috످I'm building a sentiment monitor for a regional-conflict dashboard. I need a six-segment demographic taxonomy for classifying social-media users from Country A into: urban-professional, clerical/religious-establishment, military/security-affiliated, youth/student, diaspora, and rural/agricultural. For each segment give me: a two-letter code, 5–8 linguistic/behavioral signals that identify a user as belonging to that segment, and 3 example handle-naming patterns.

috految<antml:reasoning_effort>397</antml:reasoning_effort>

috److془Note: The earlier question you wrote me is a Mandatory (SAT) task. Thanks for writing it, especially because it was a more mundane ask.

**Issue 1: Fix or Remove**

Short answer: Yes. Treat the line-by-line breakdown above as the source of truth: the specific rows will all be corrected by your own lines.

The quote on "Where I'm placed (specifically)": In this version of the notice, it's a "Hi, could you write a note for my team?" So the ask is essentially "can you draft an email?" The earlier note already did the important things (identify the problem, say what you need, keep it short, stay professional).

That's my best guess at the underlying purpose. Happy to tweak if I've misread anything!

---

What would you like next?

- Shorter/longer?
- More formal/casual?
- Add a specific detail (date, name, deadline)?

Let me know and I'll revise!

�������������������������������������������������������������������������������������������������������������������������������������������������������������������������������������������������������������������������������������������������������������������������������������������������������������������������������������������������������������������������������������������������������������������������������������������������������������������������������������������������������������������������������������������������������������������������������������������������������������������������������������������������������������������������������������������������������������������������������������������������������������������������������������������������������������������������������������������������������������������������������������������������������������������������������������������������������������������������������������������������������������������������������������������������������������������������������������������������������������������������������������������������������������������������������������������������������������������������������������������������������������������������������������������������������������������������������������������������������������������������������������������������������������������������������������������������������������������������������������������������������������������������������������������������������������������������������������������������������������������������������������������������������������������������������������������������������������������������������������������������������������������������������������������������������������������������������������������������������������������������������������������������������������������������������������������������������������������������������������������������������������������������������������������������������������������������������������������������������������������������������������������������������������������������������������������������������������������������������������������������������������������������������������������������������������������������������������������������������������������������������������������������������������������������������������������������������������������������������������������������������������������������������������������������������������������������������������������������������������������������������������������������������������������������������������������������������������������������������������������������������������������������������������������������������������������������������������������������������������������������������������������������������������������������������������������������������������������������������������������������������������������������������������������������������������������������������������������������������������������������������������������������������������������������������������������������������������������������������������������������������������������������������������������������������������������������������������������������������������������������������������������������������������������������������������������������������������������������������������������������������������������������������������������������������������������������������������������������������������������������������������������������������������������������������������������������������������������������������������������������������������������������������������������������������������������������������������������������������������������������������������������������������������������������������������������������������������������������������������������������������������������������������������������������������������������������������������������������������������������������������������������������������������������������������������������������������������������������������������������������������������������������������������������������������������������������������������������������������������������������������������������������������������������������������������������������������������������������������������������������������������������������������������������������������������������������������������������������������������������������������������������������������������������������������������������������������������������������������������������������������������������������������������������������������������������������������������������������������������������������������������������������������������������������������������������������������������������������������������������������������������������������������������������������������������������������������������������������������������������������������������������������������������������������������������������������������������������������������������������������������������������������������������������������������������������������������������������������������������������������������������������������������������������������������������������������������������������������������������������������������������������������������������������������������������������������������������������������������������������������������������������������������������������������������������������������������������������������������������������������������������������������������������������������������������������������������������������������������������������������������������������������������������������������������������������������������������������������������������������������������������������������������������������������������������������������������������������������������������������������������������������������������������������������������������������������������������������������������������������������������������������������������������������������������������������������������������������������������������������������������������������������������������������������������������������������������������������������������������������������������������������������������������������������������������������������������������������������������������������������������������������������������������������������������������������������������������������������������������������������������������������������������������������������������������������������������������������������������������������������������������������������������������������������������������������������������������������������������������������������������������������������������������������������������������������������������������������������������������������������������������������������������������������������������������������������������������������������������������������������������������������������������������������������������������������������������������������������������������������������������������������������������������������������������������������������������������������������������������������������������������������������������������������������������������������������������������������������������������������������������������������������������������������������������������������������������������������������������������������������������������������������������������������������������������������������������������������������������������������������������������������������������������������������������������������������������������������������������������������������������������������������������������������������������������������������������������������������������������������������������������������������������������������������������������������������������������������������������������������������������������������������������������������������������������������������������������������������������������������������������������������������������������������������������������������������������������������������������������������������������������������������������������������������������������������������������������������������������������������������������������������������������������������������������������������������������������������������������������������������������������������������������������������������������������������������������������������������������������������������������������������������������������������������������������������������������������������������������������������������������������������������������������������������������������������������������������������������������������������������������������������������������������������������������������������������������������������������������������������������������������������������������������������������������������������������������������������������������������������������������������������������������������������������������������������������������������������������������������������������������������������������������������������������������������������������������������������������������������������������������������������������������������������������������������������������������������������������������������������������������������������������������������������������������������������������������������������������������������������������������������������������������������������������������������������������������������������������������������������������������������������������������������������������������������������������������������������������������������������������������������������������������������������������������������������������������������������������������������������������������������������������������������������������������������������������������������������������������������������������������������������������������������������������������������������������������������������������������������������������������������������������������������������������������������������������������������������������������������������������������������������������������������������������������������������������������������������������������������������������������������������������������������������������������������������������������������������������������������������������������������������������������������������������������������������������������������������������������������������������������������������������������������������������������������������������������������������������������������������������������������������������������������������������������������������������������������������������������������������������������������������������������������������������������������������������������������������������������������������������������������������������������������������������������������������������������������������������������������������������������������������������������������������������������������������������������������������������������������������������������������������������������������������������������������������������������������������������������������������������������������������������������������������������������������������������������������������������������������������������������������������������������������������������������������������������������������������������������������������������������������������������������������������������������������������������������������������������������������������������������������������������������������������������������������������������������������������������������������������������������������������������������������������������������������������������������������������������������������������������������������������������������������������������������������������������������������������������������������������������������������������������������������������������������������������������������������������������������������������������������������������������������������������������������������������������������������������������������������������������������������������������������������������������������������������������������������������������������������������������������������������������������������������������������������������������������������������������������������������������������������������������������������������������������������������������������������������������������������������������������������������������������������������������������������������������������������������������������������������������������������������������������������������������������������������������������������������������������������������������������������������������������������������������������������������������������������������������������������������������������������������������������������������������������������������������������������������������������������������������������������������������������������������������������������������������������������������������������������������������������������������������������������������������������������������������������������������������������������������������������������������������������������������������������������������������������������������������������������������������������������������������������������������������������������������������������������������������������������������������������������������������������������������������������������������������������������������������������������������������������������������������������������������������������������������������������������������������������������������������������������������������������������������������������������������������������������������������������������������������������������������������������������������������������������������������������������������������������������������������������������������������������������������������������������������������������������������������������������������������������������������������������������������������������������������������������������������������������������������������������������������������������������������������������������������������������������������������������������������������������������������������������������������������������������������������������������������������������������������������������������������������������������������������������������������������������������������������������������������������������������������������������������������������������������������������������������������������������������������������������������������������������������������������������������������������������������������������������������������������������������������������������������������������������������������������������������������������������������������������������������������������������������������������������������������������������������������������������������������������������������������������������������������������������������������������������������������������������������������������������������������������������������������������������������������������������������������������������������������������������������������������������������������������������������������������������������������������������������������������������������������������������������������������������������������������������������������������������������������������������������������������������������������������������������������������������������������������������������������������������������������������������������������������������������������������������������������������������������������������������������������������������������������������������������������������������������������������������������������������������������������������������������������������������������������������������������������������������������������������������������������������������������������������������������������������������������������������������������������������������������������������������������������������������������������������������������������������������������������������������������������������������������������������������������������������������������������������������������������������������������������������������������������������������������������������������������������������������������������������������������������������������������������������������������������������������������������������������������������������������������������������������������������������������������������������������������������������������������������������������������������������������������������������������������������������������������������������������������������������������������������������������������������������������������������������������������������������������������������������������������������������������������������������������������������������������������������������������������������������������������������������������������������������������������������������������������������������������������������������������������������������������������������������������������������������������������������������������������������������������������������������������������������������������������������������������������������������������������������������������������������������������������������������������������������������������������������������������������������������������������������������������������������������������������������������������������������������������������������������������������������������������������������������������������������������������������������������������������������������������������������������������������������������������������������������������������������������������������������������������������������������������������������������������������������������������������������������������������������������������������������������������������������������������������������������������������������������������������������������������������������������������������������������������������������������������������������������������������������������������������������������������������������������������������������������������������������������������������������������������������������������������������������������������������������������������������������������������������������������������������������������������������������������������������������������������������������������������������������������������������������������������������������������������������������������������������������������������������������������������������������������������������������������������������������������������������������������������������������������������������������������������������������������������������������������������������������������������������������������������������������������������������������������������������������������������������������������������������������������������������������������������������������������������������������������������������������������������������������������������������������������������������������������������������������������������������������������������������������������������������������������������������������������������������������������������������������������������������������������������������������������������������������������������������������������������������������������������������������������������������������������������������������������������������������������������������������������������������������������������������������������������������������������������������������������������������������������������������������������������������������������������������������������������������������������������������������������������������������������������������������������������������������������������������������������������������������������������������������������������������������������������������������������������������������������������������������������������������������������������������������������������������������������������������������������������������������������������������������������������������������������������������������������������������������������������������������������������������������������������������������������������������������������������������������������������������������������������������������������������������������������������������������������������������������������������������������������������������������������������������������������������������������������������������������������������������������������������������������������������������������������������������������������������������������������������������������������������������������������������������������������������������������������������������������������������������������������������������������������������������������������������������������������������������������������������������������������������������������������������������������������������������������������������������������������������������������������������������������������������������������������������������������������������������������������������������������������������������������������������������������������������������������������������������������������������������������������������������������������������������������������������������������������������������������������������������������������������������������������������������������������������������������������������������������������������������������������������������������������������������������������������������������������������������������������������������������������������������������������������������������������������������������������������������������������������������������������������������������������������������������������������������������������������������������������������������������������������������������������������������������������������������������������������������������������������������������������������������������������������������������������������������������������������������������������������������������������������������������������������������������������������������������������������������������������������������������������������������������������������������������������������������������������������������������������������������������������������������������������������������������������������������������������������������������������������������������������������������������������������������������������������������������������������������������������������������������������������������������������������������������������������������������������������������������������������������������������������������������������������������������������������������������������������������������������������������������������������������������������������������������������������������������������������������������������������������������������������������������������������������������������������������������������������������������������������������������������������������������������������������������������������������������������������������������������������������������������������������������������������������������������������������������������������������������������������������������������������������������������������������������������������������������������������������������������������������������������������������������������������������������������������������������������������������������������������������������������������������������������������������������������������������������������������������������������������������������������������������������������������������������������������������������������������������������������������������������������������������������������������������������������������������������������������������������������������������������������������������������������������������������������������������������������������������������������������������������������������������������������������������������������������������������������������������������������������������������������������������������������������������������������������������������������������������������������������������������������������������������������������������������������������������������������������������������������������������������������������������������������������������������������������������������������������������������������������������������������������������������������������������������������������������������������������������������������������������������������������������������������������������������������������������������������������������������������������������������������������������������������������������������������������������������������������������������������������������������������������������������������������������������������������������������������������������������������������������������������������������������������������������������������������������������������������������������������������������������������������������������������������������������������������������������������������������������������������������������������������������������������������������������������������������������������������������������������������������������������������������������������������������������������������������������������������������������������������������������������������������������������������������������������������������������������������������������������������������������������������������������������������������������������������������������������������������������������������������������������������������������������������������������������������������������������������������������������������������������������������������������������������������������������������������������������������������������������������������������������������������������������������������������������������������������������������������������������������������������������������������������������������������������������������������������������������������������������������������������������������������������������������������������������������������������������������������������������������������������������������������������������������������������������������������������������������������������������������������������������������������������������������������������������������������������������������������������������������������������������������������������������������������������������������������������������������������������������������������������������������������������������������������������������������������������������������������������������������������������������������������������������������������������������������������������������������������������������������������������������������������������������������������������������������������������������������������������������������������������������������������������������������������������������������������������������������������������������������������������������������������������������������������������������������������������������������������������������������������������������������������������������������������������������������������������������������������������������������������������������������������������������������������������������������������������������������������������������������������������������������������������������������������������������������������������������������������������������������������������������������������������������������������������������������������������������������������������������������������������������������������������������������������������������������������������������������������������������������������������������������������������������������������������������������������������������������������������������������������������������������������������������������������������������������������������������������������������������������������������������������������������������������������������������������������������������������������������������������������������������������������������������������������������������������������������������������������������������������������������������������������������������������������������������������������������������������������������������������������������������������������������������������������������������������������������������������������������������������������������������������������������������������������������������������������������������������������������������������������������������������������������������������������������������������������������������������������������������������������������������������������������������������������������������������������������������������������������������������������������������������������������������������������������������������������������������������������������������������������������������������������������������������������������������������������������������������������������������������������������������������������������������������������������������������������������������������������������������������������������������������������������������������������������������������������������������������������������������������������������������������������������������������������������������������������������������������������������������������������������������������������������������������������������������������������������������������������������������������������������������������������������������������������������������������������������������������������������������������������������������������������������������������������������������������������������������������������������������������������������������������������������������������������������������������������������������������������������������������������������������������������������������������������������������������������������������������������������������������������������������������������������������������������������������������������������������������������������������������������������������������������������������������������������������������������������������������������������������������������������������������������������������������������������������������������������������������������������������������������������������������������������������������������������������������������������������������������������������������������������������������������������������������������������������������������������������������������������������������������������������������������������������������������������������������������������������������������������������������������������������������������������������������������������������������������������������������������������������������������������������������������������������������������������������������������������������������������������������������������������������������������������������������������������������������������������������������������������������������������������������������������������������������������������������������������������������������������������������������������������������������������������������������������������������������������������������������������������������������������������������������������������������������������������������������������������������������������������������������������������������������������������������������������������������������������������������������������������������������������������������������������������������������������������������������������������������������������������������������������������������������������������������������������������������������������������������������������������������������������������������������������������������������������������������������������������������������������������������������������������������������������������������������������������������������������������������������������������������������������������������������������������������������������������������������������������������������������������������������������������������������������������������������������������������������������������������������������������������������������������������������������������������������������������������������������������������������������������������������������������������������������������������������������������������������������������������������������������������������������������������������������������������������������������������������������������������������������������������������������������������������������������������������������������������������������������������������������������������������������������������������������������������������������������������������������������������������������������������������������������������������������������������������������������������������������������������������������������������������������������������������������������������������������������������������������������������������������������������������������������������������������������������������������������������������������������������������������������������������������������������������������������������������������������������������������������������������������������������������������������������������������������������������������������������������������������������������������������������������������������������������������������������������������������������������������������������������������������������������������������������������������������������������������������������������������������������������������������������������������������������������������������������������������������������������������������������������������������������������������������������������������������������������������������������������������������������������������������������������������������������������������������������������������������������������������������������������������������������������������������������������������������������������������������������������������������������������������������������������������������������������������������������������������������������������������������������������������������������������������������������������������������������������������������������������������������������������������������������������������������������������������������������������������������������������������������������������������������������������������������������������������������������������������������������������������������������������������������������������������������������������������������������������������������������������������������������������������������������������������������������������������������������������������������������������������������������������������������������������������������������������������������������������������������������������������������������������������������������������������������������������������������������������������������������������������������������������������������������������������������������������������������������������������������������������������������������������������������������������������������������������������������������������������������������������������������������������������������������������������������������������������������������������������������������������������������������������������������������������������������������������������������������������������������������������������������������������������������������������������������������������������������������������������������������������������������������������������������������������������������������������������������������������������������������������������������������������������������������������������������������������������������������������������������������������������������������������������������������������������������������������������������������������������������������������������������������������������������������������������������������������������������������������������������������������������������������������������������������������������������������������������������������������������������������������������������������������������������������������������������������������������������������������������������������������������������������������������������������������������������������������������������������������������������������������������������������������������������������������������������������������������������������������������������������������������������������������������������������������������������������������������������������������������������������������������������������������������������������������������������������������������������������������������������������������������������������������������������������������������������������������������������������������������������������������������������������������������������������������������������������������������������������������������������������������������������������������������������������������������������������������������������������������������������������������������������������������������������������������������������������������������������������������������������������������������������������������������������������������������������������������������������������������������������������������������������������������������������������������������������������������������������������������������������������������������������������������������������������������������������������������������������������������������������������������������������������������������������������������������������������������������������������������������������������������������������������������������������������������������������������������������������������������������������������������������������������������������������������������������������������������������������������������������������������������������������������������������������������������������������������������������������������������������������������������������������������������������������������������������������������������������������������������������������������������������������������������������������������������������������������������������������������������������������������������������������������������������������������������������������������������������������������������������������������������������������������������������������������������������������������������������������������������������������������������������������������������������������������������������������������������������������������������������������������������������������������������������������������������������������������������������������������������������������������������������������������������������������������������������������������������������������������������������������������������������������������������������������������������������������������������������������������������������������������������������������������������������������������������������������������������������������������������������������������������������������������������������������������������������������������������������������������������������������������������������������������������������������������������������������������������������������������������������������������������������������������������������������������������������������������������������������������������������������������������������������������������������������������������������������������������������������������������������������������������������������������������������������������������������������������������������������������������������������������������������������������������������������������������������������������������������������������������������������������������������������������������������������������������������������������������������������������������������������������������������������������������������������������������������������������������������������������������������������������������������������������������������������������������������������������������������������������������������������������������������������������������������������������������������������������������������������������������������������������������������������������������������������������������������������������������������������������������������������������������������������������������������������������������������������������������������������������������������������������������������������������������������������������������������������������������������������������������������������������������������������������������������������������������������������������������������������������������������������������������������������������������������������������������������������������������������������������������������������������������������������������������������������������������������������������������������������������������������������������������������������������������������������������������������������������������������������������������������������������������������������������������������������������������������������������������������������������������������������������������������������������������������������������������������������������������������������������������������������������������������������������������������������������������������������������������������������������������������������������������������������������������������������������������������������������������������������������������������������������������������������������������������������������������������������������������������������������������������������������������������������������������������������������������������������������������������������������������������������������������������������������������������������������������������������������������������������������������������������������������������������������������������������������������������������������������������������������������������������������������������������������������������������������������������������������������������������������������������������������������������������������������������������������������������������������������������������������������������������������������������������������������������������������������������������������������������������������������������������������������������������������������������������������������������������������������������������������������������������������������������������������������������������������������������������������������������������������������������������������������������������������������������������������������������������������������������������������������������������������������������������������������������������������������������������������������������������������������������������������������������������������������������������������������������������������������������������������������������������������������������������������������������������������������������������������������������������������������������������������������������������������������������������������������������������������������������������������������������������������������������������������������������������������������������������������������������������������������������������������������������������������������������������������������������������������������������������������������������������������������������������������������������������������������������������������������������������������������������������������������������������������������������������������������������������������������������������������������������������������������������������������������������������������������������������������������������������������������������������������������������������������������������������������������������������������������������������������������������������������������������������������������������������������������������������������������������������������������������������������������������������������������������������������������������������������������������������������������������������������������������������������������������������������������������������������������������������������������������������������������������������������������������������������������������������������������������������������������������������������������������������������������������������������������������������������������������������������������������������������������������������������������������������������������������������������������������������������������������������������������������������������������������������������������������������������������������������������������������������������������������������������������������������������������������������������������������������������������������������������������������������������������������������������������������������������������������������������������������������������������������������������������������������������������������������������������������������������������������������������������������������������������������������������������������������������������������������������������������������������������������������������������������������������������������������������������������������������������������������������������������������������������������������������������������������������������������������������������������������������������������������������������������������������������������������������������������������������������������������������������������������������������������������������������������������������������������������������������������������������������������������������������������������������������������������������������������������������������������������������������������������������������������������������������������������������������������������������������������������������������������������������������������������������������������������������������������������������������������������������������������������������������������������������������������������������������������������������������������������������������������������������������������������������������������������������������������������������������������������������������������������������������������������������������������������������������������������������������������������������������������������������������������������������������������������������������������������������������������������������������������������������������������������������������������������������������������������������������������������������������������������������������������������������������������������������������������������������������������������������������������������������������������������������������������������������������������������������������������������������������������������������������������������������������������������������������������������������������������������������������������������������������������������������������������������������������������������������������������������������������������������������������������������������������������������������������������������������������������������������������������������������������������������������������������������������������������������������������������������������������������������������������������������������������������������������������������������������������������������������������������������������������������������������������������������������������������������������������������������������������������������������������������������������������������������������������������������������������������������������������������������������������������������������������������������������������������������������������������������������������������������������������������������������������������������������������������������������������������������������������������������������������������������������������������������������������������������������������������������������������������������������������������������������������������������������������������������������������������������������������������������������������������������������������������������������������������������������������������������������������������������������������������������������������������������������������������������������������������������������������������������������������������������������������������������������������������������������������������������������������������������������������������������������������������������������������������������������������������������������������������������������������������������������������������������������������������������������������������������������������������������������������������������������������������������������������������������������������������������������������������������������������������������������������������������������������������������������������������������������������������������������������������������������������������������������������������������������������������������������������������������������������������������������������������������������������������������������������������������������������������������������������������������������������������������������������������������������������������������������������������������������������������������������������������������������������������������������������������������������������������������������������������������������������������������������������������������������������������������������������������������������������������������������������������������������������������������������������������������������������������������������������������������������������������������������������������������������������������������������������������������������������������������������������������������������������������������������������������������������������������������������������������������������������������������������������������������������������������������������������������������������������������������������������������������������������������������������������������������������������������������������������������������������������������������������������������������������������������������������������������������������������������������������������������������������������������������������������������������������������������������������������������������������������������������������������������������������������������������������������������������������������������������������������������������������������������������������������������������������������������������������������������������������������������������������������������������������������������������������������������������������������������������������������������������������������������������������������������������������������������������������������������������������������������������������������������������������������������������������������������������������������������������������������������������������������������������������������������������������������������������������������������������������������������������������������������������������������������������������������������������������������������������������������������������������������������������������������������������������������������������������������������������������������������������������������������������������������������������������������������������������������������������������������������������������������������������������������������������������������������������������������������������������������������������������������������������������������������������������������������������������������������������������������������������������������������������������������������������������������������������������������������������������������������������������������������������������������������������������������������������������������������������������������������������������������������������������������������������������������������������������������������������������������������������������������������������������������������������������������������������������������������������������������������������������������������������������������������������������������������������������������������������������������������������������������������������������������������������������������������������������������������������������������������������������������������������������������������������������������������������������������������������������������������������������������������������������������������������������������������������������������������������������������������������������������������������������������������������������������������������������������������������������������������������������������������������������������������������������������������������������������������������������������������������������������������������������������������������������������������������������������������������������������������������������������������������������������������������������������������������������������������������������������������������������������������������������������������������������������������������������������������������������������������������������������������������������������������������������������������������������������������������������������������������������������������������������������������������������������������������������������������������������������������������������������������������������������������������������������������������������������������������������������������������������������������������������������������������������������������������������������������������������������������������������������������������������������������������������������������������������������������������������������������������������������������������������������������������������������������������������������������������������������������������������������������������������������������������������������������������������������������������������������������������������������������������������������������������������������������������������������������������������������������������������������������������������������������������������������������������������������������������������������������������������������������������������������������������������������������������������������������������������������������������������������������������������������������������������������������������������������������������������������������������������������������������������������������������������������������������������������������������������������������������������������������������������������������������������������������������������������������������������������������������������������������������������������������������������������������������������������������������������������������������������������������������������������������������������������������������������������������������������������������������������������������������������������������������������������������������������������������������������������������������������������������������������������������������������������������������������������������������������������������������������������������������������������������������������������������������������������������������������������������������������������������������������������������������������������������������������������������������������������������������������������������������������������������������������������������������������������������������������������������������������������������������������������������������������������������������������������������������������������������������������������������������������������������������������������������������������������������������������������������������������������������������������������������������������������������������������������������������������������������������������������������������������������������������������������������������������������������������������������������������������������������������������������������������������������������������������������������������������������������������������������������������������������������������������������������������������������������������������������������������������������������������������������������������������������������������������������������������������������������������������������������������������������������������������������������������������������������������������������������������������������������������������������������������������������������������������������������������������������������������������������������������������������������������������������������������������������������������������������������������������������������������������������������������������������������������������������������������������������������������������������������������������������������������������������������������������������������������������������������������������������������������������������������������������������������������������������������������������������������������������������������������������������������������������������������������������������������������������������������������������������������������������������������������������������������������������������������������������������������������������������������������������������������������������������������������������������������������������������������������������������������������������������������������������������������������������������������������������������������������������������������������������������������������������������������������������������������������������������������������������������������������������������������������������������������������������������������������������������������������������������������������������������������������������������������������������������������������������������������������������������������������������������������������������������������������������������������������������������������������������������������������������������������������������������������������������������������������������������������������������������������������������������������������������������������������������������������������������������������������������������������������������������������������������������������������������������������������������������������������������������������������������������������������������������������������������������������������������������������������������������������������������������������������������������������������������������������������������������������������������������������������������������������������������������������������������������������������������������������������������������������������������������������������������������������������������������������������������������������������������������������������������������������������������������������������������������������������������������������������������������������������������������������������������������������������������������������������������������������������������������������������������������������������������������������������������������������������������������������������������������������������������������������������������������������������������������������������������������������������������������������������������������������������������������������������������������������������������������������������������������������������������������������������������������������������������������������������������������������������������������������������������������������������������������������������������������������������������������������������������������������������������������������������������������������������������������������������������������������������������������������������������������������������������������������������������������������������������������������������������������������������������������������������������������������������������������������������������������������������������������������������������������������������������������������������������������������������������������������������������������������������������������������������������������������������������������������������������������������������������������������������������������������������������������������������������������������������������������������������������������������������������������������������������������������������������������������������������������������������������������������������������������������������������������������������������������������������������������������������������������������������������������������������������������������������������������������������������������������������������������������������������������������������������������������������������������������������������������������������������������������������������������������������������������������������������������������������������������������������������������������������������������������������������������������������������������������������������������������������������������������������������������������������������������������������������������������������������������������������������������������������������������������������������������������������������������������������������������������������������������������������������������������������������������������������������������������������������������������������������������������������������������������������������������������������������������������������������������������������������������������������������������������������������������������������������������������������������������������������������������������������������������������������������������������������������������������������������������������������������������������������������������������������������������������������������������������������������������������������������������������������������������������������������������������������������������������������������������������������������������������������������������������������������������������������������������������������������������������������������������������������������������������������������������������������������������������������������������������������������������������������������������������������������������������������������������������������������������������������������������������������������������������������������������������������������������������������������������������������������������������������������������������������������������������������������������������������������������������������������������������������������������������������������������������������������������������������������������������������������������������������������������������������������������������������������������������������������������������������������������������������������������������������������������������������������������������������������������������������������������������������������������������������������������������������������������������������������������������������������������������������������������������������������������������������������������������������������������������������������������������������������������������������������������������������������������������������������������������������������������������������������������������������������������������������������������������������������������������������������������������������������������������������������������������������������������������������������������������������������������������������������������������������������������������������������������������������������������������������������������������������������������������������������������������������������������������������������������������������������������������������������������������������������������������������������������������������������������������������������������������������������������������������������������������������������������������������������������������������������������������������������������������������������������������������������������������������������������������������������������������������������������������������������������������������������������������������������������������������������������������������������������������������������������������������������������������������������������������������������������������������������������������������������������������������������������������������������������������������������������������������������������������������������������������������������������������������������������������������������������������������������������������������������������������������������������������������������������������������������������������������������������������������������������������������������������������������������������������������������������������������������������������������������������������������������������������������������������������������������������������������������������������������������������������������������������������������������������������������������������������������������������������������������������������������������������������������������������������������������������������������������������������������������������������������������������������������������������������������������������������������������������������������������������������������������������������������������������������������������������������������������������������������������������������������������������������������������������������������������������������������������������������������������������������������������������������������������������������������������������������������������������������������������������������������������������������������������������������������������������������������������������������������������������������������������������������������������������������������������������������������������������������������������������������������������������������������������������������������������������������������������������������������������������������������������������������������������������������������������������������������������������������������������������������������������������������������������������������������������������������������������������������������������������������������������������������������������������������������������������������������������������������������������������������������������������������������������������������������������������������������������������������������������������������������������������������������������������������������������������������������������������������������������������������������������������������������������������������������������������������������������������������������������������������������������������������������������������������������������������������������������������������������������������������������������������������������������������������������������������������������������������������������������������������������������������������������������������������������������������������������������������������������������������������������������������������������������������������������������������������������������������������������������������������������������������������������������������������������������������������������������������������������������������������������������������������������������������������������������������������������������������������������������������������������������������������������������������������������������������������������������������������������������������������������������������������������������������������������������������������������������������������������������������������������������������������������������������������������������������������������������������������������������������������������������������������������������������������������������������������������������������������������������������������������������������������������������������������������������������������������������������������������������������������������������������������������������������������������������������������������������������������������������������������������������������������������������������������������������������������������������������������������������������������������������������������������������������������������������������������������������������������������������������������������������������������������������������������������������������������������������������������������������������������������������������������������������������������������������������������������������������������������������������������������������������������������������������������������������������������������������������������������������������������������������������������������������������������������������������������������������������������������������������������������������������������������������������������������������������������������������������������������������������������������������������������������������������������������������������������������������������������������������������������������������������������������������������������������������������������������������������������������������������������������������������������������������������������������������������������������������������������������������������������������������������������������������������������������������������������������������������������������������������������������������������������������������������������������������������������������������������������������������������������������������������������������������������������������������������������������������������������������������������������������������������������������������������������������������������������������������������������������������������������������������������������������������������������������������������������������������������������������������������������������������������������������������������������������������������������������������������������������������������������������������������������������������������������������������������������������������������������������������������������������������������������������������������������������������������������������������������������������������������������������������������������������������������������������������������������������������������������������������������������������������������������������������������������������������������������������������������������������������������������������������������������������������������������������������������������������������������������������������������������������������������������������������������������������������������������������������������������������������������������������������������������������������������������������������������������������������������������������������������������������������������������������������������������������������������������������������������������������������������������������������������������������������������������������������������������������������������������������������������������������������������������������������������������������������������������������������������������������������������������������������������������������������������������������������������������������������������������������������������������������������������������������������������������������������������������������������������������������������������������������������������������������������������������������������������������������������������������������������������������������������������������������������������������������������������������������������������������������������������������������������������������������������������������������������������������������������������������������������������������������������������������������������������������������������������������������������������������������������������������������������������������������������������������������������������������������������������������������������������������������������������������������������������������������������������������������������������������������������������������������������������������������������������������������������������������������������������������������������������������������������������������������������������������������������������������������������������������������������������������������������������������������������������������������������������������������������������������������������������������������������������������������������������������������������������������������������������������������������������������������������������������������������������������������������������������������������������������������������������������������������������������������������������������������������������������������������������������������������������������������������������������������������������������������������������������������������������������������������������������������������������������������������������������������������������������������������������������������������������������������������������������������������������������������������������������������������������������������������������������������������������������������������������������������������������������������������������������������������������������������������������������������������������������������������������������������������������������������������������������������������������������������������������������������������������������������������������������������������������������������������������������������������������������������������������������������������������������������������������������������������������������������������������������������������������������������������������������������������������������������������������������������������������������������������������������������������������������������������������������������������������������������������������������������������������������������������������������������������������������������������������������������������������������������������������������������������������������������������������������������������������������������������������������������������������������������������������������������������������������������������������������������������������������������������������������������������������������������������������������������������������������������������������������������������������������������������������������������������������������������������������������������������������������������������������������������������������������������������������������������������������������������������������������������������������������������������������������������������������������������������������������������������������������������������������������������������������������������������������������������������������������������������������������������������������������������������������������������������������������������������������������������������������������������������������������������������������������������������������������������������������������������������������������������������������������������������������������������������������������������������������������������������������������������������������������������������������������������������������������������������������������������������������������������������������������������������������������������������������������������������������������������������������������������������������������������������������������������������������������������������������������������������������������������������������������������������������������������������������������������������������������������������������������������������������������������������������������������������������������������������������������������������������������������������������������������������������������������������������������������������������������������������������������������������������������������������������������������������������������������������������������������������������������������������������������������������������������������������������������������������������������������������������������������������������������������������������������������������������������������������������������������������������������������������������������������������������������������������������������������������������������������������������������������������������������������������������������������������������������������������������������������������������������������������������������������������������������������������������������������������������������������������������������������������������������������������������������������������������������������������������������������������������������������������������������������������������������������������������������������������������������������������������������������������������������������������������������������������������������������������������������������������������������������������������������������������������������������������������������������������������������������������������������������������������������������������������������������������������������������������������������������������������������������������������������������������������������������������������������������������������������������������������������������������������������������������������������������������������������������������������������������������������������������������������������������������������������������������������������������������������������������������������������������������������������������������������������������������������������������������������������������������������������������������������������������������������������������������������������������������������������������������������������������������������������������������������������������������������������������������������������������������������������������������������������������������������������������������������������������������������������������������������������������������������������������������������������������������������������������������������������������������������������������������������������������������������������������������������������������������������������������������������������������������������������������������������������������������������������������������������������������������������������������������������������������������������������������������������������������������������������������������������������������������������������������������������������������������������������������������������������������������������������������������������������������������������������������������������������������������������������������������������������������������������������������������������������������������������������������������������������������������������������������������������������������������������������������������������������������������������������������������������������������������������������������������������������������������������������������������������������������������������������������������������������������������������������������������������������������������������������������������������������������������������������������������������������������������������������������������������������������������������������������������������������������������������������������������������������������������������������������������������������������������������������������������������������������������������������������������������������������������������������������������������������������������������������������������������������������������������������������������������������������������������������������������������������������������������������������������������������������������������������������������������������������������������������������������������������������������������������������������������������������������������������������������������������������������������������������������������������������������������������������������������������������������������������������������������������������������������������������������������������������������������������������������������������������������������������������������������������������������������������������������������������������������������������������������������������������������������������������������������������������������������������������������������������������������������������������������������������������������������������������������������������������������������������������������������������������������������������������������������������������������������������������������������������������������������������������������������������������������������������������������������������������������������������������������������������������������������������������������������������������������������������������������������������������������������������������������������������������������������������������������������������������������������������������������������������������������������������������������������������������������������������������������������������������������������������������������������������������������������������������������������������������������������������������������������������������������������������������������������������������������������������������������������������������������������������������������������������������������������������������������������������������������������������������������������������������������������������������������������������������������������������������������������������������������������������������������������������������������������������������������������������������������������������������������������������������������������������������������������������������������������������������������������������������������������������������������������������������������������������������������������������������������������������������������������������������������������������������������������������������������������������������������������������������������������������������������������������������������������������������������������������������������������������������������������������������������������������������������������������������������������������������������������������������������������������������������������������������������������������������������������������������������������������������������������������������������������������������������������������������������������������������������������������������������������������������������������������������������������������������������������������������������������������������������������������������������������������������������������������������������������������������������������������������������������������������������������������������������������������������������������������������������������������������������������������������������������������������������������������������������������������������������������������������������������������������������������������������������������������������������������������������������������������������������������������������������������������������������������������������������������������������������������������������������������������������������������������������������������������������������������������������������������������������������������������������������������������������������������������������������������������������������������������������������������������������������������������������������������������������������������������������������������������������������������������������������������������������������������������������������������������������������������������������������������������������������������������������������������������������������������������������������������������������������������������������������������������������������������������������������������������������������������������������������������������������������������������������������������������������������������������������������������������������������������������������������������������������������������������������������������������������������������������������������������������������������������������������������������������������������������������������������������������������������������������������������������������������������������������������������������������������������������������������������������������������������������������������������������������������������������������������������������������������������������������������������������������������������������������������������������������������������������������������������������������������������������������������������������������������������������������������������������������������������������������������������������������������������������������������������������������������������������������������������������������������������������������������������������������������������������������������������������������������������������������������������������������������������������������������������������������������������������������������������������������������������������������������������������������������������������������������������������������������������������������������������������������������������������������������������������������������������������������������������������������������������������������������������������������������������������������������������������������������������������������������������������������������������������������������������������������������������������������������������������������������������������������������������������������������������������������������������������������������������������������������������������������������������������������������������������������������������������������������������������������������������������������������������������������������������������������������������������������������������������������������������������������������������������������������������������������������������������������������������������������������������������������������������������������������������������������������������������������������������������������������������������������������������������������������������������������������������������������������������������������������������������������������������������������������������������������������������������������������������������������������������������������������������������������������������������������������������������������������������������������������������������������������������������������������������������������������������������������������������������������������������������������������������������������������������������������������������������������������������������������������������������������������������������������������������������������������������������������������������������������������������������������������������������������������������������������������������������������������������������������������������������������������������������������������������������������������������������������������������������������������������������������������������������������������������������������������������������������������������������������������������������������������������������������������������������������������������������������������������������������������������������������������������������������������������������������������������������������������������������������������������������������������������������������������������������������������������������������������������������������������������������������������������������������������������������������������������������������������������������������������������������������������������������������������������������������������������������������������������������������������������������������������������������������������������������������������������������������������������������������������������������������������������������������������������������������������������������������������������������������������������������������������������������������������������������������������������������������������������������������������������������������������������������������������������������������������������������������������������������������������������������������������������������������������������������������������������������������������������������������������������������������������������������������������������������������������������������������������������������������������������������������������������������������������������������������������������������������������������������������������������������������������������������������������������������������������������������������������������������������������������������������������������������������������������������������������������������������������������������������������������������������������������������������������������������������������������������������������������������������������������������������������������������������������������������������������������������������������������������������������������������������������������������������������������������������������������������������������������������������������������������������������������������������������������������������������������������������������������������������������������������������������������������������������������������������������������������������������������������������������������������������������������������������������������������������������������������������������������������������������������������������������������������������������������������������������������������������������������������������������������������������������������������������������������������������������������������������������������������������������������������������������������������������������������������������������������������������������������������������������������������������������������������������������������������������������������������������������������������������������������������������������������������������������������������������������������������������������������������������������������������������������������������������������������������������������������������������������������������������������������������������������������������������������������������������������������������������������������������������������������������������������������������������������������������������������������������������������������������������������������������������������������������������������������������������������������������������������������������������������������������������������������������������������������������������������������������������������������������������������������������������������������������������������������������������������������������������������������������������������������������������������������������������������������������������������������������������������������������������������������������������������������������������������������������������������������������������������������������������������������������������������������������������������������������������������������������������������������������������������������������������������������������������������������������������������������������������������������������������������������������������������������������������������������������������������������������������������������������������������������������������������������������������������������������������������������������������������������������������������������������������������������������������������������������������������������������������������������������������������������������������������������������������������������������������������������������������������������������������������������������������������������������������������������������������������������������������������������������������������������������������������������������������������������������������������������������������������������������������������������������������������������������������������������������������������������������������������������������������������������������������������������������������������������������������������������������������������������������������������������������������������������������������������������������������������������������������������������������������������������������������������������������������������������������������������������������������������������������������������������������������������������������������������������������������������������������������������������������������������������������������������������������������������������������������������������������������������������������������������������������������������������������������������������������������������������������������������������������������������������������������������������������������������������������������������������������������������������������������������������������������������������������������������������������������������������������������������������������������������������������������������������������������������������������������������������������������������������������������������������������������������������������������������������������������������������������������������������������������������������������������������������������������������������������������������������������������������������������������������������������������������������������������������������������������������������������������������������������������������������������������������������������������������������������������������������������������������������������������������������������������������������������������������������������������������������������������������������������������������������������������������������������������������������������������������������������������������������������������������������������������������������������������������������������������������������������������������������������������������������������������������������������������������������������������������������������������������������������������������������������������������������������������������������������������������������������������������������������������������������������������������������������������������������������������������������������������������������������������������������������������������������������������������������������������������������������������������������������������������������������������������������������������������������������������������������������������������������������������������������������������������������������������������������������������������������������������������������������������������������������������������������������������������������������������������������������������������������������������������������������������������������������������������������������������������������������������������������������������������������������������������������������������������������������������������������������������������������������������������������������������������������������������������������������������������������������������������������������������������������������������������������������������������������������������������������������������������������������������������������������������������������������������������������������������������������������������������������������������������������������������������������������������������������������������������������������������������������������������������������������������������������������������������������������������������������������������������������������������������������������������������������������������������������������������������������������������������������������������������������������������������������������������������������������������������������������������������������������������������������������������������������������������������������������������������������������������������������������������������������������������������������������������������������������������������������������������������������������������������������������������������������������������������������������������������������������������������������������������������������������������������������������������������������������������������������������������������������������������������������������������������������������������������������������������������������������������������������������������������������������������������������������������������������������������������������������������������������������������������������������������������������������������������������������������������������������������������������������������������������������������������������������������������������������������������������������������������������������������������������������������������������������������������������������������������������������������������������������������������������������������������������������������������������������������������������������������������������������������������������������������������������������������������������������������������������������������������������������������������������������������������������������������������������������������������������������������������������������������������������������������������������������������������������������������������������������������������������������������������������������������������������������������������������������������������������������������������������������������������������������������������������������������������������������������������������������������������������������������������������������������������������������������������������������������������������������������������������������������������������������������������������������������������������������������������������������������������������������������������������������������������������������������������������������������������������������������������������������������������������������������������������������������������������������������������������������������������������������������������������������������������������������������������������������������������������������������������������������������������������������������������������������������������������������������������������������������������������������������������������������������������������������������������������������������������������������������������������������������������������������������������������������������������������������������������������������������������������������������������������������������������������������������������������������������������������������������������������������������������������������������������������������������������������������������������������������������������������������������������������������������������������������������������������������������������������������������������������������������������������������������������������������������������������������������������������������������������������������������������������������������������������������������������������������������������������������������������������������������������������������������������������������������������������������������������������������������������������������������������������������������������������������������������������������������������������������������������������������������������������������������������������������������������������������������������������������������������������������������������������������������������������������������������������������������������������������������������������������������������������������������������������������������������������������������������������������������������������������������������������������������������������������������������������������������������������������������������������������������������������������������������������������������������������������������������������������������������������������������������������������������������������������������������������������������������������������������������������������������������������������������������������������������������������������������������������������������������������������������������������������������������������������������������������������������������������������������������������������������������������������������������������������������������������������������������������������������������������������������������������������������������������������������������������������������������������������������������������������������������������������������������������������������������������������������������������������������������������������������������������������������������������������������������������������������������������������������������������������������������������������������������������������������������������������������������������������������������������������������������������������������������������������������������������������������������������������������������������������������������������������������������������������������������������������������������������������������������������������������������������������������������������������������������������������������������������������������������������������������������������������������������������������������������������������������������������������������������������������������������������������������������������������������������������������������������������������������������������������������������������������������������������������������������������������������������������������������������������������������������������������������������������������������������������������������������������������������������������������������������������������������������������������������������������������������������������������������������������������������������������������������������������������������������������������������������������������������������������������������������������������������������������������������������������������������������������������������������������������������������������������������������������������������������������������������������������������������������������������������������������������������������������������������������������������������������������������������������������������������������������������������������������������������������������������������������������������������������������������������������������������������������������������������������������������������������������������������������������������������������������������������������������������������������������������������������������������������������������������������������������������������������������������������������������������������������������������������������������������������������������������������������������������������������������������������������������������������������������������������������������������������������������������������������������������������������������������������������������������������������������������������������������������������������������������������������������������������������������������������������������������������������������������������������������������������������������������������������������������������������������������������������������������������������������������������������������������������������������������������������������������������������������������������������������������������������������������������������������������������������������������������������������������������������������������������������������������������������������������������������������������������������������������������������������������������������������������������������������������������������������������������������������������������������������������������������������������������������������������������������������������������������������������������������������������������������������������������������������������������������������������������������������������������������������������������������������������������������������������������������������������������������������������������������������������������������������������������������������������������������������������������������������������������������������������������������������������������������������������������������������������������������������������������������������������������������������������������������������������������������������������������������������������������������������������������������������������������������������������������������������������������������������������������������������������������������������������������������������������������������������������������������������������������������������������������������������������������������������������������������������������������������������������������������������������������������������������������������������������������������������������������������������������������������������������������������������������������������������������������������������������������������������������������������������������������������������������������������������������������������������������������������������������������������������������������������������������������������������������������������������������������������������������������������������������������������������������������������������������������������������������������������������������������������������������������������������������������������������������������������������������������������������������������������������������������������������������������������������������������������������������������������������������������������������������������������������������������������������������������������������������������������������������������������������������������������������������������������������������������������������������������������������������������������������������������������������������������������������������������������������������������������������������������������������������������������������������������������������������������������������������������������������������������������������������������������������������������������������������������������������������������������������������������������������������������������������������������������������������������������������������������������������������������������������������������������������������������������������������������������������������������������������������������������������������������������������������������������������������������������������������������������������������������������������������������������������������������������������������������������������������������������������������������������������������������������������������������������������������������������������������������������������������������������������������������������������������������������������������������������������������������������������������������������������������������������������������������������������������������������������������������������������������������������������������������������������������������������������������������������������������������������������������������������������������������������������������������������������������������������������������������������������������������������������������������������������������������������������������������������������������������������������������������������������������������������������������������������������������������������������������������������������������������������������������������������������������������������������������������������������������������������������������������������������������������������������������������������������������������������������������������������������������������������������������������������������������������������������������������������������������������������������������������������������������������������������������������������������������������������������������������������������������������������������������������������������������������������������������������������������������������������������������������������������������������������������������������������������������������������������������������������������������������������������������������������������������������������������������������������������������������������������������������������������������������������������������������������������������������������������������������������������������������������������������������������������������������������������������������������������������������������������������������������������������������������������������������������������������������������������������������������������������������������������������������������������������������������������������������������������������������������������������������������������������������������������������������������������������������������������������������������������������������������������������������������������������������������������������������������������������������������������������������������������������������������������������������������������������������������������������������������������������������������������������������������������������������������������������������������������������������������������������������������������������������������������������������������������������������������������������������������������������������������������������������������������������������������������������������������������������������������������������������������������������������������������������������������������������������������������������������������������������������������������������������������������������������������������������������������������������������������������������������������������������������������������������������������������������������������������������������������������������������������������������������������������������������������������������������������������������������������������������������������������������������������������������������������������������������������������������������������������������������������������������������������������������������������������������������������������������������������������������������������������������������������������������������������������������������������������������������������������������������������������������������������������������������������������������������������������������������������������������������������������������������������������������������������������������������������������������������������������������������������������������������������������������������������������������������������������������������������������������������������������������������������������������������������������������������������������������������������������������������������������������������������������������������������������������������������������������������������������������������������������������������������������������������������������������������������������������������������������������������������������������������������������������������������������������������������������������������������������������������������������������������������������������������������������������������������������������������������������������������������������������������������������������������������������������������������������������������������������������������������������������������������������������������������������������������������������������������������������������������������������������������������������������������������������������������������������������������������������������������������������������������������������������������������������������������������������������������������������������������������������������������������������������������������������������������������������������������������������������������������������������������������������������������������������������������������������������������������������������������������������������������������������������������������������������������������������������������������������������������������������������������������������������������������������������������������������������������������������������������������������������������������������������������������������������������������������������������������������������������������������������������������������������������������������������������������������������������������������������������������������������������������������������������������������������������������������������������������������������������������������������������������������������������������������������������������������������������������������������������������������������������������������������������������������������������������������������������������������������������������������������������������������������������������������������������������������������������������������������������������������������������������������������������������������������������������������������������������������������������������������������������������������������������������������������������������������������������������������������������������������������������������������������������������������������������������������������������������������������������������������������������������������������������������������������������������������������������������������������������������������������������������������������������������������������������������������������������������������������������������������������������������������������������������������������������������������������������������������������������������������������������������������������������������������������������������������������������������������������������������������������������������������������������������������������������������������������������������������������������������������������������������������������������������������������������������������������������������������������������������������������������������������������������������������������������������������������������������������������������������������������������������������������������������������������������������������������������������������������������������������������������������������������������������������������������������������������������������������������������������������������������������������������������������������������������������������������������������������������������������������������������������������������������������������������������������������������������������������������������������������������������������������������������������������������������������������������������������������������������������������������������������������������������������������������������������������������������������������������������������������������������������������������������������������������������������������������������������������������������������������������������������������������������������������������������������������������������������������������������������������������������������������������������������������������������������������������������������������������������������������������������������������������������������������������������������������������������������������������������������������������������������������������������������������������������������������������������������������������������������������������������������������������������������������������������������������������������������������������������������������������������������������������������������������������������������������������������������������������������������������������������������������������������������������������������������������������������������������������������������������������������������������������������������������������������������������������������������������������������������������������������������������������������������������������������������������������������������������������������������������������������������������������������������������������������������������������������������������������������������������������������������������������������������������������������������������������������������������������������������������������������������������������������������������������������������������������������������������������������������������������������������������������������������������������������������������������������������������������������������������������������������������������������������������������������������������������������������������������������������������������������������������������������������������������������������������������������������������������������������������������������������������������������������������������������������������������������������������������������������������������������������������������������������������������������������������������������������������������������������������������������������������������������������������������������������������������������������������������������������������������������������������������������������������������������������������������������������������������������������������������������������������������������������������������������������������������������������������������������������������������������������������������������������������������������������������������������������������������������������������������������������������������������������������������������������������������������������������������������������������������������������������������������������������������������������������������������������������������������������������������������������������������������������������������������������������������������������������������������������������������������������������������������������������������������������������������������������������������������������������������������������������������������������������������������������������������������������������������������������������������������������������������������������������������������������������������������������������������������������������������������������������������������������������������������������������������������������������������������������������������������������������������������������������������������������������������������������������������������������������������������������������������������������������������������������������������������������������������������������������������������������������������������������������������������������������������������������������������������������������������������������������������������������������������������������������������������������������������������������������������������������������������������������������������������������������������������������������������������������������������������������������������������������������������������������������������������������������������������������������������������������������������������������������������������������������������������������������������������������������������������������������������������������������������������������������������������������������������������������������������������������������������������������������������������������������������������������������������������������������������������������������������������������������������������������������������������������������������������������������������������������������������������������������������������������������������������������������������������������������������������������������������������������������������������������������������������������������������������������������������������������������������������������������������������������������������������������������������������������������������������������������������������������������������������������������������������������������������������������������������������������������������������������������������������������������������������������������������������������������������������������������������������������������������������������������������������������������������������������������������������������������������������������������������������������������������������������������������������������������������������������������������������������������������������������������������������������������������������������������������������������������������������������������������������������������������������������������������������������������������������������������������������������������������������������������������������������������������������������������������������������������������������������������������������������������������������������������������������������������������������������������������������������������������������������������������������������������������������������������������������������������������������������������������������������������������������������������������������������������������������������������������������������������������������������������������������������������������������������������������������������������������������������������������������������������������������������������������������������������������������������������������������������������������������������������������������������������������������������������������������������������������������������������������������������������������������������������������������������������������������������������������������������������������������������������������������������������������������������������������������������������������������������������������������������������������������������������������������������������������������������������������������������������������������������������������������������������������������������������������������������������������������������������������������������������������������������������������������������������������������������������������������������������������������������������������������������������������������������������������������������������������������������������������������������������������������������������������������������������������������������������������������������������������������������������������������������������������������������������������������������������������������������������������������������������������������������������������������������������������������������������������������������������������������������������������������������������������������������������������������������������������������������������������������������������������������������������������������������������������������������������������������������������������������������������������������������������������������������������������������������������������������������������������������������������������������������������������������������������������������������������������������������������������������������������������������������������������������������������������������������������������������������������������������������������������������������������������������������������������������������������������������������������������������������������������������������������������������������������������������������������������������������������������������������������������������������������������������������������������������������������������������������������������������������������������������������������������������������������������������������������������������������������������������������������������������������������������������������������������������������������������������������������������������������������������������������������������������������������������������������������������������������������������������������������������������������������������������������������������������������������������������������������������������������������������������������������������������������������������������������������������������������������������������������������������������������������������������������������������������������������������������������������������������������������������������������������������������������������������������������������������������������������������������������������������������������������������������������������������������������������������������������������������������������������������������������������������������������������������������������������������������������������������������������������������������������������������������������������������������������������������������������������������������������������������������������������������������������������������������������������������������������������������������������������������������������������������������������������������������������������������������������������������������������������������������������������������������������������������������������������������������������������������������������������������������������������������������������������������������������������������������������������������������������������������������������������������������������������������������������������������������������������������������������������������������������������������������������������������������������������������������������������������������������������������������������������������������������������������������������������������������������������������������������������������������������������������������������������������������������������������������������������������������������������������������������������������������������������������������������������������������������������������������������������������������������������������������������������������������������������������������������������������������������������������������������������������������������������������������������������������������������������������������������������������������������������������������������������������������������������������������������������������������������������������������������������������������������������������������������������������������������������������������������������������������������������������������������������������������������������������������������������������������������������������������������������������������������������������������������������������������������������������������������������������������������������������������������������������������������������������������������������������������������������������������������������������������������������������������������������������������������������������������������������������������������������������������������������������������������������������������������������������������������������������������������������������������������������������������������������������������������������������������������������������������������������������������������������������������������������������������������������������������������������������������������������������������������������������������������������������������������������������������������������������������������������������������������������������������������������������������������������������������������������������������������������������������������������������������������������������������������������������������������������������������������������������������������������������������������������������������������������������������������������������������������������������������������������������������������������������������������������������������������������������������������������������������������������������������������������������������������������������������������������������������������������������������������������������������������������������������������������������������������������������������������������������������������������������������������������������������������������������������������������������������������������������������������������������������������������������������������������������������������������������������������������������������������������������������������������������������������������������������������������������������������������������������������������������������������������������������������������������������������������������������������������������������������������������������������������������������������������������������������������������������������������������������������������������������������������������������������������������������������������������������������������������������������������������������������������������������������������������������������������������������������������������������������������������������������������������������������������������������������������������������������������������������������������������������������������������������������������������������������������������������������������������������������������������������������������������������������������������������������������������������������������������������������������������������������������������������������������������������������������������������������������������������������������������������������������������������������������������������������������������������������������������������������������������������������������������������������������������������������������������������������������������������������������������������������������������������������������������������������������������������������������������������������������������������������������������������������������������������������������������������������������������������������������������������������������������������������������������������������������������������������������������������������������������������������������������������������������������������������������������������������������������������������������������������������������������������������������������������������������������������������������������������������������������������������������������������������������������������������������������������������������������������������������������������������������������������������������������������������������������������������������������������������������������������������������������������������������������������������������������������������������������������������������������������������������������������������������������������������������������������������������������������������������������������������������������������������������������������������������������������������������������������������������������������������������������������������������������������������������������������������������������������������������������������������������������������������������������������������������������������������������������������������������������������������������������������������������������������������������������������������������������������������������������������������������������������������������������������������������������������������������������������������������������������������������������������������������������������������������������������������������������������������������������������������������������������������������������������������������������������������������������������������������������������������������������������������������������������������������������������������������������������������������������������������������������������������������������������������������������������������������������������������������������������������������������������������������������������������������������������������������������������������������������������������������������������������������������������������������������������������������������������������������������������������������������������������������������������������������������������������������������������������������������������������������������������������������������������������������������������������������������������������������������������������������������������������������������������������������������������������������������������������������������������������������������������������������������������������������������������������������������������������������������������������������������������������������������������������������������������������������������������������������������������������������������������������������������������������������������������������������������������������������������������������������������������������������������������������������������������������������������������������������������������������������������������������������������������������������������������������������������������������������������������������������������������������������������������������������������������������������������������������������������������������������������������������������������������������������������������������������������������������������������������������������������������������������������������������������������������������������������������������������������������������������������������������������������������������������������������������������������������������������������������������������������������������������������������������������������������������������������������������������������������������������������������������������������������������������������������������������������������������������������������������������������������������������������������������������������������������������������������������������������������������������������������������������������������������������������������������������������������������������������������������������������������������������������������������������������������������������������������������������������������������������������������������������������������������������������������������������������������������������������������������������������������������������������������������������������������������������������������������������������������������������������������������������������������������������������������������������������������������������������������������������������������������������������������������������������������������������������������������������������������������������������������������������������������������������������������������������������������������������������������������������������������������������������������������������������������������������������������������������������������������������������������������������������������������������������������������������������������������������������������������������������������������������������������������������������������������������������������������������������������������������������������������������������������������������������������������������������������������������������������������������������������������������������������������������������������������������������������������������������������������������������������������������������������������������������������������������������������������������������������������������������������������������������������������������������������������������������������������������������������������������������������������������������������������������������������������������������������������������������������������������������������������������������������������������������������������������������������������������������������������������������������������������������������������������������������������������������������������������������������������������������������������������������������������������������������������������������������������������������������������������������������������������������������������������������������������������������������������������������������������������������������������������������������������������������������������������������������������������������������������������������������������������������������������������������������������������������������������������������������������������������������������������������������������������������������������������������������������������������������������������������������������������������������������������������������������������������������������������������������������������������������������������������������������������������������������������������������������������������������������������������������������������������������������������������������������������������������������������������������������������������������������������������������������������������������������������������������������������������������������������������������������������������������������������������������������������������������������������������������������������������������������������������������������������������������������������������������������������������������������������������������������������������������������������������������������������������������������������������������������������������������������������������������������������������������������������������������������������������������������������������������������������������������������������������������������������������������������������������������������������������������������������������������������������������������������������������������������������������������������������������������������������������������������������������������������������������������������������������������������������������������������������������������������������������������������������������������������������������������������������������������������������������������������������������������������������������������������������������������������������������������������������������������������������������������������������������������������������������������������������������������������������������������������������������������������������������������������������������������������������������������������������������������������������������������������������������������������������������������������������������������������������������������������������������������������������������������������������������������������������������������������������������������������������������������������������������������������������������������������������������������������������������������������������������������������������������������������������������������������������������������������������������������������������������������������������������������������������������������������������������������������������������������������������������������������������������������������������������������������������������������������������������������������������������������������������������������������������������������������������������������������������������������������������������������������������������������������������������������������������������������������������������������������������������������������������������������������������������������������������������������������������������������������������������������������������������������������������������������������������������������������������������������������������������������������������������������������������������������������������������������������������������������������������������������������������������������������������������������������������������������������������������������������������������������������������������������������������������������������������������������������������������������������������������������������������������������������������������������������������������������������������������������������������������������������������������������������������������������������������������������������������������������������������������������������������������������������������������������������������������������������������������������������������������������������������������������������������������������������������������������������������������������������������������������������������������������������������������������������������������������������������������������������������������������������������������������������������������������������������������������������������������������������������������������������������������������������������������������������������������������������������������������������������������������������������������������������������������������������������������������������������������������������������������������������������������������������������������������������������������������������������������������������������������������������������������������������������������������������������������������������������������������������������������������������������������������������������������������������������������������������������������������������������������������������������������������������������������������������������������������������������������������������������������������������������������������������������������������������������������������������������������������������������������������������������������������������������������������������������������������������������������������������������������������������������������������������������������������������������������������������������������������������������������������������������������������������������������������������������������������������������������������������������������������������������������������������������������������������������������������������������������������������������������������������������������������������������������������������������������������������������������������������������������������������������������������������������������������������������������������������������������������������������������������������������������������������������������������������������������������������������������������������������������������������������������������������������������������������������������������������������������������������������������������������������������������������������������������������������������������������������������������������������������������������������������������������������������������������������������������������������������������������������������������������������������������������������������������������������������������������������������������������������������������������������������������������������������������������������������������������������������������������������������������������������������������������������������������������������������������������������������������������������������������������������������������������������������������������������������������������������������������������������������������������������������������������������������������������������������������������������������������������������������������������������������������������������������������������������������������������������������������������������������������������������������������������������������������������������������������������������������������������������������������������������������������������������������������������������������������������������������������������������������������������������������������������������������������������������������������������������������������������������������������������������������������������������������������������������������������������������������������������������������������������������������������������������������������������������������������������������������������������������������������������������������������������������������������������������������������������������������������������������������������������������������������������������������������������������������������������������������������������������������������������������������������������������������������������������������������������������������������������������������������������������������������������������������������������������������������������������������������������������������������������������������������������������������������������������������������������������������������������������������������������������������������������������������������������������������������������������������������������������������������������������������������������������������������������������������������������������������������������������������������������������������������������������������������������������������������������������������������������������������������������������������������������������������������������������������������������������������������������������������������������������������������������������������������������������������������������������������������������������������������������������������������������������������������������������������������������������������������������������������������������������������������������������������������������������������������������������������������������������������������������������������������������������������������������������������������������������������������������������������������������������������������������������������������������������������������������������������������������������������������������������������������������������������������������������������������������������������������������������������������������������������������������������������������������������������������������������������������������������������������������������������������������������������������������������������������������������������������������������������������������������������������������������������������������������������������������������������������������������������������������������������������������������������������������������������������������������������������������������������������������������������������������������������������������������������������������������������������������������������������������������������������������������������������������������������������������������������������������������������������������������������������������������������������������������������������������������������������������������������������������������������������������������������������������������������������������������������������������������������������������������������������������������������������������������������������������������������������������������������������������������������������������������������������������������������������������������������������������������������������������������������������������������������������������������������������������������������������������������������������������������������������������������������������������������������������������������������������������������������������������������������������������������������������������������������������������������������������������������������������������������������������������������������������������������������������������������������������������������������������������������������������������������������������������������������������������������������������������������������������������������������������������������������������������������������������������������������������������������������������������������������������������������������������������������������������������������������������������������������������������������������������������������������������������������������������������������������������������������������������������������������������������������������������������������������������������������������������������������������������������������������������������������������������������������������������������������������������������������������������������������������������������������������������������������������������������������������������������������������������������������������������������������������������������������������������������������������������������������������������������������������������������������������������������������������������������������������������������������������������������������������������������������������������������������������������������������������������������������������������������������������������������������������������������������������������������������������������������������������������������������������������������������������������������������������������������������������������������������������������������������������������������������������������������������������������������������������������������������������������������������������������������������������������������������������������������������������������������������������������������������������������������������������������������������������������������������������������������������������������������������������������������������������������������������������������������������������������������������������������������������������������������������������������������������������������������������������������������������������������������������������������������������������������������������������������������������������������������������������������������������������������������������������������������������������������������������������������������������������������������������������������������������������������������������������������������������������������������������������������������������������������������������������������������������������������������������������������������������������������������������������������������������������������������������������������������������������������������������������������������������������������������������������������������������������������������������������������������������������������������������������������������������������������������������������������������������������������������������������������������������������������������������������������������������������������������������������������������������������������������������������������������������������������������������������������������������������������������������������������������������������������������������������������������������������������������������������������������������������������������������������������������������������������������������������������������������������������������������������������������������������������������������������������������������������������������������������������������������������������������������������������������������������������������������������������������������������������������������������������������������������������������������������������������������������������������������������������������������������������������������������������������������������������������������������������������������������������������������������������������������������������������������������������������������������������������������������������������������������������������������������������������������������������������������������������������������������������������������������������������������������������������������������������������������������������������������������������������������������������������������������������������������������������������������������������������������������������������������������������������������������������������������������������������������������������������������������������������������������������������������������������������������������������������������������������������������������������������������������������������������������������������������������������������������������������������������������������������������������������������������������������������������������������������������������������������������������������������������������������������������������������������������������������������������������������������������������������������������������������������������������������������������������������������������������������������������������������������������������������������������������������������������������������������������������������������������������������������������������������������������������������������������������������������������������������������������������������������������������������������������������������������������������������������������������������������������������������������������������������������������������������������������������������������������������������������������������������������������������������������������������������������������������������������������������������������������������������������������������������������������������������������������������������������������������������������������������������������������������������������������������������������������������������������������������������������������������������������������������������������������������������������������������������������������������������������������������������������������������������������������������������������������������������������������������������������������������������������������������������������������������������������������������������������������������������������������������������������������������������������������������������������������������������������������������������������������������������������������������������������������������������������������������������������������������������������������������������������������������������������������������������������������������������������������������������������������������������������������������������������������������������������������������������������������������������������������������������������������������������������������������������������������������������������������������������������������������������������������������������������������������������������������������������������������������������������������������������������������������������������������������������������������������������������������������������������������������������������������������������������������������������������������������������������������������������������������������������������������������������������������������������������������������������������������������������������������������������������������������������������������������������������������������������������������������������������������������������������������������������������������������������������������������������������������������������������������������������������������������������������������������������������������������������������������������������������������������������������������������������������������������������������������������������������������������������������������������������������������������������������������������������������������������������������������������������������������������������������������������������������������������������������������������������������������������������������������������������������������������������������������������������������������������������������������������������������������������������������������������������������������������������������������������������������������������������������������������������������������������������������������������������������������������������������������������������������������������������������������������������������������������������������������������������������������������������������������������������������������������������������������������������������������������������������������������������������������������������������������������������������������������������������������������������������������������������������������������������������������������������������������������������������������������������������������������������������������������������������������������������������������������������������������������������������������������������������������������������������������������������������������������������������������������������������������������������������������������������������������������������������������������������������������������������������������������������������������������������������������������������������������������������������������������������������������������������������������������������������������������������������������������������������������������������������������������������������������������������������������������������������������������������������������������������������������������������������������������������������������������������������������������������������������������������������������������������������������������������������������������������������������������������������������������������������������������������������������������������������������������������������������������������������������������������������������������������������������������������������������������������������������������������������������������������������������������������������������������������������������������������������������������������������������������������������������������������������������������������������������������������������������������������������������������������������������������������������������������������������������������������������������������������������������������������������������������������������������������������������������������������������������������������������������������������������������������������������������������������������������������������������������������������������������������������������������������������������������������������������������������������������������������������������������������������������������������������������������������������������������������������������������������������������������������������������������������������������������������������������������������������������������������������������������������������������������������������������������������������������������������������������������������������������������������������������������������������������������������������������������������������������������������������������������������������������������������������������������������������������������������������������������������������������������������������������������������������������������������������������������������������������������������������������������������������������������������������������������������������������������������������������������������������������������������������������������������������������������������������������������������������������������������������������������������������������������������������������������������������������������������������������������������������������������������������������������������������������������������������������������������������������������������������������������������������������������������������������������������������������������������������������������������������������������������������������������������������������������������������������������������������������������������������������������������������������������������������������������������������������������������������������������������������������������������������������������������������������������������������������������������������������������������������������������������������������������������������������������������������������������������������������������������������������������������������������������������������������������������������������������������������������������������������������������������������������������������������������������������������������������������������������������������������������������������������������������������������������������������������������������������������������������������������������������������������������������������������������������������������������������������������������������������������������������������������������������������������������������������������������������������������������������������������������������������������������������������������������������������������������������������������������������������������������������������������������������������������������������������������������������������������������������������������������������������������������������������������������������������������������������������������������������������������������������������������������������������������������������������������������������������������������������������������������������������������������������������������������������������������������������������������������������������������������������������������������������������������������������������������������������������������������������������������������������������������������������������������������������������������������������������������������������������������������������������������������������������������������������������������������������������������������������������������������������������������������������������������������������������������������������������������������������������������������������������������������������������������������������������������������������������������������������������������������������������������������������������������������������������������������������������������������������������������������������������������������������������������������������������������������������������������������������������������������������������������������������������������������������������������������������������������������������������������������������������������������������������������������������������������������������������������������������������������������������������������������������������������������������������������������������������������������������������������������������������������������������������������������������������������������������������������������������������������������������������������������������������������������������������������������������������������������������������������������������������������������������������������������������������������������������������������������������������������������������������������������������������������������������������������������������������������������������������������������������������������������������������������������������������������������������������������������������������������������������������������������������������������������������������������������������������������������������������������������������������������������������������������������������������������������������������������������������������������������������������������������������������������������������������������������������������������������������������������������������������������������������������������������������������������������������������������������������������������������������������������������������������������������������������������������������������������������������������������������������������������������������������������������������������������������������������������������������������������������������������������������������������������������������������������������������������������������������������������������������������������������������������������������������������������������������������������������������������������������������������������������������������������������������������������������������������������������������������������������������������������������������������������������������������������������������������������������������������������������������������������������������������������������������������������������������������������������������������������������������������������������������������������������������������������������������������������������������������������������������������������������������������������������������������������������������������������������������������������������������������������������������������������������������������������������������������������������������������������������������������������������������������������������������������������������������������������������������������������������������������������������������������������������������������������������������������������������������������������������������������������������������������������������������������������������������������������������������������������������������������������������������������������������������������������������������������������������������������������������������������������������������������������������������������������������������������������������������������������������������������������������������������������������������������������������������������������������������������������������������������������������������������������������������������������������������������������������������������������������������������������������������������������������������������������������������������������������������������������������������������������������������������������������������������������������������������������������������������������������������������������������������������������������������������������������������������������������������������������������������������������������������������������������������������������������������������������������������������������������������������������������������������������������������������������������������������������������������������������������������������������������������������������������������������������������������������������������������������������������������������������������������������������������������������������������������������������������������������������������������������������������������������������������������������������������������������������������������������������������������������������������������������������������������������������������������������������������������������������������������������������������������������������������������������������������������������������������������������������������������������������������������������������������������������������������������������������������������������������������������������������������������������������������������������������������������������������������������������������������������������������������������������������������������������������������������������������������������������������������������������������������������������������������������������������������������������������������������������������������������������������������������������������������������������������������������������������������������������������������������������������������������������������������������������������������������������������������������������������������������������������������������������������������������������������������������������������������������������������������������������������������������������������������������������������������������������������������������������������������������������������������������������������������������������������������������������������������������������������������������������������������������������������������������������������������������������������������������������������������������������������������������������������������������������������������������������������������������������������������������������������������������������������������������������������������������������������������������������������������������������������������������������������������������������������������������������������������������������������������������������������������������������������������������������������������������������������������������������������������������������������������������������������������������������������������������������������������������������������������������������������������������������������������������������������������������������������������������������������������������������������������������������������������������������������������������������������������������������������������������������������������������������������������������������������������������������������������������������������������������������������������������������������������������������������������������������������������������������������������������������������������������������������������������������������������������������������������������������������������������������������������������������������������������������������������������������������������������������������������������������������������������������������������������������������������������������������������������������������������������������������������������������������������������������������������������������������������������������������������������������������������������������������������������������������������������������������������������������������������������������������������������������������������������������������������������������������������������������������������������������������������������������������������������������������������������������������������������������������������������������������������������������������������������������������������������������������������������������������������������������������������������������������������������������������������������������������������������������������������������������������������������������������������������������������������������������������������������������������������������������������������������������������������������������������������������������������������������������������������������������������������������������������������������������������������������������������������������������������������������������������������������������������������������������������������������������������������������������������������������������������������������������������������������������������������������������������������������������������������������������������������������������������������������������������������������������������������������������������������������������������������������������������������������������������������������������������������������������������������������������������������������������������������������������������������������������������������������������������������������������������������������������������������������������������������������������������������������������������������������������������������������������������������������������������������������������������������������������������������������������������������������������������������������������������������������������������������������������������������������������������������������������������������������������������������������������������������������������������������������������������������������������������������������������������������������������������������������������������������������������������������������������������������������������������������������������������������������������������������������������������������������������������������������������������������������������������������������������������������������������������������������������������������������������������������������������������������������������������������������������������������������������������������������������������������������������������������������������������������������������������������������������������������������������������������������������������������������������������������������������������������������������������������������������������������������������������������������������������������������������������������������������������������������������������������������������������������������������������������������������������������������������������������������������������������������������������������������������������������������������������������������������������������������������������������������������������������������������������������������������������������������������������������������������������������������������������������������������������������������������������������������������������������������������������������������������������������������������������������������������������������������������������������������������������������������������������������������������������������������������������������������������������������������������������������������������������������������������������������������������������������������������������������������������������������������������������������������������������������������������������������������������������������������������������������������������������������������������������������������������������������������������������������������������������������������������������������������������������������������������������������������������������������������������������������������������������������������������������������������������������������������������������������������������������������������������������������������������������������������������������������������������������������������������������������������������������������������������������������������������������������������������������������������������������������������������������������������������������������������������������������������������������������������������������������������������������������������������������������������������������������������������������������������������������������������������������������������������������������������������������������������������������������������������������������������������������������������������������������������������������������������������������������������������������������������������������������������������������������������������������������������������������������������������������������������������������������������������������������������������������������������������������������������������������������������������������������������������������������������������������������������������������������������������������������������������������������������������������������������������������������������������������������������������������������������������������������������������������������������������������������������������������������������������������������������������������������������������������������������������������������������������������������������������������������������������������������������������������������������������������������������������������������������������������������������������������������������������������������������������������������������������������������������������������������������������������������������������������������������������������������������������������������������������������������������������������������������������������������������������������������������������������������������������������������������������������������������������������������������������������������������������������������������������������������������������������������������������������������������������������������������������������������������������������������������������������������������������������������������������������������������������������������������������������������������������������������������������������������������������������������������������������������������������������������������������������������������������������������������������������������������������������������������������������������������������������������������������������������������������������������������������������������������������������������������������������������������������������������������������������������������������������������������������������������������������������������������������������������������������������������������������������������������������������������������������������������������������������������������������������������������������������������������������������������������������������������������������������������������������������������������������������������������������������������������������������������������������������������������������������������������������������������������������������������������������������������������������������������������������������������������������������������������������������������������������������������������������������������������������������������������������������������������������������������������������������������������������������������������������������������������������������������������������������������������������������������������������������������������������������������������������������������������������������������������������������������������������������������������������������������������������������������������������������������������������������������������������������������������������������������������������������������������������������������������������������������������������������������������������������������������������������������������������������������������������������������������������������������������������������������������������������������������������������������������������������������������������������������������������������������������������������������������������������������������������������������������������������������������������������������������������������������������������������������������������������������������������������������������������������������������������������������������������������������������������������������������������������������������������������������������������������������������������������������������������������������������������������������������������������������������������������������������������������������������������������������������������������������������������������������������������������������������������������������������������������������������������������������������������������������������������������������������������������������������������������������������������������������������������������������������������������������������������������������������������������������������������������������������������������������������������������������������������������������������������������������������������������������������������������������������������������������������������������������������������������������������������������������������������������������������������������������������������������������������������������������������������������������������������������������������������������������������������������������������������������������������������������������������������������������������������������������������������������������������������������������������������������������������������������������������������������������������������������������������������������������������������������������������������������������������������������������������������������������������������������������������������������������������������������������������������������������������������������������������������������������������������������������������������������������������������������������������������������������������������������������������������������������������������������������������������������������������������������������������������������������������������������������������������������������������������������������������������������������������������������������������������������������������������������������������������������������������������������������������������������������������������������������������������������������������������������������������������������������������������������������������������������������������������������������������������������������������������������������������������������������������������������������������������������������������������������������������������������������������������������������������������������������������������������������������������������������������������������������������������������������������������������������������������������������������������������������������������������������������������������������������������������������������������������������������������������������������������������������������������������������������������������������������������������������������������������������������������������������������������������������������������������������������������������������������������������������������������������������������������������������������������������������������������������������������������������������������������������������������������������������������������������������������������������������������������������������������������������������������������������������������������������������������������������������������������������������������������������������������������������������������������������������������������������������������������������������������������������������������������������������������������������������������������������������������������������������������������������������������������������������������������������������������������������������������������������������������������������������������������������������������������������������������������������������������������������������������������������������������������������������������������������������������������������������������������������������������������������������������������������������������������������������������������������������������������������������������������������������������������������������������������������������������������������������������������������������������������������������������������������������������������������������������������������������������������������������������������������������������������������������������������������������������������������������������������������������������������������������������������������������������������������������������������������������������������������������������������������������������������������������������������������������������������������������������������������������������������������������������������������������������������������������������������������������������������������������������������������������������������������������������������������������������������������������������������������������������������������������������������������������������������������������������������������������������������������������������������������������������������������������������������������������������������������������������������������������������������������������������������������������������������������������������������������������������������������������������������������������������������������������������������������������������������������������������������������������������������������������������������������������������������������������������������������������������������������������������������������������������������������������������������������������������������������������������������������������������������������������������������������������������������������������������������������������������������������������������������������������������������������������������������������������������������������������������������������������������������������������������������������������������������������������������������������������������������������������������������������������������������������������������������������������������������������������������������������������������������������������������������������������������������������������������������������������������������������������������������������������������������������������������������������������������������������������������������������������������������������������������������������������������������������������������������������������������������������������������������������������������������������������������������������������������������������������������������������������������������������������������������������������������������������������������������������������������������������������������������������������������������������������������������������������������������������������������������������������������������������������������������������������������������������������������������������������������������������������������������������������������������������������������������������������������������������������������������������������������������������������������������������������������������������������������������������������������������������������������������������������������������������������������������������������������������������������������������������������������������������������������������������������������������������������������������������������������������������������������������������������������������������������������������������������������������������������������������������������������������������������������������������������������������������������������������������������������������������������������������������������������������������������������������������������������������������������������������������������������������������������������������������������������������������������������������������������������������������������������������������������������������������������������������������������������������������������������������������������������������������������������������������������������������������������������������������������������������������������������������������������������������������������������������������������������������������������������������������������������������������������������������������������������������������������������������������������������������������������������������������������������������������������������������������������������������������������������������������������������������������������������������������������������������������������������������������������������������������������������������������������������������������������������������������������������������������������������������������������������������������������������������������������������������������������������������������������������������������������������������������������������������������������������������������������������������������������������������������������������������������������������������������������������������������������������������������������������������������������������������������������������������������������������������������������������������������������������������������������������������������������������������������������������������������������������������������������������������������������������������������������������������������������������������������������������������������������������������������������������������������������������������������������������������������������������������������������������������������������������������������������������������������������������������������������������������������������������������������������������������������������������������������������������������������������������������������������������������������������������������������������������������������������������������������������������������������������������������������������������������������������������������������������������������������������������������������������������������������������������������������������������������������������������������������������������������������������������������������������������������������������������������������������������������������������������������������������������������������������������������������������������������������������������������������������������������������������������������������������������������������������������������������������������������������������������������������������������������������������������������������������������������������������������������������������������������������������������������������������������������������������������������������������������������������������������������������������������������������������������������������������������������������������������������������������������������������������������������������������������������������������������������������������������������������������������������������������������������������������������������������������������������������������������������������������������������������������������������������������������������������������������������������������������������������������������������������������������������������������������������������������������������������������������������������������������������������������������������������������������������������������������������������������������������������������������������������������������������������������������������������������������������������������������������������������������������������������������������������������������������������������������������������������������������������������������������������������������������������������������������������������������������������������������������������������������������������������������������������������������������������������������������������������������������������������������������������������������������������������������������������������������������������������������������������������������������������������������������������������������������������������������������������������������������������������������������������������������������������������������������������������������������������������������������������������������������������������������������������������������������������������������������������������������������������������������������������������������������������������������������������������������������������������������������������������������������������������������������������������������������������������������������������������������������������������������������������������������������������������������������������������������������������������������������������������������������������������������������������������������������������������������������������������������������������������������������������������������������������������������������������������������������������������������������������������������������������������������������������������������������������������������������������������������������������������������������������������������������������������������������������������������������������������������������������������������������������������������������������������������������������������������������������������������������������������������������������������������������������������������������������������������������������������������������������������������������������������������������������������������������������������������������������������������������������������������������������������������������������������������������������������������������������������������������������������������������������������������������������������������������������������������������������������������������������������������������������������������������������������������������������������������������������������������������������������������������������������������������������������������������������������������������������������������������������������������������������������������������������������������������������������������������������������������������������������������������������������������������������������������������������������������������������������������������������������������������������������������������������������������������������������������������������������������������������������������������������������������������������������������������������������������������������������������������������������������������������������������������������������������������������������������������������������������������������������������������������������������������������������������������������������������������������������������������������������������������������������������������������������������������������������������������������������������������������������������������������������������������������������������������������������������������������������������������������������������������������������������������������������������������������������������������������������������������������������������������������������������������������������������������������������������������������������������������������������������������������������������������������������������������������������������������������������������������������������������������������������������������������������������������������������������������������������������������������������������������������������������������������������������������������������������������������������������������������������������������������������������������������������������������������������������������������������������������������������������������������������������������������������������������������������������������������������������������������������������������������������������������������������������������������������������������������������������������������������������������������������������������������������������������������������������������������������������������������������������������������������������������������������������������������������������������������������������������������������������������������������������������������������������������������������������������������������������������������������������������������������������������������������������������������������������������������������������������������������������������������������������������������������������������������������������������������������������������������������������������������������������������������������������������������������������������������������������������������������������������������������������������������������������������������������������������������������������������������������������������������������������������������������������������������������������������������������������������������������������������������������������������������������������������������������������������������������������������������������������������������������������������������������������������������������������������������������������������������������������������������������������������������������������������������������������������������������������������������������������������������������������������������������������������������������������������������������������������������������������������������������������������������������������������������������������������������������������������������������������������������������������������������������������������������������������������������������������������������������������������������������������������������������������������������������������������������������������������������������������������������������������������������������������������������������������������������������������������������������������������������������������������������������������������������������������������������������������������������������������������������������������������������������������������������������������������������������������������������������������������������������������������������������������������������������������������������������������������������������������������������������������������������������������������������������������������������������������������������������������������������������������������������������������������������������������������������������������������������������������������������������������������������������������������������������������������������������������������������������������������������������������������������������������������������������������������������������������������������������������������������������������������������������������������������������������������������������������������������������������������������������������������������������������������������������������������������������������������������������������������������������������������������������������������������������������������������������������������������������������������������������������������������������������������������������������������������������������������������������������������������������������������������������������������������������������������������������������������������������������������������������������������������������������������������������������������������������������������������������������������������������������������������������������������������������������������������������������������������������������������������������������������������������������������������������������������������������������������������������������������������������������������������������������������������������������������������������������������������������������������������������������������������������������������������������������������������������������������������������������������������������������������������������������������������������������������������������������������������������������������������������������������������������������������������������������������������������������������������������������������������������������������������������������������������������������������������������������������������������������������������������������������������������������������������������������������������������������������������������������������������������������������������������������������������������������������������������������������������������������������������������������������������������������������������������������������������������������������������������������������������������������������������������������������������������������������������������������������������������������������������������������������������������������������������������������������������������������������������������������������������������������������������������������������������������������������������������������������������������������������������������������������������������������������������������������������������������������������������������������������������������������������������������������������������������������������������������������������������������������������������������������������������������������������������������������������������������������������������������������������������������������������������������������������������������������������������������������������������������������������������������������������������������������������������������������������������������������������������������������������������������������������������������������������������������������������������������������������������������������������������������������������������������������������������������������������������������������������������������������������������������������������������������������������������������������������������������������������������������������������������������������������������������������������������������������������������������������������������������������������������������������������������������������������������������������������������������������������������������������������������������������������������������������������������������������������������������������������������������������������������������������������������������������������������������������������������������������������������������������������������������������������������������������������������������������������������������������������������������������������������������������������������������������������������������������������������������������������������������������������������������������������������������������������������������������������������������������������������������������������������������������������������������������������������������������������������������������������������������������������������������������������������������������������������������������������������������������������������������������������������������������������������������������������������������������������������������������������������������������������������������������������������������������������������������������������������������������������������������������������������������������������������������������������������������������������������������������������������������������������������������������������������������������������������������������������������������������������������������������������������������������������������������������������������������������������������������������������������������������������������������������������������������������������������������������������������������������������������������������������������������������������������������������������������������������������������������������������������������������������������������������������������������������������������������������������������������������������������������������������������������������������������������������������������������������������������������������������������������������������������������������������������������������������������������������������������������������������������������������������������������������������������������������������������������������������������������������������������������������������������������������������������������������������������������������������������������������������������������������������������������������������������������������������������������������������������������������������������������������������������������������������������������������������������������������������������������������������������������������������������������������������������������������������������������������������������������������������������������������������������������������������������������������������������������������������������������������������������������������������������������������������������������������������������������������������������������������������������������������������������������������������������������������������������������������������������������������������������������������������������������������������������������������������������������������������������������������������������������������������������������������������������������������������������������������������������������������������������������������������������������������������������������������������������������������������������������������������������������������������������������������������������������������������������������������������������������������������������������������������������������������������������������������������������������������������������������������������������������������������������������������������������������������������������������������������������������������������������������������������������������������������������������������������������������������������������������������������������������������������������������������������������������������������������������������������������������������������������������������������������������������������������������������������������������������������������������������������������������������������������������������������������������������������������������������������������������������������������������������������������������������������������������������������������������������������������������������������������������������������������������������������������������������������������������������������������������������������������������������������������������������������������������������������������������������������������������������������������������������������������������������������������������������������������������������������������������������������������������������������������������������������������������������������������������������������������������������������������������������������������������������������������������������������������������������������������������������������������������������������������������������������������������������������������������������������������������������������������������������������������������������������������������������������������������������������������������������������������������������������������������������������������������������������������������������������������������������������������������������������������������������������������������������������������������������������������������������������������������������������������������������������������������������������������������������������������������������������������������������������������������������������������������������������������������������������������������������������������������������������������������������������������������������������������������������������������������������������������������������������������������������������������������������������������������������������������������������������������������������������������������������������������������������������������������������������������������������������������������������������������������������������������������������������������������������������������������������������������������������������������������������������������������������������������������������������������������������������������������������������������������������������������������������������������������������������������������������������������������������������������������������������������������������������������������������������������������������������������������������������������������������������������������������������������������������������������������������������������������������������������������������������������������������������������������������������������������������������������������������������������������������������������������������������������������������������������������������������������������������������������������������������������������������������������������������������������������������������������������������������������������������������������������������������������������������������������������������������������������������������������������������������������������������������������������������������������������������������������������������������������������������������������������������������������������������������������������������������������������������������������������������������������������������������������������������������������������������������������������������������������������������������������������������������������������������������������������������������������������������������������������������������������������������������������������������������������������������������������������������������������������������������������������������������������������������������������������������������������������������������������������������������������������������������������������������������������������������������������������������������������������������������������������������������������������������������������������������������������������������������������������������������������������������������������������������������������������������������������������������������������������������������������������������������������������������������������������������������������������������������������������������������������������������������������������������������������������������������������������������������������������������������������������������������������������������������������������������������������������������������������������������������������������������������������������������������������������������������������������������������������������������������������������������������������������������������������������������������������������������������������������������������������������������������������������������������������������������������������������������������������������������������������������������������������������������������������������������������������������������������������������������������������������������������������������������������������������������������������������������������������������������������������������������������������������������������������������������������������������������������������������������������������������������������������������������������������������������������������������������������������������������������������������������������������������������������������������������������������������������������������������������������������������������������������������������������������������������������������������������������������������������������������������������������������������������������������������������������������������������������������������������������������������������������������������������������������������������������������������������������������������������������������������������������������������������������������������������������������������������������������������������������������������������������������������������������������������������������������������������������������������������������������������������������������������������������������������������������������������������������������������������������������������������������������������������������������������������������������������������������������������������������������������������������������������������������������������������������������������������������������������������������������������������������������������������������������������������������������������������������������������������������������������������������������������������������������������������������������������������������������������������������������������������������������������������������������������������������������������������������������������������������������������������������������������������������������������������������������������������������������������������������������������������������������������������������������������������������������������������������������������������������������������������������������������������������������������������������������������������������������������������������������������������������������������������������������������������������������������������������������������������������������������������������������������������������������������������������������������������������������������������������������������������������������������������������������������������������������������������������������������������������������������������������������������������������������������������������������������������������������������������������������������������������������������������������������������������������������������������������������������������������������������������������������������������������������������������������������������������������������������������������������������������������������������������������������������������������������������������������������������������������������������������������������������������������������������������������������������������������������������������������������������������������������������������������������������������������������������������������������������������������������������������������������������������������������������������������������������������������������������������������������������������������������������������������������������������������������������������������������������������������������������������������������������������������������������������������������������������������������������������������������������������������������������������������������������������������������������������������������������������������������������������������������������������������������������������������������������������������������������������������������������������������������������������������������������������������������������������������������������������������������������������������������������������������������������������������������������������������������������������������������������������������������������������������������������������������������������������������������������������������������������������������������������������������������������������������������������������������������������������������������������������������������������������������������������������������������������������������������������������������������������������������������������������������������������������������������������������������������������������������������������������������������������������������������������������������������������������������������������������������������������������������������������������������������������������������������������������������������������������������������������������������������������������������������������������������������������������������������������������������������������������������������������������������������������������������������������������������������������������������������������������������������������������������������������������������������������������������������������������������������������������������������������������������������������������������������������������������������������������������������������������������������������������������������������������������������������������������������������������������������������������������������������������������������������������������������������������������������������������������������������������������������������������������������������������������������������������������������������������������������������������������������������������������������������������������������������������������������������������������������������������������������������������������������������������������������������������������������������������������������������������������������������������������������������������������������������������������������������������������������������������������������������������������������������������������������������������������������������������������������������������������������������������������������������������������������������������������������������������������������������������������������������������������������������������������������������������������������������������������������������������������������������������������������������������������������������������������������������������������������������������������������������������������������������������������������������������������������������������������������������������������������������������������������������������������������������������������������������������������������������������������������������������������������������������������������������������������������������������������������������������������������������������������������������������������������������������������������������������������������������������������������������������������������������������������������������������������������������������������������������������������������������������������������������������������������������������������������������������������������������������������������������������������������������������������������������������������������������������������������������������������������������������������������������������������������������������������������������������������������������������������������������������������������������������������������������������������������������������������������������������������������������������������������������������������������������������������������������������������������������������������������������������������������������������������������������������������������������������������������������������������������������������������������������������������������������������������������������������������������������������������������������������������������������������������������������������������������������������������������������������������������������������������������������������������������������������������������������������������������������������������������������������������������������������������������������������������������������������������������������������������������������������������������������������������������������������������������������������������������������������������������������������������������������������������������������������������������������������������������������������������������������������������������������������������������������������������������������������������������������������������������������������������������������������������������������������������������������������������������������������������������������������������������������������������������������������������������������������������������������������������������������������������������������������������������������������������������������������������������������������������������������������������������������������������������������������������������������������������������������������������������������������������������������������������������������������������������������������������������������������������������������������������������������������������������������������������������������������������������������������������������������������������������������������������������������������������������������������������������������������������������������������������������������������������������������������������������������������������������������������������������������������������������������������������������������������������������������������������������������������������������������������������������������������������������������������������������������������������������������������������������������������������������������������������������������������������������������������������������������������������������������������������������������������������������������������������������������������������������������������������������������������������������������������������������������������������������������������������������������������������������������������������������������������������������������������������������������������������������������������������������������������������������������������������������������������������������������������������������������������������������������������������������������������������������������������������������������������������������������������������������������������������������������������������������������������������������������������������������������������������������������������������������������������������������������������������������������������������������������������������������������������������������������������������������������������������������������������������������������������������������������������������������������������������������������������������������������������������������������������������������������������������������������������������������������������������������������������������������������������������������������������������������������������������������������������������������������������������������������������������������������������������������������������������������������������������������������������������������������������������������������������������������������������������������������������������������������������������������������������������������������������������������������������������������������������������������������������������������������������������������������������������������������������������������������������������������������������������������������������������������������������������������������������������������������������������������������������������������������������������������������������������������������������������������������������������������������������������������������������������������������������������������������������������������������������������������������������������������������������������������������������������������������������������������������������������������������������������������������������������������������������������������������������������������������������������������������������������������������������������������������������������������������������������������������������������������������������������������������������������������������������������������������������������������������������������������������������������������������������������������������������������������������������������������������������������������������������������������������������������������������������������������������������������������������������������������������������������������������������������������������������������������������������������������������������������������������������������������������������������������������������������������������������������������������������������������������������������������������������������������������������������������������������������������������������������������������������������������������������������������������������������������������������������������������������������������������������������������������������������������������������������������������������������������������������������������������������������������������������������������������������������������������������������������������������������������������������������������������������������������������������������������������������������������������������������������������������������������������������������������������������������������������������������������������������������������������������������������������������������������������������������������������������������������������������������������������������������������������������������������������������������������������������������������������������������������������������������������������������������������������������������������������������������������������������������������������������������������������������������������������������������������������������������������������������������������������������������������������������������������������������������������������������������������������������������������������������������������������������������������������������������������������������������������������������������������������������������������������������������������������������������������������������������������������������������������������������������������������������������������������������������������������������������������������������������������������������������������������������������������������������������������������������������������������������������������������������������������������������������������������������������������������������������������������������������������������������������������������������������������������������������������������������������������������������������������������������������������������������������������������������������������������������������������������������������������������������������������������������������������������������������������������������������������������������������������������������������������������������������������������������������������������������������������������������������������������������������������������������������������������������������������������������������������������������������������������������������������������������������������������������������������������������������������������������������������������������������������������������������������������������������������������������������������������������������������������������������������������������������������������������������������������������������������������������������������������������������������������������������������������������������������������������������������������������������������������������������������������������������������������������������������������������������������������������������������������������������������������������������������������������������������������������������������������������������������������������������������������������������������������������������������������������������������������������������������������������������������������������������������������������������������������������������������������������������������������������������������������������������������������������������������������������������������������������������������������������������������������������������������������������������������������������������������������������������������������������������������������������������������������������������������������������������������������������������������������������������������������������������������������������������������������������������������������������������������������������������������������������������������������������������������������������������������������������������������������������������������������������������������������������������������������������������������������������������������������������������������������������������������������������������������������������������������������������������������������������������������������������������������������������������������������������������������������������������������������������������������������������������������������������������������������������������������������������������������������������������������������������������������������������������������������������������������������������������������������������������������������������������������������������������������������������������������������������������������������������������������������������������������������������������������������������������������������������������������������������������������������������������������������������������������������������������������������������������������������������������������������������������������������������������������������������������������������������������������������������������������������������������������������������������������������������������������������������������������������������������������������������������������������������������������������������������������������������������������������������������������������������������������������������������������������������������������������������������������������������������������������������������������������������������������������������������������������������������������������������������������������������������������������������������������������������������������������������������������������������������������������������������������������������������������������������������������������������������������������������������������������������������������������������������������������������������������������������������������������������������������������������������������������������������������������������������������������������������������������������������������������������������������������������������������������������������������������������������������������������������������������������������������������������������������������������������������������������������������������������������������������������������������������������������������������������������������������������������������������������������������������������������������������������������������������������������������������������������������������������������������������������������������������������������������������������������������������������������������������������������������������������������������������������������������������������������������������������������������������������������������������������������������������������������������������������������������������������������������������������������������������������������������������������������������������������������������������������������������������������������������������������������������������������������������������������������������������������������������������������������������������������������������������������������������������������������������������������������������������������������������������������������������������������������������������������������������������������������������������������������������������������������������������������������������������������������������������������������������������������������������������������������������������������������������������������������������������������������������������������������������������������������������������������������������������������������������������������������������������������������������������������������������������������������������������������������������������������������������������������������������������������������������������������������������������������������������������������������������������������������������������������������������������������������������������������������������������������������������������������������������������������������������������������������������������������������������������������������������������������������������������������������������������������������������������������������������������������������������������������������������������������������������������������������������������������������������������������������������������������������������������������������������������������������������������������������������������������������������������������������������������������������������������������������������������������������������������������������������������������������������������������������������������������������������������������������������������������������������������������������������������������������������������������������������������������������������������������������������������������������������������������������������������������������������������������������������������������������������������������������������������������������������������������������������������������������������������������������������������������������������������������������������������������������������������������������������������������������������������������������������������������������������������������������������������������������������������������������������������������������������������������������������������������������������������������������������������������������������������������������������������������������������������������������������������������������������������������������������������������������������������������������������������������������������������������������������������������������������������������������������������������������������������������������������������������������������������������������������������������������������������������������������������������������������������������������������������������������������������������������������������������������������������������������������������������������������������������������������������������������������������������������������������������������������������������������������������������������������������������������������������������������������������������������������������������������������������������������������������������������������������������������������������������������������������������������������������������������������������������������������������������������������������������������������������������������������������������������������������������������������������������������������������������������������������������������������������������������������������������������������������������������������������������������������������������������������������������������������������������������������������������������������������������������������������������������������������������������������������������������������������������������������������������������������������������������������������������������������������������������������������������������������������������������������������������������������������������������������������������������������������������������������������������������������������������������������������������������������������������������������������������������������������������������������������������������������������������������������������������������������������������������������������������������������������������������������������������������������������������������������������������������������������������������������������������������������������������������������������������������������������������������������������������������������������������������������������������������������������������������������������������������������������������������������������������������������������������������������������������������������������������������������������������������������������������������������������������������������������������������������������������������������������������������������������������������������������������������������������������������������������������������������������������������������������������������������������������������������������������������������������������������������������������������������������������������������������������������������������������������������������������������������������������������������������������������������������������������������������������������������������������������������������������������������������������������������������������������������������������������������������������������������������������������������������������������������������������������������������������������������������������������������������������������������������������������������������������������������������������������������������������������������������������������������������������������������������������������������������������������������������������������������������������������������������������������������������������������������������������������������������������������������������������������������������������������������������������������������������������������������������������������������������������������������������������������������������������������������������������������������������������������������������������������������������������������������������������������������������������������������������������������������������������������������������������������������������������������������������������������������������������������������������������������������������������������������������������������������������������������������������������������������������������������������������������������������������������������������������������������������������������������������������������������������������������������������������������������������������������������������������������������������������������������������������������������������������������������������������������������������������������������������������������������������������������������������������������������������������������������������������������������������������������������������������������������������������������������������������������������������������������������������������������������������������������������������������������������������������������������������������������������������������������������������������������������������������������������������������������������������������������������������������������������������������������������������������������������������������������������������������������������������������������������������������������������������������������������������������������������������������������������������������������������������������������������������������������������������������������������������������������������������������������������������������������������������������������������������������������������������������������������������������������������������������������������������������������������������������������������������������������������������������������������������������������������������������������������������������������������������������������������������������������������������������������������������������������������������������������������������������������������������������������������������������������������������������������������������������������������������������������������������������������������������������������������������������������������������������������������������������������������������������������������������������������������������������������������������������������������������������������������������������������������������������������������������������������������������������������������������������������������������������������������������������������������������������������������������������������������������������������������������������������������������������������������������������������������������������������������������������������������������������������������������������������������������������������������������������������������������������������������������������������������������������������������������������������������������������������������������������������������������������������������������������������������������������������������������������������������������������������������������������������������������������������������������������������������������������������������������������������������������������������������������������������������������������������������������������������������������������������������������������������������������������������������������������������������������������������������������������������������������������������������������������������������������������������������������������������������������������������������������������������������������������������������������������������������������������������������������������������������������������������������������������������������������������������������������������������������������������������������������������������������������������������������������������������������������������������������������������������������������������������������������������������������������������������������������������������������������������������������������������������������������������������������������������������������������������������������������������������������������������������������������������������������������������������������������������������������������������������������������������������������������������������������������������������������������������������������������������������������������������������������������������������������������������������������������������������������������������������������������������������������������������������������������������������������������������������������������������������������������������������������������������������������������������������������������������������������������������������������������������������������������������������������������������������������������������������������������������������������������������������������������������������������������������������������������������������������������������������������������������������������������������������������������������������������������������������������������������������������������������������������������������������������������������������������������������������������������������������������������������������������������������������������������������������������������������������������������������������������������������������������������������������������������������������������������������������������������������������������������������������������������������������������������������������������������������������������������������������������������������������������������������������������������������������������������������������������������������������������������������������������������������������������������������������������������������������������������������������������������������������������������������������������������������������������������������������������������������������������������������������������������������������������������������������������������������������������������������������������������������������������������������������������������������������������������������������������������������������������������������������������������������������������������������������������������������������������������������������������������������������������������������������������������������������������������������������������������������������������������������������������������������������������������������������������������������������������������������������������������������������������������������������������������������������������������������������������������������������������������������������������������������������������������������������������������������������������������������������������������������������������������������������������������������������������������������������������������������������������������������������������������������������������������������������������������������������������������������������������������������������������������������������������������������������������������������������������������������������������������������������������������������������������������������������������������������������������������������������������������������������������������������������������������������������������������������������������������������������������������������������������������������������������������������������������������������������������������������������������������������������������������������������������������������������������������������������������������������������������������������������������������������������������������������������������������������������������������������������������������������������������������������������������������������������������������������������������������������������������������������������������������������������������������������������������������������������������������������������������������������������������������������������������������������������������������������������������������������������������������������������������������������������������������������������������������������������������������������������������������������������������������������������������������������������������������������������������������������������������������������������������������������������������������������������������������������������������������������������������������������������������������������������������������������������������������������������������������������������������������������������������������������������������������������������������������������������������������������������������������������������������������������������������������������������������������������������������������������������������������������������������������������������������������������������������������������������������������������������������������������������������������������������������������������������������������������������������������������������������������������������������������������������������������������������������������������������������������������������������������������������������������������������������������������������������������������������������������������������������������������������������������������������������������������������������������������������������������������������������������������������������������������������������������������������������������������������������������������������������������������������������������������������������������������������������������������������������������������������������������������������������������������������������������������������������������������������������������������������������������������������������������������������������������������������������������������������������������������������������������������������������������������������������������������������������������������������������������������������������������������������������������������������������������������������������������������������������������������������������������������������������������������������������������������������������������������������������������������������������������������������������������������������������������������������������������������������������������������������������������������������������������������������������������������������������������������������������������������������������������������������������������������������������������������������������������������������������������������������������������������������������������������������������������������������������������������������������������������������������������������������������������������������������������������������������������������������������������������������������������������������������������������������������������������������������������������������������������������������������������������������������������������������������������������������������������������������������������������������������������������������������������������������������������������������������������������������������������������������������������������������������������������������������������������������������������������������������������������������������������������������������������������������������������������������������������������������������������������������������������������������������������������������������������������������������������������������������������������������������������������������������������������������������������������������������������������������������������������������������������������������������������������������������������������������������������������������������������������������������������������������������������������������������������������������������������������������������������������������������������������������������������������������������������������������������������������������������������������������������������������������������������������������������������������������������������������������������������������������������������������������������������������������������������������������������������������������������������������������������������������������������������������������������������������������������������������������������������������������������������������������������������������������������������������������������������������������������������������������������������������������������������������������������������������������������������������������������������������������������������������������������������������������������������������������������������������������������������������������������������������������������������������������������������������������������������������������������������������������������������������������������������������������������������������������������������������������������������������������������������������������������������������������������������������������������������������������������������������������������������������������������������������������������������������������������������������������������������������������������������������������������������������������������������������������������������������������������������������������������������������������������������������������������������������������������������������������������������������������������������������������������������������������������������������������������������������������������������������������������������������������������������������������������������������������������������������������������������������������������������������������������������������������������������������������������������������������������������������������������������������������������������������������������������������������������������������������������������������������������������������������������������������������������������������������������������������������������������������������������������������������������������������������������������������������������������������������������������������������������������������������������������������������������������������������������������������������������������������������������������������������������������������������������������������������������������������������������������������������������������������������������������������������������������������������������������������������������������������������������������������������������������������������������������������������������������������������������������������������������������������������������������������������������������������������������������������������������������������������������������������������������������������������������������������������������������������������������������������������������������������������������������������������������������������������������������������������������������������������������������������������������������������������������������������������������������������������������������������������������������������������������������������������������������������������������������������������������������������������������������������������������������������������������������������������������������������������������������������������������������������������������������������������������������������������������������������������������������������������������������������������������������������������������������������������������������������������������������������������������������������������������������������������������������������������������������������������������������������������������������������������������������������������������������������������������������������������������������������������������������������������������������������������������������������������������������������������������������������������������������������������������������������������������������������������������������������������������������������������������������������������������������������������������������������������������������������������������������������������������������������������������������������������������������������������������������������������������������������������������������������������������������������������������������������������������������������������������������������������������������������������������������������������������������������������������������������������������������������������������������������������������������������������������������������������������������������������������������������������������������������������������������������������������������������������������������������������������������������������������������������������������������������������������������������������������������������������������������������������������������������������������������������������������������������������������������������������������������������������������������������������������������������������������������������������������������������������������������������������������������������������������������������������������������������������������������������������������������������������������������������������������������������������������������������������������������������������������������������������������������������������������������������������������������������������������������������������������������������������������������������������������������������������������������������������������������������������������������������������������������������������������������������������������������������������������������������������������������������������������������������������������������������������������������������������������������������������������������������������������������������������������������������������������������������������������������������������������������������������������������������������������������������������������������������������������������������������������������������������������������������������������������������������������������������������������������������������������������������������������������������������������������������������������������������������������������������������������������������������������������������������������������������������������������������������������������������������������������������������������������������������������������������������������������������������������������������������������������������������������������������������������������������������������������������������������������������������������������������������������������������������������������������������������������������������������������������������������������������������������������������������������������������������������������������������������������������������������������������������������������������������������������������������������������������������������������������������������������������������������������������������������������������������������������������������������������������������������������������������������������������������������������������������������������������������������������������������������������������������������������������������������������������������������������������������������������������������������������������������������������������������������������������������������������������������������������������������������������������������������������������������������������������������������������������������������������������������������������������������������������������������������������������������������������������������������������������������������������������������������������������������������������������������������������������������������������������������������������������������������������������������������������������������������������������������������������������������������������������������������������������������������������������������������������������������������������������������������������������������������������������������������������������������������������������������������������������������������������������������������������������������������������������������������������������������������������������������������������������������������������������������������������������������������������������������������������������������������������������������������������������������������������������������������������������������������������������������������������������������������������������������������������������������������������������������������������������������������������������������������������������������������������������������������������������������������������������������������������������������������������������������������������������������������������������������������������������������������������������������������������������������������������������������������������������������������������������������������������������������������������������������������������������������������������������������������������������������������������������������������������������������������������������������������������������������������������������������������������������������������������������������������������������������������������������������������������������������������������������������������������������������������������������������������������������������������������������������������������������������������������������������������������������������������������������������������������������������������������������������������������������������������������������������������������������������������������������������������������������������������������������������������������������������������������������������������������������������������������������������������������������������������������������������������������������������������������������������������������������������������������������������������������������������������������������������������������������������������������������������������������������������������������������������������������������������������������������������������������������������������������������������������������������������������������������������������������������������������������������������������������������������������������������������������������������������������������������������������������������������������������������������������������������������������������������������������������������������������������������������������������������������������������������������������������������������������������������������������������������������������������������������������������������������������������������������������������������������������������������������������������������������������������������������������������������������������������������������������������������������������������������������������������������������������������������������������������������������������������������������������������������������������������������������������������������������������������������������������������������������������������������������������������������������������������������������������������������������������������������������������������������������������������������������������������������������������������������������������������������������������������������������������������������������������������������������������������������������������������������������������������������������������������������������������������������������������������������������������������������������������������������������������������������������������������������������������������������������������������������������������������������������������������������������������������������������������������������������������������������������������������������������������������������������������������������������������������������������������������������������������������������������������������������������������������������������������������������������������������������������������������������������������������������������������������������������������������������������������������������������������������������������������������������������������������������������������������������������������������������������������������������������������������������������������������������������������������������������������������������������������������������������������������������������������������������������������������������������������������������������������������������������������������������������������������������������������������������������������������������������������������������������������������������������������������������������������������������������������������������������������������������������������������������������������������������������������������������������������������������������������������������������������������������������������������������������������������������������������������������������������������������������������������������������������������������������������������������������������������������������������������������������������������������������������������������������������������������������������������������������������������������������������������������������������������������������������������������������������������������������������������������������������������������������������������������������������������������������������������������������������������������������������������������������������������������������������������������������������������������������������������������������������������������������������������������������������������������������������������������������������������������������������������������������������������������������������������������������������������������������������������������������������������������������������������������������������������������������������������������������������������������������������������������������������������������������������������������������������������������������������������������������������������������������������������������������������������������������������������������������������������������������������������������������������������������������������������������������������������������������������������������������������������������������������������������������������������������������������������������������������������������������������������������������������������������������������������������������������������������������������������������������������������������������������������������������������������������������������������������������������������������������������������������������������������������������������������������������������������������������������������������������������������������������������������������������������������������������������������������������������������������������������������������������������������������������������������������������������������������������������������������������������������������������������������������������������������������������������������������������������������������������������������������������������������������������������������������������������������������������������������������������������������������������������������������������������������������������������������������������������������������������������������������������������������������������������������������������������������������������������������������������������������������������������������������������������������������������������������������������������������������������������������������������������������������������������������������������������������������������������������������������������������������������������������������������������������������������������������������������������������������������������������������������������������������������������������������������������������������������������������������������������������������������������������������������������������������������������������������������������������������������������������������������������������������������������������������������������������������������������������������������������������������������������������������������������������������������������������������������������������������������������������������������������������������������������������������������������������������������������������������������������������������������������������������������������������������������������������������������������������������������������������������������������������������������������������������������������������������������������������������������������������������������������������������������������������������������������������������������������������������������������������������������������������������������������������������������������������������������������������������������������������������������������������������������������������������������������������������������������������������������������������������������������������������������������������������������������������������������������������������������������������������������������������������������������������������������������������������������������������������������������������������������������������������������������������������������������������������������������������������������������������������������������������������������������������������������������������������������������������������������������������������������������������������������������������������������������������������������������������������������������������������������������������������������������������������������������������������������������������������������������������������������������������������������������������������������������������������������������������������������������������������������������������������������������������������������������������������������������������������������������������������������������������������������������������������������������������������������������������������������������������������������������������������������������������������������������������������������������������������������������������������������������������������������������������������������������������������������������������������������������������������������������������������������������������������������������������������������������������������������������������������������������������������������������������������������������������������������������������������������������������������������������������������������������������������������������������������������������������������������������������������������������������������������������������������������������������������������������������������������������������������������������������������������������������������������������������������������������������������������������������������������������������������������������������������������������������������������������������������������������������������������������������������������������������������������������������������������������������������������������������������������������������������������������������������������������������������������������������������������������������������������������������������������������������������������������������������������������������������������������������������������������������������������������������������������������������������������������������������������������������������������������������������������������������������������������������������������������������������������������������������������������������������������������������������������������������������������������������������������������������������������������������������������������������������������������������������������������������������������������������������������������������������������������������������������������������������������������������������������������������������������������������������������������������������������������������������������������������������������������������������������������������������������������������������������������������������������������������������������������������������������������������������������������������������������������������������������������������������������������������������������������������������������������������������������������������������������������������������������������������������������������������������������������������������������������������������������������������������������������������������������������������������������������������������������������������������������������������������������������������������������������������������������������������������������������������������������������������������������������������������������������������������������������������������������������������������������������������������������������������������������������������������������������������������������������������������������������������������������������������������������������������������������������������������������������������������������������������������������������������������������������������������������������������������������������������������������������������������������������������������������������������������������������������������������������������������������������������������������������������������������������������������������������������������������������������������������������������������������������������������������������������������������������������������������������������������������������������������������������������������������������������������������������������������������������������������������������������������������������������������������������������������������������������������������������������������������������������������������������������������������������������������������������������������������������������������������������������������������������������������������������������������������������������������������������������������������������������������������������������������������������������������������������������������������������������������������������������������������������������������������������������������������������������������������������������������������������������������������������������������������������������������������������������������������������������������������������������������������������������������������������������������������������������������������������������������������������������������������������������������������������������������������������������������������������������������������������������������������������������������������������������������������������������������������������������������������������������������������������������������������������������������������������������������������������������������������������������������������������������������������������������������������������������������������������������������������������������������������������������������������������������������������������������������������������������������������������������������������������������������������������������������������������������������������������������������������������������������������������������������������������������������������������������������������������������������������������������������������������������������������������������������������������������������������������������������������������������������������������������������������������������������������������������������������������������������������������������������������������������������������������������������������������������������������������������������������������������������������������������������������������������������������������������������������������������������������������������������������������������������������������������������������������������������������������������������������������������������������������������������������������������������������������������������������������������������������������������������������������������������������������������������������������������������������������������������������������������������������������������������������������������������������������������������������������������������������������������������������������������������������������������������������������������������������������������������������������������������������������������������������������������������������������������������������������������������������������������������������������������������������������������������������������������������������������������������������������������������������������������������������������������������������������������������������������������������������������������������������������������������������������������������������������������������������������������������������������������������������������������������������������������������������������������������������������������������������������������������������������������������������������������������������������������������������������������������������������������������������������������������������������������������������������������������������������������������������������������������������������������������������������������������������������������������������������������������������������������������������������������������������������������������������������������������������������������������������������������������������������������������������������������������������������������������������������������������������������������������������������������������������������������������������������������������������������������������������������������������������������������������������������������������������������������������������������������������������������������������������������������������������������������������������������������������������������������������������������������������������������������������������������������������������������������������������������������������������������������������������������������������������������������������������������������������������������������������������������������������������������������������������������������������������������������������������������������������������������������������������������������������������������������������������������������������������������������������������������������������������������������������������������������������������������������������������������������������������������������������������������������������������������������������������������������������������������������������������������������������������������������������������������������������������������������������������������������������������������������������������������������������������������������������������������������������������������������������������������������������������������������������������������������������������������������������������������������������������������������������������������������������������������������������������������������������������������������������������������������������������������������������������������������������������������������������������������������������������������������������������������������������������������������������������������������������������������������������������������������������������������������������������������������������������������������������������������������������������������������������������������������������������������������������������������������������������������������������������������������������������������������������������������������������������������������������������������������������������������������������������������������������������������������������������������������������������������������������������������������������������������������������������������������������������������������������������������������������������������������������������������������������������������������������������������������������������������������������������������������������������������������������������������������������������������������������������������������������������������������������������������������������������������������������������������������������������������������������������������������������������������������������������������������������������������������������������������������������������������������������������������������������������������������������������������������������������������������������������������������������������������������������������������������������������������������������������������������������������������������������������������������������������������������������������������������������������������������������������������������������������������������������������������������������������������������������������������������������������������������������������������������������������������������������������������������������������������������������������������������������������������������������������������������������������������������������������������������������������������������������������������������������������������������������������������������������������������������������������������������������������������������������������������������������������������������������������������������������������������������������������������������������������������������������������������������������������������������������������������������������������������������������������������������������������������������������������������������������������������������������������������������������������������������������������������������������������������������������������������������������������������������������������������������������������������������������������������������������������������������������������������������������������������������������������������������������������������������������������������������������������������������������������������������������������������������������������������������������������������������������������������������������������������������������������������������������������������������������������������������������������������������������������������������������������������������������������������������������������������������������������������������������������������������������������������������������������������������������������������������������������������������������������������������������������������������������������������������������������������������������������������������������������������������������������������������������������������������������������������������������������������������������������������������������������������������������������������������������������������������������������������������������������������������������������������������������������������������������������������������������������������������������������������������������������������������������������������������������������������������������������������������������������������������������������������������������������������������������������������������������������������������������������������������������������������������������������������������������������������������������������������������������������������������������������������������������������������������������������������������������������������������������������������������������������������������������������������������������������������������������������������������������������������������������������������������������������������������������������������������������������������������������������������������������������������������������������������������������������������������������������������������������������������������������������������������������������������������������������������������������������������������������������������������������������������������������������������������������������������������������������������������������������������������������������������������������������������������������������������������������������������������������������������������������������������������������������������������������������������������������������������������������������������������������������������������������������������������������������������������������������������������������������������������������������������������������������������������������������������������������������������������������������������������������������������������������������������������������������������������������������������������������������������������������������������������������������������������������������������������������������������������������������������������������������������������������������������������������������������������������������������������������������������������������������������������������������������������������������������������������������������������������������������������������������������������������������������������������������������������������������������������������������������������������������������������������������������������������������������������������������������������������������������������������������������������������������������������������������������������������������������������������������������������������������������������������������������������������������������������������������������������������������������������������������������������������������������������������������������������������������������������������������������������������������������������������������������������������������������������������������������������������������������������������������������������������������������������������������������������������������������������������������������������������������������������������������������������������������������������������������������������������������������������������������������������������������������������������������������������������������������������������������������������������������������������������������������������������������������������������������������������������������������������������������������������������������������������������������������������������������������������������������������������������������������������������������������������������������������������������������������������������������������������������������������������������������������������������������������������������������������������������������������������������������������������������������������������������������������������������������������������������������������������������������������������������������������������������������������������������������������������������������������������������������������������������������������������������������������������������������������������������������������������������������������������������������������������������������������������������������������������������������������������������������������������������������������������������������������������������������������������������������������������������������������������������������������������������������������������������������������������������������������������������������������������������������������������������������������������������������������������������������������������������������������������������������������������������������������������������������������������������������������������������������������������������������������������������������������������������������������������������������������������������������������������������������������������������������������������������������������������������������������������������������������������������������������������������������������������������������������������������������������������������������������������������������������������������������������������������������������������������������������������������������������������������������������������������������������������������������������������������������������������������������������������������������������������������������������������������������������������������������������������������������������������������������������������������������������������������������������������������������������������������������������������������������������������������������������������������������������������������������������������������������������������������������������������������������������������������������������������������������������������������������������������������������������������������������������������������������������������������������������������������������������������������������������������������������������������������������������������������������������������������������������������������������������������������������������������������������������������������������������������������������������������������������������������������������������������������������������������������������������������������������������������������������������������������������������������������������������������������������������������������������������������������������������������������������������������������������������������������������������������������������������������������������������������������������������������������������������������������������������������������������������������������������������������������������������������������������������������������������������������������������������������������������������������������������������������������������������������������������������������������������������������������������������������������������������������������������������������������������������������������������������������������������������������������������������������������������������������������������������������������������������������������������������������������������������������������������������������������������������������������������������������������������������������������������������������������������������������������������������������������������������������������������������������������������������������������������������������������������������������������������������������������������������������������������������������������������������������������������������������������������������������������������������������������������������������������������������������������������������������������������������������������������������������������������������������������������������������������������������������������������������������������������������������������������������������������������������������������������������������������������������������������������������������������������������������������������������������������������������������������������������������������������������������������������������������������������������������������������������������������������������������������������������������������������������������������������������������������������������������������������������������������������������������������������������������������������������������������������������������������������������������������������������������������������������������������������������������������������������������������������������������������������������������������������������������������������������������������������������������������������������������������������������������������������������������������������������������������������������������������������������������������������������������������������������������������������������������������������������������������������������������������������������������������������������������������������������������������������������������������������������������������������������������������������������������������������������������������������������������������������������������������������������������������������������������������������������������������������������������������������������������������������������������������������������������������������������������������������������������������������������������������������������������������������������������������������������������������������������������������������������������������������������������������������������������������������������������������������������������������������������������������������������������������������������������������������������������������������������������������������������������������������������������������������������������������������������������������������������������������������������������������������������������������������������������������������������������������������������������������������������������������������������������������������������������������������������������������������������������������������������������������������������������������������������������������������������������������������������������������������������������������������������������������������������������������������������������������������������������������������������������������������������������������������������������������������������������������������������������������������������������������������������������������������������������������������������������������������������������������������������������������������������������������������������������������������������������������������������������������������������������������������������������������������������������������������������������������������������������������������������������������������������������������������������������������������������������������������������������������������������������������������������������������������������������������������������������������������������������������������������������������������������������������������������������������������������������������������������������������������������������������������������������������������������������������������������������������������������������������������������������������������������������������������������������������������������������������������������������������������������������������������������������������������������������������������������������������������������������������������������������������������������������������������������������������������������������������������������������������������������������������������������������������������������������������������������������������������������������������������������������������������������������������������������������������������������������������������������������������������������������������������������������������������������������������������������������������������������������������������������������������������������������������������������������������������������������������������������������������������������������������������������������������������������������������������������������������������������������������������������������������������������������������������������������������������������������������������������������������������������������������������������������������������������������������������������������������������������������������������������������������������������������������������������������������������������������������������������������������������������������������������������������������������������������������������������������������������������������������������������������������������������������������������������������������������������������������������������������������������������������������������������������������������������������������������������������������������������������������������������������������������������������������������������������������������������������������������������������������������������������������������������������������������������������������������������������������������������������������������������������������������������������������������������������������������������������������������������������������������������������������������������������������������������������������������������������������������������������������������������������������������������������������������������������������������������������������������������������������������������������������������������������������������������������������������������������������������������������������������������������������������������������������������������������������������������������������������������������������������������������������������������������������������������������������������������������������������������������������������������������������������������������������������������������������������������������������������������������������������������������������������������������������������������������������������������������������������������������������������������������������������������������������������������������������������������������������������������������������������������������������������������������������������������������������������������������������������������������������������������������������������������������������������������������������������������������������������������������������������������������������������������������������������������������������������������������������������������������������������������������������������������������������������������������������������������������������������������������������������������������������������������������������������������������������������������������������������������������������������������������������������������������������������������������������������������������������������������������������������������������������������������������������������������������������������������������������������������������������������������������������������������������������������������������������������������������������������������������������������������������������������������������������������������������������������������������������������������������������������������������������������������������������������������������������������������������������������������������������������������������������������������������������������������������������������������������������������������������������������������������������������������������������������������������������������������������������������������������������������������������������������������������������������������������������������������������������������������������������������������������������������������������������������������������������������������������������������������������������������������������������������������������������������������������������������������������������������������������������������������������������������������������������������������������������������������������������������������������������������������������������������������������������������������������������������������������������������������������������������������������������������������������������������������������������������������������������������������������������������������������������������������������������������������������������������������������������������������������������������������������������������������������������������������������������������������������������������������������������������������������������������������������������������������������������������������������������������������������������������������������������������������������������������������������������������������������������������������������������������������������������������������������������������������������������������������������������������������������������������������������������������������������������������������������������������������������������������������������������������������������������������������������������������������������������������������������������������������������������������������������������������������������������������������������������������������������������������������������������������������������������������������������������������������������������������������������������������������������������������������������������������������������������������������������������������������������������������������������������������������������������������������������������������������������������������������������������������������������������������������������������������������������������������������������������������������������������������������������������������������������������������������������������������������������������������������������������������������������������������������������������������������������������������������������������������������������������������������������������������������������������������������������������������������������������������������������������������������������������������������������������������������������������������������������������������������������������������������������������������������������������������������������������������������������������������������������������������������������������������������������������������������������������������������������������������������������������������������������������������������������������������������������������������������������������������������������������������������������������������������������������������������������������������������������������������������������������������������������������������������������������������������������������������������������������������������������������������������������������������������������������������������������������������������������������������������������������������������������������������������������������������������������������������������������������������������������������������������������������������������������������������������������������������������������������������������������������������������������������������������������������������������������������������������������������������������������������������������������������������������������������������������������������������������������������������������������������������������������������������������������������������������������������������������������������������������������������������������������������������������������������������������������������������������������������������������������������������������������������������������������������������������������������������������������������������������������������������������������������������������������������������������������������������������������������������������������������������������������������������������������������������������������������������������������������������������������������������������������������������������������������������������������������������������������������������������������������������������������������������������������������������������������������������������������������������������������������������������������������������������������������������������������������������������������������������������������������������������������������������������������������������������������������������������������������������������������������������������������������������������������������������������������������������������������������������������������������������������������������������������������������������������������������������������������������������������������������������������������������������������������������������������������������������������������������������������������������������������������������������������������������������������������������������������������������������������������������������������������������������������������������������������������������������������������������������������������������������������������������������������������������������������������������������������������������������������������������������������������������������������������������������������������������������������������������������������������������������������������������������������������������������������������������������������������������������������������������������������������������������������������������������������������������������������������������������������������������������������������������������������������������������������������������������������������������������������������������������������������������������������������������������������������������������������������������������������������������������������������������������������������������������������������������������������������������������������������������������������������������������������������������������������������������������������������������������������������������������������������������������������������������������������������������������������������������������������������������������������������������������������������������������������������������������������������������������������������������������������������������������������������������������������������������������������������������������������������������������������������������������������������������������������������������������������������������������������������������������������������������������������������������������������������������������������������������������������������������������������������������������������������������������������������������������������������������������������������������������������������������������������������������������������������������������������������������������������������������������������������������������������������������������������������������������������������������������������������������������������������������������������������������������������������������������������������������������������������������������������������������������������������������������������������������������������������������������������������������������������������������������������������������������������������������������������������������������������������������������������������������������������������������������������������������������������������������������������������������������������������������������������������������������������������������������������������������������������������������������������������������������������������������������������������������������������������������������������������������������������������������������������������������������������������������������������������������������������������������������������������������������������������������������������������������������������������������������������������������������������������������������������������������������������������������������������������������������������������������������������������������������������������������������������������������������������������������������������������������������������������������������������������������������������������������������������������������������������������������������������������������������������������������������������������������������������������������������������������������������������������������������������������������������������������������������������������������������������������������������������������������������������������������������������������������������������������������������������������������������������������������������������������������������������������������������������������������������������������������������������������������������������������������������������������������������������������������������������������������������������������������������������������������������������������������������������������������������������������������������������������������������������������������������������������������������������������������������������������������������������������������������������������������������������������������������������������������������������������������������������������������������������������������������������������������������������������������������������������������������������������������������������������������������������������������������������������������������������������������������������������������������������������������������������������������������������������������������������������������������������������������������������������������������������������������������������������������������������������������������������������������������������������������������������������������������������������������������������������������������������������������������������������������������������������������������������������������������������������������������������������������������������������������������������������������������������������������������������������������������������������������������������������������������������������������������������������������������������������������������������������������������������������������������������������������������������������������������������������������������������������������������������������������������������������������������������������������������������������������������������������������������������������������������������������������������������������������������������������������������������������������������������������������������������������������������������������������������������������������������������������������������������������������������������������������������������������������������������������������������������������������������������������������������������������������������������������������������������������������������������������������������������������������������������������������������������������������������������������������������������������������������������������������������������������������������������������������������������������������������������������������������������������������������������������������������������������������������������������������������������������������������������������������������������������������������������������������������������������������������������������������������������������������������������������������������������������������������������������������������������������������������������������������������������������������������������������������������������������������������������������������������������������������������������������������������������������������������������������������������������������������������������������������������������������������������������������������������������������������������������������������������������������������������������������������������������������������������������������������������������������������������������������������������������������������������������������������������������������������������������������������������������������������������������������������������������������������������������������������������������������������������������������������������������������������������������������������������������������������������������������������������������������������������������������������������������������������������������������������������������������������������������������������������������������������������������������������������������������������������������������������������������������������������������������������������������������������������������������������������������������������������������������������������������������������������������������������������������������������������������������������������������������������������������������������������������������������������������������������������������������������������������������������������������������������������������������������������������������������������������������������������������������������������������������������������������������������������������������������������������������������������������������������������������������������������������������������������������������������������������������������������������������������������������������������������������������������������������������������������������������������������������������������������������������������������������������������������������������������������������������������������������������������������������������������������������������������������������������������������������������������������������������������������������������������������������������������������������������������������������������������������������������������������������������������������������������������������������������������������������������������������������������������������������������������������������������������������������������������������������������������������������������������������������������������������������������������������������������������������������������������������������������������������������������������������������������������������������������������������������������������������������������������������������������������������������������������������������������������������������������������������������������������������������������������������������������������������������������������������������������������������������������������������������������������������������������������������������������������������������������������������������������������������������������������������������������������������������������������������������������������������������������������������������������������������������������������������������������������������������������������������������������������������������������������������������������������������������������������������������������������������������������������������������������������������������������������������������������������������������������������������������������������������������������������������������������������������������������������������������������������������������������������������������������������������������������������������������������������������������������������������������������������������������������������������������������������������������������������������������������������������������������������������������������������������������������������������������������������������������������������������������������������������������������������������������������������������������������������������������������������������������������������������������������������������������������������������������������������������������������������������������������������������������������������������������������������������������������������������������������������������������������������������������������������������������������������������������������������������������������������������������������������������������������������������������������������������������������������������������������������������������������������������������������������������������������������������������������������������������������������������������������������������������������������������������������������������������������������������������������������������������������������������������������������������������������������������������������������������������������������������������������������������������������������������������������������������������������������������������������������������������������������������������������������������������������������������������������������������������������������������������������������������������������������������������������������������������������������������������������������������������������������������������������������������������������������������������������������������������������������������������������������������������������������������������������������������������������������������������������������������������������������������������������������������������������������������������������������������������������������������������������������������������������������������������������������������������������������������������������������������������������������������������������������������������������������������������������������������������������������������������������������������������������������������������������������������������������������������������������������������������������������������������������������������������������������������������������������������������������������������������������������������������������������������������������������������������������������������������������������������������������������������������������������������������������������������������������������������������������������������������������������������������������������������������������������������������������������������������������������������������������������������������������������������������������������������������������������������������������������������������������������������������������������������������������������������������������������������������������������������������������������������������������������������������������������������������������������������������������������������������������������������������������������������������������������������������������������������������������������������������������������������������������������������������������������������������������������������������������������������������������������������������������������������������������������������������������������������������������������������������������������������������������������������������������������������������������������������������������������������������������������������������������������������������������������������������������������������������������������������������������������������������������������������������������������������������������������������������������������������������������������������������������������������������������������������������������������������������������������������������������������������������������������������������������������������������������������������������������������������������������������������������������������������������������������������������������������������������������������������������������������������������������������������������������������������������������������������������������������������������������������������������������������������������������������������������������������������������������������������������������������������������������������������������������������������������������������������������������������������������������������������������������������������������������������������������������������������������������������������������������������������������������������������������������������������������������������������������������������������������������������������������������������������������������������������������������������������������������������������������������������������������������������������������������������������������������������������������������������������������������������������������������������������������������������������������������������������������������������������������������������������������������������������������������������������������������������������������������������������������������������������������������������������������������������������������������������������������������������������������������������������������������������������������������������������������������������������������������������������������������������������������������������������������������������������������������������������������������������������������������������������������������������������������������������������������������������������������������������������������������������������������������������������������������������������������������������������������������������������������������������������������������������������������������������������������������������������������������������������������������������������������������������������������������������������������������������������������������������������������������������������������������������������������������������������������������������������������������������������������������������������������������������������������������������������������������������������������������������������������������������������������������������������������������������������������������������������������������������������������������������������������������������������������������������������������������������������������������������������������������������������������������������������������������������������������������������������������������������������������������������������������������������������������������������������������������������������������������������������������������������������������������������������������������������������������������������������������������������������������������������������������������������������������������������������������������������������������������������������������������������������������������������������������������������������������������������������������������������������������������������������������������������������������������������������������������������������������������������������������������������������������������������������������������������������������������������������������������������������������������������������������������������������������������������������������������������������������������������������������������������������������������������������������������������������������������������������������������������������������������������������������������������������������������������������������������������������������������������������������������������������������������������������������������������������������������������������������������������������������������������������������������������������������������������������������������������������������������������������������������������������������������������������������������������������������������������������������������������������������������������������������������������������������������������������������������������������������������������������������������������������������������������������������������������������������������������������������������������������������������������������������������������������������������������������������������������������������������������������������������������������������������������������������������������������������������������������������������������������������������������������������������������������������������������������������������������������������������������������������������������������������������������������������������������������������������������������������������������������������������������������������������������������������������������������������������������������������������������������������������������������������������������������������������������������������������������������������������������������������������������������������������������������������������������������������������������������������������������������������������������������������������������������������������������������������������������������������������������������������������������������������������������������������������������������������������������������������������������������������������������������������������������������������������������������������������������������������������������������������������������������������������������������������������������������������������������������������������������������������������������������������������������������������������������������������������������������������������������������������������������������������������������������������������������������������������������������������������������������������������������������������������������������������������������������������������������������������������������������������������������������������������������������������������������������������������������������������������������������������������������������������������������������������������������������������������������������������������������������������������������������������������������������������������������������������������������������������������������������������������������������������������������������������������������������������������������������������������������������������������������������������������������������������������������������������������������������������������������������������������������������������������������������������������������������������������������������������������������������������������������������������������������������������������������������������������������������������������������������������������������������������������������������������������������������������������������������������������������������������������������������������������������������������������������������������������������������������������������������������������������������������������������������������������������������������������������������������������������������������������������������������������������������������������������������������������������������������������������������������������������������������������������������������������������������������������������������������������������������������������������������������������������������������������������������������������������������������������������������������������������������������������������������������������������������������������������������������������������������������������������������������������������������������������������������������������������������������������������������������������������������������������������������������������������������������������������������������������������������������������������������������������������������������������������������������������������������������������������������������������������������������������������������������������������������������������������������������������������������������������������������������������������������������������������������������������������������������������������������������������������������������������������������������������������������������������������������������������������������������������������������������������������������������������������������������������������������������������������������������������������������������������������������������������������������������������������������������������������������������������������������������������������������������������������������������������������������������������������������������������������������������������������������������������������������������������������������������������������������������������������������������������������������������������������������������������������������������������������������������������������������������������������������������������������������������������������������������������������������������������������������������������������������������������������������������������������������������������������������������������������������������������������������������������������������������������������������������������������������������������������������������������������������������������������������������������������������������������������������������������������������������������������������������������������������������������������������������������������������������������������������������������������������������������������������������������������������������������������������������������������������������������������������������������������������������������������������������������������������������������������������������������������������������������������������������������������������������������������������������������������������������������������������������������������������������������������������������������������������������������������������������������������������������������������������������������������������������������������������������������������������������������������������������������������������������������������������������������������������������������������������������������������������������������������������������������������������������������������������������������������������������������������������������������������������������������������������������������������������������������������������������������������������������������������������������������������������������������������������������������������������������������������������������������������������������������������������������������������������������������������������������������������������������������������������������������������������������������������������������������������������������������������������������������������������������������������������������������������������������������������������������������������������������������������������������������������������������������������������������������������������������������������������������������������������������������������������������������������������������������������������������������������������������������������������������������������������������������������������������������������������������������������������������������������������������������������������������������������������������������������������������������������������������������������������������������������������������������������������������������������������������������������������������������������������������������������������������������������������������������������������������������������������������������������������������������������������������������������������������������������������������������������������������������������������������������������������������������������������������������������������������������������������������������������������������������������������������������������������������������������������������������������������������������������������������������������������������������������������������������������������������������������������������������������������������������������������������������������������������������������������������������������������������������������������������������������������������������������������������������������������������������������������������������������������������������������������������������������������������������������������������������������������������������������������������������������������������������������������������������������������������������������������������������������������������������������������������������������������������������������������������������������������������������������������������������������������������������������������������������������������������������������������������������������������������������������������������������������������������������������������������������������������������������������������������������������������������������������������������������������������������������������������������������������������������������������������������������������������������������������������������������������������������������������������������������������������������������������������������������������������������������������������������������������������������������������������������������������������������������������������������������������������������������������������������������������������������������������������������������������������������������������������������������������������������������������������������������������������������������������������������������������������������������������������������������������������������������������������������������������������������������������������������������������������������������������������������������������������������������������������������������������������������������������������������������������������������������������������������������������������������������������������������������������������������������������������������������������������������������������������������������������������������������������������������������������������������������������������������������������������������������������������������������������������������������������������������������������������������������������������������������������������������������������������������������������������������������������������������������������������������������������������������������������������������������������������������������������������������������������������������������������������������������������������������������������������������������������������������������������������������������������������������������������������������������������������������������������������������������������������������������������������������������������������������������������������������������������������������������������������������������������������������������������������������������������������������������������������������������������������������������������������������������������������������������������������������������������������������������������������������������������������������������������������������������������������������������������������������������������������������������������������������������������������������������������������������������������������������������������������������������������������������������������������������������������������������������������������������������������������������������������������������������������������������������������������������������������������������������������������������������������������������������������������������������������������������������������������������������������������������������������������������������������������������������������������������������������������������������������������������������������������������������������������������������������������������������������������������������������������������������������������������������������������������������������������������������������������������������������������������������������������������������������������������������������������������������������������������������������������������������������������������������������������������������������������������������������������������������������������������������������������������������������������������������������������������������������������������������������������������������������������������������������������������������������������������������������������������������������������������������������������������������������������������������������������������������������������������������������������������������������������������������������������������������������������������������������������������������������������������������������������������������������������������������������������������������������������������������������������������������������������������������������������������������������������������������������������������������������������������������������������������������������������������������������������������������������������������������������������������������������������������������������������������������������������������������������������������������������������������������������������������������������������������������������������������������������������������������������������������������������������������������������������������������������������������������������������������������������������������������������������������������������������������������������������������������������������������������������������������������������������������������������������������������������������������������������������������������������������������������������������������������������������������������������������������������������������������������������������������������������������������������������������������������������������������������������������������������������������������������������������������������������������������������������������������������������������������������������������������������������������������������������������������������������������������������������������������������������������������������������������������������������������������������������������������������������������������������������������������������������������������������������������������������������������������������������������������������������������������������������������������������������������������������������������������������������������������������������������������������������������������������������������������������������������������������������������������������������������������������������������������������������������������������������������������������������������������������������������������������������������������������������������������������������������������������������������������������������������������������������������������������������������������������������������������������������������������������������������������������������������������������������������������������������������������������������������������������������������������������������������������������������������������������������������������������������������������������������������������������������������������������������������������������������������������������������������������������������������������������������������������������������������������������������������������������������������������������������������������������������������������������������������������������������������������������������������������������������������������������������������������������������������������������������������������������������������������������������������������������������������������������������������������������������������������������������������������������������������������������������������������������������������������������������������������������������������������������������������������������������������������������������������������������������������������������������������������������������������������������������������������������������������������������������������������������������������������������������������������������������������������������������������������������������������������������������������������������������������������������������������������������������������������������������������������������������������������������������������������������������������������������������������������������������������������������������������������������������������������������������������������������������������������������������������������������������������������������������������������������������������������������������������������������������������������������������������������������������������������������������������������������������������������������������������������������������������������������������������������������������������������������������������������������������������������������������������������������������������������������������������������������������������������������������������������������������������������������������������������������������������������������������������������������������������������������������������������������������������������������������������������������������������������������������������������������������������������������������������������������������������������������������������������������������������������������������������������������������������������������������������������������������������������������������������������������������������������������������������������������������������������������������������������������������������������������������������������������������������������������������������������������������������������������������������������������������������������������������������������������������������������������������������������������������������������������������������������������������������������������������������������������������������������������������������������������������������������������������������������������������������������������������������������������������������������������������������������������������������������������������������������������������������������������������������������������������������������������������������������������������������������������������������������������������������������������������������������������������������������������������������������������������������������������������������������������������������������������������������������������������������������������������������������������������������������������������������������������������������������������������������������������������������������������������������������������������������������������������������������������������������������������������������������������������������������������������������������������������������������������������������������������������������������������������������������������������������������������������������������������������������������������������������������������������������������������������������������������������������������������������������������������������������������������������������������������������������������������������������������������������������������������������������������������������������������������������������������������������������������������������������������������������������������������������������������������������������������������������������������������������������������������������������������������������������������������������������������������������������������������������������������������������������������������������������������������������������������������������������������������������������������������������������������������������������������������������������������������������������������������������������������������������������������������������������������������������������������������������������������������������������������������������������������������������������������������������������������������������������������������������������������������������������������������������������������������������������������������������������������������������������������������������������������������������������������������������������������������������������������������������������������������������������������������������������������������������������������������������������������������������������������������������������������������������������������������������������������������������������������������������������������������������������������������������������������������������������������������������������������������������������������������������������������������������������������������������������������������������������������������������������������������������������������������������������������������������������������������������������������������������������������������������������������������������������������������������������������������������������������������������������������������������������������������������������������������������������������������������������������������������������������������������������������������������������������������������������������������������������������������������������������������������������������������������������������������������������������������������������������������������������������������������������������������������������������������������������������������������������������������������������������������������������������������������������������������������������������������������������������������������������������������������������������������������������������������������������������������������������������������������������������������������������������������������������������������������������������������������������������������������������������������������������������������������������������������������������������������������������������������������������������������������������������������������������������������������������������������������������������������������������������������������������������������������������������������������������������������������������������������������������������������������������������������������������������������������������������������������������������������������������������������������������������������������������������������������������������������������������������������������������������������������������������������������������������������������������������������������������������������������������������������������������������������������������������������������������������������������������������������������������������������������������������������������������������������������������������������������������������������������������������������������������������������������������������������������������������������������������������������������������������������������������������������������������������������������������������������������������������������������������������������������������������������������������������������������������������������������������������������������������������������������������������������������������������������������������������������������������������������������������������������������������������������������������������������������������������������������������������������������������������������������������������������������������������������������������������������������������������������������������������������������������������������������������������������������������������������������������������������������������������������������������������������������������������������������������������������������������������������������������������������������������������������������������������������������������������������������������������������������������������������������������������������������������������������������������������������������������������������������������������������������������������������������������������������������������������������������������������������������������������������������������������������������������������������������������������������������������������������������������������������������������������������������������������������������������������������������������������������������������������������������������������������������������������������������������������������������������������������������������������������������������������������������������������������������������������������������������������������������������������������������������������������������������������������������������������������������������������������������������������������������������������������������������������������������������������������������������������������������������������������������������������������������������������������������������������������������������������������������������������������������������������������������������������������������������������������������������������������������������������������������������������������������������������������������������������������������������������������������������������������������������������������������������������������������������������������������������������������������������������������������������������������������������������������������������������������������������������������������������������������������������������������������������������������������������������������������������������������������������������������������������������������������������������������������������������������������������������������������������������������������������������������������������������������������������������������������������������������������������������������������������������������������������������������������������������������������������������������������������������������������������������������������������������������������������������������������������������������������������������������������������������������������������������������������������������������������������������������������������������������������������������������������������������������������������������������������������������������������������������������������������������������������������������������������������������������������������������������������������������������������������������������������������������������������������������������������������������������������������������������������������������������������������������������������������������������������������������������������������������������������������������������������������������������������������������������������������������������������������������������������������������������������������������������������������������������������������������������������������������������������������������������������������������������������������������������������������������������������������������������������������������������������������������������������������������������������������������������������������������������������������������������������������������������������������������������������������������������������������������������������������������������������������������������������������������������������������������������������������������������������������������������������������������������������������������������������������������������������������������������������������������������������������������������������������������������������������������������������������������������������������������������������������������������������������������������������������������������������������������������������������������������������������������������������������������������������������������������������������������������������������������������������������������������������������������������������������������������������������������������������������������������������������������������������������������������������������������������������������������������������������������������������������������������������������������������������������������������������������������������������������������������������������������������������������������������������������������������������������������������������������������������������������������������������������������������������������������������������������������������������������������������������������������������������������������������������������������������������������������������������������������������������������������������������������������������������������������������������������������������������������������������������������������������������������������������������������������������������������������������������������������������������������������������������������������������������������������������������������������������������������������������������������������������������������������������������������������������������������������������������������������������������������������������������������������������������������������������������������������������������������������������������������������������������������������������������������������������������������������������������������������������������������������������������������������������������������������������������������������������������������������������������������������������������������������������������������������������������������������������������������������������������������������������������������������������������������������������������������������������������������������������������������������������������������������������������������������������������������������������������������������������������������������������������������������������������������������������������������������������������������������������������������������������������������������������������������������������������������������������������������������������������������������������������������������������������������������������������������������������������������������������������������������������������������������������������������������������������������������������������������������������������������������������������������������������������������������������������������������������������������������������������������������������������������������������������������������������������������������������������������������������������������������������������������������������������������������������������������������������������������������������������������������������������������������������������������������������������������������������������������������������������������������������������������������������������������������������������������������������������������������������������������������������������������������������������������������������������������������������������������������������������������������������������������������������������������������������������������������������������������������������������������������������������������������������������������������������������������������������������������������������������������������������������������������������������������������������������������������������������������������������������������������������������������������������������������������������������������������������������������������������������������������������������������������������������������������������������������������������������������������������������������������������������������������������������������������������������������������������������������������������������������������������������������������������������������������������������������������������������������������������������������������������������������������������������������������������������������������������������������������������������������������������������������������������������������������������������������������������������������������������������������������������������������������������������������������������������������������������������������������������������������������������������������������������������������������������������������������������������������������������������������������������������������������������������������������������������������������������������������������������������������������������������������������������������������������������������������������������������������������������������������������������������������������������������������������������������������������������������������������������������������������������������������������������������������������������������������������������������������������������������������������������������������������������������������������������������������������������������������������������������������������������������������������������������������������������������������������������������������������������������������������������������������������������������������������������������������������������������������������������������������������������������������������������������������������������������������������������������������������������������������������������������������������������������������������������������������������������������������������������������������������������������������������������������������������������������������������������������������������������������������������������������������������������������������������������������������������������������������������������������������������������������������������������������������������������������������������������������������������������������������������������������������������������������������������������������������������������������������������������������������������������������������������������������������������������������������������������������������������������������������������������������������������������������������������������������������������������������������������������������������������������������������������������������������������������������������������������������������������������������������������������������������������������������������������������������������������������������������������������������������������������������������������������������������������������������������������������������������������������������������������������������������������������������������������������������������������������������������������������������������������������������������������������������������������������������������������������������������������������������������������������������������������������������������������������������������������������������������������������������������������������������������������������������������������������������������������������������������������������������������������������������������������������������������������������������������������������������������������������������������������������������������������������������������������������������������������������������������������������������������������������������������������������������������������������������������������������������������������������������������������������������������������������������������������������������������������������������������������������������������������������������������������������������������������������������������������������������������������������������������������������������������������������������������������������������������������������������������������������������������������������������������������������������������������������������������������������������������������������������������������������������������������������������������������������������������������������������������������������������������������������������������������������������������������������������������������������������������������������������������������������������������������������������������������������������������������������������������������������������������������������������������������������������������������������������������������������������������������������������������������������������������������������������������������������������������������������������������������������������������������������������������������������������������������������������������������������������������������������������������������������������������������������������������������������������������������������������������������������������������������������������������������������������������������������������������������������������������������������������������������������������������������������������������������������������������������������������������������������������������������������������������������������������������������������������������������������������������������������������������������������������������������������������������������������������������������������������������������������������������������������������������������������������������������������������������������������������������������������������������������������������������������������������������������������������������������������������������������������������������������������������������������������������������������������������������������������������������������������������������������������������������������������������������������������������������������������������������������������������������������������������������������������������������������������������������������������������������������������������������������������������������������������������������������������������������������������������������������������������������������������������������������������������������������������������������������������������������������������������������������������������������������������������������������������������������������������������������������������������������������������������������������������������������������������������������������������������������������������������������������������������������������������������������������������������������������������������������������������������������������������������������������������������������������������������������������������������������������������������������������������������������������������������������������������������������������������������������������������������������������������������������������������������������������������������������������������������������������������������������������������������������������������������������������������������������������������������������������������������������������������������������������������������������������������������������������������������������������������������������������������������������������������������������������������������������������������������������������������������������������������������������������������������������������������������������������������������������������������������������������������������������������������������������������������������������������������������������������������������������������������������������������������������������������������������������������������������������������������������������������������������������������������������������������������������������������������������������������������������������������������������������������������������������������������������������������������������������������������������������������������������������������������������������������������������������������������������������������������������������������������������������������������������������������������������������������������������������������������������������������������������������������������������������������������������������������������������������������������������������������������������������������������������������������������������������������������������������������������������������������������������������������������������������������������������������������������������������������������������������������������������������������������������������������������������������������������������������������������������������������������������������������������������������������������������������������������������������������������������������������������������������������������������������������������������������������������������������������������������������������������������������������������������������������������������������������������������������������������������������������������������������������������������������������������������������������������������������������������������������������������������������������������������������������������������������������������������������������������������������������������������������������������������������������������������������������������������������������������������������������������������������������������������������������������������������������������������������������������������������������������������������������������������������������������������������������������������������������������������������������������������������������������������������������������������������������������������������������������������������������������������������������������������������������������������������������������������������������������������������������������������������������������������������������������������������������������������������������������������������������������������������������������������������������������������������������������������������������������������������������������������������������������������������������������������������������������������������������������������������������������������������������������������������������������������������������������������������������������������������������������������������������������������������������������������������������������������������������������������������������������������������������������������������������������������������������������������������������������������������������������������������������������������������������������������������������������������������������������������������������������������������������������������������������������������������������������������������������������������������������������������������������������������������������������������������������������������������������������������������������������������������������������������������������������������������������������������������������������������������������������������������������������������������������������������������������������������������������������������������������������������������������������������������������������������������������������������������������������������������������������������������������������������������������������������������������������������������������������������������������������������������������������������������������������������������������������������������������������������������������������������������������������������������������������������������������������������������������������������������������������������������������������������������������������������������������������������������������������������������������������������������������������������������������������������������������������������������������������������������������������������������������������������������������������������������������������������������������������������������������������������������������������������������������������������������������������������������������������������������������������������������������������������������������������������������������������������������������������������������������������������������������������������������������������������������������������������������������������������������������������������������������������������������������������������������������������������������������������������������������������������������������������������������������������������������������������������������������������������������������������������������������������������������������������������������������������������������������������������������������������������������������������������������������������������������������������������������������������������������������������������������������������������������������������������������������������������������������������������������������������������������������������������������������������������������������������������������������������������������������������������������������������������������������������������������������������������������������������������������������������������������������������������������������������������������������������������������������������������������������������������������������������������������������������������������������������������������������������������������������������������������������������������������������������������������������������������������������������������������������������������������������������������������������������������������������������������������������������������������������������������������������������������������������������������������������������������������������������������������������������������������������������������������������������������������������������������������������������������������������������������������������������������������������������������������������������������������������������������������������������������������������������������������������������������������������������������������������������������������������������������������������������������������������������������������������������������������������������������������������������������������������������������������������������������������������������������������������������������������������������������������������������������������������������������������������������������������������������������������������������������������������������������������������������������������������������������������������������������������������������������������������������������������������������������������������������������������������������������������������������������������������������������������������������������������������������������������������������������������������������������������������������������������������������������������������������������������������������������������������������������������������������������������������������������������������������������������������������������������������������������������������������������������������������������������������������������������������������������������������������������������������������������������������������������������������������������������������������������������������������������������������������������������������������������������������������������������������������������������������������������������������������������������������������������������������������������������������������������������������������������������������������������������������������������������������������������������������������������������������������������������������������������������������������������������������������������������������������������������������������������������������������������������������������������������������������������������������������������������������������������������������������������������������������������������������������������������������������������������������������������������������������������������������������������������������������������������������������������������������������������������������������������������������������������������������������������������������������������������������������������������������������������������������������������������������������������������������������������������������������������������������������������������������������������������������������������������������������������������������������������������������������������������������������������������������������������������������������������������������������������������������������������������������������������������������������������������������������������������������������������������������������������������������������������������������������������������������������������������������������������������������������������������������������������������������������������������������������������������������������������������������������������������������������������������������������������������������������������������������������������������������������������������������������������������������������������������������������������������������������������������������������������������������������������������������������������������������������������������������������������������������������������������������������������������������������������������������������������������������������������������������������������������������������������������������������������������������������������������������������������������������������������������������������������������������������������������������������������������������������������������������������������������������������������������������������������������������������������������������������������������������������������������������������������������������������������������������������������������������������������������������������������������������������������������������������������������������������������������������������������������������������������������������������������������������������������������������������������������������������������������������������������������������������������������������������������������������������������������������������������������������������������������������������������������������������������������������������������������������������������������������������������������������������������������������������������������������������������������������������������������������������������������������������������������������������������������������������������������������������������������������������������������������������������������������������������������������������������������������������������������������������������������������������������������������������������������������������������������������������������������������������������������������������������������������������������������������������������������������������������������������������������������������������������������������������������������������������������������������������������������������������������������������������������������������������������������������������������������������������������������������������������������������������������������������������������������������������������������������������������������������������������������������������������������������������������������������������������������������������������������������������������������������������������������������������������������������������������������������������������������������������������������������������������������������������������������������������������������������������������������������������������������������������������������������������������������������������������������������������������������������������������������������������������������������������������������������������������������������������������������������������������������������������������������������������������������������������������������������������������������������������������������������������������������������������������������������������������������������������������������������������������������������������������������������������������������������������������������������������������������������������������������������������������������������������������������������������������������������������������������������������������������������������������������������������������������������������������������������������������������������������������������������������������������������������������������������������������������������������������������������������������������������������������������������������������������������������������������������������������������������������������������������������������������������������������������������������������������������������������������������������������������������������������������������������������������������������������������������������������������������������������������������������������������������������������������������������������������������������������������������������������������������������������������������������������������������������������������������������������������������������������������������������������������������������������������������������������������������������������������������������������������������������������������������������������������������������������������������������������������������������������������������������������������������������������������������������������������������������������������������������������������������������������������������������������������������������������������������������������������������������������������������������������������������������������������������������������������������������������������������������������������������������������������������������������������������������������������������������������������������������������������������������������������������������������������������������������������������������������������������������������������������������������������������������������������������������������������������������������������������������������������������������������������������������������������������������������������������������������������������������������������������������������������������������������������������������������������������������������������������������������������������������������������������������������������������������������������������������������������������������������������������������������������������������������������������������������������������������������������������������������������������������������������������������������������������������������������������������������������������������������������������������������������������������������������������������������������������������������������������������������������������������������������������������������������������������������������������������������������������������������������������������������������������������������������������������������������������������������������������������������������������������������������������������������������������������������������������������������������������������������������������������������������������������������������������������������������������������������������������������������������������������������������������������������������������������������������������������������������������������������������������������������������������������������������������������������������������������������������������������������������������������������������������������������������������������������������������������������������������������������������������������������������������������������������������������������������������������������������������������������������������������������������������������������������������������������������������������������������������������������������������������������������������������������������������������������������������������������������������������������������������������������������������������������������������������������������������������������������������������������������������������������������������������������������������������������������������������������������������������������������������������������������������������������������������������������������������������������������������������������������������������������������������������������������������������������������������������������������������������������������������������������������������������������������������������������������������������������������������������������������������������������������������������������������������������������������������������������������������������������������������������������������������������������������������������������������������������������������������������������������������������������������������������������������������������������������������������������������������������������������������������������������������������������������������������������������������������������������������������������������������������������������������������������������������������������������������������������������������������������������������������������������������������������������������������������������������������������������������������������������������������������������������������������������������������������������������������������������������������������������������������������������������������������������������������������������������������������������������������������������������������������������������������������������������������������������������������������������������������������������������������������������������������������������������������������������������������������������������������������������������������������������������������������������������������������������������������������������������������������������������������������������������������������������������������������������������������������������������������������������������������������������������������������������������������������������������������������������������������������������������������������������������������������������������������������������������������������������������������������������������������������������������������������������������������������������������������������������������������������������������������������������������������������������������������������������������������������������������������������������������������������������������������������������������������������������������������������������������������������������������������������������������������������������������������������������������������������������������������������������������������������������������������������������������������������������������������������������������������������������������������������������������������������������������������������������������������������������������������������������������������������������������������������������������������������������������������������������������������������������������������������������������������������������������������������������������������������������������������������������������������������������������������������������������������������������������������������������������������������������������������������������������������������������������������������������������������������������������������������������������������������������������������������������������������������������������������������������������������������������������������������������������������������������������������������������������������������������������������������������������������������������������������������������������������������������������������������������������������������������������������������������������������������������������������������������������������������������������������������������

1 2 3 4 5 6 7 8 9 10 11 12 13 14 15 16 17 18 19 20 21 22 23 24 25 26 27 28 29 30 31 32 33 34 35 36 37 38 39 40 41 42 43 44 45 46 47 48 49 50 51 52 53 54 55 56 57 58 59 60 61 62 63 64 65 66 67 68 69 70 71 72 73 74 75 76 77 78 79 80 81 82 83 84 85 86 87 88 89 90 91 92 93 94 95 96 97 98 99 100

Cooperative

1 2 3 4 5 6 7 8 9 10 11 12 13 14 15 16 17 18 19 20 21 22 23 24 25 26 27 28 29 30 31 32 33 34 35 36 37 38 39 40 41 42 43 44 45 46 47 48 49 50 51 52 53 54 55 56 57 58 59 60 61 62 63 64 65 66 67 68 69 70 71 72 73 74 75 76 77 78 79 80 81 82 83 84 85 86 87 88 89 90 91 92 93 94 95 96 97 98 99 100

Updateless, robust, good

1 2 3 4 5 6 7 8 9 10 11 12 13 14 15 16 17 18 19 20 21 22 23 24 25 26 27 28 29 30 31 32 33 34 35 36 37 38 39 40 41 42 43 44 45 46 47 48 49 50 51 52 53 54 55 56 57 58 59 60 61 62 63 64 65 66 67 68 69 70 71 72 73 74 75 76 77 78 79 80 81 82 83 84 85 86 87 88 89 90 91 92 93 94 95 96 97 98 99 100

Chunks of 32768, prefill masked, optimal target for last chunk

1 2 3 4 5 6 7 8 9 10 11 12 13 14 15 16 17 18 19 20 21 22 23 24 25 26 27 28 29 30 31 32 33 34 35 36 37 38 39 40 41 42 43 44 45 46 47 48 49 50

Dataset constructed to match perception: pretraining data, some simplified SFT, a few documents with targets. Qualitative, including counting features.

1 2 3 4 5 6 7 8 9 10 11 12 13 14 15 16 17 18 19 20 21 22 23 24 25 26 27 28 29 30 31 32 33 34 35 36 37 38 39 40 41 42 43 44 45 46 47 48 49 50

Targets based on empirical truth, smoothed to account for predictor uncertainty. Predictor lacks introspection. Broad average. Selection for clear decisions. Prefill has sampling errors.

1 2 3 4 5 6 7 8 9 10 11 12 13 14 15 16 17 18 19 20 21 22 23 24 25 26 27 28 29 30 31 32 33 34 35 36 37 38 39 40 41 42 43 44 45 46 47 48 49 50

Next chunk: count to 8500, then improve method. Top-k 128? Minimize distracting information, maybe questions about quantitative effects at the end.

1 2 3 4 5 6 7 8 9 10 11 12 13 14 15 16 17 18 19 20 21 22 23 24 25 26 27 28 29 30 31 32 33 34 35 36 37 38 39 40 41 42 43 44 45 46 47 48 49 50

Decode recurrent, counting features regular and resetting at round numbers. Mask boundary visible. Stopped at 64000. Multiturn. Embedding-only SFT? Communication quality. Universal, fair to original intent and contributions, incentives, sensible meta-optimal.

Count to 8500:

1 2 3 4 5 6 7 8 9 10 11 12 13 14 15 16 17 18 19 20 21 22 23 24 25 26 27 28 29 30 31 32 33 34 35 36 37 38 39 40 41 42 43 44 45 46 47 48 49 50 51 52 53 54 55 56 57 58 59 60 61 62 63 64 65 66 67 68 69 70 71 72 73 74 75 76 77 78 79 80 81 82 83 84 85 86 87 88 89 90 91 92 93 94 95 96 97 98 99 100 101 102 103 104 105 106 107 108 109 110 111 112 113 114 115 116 117 118 119 120 121 122 123 124 125 126 127 128 129 130 131 132 133 134 135 136 137 138 139 140 141 142 143 144 145 146 147 148 149 150 151 152 153 154 155 156 157 158 159 160 161 162 163 164 165 166 167 168 169 170 171 172 173 174 175 176 177 178 179 180 181 182 183 184 185 186 187 188 189 190 191 192 193 194 195 196 197 198 199 200 201 202 203 204 205 206 207 208 209 210 211 212 213 214 215 216 217 218 219 220 221 222 223 224 225 226 227 228 229 230 231 232 233 234 235 236 237 238 239 240 241 242 243 244 245 246 247 248 249 250 251 252 253 254 255 256 257 258 259 260 261 262 263 264 265 266 267 268 269 270 271 272 273 274 275 276 277 278 279 280 281 282 283 284 285 286 287 288 289 290 291 292 293 294 295 296 297 298 299 300 301 302 303 304 305 306 307 308 309 310 311 312 313 314 315 316 317 318 319 320 321 322 323 324 325 326 327 328 329 330 331 332 333 334 335 336 337 338 339 340 341 342 343 344 345 346 347 348 349 350 351 352 353 354 355 356 357 358 359 360 361 362 363 364 365 366 367 368 369 370 371 372 373 374 375 376 377 378 379 380 381 382 383 384 385 386 387 388 389 390 391 392 393 394 395 396 397 398 399 400 401 402 403 404 405 406 407 408 409 410 411 412 413 414 415 416 417 418 419 420 421 422 423 424 425 426 427 428 429 430 431 432 433 434 435 436 437 438 439 440 441 442 443 444 445 446 447 448 449 450 451 452 453 454 455 456 457 458 459 460 461 462 463 464 465 466 467 468 469 470 471 472 473 474 475 476 477 478 479 480 481 482 483 484 485 486 487 488 489 490 491 492 493 494 495 496 497 498 499 500 501 502 503 504 505 506 507 508 509 510 511 512 513 514 515 516 517 518 519 520 521 522 523 524 525 526 527 528 529 530 531 532 533 534 535 536 537 538 539 540 541 542 543 544 545 546 547 548 549 550 551 552 553 554 555 556 557 558 559 560 561 562 563 564 565 566 567 568 569 570 571 572 573 574 575 576 577 578 579 580 581 582 583 584 585 586 587 588 589 590 591 592 593 594 595 596 597 598 599 600 601 602 603 604 605 606 607 608 609 610 611 612 613 614 615 616 617 618 619 620 621 622 623 624 625 626 627 628 629 630 631 632 633 634 635 636 637 638 639 640 641 642 643 644 645 646 647 648 649 650 651 652 653 654 655 656 657 658 659 660 661 662 663 664 665 666 667 668 669 670 671 672 673 674 675 676 677 678 679 680 681 682 683 684 685 686 687 688 689 690 691 692 693 694 695 696 697 698 699 700 701 702 703 704 705 706 707 708 709 710 711 712 713 714 715 716 717 718 719 720 721 722 723 724 725 726 727 728 729 730 731 732 733 734 735 736 737 738 739 740 741 742 743 744 745 746 747 748 749 750 751 752 753 754 755 756 757 758 759 760 761 762 763 764 765 766 767 768 769 770 771 772 773 774 775 776 777 778 779 780 781 782 783 784 785 786 787 788 789 790 791 792 793 794 795 796 797 798 799 800 801 802 803 804 805 806 807 808 809 810 811 812 813 814 815 816 817 818 819 820 821 822 823 824 825 826 827 828 829 830 831 832 833 834 835 836 837 838 839 840 841 842 843 844 845 846 847 848 849 850 851 852 853 854 855 856 857 858 859 860 861 862 863 864 865 866 867 868 869 870 871 872 873 874 875 876 877 878 879 880 881 882 883 884 885 886 887 888 889 890 891 892 893 894 895 896 897 898 899 900 901 902 903 904 905 906 907 908 909 910 911 912 913 914 915 916 917 918 919 920 921 922 923 924 925 926 927 928 929 930 931 932 933 934 935 936 937 938 939 940 941 942 943 944 945 946 947 948 949 950 951 952 953 954 955 956 957 958 959 960 961 962 963 964 965 966 967 968 969 970 971 972 973 974 975 976 977 978 979 980 981 982 983 984 985 986 987 988 989 990 991 992 993 994 995 996 997 998 999 1000 1001 1002 1003 1004 1005 1006 1007 1008 1009 1010 1011 1012 1013 1014 1015 1016 1017 1018 1019 1020 1021 1022 1023 1024 1025 1026 1027 1028 1029 1030 1031 1032 1033 1034 1035 1036 1037 1038 1039 1040 1041 1042 1043 1044 1045 1046 1047 1048 1049 1050 1051 1052 1053 1054 1055 1056 1057 1058 1059 1060 1061 1062 1063 1064 1065 1066 1067 1068 1069 1070 1071 1072 1073 1074 1075 1076 1077 1078 1079 1080 1081 1082 1083 1084 1085 1086 1087 1088 1089 1090 1091 1092 1093 1094 1095 1096 1097 1098 1099 1100 1101 1102 1103 1104 1105 1106 1107 1108 1109 1110 1111 1112 1113 1114 1115 1116 1117 1118 1119 1120 1121 1122 1123 1124 1125 1126 1127 1128 1129 1130 1131 1132 1133 1134 1135 1136 1137 1138 1139 1140 1141 1142 1143 1144 1145 1146 1147 1148 1149 1150 1151 1152 1153 1154 1155 1156 1157 1158 1159 1160 1161 1162 1163 1164 1165 1166 1167 1168 1169 1170 1171 1172 1173 1174 1175 1176 1177 1178 1179 1180 1181 1182 1183 1184 1185 1186 1187 1188 1189 1190 1191 1192 1193 1194 1195 1196 1197 1198 1199 1200 1201 1202 1203 1204 1205 1206 1207 1208 1209 1210 1211 1212 1213 1214 1215 1216 1217 1218 1219 1220 1221 1222 1223 1224 1225 1226 1227 1228 1229 1230 1231 1232 1233 1234 1235 1236 1237 1238 1239 1240 1241 1242 1243 1244 1245 1246 1247 1248 1249 1250 1251 1252 1253 1254 1255 1256 1257 1258 1259 1260 1261 1262 1263 1264 1265 1266 1267 1268 1269 1270 1271 1272 1273 1274 1275 1276 1277 1278 1279 1280 1281 1282 1283 1284 1285 1286 1287 1288 1289 1290 1291 1292 1293 1294 1295 1296 1297 1298 1299 1300 1301 1302 1303 1304 1305 1306 1307 1308 1309 1310 1311 1312 1313 1314 1315 1316 1317 1318 1319 1320 1321 1322 1323 1324 1325 1326 1327 1328 1329 1330 1331 1332 1333 1334 1335 1336 1337 1338 1339 1340 1341 1342 1343 1344 1345 1346 1347 1348 1349 1350 1351 1352 1353 1354 1355 1356 1357 1358 1359 1360 1361 1362 1363 1364 1365 1366 1367 1368 1369 1370 1371 1372 1373 1374 1375 1376 1377 1378 1379 1380 1381 1382 1383 1384 1385 1386 1387 1388 1389 1390 1391 1392 1393 1394 1395 1396 1397 1398 1399 1400 1401 1402 1403 1404 1405 1406 1407 1408 1409 1410 1411 1412 1413 1414 1415 1416 1417 1418 1419 1420 1421 1422 1423 1424 1425 1426 1427 1428 1429 1430 1431 1432 1433 1434 1435 1436 1437 1438 1439 1440 1441 1442 1443 1444 1445 1446 1447 1448 1449 1450 1451 1452 1453 1454 1455 1456 1457 1458 1459 1460 1461 1462 1463 1464 1465 1466 1467 1468 1469 1470 1471 1472 1473 1474 1475 1476 1477 1478 1479 1480 1481 1482 1483 1484 1485 1486 1487 1488 1489 1490 1491 1492 1493 1494 1495 1496 1497 1498 1499 1500 1501 1502 1503 1504 1505 1506 1507 1508 1509 1510 1511 1512 1513 1514 1515 1516 1517 1518 1519 1520 1521 1522 1523 1524 1525 1526 1527 1528 1529 1530 1531 1532 1533 1534 1535 1536 1537 1538 1539 1540 1541 1542 1543 1544 1545 1546 1547 1548 1549 1550 1551 1552 1553 1554 1555 1556 1557 1558 1559 1560 1561 1562 1563 1564 1565 1566 1567 1568 1569 1570 1571 1572 1573 1574 1575 1576 1577 1578 1579 1580 1581 1582 1583 1584 1585 1586 1587 1588 1589 1590 1591 1592 1593 1594 1595 1596 1597 1598 1599 1600 1601 1602 1603 1604 1605 1606 1607 1608 1609 1610 1611 1612 1613 1614 1615 1616 1617 1618 1619 1620 1621 1622 1623 1624 1625 1626 1627 1628 1629 1630 1631 1632 1633 1634 1635 1636 1637 1638 1639 1640 1641 1642 1643 1644 1645 1646 1647 1648 1649 1650 1651 1652 1653 1654 1655 1656 1657 1658 1659 1660 1661 1662 1663 1664 1665 1666 1667 1668 1669 1670 1671 1672 1673 1674 1675 1676 1677 1678 1679 1680 1681 1682 1683 1684 1685 1686 1687 1688 1689 1690 1691 1692 1693 1694 1695 1696 1697 1698 1699 1700 1701 1702 1703 1704 1705 1706 1707 1708 1709 1710 1711 1712 1713 1714 1715 1716 1717 1718 1719 1720 1721 1722 1723 1724 1725 1726 1727 1728 1729 1730 1731 1732 1733 1734 1735 1736 1737 1738 1739 1740 1741 1742 1743 1744 1745 1746 1747 1748 1749 1750 1751 1752 1753 1754 1755 1756 1757 1758 1759 1760 1761 1762 1763 1764 1765 1766 1767 1768 1769 1770 1771 1772 1773 1774 1775 1776 1777 1778 1779 1780 1781 1782 1783 1784 1785 1786 1787 1788 1789 1790 1791 1792 1793 1794 1795 1796 1797 1798 1799 1800 1801 1802 1803 1804 1805 1806 1807 1808 1809 1810 1811 1812 1813 1814 1815 1816 1817 1818 1819 1820 1821 1822 1823 1824 1825 1826 1827 1828 1829 1830 1831 1832 1833 1834 1835 1836 1837 1838 1839 1840 1841 1842 1843 1844 1845 1846 1847 1848 1849 1850 1851 1852 1853 1854 1855 1856 1857 1858 1859 1860 1861 1862 1863 1864 1865 1866 1867 1868 1869 1870 1871 1872 1873 1874 1875 1876 1877 1878 1879 1880 1881 1882 1883 1884 1885 1886 1887 1888 1889 1890 1891 1892 1893 1894 1895 1896 1897 1898 1899 1900 1901 1902 1903 1904 1905 1906 1907 1908 1909 1910 1911 1912 1913 1914 1915 1916 1917 1918 1919 1920 1921 1922 1923 1924 1925 1926 1927 1928 1929 1930 1931 1932 1933 1934 1935 1936 1937 1938 1939 1940 1941 1942 1943 1944 1945 1946 1947 1948 1949 1950 1951 1952 1953 1954 1955 1956 1957 1958 1959 1960 1961 1962 1963 1964 1965 1966 1967 1968 1969 1970 1971 1972 1973 1974 1975 1976 1977 1978 1979 1980 1981 1982 1983 1984 1985 1986 1987 1988 1989 1990 1991 1992 1993 1994 1995 1996 1997 1998 1999 2000 2001 2002 2003 2004 2005 2006 2007 2008 2009 2010 2011 2012 2013 2014 2015 2016 2017 2018 2019 2020 2021 2022 2023 2024 2025 2026 2027 2028 2029 2030 2031 2032 2033 2034 2035 2036 2037 2038 2039 2040 2041 2042 2043 2044 2045 2046 2047 2048 2049 2050 2051 2052 2053 2054 2055 2056 2057 2058 2059 2060 2061 2062 2063 2064 2065 2066 2067 2068 2069 2070 2071 2072 2073 2074 2075 2076 2077 2078 2079 2080 2081 2082 2083 2084 2085 2086 2087 2088 2089 2090 2091 2092 2093 2094 2095 2096 2097 2098 2099 2100 2101 2102 2103 2104 2105 2106 2107 2108 2109 2110 2111 2112 2113 2114 2115 2116 2117 2118 2119 2120 2121 2122 2123 2124 2125 2126 2127 2128 2129 2130 2131 2132 2133 2134 2135 2136 2137 2138 2139 2140 2141 2142 2143 2144 2145 2146 2147 2148 2149 2150 2151 2152 2153 2154 2155 2156 2157 2158 2159 2160 2161 2162 2163 2164 2165 2166 2167 2168 2169 2170 2171 2172 2173 2174 2175 2176 2177 2178 2179 2180 2181 2182 2183 2184 2185 2186 2187 2188 2189 2190 2191 2192 2193 2194 2195 2196 2197 2198 2199 2200 2201 2202 2203 2204 2205 2206 2207 2208 2209 2210 2211 2212 2213 2214 2215 2216 2217 2218 2219 2220 2221 2222 2223 2224 2225 2226 2227 2228 2229 2230 2231 2232 2233 2234 2235 2236 2237 2238 2239 2240 2241 2242 2243 2244 2245 2246 2247 2248 2249 2250 2251 2252 2253 2254 2255 2256 2257 2258 2259 2260 2261 2262 2263 2264 2265 2266 2267 2268 2269 2270 2271 2272 2273 2274 2275 2276 2277 2278 2279 2280 2281 2282 2283 2284 2285 2286 2287 2288 2289 2290 2291 2292 2293 2294 2295 2296 2297 2298 2299 2300 2301 2302 2303 2304 2305 2306 2307 2308 2309 2310 2311 2312 2313 2314 2315 2316 2317 2318 2319 2320 2321 2322 2323 2324 2325 2326 2327 2328 2329 2330 2331 2332 2333 2334 2335 2336 2337 2338 2339 2340 2341 2342 2343 2344 2345 2346 2347 2348 2349 2350 2351 2352 2353 2354 2355 2356 2357 2358 2359 2360 2361 2362 2363 2364 2365 2366 2367 2368 2369 2370 2371 2372 2373 2374 2375 2376 2377 2378 2379 2380 2381 2382 2383 2384 2385 2386 2387 2388 2389 2390 2391 2392 2393 2394 2395 2396 2397 2398 2399 2400 2401 2402 2403 2404 2405 2406 2407 2408 2409 2410 2411 2412 2413 2414 2415 2416 2417 2418 2419 2420 2421 2422 2423 2424 2425 2426 2427 2428 2429 2430 2431 2432 2433 2434 2435 2436 2437 2438 2439 2440 2441 2442 2443 2444 2445 2446 2447 2448 2449 2450 2451 2452 2453 2454 2455 2456 2457 2458 2459 2460 2461 2462 2463 2464 2465 2466 2467 2468 2469 2470 2471 2472 2473 2474 2475 2476 2477 2478 2479 2480 2481 2482 2483 2484 2485 2486 2487 2488 2489 2490 2491 2492 2493 2494 2495 2496 2497 2498 2499 2500 2501 2502 2503 2504 2505 2506 2507 2508 2509 2510 2511 2512 2513 2514 2515 2516 2517 2518 2519 2520 2521 2522 2523 2524 2525 2526 2527 2528 2529 2530 2531 2532 2533 2534 2535 2536 2537 2538 2539 2540 2541 2542 2543 2544 2545 2546 2547 2548 2549 2550 2551 2552 2553 2554 2555 2556 2557 2558 2559 2560 2561 2562 2563 2564 2565 2566 2567 2568 2569 2570 2571 2572 2573 2574 2575 2576 2577 2578 2579 2580 2581 2582 2583 2584 2585 2586 2587 2588 2589 2590 2591 2592 2593 2594 2595 2596 2597 2598 2599 2600 2601 2602 2603 2604 2605 2606 2607 2608 2609 2610 2611 2612 2613 2614 2615 2616 2617 2618 2619 2620 2621 2622 2623 2624 2625 2626 2627 2628 2629 2630 2631 2632 2633 2634 2635 2636 2637 2638 2639 2640 2641 2642 2643 2644 2645 2646 2647 2648 2649 2650 2651 2652 2653 2654 2655 2656 2657 2658 2659 2660 2661 2662 2663 2664 2665 2666 2667 2668 2669 2670 2671 2672 2673 2674 2675 2676 2677 2678 2679 2680 2681 2682 2683 2684 2685 2686 2687 2688 2689 2690 2691 2692 2693 2694 2695 2696 2697 2698 2699 2700 2701 2702 2703 2704 2705 2706 2707 2708 2709 2710 2711 2712 2713 2714 2715 2716 2717 2718 2719 2720 2721 2722 2723 2724 2725 2726 2727 2728 2729 2730 2731 2732 2733 2734 2735 2736 2737 2738 2739 2740 2741 2742 2743 2744 2745 2746 2747 2748 2749 2750 2751 2752 2753 2754 2755 2756 2757 2758 2759 2760 2761 2762 2763 2764 2765 2766 2767 2768 2769 2770 2771 2772 2773 2774 2775 2776 2777 2778 2779 2780 2781 2782 2783 2784 2785 2786 2787 2788 2789 2790 2791 2792 2793 2794 2795 2796 2797 2798 2799 2800 2801 2802 2803 2804 2805 2806 2807 2808 2809 2810 2811 2812 2813 2814 2815 2816 2817 2818 2819 2820 2821 2822 2823 2824 2825 2826 2827 2828 2829 2830 2831 2832 2833 2834 2835 2836 2837 2838 2839 2840 2841 2842 2843 2844 2845 2846 2847 2848 2849 2850 2851 2852 2853 2854 2855 2856 2857 2858 2859 2860 2861 2862 2863 2864 2865 2866 2867 2868 2869 2870 2871 2872 2873 2874 2875 2876 2877 2878 2879 2880 2881 2882 2883 2884 2885 2886 2887 2888 2889 2890 2891 2892 2893 2894 2895 2896 2897 2898 2899 2900 2901 2902 2903 2904 2905 2906 2907 2908 2909 2910 2911 2912 2913 2914 2915 2916 2917 2918 2919 2920 2921 2922 2923 2924 2925 2926 2927 2928 2929 2930 2931 2932 2933 2934 2935 2936 2937 2938 2939 2940 2941 2942 2943 2944 2945 2946 2947 2948 2949 2950 2951 2952 2953 2954 2955 2956 2957 2958 2959 2960 2961 2962 2963 2964 2965 2966 2967 2968 2969 2970 2971 2972 2973 2974 2975 2976 2977 2978 2979 2980 2981 2982 2983 2984 2985 2986 2987 2988 2989 2990 2991 2992 2993 2994 2995 2996 2997 2998 2999 3000 3001 3002 3003 3004 3005 3006 3007 3008 3009 3010 3011 3012 3013 3014 3015 3016 3017 3018 3019 3020 3021 3022 3023 3024 3025 3026 3027 3028 3029 3030 3031 3032 3033 3034 3035 3036 3037 3038 3039 3040 3041 3042 3043 3044 3045 3046 3047 3048 3049 3050 3051 3052 3053 3054 3055 3056 3057 3058 3059 3060 3061 3062 3063 3064 3065 3066 3067 3068 3069 3070 3071 3072 3073 3074 3075 3076 3077 3078 3079 3080 3081 3082 3083 3084 3085 3086 3087 3088 3089 3090 3091 3092 3093 3094 3095 3096 3097 3098 3099 3100 3101 3102 3103 3104 3105 3106 3107 3108 3109 3110 3111 3112 3113 3114 3115 3116 3117 3118 3119 3120 3121 3122 3123 3124 3125 3126 3127 3128 3129 3130 3131 3132 3133 3134 3135 3136 3137 3138 3139 3140 3141 3142 3143 3144 3145 3146 3147 3148 3149 3150 3151 3152 3153 3154 3155 3156 3157 3158 3159 3160 3161 3162 3163 3164 3165 3166 3167 3168 3169 3170 3171 3172 3173 3174 3175 3176 3177 3178 3179 3180 3181 3182 3183 3184 3185 3186 3187 3188 3189 3190 3191 3192 3193 3194 3195 3196 3197 3198 3199 3200 3201 3202 3203 3204 3205 3206 3207 3208 3209 3210 3211 3212 3213 3214 3215 3216 3217 3218 3219 3220 3221 3222 3223 3224 3225 3226 3227 3228 3229 3230 3231 3232 3233 3234 3235 3236 3237 3238 3239 3240 3241 3242 3243 3244 3245 3246 3247 3248 3249 3250 3251 3252 3253 3254 3255 3256 3257 3258 3259 3260 3261 3262 3263 3264 3265 3266 3267 3268 3269 3270 3271 3272 3273 3274 3275 3276 3277 3278 3279 3280 3281 3282 3283 3284 3285 3286 3287 3288 3289 3290 3291 3292 3293 3294 3295 3296 3297 3298 3299 3300 3301 3302 3303 3304 3305 3306 3307 3308 3309 3310 3311 3312 3313 3314 3315 3316 3317 3318 3319 3320 3321 3322 3323 3324 3325 3326 3327 3328 3329 3330 3331 3332 3333 3334 3335 3336 3337 3338 3339 3340 3341 3342 3343 3344 3345 3346 3347 3348 3349 3350 3351 3352 3353 3354 3355 3356 3357 3358 3359 3360 3361 3362 3363 3364 3365 3366 3367 3368 3369 3370 3371 3372 3373 3374 3375 3376 3377 3378 3379 3380 3381 3382 3383 3384 3385 3386 3387 3388 3389 3390 3391 3392 3393 3394 3395 3396 3397 3398 3399 3400 3401 3402 3403 3404 3405 3406 3407 3408 3409 3410 3411 3412 3413 3414 3415 3416 3417 3418 3419 3420 3421 3422 3423 3424 3425 3426 3427 3428 3429 3430 3431 3432 3433 3434 3435 3436 3437 3438 3439 3440 3441 3442 3443 3444 3445 3446 3447 3448 3449 3450 3451 3452 3453 3454 3455 3456 3457 3458 3459 3460 3461 3462 3463 3464 3465 3466 3467 3468 3469 3470 3471 3472 3473 3474 3475 3476 3477 3478 3479 3480 3481 3482 3483 3484 3485 3486 3487 3488 3489 3490 3491 3492 3493 3494 3495 3496 3497 3498 3499 3500 3501 3502 3503 3504 3505 3506 3507 3508 3509 3510 3511 3512 3513 3514 3515 3516 3517 3518 3519 3520 3521 3522 3523 3524 3525 3526 3527 3528 3529 3530 3531 3532 3533 3534 3535 3536 3537 3538 3539 3540 3541 3542 3543 3544 3545 3546 3547 3548 3549 3550 3551 3552 3553 3554 3555 3556 3557 3558 3559 3560 3561 3562 3563 3564 3565 3566 3567 3568 3569 3570 3571 3572 3573 3574 3575 3576 3577 3578 3579 3580 3581 3582 3583 3584 3585 3586 3587 3588 3589 3590 3591 3592 3593 3594 3595 3596 3597 3598 3599 3600 3601 3602 3603 3604 3605 3606 3607 3608 3609 3610 3611 3612 3613 3614 3615 3616 3617 3618 3619 3620 3621 3622 3623 3624 3625 3626 3627 3628 3629 3630 3631 3632 3633 3634 3635 3636 3637 3638 3639 3640 3641 3642 3643 3644 3645 3646 3647 3648 3649 3650 3651 3652 3653 3654 3655 3656 3657 3658 3659 3660 3661 3662 3663 3664 3665 3666 3667 3668 3669 3670 3671 3672 3673 3674 3675 3676 3677 3678 3679 3680 3681 3682 3683 3684 3685 3686 3687 3688 3689 3690 3691 3692 3693 3694 3695 3696 3697 3698 3699 3700 3701 3702 3703 3704 3705 3706 3707 3708 3709 3710 3711 3712 3713 3714 3715 3716 3717 3718 3719 3720 3721 3722 3723 3724 3725 3726 3727 3728 3729 3730 3731 3732 3733 3734 3735 3736 3737 3738 3739 3740 3741 3742 3743 3744 3745 3746 3747 3748 3749 3750 3751 3752 3753 3754 3755 3756 3757 3758 3759 3760 3761 3762 3763 3764 3765 3766 3767 3768 3769 3770 3771 3772 3773 3774 3775 3776 3777 3778 3779 3780 3781 3782 3783 3784 3785 3786 3787 3788 3789 3790 3791 3792 3793 3794 3795 3796 3797 3798 3799 3800 3801 3802 3803 3804 3805 3806 3807 3808 3809 3810 3811 3812 3813 3814 3815 3816 3817 3818 3819 3820 3821 3822 3823 3824 3825 3826 3827 3828 3829 3830 3831 3832 3833 3834 3835 3836 3837 3838 3839 3840 3841 3842 3843 3844 3845 3846 3847 3848 3849 3850 3851 3852 3853 3854 3855 3856 3857 3858 3859 3860 3861 3862 3863 3864 3865 3866 3867 3868 3869 3870 3871 3872 3873 3874 3875 3876 3877 3878 3879 3880 3881 3882 3883 3884 3885 3886 3887 3888 3889 3890 3891 3892 3893 3894 3895 3896 3897 3898 3899 3900 3901 3902 3903 3904 3905 3906 3907 3908 3909 3910 3911 3912 3913 3914 3915 3916 3917 3918 3919 3920 3921 3922 3923 3924 3925 3926 3927 3928 3929 3930 3931 3932 3933 3934 3935 3936 3937 3938 3939 3940 3941 3942 3943 3944 3945 3946 3947 3948 3949 3950 3951 3952 3953 3954 3955 3956 3957 3958 3959 3960 3961 3962 3963 3964 3965 3966 3967 3968 3969 3970 3971 3972 3973 3974 3975 3976 3977 3978 3979 3980 3981 3982 3983 3984 3985 3986 3987 3988 3989 3990 3991 3992 3993 3994 3995 3996 3997 3998 3999 4000 4001 4002 4003 4004 4005 4006 4007 4008 4009 4010 4011 4012 4013 4014 4015 4016 4017 4018 4019 4020 4021 4022 4023 4024 4025 4026 4027 4028 4029 4030 4031 4032 4033 4034 4035 4036 4037 4038 4039 4040 4041 4042 4043 4044 4045 4046 4047 4048 4049 4050 4051 4052 4053 4054 4055 4056 4057 4058 4059 4060 4061 4062 4063 4064 4065 4066 4067 4068 4069 4070 4071 4072 4073 4074 4075 4076 4077 4078 4079 4080 4081 4082 4083 4084 4085 4086 4087 4088 4089 4090 4091 4092 4093 4094 4095 4096 4097 4098 4099 4100 4101 4102 4103 4104 4105 4106 4107 4108 4109 4110 4111 4112 4113 4114 4115 4116 4117 4118 4119 4120 4121 4122 4123 4124 4125 4126 4127 4128 4129 4130 4131 4132 4133 4134 4135 4136 4137 4138 4139 4140 4141 4142 4143 4144 4145 4146 4147 4148 4149 4150 4151 4152 4153 4154 4155 4156 4157 4158 4159 4160 4161 4162 4163 4164 4165 4166 4167 4168 4169 4170 4171 4172 4173 4174 4175 4176 4177 4178 4179 4180 4181 4182 4183 4184 4185 4186 4187 4188 4189 4190 4191 4192 4193 4194 4195 4196 4197 4198 4199 4200 4201 4202 4203 4204 4205 4206 4207 4208 4209 4210 4211 4212 4213 4214 4215 4216 4217 4218 4219 4220 4221 4222 4223 4224 4225 4226 4227 4228 4229 4230 4231 4232 4233 4234 4235 4236 4237 4238 4239 4240 4241 4242 4243 4244 4245 4246 4247 4248 4249 4250 4251 4252 4253 4254 4255 4256 4257 4258 4259 4260 4261 4262 4263 4264 4265 4266 4267 4268 4269 4270 4271 4272 4273 4274 4275 4276 4277 4278 4279 4280 4281 4282 4283 4284 4285 4286 4287 4288 4289 4290 4291 4292 4293 4294 4295 4296 4297 4298 4299 4300 4301 4302 4303 4304 4305 4306 4307 4308 4309 4310 4311 4312 4313 4314 4315 4316 4317 4318 4319 4320 4321 4322 4323 4324 4325 4326 4327 4328 4329 4330 4331 4332 4333 4334 4335 4336 4337 4338 4339 4340 4341 4342 4343 4344 4345 4346 4347 4348 4349 4350 4351 4352 4353 4354 4355 4356 4357 4358 4359 4360 4361 4362 4363 4364 4365 4366 4367 4368 4369 4370 4371 4372 4373 4374 4375 4376 4377 4378 4379 4380 4381 4382 4383 4384 4385 4386 4387 4388 4389 4390 4391 4392 4393 4394 4395 4396 4397 4398 4399 4400 4401 4402 4403 4404 4405 4406 4407 4408 4409 4410 4411 4412 4413 4414 4415 4416 4417 4418 4419 4420 4421 4422 4423 4424 4425 4426 4427 4428 4429 4430 4431 4432 4433 4434 4435 4436 4437 4438 4439 4440 4441 4442 4443 4444 4445 4446 4447 4448 4449 4450 4451 4452 4453 4454 4455 4456 4457 4458 4459 4460 4461 4462 4463 4464 4465 4466 4467 4468 4469 4470 4471 4472 4473 4474 4475 4476 4477 4478 4479 4480 4481 4482 4483 4484 4485 4486 4487 4488 4489 4490 4491 4492 4493 4494 4495 4496 4497 4498 4499 4500 4501 4502 4503 4504 4505 4506 4507 4508 4509 4510 4511 4512 4513 4514 4515 4516 4517 4518 4519 4520 4521 4522 4523 4524 4525 4526 4527 4528 4529 4530 4531 4532 4533 4534 4535 4536 4537 4538 4539 4540 4541 4542 4543 4544 4545 4546 4547 4548 4549 4550 4551 4552 4553 4554 4555 4556 4557 4558 4559 4560 4561 4562 4563 4564 4565 4566 4567 4568 4569 4570 4571 4572 4573 4574 4575 4576 4577 4578 4579 4580 4581 4582 4583 4584 4585 4586 4587 4588 4589 4590 4591 4592 4593 4594 4595 4596 4597 4598 4599 4600 4601 4602 4603 4604 4605 4606 4607 4608 4609 4610 4611 4612 4613 4614 4615 4616 4617 4618 4619 4620 4621 4622 4623 4624 4625 4626 4627 4628 4629 4630 4631 4632 4633 4634 4635 4636 4637 4638 4639 4640 4641 4642 4643 4644 4645 4646 4647 4648 4649 4650 4651 4652 4653 4654 4655 4656 4657 4658 4659 4660 4661 4662 4663 4664 4665 4666 4667 4668 4669 4670 4671 4672 4673 4674 4675 4676 4677 4678 4679 4680 4681 4682 4683 4684 4685 4686 4687 4688 4689 4690 4691 4692 4693 4694 4695 4696 4697 4698 4699 4700 4701 4702 4703 4704 4705 4706 4707 4708 4709 4710 4711 4712 4713 4714 4715 4716 4717 4718 4719 4720 4721 4722 4723 4724 4725 4726 4727 4728 4729 4730 4731 4732 4733 4734 4735 4736 4737 4738 4739 4740 4741 4742 4743 4744 4745 4746 4747 4748 4749 4750 4751 4752 4753 4754 4755 4756 4757 4758 4759 4760 4761 4762 4763 4764 4765 4766 4767 4768 4769 4770 4771 4772 4773 4774 4775 4776 4777 4778 4779 4780 4781 4782 4783 4784 4785 4786 4787 4788 4789 4790 4791 4792 4793 4794 4795 4796 4797 4798 4799 4800 4801 4802 4803 4804 4805 4806 4807 4808 4809 4810 4811 4812 4813 4814 4815 4816 4817 4818 4819 4820 4821 4822 4823 4824 4825 4826 4827 4828 4829 4830 4831 4832 4833 4834 4835 4836 4837 4838 4839 4840 4841 4842 4843 4844 4845 4846 4847 4848 4849 4850 4851 4852 4853 4854 4855 4856 4857 4858 4859 4860 4861 4862 4863 4864 4865 4866 4867 4868 4869 4870 4871 4872 4873 4874 4875 4876 4877 4878 4879 4880 4881 4882 4883 4884 4885 4886 4887 4888 4889 4890 4891 4892 4893 4894 4895 4896 4897 4898 4899 4900 4901 4902 4903 4904 4905 4906 4907 4908 4909 4910 4911 4912 4913 4914 4915 4916 4917 4918 4919 4920 4921 4922 4923 4924 4925 4926 4927 4928 4929 4930 4931 4932 4933 4934 4935 4936 4937 4938 4939 4940 4941 4942 4943 4944 4945 4946 4947 4948 4949 4950 4951 4952 4953 4954 4955 4956 4957 4958 4959 4960 4961 4962 4963 4964 4965 4966 4967 4968 4969 4970 4971 4972 4973 4974 4975 4976 4977 4978 4979 4980 4981 4982 4983 4984 4985 4986 4987 4988 4989 4990 4991 4992 4993 4994 4995 4996 4997 4998 4999 5000 5001 5002 5003 5004 5005 5006 5007 5008 5009 5010 5011 5012 5013 5014 5015 5016 5017 5018 5019 5020 5021 5022 5023 5024 5025 5026 5027 5028 5029 5030 5031 5032 5033 5034 5035 5036 5037 5038 5039 5040 5041 5042 5043 5044 5045 5046 5047 5048 5049 5050 5051 5052 5053 5054 5055 5056 5057 5058 5059 5060 5061 5062 5063 5064 5065 5066 5067 5068 5069 5070 5071 5072 5073 5074 5075 5076 5077 5078 5079 5080 5081 5082 5083 5084 5085 5086 5087 5088 5089 5090 5091 5092 5093 5094 5095 5096 5097 5098 5099 5100 5101 5102 5103 5104 5105 5106 5107 5108 5109 5110 5111 5112 5113 5114 5115 5116 5117 5118 5119 5120 5121 5122 5123 5124 5125 5126 5127 5128 5129 5130 5131 5132 5133 5134 5135 5136 5137 5138 5139 5140 5141 5142 5143 5144 5145 5146 5147 5148 5149 5150 5151 5152 5153 5154 5155 5156 5157 5158 5159 5160 5161 5162 5163 5164 5165 5166 5167 5168 5169 5170 5171 5172 5173 5174 5175 5176 5177 5178 5179 5180 5181 5182 5183 5184 5185 5186 5187 5188 5189 5190 5191 5192 5193 5194 5195 5196 5197 5198 5199 5200 5201 5202 5203 5204 5205 5206 5207 5208 5209 5210 5211 5212 5213 5214 5215 5216 5217 5218 5219 5220 5221 5222 5223 5224 5225 5226 5227 5228 5229 5230 5231 5232 5233 5234 5235 5236 5237 5238 5239 5240 5241 5242 5243 5244 5245 5246 5247 5248 5249 5250 5251 5252 5253 5254 5255 5256 5257 5258 5259 5260 5261 5262 5263 5264 5265 5266 5267 5268 5269 5270 5271 5272 5273 5274 5275 5276 5277 5278 5279 5280 5281 5282 5283 5284 5285 5286 5287 5288 5289 5290 5291 5292 5293 5294 5295 5296 5297 5298 5299 5300 5301 5302 5303 5304 5305 5306 5307 5308 5309 5310 5311 5312 5313 5314 5315 5316 5317 5318 5319 5320 5321 5322 5323 5324 5325 5326 5327 5328 5329 5330 5331 5332 5333 5334 5335 5336 5337 5338 5339 5340 5341 5342 5343 5344 5345 5346 5347 5348 5349 5350 5351 5352 5353 5354 5355 5356 5357 5358 5359 5360 5361 5362 5363 5364 5365 5366 5367 5368 5369 5370 5371 5372 5373 5374 5375 5376 5377 5378 5379 5380 5381 5382 5383 5384 5385 5386 5387 5388 5389 5390 5391 5392 5393 5394 5395 5396 5397 5398 5399 5400 5401 5402 5403 5404 5405 5406 5407 5408 5409 5410 5411 5412 5413 5414 5415 5416 5417 5418 5419 5420 5421 5422 5423 5424 5425 5426 5427 5428 5429 5430 5431 5432 5433 5434 5435 5436 5437 5438 5439 5440 5441 5442 5443 5444 5445 5446 5447 5448 5449 5450 5451 5452 5453 5454 5455 5456 5457 5458 5459 5460 5461 5462 5463 5464 5465 5466 5467 5468 5469 5470 5471 5472 5473 5474 5475 5476 5477 5478 5479 5480 5481 5482 5483 5484 5485 5486 5487 5488 5489 5490 5491 5492 5493 5494 5495 5496 5497 5498 5499 5500 5501 5502 5503 5504 5505 5506 5507 5508 5509 5510 5511 5512 5513 5514 5515 5516 5517 5518 5519 5520 5521 5522 5523 5524 5525 5526 5527 5528 5529 5530 5531 5532 5533 5534 5535 5536 5537 5538 5539 5540 5541 5542 5543 5544 5545 5546 5547 5548 5549 5550 5551 5552 5553 5554 5555 5556 5557 5558 5559 5560 5561 5562 5563 5564 5565 5566 5567 5568 5569 5570 5571 5572 5573 5574 5575 5576 5577 5578 5579 5580 5581 5582 5583 5584 5585 5586 5587 5588 5589 5590 5591 5592 5593 5594 5595 5596 5597 5598 5599 5600 5601 5602 5603 5604 5605 5606 5607 5608 5609 5610 5611 5612 5613 5614 5615 5616 5617 5618 5619 5620 5621 5622 5623 5624 5625 5626 5627 5628 5629 5630 5631 5632 5633 5634 5635 5636 5637 5638 5639 5640 5641 5642 5643 5644 5645 5646 5647 5648 5649 5650 5651 5652 5653 5654 5655 5656 5657 5658 5659 5660 5661 5662 5663 5664 5665 5666 5667 5668 5669 5670 5671 5672 5673 5674 5675 5676 5677 5678 5679 5680 5681 5682 5683 5684 5685 5686 5687 5688 5689 5690 5691 5692 5693 5694 5695 5696 5697 5698 5699 5700 5701 5702 5703 5704 5705 5706 5707 5708 5709 5710 5711 5712 5713 5714 5715 5716 5717 5718 5719 5720 5721 5722 5723 5724 5725 5726 5727 5728 5729 5730 5731 5732 5733 5734 5735 5736 5737 5738 5739 5740 5741 5742 5743 5744 5745 5746 5747 5748 5749 5750 5751 5752 5753 5754 5755 5756 5757 5758 5759 5760 5761 5762 5763 5764 5765 5766 5767 5768 5769 5770 5771 5772 5773 5774 5775 5776 5777 5778 5779 5780 5781 5782 5783 5784 5785 5786 5787 5788 5789 5790 5791 5792 5793 5794 5795 5796 5797 5798 5799 5800 5801 5802 5803 5804 5805 5806 5807 5808 5809 5810 5811 5812 5813 5814 5815 5816 5817 5818 5819 5820 5821 5822 5823 5824 5825 5826 5827 5828 5829 5830 5831 5832 5833 5834 5835 5836 5837 5838 5839 5840 5841 5842 5843 5844 5845 5846 5847 5848 5849 5850 5851 5852 5853 5854 5855 5856 5857 5858 5859 5860 5861 5862 5863 5864 5865 5866 5867 5868 5869 5870 5871 5872 5873 5874 5875 5876 5877 5878 5879 5880 5881 5882 5883 5884 5885 5886 5887 5888 5889 5890 5891 5892 5893 5894 5895 5896 5897 5898 5899 5900 5901 5902 5903 5904 5905 5906 5907 5908 5909 5910 5911 5912 5913 5914 5915 5916 5917 5918 5919 5920 5921 5922 5923 5924 5925 5926 5927 5928 5929 5930 5931 5932 5933 5934 5935 5936 5937 5938 5939 5940 5941 5942 5943 5944 5945 5946 5947 5948 5949 5950 5951 5952 5953 5954 5955 5956 5957 5958 5959 5960 5961 5962 5963 5964 5965 5966 5967 5968 5969 5970 5971 5972 5973 5974 5975 5976 5977 5978 5979 5980 5981 5982 5983 5984 5985 5986 5987 5988 5989 5990 5991 5992 5993 5994 5995 5996 5997 5998 5999 6000 6001 6002 6003 6004 6005 6006 6007 6008 6009 6010 6011 6012 6013 6014 6015 6016 6017 6018 6019 6020 6021 6022 6023 6024 6025 6026 6027 6028 6029 6030 6031 6032 6033 6034 6035 6036 6037 6038 6039 6040 6041 6042 6043 6044 6045 6046 6047 6048 6049 6050 6051 6052 6053 6054 6055 6056 6057 6058 6059 6060 6061 6062 6063 6064 6065 6066 6067 6068 6069 6070 6071 6072 6073 6074 6075 6076 6077 6078 6079 6080 6081 6082 6083 6084 6085 6086 6087 6088 6089 6090 6091 6092 6093 6094 6095 6096 6097 6098 6099 6100 6101 6102 6103 6104 6105 6106 6107 6108 6109 6110 6111 6112 6113 6114 6115 6116 6117 6118 6119 6120 6121 6122 6123 6124 6125 6126 6127 6128 6129 6130 6131 6132 6133 6134 6135 6136 6137 6138 6139 6140 6141 6142 6143 6144 6145 6146 6147 6148 6149 6150 6151 6152 6153 6154 6155 6156 6157 6158 6159 6160 6161 6162 6163 6164 6165 6166 6167 6168 6169 6170 6171 6172 6173 6174 6175 6176 6177 6178 6179 6180 6181 6182 6183 6184 6185 6186 6187 6188 6189 6190 6191 6192 6193 6194 6195 6196 6197 6198 6199 6200 6201 6202 6203 6204 6205 6206 6207 6208 6209 6210 6211 6212 6213 6214 6215 6216 6217 6218 6219 6220 6221 6222 6223 6224 6225 6226 6227 6228 6229 6230 6231 6232 6233 6234 6235 6236 6237 6238 6239 6240 6241 6242 6243 6244 6245 6246 6247 6248 6249 6250 6251 6252 6253 6254 6255 6256 6257 6258 6259 6260 6261 6262 6263 6264 6265 6266 6267 6268 6269 6270 6271 6272 6273 6274 6275 6276 6277 6278 6279 6280 6281 6282 6283 6284 6285 6286 6287 6288 6289 6290 6291 6292 6293 6294 6295 6296 6297 6298 6299 6300 6301 6302 6303 6304 6305 6306 6307 6308 6309 6310 6311 6312 6313 6314 6315 6316 6317 6318 6319 6320 6321 6322 6323 6324 6325 6326 6327 6328 6329 6330 6331 6332 6333 6334 6335 6336 6337 6338 6339 6340 6341 6342 6343 6344 6345 6346 6347 6348 6349 6350 6351 6352 6353 6354 6355 6356 6357 6358 6359 6360 6361 6362 6363 6364 6365 6366 6367 6368 6369 6370 6371 6372 6373 6374 6375 6376 6377 6378 6379 6380 6381 6382 6383 6384 6385 6386 6387 6388 6389 6390 6391 6392 6393 6394 6395 6396 6397 6398 6399 6400 6401 6402 6403 6404 6405 6406 6407 6408 6409 6410 6411 6412 6413 6414 6415 6416 6417 6418 6419 6420 6421 6422 6423 6424 6425 6426 6427 6428 6429 6430 6431 6432 6433 6434 6435 6436 6437 6438 6439 6440 6441 6442 6443 6444 6445 6446 6447 6448 6449 6450 6451 6452 6453 6454 6455 6456 6457 6458 6459 6460 6461 6462 6463 6464 6465 6466 6467 6468 6469 6470 6471 6472 6473 6474 6475 6476 6477 6478 6479 6480 6481 6482 6483 6484 6485 6486 6487 6488 6489 6490 6491 6492 6493 6494 6495 6496 6497 6498 6499 6500 6501 6502 6503 6504 6505 6506 6507 6508 6509 6510 6511 6512 6513 6514 6515 6516 6517 6518 6519 6520 6521 6522 6523 6524 6525 6526 6527 6528 6529 6530 6531 6532 6533 6534 6535 6536 6537 6538 6539 6540 6541 6542 6543 6544 6545 6546 6547 6548 6549 6550 6551 6552 6553 6554 6555 6556 6557 6558 6559 6560 6561 6562 6563 6564 6565 6566 6567 6568 6569 6570 6571 6572 6573 6574 6575 6576 6577 6578 6579 6580 6581 6582 6583 6584 6585 6586 6587 6588 6589 6590 6591 6592 6593 6594 6595 6596 6597 6598 6599 6600 6601 6602 6603 6604 6605 6606 6607 6608 6609 6610 6611 6612 6613 6614 6615 6616 6617 6618 6619 6620 6621 6622 6623 6624 6625 6626 6627 6628 6629 6630 6631 6632 6633 6634 6635 6636 6637 6638 6639 6640 6641 6642 6643 6644 6645 6646 6647 6648 6649 6650 6651 6652 6653 6654 6655 6656 6657 6658 6659 6660 6661 6662 6663 6664 6665 6666 6667 6668 6669 6670 6671 6672 6673 6674 6675 6676 6677 6678 6679 6680 6681 6682 6683 6684 6685 6686 6687 6688 6689 6690 6691 6692 6693 6694 6695 6696 6697 6698 6699 6700 6701 6702 6703 6704 6705 6706 6707 6708 6709 6710 6711 6712 6713 6714 6715 6716 6717 6718 6719 6720 6721 6722 6723 6724 6725 6726 6727 6728 6729 6730 6731 6732 6733 6734 6735 6736 6737 6738 6739 6740 6741 6742 6743 6744 6745 6746 6747 6748 6749 6750 6751 6752 6753 6754 6755 6756 6757 6758 6759 6760 6761 6762 6763 6764 6765 6766 6767 6768 6769 6770 6771 6772 6773 6774 6775 6776 6777 6778 6779 6780 6781 6782 6783 6784 6785 6786 6787 6788 6789 6790 6791 6792 6793 6794 6795 6796 6797 6798 6799 6800 6801 6802 6803 6804 6805 6806 6807 6808 6809 6810 6811 6812 6813 6814 6815 6816 6817 6818 6819 6820 6821 6822 6823 6824 6825 6826 6827 6828 6829 6830 6831 6832 6833 6834 6835 6836 6837 6838 6839 6840 6841 6842 6843 6844 6845 6846 6847 6848 6849 6850 6851 6852 6853 6854 6855 6856 6857 6858 6859 6860 6861 6862 6863 6864 6865 6866 6867 6868 6869 6870 6871 6872 6873 6874 6875 6876 6877 6878 6879 6880 6881 6882 6883 6884 6885 6886 6887 6888 6889 6890 6891 6892 6893 6894 6895 6896 6897 6898 6899 6900 6901 6902 6903 6904 6905 6906 6907 6908 6909 6910 6911 6912 6913 6914 6915 6916 6917 6918 6919 6920 6921 6922 6923 6924 6925 6926 6927 6928 6929 6930 6931 6932 6933 6934 6935 6936 6937 6938 6939 6940 6941 6942 6943 6944 6945 6946 6947 6948 6949 6950 6951 6952 6953 6954 6955 6956 6957 6958 6959 6960 6961 6962 6963 6964 6965 6966 6967 6968 6969 6970 6971 6972 6973 6974 6975 6976 6977 6978 6979 6980 6981 6982 6983 6984 6985 6986 6987 6988 6989 6990 6991 6992 6993 6994 6995 6996 6997 6998 6999 7000 7001 7002 7003 7004 7005 7006 7007 7008 7009 7010 7011 7012 7013 7014 7015 7016 7017 7018 7019 7020 7021 7022 7023 7024 7025 7026 7027 7028 7029 7030 7031 7032 7033 7034 7035 7036 7037 7038 7039 7040 7041 7042 7043 7044 7045 7046 7047 7048 7049 7050 7051 7052 7053 7054 7055 7056 7057 7058 7059 7060 7061 7062 7063 7064 7065 7066 7067 7068 7069 7070 7071 7072 7073 7074 7075 7076 7077 7078 7079 7080 7081 7082 7083 7084 7085 7086 7087 7088 7089 7090 7091 7092 7093 7094 7095 7096 7097 7098 7099 7100 7101 7102 7103 7104 7105 7106 7107 7108 7109 7110 7111 7112 7113 7114 7115 7116 7117 7118 7119 7120 7121 7122 7123 7124 7125 7126 7127 7128 7129 7130 7131 7132 7133 7134 7135 7136 7137 7138 7139 7140 7141 7142 7143 7144 7145 7146 7147 7148 7149 7150 7151 7152 7153 7154 7155 7156 7157 7158 7159 7160 7161 7162 7163 7164 7165 7166 7167 7168 7169 7170 7171 7172 7173 7174 7175 7176 7177 7178 7179 7180 7181 7182 7183 7184 7185 7186 7187 7188 7189 7190 7191 7192 7193 7194 7195 7196 7197 7198 7199 7200 7201 7202 7203 7204 7205 7206 7207 7208 7209 7210 7211 7212 7213 7214 7215 7216 7217 7218 7219 7220 7221 7222 7223 7224 7225 7226 7227 7228 7229 7230 7231 7232 7233 7234 7235 7236 7237 7238 7239 7240 7241 7242 7243 7244 7245 7246 7247 7248 7249 7250 7251 7252 7253 7254 7255 7256 7257 7258 7259 7260 7261 7262 7263 7264 7265 7266 7267 7268 7269 7270 7271 7272 7273 7274 7275 7276 7277 7278 7279 7280 7281 7282 7283 7284 7285 7286 7287 7288 7289 7290 7291 7292 7293 7294 7295 7296 7297 7298 7299 7300 7301 7302 7303 7304 7305 7306 7307 7308 7309 7310 7311 7312 7313 7314 7315 7316 7317 7318 7319 7320 7321 7322 7323 7324 7325 7326 7327 7328 7329 7330 7331 7332 7333 7334 7335 7336 7337 7338 7339 7340 7341 7342 7343 7344 7345 7346 7347 7348 7349 7350 7351 7352 7353 7354 7355 7356 7357 7358 7359 7360 7361 7362 7363 7364 7365 7366 7367 7368 7369 7370 7371 7372 7373 7374 7375 7376 7377 7378 7379 7380 7381 7382 7383 7384 7385 7386 7387 7388 7389 7390 7391 7392 7393 7394 7395 7396 7397 7398 7399 7400 7401 7402 7403 7404 7405 7406 7407 7408 7409 7410 7411 7412 7413 7414 7415 7416 7417 7418 7419 7420 7421 7422 7423 7424 7425 7426 7427 7428 7429 7430 7431 7432 7433 7434 7435 7436 7437 7438 7439 7440 7441 7442 7443 7444 7445 7446 7447 7448 7449 7450 7451 7452 7453 7454 7455 7456 7457 7458 7459 7460 7461 7462 7463 7464 7465 7466 7467 7468 7469 7470 7471 7472 7473 7474 7475 7476 7477 7478 7479 7480 7481 7482 7483 7484 7485 7486 7487 7488 7489 7490 7491 7492 7493 7494 7495 7496 7497 7498 7499 7500 7501 7502 7503 7504 7505 7506 7507 7508 7509 7510 7511 7512 7513 7514 7515 7516 7517 7518 7519 7520 7521 7522 7523 7524 7525 7526 7527 7528 7529 7530 7531 7532 7533 7534 7535 7536 7537 7538 7539 7540 7541 7542 7543 7544 7545 7546 7547 7548 7549 7550 7551 7552 7553 7554 7555 7556 7557 7558 7559 7560 7561 7562 7563 7564 7565 7566 7567 7568 7569 7570 7571 7572 7573 7574 7575 7576 7577 7578 7579 7580 7581 7582 7583 7584 7585 7586 7587 7588 7589 7590 7591 7592 7593 7594 7595 7596 7597 7598 7599 7600 7601 7602 7603 7604 7605 7606 7607 7608 7609 7610 7611 7612 7613 7614 7615 7616 7617 7618 7619 7620 7621 7622 7623 7624 7625 7626 7627 7628 7629 7630 7631 7632 7633 7634 7635 7636 7637 7638 7639 7640 7641 7642 7643 7644 7645 7646 7647 7648 7649 7650 7651 7652 7653 7654 7655 7656 7657 7658 7659 7660 7661 7662 7663 7664 7665 7666 7667 7668 7669 7670 7671 7672 7673 7674 7675 7676 7677 7678 7679 7680 7681 7682 7683 7684 7685 7686 7687 7688 7689 7690 7691 7692 7693 7694 7695 7696 7697 7698 7699 7700 7701 7702 7703 7704 7705 7706 7707 7708 7709 7710 7711 7712 7713 7714 7715 7716 7717 7718 7719 7720 7721 7722 7723 7724 7725 7726 7727 7728 7729 7730 7731 7732 7733 7734 7735 7736 7737 7738 7739 7740 7741 7742 7743 7744 7745 7746 7747 7748 7749 7750 7751 7752 7753 7754 7755 7756 7757 7758 7759 7760 7761 7762 7763 7764 7765 7766 7767 7768 7769 7770 7771 7772 7773 7774 7775 7776 7777 7778 7779 7780 7781 7782 7783 7784 7785 7786 7787 7788 7789 7790 7791 7792 7793 7794 7795 7796 7797 7798 7799 7800 7801 7802 7803 7804 7805 7806 7807 7808 7809 7810 7811 7812 7813 7814 7815 7816 7817 7818 7819 7820 7821 7822 7823 7824 7825 7826 7827 7828 7829 7830 7831 7832 7833 7834 7835 7836 7837 7838 7839 7840 7841 7842 7843 7844 7845 7846 7847 7848 7849 7850 7851 7852 7853 7854 7855 7856 7857 7858 7859 7860 7861 7862 7863 7864 7865 7866 7867 7868 7869 7870 7871 7872 7873 7874 7875 7876 7877 7878 7879 7880 7881 7882 7883 7884 7885 7886 7887 7888 7889 7890 7891 7892 7893 7894 7895 7896 7897 7898 7899 7900 7901 7902 7903 7904 7905 7906 7907 7908 7909 7910 7911 7912 7913 7914 7915 7916 7917 7918 7919 7920 7921 7922 7923 7924 7925 7926 7927 7928 7929 7930 7931 7932 7933 7934 7935 7936 7937 7938 7939 7940 7941 7942 7943 7944 7945 7946 7947 7948 7949 7950 7951 7952 7953 7954 7955 7956 7957 7958 7959 7960 7961 7962 7963 7964 7965 7966 7967 7968 7969 7970 7971 7972 7973 7974 7975 7976 7977 7978 7979 7980 7981 7982 7983 7984 7985 7986 7987 7988 7989 7990 7991 7992 7993 7994 7995 7996 7997 7998 7999 8000 8001 8002 8003 8004 8005 8006 8007 8008 8009 8010 8011 8012 8013 8014 8015 8016 8017 8018 8019 8020 8021 8022 8023 8024 8025 8026 8027 8028 8029 8030 8031 8032 8033 8034 8035 8036 8037 8038 8039 8040 8041 8042 8043 8044 8045 8046 8047 8048 8049 8050 8051 8052 8053 8054 8055 8056 8057 8058 8059 8060 8061 8062 8063 8064 8065 8066 8067 8068 8069 8070 8071 8072 8073 8074 8075 8076 8077 8078 8079 8080 8081 8082 8083 8084 8085 8086 8087 8088 8089 8090 8091 8092 8093 8094 8095 8096 8097 8098 8099 8100 8101 8102 8103 8104 8105 8106 8107 8108 8109 8110 8111 8112 8113 8114 8115 8116 8117 8118 8119 8120 8121 8122 8123 8124 8125 8126 8127 8128 8129 8130 8131 8132 8133 8134 8135 8136 8137 8138 8139 8140 8141 8142 8143 8144 8145 8146 8147 8148 8149 8150 8151 8152 8153 8154 8155 8156 8157 8158 8159 8160 8161 8162 8163 8164 8165 8166 8167 8168 8169 8170 8171 8172 8173 8174 8175 8176 8177 8178 8179 8180 8181 8182 8183 8184 8185 8186 8187 8188 8189 8190 8191 8192 8193 8194 8195 8196 8197 8198 8199 8200 8201 8202 8203 8204 8205 8206 8207 8208 8209 8210 8211 8212 8213 8214 8215 8216 8217 8218 8219 8220 8221 8222 8223 8224 8225 8226 8227 8228 8229 8230 8231 8232 8233 8234 8235 8236 8237 8238 8239 8240 8241 8242 8243 8244 8245 8246 8247 8248 8249 8250 8251 8252 8253 8254 8255 8256 8257 8258 8259 8260 8261 8262 8263 8264 8265 8266 8267 8268 8269 8270 8271 8272 8273 8274 8275 8276 8277 8278 8279 8280 8281 8282 8283 8284 8285 8286 8287 8288 8289 8290 8291 8292 8293 8294 8295 8296 8297 8298 8299 8300 8301 8302 8303 8304 8305 8306 8307 8308 8309 8310 8311 8312 8313 8314 8315 8316 8317 8318 8319 8320 8321 8322 8323 8324 8325 8326 8327 8328 8329 8330 8331 8332 8333 8334 8335 8336 8337 8338 8339 8340 8341 8342 8343 8344 8345 8346 8347 8348 8349 8350 8351 8352 8353 8354 8355 8356 8357 8358 8359 8360 8361 8362 8363 8364 8365 8366 8367 8368 8369 8370 8371 8372 8373 8374 8375 8376 8377 8378 8379 8380 8381 8382 8383 8384 8385 8386 8387 8388 8389 8390 8391 8392 8393 8394 8395 8396 8397 8398 8399 8400 8401 8402 8403 8404 8405 8406 8407 8408 8409 8410 8411 8412 8413 8414 8415 8416 8417 8418 8419 8420 8421 8422 8423 8424 8425 8426 8427 8428 8429 8430 8431 8432 8433 8434 8435 8436 8437 8438 8439 8440 8441 8442 8443 8444 8445 8446 8447 8448 8449 8450 8451 8452 8453 8454 8455 8456 8457 8458 8459 8460 8461 8462 8463 8464 8465 8466 8467 8468 8469 8470 8471 8472 8473 8474 8475 8476 8477 8478 8479 8480 8481 8482 8483 8484 8485 8486 8487 8488 8489 8490 8491 8492 8493 8494 8495 8496 8497 8498 8499 8500

Top-k 256

1 2 3 4 5 6 7 8 9 10 11 12 13 14 15 16 17 18 19 20 21 22 23 24 25 26 27 28 29 30 31 32 33 34 35 36 37 38 39 40 41 42 43 44 45 46 47 48 49 50 51 52 53 54 55 56 57 58 59 60 61 62 63 64 65 66 67 68 69 70 71 72 73 74 75 76 77 78 79 80 81 82 83 84 85 86 87 88 89 90 91 92 93 94 95 96 97 98 99 100

Binary questions

1 2 3 4 5 6 7 8 9 10 11 12 13 14 15 16 17 18 19 20 21 22 23 24 25 26 27 28 29 30 31 32 33 34 35 36 37 38 39 40 41 42 43 44 45 46 47 48 49 50 51 52 53 54 55 56 57 58 59 60 61 62 63 64 65 66 67 68 69 70 71 72 73 74 75 76 77 78 79 80 81 82 83 84 85 86 87 88 89 90 91 92 93 94 95 96 97 98 99 100

0-255 no, 256-511 yes

1 2 3 4 5 6 7 8 9 10 11 12 13 14 15 16 17 18 19 20 21 22 23 24 25 26 27 28 29 30 31 32 33 34 35 36 37 38 39 40 41 42 43 44 45 46 47 48 49 50 51 52 53 54 55 56 57 58 59 60 61 62 63 64 65 66 67 68 69 70 71 72 73 74 75 76 77 78 79 80 81 82 83 84 85 86 87 88 89 90 91 92 93 94 95 96 97 98 99 100

Continuous?

1 2 3 4 5 6 7 8 9 10 11 12 13 14 15 16 17 18 19 20 21 22 23 24 25 26 27 28 29 30 31 32 33 34 35 36 37 38 39 40 41 42 43 44 45 46 47 48 49 50 51 52 53 54 55 56 57 58 59 60 61 62 63 64 65 66 67 68 69 70 71 72 73 74 75 76 77 78 79 80 81 82 83 84 85 86 87 88 89 90 91 92 93 94 95 96 97 98 99 100

Answer: 251

Words?

1 2 3 4 5 6 7 8 9 10 11 12 13 14 15 16 17 18 19 20 21 22 23 24 25 26 27 28 29 30 31 32 33 34 35 36 37 38 39 40 41 42 43 44 45 46 47 48 49 50 51 52 53 54 55 56 57 58 59 60 61 62 63 64 65 66 67 68 69 70 71 72 73 74 75 76 77 78 79 80 81 82 83 84 85 86 87 88 89 90 91 92 93 94 95 96 97 98 99 100

Answer: 161

Many questions?

1 2 3 4 5 6 7 8 9 10 11 12 13 14 15 16 17 18 19 20 21 22 23 24 25 26 27 28 29 30 31 32 33 34 35 36 37 38 39 40 41 42 43 44 45 46 47 48 49 50 51 52 53 54 55 56 57 58 59 60 61 62 63 64 65 66 67 68 69 70 71 72 73 74 75 76 77 78 79 80 81 82 83 84 85 86 87 88 89 90 91 92 93 94 95 96 97 98 99 100

Answer: 222

Communication soon?

1 2 3 4 5 6 7 8 9 10 11 12 13 14 15 16 17 18 19 20 21 22 23 24 25 26 27 28 29 30 31 32 33 34 35 36 37 38 39 40 41 42 43 44 45 46 47 48 49 50 51 52 53 54 55 56 57 58 59 60 61 62 63 64 65 66 67 68 69 70 71 72 73 74 75 76 77 78 79 80 81 82 83 84 85 86 87 88 89 90 91 92 93 94 95 96 97 98 99 100

Answer: 368

This chunk?

1 2 3 4 5 6 7 8 9 10 11 12 13 14 15 16 17 18 19 20 21 22 23 24 25 26 27 28 29 30 31 32 33 34 35 36 37 38 39 40 41 42 43 44 45 46 47 48 49 50 51 52 53 54 55 56 57 58 59 60 61 62 63 64 65 66 67 68 69 70 71 72 73 74 75 76 77 78 79 80 81 82 83 84 85 86 87 88 89 90 91 92 93 94 95 96 97 98 99 100

Answer: 129

Plan communication?

1 2 3 4 5 6 7 8 9 10 11 12 13 14 15 16 17 18 19 20 21 22 23 24 25 26 27 28 29 30 31 32 33 34 35 36 37 38 39 40 41 42 43 44 45 46 47 48 49 50 51 52 53 54 55 56 57 58 59 60 61 62 63 64 65 66 67 68 69 70 71 72 73 74 75 76 77 78 79 80 81 82 83 84 85 86 87 88 89 90 91 92 93 94 95 96 97 98 99 100

Answer: 190

Long notes?

1 2 3 4 5 6 7 8 9 10 11 12 13 14 15 16 17 18 19 20 21 22 23 24 25 26 27 28 29 30 31 32 33 34 35 36 37 38 39 40 41 42 43 44 45 46 47 48 49 50 51 52 53 54 55 56 57 58 59 60 61 62 63 64 65 66 67 68 69 70 71 72 73 74 75 76 77 78 79 80 81 82 83 84 85 86 87 88 89 90 91 92 93 94 95 96 97 98 99 100

Answer: 509

Count to 1000:

1 2 3 4 5 6 7 8 9 10 11 12 13 14 15 16 17 18 19 20 21 22 23 24 25 26 27 28 29 30 31 32 33 34 35 36 37 38 39 40 41 42 43 44 45 46 47 48 49 50 51 52 53 54 55 56 57 58 59 60 61 62 63 64 65 66 67 68 69 70 71 72 73 74 75 76 77 78 79 80 81 82 83 84 85 86 87 88 89 90 91 92 93 94 95 96 97 98 99 100 101 102 103 104 105 106 107 108 109 110 111 112 113 114 115 116 117 118 119 120 121 122 123 124 125 126 127 128 129 130 131 132 133 134 135 136 137 138 139 140 141 142 143 144 145 146 147 148 149 150 151 152 153 154 155 156 157 158 159 160 161 162 163 164 165 166 167 168 169 170 171 172 173 174 175 176 177 178 179 180 181 182 183 184 185 186 187 188 189 190 191 192 193 194 195 196 197 198 199 200 201 202 203 204 205 206 207 208 209 210 211 212 213 214 215 216 217 218 219 220 221 222 223 224 225 226 227 228 229 230 231 232 233 234 235 236 237 238 239 240 241 242 243 244 245 246 247 248 249 250 251 252 253 254 255 256 257 258 259 260 261 262 263 264 265 266 267 268 269 270 271 272 273 274 275 276 277 278 279 280 281 282 283 284 285 286 287 288 289 290 291 292 293 294 295 296 297 298 299 300 301 302 303 304 305 306 307 308 309 310 311 312 313 314 315 316 317 318 319 320 321 322 323 324 325 326 327 328 329 330 331 332 333 334 335 336 337 338 339 340 341 342 343 344 345 346 347 348 349 350 351 352 353 354 355 356 357 358 359 360 361 362 363 364 365 366 367 368 369 370 371 372 373 374 375 376 377 378 379 380 381 382 383 384 385 386 387 388 389 390 391 392 393 394 395 396 397 398 399 400 401 402 403 404 405 406 407 408 409 410 411 412 413 414 415 416 417 418 419 420 421 422 423 424 425 426 427 428 429 430 431 432 433 434 435 436 437 438 439 440 441 442 443 444 445 446 447 448 449 450 451 452 453 454 455 456 457 458 459 460 461 462 463 464 465 466 467 468 469 470 471 472 473 474 475 476 477 478 479 480 481 482 483 484 485 486 487 488 489 490 491 492 493 494 495 496 497 498 499 500 501 502 503 504 505 506 507 508 509 510 511 512 513 514 515 516 517 518 519 520 521 522 523 524 525 526 527 528 529 530 531 532 533 534 535 536 537 538 539 540 541 542 543 544 545 546 547 548 549 550 551 552 553 554 555 556 557 558 559 560 561 562 563 564 565 566 567 568 569 570 571 572 573 574 575 576 577 578 579 580 581 582 583 584 585 586 587 588 589 590 591 592 593 594 595 596 597 598 599 600 601 602 603 604 605 606 607 608 609 610 611 612 613 614 615 616 617 618 619 620 621 622 623 624 625 626 627 628 629 630 631 632 633 634 635 636 637 638 639 640 641 642 643 644 645 646 647 648 649 650 651 652 653 654 655 656 657 658 659 660 661 662 663 664 665 666 667 668 669 670 671 672 673 674 675 676 677 678 679 680 681 682 683 684 685 686 687 688 689 690 691 692 693 694 695 696 697 698 699 700 701 702 703 704 705 706 707 708 709 710 711 712 713 714 715 716 717 718 719 720 721 722 723 724 725 726 727 728 729 730 731 732 733 734 735 736 737 738 739 740 741 742 743 744 745 746 747 748 749 750 751 752 753 754 755 756 757 758 759 760 761 762 763 764 765 766 767 768 769 770 771 772 773 774 775 776 777 778 779 780 781 782 783 784 785 786 787 788 789 790 791 792 793 794 795 796 797 798 799 800 801 802 803 804 805 806 807 808 809 810 811 812 813 814 815 816 817 818 819 820 821 822 823 824 825 826 827 828 829 830 831 832 833 834 835 836 837 838 839 840 841 842 843 844 845 846 847 848 849 850 851 852 853 854 855 856 857 858 859 860 861 862 863 864 865 866 867 868 869 870 871 872 873 874 875 876 877 878 879 880 881 882 883 884 885 886 887 888 889 890 891 892 893 894 895 896 897 898 899 900 901 902 903 904 905 906 907 908 909 910 911 912 913 914 915 916 917 918 919 920 921 922 923 924 925 926 927 928 929 930 931 932 933 934 935 936 937 938 939 940 941 942 943 944 945 946 947 948 949 950 951 952 953 954 955 956 957 958 959 960 961 962 963 964 965 966 967 968 969 970 971 972 973 974 975 976 977 978 979 980 981 982 983 984 985 986 987 988 989 990 991 992 993 994 995 996 997 998 999 1000

Safety?

1 2 3 4 5 6 7 8 9 10 11 12 13 14 15 16 17 18 19 20 21 22 23 24 25 26 27 28 29 30 31 32 33 34 35 36 37 38 39 40 41 42 43 44 45 46 47 48 49 50

Answer: 322

Avoid thinking?

1 2 3 4 5 6 7 8 9 10 11 12 13 14 15 16 17 18 19 20 21 22 23 24 25 26 27 28 29 30 31 32 33 34 35 36 37 38 39 40 41 42 43 44 45 46 47 48 49 50

Answer: 182

Tail risk?

1 2 3 4 5 6 7 8 9 10 11 12 13 14 15 16 17 18 19 20 21 22 23 24 25 26 27 28 29 30 31 32 33 34 35 36 37 38 39 40 41 42 43 44 45 46 47 48 49 50

Answer: 6

Competition?

1 2 3 4 5 6 7 8 9 10 11 12 13 14 15 16 17 18 19 20 21 22 23 24 25 26 27 28 29 30 31 32 33 34 35 36 37 38 39 40 41 42 43 44 45 46 47 48 49 50

Answer: 268

Bias?

1 2 3 4 5 6 7 8 9 10 11 12 13 14 15 16 17 18 19 20 21 22 23 24 25 26 27 28 29 30 31 32 33 34 35 36 37 38 39 40 41 42 43 44 45 46 47 48 49 50

Answer: 254

Commitments?

1 2 3 4 5 6 7 8 9 10 11 12 13 14 15 16 17 18 19 20 21 22 23 24 25 26 27 28 29 30 31 32 33 34 35 36 37 38 39 40 41 42 43 44 45 46 47 48 49 50

Answer: 251

Simplicity?

1 2 3 4 5 6 7 8 9 10 11 12 13 14 15 16 17 18 19 20 21 22 23 24 25 26 27 28 29 30 31 32 33 34 35 36 37 38 39 40 41 42 43 44 45 46 47 48 49 50

Answer: 68

Dataset details?

1 2 3 4 5 6 7 8 9 10 11 12 13 14 15 16 17 18 19 20 21 22 23 24 25 26 27 28 29 30 31 32 33 34 35 36 37 38 39 40 41 42 43 44 45 46 47 48 49 50

Answer: 299

Many documents?

1 2 3 4 5 6 7 8 9 10 11 12 13 14 15 16 17 18 19 20 21 22 23 24 25 26 27 28 29 30 31 32 33 34 35 36 37 38 39 40 41 42 43 44 45 46 47 48 49 50

Answer: 281

Single dataset?

1 2 3 4 5 6 7 8 9 10 11 12 13 14 15 16 17 18 19 20 21 22 23 24 25 26 27 28 29 30 31 32 33 34 35 36 37 38 39 40 41 42 43 44 45 46 47 48 49 50

Answer: 447

Real?

1 2 3 4 5 6 7 8 9 10 11 12 13 14 15 16 17 18 19 20 21 22 23 24 25 26 27 28 29 30 31 32 33 34 35 36 37 38 39 40 41 42 43 44 45 46 47 48 49 50

Answer: 404

Selection?

1 2 3 4 5 6 7 8 9 10 11 12 13 14 15 16 17 18 19 20 21 22 23 24 25 26 27 28 29 30 31 32 33 34 35 36 37 38 39 40 41 42 43 44 45 46 47 48 49 50

Answer: 198

Masking?

1 2 3 4 5 6 7 8 9 10 11 12 13 14 15 16 17 18 19 20 21 22 23 24 25 26 27 28 29 30 31 32 33 34 35 36 37 38 39 40 41 42 43 44 45 46 47 48 49 50

Answer: 497

Test masking?

1 2 3 4 5 6 7 8 9 10 11 12 13 14 15 16 17 18 19 20 21 22 23 24 25 26 27 28 29 30 31 32 33 34 35 36 37 38 39 40 41 42 43 44 45 46 47 48 49 50

Answer: 420

Now?

1 2 3 4 5 6 7 8 9 10 11 12 13 14 15 16 17 18 19 20 21 22 23 24 25 26 27 28 29 30 31 32 33 34 35 36 37 38 39 40 41 42 43 44 45 46 47 48 49 50

Answer: 290

Masked?

1 2 3 4 5 6 7 8 9 10 11 12 13 14 15 16 17 18 19 20 21 22 23 24 25 26 27 28 29 30 31 32 33 34 35 36 37 38 39 40 41 42 43 44 45 46 47 48 49 50

Answer: 362

Normal mask?

1 2 3 4 5 6 7 8 9 10 11 12 13 14 15 16 17 18 19 20 21 22 23 24 25 26 27 28 29 30 31 32 33 34 35 36 37 38 39 40 41 42 43 44 45 46 47 48 49 50

Answer: 52

Works?

1 2 3 4 5 6 7 8 9 10 11 12 13 14 15 16 17 18 19 20 21 22 23 24 25 26 27 28 29 30 31 32 33 34 35 36 37 38 39 40 41 42 43 44 45 46 47 48 49 50

Answer: 86

Works?

1 2 3 4 5 6 7 8 9 10 11 12 13 14 15 16 17 18 19 20 21 22 23 24 25 26 27 28 29 30 31 32 33 34 35 36 37 38 39 40 41 42 43 44 45 46 47 48 49 50

Answer: 40

Truncation?

1 2 3 4 5 6 7 8 9 10

Answer: 417

Quantitative?

1 2 3 4 5 6 7 8 9 10

Answer: 327

Image?

1 2 3 4 5 6 7 8 9 10

Answer: 196

Padding?

1 2 3 4 5 6 7 8 9 10

Answer: 325

Interruptions?

1 2 3 4 5 6 7 8 9 10

Answer: 310

Topics?

1 2 3 4 5 6 7 8 9 10

Answer: 177

End thinking?

1 2 3 4 5 6 7 8 9 10

Answer: 75

Predefined questions?

1 2 3 4 5 6 7 8 9 10

Answer: 46

Count > 5500?

1 2 3 4 5 6 7 8 9 10

Answer: 240

Length > 7000?

1 2 3 4 5 6 7 8 9 10

Answer: 29

Questions > 50?

1 2 3 4 5 6 7 8 9 10

Answer: 109

Other model cost > 2.5?

1 2 3 4 5 6 7 8 9 10

Answer: 5

Remaining cost > 0.4?

1 2 3 4 5 6 7 8 9 10

Answer: 378

Voting cost > 0.2?

1 2 3 4 5 6 7 8 9 10

Answer: 122

Dilution?

1 2 3 4 5 6 7 8 9 10

Answer: 251

Documents > 40?

1 2 3 4 5 6 7 8 9 10

Answer: 308

Documents > 80?

1 2 3 4 5 6 7 8 9 10

Answer: 42

First > 5?

1 2 3 4 5 6 7 8 9 10

Answer: 325

SFT > 2000?

1 2 3 4 5 6 7 8 9 10

Answer: 181

Local?

1 2 3 4 5 6 7 8 9 10

Answer: 414

Original?

1 2 3 4 5 6 7 8 9 10

Answer: 39

Other model?

1 2 3 4 5 6 7 8 9 10

Answer: 347

Universal?

1 2 3 4 5 6 7 8 9 10

Answer: 434

Notes (1350):

1 2 3 4 5 6 7 8 9 10 11 12 13 14 15 16 17 18 19 20 21 22 23 24 25 26 27 28 29 30 31 32 33 34 35 36 37 38 39 40 41 42 43 44 45 46 47 48 49 50

Principles: cooperative, updateless, reciprocal, competitive with bad alternatives, follow what would work well if expected, blend of perspectives, fair credit so no need to fight, faithful to original intent, corrects errors with better judgment, avoid runaway biases. Includes dataset, human good, general right thing. In reality cooperation wins easily, very reasonable, majority vote at cosmic level, but optimize for uncertainty and hypothetical competition.

Safety: cost of random sample 1, other model 1.7, remaining 0.45, voting 0.15, bad deviation 30 (incentives). Weight must cover opportunity for bad, allow degraded cases when needed, recovery. Bad deviations countered by several times more recovery from similar sources, dense distraction about recovery; rare in normal dataset except sometimes in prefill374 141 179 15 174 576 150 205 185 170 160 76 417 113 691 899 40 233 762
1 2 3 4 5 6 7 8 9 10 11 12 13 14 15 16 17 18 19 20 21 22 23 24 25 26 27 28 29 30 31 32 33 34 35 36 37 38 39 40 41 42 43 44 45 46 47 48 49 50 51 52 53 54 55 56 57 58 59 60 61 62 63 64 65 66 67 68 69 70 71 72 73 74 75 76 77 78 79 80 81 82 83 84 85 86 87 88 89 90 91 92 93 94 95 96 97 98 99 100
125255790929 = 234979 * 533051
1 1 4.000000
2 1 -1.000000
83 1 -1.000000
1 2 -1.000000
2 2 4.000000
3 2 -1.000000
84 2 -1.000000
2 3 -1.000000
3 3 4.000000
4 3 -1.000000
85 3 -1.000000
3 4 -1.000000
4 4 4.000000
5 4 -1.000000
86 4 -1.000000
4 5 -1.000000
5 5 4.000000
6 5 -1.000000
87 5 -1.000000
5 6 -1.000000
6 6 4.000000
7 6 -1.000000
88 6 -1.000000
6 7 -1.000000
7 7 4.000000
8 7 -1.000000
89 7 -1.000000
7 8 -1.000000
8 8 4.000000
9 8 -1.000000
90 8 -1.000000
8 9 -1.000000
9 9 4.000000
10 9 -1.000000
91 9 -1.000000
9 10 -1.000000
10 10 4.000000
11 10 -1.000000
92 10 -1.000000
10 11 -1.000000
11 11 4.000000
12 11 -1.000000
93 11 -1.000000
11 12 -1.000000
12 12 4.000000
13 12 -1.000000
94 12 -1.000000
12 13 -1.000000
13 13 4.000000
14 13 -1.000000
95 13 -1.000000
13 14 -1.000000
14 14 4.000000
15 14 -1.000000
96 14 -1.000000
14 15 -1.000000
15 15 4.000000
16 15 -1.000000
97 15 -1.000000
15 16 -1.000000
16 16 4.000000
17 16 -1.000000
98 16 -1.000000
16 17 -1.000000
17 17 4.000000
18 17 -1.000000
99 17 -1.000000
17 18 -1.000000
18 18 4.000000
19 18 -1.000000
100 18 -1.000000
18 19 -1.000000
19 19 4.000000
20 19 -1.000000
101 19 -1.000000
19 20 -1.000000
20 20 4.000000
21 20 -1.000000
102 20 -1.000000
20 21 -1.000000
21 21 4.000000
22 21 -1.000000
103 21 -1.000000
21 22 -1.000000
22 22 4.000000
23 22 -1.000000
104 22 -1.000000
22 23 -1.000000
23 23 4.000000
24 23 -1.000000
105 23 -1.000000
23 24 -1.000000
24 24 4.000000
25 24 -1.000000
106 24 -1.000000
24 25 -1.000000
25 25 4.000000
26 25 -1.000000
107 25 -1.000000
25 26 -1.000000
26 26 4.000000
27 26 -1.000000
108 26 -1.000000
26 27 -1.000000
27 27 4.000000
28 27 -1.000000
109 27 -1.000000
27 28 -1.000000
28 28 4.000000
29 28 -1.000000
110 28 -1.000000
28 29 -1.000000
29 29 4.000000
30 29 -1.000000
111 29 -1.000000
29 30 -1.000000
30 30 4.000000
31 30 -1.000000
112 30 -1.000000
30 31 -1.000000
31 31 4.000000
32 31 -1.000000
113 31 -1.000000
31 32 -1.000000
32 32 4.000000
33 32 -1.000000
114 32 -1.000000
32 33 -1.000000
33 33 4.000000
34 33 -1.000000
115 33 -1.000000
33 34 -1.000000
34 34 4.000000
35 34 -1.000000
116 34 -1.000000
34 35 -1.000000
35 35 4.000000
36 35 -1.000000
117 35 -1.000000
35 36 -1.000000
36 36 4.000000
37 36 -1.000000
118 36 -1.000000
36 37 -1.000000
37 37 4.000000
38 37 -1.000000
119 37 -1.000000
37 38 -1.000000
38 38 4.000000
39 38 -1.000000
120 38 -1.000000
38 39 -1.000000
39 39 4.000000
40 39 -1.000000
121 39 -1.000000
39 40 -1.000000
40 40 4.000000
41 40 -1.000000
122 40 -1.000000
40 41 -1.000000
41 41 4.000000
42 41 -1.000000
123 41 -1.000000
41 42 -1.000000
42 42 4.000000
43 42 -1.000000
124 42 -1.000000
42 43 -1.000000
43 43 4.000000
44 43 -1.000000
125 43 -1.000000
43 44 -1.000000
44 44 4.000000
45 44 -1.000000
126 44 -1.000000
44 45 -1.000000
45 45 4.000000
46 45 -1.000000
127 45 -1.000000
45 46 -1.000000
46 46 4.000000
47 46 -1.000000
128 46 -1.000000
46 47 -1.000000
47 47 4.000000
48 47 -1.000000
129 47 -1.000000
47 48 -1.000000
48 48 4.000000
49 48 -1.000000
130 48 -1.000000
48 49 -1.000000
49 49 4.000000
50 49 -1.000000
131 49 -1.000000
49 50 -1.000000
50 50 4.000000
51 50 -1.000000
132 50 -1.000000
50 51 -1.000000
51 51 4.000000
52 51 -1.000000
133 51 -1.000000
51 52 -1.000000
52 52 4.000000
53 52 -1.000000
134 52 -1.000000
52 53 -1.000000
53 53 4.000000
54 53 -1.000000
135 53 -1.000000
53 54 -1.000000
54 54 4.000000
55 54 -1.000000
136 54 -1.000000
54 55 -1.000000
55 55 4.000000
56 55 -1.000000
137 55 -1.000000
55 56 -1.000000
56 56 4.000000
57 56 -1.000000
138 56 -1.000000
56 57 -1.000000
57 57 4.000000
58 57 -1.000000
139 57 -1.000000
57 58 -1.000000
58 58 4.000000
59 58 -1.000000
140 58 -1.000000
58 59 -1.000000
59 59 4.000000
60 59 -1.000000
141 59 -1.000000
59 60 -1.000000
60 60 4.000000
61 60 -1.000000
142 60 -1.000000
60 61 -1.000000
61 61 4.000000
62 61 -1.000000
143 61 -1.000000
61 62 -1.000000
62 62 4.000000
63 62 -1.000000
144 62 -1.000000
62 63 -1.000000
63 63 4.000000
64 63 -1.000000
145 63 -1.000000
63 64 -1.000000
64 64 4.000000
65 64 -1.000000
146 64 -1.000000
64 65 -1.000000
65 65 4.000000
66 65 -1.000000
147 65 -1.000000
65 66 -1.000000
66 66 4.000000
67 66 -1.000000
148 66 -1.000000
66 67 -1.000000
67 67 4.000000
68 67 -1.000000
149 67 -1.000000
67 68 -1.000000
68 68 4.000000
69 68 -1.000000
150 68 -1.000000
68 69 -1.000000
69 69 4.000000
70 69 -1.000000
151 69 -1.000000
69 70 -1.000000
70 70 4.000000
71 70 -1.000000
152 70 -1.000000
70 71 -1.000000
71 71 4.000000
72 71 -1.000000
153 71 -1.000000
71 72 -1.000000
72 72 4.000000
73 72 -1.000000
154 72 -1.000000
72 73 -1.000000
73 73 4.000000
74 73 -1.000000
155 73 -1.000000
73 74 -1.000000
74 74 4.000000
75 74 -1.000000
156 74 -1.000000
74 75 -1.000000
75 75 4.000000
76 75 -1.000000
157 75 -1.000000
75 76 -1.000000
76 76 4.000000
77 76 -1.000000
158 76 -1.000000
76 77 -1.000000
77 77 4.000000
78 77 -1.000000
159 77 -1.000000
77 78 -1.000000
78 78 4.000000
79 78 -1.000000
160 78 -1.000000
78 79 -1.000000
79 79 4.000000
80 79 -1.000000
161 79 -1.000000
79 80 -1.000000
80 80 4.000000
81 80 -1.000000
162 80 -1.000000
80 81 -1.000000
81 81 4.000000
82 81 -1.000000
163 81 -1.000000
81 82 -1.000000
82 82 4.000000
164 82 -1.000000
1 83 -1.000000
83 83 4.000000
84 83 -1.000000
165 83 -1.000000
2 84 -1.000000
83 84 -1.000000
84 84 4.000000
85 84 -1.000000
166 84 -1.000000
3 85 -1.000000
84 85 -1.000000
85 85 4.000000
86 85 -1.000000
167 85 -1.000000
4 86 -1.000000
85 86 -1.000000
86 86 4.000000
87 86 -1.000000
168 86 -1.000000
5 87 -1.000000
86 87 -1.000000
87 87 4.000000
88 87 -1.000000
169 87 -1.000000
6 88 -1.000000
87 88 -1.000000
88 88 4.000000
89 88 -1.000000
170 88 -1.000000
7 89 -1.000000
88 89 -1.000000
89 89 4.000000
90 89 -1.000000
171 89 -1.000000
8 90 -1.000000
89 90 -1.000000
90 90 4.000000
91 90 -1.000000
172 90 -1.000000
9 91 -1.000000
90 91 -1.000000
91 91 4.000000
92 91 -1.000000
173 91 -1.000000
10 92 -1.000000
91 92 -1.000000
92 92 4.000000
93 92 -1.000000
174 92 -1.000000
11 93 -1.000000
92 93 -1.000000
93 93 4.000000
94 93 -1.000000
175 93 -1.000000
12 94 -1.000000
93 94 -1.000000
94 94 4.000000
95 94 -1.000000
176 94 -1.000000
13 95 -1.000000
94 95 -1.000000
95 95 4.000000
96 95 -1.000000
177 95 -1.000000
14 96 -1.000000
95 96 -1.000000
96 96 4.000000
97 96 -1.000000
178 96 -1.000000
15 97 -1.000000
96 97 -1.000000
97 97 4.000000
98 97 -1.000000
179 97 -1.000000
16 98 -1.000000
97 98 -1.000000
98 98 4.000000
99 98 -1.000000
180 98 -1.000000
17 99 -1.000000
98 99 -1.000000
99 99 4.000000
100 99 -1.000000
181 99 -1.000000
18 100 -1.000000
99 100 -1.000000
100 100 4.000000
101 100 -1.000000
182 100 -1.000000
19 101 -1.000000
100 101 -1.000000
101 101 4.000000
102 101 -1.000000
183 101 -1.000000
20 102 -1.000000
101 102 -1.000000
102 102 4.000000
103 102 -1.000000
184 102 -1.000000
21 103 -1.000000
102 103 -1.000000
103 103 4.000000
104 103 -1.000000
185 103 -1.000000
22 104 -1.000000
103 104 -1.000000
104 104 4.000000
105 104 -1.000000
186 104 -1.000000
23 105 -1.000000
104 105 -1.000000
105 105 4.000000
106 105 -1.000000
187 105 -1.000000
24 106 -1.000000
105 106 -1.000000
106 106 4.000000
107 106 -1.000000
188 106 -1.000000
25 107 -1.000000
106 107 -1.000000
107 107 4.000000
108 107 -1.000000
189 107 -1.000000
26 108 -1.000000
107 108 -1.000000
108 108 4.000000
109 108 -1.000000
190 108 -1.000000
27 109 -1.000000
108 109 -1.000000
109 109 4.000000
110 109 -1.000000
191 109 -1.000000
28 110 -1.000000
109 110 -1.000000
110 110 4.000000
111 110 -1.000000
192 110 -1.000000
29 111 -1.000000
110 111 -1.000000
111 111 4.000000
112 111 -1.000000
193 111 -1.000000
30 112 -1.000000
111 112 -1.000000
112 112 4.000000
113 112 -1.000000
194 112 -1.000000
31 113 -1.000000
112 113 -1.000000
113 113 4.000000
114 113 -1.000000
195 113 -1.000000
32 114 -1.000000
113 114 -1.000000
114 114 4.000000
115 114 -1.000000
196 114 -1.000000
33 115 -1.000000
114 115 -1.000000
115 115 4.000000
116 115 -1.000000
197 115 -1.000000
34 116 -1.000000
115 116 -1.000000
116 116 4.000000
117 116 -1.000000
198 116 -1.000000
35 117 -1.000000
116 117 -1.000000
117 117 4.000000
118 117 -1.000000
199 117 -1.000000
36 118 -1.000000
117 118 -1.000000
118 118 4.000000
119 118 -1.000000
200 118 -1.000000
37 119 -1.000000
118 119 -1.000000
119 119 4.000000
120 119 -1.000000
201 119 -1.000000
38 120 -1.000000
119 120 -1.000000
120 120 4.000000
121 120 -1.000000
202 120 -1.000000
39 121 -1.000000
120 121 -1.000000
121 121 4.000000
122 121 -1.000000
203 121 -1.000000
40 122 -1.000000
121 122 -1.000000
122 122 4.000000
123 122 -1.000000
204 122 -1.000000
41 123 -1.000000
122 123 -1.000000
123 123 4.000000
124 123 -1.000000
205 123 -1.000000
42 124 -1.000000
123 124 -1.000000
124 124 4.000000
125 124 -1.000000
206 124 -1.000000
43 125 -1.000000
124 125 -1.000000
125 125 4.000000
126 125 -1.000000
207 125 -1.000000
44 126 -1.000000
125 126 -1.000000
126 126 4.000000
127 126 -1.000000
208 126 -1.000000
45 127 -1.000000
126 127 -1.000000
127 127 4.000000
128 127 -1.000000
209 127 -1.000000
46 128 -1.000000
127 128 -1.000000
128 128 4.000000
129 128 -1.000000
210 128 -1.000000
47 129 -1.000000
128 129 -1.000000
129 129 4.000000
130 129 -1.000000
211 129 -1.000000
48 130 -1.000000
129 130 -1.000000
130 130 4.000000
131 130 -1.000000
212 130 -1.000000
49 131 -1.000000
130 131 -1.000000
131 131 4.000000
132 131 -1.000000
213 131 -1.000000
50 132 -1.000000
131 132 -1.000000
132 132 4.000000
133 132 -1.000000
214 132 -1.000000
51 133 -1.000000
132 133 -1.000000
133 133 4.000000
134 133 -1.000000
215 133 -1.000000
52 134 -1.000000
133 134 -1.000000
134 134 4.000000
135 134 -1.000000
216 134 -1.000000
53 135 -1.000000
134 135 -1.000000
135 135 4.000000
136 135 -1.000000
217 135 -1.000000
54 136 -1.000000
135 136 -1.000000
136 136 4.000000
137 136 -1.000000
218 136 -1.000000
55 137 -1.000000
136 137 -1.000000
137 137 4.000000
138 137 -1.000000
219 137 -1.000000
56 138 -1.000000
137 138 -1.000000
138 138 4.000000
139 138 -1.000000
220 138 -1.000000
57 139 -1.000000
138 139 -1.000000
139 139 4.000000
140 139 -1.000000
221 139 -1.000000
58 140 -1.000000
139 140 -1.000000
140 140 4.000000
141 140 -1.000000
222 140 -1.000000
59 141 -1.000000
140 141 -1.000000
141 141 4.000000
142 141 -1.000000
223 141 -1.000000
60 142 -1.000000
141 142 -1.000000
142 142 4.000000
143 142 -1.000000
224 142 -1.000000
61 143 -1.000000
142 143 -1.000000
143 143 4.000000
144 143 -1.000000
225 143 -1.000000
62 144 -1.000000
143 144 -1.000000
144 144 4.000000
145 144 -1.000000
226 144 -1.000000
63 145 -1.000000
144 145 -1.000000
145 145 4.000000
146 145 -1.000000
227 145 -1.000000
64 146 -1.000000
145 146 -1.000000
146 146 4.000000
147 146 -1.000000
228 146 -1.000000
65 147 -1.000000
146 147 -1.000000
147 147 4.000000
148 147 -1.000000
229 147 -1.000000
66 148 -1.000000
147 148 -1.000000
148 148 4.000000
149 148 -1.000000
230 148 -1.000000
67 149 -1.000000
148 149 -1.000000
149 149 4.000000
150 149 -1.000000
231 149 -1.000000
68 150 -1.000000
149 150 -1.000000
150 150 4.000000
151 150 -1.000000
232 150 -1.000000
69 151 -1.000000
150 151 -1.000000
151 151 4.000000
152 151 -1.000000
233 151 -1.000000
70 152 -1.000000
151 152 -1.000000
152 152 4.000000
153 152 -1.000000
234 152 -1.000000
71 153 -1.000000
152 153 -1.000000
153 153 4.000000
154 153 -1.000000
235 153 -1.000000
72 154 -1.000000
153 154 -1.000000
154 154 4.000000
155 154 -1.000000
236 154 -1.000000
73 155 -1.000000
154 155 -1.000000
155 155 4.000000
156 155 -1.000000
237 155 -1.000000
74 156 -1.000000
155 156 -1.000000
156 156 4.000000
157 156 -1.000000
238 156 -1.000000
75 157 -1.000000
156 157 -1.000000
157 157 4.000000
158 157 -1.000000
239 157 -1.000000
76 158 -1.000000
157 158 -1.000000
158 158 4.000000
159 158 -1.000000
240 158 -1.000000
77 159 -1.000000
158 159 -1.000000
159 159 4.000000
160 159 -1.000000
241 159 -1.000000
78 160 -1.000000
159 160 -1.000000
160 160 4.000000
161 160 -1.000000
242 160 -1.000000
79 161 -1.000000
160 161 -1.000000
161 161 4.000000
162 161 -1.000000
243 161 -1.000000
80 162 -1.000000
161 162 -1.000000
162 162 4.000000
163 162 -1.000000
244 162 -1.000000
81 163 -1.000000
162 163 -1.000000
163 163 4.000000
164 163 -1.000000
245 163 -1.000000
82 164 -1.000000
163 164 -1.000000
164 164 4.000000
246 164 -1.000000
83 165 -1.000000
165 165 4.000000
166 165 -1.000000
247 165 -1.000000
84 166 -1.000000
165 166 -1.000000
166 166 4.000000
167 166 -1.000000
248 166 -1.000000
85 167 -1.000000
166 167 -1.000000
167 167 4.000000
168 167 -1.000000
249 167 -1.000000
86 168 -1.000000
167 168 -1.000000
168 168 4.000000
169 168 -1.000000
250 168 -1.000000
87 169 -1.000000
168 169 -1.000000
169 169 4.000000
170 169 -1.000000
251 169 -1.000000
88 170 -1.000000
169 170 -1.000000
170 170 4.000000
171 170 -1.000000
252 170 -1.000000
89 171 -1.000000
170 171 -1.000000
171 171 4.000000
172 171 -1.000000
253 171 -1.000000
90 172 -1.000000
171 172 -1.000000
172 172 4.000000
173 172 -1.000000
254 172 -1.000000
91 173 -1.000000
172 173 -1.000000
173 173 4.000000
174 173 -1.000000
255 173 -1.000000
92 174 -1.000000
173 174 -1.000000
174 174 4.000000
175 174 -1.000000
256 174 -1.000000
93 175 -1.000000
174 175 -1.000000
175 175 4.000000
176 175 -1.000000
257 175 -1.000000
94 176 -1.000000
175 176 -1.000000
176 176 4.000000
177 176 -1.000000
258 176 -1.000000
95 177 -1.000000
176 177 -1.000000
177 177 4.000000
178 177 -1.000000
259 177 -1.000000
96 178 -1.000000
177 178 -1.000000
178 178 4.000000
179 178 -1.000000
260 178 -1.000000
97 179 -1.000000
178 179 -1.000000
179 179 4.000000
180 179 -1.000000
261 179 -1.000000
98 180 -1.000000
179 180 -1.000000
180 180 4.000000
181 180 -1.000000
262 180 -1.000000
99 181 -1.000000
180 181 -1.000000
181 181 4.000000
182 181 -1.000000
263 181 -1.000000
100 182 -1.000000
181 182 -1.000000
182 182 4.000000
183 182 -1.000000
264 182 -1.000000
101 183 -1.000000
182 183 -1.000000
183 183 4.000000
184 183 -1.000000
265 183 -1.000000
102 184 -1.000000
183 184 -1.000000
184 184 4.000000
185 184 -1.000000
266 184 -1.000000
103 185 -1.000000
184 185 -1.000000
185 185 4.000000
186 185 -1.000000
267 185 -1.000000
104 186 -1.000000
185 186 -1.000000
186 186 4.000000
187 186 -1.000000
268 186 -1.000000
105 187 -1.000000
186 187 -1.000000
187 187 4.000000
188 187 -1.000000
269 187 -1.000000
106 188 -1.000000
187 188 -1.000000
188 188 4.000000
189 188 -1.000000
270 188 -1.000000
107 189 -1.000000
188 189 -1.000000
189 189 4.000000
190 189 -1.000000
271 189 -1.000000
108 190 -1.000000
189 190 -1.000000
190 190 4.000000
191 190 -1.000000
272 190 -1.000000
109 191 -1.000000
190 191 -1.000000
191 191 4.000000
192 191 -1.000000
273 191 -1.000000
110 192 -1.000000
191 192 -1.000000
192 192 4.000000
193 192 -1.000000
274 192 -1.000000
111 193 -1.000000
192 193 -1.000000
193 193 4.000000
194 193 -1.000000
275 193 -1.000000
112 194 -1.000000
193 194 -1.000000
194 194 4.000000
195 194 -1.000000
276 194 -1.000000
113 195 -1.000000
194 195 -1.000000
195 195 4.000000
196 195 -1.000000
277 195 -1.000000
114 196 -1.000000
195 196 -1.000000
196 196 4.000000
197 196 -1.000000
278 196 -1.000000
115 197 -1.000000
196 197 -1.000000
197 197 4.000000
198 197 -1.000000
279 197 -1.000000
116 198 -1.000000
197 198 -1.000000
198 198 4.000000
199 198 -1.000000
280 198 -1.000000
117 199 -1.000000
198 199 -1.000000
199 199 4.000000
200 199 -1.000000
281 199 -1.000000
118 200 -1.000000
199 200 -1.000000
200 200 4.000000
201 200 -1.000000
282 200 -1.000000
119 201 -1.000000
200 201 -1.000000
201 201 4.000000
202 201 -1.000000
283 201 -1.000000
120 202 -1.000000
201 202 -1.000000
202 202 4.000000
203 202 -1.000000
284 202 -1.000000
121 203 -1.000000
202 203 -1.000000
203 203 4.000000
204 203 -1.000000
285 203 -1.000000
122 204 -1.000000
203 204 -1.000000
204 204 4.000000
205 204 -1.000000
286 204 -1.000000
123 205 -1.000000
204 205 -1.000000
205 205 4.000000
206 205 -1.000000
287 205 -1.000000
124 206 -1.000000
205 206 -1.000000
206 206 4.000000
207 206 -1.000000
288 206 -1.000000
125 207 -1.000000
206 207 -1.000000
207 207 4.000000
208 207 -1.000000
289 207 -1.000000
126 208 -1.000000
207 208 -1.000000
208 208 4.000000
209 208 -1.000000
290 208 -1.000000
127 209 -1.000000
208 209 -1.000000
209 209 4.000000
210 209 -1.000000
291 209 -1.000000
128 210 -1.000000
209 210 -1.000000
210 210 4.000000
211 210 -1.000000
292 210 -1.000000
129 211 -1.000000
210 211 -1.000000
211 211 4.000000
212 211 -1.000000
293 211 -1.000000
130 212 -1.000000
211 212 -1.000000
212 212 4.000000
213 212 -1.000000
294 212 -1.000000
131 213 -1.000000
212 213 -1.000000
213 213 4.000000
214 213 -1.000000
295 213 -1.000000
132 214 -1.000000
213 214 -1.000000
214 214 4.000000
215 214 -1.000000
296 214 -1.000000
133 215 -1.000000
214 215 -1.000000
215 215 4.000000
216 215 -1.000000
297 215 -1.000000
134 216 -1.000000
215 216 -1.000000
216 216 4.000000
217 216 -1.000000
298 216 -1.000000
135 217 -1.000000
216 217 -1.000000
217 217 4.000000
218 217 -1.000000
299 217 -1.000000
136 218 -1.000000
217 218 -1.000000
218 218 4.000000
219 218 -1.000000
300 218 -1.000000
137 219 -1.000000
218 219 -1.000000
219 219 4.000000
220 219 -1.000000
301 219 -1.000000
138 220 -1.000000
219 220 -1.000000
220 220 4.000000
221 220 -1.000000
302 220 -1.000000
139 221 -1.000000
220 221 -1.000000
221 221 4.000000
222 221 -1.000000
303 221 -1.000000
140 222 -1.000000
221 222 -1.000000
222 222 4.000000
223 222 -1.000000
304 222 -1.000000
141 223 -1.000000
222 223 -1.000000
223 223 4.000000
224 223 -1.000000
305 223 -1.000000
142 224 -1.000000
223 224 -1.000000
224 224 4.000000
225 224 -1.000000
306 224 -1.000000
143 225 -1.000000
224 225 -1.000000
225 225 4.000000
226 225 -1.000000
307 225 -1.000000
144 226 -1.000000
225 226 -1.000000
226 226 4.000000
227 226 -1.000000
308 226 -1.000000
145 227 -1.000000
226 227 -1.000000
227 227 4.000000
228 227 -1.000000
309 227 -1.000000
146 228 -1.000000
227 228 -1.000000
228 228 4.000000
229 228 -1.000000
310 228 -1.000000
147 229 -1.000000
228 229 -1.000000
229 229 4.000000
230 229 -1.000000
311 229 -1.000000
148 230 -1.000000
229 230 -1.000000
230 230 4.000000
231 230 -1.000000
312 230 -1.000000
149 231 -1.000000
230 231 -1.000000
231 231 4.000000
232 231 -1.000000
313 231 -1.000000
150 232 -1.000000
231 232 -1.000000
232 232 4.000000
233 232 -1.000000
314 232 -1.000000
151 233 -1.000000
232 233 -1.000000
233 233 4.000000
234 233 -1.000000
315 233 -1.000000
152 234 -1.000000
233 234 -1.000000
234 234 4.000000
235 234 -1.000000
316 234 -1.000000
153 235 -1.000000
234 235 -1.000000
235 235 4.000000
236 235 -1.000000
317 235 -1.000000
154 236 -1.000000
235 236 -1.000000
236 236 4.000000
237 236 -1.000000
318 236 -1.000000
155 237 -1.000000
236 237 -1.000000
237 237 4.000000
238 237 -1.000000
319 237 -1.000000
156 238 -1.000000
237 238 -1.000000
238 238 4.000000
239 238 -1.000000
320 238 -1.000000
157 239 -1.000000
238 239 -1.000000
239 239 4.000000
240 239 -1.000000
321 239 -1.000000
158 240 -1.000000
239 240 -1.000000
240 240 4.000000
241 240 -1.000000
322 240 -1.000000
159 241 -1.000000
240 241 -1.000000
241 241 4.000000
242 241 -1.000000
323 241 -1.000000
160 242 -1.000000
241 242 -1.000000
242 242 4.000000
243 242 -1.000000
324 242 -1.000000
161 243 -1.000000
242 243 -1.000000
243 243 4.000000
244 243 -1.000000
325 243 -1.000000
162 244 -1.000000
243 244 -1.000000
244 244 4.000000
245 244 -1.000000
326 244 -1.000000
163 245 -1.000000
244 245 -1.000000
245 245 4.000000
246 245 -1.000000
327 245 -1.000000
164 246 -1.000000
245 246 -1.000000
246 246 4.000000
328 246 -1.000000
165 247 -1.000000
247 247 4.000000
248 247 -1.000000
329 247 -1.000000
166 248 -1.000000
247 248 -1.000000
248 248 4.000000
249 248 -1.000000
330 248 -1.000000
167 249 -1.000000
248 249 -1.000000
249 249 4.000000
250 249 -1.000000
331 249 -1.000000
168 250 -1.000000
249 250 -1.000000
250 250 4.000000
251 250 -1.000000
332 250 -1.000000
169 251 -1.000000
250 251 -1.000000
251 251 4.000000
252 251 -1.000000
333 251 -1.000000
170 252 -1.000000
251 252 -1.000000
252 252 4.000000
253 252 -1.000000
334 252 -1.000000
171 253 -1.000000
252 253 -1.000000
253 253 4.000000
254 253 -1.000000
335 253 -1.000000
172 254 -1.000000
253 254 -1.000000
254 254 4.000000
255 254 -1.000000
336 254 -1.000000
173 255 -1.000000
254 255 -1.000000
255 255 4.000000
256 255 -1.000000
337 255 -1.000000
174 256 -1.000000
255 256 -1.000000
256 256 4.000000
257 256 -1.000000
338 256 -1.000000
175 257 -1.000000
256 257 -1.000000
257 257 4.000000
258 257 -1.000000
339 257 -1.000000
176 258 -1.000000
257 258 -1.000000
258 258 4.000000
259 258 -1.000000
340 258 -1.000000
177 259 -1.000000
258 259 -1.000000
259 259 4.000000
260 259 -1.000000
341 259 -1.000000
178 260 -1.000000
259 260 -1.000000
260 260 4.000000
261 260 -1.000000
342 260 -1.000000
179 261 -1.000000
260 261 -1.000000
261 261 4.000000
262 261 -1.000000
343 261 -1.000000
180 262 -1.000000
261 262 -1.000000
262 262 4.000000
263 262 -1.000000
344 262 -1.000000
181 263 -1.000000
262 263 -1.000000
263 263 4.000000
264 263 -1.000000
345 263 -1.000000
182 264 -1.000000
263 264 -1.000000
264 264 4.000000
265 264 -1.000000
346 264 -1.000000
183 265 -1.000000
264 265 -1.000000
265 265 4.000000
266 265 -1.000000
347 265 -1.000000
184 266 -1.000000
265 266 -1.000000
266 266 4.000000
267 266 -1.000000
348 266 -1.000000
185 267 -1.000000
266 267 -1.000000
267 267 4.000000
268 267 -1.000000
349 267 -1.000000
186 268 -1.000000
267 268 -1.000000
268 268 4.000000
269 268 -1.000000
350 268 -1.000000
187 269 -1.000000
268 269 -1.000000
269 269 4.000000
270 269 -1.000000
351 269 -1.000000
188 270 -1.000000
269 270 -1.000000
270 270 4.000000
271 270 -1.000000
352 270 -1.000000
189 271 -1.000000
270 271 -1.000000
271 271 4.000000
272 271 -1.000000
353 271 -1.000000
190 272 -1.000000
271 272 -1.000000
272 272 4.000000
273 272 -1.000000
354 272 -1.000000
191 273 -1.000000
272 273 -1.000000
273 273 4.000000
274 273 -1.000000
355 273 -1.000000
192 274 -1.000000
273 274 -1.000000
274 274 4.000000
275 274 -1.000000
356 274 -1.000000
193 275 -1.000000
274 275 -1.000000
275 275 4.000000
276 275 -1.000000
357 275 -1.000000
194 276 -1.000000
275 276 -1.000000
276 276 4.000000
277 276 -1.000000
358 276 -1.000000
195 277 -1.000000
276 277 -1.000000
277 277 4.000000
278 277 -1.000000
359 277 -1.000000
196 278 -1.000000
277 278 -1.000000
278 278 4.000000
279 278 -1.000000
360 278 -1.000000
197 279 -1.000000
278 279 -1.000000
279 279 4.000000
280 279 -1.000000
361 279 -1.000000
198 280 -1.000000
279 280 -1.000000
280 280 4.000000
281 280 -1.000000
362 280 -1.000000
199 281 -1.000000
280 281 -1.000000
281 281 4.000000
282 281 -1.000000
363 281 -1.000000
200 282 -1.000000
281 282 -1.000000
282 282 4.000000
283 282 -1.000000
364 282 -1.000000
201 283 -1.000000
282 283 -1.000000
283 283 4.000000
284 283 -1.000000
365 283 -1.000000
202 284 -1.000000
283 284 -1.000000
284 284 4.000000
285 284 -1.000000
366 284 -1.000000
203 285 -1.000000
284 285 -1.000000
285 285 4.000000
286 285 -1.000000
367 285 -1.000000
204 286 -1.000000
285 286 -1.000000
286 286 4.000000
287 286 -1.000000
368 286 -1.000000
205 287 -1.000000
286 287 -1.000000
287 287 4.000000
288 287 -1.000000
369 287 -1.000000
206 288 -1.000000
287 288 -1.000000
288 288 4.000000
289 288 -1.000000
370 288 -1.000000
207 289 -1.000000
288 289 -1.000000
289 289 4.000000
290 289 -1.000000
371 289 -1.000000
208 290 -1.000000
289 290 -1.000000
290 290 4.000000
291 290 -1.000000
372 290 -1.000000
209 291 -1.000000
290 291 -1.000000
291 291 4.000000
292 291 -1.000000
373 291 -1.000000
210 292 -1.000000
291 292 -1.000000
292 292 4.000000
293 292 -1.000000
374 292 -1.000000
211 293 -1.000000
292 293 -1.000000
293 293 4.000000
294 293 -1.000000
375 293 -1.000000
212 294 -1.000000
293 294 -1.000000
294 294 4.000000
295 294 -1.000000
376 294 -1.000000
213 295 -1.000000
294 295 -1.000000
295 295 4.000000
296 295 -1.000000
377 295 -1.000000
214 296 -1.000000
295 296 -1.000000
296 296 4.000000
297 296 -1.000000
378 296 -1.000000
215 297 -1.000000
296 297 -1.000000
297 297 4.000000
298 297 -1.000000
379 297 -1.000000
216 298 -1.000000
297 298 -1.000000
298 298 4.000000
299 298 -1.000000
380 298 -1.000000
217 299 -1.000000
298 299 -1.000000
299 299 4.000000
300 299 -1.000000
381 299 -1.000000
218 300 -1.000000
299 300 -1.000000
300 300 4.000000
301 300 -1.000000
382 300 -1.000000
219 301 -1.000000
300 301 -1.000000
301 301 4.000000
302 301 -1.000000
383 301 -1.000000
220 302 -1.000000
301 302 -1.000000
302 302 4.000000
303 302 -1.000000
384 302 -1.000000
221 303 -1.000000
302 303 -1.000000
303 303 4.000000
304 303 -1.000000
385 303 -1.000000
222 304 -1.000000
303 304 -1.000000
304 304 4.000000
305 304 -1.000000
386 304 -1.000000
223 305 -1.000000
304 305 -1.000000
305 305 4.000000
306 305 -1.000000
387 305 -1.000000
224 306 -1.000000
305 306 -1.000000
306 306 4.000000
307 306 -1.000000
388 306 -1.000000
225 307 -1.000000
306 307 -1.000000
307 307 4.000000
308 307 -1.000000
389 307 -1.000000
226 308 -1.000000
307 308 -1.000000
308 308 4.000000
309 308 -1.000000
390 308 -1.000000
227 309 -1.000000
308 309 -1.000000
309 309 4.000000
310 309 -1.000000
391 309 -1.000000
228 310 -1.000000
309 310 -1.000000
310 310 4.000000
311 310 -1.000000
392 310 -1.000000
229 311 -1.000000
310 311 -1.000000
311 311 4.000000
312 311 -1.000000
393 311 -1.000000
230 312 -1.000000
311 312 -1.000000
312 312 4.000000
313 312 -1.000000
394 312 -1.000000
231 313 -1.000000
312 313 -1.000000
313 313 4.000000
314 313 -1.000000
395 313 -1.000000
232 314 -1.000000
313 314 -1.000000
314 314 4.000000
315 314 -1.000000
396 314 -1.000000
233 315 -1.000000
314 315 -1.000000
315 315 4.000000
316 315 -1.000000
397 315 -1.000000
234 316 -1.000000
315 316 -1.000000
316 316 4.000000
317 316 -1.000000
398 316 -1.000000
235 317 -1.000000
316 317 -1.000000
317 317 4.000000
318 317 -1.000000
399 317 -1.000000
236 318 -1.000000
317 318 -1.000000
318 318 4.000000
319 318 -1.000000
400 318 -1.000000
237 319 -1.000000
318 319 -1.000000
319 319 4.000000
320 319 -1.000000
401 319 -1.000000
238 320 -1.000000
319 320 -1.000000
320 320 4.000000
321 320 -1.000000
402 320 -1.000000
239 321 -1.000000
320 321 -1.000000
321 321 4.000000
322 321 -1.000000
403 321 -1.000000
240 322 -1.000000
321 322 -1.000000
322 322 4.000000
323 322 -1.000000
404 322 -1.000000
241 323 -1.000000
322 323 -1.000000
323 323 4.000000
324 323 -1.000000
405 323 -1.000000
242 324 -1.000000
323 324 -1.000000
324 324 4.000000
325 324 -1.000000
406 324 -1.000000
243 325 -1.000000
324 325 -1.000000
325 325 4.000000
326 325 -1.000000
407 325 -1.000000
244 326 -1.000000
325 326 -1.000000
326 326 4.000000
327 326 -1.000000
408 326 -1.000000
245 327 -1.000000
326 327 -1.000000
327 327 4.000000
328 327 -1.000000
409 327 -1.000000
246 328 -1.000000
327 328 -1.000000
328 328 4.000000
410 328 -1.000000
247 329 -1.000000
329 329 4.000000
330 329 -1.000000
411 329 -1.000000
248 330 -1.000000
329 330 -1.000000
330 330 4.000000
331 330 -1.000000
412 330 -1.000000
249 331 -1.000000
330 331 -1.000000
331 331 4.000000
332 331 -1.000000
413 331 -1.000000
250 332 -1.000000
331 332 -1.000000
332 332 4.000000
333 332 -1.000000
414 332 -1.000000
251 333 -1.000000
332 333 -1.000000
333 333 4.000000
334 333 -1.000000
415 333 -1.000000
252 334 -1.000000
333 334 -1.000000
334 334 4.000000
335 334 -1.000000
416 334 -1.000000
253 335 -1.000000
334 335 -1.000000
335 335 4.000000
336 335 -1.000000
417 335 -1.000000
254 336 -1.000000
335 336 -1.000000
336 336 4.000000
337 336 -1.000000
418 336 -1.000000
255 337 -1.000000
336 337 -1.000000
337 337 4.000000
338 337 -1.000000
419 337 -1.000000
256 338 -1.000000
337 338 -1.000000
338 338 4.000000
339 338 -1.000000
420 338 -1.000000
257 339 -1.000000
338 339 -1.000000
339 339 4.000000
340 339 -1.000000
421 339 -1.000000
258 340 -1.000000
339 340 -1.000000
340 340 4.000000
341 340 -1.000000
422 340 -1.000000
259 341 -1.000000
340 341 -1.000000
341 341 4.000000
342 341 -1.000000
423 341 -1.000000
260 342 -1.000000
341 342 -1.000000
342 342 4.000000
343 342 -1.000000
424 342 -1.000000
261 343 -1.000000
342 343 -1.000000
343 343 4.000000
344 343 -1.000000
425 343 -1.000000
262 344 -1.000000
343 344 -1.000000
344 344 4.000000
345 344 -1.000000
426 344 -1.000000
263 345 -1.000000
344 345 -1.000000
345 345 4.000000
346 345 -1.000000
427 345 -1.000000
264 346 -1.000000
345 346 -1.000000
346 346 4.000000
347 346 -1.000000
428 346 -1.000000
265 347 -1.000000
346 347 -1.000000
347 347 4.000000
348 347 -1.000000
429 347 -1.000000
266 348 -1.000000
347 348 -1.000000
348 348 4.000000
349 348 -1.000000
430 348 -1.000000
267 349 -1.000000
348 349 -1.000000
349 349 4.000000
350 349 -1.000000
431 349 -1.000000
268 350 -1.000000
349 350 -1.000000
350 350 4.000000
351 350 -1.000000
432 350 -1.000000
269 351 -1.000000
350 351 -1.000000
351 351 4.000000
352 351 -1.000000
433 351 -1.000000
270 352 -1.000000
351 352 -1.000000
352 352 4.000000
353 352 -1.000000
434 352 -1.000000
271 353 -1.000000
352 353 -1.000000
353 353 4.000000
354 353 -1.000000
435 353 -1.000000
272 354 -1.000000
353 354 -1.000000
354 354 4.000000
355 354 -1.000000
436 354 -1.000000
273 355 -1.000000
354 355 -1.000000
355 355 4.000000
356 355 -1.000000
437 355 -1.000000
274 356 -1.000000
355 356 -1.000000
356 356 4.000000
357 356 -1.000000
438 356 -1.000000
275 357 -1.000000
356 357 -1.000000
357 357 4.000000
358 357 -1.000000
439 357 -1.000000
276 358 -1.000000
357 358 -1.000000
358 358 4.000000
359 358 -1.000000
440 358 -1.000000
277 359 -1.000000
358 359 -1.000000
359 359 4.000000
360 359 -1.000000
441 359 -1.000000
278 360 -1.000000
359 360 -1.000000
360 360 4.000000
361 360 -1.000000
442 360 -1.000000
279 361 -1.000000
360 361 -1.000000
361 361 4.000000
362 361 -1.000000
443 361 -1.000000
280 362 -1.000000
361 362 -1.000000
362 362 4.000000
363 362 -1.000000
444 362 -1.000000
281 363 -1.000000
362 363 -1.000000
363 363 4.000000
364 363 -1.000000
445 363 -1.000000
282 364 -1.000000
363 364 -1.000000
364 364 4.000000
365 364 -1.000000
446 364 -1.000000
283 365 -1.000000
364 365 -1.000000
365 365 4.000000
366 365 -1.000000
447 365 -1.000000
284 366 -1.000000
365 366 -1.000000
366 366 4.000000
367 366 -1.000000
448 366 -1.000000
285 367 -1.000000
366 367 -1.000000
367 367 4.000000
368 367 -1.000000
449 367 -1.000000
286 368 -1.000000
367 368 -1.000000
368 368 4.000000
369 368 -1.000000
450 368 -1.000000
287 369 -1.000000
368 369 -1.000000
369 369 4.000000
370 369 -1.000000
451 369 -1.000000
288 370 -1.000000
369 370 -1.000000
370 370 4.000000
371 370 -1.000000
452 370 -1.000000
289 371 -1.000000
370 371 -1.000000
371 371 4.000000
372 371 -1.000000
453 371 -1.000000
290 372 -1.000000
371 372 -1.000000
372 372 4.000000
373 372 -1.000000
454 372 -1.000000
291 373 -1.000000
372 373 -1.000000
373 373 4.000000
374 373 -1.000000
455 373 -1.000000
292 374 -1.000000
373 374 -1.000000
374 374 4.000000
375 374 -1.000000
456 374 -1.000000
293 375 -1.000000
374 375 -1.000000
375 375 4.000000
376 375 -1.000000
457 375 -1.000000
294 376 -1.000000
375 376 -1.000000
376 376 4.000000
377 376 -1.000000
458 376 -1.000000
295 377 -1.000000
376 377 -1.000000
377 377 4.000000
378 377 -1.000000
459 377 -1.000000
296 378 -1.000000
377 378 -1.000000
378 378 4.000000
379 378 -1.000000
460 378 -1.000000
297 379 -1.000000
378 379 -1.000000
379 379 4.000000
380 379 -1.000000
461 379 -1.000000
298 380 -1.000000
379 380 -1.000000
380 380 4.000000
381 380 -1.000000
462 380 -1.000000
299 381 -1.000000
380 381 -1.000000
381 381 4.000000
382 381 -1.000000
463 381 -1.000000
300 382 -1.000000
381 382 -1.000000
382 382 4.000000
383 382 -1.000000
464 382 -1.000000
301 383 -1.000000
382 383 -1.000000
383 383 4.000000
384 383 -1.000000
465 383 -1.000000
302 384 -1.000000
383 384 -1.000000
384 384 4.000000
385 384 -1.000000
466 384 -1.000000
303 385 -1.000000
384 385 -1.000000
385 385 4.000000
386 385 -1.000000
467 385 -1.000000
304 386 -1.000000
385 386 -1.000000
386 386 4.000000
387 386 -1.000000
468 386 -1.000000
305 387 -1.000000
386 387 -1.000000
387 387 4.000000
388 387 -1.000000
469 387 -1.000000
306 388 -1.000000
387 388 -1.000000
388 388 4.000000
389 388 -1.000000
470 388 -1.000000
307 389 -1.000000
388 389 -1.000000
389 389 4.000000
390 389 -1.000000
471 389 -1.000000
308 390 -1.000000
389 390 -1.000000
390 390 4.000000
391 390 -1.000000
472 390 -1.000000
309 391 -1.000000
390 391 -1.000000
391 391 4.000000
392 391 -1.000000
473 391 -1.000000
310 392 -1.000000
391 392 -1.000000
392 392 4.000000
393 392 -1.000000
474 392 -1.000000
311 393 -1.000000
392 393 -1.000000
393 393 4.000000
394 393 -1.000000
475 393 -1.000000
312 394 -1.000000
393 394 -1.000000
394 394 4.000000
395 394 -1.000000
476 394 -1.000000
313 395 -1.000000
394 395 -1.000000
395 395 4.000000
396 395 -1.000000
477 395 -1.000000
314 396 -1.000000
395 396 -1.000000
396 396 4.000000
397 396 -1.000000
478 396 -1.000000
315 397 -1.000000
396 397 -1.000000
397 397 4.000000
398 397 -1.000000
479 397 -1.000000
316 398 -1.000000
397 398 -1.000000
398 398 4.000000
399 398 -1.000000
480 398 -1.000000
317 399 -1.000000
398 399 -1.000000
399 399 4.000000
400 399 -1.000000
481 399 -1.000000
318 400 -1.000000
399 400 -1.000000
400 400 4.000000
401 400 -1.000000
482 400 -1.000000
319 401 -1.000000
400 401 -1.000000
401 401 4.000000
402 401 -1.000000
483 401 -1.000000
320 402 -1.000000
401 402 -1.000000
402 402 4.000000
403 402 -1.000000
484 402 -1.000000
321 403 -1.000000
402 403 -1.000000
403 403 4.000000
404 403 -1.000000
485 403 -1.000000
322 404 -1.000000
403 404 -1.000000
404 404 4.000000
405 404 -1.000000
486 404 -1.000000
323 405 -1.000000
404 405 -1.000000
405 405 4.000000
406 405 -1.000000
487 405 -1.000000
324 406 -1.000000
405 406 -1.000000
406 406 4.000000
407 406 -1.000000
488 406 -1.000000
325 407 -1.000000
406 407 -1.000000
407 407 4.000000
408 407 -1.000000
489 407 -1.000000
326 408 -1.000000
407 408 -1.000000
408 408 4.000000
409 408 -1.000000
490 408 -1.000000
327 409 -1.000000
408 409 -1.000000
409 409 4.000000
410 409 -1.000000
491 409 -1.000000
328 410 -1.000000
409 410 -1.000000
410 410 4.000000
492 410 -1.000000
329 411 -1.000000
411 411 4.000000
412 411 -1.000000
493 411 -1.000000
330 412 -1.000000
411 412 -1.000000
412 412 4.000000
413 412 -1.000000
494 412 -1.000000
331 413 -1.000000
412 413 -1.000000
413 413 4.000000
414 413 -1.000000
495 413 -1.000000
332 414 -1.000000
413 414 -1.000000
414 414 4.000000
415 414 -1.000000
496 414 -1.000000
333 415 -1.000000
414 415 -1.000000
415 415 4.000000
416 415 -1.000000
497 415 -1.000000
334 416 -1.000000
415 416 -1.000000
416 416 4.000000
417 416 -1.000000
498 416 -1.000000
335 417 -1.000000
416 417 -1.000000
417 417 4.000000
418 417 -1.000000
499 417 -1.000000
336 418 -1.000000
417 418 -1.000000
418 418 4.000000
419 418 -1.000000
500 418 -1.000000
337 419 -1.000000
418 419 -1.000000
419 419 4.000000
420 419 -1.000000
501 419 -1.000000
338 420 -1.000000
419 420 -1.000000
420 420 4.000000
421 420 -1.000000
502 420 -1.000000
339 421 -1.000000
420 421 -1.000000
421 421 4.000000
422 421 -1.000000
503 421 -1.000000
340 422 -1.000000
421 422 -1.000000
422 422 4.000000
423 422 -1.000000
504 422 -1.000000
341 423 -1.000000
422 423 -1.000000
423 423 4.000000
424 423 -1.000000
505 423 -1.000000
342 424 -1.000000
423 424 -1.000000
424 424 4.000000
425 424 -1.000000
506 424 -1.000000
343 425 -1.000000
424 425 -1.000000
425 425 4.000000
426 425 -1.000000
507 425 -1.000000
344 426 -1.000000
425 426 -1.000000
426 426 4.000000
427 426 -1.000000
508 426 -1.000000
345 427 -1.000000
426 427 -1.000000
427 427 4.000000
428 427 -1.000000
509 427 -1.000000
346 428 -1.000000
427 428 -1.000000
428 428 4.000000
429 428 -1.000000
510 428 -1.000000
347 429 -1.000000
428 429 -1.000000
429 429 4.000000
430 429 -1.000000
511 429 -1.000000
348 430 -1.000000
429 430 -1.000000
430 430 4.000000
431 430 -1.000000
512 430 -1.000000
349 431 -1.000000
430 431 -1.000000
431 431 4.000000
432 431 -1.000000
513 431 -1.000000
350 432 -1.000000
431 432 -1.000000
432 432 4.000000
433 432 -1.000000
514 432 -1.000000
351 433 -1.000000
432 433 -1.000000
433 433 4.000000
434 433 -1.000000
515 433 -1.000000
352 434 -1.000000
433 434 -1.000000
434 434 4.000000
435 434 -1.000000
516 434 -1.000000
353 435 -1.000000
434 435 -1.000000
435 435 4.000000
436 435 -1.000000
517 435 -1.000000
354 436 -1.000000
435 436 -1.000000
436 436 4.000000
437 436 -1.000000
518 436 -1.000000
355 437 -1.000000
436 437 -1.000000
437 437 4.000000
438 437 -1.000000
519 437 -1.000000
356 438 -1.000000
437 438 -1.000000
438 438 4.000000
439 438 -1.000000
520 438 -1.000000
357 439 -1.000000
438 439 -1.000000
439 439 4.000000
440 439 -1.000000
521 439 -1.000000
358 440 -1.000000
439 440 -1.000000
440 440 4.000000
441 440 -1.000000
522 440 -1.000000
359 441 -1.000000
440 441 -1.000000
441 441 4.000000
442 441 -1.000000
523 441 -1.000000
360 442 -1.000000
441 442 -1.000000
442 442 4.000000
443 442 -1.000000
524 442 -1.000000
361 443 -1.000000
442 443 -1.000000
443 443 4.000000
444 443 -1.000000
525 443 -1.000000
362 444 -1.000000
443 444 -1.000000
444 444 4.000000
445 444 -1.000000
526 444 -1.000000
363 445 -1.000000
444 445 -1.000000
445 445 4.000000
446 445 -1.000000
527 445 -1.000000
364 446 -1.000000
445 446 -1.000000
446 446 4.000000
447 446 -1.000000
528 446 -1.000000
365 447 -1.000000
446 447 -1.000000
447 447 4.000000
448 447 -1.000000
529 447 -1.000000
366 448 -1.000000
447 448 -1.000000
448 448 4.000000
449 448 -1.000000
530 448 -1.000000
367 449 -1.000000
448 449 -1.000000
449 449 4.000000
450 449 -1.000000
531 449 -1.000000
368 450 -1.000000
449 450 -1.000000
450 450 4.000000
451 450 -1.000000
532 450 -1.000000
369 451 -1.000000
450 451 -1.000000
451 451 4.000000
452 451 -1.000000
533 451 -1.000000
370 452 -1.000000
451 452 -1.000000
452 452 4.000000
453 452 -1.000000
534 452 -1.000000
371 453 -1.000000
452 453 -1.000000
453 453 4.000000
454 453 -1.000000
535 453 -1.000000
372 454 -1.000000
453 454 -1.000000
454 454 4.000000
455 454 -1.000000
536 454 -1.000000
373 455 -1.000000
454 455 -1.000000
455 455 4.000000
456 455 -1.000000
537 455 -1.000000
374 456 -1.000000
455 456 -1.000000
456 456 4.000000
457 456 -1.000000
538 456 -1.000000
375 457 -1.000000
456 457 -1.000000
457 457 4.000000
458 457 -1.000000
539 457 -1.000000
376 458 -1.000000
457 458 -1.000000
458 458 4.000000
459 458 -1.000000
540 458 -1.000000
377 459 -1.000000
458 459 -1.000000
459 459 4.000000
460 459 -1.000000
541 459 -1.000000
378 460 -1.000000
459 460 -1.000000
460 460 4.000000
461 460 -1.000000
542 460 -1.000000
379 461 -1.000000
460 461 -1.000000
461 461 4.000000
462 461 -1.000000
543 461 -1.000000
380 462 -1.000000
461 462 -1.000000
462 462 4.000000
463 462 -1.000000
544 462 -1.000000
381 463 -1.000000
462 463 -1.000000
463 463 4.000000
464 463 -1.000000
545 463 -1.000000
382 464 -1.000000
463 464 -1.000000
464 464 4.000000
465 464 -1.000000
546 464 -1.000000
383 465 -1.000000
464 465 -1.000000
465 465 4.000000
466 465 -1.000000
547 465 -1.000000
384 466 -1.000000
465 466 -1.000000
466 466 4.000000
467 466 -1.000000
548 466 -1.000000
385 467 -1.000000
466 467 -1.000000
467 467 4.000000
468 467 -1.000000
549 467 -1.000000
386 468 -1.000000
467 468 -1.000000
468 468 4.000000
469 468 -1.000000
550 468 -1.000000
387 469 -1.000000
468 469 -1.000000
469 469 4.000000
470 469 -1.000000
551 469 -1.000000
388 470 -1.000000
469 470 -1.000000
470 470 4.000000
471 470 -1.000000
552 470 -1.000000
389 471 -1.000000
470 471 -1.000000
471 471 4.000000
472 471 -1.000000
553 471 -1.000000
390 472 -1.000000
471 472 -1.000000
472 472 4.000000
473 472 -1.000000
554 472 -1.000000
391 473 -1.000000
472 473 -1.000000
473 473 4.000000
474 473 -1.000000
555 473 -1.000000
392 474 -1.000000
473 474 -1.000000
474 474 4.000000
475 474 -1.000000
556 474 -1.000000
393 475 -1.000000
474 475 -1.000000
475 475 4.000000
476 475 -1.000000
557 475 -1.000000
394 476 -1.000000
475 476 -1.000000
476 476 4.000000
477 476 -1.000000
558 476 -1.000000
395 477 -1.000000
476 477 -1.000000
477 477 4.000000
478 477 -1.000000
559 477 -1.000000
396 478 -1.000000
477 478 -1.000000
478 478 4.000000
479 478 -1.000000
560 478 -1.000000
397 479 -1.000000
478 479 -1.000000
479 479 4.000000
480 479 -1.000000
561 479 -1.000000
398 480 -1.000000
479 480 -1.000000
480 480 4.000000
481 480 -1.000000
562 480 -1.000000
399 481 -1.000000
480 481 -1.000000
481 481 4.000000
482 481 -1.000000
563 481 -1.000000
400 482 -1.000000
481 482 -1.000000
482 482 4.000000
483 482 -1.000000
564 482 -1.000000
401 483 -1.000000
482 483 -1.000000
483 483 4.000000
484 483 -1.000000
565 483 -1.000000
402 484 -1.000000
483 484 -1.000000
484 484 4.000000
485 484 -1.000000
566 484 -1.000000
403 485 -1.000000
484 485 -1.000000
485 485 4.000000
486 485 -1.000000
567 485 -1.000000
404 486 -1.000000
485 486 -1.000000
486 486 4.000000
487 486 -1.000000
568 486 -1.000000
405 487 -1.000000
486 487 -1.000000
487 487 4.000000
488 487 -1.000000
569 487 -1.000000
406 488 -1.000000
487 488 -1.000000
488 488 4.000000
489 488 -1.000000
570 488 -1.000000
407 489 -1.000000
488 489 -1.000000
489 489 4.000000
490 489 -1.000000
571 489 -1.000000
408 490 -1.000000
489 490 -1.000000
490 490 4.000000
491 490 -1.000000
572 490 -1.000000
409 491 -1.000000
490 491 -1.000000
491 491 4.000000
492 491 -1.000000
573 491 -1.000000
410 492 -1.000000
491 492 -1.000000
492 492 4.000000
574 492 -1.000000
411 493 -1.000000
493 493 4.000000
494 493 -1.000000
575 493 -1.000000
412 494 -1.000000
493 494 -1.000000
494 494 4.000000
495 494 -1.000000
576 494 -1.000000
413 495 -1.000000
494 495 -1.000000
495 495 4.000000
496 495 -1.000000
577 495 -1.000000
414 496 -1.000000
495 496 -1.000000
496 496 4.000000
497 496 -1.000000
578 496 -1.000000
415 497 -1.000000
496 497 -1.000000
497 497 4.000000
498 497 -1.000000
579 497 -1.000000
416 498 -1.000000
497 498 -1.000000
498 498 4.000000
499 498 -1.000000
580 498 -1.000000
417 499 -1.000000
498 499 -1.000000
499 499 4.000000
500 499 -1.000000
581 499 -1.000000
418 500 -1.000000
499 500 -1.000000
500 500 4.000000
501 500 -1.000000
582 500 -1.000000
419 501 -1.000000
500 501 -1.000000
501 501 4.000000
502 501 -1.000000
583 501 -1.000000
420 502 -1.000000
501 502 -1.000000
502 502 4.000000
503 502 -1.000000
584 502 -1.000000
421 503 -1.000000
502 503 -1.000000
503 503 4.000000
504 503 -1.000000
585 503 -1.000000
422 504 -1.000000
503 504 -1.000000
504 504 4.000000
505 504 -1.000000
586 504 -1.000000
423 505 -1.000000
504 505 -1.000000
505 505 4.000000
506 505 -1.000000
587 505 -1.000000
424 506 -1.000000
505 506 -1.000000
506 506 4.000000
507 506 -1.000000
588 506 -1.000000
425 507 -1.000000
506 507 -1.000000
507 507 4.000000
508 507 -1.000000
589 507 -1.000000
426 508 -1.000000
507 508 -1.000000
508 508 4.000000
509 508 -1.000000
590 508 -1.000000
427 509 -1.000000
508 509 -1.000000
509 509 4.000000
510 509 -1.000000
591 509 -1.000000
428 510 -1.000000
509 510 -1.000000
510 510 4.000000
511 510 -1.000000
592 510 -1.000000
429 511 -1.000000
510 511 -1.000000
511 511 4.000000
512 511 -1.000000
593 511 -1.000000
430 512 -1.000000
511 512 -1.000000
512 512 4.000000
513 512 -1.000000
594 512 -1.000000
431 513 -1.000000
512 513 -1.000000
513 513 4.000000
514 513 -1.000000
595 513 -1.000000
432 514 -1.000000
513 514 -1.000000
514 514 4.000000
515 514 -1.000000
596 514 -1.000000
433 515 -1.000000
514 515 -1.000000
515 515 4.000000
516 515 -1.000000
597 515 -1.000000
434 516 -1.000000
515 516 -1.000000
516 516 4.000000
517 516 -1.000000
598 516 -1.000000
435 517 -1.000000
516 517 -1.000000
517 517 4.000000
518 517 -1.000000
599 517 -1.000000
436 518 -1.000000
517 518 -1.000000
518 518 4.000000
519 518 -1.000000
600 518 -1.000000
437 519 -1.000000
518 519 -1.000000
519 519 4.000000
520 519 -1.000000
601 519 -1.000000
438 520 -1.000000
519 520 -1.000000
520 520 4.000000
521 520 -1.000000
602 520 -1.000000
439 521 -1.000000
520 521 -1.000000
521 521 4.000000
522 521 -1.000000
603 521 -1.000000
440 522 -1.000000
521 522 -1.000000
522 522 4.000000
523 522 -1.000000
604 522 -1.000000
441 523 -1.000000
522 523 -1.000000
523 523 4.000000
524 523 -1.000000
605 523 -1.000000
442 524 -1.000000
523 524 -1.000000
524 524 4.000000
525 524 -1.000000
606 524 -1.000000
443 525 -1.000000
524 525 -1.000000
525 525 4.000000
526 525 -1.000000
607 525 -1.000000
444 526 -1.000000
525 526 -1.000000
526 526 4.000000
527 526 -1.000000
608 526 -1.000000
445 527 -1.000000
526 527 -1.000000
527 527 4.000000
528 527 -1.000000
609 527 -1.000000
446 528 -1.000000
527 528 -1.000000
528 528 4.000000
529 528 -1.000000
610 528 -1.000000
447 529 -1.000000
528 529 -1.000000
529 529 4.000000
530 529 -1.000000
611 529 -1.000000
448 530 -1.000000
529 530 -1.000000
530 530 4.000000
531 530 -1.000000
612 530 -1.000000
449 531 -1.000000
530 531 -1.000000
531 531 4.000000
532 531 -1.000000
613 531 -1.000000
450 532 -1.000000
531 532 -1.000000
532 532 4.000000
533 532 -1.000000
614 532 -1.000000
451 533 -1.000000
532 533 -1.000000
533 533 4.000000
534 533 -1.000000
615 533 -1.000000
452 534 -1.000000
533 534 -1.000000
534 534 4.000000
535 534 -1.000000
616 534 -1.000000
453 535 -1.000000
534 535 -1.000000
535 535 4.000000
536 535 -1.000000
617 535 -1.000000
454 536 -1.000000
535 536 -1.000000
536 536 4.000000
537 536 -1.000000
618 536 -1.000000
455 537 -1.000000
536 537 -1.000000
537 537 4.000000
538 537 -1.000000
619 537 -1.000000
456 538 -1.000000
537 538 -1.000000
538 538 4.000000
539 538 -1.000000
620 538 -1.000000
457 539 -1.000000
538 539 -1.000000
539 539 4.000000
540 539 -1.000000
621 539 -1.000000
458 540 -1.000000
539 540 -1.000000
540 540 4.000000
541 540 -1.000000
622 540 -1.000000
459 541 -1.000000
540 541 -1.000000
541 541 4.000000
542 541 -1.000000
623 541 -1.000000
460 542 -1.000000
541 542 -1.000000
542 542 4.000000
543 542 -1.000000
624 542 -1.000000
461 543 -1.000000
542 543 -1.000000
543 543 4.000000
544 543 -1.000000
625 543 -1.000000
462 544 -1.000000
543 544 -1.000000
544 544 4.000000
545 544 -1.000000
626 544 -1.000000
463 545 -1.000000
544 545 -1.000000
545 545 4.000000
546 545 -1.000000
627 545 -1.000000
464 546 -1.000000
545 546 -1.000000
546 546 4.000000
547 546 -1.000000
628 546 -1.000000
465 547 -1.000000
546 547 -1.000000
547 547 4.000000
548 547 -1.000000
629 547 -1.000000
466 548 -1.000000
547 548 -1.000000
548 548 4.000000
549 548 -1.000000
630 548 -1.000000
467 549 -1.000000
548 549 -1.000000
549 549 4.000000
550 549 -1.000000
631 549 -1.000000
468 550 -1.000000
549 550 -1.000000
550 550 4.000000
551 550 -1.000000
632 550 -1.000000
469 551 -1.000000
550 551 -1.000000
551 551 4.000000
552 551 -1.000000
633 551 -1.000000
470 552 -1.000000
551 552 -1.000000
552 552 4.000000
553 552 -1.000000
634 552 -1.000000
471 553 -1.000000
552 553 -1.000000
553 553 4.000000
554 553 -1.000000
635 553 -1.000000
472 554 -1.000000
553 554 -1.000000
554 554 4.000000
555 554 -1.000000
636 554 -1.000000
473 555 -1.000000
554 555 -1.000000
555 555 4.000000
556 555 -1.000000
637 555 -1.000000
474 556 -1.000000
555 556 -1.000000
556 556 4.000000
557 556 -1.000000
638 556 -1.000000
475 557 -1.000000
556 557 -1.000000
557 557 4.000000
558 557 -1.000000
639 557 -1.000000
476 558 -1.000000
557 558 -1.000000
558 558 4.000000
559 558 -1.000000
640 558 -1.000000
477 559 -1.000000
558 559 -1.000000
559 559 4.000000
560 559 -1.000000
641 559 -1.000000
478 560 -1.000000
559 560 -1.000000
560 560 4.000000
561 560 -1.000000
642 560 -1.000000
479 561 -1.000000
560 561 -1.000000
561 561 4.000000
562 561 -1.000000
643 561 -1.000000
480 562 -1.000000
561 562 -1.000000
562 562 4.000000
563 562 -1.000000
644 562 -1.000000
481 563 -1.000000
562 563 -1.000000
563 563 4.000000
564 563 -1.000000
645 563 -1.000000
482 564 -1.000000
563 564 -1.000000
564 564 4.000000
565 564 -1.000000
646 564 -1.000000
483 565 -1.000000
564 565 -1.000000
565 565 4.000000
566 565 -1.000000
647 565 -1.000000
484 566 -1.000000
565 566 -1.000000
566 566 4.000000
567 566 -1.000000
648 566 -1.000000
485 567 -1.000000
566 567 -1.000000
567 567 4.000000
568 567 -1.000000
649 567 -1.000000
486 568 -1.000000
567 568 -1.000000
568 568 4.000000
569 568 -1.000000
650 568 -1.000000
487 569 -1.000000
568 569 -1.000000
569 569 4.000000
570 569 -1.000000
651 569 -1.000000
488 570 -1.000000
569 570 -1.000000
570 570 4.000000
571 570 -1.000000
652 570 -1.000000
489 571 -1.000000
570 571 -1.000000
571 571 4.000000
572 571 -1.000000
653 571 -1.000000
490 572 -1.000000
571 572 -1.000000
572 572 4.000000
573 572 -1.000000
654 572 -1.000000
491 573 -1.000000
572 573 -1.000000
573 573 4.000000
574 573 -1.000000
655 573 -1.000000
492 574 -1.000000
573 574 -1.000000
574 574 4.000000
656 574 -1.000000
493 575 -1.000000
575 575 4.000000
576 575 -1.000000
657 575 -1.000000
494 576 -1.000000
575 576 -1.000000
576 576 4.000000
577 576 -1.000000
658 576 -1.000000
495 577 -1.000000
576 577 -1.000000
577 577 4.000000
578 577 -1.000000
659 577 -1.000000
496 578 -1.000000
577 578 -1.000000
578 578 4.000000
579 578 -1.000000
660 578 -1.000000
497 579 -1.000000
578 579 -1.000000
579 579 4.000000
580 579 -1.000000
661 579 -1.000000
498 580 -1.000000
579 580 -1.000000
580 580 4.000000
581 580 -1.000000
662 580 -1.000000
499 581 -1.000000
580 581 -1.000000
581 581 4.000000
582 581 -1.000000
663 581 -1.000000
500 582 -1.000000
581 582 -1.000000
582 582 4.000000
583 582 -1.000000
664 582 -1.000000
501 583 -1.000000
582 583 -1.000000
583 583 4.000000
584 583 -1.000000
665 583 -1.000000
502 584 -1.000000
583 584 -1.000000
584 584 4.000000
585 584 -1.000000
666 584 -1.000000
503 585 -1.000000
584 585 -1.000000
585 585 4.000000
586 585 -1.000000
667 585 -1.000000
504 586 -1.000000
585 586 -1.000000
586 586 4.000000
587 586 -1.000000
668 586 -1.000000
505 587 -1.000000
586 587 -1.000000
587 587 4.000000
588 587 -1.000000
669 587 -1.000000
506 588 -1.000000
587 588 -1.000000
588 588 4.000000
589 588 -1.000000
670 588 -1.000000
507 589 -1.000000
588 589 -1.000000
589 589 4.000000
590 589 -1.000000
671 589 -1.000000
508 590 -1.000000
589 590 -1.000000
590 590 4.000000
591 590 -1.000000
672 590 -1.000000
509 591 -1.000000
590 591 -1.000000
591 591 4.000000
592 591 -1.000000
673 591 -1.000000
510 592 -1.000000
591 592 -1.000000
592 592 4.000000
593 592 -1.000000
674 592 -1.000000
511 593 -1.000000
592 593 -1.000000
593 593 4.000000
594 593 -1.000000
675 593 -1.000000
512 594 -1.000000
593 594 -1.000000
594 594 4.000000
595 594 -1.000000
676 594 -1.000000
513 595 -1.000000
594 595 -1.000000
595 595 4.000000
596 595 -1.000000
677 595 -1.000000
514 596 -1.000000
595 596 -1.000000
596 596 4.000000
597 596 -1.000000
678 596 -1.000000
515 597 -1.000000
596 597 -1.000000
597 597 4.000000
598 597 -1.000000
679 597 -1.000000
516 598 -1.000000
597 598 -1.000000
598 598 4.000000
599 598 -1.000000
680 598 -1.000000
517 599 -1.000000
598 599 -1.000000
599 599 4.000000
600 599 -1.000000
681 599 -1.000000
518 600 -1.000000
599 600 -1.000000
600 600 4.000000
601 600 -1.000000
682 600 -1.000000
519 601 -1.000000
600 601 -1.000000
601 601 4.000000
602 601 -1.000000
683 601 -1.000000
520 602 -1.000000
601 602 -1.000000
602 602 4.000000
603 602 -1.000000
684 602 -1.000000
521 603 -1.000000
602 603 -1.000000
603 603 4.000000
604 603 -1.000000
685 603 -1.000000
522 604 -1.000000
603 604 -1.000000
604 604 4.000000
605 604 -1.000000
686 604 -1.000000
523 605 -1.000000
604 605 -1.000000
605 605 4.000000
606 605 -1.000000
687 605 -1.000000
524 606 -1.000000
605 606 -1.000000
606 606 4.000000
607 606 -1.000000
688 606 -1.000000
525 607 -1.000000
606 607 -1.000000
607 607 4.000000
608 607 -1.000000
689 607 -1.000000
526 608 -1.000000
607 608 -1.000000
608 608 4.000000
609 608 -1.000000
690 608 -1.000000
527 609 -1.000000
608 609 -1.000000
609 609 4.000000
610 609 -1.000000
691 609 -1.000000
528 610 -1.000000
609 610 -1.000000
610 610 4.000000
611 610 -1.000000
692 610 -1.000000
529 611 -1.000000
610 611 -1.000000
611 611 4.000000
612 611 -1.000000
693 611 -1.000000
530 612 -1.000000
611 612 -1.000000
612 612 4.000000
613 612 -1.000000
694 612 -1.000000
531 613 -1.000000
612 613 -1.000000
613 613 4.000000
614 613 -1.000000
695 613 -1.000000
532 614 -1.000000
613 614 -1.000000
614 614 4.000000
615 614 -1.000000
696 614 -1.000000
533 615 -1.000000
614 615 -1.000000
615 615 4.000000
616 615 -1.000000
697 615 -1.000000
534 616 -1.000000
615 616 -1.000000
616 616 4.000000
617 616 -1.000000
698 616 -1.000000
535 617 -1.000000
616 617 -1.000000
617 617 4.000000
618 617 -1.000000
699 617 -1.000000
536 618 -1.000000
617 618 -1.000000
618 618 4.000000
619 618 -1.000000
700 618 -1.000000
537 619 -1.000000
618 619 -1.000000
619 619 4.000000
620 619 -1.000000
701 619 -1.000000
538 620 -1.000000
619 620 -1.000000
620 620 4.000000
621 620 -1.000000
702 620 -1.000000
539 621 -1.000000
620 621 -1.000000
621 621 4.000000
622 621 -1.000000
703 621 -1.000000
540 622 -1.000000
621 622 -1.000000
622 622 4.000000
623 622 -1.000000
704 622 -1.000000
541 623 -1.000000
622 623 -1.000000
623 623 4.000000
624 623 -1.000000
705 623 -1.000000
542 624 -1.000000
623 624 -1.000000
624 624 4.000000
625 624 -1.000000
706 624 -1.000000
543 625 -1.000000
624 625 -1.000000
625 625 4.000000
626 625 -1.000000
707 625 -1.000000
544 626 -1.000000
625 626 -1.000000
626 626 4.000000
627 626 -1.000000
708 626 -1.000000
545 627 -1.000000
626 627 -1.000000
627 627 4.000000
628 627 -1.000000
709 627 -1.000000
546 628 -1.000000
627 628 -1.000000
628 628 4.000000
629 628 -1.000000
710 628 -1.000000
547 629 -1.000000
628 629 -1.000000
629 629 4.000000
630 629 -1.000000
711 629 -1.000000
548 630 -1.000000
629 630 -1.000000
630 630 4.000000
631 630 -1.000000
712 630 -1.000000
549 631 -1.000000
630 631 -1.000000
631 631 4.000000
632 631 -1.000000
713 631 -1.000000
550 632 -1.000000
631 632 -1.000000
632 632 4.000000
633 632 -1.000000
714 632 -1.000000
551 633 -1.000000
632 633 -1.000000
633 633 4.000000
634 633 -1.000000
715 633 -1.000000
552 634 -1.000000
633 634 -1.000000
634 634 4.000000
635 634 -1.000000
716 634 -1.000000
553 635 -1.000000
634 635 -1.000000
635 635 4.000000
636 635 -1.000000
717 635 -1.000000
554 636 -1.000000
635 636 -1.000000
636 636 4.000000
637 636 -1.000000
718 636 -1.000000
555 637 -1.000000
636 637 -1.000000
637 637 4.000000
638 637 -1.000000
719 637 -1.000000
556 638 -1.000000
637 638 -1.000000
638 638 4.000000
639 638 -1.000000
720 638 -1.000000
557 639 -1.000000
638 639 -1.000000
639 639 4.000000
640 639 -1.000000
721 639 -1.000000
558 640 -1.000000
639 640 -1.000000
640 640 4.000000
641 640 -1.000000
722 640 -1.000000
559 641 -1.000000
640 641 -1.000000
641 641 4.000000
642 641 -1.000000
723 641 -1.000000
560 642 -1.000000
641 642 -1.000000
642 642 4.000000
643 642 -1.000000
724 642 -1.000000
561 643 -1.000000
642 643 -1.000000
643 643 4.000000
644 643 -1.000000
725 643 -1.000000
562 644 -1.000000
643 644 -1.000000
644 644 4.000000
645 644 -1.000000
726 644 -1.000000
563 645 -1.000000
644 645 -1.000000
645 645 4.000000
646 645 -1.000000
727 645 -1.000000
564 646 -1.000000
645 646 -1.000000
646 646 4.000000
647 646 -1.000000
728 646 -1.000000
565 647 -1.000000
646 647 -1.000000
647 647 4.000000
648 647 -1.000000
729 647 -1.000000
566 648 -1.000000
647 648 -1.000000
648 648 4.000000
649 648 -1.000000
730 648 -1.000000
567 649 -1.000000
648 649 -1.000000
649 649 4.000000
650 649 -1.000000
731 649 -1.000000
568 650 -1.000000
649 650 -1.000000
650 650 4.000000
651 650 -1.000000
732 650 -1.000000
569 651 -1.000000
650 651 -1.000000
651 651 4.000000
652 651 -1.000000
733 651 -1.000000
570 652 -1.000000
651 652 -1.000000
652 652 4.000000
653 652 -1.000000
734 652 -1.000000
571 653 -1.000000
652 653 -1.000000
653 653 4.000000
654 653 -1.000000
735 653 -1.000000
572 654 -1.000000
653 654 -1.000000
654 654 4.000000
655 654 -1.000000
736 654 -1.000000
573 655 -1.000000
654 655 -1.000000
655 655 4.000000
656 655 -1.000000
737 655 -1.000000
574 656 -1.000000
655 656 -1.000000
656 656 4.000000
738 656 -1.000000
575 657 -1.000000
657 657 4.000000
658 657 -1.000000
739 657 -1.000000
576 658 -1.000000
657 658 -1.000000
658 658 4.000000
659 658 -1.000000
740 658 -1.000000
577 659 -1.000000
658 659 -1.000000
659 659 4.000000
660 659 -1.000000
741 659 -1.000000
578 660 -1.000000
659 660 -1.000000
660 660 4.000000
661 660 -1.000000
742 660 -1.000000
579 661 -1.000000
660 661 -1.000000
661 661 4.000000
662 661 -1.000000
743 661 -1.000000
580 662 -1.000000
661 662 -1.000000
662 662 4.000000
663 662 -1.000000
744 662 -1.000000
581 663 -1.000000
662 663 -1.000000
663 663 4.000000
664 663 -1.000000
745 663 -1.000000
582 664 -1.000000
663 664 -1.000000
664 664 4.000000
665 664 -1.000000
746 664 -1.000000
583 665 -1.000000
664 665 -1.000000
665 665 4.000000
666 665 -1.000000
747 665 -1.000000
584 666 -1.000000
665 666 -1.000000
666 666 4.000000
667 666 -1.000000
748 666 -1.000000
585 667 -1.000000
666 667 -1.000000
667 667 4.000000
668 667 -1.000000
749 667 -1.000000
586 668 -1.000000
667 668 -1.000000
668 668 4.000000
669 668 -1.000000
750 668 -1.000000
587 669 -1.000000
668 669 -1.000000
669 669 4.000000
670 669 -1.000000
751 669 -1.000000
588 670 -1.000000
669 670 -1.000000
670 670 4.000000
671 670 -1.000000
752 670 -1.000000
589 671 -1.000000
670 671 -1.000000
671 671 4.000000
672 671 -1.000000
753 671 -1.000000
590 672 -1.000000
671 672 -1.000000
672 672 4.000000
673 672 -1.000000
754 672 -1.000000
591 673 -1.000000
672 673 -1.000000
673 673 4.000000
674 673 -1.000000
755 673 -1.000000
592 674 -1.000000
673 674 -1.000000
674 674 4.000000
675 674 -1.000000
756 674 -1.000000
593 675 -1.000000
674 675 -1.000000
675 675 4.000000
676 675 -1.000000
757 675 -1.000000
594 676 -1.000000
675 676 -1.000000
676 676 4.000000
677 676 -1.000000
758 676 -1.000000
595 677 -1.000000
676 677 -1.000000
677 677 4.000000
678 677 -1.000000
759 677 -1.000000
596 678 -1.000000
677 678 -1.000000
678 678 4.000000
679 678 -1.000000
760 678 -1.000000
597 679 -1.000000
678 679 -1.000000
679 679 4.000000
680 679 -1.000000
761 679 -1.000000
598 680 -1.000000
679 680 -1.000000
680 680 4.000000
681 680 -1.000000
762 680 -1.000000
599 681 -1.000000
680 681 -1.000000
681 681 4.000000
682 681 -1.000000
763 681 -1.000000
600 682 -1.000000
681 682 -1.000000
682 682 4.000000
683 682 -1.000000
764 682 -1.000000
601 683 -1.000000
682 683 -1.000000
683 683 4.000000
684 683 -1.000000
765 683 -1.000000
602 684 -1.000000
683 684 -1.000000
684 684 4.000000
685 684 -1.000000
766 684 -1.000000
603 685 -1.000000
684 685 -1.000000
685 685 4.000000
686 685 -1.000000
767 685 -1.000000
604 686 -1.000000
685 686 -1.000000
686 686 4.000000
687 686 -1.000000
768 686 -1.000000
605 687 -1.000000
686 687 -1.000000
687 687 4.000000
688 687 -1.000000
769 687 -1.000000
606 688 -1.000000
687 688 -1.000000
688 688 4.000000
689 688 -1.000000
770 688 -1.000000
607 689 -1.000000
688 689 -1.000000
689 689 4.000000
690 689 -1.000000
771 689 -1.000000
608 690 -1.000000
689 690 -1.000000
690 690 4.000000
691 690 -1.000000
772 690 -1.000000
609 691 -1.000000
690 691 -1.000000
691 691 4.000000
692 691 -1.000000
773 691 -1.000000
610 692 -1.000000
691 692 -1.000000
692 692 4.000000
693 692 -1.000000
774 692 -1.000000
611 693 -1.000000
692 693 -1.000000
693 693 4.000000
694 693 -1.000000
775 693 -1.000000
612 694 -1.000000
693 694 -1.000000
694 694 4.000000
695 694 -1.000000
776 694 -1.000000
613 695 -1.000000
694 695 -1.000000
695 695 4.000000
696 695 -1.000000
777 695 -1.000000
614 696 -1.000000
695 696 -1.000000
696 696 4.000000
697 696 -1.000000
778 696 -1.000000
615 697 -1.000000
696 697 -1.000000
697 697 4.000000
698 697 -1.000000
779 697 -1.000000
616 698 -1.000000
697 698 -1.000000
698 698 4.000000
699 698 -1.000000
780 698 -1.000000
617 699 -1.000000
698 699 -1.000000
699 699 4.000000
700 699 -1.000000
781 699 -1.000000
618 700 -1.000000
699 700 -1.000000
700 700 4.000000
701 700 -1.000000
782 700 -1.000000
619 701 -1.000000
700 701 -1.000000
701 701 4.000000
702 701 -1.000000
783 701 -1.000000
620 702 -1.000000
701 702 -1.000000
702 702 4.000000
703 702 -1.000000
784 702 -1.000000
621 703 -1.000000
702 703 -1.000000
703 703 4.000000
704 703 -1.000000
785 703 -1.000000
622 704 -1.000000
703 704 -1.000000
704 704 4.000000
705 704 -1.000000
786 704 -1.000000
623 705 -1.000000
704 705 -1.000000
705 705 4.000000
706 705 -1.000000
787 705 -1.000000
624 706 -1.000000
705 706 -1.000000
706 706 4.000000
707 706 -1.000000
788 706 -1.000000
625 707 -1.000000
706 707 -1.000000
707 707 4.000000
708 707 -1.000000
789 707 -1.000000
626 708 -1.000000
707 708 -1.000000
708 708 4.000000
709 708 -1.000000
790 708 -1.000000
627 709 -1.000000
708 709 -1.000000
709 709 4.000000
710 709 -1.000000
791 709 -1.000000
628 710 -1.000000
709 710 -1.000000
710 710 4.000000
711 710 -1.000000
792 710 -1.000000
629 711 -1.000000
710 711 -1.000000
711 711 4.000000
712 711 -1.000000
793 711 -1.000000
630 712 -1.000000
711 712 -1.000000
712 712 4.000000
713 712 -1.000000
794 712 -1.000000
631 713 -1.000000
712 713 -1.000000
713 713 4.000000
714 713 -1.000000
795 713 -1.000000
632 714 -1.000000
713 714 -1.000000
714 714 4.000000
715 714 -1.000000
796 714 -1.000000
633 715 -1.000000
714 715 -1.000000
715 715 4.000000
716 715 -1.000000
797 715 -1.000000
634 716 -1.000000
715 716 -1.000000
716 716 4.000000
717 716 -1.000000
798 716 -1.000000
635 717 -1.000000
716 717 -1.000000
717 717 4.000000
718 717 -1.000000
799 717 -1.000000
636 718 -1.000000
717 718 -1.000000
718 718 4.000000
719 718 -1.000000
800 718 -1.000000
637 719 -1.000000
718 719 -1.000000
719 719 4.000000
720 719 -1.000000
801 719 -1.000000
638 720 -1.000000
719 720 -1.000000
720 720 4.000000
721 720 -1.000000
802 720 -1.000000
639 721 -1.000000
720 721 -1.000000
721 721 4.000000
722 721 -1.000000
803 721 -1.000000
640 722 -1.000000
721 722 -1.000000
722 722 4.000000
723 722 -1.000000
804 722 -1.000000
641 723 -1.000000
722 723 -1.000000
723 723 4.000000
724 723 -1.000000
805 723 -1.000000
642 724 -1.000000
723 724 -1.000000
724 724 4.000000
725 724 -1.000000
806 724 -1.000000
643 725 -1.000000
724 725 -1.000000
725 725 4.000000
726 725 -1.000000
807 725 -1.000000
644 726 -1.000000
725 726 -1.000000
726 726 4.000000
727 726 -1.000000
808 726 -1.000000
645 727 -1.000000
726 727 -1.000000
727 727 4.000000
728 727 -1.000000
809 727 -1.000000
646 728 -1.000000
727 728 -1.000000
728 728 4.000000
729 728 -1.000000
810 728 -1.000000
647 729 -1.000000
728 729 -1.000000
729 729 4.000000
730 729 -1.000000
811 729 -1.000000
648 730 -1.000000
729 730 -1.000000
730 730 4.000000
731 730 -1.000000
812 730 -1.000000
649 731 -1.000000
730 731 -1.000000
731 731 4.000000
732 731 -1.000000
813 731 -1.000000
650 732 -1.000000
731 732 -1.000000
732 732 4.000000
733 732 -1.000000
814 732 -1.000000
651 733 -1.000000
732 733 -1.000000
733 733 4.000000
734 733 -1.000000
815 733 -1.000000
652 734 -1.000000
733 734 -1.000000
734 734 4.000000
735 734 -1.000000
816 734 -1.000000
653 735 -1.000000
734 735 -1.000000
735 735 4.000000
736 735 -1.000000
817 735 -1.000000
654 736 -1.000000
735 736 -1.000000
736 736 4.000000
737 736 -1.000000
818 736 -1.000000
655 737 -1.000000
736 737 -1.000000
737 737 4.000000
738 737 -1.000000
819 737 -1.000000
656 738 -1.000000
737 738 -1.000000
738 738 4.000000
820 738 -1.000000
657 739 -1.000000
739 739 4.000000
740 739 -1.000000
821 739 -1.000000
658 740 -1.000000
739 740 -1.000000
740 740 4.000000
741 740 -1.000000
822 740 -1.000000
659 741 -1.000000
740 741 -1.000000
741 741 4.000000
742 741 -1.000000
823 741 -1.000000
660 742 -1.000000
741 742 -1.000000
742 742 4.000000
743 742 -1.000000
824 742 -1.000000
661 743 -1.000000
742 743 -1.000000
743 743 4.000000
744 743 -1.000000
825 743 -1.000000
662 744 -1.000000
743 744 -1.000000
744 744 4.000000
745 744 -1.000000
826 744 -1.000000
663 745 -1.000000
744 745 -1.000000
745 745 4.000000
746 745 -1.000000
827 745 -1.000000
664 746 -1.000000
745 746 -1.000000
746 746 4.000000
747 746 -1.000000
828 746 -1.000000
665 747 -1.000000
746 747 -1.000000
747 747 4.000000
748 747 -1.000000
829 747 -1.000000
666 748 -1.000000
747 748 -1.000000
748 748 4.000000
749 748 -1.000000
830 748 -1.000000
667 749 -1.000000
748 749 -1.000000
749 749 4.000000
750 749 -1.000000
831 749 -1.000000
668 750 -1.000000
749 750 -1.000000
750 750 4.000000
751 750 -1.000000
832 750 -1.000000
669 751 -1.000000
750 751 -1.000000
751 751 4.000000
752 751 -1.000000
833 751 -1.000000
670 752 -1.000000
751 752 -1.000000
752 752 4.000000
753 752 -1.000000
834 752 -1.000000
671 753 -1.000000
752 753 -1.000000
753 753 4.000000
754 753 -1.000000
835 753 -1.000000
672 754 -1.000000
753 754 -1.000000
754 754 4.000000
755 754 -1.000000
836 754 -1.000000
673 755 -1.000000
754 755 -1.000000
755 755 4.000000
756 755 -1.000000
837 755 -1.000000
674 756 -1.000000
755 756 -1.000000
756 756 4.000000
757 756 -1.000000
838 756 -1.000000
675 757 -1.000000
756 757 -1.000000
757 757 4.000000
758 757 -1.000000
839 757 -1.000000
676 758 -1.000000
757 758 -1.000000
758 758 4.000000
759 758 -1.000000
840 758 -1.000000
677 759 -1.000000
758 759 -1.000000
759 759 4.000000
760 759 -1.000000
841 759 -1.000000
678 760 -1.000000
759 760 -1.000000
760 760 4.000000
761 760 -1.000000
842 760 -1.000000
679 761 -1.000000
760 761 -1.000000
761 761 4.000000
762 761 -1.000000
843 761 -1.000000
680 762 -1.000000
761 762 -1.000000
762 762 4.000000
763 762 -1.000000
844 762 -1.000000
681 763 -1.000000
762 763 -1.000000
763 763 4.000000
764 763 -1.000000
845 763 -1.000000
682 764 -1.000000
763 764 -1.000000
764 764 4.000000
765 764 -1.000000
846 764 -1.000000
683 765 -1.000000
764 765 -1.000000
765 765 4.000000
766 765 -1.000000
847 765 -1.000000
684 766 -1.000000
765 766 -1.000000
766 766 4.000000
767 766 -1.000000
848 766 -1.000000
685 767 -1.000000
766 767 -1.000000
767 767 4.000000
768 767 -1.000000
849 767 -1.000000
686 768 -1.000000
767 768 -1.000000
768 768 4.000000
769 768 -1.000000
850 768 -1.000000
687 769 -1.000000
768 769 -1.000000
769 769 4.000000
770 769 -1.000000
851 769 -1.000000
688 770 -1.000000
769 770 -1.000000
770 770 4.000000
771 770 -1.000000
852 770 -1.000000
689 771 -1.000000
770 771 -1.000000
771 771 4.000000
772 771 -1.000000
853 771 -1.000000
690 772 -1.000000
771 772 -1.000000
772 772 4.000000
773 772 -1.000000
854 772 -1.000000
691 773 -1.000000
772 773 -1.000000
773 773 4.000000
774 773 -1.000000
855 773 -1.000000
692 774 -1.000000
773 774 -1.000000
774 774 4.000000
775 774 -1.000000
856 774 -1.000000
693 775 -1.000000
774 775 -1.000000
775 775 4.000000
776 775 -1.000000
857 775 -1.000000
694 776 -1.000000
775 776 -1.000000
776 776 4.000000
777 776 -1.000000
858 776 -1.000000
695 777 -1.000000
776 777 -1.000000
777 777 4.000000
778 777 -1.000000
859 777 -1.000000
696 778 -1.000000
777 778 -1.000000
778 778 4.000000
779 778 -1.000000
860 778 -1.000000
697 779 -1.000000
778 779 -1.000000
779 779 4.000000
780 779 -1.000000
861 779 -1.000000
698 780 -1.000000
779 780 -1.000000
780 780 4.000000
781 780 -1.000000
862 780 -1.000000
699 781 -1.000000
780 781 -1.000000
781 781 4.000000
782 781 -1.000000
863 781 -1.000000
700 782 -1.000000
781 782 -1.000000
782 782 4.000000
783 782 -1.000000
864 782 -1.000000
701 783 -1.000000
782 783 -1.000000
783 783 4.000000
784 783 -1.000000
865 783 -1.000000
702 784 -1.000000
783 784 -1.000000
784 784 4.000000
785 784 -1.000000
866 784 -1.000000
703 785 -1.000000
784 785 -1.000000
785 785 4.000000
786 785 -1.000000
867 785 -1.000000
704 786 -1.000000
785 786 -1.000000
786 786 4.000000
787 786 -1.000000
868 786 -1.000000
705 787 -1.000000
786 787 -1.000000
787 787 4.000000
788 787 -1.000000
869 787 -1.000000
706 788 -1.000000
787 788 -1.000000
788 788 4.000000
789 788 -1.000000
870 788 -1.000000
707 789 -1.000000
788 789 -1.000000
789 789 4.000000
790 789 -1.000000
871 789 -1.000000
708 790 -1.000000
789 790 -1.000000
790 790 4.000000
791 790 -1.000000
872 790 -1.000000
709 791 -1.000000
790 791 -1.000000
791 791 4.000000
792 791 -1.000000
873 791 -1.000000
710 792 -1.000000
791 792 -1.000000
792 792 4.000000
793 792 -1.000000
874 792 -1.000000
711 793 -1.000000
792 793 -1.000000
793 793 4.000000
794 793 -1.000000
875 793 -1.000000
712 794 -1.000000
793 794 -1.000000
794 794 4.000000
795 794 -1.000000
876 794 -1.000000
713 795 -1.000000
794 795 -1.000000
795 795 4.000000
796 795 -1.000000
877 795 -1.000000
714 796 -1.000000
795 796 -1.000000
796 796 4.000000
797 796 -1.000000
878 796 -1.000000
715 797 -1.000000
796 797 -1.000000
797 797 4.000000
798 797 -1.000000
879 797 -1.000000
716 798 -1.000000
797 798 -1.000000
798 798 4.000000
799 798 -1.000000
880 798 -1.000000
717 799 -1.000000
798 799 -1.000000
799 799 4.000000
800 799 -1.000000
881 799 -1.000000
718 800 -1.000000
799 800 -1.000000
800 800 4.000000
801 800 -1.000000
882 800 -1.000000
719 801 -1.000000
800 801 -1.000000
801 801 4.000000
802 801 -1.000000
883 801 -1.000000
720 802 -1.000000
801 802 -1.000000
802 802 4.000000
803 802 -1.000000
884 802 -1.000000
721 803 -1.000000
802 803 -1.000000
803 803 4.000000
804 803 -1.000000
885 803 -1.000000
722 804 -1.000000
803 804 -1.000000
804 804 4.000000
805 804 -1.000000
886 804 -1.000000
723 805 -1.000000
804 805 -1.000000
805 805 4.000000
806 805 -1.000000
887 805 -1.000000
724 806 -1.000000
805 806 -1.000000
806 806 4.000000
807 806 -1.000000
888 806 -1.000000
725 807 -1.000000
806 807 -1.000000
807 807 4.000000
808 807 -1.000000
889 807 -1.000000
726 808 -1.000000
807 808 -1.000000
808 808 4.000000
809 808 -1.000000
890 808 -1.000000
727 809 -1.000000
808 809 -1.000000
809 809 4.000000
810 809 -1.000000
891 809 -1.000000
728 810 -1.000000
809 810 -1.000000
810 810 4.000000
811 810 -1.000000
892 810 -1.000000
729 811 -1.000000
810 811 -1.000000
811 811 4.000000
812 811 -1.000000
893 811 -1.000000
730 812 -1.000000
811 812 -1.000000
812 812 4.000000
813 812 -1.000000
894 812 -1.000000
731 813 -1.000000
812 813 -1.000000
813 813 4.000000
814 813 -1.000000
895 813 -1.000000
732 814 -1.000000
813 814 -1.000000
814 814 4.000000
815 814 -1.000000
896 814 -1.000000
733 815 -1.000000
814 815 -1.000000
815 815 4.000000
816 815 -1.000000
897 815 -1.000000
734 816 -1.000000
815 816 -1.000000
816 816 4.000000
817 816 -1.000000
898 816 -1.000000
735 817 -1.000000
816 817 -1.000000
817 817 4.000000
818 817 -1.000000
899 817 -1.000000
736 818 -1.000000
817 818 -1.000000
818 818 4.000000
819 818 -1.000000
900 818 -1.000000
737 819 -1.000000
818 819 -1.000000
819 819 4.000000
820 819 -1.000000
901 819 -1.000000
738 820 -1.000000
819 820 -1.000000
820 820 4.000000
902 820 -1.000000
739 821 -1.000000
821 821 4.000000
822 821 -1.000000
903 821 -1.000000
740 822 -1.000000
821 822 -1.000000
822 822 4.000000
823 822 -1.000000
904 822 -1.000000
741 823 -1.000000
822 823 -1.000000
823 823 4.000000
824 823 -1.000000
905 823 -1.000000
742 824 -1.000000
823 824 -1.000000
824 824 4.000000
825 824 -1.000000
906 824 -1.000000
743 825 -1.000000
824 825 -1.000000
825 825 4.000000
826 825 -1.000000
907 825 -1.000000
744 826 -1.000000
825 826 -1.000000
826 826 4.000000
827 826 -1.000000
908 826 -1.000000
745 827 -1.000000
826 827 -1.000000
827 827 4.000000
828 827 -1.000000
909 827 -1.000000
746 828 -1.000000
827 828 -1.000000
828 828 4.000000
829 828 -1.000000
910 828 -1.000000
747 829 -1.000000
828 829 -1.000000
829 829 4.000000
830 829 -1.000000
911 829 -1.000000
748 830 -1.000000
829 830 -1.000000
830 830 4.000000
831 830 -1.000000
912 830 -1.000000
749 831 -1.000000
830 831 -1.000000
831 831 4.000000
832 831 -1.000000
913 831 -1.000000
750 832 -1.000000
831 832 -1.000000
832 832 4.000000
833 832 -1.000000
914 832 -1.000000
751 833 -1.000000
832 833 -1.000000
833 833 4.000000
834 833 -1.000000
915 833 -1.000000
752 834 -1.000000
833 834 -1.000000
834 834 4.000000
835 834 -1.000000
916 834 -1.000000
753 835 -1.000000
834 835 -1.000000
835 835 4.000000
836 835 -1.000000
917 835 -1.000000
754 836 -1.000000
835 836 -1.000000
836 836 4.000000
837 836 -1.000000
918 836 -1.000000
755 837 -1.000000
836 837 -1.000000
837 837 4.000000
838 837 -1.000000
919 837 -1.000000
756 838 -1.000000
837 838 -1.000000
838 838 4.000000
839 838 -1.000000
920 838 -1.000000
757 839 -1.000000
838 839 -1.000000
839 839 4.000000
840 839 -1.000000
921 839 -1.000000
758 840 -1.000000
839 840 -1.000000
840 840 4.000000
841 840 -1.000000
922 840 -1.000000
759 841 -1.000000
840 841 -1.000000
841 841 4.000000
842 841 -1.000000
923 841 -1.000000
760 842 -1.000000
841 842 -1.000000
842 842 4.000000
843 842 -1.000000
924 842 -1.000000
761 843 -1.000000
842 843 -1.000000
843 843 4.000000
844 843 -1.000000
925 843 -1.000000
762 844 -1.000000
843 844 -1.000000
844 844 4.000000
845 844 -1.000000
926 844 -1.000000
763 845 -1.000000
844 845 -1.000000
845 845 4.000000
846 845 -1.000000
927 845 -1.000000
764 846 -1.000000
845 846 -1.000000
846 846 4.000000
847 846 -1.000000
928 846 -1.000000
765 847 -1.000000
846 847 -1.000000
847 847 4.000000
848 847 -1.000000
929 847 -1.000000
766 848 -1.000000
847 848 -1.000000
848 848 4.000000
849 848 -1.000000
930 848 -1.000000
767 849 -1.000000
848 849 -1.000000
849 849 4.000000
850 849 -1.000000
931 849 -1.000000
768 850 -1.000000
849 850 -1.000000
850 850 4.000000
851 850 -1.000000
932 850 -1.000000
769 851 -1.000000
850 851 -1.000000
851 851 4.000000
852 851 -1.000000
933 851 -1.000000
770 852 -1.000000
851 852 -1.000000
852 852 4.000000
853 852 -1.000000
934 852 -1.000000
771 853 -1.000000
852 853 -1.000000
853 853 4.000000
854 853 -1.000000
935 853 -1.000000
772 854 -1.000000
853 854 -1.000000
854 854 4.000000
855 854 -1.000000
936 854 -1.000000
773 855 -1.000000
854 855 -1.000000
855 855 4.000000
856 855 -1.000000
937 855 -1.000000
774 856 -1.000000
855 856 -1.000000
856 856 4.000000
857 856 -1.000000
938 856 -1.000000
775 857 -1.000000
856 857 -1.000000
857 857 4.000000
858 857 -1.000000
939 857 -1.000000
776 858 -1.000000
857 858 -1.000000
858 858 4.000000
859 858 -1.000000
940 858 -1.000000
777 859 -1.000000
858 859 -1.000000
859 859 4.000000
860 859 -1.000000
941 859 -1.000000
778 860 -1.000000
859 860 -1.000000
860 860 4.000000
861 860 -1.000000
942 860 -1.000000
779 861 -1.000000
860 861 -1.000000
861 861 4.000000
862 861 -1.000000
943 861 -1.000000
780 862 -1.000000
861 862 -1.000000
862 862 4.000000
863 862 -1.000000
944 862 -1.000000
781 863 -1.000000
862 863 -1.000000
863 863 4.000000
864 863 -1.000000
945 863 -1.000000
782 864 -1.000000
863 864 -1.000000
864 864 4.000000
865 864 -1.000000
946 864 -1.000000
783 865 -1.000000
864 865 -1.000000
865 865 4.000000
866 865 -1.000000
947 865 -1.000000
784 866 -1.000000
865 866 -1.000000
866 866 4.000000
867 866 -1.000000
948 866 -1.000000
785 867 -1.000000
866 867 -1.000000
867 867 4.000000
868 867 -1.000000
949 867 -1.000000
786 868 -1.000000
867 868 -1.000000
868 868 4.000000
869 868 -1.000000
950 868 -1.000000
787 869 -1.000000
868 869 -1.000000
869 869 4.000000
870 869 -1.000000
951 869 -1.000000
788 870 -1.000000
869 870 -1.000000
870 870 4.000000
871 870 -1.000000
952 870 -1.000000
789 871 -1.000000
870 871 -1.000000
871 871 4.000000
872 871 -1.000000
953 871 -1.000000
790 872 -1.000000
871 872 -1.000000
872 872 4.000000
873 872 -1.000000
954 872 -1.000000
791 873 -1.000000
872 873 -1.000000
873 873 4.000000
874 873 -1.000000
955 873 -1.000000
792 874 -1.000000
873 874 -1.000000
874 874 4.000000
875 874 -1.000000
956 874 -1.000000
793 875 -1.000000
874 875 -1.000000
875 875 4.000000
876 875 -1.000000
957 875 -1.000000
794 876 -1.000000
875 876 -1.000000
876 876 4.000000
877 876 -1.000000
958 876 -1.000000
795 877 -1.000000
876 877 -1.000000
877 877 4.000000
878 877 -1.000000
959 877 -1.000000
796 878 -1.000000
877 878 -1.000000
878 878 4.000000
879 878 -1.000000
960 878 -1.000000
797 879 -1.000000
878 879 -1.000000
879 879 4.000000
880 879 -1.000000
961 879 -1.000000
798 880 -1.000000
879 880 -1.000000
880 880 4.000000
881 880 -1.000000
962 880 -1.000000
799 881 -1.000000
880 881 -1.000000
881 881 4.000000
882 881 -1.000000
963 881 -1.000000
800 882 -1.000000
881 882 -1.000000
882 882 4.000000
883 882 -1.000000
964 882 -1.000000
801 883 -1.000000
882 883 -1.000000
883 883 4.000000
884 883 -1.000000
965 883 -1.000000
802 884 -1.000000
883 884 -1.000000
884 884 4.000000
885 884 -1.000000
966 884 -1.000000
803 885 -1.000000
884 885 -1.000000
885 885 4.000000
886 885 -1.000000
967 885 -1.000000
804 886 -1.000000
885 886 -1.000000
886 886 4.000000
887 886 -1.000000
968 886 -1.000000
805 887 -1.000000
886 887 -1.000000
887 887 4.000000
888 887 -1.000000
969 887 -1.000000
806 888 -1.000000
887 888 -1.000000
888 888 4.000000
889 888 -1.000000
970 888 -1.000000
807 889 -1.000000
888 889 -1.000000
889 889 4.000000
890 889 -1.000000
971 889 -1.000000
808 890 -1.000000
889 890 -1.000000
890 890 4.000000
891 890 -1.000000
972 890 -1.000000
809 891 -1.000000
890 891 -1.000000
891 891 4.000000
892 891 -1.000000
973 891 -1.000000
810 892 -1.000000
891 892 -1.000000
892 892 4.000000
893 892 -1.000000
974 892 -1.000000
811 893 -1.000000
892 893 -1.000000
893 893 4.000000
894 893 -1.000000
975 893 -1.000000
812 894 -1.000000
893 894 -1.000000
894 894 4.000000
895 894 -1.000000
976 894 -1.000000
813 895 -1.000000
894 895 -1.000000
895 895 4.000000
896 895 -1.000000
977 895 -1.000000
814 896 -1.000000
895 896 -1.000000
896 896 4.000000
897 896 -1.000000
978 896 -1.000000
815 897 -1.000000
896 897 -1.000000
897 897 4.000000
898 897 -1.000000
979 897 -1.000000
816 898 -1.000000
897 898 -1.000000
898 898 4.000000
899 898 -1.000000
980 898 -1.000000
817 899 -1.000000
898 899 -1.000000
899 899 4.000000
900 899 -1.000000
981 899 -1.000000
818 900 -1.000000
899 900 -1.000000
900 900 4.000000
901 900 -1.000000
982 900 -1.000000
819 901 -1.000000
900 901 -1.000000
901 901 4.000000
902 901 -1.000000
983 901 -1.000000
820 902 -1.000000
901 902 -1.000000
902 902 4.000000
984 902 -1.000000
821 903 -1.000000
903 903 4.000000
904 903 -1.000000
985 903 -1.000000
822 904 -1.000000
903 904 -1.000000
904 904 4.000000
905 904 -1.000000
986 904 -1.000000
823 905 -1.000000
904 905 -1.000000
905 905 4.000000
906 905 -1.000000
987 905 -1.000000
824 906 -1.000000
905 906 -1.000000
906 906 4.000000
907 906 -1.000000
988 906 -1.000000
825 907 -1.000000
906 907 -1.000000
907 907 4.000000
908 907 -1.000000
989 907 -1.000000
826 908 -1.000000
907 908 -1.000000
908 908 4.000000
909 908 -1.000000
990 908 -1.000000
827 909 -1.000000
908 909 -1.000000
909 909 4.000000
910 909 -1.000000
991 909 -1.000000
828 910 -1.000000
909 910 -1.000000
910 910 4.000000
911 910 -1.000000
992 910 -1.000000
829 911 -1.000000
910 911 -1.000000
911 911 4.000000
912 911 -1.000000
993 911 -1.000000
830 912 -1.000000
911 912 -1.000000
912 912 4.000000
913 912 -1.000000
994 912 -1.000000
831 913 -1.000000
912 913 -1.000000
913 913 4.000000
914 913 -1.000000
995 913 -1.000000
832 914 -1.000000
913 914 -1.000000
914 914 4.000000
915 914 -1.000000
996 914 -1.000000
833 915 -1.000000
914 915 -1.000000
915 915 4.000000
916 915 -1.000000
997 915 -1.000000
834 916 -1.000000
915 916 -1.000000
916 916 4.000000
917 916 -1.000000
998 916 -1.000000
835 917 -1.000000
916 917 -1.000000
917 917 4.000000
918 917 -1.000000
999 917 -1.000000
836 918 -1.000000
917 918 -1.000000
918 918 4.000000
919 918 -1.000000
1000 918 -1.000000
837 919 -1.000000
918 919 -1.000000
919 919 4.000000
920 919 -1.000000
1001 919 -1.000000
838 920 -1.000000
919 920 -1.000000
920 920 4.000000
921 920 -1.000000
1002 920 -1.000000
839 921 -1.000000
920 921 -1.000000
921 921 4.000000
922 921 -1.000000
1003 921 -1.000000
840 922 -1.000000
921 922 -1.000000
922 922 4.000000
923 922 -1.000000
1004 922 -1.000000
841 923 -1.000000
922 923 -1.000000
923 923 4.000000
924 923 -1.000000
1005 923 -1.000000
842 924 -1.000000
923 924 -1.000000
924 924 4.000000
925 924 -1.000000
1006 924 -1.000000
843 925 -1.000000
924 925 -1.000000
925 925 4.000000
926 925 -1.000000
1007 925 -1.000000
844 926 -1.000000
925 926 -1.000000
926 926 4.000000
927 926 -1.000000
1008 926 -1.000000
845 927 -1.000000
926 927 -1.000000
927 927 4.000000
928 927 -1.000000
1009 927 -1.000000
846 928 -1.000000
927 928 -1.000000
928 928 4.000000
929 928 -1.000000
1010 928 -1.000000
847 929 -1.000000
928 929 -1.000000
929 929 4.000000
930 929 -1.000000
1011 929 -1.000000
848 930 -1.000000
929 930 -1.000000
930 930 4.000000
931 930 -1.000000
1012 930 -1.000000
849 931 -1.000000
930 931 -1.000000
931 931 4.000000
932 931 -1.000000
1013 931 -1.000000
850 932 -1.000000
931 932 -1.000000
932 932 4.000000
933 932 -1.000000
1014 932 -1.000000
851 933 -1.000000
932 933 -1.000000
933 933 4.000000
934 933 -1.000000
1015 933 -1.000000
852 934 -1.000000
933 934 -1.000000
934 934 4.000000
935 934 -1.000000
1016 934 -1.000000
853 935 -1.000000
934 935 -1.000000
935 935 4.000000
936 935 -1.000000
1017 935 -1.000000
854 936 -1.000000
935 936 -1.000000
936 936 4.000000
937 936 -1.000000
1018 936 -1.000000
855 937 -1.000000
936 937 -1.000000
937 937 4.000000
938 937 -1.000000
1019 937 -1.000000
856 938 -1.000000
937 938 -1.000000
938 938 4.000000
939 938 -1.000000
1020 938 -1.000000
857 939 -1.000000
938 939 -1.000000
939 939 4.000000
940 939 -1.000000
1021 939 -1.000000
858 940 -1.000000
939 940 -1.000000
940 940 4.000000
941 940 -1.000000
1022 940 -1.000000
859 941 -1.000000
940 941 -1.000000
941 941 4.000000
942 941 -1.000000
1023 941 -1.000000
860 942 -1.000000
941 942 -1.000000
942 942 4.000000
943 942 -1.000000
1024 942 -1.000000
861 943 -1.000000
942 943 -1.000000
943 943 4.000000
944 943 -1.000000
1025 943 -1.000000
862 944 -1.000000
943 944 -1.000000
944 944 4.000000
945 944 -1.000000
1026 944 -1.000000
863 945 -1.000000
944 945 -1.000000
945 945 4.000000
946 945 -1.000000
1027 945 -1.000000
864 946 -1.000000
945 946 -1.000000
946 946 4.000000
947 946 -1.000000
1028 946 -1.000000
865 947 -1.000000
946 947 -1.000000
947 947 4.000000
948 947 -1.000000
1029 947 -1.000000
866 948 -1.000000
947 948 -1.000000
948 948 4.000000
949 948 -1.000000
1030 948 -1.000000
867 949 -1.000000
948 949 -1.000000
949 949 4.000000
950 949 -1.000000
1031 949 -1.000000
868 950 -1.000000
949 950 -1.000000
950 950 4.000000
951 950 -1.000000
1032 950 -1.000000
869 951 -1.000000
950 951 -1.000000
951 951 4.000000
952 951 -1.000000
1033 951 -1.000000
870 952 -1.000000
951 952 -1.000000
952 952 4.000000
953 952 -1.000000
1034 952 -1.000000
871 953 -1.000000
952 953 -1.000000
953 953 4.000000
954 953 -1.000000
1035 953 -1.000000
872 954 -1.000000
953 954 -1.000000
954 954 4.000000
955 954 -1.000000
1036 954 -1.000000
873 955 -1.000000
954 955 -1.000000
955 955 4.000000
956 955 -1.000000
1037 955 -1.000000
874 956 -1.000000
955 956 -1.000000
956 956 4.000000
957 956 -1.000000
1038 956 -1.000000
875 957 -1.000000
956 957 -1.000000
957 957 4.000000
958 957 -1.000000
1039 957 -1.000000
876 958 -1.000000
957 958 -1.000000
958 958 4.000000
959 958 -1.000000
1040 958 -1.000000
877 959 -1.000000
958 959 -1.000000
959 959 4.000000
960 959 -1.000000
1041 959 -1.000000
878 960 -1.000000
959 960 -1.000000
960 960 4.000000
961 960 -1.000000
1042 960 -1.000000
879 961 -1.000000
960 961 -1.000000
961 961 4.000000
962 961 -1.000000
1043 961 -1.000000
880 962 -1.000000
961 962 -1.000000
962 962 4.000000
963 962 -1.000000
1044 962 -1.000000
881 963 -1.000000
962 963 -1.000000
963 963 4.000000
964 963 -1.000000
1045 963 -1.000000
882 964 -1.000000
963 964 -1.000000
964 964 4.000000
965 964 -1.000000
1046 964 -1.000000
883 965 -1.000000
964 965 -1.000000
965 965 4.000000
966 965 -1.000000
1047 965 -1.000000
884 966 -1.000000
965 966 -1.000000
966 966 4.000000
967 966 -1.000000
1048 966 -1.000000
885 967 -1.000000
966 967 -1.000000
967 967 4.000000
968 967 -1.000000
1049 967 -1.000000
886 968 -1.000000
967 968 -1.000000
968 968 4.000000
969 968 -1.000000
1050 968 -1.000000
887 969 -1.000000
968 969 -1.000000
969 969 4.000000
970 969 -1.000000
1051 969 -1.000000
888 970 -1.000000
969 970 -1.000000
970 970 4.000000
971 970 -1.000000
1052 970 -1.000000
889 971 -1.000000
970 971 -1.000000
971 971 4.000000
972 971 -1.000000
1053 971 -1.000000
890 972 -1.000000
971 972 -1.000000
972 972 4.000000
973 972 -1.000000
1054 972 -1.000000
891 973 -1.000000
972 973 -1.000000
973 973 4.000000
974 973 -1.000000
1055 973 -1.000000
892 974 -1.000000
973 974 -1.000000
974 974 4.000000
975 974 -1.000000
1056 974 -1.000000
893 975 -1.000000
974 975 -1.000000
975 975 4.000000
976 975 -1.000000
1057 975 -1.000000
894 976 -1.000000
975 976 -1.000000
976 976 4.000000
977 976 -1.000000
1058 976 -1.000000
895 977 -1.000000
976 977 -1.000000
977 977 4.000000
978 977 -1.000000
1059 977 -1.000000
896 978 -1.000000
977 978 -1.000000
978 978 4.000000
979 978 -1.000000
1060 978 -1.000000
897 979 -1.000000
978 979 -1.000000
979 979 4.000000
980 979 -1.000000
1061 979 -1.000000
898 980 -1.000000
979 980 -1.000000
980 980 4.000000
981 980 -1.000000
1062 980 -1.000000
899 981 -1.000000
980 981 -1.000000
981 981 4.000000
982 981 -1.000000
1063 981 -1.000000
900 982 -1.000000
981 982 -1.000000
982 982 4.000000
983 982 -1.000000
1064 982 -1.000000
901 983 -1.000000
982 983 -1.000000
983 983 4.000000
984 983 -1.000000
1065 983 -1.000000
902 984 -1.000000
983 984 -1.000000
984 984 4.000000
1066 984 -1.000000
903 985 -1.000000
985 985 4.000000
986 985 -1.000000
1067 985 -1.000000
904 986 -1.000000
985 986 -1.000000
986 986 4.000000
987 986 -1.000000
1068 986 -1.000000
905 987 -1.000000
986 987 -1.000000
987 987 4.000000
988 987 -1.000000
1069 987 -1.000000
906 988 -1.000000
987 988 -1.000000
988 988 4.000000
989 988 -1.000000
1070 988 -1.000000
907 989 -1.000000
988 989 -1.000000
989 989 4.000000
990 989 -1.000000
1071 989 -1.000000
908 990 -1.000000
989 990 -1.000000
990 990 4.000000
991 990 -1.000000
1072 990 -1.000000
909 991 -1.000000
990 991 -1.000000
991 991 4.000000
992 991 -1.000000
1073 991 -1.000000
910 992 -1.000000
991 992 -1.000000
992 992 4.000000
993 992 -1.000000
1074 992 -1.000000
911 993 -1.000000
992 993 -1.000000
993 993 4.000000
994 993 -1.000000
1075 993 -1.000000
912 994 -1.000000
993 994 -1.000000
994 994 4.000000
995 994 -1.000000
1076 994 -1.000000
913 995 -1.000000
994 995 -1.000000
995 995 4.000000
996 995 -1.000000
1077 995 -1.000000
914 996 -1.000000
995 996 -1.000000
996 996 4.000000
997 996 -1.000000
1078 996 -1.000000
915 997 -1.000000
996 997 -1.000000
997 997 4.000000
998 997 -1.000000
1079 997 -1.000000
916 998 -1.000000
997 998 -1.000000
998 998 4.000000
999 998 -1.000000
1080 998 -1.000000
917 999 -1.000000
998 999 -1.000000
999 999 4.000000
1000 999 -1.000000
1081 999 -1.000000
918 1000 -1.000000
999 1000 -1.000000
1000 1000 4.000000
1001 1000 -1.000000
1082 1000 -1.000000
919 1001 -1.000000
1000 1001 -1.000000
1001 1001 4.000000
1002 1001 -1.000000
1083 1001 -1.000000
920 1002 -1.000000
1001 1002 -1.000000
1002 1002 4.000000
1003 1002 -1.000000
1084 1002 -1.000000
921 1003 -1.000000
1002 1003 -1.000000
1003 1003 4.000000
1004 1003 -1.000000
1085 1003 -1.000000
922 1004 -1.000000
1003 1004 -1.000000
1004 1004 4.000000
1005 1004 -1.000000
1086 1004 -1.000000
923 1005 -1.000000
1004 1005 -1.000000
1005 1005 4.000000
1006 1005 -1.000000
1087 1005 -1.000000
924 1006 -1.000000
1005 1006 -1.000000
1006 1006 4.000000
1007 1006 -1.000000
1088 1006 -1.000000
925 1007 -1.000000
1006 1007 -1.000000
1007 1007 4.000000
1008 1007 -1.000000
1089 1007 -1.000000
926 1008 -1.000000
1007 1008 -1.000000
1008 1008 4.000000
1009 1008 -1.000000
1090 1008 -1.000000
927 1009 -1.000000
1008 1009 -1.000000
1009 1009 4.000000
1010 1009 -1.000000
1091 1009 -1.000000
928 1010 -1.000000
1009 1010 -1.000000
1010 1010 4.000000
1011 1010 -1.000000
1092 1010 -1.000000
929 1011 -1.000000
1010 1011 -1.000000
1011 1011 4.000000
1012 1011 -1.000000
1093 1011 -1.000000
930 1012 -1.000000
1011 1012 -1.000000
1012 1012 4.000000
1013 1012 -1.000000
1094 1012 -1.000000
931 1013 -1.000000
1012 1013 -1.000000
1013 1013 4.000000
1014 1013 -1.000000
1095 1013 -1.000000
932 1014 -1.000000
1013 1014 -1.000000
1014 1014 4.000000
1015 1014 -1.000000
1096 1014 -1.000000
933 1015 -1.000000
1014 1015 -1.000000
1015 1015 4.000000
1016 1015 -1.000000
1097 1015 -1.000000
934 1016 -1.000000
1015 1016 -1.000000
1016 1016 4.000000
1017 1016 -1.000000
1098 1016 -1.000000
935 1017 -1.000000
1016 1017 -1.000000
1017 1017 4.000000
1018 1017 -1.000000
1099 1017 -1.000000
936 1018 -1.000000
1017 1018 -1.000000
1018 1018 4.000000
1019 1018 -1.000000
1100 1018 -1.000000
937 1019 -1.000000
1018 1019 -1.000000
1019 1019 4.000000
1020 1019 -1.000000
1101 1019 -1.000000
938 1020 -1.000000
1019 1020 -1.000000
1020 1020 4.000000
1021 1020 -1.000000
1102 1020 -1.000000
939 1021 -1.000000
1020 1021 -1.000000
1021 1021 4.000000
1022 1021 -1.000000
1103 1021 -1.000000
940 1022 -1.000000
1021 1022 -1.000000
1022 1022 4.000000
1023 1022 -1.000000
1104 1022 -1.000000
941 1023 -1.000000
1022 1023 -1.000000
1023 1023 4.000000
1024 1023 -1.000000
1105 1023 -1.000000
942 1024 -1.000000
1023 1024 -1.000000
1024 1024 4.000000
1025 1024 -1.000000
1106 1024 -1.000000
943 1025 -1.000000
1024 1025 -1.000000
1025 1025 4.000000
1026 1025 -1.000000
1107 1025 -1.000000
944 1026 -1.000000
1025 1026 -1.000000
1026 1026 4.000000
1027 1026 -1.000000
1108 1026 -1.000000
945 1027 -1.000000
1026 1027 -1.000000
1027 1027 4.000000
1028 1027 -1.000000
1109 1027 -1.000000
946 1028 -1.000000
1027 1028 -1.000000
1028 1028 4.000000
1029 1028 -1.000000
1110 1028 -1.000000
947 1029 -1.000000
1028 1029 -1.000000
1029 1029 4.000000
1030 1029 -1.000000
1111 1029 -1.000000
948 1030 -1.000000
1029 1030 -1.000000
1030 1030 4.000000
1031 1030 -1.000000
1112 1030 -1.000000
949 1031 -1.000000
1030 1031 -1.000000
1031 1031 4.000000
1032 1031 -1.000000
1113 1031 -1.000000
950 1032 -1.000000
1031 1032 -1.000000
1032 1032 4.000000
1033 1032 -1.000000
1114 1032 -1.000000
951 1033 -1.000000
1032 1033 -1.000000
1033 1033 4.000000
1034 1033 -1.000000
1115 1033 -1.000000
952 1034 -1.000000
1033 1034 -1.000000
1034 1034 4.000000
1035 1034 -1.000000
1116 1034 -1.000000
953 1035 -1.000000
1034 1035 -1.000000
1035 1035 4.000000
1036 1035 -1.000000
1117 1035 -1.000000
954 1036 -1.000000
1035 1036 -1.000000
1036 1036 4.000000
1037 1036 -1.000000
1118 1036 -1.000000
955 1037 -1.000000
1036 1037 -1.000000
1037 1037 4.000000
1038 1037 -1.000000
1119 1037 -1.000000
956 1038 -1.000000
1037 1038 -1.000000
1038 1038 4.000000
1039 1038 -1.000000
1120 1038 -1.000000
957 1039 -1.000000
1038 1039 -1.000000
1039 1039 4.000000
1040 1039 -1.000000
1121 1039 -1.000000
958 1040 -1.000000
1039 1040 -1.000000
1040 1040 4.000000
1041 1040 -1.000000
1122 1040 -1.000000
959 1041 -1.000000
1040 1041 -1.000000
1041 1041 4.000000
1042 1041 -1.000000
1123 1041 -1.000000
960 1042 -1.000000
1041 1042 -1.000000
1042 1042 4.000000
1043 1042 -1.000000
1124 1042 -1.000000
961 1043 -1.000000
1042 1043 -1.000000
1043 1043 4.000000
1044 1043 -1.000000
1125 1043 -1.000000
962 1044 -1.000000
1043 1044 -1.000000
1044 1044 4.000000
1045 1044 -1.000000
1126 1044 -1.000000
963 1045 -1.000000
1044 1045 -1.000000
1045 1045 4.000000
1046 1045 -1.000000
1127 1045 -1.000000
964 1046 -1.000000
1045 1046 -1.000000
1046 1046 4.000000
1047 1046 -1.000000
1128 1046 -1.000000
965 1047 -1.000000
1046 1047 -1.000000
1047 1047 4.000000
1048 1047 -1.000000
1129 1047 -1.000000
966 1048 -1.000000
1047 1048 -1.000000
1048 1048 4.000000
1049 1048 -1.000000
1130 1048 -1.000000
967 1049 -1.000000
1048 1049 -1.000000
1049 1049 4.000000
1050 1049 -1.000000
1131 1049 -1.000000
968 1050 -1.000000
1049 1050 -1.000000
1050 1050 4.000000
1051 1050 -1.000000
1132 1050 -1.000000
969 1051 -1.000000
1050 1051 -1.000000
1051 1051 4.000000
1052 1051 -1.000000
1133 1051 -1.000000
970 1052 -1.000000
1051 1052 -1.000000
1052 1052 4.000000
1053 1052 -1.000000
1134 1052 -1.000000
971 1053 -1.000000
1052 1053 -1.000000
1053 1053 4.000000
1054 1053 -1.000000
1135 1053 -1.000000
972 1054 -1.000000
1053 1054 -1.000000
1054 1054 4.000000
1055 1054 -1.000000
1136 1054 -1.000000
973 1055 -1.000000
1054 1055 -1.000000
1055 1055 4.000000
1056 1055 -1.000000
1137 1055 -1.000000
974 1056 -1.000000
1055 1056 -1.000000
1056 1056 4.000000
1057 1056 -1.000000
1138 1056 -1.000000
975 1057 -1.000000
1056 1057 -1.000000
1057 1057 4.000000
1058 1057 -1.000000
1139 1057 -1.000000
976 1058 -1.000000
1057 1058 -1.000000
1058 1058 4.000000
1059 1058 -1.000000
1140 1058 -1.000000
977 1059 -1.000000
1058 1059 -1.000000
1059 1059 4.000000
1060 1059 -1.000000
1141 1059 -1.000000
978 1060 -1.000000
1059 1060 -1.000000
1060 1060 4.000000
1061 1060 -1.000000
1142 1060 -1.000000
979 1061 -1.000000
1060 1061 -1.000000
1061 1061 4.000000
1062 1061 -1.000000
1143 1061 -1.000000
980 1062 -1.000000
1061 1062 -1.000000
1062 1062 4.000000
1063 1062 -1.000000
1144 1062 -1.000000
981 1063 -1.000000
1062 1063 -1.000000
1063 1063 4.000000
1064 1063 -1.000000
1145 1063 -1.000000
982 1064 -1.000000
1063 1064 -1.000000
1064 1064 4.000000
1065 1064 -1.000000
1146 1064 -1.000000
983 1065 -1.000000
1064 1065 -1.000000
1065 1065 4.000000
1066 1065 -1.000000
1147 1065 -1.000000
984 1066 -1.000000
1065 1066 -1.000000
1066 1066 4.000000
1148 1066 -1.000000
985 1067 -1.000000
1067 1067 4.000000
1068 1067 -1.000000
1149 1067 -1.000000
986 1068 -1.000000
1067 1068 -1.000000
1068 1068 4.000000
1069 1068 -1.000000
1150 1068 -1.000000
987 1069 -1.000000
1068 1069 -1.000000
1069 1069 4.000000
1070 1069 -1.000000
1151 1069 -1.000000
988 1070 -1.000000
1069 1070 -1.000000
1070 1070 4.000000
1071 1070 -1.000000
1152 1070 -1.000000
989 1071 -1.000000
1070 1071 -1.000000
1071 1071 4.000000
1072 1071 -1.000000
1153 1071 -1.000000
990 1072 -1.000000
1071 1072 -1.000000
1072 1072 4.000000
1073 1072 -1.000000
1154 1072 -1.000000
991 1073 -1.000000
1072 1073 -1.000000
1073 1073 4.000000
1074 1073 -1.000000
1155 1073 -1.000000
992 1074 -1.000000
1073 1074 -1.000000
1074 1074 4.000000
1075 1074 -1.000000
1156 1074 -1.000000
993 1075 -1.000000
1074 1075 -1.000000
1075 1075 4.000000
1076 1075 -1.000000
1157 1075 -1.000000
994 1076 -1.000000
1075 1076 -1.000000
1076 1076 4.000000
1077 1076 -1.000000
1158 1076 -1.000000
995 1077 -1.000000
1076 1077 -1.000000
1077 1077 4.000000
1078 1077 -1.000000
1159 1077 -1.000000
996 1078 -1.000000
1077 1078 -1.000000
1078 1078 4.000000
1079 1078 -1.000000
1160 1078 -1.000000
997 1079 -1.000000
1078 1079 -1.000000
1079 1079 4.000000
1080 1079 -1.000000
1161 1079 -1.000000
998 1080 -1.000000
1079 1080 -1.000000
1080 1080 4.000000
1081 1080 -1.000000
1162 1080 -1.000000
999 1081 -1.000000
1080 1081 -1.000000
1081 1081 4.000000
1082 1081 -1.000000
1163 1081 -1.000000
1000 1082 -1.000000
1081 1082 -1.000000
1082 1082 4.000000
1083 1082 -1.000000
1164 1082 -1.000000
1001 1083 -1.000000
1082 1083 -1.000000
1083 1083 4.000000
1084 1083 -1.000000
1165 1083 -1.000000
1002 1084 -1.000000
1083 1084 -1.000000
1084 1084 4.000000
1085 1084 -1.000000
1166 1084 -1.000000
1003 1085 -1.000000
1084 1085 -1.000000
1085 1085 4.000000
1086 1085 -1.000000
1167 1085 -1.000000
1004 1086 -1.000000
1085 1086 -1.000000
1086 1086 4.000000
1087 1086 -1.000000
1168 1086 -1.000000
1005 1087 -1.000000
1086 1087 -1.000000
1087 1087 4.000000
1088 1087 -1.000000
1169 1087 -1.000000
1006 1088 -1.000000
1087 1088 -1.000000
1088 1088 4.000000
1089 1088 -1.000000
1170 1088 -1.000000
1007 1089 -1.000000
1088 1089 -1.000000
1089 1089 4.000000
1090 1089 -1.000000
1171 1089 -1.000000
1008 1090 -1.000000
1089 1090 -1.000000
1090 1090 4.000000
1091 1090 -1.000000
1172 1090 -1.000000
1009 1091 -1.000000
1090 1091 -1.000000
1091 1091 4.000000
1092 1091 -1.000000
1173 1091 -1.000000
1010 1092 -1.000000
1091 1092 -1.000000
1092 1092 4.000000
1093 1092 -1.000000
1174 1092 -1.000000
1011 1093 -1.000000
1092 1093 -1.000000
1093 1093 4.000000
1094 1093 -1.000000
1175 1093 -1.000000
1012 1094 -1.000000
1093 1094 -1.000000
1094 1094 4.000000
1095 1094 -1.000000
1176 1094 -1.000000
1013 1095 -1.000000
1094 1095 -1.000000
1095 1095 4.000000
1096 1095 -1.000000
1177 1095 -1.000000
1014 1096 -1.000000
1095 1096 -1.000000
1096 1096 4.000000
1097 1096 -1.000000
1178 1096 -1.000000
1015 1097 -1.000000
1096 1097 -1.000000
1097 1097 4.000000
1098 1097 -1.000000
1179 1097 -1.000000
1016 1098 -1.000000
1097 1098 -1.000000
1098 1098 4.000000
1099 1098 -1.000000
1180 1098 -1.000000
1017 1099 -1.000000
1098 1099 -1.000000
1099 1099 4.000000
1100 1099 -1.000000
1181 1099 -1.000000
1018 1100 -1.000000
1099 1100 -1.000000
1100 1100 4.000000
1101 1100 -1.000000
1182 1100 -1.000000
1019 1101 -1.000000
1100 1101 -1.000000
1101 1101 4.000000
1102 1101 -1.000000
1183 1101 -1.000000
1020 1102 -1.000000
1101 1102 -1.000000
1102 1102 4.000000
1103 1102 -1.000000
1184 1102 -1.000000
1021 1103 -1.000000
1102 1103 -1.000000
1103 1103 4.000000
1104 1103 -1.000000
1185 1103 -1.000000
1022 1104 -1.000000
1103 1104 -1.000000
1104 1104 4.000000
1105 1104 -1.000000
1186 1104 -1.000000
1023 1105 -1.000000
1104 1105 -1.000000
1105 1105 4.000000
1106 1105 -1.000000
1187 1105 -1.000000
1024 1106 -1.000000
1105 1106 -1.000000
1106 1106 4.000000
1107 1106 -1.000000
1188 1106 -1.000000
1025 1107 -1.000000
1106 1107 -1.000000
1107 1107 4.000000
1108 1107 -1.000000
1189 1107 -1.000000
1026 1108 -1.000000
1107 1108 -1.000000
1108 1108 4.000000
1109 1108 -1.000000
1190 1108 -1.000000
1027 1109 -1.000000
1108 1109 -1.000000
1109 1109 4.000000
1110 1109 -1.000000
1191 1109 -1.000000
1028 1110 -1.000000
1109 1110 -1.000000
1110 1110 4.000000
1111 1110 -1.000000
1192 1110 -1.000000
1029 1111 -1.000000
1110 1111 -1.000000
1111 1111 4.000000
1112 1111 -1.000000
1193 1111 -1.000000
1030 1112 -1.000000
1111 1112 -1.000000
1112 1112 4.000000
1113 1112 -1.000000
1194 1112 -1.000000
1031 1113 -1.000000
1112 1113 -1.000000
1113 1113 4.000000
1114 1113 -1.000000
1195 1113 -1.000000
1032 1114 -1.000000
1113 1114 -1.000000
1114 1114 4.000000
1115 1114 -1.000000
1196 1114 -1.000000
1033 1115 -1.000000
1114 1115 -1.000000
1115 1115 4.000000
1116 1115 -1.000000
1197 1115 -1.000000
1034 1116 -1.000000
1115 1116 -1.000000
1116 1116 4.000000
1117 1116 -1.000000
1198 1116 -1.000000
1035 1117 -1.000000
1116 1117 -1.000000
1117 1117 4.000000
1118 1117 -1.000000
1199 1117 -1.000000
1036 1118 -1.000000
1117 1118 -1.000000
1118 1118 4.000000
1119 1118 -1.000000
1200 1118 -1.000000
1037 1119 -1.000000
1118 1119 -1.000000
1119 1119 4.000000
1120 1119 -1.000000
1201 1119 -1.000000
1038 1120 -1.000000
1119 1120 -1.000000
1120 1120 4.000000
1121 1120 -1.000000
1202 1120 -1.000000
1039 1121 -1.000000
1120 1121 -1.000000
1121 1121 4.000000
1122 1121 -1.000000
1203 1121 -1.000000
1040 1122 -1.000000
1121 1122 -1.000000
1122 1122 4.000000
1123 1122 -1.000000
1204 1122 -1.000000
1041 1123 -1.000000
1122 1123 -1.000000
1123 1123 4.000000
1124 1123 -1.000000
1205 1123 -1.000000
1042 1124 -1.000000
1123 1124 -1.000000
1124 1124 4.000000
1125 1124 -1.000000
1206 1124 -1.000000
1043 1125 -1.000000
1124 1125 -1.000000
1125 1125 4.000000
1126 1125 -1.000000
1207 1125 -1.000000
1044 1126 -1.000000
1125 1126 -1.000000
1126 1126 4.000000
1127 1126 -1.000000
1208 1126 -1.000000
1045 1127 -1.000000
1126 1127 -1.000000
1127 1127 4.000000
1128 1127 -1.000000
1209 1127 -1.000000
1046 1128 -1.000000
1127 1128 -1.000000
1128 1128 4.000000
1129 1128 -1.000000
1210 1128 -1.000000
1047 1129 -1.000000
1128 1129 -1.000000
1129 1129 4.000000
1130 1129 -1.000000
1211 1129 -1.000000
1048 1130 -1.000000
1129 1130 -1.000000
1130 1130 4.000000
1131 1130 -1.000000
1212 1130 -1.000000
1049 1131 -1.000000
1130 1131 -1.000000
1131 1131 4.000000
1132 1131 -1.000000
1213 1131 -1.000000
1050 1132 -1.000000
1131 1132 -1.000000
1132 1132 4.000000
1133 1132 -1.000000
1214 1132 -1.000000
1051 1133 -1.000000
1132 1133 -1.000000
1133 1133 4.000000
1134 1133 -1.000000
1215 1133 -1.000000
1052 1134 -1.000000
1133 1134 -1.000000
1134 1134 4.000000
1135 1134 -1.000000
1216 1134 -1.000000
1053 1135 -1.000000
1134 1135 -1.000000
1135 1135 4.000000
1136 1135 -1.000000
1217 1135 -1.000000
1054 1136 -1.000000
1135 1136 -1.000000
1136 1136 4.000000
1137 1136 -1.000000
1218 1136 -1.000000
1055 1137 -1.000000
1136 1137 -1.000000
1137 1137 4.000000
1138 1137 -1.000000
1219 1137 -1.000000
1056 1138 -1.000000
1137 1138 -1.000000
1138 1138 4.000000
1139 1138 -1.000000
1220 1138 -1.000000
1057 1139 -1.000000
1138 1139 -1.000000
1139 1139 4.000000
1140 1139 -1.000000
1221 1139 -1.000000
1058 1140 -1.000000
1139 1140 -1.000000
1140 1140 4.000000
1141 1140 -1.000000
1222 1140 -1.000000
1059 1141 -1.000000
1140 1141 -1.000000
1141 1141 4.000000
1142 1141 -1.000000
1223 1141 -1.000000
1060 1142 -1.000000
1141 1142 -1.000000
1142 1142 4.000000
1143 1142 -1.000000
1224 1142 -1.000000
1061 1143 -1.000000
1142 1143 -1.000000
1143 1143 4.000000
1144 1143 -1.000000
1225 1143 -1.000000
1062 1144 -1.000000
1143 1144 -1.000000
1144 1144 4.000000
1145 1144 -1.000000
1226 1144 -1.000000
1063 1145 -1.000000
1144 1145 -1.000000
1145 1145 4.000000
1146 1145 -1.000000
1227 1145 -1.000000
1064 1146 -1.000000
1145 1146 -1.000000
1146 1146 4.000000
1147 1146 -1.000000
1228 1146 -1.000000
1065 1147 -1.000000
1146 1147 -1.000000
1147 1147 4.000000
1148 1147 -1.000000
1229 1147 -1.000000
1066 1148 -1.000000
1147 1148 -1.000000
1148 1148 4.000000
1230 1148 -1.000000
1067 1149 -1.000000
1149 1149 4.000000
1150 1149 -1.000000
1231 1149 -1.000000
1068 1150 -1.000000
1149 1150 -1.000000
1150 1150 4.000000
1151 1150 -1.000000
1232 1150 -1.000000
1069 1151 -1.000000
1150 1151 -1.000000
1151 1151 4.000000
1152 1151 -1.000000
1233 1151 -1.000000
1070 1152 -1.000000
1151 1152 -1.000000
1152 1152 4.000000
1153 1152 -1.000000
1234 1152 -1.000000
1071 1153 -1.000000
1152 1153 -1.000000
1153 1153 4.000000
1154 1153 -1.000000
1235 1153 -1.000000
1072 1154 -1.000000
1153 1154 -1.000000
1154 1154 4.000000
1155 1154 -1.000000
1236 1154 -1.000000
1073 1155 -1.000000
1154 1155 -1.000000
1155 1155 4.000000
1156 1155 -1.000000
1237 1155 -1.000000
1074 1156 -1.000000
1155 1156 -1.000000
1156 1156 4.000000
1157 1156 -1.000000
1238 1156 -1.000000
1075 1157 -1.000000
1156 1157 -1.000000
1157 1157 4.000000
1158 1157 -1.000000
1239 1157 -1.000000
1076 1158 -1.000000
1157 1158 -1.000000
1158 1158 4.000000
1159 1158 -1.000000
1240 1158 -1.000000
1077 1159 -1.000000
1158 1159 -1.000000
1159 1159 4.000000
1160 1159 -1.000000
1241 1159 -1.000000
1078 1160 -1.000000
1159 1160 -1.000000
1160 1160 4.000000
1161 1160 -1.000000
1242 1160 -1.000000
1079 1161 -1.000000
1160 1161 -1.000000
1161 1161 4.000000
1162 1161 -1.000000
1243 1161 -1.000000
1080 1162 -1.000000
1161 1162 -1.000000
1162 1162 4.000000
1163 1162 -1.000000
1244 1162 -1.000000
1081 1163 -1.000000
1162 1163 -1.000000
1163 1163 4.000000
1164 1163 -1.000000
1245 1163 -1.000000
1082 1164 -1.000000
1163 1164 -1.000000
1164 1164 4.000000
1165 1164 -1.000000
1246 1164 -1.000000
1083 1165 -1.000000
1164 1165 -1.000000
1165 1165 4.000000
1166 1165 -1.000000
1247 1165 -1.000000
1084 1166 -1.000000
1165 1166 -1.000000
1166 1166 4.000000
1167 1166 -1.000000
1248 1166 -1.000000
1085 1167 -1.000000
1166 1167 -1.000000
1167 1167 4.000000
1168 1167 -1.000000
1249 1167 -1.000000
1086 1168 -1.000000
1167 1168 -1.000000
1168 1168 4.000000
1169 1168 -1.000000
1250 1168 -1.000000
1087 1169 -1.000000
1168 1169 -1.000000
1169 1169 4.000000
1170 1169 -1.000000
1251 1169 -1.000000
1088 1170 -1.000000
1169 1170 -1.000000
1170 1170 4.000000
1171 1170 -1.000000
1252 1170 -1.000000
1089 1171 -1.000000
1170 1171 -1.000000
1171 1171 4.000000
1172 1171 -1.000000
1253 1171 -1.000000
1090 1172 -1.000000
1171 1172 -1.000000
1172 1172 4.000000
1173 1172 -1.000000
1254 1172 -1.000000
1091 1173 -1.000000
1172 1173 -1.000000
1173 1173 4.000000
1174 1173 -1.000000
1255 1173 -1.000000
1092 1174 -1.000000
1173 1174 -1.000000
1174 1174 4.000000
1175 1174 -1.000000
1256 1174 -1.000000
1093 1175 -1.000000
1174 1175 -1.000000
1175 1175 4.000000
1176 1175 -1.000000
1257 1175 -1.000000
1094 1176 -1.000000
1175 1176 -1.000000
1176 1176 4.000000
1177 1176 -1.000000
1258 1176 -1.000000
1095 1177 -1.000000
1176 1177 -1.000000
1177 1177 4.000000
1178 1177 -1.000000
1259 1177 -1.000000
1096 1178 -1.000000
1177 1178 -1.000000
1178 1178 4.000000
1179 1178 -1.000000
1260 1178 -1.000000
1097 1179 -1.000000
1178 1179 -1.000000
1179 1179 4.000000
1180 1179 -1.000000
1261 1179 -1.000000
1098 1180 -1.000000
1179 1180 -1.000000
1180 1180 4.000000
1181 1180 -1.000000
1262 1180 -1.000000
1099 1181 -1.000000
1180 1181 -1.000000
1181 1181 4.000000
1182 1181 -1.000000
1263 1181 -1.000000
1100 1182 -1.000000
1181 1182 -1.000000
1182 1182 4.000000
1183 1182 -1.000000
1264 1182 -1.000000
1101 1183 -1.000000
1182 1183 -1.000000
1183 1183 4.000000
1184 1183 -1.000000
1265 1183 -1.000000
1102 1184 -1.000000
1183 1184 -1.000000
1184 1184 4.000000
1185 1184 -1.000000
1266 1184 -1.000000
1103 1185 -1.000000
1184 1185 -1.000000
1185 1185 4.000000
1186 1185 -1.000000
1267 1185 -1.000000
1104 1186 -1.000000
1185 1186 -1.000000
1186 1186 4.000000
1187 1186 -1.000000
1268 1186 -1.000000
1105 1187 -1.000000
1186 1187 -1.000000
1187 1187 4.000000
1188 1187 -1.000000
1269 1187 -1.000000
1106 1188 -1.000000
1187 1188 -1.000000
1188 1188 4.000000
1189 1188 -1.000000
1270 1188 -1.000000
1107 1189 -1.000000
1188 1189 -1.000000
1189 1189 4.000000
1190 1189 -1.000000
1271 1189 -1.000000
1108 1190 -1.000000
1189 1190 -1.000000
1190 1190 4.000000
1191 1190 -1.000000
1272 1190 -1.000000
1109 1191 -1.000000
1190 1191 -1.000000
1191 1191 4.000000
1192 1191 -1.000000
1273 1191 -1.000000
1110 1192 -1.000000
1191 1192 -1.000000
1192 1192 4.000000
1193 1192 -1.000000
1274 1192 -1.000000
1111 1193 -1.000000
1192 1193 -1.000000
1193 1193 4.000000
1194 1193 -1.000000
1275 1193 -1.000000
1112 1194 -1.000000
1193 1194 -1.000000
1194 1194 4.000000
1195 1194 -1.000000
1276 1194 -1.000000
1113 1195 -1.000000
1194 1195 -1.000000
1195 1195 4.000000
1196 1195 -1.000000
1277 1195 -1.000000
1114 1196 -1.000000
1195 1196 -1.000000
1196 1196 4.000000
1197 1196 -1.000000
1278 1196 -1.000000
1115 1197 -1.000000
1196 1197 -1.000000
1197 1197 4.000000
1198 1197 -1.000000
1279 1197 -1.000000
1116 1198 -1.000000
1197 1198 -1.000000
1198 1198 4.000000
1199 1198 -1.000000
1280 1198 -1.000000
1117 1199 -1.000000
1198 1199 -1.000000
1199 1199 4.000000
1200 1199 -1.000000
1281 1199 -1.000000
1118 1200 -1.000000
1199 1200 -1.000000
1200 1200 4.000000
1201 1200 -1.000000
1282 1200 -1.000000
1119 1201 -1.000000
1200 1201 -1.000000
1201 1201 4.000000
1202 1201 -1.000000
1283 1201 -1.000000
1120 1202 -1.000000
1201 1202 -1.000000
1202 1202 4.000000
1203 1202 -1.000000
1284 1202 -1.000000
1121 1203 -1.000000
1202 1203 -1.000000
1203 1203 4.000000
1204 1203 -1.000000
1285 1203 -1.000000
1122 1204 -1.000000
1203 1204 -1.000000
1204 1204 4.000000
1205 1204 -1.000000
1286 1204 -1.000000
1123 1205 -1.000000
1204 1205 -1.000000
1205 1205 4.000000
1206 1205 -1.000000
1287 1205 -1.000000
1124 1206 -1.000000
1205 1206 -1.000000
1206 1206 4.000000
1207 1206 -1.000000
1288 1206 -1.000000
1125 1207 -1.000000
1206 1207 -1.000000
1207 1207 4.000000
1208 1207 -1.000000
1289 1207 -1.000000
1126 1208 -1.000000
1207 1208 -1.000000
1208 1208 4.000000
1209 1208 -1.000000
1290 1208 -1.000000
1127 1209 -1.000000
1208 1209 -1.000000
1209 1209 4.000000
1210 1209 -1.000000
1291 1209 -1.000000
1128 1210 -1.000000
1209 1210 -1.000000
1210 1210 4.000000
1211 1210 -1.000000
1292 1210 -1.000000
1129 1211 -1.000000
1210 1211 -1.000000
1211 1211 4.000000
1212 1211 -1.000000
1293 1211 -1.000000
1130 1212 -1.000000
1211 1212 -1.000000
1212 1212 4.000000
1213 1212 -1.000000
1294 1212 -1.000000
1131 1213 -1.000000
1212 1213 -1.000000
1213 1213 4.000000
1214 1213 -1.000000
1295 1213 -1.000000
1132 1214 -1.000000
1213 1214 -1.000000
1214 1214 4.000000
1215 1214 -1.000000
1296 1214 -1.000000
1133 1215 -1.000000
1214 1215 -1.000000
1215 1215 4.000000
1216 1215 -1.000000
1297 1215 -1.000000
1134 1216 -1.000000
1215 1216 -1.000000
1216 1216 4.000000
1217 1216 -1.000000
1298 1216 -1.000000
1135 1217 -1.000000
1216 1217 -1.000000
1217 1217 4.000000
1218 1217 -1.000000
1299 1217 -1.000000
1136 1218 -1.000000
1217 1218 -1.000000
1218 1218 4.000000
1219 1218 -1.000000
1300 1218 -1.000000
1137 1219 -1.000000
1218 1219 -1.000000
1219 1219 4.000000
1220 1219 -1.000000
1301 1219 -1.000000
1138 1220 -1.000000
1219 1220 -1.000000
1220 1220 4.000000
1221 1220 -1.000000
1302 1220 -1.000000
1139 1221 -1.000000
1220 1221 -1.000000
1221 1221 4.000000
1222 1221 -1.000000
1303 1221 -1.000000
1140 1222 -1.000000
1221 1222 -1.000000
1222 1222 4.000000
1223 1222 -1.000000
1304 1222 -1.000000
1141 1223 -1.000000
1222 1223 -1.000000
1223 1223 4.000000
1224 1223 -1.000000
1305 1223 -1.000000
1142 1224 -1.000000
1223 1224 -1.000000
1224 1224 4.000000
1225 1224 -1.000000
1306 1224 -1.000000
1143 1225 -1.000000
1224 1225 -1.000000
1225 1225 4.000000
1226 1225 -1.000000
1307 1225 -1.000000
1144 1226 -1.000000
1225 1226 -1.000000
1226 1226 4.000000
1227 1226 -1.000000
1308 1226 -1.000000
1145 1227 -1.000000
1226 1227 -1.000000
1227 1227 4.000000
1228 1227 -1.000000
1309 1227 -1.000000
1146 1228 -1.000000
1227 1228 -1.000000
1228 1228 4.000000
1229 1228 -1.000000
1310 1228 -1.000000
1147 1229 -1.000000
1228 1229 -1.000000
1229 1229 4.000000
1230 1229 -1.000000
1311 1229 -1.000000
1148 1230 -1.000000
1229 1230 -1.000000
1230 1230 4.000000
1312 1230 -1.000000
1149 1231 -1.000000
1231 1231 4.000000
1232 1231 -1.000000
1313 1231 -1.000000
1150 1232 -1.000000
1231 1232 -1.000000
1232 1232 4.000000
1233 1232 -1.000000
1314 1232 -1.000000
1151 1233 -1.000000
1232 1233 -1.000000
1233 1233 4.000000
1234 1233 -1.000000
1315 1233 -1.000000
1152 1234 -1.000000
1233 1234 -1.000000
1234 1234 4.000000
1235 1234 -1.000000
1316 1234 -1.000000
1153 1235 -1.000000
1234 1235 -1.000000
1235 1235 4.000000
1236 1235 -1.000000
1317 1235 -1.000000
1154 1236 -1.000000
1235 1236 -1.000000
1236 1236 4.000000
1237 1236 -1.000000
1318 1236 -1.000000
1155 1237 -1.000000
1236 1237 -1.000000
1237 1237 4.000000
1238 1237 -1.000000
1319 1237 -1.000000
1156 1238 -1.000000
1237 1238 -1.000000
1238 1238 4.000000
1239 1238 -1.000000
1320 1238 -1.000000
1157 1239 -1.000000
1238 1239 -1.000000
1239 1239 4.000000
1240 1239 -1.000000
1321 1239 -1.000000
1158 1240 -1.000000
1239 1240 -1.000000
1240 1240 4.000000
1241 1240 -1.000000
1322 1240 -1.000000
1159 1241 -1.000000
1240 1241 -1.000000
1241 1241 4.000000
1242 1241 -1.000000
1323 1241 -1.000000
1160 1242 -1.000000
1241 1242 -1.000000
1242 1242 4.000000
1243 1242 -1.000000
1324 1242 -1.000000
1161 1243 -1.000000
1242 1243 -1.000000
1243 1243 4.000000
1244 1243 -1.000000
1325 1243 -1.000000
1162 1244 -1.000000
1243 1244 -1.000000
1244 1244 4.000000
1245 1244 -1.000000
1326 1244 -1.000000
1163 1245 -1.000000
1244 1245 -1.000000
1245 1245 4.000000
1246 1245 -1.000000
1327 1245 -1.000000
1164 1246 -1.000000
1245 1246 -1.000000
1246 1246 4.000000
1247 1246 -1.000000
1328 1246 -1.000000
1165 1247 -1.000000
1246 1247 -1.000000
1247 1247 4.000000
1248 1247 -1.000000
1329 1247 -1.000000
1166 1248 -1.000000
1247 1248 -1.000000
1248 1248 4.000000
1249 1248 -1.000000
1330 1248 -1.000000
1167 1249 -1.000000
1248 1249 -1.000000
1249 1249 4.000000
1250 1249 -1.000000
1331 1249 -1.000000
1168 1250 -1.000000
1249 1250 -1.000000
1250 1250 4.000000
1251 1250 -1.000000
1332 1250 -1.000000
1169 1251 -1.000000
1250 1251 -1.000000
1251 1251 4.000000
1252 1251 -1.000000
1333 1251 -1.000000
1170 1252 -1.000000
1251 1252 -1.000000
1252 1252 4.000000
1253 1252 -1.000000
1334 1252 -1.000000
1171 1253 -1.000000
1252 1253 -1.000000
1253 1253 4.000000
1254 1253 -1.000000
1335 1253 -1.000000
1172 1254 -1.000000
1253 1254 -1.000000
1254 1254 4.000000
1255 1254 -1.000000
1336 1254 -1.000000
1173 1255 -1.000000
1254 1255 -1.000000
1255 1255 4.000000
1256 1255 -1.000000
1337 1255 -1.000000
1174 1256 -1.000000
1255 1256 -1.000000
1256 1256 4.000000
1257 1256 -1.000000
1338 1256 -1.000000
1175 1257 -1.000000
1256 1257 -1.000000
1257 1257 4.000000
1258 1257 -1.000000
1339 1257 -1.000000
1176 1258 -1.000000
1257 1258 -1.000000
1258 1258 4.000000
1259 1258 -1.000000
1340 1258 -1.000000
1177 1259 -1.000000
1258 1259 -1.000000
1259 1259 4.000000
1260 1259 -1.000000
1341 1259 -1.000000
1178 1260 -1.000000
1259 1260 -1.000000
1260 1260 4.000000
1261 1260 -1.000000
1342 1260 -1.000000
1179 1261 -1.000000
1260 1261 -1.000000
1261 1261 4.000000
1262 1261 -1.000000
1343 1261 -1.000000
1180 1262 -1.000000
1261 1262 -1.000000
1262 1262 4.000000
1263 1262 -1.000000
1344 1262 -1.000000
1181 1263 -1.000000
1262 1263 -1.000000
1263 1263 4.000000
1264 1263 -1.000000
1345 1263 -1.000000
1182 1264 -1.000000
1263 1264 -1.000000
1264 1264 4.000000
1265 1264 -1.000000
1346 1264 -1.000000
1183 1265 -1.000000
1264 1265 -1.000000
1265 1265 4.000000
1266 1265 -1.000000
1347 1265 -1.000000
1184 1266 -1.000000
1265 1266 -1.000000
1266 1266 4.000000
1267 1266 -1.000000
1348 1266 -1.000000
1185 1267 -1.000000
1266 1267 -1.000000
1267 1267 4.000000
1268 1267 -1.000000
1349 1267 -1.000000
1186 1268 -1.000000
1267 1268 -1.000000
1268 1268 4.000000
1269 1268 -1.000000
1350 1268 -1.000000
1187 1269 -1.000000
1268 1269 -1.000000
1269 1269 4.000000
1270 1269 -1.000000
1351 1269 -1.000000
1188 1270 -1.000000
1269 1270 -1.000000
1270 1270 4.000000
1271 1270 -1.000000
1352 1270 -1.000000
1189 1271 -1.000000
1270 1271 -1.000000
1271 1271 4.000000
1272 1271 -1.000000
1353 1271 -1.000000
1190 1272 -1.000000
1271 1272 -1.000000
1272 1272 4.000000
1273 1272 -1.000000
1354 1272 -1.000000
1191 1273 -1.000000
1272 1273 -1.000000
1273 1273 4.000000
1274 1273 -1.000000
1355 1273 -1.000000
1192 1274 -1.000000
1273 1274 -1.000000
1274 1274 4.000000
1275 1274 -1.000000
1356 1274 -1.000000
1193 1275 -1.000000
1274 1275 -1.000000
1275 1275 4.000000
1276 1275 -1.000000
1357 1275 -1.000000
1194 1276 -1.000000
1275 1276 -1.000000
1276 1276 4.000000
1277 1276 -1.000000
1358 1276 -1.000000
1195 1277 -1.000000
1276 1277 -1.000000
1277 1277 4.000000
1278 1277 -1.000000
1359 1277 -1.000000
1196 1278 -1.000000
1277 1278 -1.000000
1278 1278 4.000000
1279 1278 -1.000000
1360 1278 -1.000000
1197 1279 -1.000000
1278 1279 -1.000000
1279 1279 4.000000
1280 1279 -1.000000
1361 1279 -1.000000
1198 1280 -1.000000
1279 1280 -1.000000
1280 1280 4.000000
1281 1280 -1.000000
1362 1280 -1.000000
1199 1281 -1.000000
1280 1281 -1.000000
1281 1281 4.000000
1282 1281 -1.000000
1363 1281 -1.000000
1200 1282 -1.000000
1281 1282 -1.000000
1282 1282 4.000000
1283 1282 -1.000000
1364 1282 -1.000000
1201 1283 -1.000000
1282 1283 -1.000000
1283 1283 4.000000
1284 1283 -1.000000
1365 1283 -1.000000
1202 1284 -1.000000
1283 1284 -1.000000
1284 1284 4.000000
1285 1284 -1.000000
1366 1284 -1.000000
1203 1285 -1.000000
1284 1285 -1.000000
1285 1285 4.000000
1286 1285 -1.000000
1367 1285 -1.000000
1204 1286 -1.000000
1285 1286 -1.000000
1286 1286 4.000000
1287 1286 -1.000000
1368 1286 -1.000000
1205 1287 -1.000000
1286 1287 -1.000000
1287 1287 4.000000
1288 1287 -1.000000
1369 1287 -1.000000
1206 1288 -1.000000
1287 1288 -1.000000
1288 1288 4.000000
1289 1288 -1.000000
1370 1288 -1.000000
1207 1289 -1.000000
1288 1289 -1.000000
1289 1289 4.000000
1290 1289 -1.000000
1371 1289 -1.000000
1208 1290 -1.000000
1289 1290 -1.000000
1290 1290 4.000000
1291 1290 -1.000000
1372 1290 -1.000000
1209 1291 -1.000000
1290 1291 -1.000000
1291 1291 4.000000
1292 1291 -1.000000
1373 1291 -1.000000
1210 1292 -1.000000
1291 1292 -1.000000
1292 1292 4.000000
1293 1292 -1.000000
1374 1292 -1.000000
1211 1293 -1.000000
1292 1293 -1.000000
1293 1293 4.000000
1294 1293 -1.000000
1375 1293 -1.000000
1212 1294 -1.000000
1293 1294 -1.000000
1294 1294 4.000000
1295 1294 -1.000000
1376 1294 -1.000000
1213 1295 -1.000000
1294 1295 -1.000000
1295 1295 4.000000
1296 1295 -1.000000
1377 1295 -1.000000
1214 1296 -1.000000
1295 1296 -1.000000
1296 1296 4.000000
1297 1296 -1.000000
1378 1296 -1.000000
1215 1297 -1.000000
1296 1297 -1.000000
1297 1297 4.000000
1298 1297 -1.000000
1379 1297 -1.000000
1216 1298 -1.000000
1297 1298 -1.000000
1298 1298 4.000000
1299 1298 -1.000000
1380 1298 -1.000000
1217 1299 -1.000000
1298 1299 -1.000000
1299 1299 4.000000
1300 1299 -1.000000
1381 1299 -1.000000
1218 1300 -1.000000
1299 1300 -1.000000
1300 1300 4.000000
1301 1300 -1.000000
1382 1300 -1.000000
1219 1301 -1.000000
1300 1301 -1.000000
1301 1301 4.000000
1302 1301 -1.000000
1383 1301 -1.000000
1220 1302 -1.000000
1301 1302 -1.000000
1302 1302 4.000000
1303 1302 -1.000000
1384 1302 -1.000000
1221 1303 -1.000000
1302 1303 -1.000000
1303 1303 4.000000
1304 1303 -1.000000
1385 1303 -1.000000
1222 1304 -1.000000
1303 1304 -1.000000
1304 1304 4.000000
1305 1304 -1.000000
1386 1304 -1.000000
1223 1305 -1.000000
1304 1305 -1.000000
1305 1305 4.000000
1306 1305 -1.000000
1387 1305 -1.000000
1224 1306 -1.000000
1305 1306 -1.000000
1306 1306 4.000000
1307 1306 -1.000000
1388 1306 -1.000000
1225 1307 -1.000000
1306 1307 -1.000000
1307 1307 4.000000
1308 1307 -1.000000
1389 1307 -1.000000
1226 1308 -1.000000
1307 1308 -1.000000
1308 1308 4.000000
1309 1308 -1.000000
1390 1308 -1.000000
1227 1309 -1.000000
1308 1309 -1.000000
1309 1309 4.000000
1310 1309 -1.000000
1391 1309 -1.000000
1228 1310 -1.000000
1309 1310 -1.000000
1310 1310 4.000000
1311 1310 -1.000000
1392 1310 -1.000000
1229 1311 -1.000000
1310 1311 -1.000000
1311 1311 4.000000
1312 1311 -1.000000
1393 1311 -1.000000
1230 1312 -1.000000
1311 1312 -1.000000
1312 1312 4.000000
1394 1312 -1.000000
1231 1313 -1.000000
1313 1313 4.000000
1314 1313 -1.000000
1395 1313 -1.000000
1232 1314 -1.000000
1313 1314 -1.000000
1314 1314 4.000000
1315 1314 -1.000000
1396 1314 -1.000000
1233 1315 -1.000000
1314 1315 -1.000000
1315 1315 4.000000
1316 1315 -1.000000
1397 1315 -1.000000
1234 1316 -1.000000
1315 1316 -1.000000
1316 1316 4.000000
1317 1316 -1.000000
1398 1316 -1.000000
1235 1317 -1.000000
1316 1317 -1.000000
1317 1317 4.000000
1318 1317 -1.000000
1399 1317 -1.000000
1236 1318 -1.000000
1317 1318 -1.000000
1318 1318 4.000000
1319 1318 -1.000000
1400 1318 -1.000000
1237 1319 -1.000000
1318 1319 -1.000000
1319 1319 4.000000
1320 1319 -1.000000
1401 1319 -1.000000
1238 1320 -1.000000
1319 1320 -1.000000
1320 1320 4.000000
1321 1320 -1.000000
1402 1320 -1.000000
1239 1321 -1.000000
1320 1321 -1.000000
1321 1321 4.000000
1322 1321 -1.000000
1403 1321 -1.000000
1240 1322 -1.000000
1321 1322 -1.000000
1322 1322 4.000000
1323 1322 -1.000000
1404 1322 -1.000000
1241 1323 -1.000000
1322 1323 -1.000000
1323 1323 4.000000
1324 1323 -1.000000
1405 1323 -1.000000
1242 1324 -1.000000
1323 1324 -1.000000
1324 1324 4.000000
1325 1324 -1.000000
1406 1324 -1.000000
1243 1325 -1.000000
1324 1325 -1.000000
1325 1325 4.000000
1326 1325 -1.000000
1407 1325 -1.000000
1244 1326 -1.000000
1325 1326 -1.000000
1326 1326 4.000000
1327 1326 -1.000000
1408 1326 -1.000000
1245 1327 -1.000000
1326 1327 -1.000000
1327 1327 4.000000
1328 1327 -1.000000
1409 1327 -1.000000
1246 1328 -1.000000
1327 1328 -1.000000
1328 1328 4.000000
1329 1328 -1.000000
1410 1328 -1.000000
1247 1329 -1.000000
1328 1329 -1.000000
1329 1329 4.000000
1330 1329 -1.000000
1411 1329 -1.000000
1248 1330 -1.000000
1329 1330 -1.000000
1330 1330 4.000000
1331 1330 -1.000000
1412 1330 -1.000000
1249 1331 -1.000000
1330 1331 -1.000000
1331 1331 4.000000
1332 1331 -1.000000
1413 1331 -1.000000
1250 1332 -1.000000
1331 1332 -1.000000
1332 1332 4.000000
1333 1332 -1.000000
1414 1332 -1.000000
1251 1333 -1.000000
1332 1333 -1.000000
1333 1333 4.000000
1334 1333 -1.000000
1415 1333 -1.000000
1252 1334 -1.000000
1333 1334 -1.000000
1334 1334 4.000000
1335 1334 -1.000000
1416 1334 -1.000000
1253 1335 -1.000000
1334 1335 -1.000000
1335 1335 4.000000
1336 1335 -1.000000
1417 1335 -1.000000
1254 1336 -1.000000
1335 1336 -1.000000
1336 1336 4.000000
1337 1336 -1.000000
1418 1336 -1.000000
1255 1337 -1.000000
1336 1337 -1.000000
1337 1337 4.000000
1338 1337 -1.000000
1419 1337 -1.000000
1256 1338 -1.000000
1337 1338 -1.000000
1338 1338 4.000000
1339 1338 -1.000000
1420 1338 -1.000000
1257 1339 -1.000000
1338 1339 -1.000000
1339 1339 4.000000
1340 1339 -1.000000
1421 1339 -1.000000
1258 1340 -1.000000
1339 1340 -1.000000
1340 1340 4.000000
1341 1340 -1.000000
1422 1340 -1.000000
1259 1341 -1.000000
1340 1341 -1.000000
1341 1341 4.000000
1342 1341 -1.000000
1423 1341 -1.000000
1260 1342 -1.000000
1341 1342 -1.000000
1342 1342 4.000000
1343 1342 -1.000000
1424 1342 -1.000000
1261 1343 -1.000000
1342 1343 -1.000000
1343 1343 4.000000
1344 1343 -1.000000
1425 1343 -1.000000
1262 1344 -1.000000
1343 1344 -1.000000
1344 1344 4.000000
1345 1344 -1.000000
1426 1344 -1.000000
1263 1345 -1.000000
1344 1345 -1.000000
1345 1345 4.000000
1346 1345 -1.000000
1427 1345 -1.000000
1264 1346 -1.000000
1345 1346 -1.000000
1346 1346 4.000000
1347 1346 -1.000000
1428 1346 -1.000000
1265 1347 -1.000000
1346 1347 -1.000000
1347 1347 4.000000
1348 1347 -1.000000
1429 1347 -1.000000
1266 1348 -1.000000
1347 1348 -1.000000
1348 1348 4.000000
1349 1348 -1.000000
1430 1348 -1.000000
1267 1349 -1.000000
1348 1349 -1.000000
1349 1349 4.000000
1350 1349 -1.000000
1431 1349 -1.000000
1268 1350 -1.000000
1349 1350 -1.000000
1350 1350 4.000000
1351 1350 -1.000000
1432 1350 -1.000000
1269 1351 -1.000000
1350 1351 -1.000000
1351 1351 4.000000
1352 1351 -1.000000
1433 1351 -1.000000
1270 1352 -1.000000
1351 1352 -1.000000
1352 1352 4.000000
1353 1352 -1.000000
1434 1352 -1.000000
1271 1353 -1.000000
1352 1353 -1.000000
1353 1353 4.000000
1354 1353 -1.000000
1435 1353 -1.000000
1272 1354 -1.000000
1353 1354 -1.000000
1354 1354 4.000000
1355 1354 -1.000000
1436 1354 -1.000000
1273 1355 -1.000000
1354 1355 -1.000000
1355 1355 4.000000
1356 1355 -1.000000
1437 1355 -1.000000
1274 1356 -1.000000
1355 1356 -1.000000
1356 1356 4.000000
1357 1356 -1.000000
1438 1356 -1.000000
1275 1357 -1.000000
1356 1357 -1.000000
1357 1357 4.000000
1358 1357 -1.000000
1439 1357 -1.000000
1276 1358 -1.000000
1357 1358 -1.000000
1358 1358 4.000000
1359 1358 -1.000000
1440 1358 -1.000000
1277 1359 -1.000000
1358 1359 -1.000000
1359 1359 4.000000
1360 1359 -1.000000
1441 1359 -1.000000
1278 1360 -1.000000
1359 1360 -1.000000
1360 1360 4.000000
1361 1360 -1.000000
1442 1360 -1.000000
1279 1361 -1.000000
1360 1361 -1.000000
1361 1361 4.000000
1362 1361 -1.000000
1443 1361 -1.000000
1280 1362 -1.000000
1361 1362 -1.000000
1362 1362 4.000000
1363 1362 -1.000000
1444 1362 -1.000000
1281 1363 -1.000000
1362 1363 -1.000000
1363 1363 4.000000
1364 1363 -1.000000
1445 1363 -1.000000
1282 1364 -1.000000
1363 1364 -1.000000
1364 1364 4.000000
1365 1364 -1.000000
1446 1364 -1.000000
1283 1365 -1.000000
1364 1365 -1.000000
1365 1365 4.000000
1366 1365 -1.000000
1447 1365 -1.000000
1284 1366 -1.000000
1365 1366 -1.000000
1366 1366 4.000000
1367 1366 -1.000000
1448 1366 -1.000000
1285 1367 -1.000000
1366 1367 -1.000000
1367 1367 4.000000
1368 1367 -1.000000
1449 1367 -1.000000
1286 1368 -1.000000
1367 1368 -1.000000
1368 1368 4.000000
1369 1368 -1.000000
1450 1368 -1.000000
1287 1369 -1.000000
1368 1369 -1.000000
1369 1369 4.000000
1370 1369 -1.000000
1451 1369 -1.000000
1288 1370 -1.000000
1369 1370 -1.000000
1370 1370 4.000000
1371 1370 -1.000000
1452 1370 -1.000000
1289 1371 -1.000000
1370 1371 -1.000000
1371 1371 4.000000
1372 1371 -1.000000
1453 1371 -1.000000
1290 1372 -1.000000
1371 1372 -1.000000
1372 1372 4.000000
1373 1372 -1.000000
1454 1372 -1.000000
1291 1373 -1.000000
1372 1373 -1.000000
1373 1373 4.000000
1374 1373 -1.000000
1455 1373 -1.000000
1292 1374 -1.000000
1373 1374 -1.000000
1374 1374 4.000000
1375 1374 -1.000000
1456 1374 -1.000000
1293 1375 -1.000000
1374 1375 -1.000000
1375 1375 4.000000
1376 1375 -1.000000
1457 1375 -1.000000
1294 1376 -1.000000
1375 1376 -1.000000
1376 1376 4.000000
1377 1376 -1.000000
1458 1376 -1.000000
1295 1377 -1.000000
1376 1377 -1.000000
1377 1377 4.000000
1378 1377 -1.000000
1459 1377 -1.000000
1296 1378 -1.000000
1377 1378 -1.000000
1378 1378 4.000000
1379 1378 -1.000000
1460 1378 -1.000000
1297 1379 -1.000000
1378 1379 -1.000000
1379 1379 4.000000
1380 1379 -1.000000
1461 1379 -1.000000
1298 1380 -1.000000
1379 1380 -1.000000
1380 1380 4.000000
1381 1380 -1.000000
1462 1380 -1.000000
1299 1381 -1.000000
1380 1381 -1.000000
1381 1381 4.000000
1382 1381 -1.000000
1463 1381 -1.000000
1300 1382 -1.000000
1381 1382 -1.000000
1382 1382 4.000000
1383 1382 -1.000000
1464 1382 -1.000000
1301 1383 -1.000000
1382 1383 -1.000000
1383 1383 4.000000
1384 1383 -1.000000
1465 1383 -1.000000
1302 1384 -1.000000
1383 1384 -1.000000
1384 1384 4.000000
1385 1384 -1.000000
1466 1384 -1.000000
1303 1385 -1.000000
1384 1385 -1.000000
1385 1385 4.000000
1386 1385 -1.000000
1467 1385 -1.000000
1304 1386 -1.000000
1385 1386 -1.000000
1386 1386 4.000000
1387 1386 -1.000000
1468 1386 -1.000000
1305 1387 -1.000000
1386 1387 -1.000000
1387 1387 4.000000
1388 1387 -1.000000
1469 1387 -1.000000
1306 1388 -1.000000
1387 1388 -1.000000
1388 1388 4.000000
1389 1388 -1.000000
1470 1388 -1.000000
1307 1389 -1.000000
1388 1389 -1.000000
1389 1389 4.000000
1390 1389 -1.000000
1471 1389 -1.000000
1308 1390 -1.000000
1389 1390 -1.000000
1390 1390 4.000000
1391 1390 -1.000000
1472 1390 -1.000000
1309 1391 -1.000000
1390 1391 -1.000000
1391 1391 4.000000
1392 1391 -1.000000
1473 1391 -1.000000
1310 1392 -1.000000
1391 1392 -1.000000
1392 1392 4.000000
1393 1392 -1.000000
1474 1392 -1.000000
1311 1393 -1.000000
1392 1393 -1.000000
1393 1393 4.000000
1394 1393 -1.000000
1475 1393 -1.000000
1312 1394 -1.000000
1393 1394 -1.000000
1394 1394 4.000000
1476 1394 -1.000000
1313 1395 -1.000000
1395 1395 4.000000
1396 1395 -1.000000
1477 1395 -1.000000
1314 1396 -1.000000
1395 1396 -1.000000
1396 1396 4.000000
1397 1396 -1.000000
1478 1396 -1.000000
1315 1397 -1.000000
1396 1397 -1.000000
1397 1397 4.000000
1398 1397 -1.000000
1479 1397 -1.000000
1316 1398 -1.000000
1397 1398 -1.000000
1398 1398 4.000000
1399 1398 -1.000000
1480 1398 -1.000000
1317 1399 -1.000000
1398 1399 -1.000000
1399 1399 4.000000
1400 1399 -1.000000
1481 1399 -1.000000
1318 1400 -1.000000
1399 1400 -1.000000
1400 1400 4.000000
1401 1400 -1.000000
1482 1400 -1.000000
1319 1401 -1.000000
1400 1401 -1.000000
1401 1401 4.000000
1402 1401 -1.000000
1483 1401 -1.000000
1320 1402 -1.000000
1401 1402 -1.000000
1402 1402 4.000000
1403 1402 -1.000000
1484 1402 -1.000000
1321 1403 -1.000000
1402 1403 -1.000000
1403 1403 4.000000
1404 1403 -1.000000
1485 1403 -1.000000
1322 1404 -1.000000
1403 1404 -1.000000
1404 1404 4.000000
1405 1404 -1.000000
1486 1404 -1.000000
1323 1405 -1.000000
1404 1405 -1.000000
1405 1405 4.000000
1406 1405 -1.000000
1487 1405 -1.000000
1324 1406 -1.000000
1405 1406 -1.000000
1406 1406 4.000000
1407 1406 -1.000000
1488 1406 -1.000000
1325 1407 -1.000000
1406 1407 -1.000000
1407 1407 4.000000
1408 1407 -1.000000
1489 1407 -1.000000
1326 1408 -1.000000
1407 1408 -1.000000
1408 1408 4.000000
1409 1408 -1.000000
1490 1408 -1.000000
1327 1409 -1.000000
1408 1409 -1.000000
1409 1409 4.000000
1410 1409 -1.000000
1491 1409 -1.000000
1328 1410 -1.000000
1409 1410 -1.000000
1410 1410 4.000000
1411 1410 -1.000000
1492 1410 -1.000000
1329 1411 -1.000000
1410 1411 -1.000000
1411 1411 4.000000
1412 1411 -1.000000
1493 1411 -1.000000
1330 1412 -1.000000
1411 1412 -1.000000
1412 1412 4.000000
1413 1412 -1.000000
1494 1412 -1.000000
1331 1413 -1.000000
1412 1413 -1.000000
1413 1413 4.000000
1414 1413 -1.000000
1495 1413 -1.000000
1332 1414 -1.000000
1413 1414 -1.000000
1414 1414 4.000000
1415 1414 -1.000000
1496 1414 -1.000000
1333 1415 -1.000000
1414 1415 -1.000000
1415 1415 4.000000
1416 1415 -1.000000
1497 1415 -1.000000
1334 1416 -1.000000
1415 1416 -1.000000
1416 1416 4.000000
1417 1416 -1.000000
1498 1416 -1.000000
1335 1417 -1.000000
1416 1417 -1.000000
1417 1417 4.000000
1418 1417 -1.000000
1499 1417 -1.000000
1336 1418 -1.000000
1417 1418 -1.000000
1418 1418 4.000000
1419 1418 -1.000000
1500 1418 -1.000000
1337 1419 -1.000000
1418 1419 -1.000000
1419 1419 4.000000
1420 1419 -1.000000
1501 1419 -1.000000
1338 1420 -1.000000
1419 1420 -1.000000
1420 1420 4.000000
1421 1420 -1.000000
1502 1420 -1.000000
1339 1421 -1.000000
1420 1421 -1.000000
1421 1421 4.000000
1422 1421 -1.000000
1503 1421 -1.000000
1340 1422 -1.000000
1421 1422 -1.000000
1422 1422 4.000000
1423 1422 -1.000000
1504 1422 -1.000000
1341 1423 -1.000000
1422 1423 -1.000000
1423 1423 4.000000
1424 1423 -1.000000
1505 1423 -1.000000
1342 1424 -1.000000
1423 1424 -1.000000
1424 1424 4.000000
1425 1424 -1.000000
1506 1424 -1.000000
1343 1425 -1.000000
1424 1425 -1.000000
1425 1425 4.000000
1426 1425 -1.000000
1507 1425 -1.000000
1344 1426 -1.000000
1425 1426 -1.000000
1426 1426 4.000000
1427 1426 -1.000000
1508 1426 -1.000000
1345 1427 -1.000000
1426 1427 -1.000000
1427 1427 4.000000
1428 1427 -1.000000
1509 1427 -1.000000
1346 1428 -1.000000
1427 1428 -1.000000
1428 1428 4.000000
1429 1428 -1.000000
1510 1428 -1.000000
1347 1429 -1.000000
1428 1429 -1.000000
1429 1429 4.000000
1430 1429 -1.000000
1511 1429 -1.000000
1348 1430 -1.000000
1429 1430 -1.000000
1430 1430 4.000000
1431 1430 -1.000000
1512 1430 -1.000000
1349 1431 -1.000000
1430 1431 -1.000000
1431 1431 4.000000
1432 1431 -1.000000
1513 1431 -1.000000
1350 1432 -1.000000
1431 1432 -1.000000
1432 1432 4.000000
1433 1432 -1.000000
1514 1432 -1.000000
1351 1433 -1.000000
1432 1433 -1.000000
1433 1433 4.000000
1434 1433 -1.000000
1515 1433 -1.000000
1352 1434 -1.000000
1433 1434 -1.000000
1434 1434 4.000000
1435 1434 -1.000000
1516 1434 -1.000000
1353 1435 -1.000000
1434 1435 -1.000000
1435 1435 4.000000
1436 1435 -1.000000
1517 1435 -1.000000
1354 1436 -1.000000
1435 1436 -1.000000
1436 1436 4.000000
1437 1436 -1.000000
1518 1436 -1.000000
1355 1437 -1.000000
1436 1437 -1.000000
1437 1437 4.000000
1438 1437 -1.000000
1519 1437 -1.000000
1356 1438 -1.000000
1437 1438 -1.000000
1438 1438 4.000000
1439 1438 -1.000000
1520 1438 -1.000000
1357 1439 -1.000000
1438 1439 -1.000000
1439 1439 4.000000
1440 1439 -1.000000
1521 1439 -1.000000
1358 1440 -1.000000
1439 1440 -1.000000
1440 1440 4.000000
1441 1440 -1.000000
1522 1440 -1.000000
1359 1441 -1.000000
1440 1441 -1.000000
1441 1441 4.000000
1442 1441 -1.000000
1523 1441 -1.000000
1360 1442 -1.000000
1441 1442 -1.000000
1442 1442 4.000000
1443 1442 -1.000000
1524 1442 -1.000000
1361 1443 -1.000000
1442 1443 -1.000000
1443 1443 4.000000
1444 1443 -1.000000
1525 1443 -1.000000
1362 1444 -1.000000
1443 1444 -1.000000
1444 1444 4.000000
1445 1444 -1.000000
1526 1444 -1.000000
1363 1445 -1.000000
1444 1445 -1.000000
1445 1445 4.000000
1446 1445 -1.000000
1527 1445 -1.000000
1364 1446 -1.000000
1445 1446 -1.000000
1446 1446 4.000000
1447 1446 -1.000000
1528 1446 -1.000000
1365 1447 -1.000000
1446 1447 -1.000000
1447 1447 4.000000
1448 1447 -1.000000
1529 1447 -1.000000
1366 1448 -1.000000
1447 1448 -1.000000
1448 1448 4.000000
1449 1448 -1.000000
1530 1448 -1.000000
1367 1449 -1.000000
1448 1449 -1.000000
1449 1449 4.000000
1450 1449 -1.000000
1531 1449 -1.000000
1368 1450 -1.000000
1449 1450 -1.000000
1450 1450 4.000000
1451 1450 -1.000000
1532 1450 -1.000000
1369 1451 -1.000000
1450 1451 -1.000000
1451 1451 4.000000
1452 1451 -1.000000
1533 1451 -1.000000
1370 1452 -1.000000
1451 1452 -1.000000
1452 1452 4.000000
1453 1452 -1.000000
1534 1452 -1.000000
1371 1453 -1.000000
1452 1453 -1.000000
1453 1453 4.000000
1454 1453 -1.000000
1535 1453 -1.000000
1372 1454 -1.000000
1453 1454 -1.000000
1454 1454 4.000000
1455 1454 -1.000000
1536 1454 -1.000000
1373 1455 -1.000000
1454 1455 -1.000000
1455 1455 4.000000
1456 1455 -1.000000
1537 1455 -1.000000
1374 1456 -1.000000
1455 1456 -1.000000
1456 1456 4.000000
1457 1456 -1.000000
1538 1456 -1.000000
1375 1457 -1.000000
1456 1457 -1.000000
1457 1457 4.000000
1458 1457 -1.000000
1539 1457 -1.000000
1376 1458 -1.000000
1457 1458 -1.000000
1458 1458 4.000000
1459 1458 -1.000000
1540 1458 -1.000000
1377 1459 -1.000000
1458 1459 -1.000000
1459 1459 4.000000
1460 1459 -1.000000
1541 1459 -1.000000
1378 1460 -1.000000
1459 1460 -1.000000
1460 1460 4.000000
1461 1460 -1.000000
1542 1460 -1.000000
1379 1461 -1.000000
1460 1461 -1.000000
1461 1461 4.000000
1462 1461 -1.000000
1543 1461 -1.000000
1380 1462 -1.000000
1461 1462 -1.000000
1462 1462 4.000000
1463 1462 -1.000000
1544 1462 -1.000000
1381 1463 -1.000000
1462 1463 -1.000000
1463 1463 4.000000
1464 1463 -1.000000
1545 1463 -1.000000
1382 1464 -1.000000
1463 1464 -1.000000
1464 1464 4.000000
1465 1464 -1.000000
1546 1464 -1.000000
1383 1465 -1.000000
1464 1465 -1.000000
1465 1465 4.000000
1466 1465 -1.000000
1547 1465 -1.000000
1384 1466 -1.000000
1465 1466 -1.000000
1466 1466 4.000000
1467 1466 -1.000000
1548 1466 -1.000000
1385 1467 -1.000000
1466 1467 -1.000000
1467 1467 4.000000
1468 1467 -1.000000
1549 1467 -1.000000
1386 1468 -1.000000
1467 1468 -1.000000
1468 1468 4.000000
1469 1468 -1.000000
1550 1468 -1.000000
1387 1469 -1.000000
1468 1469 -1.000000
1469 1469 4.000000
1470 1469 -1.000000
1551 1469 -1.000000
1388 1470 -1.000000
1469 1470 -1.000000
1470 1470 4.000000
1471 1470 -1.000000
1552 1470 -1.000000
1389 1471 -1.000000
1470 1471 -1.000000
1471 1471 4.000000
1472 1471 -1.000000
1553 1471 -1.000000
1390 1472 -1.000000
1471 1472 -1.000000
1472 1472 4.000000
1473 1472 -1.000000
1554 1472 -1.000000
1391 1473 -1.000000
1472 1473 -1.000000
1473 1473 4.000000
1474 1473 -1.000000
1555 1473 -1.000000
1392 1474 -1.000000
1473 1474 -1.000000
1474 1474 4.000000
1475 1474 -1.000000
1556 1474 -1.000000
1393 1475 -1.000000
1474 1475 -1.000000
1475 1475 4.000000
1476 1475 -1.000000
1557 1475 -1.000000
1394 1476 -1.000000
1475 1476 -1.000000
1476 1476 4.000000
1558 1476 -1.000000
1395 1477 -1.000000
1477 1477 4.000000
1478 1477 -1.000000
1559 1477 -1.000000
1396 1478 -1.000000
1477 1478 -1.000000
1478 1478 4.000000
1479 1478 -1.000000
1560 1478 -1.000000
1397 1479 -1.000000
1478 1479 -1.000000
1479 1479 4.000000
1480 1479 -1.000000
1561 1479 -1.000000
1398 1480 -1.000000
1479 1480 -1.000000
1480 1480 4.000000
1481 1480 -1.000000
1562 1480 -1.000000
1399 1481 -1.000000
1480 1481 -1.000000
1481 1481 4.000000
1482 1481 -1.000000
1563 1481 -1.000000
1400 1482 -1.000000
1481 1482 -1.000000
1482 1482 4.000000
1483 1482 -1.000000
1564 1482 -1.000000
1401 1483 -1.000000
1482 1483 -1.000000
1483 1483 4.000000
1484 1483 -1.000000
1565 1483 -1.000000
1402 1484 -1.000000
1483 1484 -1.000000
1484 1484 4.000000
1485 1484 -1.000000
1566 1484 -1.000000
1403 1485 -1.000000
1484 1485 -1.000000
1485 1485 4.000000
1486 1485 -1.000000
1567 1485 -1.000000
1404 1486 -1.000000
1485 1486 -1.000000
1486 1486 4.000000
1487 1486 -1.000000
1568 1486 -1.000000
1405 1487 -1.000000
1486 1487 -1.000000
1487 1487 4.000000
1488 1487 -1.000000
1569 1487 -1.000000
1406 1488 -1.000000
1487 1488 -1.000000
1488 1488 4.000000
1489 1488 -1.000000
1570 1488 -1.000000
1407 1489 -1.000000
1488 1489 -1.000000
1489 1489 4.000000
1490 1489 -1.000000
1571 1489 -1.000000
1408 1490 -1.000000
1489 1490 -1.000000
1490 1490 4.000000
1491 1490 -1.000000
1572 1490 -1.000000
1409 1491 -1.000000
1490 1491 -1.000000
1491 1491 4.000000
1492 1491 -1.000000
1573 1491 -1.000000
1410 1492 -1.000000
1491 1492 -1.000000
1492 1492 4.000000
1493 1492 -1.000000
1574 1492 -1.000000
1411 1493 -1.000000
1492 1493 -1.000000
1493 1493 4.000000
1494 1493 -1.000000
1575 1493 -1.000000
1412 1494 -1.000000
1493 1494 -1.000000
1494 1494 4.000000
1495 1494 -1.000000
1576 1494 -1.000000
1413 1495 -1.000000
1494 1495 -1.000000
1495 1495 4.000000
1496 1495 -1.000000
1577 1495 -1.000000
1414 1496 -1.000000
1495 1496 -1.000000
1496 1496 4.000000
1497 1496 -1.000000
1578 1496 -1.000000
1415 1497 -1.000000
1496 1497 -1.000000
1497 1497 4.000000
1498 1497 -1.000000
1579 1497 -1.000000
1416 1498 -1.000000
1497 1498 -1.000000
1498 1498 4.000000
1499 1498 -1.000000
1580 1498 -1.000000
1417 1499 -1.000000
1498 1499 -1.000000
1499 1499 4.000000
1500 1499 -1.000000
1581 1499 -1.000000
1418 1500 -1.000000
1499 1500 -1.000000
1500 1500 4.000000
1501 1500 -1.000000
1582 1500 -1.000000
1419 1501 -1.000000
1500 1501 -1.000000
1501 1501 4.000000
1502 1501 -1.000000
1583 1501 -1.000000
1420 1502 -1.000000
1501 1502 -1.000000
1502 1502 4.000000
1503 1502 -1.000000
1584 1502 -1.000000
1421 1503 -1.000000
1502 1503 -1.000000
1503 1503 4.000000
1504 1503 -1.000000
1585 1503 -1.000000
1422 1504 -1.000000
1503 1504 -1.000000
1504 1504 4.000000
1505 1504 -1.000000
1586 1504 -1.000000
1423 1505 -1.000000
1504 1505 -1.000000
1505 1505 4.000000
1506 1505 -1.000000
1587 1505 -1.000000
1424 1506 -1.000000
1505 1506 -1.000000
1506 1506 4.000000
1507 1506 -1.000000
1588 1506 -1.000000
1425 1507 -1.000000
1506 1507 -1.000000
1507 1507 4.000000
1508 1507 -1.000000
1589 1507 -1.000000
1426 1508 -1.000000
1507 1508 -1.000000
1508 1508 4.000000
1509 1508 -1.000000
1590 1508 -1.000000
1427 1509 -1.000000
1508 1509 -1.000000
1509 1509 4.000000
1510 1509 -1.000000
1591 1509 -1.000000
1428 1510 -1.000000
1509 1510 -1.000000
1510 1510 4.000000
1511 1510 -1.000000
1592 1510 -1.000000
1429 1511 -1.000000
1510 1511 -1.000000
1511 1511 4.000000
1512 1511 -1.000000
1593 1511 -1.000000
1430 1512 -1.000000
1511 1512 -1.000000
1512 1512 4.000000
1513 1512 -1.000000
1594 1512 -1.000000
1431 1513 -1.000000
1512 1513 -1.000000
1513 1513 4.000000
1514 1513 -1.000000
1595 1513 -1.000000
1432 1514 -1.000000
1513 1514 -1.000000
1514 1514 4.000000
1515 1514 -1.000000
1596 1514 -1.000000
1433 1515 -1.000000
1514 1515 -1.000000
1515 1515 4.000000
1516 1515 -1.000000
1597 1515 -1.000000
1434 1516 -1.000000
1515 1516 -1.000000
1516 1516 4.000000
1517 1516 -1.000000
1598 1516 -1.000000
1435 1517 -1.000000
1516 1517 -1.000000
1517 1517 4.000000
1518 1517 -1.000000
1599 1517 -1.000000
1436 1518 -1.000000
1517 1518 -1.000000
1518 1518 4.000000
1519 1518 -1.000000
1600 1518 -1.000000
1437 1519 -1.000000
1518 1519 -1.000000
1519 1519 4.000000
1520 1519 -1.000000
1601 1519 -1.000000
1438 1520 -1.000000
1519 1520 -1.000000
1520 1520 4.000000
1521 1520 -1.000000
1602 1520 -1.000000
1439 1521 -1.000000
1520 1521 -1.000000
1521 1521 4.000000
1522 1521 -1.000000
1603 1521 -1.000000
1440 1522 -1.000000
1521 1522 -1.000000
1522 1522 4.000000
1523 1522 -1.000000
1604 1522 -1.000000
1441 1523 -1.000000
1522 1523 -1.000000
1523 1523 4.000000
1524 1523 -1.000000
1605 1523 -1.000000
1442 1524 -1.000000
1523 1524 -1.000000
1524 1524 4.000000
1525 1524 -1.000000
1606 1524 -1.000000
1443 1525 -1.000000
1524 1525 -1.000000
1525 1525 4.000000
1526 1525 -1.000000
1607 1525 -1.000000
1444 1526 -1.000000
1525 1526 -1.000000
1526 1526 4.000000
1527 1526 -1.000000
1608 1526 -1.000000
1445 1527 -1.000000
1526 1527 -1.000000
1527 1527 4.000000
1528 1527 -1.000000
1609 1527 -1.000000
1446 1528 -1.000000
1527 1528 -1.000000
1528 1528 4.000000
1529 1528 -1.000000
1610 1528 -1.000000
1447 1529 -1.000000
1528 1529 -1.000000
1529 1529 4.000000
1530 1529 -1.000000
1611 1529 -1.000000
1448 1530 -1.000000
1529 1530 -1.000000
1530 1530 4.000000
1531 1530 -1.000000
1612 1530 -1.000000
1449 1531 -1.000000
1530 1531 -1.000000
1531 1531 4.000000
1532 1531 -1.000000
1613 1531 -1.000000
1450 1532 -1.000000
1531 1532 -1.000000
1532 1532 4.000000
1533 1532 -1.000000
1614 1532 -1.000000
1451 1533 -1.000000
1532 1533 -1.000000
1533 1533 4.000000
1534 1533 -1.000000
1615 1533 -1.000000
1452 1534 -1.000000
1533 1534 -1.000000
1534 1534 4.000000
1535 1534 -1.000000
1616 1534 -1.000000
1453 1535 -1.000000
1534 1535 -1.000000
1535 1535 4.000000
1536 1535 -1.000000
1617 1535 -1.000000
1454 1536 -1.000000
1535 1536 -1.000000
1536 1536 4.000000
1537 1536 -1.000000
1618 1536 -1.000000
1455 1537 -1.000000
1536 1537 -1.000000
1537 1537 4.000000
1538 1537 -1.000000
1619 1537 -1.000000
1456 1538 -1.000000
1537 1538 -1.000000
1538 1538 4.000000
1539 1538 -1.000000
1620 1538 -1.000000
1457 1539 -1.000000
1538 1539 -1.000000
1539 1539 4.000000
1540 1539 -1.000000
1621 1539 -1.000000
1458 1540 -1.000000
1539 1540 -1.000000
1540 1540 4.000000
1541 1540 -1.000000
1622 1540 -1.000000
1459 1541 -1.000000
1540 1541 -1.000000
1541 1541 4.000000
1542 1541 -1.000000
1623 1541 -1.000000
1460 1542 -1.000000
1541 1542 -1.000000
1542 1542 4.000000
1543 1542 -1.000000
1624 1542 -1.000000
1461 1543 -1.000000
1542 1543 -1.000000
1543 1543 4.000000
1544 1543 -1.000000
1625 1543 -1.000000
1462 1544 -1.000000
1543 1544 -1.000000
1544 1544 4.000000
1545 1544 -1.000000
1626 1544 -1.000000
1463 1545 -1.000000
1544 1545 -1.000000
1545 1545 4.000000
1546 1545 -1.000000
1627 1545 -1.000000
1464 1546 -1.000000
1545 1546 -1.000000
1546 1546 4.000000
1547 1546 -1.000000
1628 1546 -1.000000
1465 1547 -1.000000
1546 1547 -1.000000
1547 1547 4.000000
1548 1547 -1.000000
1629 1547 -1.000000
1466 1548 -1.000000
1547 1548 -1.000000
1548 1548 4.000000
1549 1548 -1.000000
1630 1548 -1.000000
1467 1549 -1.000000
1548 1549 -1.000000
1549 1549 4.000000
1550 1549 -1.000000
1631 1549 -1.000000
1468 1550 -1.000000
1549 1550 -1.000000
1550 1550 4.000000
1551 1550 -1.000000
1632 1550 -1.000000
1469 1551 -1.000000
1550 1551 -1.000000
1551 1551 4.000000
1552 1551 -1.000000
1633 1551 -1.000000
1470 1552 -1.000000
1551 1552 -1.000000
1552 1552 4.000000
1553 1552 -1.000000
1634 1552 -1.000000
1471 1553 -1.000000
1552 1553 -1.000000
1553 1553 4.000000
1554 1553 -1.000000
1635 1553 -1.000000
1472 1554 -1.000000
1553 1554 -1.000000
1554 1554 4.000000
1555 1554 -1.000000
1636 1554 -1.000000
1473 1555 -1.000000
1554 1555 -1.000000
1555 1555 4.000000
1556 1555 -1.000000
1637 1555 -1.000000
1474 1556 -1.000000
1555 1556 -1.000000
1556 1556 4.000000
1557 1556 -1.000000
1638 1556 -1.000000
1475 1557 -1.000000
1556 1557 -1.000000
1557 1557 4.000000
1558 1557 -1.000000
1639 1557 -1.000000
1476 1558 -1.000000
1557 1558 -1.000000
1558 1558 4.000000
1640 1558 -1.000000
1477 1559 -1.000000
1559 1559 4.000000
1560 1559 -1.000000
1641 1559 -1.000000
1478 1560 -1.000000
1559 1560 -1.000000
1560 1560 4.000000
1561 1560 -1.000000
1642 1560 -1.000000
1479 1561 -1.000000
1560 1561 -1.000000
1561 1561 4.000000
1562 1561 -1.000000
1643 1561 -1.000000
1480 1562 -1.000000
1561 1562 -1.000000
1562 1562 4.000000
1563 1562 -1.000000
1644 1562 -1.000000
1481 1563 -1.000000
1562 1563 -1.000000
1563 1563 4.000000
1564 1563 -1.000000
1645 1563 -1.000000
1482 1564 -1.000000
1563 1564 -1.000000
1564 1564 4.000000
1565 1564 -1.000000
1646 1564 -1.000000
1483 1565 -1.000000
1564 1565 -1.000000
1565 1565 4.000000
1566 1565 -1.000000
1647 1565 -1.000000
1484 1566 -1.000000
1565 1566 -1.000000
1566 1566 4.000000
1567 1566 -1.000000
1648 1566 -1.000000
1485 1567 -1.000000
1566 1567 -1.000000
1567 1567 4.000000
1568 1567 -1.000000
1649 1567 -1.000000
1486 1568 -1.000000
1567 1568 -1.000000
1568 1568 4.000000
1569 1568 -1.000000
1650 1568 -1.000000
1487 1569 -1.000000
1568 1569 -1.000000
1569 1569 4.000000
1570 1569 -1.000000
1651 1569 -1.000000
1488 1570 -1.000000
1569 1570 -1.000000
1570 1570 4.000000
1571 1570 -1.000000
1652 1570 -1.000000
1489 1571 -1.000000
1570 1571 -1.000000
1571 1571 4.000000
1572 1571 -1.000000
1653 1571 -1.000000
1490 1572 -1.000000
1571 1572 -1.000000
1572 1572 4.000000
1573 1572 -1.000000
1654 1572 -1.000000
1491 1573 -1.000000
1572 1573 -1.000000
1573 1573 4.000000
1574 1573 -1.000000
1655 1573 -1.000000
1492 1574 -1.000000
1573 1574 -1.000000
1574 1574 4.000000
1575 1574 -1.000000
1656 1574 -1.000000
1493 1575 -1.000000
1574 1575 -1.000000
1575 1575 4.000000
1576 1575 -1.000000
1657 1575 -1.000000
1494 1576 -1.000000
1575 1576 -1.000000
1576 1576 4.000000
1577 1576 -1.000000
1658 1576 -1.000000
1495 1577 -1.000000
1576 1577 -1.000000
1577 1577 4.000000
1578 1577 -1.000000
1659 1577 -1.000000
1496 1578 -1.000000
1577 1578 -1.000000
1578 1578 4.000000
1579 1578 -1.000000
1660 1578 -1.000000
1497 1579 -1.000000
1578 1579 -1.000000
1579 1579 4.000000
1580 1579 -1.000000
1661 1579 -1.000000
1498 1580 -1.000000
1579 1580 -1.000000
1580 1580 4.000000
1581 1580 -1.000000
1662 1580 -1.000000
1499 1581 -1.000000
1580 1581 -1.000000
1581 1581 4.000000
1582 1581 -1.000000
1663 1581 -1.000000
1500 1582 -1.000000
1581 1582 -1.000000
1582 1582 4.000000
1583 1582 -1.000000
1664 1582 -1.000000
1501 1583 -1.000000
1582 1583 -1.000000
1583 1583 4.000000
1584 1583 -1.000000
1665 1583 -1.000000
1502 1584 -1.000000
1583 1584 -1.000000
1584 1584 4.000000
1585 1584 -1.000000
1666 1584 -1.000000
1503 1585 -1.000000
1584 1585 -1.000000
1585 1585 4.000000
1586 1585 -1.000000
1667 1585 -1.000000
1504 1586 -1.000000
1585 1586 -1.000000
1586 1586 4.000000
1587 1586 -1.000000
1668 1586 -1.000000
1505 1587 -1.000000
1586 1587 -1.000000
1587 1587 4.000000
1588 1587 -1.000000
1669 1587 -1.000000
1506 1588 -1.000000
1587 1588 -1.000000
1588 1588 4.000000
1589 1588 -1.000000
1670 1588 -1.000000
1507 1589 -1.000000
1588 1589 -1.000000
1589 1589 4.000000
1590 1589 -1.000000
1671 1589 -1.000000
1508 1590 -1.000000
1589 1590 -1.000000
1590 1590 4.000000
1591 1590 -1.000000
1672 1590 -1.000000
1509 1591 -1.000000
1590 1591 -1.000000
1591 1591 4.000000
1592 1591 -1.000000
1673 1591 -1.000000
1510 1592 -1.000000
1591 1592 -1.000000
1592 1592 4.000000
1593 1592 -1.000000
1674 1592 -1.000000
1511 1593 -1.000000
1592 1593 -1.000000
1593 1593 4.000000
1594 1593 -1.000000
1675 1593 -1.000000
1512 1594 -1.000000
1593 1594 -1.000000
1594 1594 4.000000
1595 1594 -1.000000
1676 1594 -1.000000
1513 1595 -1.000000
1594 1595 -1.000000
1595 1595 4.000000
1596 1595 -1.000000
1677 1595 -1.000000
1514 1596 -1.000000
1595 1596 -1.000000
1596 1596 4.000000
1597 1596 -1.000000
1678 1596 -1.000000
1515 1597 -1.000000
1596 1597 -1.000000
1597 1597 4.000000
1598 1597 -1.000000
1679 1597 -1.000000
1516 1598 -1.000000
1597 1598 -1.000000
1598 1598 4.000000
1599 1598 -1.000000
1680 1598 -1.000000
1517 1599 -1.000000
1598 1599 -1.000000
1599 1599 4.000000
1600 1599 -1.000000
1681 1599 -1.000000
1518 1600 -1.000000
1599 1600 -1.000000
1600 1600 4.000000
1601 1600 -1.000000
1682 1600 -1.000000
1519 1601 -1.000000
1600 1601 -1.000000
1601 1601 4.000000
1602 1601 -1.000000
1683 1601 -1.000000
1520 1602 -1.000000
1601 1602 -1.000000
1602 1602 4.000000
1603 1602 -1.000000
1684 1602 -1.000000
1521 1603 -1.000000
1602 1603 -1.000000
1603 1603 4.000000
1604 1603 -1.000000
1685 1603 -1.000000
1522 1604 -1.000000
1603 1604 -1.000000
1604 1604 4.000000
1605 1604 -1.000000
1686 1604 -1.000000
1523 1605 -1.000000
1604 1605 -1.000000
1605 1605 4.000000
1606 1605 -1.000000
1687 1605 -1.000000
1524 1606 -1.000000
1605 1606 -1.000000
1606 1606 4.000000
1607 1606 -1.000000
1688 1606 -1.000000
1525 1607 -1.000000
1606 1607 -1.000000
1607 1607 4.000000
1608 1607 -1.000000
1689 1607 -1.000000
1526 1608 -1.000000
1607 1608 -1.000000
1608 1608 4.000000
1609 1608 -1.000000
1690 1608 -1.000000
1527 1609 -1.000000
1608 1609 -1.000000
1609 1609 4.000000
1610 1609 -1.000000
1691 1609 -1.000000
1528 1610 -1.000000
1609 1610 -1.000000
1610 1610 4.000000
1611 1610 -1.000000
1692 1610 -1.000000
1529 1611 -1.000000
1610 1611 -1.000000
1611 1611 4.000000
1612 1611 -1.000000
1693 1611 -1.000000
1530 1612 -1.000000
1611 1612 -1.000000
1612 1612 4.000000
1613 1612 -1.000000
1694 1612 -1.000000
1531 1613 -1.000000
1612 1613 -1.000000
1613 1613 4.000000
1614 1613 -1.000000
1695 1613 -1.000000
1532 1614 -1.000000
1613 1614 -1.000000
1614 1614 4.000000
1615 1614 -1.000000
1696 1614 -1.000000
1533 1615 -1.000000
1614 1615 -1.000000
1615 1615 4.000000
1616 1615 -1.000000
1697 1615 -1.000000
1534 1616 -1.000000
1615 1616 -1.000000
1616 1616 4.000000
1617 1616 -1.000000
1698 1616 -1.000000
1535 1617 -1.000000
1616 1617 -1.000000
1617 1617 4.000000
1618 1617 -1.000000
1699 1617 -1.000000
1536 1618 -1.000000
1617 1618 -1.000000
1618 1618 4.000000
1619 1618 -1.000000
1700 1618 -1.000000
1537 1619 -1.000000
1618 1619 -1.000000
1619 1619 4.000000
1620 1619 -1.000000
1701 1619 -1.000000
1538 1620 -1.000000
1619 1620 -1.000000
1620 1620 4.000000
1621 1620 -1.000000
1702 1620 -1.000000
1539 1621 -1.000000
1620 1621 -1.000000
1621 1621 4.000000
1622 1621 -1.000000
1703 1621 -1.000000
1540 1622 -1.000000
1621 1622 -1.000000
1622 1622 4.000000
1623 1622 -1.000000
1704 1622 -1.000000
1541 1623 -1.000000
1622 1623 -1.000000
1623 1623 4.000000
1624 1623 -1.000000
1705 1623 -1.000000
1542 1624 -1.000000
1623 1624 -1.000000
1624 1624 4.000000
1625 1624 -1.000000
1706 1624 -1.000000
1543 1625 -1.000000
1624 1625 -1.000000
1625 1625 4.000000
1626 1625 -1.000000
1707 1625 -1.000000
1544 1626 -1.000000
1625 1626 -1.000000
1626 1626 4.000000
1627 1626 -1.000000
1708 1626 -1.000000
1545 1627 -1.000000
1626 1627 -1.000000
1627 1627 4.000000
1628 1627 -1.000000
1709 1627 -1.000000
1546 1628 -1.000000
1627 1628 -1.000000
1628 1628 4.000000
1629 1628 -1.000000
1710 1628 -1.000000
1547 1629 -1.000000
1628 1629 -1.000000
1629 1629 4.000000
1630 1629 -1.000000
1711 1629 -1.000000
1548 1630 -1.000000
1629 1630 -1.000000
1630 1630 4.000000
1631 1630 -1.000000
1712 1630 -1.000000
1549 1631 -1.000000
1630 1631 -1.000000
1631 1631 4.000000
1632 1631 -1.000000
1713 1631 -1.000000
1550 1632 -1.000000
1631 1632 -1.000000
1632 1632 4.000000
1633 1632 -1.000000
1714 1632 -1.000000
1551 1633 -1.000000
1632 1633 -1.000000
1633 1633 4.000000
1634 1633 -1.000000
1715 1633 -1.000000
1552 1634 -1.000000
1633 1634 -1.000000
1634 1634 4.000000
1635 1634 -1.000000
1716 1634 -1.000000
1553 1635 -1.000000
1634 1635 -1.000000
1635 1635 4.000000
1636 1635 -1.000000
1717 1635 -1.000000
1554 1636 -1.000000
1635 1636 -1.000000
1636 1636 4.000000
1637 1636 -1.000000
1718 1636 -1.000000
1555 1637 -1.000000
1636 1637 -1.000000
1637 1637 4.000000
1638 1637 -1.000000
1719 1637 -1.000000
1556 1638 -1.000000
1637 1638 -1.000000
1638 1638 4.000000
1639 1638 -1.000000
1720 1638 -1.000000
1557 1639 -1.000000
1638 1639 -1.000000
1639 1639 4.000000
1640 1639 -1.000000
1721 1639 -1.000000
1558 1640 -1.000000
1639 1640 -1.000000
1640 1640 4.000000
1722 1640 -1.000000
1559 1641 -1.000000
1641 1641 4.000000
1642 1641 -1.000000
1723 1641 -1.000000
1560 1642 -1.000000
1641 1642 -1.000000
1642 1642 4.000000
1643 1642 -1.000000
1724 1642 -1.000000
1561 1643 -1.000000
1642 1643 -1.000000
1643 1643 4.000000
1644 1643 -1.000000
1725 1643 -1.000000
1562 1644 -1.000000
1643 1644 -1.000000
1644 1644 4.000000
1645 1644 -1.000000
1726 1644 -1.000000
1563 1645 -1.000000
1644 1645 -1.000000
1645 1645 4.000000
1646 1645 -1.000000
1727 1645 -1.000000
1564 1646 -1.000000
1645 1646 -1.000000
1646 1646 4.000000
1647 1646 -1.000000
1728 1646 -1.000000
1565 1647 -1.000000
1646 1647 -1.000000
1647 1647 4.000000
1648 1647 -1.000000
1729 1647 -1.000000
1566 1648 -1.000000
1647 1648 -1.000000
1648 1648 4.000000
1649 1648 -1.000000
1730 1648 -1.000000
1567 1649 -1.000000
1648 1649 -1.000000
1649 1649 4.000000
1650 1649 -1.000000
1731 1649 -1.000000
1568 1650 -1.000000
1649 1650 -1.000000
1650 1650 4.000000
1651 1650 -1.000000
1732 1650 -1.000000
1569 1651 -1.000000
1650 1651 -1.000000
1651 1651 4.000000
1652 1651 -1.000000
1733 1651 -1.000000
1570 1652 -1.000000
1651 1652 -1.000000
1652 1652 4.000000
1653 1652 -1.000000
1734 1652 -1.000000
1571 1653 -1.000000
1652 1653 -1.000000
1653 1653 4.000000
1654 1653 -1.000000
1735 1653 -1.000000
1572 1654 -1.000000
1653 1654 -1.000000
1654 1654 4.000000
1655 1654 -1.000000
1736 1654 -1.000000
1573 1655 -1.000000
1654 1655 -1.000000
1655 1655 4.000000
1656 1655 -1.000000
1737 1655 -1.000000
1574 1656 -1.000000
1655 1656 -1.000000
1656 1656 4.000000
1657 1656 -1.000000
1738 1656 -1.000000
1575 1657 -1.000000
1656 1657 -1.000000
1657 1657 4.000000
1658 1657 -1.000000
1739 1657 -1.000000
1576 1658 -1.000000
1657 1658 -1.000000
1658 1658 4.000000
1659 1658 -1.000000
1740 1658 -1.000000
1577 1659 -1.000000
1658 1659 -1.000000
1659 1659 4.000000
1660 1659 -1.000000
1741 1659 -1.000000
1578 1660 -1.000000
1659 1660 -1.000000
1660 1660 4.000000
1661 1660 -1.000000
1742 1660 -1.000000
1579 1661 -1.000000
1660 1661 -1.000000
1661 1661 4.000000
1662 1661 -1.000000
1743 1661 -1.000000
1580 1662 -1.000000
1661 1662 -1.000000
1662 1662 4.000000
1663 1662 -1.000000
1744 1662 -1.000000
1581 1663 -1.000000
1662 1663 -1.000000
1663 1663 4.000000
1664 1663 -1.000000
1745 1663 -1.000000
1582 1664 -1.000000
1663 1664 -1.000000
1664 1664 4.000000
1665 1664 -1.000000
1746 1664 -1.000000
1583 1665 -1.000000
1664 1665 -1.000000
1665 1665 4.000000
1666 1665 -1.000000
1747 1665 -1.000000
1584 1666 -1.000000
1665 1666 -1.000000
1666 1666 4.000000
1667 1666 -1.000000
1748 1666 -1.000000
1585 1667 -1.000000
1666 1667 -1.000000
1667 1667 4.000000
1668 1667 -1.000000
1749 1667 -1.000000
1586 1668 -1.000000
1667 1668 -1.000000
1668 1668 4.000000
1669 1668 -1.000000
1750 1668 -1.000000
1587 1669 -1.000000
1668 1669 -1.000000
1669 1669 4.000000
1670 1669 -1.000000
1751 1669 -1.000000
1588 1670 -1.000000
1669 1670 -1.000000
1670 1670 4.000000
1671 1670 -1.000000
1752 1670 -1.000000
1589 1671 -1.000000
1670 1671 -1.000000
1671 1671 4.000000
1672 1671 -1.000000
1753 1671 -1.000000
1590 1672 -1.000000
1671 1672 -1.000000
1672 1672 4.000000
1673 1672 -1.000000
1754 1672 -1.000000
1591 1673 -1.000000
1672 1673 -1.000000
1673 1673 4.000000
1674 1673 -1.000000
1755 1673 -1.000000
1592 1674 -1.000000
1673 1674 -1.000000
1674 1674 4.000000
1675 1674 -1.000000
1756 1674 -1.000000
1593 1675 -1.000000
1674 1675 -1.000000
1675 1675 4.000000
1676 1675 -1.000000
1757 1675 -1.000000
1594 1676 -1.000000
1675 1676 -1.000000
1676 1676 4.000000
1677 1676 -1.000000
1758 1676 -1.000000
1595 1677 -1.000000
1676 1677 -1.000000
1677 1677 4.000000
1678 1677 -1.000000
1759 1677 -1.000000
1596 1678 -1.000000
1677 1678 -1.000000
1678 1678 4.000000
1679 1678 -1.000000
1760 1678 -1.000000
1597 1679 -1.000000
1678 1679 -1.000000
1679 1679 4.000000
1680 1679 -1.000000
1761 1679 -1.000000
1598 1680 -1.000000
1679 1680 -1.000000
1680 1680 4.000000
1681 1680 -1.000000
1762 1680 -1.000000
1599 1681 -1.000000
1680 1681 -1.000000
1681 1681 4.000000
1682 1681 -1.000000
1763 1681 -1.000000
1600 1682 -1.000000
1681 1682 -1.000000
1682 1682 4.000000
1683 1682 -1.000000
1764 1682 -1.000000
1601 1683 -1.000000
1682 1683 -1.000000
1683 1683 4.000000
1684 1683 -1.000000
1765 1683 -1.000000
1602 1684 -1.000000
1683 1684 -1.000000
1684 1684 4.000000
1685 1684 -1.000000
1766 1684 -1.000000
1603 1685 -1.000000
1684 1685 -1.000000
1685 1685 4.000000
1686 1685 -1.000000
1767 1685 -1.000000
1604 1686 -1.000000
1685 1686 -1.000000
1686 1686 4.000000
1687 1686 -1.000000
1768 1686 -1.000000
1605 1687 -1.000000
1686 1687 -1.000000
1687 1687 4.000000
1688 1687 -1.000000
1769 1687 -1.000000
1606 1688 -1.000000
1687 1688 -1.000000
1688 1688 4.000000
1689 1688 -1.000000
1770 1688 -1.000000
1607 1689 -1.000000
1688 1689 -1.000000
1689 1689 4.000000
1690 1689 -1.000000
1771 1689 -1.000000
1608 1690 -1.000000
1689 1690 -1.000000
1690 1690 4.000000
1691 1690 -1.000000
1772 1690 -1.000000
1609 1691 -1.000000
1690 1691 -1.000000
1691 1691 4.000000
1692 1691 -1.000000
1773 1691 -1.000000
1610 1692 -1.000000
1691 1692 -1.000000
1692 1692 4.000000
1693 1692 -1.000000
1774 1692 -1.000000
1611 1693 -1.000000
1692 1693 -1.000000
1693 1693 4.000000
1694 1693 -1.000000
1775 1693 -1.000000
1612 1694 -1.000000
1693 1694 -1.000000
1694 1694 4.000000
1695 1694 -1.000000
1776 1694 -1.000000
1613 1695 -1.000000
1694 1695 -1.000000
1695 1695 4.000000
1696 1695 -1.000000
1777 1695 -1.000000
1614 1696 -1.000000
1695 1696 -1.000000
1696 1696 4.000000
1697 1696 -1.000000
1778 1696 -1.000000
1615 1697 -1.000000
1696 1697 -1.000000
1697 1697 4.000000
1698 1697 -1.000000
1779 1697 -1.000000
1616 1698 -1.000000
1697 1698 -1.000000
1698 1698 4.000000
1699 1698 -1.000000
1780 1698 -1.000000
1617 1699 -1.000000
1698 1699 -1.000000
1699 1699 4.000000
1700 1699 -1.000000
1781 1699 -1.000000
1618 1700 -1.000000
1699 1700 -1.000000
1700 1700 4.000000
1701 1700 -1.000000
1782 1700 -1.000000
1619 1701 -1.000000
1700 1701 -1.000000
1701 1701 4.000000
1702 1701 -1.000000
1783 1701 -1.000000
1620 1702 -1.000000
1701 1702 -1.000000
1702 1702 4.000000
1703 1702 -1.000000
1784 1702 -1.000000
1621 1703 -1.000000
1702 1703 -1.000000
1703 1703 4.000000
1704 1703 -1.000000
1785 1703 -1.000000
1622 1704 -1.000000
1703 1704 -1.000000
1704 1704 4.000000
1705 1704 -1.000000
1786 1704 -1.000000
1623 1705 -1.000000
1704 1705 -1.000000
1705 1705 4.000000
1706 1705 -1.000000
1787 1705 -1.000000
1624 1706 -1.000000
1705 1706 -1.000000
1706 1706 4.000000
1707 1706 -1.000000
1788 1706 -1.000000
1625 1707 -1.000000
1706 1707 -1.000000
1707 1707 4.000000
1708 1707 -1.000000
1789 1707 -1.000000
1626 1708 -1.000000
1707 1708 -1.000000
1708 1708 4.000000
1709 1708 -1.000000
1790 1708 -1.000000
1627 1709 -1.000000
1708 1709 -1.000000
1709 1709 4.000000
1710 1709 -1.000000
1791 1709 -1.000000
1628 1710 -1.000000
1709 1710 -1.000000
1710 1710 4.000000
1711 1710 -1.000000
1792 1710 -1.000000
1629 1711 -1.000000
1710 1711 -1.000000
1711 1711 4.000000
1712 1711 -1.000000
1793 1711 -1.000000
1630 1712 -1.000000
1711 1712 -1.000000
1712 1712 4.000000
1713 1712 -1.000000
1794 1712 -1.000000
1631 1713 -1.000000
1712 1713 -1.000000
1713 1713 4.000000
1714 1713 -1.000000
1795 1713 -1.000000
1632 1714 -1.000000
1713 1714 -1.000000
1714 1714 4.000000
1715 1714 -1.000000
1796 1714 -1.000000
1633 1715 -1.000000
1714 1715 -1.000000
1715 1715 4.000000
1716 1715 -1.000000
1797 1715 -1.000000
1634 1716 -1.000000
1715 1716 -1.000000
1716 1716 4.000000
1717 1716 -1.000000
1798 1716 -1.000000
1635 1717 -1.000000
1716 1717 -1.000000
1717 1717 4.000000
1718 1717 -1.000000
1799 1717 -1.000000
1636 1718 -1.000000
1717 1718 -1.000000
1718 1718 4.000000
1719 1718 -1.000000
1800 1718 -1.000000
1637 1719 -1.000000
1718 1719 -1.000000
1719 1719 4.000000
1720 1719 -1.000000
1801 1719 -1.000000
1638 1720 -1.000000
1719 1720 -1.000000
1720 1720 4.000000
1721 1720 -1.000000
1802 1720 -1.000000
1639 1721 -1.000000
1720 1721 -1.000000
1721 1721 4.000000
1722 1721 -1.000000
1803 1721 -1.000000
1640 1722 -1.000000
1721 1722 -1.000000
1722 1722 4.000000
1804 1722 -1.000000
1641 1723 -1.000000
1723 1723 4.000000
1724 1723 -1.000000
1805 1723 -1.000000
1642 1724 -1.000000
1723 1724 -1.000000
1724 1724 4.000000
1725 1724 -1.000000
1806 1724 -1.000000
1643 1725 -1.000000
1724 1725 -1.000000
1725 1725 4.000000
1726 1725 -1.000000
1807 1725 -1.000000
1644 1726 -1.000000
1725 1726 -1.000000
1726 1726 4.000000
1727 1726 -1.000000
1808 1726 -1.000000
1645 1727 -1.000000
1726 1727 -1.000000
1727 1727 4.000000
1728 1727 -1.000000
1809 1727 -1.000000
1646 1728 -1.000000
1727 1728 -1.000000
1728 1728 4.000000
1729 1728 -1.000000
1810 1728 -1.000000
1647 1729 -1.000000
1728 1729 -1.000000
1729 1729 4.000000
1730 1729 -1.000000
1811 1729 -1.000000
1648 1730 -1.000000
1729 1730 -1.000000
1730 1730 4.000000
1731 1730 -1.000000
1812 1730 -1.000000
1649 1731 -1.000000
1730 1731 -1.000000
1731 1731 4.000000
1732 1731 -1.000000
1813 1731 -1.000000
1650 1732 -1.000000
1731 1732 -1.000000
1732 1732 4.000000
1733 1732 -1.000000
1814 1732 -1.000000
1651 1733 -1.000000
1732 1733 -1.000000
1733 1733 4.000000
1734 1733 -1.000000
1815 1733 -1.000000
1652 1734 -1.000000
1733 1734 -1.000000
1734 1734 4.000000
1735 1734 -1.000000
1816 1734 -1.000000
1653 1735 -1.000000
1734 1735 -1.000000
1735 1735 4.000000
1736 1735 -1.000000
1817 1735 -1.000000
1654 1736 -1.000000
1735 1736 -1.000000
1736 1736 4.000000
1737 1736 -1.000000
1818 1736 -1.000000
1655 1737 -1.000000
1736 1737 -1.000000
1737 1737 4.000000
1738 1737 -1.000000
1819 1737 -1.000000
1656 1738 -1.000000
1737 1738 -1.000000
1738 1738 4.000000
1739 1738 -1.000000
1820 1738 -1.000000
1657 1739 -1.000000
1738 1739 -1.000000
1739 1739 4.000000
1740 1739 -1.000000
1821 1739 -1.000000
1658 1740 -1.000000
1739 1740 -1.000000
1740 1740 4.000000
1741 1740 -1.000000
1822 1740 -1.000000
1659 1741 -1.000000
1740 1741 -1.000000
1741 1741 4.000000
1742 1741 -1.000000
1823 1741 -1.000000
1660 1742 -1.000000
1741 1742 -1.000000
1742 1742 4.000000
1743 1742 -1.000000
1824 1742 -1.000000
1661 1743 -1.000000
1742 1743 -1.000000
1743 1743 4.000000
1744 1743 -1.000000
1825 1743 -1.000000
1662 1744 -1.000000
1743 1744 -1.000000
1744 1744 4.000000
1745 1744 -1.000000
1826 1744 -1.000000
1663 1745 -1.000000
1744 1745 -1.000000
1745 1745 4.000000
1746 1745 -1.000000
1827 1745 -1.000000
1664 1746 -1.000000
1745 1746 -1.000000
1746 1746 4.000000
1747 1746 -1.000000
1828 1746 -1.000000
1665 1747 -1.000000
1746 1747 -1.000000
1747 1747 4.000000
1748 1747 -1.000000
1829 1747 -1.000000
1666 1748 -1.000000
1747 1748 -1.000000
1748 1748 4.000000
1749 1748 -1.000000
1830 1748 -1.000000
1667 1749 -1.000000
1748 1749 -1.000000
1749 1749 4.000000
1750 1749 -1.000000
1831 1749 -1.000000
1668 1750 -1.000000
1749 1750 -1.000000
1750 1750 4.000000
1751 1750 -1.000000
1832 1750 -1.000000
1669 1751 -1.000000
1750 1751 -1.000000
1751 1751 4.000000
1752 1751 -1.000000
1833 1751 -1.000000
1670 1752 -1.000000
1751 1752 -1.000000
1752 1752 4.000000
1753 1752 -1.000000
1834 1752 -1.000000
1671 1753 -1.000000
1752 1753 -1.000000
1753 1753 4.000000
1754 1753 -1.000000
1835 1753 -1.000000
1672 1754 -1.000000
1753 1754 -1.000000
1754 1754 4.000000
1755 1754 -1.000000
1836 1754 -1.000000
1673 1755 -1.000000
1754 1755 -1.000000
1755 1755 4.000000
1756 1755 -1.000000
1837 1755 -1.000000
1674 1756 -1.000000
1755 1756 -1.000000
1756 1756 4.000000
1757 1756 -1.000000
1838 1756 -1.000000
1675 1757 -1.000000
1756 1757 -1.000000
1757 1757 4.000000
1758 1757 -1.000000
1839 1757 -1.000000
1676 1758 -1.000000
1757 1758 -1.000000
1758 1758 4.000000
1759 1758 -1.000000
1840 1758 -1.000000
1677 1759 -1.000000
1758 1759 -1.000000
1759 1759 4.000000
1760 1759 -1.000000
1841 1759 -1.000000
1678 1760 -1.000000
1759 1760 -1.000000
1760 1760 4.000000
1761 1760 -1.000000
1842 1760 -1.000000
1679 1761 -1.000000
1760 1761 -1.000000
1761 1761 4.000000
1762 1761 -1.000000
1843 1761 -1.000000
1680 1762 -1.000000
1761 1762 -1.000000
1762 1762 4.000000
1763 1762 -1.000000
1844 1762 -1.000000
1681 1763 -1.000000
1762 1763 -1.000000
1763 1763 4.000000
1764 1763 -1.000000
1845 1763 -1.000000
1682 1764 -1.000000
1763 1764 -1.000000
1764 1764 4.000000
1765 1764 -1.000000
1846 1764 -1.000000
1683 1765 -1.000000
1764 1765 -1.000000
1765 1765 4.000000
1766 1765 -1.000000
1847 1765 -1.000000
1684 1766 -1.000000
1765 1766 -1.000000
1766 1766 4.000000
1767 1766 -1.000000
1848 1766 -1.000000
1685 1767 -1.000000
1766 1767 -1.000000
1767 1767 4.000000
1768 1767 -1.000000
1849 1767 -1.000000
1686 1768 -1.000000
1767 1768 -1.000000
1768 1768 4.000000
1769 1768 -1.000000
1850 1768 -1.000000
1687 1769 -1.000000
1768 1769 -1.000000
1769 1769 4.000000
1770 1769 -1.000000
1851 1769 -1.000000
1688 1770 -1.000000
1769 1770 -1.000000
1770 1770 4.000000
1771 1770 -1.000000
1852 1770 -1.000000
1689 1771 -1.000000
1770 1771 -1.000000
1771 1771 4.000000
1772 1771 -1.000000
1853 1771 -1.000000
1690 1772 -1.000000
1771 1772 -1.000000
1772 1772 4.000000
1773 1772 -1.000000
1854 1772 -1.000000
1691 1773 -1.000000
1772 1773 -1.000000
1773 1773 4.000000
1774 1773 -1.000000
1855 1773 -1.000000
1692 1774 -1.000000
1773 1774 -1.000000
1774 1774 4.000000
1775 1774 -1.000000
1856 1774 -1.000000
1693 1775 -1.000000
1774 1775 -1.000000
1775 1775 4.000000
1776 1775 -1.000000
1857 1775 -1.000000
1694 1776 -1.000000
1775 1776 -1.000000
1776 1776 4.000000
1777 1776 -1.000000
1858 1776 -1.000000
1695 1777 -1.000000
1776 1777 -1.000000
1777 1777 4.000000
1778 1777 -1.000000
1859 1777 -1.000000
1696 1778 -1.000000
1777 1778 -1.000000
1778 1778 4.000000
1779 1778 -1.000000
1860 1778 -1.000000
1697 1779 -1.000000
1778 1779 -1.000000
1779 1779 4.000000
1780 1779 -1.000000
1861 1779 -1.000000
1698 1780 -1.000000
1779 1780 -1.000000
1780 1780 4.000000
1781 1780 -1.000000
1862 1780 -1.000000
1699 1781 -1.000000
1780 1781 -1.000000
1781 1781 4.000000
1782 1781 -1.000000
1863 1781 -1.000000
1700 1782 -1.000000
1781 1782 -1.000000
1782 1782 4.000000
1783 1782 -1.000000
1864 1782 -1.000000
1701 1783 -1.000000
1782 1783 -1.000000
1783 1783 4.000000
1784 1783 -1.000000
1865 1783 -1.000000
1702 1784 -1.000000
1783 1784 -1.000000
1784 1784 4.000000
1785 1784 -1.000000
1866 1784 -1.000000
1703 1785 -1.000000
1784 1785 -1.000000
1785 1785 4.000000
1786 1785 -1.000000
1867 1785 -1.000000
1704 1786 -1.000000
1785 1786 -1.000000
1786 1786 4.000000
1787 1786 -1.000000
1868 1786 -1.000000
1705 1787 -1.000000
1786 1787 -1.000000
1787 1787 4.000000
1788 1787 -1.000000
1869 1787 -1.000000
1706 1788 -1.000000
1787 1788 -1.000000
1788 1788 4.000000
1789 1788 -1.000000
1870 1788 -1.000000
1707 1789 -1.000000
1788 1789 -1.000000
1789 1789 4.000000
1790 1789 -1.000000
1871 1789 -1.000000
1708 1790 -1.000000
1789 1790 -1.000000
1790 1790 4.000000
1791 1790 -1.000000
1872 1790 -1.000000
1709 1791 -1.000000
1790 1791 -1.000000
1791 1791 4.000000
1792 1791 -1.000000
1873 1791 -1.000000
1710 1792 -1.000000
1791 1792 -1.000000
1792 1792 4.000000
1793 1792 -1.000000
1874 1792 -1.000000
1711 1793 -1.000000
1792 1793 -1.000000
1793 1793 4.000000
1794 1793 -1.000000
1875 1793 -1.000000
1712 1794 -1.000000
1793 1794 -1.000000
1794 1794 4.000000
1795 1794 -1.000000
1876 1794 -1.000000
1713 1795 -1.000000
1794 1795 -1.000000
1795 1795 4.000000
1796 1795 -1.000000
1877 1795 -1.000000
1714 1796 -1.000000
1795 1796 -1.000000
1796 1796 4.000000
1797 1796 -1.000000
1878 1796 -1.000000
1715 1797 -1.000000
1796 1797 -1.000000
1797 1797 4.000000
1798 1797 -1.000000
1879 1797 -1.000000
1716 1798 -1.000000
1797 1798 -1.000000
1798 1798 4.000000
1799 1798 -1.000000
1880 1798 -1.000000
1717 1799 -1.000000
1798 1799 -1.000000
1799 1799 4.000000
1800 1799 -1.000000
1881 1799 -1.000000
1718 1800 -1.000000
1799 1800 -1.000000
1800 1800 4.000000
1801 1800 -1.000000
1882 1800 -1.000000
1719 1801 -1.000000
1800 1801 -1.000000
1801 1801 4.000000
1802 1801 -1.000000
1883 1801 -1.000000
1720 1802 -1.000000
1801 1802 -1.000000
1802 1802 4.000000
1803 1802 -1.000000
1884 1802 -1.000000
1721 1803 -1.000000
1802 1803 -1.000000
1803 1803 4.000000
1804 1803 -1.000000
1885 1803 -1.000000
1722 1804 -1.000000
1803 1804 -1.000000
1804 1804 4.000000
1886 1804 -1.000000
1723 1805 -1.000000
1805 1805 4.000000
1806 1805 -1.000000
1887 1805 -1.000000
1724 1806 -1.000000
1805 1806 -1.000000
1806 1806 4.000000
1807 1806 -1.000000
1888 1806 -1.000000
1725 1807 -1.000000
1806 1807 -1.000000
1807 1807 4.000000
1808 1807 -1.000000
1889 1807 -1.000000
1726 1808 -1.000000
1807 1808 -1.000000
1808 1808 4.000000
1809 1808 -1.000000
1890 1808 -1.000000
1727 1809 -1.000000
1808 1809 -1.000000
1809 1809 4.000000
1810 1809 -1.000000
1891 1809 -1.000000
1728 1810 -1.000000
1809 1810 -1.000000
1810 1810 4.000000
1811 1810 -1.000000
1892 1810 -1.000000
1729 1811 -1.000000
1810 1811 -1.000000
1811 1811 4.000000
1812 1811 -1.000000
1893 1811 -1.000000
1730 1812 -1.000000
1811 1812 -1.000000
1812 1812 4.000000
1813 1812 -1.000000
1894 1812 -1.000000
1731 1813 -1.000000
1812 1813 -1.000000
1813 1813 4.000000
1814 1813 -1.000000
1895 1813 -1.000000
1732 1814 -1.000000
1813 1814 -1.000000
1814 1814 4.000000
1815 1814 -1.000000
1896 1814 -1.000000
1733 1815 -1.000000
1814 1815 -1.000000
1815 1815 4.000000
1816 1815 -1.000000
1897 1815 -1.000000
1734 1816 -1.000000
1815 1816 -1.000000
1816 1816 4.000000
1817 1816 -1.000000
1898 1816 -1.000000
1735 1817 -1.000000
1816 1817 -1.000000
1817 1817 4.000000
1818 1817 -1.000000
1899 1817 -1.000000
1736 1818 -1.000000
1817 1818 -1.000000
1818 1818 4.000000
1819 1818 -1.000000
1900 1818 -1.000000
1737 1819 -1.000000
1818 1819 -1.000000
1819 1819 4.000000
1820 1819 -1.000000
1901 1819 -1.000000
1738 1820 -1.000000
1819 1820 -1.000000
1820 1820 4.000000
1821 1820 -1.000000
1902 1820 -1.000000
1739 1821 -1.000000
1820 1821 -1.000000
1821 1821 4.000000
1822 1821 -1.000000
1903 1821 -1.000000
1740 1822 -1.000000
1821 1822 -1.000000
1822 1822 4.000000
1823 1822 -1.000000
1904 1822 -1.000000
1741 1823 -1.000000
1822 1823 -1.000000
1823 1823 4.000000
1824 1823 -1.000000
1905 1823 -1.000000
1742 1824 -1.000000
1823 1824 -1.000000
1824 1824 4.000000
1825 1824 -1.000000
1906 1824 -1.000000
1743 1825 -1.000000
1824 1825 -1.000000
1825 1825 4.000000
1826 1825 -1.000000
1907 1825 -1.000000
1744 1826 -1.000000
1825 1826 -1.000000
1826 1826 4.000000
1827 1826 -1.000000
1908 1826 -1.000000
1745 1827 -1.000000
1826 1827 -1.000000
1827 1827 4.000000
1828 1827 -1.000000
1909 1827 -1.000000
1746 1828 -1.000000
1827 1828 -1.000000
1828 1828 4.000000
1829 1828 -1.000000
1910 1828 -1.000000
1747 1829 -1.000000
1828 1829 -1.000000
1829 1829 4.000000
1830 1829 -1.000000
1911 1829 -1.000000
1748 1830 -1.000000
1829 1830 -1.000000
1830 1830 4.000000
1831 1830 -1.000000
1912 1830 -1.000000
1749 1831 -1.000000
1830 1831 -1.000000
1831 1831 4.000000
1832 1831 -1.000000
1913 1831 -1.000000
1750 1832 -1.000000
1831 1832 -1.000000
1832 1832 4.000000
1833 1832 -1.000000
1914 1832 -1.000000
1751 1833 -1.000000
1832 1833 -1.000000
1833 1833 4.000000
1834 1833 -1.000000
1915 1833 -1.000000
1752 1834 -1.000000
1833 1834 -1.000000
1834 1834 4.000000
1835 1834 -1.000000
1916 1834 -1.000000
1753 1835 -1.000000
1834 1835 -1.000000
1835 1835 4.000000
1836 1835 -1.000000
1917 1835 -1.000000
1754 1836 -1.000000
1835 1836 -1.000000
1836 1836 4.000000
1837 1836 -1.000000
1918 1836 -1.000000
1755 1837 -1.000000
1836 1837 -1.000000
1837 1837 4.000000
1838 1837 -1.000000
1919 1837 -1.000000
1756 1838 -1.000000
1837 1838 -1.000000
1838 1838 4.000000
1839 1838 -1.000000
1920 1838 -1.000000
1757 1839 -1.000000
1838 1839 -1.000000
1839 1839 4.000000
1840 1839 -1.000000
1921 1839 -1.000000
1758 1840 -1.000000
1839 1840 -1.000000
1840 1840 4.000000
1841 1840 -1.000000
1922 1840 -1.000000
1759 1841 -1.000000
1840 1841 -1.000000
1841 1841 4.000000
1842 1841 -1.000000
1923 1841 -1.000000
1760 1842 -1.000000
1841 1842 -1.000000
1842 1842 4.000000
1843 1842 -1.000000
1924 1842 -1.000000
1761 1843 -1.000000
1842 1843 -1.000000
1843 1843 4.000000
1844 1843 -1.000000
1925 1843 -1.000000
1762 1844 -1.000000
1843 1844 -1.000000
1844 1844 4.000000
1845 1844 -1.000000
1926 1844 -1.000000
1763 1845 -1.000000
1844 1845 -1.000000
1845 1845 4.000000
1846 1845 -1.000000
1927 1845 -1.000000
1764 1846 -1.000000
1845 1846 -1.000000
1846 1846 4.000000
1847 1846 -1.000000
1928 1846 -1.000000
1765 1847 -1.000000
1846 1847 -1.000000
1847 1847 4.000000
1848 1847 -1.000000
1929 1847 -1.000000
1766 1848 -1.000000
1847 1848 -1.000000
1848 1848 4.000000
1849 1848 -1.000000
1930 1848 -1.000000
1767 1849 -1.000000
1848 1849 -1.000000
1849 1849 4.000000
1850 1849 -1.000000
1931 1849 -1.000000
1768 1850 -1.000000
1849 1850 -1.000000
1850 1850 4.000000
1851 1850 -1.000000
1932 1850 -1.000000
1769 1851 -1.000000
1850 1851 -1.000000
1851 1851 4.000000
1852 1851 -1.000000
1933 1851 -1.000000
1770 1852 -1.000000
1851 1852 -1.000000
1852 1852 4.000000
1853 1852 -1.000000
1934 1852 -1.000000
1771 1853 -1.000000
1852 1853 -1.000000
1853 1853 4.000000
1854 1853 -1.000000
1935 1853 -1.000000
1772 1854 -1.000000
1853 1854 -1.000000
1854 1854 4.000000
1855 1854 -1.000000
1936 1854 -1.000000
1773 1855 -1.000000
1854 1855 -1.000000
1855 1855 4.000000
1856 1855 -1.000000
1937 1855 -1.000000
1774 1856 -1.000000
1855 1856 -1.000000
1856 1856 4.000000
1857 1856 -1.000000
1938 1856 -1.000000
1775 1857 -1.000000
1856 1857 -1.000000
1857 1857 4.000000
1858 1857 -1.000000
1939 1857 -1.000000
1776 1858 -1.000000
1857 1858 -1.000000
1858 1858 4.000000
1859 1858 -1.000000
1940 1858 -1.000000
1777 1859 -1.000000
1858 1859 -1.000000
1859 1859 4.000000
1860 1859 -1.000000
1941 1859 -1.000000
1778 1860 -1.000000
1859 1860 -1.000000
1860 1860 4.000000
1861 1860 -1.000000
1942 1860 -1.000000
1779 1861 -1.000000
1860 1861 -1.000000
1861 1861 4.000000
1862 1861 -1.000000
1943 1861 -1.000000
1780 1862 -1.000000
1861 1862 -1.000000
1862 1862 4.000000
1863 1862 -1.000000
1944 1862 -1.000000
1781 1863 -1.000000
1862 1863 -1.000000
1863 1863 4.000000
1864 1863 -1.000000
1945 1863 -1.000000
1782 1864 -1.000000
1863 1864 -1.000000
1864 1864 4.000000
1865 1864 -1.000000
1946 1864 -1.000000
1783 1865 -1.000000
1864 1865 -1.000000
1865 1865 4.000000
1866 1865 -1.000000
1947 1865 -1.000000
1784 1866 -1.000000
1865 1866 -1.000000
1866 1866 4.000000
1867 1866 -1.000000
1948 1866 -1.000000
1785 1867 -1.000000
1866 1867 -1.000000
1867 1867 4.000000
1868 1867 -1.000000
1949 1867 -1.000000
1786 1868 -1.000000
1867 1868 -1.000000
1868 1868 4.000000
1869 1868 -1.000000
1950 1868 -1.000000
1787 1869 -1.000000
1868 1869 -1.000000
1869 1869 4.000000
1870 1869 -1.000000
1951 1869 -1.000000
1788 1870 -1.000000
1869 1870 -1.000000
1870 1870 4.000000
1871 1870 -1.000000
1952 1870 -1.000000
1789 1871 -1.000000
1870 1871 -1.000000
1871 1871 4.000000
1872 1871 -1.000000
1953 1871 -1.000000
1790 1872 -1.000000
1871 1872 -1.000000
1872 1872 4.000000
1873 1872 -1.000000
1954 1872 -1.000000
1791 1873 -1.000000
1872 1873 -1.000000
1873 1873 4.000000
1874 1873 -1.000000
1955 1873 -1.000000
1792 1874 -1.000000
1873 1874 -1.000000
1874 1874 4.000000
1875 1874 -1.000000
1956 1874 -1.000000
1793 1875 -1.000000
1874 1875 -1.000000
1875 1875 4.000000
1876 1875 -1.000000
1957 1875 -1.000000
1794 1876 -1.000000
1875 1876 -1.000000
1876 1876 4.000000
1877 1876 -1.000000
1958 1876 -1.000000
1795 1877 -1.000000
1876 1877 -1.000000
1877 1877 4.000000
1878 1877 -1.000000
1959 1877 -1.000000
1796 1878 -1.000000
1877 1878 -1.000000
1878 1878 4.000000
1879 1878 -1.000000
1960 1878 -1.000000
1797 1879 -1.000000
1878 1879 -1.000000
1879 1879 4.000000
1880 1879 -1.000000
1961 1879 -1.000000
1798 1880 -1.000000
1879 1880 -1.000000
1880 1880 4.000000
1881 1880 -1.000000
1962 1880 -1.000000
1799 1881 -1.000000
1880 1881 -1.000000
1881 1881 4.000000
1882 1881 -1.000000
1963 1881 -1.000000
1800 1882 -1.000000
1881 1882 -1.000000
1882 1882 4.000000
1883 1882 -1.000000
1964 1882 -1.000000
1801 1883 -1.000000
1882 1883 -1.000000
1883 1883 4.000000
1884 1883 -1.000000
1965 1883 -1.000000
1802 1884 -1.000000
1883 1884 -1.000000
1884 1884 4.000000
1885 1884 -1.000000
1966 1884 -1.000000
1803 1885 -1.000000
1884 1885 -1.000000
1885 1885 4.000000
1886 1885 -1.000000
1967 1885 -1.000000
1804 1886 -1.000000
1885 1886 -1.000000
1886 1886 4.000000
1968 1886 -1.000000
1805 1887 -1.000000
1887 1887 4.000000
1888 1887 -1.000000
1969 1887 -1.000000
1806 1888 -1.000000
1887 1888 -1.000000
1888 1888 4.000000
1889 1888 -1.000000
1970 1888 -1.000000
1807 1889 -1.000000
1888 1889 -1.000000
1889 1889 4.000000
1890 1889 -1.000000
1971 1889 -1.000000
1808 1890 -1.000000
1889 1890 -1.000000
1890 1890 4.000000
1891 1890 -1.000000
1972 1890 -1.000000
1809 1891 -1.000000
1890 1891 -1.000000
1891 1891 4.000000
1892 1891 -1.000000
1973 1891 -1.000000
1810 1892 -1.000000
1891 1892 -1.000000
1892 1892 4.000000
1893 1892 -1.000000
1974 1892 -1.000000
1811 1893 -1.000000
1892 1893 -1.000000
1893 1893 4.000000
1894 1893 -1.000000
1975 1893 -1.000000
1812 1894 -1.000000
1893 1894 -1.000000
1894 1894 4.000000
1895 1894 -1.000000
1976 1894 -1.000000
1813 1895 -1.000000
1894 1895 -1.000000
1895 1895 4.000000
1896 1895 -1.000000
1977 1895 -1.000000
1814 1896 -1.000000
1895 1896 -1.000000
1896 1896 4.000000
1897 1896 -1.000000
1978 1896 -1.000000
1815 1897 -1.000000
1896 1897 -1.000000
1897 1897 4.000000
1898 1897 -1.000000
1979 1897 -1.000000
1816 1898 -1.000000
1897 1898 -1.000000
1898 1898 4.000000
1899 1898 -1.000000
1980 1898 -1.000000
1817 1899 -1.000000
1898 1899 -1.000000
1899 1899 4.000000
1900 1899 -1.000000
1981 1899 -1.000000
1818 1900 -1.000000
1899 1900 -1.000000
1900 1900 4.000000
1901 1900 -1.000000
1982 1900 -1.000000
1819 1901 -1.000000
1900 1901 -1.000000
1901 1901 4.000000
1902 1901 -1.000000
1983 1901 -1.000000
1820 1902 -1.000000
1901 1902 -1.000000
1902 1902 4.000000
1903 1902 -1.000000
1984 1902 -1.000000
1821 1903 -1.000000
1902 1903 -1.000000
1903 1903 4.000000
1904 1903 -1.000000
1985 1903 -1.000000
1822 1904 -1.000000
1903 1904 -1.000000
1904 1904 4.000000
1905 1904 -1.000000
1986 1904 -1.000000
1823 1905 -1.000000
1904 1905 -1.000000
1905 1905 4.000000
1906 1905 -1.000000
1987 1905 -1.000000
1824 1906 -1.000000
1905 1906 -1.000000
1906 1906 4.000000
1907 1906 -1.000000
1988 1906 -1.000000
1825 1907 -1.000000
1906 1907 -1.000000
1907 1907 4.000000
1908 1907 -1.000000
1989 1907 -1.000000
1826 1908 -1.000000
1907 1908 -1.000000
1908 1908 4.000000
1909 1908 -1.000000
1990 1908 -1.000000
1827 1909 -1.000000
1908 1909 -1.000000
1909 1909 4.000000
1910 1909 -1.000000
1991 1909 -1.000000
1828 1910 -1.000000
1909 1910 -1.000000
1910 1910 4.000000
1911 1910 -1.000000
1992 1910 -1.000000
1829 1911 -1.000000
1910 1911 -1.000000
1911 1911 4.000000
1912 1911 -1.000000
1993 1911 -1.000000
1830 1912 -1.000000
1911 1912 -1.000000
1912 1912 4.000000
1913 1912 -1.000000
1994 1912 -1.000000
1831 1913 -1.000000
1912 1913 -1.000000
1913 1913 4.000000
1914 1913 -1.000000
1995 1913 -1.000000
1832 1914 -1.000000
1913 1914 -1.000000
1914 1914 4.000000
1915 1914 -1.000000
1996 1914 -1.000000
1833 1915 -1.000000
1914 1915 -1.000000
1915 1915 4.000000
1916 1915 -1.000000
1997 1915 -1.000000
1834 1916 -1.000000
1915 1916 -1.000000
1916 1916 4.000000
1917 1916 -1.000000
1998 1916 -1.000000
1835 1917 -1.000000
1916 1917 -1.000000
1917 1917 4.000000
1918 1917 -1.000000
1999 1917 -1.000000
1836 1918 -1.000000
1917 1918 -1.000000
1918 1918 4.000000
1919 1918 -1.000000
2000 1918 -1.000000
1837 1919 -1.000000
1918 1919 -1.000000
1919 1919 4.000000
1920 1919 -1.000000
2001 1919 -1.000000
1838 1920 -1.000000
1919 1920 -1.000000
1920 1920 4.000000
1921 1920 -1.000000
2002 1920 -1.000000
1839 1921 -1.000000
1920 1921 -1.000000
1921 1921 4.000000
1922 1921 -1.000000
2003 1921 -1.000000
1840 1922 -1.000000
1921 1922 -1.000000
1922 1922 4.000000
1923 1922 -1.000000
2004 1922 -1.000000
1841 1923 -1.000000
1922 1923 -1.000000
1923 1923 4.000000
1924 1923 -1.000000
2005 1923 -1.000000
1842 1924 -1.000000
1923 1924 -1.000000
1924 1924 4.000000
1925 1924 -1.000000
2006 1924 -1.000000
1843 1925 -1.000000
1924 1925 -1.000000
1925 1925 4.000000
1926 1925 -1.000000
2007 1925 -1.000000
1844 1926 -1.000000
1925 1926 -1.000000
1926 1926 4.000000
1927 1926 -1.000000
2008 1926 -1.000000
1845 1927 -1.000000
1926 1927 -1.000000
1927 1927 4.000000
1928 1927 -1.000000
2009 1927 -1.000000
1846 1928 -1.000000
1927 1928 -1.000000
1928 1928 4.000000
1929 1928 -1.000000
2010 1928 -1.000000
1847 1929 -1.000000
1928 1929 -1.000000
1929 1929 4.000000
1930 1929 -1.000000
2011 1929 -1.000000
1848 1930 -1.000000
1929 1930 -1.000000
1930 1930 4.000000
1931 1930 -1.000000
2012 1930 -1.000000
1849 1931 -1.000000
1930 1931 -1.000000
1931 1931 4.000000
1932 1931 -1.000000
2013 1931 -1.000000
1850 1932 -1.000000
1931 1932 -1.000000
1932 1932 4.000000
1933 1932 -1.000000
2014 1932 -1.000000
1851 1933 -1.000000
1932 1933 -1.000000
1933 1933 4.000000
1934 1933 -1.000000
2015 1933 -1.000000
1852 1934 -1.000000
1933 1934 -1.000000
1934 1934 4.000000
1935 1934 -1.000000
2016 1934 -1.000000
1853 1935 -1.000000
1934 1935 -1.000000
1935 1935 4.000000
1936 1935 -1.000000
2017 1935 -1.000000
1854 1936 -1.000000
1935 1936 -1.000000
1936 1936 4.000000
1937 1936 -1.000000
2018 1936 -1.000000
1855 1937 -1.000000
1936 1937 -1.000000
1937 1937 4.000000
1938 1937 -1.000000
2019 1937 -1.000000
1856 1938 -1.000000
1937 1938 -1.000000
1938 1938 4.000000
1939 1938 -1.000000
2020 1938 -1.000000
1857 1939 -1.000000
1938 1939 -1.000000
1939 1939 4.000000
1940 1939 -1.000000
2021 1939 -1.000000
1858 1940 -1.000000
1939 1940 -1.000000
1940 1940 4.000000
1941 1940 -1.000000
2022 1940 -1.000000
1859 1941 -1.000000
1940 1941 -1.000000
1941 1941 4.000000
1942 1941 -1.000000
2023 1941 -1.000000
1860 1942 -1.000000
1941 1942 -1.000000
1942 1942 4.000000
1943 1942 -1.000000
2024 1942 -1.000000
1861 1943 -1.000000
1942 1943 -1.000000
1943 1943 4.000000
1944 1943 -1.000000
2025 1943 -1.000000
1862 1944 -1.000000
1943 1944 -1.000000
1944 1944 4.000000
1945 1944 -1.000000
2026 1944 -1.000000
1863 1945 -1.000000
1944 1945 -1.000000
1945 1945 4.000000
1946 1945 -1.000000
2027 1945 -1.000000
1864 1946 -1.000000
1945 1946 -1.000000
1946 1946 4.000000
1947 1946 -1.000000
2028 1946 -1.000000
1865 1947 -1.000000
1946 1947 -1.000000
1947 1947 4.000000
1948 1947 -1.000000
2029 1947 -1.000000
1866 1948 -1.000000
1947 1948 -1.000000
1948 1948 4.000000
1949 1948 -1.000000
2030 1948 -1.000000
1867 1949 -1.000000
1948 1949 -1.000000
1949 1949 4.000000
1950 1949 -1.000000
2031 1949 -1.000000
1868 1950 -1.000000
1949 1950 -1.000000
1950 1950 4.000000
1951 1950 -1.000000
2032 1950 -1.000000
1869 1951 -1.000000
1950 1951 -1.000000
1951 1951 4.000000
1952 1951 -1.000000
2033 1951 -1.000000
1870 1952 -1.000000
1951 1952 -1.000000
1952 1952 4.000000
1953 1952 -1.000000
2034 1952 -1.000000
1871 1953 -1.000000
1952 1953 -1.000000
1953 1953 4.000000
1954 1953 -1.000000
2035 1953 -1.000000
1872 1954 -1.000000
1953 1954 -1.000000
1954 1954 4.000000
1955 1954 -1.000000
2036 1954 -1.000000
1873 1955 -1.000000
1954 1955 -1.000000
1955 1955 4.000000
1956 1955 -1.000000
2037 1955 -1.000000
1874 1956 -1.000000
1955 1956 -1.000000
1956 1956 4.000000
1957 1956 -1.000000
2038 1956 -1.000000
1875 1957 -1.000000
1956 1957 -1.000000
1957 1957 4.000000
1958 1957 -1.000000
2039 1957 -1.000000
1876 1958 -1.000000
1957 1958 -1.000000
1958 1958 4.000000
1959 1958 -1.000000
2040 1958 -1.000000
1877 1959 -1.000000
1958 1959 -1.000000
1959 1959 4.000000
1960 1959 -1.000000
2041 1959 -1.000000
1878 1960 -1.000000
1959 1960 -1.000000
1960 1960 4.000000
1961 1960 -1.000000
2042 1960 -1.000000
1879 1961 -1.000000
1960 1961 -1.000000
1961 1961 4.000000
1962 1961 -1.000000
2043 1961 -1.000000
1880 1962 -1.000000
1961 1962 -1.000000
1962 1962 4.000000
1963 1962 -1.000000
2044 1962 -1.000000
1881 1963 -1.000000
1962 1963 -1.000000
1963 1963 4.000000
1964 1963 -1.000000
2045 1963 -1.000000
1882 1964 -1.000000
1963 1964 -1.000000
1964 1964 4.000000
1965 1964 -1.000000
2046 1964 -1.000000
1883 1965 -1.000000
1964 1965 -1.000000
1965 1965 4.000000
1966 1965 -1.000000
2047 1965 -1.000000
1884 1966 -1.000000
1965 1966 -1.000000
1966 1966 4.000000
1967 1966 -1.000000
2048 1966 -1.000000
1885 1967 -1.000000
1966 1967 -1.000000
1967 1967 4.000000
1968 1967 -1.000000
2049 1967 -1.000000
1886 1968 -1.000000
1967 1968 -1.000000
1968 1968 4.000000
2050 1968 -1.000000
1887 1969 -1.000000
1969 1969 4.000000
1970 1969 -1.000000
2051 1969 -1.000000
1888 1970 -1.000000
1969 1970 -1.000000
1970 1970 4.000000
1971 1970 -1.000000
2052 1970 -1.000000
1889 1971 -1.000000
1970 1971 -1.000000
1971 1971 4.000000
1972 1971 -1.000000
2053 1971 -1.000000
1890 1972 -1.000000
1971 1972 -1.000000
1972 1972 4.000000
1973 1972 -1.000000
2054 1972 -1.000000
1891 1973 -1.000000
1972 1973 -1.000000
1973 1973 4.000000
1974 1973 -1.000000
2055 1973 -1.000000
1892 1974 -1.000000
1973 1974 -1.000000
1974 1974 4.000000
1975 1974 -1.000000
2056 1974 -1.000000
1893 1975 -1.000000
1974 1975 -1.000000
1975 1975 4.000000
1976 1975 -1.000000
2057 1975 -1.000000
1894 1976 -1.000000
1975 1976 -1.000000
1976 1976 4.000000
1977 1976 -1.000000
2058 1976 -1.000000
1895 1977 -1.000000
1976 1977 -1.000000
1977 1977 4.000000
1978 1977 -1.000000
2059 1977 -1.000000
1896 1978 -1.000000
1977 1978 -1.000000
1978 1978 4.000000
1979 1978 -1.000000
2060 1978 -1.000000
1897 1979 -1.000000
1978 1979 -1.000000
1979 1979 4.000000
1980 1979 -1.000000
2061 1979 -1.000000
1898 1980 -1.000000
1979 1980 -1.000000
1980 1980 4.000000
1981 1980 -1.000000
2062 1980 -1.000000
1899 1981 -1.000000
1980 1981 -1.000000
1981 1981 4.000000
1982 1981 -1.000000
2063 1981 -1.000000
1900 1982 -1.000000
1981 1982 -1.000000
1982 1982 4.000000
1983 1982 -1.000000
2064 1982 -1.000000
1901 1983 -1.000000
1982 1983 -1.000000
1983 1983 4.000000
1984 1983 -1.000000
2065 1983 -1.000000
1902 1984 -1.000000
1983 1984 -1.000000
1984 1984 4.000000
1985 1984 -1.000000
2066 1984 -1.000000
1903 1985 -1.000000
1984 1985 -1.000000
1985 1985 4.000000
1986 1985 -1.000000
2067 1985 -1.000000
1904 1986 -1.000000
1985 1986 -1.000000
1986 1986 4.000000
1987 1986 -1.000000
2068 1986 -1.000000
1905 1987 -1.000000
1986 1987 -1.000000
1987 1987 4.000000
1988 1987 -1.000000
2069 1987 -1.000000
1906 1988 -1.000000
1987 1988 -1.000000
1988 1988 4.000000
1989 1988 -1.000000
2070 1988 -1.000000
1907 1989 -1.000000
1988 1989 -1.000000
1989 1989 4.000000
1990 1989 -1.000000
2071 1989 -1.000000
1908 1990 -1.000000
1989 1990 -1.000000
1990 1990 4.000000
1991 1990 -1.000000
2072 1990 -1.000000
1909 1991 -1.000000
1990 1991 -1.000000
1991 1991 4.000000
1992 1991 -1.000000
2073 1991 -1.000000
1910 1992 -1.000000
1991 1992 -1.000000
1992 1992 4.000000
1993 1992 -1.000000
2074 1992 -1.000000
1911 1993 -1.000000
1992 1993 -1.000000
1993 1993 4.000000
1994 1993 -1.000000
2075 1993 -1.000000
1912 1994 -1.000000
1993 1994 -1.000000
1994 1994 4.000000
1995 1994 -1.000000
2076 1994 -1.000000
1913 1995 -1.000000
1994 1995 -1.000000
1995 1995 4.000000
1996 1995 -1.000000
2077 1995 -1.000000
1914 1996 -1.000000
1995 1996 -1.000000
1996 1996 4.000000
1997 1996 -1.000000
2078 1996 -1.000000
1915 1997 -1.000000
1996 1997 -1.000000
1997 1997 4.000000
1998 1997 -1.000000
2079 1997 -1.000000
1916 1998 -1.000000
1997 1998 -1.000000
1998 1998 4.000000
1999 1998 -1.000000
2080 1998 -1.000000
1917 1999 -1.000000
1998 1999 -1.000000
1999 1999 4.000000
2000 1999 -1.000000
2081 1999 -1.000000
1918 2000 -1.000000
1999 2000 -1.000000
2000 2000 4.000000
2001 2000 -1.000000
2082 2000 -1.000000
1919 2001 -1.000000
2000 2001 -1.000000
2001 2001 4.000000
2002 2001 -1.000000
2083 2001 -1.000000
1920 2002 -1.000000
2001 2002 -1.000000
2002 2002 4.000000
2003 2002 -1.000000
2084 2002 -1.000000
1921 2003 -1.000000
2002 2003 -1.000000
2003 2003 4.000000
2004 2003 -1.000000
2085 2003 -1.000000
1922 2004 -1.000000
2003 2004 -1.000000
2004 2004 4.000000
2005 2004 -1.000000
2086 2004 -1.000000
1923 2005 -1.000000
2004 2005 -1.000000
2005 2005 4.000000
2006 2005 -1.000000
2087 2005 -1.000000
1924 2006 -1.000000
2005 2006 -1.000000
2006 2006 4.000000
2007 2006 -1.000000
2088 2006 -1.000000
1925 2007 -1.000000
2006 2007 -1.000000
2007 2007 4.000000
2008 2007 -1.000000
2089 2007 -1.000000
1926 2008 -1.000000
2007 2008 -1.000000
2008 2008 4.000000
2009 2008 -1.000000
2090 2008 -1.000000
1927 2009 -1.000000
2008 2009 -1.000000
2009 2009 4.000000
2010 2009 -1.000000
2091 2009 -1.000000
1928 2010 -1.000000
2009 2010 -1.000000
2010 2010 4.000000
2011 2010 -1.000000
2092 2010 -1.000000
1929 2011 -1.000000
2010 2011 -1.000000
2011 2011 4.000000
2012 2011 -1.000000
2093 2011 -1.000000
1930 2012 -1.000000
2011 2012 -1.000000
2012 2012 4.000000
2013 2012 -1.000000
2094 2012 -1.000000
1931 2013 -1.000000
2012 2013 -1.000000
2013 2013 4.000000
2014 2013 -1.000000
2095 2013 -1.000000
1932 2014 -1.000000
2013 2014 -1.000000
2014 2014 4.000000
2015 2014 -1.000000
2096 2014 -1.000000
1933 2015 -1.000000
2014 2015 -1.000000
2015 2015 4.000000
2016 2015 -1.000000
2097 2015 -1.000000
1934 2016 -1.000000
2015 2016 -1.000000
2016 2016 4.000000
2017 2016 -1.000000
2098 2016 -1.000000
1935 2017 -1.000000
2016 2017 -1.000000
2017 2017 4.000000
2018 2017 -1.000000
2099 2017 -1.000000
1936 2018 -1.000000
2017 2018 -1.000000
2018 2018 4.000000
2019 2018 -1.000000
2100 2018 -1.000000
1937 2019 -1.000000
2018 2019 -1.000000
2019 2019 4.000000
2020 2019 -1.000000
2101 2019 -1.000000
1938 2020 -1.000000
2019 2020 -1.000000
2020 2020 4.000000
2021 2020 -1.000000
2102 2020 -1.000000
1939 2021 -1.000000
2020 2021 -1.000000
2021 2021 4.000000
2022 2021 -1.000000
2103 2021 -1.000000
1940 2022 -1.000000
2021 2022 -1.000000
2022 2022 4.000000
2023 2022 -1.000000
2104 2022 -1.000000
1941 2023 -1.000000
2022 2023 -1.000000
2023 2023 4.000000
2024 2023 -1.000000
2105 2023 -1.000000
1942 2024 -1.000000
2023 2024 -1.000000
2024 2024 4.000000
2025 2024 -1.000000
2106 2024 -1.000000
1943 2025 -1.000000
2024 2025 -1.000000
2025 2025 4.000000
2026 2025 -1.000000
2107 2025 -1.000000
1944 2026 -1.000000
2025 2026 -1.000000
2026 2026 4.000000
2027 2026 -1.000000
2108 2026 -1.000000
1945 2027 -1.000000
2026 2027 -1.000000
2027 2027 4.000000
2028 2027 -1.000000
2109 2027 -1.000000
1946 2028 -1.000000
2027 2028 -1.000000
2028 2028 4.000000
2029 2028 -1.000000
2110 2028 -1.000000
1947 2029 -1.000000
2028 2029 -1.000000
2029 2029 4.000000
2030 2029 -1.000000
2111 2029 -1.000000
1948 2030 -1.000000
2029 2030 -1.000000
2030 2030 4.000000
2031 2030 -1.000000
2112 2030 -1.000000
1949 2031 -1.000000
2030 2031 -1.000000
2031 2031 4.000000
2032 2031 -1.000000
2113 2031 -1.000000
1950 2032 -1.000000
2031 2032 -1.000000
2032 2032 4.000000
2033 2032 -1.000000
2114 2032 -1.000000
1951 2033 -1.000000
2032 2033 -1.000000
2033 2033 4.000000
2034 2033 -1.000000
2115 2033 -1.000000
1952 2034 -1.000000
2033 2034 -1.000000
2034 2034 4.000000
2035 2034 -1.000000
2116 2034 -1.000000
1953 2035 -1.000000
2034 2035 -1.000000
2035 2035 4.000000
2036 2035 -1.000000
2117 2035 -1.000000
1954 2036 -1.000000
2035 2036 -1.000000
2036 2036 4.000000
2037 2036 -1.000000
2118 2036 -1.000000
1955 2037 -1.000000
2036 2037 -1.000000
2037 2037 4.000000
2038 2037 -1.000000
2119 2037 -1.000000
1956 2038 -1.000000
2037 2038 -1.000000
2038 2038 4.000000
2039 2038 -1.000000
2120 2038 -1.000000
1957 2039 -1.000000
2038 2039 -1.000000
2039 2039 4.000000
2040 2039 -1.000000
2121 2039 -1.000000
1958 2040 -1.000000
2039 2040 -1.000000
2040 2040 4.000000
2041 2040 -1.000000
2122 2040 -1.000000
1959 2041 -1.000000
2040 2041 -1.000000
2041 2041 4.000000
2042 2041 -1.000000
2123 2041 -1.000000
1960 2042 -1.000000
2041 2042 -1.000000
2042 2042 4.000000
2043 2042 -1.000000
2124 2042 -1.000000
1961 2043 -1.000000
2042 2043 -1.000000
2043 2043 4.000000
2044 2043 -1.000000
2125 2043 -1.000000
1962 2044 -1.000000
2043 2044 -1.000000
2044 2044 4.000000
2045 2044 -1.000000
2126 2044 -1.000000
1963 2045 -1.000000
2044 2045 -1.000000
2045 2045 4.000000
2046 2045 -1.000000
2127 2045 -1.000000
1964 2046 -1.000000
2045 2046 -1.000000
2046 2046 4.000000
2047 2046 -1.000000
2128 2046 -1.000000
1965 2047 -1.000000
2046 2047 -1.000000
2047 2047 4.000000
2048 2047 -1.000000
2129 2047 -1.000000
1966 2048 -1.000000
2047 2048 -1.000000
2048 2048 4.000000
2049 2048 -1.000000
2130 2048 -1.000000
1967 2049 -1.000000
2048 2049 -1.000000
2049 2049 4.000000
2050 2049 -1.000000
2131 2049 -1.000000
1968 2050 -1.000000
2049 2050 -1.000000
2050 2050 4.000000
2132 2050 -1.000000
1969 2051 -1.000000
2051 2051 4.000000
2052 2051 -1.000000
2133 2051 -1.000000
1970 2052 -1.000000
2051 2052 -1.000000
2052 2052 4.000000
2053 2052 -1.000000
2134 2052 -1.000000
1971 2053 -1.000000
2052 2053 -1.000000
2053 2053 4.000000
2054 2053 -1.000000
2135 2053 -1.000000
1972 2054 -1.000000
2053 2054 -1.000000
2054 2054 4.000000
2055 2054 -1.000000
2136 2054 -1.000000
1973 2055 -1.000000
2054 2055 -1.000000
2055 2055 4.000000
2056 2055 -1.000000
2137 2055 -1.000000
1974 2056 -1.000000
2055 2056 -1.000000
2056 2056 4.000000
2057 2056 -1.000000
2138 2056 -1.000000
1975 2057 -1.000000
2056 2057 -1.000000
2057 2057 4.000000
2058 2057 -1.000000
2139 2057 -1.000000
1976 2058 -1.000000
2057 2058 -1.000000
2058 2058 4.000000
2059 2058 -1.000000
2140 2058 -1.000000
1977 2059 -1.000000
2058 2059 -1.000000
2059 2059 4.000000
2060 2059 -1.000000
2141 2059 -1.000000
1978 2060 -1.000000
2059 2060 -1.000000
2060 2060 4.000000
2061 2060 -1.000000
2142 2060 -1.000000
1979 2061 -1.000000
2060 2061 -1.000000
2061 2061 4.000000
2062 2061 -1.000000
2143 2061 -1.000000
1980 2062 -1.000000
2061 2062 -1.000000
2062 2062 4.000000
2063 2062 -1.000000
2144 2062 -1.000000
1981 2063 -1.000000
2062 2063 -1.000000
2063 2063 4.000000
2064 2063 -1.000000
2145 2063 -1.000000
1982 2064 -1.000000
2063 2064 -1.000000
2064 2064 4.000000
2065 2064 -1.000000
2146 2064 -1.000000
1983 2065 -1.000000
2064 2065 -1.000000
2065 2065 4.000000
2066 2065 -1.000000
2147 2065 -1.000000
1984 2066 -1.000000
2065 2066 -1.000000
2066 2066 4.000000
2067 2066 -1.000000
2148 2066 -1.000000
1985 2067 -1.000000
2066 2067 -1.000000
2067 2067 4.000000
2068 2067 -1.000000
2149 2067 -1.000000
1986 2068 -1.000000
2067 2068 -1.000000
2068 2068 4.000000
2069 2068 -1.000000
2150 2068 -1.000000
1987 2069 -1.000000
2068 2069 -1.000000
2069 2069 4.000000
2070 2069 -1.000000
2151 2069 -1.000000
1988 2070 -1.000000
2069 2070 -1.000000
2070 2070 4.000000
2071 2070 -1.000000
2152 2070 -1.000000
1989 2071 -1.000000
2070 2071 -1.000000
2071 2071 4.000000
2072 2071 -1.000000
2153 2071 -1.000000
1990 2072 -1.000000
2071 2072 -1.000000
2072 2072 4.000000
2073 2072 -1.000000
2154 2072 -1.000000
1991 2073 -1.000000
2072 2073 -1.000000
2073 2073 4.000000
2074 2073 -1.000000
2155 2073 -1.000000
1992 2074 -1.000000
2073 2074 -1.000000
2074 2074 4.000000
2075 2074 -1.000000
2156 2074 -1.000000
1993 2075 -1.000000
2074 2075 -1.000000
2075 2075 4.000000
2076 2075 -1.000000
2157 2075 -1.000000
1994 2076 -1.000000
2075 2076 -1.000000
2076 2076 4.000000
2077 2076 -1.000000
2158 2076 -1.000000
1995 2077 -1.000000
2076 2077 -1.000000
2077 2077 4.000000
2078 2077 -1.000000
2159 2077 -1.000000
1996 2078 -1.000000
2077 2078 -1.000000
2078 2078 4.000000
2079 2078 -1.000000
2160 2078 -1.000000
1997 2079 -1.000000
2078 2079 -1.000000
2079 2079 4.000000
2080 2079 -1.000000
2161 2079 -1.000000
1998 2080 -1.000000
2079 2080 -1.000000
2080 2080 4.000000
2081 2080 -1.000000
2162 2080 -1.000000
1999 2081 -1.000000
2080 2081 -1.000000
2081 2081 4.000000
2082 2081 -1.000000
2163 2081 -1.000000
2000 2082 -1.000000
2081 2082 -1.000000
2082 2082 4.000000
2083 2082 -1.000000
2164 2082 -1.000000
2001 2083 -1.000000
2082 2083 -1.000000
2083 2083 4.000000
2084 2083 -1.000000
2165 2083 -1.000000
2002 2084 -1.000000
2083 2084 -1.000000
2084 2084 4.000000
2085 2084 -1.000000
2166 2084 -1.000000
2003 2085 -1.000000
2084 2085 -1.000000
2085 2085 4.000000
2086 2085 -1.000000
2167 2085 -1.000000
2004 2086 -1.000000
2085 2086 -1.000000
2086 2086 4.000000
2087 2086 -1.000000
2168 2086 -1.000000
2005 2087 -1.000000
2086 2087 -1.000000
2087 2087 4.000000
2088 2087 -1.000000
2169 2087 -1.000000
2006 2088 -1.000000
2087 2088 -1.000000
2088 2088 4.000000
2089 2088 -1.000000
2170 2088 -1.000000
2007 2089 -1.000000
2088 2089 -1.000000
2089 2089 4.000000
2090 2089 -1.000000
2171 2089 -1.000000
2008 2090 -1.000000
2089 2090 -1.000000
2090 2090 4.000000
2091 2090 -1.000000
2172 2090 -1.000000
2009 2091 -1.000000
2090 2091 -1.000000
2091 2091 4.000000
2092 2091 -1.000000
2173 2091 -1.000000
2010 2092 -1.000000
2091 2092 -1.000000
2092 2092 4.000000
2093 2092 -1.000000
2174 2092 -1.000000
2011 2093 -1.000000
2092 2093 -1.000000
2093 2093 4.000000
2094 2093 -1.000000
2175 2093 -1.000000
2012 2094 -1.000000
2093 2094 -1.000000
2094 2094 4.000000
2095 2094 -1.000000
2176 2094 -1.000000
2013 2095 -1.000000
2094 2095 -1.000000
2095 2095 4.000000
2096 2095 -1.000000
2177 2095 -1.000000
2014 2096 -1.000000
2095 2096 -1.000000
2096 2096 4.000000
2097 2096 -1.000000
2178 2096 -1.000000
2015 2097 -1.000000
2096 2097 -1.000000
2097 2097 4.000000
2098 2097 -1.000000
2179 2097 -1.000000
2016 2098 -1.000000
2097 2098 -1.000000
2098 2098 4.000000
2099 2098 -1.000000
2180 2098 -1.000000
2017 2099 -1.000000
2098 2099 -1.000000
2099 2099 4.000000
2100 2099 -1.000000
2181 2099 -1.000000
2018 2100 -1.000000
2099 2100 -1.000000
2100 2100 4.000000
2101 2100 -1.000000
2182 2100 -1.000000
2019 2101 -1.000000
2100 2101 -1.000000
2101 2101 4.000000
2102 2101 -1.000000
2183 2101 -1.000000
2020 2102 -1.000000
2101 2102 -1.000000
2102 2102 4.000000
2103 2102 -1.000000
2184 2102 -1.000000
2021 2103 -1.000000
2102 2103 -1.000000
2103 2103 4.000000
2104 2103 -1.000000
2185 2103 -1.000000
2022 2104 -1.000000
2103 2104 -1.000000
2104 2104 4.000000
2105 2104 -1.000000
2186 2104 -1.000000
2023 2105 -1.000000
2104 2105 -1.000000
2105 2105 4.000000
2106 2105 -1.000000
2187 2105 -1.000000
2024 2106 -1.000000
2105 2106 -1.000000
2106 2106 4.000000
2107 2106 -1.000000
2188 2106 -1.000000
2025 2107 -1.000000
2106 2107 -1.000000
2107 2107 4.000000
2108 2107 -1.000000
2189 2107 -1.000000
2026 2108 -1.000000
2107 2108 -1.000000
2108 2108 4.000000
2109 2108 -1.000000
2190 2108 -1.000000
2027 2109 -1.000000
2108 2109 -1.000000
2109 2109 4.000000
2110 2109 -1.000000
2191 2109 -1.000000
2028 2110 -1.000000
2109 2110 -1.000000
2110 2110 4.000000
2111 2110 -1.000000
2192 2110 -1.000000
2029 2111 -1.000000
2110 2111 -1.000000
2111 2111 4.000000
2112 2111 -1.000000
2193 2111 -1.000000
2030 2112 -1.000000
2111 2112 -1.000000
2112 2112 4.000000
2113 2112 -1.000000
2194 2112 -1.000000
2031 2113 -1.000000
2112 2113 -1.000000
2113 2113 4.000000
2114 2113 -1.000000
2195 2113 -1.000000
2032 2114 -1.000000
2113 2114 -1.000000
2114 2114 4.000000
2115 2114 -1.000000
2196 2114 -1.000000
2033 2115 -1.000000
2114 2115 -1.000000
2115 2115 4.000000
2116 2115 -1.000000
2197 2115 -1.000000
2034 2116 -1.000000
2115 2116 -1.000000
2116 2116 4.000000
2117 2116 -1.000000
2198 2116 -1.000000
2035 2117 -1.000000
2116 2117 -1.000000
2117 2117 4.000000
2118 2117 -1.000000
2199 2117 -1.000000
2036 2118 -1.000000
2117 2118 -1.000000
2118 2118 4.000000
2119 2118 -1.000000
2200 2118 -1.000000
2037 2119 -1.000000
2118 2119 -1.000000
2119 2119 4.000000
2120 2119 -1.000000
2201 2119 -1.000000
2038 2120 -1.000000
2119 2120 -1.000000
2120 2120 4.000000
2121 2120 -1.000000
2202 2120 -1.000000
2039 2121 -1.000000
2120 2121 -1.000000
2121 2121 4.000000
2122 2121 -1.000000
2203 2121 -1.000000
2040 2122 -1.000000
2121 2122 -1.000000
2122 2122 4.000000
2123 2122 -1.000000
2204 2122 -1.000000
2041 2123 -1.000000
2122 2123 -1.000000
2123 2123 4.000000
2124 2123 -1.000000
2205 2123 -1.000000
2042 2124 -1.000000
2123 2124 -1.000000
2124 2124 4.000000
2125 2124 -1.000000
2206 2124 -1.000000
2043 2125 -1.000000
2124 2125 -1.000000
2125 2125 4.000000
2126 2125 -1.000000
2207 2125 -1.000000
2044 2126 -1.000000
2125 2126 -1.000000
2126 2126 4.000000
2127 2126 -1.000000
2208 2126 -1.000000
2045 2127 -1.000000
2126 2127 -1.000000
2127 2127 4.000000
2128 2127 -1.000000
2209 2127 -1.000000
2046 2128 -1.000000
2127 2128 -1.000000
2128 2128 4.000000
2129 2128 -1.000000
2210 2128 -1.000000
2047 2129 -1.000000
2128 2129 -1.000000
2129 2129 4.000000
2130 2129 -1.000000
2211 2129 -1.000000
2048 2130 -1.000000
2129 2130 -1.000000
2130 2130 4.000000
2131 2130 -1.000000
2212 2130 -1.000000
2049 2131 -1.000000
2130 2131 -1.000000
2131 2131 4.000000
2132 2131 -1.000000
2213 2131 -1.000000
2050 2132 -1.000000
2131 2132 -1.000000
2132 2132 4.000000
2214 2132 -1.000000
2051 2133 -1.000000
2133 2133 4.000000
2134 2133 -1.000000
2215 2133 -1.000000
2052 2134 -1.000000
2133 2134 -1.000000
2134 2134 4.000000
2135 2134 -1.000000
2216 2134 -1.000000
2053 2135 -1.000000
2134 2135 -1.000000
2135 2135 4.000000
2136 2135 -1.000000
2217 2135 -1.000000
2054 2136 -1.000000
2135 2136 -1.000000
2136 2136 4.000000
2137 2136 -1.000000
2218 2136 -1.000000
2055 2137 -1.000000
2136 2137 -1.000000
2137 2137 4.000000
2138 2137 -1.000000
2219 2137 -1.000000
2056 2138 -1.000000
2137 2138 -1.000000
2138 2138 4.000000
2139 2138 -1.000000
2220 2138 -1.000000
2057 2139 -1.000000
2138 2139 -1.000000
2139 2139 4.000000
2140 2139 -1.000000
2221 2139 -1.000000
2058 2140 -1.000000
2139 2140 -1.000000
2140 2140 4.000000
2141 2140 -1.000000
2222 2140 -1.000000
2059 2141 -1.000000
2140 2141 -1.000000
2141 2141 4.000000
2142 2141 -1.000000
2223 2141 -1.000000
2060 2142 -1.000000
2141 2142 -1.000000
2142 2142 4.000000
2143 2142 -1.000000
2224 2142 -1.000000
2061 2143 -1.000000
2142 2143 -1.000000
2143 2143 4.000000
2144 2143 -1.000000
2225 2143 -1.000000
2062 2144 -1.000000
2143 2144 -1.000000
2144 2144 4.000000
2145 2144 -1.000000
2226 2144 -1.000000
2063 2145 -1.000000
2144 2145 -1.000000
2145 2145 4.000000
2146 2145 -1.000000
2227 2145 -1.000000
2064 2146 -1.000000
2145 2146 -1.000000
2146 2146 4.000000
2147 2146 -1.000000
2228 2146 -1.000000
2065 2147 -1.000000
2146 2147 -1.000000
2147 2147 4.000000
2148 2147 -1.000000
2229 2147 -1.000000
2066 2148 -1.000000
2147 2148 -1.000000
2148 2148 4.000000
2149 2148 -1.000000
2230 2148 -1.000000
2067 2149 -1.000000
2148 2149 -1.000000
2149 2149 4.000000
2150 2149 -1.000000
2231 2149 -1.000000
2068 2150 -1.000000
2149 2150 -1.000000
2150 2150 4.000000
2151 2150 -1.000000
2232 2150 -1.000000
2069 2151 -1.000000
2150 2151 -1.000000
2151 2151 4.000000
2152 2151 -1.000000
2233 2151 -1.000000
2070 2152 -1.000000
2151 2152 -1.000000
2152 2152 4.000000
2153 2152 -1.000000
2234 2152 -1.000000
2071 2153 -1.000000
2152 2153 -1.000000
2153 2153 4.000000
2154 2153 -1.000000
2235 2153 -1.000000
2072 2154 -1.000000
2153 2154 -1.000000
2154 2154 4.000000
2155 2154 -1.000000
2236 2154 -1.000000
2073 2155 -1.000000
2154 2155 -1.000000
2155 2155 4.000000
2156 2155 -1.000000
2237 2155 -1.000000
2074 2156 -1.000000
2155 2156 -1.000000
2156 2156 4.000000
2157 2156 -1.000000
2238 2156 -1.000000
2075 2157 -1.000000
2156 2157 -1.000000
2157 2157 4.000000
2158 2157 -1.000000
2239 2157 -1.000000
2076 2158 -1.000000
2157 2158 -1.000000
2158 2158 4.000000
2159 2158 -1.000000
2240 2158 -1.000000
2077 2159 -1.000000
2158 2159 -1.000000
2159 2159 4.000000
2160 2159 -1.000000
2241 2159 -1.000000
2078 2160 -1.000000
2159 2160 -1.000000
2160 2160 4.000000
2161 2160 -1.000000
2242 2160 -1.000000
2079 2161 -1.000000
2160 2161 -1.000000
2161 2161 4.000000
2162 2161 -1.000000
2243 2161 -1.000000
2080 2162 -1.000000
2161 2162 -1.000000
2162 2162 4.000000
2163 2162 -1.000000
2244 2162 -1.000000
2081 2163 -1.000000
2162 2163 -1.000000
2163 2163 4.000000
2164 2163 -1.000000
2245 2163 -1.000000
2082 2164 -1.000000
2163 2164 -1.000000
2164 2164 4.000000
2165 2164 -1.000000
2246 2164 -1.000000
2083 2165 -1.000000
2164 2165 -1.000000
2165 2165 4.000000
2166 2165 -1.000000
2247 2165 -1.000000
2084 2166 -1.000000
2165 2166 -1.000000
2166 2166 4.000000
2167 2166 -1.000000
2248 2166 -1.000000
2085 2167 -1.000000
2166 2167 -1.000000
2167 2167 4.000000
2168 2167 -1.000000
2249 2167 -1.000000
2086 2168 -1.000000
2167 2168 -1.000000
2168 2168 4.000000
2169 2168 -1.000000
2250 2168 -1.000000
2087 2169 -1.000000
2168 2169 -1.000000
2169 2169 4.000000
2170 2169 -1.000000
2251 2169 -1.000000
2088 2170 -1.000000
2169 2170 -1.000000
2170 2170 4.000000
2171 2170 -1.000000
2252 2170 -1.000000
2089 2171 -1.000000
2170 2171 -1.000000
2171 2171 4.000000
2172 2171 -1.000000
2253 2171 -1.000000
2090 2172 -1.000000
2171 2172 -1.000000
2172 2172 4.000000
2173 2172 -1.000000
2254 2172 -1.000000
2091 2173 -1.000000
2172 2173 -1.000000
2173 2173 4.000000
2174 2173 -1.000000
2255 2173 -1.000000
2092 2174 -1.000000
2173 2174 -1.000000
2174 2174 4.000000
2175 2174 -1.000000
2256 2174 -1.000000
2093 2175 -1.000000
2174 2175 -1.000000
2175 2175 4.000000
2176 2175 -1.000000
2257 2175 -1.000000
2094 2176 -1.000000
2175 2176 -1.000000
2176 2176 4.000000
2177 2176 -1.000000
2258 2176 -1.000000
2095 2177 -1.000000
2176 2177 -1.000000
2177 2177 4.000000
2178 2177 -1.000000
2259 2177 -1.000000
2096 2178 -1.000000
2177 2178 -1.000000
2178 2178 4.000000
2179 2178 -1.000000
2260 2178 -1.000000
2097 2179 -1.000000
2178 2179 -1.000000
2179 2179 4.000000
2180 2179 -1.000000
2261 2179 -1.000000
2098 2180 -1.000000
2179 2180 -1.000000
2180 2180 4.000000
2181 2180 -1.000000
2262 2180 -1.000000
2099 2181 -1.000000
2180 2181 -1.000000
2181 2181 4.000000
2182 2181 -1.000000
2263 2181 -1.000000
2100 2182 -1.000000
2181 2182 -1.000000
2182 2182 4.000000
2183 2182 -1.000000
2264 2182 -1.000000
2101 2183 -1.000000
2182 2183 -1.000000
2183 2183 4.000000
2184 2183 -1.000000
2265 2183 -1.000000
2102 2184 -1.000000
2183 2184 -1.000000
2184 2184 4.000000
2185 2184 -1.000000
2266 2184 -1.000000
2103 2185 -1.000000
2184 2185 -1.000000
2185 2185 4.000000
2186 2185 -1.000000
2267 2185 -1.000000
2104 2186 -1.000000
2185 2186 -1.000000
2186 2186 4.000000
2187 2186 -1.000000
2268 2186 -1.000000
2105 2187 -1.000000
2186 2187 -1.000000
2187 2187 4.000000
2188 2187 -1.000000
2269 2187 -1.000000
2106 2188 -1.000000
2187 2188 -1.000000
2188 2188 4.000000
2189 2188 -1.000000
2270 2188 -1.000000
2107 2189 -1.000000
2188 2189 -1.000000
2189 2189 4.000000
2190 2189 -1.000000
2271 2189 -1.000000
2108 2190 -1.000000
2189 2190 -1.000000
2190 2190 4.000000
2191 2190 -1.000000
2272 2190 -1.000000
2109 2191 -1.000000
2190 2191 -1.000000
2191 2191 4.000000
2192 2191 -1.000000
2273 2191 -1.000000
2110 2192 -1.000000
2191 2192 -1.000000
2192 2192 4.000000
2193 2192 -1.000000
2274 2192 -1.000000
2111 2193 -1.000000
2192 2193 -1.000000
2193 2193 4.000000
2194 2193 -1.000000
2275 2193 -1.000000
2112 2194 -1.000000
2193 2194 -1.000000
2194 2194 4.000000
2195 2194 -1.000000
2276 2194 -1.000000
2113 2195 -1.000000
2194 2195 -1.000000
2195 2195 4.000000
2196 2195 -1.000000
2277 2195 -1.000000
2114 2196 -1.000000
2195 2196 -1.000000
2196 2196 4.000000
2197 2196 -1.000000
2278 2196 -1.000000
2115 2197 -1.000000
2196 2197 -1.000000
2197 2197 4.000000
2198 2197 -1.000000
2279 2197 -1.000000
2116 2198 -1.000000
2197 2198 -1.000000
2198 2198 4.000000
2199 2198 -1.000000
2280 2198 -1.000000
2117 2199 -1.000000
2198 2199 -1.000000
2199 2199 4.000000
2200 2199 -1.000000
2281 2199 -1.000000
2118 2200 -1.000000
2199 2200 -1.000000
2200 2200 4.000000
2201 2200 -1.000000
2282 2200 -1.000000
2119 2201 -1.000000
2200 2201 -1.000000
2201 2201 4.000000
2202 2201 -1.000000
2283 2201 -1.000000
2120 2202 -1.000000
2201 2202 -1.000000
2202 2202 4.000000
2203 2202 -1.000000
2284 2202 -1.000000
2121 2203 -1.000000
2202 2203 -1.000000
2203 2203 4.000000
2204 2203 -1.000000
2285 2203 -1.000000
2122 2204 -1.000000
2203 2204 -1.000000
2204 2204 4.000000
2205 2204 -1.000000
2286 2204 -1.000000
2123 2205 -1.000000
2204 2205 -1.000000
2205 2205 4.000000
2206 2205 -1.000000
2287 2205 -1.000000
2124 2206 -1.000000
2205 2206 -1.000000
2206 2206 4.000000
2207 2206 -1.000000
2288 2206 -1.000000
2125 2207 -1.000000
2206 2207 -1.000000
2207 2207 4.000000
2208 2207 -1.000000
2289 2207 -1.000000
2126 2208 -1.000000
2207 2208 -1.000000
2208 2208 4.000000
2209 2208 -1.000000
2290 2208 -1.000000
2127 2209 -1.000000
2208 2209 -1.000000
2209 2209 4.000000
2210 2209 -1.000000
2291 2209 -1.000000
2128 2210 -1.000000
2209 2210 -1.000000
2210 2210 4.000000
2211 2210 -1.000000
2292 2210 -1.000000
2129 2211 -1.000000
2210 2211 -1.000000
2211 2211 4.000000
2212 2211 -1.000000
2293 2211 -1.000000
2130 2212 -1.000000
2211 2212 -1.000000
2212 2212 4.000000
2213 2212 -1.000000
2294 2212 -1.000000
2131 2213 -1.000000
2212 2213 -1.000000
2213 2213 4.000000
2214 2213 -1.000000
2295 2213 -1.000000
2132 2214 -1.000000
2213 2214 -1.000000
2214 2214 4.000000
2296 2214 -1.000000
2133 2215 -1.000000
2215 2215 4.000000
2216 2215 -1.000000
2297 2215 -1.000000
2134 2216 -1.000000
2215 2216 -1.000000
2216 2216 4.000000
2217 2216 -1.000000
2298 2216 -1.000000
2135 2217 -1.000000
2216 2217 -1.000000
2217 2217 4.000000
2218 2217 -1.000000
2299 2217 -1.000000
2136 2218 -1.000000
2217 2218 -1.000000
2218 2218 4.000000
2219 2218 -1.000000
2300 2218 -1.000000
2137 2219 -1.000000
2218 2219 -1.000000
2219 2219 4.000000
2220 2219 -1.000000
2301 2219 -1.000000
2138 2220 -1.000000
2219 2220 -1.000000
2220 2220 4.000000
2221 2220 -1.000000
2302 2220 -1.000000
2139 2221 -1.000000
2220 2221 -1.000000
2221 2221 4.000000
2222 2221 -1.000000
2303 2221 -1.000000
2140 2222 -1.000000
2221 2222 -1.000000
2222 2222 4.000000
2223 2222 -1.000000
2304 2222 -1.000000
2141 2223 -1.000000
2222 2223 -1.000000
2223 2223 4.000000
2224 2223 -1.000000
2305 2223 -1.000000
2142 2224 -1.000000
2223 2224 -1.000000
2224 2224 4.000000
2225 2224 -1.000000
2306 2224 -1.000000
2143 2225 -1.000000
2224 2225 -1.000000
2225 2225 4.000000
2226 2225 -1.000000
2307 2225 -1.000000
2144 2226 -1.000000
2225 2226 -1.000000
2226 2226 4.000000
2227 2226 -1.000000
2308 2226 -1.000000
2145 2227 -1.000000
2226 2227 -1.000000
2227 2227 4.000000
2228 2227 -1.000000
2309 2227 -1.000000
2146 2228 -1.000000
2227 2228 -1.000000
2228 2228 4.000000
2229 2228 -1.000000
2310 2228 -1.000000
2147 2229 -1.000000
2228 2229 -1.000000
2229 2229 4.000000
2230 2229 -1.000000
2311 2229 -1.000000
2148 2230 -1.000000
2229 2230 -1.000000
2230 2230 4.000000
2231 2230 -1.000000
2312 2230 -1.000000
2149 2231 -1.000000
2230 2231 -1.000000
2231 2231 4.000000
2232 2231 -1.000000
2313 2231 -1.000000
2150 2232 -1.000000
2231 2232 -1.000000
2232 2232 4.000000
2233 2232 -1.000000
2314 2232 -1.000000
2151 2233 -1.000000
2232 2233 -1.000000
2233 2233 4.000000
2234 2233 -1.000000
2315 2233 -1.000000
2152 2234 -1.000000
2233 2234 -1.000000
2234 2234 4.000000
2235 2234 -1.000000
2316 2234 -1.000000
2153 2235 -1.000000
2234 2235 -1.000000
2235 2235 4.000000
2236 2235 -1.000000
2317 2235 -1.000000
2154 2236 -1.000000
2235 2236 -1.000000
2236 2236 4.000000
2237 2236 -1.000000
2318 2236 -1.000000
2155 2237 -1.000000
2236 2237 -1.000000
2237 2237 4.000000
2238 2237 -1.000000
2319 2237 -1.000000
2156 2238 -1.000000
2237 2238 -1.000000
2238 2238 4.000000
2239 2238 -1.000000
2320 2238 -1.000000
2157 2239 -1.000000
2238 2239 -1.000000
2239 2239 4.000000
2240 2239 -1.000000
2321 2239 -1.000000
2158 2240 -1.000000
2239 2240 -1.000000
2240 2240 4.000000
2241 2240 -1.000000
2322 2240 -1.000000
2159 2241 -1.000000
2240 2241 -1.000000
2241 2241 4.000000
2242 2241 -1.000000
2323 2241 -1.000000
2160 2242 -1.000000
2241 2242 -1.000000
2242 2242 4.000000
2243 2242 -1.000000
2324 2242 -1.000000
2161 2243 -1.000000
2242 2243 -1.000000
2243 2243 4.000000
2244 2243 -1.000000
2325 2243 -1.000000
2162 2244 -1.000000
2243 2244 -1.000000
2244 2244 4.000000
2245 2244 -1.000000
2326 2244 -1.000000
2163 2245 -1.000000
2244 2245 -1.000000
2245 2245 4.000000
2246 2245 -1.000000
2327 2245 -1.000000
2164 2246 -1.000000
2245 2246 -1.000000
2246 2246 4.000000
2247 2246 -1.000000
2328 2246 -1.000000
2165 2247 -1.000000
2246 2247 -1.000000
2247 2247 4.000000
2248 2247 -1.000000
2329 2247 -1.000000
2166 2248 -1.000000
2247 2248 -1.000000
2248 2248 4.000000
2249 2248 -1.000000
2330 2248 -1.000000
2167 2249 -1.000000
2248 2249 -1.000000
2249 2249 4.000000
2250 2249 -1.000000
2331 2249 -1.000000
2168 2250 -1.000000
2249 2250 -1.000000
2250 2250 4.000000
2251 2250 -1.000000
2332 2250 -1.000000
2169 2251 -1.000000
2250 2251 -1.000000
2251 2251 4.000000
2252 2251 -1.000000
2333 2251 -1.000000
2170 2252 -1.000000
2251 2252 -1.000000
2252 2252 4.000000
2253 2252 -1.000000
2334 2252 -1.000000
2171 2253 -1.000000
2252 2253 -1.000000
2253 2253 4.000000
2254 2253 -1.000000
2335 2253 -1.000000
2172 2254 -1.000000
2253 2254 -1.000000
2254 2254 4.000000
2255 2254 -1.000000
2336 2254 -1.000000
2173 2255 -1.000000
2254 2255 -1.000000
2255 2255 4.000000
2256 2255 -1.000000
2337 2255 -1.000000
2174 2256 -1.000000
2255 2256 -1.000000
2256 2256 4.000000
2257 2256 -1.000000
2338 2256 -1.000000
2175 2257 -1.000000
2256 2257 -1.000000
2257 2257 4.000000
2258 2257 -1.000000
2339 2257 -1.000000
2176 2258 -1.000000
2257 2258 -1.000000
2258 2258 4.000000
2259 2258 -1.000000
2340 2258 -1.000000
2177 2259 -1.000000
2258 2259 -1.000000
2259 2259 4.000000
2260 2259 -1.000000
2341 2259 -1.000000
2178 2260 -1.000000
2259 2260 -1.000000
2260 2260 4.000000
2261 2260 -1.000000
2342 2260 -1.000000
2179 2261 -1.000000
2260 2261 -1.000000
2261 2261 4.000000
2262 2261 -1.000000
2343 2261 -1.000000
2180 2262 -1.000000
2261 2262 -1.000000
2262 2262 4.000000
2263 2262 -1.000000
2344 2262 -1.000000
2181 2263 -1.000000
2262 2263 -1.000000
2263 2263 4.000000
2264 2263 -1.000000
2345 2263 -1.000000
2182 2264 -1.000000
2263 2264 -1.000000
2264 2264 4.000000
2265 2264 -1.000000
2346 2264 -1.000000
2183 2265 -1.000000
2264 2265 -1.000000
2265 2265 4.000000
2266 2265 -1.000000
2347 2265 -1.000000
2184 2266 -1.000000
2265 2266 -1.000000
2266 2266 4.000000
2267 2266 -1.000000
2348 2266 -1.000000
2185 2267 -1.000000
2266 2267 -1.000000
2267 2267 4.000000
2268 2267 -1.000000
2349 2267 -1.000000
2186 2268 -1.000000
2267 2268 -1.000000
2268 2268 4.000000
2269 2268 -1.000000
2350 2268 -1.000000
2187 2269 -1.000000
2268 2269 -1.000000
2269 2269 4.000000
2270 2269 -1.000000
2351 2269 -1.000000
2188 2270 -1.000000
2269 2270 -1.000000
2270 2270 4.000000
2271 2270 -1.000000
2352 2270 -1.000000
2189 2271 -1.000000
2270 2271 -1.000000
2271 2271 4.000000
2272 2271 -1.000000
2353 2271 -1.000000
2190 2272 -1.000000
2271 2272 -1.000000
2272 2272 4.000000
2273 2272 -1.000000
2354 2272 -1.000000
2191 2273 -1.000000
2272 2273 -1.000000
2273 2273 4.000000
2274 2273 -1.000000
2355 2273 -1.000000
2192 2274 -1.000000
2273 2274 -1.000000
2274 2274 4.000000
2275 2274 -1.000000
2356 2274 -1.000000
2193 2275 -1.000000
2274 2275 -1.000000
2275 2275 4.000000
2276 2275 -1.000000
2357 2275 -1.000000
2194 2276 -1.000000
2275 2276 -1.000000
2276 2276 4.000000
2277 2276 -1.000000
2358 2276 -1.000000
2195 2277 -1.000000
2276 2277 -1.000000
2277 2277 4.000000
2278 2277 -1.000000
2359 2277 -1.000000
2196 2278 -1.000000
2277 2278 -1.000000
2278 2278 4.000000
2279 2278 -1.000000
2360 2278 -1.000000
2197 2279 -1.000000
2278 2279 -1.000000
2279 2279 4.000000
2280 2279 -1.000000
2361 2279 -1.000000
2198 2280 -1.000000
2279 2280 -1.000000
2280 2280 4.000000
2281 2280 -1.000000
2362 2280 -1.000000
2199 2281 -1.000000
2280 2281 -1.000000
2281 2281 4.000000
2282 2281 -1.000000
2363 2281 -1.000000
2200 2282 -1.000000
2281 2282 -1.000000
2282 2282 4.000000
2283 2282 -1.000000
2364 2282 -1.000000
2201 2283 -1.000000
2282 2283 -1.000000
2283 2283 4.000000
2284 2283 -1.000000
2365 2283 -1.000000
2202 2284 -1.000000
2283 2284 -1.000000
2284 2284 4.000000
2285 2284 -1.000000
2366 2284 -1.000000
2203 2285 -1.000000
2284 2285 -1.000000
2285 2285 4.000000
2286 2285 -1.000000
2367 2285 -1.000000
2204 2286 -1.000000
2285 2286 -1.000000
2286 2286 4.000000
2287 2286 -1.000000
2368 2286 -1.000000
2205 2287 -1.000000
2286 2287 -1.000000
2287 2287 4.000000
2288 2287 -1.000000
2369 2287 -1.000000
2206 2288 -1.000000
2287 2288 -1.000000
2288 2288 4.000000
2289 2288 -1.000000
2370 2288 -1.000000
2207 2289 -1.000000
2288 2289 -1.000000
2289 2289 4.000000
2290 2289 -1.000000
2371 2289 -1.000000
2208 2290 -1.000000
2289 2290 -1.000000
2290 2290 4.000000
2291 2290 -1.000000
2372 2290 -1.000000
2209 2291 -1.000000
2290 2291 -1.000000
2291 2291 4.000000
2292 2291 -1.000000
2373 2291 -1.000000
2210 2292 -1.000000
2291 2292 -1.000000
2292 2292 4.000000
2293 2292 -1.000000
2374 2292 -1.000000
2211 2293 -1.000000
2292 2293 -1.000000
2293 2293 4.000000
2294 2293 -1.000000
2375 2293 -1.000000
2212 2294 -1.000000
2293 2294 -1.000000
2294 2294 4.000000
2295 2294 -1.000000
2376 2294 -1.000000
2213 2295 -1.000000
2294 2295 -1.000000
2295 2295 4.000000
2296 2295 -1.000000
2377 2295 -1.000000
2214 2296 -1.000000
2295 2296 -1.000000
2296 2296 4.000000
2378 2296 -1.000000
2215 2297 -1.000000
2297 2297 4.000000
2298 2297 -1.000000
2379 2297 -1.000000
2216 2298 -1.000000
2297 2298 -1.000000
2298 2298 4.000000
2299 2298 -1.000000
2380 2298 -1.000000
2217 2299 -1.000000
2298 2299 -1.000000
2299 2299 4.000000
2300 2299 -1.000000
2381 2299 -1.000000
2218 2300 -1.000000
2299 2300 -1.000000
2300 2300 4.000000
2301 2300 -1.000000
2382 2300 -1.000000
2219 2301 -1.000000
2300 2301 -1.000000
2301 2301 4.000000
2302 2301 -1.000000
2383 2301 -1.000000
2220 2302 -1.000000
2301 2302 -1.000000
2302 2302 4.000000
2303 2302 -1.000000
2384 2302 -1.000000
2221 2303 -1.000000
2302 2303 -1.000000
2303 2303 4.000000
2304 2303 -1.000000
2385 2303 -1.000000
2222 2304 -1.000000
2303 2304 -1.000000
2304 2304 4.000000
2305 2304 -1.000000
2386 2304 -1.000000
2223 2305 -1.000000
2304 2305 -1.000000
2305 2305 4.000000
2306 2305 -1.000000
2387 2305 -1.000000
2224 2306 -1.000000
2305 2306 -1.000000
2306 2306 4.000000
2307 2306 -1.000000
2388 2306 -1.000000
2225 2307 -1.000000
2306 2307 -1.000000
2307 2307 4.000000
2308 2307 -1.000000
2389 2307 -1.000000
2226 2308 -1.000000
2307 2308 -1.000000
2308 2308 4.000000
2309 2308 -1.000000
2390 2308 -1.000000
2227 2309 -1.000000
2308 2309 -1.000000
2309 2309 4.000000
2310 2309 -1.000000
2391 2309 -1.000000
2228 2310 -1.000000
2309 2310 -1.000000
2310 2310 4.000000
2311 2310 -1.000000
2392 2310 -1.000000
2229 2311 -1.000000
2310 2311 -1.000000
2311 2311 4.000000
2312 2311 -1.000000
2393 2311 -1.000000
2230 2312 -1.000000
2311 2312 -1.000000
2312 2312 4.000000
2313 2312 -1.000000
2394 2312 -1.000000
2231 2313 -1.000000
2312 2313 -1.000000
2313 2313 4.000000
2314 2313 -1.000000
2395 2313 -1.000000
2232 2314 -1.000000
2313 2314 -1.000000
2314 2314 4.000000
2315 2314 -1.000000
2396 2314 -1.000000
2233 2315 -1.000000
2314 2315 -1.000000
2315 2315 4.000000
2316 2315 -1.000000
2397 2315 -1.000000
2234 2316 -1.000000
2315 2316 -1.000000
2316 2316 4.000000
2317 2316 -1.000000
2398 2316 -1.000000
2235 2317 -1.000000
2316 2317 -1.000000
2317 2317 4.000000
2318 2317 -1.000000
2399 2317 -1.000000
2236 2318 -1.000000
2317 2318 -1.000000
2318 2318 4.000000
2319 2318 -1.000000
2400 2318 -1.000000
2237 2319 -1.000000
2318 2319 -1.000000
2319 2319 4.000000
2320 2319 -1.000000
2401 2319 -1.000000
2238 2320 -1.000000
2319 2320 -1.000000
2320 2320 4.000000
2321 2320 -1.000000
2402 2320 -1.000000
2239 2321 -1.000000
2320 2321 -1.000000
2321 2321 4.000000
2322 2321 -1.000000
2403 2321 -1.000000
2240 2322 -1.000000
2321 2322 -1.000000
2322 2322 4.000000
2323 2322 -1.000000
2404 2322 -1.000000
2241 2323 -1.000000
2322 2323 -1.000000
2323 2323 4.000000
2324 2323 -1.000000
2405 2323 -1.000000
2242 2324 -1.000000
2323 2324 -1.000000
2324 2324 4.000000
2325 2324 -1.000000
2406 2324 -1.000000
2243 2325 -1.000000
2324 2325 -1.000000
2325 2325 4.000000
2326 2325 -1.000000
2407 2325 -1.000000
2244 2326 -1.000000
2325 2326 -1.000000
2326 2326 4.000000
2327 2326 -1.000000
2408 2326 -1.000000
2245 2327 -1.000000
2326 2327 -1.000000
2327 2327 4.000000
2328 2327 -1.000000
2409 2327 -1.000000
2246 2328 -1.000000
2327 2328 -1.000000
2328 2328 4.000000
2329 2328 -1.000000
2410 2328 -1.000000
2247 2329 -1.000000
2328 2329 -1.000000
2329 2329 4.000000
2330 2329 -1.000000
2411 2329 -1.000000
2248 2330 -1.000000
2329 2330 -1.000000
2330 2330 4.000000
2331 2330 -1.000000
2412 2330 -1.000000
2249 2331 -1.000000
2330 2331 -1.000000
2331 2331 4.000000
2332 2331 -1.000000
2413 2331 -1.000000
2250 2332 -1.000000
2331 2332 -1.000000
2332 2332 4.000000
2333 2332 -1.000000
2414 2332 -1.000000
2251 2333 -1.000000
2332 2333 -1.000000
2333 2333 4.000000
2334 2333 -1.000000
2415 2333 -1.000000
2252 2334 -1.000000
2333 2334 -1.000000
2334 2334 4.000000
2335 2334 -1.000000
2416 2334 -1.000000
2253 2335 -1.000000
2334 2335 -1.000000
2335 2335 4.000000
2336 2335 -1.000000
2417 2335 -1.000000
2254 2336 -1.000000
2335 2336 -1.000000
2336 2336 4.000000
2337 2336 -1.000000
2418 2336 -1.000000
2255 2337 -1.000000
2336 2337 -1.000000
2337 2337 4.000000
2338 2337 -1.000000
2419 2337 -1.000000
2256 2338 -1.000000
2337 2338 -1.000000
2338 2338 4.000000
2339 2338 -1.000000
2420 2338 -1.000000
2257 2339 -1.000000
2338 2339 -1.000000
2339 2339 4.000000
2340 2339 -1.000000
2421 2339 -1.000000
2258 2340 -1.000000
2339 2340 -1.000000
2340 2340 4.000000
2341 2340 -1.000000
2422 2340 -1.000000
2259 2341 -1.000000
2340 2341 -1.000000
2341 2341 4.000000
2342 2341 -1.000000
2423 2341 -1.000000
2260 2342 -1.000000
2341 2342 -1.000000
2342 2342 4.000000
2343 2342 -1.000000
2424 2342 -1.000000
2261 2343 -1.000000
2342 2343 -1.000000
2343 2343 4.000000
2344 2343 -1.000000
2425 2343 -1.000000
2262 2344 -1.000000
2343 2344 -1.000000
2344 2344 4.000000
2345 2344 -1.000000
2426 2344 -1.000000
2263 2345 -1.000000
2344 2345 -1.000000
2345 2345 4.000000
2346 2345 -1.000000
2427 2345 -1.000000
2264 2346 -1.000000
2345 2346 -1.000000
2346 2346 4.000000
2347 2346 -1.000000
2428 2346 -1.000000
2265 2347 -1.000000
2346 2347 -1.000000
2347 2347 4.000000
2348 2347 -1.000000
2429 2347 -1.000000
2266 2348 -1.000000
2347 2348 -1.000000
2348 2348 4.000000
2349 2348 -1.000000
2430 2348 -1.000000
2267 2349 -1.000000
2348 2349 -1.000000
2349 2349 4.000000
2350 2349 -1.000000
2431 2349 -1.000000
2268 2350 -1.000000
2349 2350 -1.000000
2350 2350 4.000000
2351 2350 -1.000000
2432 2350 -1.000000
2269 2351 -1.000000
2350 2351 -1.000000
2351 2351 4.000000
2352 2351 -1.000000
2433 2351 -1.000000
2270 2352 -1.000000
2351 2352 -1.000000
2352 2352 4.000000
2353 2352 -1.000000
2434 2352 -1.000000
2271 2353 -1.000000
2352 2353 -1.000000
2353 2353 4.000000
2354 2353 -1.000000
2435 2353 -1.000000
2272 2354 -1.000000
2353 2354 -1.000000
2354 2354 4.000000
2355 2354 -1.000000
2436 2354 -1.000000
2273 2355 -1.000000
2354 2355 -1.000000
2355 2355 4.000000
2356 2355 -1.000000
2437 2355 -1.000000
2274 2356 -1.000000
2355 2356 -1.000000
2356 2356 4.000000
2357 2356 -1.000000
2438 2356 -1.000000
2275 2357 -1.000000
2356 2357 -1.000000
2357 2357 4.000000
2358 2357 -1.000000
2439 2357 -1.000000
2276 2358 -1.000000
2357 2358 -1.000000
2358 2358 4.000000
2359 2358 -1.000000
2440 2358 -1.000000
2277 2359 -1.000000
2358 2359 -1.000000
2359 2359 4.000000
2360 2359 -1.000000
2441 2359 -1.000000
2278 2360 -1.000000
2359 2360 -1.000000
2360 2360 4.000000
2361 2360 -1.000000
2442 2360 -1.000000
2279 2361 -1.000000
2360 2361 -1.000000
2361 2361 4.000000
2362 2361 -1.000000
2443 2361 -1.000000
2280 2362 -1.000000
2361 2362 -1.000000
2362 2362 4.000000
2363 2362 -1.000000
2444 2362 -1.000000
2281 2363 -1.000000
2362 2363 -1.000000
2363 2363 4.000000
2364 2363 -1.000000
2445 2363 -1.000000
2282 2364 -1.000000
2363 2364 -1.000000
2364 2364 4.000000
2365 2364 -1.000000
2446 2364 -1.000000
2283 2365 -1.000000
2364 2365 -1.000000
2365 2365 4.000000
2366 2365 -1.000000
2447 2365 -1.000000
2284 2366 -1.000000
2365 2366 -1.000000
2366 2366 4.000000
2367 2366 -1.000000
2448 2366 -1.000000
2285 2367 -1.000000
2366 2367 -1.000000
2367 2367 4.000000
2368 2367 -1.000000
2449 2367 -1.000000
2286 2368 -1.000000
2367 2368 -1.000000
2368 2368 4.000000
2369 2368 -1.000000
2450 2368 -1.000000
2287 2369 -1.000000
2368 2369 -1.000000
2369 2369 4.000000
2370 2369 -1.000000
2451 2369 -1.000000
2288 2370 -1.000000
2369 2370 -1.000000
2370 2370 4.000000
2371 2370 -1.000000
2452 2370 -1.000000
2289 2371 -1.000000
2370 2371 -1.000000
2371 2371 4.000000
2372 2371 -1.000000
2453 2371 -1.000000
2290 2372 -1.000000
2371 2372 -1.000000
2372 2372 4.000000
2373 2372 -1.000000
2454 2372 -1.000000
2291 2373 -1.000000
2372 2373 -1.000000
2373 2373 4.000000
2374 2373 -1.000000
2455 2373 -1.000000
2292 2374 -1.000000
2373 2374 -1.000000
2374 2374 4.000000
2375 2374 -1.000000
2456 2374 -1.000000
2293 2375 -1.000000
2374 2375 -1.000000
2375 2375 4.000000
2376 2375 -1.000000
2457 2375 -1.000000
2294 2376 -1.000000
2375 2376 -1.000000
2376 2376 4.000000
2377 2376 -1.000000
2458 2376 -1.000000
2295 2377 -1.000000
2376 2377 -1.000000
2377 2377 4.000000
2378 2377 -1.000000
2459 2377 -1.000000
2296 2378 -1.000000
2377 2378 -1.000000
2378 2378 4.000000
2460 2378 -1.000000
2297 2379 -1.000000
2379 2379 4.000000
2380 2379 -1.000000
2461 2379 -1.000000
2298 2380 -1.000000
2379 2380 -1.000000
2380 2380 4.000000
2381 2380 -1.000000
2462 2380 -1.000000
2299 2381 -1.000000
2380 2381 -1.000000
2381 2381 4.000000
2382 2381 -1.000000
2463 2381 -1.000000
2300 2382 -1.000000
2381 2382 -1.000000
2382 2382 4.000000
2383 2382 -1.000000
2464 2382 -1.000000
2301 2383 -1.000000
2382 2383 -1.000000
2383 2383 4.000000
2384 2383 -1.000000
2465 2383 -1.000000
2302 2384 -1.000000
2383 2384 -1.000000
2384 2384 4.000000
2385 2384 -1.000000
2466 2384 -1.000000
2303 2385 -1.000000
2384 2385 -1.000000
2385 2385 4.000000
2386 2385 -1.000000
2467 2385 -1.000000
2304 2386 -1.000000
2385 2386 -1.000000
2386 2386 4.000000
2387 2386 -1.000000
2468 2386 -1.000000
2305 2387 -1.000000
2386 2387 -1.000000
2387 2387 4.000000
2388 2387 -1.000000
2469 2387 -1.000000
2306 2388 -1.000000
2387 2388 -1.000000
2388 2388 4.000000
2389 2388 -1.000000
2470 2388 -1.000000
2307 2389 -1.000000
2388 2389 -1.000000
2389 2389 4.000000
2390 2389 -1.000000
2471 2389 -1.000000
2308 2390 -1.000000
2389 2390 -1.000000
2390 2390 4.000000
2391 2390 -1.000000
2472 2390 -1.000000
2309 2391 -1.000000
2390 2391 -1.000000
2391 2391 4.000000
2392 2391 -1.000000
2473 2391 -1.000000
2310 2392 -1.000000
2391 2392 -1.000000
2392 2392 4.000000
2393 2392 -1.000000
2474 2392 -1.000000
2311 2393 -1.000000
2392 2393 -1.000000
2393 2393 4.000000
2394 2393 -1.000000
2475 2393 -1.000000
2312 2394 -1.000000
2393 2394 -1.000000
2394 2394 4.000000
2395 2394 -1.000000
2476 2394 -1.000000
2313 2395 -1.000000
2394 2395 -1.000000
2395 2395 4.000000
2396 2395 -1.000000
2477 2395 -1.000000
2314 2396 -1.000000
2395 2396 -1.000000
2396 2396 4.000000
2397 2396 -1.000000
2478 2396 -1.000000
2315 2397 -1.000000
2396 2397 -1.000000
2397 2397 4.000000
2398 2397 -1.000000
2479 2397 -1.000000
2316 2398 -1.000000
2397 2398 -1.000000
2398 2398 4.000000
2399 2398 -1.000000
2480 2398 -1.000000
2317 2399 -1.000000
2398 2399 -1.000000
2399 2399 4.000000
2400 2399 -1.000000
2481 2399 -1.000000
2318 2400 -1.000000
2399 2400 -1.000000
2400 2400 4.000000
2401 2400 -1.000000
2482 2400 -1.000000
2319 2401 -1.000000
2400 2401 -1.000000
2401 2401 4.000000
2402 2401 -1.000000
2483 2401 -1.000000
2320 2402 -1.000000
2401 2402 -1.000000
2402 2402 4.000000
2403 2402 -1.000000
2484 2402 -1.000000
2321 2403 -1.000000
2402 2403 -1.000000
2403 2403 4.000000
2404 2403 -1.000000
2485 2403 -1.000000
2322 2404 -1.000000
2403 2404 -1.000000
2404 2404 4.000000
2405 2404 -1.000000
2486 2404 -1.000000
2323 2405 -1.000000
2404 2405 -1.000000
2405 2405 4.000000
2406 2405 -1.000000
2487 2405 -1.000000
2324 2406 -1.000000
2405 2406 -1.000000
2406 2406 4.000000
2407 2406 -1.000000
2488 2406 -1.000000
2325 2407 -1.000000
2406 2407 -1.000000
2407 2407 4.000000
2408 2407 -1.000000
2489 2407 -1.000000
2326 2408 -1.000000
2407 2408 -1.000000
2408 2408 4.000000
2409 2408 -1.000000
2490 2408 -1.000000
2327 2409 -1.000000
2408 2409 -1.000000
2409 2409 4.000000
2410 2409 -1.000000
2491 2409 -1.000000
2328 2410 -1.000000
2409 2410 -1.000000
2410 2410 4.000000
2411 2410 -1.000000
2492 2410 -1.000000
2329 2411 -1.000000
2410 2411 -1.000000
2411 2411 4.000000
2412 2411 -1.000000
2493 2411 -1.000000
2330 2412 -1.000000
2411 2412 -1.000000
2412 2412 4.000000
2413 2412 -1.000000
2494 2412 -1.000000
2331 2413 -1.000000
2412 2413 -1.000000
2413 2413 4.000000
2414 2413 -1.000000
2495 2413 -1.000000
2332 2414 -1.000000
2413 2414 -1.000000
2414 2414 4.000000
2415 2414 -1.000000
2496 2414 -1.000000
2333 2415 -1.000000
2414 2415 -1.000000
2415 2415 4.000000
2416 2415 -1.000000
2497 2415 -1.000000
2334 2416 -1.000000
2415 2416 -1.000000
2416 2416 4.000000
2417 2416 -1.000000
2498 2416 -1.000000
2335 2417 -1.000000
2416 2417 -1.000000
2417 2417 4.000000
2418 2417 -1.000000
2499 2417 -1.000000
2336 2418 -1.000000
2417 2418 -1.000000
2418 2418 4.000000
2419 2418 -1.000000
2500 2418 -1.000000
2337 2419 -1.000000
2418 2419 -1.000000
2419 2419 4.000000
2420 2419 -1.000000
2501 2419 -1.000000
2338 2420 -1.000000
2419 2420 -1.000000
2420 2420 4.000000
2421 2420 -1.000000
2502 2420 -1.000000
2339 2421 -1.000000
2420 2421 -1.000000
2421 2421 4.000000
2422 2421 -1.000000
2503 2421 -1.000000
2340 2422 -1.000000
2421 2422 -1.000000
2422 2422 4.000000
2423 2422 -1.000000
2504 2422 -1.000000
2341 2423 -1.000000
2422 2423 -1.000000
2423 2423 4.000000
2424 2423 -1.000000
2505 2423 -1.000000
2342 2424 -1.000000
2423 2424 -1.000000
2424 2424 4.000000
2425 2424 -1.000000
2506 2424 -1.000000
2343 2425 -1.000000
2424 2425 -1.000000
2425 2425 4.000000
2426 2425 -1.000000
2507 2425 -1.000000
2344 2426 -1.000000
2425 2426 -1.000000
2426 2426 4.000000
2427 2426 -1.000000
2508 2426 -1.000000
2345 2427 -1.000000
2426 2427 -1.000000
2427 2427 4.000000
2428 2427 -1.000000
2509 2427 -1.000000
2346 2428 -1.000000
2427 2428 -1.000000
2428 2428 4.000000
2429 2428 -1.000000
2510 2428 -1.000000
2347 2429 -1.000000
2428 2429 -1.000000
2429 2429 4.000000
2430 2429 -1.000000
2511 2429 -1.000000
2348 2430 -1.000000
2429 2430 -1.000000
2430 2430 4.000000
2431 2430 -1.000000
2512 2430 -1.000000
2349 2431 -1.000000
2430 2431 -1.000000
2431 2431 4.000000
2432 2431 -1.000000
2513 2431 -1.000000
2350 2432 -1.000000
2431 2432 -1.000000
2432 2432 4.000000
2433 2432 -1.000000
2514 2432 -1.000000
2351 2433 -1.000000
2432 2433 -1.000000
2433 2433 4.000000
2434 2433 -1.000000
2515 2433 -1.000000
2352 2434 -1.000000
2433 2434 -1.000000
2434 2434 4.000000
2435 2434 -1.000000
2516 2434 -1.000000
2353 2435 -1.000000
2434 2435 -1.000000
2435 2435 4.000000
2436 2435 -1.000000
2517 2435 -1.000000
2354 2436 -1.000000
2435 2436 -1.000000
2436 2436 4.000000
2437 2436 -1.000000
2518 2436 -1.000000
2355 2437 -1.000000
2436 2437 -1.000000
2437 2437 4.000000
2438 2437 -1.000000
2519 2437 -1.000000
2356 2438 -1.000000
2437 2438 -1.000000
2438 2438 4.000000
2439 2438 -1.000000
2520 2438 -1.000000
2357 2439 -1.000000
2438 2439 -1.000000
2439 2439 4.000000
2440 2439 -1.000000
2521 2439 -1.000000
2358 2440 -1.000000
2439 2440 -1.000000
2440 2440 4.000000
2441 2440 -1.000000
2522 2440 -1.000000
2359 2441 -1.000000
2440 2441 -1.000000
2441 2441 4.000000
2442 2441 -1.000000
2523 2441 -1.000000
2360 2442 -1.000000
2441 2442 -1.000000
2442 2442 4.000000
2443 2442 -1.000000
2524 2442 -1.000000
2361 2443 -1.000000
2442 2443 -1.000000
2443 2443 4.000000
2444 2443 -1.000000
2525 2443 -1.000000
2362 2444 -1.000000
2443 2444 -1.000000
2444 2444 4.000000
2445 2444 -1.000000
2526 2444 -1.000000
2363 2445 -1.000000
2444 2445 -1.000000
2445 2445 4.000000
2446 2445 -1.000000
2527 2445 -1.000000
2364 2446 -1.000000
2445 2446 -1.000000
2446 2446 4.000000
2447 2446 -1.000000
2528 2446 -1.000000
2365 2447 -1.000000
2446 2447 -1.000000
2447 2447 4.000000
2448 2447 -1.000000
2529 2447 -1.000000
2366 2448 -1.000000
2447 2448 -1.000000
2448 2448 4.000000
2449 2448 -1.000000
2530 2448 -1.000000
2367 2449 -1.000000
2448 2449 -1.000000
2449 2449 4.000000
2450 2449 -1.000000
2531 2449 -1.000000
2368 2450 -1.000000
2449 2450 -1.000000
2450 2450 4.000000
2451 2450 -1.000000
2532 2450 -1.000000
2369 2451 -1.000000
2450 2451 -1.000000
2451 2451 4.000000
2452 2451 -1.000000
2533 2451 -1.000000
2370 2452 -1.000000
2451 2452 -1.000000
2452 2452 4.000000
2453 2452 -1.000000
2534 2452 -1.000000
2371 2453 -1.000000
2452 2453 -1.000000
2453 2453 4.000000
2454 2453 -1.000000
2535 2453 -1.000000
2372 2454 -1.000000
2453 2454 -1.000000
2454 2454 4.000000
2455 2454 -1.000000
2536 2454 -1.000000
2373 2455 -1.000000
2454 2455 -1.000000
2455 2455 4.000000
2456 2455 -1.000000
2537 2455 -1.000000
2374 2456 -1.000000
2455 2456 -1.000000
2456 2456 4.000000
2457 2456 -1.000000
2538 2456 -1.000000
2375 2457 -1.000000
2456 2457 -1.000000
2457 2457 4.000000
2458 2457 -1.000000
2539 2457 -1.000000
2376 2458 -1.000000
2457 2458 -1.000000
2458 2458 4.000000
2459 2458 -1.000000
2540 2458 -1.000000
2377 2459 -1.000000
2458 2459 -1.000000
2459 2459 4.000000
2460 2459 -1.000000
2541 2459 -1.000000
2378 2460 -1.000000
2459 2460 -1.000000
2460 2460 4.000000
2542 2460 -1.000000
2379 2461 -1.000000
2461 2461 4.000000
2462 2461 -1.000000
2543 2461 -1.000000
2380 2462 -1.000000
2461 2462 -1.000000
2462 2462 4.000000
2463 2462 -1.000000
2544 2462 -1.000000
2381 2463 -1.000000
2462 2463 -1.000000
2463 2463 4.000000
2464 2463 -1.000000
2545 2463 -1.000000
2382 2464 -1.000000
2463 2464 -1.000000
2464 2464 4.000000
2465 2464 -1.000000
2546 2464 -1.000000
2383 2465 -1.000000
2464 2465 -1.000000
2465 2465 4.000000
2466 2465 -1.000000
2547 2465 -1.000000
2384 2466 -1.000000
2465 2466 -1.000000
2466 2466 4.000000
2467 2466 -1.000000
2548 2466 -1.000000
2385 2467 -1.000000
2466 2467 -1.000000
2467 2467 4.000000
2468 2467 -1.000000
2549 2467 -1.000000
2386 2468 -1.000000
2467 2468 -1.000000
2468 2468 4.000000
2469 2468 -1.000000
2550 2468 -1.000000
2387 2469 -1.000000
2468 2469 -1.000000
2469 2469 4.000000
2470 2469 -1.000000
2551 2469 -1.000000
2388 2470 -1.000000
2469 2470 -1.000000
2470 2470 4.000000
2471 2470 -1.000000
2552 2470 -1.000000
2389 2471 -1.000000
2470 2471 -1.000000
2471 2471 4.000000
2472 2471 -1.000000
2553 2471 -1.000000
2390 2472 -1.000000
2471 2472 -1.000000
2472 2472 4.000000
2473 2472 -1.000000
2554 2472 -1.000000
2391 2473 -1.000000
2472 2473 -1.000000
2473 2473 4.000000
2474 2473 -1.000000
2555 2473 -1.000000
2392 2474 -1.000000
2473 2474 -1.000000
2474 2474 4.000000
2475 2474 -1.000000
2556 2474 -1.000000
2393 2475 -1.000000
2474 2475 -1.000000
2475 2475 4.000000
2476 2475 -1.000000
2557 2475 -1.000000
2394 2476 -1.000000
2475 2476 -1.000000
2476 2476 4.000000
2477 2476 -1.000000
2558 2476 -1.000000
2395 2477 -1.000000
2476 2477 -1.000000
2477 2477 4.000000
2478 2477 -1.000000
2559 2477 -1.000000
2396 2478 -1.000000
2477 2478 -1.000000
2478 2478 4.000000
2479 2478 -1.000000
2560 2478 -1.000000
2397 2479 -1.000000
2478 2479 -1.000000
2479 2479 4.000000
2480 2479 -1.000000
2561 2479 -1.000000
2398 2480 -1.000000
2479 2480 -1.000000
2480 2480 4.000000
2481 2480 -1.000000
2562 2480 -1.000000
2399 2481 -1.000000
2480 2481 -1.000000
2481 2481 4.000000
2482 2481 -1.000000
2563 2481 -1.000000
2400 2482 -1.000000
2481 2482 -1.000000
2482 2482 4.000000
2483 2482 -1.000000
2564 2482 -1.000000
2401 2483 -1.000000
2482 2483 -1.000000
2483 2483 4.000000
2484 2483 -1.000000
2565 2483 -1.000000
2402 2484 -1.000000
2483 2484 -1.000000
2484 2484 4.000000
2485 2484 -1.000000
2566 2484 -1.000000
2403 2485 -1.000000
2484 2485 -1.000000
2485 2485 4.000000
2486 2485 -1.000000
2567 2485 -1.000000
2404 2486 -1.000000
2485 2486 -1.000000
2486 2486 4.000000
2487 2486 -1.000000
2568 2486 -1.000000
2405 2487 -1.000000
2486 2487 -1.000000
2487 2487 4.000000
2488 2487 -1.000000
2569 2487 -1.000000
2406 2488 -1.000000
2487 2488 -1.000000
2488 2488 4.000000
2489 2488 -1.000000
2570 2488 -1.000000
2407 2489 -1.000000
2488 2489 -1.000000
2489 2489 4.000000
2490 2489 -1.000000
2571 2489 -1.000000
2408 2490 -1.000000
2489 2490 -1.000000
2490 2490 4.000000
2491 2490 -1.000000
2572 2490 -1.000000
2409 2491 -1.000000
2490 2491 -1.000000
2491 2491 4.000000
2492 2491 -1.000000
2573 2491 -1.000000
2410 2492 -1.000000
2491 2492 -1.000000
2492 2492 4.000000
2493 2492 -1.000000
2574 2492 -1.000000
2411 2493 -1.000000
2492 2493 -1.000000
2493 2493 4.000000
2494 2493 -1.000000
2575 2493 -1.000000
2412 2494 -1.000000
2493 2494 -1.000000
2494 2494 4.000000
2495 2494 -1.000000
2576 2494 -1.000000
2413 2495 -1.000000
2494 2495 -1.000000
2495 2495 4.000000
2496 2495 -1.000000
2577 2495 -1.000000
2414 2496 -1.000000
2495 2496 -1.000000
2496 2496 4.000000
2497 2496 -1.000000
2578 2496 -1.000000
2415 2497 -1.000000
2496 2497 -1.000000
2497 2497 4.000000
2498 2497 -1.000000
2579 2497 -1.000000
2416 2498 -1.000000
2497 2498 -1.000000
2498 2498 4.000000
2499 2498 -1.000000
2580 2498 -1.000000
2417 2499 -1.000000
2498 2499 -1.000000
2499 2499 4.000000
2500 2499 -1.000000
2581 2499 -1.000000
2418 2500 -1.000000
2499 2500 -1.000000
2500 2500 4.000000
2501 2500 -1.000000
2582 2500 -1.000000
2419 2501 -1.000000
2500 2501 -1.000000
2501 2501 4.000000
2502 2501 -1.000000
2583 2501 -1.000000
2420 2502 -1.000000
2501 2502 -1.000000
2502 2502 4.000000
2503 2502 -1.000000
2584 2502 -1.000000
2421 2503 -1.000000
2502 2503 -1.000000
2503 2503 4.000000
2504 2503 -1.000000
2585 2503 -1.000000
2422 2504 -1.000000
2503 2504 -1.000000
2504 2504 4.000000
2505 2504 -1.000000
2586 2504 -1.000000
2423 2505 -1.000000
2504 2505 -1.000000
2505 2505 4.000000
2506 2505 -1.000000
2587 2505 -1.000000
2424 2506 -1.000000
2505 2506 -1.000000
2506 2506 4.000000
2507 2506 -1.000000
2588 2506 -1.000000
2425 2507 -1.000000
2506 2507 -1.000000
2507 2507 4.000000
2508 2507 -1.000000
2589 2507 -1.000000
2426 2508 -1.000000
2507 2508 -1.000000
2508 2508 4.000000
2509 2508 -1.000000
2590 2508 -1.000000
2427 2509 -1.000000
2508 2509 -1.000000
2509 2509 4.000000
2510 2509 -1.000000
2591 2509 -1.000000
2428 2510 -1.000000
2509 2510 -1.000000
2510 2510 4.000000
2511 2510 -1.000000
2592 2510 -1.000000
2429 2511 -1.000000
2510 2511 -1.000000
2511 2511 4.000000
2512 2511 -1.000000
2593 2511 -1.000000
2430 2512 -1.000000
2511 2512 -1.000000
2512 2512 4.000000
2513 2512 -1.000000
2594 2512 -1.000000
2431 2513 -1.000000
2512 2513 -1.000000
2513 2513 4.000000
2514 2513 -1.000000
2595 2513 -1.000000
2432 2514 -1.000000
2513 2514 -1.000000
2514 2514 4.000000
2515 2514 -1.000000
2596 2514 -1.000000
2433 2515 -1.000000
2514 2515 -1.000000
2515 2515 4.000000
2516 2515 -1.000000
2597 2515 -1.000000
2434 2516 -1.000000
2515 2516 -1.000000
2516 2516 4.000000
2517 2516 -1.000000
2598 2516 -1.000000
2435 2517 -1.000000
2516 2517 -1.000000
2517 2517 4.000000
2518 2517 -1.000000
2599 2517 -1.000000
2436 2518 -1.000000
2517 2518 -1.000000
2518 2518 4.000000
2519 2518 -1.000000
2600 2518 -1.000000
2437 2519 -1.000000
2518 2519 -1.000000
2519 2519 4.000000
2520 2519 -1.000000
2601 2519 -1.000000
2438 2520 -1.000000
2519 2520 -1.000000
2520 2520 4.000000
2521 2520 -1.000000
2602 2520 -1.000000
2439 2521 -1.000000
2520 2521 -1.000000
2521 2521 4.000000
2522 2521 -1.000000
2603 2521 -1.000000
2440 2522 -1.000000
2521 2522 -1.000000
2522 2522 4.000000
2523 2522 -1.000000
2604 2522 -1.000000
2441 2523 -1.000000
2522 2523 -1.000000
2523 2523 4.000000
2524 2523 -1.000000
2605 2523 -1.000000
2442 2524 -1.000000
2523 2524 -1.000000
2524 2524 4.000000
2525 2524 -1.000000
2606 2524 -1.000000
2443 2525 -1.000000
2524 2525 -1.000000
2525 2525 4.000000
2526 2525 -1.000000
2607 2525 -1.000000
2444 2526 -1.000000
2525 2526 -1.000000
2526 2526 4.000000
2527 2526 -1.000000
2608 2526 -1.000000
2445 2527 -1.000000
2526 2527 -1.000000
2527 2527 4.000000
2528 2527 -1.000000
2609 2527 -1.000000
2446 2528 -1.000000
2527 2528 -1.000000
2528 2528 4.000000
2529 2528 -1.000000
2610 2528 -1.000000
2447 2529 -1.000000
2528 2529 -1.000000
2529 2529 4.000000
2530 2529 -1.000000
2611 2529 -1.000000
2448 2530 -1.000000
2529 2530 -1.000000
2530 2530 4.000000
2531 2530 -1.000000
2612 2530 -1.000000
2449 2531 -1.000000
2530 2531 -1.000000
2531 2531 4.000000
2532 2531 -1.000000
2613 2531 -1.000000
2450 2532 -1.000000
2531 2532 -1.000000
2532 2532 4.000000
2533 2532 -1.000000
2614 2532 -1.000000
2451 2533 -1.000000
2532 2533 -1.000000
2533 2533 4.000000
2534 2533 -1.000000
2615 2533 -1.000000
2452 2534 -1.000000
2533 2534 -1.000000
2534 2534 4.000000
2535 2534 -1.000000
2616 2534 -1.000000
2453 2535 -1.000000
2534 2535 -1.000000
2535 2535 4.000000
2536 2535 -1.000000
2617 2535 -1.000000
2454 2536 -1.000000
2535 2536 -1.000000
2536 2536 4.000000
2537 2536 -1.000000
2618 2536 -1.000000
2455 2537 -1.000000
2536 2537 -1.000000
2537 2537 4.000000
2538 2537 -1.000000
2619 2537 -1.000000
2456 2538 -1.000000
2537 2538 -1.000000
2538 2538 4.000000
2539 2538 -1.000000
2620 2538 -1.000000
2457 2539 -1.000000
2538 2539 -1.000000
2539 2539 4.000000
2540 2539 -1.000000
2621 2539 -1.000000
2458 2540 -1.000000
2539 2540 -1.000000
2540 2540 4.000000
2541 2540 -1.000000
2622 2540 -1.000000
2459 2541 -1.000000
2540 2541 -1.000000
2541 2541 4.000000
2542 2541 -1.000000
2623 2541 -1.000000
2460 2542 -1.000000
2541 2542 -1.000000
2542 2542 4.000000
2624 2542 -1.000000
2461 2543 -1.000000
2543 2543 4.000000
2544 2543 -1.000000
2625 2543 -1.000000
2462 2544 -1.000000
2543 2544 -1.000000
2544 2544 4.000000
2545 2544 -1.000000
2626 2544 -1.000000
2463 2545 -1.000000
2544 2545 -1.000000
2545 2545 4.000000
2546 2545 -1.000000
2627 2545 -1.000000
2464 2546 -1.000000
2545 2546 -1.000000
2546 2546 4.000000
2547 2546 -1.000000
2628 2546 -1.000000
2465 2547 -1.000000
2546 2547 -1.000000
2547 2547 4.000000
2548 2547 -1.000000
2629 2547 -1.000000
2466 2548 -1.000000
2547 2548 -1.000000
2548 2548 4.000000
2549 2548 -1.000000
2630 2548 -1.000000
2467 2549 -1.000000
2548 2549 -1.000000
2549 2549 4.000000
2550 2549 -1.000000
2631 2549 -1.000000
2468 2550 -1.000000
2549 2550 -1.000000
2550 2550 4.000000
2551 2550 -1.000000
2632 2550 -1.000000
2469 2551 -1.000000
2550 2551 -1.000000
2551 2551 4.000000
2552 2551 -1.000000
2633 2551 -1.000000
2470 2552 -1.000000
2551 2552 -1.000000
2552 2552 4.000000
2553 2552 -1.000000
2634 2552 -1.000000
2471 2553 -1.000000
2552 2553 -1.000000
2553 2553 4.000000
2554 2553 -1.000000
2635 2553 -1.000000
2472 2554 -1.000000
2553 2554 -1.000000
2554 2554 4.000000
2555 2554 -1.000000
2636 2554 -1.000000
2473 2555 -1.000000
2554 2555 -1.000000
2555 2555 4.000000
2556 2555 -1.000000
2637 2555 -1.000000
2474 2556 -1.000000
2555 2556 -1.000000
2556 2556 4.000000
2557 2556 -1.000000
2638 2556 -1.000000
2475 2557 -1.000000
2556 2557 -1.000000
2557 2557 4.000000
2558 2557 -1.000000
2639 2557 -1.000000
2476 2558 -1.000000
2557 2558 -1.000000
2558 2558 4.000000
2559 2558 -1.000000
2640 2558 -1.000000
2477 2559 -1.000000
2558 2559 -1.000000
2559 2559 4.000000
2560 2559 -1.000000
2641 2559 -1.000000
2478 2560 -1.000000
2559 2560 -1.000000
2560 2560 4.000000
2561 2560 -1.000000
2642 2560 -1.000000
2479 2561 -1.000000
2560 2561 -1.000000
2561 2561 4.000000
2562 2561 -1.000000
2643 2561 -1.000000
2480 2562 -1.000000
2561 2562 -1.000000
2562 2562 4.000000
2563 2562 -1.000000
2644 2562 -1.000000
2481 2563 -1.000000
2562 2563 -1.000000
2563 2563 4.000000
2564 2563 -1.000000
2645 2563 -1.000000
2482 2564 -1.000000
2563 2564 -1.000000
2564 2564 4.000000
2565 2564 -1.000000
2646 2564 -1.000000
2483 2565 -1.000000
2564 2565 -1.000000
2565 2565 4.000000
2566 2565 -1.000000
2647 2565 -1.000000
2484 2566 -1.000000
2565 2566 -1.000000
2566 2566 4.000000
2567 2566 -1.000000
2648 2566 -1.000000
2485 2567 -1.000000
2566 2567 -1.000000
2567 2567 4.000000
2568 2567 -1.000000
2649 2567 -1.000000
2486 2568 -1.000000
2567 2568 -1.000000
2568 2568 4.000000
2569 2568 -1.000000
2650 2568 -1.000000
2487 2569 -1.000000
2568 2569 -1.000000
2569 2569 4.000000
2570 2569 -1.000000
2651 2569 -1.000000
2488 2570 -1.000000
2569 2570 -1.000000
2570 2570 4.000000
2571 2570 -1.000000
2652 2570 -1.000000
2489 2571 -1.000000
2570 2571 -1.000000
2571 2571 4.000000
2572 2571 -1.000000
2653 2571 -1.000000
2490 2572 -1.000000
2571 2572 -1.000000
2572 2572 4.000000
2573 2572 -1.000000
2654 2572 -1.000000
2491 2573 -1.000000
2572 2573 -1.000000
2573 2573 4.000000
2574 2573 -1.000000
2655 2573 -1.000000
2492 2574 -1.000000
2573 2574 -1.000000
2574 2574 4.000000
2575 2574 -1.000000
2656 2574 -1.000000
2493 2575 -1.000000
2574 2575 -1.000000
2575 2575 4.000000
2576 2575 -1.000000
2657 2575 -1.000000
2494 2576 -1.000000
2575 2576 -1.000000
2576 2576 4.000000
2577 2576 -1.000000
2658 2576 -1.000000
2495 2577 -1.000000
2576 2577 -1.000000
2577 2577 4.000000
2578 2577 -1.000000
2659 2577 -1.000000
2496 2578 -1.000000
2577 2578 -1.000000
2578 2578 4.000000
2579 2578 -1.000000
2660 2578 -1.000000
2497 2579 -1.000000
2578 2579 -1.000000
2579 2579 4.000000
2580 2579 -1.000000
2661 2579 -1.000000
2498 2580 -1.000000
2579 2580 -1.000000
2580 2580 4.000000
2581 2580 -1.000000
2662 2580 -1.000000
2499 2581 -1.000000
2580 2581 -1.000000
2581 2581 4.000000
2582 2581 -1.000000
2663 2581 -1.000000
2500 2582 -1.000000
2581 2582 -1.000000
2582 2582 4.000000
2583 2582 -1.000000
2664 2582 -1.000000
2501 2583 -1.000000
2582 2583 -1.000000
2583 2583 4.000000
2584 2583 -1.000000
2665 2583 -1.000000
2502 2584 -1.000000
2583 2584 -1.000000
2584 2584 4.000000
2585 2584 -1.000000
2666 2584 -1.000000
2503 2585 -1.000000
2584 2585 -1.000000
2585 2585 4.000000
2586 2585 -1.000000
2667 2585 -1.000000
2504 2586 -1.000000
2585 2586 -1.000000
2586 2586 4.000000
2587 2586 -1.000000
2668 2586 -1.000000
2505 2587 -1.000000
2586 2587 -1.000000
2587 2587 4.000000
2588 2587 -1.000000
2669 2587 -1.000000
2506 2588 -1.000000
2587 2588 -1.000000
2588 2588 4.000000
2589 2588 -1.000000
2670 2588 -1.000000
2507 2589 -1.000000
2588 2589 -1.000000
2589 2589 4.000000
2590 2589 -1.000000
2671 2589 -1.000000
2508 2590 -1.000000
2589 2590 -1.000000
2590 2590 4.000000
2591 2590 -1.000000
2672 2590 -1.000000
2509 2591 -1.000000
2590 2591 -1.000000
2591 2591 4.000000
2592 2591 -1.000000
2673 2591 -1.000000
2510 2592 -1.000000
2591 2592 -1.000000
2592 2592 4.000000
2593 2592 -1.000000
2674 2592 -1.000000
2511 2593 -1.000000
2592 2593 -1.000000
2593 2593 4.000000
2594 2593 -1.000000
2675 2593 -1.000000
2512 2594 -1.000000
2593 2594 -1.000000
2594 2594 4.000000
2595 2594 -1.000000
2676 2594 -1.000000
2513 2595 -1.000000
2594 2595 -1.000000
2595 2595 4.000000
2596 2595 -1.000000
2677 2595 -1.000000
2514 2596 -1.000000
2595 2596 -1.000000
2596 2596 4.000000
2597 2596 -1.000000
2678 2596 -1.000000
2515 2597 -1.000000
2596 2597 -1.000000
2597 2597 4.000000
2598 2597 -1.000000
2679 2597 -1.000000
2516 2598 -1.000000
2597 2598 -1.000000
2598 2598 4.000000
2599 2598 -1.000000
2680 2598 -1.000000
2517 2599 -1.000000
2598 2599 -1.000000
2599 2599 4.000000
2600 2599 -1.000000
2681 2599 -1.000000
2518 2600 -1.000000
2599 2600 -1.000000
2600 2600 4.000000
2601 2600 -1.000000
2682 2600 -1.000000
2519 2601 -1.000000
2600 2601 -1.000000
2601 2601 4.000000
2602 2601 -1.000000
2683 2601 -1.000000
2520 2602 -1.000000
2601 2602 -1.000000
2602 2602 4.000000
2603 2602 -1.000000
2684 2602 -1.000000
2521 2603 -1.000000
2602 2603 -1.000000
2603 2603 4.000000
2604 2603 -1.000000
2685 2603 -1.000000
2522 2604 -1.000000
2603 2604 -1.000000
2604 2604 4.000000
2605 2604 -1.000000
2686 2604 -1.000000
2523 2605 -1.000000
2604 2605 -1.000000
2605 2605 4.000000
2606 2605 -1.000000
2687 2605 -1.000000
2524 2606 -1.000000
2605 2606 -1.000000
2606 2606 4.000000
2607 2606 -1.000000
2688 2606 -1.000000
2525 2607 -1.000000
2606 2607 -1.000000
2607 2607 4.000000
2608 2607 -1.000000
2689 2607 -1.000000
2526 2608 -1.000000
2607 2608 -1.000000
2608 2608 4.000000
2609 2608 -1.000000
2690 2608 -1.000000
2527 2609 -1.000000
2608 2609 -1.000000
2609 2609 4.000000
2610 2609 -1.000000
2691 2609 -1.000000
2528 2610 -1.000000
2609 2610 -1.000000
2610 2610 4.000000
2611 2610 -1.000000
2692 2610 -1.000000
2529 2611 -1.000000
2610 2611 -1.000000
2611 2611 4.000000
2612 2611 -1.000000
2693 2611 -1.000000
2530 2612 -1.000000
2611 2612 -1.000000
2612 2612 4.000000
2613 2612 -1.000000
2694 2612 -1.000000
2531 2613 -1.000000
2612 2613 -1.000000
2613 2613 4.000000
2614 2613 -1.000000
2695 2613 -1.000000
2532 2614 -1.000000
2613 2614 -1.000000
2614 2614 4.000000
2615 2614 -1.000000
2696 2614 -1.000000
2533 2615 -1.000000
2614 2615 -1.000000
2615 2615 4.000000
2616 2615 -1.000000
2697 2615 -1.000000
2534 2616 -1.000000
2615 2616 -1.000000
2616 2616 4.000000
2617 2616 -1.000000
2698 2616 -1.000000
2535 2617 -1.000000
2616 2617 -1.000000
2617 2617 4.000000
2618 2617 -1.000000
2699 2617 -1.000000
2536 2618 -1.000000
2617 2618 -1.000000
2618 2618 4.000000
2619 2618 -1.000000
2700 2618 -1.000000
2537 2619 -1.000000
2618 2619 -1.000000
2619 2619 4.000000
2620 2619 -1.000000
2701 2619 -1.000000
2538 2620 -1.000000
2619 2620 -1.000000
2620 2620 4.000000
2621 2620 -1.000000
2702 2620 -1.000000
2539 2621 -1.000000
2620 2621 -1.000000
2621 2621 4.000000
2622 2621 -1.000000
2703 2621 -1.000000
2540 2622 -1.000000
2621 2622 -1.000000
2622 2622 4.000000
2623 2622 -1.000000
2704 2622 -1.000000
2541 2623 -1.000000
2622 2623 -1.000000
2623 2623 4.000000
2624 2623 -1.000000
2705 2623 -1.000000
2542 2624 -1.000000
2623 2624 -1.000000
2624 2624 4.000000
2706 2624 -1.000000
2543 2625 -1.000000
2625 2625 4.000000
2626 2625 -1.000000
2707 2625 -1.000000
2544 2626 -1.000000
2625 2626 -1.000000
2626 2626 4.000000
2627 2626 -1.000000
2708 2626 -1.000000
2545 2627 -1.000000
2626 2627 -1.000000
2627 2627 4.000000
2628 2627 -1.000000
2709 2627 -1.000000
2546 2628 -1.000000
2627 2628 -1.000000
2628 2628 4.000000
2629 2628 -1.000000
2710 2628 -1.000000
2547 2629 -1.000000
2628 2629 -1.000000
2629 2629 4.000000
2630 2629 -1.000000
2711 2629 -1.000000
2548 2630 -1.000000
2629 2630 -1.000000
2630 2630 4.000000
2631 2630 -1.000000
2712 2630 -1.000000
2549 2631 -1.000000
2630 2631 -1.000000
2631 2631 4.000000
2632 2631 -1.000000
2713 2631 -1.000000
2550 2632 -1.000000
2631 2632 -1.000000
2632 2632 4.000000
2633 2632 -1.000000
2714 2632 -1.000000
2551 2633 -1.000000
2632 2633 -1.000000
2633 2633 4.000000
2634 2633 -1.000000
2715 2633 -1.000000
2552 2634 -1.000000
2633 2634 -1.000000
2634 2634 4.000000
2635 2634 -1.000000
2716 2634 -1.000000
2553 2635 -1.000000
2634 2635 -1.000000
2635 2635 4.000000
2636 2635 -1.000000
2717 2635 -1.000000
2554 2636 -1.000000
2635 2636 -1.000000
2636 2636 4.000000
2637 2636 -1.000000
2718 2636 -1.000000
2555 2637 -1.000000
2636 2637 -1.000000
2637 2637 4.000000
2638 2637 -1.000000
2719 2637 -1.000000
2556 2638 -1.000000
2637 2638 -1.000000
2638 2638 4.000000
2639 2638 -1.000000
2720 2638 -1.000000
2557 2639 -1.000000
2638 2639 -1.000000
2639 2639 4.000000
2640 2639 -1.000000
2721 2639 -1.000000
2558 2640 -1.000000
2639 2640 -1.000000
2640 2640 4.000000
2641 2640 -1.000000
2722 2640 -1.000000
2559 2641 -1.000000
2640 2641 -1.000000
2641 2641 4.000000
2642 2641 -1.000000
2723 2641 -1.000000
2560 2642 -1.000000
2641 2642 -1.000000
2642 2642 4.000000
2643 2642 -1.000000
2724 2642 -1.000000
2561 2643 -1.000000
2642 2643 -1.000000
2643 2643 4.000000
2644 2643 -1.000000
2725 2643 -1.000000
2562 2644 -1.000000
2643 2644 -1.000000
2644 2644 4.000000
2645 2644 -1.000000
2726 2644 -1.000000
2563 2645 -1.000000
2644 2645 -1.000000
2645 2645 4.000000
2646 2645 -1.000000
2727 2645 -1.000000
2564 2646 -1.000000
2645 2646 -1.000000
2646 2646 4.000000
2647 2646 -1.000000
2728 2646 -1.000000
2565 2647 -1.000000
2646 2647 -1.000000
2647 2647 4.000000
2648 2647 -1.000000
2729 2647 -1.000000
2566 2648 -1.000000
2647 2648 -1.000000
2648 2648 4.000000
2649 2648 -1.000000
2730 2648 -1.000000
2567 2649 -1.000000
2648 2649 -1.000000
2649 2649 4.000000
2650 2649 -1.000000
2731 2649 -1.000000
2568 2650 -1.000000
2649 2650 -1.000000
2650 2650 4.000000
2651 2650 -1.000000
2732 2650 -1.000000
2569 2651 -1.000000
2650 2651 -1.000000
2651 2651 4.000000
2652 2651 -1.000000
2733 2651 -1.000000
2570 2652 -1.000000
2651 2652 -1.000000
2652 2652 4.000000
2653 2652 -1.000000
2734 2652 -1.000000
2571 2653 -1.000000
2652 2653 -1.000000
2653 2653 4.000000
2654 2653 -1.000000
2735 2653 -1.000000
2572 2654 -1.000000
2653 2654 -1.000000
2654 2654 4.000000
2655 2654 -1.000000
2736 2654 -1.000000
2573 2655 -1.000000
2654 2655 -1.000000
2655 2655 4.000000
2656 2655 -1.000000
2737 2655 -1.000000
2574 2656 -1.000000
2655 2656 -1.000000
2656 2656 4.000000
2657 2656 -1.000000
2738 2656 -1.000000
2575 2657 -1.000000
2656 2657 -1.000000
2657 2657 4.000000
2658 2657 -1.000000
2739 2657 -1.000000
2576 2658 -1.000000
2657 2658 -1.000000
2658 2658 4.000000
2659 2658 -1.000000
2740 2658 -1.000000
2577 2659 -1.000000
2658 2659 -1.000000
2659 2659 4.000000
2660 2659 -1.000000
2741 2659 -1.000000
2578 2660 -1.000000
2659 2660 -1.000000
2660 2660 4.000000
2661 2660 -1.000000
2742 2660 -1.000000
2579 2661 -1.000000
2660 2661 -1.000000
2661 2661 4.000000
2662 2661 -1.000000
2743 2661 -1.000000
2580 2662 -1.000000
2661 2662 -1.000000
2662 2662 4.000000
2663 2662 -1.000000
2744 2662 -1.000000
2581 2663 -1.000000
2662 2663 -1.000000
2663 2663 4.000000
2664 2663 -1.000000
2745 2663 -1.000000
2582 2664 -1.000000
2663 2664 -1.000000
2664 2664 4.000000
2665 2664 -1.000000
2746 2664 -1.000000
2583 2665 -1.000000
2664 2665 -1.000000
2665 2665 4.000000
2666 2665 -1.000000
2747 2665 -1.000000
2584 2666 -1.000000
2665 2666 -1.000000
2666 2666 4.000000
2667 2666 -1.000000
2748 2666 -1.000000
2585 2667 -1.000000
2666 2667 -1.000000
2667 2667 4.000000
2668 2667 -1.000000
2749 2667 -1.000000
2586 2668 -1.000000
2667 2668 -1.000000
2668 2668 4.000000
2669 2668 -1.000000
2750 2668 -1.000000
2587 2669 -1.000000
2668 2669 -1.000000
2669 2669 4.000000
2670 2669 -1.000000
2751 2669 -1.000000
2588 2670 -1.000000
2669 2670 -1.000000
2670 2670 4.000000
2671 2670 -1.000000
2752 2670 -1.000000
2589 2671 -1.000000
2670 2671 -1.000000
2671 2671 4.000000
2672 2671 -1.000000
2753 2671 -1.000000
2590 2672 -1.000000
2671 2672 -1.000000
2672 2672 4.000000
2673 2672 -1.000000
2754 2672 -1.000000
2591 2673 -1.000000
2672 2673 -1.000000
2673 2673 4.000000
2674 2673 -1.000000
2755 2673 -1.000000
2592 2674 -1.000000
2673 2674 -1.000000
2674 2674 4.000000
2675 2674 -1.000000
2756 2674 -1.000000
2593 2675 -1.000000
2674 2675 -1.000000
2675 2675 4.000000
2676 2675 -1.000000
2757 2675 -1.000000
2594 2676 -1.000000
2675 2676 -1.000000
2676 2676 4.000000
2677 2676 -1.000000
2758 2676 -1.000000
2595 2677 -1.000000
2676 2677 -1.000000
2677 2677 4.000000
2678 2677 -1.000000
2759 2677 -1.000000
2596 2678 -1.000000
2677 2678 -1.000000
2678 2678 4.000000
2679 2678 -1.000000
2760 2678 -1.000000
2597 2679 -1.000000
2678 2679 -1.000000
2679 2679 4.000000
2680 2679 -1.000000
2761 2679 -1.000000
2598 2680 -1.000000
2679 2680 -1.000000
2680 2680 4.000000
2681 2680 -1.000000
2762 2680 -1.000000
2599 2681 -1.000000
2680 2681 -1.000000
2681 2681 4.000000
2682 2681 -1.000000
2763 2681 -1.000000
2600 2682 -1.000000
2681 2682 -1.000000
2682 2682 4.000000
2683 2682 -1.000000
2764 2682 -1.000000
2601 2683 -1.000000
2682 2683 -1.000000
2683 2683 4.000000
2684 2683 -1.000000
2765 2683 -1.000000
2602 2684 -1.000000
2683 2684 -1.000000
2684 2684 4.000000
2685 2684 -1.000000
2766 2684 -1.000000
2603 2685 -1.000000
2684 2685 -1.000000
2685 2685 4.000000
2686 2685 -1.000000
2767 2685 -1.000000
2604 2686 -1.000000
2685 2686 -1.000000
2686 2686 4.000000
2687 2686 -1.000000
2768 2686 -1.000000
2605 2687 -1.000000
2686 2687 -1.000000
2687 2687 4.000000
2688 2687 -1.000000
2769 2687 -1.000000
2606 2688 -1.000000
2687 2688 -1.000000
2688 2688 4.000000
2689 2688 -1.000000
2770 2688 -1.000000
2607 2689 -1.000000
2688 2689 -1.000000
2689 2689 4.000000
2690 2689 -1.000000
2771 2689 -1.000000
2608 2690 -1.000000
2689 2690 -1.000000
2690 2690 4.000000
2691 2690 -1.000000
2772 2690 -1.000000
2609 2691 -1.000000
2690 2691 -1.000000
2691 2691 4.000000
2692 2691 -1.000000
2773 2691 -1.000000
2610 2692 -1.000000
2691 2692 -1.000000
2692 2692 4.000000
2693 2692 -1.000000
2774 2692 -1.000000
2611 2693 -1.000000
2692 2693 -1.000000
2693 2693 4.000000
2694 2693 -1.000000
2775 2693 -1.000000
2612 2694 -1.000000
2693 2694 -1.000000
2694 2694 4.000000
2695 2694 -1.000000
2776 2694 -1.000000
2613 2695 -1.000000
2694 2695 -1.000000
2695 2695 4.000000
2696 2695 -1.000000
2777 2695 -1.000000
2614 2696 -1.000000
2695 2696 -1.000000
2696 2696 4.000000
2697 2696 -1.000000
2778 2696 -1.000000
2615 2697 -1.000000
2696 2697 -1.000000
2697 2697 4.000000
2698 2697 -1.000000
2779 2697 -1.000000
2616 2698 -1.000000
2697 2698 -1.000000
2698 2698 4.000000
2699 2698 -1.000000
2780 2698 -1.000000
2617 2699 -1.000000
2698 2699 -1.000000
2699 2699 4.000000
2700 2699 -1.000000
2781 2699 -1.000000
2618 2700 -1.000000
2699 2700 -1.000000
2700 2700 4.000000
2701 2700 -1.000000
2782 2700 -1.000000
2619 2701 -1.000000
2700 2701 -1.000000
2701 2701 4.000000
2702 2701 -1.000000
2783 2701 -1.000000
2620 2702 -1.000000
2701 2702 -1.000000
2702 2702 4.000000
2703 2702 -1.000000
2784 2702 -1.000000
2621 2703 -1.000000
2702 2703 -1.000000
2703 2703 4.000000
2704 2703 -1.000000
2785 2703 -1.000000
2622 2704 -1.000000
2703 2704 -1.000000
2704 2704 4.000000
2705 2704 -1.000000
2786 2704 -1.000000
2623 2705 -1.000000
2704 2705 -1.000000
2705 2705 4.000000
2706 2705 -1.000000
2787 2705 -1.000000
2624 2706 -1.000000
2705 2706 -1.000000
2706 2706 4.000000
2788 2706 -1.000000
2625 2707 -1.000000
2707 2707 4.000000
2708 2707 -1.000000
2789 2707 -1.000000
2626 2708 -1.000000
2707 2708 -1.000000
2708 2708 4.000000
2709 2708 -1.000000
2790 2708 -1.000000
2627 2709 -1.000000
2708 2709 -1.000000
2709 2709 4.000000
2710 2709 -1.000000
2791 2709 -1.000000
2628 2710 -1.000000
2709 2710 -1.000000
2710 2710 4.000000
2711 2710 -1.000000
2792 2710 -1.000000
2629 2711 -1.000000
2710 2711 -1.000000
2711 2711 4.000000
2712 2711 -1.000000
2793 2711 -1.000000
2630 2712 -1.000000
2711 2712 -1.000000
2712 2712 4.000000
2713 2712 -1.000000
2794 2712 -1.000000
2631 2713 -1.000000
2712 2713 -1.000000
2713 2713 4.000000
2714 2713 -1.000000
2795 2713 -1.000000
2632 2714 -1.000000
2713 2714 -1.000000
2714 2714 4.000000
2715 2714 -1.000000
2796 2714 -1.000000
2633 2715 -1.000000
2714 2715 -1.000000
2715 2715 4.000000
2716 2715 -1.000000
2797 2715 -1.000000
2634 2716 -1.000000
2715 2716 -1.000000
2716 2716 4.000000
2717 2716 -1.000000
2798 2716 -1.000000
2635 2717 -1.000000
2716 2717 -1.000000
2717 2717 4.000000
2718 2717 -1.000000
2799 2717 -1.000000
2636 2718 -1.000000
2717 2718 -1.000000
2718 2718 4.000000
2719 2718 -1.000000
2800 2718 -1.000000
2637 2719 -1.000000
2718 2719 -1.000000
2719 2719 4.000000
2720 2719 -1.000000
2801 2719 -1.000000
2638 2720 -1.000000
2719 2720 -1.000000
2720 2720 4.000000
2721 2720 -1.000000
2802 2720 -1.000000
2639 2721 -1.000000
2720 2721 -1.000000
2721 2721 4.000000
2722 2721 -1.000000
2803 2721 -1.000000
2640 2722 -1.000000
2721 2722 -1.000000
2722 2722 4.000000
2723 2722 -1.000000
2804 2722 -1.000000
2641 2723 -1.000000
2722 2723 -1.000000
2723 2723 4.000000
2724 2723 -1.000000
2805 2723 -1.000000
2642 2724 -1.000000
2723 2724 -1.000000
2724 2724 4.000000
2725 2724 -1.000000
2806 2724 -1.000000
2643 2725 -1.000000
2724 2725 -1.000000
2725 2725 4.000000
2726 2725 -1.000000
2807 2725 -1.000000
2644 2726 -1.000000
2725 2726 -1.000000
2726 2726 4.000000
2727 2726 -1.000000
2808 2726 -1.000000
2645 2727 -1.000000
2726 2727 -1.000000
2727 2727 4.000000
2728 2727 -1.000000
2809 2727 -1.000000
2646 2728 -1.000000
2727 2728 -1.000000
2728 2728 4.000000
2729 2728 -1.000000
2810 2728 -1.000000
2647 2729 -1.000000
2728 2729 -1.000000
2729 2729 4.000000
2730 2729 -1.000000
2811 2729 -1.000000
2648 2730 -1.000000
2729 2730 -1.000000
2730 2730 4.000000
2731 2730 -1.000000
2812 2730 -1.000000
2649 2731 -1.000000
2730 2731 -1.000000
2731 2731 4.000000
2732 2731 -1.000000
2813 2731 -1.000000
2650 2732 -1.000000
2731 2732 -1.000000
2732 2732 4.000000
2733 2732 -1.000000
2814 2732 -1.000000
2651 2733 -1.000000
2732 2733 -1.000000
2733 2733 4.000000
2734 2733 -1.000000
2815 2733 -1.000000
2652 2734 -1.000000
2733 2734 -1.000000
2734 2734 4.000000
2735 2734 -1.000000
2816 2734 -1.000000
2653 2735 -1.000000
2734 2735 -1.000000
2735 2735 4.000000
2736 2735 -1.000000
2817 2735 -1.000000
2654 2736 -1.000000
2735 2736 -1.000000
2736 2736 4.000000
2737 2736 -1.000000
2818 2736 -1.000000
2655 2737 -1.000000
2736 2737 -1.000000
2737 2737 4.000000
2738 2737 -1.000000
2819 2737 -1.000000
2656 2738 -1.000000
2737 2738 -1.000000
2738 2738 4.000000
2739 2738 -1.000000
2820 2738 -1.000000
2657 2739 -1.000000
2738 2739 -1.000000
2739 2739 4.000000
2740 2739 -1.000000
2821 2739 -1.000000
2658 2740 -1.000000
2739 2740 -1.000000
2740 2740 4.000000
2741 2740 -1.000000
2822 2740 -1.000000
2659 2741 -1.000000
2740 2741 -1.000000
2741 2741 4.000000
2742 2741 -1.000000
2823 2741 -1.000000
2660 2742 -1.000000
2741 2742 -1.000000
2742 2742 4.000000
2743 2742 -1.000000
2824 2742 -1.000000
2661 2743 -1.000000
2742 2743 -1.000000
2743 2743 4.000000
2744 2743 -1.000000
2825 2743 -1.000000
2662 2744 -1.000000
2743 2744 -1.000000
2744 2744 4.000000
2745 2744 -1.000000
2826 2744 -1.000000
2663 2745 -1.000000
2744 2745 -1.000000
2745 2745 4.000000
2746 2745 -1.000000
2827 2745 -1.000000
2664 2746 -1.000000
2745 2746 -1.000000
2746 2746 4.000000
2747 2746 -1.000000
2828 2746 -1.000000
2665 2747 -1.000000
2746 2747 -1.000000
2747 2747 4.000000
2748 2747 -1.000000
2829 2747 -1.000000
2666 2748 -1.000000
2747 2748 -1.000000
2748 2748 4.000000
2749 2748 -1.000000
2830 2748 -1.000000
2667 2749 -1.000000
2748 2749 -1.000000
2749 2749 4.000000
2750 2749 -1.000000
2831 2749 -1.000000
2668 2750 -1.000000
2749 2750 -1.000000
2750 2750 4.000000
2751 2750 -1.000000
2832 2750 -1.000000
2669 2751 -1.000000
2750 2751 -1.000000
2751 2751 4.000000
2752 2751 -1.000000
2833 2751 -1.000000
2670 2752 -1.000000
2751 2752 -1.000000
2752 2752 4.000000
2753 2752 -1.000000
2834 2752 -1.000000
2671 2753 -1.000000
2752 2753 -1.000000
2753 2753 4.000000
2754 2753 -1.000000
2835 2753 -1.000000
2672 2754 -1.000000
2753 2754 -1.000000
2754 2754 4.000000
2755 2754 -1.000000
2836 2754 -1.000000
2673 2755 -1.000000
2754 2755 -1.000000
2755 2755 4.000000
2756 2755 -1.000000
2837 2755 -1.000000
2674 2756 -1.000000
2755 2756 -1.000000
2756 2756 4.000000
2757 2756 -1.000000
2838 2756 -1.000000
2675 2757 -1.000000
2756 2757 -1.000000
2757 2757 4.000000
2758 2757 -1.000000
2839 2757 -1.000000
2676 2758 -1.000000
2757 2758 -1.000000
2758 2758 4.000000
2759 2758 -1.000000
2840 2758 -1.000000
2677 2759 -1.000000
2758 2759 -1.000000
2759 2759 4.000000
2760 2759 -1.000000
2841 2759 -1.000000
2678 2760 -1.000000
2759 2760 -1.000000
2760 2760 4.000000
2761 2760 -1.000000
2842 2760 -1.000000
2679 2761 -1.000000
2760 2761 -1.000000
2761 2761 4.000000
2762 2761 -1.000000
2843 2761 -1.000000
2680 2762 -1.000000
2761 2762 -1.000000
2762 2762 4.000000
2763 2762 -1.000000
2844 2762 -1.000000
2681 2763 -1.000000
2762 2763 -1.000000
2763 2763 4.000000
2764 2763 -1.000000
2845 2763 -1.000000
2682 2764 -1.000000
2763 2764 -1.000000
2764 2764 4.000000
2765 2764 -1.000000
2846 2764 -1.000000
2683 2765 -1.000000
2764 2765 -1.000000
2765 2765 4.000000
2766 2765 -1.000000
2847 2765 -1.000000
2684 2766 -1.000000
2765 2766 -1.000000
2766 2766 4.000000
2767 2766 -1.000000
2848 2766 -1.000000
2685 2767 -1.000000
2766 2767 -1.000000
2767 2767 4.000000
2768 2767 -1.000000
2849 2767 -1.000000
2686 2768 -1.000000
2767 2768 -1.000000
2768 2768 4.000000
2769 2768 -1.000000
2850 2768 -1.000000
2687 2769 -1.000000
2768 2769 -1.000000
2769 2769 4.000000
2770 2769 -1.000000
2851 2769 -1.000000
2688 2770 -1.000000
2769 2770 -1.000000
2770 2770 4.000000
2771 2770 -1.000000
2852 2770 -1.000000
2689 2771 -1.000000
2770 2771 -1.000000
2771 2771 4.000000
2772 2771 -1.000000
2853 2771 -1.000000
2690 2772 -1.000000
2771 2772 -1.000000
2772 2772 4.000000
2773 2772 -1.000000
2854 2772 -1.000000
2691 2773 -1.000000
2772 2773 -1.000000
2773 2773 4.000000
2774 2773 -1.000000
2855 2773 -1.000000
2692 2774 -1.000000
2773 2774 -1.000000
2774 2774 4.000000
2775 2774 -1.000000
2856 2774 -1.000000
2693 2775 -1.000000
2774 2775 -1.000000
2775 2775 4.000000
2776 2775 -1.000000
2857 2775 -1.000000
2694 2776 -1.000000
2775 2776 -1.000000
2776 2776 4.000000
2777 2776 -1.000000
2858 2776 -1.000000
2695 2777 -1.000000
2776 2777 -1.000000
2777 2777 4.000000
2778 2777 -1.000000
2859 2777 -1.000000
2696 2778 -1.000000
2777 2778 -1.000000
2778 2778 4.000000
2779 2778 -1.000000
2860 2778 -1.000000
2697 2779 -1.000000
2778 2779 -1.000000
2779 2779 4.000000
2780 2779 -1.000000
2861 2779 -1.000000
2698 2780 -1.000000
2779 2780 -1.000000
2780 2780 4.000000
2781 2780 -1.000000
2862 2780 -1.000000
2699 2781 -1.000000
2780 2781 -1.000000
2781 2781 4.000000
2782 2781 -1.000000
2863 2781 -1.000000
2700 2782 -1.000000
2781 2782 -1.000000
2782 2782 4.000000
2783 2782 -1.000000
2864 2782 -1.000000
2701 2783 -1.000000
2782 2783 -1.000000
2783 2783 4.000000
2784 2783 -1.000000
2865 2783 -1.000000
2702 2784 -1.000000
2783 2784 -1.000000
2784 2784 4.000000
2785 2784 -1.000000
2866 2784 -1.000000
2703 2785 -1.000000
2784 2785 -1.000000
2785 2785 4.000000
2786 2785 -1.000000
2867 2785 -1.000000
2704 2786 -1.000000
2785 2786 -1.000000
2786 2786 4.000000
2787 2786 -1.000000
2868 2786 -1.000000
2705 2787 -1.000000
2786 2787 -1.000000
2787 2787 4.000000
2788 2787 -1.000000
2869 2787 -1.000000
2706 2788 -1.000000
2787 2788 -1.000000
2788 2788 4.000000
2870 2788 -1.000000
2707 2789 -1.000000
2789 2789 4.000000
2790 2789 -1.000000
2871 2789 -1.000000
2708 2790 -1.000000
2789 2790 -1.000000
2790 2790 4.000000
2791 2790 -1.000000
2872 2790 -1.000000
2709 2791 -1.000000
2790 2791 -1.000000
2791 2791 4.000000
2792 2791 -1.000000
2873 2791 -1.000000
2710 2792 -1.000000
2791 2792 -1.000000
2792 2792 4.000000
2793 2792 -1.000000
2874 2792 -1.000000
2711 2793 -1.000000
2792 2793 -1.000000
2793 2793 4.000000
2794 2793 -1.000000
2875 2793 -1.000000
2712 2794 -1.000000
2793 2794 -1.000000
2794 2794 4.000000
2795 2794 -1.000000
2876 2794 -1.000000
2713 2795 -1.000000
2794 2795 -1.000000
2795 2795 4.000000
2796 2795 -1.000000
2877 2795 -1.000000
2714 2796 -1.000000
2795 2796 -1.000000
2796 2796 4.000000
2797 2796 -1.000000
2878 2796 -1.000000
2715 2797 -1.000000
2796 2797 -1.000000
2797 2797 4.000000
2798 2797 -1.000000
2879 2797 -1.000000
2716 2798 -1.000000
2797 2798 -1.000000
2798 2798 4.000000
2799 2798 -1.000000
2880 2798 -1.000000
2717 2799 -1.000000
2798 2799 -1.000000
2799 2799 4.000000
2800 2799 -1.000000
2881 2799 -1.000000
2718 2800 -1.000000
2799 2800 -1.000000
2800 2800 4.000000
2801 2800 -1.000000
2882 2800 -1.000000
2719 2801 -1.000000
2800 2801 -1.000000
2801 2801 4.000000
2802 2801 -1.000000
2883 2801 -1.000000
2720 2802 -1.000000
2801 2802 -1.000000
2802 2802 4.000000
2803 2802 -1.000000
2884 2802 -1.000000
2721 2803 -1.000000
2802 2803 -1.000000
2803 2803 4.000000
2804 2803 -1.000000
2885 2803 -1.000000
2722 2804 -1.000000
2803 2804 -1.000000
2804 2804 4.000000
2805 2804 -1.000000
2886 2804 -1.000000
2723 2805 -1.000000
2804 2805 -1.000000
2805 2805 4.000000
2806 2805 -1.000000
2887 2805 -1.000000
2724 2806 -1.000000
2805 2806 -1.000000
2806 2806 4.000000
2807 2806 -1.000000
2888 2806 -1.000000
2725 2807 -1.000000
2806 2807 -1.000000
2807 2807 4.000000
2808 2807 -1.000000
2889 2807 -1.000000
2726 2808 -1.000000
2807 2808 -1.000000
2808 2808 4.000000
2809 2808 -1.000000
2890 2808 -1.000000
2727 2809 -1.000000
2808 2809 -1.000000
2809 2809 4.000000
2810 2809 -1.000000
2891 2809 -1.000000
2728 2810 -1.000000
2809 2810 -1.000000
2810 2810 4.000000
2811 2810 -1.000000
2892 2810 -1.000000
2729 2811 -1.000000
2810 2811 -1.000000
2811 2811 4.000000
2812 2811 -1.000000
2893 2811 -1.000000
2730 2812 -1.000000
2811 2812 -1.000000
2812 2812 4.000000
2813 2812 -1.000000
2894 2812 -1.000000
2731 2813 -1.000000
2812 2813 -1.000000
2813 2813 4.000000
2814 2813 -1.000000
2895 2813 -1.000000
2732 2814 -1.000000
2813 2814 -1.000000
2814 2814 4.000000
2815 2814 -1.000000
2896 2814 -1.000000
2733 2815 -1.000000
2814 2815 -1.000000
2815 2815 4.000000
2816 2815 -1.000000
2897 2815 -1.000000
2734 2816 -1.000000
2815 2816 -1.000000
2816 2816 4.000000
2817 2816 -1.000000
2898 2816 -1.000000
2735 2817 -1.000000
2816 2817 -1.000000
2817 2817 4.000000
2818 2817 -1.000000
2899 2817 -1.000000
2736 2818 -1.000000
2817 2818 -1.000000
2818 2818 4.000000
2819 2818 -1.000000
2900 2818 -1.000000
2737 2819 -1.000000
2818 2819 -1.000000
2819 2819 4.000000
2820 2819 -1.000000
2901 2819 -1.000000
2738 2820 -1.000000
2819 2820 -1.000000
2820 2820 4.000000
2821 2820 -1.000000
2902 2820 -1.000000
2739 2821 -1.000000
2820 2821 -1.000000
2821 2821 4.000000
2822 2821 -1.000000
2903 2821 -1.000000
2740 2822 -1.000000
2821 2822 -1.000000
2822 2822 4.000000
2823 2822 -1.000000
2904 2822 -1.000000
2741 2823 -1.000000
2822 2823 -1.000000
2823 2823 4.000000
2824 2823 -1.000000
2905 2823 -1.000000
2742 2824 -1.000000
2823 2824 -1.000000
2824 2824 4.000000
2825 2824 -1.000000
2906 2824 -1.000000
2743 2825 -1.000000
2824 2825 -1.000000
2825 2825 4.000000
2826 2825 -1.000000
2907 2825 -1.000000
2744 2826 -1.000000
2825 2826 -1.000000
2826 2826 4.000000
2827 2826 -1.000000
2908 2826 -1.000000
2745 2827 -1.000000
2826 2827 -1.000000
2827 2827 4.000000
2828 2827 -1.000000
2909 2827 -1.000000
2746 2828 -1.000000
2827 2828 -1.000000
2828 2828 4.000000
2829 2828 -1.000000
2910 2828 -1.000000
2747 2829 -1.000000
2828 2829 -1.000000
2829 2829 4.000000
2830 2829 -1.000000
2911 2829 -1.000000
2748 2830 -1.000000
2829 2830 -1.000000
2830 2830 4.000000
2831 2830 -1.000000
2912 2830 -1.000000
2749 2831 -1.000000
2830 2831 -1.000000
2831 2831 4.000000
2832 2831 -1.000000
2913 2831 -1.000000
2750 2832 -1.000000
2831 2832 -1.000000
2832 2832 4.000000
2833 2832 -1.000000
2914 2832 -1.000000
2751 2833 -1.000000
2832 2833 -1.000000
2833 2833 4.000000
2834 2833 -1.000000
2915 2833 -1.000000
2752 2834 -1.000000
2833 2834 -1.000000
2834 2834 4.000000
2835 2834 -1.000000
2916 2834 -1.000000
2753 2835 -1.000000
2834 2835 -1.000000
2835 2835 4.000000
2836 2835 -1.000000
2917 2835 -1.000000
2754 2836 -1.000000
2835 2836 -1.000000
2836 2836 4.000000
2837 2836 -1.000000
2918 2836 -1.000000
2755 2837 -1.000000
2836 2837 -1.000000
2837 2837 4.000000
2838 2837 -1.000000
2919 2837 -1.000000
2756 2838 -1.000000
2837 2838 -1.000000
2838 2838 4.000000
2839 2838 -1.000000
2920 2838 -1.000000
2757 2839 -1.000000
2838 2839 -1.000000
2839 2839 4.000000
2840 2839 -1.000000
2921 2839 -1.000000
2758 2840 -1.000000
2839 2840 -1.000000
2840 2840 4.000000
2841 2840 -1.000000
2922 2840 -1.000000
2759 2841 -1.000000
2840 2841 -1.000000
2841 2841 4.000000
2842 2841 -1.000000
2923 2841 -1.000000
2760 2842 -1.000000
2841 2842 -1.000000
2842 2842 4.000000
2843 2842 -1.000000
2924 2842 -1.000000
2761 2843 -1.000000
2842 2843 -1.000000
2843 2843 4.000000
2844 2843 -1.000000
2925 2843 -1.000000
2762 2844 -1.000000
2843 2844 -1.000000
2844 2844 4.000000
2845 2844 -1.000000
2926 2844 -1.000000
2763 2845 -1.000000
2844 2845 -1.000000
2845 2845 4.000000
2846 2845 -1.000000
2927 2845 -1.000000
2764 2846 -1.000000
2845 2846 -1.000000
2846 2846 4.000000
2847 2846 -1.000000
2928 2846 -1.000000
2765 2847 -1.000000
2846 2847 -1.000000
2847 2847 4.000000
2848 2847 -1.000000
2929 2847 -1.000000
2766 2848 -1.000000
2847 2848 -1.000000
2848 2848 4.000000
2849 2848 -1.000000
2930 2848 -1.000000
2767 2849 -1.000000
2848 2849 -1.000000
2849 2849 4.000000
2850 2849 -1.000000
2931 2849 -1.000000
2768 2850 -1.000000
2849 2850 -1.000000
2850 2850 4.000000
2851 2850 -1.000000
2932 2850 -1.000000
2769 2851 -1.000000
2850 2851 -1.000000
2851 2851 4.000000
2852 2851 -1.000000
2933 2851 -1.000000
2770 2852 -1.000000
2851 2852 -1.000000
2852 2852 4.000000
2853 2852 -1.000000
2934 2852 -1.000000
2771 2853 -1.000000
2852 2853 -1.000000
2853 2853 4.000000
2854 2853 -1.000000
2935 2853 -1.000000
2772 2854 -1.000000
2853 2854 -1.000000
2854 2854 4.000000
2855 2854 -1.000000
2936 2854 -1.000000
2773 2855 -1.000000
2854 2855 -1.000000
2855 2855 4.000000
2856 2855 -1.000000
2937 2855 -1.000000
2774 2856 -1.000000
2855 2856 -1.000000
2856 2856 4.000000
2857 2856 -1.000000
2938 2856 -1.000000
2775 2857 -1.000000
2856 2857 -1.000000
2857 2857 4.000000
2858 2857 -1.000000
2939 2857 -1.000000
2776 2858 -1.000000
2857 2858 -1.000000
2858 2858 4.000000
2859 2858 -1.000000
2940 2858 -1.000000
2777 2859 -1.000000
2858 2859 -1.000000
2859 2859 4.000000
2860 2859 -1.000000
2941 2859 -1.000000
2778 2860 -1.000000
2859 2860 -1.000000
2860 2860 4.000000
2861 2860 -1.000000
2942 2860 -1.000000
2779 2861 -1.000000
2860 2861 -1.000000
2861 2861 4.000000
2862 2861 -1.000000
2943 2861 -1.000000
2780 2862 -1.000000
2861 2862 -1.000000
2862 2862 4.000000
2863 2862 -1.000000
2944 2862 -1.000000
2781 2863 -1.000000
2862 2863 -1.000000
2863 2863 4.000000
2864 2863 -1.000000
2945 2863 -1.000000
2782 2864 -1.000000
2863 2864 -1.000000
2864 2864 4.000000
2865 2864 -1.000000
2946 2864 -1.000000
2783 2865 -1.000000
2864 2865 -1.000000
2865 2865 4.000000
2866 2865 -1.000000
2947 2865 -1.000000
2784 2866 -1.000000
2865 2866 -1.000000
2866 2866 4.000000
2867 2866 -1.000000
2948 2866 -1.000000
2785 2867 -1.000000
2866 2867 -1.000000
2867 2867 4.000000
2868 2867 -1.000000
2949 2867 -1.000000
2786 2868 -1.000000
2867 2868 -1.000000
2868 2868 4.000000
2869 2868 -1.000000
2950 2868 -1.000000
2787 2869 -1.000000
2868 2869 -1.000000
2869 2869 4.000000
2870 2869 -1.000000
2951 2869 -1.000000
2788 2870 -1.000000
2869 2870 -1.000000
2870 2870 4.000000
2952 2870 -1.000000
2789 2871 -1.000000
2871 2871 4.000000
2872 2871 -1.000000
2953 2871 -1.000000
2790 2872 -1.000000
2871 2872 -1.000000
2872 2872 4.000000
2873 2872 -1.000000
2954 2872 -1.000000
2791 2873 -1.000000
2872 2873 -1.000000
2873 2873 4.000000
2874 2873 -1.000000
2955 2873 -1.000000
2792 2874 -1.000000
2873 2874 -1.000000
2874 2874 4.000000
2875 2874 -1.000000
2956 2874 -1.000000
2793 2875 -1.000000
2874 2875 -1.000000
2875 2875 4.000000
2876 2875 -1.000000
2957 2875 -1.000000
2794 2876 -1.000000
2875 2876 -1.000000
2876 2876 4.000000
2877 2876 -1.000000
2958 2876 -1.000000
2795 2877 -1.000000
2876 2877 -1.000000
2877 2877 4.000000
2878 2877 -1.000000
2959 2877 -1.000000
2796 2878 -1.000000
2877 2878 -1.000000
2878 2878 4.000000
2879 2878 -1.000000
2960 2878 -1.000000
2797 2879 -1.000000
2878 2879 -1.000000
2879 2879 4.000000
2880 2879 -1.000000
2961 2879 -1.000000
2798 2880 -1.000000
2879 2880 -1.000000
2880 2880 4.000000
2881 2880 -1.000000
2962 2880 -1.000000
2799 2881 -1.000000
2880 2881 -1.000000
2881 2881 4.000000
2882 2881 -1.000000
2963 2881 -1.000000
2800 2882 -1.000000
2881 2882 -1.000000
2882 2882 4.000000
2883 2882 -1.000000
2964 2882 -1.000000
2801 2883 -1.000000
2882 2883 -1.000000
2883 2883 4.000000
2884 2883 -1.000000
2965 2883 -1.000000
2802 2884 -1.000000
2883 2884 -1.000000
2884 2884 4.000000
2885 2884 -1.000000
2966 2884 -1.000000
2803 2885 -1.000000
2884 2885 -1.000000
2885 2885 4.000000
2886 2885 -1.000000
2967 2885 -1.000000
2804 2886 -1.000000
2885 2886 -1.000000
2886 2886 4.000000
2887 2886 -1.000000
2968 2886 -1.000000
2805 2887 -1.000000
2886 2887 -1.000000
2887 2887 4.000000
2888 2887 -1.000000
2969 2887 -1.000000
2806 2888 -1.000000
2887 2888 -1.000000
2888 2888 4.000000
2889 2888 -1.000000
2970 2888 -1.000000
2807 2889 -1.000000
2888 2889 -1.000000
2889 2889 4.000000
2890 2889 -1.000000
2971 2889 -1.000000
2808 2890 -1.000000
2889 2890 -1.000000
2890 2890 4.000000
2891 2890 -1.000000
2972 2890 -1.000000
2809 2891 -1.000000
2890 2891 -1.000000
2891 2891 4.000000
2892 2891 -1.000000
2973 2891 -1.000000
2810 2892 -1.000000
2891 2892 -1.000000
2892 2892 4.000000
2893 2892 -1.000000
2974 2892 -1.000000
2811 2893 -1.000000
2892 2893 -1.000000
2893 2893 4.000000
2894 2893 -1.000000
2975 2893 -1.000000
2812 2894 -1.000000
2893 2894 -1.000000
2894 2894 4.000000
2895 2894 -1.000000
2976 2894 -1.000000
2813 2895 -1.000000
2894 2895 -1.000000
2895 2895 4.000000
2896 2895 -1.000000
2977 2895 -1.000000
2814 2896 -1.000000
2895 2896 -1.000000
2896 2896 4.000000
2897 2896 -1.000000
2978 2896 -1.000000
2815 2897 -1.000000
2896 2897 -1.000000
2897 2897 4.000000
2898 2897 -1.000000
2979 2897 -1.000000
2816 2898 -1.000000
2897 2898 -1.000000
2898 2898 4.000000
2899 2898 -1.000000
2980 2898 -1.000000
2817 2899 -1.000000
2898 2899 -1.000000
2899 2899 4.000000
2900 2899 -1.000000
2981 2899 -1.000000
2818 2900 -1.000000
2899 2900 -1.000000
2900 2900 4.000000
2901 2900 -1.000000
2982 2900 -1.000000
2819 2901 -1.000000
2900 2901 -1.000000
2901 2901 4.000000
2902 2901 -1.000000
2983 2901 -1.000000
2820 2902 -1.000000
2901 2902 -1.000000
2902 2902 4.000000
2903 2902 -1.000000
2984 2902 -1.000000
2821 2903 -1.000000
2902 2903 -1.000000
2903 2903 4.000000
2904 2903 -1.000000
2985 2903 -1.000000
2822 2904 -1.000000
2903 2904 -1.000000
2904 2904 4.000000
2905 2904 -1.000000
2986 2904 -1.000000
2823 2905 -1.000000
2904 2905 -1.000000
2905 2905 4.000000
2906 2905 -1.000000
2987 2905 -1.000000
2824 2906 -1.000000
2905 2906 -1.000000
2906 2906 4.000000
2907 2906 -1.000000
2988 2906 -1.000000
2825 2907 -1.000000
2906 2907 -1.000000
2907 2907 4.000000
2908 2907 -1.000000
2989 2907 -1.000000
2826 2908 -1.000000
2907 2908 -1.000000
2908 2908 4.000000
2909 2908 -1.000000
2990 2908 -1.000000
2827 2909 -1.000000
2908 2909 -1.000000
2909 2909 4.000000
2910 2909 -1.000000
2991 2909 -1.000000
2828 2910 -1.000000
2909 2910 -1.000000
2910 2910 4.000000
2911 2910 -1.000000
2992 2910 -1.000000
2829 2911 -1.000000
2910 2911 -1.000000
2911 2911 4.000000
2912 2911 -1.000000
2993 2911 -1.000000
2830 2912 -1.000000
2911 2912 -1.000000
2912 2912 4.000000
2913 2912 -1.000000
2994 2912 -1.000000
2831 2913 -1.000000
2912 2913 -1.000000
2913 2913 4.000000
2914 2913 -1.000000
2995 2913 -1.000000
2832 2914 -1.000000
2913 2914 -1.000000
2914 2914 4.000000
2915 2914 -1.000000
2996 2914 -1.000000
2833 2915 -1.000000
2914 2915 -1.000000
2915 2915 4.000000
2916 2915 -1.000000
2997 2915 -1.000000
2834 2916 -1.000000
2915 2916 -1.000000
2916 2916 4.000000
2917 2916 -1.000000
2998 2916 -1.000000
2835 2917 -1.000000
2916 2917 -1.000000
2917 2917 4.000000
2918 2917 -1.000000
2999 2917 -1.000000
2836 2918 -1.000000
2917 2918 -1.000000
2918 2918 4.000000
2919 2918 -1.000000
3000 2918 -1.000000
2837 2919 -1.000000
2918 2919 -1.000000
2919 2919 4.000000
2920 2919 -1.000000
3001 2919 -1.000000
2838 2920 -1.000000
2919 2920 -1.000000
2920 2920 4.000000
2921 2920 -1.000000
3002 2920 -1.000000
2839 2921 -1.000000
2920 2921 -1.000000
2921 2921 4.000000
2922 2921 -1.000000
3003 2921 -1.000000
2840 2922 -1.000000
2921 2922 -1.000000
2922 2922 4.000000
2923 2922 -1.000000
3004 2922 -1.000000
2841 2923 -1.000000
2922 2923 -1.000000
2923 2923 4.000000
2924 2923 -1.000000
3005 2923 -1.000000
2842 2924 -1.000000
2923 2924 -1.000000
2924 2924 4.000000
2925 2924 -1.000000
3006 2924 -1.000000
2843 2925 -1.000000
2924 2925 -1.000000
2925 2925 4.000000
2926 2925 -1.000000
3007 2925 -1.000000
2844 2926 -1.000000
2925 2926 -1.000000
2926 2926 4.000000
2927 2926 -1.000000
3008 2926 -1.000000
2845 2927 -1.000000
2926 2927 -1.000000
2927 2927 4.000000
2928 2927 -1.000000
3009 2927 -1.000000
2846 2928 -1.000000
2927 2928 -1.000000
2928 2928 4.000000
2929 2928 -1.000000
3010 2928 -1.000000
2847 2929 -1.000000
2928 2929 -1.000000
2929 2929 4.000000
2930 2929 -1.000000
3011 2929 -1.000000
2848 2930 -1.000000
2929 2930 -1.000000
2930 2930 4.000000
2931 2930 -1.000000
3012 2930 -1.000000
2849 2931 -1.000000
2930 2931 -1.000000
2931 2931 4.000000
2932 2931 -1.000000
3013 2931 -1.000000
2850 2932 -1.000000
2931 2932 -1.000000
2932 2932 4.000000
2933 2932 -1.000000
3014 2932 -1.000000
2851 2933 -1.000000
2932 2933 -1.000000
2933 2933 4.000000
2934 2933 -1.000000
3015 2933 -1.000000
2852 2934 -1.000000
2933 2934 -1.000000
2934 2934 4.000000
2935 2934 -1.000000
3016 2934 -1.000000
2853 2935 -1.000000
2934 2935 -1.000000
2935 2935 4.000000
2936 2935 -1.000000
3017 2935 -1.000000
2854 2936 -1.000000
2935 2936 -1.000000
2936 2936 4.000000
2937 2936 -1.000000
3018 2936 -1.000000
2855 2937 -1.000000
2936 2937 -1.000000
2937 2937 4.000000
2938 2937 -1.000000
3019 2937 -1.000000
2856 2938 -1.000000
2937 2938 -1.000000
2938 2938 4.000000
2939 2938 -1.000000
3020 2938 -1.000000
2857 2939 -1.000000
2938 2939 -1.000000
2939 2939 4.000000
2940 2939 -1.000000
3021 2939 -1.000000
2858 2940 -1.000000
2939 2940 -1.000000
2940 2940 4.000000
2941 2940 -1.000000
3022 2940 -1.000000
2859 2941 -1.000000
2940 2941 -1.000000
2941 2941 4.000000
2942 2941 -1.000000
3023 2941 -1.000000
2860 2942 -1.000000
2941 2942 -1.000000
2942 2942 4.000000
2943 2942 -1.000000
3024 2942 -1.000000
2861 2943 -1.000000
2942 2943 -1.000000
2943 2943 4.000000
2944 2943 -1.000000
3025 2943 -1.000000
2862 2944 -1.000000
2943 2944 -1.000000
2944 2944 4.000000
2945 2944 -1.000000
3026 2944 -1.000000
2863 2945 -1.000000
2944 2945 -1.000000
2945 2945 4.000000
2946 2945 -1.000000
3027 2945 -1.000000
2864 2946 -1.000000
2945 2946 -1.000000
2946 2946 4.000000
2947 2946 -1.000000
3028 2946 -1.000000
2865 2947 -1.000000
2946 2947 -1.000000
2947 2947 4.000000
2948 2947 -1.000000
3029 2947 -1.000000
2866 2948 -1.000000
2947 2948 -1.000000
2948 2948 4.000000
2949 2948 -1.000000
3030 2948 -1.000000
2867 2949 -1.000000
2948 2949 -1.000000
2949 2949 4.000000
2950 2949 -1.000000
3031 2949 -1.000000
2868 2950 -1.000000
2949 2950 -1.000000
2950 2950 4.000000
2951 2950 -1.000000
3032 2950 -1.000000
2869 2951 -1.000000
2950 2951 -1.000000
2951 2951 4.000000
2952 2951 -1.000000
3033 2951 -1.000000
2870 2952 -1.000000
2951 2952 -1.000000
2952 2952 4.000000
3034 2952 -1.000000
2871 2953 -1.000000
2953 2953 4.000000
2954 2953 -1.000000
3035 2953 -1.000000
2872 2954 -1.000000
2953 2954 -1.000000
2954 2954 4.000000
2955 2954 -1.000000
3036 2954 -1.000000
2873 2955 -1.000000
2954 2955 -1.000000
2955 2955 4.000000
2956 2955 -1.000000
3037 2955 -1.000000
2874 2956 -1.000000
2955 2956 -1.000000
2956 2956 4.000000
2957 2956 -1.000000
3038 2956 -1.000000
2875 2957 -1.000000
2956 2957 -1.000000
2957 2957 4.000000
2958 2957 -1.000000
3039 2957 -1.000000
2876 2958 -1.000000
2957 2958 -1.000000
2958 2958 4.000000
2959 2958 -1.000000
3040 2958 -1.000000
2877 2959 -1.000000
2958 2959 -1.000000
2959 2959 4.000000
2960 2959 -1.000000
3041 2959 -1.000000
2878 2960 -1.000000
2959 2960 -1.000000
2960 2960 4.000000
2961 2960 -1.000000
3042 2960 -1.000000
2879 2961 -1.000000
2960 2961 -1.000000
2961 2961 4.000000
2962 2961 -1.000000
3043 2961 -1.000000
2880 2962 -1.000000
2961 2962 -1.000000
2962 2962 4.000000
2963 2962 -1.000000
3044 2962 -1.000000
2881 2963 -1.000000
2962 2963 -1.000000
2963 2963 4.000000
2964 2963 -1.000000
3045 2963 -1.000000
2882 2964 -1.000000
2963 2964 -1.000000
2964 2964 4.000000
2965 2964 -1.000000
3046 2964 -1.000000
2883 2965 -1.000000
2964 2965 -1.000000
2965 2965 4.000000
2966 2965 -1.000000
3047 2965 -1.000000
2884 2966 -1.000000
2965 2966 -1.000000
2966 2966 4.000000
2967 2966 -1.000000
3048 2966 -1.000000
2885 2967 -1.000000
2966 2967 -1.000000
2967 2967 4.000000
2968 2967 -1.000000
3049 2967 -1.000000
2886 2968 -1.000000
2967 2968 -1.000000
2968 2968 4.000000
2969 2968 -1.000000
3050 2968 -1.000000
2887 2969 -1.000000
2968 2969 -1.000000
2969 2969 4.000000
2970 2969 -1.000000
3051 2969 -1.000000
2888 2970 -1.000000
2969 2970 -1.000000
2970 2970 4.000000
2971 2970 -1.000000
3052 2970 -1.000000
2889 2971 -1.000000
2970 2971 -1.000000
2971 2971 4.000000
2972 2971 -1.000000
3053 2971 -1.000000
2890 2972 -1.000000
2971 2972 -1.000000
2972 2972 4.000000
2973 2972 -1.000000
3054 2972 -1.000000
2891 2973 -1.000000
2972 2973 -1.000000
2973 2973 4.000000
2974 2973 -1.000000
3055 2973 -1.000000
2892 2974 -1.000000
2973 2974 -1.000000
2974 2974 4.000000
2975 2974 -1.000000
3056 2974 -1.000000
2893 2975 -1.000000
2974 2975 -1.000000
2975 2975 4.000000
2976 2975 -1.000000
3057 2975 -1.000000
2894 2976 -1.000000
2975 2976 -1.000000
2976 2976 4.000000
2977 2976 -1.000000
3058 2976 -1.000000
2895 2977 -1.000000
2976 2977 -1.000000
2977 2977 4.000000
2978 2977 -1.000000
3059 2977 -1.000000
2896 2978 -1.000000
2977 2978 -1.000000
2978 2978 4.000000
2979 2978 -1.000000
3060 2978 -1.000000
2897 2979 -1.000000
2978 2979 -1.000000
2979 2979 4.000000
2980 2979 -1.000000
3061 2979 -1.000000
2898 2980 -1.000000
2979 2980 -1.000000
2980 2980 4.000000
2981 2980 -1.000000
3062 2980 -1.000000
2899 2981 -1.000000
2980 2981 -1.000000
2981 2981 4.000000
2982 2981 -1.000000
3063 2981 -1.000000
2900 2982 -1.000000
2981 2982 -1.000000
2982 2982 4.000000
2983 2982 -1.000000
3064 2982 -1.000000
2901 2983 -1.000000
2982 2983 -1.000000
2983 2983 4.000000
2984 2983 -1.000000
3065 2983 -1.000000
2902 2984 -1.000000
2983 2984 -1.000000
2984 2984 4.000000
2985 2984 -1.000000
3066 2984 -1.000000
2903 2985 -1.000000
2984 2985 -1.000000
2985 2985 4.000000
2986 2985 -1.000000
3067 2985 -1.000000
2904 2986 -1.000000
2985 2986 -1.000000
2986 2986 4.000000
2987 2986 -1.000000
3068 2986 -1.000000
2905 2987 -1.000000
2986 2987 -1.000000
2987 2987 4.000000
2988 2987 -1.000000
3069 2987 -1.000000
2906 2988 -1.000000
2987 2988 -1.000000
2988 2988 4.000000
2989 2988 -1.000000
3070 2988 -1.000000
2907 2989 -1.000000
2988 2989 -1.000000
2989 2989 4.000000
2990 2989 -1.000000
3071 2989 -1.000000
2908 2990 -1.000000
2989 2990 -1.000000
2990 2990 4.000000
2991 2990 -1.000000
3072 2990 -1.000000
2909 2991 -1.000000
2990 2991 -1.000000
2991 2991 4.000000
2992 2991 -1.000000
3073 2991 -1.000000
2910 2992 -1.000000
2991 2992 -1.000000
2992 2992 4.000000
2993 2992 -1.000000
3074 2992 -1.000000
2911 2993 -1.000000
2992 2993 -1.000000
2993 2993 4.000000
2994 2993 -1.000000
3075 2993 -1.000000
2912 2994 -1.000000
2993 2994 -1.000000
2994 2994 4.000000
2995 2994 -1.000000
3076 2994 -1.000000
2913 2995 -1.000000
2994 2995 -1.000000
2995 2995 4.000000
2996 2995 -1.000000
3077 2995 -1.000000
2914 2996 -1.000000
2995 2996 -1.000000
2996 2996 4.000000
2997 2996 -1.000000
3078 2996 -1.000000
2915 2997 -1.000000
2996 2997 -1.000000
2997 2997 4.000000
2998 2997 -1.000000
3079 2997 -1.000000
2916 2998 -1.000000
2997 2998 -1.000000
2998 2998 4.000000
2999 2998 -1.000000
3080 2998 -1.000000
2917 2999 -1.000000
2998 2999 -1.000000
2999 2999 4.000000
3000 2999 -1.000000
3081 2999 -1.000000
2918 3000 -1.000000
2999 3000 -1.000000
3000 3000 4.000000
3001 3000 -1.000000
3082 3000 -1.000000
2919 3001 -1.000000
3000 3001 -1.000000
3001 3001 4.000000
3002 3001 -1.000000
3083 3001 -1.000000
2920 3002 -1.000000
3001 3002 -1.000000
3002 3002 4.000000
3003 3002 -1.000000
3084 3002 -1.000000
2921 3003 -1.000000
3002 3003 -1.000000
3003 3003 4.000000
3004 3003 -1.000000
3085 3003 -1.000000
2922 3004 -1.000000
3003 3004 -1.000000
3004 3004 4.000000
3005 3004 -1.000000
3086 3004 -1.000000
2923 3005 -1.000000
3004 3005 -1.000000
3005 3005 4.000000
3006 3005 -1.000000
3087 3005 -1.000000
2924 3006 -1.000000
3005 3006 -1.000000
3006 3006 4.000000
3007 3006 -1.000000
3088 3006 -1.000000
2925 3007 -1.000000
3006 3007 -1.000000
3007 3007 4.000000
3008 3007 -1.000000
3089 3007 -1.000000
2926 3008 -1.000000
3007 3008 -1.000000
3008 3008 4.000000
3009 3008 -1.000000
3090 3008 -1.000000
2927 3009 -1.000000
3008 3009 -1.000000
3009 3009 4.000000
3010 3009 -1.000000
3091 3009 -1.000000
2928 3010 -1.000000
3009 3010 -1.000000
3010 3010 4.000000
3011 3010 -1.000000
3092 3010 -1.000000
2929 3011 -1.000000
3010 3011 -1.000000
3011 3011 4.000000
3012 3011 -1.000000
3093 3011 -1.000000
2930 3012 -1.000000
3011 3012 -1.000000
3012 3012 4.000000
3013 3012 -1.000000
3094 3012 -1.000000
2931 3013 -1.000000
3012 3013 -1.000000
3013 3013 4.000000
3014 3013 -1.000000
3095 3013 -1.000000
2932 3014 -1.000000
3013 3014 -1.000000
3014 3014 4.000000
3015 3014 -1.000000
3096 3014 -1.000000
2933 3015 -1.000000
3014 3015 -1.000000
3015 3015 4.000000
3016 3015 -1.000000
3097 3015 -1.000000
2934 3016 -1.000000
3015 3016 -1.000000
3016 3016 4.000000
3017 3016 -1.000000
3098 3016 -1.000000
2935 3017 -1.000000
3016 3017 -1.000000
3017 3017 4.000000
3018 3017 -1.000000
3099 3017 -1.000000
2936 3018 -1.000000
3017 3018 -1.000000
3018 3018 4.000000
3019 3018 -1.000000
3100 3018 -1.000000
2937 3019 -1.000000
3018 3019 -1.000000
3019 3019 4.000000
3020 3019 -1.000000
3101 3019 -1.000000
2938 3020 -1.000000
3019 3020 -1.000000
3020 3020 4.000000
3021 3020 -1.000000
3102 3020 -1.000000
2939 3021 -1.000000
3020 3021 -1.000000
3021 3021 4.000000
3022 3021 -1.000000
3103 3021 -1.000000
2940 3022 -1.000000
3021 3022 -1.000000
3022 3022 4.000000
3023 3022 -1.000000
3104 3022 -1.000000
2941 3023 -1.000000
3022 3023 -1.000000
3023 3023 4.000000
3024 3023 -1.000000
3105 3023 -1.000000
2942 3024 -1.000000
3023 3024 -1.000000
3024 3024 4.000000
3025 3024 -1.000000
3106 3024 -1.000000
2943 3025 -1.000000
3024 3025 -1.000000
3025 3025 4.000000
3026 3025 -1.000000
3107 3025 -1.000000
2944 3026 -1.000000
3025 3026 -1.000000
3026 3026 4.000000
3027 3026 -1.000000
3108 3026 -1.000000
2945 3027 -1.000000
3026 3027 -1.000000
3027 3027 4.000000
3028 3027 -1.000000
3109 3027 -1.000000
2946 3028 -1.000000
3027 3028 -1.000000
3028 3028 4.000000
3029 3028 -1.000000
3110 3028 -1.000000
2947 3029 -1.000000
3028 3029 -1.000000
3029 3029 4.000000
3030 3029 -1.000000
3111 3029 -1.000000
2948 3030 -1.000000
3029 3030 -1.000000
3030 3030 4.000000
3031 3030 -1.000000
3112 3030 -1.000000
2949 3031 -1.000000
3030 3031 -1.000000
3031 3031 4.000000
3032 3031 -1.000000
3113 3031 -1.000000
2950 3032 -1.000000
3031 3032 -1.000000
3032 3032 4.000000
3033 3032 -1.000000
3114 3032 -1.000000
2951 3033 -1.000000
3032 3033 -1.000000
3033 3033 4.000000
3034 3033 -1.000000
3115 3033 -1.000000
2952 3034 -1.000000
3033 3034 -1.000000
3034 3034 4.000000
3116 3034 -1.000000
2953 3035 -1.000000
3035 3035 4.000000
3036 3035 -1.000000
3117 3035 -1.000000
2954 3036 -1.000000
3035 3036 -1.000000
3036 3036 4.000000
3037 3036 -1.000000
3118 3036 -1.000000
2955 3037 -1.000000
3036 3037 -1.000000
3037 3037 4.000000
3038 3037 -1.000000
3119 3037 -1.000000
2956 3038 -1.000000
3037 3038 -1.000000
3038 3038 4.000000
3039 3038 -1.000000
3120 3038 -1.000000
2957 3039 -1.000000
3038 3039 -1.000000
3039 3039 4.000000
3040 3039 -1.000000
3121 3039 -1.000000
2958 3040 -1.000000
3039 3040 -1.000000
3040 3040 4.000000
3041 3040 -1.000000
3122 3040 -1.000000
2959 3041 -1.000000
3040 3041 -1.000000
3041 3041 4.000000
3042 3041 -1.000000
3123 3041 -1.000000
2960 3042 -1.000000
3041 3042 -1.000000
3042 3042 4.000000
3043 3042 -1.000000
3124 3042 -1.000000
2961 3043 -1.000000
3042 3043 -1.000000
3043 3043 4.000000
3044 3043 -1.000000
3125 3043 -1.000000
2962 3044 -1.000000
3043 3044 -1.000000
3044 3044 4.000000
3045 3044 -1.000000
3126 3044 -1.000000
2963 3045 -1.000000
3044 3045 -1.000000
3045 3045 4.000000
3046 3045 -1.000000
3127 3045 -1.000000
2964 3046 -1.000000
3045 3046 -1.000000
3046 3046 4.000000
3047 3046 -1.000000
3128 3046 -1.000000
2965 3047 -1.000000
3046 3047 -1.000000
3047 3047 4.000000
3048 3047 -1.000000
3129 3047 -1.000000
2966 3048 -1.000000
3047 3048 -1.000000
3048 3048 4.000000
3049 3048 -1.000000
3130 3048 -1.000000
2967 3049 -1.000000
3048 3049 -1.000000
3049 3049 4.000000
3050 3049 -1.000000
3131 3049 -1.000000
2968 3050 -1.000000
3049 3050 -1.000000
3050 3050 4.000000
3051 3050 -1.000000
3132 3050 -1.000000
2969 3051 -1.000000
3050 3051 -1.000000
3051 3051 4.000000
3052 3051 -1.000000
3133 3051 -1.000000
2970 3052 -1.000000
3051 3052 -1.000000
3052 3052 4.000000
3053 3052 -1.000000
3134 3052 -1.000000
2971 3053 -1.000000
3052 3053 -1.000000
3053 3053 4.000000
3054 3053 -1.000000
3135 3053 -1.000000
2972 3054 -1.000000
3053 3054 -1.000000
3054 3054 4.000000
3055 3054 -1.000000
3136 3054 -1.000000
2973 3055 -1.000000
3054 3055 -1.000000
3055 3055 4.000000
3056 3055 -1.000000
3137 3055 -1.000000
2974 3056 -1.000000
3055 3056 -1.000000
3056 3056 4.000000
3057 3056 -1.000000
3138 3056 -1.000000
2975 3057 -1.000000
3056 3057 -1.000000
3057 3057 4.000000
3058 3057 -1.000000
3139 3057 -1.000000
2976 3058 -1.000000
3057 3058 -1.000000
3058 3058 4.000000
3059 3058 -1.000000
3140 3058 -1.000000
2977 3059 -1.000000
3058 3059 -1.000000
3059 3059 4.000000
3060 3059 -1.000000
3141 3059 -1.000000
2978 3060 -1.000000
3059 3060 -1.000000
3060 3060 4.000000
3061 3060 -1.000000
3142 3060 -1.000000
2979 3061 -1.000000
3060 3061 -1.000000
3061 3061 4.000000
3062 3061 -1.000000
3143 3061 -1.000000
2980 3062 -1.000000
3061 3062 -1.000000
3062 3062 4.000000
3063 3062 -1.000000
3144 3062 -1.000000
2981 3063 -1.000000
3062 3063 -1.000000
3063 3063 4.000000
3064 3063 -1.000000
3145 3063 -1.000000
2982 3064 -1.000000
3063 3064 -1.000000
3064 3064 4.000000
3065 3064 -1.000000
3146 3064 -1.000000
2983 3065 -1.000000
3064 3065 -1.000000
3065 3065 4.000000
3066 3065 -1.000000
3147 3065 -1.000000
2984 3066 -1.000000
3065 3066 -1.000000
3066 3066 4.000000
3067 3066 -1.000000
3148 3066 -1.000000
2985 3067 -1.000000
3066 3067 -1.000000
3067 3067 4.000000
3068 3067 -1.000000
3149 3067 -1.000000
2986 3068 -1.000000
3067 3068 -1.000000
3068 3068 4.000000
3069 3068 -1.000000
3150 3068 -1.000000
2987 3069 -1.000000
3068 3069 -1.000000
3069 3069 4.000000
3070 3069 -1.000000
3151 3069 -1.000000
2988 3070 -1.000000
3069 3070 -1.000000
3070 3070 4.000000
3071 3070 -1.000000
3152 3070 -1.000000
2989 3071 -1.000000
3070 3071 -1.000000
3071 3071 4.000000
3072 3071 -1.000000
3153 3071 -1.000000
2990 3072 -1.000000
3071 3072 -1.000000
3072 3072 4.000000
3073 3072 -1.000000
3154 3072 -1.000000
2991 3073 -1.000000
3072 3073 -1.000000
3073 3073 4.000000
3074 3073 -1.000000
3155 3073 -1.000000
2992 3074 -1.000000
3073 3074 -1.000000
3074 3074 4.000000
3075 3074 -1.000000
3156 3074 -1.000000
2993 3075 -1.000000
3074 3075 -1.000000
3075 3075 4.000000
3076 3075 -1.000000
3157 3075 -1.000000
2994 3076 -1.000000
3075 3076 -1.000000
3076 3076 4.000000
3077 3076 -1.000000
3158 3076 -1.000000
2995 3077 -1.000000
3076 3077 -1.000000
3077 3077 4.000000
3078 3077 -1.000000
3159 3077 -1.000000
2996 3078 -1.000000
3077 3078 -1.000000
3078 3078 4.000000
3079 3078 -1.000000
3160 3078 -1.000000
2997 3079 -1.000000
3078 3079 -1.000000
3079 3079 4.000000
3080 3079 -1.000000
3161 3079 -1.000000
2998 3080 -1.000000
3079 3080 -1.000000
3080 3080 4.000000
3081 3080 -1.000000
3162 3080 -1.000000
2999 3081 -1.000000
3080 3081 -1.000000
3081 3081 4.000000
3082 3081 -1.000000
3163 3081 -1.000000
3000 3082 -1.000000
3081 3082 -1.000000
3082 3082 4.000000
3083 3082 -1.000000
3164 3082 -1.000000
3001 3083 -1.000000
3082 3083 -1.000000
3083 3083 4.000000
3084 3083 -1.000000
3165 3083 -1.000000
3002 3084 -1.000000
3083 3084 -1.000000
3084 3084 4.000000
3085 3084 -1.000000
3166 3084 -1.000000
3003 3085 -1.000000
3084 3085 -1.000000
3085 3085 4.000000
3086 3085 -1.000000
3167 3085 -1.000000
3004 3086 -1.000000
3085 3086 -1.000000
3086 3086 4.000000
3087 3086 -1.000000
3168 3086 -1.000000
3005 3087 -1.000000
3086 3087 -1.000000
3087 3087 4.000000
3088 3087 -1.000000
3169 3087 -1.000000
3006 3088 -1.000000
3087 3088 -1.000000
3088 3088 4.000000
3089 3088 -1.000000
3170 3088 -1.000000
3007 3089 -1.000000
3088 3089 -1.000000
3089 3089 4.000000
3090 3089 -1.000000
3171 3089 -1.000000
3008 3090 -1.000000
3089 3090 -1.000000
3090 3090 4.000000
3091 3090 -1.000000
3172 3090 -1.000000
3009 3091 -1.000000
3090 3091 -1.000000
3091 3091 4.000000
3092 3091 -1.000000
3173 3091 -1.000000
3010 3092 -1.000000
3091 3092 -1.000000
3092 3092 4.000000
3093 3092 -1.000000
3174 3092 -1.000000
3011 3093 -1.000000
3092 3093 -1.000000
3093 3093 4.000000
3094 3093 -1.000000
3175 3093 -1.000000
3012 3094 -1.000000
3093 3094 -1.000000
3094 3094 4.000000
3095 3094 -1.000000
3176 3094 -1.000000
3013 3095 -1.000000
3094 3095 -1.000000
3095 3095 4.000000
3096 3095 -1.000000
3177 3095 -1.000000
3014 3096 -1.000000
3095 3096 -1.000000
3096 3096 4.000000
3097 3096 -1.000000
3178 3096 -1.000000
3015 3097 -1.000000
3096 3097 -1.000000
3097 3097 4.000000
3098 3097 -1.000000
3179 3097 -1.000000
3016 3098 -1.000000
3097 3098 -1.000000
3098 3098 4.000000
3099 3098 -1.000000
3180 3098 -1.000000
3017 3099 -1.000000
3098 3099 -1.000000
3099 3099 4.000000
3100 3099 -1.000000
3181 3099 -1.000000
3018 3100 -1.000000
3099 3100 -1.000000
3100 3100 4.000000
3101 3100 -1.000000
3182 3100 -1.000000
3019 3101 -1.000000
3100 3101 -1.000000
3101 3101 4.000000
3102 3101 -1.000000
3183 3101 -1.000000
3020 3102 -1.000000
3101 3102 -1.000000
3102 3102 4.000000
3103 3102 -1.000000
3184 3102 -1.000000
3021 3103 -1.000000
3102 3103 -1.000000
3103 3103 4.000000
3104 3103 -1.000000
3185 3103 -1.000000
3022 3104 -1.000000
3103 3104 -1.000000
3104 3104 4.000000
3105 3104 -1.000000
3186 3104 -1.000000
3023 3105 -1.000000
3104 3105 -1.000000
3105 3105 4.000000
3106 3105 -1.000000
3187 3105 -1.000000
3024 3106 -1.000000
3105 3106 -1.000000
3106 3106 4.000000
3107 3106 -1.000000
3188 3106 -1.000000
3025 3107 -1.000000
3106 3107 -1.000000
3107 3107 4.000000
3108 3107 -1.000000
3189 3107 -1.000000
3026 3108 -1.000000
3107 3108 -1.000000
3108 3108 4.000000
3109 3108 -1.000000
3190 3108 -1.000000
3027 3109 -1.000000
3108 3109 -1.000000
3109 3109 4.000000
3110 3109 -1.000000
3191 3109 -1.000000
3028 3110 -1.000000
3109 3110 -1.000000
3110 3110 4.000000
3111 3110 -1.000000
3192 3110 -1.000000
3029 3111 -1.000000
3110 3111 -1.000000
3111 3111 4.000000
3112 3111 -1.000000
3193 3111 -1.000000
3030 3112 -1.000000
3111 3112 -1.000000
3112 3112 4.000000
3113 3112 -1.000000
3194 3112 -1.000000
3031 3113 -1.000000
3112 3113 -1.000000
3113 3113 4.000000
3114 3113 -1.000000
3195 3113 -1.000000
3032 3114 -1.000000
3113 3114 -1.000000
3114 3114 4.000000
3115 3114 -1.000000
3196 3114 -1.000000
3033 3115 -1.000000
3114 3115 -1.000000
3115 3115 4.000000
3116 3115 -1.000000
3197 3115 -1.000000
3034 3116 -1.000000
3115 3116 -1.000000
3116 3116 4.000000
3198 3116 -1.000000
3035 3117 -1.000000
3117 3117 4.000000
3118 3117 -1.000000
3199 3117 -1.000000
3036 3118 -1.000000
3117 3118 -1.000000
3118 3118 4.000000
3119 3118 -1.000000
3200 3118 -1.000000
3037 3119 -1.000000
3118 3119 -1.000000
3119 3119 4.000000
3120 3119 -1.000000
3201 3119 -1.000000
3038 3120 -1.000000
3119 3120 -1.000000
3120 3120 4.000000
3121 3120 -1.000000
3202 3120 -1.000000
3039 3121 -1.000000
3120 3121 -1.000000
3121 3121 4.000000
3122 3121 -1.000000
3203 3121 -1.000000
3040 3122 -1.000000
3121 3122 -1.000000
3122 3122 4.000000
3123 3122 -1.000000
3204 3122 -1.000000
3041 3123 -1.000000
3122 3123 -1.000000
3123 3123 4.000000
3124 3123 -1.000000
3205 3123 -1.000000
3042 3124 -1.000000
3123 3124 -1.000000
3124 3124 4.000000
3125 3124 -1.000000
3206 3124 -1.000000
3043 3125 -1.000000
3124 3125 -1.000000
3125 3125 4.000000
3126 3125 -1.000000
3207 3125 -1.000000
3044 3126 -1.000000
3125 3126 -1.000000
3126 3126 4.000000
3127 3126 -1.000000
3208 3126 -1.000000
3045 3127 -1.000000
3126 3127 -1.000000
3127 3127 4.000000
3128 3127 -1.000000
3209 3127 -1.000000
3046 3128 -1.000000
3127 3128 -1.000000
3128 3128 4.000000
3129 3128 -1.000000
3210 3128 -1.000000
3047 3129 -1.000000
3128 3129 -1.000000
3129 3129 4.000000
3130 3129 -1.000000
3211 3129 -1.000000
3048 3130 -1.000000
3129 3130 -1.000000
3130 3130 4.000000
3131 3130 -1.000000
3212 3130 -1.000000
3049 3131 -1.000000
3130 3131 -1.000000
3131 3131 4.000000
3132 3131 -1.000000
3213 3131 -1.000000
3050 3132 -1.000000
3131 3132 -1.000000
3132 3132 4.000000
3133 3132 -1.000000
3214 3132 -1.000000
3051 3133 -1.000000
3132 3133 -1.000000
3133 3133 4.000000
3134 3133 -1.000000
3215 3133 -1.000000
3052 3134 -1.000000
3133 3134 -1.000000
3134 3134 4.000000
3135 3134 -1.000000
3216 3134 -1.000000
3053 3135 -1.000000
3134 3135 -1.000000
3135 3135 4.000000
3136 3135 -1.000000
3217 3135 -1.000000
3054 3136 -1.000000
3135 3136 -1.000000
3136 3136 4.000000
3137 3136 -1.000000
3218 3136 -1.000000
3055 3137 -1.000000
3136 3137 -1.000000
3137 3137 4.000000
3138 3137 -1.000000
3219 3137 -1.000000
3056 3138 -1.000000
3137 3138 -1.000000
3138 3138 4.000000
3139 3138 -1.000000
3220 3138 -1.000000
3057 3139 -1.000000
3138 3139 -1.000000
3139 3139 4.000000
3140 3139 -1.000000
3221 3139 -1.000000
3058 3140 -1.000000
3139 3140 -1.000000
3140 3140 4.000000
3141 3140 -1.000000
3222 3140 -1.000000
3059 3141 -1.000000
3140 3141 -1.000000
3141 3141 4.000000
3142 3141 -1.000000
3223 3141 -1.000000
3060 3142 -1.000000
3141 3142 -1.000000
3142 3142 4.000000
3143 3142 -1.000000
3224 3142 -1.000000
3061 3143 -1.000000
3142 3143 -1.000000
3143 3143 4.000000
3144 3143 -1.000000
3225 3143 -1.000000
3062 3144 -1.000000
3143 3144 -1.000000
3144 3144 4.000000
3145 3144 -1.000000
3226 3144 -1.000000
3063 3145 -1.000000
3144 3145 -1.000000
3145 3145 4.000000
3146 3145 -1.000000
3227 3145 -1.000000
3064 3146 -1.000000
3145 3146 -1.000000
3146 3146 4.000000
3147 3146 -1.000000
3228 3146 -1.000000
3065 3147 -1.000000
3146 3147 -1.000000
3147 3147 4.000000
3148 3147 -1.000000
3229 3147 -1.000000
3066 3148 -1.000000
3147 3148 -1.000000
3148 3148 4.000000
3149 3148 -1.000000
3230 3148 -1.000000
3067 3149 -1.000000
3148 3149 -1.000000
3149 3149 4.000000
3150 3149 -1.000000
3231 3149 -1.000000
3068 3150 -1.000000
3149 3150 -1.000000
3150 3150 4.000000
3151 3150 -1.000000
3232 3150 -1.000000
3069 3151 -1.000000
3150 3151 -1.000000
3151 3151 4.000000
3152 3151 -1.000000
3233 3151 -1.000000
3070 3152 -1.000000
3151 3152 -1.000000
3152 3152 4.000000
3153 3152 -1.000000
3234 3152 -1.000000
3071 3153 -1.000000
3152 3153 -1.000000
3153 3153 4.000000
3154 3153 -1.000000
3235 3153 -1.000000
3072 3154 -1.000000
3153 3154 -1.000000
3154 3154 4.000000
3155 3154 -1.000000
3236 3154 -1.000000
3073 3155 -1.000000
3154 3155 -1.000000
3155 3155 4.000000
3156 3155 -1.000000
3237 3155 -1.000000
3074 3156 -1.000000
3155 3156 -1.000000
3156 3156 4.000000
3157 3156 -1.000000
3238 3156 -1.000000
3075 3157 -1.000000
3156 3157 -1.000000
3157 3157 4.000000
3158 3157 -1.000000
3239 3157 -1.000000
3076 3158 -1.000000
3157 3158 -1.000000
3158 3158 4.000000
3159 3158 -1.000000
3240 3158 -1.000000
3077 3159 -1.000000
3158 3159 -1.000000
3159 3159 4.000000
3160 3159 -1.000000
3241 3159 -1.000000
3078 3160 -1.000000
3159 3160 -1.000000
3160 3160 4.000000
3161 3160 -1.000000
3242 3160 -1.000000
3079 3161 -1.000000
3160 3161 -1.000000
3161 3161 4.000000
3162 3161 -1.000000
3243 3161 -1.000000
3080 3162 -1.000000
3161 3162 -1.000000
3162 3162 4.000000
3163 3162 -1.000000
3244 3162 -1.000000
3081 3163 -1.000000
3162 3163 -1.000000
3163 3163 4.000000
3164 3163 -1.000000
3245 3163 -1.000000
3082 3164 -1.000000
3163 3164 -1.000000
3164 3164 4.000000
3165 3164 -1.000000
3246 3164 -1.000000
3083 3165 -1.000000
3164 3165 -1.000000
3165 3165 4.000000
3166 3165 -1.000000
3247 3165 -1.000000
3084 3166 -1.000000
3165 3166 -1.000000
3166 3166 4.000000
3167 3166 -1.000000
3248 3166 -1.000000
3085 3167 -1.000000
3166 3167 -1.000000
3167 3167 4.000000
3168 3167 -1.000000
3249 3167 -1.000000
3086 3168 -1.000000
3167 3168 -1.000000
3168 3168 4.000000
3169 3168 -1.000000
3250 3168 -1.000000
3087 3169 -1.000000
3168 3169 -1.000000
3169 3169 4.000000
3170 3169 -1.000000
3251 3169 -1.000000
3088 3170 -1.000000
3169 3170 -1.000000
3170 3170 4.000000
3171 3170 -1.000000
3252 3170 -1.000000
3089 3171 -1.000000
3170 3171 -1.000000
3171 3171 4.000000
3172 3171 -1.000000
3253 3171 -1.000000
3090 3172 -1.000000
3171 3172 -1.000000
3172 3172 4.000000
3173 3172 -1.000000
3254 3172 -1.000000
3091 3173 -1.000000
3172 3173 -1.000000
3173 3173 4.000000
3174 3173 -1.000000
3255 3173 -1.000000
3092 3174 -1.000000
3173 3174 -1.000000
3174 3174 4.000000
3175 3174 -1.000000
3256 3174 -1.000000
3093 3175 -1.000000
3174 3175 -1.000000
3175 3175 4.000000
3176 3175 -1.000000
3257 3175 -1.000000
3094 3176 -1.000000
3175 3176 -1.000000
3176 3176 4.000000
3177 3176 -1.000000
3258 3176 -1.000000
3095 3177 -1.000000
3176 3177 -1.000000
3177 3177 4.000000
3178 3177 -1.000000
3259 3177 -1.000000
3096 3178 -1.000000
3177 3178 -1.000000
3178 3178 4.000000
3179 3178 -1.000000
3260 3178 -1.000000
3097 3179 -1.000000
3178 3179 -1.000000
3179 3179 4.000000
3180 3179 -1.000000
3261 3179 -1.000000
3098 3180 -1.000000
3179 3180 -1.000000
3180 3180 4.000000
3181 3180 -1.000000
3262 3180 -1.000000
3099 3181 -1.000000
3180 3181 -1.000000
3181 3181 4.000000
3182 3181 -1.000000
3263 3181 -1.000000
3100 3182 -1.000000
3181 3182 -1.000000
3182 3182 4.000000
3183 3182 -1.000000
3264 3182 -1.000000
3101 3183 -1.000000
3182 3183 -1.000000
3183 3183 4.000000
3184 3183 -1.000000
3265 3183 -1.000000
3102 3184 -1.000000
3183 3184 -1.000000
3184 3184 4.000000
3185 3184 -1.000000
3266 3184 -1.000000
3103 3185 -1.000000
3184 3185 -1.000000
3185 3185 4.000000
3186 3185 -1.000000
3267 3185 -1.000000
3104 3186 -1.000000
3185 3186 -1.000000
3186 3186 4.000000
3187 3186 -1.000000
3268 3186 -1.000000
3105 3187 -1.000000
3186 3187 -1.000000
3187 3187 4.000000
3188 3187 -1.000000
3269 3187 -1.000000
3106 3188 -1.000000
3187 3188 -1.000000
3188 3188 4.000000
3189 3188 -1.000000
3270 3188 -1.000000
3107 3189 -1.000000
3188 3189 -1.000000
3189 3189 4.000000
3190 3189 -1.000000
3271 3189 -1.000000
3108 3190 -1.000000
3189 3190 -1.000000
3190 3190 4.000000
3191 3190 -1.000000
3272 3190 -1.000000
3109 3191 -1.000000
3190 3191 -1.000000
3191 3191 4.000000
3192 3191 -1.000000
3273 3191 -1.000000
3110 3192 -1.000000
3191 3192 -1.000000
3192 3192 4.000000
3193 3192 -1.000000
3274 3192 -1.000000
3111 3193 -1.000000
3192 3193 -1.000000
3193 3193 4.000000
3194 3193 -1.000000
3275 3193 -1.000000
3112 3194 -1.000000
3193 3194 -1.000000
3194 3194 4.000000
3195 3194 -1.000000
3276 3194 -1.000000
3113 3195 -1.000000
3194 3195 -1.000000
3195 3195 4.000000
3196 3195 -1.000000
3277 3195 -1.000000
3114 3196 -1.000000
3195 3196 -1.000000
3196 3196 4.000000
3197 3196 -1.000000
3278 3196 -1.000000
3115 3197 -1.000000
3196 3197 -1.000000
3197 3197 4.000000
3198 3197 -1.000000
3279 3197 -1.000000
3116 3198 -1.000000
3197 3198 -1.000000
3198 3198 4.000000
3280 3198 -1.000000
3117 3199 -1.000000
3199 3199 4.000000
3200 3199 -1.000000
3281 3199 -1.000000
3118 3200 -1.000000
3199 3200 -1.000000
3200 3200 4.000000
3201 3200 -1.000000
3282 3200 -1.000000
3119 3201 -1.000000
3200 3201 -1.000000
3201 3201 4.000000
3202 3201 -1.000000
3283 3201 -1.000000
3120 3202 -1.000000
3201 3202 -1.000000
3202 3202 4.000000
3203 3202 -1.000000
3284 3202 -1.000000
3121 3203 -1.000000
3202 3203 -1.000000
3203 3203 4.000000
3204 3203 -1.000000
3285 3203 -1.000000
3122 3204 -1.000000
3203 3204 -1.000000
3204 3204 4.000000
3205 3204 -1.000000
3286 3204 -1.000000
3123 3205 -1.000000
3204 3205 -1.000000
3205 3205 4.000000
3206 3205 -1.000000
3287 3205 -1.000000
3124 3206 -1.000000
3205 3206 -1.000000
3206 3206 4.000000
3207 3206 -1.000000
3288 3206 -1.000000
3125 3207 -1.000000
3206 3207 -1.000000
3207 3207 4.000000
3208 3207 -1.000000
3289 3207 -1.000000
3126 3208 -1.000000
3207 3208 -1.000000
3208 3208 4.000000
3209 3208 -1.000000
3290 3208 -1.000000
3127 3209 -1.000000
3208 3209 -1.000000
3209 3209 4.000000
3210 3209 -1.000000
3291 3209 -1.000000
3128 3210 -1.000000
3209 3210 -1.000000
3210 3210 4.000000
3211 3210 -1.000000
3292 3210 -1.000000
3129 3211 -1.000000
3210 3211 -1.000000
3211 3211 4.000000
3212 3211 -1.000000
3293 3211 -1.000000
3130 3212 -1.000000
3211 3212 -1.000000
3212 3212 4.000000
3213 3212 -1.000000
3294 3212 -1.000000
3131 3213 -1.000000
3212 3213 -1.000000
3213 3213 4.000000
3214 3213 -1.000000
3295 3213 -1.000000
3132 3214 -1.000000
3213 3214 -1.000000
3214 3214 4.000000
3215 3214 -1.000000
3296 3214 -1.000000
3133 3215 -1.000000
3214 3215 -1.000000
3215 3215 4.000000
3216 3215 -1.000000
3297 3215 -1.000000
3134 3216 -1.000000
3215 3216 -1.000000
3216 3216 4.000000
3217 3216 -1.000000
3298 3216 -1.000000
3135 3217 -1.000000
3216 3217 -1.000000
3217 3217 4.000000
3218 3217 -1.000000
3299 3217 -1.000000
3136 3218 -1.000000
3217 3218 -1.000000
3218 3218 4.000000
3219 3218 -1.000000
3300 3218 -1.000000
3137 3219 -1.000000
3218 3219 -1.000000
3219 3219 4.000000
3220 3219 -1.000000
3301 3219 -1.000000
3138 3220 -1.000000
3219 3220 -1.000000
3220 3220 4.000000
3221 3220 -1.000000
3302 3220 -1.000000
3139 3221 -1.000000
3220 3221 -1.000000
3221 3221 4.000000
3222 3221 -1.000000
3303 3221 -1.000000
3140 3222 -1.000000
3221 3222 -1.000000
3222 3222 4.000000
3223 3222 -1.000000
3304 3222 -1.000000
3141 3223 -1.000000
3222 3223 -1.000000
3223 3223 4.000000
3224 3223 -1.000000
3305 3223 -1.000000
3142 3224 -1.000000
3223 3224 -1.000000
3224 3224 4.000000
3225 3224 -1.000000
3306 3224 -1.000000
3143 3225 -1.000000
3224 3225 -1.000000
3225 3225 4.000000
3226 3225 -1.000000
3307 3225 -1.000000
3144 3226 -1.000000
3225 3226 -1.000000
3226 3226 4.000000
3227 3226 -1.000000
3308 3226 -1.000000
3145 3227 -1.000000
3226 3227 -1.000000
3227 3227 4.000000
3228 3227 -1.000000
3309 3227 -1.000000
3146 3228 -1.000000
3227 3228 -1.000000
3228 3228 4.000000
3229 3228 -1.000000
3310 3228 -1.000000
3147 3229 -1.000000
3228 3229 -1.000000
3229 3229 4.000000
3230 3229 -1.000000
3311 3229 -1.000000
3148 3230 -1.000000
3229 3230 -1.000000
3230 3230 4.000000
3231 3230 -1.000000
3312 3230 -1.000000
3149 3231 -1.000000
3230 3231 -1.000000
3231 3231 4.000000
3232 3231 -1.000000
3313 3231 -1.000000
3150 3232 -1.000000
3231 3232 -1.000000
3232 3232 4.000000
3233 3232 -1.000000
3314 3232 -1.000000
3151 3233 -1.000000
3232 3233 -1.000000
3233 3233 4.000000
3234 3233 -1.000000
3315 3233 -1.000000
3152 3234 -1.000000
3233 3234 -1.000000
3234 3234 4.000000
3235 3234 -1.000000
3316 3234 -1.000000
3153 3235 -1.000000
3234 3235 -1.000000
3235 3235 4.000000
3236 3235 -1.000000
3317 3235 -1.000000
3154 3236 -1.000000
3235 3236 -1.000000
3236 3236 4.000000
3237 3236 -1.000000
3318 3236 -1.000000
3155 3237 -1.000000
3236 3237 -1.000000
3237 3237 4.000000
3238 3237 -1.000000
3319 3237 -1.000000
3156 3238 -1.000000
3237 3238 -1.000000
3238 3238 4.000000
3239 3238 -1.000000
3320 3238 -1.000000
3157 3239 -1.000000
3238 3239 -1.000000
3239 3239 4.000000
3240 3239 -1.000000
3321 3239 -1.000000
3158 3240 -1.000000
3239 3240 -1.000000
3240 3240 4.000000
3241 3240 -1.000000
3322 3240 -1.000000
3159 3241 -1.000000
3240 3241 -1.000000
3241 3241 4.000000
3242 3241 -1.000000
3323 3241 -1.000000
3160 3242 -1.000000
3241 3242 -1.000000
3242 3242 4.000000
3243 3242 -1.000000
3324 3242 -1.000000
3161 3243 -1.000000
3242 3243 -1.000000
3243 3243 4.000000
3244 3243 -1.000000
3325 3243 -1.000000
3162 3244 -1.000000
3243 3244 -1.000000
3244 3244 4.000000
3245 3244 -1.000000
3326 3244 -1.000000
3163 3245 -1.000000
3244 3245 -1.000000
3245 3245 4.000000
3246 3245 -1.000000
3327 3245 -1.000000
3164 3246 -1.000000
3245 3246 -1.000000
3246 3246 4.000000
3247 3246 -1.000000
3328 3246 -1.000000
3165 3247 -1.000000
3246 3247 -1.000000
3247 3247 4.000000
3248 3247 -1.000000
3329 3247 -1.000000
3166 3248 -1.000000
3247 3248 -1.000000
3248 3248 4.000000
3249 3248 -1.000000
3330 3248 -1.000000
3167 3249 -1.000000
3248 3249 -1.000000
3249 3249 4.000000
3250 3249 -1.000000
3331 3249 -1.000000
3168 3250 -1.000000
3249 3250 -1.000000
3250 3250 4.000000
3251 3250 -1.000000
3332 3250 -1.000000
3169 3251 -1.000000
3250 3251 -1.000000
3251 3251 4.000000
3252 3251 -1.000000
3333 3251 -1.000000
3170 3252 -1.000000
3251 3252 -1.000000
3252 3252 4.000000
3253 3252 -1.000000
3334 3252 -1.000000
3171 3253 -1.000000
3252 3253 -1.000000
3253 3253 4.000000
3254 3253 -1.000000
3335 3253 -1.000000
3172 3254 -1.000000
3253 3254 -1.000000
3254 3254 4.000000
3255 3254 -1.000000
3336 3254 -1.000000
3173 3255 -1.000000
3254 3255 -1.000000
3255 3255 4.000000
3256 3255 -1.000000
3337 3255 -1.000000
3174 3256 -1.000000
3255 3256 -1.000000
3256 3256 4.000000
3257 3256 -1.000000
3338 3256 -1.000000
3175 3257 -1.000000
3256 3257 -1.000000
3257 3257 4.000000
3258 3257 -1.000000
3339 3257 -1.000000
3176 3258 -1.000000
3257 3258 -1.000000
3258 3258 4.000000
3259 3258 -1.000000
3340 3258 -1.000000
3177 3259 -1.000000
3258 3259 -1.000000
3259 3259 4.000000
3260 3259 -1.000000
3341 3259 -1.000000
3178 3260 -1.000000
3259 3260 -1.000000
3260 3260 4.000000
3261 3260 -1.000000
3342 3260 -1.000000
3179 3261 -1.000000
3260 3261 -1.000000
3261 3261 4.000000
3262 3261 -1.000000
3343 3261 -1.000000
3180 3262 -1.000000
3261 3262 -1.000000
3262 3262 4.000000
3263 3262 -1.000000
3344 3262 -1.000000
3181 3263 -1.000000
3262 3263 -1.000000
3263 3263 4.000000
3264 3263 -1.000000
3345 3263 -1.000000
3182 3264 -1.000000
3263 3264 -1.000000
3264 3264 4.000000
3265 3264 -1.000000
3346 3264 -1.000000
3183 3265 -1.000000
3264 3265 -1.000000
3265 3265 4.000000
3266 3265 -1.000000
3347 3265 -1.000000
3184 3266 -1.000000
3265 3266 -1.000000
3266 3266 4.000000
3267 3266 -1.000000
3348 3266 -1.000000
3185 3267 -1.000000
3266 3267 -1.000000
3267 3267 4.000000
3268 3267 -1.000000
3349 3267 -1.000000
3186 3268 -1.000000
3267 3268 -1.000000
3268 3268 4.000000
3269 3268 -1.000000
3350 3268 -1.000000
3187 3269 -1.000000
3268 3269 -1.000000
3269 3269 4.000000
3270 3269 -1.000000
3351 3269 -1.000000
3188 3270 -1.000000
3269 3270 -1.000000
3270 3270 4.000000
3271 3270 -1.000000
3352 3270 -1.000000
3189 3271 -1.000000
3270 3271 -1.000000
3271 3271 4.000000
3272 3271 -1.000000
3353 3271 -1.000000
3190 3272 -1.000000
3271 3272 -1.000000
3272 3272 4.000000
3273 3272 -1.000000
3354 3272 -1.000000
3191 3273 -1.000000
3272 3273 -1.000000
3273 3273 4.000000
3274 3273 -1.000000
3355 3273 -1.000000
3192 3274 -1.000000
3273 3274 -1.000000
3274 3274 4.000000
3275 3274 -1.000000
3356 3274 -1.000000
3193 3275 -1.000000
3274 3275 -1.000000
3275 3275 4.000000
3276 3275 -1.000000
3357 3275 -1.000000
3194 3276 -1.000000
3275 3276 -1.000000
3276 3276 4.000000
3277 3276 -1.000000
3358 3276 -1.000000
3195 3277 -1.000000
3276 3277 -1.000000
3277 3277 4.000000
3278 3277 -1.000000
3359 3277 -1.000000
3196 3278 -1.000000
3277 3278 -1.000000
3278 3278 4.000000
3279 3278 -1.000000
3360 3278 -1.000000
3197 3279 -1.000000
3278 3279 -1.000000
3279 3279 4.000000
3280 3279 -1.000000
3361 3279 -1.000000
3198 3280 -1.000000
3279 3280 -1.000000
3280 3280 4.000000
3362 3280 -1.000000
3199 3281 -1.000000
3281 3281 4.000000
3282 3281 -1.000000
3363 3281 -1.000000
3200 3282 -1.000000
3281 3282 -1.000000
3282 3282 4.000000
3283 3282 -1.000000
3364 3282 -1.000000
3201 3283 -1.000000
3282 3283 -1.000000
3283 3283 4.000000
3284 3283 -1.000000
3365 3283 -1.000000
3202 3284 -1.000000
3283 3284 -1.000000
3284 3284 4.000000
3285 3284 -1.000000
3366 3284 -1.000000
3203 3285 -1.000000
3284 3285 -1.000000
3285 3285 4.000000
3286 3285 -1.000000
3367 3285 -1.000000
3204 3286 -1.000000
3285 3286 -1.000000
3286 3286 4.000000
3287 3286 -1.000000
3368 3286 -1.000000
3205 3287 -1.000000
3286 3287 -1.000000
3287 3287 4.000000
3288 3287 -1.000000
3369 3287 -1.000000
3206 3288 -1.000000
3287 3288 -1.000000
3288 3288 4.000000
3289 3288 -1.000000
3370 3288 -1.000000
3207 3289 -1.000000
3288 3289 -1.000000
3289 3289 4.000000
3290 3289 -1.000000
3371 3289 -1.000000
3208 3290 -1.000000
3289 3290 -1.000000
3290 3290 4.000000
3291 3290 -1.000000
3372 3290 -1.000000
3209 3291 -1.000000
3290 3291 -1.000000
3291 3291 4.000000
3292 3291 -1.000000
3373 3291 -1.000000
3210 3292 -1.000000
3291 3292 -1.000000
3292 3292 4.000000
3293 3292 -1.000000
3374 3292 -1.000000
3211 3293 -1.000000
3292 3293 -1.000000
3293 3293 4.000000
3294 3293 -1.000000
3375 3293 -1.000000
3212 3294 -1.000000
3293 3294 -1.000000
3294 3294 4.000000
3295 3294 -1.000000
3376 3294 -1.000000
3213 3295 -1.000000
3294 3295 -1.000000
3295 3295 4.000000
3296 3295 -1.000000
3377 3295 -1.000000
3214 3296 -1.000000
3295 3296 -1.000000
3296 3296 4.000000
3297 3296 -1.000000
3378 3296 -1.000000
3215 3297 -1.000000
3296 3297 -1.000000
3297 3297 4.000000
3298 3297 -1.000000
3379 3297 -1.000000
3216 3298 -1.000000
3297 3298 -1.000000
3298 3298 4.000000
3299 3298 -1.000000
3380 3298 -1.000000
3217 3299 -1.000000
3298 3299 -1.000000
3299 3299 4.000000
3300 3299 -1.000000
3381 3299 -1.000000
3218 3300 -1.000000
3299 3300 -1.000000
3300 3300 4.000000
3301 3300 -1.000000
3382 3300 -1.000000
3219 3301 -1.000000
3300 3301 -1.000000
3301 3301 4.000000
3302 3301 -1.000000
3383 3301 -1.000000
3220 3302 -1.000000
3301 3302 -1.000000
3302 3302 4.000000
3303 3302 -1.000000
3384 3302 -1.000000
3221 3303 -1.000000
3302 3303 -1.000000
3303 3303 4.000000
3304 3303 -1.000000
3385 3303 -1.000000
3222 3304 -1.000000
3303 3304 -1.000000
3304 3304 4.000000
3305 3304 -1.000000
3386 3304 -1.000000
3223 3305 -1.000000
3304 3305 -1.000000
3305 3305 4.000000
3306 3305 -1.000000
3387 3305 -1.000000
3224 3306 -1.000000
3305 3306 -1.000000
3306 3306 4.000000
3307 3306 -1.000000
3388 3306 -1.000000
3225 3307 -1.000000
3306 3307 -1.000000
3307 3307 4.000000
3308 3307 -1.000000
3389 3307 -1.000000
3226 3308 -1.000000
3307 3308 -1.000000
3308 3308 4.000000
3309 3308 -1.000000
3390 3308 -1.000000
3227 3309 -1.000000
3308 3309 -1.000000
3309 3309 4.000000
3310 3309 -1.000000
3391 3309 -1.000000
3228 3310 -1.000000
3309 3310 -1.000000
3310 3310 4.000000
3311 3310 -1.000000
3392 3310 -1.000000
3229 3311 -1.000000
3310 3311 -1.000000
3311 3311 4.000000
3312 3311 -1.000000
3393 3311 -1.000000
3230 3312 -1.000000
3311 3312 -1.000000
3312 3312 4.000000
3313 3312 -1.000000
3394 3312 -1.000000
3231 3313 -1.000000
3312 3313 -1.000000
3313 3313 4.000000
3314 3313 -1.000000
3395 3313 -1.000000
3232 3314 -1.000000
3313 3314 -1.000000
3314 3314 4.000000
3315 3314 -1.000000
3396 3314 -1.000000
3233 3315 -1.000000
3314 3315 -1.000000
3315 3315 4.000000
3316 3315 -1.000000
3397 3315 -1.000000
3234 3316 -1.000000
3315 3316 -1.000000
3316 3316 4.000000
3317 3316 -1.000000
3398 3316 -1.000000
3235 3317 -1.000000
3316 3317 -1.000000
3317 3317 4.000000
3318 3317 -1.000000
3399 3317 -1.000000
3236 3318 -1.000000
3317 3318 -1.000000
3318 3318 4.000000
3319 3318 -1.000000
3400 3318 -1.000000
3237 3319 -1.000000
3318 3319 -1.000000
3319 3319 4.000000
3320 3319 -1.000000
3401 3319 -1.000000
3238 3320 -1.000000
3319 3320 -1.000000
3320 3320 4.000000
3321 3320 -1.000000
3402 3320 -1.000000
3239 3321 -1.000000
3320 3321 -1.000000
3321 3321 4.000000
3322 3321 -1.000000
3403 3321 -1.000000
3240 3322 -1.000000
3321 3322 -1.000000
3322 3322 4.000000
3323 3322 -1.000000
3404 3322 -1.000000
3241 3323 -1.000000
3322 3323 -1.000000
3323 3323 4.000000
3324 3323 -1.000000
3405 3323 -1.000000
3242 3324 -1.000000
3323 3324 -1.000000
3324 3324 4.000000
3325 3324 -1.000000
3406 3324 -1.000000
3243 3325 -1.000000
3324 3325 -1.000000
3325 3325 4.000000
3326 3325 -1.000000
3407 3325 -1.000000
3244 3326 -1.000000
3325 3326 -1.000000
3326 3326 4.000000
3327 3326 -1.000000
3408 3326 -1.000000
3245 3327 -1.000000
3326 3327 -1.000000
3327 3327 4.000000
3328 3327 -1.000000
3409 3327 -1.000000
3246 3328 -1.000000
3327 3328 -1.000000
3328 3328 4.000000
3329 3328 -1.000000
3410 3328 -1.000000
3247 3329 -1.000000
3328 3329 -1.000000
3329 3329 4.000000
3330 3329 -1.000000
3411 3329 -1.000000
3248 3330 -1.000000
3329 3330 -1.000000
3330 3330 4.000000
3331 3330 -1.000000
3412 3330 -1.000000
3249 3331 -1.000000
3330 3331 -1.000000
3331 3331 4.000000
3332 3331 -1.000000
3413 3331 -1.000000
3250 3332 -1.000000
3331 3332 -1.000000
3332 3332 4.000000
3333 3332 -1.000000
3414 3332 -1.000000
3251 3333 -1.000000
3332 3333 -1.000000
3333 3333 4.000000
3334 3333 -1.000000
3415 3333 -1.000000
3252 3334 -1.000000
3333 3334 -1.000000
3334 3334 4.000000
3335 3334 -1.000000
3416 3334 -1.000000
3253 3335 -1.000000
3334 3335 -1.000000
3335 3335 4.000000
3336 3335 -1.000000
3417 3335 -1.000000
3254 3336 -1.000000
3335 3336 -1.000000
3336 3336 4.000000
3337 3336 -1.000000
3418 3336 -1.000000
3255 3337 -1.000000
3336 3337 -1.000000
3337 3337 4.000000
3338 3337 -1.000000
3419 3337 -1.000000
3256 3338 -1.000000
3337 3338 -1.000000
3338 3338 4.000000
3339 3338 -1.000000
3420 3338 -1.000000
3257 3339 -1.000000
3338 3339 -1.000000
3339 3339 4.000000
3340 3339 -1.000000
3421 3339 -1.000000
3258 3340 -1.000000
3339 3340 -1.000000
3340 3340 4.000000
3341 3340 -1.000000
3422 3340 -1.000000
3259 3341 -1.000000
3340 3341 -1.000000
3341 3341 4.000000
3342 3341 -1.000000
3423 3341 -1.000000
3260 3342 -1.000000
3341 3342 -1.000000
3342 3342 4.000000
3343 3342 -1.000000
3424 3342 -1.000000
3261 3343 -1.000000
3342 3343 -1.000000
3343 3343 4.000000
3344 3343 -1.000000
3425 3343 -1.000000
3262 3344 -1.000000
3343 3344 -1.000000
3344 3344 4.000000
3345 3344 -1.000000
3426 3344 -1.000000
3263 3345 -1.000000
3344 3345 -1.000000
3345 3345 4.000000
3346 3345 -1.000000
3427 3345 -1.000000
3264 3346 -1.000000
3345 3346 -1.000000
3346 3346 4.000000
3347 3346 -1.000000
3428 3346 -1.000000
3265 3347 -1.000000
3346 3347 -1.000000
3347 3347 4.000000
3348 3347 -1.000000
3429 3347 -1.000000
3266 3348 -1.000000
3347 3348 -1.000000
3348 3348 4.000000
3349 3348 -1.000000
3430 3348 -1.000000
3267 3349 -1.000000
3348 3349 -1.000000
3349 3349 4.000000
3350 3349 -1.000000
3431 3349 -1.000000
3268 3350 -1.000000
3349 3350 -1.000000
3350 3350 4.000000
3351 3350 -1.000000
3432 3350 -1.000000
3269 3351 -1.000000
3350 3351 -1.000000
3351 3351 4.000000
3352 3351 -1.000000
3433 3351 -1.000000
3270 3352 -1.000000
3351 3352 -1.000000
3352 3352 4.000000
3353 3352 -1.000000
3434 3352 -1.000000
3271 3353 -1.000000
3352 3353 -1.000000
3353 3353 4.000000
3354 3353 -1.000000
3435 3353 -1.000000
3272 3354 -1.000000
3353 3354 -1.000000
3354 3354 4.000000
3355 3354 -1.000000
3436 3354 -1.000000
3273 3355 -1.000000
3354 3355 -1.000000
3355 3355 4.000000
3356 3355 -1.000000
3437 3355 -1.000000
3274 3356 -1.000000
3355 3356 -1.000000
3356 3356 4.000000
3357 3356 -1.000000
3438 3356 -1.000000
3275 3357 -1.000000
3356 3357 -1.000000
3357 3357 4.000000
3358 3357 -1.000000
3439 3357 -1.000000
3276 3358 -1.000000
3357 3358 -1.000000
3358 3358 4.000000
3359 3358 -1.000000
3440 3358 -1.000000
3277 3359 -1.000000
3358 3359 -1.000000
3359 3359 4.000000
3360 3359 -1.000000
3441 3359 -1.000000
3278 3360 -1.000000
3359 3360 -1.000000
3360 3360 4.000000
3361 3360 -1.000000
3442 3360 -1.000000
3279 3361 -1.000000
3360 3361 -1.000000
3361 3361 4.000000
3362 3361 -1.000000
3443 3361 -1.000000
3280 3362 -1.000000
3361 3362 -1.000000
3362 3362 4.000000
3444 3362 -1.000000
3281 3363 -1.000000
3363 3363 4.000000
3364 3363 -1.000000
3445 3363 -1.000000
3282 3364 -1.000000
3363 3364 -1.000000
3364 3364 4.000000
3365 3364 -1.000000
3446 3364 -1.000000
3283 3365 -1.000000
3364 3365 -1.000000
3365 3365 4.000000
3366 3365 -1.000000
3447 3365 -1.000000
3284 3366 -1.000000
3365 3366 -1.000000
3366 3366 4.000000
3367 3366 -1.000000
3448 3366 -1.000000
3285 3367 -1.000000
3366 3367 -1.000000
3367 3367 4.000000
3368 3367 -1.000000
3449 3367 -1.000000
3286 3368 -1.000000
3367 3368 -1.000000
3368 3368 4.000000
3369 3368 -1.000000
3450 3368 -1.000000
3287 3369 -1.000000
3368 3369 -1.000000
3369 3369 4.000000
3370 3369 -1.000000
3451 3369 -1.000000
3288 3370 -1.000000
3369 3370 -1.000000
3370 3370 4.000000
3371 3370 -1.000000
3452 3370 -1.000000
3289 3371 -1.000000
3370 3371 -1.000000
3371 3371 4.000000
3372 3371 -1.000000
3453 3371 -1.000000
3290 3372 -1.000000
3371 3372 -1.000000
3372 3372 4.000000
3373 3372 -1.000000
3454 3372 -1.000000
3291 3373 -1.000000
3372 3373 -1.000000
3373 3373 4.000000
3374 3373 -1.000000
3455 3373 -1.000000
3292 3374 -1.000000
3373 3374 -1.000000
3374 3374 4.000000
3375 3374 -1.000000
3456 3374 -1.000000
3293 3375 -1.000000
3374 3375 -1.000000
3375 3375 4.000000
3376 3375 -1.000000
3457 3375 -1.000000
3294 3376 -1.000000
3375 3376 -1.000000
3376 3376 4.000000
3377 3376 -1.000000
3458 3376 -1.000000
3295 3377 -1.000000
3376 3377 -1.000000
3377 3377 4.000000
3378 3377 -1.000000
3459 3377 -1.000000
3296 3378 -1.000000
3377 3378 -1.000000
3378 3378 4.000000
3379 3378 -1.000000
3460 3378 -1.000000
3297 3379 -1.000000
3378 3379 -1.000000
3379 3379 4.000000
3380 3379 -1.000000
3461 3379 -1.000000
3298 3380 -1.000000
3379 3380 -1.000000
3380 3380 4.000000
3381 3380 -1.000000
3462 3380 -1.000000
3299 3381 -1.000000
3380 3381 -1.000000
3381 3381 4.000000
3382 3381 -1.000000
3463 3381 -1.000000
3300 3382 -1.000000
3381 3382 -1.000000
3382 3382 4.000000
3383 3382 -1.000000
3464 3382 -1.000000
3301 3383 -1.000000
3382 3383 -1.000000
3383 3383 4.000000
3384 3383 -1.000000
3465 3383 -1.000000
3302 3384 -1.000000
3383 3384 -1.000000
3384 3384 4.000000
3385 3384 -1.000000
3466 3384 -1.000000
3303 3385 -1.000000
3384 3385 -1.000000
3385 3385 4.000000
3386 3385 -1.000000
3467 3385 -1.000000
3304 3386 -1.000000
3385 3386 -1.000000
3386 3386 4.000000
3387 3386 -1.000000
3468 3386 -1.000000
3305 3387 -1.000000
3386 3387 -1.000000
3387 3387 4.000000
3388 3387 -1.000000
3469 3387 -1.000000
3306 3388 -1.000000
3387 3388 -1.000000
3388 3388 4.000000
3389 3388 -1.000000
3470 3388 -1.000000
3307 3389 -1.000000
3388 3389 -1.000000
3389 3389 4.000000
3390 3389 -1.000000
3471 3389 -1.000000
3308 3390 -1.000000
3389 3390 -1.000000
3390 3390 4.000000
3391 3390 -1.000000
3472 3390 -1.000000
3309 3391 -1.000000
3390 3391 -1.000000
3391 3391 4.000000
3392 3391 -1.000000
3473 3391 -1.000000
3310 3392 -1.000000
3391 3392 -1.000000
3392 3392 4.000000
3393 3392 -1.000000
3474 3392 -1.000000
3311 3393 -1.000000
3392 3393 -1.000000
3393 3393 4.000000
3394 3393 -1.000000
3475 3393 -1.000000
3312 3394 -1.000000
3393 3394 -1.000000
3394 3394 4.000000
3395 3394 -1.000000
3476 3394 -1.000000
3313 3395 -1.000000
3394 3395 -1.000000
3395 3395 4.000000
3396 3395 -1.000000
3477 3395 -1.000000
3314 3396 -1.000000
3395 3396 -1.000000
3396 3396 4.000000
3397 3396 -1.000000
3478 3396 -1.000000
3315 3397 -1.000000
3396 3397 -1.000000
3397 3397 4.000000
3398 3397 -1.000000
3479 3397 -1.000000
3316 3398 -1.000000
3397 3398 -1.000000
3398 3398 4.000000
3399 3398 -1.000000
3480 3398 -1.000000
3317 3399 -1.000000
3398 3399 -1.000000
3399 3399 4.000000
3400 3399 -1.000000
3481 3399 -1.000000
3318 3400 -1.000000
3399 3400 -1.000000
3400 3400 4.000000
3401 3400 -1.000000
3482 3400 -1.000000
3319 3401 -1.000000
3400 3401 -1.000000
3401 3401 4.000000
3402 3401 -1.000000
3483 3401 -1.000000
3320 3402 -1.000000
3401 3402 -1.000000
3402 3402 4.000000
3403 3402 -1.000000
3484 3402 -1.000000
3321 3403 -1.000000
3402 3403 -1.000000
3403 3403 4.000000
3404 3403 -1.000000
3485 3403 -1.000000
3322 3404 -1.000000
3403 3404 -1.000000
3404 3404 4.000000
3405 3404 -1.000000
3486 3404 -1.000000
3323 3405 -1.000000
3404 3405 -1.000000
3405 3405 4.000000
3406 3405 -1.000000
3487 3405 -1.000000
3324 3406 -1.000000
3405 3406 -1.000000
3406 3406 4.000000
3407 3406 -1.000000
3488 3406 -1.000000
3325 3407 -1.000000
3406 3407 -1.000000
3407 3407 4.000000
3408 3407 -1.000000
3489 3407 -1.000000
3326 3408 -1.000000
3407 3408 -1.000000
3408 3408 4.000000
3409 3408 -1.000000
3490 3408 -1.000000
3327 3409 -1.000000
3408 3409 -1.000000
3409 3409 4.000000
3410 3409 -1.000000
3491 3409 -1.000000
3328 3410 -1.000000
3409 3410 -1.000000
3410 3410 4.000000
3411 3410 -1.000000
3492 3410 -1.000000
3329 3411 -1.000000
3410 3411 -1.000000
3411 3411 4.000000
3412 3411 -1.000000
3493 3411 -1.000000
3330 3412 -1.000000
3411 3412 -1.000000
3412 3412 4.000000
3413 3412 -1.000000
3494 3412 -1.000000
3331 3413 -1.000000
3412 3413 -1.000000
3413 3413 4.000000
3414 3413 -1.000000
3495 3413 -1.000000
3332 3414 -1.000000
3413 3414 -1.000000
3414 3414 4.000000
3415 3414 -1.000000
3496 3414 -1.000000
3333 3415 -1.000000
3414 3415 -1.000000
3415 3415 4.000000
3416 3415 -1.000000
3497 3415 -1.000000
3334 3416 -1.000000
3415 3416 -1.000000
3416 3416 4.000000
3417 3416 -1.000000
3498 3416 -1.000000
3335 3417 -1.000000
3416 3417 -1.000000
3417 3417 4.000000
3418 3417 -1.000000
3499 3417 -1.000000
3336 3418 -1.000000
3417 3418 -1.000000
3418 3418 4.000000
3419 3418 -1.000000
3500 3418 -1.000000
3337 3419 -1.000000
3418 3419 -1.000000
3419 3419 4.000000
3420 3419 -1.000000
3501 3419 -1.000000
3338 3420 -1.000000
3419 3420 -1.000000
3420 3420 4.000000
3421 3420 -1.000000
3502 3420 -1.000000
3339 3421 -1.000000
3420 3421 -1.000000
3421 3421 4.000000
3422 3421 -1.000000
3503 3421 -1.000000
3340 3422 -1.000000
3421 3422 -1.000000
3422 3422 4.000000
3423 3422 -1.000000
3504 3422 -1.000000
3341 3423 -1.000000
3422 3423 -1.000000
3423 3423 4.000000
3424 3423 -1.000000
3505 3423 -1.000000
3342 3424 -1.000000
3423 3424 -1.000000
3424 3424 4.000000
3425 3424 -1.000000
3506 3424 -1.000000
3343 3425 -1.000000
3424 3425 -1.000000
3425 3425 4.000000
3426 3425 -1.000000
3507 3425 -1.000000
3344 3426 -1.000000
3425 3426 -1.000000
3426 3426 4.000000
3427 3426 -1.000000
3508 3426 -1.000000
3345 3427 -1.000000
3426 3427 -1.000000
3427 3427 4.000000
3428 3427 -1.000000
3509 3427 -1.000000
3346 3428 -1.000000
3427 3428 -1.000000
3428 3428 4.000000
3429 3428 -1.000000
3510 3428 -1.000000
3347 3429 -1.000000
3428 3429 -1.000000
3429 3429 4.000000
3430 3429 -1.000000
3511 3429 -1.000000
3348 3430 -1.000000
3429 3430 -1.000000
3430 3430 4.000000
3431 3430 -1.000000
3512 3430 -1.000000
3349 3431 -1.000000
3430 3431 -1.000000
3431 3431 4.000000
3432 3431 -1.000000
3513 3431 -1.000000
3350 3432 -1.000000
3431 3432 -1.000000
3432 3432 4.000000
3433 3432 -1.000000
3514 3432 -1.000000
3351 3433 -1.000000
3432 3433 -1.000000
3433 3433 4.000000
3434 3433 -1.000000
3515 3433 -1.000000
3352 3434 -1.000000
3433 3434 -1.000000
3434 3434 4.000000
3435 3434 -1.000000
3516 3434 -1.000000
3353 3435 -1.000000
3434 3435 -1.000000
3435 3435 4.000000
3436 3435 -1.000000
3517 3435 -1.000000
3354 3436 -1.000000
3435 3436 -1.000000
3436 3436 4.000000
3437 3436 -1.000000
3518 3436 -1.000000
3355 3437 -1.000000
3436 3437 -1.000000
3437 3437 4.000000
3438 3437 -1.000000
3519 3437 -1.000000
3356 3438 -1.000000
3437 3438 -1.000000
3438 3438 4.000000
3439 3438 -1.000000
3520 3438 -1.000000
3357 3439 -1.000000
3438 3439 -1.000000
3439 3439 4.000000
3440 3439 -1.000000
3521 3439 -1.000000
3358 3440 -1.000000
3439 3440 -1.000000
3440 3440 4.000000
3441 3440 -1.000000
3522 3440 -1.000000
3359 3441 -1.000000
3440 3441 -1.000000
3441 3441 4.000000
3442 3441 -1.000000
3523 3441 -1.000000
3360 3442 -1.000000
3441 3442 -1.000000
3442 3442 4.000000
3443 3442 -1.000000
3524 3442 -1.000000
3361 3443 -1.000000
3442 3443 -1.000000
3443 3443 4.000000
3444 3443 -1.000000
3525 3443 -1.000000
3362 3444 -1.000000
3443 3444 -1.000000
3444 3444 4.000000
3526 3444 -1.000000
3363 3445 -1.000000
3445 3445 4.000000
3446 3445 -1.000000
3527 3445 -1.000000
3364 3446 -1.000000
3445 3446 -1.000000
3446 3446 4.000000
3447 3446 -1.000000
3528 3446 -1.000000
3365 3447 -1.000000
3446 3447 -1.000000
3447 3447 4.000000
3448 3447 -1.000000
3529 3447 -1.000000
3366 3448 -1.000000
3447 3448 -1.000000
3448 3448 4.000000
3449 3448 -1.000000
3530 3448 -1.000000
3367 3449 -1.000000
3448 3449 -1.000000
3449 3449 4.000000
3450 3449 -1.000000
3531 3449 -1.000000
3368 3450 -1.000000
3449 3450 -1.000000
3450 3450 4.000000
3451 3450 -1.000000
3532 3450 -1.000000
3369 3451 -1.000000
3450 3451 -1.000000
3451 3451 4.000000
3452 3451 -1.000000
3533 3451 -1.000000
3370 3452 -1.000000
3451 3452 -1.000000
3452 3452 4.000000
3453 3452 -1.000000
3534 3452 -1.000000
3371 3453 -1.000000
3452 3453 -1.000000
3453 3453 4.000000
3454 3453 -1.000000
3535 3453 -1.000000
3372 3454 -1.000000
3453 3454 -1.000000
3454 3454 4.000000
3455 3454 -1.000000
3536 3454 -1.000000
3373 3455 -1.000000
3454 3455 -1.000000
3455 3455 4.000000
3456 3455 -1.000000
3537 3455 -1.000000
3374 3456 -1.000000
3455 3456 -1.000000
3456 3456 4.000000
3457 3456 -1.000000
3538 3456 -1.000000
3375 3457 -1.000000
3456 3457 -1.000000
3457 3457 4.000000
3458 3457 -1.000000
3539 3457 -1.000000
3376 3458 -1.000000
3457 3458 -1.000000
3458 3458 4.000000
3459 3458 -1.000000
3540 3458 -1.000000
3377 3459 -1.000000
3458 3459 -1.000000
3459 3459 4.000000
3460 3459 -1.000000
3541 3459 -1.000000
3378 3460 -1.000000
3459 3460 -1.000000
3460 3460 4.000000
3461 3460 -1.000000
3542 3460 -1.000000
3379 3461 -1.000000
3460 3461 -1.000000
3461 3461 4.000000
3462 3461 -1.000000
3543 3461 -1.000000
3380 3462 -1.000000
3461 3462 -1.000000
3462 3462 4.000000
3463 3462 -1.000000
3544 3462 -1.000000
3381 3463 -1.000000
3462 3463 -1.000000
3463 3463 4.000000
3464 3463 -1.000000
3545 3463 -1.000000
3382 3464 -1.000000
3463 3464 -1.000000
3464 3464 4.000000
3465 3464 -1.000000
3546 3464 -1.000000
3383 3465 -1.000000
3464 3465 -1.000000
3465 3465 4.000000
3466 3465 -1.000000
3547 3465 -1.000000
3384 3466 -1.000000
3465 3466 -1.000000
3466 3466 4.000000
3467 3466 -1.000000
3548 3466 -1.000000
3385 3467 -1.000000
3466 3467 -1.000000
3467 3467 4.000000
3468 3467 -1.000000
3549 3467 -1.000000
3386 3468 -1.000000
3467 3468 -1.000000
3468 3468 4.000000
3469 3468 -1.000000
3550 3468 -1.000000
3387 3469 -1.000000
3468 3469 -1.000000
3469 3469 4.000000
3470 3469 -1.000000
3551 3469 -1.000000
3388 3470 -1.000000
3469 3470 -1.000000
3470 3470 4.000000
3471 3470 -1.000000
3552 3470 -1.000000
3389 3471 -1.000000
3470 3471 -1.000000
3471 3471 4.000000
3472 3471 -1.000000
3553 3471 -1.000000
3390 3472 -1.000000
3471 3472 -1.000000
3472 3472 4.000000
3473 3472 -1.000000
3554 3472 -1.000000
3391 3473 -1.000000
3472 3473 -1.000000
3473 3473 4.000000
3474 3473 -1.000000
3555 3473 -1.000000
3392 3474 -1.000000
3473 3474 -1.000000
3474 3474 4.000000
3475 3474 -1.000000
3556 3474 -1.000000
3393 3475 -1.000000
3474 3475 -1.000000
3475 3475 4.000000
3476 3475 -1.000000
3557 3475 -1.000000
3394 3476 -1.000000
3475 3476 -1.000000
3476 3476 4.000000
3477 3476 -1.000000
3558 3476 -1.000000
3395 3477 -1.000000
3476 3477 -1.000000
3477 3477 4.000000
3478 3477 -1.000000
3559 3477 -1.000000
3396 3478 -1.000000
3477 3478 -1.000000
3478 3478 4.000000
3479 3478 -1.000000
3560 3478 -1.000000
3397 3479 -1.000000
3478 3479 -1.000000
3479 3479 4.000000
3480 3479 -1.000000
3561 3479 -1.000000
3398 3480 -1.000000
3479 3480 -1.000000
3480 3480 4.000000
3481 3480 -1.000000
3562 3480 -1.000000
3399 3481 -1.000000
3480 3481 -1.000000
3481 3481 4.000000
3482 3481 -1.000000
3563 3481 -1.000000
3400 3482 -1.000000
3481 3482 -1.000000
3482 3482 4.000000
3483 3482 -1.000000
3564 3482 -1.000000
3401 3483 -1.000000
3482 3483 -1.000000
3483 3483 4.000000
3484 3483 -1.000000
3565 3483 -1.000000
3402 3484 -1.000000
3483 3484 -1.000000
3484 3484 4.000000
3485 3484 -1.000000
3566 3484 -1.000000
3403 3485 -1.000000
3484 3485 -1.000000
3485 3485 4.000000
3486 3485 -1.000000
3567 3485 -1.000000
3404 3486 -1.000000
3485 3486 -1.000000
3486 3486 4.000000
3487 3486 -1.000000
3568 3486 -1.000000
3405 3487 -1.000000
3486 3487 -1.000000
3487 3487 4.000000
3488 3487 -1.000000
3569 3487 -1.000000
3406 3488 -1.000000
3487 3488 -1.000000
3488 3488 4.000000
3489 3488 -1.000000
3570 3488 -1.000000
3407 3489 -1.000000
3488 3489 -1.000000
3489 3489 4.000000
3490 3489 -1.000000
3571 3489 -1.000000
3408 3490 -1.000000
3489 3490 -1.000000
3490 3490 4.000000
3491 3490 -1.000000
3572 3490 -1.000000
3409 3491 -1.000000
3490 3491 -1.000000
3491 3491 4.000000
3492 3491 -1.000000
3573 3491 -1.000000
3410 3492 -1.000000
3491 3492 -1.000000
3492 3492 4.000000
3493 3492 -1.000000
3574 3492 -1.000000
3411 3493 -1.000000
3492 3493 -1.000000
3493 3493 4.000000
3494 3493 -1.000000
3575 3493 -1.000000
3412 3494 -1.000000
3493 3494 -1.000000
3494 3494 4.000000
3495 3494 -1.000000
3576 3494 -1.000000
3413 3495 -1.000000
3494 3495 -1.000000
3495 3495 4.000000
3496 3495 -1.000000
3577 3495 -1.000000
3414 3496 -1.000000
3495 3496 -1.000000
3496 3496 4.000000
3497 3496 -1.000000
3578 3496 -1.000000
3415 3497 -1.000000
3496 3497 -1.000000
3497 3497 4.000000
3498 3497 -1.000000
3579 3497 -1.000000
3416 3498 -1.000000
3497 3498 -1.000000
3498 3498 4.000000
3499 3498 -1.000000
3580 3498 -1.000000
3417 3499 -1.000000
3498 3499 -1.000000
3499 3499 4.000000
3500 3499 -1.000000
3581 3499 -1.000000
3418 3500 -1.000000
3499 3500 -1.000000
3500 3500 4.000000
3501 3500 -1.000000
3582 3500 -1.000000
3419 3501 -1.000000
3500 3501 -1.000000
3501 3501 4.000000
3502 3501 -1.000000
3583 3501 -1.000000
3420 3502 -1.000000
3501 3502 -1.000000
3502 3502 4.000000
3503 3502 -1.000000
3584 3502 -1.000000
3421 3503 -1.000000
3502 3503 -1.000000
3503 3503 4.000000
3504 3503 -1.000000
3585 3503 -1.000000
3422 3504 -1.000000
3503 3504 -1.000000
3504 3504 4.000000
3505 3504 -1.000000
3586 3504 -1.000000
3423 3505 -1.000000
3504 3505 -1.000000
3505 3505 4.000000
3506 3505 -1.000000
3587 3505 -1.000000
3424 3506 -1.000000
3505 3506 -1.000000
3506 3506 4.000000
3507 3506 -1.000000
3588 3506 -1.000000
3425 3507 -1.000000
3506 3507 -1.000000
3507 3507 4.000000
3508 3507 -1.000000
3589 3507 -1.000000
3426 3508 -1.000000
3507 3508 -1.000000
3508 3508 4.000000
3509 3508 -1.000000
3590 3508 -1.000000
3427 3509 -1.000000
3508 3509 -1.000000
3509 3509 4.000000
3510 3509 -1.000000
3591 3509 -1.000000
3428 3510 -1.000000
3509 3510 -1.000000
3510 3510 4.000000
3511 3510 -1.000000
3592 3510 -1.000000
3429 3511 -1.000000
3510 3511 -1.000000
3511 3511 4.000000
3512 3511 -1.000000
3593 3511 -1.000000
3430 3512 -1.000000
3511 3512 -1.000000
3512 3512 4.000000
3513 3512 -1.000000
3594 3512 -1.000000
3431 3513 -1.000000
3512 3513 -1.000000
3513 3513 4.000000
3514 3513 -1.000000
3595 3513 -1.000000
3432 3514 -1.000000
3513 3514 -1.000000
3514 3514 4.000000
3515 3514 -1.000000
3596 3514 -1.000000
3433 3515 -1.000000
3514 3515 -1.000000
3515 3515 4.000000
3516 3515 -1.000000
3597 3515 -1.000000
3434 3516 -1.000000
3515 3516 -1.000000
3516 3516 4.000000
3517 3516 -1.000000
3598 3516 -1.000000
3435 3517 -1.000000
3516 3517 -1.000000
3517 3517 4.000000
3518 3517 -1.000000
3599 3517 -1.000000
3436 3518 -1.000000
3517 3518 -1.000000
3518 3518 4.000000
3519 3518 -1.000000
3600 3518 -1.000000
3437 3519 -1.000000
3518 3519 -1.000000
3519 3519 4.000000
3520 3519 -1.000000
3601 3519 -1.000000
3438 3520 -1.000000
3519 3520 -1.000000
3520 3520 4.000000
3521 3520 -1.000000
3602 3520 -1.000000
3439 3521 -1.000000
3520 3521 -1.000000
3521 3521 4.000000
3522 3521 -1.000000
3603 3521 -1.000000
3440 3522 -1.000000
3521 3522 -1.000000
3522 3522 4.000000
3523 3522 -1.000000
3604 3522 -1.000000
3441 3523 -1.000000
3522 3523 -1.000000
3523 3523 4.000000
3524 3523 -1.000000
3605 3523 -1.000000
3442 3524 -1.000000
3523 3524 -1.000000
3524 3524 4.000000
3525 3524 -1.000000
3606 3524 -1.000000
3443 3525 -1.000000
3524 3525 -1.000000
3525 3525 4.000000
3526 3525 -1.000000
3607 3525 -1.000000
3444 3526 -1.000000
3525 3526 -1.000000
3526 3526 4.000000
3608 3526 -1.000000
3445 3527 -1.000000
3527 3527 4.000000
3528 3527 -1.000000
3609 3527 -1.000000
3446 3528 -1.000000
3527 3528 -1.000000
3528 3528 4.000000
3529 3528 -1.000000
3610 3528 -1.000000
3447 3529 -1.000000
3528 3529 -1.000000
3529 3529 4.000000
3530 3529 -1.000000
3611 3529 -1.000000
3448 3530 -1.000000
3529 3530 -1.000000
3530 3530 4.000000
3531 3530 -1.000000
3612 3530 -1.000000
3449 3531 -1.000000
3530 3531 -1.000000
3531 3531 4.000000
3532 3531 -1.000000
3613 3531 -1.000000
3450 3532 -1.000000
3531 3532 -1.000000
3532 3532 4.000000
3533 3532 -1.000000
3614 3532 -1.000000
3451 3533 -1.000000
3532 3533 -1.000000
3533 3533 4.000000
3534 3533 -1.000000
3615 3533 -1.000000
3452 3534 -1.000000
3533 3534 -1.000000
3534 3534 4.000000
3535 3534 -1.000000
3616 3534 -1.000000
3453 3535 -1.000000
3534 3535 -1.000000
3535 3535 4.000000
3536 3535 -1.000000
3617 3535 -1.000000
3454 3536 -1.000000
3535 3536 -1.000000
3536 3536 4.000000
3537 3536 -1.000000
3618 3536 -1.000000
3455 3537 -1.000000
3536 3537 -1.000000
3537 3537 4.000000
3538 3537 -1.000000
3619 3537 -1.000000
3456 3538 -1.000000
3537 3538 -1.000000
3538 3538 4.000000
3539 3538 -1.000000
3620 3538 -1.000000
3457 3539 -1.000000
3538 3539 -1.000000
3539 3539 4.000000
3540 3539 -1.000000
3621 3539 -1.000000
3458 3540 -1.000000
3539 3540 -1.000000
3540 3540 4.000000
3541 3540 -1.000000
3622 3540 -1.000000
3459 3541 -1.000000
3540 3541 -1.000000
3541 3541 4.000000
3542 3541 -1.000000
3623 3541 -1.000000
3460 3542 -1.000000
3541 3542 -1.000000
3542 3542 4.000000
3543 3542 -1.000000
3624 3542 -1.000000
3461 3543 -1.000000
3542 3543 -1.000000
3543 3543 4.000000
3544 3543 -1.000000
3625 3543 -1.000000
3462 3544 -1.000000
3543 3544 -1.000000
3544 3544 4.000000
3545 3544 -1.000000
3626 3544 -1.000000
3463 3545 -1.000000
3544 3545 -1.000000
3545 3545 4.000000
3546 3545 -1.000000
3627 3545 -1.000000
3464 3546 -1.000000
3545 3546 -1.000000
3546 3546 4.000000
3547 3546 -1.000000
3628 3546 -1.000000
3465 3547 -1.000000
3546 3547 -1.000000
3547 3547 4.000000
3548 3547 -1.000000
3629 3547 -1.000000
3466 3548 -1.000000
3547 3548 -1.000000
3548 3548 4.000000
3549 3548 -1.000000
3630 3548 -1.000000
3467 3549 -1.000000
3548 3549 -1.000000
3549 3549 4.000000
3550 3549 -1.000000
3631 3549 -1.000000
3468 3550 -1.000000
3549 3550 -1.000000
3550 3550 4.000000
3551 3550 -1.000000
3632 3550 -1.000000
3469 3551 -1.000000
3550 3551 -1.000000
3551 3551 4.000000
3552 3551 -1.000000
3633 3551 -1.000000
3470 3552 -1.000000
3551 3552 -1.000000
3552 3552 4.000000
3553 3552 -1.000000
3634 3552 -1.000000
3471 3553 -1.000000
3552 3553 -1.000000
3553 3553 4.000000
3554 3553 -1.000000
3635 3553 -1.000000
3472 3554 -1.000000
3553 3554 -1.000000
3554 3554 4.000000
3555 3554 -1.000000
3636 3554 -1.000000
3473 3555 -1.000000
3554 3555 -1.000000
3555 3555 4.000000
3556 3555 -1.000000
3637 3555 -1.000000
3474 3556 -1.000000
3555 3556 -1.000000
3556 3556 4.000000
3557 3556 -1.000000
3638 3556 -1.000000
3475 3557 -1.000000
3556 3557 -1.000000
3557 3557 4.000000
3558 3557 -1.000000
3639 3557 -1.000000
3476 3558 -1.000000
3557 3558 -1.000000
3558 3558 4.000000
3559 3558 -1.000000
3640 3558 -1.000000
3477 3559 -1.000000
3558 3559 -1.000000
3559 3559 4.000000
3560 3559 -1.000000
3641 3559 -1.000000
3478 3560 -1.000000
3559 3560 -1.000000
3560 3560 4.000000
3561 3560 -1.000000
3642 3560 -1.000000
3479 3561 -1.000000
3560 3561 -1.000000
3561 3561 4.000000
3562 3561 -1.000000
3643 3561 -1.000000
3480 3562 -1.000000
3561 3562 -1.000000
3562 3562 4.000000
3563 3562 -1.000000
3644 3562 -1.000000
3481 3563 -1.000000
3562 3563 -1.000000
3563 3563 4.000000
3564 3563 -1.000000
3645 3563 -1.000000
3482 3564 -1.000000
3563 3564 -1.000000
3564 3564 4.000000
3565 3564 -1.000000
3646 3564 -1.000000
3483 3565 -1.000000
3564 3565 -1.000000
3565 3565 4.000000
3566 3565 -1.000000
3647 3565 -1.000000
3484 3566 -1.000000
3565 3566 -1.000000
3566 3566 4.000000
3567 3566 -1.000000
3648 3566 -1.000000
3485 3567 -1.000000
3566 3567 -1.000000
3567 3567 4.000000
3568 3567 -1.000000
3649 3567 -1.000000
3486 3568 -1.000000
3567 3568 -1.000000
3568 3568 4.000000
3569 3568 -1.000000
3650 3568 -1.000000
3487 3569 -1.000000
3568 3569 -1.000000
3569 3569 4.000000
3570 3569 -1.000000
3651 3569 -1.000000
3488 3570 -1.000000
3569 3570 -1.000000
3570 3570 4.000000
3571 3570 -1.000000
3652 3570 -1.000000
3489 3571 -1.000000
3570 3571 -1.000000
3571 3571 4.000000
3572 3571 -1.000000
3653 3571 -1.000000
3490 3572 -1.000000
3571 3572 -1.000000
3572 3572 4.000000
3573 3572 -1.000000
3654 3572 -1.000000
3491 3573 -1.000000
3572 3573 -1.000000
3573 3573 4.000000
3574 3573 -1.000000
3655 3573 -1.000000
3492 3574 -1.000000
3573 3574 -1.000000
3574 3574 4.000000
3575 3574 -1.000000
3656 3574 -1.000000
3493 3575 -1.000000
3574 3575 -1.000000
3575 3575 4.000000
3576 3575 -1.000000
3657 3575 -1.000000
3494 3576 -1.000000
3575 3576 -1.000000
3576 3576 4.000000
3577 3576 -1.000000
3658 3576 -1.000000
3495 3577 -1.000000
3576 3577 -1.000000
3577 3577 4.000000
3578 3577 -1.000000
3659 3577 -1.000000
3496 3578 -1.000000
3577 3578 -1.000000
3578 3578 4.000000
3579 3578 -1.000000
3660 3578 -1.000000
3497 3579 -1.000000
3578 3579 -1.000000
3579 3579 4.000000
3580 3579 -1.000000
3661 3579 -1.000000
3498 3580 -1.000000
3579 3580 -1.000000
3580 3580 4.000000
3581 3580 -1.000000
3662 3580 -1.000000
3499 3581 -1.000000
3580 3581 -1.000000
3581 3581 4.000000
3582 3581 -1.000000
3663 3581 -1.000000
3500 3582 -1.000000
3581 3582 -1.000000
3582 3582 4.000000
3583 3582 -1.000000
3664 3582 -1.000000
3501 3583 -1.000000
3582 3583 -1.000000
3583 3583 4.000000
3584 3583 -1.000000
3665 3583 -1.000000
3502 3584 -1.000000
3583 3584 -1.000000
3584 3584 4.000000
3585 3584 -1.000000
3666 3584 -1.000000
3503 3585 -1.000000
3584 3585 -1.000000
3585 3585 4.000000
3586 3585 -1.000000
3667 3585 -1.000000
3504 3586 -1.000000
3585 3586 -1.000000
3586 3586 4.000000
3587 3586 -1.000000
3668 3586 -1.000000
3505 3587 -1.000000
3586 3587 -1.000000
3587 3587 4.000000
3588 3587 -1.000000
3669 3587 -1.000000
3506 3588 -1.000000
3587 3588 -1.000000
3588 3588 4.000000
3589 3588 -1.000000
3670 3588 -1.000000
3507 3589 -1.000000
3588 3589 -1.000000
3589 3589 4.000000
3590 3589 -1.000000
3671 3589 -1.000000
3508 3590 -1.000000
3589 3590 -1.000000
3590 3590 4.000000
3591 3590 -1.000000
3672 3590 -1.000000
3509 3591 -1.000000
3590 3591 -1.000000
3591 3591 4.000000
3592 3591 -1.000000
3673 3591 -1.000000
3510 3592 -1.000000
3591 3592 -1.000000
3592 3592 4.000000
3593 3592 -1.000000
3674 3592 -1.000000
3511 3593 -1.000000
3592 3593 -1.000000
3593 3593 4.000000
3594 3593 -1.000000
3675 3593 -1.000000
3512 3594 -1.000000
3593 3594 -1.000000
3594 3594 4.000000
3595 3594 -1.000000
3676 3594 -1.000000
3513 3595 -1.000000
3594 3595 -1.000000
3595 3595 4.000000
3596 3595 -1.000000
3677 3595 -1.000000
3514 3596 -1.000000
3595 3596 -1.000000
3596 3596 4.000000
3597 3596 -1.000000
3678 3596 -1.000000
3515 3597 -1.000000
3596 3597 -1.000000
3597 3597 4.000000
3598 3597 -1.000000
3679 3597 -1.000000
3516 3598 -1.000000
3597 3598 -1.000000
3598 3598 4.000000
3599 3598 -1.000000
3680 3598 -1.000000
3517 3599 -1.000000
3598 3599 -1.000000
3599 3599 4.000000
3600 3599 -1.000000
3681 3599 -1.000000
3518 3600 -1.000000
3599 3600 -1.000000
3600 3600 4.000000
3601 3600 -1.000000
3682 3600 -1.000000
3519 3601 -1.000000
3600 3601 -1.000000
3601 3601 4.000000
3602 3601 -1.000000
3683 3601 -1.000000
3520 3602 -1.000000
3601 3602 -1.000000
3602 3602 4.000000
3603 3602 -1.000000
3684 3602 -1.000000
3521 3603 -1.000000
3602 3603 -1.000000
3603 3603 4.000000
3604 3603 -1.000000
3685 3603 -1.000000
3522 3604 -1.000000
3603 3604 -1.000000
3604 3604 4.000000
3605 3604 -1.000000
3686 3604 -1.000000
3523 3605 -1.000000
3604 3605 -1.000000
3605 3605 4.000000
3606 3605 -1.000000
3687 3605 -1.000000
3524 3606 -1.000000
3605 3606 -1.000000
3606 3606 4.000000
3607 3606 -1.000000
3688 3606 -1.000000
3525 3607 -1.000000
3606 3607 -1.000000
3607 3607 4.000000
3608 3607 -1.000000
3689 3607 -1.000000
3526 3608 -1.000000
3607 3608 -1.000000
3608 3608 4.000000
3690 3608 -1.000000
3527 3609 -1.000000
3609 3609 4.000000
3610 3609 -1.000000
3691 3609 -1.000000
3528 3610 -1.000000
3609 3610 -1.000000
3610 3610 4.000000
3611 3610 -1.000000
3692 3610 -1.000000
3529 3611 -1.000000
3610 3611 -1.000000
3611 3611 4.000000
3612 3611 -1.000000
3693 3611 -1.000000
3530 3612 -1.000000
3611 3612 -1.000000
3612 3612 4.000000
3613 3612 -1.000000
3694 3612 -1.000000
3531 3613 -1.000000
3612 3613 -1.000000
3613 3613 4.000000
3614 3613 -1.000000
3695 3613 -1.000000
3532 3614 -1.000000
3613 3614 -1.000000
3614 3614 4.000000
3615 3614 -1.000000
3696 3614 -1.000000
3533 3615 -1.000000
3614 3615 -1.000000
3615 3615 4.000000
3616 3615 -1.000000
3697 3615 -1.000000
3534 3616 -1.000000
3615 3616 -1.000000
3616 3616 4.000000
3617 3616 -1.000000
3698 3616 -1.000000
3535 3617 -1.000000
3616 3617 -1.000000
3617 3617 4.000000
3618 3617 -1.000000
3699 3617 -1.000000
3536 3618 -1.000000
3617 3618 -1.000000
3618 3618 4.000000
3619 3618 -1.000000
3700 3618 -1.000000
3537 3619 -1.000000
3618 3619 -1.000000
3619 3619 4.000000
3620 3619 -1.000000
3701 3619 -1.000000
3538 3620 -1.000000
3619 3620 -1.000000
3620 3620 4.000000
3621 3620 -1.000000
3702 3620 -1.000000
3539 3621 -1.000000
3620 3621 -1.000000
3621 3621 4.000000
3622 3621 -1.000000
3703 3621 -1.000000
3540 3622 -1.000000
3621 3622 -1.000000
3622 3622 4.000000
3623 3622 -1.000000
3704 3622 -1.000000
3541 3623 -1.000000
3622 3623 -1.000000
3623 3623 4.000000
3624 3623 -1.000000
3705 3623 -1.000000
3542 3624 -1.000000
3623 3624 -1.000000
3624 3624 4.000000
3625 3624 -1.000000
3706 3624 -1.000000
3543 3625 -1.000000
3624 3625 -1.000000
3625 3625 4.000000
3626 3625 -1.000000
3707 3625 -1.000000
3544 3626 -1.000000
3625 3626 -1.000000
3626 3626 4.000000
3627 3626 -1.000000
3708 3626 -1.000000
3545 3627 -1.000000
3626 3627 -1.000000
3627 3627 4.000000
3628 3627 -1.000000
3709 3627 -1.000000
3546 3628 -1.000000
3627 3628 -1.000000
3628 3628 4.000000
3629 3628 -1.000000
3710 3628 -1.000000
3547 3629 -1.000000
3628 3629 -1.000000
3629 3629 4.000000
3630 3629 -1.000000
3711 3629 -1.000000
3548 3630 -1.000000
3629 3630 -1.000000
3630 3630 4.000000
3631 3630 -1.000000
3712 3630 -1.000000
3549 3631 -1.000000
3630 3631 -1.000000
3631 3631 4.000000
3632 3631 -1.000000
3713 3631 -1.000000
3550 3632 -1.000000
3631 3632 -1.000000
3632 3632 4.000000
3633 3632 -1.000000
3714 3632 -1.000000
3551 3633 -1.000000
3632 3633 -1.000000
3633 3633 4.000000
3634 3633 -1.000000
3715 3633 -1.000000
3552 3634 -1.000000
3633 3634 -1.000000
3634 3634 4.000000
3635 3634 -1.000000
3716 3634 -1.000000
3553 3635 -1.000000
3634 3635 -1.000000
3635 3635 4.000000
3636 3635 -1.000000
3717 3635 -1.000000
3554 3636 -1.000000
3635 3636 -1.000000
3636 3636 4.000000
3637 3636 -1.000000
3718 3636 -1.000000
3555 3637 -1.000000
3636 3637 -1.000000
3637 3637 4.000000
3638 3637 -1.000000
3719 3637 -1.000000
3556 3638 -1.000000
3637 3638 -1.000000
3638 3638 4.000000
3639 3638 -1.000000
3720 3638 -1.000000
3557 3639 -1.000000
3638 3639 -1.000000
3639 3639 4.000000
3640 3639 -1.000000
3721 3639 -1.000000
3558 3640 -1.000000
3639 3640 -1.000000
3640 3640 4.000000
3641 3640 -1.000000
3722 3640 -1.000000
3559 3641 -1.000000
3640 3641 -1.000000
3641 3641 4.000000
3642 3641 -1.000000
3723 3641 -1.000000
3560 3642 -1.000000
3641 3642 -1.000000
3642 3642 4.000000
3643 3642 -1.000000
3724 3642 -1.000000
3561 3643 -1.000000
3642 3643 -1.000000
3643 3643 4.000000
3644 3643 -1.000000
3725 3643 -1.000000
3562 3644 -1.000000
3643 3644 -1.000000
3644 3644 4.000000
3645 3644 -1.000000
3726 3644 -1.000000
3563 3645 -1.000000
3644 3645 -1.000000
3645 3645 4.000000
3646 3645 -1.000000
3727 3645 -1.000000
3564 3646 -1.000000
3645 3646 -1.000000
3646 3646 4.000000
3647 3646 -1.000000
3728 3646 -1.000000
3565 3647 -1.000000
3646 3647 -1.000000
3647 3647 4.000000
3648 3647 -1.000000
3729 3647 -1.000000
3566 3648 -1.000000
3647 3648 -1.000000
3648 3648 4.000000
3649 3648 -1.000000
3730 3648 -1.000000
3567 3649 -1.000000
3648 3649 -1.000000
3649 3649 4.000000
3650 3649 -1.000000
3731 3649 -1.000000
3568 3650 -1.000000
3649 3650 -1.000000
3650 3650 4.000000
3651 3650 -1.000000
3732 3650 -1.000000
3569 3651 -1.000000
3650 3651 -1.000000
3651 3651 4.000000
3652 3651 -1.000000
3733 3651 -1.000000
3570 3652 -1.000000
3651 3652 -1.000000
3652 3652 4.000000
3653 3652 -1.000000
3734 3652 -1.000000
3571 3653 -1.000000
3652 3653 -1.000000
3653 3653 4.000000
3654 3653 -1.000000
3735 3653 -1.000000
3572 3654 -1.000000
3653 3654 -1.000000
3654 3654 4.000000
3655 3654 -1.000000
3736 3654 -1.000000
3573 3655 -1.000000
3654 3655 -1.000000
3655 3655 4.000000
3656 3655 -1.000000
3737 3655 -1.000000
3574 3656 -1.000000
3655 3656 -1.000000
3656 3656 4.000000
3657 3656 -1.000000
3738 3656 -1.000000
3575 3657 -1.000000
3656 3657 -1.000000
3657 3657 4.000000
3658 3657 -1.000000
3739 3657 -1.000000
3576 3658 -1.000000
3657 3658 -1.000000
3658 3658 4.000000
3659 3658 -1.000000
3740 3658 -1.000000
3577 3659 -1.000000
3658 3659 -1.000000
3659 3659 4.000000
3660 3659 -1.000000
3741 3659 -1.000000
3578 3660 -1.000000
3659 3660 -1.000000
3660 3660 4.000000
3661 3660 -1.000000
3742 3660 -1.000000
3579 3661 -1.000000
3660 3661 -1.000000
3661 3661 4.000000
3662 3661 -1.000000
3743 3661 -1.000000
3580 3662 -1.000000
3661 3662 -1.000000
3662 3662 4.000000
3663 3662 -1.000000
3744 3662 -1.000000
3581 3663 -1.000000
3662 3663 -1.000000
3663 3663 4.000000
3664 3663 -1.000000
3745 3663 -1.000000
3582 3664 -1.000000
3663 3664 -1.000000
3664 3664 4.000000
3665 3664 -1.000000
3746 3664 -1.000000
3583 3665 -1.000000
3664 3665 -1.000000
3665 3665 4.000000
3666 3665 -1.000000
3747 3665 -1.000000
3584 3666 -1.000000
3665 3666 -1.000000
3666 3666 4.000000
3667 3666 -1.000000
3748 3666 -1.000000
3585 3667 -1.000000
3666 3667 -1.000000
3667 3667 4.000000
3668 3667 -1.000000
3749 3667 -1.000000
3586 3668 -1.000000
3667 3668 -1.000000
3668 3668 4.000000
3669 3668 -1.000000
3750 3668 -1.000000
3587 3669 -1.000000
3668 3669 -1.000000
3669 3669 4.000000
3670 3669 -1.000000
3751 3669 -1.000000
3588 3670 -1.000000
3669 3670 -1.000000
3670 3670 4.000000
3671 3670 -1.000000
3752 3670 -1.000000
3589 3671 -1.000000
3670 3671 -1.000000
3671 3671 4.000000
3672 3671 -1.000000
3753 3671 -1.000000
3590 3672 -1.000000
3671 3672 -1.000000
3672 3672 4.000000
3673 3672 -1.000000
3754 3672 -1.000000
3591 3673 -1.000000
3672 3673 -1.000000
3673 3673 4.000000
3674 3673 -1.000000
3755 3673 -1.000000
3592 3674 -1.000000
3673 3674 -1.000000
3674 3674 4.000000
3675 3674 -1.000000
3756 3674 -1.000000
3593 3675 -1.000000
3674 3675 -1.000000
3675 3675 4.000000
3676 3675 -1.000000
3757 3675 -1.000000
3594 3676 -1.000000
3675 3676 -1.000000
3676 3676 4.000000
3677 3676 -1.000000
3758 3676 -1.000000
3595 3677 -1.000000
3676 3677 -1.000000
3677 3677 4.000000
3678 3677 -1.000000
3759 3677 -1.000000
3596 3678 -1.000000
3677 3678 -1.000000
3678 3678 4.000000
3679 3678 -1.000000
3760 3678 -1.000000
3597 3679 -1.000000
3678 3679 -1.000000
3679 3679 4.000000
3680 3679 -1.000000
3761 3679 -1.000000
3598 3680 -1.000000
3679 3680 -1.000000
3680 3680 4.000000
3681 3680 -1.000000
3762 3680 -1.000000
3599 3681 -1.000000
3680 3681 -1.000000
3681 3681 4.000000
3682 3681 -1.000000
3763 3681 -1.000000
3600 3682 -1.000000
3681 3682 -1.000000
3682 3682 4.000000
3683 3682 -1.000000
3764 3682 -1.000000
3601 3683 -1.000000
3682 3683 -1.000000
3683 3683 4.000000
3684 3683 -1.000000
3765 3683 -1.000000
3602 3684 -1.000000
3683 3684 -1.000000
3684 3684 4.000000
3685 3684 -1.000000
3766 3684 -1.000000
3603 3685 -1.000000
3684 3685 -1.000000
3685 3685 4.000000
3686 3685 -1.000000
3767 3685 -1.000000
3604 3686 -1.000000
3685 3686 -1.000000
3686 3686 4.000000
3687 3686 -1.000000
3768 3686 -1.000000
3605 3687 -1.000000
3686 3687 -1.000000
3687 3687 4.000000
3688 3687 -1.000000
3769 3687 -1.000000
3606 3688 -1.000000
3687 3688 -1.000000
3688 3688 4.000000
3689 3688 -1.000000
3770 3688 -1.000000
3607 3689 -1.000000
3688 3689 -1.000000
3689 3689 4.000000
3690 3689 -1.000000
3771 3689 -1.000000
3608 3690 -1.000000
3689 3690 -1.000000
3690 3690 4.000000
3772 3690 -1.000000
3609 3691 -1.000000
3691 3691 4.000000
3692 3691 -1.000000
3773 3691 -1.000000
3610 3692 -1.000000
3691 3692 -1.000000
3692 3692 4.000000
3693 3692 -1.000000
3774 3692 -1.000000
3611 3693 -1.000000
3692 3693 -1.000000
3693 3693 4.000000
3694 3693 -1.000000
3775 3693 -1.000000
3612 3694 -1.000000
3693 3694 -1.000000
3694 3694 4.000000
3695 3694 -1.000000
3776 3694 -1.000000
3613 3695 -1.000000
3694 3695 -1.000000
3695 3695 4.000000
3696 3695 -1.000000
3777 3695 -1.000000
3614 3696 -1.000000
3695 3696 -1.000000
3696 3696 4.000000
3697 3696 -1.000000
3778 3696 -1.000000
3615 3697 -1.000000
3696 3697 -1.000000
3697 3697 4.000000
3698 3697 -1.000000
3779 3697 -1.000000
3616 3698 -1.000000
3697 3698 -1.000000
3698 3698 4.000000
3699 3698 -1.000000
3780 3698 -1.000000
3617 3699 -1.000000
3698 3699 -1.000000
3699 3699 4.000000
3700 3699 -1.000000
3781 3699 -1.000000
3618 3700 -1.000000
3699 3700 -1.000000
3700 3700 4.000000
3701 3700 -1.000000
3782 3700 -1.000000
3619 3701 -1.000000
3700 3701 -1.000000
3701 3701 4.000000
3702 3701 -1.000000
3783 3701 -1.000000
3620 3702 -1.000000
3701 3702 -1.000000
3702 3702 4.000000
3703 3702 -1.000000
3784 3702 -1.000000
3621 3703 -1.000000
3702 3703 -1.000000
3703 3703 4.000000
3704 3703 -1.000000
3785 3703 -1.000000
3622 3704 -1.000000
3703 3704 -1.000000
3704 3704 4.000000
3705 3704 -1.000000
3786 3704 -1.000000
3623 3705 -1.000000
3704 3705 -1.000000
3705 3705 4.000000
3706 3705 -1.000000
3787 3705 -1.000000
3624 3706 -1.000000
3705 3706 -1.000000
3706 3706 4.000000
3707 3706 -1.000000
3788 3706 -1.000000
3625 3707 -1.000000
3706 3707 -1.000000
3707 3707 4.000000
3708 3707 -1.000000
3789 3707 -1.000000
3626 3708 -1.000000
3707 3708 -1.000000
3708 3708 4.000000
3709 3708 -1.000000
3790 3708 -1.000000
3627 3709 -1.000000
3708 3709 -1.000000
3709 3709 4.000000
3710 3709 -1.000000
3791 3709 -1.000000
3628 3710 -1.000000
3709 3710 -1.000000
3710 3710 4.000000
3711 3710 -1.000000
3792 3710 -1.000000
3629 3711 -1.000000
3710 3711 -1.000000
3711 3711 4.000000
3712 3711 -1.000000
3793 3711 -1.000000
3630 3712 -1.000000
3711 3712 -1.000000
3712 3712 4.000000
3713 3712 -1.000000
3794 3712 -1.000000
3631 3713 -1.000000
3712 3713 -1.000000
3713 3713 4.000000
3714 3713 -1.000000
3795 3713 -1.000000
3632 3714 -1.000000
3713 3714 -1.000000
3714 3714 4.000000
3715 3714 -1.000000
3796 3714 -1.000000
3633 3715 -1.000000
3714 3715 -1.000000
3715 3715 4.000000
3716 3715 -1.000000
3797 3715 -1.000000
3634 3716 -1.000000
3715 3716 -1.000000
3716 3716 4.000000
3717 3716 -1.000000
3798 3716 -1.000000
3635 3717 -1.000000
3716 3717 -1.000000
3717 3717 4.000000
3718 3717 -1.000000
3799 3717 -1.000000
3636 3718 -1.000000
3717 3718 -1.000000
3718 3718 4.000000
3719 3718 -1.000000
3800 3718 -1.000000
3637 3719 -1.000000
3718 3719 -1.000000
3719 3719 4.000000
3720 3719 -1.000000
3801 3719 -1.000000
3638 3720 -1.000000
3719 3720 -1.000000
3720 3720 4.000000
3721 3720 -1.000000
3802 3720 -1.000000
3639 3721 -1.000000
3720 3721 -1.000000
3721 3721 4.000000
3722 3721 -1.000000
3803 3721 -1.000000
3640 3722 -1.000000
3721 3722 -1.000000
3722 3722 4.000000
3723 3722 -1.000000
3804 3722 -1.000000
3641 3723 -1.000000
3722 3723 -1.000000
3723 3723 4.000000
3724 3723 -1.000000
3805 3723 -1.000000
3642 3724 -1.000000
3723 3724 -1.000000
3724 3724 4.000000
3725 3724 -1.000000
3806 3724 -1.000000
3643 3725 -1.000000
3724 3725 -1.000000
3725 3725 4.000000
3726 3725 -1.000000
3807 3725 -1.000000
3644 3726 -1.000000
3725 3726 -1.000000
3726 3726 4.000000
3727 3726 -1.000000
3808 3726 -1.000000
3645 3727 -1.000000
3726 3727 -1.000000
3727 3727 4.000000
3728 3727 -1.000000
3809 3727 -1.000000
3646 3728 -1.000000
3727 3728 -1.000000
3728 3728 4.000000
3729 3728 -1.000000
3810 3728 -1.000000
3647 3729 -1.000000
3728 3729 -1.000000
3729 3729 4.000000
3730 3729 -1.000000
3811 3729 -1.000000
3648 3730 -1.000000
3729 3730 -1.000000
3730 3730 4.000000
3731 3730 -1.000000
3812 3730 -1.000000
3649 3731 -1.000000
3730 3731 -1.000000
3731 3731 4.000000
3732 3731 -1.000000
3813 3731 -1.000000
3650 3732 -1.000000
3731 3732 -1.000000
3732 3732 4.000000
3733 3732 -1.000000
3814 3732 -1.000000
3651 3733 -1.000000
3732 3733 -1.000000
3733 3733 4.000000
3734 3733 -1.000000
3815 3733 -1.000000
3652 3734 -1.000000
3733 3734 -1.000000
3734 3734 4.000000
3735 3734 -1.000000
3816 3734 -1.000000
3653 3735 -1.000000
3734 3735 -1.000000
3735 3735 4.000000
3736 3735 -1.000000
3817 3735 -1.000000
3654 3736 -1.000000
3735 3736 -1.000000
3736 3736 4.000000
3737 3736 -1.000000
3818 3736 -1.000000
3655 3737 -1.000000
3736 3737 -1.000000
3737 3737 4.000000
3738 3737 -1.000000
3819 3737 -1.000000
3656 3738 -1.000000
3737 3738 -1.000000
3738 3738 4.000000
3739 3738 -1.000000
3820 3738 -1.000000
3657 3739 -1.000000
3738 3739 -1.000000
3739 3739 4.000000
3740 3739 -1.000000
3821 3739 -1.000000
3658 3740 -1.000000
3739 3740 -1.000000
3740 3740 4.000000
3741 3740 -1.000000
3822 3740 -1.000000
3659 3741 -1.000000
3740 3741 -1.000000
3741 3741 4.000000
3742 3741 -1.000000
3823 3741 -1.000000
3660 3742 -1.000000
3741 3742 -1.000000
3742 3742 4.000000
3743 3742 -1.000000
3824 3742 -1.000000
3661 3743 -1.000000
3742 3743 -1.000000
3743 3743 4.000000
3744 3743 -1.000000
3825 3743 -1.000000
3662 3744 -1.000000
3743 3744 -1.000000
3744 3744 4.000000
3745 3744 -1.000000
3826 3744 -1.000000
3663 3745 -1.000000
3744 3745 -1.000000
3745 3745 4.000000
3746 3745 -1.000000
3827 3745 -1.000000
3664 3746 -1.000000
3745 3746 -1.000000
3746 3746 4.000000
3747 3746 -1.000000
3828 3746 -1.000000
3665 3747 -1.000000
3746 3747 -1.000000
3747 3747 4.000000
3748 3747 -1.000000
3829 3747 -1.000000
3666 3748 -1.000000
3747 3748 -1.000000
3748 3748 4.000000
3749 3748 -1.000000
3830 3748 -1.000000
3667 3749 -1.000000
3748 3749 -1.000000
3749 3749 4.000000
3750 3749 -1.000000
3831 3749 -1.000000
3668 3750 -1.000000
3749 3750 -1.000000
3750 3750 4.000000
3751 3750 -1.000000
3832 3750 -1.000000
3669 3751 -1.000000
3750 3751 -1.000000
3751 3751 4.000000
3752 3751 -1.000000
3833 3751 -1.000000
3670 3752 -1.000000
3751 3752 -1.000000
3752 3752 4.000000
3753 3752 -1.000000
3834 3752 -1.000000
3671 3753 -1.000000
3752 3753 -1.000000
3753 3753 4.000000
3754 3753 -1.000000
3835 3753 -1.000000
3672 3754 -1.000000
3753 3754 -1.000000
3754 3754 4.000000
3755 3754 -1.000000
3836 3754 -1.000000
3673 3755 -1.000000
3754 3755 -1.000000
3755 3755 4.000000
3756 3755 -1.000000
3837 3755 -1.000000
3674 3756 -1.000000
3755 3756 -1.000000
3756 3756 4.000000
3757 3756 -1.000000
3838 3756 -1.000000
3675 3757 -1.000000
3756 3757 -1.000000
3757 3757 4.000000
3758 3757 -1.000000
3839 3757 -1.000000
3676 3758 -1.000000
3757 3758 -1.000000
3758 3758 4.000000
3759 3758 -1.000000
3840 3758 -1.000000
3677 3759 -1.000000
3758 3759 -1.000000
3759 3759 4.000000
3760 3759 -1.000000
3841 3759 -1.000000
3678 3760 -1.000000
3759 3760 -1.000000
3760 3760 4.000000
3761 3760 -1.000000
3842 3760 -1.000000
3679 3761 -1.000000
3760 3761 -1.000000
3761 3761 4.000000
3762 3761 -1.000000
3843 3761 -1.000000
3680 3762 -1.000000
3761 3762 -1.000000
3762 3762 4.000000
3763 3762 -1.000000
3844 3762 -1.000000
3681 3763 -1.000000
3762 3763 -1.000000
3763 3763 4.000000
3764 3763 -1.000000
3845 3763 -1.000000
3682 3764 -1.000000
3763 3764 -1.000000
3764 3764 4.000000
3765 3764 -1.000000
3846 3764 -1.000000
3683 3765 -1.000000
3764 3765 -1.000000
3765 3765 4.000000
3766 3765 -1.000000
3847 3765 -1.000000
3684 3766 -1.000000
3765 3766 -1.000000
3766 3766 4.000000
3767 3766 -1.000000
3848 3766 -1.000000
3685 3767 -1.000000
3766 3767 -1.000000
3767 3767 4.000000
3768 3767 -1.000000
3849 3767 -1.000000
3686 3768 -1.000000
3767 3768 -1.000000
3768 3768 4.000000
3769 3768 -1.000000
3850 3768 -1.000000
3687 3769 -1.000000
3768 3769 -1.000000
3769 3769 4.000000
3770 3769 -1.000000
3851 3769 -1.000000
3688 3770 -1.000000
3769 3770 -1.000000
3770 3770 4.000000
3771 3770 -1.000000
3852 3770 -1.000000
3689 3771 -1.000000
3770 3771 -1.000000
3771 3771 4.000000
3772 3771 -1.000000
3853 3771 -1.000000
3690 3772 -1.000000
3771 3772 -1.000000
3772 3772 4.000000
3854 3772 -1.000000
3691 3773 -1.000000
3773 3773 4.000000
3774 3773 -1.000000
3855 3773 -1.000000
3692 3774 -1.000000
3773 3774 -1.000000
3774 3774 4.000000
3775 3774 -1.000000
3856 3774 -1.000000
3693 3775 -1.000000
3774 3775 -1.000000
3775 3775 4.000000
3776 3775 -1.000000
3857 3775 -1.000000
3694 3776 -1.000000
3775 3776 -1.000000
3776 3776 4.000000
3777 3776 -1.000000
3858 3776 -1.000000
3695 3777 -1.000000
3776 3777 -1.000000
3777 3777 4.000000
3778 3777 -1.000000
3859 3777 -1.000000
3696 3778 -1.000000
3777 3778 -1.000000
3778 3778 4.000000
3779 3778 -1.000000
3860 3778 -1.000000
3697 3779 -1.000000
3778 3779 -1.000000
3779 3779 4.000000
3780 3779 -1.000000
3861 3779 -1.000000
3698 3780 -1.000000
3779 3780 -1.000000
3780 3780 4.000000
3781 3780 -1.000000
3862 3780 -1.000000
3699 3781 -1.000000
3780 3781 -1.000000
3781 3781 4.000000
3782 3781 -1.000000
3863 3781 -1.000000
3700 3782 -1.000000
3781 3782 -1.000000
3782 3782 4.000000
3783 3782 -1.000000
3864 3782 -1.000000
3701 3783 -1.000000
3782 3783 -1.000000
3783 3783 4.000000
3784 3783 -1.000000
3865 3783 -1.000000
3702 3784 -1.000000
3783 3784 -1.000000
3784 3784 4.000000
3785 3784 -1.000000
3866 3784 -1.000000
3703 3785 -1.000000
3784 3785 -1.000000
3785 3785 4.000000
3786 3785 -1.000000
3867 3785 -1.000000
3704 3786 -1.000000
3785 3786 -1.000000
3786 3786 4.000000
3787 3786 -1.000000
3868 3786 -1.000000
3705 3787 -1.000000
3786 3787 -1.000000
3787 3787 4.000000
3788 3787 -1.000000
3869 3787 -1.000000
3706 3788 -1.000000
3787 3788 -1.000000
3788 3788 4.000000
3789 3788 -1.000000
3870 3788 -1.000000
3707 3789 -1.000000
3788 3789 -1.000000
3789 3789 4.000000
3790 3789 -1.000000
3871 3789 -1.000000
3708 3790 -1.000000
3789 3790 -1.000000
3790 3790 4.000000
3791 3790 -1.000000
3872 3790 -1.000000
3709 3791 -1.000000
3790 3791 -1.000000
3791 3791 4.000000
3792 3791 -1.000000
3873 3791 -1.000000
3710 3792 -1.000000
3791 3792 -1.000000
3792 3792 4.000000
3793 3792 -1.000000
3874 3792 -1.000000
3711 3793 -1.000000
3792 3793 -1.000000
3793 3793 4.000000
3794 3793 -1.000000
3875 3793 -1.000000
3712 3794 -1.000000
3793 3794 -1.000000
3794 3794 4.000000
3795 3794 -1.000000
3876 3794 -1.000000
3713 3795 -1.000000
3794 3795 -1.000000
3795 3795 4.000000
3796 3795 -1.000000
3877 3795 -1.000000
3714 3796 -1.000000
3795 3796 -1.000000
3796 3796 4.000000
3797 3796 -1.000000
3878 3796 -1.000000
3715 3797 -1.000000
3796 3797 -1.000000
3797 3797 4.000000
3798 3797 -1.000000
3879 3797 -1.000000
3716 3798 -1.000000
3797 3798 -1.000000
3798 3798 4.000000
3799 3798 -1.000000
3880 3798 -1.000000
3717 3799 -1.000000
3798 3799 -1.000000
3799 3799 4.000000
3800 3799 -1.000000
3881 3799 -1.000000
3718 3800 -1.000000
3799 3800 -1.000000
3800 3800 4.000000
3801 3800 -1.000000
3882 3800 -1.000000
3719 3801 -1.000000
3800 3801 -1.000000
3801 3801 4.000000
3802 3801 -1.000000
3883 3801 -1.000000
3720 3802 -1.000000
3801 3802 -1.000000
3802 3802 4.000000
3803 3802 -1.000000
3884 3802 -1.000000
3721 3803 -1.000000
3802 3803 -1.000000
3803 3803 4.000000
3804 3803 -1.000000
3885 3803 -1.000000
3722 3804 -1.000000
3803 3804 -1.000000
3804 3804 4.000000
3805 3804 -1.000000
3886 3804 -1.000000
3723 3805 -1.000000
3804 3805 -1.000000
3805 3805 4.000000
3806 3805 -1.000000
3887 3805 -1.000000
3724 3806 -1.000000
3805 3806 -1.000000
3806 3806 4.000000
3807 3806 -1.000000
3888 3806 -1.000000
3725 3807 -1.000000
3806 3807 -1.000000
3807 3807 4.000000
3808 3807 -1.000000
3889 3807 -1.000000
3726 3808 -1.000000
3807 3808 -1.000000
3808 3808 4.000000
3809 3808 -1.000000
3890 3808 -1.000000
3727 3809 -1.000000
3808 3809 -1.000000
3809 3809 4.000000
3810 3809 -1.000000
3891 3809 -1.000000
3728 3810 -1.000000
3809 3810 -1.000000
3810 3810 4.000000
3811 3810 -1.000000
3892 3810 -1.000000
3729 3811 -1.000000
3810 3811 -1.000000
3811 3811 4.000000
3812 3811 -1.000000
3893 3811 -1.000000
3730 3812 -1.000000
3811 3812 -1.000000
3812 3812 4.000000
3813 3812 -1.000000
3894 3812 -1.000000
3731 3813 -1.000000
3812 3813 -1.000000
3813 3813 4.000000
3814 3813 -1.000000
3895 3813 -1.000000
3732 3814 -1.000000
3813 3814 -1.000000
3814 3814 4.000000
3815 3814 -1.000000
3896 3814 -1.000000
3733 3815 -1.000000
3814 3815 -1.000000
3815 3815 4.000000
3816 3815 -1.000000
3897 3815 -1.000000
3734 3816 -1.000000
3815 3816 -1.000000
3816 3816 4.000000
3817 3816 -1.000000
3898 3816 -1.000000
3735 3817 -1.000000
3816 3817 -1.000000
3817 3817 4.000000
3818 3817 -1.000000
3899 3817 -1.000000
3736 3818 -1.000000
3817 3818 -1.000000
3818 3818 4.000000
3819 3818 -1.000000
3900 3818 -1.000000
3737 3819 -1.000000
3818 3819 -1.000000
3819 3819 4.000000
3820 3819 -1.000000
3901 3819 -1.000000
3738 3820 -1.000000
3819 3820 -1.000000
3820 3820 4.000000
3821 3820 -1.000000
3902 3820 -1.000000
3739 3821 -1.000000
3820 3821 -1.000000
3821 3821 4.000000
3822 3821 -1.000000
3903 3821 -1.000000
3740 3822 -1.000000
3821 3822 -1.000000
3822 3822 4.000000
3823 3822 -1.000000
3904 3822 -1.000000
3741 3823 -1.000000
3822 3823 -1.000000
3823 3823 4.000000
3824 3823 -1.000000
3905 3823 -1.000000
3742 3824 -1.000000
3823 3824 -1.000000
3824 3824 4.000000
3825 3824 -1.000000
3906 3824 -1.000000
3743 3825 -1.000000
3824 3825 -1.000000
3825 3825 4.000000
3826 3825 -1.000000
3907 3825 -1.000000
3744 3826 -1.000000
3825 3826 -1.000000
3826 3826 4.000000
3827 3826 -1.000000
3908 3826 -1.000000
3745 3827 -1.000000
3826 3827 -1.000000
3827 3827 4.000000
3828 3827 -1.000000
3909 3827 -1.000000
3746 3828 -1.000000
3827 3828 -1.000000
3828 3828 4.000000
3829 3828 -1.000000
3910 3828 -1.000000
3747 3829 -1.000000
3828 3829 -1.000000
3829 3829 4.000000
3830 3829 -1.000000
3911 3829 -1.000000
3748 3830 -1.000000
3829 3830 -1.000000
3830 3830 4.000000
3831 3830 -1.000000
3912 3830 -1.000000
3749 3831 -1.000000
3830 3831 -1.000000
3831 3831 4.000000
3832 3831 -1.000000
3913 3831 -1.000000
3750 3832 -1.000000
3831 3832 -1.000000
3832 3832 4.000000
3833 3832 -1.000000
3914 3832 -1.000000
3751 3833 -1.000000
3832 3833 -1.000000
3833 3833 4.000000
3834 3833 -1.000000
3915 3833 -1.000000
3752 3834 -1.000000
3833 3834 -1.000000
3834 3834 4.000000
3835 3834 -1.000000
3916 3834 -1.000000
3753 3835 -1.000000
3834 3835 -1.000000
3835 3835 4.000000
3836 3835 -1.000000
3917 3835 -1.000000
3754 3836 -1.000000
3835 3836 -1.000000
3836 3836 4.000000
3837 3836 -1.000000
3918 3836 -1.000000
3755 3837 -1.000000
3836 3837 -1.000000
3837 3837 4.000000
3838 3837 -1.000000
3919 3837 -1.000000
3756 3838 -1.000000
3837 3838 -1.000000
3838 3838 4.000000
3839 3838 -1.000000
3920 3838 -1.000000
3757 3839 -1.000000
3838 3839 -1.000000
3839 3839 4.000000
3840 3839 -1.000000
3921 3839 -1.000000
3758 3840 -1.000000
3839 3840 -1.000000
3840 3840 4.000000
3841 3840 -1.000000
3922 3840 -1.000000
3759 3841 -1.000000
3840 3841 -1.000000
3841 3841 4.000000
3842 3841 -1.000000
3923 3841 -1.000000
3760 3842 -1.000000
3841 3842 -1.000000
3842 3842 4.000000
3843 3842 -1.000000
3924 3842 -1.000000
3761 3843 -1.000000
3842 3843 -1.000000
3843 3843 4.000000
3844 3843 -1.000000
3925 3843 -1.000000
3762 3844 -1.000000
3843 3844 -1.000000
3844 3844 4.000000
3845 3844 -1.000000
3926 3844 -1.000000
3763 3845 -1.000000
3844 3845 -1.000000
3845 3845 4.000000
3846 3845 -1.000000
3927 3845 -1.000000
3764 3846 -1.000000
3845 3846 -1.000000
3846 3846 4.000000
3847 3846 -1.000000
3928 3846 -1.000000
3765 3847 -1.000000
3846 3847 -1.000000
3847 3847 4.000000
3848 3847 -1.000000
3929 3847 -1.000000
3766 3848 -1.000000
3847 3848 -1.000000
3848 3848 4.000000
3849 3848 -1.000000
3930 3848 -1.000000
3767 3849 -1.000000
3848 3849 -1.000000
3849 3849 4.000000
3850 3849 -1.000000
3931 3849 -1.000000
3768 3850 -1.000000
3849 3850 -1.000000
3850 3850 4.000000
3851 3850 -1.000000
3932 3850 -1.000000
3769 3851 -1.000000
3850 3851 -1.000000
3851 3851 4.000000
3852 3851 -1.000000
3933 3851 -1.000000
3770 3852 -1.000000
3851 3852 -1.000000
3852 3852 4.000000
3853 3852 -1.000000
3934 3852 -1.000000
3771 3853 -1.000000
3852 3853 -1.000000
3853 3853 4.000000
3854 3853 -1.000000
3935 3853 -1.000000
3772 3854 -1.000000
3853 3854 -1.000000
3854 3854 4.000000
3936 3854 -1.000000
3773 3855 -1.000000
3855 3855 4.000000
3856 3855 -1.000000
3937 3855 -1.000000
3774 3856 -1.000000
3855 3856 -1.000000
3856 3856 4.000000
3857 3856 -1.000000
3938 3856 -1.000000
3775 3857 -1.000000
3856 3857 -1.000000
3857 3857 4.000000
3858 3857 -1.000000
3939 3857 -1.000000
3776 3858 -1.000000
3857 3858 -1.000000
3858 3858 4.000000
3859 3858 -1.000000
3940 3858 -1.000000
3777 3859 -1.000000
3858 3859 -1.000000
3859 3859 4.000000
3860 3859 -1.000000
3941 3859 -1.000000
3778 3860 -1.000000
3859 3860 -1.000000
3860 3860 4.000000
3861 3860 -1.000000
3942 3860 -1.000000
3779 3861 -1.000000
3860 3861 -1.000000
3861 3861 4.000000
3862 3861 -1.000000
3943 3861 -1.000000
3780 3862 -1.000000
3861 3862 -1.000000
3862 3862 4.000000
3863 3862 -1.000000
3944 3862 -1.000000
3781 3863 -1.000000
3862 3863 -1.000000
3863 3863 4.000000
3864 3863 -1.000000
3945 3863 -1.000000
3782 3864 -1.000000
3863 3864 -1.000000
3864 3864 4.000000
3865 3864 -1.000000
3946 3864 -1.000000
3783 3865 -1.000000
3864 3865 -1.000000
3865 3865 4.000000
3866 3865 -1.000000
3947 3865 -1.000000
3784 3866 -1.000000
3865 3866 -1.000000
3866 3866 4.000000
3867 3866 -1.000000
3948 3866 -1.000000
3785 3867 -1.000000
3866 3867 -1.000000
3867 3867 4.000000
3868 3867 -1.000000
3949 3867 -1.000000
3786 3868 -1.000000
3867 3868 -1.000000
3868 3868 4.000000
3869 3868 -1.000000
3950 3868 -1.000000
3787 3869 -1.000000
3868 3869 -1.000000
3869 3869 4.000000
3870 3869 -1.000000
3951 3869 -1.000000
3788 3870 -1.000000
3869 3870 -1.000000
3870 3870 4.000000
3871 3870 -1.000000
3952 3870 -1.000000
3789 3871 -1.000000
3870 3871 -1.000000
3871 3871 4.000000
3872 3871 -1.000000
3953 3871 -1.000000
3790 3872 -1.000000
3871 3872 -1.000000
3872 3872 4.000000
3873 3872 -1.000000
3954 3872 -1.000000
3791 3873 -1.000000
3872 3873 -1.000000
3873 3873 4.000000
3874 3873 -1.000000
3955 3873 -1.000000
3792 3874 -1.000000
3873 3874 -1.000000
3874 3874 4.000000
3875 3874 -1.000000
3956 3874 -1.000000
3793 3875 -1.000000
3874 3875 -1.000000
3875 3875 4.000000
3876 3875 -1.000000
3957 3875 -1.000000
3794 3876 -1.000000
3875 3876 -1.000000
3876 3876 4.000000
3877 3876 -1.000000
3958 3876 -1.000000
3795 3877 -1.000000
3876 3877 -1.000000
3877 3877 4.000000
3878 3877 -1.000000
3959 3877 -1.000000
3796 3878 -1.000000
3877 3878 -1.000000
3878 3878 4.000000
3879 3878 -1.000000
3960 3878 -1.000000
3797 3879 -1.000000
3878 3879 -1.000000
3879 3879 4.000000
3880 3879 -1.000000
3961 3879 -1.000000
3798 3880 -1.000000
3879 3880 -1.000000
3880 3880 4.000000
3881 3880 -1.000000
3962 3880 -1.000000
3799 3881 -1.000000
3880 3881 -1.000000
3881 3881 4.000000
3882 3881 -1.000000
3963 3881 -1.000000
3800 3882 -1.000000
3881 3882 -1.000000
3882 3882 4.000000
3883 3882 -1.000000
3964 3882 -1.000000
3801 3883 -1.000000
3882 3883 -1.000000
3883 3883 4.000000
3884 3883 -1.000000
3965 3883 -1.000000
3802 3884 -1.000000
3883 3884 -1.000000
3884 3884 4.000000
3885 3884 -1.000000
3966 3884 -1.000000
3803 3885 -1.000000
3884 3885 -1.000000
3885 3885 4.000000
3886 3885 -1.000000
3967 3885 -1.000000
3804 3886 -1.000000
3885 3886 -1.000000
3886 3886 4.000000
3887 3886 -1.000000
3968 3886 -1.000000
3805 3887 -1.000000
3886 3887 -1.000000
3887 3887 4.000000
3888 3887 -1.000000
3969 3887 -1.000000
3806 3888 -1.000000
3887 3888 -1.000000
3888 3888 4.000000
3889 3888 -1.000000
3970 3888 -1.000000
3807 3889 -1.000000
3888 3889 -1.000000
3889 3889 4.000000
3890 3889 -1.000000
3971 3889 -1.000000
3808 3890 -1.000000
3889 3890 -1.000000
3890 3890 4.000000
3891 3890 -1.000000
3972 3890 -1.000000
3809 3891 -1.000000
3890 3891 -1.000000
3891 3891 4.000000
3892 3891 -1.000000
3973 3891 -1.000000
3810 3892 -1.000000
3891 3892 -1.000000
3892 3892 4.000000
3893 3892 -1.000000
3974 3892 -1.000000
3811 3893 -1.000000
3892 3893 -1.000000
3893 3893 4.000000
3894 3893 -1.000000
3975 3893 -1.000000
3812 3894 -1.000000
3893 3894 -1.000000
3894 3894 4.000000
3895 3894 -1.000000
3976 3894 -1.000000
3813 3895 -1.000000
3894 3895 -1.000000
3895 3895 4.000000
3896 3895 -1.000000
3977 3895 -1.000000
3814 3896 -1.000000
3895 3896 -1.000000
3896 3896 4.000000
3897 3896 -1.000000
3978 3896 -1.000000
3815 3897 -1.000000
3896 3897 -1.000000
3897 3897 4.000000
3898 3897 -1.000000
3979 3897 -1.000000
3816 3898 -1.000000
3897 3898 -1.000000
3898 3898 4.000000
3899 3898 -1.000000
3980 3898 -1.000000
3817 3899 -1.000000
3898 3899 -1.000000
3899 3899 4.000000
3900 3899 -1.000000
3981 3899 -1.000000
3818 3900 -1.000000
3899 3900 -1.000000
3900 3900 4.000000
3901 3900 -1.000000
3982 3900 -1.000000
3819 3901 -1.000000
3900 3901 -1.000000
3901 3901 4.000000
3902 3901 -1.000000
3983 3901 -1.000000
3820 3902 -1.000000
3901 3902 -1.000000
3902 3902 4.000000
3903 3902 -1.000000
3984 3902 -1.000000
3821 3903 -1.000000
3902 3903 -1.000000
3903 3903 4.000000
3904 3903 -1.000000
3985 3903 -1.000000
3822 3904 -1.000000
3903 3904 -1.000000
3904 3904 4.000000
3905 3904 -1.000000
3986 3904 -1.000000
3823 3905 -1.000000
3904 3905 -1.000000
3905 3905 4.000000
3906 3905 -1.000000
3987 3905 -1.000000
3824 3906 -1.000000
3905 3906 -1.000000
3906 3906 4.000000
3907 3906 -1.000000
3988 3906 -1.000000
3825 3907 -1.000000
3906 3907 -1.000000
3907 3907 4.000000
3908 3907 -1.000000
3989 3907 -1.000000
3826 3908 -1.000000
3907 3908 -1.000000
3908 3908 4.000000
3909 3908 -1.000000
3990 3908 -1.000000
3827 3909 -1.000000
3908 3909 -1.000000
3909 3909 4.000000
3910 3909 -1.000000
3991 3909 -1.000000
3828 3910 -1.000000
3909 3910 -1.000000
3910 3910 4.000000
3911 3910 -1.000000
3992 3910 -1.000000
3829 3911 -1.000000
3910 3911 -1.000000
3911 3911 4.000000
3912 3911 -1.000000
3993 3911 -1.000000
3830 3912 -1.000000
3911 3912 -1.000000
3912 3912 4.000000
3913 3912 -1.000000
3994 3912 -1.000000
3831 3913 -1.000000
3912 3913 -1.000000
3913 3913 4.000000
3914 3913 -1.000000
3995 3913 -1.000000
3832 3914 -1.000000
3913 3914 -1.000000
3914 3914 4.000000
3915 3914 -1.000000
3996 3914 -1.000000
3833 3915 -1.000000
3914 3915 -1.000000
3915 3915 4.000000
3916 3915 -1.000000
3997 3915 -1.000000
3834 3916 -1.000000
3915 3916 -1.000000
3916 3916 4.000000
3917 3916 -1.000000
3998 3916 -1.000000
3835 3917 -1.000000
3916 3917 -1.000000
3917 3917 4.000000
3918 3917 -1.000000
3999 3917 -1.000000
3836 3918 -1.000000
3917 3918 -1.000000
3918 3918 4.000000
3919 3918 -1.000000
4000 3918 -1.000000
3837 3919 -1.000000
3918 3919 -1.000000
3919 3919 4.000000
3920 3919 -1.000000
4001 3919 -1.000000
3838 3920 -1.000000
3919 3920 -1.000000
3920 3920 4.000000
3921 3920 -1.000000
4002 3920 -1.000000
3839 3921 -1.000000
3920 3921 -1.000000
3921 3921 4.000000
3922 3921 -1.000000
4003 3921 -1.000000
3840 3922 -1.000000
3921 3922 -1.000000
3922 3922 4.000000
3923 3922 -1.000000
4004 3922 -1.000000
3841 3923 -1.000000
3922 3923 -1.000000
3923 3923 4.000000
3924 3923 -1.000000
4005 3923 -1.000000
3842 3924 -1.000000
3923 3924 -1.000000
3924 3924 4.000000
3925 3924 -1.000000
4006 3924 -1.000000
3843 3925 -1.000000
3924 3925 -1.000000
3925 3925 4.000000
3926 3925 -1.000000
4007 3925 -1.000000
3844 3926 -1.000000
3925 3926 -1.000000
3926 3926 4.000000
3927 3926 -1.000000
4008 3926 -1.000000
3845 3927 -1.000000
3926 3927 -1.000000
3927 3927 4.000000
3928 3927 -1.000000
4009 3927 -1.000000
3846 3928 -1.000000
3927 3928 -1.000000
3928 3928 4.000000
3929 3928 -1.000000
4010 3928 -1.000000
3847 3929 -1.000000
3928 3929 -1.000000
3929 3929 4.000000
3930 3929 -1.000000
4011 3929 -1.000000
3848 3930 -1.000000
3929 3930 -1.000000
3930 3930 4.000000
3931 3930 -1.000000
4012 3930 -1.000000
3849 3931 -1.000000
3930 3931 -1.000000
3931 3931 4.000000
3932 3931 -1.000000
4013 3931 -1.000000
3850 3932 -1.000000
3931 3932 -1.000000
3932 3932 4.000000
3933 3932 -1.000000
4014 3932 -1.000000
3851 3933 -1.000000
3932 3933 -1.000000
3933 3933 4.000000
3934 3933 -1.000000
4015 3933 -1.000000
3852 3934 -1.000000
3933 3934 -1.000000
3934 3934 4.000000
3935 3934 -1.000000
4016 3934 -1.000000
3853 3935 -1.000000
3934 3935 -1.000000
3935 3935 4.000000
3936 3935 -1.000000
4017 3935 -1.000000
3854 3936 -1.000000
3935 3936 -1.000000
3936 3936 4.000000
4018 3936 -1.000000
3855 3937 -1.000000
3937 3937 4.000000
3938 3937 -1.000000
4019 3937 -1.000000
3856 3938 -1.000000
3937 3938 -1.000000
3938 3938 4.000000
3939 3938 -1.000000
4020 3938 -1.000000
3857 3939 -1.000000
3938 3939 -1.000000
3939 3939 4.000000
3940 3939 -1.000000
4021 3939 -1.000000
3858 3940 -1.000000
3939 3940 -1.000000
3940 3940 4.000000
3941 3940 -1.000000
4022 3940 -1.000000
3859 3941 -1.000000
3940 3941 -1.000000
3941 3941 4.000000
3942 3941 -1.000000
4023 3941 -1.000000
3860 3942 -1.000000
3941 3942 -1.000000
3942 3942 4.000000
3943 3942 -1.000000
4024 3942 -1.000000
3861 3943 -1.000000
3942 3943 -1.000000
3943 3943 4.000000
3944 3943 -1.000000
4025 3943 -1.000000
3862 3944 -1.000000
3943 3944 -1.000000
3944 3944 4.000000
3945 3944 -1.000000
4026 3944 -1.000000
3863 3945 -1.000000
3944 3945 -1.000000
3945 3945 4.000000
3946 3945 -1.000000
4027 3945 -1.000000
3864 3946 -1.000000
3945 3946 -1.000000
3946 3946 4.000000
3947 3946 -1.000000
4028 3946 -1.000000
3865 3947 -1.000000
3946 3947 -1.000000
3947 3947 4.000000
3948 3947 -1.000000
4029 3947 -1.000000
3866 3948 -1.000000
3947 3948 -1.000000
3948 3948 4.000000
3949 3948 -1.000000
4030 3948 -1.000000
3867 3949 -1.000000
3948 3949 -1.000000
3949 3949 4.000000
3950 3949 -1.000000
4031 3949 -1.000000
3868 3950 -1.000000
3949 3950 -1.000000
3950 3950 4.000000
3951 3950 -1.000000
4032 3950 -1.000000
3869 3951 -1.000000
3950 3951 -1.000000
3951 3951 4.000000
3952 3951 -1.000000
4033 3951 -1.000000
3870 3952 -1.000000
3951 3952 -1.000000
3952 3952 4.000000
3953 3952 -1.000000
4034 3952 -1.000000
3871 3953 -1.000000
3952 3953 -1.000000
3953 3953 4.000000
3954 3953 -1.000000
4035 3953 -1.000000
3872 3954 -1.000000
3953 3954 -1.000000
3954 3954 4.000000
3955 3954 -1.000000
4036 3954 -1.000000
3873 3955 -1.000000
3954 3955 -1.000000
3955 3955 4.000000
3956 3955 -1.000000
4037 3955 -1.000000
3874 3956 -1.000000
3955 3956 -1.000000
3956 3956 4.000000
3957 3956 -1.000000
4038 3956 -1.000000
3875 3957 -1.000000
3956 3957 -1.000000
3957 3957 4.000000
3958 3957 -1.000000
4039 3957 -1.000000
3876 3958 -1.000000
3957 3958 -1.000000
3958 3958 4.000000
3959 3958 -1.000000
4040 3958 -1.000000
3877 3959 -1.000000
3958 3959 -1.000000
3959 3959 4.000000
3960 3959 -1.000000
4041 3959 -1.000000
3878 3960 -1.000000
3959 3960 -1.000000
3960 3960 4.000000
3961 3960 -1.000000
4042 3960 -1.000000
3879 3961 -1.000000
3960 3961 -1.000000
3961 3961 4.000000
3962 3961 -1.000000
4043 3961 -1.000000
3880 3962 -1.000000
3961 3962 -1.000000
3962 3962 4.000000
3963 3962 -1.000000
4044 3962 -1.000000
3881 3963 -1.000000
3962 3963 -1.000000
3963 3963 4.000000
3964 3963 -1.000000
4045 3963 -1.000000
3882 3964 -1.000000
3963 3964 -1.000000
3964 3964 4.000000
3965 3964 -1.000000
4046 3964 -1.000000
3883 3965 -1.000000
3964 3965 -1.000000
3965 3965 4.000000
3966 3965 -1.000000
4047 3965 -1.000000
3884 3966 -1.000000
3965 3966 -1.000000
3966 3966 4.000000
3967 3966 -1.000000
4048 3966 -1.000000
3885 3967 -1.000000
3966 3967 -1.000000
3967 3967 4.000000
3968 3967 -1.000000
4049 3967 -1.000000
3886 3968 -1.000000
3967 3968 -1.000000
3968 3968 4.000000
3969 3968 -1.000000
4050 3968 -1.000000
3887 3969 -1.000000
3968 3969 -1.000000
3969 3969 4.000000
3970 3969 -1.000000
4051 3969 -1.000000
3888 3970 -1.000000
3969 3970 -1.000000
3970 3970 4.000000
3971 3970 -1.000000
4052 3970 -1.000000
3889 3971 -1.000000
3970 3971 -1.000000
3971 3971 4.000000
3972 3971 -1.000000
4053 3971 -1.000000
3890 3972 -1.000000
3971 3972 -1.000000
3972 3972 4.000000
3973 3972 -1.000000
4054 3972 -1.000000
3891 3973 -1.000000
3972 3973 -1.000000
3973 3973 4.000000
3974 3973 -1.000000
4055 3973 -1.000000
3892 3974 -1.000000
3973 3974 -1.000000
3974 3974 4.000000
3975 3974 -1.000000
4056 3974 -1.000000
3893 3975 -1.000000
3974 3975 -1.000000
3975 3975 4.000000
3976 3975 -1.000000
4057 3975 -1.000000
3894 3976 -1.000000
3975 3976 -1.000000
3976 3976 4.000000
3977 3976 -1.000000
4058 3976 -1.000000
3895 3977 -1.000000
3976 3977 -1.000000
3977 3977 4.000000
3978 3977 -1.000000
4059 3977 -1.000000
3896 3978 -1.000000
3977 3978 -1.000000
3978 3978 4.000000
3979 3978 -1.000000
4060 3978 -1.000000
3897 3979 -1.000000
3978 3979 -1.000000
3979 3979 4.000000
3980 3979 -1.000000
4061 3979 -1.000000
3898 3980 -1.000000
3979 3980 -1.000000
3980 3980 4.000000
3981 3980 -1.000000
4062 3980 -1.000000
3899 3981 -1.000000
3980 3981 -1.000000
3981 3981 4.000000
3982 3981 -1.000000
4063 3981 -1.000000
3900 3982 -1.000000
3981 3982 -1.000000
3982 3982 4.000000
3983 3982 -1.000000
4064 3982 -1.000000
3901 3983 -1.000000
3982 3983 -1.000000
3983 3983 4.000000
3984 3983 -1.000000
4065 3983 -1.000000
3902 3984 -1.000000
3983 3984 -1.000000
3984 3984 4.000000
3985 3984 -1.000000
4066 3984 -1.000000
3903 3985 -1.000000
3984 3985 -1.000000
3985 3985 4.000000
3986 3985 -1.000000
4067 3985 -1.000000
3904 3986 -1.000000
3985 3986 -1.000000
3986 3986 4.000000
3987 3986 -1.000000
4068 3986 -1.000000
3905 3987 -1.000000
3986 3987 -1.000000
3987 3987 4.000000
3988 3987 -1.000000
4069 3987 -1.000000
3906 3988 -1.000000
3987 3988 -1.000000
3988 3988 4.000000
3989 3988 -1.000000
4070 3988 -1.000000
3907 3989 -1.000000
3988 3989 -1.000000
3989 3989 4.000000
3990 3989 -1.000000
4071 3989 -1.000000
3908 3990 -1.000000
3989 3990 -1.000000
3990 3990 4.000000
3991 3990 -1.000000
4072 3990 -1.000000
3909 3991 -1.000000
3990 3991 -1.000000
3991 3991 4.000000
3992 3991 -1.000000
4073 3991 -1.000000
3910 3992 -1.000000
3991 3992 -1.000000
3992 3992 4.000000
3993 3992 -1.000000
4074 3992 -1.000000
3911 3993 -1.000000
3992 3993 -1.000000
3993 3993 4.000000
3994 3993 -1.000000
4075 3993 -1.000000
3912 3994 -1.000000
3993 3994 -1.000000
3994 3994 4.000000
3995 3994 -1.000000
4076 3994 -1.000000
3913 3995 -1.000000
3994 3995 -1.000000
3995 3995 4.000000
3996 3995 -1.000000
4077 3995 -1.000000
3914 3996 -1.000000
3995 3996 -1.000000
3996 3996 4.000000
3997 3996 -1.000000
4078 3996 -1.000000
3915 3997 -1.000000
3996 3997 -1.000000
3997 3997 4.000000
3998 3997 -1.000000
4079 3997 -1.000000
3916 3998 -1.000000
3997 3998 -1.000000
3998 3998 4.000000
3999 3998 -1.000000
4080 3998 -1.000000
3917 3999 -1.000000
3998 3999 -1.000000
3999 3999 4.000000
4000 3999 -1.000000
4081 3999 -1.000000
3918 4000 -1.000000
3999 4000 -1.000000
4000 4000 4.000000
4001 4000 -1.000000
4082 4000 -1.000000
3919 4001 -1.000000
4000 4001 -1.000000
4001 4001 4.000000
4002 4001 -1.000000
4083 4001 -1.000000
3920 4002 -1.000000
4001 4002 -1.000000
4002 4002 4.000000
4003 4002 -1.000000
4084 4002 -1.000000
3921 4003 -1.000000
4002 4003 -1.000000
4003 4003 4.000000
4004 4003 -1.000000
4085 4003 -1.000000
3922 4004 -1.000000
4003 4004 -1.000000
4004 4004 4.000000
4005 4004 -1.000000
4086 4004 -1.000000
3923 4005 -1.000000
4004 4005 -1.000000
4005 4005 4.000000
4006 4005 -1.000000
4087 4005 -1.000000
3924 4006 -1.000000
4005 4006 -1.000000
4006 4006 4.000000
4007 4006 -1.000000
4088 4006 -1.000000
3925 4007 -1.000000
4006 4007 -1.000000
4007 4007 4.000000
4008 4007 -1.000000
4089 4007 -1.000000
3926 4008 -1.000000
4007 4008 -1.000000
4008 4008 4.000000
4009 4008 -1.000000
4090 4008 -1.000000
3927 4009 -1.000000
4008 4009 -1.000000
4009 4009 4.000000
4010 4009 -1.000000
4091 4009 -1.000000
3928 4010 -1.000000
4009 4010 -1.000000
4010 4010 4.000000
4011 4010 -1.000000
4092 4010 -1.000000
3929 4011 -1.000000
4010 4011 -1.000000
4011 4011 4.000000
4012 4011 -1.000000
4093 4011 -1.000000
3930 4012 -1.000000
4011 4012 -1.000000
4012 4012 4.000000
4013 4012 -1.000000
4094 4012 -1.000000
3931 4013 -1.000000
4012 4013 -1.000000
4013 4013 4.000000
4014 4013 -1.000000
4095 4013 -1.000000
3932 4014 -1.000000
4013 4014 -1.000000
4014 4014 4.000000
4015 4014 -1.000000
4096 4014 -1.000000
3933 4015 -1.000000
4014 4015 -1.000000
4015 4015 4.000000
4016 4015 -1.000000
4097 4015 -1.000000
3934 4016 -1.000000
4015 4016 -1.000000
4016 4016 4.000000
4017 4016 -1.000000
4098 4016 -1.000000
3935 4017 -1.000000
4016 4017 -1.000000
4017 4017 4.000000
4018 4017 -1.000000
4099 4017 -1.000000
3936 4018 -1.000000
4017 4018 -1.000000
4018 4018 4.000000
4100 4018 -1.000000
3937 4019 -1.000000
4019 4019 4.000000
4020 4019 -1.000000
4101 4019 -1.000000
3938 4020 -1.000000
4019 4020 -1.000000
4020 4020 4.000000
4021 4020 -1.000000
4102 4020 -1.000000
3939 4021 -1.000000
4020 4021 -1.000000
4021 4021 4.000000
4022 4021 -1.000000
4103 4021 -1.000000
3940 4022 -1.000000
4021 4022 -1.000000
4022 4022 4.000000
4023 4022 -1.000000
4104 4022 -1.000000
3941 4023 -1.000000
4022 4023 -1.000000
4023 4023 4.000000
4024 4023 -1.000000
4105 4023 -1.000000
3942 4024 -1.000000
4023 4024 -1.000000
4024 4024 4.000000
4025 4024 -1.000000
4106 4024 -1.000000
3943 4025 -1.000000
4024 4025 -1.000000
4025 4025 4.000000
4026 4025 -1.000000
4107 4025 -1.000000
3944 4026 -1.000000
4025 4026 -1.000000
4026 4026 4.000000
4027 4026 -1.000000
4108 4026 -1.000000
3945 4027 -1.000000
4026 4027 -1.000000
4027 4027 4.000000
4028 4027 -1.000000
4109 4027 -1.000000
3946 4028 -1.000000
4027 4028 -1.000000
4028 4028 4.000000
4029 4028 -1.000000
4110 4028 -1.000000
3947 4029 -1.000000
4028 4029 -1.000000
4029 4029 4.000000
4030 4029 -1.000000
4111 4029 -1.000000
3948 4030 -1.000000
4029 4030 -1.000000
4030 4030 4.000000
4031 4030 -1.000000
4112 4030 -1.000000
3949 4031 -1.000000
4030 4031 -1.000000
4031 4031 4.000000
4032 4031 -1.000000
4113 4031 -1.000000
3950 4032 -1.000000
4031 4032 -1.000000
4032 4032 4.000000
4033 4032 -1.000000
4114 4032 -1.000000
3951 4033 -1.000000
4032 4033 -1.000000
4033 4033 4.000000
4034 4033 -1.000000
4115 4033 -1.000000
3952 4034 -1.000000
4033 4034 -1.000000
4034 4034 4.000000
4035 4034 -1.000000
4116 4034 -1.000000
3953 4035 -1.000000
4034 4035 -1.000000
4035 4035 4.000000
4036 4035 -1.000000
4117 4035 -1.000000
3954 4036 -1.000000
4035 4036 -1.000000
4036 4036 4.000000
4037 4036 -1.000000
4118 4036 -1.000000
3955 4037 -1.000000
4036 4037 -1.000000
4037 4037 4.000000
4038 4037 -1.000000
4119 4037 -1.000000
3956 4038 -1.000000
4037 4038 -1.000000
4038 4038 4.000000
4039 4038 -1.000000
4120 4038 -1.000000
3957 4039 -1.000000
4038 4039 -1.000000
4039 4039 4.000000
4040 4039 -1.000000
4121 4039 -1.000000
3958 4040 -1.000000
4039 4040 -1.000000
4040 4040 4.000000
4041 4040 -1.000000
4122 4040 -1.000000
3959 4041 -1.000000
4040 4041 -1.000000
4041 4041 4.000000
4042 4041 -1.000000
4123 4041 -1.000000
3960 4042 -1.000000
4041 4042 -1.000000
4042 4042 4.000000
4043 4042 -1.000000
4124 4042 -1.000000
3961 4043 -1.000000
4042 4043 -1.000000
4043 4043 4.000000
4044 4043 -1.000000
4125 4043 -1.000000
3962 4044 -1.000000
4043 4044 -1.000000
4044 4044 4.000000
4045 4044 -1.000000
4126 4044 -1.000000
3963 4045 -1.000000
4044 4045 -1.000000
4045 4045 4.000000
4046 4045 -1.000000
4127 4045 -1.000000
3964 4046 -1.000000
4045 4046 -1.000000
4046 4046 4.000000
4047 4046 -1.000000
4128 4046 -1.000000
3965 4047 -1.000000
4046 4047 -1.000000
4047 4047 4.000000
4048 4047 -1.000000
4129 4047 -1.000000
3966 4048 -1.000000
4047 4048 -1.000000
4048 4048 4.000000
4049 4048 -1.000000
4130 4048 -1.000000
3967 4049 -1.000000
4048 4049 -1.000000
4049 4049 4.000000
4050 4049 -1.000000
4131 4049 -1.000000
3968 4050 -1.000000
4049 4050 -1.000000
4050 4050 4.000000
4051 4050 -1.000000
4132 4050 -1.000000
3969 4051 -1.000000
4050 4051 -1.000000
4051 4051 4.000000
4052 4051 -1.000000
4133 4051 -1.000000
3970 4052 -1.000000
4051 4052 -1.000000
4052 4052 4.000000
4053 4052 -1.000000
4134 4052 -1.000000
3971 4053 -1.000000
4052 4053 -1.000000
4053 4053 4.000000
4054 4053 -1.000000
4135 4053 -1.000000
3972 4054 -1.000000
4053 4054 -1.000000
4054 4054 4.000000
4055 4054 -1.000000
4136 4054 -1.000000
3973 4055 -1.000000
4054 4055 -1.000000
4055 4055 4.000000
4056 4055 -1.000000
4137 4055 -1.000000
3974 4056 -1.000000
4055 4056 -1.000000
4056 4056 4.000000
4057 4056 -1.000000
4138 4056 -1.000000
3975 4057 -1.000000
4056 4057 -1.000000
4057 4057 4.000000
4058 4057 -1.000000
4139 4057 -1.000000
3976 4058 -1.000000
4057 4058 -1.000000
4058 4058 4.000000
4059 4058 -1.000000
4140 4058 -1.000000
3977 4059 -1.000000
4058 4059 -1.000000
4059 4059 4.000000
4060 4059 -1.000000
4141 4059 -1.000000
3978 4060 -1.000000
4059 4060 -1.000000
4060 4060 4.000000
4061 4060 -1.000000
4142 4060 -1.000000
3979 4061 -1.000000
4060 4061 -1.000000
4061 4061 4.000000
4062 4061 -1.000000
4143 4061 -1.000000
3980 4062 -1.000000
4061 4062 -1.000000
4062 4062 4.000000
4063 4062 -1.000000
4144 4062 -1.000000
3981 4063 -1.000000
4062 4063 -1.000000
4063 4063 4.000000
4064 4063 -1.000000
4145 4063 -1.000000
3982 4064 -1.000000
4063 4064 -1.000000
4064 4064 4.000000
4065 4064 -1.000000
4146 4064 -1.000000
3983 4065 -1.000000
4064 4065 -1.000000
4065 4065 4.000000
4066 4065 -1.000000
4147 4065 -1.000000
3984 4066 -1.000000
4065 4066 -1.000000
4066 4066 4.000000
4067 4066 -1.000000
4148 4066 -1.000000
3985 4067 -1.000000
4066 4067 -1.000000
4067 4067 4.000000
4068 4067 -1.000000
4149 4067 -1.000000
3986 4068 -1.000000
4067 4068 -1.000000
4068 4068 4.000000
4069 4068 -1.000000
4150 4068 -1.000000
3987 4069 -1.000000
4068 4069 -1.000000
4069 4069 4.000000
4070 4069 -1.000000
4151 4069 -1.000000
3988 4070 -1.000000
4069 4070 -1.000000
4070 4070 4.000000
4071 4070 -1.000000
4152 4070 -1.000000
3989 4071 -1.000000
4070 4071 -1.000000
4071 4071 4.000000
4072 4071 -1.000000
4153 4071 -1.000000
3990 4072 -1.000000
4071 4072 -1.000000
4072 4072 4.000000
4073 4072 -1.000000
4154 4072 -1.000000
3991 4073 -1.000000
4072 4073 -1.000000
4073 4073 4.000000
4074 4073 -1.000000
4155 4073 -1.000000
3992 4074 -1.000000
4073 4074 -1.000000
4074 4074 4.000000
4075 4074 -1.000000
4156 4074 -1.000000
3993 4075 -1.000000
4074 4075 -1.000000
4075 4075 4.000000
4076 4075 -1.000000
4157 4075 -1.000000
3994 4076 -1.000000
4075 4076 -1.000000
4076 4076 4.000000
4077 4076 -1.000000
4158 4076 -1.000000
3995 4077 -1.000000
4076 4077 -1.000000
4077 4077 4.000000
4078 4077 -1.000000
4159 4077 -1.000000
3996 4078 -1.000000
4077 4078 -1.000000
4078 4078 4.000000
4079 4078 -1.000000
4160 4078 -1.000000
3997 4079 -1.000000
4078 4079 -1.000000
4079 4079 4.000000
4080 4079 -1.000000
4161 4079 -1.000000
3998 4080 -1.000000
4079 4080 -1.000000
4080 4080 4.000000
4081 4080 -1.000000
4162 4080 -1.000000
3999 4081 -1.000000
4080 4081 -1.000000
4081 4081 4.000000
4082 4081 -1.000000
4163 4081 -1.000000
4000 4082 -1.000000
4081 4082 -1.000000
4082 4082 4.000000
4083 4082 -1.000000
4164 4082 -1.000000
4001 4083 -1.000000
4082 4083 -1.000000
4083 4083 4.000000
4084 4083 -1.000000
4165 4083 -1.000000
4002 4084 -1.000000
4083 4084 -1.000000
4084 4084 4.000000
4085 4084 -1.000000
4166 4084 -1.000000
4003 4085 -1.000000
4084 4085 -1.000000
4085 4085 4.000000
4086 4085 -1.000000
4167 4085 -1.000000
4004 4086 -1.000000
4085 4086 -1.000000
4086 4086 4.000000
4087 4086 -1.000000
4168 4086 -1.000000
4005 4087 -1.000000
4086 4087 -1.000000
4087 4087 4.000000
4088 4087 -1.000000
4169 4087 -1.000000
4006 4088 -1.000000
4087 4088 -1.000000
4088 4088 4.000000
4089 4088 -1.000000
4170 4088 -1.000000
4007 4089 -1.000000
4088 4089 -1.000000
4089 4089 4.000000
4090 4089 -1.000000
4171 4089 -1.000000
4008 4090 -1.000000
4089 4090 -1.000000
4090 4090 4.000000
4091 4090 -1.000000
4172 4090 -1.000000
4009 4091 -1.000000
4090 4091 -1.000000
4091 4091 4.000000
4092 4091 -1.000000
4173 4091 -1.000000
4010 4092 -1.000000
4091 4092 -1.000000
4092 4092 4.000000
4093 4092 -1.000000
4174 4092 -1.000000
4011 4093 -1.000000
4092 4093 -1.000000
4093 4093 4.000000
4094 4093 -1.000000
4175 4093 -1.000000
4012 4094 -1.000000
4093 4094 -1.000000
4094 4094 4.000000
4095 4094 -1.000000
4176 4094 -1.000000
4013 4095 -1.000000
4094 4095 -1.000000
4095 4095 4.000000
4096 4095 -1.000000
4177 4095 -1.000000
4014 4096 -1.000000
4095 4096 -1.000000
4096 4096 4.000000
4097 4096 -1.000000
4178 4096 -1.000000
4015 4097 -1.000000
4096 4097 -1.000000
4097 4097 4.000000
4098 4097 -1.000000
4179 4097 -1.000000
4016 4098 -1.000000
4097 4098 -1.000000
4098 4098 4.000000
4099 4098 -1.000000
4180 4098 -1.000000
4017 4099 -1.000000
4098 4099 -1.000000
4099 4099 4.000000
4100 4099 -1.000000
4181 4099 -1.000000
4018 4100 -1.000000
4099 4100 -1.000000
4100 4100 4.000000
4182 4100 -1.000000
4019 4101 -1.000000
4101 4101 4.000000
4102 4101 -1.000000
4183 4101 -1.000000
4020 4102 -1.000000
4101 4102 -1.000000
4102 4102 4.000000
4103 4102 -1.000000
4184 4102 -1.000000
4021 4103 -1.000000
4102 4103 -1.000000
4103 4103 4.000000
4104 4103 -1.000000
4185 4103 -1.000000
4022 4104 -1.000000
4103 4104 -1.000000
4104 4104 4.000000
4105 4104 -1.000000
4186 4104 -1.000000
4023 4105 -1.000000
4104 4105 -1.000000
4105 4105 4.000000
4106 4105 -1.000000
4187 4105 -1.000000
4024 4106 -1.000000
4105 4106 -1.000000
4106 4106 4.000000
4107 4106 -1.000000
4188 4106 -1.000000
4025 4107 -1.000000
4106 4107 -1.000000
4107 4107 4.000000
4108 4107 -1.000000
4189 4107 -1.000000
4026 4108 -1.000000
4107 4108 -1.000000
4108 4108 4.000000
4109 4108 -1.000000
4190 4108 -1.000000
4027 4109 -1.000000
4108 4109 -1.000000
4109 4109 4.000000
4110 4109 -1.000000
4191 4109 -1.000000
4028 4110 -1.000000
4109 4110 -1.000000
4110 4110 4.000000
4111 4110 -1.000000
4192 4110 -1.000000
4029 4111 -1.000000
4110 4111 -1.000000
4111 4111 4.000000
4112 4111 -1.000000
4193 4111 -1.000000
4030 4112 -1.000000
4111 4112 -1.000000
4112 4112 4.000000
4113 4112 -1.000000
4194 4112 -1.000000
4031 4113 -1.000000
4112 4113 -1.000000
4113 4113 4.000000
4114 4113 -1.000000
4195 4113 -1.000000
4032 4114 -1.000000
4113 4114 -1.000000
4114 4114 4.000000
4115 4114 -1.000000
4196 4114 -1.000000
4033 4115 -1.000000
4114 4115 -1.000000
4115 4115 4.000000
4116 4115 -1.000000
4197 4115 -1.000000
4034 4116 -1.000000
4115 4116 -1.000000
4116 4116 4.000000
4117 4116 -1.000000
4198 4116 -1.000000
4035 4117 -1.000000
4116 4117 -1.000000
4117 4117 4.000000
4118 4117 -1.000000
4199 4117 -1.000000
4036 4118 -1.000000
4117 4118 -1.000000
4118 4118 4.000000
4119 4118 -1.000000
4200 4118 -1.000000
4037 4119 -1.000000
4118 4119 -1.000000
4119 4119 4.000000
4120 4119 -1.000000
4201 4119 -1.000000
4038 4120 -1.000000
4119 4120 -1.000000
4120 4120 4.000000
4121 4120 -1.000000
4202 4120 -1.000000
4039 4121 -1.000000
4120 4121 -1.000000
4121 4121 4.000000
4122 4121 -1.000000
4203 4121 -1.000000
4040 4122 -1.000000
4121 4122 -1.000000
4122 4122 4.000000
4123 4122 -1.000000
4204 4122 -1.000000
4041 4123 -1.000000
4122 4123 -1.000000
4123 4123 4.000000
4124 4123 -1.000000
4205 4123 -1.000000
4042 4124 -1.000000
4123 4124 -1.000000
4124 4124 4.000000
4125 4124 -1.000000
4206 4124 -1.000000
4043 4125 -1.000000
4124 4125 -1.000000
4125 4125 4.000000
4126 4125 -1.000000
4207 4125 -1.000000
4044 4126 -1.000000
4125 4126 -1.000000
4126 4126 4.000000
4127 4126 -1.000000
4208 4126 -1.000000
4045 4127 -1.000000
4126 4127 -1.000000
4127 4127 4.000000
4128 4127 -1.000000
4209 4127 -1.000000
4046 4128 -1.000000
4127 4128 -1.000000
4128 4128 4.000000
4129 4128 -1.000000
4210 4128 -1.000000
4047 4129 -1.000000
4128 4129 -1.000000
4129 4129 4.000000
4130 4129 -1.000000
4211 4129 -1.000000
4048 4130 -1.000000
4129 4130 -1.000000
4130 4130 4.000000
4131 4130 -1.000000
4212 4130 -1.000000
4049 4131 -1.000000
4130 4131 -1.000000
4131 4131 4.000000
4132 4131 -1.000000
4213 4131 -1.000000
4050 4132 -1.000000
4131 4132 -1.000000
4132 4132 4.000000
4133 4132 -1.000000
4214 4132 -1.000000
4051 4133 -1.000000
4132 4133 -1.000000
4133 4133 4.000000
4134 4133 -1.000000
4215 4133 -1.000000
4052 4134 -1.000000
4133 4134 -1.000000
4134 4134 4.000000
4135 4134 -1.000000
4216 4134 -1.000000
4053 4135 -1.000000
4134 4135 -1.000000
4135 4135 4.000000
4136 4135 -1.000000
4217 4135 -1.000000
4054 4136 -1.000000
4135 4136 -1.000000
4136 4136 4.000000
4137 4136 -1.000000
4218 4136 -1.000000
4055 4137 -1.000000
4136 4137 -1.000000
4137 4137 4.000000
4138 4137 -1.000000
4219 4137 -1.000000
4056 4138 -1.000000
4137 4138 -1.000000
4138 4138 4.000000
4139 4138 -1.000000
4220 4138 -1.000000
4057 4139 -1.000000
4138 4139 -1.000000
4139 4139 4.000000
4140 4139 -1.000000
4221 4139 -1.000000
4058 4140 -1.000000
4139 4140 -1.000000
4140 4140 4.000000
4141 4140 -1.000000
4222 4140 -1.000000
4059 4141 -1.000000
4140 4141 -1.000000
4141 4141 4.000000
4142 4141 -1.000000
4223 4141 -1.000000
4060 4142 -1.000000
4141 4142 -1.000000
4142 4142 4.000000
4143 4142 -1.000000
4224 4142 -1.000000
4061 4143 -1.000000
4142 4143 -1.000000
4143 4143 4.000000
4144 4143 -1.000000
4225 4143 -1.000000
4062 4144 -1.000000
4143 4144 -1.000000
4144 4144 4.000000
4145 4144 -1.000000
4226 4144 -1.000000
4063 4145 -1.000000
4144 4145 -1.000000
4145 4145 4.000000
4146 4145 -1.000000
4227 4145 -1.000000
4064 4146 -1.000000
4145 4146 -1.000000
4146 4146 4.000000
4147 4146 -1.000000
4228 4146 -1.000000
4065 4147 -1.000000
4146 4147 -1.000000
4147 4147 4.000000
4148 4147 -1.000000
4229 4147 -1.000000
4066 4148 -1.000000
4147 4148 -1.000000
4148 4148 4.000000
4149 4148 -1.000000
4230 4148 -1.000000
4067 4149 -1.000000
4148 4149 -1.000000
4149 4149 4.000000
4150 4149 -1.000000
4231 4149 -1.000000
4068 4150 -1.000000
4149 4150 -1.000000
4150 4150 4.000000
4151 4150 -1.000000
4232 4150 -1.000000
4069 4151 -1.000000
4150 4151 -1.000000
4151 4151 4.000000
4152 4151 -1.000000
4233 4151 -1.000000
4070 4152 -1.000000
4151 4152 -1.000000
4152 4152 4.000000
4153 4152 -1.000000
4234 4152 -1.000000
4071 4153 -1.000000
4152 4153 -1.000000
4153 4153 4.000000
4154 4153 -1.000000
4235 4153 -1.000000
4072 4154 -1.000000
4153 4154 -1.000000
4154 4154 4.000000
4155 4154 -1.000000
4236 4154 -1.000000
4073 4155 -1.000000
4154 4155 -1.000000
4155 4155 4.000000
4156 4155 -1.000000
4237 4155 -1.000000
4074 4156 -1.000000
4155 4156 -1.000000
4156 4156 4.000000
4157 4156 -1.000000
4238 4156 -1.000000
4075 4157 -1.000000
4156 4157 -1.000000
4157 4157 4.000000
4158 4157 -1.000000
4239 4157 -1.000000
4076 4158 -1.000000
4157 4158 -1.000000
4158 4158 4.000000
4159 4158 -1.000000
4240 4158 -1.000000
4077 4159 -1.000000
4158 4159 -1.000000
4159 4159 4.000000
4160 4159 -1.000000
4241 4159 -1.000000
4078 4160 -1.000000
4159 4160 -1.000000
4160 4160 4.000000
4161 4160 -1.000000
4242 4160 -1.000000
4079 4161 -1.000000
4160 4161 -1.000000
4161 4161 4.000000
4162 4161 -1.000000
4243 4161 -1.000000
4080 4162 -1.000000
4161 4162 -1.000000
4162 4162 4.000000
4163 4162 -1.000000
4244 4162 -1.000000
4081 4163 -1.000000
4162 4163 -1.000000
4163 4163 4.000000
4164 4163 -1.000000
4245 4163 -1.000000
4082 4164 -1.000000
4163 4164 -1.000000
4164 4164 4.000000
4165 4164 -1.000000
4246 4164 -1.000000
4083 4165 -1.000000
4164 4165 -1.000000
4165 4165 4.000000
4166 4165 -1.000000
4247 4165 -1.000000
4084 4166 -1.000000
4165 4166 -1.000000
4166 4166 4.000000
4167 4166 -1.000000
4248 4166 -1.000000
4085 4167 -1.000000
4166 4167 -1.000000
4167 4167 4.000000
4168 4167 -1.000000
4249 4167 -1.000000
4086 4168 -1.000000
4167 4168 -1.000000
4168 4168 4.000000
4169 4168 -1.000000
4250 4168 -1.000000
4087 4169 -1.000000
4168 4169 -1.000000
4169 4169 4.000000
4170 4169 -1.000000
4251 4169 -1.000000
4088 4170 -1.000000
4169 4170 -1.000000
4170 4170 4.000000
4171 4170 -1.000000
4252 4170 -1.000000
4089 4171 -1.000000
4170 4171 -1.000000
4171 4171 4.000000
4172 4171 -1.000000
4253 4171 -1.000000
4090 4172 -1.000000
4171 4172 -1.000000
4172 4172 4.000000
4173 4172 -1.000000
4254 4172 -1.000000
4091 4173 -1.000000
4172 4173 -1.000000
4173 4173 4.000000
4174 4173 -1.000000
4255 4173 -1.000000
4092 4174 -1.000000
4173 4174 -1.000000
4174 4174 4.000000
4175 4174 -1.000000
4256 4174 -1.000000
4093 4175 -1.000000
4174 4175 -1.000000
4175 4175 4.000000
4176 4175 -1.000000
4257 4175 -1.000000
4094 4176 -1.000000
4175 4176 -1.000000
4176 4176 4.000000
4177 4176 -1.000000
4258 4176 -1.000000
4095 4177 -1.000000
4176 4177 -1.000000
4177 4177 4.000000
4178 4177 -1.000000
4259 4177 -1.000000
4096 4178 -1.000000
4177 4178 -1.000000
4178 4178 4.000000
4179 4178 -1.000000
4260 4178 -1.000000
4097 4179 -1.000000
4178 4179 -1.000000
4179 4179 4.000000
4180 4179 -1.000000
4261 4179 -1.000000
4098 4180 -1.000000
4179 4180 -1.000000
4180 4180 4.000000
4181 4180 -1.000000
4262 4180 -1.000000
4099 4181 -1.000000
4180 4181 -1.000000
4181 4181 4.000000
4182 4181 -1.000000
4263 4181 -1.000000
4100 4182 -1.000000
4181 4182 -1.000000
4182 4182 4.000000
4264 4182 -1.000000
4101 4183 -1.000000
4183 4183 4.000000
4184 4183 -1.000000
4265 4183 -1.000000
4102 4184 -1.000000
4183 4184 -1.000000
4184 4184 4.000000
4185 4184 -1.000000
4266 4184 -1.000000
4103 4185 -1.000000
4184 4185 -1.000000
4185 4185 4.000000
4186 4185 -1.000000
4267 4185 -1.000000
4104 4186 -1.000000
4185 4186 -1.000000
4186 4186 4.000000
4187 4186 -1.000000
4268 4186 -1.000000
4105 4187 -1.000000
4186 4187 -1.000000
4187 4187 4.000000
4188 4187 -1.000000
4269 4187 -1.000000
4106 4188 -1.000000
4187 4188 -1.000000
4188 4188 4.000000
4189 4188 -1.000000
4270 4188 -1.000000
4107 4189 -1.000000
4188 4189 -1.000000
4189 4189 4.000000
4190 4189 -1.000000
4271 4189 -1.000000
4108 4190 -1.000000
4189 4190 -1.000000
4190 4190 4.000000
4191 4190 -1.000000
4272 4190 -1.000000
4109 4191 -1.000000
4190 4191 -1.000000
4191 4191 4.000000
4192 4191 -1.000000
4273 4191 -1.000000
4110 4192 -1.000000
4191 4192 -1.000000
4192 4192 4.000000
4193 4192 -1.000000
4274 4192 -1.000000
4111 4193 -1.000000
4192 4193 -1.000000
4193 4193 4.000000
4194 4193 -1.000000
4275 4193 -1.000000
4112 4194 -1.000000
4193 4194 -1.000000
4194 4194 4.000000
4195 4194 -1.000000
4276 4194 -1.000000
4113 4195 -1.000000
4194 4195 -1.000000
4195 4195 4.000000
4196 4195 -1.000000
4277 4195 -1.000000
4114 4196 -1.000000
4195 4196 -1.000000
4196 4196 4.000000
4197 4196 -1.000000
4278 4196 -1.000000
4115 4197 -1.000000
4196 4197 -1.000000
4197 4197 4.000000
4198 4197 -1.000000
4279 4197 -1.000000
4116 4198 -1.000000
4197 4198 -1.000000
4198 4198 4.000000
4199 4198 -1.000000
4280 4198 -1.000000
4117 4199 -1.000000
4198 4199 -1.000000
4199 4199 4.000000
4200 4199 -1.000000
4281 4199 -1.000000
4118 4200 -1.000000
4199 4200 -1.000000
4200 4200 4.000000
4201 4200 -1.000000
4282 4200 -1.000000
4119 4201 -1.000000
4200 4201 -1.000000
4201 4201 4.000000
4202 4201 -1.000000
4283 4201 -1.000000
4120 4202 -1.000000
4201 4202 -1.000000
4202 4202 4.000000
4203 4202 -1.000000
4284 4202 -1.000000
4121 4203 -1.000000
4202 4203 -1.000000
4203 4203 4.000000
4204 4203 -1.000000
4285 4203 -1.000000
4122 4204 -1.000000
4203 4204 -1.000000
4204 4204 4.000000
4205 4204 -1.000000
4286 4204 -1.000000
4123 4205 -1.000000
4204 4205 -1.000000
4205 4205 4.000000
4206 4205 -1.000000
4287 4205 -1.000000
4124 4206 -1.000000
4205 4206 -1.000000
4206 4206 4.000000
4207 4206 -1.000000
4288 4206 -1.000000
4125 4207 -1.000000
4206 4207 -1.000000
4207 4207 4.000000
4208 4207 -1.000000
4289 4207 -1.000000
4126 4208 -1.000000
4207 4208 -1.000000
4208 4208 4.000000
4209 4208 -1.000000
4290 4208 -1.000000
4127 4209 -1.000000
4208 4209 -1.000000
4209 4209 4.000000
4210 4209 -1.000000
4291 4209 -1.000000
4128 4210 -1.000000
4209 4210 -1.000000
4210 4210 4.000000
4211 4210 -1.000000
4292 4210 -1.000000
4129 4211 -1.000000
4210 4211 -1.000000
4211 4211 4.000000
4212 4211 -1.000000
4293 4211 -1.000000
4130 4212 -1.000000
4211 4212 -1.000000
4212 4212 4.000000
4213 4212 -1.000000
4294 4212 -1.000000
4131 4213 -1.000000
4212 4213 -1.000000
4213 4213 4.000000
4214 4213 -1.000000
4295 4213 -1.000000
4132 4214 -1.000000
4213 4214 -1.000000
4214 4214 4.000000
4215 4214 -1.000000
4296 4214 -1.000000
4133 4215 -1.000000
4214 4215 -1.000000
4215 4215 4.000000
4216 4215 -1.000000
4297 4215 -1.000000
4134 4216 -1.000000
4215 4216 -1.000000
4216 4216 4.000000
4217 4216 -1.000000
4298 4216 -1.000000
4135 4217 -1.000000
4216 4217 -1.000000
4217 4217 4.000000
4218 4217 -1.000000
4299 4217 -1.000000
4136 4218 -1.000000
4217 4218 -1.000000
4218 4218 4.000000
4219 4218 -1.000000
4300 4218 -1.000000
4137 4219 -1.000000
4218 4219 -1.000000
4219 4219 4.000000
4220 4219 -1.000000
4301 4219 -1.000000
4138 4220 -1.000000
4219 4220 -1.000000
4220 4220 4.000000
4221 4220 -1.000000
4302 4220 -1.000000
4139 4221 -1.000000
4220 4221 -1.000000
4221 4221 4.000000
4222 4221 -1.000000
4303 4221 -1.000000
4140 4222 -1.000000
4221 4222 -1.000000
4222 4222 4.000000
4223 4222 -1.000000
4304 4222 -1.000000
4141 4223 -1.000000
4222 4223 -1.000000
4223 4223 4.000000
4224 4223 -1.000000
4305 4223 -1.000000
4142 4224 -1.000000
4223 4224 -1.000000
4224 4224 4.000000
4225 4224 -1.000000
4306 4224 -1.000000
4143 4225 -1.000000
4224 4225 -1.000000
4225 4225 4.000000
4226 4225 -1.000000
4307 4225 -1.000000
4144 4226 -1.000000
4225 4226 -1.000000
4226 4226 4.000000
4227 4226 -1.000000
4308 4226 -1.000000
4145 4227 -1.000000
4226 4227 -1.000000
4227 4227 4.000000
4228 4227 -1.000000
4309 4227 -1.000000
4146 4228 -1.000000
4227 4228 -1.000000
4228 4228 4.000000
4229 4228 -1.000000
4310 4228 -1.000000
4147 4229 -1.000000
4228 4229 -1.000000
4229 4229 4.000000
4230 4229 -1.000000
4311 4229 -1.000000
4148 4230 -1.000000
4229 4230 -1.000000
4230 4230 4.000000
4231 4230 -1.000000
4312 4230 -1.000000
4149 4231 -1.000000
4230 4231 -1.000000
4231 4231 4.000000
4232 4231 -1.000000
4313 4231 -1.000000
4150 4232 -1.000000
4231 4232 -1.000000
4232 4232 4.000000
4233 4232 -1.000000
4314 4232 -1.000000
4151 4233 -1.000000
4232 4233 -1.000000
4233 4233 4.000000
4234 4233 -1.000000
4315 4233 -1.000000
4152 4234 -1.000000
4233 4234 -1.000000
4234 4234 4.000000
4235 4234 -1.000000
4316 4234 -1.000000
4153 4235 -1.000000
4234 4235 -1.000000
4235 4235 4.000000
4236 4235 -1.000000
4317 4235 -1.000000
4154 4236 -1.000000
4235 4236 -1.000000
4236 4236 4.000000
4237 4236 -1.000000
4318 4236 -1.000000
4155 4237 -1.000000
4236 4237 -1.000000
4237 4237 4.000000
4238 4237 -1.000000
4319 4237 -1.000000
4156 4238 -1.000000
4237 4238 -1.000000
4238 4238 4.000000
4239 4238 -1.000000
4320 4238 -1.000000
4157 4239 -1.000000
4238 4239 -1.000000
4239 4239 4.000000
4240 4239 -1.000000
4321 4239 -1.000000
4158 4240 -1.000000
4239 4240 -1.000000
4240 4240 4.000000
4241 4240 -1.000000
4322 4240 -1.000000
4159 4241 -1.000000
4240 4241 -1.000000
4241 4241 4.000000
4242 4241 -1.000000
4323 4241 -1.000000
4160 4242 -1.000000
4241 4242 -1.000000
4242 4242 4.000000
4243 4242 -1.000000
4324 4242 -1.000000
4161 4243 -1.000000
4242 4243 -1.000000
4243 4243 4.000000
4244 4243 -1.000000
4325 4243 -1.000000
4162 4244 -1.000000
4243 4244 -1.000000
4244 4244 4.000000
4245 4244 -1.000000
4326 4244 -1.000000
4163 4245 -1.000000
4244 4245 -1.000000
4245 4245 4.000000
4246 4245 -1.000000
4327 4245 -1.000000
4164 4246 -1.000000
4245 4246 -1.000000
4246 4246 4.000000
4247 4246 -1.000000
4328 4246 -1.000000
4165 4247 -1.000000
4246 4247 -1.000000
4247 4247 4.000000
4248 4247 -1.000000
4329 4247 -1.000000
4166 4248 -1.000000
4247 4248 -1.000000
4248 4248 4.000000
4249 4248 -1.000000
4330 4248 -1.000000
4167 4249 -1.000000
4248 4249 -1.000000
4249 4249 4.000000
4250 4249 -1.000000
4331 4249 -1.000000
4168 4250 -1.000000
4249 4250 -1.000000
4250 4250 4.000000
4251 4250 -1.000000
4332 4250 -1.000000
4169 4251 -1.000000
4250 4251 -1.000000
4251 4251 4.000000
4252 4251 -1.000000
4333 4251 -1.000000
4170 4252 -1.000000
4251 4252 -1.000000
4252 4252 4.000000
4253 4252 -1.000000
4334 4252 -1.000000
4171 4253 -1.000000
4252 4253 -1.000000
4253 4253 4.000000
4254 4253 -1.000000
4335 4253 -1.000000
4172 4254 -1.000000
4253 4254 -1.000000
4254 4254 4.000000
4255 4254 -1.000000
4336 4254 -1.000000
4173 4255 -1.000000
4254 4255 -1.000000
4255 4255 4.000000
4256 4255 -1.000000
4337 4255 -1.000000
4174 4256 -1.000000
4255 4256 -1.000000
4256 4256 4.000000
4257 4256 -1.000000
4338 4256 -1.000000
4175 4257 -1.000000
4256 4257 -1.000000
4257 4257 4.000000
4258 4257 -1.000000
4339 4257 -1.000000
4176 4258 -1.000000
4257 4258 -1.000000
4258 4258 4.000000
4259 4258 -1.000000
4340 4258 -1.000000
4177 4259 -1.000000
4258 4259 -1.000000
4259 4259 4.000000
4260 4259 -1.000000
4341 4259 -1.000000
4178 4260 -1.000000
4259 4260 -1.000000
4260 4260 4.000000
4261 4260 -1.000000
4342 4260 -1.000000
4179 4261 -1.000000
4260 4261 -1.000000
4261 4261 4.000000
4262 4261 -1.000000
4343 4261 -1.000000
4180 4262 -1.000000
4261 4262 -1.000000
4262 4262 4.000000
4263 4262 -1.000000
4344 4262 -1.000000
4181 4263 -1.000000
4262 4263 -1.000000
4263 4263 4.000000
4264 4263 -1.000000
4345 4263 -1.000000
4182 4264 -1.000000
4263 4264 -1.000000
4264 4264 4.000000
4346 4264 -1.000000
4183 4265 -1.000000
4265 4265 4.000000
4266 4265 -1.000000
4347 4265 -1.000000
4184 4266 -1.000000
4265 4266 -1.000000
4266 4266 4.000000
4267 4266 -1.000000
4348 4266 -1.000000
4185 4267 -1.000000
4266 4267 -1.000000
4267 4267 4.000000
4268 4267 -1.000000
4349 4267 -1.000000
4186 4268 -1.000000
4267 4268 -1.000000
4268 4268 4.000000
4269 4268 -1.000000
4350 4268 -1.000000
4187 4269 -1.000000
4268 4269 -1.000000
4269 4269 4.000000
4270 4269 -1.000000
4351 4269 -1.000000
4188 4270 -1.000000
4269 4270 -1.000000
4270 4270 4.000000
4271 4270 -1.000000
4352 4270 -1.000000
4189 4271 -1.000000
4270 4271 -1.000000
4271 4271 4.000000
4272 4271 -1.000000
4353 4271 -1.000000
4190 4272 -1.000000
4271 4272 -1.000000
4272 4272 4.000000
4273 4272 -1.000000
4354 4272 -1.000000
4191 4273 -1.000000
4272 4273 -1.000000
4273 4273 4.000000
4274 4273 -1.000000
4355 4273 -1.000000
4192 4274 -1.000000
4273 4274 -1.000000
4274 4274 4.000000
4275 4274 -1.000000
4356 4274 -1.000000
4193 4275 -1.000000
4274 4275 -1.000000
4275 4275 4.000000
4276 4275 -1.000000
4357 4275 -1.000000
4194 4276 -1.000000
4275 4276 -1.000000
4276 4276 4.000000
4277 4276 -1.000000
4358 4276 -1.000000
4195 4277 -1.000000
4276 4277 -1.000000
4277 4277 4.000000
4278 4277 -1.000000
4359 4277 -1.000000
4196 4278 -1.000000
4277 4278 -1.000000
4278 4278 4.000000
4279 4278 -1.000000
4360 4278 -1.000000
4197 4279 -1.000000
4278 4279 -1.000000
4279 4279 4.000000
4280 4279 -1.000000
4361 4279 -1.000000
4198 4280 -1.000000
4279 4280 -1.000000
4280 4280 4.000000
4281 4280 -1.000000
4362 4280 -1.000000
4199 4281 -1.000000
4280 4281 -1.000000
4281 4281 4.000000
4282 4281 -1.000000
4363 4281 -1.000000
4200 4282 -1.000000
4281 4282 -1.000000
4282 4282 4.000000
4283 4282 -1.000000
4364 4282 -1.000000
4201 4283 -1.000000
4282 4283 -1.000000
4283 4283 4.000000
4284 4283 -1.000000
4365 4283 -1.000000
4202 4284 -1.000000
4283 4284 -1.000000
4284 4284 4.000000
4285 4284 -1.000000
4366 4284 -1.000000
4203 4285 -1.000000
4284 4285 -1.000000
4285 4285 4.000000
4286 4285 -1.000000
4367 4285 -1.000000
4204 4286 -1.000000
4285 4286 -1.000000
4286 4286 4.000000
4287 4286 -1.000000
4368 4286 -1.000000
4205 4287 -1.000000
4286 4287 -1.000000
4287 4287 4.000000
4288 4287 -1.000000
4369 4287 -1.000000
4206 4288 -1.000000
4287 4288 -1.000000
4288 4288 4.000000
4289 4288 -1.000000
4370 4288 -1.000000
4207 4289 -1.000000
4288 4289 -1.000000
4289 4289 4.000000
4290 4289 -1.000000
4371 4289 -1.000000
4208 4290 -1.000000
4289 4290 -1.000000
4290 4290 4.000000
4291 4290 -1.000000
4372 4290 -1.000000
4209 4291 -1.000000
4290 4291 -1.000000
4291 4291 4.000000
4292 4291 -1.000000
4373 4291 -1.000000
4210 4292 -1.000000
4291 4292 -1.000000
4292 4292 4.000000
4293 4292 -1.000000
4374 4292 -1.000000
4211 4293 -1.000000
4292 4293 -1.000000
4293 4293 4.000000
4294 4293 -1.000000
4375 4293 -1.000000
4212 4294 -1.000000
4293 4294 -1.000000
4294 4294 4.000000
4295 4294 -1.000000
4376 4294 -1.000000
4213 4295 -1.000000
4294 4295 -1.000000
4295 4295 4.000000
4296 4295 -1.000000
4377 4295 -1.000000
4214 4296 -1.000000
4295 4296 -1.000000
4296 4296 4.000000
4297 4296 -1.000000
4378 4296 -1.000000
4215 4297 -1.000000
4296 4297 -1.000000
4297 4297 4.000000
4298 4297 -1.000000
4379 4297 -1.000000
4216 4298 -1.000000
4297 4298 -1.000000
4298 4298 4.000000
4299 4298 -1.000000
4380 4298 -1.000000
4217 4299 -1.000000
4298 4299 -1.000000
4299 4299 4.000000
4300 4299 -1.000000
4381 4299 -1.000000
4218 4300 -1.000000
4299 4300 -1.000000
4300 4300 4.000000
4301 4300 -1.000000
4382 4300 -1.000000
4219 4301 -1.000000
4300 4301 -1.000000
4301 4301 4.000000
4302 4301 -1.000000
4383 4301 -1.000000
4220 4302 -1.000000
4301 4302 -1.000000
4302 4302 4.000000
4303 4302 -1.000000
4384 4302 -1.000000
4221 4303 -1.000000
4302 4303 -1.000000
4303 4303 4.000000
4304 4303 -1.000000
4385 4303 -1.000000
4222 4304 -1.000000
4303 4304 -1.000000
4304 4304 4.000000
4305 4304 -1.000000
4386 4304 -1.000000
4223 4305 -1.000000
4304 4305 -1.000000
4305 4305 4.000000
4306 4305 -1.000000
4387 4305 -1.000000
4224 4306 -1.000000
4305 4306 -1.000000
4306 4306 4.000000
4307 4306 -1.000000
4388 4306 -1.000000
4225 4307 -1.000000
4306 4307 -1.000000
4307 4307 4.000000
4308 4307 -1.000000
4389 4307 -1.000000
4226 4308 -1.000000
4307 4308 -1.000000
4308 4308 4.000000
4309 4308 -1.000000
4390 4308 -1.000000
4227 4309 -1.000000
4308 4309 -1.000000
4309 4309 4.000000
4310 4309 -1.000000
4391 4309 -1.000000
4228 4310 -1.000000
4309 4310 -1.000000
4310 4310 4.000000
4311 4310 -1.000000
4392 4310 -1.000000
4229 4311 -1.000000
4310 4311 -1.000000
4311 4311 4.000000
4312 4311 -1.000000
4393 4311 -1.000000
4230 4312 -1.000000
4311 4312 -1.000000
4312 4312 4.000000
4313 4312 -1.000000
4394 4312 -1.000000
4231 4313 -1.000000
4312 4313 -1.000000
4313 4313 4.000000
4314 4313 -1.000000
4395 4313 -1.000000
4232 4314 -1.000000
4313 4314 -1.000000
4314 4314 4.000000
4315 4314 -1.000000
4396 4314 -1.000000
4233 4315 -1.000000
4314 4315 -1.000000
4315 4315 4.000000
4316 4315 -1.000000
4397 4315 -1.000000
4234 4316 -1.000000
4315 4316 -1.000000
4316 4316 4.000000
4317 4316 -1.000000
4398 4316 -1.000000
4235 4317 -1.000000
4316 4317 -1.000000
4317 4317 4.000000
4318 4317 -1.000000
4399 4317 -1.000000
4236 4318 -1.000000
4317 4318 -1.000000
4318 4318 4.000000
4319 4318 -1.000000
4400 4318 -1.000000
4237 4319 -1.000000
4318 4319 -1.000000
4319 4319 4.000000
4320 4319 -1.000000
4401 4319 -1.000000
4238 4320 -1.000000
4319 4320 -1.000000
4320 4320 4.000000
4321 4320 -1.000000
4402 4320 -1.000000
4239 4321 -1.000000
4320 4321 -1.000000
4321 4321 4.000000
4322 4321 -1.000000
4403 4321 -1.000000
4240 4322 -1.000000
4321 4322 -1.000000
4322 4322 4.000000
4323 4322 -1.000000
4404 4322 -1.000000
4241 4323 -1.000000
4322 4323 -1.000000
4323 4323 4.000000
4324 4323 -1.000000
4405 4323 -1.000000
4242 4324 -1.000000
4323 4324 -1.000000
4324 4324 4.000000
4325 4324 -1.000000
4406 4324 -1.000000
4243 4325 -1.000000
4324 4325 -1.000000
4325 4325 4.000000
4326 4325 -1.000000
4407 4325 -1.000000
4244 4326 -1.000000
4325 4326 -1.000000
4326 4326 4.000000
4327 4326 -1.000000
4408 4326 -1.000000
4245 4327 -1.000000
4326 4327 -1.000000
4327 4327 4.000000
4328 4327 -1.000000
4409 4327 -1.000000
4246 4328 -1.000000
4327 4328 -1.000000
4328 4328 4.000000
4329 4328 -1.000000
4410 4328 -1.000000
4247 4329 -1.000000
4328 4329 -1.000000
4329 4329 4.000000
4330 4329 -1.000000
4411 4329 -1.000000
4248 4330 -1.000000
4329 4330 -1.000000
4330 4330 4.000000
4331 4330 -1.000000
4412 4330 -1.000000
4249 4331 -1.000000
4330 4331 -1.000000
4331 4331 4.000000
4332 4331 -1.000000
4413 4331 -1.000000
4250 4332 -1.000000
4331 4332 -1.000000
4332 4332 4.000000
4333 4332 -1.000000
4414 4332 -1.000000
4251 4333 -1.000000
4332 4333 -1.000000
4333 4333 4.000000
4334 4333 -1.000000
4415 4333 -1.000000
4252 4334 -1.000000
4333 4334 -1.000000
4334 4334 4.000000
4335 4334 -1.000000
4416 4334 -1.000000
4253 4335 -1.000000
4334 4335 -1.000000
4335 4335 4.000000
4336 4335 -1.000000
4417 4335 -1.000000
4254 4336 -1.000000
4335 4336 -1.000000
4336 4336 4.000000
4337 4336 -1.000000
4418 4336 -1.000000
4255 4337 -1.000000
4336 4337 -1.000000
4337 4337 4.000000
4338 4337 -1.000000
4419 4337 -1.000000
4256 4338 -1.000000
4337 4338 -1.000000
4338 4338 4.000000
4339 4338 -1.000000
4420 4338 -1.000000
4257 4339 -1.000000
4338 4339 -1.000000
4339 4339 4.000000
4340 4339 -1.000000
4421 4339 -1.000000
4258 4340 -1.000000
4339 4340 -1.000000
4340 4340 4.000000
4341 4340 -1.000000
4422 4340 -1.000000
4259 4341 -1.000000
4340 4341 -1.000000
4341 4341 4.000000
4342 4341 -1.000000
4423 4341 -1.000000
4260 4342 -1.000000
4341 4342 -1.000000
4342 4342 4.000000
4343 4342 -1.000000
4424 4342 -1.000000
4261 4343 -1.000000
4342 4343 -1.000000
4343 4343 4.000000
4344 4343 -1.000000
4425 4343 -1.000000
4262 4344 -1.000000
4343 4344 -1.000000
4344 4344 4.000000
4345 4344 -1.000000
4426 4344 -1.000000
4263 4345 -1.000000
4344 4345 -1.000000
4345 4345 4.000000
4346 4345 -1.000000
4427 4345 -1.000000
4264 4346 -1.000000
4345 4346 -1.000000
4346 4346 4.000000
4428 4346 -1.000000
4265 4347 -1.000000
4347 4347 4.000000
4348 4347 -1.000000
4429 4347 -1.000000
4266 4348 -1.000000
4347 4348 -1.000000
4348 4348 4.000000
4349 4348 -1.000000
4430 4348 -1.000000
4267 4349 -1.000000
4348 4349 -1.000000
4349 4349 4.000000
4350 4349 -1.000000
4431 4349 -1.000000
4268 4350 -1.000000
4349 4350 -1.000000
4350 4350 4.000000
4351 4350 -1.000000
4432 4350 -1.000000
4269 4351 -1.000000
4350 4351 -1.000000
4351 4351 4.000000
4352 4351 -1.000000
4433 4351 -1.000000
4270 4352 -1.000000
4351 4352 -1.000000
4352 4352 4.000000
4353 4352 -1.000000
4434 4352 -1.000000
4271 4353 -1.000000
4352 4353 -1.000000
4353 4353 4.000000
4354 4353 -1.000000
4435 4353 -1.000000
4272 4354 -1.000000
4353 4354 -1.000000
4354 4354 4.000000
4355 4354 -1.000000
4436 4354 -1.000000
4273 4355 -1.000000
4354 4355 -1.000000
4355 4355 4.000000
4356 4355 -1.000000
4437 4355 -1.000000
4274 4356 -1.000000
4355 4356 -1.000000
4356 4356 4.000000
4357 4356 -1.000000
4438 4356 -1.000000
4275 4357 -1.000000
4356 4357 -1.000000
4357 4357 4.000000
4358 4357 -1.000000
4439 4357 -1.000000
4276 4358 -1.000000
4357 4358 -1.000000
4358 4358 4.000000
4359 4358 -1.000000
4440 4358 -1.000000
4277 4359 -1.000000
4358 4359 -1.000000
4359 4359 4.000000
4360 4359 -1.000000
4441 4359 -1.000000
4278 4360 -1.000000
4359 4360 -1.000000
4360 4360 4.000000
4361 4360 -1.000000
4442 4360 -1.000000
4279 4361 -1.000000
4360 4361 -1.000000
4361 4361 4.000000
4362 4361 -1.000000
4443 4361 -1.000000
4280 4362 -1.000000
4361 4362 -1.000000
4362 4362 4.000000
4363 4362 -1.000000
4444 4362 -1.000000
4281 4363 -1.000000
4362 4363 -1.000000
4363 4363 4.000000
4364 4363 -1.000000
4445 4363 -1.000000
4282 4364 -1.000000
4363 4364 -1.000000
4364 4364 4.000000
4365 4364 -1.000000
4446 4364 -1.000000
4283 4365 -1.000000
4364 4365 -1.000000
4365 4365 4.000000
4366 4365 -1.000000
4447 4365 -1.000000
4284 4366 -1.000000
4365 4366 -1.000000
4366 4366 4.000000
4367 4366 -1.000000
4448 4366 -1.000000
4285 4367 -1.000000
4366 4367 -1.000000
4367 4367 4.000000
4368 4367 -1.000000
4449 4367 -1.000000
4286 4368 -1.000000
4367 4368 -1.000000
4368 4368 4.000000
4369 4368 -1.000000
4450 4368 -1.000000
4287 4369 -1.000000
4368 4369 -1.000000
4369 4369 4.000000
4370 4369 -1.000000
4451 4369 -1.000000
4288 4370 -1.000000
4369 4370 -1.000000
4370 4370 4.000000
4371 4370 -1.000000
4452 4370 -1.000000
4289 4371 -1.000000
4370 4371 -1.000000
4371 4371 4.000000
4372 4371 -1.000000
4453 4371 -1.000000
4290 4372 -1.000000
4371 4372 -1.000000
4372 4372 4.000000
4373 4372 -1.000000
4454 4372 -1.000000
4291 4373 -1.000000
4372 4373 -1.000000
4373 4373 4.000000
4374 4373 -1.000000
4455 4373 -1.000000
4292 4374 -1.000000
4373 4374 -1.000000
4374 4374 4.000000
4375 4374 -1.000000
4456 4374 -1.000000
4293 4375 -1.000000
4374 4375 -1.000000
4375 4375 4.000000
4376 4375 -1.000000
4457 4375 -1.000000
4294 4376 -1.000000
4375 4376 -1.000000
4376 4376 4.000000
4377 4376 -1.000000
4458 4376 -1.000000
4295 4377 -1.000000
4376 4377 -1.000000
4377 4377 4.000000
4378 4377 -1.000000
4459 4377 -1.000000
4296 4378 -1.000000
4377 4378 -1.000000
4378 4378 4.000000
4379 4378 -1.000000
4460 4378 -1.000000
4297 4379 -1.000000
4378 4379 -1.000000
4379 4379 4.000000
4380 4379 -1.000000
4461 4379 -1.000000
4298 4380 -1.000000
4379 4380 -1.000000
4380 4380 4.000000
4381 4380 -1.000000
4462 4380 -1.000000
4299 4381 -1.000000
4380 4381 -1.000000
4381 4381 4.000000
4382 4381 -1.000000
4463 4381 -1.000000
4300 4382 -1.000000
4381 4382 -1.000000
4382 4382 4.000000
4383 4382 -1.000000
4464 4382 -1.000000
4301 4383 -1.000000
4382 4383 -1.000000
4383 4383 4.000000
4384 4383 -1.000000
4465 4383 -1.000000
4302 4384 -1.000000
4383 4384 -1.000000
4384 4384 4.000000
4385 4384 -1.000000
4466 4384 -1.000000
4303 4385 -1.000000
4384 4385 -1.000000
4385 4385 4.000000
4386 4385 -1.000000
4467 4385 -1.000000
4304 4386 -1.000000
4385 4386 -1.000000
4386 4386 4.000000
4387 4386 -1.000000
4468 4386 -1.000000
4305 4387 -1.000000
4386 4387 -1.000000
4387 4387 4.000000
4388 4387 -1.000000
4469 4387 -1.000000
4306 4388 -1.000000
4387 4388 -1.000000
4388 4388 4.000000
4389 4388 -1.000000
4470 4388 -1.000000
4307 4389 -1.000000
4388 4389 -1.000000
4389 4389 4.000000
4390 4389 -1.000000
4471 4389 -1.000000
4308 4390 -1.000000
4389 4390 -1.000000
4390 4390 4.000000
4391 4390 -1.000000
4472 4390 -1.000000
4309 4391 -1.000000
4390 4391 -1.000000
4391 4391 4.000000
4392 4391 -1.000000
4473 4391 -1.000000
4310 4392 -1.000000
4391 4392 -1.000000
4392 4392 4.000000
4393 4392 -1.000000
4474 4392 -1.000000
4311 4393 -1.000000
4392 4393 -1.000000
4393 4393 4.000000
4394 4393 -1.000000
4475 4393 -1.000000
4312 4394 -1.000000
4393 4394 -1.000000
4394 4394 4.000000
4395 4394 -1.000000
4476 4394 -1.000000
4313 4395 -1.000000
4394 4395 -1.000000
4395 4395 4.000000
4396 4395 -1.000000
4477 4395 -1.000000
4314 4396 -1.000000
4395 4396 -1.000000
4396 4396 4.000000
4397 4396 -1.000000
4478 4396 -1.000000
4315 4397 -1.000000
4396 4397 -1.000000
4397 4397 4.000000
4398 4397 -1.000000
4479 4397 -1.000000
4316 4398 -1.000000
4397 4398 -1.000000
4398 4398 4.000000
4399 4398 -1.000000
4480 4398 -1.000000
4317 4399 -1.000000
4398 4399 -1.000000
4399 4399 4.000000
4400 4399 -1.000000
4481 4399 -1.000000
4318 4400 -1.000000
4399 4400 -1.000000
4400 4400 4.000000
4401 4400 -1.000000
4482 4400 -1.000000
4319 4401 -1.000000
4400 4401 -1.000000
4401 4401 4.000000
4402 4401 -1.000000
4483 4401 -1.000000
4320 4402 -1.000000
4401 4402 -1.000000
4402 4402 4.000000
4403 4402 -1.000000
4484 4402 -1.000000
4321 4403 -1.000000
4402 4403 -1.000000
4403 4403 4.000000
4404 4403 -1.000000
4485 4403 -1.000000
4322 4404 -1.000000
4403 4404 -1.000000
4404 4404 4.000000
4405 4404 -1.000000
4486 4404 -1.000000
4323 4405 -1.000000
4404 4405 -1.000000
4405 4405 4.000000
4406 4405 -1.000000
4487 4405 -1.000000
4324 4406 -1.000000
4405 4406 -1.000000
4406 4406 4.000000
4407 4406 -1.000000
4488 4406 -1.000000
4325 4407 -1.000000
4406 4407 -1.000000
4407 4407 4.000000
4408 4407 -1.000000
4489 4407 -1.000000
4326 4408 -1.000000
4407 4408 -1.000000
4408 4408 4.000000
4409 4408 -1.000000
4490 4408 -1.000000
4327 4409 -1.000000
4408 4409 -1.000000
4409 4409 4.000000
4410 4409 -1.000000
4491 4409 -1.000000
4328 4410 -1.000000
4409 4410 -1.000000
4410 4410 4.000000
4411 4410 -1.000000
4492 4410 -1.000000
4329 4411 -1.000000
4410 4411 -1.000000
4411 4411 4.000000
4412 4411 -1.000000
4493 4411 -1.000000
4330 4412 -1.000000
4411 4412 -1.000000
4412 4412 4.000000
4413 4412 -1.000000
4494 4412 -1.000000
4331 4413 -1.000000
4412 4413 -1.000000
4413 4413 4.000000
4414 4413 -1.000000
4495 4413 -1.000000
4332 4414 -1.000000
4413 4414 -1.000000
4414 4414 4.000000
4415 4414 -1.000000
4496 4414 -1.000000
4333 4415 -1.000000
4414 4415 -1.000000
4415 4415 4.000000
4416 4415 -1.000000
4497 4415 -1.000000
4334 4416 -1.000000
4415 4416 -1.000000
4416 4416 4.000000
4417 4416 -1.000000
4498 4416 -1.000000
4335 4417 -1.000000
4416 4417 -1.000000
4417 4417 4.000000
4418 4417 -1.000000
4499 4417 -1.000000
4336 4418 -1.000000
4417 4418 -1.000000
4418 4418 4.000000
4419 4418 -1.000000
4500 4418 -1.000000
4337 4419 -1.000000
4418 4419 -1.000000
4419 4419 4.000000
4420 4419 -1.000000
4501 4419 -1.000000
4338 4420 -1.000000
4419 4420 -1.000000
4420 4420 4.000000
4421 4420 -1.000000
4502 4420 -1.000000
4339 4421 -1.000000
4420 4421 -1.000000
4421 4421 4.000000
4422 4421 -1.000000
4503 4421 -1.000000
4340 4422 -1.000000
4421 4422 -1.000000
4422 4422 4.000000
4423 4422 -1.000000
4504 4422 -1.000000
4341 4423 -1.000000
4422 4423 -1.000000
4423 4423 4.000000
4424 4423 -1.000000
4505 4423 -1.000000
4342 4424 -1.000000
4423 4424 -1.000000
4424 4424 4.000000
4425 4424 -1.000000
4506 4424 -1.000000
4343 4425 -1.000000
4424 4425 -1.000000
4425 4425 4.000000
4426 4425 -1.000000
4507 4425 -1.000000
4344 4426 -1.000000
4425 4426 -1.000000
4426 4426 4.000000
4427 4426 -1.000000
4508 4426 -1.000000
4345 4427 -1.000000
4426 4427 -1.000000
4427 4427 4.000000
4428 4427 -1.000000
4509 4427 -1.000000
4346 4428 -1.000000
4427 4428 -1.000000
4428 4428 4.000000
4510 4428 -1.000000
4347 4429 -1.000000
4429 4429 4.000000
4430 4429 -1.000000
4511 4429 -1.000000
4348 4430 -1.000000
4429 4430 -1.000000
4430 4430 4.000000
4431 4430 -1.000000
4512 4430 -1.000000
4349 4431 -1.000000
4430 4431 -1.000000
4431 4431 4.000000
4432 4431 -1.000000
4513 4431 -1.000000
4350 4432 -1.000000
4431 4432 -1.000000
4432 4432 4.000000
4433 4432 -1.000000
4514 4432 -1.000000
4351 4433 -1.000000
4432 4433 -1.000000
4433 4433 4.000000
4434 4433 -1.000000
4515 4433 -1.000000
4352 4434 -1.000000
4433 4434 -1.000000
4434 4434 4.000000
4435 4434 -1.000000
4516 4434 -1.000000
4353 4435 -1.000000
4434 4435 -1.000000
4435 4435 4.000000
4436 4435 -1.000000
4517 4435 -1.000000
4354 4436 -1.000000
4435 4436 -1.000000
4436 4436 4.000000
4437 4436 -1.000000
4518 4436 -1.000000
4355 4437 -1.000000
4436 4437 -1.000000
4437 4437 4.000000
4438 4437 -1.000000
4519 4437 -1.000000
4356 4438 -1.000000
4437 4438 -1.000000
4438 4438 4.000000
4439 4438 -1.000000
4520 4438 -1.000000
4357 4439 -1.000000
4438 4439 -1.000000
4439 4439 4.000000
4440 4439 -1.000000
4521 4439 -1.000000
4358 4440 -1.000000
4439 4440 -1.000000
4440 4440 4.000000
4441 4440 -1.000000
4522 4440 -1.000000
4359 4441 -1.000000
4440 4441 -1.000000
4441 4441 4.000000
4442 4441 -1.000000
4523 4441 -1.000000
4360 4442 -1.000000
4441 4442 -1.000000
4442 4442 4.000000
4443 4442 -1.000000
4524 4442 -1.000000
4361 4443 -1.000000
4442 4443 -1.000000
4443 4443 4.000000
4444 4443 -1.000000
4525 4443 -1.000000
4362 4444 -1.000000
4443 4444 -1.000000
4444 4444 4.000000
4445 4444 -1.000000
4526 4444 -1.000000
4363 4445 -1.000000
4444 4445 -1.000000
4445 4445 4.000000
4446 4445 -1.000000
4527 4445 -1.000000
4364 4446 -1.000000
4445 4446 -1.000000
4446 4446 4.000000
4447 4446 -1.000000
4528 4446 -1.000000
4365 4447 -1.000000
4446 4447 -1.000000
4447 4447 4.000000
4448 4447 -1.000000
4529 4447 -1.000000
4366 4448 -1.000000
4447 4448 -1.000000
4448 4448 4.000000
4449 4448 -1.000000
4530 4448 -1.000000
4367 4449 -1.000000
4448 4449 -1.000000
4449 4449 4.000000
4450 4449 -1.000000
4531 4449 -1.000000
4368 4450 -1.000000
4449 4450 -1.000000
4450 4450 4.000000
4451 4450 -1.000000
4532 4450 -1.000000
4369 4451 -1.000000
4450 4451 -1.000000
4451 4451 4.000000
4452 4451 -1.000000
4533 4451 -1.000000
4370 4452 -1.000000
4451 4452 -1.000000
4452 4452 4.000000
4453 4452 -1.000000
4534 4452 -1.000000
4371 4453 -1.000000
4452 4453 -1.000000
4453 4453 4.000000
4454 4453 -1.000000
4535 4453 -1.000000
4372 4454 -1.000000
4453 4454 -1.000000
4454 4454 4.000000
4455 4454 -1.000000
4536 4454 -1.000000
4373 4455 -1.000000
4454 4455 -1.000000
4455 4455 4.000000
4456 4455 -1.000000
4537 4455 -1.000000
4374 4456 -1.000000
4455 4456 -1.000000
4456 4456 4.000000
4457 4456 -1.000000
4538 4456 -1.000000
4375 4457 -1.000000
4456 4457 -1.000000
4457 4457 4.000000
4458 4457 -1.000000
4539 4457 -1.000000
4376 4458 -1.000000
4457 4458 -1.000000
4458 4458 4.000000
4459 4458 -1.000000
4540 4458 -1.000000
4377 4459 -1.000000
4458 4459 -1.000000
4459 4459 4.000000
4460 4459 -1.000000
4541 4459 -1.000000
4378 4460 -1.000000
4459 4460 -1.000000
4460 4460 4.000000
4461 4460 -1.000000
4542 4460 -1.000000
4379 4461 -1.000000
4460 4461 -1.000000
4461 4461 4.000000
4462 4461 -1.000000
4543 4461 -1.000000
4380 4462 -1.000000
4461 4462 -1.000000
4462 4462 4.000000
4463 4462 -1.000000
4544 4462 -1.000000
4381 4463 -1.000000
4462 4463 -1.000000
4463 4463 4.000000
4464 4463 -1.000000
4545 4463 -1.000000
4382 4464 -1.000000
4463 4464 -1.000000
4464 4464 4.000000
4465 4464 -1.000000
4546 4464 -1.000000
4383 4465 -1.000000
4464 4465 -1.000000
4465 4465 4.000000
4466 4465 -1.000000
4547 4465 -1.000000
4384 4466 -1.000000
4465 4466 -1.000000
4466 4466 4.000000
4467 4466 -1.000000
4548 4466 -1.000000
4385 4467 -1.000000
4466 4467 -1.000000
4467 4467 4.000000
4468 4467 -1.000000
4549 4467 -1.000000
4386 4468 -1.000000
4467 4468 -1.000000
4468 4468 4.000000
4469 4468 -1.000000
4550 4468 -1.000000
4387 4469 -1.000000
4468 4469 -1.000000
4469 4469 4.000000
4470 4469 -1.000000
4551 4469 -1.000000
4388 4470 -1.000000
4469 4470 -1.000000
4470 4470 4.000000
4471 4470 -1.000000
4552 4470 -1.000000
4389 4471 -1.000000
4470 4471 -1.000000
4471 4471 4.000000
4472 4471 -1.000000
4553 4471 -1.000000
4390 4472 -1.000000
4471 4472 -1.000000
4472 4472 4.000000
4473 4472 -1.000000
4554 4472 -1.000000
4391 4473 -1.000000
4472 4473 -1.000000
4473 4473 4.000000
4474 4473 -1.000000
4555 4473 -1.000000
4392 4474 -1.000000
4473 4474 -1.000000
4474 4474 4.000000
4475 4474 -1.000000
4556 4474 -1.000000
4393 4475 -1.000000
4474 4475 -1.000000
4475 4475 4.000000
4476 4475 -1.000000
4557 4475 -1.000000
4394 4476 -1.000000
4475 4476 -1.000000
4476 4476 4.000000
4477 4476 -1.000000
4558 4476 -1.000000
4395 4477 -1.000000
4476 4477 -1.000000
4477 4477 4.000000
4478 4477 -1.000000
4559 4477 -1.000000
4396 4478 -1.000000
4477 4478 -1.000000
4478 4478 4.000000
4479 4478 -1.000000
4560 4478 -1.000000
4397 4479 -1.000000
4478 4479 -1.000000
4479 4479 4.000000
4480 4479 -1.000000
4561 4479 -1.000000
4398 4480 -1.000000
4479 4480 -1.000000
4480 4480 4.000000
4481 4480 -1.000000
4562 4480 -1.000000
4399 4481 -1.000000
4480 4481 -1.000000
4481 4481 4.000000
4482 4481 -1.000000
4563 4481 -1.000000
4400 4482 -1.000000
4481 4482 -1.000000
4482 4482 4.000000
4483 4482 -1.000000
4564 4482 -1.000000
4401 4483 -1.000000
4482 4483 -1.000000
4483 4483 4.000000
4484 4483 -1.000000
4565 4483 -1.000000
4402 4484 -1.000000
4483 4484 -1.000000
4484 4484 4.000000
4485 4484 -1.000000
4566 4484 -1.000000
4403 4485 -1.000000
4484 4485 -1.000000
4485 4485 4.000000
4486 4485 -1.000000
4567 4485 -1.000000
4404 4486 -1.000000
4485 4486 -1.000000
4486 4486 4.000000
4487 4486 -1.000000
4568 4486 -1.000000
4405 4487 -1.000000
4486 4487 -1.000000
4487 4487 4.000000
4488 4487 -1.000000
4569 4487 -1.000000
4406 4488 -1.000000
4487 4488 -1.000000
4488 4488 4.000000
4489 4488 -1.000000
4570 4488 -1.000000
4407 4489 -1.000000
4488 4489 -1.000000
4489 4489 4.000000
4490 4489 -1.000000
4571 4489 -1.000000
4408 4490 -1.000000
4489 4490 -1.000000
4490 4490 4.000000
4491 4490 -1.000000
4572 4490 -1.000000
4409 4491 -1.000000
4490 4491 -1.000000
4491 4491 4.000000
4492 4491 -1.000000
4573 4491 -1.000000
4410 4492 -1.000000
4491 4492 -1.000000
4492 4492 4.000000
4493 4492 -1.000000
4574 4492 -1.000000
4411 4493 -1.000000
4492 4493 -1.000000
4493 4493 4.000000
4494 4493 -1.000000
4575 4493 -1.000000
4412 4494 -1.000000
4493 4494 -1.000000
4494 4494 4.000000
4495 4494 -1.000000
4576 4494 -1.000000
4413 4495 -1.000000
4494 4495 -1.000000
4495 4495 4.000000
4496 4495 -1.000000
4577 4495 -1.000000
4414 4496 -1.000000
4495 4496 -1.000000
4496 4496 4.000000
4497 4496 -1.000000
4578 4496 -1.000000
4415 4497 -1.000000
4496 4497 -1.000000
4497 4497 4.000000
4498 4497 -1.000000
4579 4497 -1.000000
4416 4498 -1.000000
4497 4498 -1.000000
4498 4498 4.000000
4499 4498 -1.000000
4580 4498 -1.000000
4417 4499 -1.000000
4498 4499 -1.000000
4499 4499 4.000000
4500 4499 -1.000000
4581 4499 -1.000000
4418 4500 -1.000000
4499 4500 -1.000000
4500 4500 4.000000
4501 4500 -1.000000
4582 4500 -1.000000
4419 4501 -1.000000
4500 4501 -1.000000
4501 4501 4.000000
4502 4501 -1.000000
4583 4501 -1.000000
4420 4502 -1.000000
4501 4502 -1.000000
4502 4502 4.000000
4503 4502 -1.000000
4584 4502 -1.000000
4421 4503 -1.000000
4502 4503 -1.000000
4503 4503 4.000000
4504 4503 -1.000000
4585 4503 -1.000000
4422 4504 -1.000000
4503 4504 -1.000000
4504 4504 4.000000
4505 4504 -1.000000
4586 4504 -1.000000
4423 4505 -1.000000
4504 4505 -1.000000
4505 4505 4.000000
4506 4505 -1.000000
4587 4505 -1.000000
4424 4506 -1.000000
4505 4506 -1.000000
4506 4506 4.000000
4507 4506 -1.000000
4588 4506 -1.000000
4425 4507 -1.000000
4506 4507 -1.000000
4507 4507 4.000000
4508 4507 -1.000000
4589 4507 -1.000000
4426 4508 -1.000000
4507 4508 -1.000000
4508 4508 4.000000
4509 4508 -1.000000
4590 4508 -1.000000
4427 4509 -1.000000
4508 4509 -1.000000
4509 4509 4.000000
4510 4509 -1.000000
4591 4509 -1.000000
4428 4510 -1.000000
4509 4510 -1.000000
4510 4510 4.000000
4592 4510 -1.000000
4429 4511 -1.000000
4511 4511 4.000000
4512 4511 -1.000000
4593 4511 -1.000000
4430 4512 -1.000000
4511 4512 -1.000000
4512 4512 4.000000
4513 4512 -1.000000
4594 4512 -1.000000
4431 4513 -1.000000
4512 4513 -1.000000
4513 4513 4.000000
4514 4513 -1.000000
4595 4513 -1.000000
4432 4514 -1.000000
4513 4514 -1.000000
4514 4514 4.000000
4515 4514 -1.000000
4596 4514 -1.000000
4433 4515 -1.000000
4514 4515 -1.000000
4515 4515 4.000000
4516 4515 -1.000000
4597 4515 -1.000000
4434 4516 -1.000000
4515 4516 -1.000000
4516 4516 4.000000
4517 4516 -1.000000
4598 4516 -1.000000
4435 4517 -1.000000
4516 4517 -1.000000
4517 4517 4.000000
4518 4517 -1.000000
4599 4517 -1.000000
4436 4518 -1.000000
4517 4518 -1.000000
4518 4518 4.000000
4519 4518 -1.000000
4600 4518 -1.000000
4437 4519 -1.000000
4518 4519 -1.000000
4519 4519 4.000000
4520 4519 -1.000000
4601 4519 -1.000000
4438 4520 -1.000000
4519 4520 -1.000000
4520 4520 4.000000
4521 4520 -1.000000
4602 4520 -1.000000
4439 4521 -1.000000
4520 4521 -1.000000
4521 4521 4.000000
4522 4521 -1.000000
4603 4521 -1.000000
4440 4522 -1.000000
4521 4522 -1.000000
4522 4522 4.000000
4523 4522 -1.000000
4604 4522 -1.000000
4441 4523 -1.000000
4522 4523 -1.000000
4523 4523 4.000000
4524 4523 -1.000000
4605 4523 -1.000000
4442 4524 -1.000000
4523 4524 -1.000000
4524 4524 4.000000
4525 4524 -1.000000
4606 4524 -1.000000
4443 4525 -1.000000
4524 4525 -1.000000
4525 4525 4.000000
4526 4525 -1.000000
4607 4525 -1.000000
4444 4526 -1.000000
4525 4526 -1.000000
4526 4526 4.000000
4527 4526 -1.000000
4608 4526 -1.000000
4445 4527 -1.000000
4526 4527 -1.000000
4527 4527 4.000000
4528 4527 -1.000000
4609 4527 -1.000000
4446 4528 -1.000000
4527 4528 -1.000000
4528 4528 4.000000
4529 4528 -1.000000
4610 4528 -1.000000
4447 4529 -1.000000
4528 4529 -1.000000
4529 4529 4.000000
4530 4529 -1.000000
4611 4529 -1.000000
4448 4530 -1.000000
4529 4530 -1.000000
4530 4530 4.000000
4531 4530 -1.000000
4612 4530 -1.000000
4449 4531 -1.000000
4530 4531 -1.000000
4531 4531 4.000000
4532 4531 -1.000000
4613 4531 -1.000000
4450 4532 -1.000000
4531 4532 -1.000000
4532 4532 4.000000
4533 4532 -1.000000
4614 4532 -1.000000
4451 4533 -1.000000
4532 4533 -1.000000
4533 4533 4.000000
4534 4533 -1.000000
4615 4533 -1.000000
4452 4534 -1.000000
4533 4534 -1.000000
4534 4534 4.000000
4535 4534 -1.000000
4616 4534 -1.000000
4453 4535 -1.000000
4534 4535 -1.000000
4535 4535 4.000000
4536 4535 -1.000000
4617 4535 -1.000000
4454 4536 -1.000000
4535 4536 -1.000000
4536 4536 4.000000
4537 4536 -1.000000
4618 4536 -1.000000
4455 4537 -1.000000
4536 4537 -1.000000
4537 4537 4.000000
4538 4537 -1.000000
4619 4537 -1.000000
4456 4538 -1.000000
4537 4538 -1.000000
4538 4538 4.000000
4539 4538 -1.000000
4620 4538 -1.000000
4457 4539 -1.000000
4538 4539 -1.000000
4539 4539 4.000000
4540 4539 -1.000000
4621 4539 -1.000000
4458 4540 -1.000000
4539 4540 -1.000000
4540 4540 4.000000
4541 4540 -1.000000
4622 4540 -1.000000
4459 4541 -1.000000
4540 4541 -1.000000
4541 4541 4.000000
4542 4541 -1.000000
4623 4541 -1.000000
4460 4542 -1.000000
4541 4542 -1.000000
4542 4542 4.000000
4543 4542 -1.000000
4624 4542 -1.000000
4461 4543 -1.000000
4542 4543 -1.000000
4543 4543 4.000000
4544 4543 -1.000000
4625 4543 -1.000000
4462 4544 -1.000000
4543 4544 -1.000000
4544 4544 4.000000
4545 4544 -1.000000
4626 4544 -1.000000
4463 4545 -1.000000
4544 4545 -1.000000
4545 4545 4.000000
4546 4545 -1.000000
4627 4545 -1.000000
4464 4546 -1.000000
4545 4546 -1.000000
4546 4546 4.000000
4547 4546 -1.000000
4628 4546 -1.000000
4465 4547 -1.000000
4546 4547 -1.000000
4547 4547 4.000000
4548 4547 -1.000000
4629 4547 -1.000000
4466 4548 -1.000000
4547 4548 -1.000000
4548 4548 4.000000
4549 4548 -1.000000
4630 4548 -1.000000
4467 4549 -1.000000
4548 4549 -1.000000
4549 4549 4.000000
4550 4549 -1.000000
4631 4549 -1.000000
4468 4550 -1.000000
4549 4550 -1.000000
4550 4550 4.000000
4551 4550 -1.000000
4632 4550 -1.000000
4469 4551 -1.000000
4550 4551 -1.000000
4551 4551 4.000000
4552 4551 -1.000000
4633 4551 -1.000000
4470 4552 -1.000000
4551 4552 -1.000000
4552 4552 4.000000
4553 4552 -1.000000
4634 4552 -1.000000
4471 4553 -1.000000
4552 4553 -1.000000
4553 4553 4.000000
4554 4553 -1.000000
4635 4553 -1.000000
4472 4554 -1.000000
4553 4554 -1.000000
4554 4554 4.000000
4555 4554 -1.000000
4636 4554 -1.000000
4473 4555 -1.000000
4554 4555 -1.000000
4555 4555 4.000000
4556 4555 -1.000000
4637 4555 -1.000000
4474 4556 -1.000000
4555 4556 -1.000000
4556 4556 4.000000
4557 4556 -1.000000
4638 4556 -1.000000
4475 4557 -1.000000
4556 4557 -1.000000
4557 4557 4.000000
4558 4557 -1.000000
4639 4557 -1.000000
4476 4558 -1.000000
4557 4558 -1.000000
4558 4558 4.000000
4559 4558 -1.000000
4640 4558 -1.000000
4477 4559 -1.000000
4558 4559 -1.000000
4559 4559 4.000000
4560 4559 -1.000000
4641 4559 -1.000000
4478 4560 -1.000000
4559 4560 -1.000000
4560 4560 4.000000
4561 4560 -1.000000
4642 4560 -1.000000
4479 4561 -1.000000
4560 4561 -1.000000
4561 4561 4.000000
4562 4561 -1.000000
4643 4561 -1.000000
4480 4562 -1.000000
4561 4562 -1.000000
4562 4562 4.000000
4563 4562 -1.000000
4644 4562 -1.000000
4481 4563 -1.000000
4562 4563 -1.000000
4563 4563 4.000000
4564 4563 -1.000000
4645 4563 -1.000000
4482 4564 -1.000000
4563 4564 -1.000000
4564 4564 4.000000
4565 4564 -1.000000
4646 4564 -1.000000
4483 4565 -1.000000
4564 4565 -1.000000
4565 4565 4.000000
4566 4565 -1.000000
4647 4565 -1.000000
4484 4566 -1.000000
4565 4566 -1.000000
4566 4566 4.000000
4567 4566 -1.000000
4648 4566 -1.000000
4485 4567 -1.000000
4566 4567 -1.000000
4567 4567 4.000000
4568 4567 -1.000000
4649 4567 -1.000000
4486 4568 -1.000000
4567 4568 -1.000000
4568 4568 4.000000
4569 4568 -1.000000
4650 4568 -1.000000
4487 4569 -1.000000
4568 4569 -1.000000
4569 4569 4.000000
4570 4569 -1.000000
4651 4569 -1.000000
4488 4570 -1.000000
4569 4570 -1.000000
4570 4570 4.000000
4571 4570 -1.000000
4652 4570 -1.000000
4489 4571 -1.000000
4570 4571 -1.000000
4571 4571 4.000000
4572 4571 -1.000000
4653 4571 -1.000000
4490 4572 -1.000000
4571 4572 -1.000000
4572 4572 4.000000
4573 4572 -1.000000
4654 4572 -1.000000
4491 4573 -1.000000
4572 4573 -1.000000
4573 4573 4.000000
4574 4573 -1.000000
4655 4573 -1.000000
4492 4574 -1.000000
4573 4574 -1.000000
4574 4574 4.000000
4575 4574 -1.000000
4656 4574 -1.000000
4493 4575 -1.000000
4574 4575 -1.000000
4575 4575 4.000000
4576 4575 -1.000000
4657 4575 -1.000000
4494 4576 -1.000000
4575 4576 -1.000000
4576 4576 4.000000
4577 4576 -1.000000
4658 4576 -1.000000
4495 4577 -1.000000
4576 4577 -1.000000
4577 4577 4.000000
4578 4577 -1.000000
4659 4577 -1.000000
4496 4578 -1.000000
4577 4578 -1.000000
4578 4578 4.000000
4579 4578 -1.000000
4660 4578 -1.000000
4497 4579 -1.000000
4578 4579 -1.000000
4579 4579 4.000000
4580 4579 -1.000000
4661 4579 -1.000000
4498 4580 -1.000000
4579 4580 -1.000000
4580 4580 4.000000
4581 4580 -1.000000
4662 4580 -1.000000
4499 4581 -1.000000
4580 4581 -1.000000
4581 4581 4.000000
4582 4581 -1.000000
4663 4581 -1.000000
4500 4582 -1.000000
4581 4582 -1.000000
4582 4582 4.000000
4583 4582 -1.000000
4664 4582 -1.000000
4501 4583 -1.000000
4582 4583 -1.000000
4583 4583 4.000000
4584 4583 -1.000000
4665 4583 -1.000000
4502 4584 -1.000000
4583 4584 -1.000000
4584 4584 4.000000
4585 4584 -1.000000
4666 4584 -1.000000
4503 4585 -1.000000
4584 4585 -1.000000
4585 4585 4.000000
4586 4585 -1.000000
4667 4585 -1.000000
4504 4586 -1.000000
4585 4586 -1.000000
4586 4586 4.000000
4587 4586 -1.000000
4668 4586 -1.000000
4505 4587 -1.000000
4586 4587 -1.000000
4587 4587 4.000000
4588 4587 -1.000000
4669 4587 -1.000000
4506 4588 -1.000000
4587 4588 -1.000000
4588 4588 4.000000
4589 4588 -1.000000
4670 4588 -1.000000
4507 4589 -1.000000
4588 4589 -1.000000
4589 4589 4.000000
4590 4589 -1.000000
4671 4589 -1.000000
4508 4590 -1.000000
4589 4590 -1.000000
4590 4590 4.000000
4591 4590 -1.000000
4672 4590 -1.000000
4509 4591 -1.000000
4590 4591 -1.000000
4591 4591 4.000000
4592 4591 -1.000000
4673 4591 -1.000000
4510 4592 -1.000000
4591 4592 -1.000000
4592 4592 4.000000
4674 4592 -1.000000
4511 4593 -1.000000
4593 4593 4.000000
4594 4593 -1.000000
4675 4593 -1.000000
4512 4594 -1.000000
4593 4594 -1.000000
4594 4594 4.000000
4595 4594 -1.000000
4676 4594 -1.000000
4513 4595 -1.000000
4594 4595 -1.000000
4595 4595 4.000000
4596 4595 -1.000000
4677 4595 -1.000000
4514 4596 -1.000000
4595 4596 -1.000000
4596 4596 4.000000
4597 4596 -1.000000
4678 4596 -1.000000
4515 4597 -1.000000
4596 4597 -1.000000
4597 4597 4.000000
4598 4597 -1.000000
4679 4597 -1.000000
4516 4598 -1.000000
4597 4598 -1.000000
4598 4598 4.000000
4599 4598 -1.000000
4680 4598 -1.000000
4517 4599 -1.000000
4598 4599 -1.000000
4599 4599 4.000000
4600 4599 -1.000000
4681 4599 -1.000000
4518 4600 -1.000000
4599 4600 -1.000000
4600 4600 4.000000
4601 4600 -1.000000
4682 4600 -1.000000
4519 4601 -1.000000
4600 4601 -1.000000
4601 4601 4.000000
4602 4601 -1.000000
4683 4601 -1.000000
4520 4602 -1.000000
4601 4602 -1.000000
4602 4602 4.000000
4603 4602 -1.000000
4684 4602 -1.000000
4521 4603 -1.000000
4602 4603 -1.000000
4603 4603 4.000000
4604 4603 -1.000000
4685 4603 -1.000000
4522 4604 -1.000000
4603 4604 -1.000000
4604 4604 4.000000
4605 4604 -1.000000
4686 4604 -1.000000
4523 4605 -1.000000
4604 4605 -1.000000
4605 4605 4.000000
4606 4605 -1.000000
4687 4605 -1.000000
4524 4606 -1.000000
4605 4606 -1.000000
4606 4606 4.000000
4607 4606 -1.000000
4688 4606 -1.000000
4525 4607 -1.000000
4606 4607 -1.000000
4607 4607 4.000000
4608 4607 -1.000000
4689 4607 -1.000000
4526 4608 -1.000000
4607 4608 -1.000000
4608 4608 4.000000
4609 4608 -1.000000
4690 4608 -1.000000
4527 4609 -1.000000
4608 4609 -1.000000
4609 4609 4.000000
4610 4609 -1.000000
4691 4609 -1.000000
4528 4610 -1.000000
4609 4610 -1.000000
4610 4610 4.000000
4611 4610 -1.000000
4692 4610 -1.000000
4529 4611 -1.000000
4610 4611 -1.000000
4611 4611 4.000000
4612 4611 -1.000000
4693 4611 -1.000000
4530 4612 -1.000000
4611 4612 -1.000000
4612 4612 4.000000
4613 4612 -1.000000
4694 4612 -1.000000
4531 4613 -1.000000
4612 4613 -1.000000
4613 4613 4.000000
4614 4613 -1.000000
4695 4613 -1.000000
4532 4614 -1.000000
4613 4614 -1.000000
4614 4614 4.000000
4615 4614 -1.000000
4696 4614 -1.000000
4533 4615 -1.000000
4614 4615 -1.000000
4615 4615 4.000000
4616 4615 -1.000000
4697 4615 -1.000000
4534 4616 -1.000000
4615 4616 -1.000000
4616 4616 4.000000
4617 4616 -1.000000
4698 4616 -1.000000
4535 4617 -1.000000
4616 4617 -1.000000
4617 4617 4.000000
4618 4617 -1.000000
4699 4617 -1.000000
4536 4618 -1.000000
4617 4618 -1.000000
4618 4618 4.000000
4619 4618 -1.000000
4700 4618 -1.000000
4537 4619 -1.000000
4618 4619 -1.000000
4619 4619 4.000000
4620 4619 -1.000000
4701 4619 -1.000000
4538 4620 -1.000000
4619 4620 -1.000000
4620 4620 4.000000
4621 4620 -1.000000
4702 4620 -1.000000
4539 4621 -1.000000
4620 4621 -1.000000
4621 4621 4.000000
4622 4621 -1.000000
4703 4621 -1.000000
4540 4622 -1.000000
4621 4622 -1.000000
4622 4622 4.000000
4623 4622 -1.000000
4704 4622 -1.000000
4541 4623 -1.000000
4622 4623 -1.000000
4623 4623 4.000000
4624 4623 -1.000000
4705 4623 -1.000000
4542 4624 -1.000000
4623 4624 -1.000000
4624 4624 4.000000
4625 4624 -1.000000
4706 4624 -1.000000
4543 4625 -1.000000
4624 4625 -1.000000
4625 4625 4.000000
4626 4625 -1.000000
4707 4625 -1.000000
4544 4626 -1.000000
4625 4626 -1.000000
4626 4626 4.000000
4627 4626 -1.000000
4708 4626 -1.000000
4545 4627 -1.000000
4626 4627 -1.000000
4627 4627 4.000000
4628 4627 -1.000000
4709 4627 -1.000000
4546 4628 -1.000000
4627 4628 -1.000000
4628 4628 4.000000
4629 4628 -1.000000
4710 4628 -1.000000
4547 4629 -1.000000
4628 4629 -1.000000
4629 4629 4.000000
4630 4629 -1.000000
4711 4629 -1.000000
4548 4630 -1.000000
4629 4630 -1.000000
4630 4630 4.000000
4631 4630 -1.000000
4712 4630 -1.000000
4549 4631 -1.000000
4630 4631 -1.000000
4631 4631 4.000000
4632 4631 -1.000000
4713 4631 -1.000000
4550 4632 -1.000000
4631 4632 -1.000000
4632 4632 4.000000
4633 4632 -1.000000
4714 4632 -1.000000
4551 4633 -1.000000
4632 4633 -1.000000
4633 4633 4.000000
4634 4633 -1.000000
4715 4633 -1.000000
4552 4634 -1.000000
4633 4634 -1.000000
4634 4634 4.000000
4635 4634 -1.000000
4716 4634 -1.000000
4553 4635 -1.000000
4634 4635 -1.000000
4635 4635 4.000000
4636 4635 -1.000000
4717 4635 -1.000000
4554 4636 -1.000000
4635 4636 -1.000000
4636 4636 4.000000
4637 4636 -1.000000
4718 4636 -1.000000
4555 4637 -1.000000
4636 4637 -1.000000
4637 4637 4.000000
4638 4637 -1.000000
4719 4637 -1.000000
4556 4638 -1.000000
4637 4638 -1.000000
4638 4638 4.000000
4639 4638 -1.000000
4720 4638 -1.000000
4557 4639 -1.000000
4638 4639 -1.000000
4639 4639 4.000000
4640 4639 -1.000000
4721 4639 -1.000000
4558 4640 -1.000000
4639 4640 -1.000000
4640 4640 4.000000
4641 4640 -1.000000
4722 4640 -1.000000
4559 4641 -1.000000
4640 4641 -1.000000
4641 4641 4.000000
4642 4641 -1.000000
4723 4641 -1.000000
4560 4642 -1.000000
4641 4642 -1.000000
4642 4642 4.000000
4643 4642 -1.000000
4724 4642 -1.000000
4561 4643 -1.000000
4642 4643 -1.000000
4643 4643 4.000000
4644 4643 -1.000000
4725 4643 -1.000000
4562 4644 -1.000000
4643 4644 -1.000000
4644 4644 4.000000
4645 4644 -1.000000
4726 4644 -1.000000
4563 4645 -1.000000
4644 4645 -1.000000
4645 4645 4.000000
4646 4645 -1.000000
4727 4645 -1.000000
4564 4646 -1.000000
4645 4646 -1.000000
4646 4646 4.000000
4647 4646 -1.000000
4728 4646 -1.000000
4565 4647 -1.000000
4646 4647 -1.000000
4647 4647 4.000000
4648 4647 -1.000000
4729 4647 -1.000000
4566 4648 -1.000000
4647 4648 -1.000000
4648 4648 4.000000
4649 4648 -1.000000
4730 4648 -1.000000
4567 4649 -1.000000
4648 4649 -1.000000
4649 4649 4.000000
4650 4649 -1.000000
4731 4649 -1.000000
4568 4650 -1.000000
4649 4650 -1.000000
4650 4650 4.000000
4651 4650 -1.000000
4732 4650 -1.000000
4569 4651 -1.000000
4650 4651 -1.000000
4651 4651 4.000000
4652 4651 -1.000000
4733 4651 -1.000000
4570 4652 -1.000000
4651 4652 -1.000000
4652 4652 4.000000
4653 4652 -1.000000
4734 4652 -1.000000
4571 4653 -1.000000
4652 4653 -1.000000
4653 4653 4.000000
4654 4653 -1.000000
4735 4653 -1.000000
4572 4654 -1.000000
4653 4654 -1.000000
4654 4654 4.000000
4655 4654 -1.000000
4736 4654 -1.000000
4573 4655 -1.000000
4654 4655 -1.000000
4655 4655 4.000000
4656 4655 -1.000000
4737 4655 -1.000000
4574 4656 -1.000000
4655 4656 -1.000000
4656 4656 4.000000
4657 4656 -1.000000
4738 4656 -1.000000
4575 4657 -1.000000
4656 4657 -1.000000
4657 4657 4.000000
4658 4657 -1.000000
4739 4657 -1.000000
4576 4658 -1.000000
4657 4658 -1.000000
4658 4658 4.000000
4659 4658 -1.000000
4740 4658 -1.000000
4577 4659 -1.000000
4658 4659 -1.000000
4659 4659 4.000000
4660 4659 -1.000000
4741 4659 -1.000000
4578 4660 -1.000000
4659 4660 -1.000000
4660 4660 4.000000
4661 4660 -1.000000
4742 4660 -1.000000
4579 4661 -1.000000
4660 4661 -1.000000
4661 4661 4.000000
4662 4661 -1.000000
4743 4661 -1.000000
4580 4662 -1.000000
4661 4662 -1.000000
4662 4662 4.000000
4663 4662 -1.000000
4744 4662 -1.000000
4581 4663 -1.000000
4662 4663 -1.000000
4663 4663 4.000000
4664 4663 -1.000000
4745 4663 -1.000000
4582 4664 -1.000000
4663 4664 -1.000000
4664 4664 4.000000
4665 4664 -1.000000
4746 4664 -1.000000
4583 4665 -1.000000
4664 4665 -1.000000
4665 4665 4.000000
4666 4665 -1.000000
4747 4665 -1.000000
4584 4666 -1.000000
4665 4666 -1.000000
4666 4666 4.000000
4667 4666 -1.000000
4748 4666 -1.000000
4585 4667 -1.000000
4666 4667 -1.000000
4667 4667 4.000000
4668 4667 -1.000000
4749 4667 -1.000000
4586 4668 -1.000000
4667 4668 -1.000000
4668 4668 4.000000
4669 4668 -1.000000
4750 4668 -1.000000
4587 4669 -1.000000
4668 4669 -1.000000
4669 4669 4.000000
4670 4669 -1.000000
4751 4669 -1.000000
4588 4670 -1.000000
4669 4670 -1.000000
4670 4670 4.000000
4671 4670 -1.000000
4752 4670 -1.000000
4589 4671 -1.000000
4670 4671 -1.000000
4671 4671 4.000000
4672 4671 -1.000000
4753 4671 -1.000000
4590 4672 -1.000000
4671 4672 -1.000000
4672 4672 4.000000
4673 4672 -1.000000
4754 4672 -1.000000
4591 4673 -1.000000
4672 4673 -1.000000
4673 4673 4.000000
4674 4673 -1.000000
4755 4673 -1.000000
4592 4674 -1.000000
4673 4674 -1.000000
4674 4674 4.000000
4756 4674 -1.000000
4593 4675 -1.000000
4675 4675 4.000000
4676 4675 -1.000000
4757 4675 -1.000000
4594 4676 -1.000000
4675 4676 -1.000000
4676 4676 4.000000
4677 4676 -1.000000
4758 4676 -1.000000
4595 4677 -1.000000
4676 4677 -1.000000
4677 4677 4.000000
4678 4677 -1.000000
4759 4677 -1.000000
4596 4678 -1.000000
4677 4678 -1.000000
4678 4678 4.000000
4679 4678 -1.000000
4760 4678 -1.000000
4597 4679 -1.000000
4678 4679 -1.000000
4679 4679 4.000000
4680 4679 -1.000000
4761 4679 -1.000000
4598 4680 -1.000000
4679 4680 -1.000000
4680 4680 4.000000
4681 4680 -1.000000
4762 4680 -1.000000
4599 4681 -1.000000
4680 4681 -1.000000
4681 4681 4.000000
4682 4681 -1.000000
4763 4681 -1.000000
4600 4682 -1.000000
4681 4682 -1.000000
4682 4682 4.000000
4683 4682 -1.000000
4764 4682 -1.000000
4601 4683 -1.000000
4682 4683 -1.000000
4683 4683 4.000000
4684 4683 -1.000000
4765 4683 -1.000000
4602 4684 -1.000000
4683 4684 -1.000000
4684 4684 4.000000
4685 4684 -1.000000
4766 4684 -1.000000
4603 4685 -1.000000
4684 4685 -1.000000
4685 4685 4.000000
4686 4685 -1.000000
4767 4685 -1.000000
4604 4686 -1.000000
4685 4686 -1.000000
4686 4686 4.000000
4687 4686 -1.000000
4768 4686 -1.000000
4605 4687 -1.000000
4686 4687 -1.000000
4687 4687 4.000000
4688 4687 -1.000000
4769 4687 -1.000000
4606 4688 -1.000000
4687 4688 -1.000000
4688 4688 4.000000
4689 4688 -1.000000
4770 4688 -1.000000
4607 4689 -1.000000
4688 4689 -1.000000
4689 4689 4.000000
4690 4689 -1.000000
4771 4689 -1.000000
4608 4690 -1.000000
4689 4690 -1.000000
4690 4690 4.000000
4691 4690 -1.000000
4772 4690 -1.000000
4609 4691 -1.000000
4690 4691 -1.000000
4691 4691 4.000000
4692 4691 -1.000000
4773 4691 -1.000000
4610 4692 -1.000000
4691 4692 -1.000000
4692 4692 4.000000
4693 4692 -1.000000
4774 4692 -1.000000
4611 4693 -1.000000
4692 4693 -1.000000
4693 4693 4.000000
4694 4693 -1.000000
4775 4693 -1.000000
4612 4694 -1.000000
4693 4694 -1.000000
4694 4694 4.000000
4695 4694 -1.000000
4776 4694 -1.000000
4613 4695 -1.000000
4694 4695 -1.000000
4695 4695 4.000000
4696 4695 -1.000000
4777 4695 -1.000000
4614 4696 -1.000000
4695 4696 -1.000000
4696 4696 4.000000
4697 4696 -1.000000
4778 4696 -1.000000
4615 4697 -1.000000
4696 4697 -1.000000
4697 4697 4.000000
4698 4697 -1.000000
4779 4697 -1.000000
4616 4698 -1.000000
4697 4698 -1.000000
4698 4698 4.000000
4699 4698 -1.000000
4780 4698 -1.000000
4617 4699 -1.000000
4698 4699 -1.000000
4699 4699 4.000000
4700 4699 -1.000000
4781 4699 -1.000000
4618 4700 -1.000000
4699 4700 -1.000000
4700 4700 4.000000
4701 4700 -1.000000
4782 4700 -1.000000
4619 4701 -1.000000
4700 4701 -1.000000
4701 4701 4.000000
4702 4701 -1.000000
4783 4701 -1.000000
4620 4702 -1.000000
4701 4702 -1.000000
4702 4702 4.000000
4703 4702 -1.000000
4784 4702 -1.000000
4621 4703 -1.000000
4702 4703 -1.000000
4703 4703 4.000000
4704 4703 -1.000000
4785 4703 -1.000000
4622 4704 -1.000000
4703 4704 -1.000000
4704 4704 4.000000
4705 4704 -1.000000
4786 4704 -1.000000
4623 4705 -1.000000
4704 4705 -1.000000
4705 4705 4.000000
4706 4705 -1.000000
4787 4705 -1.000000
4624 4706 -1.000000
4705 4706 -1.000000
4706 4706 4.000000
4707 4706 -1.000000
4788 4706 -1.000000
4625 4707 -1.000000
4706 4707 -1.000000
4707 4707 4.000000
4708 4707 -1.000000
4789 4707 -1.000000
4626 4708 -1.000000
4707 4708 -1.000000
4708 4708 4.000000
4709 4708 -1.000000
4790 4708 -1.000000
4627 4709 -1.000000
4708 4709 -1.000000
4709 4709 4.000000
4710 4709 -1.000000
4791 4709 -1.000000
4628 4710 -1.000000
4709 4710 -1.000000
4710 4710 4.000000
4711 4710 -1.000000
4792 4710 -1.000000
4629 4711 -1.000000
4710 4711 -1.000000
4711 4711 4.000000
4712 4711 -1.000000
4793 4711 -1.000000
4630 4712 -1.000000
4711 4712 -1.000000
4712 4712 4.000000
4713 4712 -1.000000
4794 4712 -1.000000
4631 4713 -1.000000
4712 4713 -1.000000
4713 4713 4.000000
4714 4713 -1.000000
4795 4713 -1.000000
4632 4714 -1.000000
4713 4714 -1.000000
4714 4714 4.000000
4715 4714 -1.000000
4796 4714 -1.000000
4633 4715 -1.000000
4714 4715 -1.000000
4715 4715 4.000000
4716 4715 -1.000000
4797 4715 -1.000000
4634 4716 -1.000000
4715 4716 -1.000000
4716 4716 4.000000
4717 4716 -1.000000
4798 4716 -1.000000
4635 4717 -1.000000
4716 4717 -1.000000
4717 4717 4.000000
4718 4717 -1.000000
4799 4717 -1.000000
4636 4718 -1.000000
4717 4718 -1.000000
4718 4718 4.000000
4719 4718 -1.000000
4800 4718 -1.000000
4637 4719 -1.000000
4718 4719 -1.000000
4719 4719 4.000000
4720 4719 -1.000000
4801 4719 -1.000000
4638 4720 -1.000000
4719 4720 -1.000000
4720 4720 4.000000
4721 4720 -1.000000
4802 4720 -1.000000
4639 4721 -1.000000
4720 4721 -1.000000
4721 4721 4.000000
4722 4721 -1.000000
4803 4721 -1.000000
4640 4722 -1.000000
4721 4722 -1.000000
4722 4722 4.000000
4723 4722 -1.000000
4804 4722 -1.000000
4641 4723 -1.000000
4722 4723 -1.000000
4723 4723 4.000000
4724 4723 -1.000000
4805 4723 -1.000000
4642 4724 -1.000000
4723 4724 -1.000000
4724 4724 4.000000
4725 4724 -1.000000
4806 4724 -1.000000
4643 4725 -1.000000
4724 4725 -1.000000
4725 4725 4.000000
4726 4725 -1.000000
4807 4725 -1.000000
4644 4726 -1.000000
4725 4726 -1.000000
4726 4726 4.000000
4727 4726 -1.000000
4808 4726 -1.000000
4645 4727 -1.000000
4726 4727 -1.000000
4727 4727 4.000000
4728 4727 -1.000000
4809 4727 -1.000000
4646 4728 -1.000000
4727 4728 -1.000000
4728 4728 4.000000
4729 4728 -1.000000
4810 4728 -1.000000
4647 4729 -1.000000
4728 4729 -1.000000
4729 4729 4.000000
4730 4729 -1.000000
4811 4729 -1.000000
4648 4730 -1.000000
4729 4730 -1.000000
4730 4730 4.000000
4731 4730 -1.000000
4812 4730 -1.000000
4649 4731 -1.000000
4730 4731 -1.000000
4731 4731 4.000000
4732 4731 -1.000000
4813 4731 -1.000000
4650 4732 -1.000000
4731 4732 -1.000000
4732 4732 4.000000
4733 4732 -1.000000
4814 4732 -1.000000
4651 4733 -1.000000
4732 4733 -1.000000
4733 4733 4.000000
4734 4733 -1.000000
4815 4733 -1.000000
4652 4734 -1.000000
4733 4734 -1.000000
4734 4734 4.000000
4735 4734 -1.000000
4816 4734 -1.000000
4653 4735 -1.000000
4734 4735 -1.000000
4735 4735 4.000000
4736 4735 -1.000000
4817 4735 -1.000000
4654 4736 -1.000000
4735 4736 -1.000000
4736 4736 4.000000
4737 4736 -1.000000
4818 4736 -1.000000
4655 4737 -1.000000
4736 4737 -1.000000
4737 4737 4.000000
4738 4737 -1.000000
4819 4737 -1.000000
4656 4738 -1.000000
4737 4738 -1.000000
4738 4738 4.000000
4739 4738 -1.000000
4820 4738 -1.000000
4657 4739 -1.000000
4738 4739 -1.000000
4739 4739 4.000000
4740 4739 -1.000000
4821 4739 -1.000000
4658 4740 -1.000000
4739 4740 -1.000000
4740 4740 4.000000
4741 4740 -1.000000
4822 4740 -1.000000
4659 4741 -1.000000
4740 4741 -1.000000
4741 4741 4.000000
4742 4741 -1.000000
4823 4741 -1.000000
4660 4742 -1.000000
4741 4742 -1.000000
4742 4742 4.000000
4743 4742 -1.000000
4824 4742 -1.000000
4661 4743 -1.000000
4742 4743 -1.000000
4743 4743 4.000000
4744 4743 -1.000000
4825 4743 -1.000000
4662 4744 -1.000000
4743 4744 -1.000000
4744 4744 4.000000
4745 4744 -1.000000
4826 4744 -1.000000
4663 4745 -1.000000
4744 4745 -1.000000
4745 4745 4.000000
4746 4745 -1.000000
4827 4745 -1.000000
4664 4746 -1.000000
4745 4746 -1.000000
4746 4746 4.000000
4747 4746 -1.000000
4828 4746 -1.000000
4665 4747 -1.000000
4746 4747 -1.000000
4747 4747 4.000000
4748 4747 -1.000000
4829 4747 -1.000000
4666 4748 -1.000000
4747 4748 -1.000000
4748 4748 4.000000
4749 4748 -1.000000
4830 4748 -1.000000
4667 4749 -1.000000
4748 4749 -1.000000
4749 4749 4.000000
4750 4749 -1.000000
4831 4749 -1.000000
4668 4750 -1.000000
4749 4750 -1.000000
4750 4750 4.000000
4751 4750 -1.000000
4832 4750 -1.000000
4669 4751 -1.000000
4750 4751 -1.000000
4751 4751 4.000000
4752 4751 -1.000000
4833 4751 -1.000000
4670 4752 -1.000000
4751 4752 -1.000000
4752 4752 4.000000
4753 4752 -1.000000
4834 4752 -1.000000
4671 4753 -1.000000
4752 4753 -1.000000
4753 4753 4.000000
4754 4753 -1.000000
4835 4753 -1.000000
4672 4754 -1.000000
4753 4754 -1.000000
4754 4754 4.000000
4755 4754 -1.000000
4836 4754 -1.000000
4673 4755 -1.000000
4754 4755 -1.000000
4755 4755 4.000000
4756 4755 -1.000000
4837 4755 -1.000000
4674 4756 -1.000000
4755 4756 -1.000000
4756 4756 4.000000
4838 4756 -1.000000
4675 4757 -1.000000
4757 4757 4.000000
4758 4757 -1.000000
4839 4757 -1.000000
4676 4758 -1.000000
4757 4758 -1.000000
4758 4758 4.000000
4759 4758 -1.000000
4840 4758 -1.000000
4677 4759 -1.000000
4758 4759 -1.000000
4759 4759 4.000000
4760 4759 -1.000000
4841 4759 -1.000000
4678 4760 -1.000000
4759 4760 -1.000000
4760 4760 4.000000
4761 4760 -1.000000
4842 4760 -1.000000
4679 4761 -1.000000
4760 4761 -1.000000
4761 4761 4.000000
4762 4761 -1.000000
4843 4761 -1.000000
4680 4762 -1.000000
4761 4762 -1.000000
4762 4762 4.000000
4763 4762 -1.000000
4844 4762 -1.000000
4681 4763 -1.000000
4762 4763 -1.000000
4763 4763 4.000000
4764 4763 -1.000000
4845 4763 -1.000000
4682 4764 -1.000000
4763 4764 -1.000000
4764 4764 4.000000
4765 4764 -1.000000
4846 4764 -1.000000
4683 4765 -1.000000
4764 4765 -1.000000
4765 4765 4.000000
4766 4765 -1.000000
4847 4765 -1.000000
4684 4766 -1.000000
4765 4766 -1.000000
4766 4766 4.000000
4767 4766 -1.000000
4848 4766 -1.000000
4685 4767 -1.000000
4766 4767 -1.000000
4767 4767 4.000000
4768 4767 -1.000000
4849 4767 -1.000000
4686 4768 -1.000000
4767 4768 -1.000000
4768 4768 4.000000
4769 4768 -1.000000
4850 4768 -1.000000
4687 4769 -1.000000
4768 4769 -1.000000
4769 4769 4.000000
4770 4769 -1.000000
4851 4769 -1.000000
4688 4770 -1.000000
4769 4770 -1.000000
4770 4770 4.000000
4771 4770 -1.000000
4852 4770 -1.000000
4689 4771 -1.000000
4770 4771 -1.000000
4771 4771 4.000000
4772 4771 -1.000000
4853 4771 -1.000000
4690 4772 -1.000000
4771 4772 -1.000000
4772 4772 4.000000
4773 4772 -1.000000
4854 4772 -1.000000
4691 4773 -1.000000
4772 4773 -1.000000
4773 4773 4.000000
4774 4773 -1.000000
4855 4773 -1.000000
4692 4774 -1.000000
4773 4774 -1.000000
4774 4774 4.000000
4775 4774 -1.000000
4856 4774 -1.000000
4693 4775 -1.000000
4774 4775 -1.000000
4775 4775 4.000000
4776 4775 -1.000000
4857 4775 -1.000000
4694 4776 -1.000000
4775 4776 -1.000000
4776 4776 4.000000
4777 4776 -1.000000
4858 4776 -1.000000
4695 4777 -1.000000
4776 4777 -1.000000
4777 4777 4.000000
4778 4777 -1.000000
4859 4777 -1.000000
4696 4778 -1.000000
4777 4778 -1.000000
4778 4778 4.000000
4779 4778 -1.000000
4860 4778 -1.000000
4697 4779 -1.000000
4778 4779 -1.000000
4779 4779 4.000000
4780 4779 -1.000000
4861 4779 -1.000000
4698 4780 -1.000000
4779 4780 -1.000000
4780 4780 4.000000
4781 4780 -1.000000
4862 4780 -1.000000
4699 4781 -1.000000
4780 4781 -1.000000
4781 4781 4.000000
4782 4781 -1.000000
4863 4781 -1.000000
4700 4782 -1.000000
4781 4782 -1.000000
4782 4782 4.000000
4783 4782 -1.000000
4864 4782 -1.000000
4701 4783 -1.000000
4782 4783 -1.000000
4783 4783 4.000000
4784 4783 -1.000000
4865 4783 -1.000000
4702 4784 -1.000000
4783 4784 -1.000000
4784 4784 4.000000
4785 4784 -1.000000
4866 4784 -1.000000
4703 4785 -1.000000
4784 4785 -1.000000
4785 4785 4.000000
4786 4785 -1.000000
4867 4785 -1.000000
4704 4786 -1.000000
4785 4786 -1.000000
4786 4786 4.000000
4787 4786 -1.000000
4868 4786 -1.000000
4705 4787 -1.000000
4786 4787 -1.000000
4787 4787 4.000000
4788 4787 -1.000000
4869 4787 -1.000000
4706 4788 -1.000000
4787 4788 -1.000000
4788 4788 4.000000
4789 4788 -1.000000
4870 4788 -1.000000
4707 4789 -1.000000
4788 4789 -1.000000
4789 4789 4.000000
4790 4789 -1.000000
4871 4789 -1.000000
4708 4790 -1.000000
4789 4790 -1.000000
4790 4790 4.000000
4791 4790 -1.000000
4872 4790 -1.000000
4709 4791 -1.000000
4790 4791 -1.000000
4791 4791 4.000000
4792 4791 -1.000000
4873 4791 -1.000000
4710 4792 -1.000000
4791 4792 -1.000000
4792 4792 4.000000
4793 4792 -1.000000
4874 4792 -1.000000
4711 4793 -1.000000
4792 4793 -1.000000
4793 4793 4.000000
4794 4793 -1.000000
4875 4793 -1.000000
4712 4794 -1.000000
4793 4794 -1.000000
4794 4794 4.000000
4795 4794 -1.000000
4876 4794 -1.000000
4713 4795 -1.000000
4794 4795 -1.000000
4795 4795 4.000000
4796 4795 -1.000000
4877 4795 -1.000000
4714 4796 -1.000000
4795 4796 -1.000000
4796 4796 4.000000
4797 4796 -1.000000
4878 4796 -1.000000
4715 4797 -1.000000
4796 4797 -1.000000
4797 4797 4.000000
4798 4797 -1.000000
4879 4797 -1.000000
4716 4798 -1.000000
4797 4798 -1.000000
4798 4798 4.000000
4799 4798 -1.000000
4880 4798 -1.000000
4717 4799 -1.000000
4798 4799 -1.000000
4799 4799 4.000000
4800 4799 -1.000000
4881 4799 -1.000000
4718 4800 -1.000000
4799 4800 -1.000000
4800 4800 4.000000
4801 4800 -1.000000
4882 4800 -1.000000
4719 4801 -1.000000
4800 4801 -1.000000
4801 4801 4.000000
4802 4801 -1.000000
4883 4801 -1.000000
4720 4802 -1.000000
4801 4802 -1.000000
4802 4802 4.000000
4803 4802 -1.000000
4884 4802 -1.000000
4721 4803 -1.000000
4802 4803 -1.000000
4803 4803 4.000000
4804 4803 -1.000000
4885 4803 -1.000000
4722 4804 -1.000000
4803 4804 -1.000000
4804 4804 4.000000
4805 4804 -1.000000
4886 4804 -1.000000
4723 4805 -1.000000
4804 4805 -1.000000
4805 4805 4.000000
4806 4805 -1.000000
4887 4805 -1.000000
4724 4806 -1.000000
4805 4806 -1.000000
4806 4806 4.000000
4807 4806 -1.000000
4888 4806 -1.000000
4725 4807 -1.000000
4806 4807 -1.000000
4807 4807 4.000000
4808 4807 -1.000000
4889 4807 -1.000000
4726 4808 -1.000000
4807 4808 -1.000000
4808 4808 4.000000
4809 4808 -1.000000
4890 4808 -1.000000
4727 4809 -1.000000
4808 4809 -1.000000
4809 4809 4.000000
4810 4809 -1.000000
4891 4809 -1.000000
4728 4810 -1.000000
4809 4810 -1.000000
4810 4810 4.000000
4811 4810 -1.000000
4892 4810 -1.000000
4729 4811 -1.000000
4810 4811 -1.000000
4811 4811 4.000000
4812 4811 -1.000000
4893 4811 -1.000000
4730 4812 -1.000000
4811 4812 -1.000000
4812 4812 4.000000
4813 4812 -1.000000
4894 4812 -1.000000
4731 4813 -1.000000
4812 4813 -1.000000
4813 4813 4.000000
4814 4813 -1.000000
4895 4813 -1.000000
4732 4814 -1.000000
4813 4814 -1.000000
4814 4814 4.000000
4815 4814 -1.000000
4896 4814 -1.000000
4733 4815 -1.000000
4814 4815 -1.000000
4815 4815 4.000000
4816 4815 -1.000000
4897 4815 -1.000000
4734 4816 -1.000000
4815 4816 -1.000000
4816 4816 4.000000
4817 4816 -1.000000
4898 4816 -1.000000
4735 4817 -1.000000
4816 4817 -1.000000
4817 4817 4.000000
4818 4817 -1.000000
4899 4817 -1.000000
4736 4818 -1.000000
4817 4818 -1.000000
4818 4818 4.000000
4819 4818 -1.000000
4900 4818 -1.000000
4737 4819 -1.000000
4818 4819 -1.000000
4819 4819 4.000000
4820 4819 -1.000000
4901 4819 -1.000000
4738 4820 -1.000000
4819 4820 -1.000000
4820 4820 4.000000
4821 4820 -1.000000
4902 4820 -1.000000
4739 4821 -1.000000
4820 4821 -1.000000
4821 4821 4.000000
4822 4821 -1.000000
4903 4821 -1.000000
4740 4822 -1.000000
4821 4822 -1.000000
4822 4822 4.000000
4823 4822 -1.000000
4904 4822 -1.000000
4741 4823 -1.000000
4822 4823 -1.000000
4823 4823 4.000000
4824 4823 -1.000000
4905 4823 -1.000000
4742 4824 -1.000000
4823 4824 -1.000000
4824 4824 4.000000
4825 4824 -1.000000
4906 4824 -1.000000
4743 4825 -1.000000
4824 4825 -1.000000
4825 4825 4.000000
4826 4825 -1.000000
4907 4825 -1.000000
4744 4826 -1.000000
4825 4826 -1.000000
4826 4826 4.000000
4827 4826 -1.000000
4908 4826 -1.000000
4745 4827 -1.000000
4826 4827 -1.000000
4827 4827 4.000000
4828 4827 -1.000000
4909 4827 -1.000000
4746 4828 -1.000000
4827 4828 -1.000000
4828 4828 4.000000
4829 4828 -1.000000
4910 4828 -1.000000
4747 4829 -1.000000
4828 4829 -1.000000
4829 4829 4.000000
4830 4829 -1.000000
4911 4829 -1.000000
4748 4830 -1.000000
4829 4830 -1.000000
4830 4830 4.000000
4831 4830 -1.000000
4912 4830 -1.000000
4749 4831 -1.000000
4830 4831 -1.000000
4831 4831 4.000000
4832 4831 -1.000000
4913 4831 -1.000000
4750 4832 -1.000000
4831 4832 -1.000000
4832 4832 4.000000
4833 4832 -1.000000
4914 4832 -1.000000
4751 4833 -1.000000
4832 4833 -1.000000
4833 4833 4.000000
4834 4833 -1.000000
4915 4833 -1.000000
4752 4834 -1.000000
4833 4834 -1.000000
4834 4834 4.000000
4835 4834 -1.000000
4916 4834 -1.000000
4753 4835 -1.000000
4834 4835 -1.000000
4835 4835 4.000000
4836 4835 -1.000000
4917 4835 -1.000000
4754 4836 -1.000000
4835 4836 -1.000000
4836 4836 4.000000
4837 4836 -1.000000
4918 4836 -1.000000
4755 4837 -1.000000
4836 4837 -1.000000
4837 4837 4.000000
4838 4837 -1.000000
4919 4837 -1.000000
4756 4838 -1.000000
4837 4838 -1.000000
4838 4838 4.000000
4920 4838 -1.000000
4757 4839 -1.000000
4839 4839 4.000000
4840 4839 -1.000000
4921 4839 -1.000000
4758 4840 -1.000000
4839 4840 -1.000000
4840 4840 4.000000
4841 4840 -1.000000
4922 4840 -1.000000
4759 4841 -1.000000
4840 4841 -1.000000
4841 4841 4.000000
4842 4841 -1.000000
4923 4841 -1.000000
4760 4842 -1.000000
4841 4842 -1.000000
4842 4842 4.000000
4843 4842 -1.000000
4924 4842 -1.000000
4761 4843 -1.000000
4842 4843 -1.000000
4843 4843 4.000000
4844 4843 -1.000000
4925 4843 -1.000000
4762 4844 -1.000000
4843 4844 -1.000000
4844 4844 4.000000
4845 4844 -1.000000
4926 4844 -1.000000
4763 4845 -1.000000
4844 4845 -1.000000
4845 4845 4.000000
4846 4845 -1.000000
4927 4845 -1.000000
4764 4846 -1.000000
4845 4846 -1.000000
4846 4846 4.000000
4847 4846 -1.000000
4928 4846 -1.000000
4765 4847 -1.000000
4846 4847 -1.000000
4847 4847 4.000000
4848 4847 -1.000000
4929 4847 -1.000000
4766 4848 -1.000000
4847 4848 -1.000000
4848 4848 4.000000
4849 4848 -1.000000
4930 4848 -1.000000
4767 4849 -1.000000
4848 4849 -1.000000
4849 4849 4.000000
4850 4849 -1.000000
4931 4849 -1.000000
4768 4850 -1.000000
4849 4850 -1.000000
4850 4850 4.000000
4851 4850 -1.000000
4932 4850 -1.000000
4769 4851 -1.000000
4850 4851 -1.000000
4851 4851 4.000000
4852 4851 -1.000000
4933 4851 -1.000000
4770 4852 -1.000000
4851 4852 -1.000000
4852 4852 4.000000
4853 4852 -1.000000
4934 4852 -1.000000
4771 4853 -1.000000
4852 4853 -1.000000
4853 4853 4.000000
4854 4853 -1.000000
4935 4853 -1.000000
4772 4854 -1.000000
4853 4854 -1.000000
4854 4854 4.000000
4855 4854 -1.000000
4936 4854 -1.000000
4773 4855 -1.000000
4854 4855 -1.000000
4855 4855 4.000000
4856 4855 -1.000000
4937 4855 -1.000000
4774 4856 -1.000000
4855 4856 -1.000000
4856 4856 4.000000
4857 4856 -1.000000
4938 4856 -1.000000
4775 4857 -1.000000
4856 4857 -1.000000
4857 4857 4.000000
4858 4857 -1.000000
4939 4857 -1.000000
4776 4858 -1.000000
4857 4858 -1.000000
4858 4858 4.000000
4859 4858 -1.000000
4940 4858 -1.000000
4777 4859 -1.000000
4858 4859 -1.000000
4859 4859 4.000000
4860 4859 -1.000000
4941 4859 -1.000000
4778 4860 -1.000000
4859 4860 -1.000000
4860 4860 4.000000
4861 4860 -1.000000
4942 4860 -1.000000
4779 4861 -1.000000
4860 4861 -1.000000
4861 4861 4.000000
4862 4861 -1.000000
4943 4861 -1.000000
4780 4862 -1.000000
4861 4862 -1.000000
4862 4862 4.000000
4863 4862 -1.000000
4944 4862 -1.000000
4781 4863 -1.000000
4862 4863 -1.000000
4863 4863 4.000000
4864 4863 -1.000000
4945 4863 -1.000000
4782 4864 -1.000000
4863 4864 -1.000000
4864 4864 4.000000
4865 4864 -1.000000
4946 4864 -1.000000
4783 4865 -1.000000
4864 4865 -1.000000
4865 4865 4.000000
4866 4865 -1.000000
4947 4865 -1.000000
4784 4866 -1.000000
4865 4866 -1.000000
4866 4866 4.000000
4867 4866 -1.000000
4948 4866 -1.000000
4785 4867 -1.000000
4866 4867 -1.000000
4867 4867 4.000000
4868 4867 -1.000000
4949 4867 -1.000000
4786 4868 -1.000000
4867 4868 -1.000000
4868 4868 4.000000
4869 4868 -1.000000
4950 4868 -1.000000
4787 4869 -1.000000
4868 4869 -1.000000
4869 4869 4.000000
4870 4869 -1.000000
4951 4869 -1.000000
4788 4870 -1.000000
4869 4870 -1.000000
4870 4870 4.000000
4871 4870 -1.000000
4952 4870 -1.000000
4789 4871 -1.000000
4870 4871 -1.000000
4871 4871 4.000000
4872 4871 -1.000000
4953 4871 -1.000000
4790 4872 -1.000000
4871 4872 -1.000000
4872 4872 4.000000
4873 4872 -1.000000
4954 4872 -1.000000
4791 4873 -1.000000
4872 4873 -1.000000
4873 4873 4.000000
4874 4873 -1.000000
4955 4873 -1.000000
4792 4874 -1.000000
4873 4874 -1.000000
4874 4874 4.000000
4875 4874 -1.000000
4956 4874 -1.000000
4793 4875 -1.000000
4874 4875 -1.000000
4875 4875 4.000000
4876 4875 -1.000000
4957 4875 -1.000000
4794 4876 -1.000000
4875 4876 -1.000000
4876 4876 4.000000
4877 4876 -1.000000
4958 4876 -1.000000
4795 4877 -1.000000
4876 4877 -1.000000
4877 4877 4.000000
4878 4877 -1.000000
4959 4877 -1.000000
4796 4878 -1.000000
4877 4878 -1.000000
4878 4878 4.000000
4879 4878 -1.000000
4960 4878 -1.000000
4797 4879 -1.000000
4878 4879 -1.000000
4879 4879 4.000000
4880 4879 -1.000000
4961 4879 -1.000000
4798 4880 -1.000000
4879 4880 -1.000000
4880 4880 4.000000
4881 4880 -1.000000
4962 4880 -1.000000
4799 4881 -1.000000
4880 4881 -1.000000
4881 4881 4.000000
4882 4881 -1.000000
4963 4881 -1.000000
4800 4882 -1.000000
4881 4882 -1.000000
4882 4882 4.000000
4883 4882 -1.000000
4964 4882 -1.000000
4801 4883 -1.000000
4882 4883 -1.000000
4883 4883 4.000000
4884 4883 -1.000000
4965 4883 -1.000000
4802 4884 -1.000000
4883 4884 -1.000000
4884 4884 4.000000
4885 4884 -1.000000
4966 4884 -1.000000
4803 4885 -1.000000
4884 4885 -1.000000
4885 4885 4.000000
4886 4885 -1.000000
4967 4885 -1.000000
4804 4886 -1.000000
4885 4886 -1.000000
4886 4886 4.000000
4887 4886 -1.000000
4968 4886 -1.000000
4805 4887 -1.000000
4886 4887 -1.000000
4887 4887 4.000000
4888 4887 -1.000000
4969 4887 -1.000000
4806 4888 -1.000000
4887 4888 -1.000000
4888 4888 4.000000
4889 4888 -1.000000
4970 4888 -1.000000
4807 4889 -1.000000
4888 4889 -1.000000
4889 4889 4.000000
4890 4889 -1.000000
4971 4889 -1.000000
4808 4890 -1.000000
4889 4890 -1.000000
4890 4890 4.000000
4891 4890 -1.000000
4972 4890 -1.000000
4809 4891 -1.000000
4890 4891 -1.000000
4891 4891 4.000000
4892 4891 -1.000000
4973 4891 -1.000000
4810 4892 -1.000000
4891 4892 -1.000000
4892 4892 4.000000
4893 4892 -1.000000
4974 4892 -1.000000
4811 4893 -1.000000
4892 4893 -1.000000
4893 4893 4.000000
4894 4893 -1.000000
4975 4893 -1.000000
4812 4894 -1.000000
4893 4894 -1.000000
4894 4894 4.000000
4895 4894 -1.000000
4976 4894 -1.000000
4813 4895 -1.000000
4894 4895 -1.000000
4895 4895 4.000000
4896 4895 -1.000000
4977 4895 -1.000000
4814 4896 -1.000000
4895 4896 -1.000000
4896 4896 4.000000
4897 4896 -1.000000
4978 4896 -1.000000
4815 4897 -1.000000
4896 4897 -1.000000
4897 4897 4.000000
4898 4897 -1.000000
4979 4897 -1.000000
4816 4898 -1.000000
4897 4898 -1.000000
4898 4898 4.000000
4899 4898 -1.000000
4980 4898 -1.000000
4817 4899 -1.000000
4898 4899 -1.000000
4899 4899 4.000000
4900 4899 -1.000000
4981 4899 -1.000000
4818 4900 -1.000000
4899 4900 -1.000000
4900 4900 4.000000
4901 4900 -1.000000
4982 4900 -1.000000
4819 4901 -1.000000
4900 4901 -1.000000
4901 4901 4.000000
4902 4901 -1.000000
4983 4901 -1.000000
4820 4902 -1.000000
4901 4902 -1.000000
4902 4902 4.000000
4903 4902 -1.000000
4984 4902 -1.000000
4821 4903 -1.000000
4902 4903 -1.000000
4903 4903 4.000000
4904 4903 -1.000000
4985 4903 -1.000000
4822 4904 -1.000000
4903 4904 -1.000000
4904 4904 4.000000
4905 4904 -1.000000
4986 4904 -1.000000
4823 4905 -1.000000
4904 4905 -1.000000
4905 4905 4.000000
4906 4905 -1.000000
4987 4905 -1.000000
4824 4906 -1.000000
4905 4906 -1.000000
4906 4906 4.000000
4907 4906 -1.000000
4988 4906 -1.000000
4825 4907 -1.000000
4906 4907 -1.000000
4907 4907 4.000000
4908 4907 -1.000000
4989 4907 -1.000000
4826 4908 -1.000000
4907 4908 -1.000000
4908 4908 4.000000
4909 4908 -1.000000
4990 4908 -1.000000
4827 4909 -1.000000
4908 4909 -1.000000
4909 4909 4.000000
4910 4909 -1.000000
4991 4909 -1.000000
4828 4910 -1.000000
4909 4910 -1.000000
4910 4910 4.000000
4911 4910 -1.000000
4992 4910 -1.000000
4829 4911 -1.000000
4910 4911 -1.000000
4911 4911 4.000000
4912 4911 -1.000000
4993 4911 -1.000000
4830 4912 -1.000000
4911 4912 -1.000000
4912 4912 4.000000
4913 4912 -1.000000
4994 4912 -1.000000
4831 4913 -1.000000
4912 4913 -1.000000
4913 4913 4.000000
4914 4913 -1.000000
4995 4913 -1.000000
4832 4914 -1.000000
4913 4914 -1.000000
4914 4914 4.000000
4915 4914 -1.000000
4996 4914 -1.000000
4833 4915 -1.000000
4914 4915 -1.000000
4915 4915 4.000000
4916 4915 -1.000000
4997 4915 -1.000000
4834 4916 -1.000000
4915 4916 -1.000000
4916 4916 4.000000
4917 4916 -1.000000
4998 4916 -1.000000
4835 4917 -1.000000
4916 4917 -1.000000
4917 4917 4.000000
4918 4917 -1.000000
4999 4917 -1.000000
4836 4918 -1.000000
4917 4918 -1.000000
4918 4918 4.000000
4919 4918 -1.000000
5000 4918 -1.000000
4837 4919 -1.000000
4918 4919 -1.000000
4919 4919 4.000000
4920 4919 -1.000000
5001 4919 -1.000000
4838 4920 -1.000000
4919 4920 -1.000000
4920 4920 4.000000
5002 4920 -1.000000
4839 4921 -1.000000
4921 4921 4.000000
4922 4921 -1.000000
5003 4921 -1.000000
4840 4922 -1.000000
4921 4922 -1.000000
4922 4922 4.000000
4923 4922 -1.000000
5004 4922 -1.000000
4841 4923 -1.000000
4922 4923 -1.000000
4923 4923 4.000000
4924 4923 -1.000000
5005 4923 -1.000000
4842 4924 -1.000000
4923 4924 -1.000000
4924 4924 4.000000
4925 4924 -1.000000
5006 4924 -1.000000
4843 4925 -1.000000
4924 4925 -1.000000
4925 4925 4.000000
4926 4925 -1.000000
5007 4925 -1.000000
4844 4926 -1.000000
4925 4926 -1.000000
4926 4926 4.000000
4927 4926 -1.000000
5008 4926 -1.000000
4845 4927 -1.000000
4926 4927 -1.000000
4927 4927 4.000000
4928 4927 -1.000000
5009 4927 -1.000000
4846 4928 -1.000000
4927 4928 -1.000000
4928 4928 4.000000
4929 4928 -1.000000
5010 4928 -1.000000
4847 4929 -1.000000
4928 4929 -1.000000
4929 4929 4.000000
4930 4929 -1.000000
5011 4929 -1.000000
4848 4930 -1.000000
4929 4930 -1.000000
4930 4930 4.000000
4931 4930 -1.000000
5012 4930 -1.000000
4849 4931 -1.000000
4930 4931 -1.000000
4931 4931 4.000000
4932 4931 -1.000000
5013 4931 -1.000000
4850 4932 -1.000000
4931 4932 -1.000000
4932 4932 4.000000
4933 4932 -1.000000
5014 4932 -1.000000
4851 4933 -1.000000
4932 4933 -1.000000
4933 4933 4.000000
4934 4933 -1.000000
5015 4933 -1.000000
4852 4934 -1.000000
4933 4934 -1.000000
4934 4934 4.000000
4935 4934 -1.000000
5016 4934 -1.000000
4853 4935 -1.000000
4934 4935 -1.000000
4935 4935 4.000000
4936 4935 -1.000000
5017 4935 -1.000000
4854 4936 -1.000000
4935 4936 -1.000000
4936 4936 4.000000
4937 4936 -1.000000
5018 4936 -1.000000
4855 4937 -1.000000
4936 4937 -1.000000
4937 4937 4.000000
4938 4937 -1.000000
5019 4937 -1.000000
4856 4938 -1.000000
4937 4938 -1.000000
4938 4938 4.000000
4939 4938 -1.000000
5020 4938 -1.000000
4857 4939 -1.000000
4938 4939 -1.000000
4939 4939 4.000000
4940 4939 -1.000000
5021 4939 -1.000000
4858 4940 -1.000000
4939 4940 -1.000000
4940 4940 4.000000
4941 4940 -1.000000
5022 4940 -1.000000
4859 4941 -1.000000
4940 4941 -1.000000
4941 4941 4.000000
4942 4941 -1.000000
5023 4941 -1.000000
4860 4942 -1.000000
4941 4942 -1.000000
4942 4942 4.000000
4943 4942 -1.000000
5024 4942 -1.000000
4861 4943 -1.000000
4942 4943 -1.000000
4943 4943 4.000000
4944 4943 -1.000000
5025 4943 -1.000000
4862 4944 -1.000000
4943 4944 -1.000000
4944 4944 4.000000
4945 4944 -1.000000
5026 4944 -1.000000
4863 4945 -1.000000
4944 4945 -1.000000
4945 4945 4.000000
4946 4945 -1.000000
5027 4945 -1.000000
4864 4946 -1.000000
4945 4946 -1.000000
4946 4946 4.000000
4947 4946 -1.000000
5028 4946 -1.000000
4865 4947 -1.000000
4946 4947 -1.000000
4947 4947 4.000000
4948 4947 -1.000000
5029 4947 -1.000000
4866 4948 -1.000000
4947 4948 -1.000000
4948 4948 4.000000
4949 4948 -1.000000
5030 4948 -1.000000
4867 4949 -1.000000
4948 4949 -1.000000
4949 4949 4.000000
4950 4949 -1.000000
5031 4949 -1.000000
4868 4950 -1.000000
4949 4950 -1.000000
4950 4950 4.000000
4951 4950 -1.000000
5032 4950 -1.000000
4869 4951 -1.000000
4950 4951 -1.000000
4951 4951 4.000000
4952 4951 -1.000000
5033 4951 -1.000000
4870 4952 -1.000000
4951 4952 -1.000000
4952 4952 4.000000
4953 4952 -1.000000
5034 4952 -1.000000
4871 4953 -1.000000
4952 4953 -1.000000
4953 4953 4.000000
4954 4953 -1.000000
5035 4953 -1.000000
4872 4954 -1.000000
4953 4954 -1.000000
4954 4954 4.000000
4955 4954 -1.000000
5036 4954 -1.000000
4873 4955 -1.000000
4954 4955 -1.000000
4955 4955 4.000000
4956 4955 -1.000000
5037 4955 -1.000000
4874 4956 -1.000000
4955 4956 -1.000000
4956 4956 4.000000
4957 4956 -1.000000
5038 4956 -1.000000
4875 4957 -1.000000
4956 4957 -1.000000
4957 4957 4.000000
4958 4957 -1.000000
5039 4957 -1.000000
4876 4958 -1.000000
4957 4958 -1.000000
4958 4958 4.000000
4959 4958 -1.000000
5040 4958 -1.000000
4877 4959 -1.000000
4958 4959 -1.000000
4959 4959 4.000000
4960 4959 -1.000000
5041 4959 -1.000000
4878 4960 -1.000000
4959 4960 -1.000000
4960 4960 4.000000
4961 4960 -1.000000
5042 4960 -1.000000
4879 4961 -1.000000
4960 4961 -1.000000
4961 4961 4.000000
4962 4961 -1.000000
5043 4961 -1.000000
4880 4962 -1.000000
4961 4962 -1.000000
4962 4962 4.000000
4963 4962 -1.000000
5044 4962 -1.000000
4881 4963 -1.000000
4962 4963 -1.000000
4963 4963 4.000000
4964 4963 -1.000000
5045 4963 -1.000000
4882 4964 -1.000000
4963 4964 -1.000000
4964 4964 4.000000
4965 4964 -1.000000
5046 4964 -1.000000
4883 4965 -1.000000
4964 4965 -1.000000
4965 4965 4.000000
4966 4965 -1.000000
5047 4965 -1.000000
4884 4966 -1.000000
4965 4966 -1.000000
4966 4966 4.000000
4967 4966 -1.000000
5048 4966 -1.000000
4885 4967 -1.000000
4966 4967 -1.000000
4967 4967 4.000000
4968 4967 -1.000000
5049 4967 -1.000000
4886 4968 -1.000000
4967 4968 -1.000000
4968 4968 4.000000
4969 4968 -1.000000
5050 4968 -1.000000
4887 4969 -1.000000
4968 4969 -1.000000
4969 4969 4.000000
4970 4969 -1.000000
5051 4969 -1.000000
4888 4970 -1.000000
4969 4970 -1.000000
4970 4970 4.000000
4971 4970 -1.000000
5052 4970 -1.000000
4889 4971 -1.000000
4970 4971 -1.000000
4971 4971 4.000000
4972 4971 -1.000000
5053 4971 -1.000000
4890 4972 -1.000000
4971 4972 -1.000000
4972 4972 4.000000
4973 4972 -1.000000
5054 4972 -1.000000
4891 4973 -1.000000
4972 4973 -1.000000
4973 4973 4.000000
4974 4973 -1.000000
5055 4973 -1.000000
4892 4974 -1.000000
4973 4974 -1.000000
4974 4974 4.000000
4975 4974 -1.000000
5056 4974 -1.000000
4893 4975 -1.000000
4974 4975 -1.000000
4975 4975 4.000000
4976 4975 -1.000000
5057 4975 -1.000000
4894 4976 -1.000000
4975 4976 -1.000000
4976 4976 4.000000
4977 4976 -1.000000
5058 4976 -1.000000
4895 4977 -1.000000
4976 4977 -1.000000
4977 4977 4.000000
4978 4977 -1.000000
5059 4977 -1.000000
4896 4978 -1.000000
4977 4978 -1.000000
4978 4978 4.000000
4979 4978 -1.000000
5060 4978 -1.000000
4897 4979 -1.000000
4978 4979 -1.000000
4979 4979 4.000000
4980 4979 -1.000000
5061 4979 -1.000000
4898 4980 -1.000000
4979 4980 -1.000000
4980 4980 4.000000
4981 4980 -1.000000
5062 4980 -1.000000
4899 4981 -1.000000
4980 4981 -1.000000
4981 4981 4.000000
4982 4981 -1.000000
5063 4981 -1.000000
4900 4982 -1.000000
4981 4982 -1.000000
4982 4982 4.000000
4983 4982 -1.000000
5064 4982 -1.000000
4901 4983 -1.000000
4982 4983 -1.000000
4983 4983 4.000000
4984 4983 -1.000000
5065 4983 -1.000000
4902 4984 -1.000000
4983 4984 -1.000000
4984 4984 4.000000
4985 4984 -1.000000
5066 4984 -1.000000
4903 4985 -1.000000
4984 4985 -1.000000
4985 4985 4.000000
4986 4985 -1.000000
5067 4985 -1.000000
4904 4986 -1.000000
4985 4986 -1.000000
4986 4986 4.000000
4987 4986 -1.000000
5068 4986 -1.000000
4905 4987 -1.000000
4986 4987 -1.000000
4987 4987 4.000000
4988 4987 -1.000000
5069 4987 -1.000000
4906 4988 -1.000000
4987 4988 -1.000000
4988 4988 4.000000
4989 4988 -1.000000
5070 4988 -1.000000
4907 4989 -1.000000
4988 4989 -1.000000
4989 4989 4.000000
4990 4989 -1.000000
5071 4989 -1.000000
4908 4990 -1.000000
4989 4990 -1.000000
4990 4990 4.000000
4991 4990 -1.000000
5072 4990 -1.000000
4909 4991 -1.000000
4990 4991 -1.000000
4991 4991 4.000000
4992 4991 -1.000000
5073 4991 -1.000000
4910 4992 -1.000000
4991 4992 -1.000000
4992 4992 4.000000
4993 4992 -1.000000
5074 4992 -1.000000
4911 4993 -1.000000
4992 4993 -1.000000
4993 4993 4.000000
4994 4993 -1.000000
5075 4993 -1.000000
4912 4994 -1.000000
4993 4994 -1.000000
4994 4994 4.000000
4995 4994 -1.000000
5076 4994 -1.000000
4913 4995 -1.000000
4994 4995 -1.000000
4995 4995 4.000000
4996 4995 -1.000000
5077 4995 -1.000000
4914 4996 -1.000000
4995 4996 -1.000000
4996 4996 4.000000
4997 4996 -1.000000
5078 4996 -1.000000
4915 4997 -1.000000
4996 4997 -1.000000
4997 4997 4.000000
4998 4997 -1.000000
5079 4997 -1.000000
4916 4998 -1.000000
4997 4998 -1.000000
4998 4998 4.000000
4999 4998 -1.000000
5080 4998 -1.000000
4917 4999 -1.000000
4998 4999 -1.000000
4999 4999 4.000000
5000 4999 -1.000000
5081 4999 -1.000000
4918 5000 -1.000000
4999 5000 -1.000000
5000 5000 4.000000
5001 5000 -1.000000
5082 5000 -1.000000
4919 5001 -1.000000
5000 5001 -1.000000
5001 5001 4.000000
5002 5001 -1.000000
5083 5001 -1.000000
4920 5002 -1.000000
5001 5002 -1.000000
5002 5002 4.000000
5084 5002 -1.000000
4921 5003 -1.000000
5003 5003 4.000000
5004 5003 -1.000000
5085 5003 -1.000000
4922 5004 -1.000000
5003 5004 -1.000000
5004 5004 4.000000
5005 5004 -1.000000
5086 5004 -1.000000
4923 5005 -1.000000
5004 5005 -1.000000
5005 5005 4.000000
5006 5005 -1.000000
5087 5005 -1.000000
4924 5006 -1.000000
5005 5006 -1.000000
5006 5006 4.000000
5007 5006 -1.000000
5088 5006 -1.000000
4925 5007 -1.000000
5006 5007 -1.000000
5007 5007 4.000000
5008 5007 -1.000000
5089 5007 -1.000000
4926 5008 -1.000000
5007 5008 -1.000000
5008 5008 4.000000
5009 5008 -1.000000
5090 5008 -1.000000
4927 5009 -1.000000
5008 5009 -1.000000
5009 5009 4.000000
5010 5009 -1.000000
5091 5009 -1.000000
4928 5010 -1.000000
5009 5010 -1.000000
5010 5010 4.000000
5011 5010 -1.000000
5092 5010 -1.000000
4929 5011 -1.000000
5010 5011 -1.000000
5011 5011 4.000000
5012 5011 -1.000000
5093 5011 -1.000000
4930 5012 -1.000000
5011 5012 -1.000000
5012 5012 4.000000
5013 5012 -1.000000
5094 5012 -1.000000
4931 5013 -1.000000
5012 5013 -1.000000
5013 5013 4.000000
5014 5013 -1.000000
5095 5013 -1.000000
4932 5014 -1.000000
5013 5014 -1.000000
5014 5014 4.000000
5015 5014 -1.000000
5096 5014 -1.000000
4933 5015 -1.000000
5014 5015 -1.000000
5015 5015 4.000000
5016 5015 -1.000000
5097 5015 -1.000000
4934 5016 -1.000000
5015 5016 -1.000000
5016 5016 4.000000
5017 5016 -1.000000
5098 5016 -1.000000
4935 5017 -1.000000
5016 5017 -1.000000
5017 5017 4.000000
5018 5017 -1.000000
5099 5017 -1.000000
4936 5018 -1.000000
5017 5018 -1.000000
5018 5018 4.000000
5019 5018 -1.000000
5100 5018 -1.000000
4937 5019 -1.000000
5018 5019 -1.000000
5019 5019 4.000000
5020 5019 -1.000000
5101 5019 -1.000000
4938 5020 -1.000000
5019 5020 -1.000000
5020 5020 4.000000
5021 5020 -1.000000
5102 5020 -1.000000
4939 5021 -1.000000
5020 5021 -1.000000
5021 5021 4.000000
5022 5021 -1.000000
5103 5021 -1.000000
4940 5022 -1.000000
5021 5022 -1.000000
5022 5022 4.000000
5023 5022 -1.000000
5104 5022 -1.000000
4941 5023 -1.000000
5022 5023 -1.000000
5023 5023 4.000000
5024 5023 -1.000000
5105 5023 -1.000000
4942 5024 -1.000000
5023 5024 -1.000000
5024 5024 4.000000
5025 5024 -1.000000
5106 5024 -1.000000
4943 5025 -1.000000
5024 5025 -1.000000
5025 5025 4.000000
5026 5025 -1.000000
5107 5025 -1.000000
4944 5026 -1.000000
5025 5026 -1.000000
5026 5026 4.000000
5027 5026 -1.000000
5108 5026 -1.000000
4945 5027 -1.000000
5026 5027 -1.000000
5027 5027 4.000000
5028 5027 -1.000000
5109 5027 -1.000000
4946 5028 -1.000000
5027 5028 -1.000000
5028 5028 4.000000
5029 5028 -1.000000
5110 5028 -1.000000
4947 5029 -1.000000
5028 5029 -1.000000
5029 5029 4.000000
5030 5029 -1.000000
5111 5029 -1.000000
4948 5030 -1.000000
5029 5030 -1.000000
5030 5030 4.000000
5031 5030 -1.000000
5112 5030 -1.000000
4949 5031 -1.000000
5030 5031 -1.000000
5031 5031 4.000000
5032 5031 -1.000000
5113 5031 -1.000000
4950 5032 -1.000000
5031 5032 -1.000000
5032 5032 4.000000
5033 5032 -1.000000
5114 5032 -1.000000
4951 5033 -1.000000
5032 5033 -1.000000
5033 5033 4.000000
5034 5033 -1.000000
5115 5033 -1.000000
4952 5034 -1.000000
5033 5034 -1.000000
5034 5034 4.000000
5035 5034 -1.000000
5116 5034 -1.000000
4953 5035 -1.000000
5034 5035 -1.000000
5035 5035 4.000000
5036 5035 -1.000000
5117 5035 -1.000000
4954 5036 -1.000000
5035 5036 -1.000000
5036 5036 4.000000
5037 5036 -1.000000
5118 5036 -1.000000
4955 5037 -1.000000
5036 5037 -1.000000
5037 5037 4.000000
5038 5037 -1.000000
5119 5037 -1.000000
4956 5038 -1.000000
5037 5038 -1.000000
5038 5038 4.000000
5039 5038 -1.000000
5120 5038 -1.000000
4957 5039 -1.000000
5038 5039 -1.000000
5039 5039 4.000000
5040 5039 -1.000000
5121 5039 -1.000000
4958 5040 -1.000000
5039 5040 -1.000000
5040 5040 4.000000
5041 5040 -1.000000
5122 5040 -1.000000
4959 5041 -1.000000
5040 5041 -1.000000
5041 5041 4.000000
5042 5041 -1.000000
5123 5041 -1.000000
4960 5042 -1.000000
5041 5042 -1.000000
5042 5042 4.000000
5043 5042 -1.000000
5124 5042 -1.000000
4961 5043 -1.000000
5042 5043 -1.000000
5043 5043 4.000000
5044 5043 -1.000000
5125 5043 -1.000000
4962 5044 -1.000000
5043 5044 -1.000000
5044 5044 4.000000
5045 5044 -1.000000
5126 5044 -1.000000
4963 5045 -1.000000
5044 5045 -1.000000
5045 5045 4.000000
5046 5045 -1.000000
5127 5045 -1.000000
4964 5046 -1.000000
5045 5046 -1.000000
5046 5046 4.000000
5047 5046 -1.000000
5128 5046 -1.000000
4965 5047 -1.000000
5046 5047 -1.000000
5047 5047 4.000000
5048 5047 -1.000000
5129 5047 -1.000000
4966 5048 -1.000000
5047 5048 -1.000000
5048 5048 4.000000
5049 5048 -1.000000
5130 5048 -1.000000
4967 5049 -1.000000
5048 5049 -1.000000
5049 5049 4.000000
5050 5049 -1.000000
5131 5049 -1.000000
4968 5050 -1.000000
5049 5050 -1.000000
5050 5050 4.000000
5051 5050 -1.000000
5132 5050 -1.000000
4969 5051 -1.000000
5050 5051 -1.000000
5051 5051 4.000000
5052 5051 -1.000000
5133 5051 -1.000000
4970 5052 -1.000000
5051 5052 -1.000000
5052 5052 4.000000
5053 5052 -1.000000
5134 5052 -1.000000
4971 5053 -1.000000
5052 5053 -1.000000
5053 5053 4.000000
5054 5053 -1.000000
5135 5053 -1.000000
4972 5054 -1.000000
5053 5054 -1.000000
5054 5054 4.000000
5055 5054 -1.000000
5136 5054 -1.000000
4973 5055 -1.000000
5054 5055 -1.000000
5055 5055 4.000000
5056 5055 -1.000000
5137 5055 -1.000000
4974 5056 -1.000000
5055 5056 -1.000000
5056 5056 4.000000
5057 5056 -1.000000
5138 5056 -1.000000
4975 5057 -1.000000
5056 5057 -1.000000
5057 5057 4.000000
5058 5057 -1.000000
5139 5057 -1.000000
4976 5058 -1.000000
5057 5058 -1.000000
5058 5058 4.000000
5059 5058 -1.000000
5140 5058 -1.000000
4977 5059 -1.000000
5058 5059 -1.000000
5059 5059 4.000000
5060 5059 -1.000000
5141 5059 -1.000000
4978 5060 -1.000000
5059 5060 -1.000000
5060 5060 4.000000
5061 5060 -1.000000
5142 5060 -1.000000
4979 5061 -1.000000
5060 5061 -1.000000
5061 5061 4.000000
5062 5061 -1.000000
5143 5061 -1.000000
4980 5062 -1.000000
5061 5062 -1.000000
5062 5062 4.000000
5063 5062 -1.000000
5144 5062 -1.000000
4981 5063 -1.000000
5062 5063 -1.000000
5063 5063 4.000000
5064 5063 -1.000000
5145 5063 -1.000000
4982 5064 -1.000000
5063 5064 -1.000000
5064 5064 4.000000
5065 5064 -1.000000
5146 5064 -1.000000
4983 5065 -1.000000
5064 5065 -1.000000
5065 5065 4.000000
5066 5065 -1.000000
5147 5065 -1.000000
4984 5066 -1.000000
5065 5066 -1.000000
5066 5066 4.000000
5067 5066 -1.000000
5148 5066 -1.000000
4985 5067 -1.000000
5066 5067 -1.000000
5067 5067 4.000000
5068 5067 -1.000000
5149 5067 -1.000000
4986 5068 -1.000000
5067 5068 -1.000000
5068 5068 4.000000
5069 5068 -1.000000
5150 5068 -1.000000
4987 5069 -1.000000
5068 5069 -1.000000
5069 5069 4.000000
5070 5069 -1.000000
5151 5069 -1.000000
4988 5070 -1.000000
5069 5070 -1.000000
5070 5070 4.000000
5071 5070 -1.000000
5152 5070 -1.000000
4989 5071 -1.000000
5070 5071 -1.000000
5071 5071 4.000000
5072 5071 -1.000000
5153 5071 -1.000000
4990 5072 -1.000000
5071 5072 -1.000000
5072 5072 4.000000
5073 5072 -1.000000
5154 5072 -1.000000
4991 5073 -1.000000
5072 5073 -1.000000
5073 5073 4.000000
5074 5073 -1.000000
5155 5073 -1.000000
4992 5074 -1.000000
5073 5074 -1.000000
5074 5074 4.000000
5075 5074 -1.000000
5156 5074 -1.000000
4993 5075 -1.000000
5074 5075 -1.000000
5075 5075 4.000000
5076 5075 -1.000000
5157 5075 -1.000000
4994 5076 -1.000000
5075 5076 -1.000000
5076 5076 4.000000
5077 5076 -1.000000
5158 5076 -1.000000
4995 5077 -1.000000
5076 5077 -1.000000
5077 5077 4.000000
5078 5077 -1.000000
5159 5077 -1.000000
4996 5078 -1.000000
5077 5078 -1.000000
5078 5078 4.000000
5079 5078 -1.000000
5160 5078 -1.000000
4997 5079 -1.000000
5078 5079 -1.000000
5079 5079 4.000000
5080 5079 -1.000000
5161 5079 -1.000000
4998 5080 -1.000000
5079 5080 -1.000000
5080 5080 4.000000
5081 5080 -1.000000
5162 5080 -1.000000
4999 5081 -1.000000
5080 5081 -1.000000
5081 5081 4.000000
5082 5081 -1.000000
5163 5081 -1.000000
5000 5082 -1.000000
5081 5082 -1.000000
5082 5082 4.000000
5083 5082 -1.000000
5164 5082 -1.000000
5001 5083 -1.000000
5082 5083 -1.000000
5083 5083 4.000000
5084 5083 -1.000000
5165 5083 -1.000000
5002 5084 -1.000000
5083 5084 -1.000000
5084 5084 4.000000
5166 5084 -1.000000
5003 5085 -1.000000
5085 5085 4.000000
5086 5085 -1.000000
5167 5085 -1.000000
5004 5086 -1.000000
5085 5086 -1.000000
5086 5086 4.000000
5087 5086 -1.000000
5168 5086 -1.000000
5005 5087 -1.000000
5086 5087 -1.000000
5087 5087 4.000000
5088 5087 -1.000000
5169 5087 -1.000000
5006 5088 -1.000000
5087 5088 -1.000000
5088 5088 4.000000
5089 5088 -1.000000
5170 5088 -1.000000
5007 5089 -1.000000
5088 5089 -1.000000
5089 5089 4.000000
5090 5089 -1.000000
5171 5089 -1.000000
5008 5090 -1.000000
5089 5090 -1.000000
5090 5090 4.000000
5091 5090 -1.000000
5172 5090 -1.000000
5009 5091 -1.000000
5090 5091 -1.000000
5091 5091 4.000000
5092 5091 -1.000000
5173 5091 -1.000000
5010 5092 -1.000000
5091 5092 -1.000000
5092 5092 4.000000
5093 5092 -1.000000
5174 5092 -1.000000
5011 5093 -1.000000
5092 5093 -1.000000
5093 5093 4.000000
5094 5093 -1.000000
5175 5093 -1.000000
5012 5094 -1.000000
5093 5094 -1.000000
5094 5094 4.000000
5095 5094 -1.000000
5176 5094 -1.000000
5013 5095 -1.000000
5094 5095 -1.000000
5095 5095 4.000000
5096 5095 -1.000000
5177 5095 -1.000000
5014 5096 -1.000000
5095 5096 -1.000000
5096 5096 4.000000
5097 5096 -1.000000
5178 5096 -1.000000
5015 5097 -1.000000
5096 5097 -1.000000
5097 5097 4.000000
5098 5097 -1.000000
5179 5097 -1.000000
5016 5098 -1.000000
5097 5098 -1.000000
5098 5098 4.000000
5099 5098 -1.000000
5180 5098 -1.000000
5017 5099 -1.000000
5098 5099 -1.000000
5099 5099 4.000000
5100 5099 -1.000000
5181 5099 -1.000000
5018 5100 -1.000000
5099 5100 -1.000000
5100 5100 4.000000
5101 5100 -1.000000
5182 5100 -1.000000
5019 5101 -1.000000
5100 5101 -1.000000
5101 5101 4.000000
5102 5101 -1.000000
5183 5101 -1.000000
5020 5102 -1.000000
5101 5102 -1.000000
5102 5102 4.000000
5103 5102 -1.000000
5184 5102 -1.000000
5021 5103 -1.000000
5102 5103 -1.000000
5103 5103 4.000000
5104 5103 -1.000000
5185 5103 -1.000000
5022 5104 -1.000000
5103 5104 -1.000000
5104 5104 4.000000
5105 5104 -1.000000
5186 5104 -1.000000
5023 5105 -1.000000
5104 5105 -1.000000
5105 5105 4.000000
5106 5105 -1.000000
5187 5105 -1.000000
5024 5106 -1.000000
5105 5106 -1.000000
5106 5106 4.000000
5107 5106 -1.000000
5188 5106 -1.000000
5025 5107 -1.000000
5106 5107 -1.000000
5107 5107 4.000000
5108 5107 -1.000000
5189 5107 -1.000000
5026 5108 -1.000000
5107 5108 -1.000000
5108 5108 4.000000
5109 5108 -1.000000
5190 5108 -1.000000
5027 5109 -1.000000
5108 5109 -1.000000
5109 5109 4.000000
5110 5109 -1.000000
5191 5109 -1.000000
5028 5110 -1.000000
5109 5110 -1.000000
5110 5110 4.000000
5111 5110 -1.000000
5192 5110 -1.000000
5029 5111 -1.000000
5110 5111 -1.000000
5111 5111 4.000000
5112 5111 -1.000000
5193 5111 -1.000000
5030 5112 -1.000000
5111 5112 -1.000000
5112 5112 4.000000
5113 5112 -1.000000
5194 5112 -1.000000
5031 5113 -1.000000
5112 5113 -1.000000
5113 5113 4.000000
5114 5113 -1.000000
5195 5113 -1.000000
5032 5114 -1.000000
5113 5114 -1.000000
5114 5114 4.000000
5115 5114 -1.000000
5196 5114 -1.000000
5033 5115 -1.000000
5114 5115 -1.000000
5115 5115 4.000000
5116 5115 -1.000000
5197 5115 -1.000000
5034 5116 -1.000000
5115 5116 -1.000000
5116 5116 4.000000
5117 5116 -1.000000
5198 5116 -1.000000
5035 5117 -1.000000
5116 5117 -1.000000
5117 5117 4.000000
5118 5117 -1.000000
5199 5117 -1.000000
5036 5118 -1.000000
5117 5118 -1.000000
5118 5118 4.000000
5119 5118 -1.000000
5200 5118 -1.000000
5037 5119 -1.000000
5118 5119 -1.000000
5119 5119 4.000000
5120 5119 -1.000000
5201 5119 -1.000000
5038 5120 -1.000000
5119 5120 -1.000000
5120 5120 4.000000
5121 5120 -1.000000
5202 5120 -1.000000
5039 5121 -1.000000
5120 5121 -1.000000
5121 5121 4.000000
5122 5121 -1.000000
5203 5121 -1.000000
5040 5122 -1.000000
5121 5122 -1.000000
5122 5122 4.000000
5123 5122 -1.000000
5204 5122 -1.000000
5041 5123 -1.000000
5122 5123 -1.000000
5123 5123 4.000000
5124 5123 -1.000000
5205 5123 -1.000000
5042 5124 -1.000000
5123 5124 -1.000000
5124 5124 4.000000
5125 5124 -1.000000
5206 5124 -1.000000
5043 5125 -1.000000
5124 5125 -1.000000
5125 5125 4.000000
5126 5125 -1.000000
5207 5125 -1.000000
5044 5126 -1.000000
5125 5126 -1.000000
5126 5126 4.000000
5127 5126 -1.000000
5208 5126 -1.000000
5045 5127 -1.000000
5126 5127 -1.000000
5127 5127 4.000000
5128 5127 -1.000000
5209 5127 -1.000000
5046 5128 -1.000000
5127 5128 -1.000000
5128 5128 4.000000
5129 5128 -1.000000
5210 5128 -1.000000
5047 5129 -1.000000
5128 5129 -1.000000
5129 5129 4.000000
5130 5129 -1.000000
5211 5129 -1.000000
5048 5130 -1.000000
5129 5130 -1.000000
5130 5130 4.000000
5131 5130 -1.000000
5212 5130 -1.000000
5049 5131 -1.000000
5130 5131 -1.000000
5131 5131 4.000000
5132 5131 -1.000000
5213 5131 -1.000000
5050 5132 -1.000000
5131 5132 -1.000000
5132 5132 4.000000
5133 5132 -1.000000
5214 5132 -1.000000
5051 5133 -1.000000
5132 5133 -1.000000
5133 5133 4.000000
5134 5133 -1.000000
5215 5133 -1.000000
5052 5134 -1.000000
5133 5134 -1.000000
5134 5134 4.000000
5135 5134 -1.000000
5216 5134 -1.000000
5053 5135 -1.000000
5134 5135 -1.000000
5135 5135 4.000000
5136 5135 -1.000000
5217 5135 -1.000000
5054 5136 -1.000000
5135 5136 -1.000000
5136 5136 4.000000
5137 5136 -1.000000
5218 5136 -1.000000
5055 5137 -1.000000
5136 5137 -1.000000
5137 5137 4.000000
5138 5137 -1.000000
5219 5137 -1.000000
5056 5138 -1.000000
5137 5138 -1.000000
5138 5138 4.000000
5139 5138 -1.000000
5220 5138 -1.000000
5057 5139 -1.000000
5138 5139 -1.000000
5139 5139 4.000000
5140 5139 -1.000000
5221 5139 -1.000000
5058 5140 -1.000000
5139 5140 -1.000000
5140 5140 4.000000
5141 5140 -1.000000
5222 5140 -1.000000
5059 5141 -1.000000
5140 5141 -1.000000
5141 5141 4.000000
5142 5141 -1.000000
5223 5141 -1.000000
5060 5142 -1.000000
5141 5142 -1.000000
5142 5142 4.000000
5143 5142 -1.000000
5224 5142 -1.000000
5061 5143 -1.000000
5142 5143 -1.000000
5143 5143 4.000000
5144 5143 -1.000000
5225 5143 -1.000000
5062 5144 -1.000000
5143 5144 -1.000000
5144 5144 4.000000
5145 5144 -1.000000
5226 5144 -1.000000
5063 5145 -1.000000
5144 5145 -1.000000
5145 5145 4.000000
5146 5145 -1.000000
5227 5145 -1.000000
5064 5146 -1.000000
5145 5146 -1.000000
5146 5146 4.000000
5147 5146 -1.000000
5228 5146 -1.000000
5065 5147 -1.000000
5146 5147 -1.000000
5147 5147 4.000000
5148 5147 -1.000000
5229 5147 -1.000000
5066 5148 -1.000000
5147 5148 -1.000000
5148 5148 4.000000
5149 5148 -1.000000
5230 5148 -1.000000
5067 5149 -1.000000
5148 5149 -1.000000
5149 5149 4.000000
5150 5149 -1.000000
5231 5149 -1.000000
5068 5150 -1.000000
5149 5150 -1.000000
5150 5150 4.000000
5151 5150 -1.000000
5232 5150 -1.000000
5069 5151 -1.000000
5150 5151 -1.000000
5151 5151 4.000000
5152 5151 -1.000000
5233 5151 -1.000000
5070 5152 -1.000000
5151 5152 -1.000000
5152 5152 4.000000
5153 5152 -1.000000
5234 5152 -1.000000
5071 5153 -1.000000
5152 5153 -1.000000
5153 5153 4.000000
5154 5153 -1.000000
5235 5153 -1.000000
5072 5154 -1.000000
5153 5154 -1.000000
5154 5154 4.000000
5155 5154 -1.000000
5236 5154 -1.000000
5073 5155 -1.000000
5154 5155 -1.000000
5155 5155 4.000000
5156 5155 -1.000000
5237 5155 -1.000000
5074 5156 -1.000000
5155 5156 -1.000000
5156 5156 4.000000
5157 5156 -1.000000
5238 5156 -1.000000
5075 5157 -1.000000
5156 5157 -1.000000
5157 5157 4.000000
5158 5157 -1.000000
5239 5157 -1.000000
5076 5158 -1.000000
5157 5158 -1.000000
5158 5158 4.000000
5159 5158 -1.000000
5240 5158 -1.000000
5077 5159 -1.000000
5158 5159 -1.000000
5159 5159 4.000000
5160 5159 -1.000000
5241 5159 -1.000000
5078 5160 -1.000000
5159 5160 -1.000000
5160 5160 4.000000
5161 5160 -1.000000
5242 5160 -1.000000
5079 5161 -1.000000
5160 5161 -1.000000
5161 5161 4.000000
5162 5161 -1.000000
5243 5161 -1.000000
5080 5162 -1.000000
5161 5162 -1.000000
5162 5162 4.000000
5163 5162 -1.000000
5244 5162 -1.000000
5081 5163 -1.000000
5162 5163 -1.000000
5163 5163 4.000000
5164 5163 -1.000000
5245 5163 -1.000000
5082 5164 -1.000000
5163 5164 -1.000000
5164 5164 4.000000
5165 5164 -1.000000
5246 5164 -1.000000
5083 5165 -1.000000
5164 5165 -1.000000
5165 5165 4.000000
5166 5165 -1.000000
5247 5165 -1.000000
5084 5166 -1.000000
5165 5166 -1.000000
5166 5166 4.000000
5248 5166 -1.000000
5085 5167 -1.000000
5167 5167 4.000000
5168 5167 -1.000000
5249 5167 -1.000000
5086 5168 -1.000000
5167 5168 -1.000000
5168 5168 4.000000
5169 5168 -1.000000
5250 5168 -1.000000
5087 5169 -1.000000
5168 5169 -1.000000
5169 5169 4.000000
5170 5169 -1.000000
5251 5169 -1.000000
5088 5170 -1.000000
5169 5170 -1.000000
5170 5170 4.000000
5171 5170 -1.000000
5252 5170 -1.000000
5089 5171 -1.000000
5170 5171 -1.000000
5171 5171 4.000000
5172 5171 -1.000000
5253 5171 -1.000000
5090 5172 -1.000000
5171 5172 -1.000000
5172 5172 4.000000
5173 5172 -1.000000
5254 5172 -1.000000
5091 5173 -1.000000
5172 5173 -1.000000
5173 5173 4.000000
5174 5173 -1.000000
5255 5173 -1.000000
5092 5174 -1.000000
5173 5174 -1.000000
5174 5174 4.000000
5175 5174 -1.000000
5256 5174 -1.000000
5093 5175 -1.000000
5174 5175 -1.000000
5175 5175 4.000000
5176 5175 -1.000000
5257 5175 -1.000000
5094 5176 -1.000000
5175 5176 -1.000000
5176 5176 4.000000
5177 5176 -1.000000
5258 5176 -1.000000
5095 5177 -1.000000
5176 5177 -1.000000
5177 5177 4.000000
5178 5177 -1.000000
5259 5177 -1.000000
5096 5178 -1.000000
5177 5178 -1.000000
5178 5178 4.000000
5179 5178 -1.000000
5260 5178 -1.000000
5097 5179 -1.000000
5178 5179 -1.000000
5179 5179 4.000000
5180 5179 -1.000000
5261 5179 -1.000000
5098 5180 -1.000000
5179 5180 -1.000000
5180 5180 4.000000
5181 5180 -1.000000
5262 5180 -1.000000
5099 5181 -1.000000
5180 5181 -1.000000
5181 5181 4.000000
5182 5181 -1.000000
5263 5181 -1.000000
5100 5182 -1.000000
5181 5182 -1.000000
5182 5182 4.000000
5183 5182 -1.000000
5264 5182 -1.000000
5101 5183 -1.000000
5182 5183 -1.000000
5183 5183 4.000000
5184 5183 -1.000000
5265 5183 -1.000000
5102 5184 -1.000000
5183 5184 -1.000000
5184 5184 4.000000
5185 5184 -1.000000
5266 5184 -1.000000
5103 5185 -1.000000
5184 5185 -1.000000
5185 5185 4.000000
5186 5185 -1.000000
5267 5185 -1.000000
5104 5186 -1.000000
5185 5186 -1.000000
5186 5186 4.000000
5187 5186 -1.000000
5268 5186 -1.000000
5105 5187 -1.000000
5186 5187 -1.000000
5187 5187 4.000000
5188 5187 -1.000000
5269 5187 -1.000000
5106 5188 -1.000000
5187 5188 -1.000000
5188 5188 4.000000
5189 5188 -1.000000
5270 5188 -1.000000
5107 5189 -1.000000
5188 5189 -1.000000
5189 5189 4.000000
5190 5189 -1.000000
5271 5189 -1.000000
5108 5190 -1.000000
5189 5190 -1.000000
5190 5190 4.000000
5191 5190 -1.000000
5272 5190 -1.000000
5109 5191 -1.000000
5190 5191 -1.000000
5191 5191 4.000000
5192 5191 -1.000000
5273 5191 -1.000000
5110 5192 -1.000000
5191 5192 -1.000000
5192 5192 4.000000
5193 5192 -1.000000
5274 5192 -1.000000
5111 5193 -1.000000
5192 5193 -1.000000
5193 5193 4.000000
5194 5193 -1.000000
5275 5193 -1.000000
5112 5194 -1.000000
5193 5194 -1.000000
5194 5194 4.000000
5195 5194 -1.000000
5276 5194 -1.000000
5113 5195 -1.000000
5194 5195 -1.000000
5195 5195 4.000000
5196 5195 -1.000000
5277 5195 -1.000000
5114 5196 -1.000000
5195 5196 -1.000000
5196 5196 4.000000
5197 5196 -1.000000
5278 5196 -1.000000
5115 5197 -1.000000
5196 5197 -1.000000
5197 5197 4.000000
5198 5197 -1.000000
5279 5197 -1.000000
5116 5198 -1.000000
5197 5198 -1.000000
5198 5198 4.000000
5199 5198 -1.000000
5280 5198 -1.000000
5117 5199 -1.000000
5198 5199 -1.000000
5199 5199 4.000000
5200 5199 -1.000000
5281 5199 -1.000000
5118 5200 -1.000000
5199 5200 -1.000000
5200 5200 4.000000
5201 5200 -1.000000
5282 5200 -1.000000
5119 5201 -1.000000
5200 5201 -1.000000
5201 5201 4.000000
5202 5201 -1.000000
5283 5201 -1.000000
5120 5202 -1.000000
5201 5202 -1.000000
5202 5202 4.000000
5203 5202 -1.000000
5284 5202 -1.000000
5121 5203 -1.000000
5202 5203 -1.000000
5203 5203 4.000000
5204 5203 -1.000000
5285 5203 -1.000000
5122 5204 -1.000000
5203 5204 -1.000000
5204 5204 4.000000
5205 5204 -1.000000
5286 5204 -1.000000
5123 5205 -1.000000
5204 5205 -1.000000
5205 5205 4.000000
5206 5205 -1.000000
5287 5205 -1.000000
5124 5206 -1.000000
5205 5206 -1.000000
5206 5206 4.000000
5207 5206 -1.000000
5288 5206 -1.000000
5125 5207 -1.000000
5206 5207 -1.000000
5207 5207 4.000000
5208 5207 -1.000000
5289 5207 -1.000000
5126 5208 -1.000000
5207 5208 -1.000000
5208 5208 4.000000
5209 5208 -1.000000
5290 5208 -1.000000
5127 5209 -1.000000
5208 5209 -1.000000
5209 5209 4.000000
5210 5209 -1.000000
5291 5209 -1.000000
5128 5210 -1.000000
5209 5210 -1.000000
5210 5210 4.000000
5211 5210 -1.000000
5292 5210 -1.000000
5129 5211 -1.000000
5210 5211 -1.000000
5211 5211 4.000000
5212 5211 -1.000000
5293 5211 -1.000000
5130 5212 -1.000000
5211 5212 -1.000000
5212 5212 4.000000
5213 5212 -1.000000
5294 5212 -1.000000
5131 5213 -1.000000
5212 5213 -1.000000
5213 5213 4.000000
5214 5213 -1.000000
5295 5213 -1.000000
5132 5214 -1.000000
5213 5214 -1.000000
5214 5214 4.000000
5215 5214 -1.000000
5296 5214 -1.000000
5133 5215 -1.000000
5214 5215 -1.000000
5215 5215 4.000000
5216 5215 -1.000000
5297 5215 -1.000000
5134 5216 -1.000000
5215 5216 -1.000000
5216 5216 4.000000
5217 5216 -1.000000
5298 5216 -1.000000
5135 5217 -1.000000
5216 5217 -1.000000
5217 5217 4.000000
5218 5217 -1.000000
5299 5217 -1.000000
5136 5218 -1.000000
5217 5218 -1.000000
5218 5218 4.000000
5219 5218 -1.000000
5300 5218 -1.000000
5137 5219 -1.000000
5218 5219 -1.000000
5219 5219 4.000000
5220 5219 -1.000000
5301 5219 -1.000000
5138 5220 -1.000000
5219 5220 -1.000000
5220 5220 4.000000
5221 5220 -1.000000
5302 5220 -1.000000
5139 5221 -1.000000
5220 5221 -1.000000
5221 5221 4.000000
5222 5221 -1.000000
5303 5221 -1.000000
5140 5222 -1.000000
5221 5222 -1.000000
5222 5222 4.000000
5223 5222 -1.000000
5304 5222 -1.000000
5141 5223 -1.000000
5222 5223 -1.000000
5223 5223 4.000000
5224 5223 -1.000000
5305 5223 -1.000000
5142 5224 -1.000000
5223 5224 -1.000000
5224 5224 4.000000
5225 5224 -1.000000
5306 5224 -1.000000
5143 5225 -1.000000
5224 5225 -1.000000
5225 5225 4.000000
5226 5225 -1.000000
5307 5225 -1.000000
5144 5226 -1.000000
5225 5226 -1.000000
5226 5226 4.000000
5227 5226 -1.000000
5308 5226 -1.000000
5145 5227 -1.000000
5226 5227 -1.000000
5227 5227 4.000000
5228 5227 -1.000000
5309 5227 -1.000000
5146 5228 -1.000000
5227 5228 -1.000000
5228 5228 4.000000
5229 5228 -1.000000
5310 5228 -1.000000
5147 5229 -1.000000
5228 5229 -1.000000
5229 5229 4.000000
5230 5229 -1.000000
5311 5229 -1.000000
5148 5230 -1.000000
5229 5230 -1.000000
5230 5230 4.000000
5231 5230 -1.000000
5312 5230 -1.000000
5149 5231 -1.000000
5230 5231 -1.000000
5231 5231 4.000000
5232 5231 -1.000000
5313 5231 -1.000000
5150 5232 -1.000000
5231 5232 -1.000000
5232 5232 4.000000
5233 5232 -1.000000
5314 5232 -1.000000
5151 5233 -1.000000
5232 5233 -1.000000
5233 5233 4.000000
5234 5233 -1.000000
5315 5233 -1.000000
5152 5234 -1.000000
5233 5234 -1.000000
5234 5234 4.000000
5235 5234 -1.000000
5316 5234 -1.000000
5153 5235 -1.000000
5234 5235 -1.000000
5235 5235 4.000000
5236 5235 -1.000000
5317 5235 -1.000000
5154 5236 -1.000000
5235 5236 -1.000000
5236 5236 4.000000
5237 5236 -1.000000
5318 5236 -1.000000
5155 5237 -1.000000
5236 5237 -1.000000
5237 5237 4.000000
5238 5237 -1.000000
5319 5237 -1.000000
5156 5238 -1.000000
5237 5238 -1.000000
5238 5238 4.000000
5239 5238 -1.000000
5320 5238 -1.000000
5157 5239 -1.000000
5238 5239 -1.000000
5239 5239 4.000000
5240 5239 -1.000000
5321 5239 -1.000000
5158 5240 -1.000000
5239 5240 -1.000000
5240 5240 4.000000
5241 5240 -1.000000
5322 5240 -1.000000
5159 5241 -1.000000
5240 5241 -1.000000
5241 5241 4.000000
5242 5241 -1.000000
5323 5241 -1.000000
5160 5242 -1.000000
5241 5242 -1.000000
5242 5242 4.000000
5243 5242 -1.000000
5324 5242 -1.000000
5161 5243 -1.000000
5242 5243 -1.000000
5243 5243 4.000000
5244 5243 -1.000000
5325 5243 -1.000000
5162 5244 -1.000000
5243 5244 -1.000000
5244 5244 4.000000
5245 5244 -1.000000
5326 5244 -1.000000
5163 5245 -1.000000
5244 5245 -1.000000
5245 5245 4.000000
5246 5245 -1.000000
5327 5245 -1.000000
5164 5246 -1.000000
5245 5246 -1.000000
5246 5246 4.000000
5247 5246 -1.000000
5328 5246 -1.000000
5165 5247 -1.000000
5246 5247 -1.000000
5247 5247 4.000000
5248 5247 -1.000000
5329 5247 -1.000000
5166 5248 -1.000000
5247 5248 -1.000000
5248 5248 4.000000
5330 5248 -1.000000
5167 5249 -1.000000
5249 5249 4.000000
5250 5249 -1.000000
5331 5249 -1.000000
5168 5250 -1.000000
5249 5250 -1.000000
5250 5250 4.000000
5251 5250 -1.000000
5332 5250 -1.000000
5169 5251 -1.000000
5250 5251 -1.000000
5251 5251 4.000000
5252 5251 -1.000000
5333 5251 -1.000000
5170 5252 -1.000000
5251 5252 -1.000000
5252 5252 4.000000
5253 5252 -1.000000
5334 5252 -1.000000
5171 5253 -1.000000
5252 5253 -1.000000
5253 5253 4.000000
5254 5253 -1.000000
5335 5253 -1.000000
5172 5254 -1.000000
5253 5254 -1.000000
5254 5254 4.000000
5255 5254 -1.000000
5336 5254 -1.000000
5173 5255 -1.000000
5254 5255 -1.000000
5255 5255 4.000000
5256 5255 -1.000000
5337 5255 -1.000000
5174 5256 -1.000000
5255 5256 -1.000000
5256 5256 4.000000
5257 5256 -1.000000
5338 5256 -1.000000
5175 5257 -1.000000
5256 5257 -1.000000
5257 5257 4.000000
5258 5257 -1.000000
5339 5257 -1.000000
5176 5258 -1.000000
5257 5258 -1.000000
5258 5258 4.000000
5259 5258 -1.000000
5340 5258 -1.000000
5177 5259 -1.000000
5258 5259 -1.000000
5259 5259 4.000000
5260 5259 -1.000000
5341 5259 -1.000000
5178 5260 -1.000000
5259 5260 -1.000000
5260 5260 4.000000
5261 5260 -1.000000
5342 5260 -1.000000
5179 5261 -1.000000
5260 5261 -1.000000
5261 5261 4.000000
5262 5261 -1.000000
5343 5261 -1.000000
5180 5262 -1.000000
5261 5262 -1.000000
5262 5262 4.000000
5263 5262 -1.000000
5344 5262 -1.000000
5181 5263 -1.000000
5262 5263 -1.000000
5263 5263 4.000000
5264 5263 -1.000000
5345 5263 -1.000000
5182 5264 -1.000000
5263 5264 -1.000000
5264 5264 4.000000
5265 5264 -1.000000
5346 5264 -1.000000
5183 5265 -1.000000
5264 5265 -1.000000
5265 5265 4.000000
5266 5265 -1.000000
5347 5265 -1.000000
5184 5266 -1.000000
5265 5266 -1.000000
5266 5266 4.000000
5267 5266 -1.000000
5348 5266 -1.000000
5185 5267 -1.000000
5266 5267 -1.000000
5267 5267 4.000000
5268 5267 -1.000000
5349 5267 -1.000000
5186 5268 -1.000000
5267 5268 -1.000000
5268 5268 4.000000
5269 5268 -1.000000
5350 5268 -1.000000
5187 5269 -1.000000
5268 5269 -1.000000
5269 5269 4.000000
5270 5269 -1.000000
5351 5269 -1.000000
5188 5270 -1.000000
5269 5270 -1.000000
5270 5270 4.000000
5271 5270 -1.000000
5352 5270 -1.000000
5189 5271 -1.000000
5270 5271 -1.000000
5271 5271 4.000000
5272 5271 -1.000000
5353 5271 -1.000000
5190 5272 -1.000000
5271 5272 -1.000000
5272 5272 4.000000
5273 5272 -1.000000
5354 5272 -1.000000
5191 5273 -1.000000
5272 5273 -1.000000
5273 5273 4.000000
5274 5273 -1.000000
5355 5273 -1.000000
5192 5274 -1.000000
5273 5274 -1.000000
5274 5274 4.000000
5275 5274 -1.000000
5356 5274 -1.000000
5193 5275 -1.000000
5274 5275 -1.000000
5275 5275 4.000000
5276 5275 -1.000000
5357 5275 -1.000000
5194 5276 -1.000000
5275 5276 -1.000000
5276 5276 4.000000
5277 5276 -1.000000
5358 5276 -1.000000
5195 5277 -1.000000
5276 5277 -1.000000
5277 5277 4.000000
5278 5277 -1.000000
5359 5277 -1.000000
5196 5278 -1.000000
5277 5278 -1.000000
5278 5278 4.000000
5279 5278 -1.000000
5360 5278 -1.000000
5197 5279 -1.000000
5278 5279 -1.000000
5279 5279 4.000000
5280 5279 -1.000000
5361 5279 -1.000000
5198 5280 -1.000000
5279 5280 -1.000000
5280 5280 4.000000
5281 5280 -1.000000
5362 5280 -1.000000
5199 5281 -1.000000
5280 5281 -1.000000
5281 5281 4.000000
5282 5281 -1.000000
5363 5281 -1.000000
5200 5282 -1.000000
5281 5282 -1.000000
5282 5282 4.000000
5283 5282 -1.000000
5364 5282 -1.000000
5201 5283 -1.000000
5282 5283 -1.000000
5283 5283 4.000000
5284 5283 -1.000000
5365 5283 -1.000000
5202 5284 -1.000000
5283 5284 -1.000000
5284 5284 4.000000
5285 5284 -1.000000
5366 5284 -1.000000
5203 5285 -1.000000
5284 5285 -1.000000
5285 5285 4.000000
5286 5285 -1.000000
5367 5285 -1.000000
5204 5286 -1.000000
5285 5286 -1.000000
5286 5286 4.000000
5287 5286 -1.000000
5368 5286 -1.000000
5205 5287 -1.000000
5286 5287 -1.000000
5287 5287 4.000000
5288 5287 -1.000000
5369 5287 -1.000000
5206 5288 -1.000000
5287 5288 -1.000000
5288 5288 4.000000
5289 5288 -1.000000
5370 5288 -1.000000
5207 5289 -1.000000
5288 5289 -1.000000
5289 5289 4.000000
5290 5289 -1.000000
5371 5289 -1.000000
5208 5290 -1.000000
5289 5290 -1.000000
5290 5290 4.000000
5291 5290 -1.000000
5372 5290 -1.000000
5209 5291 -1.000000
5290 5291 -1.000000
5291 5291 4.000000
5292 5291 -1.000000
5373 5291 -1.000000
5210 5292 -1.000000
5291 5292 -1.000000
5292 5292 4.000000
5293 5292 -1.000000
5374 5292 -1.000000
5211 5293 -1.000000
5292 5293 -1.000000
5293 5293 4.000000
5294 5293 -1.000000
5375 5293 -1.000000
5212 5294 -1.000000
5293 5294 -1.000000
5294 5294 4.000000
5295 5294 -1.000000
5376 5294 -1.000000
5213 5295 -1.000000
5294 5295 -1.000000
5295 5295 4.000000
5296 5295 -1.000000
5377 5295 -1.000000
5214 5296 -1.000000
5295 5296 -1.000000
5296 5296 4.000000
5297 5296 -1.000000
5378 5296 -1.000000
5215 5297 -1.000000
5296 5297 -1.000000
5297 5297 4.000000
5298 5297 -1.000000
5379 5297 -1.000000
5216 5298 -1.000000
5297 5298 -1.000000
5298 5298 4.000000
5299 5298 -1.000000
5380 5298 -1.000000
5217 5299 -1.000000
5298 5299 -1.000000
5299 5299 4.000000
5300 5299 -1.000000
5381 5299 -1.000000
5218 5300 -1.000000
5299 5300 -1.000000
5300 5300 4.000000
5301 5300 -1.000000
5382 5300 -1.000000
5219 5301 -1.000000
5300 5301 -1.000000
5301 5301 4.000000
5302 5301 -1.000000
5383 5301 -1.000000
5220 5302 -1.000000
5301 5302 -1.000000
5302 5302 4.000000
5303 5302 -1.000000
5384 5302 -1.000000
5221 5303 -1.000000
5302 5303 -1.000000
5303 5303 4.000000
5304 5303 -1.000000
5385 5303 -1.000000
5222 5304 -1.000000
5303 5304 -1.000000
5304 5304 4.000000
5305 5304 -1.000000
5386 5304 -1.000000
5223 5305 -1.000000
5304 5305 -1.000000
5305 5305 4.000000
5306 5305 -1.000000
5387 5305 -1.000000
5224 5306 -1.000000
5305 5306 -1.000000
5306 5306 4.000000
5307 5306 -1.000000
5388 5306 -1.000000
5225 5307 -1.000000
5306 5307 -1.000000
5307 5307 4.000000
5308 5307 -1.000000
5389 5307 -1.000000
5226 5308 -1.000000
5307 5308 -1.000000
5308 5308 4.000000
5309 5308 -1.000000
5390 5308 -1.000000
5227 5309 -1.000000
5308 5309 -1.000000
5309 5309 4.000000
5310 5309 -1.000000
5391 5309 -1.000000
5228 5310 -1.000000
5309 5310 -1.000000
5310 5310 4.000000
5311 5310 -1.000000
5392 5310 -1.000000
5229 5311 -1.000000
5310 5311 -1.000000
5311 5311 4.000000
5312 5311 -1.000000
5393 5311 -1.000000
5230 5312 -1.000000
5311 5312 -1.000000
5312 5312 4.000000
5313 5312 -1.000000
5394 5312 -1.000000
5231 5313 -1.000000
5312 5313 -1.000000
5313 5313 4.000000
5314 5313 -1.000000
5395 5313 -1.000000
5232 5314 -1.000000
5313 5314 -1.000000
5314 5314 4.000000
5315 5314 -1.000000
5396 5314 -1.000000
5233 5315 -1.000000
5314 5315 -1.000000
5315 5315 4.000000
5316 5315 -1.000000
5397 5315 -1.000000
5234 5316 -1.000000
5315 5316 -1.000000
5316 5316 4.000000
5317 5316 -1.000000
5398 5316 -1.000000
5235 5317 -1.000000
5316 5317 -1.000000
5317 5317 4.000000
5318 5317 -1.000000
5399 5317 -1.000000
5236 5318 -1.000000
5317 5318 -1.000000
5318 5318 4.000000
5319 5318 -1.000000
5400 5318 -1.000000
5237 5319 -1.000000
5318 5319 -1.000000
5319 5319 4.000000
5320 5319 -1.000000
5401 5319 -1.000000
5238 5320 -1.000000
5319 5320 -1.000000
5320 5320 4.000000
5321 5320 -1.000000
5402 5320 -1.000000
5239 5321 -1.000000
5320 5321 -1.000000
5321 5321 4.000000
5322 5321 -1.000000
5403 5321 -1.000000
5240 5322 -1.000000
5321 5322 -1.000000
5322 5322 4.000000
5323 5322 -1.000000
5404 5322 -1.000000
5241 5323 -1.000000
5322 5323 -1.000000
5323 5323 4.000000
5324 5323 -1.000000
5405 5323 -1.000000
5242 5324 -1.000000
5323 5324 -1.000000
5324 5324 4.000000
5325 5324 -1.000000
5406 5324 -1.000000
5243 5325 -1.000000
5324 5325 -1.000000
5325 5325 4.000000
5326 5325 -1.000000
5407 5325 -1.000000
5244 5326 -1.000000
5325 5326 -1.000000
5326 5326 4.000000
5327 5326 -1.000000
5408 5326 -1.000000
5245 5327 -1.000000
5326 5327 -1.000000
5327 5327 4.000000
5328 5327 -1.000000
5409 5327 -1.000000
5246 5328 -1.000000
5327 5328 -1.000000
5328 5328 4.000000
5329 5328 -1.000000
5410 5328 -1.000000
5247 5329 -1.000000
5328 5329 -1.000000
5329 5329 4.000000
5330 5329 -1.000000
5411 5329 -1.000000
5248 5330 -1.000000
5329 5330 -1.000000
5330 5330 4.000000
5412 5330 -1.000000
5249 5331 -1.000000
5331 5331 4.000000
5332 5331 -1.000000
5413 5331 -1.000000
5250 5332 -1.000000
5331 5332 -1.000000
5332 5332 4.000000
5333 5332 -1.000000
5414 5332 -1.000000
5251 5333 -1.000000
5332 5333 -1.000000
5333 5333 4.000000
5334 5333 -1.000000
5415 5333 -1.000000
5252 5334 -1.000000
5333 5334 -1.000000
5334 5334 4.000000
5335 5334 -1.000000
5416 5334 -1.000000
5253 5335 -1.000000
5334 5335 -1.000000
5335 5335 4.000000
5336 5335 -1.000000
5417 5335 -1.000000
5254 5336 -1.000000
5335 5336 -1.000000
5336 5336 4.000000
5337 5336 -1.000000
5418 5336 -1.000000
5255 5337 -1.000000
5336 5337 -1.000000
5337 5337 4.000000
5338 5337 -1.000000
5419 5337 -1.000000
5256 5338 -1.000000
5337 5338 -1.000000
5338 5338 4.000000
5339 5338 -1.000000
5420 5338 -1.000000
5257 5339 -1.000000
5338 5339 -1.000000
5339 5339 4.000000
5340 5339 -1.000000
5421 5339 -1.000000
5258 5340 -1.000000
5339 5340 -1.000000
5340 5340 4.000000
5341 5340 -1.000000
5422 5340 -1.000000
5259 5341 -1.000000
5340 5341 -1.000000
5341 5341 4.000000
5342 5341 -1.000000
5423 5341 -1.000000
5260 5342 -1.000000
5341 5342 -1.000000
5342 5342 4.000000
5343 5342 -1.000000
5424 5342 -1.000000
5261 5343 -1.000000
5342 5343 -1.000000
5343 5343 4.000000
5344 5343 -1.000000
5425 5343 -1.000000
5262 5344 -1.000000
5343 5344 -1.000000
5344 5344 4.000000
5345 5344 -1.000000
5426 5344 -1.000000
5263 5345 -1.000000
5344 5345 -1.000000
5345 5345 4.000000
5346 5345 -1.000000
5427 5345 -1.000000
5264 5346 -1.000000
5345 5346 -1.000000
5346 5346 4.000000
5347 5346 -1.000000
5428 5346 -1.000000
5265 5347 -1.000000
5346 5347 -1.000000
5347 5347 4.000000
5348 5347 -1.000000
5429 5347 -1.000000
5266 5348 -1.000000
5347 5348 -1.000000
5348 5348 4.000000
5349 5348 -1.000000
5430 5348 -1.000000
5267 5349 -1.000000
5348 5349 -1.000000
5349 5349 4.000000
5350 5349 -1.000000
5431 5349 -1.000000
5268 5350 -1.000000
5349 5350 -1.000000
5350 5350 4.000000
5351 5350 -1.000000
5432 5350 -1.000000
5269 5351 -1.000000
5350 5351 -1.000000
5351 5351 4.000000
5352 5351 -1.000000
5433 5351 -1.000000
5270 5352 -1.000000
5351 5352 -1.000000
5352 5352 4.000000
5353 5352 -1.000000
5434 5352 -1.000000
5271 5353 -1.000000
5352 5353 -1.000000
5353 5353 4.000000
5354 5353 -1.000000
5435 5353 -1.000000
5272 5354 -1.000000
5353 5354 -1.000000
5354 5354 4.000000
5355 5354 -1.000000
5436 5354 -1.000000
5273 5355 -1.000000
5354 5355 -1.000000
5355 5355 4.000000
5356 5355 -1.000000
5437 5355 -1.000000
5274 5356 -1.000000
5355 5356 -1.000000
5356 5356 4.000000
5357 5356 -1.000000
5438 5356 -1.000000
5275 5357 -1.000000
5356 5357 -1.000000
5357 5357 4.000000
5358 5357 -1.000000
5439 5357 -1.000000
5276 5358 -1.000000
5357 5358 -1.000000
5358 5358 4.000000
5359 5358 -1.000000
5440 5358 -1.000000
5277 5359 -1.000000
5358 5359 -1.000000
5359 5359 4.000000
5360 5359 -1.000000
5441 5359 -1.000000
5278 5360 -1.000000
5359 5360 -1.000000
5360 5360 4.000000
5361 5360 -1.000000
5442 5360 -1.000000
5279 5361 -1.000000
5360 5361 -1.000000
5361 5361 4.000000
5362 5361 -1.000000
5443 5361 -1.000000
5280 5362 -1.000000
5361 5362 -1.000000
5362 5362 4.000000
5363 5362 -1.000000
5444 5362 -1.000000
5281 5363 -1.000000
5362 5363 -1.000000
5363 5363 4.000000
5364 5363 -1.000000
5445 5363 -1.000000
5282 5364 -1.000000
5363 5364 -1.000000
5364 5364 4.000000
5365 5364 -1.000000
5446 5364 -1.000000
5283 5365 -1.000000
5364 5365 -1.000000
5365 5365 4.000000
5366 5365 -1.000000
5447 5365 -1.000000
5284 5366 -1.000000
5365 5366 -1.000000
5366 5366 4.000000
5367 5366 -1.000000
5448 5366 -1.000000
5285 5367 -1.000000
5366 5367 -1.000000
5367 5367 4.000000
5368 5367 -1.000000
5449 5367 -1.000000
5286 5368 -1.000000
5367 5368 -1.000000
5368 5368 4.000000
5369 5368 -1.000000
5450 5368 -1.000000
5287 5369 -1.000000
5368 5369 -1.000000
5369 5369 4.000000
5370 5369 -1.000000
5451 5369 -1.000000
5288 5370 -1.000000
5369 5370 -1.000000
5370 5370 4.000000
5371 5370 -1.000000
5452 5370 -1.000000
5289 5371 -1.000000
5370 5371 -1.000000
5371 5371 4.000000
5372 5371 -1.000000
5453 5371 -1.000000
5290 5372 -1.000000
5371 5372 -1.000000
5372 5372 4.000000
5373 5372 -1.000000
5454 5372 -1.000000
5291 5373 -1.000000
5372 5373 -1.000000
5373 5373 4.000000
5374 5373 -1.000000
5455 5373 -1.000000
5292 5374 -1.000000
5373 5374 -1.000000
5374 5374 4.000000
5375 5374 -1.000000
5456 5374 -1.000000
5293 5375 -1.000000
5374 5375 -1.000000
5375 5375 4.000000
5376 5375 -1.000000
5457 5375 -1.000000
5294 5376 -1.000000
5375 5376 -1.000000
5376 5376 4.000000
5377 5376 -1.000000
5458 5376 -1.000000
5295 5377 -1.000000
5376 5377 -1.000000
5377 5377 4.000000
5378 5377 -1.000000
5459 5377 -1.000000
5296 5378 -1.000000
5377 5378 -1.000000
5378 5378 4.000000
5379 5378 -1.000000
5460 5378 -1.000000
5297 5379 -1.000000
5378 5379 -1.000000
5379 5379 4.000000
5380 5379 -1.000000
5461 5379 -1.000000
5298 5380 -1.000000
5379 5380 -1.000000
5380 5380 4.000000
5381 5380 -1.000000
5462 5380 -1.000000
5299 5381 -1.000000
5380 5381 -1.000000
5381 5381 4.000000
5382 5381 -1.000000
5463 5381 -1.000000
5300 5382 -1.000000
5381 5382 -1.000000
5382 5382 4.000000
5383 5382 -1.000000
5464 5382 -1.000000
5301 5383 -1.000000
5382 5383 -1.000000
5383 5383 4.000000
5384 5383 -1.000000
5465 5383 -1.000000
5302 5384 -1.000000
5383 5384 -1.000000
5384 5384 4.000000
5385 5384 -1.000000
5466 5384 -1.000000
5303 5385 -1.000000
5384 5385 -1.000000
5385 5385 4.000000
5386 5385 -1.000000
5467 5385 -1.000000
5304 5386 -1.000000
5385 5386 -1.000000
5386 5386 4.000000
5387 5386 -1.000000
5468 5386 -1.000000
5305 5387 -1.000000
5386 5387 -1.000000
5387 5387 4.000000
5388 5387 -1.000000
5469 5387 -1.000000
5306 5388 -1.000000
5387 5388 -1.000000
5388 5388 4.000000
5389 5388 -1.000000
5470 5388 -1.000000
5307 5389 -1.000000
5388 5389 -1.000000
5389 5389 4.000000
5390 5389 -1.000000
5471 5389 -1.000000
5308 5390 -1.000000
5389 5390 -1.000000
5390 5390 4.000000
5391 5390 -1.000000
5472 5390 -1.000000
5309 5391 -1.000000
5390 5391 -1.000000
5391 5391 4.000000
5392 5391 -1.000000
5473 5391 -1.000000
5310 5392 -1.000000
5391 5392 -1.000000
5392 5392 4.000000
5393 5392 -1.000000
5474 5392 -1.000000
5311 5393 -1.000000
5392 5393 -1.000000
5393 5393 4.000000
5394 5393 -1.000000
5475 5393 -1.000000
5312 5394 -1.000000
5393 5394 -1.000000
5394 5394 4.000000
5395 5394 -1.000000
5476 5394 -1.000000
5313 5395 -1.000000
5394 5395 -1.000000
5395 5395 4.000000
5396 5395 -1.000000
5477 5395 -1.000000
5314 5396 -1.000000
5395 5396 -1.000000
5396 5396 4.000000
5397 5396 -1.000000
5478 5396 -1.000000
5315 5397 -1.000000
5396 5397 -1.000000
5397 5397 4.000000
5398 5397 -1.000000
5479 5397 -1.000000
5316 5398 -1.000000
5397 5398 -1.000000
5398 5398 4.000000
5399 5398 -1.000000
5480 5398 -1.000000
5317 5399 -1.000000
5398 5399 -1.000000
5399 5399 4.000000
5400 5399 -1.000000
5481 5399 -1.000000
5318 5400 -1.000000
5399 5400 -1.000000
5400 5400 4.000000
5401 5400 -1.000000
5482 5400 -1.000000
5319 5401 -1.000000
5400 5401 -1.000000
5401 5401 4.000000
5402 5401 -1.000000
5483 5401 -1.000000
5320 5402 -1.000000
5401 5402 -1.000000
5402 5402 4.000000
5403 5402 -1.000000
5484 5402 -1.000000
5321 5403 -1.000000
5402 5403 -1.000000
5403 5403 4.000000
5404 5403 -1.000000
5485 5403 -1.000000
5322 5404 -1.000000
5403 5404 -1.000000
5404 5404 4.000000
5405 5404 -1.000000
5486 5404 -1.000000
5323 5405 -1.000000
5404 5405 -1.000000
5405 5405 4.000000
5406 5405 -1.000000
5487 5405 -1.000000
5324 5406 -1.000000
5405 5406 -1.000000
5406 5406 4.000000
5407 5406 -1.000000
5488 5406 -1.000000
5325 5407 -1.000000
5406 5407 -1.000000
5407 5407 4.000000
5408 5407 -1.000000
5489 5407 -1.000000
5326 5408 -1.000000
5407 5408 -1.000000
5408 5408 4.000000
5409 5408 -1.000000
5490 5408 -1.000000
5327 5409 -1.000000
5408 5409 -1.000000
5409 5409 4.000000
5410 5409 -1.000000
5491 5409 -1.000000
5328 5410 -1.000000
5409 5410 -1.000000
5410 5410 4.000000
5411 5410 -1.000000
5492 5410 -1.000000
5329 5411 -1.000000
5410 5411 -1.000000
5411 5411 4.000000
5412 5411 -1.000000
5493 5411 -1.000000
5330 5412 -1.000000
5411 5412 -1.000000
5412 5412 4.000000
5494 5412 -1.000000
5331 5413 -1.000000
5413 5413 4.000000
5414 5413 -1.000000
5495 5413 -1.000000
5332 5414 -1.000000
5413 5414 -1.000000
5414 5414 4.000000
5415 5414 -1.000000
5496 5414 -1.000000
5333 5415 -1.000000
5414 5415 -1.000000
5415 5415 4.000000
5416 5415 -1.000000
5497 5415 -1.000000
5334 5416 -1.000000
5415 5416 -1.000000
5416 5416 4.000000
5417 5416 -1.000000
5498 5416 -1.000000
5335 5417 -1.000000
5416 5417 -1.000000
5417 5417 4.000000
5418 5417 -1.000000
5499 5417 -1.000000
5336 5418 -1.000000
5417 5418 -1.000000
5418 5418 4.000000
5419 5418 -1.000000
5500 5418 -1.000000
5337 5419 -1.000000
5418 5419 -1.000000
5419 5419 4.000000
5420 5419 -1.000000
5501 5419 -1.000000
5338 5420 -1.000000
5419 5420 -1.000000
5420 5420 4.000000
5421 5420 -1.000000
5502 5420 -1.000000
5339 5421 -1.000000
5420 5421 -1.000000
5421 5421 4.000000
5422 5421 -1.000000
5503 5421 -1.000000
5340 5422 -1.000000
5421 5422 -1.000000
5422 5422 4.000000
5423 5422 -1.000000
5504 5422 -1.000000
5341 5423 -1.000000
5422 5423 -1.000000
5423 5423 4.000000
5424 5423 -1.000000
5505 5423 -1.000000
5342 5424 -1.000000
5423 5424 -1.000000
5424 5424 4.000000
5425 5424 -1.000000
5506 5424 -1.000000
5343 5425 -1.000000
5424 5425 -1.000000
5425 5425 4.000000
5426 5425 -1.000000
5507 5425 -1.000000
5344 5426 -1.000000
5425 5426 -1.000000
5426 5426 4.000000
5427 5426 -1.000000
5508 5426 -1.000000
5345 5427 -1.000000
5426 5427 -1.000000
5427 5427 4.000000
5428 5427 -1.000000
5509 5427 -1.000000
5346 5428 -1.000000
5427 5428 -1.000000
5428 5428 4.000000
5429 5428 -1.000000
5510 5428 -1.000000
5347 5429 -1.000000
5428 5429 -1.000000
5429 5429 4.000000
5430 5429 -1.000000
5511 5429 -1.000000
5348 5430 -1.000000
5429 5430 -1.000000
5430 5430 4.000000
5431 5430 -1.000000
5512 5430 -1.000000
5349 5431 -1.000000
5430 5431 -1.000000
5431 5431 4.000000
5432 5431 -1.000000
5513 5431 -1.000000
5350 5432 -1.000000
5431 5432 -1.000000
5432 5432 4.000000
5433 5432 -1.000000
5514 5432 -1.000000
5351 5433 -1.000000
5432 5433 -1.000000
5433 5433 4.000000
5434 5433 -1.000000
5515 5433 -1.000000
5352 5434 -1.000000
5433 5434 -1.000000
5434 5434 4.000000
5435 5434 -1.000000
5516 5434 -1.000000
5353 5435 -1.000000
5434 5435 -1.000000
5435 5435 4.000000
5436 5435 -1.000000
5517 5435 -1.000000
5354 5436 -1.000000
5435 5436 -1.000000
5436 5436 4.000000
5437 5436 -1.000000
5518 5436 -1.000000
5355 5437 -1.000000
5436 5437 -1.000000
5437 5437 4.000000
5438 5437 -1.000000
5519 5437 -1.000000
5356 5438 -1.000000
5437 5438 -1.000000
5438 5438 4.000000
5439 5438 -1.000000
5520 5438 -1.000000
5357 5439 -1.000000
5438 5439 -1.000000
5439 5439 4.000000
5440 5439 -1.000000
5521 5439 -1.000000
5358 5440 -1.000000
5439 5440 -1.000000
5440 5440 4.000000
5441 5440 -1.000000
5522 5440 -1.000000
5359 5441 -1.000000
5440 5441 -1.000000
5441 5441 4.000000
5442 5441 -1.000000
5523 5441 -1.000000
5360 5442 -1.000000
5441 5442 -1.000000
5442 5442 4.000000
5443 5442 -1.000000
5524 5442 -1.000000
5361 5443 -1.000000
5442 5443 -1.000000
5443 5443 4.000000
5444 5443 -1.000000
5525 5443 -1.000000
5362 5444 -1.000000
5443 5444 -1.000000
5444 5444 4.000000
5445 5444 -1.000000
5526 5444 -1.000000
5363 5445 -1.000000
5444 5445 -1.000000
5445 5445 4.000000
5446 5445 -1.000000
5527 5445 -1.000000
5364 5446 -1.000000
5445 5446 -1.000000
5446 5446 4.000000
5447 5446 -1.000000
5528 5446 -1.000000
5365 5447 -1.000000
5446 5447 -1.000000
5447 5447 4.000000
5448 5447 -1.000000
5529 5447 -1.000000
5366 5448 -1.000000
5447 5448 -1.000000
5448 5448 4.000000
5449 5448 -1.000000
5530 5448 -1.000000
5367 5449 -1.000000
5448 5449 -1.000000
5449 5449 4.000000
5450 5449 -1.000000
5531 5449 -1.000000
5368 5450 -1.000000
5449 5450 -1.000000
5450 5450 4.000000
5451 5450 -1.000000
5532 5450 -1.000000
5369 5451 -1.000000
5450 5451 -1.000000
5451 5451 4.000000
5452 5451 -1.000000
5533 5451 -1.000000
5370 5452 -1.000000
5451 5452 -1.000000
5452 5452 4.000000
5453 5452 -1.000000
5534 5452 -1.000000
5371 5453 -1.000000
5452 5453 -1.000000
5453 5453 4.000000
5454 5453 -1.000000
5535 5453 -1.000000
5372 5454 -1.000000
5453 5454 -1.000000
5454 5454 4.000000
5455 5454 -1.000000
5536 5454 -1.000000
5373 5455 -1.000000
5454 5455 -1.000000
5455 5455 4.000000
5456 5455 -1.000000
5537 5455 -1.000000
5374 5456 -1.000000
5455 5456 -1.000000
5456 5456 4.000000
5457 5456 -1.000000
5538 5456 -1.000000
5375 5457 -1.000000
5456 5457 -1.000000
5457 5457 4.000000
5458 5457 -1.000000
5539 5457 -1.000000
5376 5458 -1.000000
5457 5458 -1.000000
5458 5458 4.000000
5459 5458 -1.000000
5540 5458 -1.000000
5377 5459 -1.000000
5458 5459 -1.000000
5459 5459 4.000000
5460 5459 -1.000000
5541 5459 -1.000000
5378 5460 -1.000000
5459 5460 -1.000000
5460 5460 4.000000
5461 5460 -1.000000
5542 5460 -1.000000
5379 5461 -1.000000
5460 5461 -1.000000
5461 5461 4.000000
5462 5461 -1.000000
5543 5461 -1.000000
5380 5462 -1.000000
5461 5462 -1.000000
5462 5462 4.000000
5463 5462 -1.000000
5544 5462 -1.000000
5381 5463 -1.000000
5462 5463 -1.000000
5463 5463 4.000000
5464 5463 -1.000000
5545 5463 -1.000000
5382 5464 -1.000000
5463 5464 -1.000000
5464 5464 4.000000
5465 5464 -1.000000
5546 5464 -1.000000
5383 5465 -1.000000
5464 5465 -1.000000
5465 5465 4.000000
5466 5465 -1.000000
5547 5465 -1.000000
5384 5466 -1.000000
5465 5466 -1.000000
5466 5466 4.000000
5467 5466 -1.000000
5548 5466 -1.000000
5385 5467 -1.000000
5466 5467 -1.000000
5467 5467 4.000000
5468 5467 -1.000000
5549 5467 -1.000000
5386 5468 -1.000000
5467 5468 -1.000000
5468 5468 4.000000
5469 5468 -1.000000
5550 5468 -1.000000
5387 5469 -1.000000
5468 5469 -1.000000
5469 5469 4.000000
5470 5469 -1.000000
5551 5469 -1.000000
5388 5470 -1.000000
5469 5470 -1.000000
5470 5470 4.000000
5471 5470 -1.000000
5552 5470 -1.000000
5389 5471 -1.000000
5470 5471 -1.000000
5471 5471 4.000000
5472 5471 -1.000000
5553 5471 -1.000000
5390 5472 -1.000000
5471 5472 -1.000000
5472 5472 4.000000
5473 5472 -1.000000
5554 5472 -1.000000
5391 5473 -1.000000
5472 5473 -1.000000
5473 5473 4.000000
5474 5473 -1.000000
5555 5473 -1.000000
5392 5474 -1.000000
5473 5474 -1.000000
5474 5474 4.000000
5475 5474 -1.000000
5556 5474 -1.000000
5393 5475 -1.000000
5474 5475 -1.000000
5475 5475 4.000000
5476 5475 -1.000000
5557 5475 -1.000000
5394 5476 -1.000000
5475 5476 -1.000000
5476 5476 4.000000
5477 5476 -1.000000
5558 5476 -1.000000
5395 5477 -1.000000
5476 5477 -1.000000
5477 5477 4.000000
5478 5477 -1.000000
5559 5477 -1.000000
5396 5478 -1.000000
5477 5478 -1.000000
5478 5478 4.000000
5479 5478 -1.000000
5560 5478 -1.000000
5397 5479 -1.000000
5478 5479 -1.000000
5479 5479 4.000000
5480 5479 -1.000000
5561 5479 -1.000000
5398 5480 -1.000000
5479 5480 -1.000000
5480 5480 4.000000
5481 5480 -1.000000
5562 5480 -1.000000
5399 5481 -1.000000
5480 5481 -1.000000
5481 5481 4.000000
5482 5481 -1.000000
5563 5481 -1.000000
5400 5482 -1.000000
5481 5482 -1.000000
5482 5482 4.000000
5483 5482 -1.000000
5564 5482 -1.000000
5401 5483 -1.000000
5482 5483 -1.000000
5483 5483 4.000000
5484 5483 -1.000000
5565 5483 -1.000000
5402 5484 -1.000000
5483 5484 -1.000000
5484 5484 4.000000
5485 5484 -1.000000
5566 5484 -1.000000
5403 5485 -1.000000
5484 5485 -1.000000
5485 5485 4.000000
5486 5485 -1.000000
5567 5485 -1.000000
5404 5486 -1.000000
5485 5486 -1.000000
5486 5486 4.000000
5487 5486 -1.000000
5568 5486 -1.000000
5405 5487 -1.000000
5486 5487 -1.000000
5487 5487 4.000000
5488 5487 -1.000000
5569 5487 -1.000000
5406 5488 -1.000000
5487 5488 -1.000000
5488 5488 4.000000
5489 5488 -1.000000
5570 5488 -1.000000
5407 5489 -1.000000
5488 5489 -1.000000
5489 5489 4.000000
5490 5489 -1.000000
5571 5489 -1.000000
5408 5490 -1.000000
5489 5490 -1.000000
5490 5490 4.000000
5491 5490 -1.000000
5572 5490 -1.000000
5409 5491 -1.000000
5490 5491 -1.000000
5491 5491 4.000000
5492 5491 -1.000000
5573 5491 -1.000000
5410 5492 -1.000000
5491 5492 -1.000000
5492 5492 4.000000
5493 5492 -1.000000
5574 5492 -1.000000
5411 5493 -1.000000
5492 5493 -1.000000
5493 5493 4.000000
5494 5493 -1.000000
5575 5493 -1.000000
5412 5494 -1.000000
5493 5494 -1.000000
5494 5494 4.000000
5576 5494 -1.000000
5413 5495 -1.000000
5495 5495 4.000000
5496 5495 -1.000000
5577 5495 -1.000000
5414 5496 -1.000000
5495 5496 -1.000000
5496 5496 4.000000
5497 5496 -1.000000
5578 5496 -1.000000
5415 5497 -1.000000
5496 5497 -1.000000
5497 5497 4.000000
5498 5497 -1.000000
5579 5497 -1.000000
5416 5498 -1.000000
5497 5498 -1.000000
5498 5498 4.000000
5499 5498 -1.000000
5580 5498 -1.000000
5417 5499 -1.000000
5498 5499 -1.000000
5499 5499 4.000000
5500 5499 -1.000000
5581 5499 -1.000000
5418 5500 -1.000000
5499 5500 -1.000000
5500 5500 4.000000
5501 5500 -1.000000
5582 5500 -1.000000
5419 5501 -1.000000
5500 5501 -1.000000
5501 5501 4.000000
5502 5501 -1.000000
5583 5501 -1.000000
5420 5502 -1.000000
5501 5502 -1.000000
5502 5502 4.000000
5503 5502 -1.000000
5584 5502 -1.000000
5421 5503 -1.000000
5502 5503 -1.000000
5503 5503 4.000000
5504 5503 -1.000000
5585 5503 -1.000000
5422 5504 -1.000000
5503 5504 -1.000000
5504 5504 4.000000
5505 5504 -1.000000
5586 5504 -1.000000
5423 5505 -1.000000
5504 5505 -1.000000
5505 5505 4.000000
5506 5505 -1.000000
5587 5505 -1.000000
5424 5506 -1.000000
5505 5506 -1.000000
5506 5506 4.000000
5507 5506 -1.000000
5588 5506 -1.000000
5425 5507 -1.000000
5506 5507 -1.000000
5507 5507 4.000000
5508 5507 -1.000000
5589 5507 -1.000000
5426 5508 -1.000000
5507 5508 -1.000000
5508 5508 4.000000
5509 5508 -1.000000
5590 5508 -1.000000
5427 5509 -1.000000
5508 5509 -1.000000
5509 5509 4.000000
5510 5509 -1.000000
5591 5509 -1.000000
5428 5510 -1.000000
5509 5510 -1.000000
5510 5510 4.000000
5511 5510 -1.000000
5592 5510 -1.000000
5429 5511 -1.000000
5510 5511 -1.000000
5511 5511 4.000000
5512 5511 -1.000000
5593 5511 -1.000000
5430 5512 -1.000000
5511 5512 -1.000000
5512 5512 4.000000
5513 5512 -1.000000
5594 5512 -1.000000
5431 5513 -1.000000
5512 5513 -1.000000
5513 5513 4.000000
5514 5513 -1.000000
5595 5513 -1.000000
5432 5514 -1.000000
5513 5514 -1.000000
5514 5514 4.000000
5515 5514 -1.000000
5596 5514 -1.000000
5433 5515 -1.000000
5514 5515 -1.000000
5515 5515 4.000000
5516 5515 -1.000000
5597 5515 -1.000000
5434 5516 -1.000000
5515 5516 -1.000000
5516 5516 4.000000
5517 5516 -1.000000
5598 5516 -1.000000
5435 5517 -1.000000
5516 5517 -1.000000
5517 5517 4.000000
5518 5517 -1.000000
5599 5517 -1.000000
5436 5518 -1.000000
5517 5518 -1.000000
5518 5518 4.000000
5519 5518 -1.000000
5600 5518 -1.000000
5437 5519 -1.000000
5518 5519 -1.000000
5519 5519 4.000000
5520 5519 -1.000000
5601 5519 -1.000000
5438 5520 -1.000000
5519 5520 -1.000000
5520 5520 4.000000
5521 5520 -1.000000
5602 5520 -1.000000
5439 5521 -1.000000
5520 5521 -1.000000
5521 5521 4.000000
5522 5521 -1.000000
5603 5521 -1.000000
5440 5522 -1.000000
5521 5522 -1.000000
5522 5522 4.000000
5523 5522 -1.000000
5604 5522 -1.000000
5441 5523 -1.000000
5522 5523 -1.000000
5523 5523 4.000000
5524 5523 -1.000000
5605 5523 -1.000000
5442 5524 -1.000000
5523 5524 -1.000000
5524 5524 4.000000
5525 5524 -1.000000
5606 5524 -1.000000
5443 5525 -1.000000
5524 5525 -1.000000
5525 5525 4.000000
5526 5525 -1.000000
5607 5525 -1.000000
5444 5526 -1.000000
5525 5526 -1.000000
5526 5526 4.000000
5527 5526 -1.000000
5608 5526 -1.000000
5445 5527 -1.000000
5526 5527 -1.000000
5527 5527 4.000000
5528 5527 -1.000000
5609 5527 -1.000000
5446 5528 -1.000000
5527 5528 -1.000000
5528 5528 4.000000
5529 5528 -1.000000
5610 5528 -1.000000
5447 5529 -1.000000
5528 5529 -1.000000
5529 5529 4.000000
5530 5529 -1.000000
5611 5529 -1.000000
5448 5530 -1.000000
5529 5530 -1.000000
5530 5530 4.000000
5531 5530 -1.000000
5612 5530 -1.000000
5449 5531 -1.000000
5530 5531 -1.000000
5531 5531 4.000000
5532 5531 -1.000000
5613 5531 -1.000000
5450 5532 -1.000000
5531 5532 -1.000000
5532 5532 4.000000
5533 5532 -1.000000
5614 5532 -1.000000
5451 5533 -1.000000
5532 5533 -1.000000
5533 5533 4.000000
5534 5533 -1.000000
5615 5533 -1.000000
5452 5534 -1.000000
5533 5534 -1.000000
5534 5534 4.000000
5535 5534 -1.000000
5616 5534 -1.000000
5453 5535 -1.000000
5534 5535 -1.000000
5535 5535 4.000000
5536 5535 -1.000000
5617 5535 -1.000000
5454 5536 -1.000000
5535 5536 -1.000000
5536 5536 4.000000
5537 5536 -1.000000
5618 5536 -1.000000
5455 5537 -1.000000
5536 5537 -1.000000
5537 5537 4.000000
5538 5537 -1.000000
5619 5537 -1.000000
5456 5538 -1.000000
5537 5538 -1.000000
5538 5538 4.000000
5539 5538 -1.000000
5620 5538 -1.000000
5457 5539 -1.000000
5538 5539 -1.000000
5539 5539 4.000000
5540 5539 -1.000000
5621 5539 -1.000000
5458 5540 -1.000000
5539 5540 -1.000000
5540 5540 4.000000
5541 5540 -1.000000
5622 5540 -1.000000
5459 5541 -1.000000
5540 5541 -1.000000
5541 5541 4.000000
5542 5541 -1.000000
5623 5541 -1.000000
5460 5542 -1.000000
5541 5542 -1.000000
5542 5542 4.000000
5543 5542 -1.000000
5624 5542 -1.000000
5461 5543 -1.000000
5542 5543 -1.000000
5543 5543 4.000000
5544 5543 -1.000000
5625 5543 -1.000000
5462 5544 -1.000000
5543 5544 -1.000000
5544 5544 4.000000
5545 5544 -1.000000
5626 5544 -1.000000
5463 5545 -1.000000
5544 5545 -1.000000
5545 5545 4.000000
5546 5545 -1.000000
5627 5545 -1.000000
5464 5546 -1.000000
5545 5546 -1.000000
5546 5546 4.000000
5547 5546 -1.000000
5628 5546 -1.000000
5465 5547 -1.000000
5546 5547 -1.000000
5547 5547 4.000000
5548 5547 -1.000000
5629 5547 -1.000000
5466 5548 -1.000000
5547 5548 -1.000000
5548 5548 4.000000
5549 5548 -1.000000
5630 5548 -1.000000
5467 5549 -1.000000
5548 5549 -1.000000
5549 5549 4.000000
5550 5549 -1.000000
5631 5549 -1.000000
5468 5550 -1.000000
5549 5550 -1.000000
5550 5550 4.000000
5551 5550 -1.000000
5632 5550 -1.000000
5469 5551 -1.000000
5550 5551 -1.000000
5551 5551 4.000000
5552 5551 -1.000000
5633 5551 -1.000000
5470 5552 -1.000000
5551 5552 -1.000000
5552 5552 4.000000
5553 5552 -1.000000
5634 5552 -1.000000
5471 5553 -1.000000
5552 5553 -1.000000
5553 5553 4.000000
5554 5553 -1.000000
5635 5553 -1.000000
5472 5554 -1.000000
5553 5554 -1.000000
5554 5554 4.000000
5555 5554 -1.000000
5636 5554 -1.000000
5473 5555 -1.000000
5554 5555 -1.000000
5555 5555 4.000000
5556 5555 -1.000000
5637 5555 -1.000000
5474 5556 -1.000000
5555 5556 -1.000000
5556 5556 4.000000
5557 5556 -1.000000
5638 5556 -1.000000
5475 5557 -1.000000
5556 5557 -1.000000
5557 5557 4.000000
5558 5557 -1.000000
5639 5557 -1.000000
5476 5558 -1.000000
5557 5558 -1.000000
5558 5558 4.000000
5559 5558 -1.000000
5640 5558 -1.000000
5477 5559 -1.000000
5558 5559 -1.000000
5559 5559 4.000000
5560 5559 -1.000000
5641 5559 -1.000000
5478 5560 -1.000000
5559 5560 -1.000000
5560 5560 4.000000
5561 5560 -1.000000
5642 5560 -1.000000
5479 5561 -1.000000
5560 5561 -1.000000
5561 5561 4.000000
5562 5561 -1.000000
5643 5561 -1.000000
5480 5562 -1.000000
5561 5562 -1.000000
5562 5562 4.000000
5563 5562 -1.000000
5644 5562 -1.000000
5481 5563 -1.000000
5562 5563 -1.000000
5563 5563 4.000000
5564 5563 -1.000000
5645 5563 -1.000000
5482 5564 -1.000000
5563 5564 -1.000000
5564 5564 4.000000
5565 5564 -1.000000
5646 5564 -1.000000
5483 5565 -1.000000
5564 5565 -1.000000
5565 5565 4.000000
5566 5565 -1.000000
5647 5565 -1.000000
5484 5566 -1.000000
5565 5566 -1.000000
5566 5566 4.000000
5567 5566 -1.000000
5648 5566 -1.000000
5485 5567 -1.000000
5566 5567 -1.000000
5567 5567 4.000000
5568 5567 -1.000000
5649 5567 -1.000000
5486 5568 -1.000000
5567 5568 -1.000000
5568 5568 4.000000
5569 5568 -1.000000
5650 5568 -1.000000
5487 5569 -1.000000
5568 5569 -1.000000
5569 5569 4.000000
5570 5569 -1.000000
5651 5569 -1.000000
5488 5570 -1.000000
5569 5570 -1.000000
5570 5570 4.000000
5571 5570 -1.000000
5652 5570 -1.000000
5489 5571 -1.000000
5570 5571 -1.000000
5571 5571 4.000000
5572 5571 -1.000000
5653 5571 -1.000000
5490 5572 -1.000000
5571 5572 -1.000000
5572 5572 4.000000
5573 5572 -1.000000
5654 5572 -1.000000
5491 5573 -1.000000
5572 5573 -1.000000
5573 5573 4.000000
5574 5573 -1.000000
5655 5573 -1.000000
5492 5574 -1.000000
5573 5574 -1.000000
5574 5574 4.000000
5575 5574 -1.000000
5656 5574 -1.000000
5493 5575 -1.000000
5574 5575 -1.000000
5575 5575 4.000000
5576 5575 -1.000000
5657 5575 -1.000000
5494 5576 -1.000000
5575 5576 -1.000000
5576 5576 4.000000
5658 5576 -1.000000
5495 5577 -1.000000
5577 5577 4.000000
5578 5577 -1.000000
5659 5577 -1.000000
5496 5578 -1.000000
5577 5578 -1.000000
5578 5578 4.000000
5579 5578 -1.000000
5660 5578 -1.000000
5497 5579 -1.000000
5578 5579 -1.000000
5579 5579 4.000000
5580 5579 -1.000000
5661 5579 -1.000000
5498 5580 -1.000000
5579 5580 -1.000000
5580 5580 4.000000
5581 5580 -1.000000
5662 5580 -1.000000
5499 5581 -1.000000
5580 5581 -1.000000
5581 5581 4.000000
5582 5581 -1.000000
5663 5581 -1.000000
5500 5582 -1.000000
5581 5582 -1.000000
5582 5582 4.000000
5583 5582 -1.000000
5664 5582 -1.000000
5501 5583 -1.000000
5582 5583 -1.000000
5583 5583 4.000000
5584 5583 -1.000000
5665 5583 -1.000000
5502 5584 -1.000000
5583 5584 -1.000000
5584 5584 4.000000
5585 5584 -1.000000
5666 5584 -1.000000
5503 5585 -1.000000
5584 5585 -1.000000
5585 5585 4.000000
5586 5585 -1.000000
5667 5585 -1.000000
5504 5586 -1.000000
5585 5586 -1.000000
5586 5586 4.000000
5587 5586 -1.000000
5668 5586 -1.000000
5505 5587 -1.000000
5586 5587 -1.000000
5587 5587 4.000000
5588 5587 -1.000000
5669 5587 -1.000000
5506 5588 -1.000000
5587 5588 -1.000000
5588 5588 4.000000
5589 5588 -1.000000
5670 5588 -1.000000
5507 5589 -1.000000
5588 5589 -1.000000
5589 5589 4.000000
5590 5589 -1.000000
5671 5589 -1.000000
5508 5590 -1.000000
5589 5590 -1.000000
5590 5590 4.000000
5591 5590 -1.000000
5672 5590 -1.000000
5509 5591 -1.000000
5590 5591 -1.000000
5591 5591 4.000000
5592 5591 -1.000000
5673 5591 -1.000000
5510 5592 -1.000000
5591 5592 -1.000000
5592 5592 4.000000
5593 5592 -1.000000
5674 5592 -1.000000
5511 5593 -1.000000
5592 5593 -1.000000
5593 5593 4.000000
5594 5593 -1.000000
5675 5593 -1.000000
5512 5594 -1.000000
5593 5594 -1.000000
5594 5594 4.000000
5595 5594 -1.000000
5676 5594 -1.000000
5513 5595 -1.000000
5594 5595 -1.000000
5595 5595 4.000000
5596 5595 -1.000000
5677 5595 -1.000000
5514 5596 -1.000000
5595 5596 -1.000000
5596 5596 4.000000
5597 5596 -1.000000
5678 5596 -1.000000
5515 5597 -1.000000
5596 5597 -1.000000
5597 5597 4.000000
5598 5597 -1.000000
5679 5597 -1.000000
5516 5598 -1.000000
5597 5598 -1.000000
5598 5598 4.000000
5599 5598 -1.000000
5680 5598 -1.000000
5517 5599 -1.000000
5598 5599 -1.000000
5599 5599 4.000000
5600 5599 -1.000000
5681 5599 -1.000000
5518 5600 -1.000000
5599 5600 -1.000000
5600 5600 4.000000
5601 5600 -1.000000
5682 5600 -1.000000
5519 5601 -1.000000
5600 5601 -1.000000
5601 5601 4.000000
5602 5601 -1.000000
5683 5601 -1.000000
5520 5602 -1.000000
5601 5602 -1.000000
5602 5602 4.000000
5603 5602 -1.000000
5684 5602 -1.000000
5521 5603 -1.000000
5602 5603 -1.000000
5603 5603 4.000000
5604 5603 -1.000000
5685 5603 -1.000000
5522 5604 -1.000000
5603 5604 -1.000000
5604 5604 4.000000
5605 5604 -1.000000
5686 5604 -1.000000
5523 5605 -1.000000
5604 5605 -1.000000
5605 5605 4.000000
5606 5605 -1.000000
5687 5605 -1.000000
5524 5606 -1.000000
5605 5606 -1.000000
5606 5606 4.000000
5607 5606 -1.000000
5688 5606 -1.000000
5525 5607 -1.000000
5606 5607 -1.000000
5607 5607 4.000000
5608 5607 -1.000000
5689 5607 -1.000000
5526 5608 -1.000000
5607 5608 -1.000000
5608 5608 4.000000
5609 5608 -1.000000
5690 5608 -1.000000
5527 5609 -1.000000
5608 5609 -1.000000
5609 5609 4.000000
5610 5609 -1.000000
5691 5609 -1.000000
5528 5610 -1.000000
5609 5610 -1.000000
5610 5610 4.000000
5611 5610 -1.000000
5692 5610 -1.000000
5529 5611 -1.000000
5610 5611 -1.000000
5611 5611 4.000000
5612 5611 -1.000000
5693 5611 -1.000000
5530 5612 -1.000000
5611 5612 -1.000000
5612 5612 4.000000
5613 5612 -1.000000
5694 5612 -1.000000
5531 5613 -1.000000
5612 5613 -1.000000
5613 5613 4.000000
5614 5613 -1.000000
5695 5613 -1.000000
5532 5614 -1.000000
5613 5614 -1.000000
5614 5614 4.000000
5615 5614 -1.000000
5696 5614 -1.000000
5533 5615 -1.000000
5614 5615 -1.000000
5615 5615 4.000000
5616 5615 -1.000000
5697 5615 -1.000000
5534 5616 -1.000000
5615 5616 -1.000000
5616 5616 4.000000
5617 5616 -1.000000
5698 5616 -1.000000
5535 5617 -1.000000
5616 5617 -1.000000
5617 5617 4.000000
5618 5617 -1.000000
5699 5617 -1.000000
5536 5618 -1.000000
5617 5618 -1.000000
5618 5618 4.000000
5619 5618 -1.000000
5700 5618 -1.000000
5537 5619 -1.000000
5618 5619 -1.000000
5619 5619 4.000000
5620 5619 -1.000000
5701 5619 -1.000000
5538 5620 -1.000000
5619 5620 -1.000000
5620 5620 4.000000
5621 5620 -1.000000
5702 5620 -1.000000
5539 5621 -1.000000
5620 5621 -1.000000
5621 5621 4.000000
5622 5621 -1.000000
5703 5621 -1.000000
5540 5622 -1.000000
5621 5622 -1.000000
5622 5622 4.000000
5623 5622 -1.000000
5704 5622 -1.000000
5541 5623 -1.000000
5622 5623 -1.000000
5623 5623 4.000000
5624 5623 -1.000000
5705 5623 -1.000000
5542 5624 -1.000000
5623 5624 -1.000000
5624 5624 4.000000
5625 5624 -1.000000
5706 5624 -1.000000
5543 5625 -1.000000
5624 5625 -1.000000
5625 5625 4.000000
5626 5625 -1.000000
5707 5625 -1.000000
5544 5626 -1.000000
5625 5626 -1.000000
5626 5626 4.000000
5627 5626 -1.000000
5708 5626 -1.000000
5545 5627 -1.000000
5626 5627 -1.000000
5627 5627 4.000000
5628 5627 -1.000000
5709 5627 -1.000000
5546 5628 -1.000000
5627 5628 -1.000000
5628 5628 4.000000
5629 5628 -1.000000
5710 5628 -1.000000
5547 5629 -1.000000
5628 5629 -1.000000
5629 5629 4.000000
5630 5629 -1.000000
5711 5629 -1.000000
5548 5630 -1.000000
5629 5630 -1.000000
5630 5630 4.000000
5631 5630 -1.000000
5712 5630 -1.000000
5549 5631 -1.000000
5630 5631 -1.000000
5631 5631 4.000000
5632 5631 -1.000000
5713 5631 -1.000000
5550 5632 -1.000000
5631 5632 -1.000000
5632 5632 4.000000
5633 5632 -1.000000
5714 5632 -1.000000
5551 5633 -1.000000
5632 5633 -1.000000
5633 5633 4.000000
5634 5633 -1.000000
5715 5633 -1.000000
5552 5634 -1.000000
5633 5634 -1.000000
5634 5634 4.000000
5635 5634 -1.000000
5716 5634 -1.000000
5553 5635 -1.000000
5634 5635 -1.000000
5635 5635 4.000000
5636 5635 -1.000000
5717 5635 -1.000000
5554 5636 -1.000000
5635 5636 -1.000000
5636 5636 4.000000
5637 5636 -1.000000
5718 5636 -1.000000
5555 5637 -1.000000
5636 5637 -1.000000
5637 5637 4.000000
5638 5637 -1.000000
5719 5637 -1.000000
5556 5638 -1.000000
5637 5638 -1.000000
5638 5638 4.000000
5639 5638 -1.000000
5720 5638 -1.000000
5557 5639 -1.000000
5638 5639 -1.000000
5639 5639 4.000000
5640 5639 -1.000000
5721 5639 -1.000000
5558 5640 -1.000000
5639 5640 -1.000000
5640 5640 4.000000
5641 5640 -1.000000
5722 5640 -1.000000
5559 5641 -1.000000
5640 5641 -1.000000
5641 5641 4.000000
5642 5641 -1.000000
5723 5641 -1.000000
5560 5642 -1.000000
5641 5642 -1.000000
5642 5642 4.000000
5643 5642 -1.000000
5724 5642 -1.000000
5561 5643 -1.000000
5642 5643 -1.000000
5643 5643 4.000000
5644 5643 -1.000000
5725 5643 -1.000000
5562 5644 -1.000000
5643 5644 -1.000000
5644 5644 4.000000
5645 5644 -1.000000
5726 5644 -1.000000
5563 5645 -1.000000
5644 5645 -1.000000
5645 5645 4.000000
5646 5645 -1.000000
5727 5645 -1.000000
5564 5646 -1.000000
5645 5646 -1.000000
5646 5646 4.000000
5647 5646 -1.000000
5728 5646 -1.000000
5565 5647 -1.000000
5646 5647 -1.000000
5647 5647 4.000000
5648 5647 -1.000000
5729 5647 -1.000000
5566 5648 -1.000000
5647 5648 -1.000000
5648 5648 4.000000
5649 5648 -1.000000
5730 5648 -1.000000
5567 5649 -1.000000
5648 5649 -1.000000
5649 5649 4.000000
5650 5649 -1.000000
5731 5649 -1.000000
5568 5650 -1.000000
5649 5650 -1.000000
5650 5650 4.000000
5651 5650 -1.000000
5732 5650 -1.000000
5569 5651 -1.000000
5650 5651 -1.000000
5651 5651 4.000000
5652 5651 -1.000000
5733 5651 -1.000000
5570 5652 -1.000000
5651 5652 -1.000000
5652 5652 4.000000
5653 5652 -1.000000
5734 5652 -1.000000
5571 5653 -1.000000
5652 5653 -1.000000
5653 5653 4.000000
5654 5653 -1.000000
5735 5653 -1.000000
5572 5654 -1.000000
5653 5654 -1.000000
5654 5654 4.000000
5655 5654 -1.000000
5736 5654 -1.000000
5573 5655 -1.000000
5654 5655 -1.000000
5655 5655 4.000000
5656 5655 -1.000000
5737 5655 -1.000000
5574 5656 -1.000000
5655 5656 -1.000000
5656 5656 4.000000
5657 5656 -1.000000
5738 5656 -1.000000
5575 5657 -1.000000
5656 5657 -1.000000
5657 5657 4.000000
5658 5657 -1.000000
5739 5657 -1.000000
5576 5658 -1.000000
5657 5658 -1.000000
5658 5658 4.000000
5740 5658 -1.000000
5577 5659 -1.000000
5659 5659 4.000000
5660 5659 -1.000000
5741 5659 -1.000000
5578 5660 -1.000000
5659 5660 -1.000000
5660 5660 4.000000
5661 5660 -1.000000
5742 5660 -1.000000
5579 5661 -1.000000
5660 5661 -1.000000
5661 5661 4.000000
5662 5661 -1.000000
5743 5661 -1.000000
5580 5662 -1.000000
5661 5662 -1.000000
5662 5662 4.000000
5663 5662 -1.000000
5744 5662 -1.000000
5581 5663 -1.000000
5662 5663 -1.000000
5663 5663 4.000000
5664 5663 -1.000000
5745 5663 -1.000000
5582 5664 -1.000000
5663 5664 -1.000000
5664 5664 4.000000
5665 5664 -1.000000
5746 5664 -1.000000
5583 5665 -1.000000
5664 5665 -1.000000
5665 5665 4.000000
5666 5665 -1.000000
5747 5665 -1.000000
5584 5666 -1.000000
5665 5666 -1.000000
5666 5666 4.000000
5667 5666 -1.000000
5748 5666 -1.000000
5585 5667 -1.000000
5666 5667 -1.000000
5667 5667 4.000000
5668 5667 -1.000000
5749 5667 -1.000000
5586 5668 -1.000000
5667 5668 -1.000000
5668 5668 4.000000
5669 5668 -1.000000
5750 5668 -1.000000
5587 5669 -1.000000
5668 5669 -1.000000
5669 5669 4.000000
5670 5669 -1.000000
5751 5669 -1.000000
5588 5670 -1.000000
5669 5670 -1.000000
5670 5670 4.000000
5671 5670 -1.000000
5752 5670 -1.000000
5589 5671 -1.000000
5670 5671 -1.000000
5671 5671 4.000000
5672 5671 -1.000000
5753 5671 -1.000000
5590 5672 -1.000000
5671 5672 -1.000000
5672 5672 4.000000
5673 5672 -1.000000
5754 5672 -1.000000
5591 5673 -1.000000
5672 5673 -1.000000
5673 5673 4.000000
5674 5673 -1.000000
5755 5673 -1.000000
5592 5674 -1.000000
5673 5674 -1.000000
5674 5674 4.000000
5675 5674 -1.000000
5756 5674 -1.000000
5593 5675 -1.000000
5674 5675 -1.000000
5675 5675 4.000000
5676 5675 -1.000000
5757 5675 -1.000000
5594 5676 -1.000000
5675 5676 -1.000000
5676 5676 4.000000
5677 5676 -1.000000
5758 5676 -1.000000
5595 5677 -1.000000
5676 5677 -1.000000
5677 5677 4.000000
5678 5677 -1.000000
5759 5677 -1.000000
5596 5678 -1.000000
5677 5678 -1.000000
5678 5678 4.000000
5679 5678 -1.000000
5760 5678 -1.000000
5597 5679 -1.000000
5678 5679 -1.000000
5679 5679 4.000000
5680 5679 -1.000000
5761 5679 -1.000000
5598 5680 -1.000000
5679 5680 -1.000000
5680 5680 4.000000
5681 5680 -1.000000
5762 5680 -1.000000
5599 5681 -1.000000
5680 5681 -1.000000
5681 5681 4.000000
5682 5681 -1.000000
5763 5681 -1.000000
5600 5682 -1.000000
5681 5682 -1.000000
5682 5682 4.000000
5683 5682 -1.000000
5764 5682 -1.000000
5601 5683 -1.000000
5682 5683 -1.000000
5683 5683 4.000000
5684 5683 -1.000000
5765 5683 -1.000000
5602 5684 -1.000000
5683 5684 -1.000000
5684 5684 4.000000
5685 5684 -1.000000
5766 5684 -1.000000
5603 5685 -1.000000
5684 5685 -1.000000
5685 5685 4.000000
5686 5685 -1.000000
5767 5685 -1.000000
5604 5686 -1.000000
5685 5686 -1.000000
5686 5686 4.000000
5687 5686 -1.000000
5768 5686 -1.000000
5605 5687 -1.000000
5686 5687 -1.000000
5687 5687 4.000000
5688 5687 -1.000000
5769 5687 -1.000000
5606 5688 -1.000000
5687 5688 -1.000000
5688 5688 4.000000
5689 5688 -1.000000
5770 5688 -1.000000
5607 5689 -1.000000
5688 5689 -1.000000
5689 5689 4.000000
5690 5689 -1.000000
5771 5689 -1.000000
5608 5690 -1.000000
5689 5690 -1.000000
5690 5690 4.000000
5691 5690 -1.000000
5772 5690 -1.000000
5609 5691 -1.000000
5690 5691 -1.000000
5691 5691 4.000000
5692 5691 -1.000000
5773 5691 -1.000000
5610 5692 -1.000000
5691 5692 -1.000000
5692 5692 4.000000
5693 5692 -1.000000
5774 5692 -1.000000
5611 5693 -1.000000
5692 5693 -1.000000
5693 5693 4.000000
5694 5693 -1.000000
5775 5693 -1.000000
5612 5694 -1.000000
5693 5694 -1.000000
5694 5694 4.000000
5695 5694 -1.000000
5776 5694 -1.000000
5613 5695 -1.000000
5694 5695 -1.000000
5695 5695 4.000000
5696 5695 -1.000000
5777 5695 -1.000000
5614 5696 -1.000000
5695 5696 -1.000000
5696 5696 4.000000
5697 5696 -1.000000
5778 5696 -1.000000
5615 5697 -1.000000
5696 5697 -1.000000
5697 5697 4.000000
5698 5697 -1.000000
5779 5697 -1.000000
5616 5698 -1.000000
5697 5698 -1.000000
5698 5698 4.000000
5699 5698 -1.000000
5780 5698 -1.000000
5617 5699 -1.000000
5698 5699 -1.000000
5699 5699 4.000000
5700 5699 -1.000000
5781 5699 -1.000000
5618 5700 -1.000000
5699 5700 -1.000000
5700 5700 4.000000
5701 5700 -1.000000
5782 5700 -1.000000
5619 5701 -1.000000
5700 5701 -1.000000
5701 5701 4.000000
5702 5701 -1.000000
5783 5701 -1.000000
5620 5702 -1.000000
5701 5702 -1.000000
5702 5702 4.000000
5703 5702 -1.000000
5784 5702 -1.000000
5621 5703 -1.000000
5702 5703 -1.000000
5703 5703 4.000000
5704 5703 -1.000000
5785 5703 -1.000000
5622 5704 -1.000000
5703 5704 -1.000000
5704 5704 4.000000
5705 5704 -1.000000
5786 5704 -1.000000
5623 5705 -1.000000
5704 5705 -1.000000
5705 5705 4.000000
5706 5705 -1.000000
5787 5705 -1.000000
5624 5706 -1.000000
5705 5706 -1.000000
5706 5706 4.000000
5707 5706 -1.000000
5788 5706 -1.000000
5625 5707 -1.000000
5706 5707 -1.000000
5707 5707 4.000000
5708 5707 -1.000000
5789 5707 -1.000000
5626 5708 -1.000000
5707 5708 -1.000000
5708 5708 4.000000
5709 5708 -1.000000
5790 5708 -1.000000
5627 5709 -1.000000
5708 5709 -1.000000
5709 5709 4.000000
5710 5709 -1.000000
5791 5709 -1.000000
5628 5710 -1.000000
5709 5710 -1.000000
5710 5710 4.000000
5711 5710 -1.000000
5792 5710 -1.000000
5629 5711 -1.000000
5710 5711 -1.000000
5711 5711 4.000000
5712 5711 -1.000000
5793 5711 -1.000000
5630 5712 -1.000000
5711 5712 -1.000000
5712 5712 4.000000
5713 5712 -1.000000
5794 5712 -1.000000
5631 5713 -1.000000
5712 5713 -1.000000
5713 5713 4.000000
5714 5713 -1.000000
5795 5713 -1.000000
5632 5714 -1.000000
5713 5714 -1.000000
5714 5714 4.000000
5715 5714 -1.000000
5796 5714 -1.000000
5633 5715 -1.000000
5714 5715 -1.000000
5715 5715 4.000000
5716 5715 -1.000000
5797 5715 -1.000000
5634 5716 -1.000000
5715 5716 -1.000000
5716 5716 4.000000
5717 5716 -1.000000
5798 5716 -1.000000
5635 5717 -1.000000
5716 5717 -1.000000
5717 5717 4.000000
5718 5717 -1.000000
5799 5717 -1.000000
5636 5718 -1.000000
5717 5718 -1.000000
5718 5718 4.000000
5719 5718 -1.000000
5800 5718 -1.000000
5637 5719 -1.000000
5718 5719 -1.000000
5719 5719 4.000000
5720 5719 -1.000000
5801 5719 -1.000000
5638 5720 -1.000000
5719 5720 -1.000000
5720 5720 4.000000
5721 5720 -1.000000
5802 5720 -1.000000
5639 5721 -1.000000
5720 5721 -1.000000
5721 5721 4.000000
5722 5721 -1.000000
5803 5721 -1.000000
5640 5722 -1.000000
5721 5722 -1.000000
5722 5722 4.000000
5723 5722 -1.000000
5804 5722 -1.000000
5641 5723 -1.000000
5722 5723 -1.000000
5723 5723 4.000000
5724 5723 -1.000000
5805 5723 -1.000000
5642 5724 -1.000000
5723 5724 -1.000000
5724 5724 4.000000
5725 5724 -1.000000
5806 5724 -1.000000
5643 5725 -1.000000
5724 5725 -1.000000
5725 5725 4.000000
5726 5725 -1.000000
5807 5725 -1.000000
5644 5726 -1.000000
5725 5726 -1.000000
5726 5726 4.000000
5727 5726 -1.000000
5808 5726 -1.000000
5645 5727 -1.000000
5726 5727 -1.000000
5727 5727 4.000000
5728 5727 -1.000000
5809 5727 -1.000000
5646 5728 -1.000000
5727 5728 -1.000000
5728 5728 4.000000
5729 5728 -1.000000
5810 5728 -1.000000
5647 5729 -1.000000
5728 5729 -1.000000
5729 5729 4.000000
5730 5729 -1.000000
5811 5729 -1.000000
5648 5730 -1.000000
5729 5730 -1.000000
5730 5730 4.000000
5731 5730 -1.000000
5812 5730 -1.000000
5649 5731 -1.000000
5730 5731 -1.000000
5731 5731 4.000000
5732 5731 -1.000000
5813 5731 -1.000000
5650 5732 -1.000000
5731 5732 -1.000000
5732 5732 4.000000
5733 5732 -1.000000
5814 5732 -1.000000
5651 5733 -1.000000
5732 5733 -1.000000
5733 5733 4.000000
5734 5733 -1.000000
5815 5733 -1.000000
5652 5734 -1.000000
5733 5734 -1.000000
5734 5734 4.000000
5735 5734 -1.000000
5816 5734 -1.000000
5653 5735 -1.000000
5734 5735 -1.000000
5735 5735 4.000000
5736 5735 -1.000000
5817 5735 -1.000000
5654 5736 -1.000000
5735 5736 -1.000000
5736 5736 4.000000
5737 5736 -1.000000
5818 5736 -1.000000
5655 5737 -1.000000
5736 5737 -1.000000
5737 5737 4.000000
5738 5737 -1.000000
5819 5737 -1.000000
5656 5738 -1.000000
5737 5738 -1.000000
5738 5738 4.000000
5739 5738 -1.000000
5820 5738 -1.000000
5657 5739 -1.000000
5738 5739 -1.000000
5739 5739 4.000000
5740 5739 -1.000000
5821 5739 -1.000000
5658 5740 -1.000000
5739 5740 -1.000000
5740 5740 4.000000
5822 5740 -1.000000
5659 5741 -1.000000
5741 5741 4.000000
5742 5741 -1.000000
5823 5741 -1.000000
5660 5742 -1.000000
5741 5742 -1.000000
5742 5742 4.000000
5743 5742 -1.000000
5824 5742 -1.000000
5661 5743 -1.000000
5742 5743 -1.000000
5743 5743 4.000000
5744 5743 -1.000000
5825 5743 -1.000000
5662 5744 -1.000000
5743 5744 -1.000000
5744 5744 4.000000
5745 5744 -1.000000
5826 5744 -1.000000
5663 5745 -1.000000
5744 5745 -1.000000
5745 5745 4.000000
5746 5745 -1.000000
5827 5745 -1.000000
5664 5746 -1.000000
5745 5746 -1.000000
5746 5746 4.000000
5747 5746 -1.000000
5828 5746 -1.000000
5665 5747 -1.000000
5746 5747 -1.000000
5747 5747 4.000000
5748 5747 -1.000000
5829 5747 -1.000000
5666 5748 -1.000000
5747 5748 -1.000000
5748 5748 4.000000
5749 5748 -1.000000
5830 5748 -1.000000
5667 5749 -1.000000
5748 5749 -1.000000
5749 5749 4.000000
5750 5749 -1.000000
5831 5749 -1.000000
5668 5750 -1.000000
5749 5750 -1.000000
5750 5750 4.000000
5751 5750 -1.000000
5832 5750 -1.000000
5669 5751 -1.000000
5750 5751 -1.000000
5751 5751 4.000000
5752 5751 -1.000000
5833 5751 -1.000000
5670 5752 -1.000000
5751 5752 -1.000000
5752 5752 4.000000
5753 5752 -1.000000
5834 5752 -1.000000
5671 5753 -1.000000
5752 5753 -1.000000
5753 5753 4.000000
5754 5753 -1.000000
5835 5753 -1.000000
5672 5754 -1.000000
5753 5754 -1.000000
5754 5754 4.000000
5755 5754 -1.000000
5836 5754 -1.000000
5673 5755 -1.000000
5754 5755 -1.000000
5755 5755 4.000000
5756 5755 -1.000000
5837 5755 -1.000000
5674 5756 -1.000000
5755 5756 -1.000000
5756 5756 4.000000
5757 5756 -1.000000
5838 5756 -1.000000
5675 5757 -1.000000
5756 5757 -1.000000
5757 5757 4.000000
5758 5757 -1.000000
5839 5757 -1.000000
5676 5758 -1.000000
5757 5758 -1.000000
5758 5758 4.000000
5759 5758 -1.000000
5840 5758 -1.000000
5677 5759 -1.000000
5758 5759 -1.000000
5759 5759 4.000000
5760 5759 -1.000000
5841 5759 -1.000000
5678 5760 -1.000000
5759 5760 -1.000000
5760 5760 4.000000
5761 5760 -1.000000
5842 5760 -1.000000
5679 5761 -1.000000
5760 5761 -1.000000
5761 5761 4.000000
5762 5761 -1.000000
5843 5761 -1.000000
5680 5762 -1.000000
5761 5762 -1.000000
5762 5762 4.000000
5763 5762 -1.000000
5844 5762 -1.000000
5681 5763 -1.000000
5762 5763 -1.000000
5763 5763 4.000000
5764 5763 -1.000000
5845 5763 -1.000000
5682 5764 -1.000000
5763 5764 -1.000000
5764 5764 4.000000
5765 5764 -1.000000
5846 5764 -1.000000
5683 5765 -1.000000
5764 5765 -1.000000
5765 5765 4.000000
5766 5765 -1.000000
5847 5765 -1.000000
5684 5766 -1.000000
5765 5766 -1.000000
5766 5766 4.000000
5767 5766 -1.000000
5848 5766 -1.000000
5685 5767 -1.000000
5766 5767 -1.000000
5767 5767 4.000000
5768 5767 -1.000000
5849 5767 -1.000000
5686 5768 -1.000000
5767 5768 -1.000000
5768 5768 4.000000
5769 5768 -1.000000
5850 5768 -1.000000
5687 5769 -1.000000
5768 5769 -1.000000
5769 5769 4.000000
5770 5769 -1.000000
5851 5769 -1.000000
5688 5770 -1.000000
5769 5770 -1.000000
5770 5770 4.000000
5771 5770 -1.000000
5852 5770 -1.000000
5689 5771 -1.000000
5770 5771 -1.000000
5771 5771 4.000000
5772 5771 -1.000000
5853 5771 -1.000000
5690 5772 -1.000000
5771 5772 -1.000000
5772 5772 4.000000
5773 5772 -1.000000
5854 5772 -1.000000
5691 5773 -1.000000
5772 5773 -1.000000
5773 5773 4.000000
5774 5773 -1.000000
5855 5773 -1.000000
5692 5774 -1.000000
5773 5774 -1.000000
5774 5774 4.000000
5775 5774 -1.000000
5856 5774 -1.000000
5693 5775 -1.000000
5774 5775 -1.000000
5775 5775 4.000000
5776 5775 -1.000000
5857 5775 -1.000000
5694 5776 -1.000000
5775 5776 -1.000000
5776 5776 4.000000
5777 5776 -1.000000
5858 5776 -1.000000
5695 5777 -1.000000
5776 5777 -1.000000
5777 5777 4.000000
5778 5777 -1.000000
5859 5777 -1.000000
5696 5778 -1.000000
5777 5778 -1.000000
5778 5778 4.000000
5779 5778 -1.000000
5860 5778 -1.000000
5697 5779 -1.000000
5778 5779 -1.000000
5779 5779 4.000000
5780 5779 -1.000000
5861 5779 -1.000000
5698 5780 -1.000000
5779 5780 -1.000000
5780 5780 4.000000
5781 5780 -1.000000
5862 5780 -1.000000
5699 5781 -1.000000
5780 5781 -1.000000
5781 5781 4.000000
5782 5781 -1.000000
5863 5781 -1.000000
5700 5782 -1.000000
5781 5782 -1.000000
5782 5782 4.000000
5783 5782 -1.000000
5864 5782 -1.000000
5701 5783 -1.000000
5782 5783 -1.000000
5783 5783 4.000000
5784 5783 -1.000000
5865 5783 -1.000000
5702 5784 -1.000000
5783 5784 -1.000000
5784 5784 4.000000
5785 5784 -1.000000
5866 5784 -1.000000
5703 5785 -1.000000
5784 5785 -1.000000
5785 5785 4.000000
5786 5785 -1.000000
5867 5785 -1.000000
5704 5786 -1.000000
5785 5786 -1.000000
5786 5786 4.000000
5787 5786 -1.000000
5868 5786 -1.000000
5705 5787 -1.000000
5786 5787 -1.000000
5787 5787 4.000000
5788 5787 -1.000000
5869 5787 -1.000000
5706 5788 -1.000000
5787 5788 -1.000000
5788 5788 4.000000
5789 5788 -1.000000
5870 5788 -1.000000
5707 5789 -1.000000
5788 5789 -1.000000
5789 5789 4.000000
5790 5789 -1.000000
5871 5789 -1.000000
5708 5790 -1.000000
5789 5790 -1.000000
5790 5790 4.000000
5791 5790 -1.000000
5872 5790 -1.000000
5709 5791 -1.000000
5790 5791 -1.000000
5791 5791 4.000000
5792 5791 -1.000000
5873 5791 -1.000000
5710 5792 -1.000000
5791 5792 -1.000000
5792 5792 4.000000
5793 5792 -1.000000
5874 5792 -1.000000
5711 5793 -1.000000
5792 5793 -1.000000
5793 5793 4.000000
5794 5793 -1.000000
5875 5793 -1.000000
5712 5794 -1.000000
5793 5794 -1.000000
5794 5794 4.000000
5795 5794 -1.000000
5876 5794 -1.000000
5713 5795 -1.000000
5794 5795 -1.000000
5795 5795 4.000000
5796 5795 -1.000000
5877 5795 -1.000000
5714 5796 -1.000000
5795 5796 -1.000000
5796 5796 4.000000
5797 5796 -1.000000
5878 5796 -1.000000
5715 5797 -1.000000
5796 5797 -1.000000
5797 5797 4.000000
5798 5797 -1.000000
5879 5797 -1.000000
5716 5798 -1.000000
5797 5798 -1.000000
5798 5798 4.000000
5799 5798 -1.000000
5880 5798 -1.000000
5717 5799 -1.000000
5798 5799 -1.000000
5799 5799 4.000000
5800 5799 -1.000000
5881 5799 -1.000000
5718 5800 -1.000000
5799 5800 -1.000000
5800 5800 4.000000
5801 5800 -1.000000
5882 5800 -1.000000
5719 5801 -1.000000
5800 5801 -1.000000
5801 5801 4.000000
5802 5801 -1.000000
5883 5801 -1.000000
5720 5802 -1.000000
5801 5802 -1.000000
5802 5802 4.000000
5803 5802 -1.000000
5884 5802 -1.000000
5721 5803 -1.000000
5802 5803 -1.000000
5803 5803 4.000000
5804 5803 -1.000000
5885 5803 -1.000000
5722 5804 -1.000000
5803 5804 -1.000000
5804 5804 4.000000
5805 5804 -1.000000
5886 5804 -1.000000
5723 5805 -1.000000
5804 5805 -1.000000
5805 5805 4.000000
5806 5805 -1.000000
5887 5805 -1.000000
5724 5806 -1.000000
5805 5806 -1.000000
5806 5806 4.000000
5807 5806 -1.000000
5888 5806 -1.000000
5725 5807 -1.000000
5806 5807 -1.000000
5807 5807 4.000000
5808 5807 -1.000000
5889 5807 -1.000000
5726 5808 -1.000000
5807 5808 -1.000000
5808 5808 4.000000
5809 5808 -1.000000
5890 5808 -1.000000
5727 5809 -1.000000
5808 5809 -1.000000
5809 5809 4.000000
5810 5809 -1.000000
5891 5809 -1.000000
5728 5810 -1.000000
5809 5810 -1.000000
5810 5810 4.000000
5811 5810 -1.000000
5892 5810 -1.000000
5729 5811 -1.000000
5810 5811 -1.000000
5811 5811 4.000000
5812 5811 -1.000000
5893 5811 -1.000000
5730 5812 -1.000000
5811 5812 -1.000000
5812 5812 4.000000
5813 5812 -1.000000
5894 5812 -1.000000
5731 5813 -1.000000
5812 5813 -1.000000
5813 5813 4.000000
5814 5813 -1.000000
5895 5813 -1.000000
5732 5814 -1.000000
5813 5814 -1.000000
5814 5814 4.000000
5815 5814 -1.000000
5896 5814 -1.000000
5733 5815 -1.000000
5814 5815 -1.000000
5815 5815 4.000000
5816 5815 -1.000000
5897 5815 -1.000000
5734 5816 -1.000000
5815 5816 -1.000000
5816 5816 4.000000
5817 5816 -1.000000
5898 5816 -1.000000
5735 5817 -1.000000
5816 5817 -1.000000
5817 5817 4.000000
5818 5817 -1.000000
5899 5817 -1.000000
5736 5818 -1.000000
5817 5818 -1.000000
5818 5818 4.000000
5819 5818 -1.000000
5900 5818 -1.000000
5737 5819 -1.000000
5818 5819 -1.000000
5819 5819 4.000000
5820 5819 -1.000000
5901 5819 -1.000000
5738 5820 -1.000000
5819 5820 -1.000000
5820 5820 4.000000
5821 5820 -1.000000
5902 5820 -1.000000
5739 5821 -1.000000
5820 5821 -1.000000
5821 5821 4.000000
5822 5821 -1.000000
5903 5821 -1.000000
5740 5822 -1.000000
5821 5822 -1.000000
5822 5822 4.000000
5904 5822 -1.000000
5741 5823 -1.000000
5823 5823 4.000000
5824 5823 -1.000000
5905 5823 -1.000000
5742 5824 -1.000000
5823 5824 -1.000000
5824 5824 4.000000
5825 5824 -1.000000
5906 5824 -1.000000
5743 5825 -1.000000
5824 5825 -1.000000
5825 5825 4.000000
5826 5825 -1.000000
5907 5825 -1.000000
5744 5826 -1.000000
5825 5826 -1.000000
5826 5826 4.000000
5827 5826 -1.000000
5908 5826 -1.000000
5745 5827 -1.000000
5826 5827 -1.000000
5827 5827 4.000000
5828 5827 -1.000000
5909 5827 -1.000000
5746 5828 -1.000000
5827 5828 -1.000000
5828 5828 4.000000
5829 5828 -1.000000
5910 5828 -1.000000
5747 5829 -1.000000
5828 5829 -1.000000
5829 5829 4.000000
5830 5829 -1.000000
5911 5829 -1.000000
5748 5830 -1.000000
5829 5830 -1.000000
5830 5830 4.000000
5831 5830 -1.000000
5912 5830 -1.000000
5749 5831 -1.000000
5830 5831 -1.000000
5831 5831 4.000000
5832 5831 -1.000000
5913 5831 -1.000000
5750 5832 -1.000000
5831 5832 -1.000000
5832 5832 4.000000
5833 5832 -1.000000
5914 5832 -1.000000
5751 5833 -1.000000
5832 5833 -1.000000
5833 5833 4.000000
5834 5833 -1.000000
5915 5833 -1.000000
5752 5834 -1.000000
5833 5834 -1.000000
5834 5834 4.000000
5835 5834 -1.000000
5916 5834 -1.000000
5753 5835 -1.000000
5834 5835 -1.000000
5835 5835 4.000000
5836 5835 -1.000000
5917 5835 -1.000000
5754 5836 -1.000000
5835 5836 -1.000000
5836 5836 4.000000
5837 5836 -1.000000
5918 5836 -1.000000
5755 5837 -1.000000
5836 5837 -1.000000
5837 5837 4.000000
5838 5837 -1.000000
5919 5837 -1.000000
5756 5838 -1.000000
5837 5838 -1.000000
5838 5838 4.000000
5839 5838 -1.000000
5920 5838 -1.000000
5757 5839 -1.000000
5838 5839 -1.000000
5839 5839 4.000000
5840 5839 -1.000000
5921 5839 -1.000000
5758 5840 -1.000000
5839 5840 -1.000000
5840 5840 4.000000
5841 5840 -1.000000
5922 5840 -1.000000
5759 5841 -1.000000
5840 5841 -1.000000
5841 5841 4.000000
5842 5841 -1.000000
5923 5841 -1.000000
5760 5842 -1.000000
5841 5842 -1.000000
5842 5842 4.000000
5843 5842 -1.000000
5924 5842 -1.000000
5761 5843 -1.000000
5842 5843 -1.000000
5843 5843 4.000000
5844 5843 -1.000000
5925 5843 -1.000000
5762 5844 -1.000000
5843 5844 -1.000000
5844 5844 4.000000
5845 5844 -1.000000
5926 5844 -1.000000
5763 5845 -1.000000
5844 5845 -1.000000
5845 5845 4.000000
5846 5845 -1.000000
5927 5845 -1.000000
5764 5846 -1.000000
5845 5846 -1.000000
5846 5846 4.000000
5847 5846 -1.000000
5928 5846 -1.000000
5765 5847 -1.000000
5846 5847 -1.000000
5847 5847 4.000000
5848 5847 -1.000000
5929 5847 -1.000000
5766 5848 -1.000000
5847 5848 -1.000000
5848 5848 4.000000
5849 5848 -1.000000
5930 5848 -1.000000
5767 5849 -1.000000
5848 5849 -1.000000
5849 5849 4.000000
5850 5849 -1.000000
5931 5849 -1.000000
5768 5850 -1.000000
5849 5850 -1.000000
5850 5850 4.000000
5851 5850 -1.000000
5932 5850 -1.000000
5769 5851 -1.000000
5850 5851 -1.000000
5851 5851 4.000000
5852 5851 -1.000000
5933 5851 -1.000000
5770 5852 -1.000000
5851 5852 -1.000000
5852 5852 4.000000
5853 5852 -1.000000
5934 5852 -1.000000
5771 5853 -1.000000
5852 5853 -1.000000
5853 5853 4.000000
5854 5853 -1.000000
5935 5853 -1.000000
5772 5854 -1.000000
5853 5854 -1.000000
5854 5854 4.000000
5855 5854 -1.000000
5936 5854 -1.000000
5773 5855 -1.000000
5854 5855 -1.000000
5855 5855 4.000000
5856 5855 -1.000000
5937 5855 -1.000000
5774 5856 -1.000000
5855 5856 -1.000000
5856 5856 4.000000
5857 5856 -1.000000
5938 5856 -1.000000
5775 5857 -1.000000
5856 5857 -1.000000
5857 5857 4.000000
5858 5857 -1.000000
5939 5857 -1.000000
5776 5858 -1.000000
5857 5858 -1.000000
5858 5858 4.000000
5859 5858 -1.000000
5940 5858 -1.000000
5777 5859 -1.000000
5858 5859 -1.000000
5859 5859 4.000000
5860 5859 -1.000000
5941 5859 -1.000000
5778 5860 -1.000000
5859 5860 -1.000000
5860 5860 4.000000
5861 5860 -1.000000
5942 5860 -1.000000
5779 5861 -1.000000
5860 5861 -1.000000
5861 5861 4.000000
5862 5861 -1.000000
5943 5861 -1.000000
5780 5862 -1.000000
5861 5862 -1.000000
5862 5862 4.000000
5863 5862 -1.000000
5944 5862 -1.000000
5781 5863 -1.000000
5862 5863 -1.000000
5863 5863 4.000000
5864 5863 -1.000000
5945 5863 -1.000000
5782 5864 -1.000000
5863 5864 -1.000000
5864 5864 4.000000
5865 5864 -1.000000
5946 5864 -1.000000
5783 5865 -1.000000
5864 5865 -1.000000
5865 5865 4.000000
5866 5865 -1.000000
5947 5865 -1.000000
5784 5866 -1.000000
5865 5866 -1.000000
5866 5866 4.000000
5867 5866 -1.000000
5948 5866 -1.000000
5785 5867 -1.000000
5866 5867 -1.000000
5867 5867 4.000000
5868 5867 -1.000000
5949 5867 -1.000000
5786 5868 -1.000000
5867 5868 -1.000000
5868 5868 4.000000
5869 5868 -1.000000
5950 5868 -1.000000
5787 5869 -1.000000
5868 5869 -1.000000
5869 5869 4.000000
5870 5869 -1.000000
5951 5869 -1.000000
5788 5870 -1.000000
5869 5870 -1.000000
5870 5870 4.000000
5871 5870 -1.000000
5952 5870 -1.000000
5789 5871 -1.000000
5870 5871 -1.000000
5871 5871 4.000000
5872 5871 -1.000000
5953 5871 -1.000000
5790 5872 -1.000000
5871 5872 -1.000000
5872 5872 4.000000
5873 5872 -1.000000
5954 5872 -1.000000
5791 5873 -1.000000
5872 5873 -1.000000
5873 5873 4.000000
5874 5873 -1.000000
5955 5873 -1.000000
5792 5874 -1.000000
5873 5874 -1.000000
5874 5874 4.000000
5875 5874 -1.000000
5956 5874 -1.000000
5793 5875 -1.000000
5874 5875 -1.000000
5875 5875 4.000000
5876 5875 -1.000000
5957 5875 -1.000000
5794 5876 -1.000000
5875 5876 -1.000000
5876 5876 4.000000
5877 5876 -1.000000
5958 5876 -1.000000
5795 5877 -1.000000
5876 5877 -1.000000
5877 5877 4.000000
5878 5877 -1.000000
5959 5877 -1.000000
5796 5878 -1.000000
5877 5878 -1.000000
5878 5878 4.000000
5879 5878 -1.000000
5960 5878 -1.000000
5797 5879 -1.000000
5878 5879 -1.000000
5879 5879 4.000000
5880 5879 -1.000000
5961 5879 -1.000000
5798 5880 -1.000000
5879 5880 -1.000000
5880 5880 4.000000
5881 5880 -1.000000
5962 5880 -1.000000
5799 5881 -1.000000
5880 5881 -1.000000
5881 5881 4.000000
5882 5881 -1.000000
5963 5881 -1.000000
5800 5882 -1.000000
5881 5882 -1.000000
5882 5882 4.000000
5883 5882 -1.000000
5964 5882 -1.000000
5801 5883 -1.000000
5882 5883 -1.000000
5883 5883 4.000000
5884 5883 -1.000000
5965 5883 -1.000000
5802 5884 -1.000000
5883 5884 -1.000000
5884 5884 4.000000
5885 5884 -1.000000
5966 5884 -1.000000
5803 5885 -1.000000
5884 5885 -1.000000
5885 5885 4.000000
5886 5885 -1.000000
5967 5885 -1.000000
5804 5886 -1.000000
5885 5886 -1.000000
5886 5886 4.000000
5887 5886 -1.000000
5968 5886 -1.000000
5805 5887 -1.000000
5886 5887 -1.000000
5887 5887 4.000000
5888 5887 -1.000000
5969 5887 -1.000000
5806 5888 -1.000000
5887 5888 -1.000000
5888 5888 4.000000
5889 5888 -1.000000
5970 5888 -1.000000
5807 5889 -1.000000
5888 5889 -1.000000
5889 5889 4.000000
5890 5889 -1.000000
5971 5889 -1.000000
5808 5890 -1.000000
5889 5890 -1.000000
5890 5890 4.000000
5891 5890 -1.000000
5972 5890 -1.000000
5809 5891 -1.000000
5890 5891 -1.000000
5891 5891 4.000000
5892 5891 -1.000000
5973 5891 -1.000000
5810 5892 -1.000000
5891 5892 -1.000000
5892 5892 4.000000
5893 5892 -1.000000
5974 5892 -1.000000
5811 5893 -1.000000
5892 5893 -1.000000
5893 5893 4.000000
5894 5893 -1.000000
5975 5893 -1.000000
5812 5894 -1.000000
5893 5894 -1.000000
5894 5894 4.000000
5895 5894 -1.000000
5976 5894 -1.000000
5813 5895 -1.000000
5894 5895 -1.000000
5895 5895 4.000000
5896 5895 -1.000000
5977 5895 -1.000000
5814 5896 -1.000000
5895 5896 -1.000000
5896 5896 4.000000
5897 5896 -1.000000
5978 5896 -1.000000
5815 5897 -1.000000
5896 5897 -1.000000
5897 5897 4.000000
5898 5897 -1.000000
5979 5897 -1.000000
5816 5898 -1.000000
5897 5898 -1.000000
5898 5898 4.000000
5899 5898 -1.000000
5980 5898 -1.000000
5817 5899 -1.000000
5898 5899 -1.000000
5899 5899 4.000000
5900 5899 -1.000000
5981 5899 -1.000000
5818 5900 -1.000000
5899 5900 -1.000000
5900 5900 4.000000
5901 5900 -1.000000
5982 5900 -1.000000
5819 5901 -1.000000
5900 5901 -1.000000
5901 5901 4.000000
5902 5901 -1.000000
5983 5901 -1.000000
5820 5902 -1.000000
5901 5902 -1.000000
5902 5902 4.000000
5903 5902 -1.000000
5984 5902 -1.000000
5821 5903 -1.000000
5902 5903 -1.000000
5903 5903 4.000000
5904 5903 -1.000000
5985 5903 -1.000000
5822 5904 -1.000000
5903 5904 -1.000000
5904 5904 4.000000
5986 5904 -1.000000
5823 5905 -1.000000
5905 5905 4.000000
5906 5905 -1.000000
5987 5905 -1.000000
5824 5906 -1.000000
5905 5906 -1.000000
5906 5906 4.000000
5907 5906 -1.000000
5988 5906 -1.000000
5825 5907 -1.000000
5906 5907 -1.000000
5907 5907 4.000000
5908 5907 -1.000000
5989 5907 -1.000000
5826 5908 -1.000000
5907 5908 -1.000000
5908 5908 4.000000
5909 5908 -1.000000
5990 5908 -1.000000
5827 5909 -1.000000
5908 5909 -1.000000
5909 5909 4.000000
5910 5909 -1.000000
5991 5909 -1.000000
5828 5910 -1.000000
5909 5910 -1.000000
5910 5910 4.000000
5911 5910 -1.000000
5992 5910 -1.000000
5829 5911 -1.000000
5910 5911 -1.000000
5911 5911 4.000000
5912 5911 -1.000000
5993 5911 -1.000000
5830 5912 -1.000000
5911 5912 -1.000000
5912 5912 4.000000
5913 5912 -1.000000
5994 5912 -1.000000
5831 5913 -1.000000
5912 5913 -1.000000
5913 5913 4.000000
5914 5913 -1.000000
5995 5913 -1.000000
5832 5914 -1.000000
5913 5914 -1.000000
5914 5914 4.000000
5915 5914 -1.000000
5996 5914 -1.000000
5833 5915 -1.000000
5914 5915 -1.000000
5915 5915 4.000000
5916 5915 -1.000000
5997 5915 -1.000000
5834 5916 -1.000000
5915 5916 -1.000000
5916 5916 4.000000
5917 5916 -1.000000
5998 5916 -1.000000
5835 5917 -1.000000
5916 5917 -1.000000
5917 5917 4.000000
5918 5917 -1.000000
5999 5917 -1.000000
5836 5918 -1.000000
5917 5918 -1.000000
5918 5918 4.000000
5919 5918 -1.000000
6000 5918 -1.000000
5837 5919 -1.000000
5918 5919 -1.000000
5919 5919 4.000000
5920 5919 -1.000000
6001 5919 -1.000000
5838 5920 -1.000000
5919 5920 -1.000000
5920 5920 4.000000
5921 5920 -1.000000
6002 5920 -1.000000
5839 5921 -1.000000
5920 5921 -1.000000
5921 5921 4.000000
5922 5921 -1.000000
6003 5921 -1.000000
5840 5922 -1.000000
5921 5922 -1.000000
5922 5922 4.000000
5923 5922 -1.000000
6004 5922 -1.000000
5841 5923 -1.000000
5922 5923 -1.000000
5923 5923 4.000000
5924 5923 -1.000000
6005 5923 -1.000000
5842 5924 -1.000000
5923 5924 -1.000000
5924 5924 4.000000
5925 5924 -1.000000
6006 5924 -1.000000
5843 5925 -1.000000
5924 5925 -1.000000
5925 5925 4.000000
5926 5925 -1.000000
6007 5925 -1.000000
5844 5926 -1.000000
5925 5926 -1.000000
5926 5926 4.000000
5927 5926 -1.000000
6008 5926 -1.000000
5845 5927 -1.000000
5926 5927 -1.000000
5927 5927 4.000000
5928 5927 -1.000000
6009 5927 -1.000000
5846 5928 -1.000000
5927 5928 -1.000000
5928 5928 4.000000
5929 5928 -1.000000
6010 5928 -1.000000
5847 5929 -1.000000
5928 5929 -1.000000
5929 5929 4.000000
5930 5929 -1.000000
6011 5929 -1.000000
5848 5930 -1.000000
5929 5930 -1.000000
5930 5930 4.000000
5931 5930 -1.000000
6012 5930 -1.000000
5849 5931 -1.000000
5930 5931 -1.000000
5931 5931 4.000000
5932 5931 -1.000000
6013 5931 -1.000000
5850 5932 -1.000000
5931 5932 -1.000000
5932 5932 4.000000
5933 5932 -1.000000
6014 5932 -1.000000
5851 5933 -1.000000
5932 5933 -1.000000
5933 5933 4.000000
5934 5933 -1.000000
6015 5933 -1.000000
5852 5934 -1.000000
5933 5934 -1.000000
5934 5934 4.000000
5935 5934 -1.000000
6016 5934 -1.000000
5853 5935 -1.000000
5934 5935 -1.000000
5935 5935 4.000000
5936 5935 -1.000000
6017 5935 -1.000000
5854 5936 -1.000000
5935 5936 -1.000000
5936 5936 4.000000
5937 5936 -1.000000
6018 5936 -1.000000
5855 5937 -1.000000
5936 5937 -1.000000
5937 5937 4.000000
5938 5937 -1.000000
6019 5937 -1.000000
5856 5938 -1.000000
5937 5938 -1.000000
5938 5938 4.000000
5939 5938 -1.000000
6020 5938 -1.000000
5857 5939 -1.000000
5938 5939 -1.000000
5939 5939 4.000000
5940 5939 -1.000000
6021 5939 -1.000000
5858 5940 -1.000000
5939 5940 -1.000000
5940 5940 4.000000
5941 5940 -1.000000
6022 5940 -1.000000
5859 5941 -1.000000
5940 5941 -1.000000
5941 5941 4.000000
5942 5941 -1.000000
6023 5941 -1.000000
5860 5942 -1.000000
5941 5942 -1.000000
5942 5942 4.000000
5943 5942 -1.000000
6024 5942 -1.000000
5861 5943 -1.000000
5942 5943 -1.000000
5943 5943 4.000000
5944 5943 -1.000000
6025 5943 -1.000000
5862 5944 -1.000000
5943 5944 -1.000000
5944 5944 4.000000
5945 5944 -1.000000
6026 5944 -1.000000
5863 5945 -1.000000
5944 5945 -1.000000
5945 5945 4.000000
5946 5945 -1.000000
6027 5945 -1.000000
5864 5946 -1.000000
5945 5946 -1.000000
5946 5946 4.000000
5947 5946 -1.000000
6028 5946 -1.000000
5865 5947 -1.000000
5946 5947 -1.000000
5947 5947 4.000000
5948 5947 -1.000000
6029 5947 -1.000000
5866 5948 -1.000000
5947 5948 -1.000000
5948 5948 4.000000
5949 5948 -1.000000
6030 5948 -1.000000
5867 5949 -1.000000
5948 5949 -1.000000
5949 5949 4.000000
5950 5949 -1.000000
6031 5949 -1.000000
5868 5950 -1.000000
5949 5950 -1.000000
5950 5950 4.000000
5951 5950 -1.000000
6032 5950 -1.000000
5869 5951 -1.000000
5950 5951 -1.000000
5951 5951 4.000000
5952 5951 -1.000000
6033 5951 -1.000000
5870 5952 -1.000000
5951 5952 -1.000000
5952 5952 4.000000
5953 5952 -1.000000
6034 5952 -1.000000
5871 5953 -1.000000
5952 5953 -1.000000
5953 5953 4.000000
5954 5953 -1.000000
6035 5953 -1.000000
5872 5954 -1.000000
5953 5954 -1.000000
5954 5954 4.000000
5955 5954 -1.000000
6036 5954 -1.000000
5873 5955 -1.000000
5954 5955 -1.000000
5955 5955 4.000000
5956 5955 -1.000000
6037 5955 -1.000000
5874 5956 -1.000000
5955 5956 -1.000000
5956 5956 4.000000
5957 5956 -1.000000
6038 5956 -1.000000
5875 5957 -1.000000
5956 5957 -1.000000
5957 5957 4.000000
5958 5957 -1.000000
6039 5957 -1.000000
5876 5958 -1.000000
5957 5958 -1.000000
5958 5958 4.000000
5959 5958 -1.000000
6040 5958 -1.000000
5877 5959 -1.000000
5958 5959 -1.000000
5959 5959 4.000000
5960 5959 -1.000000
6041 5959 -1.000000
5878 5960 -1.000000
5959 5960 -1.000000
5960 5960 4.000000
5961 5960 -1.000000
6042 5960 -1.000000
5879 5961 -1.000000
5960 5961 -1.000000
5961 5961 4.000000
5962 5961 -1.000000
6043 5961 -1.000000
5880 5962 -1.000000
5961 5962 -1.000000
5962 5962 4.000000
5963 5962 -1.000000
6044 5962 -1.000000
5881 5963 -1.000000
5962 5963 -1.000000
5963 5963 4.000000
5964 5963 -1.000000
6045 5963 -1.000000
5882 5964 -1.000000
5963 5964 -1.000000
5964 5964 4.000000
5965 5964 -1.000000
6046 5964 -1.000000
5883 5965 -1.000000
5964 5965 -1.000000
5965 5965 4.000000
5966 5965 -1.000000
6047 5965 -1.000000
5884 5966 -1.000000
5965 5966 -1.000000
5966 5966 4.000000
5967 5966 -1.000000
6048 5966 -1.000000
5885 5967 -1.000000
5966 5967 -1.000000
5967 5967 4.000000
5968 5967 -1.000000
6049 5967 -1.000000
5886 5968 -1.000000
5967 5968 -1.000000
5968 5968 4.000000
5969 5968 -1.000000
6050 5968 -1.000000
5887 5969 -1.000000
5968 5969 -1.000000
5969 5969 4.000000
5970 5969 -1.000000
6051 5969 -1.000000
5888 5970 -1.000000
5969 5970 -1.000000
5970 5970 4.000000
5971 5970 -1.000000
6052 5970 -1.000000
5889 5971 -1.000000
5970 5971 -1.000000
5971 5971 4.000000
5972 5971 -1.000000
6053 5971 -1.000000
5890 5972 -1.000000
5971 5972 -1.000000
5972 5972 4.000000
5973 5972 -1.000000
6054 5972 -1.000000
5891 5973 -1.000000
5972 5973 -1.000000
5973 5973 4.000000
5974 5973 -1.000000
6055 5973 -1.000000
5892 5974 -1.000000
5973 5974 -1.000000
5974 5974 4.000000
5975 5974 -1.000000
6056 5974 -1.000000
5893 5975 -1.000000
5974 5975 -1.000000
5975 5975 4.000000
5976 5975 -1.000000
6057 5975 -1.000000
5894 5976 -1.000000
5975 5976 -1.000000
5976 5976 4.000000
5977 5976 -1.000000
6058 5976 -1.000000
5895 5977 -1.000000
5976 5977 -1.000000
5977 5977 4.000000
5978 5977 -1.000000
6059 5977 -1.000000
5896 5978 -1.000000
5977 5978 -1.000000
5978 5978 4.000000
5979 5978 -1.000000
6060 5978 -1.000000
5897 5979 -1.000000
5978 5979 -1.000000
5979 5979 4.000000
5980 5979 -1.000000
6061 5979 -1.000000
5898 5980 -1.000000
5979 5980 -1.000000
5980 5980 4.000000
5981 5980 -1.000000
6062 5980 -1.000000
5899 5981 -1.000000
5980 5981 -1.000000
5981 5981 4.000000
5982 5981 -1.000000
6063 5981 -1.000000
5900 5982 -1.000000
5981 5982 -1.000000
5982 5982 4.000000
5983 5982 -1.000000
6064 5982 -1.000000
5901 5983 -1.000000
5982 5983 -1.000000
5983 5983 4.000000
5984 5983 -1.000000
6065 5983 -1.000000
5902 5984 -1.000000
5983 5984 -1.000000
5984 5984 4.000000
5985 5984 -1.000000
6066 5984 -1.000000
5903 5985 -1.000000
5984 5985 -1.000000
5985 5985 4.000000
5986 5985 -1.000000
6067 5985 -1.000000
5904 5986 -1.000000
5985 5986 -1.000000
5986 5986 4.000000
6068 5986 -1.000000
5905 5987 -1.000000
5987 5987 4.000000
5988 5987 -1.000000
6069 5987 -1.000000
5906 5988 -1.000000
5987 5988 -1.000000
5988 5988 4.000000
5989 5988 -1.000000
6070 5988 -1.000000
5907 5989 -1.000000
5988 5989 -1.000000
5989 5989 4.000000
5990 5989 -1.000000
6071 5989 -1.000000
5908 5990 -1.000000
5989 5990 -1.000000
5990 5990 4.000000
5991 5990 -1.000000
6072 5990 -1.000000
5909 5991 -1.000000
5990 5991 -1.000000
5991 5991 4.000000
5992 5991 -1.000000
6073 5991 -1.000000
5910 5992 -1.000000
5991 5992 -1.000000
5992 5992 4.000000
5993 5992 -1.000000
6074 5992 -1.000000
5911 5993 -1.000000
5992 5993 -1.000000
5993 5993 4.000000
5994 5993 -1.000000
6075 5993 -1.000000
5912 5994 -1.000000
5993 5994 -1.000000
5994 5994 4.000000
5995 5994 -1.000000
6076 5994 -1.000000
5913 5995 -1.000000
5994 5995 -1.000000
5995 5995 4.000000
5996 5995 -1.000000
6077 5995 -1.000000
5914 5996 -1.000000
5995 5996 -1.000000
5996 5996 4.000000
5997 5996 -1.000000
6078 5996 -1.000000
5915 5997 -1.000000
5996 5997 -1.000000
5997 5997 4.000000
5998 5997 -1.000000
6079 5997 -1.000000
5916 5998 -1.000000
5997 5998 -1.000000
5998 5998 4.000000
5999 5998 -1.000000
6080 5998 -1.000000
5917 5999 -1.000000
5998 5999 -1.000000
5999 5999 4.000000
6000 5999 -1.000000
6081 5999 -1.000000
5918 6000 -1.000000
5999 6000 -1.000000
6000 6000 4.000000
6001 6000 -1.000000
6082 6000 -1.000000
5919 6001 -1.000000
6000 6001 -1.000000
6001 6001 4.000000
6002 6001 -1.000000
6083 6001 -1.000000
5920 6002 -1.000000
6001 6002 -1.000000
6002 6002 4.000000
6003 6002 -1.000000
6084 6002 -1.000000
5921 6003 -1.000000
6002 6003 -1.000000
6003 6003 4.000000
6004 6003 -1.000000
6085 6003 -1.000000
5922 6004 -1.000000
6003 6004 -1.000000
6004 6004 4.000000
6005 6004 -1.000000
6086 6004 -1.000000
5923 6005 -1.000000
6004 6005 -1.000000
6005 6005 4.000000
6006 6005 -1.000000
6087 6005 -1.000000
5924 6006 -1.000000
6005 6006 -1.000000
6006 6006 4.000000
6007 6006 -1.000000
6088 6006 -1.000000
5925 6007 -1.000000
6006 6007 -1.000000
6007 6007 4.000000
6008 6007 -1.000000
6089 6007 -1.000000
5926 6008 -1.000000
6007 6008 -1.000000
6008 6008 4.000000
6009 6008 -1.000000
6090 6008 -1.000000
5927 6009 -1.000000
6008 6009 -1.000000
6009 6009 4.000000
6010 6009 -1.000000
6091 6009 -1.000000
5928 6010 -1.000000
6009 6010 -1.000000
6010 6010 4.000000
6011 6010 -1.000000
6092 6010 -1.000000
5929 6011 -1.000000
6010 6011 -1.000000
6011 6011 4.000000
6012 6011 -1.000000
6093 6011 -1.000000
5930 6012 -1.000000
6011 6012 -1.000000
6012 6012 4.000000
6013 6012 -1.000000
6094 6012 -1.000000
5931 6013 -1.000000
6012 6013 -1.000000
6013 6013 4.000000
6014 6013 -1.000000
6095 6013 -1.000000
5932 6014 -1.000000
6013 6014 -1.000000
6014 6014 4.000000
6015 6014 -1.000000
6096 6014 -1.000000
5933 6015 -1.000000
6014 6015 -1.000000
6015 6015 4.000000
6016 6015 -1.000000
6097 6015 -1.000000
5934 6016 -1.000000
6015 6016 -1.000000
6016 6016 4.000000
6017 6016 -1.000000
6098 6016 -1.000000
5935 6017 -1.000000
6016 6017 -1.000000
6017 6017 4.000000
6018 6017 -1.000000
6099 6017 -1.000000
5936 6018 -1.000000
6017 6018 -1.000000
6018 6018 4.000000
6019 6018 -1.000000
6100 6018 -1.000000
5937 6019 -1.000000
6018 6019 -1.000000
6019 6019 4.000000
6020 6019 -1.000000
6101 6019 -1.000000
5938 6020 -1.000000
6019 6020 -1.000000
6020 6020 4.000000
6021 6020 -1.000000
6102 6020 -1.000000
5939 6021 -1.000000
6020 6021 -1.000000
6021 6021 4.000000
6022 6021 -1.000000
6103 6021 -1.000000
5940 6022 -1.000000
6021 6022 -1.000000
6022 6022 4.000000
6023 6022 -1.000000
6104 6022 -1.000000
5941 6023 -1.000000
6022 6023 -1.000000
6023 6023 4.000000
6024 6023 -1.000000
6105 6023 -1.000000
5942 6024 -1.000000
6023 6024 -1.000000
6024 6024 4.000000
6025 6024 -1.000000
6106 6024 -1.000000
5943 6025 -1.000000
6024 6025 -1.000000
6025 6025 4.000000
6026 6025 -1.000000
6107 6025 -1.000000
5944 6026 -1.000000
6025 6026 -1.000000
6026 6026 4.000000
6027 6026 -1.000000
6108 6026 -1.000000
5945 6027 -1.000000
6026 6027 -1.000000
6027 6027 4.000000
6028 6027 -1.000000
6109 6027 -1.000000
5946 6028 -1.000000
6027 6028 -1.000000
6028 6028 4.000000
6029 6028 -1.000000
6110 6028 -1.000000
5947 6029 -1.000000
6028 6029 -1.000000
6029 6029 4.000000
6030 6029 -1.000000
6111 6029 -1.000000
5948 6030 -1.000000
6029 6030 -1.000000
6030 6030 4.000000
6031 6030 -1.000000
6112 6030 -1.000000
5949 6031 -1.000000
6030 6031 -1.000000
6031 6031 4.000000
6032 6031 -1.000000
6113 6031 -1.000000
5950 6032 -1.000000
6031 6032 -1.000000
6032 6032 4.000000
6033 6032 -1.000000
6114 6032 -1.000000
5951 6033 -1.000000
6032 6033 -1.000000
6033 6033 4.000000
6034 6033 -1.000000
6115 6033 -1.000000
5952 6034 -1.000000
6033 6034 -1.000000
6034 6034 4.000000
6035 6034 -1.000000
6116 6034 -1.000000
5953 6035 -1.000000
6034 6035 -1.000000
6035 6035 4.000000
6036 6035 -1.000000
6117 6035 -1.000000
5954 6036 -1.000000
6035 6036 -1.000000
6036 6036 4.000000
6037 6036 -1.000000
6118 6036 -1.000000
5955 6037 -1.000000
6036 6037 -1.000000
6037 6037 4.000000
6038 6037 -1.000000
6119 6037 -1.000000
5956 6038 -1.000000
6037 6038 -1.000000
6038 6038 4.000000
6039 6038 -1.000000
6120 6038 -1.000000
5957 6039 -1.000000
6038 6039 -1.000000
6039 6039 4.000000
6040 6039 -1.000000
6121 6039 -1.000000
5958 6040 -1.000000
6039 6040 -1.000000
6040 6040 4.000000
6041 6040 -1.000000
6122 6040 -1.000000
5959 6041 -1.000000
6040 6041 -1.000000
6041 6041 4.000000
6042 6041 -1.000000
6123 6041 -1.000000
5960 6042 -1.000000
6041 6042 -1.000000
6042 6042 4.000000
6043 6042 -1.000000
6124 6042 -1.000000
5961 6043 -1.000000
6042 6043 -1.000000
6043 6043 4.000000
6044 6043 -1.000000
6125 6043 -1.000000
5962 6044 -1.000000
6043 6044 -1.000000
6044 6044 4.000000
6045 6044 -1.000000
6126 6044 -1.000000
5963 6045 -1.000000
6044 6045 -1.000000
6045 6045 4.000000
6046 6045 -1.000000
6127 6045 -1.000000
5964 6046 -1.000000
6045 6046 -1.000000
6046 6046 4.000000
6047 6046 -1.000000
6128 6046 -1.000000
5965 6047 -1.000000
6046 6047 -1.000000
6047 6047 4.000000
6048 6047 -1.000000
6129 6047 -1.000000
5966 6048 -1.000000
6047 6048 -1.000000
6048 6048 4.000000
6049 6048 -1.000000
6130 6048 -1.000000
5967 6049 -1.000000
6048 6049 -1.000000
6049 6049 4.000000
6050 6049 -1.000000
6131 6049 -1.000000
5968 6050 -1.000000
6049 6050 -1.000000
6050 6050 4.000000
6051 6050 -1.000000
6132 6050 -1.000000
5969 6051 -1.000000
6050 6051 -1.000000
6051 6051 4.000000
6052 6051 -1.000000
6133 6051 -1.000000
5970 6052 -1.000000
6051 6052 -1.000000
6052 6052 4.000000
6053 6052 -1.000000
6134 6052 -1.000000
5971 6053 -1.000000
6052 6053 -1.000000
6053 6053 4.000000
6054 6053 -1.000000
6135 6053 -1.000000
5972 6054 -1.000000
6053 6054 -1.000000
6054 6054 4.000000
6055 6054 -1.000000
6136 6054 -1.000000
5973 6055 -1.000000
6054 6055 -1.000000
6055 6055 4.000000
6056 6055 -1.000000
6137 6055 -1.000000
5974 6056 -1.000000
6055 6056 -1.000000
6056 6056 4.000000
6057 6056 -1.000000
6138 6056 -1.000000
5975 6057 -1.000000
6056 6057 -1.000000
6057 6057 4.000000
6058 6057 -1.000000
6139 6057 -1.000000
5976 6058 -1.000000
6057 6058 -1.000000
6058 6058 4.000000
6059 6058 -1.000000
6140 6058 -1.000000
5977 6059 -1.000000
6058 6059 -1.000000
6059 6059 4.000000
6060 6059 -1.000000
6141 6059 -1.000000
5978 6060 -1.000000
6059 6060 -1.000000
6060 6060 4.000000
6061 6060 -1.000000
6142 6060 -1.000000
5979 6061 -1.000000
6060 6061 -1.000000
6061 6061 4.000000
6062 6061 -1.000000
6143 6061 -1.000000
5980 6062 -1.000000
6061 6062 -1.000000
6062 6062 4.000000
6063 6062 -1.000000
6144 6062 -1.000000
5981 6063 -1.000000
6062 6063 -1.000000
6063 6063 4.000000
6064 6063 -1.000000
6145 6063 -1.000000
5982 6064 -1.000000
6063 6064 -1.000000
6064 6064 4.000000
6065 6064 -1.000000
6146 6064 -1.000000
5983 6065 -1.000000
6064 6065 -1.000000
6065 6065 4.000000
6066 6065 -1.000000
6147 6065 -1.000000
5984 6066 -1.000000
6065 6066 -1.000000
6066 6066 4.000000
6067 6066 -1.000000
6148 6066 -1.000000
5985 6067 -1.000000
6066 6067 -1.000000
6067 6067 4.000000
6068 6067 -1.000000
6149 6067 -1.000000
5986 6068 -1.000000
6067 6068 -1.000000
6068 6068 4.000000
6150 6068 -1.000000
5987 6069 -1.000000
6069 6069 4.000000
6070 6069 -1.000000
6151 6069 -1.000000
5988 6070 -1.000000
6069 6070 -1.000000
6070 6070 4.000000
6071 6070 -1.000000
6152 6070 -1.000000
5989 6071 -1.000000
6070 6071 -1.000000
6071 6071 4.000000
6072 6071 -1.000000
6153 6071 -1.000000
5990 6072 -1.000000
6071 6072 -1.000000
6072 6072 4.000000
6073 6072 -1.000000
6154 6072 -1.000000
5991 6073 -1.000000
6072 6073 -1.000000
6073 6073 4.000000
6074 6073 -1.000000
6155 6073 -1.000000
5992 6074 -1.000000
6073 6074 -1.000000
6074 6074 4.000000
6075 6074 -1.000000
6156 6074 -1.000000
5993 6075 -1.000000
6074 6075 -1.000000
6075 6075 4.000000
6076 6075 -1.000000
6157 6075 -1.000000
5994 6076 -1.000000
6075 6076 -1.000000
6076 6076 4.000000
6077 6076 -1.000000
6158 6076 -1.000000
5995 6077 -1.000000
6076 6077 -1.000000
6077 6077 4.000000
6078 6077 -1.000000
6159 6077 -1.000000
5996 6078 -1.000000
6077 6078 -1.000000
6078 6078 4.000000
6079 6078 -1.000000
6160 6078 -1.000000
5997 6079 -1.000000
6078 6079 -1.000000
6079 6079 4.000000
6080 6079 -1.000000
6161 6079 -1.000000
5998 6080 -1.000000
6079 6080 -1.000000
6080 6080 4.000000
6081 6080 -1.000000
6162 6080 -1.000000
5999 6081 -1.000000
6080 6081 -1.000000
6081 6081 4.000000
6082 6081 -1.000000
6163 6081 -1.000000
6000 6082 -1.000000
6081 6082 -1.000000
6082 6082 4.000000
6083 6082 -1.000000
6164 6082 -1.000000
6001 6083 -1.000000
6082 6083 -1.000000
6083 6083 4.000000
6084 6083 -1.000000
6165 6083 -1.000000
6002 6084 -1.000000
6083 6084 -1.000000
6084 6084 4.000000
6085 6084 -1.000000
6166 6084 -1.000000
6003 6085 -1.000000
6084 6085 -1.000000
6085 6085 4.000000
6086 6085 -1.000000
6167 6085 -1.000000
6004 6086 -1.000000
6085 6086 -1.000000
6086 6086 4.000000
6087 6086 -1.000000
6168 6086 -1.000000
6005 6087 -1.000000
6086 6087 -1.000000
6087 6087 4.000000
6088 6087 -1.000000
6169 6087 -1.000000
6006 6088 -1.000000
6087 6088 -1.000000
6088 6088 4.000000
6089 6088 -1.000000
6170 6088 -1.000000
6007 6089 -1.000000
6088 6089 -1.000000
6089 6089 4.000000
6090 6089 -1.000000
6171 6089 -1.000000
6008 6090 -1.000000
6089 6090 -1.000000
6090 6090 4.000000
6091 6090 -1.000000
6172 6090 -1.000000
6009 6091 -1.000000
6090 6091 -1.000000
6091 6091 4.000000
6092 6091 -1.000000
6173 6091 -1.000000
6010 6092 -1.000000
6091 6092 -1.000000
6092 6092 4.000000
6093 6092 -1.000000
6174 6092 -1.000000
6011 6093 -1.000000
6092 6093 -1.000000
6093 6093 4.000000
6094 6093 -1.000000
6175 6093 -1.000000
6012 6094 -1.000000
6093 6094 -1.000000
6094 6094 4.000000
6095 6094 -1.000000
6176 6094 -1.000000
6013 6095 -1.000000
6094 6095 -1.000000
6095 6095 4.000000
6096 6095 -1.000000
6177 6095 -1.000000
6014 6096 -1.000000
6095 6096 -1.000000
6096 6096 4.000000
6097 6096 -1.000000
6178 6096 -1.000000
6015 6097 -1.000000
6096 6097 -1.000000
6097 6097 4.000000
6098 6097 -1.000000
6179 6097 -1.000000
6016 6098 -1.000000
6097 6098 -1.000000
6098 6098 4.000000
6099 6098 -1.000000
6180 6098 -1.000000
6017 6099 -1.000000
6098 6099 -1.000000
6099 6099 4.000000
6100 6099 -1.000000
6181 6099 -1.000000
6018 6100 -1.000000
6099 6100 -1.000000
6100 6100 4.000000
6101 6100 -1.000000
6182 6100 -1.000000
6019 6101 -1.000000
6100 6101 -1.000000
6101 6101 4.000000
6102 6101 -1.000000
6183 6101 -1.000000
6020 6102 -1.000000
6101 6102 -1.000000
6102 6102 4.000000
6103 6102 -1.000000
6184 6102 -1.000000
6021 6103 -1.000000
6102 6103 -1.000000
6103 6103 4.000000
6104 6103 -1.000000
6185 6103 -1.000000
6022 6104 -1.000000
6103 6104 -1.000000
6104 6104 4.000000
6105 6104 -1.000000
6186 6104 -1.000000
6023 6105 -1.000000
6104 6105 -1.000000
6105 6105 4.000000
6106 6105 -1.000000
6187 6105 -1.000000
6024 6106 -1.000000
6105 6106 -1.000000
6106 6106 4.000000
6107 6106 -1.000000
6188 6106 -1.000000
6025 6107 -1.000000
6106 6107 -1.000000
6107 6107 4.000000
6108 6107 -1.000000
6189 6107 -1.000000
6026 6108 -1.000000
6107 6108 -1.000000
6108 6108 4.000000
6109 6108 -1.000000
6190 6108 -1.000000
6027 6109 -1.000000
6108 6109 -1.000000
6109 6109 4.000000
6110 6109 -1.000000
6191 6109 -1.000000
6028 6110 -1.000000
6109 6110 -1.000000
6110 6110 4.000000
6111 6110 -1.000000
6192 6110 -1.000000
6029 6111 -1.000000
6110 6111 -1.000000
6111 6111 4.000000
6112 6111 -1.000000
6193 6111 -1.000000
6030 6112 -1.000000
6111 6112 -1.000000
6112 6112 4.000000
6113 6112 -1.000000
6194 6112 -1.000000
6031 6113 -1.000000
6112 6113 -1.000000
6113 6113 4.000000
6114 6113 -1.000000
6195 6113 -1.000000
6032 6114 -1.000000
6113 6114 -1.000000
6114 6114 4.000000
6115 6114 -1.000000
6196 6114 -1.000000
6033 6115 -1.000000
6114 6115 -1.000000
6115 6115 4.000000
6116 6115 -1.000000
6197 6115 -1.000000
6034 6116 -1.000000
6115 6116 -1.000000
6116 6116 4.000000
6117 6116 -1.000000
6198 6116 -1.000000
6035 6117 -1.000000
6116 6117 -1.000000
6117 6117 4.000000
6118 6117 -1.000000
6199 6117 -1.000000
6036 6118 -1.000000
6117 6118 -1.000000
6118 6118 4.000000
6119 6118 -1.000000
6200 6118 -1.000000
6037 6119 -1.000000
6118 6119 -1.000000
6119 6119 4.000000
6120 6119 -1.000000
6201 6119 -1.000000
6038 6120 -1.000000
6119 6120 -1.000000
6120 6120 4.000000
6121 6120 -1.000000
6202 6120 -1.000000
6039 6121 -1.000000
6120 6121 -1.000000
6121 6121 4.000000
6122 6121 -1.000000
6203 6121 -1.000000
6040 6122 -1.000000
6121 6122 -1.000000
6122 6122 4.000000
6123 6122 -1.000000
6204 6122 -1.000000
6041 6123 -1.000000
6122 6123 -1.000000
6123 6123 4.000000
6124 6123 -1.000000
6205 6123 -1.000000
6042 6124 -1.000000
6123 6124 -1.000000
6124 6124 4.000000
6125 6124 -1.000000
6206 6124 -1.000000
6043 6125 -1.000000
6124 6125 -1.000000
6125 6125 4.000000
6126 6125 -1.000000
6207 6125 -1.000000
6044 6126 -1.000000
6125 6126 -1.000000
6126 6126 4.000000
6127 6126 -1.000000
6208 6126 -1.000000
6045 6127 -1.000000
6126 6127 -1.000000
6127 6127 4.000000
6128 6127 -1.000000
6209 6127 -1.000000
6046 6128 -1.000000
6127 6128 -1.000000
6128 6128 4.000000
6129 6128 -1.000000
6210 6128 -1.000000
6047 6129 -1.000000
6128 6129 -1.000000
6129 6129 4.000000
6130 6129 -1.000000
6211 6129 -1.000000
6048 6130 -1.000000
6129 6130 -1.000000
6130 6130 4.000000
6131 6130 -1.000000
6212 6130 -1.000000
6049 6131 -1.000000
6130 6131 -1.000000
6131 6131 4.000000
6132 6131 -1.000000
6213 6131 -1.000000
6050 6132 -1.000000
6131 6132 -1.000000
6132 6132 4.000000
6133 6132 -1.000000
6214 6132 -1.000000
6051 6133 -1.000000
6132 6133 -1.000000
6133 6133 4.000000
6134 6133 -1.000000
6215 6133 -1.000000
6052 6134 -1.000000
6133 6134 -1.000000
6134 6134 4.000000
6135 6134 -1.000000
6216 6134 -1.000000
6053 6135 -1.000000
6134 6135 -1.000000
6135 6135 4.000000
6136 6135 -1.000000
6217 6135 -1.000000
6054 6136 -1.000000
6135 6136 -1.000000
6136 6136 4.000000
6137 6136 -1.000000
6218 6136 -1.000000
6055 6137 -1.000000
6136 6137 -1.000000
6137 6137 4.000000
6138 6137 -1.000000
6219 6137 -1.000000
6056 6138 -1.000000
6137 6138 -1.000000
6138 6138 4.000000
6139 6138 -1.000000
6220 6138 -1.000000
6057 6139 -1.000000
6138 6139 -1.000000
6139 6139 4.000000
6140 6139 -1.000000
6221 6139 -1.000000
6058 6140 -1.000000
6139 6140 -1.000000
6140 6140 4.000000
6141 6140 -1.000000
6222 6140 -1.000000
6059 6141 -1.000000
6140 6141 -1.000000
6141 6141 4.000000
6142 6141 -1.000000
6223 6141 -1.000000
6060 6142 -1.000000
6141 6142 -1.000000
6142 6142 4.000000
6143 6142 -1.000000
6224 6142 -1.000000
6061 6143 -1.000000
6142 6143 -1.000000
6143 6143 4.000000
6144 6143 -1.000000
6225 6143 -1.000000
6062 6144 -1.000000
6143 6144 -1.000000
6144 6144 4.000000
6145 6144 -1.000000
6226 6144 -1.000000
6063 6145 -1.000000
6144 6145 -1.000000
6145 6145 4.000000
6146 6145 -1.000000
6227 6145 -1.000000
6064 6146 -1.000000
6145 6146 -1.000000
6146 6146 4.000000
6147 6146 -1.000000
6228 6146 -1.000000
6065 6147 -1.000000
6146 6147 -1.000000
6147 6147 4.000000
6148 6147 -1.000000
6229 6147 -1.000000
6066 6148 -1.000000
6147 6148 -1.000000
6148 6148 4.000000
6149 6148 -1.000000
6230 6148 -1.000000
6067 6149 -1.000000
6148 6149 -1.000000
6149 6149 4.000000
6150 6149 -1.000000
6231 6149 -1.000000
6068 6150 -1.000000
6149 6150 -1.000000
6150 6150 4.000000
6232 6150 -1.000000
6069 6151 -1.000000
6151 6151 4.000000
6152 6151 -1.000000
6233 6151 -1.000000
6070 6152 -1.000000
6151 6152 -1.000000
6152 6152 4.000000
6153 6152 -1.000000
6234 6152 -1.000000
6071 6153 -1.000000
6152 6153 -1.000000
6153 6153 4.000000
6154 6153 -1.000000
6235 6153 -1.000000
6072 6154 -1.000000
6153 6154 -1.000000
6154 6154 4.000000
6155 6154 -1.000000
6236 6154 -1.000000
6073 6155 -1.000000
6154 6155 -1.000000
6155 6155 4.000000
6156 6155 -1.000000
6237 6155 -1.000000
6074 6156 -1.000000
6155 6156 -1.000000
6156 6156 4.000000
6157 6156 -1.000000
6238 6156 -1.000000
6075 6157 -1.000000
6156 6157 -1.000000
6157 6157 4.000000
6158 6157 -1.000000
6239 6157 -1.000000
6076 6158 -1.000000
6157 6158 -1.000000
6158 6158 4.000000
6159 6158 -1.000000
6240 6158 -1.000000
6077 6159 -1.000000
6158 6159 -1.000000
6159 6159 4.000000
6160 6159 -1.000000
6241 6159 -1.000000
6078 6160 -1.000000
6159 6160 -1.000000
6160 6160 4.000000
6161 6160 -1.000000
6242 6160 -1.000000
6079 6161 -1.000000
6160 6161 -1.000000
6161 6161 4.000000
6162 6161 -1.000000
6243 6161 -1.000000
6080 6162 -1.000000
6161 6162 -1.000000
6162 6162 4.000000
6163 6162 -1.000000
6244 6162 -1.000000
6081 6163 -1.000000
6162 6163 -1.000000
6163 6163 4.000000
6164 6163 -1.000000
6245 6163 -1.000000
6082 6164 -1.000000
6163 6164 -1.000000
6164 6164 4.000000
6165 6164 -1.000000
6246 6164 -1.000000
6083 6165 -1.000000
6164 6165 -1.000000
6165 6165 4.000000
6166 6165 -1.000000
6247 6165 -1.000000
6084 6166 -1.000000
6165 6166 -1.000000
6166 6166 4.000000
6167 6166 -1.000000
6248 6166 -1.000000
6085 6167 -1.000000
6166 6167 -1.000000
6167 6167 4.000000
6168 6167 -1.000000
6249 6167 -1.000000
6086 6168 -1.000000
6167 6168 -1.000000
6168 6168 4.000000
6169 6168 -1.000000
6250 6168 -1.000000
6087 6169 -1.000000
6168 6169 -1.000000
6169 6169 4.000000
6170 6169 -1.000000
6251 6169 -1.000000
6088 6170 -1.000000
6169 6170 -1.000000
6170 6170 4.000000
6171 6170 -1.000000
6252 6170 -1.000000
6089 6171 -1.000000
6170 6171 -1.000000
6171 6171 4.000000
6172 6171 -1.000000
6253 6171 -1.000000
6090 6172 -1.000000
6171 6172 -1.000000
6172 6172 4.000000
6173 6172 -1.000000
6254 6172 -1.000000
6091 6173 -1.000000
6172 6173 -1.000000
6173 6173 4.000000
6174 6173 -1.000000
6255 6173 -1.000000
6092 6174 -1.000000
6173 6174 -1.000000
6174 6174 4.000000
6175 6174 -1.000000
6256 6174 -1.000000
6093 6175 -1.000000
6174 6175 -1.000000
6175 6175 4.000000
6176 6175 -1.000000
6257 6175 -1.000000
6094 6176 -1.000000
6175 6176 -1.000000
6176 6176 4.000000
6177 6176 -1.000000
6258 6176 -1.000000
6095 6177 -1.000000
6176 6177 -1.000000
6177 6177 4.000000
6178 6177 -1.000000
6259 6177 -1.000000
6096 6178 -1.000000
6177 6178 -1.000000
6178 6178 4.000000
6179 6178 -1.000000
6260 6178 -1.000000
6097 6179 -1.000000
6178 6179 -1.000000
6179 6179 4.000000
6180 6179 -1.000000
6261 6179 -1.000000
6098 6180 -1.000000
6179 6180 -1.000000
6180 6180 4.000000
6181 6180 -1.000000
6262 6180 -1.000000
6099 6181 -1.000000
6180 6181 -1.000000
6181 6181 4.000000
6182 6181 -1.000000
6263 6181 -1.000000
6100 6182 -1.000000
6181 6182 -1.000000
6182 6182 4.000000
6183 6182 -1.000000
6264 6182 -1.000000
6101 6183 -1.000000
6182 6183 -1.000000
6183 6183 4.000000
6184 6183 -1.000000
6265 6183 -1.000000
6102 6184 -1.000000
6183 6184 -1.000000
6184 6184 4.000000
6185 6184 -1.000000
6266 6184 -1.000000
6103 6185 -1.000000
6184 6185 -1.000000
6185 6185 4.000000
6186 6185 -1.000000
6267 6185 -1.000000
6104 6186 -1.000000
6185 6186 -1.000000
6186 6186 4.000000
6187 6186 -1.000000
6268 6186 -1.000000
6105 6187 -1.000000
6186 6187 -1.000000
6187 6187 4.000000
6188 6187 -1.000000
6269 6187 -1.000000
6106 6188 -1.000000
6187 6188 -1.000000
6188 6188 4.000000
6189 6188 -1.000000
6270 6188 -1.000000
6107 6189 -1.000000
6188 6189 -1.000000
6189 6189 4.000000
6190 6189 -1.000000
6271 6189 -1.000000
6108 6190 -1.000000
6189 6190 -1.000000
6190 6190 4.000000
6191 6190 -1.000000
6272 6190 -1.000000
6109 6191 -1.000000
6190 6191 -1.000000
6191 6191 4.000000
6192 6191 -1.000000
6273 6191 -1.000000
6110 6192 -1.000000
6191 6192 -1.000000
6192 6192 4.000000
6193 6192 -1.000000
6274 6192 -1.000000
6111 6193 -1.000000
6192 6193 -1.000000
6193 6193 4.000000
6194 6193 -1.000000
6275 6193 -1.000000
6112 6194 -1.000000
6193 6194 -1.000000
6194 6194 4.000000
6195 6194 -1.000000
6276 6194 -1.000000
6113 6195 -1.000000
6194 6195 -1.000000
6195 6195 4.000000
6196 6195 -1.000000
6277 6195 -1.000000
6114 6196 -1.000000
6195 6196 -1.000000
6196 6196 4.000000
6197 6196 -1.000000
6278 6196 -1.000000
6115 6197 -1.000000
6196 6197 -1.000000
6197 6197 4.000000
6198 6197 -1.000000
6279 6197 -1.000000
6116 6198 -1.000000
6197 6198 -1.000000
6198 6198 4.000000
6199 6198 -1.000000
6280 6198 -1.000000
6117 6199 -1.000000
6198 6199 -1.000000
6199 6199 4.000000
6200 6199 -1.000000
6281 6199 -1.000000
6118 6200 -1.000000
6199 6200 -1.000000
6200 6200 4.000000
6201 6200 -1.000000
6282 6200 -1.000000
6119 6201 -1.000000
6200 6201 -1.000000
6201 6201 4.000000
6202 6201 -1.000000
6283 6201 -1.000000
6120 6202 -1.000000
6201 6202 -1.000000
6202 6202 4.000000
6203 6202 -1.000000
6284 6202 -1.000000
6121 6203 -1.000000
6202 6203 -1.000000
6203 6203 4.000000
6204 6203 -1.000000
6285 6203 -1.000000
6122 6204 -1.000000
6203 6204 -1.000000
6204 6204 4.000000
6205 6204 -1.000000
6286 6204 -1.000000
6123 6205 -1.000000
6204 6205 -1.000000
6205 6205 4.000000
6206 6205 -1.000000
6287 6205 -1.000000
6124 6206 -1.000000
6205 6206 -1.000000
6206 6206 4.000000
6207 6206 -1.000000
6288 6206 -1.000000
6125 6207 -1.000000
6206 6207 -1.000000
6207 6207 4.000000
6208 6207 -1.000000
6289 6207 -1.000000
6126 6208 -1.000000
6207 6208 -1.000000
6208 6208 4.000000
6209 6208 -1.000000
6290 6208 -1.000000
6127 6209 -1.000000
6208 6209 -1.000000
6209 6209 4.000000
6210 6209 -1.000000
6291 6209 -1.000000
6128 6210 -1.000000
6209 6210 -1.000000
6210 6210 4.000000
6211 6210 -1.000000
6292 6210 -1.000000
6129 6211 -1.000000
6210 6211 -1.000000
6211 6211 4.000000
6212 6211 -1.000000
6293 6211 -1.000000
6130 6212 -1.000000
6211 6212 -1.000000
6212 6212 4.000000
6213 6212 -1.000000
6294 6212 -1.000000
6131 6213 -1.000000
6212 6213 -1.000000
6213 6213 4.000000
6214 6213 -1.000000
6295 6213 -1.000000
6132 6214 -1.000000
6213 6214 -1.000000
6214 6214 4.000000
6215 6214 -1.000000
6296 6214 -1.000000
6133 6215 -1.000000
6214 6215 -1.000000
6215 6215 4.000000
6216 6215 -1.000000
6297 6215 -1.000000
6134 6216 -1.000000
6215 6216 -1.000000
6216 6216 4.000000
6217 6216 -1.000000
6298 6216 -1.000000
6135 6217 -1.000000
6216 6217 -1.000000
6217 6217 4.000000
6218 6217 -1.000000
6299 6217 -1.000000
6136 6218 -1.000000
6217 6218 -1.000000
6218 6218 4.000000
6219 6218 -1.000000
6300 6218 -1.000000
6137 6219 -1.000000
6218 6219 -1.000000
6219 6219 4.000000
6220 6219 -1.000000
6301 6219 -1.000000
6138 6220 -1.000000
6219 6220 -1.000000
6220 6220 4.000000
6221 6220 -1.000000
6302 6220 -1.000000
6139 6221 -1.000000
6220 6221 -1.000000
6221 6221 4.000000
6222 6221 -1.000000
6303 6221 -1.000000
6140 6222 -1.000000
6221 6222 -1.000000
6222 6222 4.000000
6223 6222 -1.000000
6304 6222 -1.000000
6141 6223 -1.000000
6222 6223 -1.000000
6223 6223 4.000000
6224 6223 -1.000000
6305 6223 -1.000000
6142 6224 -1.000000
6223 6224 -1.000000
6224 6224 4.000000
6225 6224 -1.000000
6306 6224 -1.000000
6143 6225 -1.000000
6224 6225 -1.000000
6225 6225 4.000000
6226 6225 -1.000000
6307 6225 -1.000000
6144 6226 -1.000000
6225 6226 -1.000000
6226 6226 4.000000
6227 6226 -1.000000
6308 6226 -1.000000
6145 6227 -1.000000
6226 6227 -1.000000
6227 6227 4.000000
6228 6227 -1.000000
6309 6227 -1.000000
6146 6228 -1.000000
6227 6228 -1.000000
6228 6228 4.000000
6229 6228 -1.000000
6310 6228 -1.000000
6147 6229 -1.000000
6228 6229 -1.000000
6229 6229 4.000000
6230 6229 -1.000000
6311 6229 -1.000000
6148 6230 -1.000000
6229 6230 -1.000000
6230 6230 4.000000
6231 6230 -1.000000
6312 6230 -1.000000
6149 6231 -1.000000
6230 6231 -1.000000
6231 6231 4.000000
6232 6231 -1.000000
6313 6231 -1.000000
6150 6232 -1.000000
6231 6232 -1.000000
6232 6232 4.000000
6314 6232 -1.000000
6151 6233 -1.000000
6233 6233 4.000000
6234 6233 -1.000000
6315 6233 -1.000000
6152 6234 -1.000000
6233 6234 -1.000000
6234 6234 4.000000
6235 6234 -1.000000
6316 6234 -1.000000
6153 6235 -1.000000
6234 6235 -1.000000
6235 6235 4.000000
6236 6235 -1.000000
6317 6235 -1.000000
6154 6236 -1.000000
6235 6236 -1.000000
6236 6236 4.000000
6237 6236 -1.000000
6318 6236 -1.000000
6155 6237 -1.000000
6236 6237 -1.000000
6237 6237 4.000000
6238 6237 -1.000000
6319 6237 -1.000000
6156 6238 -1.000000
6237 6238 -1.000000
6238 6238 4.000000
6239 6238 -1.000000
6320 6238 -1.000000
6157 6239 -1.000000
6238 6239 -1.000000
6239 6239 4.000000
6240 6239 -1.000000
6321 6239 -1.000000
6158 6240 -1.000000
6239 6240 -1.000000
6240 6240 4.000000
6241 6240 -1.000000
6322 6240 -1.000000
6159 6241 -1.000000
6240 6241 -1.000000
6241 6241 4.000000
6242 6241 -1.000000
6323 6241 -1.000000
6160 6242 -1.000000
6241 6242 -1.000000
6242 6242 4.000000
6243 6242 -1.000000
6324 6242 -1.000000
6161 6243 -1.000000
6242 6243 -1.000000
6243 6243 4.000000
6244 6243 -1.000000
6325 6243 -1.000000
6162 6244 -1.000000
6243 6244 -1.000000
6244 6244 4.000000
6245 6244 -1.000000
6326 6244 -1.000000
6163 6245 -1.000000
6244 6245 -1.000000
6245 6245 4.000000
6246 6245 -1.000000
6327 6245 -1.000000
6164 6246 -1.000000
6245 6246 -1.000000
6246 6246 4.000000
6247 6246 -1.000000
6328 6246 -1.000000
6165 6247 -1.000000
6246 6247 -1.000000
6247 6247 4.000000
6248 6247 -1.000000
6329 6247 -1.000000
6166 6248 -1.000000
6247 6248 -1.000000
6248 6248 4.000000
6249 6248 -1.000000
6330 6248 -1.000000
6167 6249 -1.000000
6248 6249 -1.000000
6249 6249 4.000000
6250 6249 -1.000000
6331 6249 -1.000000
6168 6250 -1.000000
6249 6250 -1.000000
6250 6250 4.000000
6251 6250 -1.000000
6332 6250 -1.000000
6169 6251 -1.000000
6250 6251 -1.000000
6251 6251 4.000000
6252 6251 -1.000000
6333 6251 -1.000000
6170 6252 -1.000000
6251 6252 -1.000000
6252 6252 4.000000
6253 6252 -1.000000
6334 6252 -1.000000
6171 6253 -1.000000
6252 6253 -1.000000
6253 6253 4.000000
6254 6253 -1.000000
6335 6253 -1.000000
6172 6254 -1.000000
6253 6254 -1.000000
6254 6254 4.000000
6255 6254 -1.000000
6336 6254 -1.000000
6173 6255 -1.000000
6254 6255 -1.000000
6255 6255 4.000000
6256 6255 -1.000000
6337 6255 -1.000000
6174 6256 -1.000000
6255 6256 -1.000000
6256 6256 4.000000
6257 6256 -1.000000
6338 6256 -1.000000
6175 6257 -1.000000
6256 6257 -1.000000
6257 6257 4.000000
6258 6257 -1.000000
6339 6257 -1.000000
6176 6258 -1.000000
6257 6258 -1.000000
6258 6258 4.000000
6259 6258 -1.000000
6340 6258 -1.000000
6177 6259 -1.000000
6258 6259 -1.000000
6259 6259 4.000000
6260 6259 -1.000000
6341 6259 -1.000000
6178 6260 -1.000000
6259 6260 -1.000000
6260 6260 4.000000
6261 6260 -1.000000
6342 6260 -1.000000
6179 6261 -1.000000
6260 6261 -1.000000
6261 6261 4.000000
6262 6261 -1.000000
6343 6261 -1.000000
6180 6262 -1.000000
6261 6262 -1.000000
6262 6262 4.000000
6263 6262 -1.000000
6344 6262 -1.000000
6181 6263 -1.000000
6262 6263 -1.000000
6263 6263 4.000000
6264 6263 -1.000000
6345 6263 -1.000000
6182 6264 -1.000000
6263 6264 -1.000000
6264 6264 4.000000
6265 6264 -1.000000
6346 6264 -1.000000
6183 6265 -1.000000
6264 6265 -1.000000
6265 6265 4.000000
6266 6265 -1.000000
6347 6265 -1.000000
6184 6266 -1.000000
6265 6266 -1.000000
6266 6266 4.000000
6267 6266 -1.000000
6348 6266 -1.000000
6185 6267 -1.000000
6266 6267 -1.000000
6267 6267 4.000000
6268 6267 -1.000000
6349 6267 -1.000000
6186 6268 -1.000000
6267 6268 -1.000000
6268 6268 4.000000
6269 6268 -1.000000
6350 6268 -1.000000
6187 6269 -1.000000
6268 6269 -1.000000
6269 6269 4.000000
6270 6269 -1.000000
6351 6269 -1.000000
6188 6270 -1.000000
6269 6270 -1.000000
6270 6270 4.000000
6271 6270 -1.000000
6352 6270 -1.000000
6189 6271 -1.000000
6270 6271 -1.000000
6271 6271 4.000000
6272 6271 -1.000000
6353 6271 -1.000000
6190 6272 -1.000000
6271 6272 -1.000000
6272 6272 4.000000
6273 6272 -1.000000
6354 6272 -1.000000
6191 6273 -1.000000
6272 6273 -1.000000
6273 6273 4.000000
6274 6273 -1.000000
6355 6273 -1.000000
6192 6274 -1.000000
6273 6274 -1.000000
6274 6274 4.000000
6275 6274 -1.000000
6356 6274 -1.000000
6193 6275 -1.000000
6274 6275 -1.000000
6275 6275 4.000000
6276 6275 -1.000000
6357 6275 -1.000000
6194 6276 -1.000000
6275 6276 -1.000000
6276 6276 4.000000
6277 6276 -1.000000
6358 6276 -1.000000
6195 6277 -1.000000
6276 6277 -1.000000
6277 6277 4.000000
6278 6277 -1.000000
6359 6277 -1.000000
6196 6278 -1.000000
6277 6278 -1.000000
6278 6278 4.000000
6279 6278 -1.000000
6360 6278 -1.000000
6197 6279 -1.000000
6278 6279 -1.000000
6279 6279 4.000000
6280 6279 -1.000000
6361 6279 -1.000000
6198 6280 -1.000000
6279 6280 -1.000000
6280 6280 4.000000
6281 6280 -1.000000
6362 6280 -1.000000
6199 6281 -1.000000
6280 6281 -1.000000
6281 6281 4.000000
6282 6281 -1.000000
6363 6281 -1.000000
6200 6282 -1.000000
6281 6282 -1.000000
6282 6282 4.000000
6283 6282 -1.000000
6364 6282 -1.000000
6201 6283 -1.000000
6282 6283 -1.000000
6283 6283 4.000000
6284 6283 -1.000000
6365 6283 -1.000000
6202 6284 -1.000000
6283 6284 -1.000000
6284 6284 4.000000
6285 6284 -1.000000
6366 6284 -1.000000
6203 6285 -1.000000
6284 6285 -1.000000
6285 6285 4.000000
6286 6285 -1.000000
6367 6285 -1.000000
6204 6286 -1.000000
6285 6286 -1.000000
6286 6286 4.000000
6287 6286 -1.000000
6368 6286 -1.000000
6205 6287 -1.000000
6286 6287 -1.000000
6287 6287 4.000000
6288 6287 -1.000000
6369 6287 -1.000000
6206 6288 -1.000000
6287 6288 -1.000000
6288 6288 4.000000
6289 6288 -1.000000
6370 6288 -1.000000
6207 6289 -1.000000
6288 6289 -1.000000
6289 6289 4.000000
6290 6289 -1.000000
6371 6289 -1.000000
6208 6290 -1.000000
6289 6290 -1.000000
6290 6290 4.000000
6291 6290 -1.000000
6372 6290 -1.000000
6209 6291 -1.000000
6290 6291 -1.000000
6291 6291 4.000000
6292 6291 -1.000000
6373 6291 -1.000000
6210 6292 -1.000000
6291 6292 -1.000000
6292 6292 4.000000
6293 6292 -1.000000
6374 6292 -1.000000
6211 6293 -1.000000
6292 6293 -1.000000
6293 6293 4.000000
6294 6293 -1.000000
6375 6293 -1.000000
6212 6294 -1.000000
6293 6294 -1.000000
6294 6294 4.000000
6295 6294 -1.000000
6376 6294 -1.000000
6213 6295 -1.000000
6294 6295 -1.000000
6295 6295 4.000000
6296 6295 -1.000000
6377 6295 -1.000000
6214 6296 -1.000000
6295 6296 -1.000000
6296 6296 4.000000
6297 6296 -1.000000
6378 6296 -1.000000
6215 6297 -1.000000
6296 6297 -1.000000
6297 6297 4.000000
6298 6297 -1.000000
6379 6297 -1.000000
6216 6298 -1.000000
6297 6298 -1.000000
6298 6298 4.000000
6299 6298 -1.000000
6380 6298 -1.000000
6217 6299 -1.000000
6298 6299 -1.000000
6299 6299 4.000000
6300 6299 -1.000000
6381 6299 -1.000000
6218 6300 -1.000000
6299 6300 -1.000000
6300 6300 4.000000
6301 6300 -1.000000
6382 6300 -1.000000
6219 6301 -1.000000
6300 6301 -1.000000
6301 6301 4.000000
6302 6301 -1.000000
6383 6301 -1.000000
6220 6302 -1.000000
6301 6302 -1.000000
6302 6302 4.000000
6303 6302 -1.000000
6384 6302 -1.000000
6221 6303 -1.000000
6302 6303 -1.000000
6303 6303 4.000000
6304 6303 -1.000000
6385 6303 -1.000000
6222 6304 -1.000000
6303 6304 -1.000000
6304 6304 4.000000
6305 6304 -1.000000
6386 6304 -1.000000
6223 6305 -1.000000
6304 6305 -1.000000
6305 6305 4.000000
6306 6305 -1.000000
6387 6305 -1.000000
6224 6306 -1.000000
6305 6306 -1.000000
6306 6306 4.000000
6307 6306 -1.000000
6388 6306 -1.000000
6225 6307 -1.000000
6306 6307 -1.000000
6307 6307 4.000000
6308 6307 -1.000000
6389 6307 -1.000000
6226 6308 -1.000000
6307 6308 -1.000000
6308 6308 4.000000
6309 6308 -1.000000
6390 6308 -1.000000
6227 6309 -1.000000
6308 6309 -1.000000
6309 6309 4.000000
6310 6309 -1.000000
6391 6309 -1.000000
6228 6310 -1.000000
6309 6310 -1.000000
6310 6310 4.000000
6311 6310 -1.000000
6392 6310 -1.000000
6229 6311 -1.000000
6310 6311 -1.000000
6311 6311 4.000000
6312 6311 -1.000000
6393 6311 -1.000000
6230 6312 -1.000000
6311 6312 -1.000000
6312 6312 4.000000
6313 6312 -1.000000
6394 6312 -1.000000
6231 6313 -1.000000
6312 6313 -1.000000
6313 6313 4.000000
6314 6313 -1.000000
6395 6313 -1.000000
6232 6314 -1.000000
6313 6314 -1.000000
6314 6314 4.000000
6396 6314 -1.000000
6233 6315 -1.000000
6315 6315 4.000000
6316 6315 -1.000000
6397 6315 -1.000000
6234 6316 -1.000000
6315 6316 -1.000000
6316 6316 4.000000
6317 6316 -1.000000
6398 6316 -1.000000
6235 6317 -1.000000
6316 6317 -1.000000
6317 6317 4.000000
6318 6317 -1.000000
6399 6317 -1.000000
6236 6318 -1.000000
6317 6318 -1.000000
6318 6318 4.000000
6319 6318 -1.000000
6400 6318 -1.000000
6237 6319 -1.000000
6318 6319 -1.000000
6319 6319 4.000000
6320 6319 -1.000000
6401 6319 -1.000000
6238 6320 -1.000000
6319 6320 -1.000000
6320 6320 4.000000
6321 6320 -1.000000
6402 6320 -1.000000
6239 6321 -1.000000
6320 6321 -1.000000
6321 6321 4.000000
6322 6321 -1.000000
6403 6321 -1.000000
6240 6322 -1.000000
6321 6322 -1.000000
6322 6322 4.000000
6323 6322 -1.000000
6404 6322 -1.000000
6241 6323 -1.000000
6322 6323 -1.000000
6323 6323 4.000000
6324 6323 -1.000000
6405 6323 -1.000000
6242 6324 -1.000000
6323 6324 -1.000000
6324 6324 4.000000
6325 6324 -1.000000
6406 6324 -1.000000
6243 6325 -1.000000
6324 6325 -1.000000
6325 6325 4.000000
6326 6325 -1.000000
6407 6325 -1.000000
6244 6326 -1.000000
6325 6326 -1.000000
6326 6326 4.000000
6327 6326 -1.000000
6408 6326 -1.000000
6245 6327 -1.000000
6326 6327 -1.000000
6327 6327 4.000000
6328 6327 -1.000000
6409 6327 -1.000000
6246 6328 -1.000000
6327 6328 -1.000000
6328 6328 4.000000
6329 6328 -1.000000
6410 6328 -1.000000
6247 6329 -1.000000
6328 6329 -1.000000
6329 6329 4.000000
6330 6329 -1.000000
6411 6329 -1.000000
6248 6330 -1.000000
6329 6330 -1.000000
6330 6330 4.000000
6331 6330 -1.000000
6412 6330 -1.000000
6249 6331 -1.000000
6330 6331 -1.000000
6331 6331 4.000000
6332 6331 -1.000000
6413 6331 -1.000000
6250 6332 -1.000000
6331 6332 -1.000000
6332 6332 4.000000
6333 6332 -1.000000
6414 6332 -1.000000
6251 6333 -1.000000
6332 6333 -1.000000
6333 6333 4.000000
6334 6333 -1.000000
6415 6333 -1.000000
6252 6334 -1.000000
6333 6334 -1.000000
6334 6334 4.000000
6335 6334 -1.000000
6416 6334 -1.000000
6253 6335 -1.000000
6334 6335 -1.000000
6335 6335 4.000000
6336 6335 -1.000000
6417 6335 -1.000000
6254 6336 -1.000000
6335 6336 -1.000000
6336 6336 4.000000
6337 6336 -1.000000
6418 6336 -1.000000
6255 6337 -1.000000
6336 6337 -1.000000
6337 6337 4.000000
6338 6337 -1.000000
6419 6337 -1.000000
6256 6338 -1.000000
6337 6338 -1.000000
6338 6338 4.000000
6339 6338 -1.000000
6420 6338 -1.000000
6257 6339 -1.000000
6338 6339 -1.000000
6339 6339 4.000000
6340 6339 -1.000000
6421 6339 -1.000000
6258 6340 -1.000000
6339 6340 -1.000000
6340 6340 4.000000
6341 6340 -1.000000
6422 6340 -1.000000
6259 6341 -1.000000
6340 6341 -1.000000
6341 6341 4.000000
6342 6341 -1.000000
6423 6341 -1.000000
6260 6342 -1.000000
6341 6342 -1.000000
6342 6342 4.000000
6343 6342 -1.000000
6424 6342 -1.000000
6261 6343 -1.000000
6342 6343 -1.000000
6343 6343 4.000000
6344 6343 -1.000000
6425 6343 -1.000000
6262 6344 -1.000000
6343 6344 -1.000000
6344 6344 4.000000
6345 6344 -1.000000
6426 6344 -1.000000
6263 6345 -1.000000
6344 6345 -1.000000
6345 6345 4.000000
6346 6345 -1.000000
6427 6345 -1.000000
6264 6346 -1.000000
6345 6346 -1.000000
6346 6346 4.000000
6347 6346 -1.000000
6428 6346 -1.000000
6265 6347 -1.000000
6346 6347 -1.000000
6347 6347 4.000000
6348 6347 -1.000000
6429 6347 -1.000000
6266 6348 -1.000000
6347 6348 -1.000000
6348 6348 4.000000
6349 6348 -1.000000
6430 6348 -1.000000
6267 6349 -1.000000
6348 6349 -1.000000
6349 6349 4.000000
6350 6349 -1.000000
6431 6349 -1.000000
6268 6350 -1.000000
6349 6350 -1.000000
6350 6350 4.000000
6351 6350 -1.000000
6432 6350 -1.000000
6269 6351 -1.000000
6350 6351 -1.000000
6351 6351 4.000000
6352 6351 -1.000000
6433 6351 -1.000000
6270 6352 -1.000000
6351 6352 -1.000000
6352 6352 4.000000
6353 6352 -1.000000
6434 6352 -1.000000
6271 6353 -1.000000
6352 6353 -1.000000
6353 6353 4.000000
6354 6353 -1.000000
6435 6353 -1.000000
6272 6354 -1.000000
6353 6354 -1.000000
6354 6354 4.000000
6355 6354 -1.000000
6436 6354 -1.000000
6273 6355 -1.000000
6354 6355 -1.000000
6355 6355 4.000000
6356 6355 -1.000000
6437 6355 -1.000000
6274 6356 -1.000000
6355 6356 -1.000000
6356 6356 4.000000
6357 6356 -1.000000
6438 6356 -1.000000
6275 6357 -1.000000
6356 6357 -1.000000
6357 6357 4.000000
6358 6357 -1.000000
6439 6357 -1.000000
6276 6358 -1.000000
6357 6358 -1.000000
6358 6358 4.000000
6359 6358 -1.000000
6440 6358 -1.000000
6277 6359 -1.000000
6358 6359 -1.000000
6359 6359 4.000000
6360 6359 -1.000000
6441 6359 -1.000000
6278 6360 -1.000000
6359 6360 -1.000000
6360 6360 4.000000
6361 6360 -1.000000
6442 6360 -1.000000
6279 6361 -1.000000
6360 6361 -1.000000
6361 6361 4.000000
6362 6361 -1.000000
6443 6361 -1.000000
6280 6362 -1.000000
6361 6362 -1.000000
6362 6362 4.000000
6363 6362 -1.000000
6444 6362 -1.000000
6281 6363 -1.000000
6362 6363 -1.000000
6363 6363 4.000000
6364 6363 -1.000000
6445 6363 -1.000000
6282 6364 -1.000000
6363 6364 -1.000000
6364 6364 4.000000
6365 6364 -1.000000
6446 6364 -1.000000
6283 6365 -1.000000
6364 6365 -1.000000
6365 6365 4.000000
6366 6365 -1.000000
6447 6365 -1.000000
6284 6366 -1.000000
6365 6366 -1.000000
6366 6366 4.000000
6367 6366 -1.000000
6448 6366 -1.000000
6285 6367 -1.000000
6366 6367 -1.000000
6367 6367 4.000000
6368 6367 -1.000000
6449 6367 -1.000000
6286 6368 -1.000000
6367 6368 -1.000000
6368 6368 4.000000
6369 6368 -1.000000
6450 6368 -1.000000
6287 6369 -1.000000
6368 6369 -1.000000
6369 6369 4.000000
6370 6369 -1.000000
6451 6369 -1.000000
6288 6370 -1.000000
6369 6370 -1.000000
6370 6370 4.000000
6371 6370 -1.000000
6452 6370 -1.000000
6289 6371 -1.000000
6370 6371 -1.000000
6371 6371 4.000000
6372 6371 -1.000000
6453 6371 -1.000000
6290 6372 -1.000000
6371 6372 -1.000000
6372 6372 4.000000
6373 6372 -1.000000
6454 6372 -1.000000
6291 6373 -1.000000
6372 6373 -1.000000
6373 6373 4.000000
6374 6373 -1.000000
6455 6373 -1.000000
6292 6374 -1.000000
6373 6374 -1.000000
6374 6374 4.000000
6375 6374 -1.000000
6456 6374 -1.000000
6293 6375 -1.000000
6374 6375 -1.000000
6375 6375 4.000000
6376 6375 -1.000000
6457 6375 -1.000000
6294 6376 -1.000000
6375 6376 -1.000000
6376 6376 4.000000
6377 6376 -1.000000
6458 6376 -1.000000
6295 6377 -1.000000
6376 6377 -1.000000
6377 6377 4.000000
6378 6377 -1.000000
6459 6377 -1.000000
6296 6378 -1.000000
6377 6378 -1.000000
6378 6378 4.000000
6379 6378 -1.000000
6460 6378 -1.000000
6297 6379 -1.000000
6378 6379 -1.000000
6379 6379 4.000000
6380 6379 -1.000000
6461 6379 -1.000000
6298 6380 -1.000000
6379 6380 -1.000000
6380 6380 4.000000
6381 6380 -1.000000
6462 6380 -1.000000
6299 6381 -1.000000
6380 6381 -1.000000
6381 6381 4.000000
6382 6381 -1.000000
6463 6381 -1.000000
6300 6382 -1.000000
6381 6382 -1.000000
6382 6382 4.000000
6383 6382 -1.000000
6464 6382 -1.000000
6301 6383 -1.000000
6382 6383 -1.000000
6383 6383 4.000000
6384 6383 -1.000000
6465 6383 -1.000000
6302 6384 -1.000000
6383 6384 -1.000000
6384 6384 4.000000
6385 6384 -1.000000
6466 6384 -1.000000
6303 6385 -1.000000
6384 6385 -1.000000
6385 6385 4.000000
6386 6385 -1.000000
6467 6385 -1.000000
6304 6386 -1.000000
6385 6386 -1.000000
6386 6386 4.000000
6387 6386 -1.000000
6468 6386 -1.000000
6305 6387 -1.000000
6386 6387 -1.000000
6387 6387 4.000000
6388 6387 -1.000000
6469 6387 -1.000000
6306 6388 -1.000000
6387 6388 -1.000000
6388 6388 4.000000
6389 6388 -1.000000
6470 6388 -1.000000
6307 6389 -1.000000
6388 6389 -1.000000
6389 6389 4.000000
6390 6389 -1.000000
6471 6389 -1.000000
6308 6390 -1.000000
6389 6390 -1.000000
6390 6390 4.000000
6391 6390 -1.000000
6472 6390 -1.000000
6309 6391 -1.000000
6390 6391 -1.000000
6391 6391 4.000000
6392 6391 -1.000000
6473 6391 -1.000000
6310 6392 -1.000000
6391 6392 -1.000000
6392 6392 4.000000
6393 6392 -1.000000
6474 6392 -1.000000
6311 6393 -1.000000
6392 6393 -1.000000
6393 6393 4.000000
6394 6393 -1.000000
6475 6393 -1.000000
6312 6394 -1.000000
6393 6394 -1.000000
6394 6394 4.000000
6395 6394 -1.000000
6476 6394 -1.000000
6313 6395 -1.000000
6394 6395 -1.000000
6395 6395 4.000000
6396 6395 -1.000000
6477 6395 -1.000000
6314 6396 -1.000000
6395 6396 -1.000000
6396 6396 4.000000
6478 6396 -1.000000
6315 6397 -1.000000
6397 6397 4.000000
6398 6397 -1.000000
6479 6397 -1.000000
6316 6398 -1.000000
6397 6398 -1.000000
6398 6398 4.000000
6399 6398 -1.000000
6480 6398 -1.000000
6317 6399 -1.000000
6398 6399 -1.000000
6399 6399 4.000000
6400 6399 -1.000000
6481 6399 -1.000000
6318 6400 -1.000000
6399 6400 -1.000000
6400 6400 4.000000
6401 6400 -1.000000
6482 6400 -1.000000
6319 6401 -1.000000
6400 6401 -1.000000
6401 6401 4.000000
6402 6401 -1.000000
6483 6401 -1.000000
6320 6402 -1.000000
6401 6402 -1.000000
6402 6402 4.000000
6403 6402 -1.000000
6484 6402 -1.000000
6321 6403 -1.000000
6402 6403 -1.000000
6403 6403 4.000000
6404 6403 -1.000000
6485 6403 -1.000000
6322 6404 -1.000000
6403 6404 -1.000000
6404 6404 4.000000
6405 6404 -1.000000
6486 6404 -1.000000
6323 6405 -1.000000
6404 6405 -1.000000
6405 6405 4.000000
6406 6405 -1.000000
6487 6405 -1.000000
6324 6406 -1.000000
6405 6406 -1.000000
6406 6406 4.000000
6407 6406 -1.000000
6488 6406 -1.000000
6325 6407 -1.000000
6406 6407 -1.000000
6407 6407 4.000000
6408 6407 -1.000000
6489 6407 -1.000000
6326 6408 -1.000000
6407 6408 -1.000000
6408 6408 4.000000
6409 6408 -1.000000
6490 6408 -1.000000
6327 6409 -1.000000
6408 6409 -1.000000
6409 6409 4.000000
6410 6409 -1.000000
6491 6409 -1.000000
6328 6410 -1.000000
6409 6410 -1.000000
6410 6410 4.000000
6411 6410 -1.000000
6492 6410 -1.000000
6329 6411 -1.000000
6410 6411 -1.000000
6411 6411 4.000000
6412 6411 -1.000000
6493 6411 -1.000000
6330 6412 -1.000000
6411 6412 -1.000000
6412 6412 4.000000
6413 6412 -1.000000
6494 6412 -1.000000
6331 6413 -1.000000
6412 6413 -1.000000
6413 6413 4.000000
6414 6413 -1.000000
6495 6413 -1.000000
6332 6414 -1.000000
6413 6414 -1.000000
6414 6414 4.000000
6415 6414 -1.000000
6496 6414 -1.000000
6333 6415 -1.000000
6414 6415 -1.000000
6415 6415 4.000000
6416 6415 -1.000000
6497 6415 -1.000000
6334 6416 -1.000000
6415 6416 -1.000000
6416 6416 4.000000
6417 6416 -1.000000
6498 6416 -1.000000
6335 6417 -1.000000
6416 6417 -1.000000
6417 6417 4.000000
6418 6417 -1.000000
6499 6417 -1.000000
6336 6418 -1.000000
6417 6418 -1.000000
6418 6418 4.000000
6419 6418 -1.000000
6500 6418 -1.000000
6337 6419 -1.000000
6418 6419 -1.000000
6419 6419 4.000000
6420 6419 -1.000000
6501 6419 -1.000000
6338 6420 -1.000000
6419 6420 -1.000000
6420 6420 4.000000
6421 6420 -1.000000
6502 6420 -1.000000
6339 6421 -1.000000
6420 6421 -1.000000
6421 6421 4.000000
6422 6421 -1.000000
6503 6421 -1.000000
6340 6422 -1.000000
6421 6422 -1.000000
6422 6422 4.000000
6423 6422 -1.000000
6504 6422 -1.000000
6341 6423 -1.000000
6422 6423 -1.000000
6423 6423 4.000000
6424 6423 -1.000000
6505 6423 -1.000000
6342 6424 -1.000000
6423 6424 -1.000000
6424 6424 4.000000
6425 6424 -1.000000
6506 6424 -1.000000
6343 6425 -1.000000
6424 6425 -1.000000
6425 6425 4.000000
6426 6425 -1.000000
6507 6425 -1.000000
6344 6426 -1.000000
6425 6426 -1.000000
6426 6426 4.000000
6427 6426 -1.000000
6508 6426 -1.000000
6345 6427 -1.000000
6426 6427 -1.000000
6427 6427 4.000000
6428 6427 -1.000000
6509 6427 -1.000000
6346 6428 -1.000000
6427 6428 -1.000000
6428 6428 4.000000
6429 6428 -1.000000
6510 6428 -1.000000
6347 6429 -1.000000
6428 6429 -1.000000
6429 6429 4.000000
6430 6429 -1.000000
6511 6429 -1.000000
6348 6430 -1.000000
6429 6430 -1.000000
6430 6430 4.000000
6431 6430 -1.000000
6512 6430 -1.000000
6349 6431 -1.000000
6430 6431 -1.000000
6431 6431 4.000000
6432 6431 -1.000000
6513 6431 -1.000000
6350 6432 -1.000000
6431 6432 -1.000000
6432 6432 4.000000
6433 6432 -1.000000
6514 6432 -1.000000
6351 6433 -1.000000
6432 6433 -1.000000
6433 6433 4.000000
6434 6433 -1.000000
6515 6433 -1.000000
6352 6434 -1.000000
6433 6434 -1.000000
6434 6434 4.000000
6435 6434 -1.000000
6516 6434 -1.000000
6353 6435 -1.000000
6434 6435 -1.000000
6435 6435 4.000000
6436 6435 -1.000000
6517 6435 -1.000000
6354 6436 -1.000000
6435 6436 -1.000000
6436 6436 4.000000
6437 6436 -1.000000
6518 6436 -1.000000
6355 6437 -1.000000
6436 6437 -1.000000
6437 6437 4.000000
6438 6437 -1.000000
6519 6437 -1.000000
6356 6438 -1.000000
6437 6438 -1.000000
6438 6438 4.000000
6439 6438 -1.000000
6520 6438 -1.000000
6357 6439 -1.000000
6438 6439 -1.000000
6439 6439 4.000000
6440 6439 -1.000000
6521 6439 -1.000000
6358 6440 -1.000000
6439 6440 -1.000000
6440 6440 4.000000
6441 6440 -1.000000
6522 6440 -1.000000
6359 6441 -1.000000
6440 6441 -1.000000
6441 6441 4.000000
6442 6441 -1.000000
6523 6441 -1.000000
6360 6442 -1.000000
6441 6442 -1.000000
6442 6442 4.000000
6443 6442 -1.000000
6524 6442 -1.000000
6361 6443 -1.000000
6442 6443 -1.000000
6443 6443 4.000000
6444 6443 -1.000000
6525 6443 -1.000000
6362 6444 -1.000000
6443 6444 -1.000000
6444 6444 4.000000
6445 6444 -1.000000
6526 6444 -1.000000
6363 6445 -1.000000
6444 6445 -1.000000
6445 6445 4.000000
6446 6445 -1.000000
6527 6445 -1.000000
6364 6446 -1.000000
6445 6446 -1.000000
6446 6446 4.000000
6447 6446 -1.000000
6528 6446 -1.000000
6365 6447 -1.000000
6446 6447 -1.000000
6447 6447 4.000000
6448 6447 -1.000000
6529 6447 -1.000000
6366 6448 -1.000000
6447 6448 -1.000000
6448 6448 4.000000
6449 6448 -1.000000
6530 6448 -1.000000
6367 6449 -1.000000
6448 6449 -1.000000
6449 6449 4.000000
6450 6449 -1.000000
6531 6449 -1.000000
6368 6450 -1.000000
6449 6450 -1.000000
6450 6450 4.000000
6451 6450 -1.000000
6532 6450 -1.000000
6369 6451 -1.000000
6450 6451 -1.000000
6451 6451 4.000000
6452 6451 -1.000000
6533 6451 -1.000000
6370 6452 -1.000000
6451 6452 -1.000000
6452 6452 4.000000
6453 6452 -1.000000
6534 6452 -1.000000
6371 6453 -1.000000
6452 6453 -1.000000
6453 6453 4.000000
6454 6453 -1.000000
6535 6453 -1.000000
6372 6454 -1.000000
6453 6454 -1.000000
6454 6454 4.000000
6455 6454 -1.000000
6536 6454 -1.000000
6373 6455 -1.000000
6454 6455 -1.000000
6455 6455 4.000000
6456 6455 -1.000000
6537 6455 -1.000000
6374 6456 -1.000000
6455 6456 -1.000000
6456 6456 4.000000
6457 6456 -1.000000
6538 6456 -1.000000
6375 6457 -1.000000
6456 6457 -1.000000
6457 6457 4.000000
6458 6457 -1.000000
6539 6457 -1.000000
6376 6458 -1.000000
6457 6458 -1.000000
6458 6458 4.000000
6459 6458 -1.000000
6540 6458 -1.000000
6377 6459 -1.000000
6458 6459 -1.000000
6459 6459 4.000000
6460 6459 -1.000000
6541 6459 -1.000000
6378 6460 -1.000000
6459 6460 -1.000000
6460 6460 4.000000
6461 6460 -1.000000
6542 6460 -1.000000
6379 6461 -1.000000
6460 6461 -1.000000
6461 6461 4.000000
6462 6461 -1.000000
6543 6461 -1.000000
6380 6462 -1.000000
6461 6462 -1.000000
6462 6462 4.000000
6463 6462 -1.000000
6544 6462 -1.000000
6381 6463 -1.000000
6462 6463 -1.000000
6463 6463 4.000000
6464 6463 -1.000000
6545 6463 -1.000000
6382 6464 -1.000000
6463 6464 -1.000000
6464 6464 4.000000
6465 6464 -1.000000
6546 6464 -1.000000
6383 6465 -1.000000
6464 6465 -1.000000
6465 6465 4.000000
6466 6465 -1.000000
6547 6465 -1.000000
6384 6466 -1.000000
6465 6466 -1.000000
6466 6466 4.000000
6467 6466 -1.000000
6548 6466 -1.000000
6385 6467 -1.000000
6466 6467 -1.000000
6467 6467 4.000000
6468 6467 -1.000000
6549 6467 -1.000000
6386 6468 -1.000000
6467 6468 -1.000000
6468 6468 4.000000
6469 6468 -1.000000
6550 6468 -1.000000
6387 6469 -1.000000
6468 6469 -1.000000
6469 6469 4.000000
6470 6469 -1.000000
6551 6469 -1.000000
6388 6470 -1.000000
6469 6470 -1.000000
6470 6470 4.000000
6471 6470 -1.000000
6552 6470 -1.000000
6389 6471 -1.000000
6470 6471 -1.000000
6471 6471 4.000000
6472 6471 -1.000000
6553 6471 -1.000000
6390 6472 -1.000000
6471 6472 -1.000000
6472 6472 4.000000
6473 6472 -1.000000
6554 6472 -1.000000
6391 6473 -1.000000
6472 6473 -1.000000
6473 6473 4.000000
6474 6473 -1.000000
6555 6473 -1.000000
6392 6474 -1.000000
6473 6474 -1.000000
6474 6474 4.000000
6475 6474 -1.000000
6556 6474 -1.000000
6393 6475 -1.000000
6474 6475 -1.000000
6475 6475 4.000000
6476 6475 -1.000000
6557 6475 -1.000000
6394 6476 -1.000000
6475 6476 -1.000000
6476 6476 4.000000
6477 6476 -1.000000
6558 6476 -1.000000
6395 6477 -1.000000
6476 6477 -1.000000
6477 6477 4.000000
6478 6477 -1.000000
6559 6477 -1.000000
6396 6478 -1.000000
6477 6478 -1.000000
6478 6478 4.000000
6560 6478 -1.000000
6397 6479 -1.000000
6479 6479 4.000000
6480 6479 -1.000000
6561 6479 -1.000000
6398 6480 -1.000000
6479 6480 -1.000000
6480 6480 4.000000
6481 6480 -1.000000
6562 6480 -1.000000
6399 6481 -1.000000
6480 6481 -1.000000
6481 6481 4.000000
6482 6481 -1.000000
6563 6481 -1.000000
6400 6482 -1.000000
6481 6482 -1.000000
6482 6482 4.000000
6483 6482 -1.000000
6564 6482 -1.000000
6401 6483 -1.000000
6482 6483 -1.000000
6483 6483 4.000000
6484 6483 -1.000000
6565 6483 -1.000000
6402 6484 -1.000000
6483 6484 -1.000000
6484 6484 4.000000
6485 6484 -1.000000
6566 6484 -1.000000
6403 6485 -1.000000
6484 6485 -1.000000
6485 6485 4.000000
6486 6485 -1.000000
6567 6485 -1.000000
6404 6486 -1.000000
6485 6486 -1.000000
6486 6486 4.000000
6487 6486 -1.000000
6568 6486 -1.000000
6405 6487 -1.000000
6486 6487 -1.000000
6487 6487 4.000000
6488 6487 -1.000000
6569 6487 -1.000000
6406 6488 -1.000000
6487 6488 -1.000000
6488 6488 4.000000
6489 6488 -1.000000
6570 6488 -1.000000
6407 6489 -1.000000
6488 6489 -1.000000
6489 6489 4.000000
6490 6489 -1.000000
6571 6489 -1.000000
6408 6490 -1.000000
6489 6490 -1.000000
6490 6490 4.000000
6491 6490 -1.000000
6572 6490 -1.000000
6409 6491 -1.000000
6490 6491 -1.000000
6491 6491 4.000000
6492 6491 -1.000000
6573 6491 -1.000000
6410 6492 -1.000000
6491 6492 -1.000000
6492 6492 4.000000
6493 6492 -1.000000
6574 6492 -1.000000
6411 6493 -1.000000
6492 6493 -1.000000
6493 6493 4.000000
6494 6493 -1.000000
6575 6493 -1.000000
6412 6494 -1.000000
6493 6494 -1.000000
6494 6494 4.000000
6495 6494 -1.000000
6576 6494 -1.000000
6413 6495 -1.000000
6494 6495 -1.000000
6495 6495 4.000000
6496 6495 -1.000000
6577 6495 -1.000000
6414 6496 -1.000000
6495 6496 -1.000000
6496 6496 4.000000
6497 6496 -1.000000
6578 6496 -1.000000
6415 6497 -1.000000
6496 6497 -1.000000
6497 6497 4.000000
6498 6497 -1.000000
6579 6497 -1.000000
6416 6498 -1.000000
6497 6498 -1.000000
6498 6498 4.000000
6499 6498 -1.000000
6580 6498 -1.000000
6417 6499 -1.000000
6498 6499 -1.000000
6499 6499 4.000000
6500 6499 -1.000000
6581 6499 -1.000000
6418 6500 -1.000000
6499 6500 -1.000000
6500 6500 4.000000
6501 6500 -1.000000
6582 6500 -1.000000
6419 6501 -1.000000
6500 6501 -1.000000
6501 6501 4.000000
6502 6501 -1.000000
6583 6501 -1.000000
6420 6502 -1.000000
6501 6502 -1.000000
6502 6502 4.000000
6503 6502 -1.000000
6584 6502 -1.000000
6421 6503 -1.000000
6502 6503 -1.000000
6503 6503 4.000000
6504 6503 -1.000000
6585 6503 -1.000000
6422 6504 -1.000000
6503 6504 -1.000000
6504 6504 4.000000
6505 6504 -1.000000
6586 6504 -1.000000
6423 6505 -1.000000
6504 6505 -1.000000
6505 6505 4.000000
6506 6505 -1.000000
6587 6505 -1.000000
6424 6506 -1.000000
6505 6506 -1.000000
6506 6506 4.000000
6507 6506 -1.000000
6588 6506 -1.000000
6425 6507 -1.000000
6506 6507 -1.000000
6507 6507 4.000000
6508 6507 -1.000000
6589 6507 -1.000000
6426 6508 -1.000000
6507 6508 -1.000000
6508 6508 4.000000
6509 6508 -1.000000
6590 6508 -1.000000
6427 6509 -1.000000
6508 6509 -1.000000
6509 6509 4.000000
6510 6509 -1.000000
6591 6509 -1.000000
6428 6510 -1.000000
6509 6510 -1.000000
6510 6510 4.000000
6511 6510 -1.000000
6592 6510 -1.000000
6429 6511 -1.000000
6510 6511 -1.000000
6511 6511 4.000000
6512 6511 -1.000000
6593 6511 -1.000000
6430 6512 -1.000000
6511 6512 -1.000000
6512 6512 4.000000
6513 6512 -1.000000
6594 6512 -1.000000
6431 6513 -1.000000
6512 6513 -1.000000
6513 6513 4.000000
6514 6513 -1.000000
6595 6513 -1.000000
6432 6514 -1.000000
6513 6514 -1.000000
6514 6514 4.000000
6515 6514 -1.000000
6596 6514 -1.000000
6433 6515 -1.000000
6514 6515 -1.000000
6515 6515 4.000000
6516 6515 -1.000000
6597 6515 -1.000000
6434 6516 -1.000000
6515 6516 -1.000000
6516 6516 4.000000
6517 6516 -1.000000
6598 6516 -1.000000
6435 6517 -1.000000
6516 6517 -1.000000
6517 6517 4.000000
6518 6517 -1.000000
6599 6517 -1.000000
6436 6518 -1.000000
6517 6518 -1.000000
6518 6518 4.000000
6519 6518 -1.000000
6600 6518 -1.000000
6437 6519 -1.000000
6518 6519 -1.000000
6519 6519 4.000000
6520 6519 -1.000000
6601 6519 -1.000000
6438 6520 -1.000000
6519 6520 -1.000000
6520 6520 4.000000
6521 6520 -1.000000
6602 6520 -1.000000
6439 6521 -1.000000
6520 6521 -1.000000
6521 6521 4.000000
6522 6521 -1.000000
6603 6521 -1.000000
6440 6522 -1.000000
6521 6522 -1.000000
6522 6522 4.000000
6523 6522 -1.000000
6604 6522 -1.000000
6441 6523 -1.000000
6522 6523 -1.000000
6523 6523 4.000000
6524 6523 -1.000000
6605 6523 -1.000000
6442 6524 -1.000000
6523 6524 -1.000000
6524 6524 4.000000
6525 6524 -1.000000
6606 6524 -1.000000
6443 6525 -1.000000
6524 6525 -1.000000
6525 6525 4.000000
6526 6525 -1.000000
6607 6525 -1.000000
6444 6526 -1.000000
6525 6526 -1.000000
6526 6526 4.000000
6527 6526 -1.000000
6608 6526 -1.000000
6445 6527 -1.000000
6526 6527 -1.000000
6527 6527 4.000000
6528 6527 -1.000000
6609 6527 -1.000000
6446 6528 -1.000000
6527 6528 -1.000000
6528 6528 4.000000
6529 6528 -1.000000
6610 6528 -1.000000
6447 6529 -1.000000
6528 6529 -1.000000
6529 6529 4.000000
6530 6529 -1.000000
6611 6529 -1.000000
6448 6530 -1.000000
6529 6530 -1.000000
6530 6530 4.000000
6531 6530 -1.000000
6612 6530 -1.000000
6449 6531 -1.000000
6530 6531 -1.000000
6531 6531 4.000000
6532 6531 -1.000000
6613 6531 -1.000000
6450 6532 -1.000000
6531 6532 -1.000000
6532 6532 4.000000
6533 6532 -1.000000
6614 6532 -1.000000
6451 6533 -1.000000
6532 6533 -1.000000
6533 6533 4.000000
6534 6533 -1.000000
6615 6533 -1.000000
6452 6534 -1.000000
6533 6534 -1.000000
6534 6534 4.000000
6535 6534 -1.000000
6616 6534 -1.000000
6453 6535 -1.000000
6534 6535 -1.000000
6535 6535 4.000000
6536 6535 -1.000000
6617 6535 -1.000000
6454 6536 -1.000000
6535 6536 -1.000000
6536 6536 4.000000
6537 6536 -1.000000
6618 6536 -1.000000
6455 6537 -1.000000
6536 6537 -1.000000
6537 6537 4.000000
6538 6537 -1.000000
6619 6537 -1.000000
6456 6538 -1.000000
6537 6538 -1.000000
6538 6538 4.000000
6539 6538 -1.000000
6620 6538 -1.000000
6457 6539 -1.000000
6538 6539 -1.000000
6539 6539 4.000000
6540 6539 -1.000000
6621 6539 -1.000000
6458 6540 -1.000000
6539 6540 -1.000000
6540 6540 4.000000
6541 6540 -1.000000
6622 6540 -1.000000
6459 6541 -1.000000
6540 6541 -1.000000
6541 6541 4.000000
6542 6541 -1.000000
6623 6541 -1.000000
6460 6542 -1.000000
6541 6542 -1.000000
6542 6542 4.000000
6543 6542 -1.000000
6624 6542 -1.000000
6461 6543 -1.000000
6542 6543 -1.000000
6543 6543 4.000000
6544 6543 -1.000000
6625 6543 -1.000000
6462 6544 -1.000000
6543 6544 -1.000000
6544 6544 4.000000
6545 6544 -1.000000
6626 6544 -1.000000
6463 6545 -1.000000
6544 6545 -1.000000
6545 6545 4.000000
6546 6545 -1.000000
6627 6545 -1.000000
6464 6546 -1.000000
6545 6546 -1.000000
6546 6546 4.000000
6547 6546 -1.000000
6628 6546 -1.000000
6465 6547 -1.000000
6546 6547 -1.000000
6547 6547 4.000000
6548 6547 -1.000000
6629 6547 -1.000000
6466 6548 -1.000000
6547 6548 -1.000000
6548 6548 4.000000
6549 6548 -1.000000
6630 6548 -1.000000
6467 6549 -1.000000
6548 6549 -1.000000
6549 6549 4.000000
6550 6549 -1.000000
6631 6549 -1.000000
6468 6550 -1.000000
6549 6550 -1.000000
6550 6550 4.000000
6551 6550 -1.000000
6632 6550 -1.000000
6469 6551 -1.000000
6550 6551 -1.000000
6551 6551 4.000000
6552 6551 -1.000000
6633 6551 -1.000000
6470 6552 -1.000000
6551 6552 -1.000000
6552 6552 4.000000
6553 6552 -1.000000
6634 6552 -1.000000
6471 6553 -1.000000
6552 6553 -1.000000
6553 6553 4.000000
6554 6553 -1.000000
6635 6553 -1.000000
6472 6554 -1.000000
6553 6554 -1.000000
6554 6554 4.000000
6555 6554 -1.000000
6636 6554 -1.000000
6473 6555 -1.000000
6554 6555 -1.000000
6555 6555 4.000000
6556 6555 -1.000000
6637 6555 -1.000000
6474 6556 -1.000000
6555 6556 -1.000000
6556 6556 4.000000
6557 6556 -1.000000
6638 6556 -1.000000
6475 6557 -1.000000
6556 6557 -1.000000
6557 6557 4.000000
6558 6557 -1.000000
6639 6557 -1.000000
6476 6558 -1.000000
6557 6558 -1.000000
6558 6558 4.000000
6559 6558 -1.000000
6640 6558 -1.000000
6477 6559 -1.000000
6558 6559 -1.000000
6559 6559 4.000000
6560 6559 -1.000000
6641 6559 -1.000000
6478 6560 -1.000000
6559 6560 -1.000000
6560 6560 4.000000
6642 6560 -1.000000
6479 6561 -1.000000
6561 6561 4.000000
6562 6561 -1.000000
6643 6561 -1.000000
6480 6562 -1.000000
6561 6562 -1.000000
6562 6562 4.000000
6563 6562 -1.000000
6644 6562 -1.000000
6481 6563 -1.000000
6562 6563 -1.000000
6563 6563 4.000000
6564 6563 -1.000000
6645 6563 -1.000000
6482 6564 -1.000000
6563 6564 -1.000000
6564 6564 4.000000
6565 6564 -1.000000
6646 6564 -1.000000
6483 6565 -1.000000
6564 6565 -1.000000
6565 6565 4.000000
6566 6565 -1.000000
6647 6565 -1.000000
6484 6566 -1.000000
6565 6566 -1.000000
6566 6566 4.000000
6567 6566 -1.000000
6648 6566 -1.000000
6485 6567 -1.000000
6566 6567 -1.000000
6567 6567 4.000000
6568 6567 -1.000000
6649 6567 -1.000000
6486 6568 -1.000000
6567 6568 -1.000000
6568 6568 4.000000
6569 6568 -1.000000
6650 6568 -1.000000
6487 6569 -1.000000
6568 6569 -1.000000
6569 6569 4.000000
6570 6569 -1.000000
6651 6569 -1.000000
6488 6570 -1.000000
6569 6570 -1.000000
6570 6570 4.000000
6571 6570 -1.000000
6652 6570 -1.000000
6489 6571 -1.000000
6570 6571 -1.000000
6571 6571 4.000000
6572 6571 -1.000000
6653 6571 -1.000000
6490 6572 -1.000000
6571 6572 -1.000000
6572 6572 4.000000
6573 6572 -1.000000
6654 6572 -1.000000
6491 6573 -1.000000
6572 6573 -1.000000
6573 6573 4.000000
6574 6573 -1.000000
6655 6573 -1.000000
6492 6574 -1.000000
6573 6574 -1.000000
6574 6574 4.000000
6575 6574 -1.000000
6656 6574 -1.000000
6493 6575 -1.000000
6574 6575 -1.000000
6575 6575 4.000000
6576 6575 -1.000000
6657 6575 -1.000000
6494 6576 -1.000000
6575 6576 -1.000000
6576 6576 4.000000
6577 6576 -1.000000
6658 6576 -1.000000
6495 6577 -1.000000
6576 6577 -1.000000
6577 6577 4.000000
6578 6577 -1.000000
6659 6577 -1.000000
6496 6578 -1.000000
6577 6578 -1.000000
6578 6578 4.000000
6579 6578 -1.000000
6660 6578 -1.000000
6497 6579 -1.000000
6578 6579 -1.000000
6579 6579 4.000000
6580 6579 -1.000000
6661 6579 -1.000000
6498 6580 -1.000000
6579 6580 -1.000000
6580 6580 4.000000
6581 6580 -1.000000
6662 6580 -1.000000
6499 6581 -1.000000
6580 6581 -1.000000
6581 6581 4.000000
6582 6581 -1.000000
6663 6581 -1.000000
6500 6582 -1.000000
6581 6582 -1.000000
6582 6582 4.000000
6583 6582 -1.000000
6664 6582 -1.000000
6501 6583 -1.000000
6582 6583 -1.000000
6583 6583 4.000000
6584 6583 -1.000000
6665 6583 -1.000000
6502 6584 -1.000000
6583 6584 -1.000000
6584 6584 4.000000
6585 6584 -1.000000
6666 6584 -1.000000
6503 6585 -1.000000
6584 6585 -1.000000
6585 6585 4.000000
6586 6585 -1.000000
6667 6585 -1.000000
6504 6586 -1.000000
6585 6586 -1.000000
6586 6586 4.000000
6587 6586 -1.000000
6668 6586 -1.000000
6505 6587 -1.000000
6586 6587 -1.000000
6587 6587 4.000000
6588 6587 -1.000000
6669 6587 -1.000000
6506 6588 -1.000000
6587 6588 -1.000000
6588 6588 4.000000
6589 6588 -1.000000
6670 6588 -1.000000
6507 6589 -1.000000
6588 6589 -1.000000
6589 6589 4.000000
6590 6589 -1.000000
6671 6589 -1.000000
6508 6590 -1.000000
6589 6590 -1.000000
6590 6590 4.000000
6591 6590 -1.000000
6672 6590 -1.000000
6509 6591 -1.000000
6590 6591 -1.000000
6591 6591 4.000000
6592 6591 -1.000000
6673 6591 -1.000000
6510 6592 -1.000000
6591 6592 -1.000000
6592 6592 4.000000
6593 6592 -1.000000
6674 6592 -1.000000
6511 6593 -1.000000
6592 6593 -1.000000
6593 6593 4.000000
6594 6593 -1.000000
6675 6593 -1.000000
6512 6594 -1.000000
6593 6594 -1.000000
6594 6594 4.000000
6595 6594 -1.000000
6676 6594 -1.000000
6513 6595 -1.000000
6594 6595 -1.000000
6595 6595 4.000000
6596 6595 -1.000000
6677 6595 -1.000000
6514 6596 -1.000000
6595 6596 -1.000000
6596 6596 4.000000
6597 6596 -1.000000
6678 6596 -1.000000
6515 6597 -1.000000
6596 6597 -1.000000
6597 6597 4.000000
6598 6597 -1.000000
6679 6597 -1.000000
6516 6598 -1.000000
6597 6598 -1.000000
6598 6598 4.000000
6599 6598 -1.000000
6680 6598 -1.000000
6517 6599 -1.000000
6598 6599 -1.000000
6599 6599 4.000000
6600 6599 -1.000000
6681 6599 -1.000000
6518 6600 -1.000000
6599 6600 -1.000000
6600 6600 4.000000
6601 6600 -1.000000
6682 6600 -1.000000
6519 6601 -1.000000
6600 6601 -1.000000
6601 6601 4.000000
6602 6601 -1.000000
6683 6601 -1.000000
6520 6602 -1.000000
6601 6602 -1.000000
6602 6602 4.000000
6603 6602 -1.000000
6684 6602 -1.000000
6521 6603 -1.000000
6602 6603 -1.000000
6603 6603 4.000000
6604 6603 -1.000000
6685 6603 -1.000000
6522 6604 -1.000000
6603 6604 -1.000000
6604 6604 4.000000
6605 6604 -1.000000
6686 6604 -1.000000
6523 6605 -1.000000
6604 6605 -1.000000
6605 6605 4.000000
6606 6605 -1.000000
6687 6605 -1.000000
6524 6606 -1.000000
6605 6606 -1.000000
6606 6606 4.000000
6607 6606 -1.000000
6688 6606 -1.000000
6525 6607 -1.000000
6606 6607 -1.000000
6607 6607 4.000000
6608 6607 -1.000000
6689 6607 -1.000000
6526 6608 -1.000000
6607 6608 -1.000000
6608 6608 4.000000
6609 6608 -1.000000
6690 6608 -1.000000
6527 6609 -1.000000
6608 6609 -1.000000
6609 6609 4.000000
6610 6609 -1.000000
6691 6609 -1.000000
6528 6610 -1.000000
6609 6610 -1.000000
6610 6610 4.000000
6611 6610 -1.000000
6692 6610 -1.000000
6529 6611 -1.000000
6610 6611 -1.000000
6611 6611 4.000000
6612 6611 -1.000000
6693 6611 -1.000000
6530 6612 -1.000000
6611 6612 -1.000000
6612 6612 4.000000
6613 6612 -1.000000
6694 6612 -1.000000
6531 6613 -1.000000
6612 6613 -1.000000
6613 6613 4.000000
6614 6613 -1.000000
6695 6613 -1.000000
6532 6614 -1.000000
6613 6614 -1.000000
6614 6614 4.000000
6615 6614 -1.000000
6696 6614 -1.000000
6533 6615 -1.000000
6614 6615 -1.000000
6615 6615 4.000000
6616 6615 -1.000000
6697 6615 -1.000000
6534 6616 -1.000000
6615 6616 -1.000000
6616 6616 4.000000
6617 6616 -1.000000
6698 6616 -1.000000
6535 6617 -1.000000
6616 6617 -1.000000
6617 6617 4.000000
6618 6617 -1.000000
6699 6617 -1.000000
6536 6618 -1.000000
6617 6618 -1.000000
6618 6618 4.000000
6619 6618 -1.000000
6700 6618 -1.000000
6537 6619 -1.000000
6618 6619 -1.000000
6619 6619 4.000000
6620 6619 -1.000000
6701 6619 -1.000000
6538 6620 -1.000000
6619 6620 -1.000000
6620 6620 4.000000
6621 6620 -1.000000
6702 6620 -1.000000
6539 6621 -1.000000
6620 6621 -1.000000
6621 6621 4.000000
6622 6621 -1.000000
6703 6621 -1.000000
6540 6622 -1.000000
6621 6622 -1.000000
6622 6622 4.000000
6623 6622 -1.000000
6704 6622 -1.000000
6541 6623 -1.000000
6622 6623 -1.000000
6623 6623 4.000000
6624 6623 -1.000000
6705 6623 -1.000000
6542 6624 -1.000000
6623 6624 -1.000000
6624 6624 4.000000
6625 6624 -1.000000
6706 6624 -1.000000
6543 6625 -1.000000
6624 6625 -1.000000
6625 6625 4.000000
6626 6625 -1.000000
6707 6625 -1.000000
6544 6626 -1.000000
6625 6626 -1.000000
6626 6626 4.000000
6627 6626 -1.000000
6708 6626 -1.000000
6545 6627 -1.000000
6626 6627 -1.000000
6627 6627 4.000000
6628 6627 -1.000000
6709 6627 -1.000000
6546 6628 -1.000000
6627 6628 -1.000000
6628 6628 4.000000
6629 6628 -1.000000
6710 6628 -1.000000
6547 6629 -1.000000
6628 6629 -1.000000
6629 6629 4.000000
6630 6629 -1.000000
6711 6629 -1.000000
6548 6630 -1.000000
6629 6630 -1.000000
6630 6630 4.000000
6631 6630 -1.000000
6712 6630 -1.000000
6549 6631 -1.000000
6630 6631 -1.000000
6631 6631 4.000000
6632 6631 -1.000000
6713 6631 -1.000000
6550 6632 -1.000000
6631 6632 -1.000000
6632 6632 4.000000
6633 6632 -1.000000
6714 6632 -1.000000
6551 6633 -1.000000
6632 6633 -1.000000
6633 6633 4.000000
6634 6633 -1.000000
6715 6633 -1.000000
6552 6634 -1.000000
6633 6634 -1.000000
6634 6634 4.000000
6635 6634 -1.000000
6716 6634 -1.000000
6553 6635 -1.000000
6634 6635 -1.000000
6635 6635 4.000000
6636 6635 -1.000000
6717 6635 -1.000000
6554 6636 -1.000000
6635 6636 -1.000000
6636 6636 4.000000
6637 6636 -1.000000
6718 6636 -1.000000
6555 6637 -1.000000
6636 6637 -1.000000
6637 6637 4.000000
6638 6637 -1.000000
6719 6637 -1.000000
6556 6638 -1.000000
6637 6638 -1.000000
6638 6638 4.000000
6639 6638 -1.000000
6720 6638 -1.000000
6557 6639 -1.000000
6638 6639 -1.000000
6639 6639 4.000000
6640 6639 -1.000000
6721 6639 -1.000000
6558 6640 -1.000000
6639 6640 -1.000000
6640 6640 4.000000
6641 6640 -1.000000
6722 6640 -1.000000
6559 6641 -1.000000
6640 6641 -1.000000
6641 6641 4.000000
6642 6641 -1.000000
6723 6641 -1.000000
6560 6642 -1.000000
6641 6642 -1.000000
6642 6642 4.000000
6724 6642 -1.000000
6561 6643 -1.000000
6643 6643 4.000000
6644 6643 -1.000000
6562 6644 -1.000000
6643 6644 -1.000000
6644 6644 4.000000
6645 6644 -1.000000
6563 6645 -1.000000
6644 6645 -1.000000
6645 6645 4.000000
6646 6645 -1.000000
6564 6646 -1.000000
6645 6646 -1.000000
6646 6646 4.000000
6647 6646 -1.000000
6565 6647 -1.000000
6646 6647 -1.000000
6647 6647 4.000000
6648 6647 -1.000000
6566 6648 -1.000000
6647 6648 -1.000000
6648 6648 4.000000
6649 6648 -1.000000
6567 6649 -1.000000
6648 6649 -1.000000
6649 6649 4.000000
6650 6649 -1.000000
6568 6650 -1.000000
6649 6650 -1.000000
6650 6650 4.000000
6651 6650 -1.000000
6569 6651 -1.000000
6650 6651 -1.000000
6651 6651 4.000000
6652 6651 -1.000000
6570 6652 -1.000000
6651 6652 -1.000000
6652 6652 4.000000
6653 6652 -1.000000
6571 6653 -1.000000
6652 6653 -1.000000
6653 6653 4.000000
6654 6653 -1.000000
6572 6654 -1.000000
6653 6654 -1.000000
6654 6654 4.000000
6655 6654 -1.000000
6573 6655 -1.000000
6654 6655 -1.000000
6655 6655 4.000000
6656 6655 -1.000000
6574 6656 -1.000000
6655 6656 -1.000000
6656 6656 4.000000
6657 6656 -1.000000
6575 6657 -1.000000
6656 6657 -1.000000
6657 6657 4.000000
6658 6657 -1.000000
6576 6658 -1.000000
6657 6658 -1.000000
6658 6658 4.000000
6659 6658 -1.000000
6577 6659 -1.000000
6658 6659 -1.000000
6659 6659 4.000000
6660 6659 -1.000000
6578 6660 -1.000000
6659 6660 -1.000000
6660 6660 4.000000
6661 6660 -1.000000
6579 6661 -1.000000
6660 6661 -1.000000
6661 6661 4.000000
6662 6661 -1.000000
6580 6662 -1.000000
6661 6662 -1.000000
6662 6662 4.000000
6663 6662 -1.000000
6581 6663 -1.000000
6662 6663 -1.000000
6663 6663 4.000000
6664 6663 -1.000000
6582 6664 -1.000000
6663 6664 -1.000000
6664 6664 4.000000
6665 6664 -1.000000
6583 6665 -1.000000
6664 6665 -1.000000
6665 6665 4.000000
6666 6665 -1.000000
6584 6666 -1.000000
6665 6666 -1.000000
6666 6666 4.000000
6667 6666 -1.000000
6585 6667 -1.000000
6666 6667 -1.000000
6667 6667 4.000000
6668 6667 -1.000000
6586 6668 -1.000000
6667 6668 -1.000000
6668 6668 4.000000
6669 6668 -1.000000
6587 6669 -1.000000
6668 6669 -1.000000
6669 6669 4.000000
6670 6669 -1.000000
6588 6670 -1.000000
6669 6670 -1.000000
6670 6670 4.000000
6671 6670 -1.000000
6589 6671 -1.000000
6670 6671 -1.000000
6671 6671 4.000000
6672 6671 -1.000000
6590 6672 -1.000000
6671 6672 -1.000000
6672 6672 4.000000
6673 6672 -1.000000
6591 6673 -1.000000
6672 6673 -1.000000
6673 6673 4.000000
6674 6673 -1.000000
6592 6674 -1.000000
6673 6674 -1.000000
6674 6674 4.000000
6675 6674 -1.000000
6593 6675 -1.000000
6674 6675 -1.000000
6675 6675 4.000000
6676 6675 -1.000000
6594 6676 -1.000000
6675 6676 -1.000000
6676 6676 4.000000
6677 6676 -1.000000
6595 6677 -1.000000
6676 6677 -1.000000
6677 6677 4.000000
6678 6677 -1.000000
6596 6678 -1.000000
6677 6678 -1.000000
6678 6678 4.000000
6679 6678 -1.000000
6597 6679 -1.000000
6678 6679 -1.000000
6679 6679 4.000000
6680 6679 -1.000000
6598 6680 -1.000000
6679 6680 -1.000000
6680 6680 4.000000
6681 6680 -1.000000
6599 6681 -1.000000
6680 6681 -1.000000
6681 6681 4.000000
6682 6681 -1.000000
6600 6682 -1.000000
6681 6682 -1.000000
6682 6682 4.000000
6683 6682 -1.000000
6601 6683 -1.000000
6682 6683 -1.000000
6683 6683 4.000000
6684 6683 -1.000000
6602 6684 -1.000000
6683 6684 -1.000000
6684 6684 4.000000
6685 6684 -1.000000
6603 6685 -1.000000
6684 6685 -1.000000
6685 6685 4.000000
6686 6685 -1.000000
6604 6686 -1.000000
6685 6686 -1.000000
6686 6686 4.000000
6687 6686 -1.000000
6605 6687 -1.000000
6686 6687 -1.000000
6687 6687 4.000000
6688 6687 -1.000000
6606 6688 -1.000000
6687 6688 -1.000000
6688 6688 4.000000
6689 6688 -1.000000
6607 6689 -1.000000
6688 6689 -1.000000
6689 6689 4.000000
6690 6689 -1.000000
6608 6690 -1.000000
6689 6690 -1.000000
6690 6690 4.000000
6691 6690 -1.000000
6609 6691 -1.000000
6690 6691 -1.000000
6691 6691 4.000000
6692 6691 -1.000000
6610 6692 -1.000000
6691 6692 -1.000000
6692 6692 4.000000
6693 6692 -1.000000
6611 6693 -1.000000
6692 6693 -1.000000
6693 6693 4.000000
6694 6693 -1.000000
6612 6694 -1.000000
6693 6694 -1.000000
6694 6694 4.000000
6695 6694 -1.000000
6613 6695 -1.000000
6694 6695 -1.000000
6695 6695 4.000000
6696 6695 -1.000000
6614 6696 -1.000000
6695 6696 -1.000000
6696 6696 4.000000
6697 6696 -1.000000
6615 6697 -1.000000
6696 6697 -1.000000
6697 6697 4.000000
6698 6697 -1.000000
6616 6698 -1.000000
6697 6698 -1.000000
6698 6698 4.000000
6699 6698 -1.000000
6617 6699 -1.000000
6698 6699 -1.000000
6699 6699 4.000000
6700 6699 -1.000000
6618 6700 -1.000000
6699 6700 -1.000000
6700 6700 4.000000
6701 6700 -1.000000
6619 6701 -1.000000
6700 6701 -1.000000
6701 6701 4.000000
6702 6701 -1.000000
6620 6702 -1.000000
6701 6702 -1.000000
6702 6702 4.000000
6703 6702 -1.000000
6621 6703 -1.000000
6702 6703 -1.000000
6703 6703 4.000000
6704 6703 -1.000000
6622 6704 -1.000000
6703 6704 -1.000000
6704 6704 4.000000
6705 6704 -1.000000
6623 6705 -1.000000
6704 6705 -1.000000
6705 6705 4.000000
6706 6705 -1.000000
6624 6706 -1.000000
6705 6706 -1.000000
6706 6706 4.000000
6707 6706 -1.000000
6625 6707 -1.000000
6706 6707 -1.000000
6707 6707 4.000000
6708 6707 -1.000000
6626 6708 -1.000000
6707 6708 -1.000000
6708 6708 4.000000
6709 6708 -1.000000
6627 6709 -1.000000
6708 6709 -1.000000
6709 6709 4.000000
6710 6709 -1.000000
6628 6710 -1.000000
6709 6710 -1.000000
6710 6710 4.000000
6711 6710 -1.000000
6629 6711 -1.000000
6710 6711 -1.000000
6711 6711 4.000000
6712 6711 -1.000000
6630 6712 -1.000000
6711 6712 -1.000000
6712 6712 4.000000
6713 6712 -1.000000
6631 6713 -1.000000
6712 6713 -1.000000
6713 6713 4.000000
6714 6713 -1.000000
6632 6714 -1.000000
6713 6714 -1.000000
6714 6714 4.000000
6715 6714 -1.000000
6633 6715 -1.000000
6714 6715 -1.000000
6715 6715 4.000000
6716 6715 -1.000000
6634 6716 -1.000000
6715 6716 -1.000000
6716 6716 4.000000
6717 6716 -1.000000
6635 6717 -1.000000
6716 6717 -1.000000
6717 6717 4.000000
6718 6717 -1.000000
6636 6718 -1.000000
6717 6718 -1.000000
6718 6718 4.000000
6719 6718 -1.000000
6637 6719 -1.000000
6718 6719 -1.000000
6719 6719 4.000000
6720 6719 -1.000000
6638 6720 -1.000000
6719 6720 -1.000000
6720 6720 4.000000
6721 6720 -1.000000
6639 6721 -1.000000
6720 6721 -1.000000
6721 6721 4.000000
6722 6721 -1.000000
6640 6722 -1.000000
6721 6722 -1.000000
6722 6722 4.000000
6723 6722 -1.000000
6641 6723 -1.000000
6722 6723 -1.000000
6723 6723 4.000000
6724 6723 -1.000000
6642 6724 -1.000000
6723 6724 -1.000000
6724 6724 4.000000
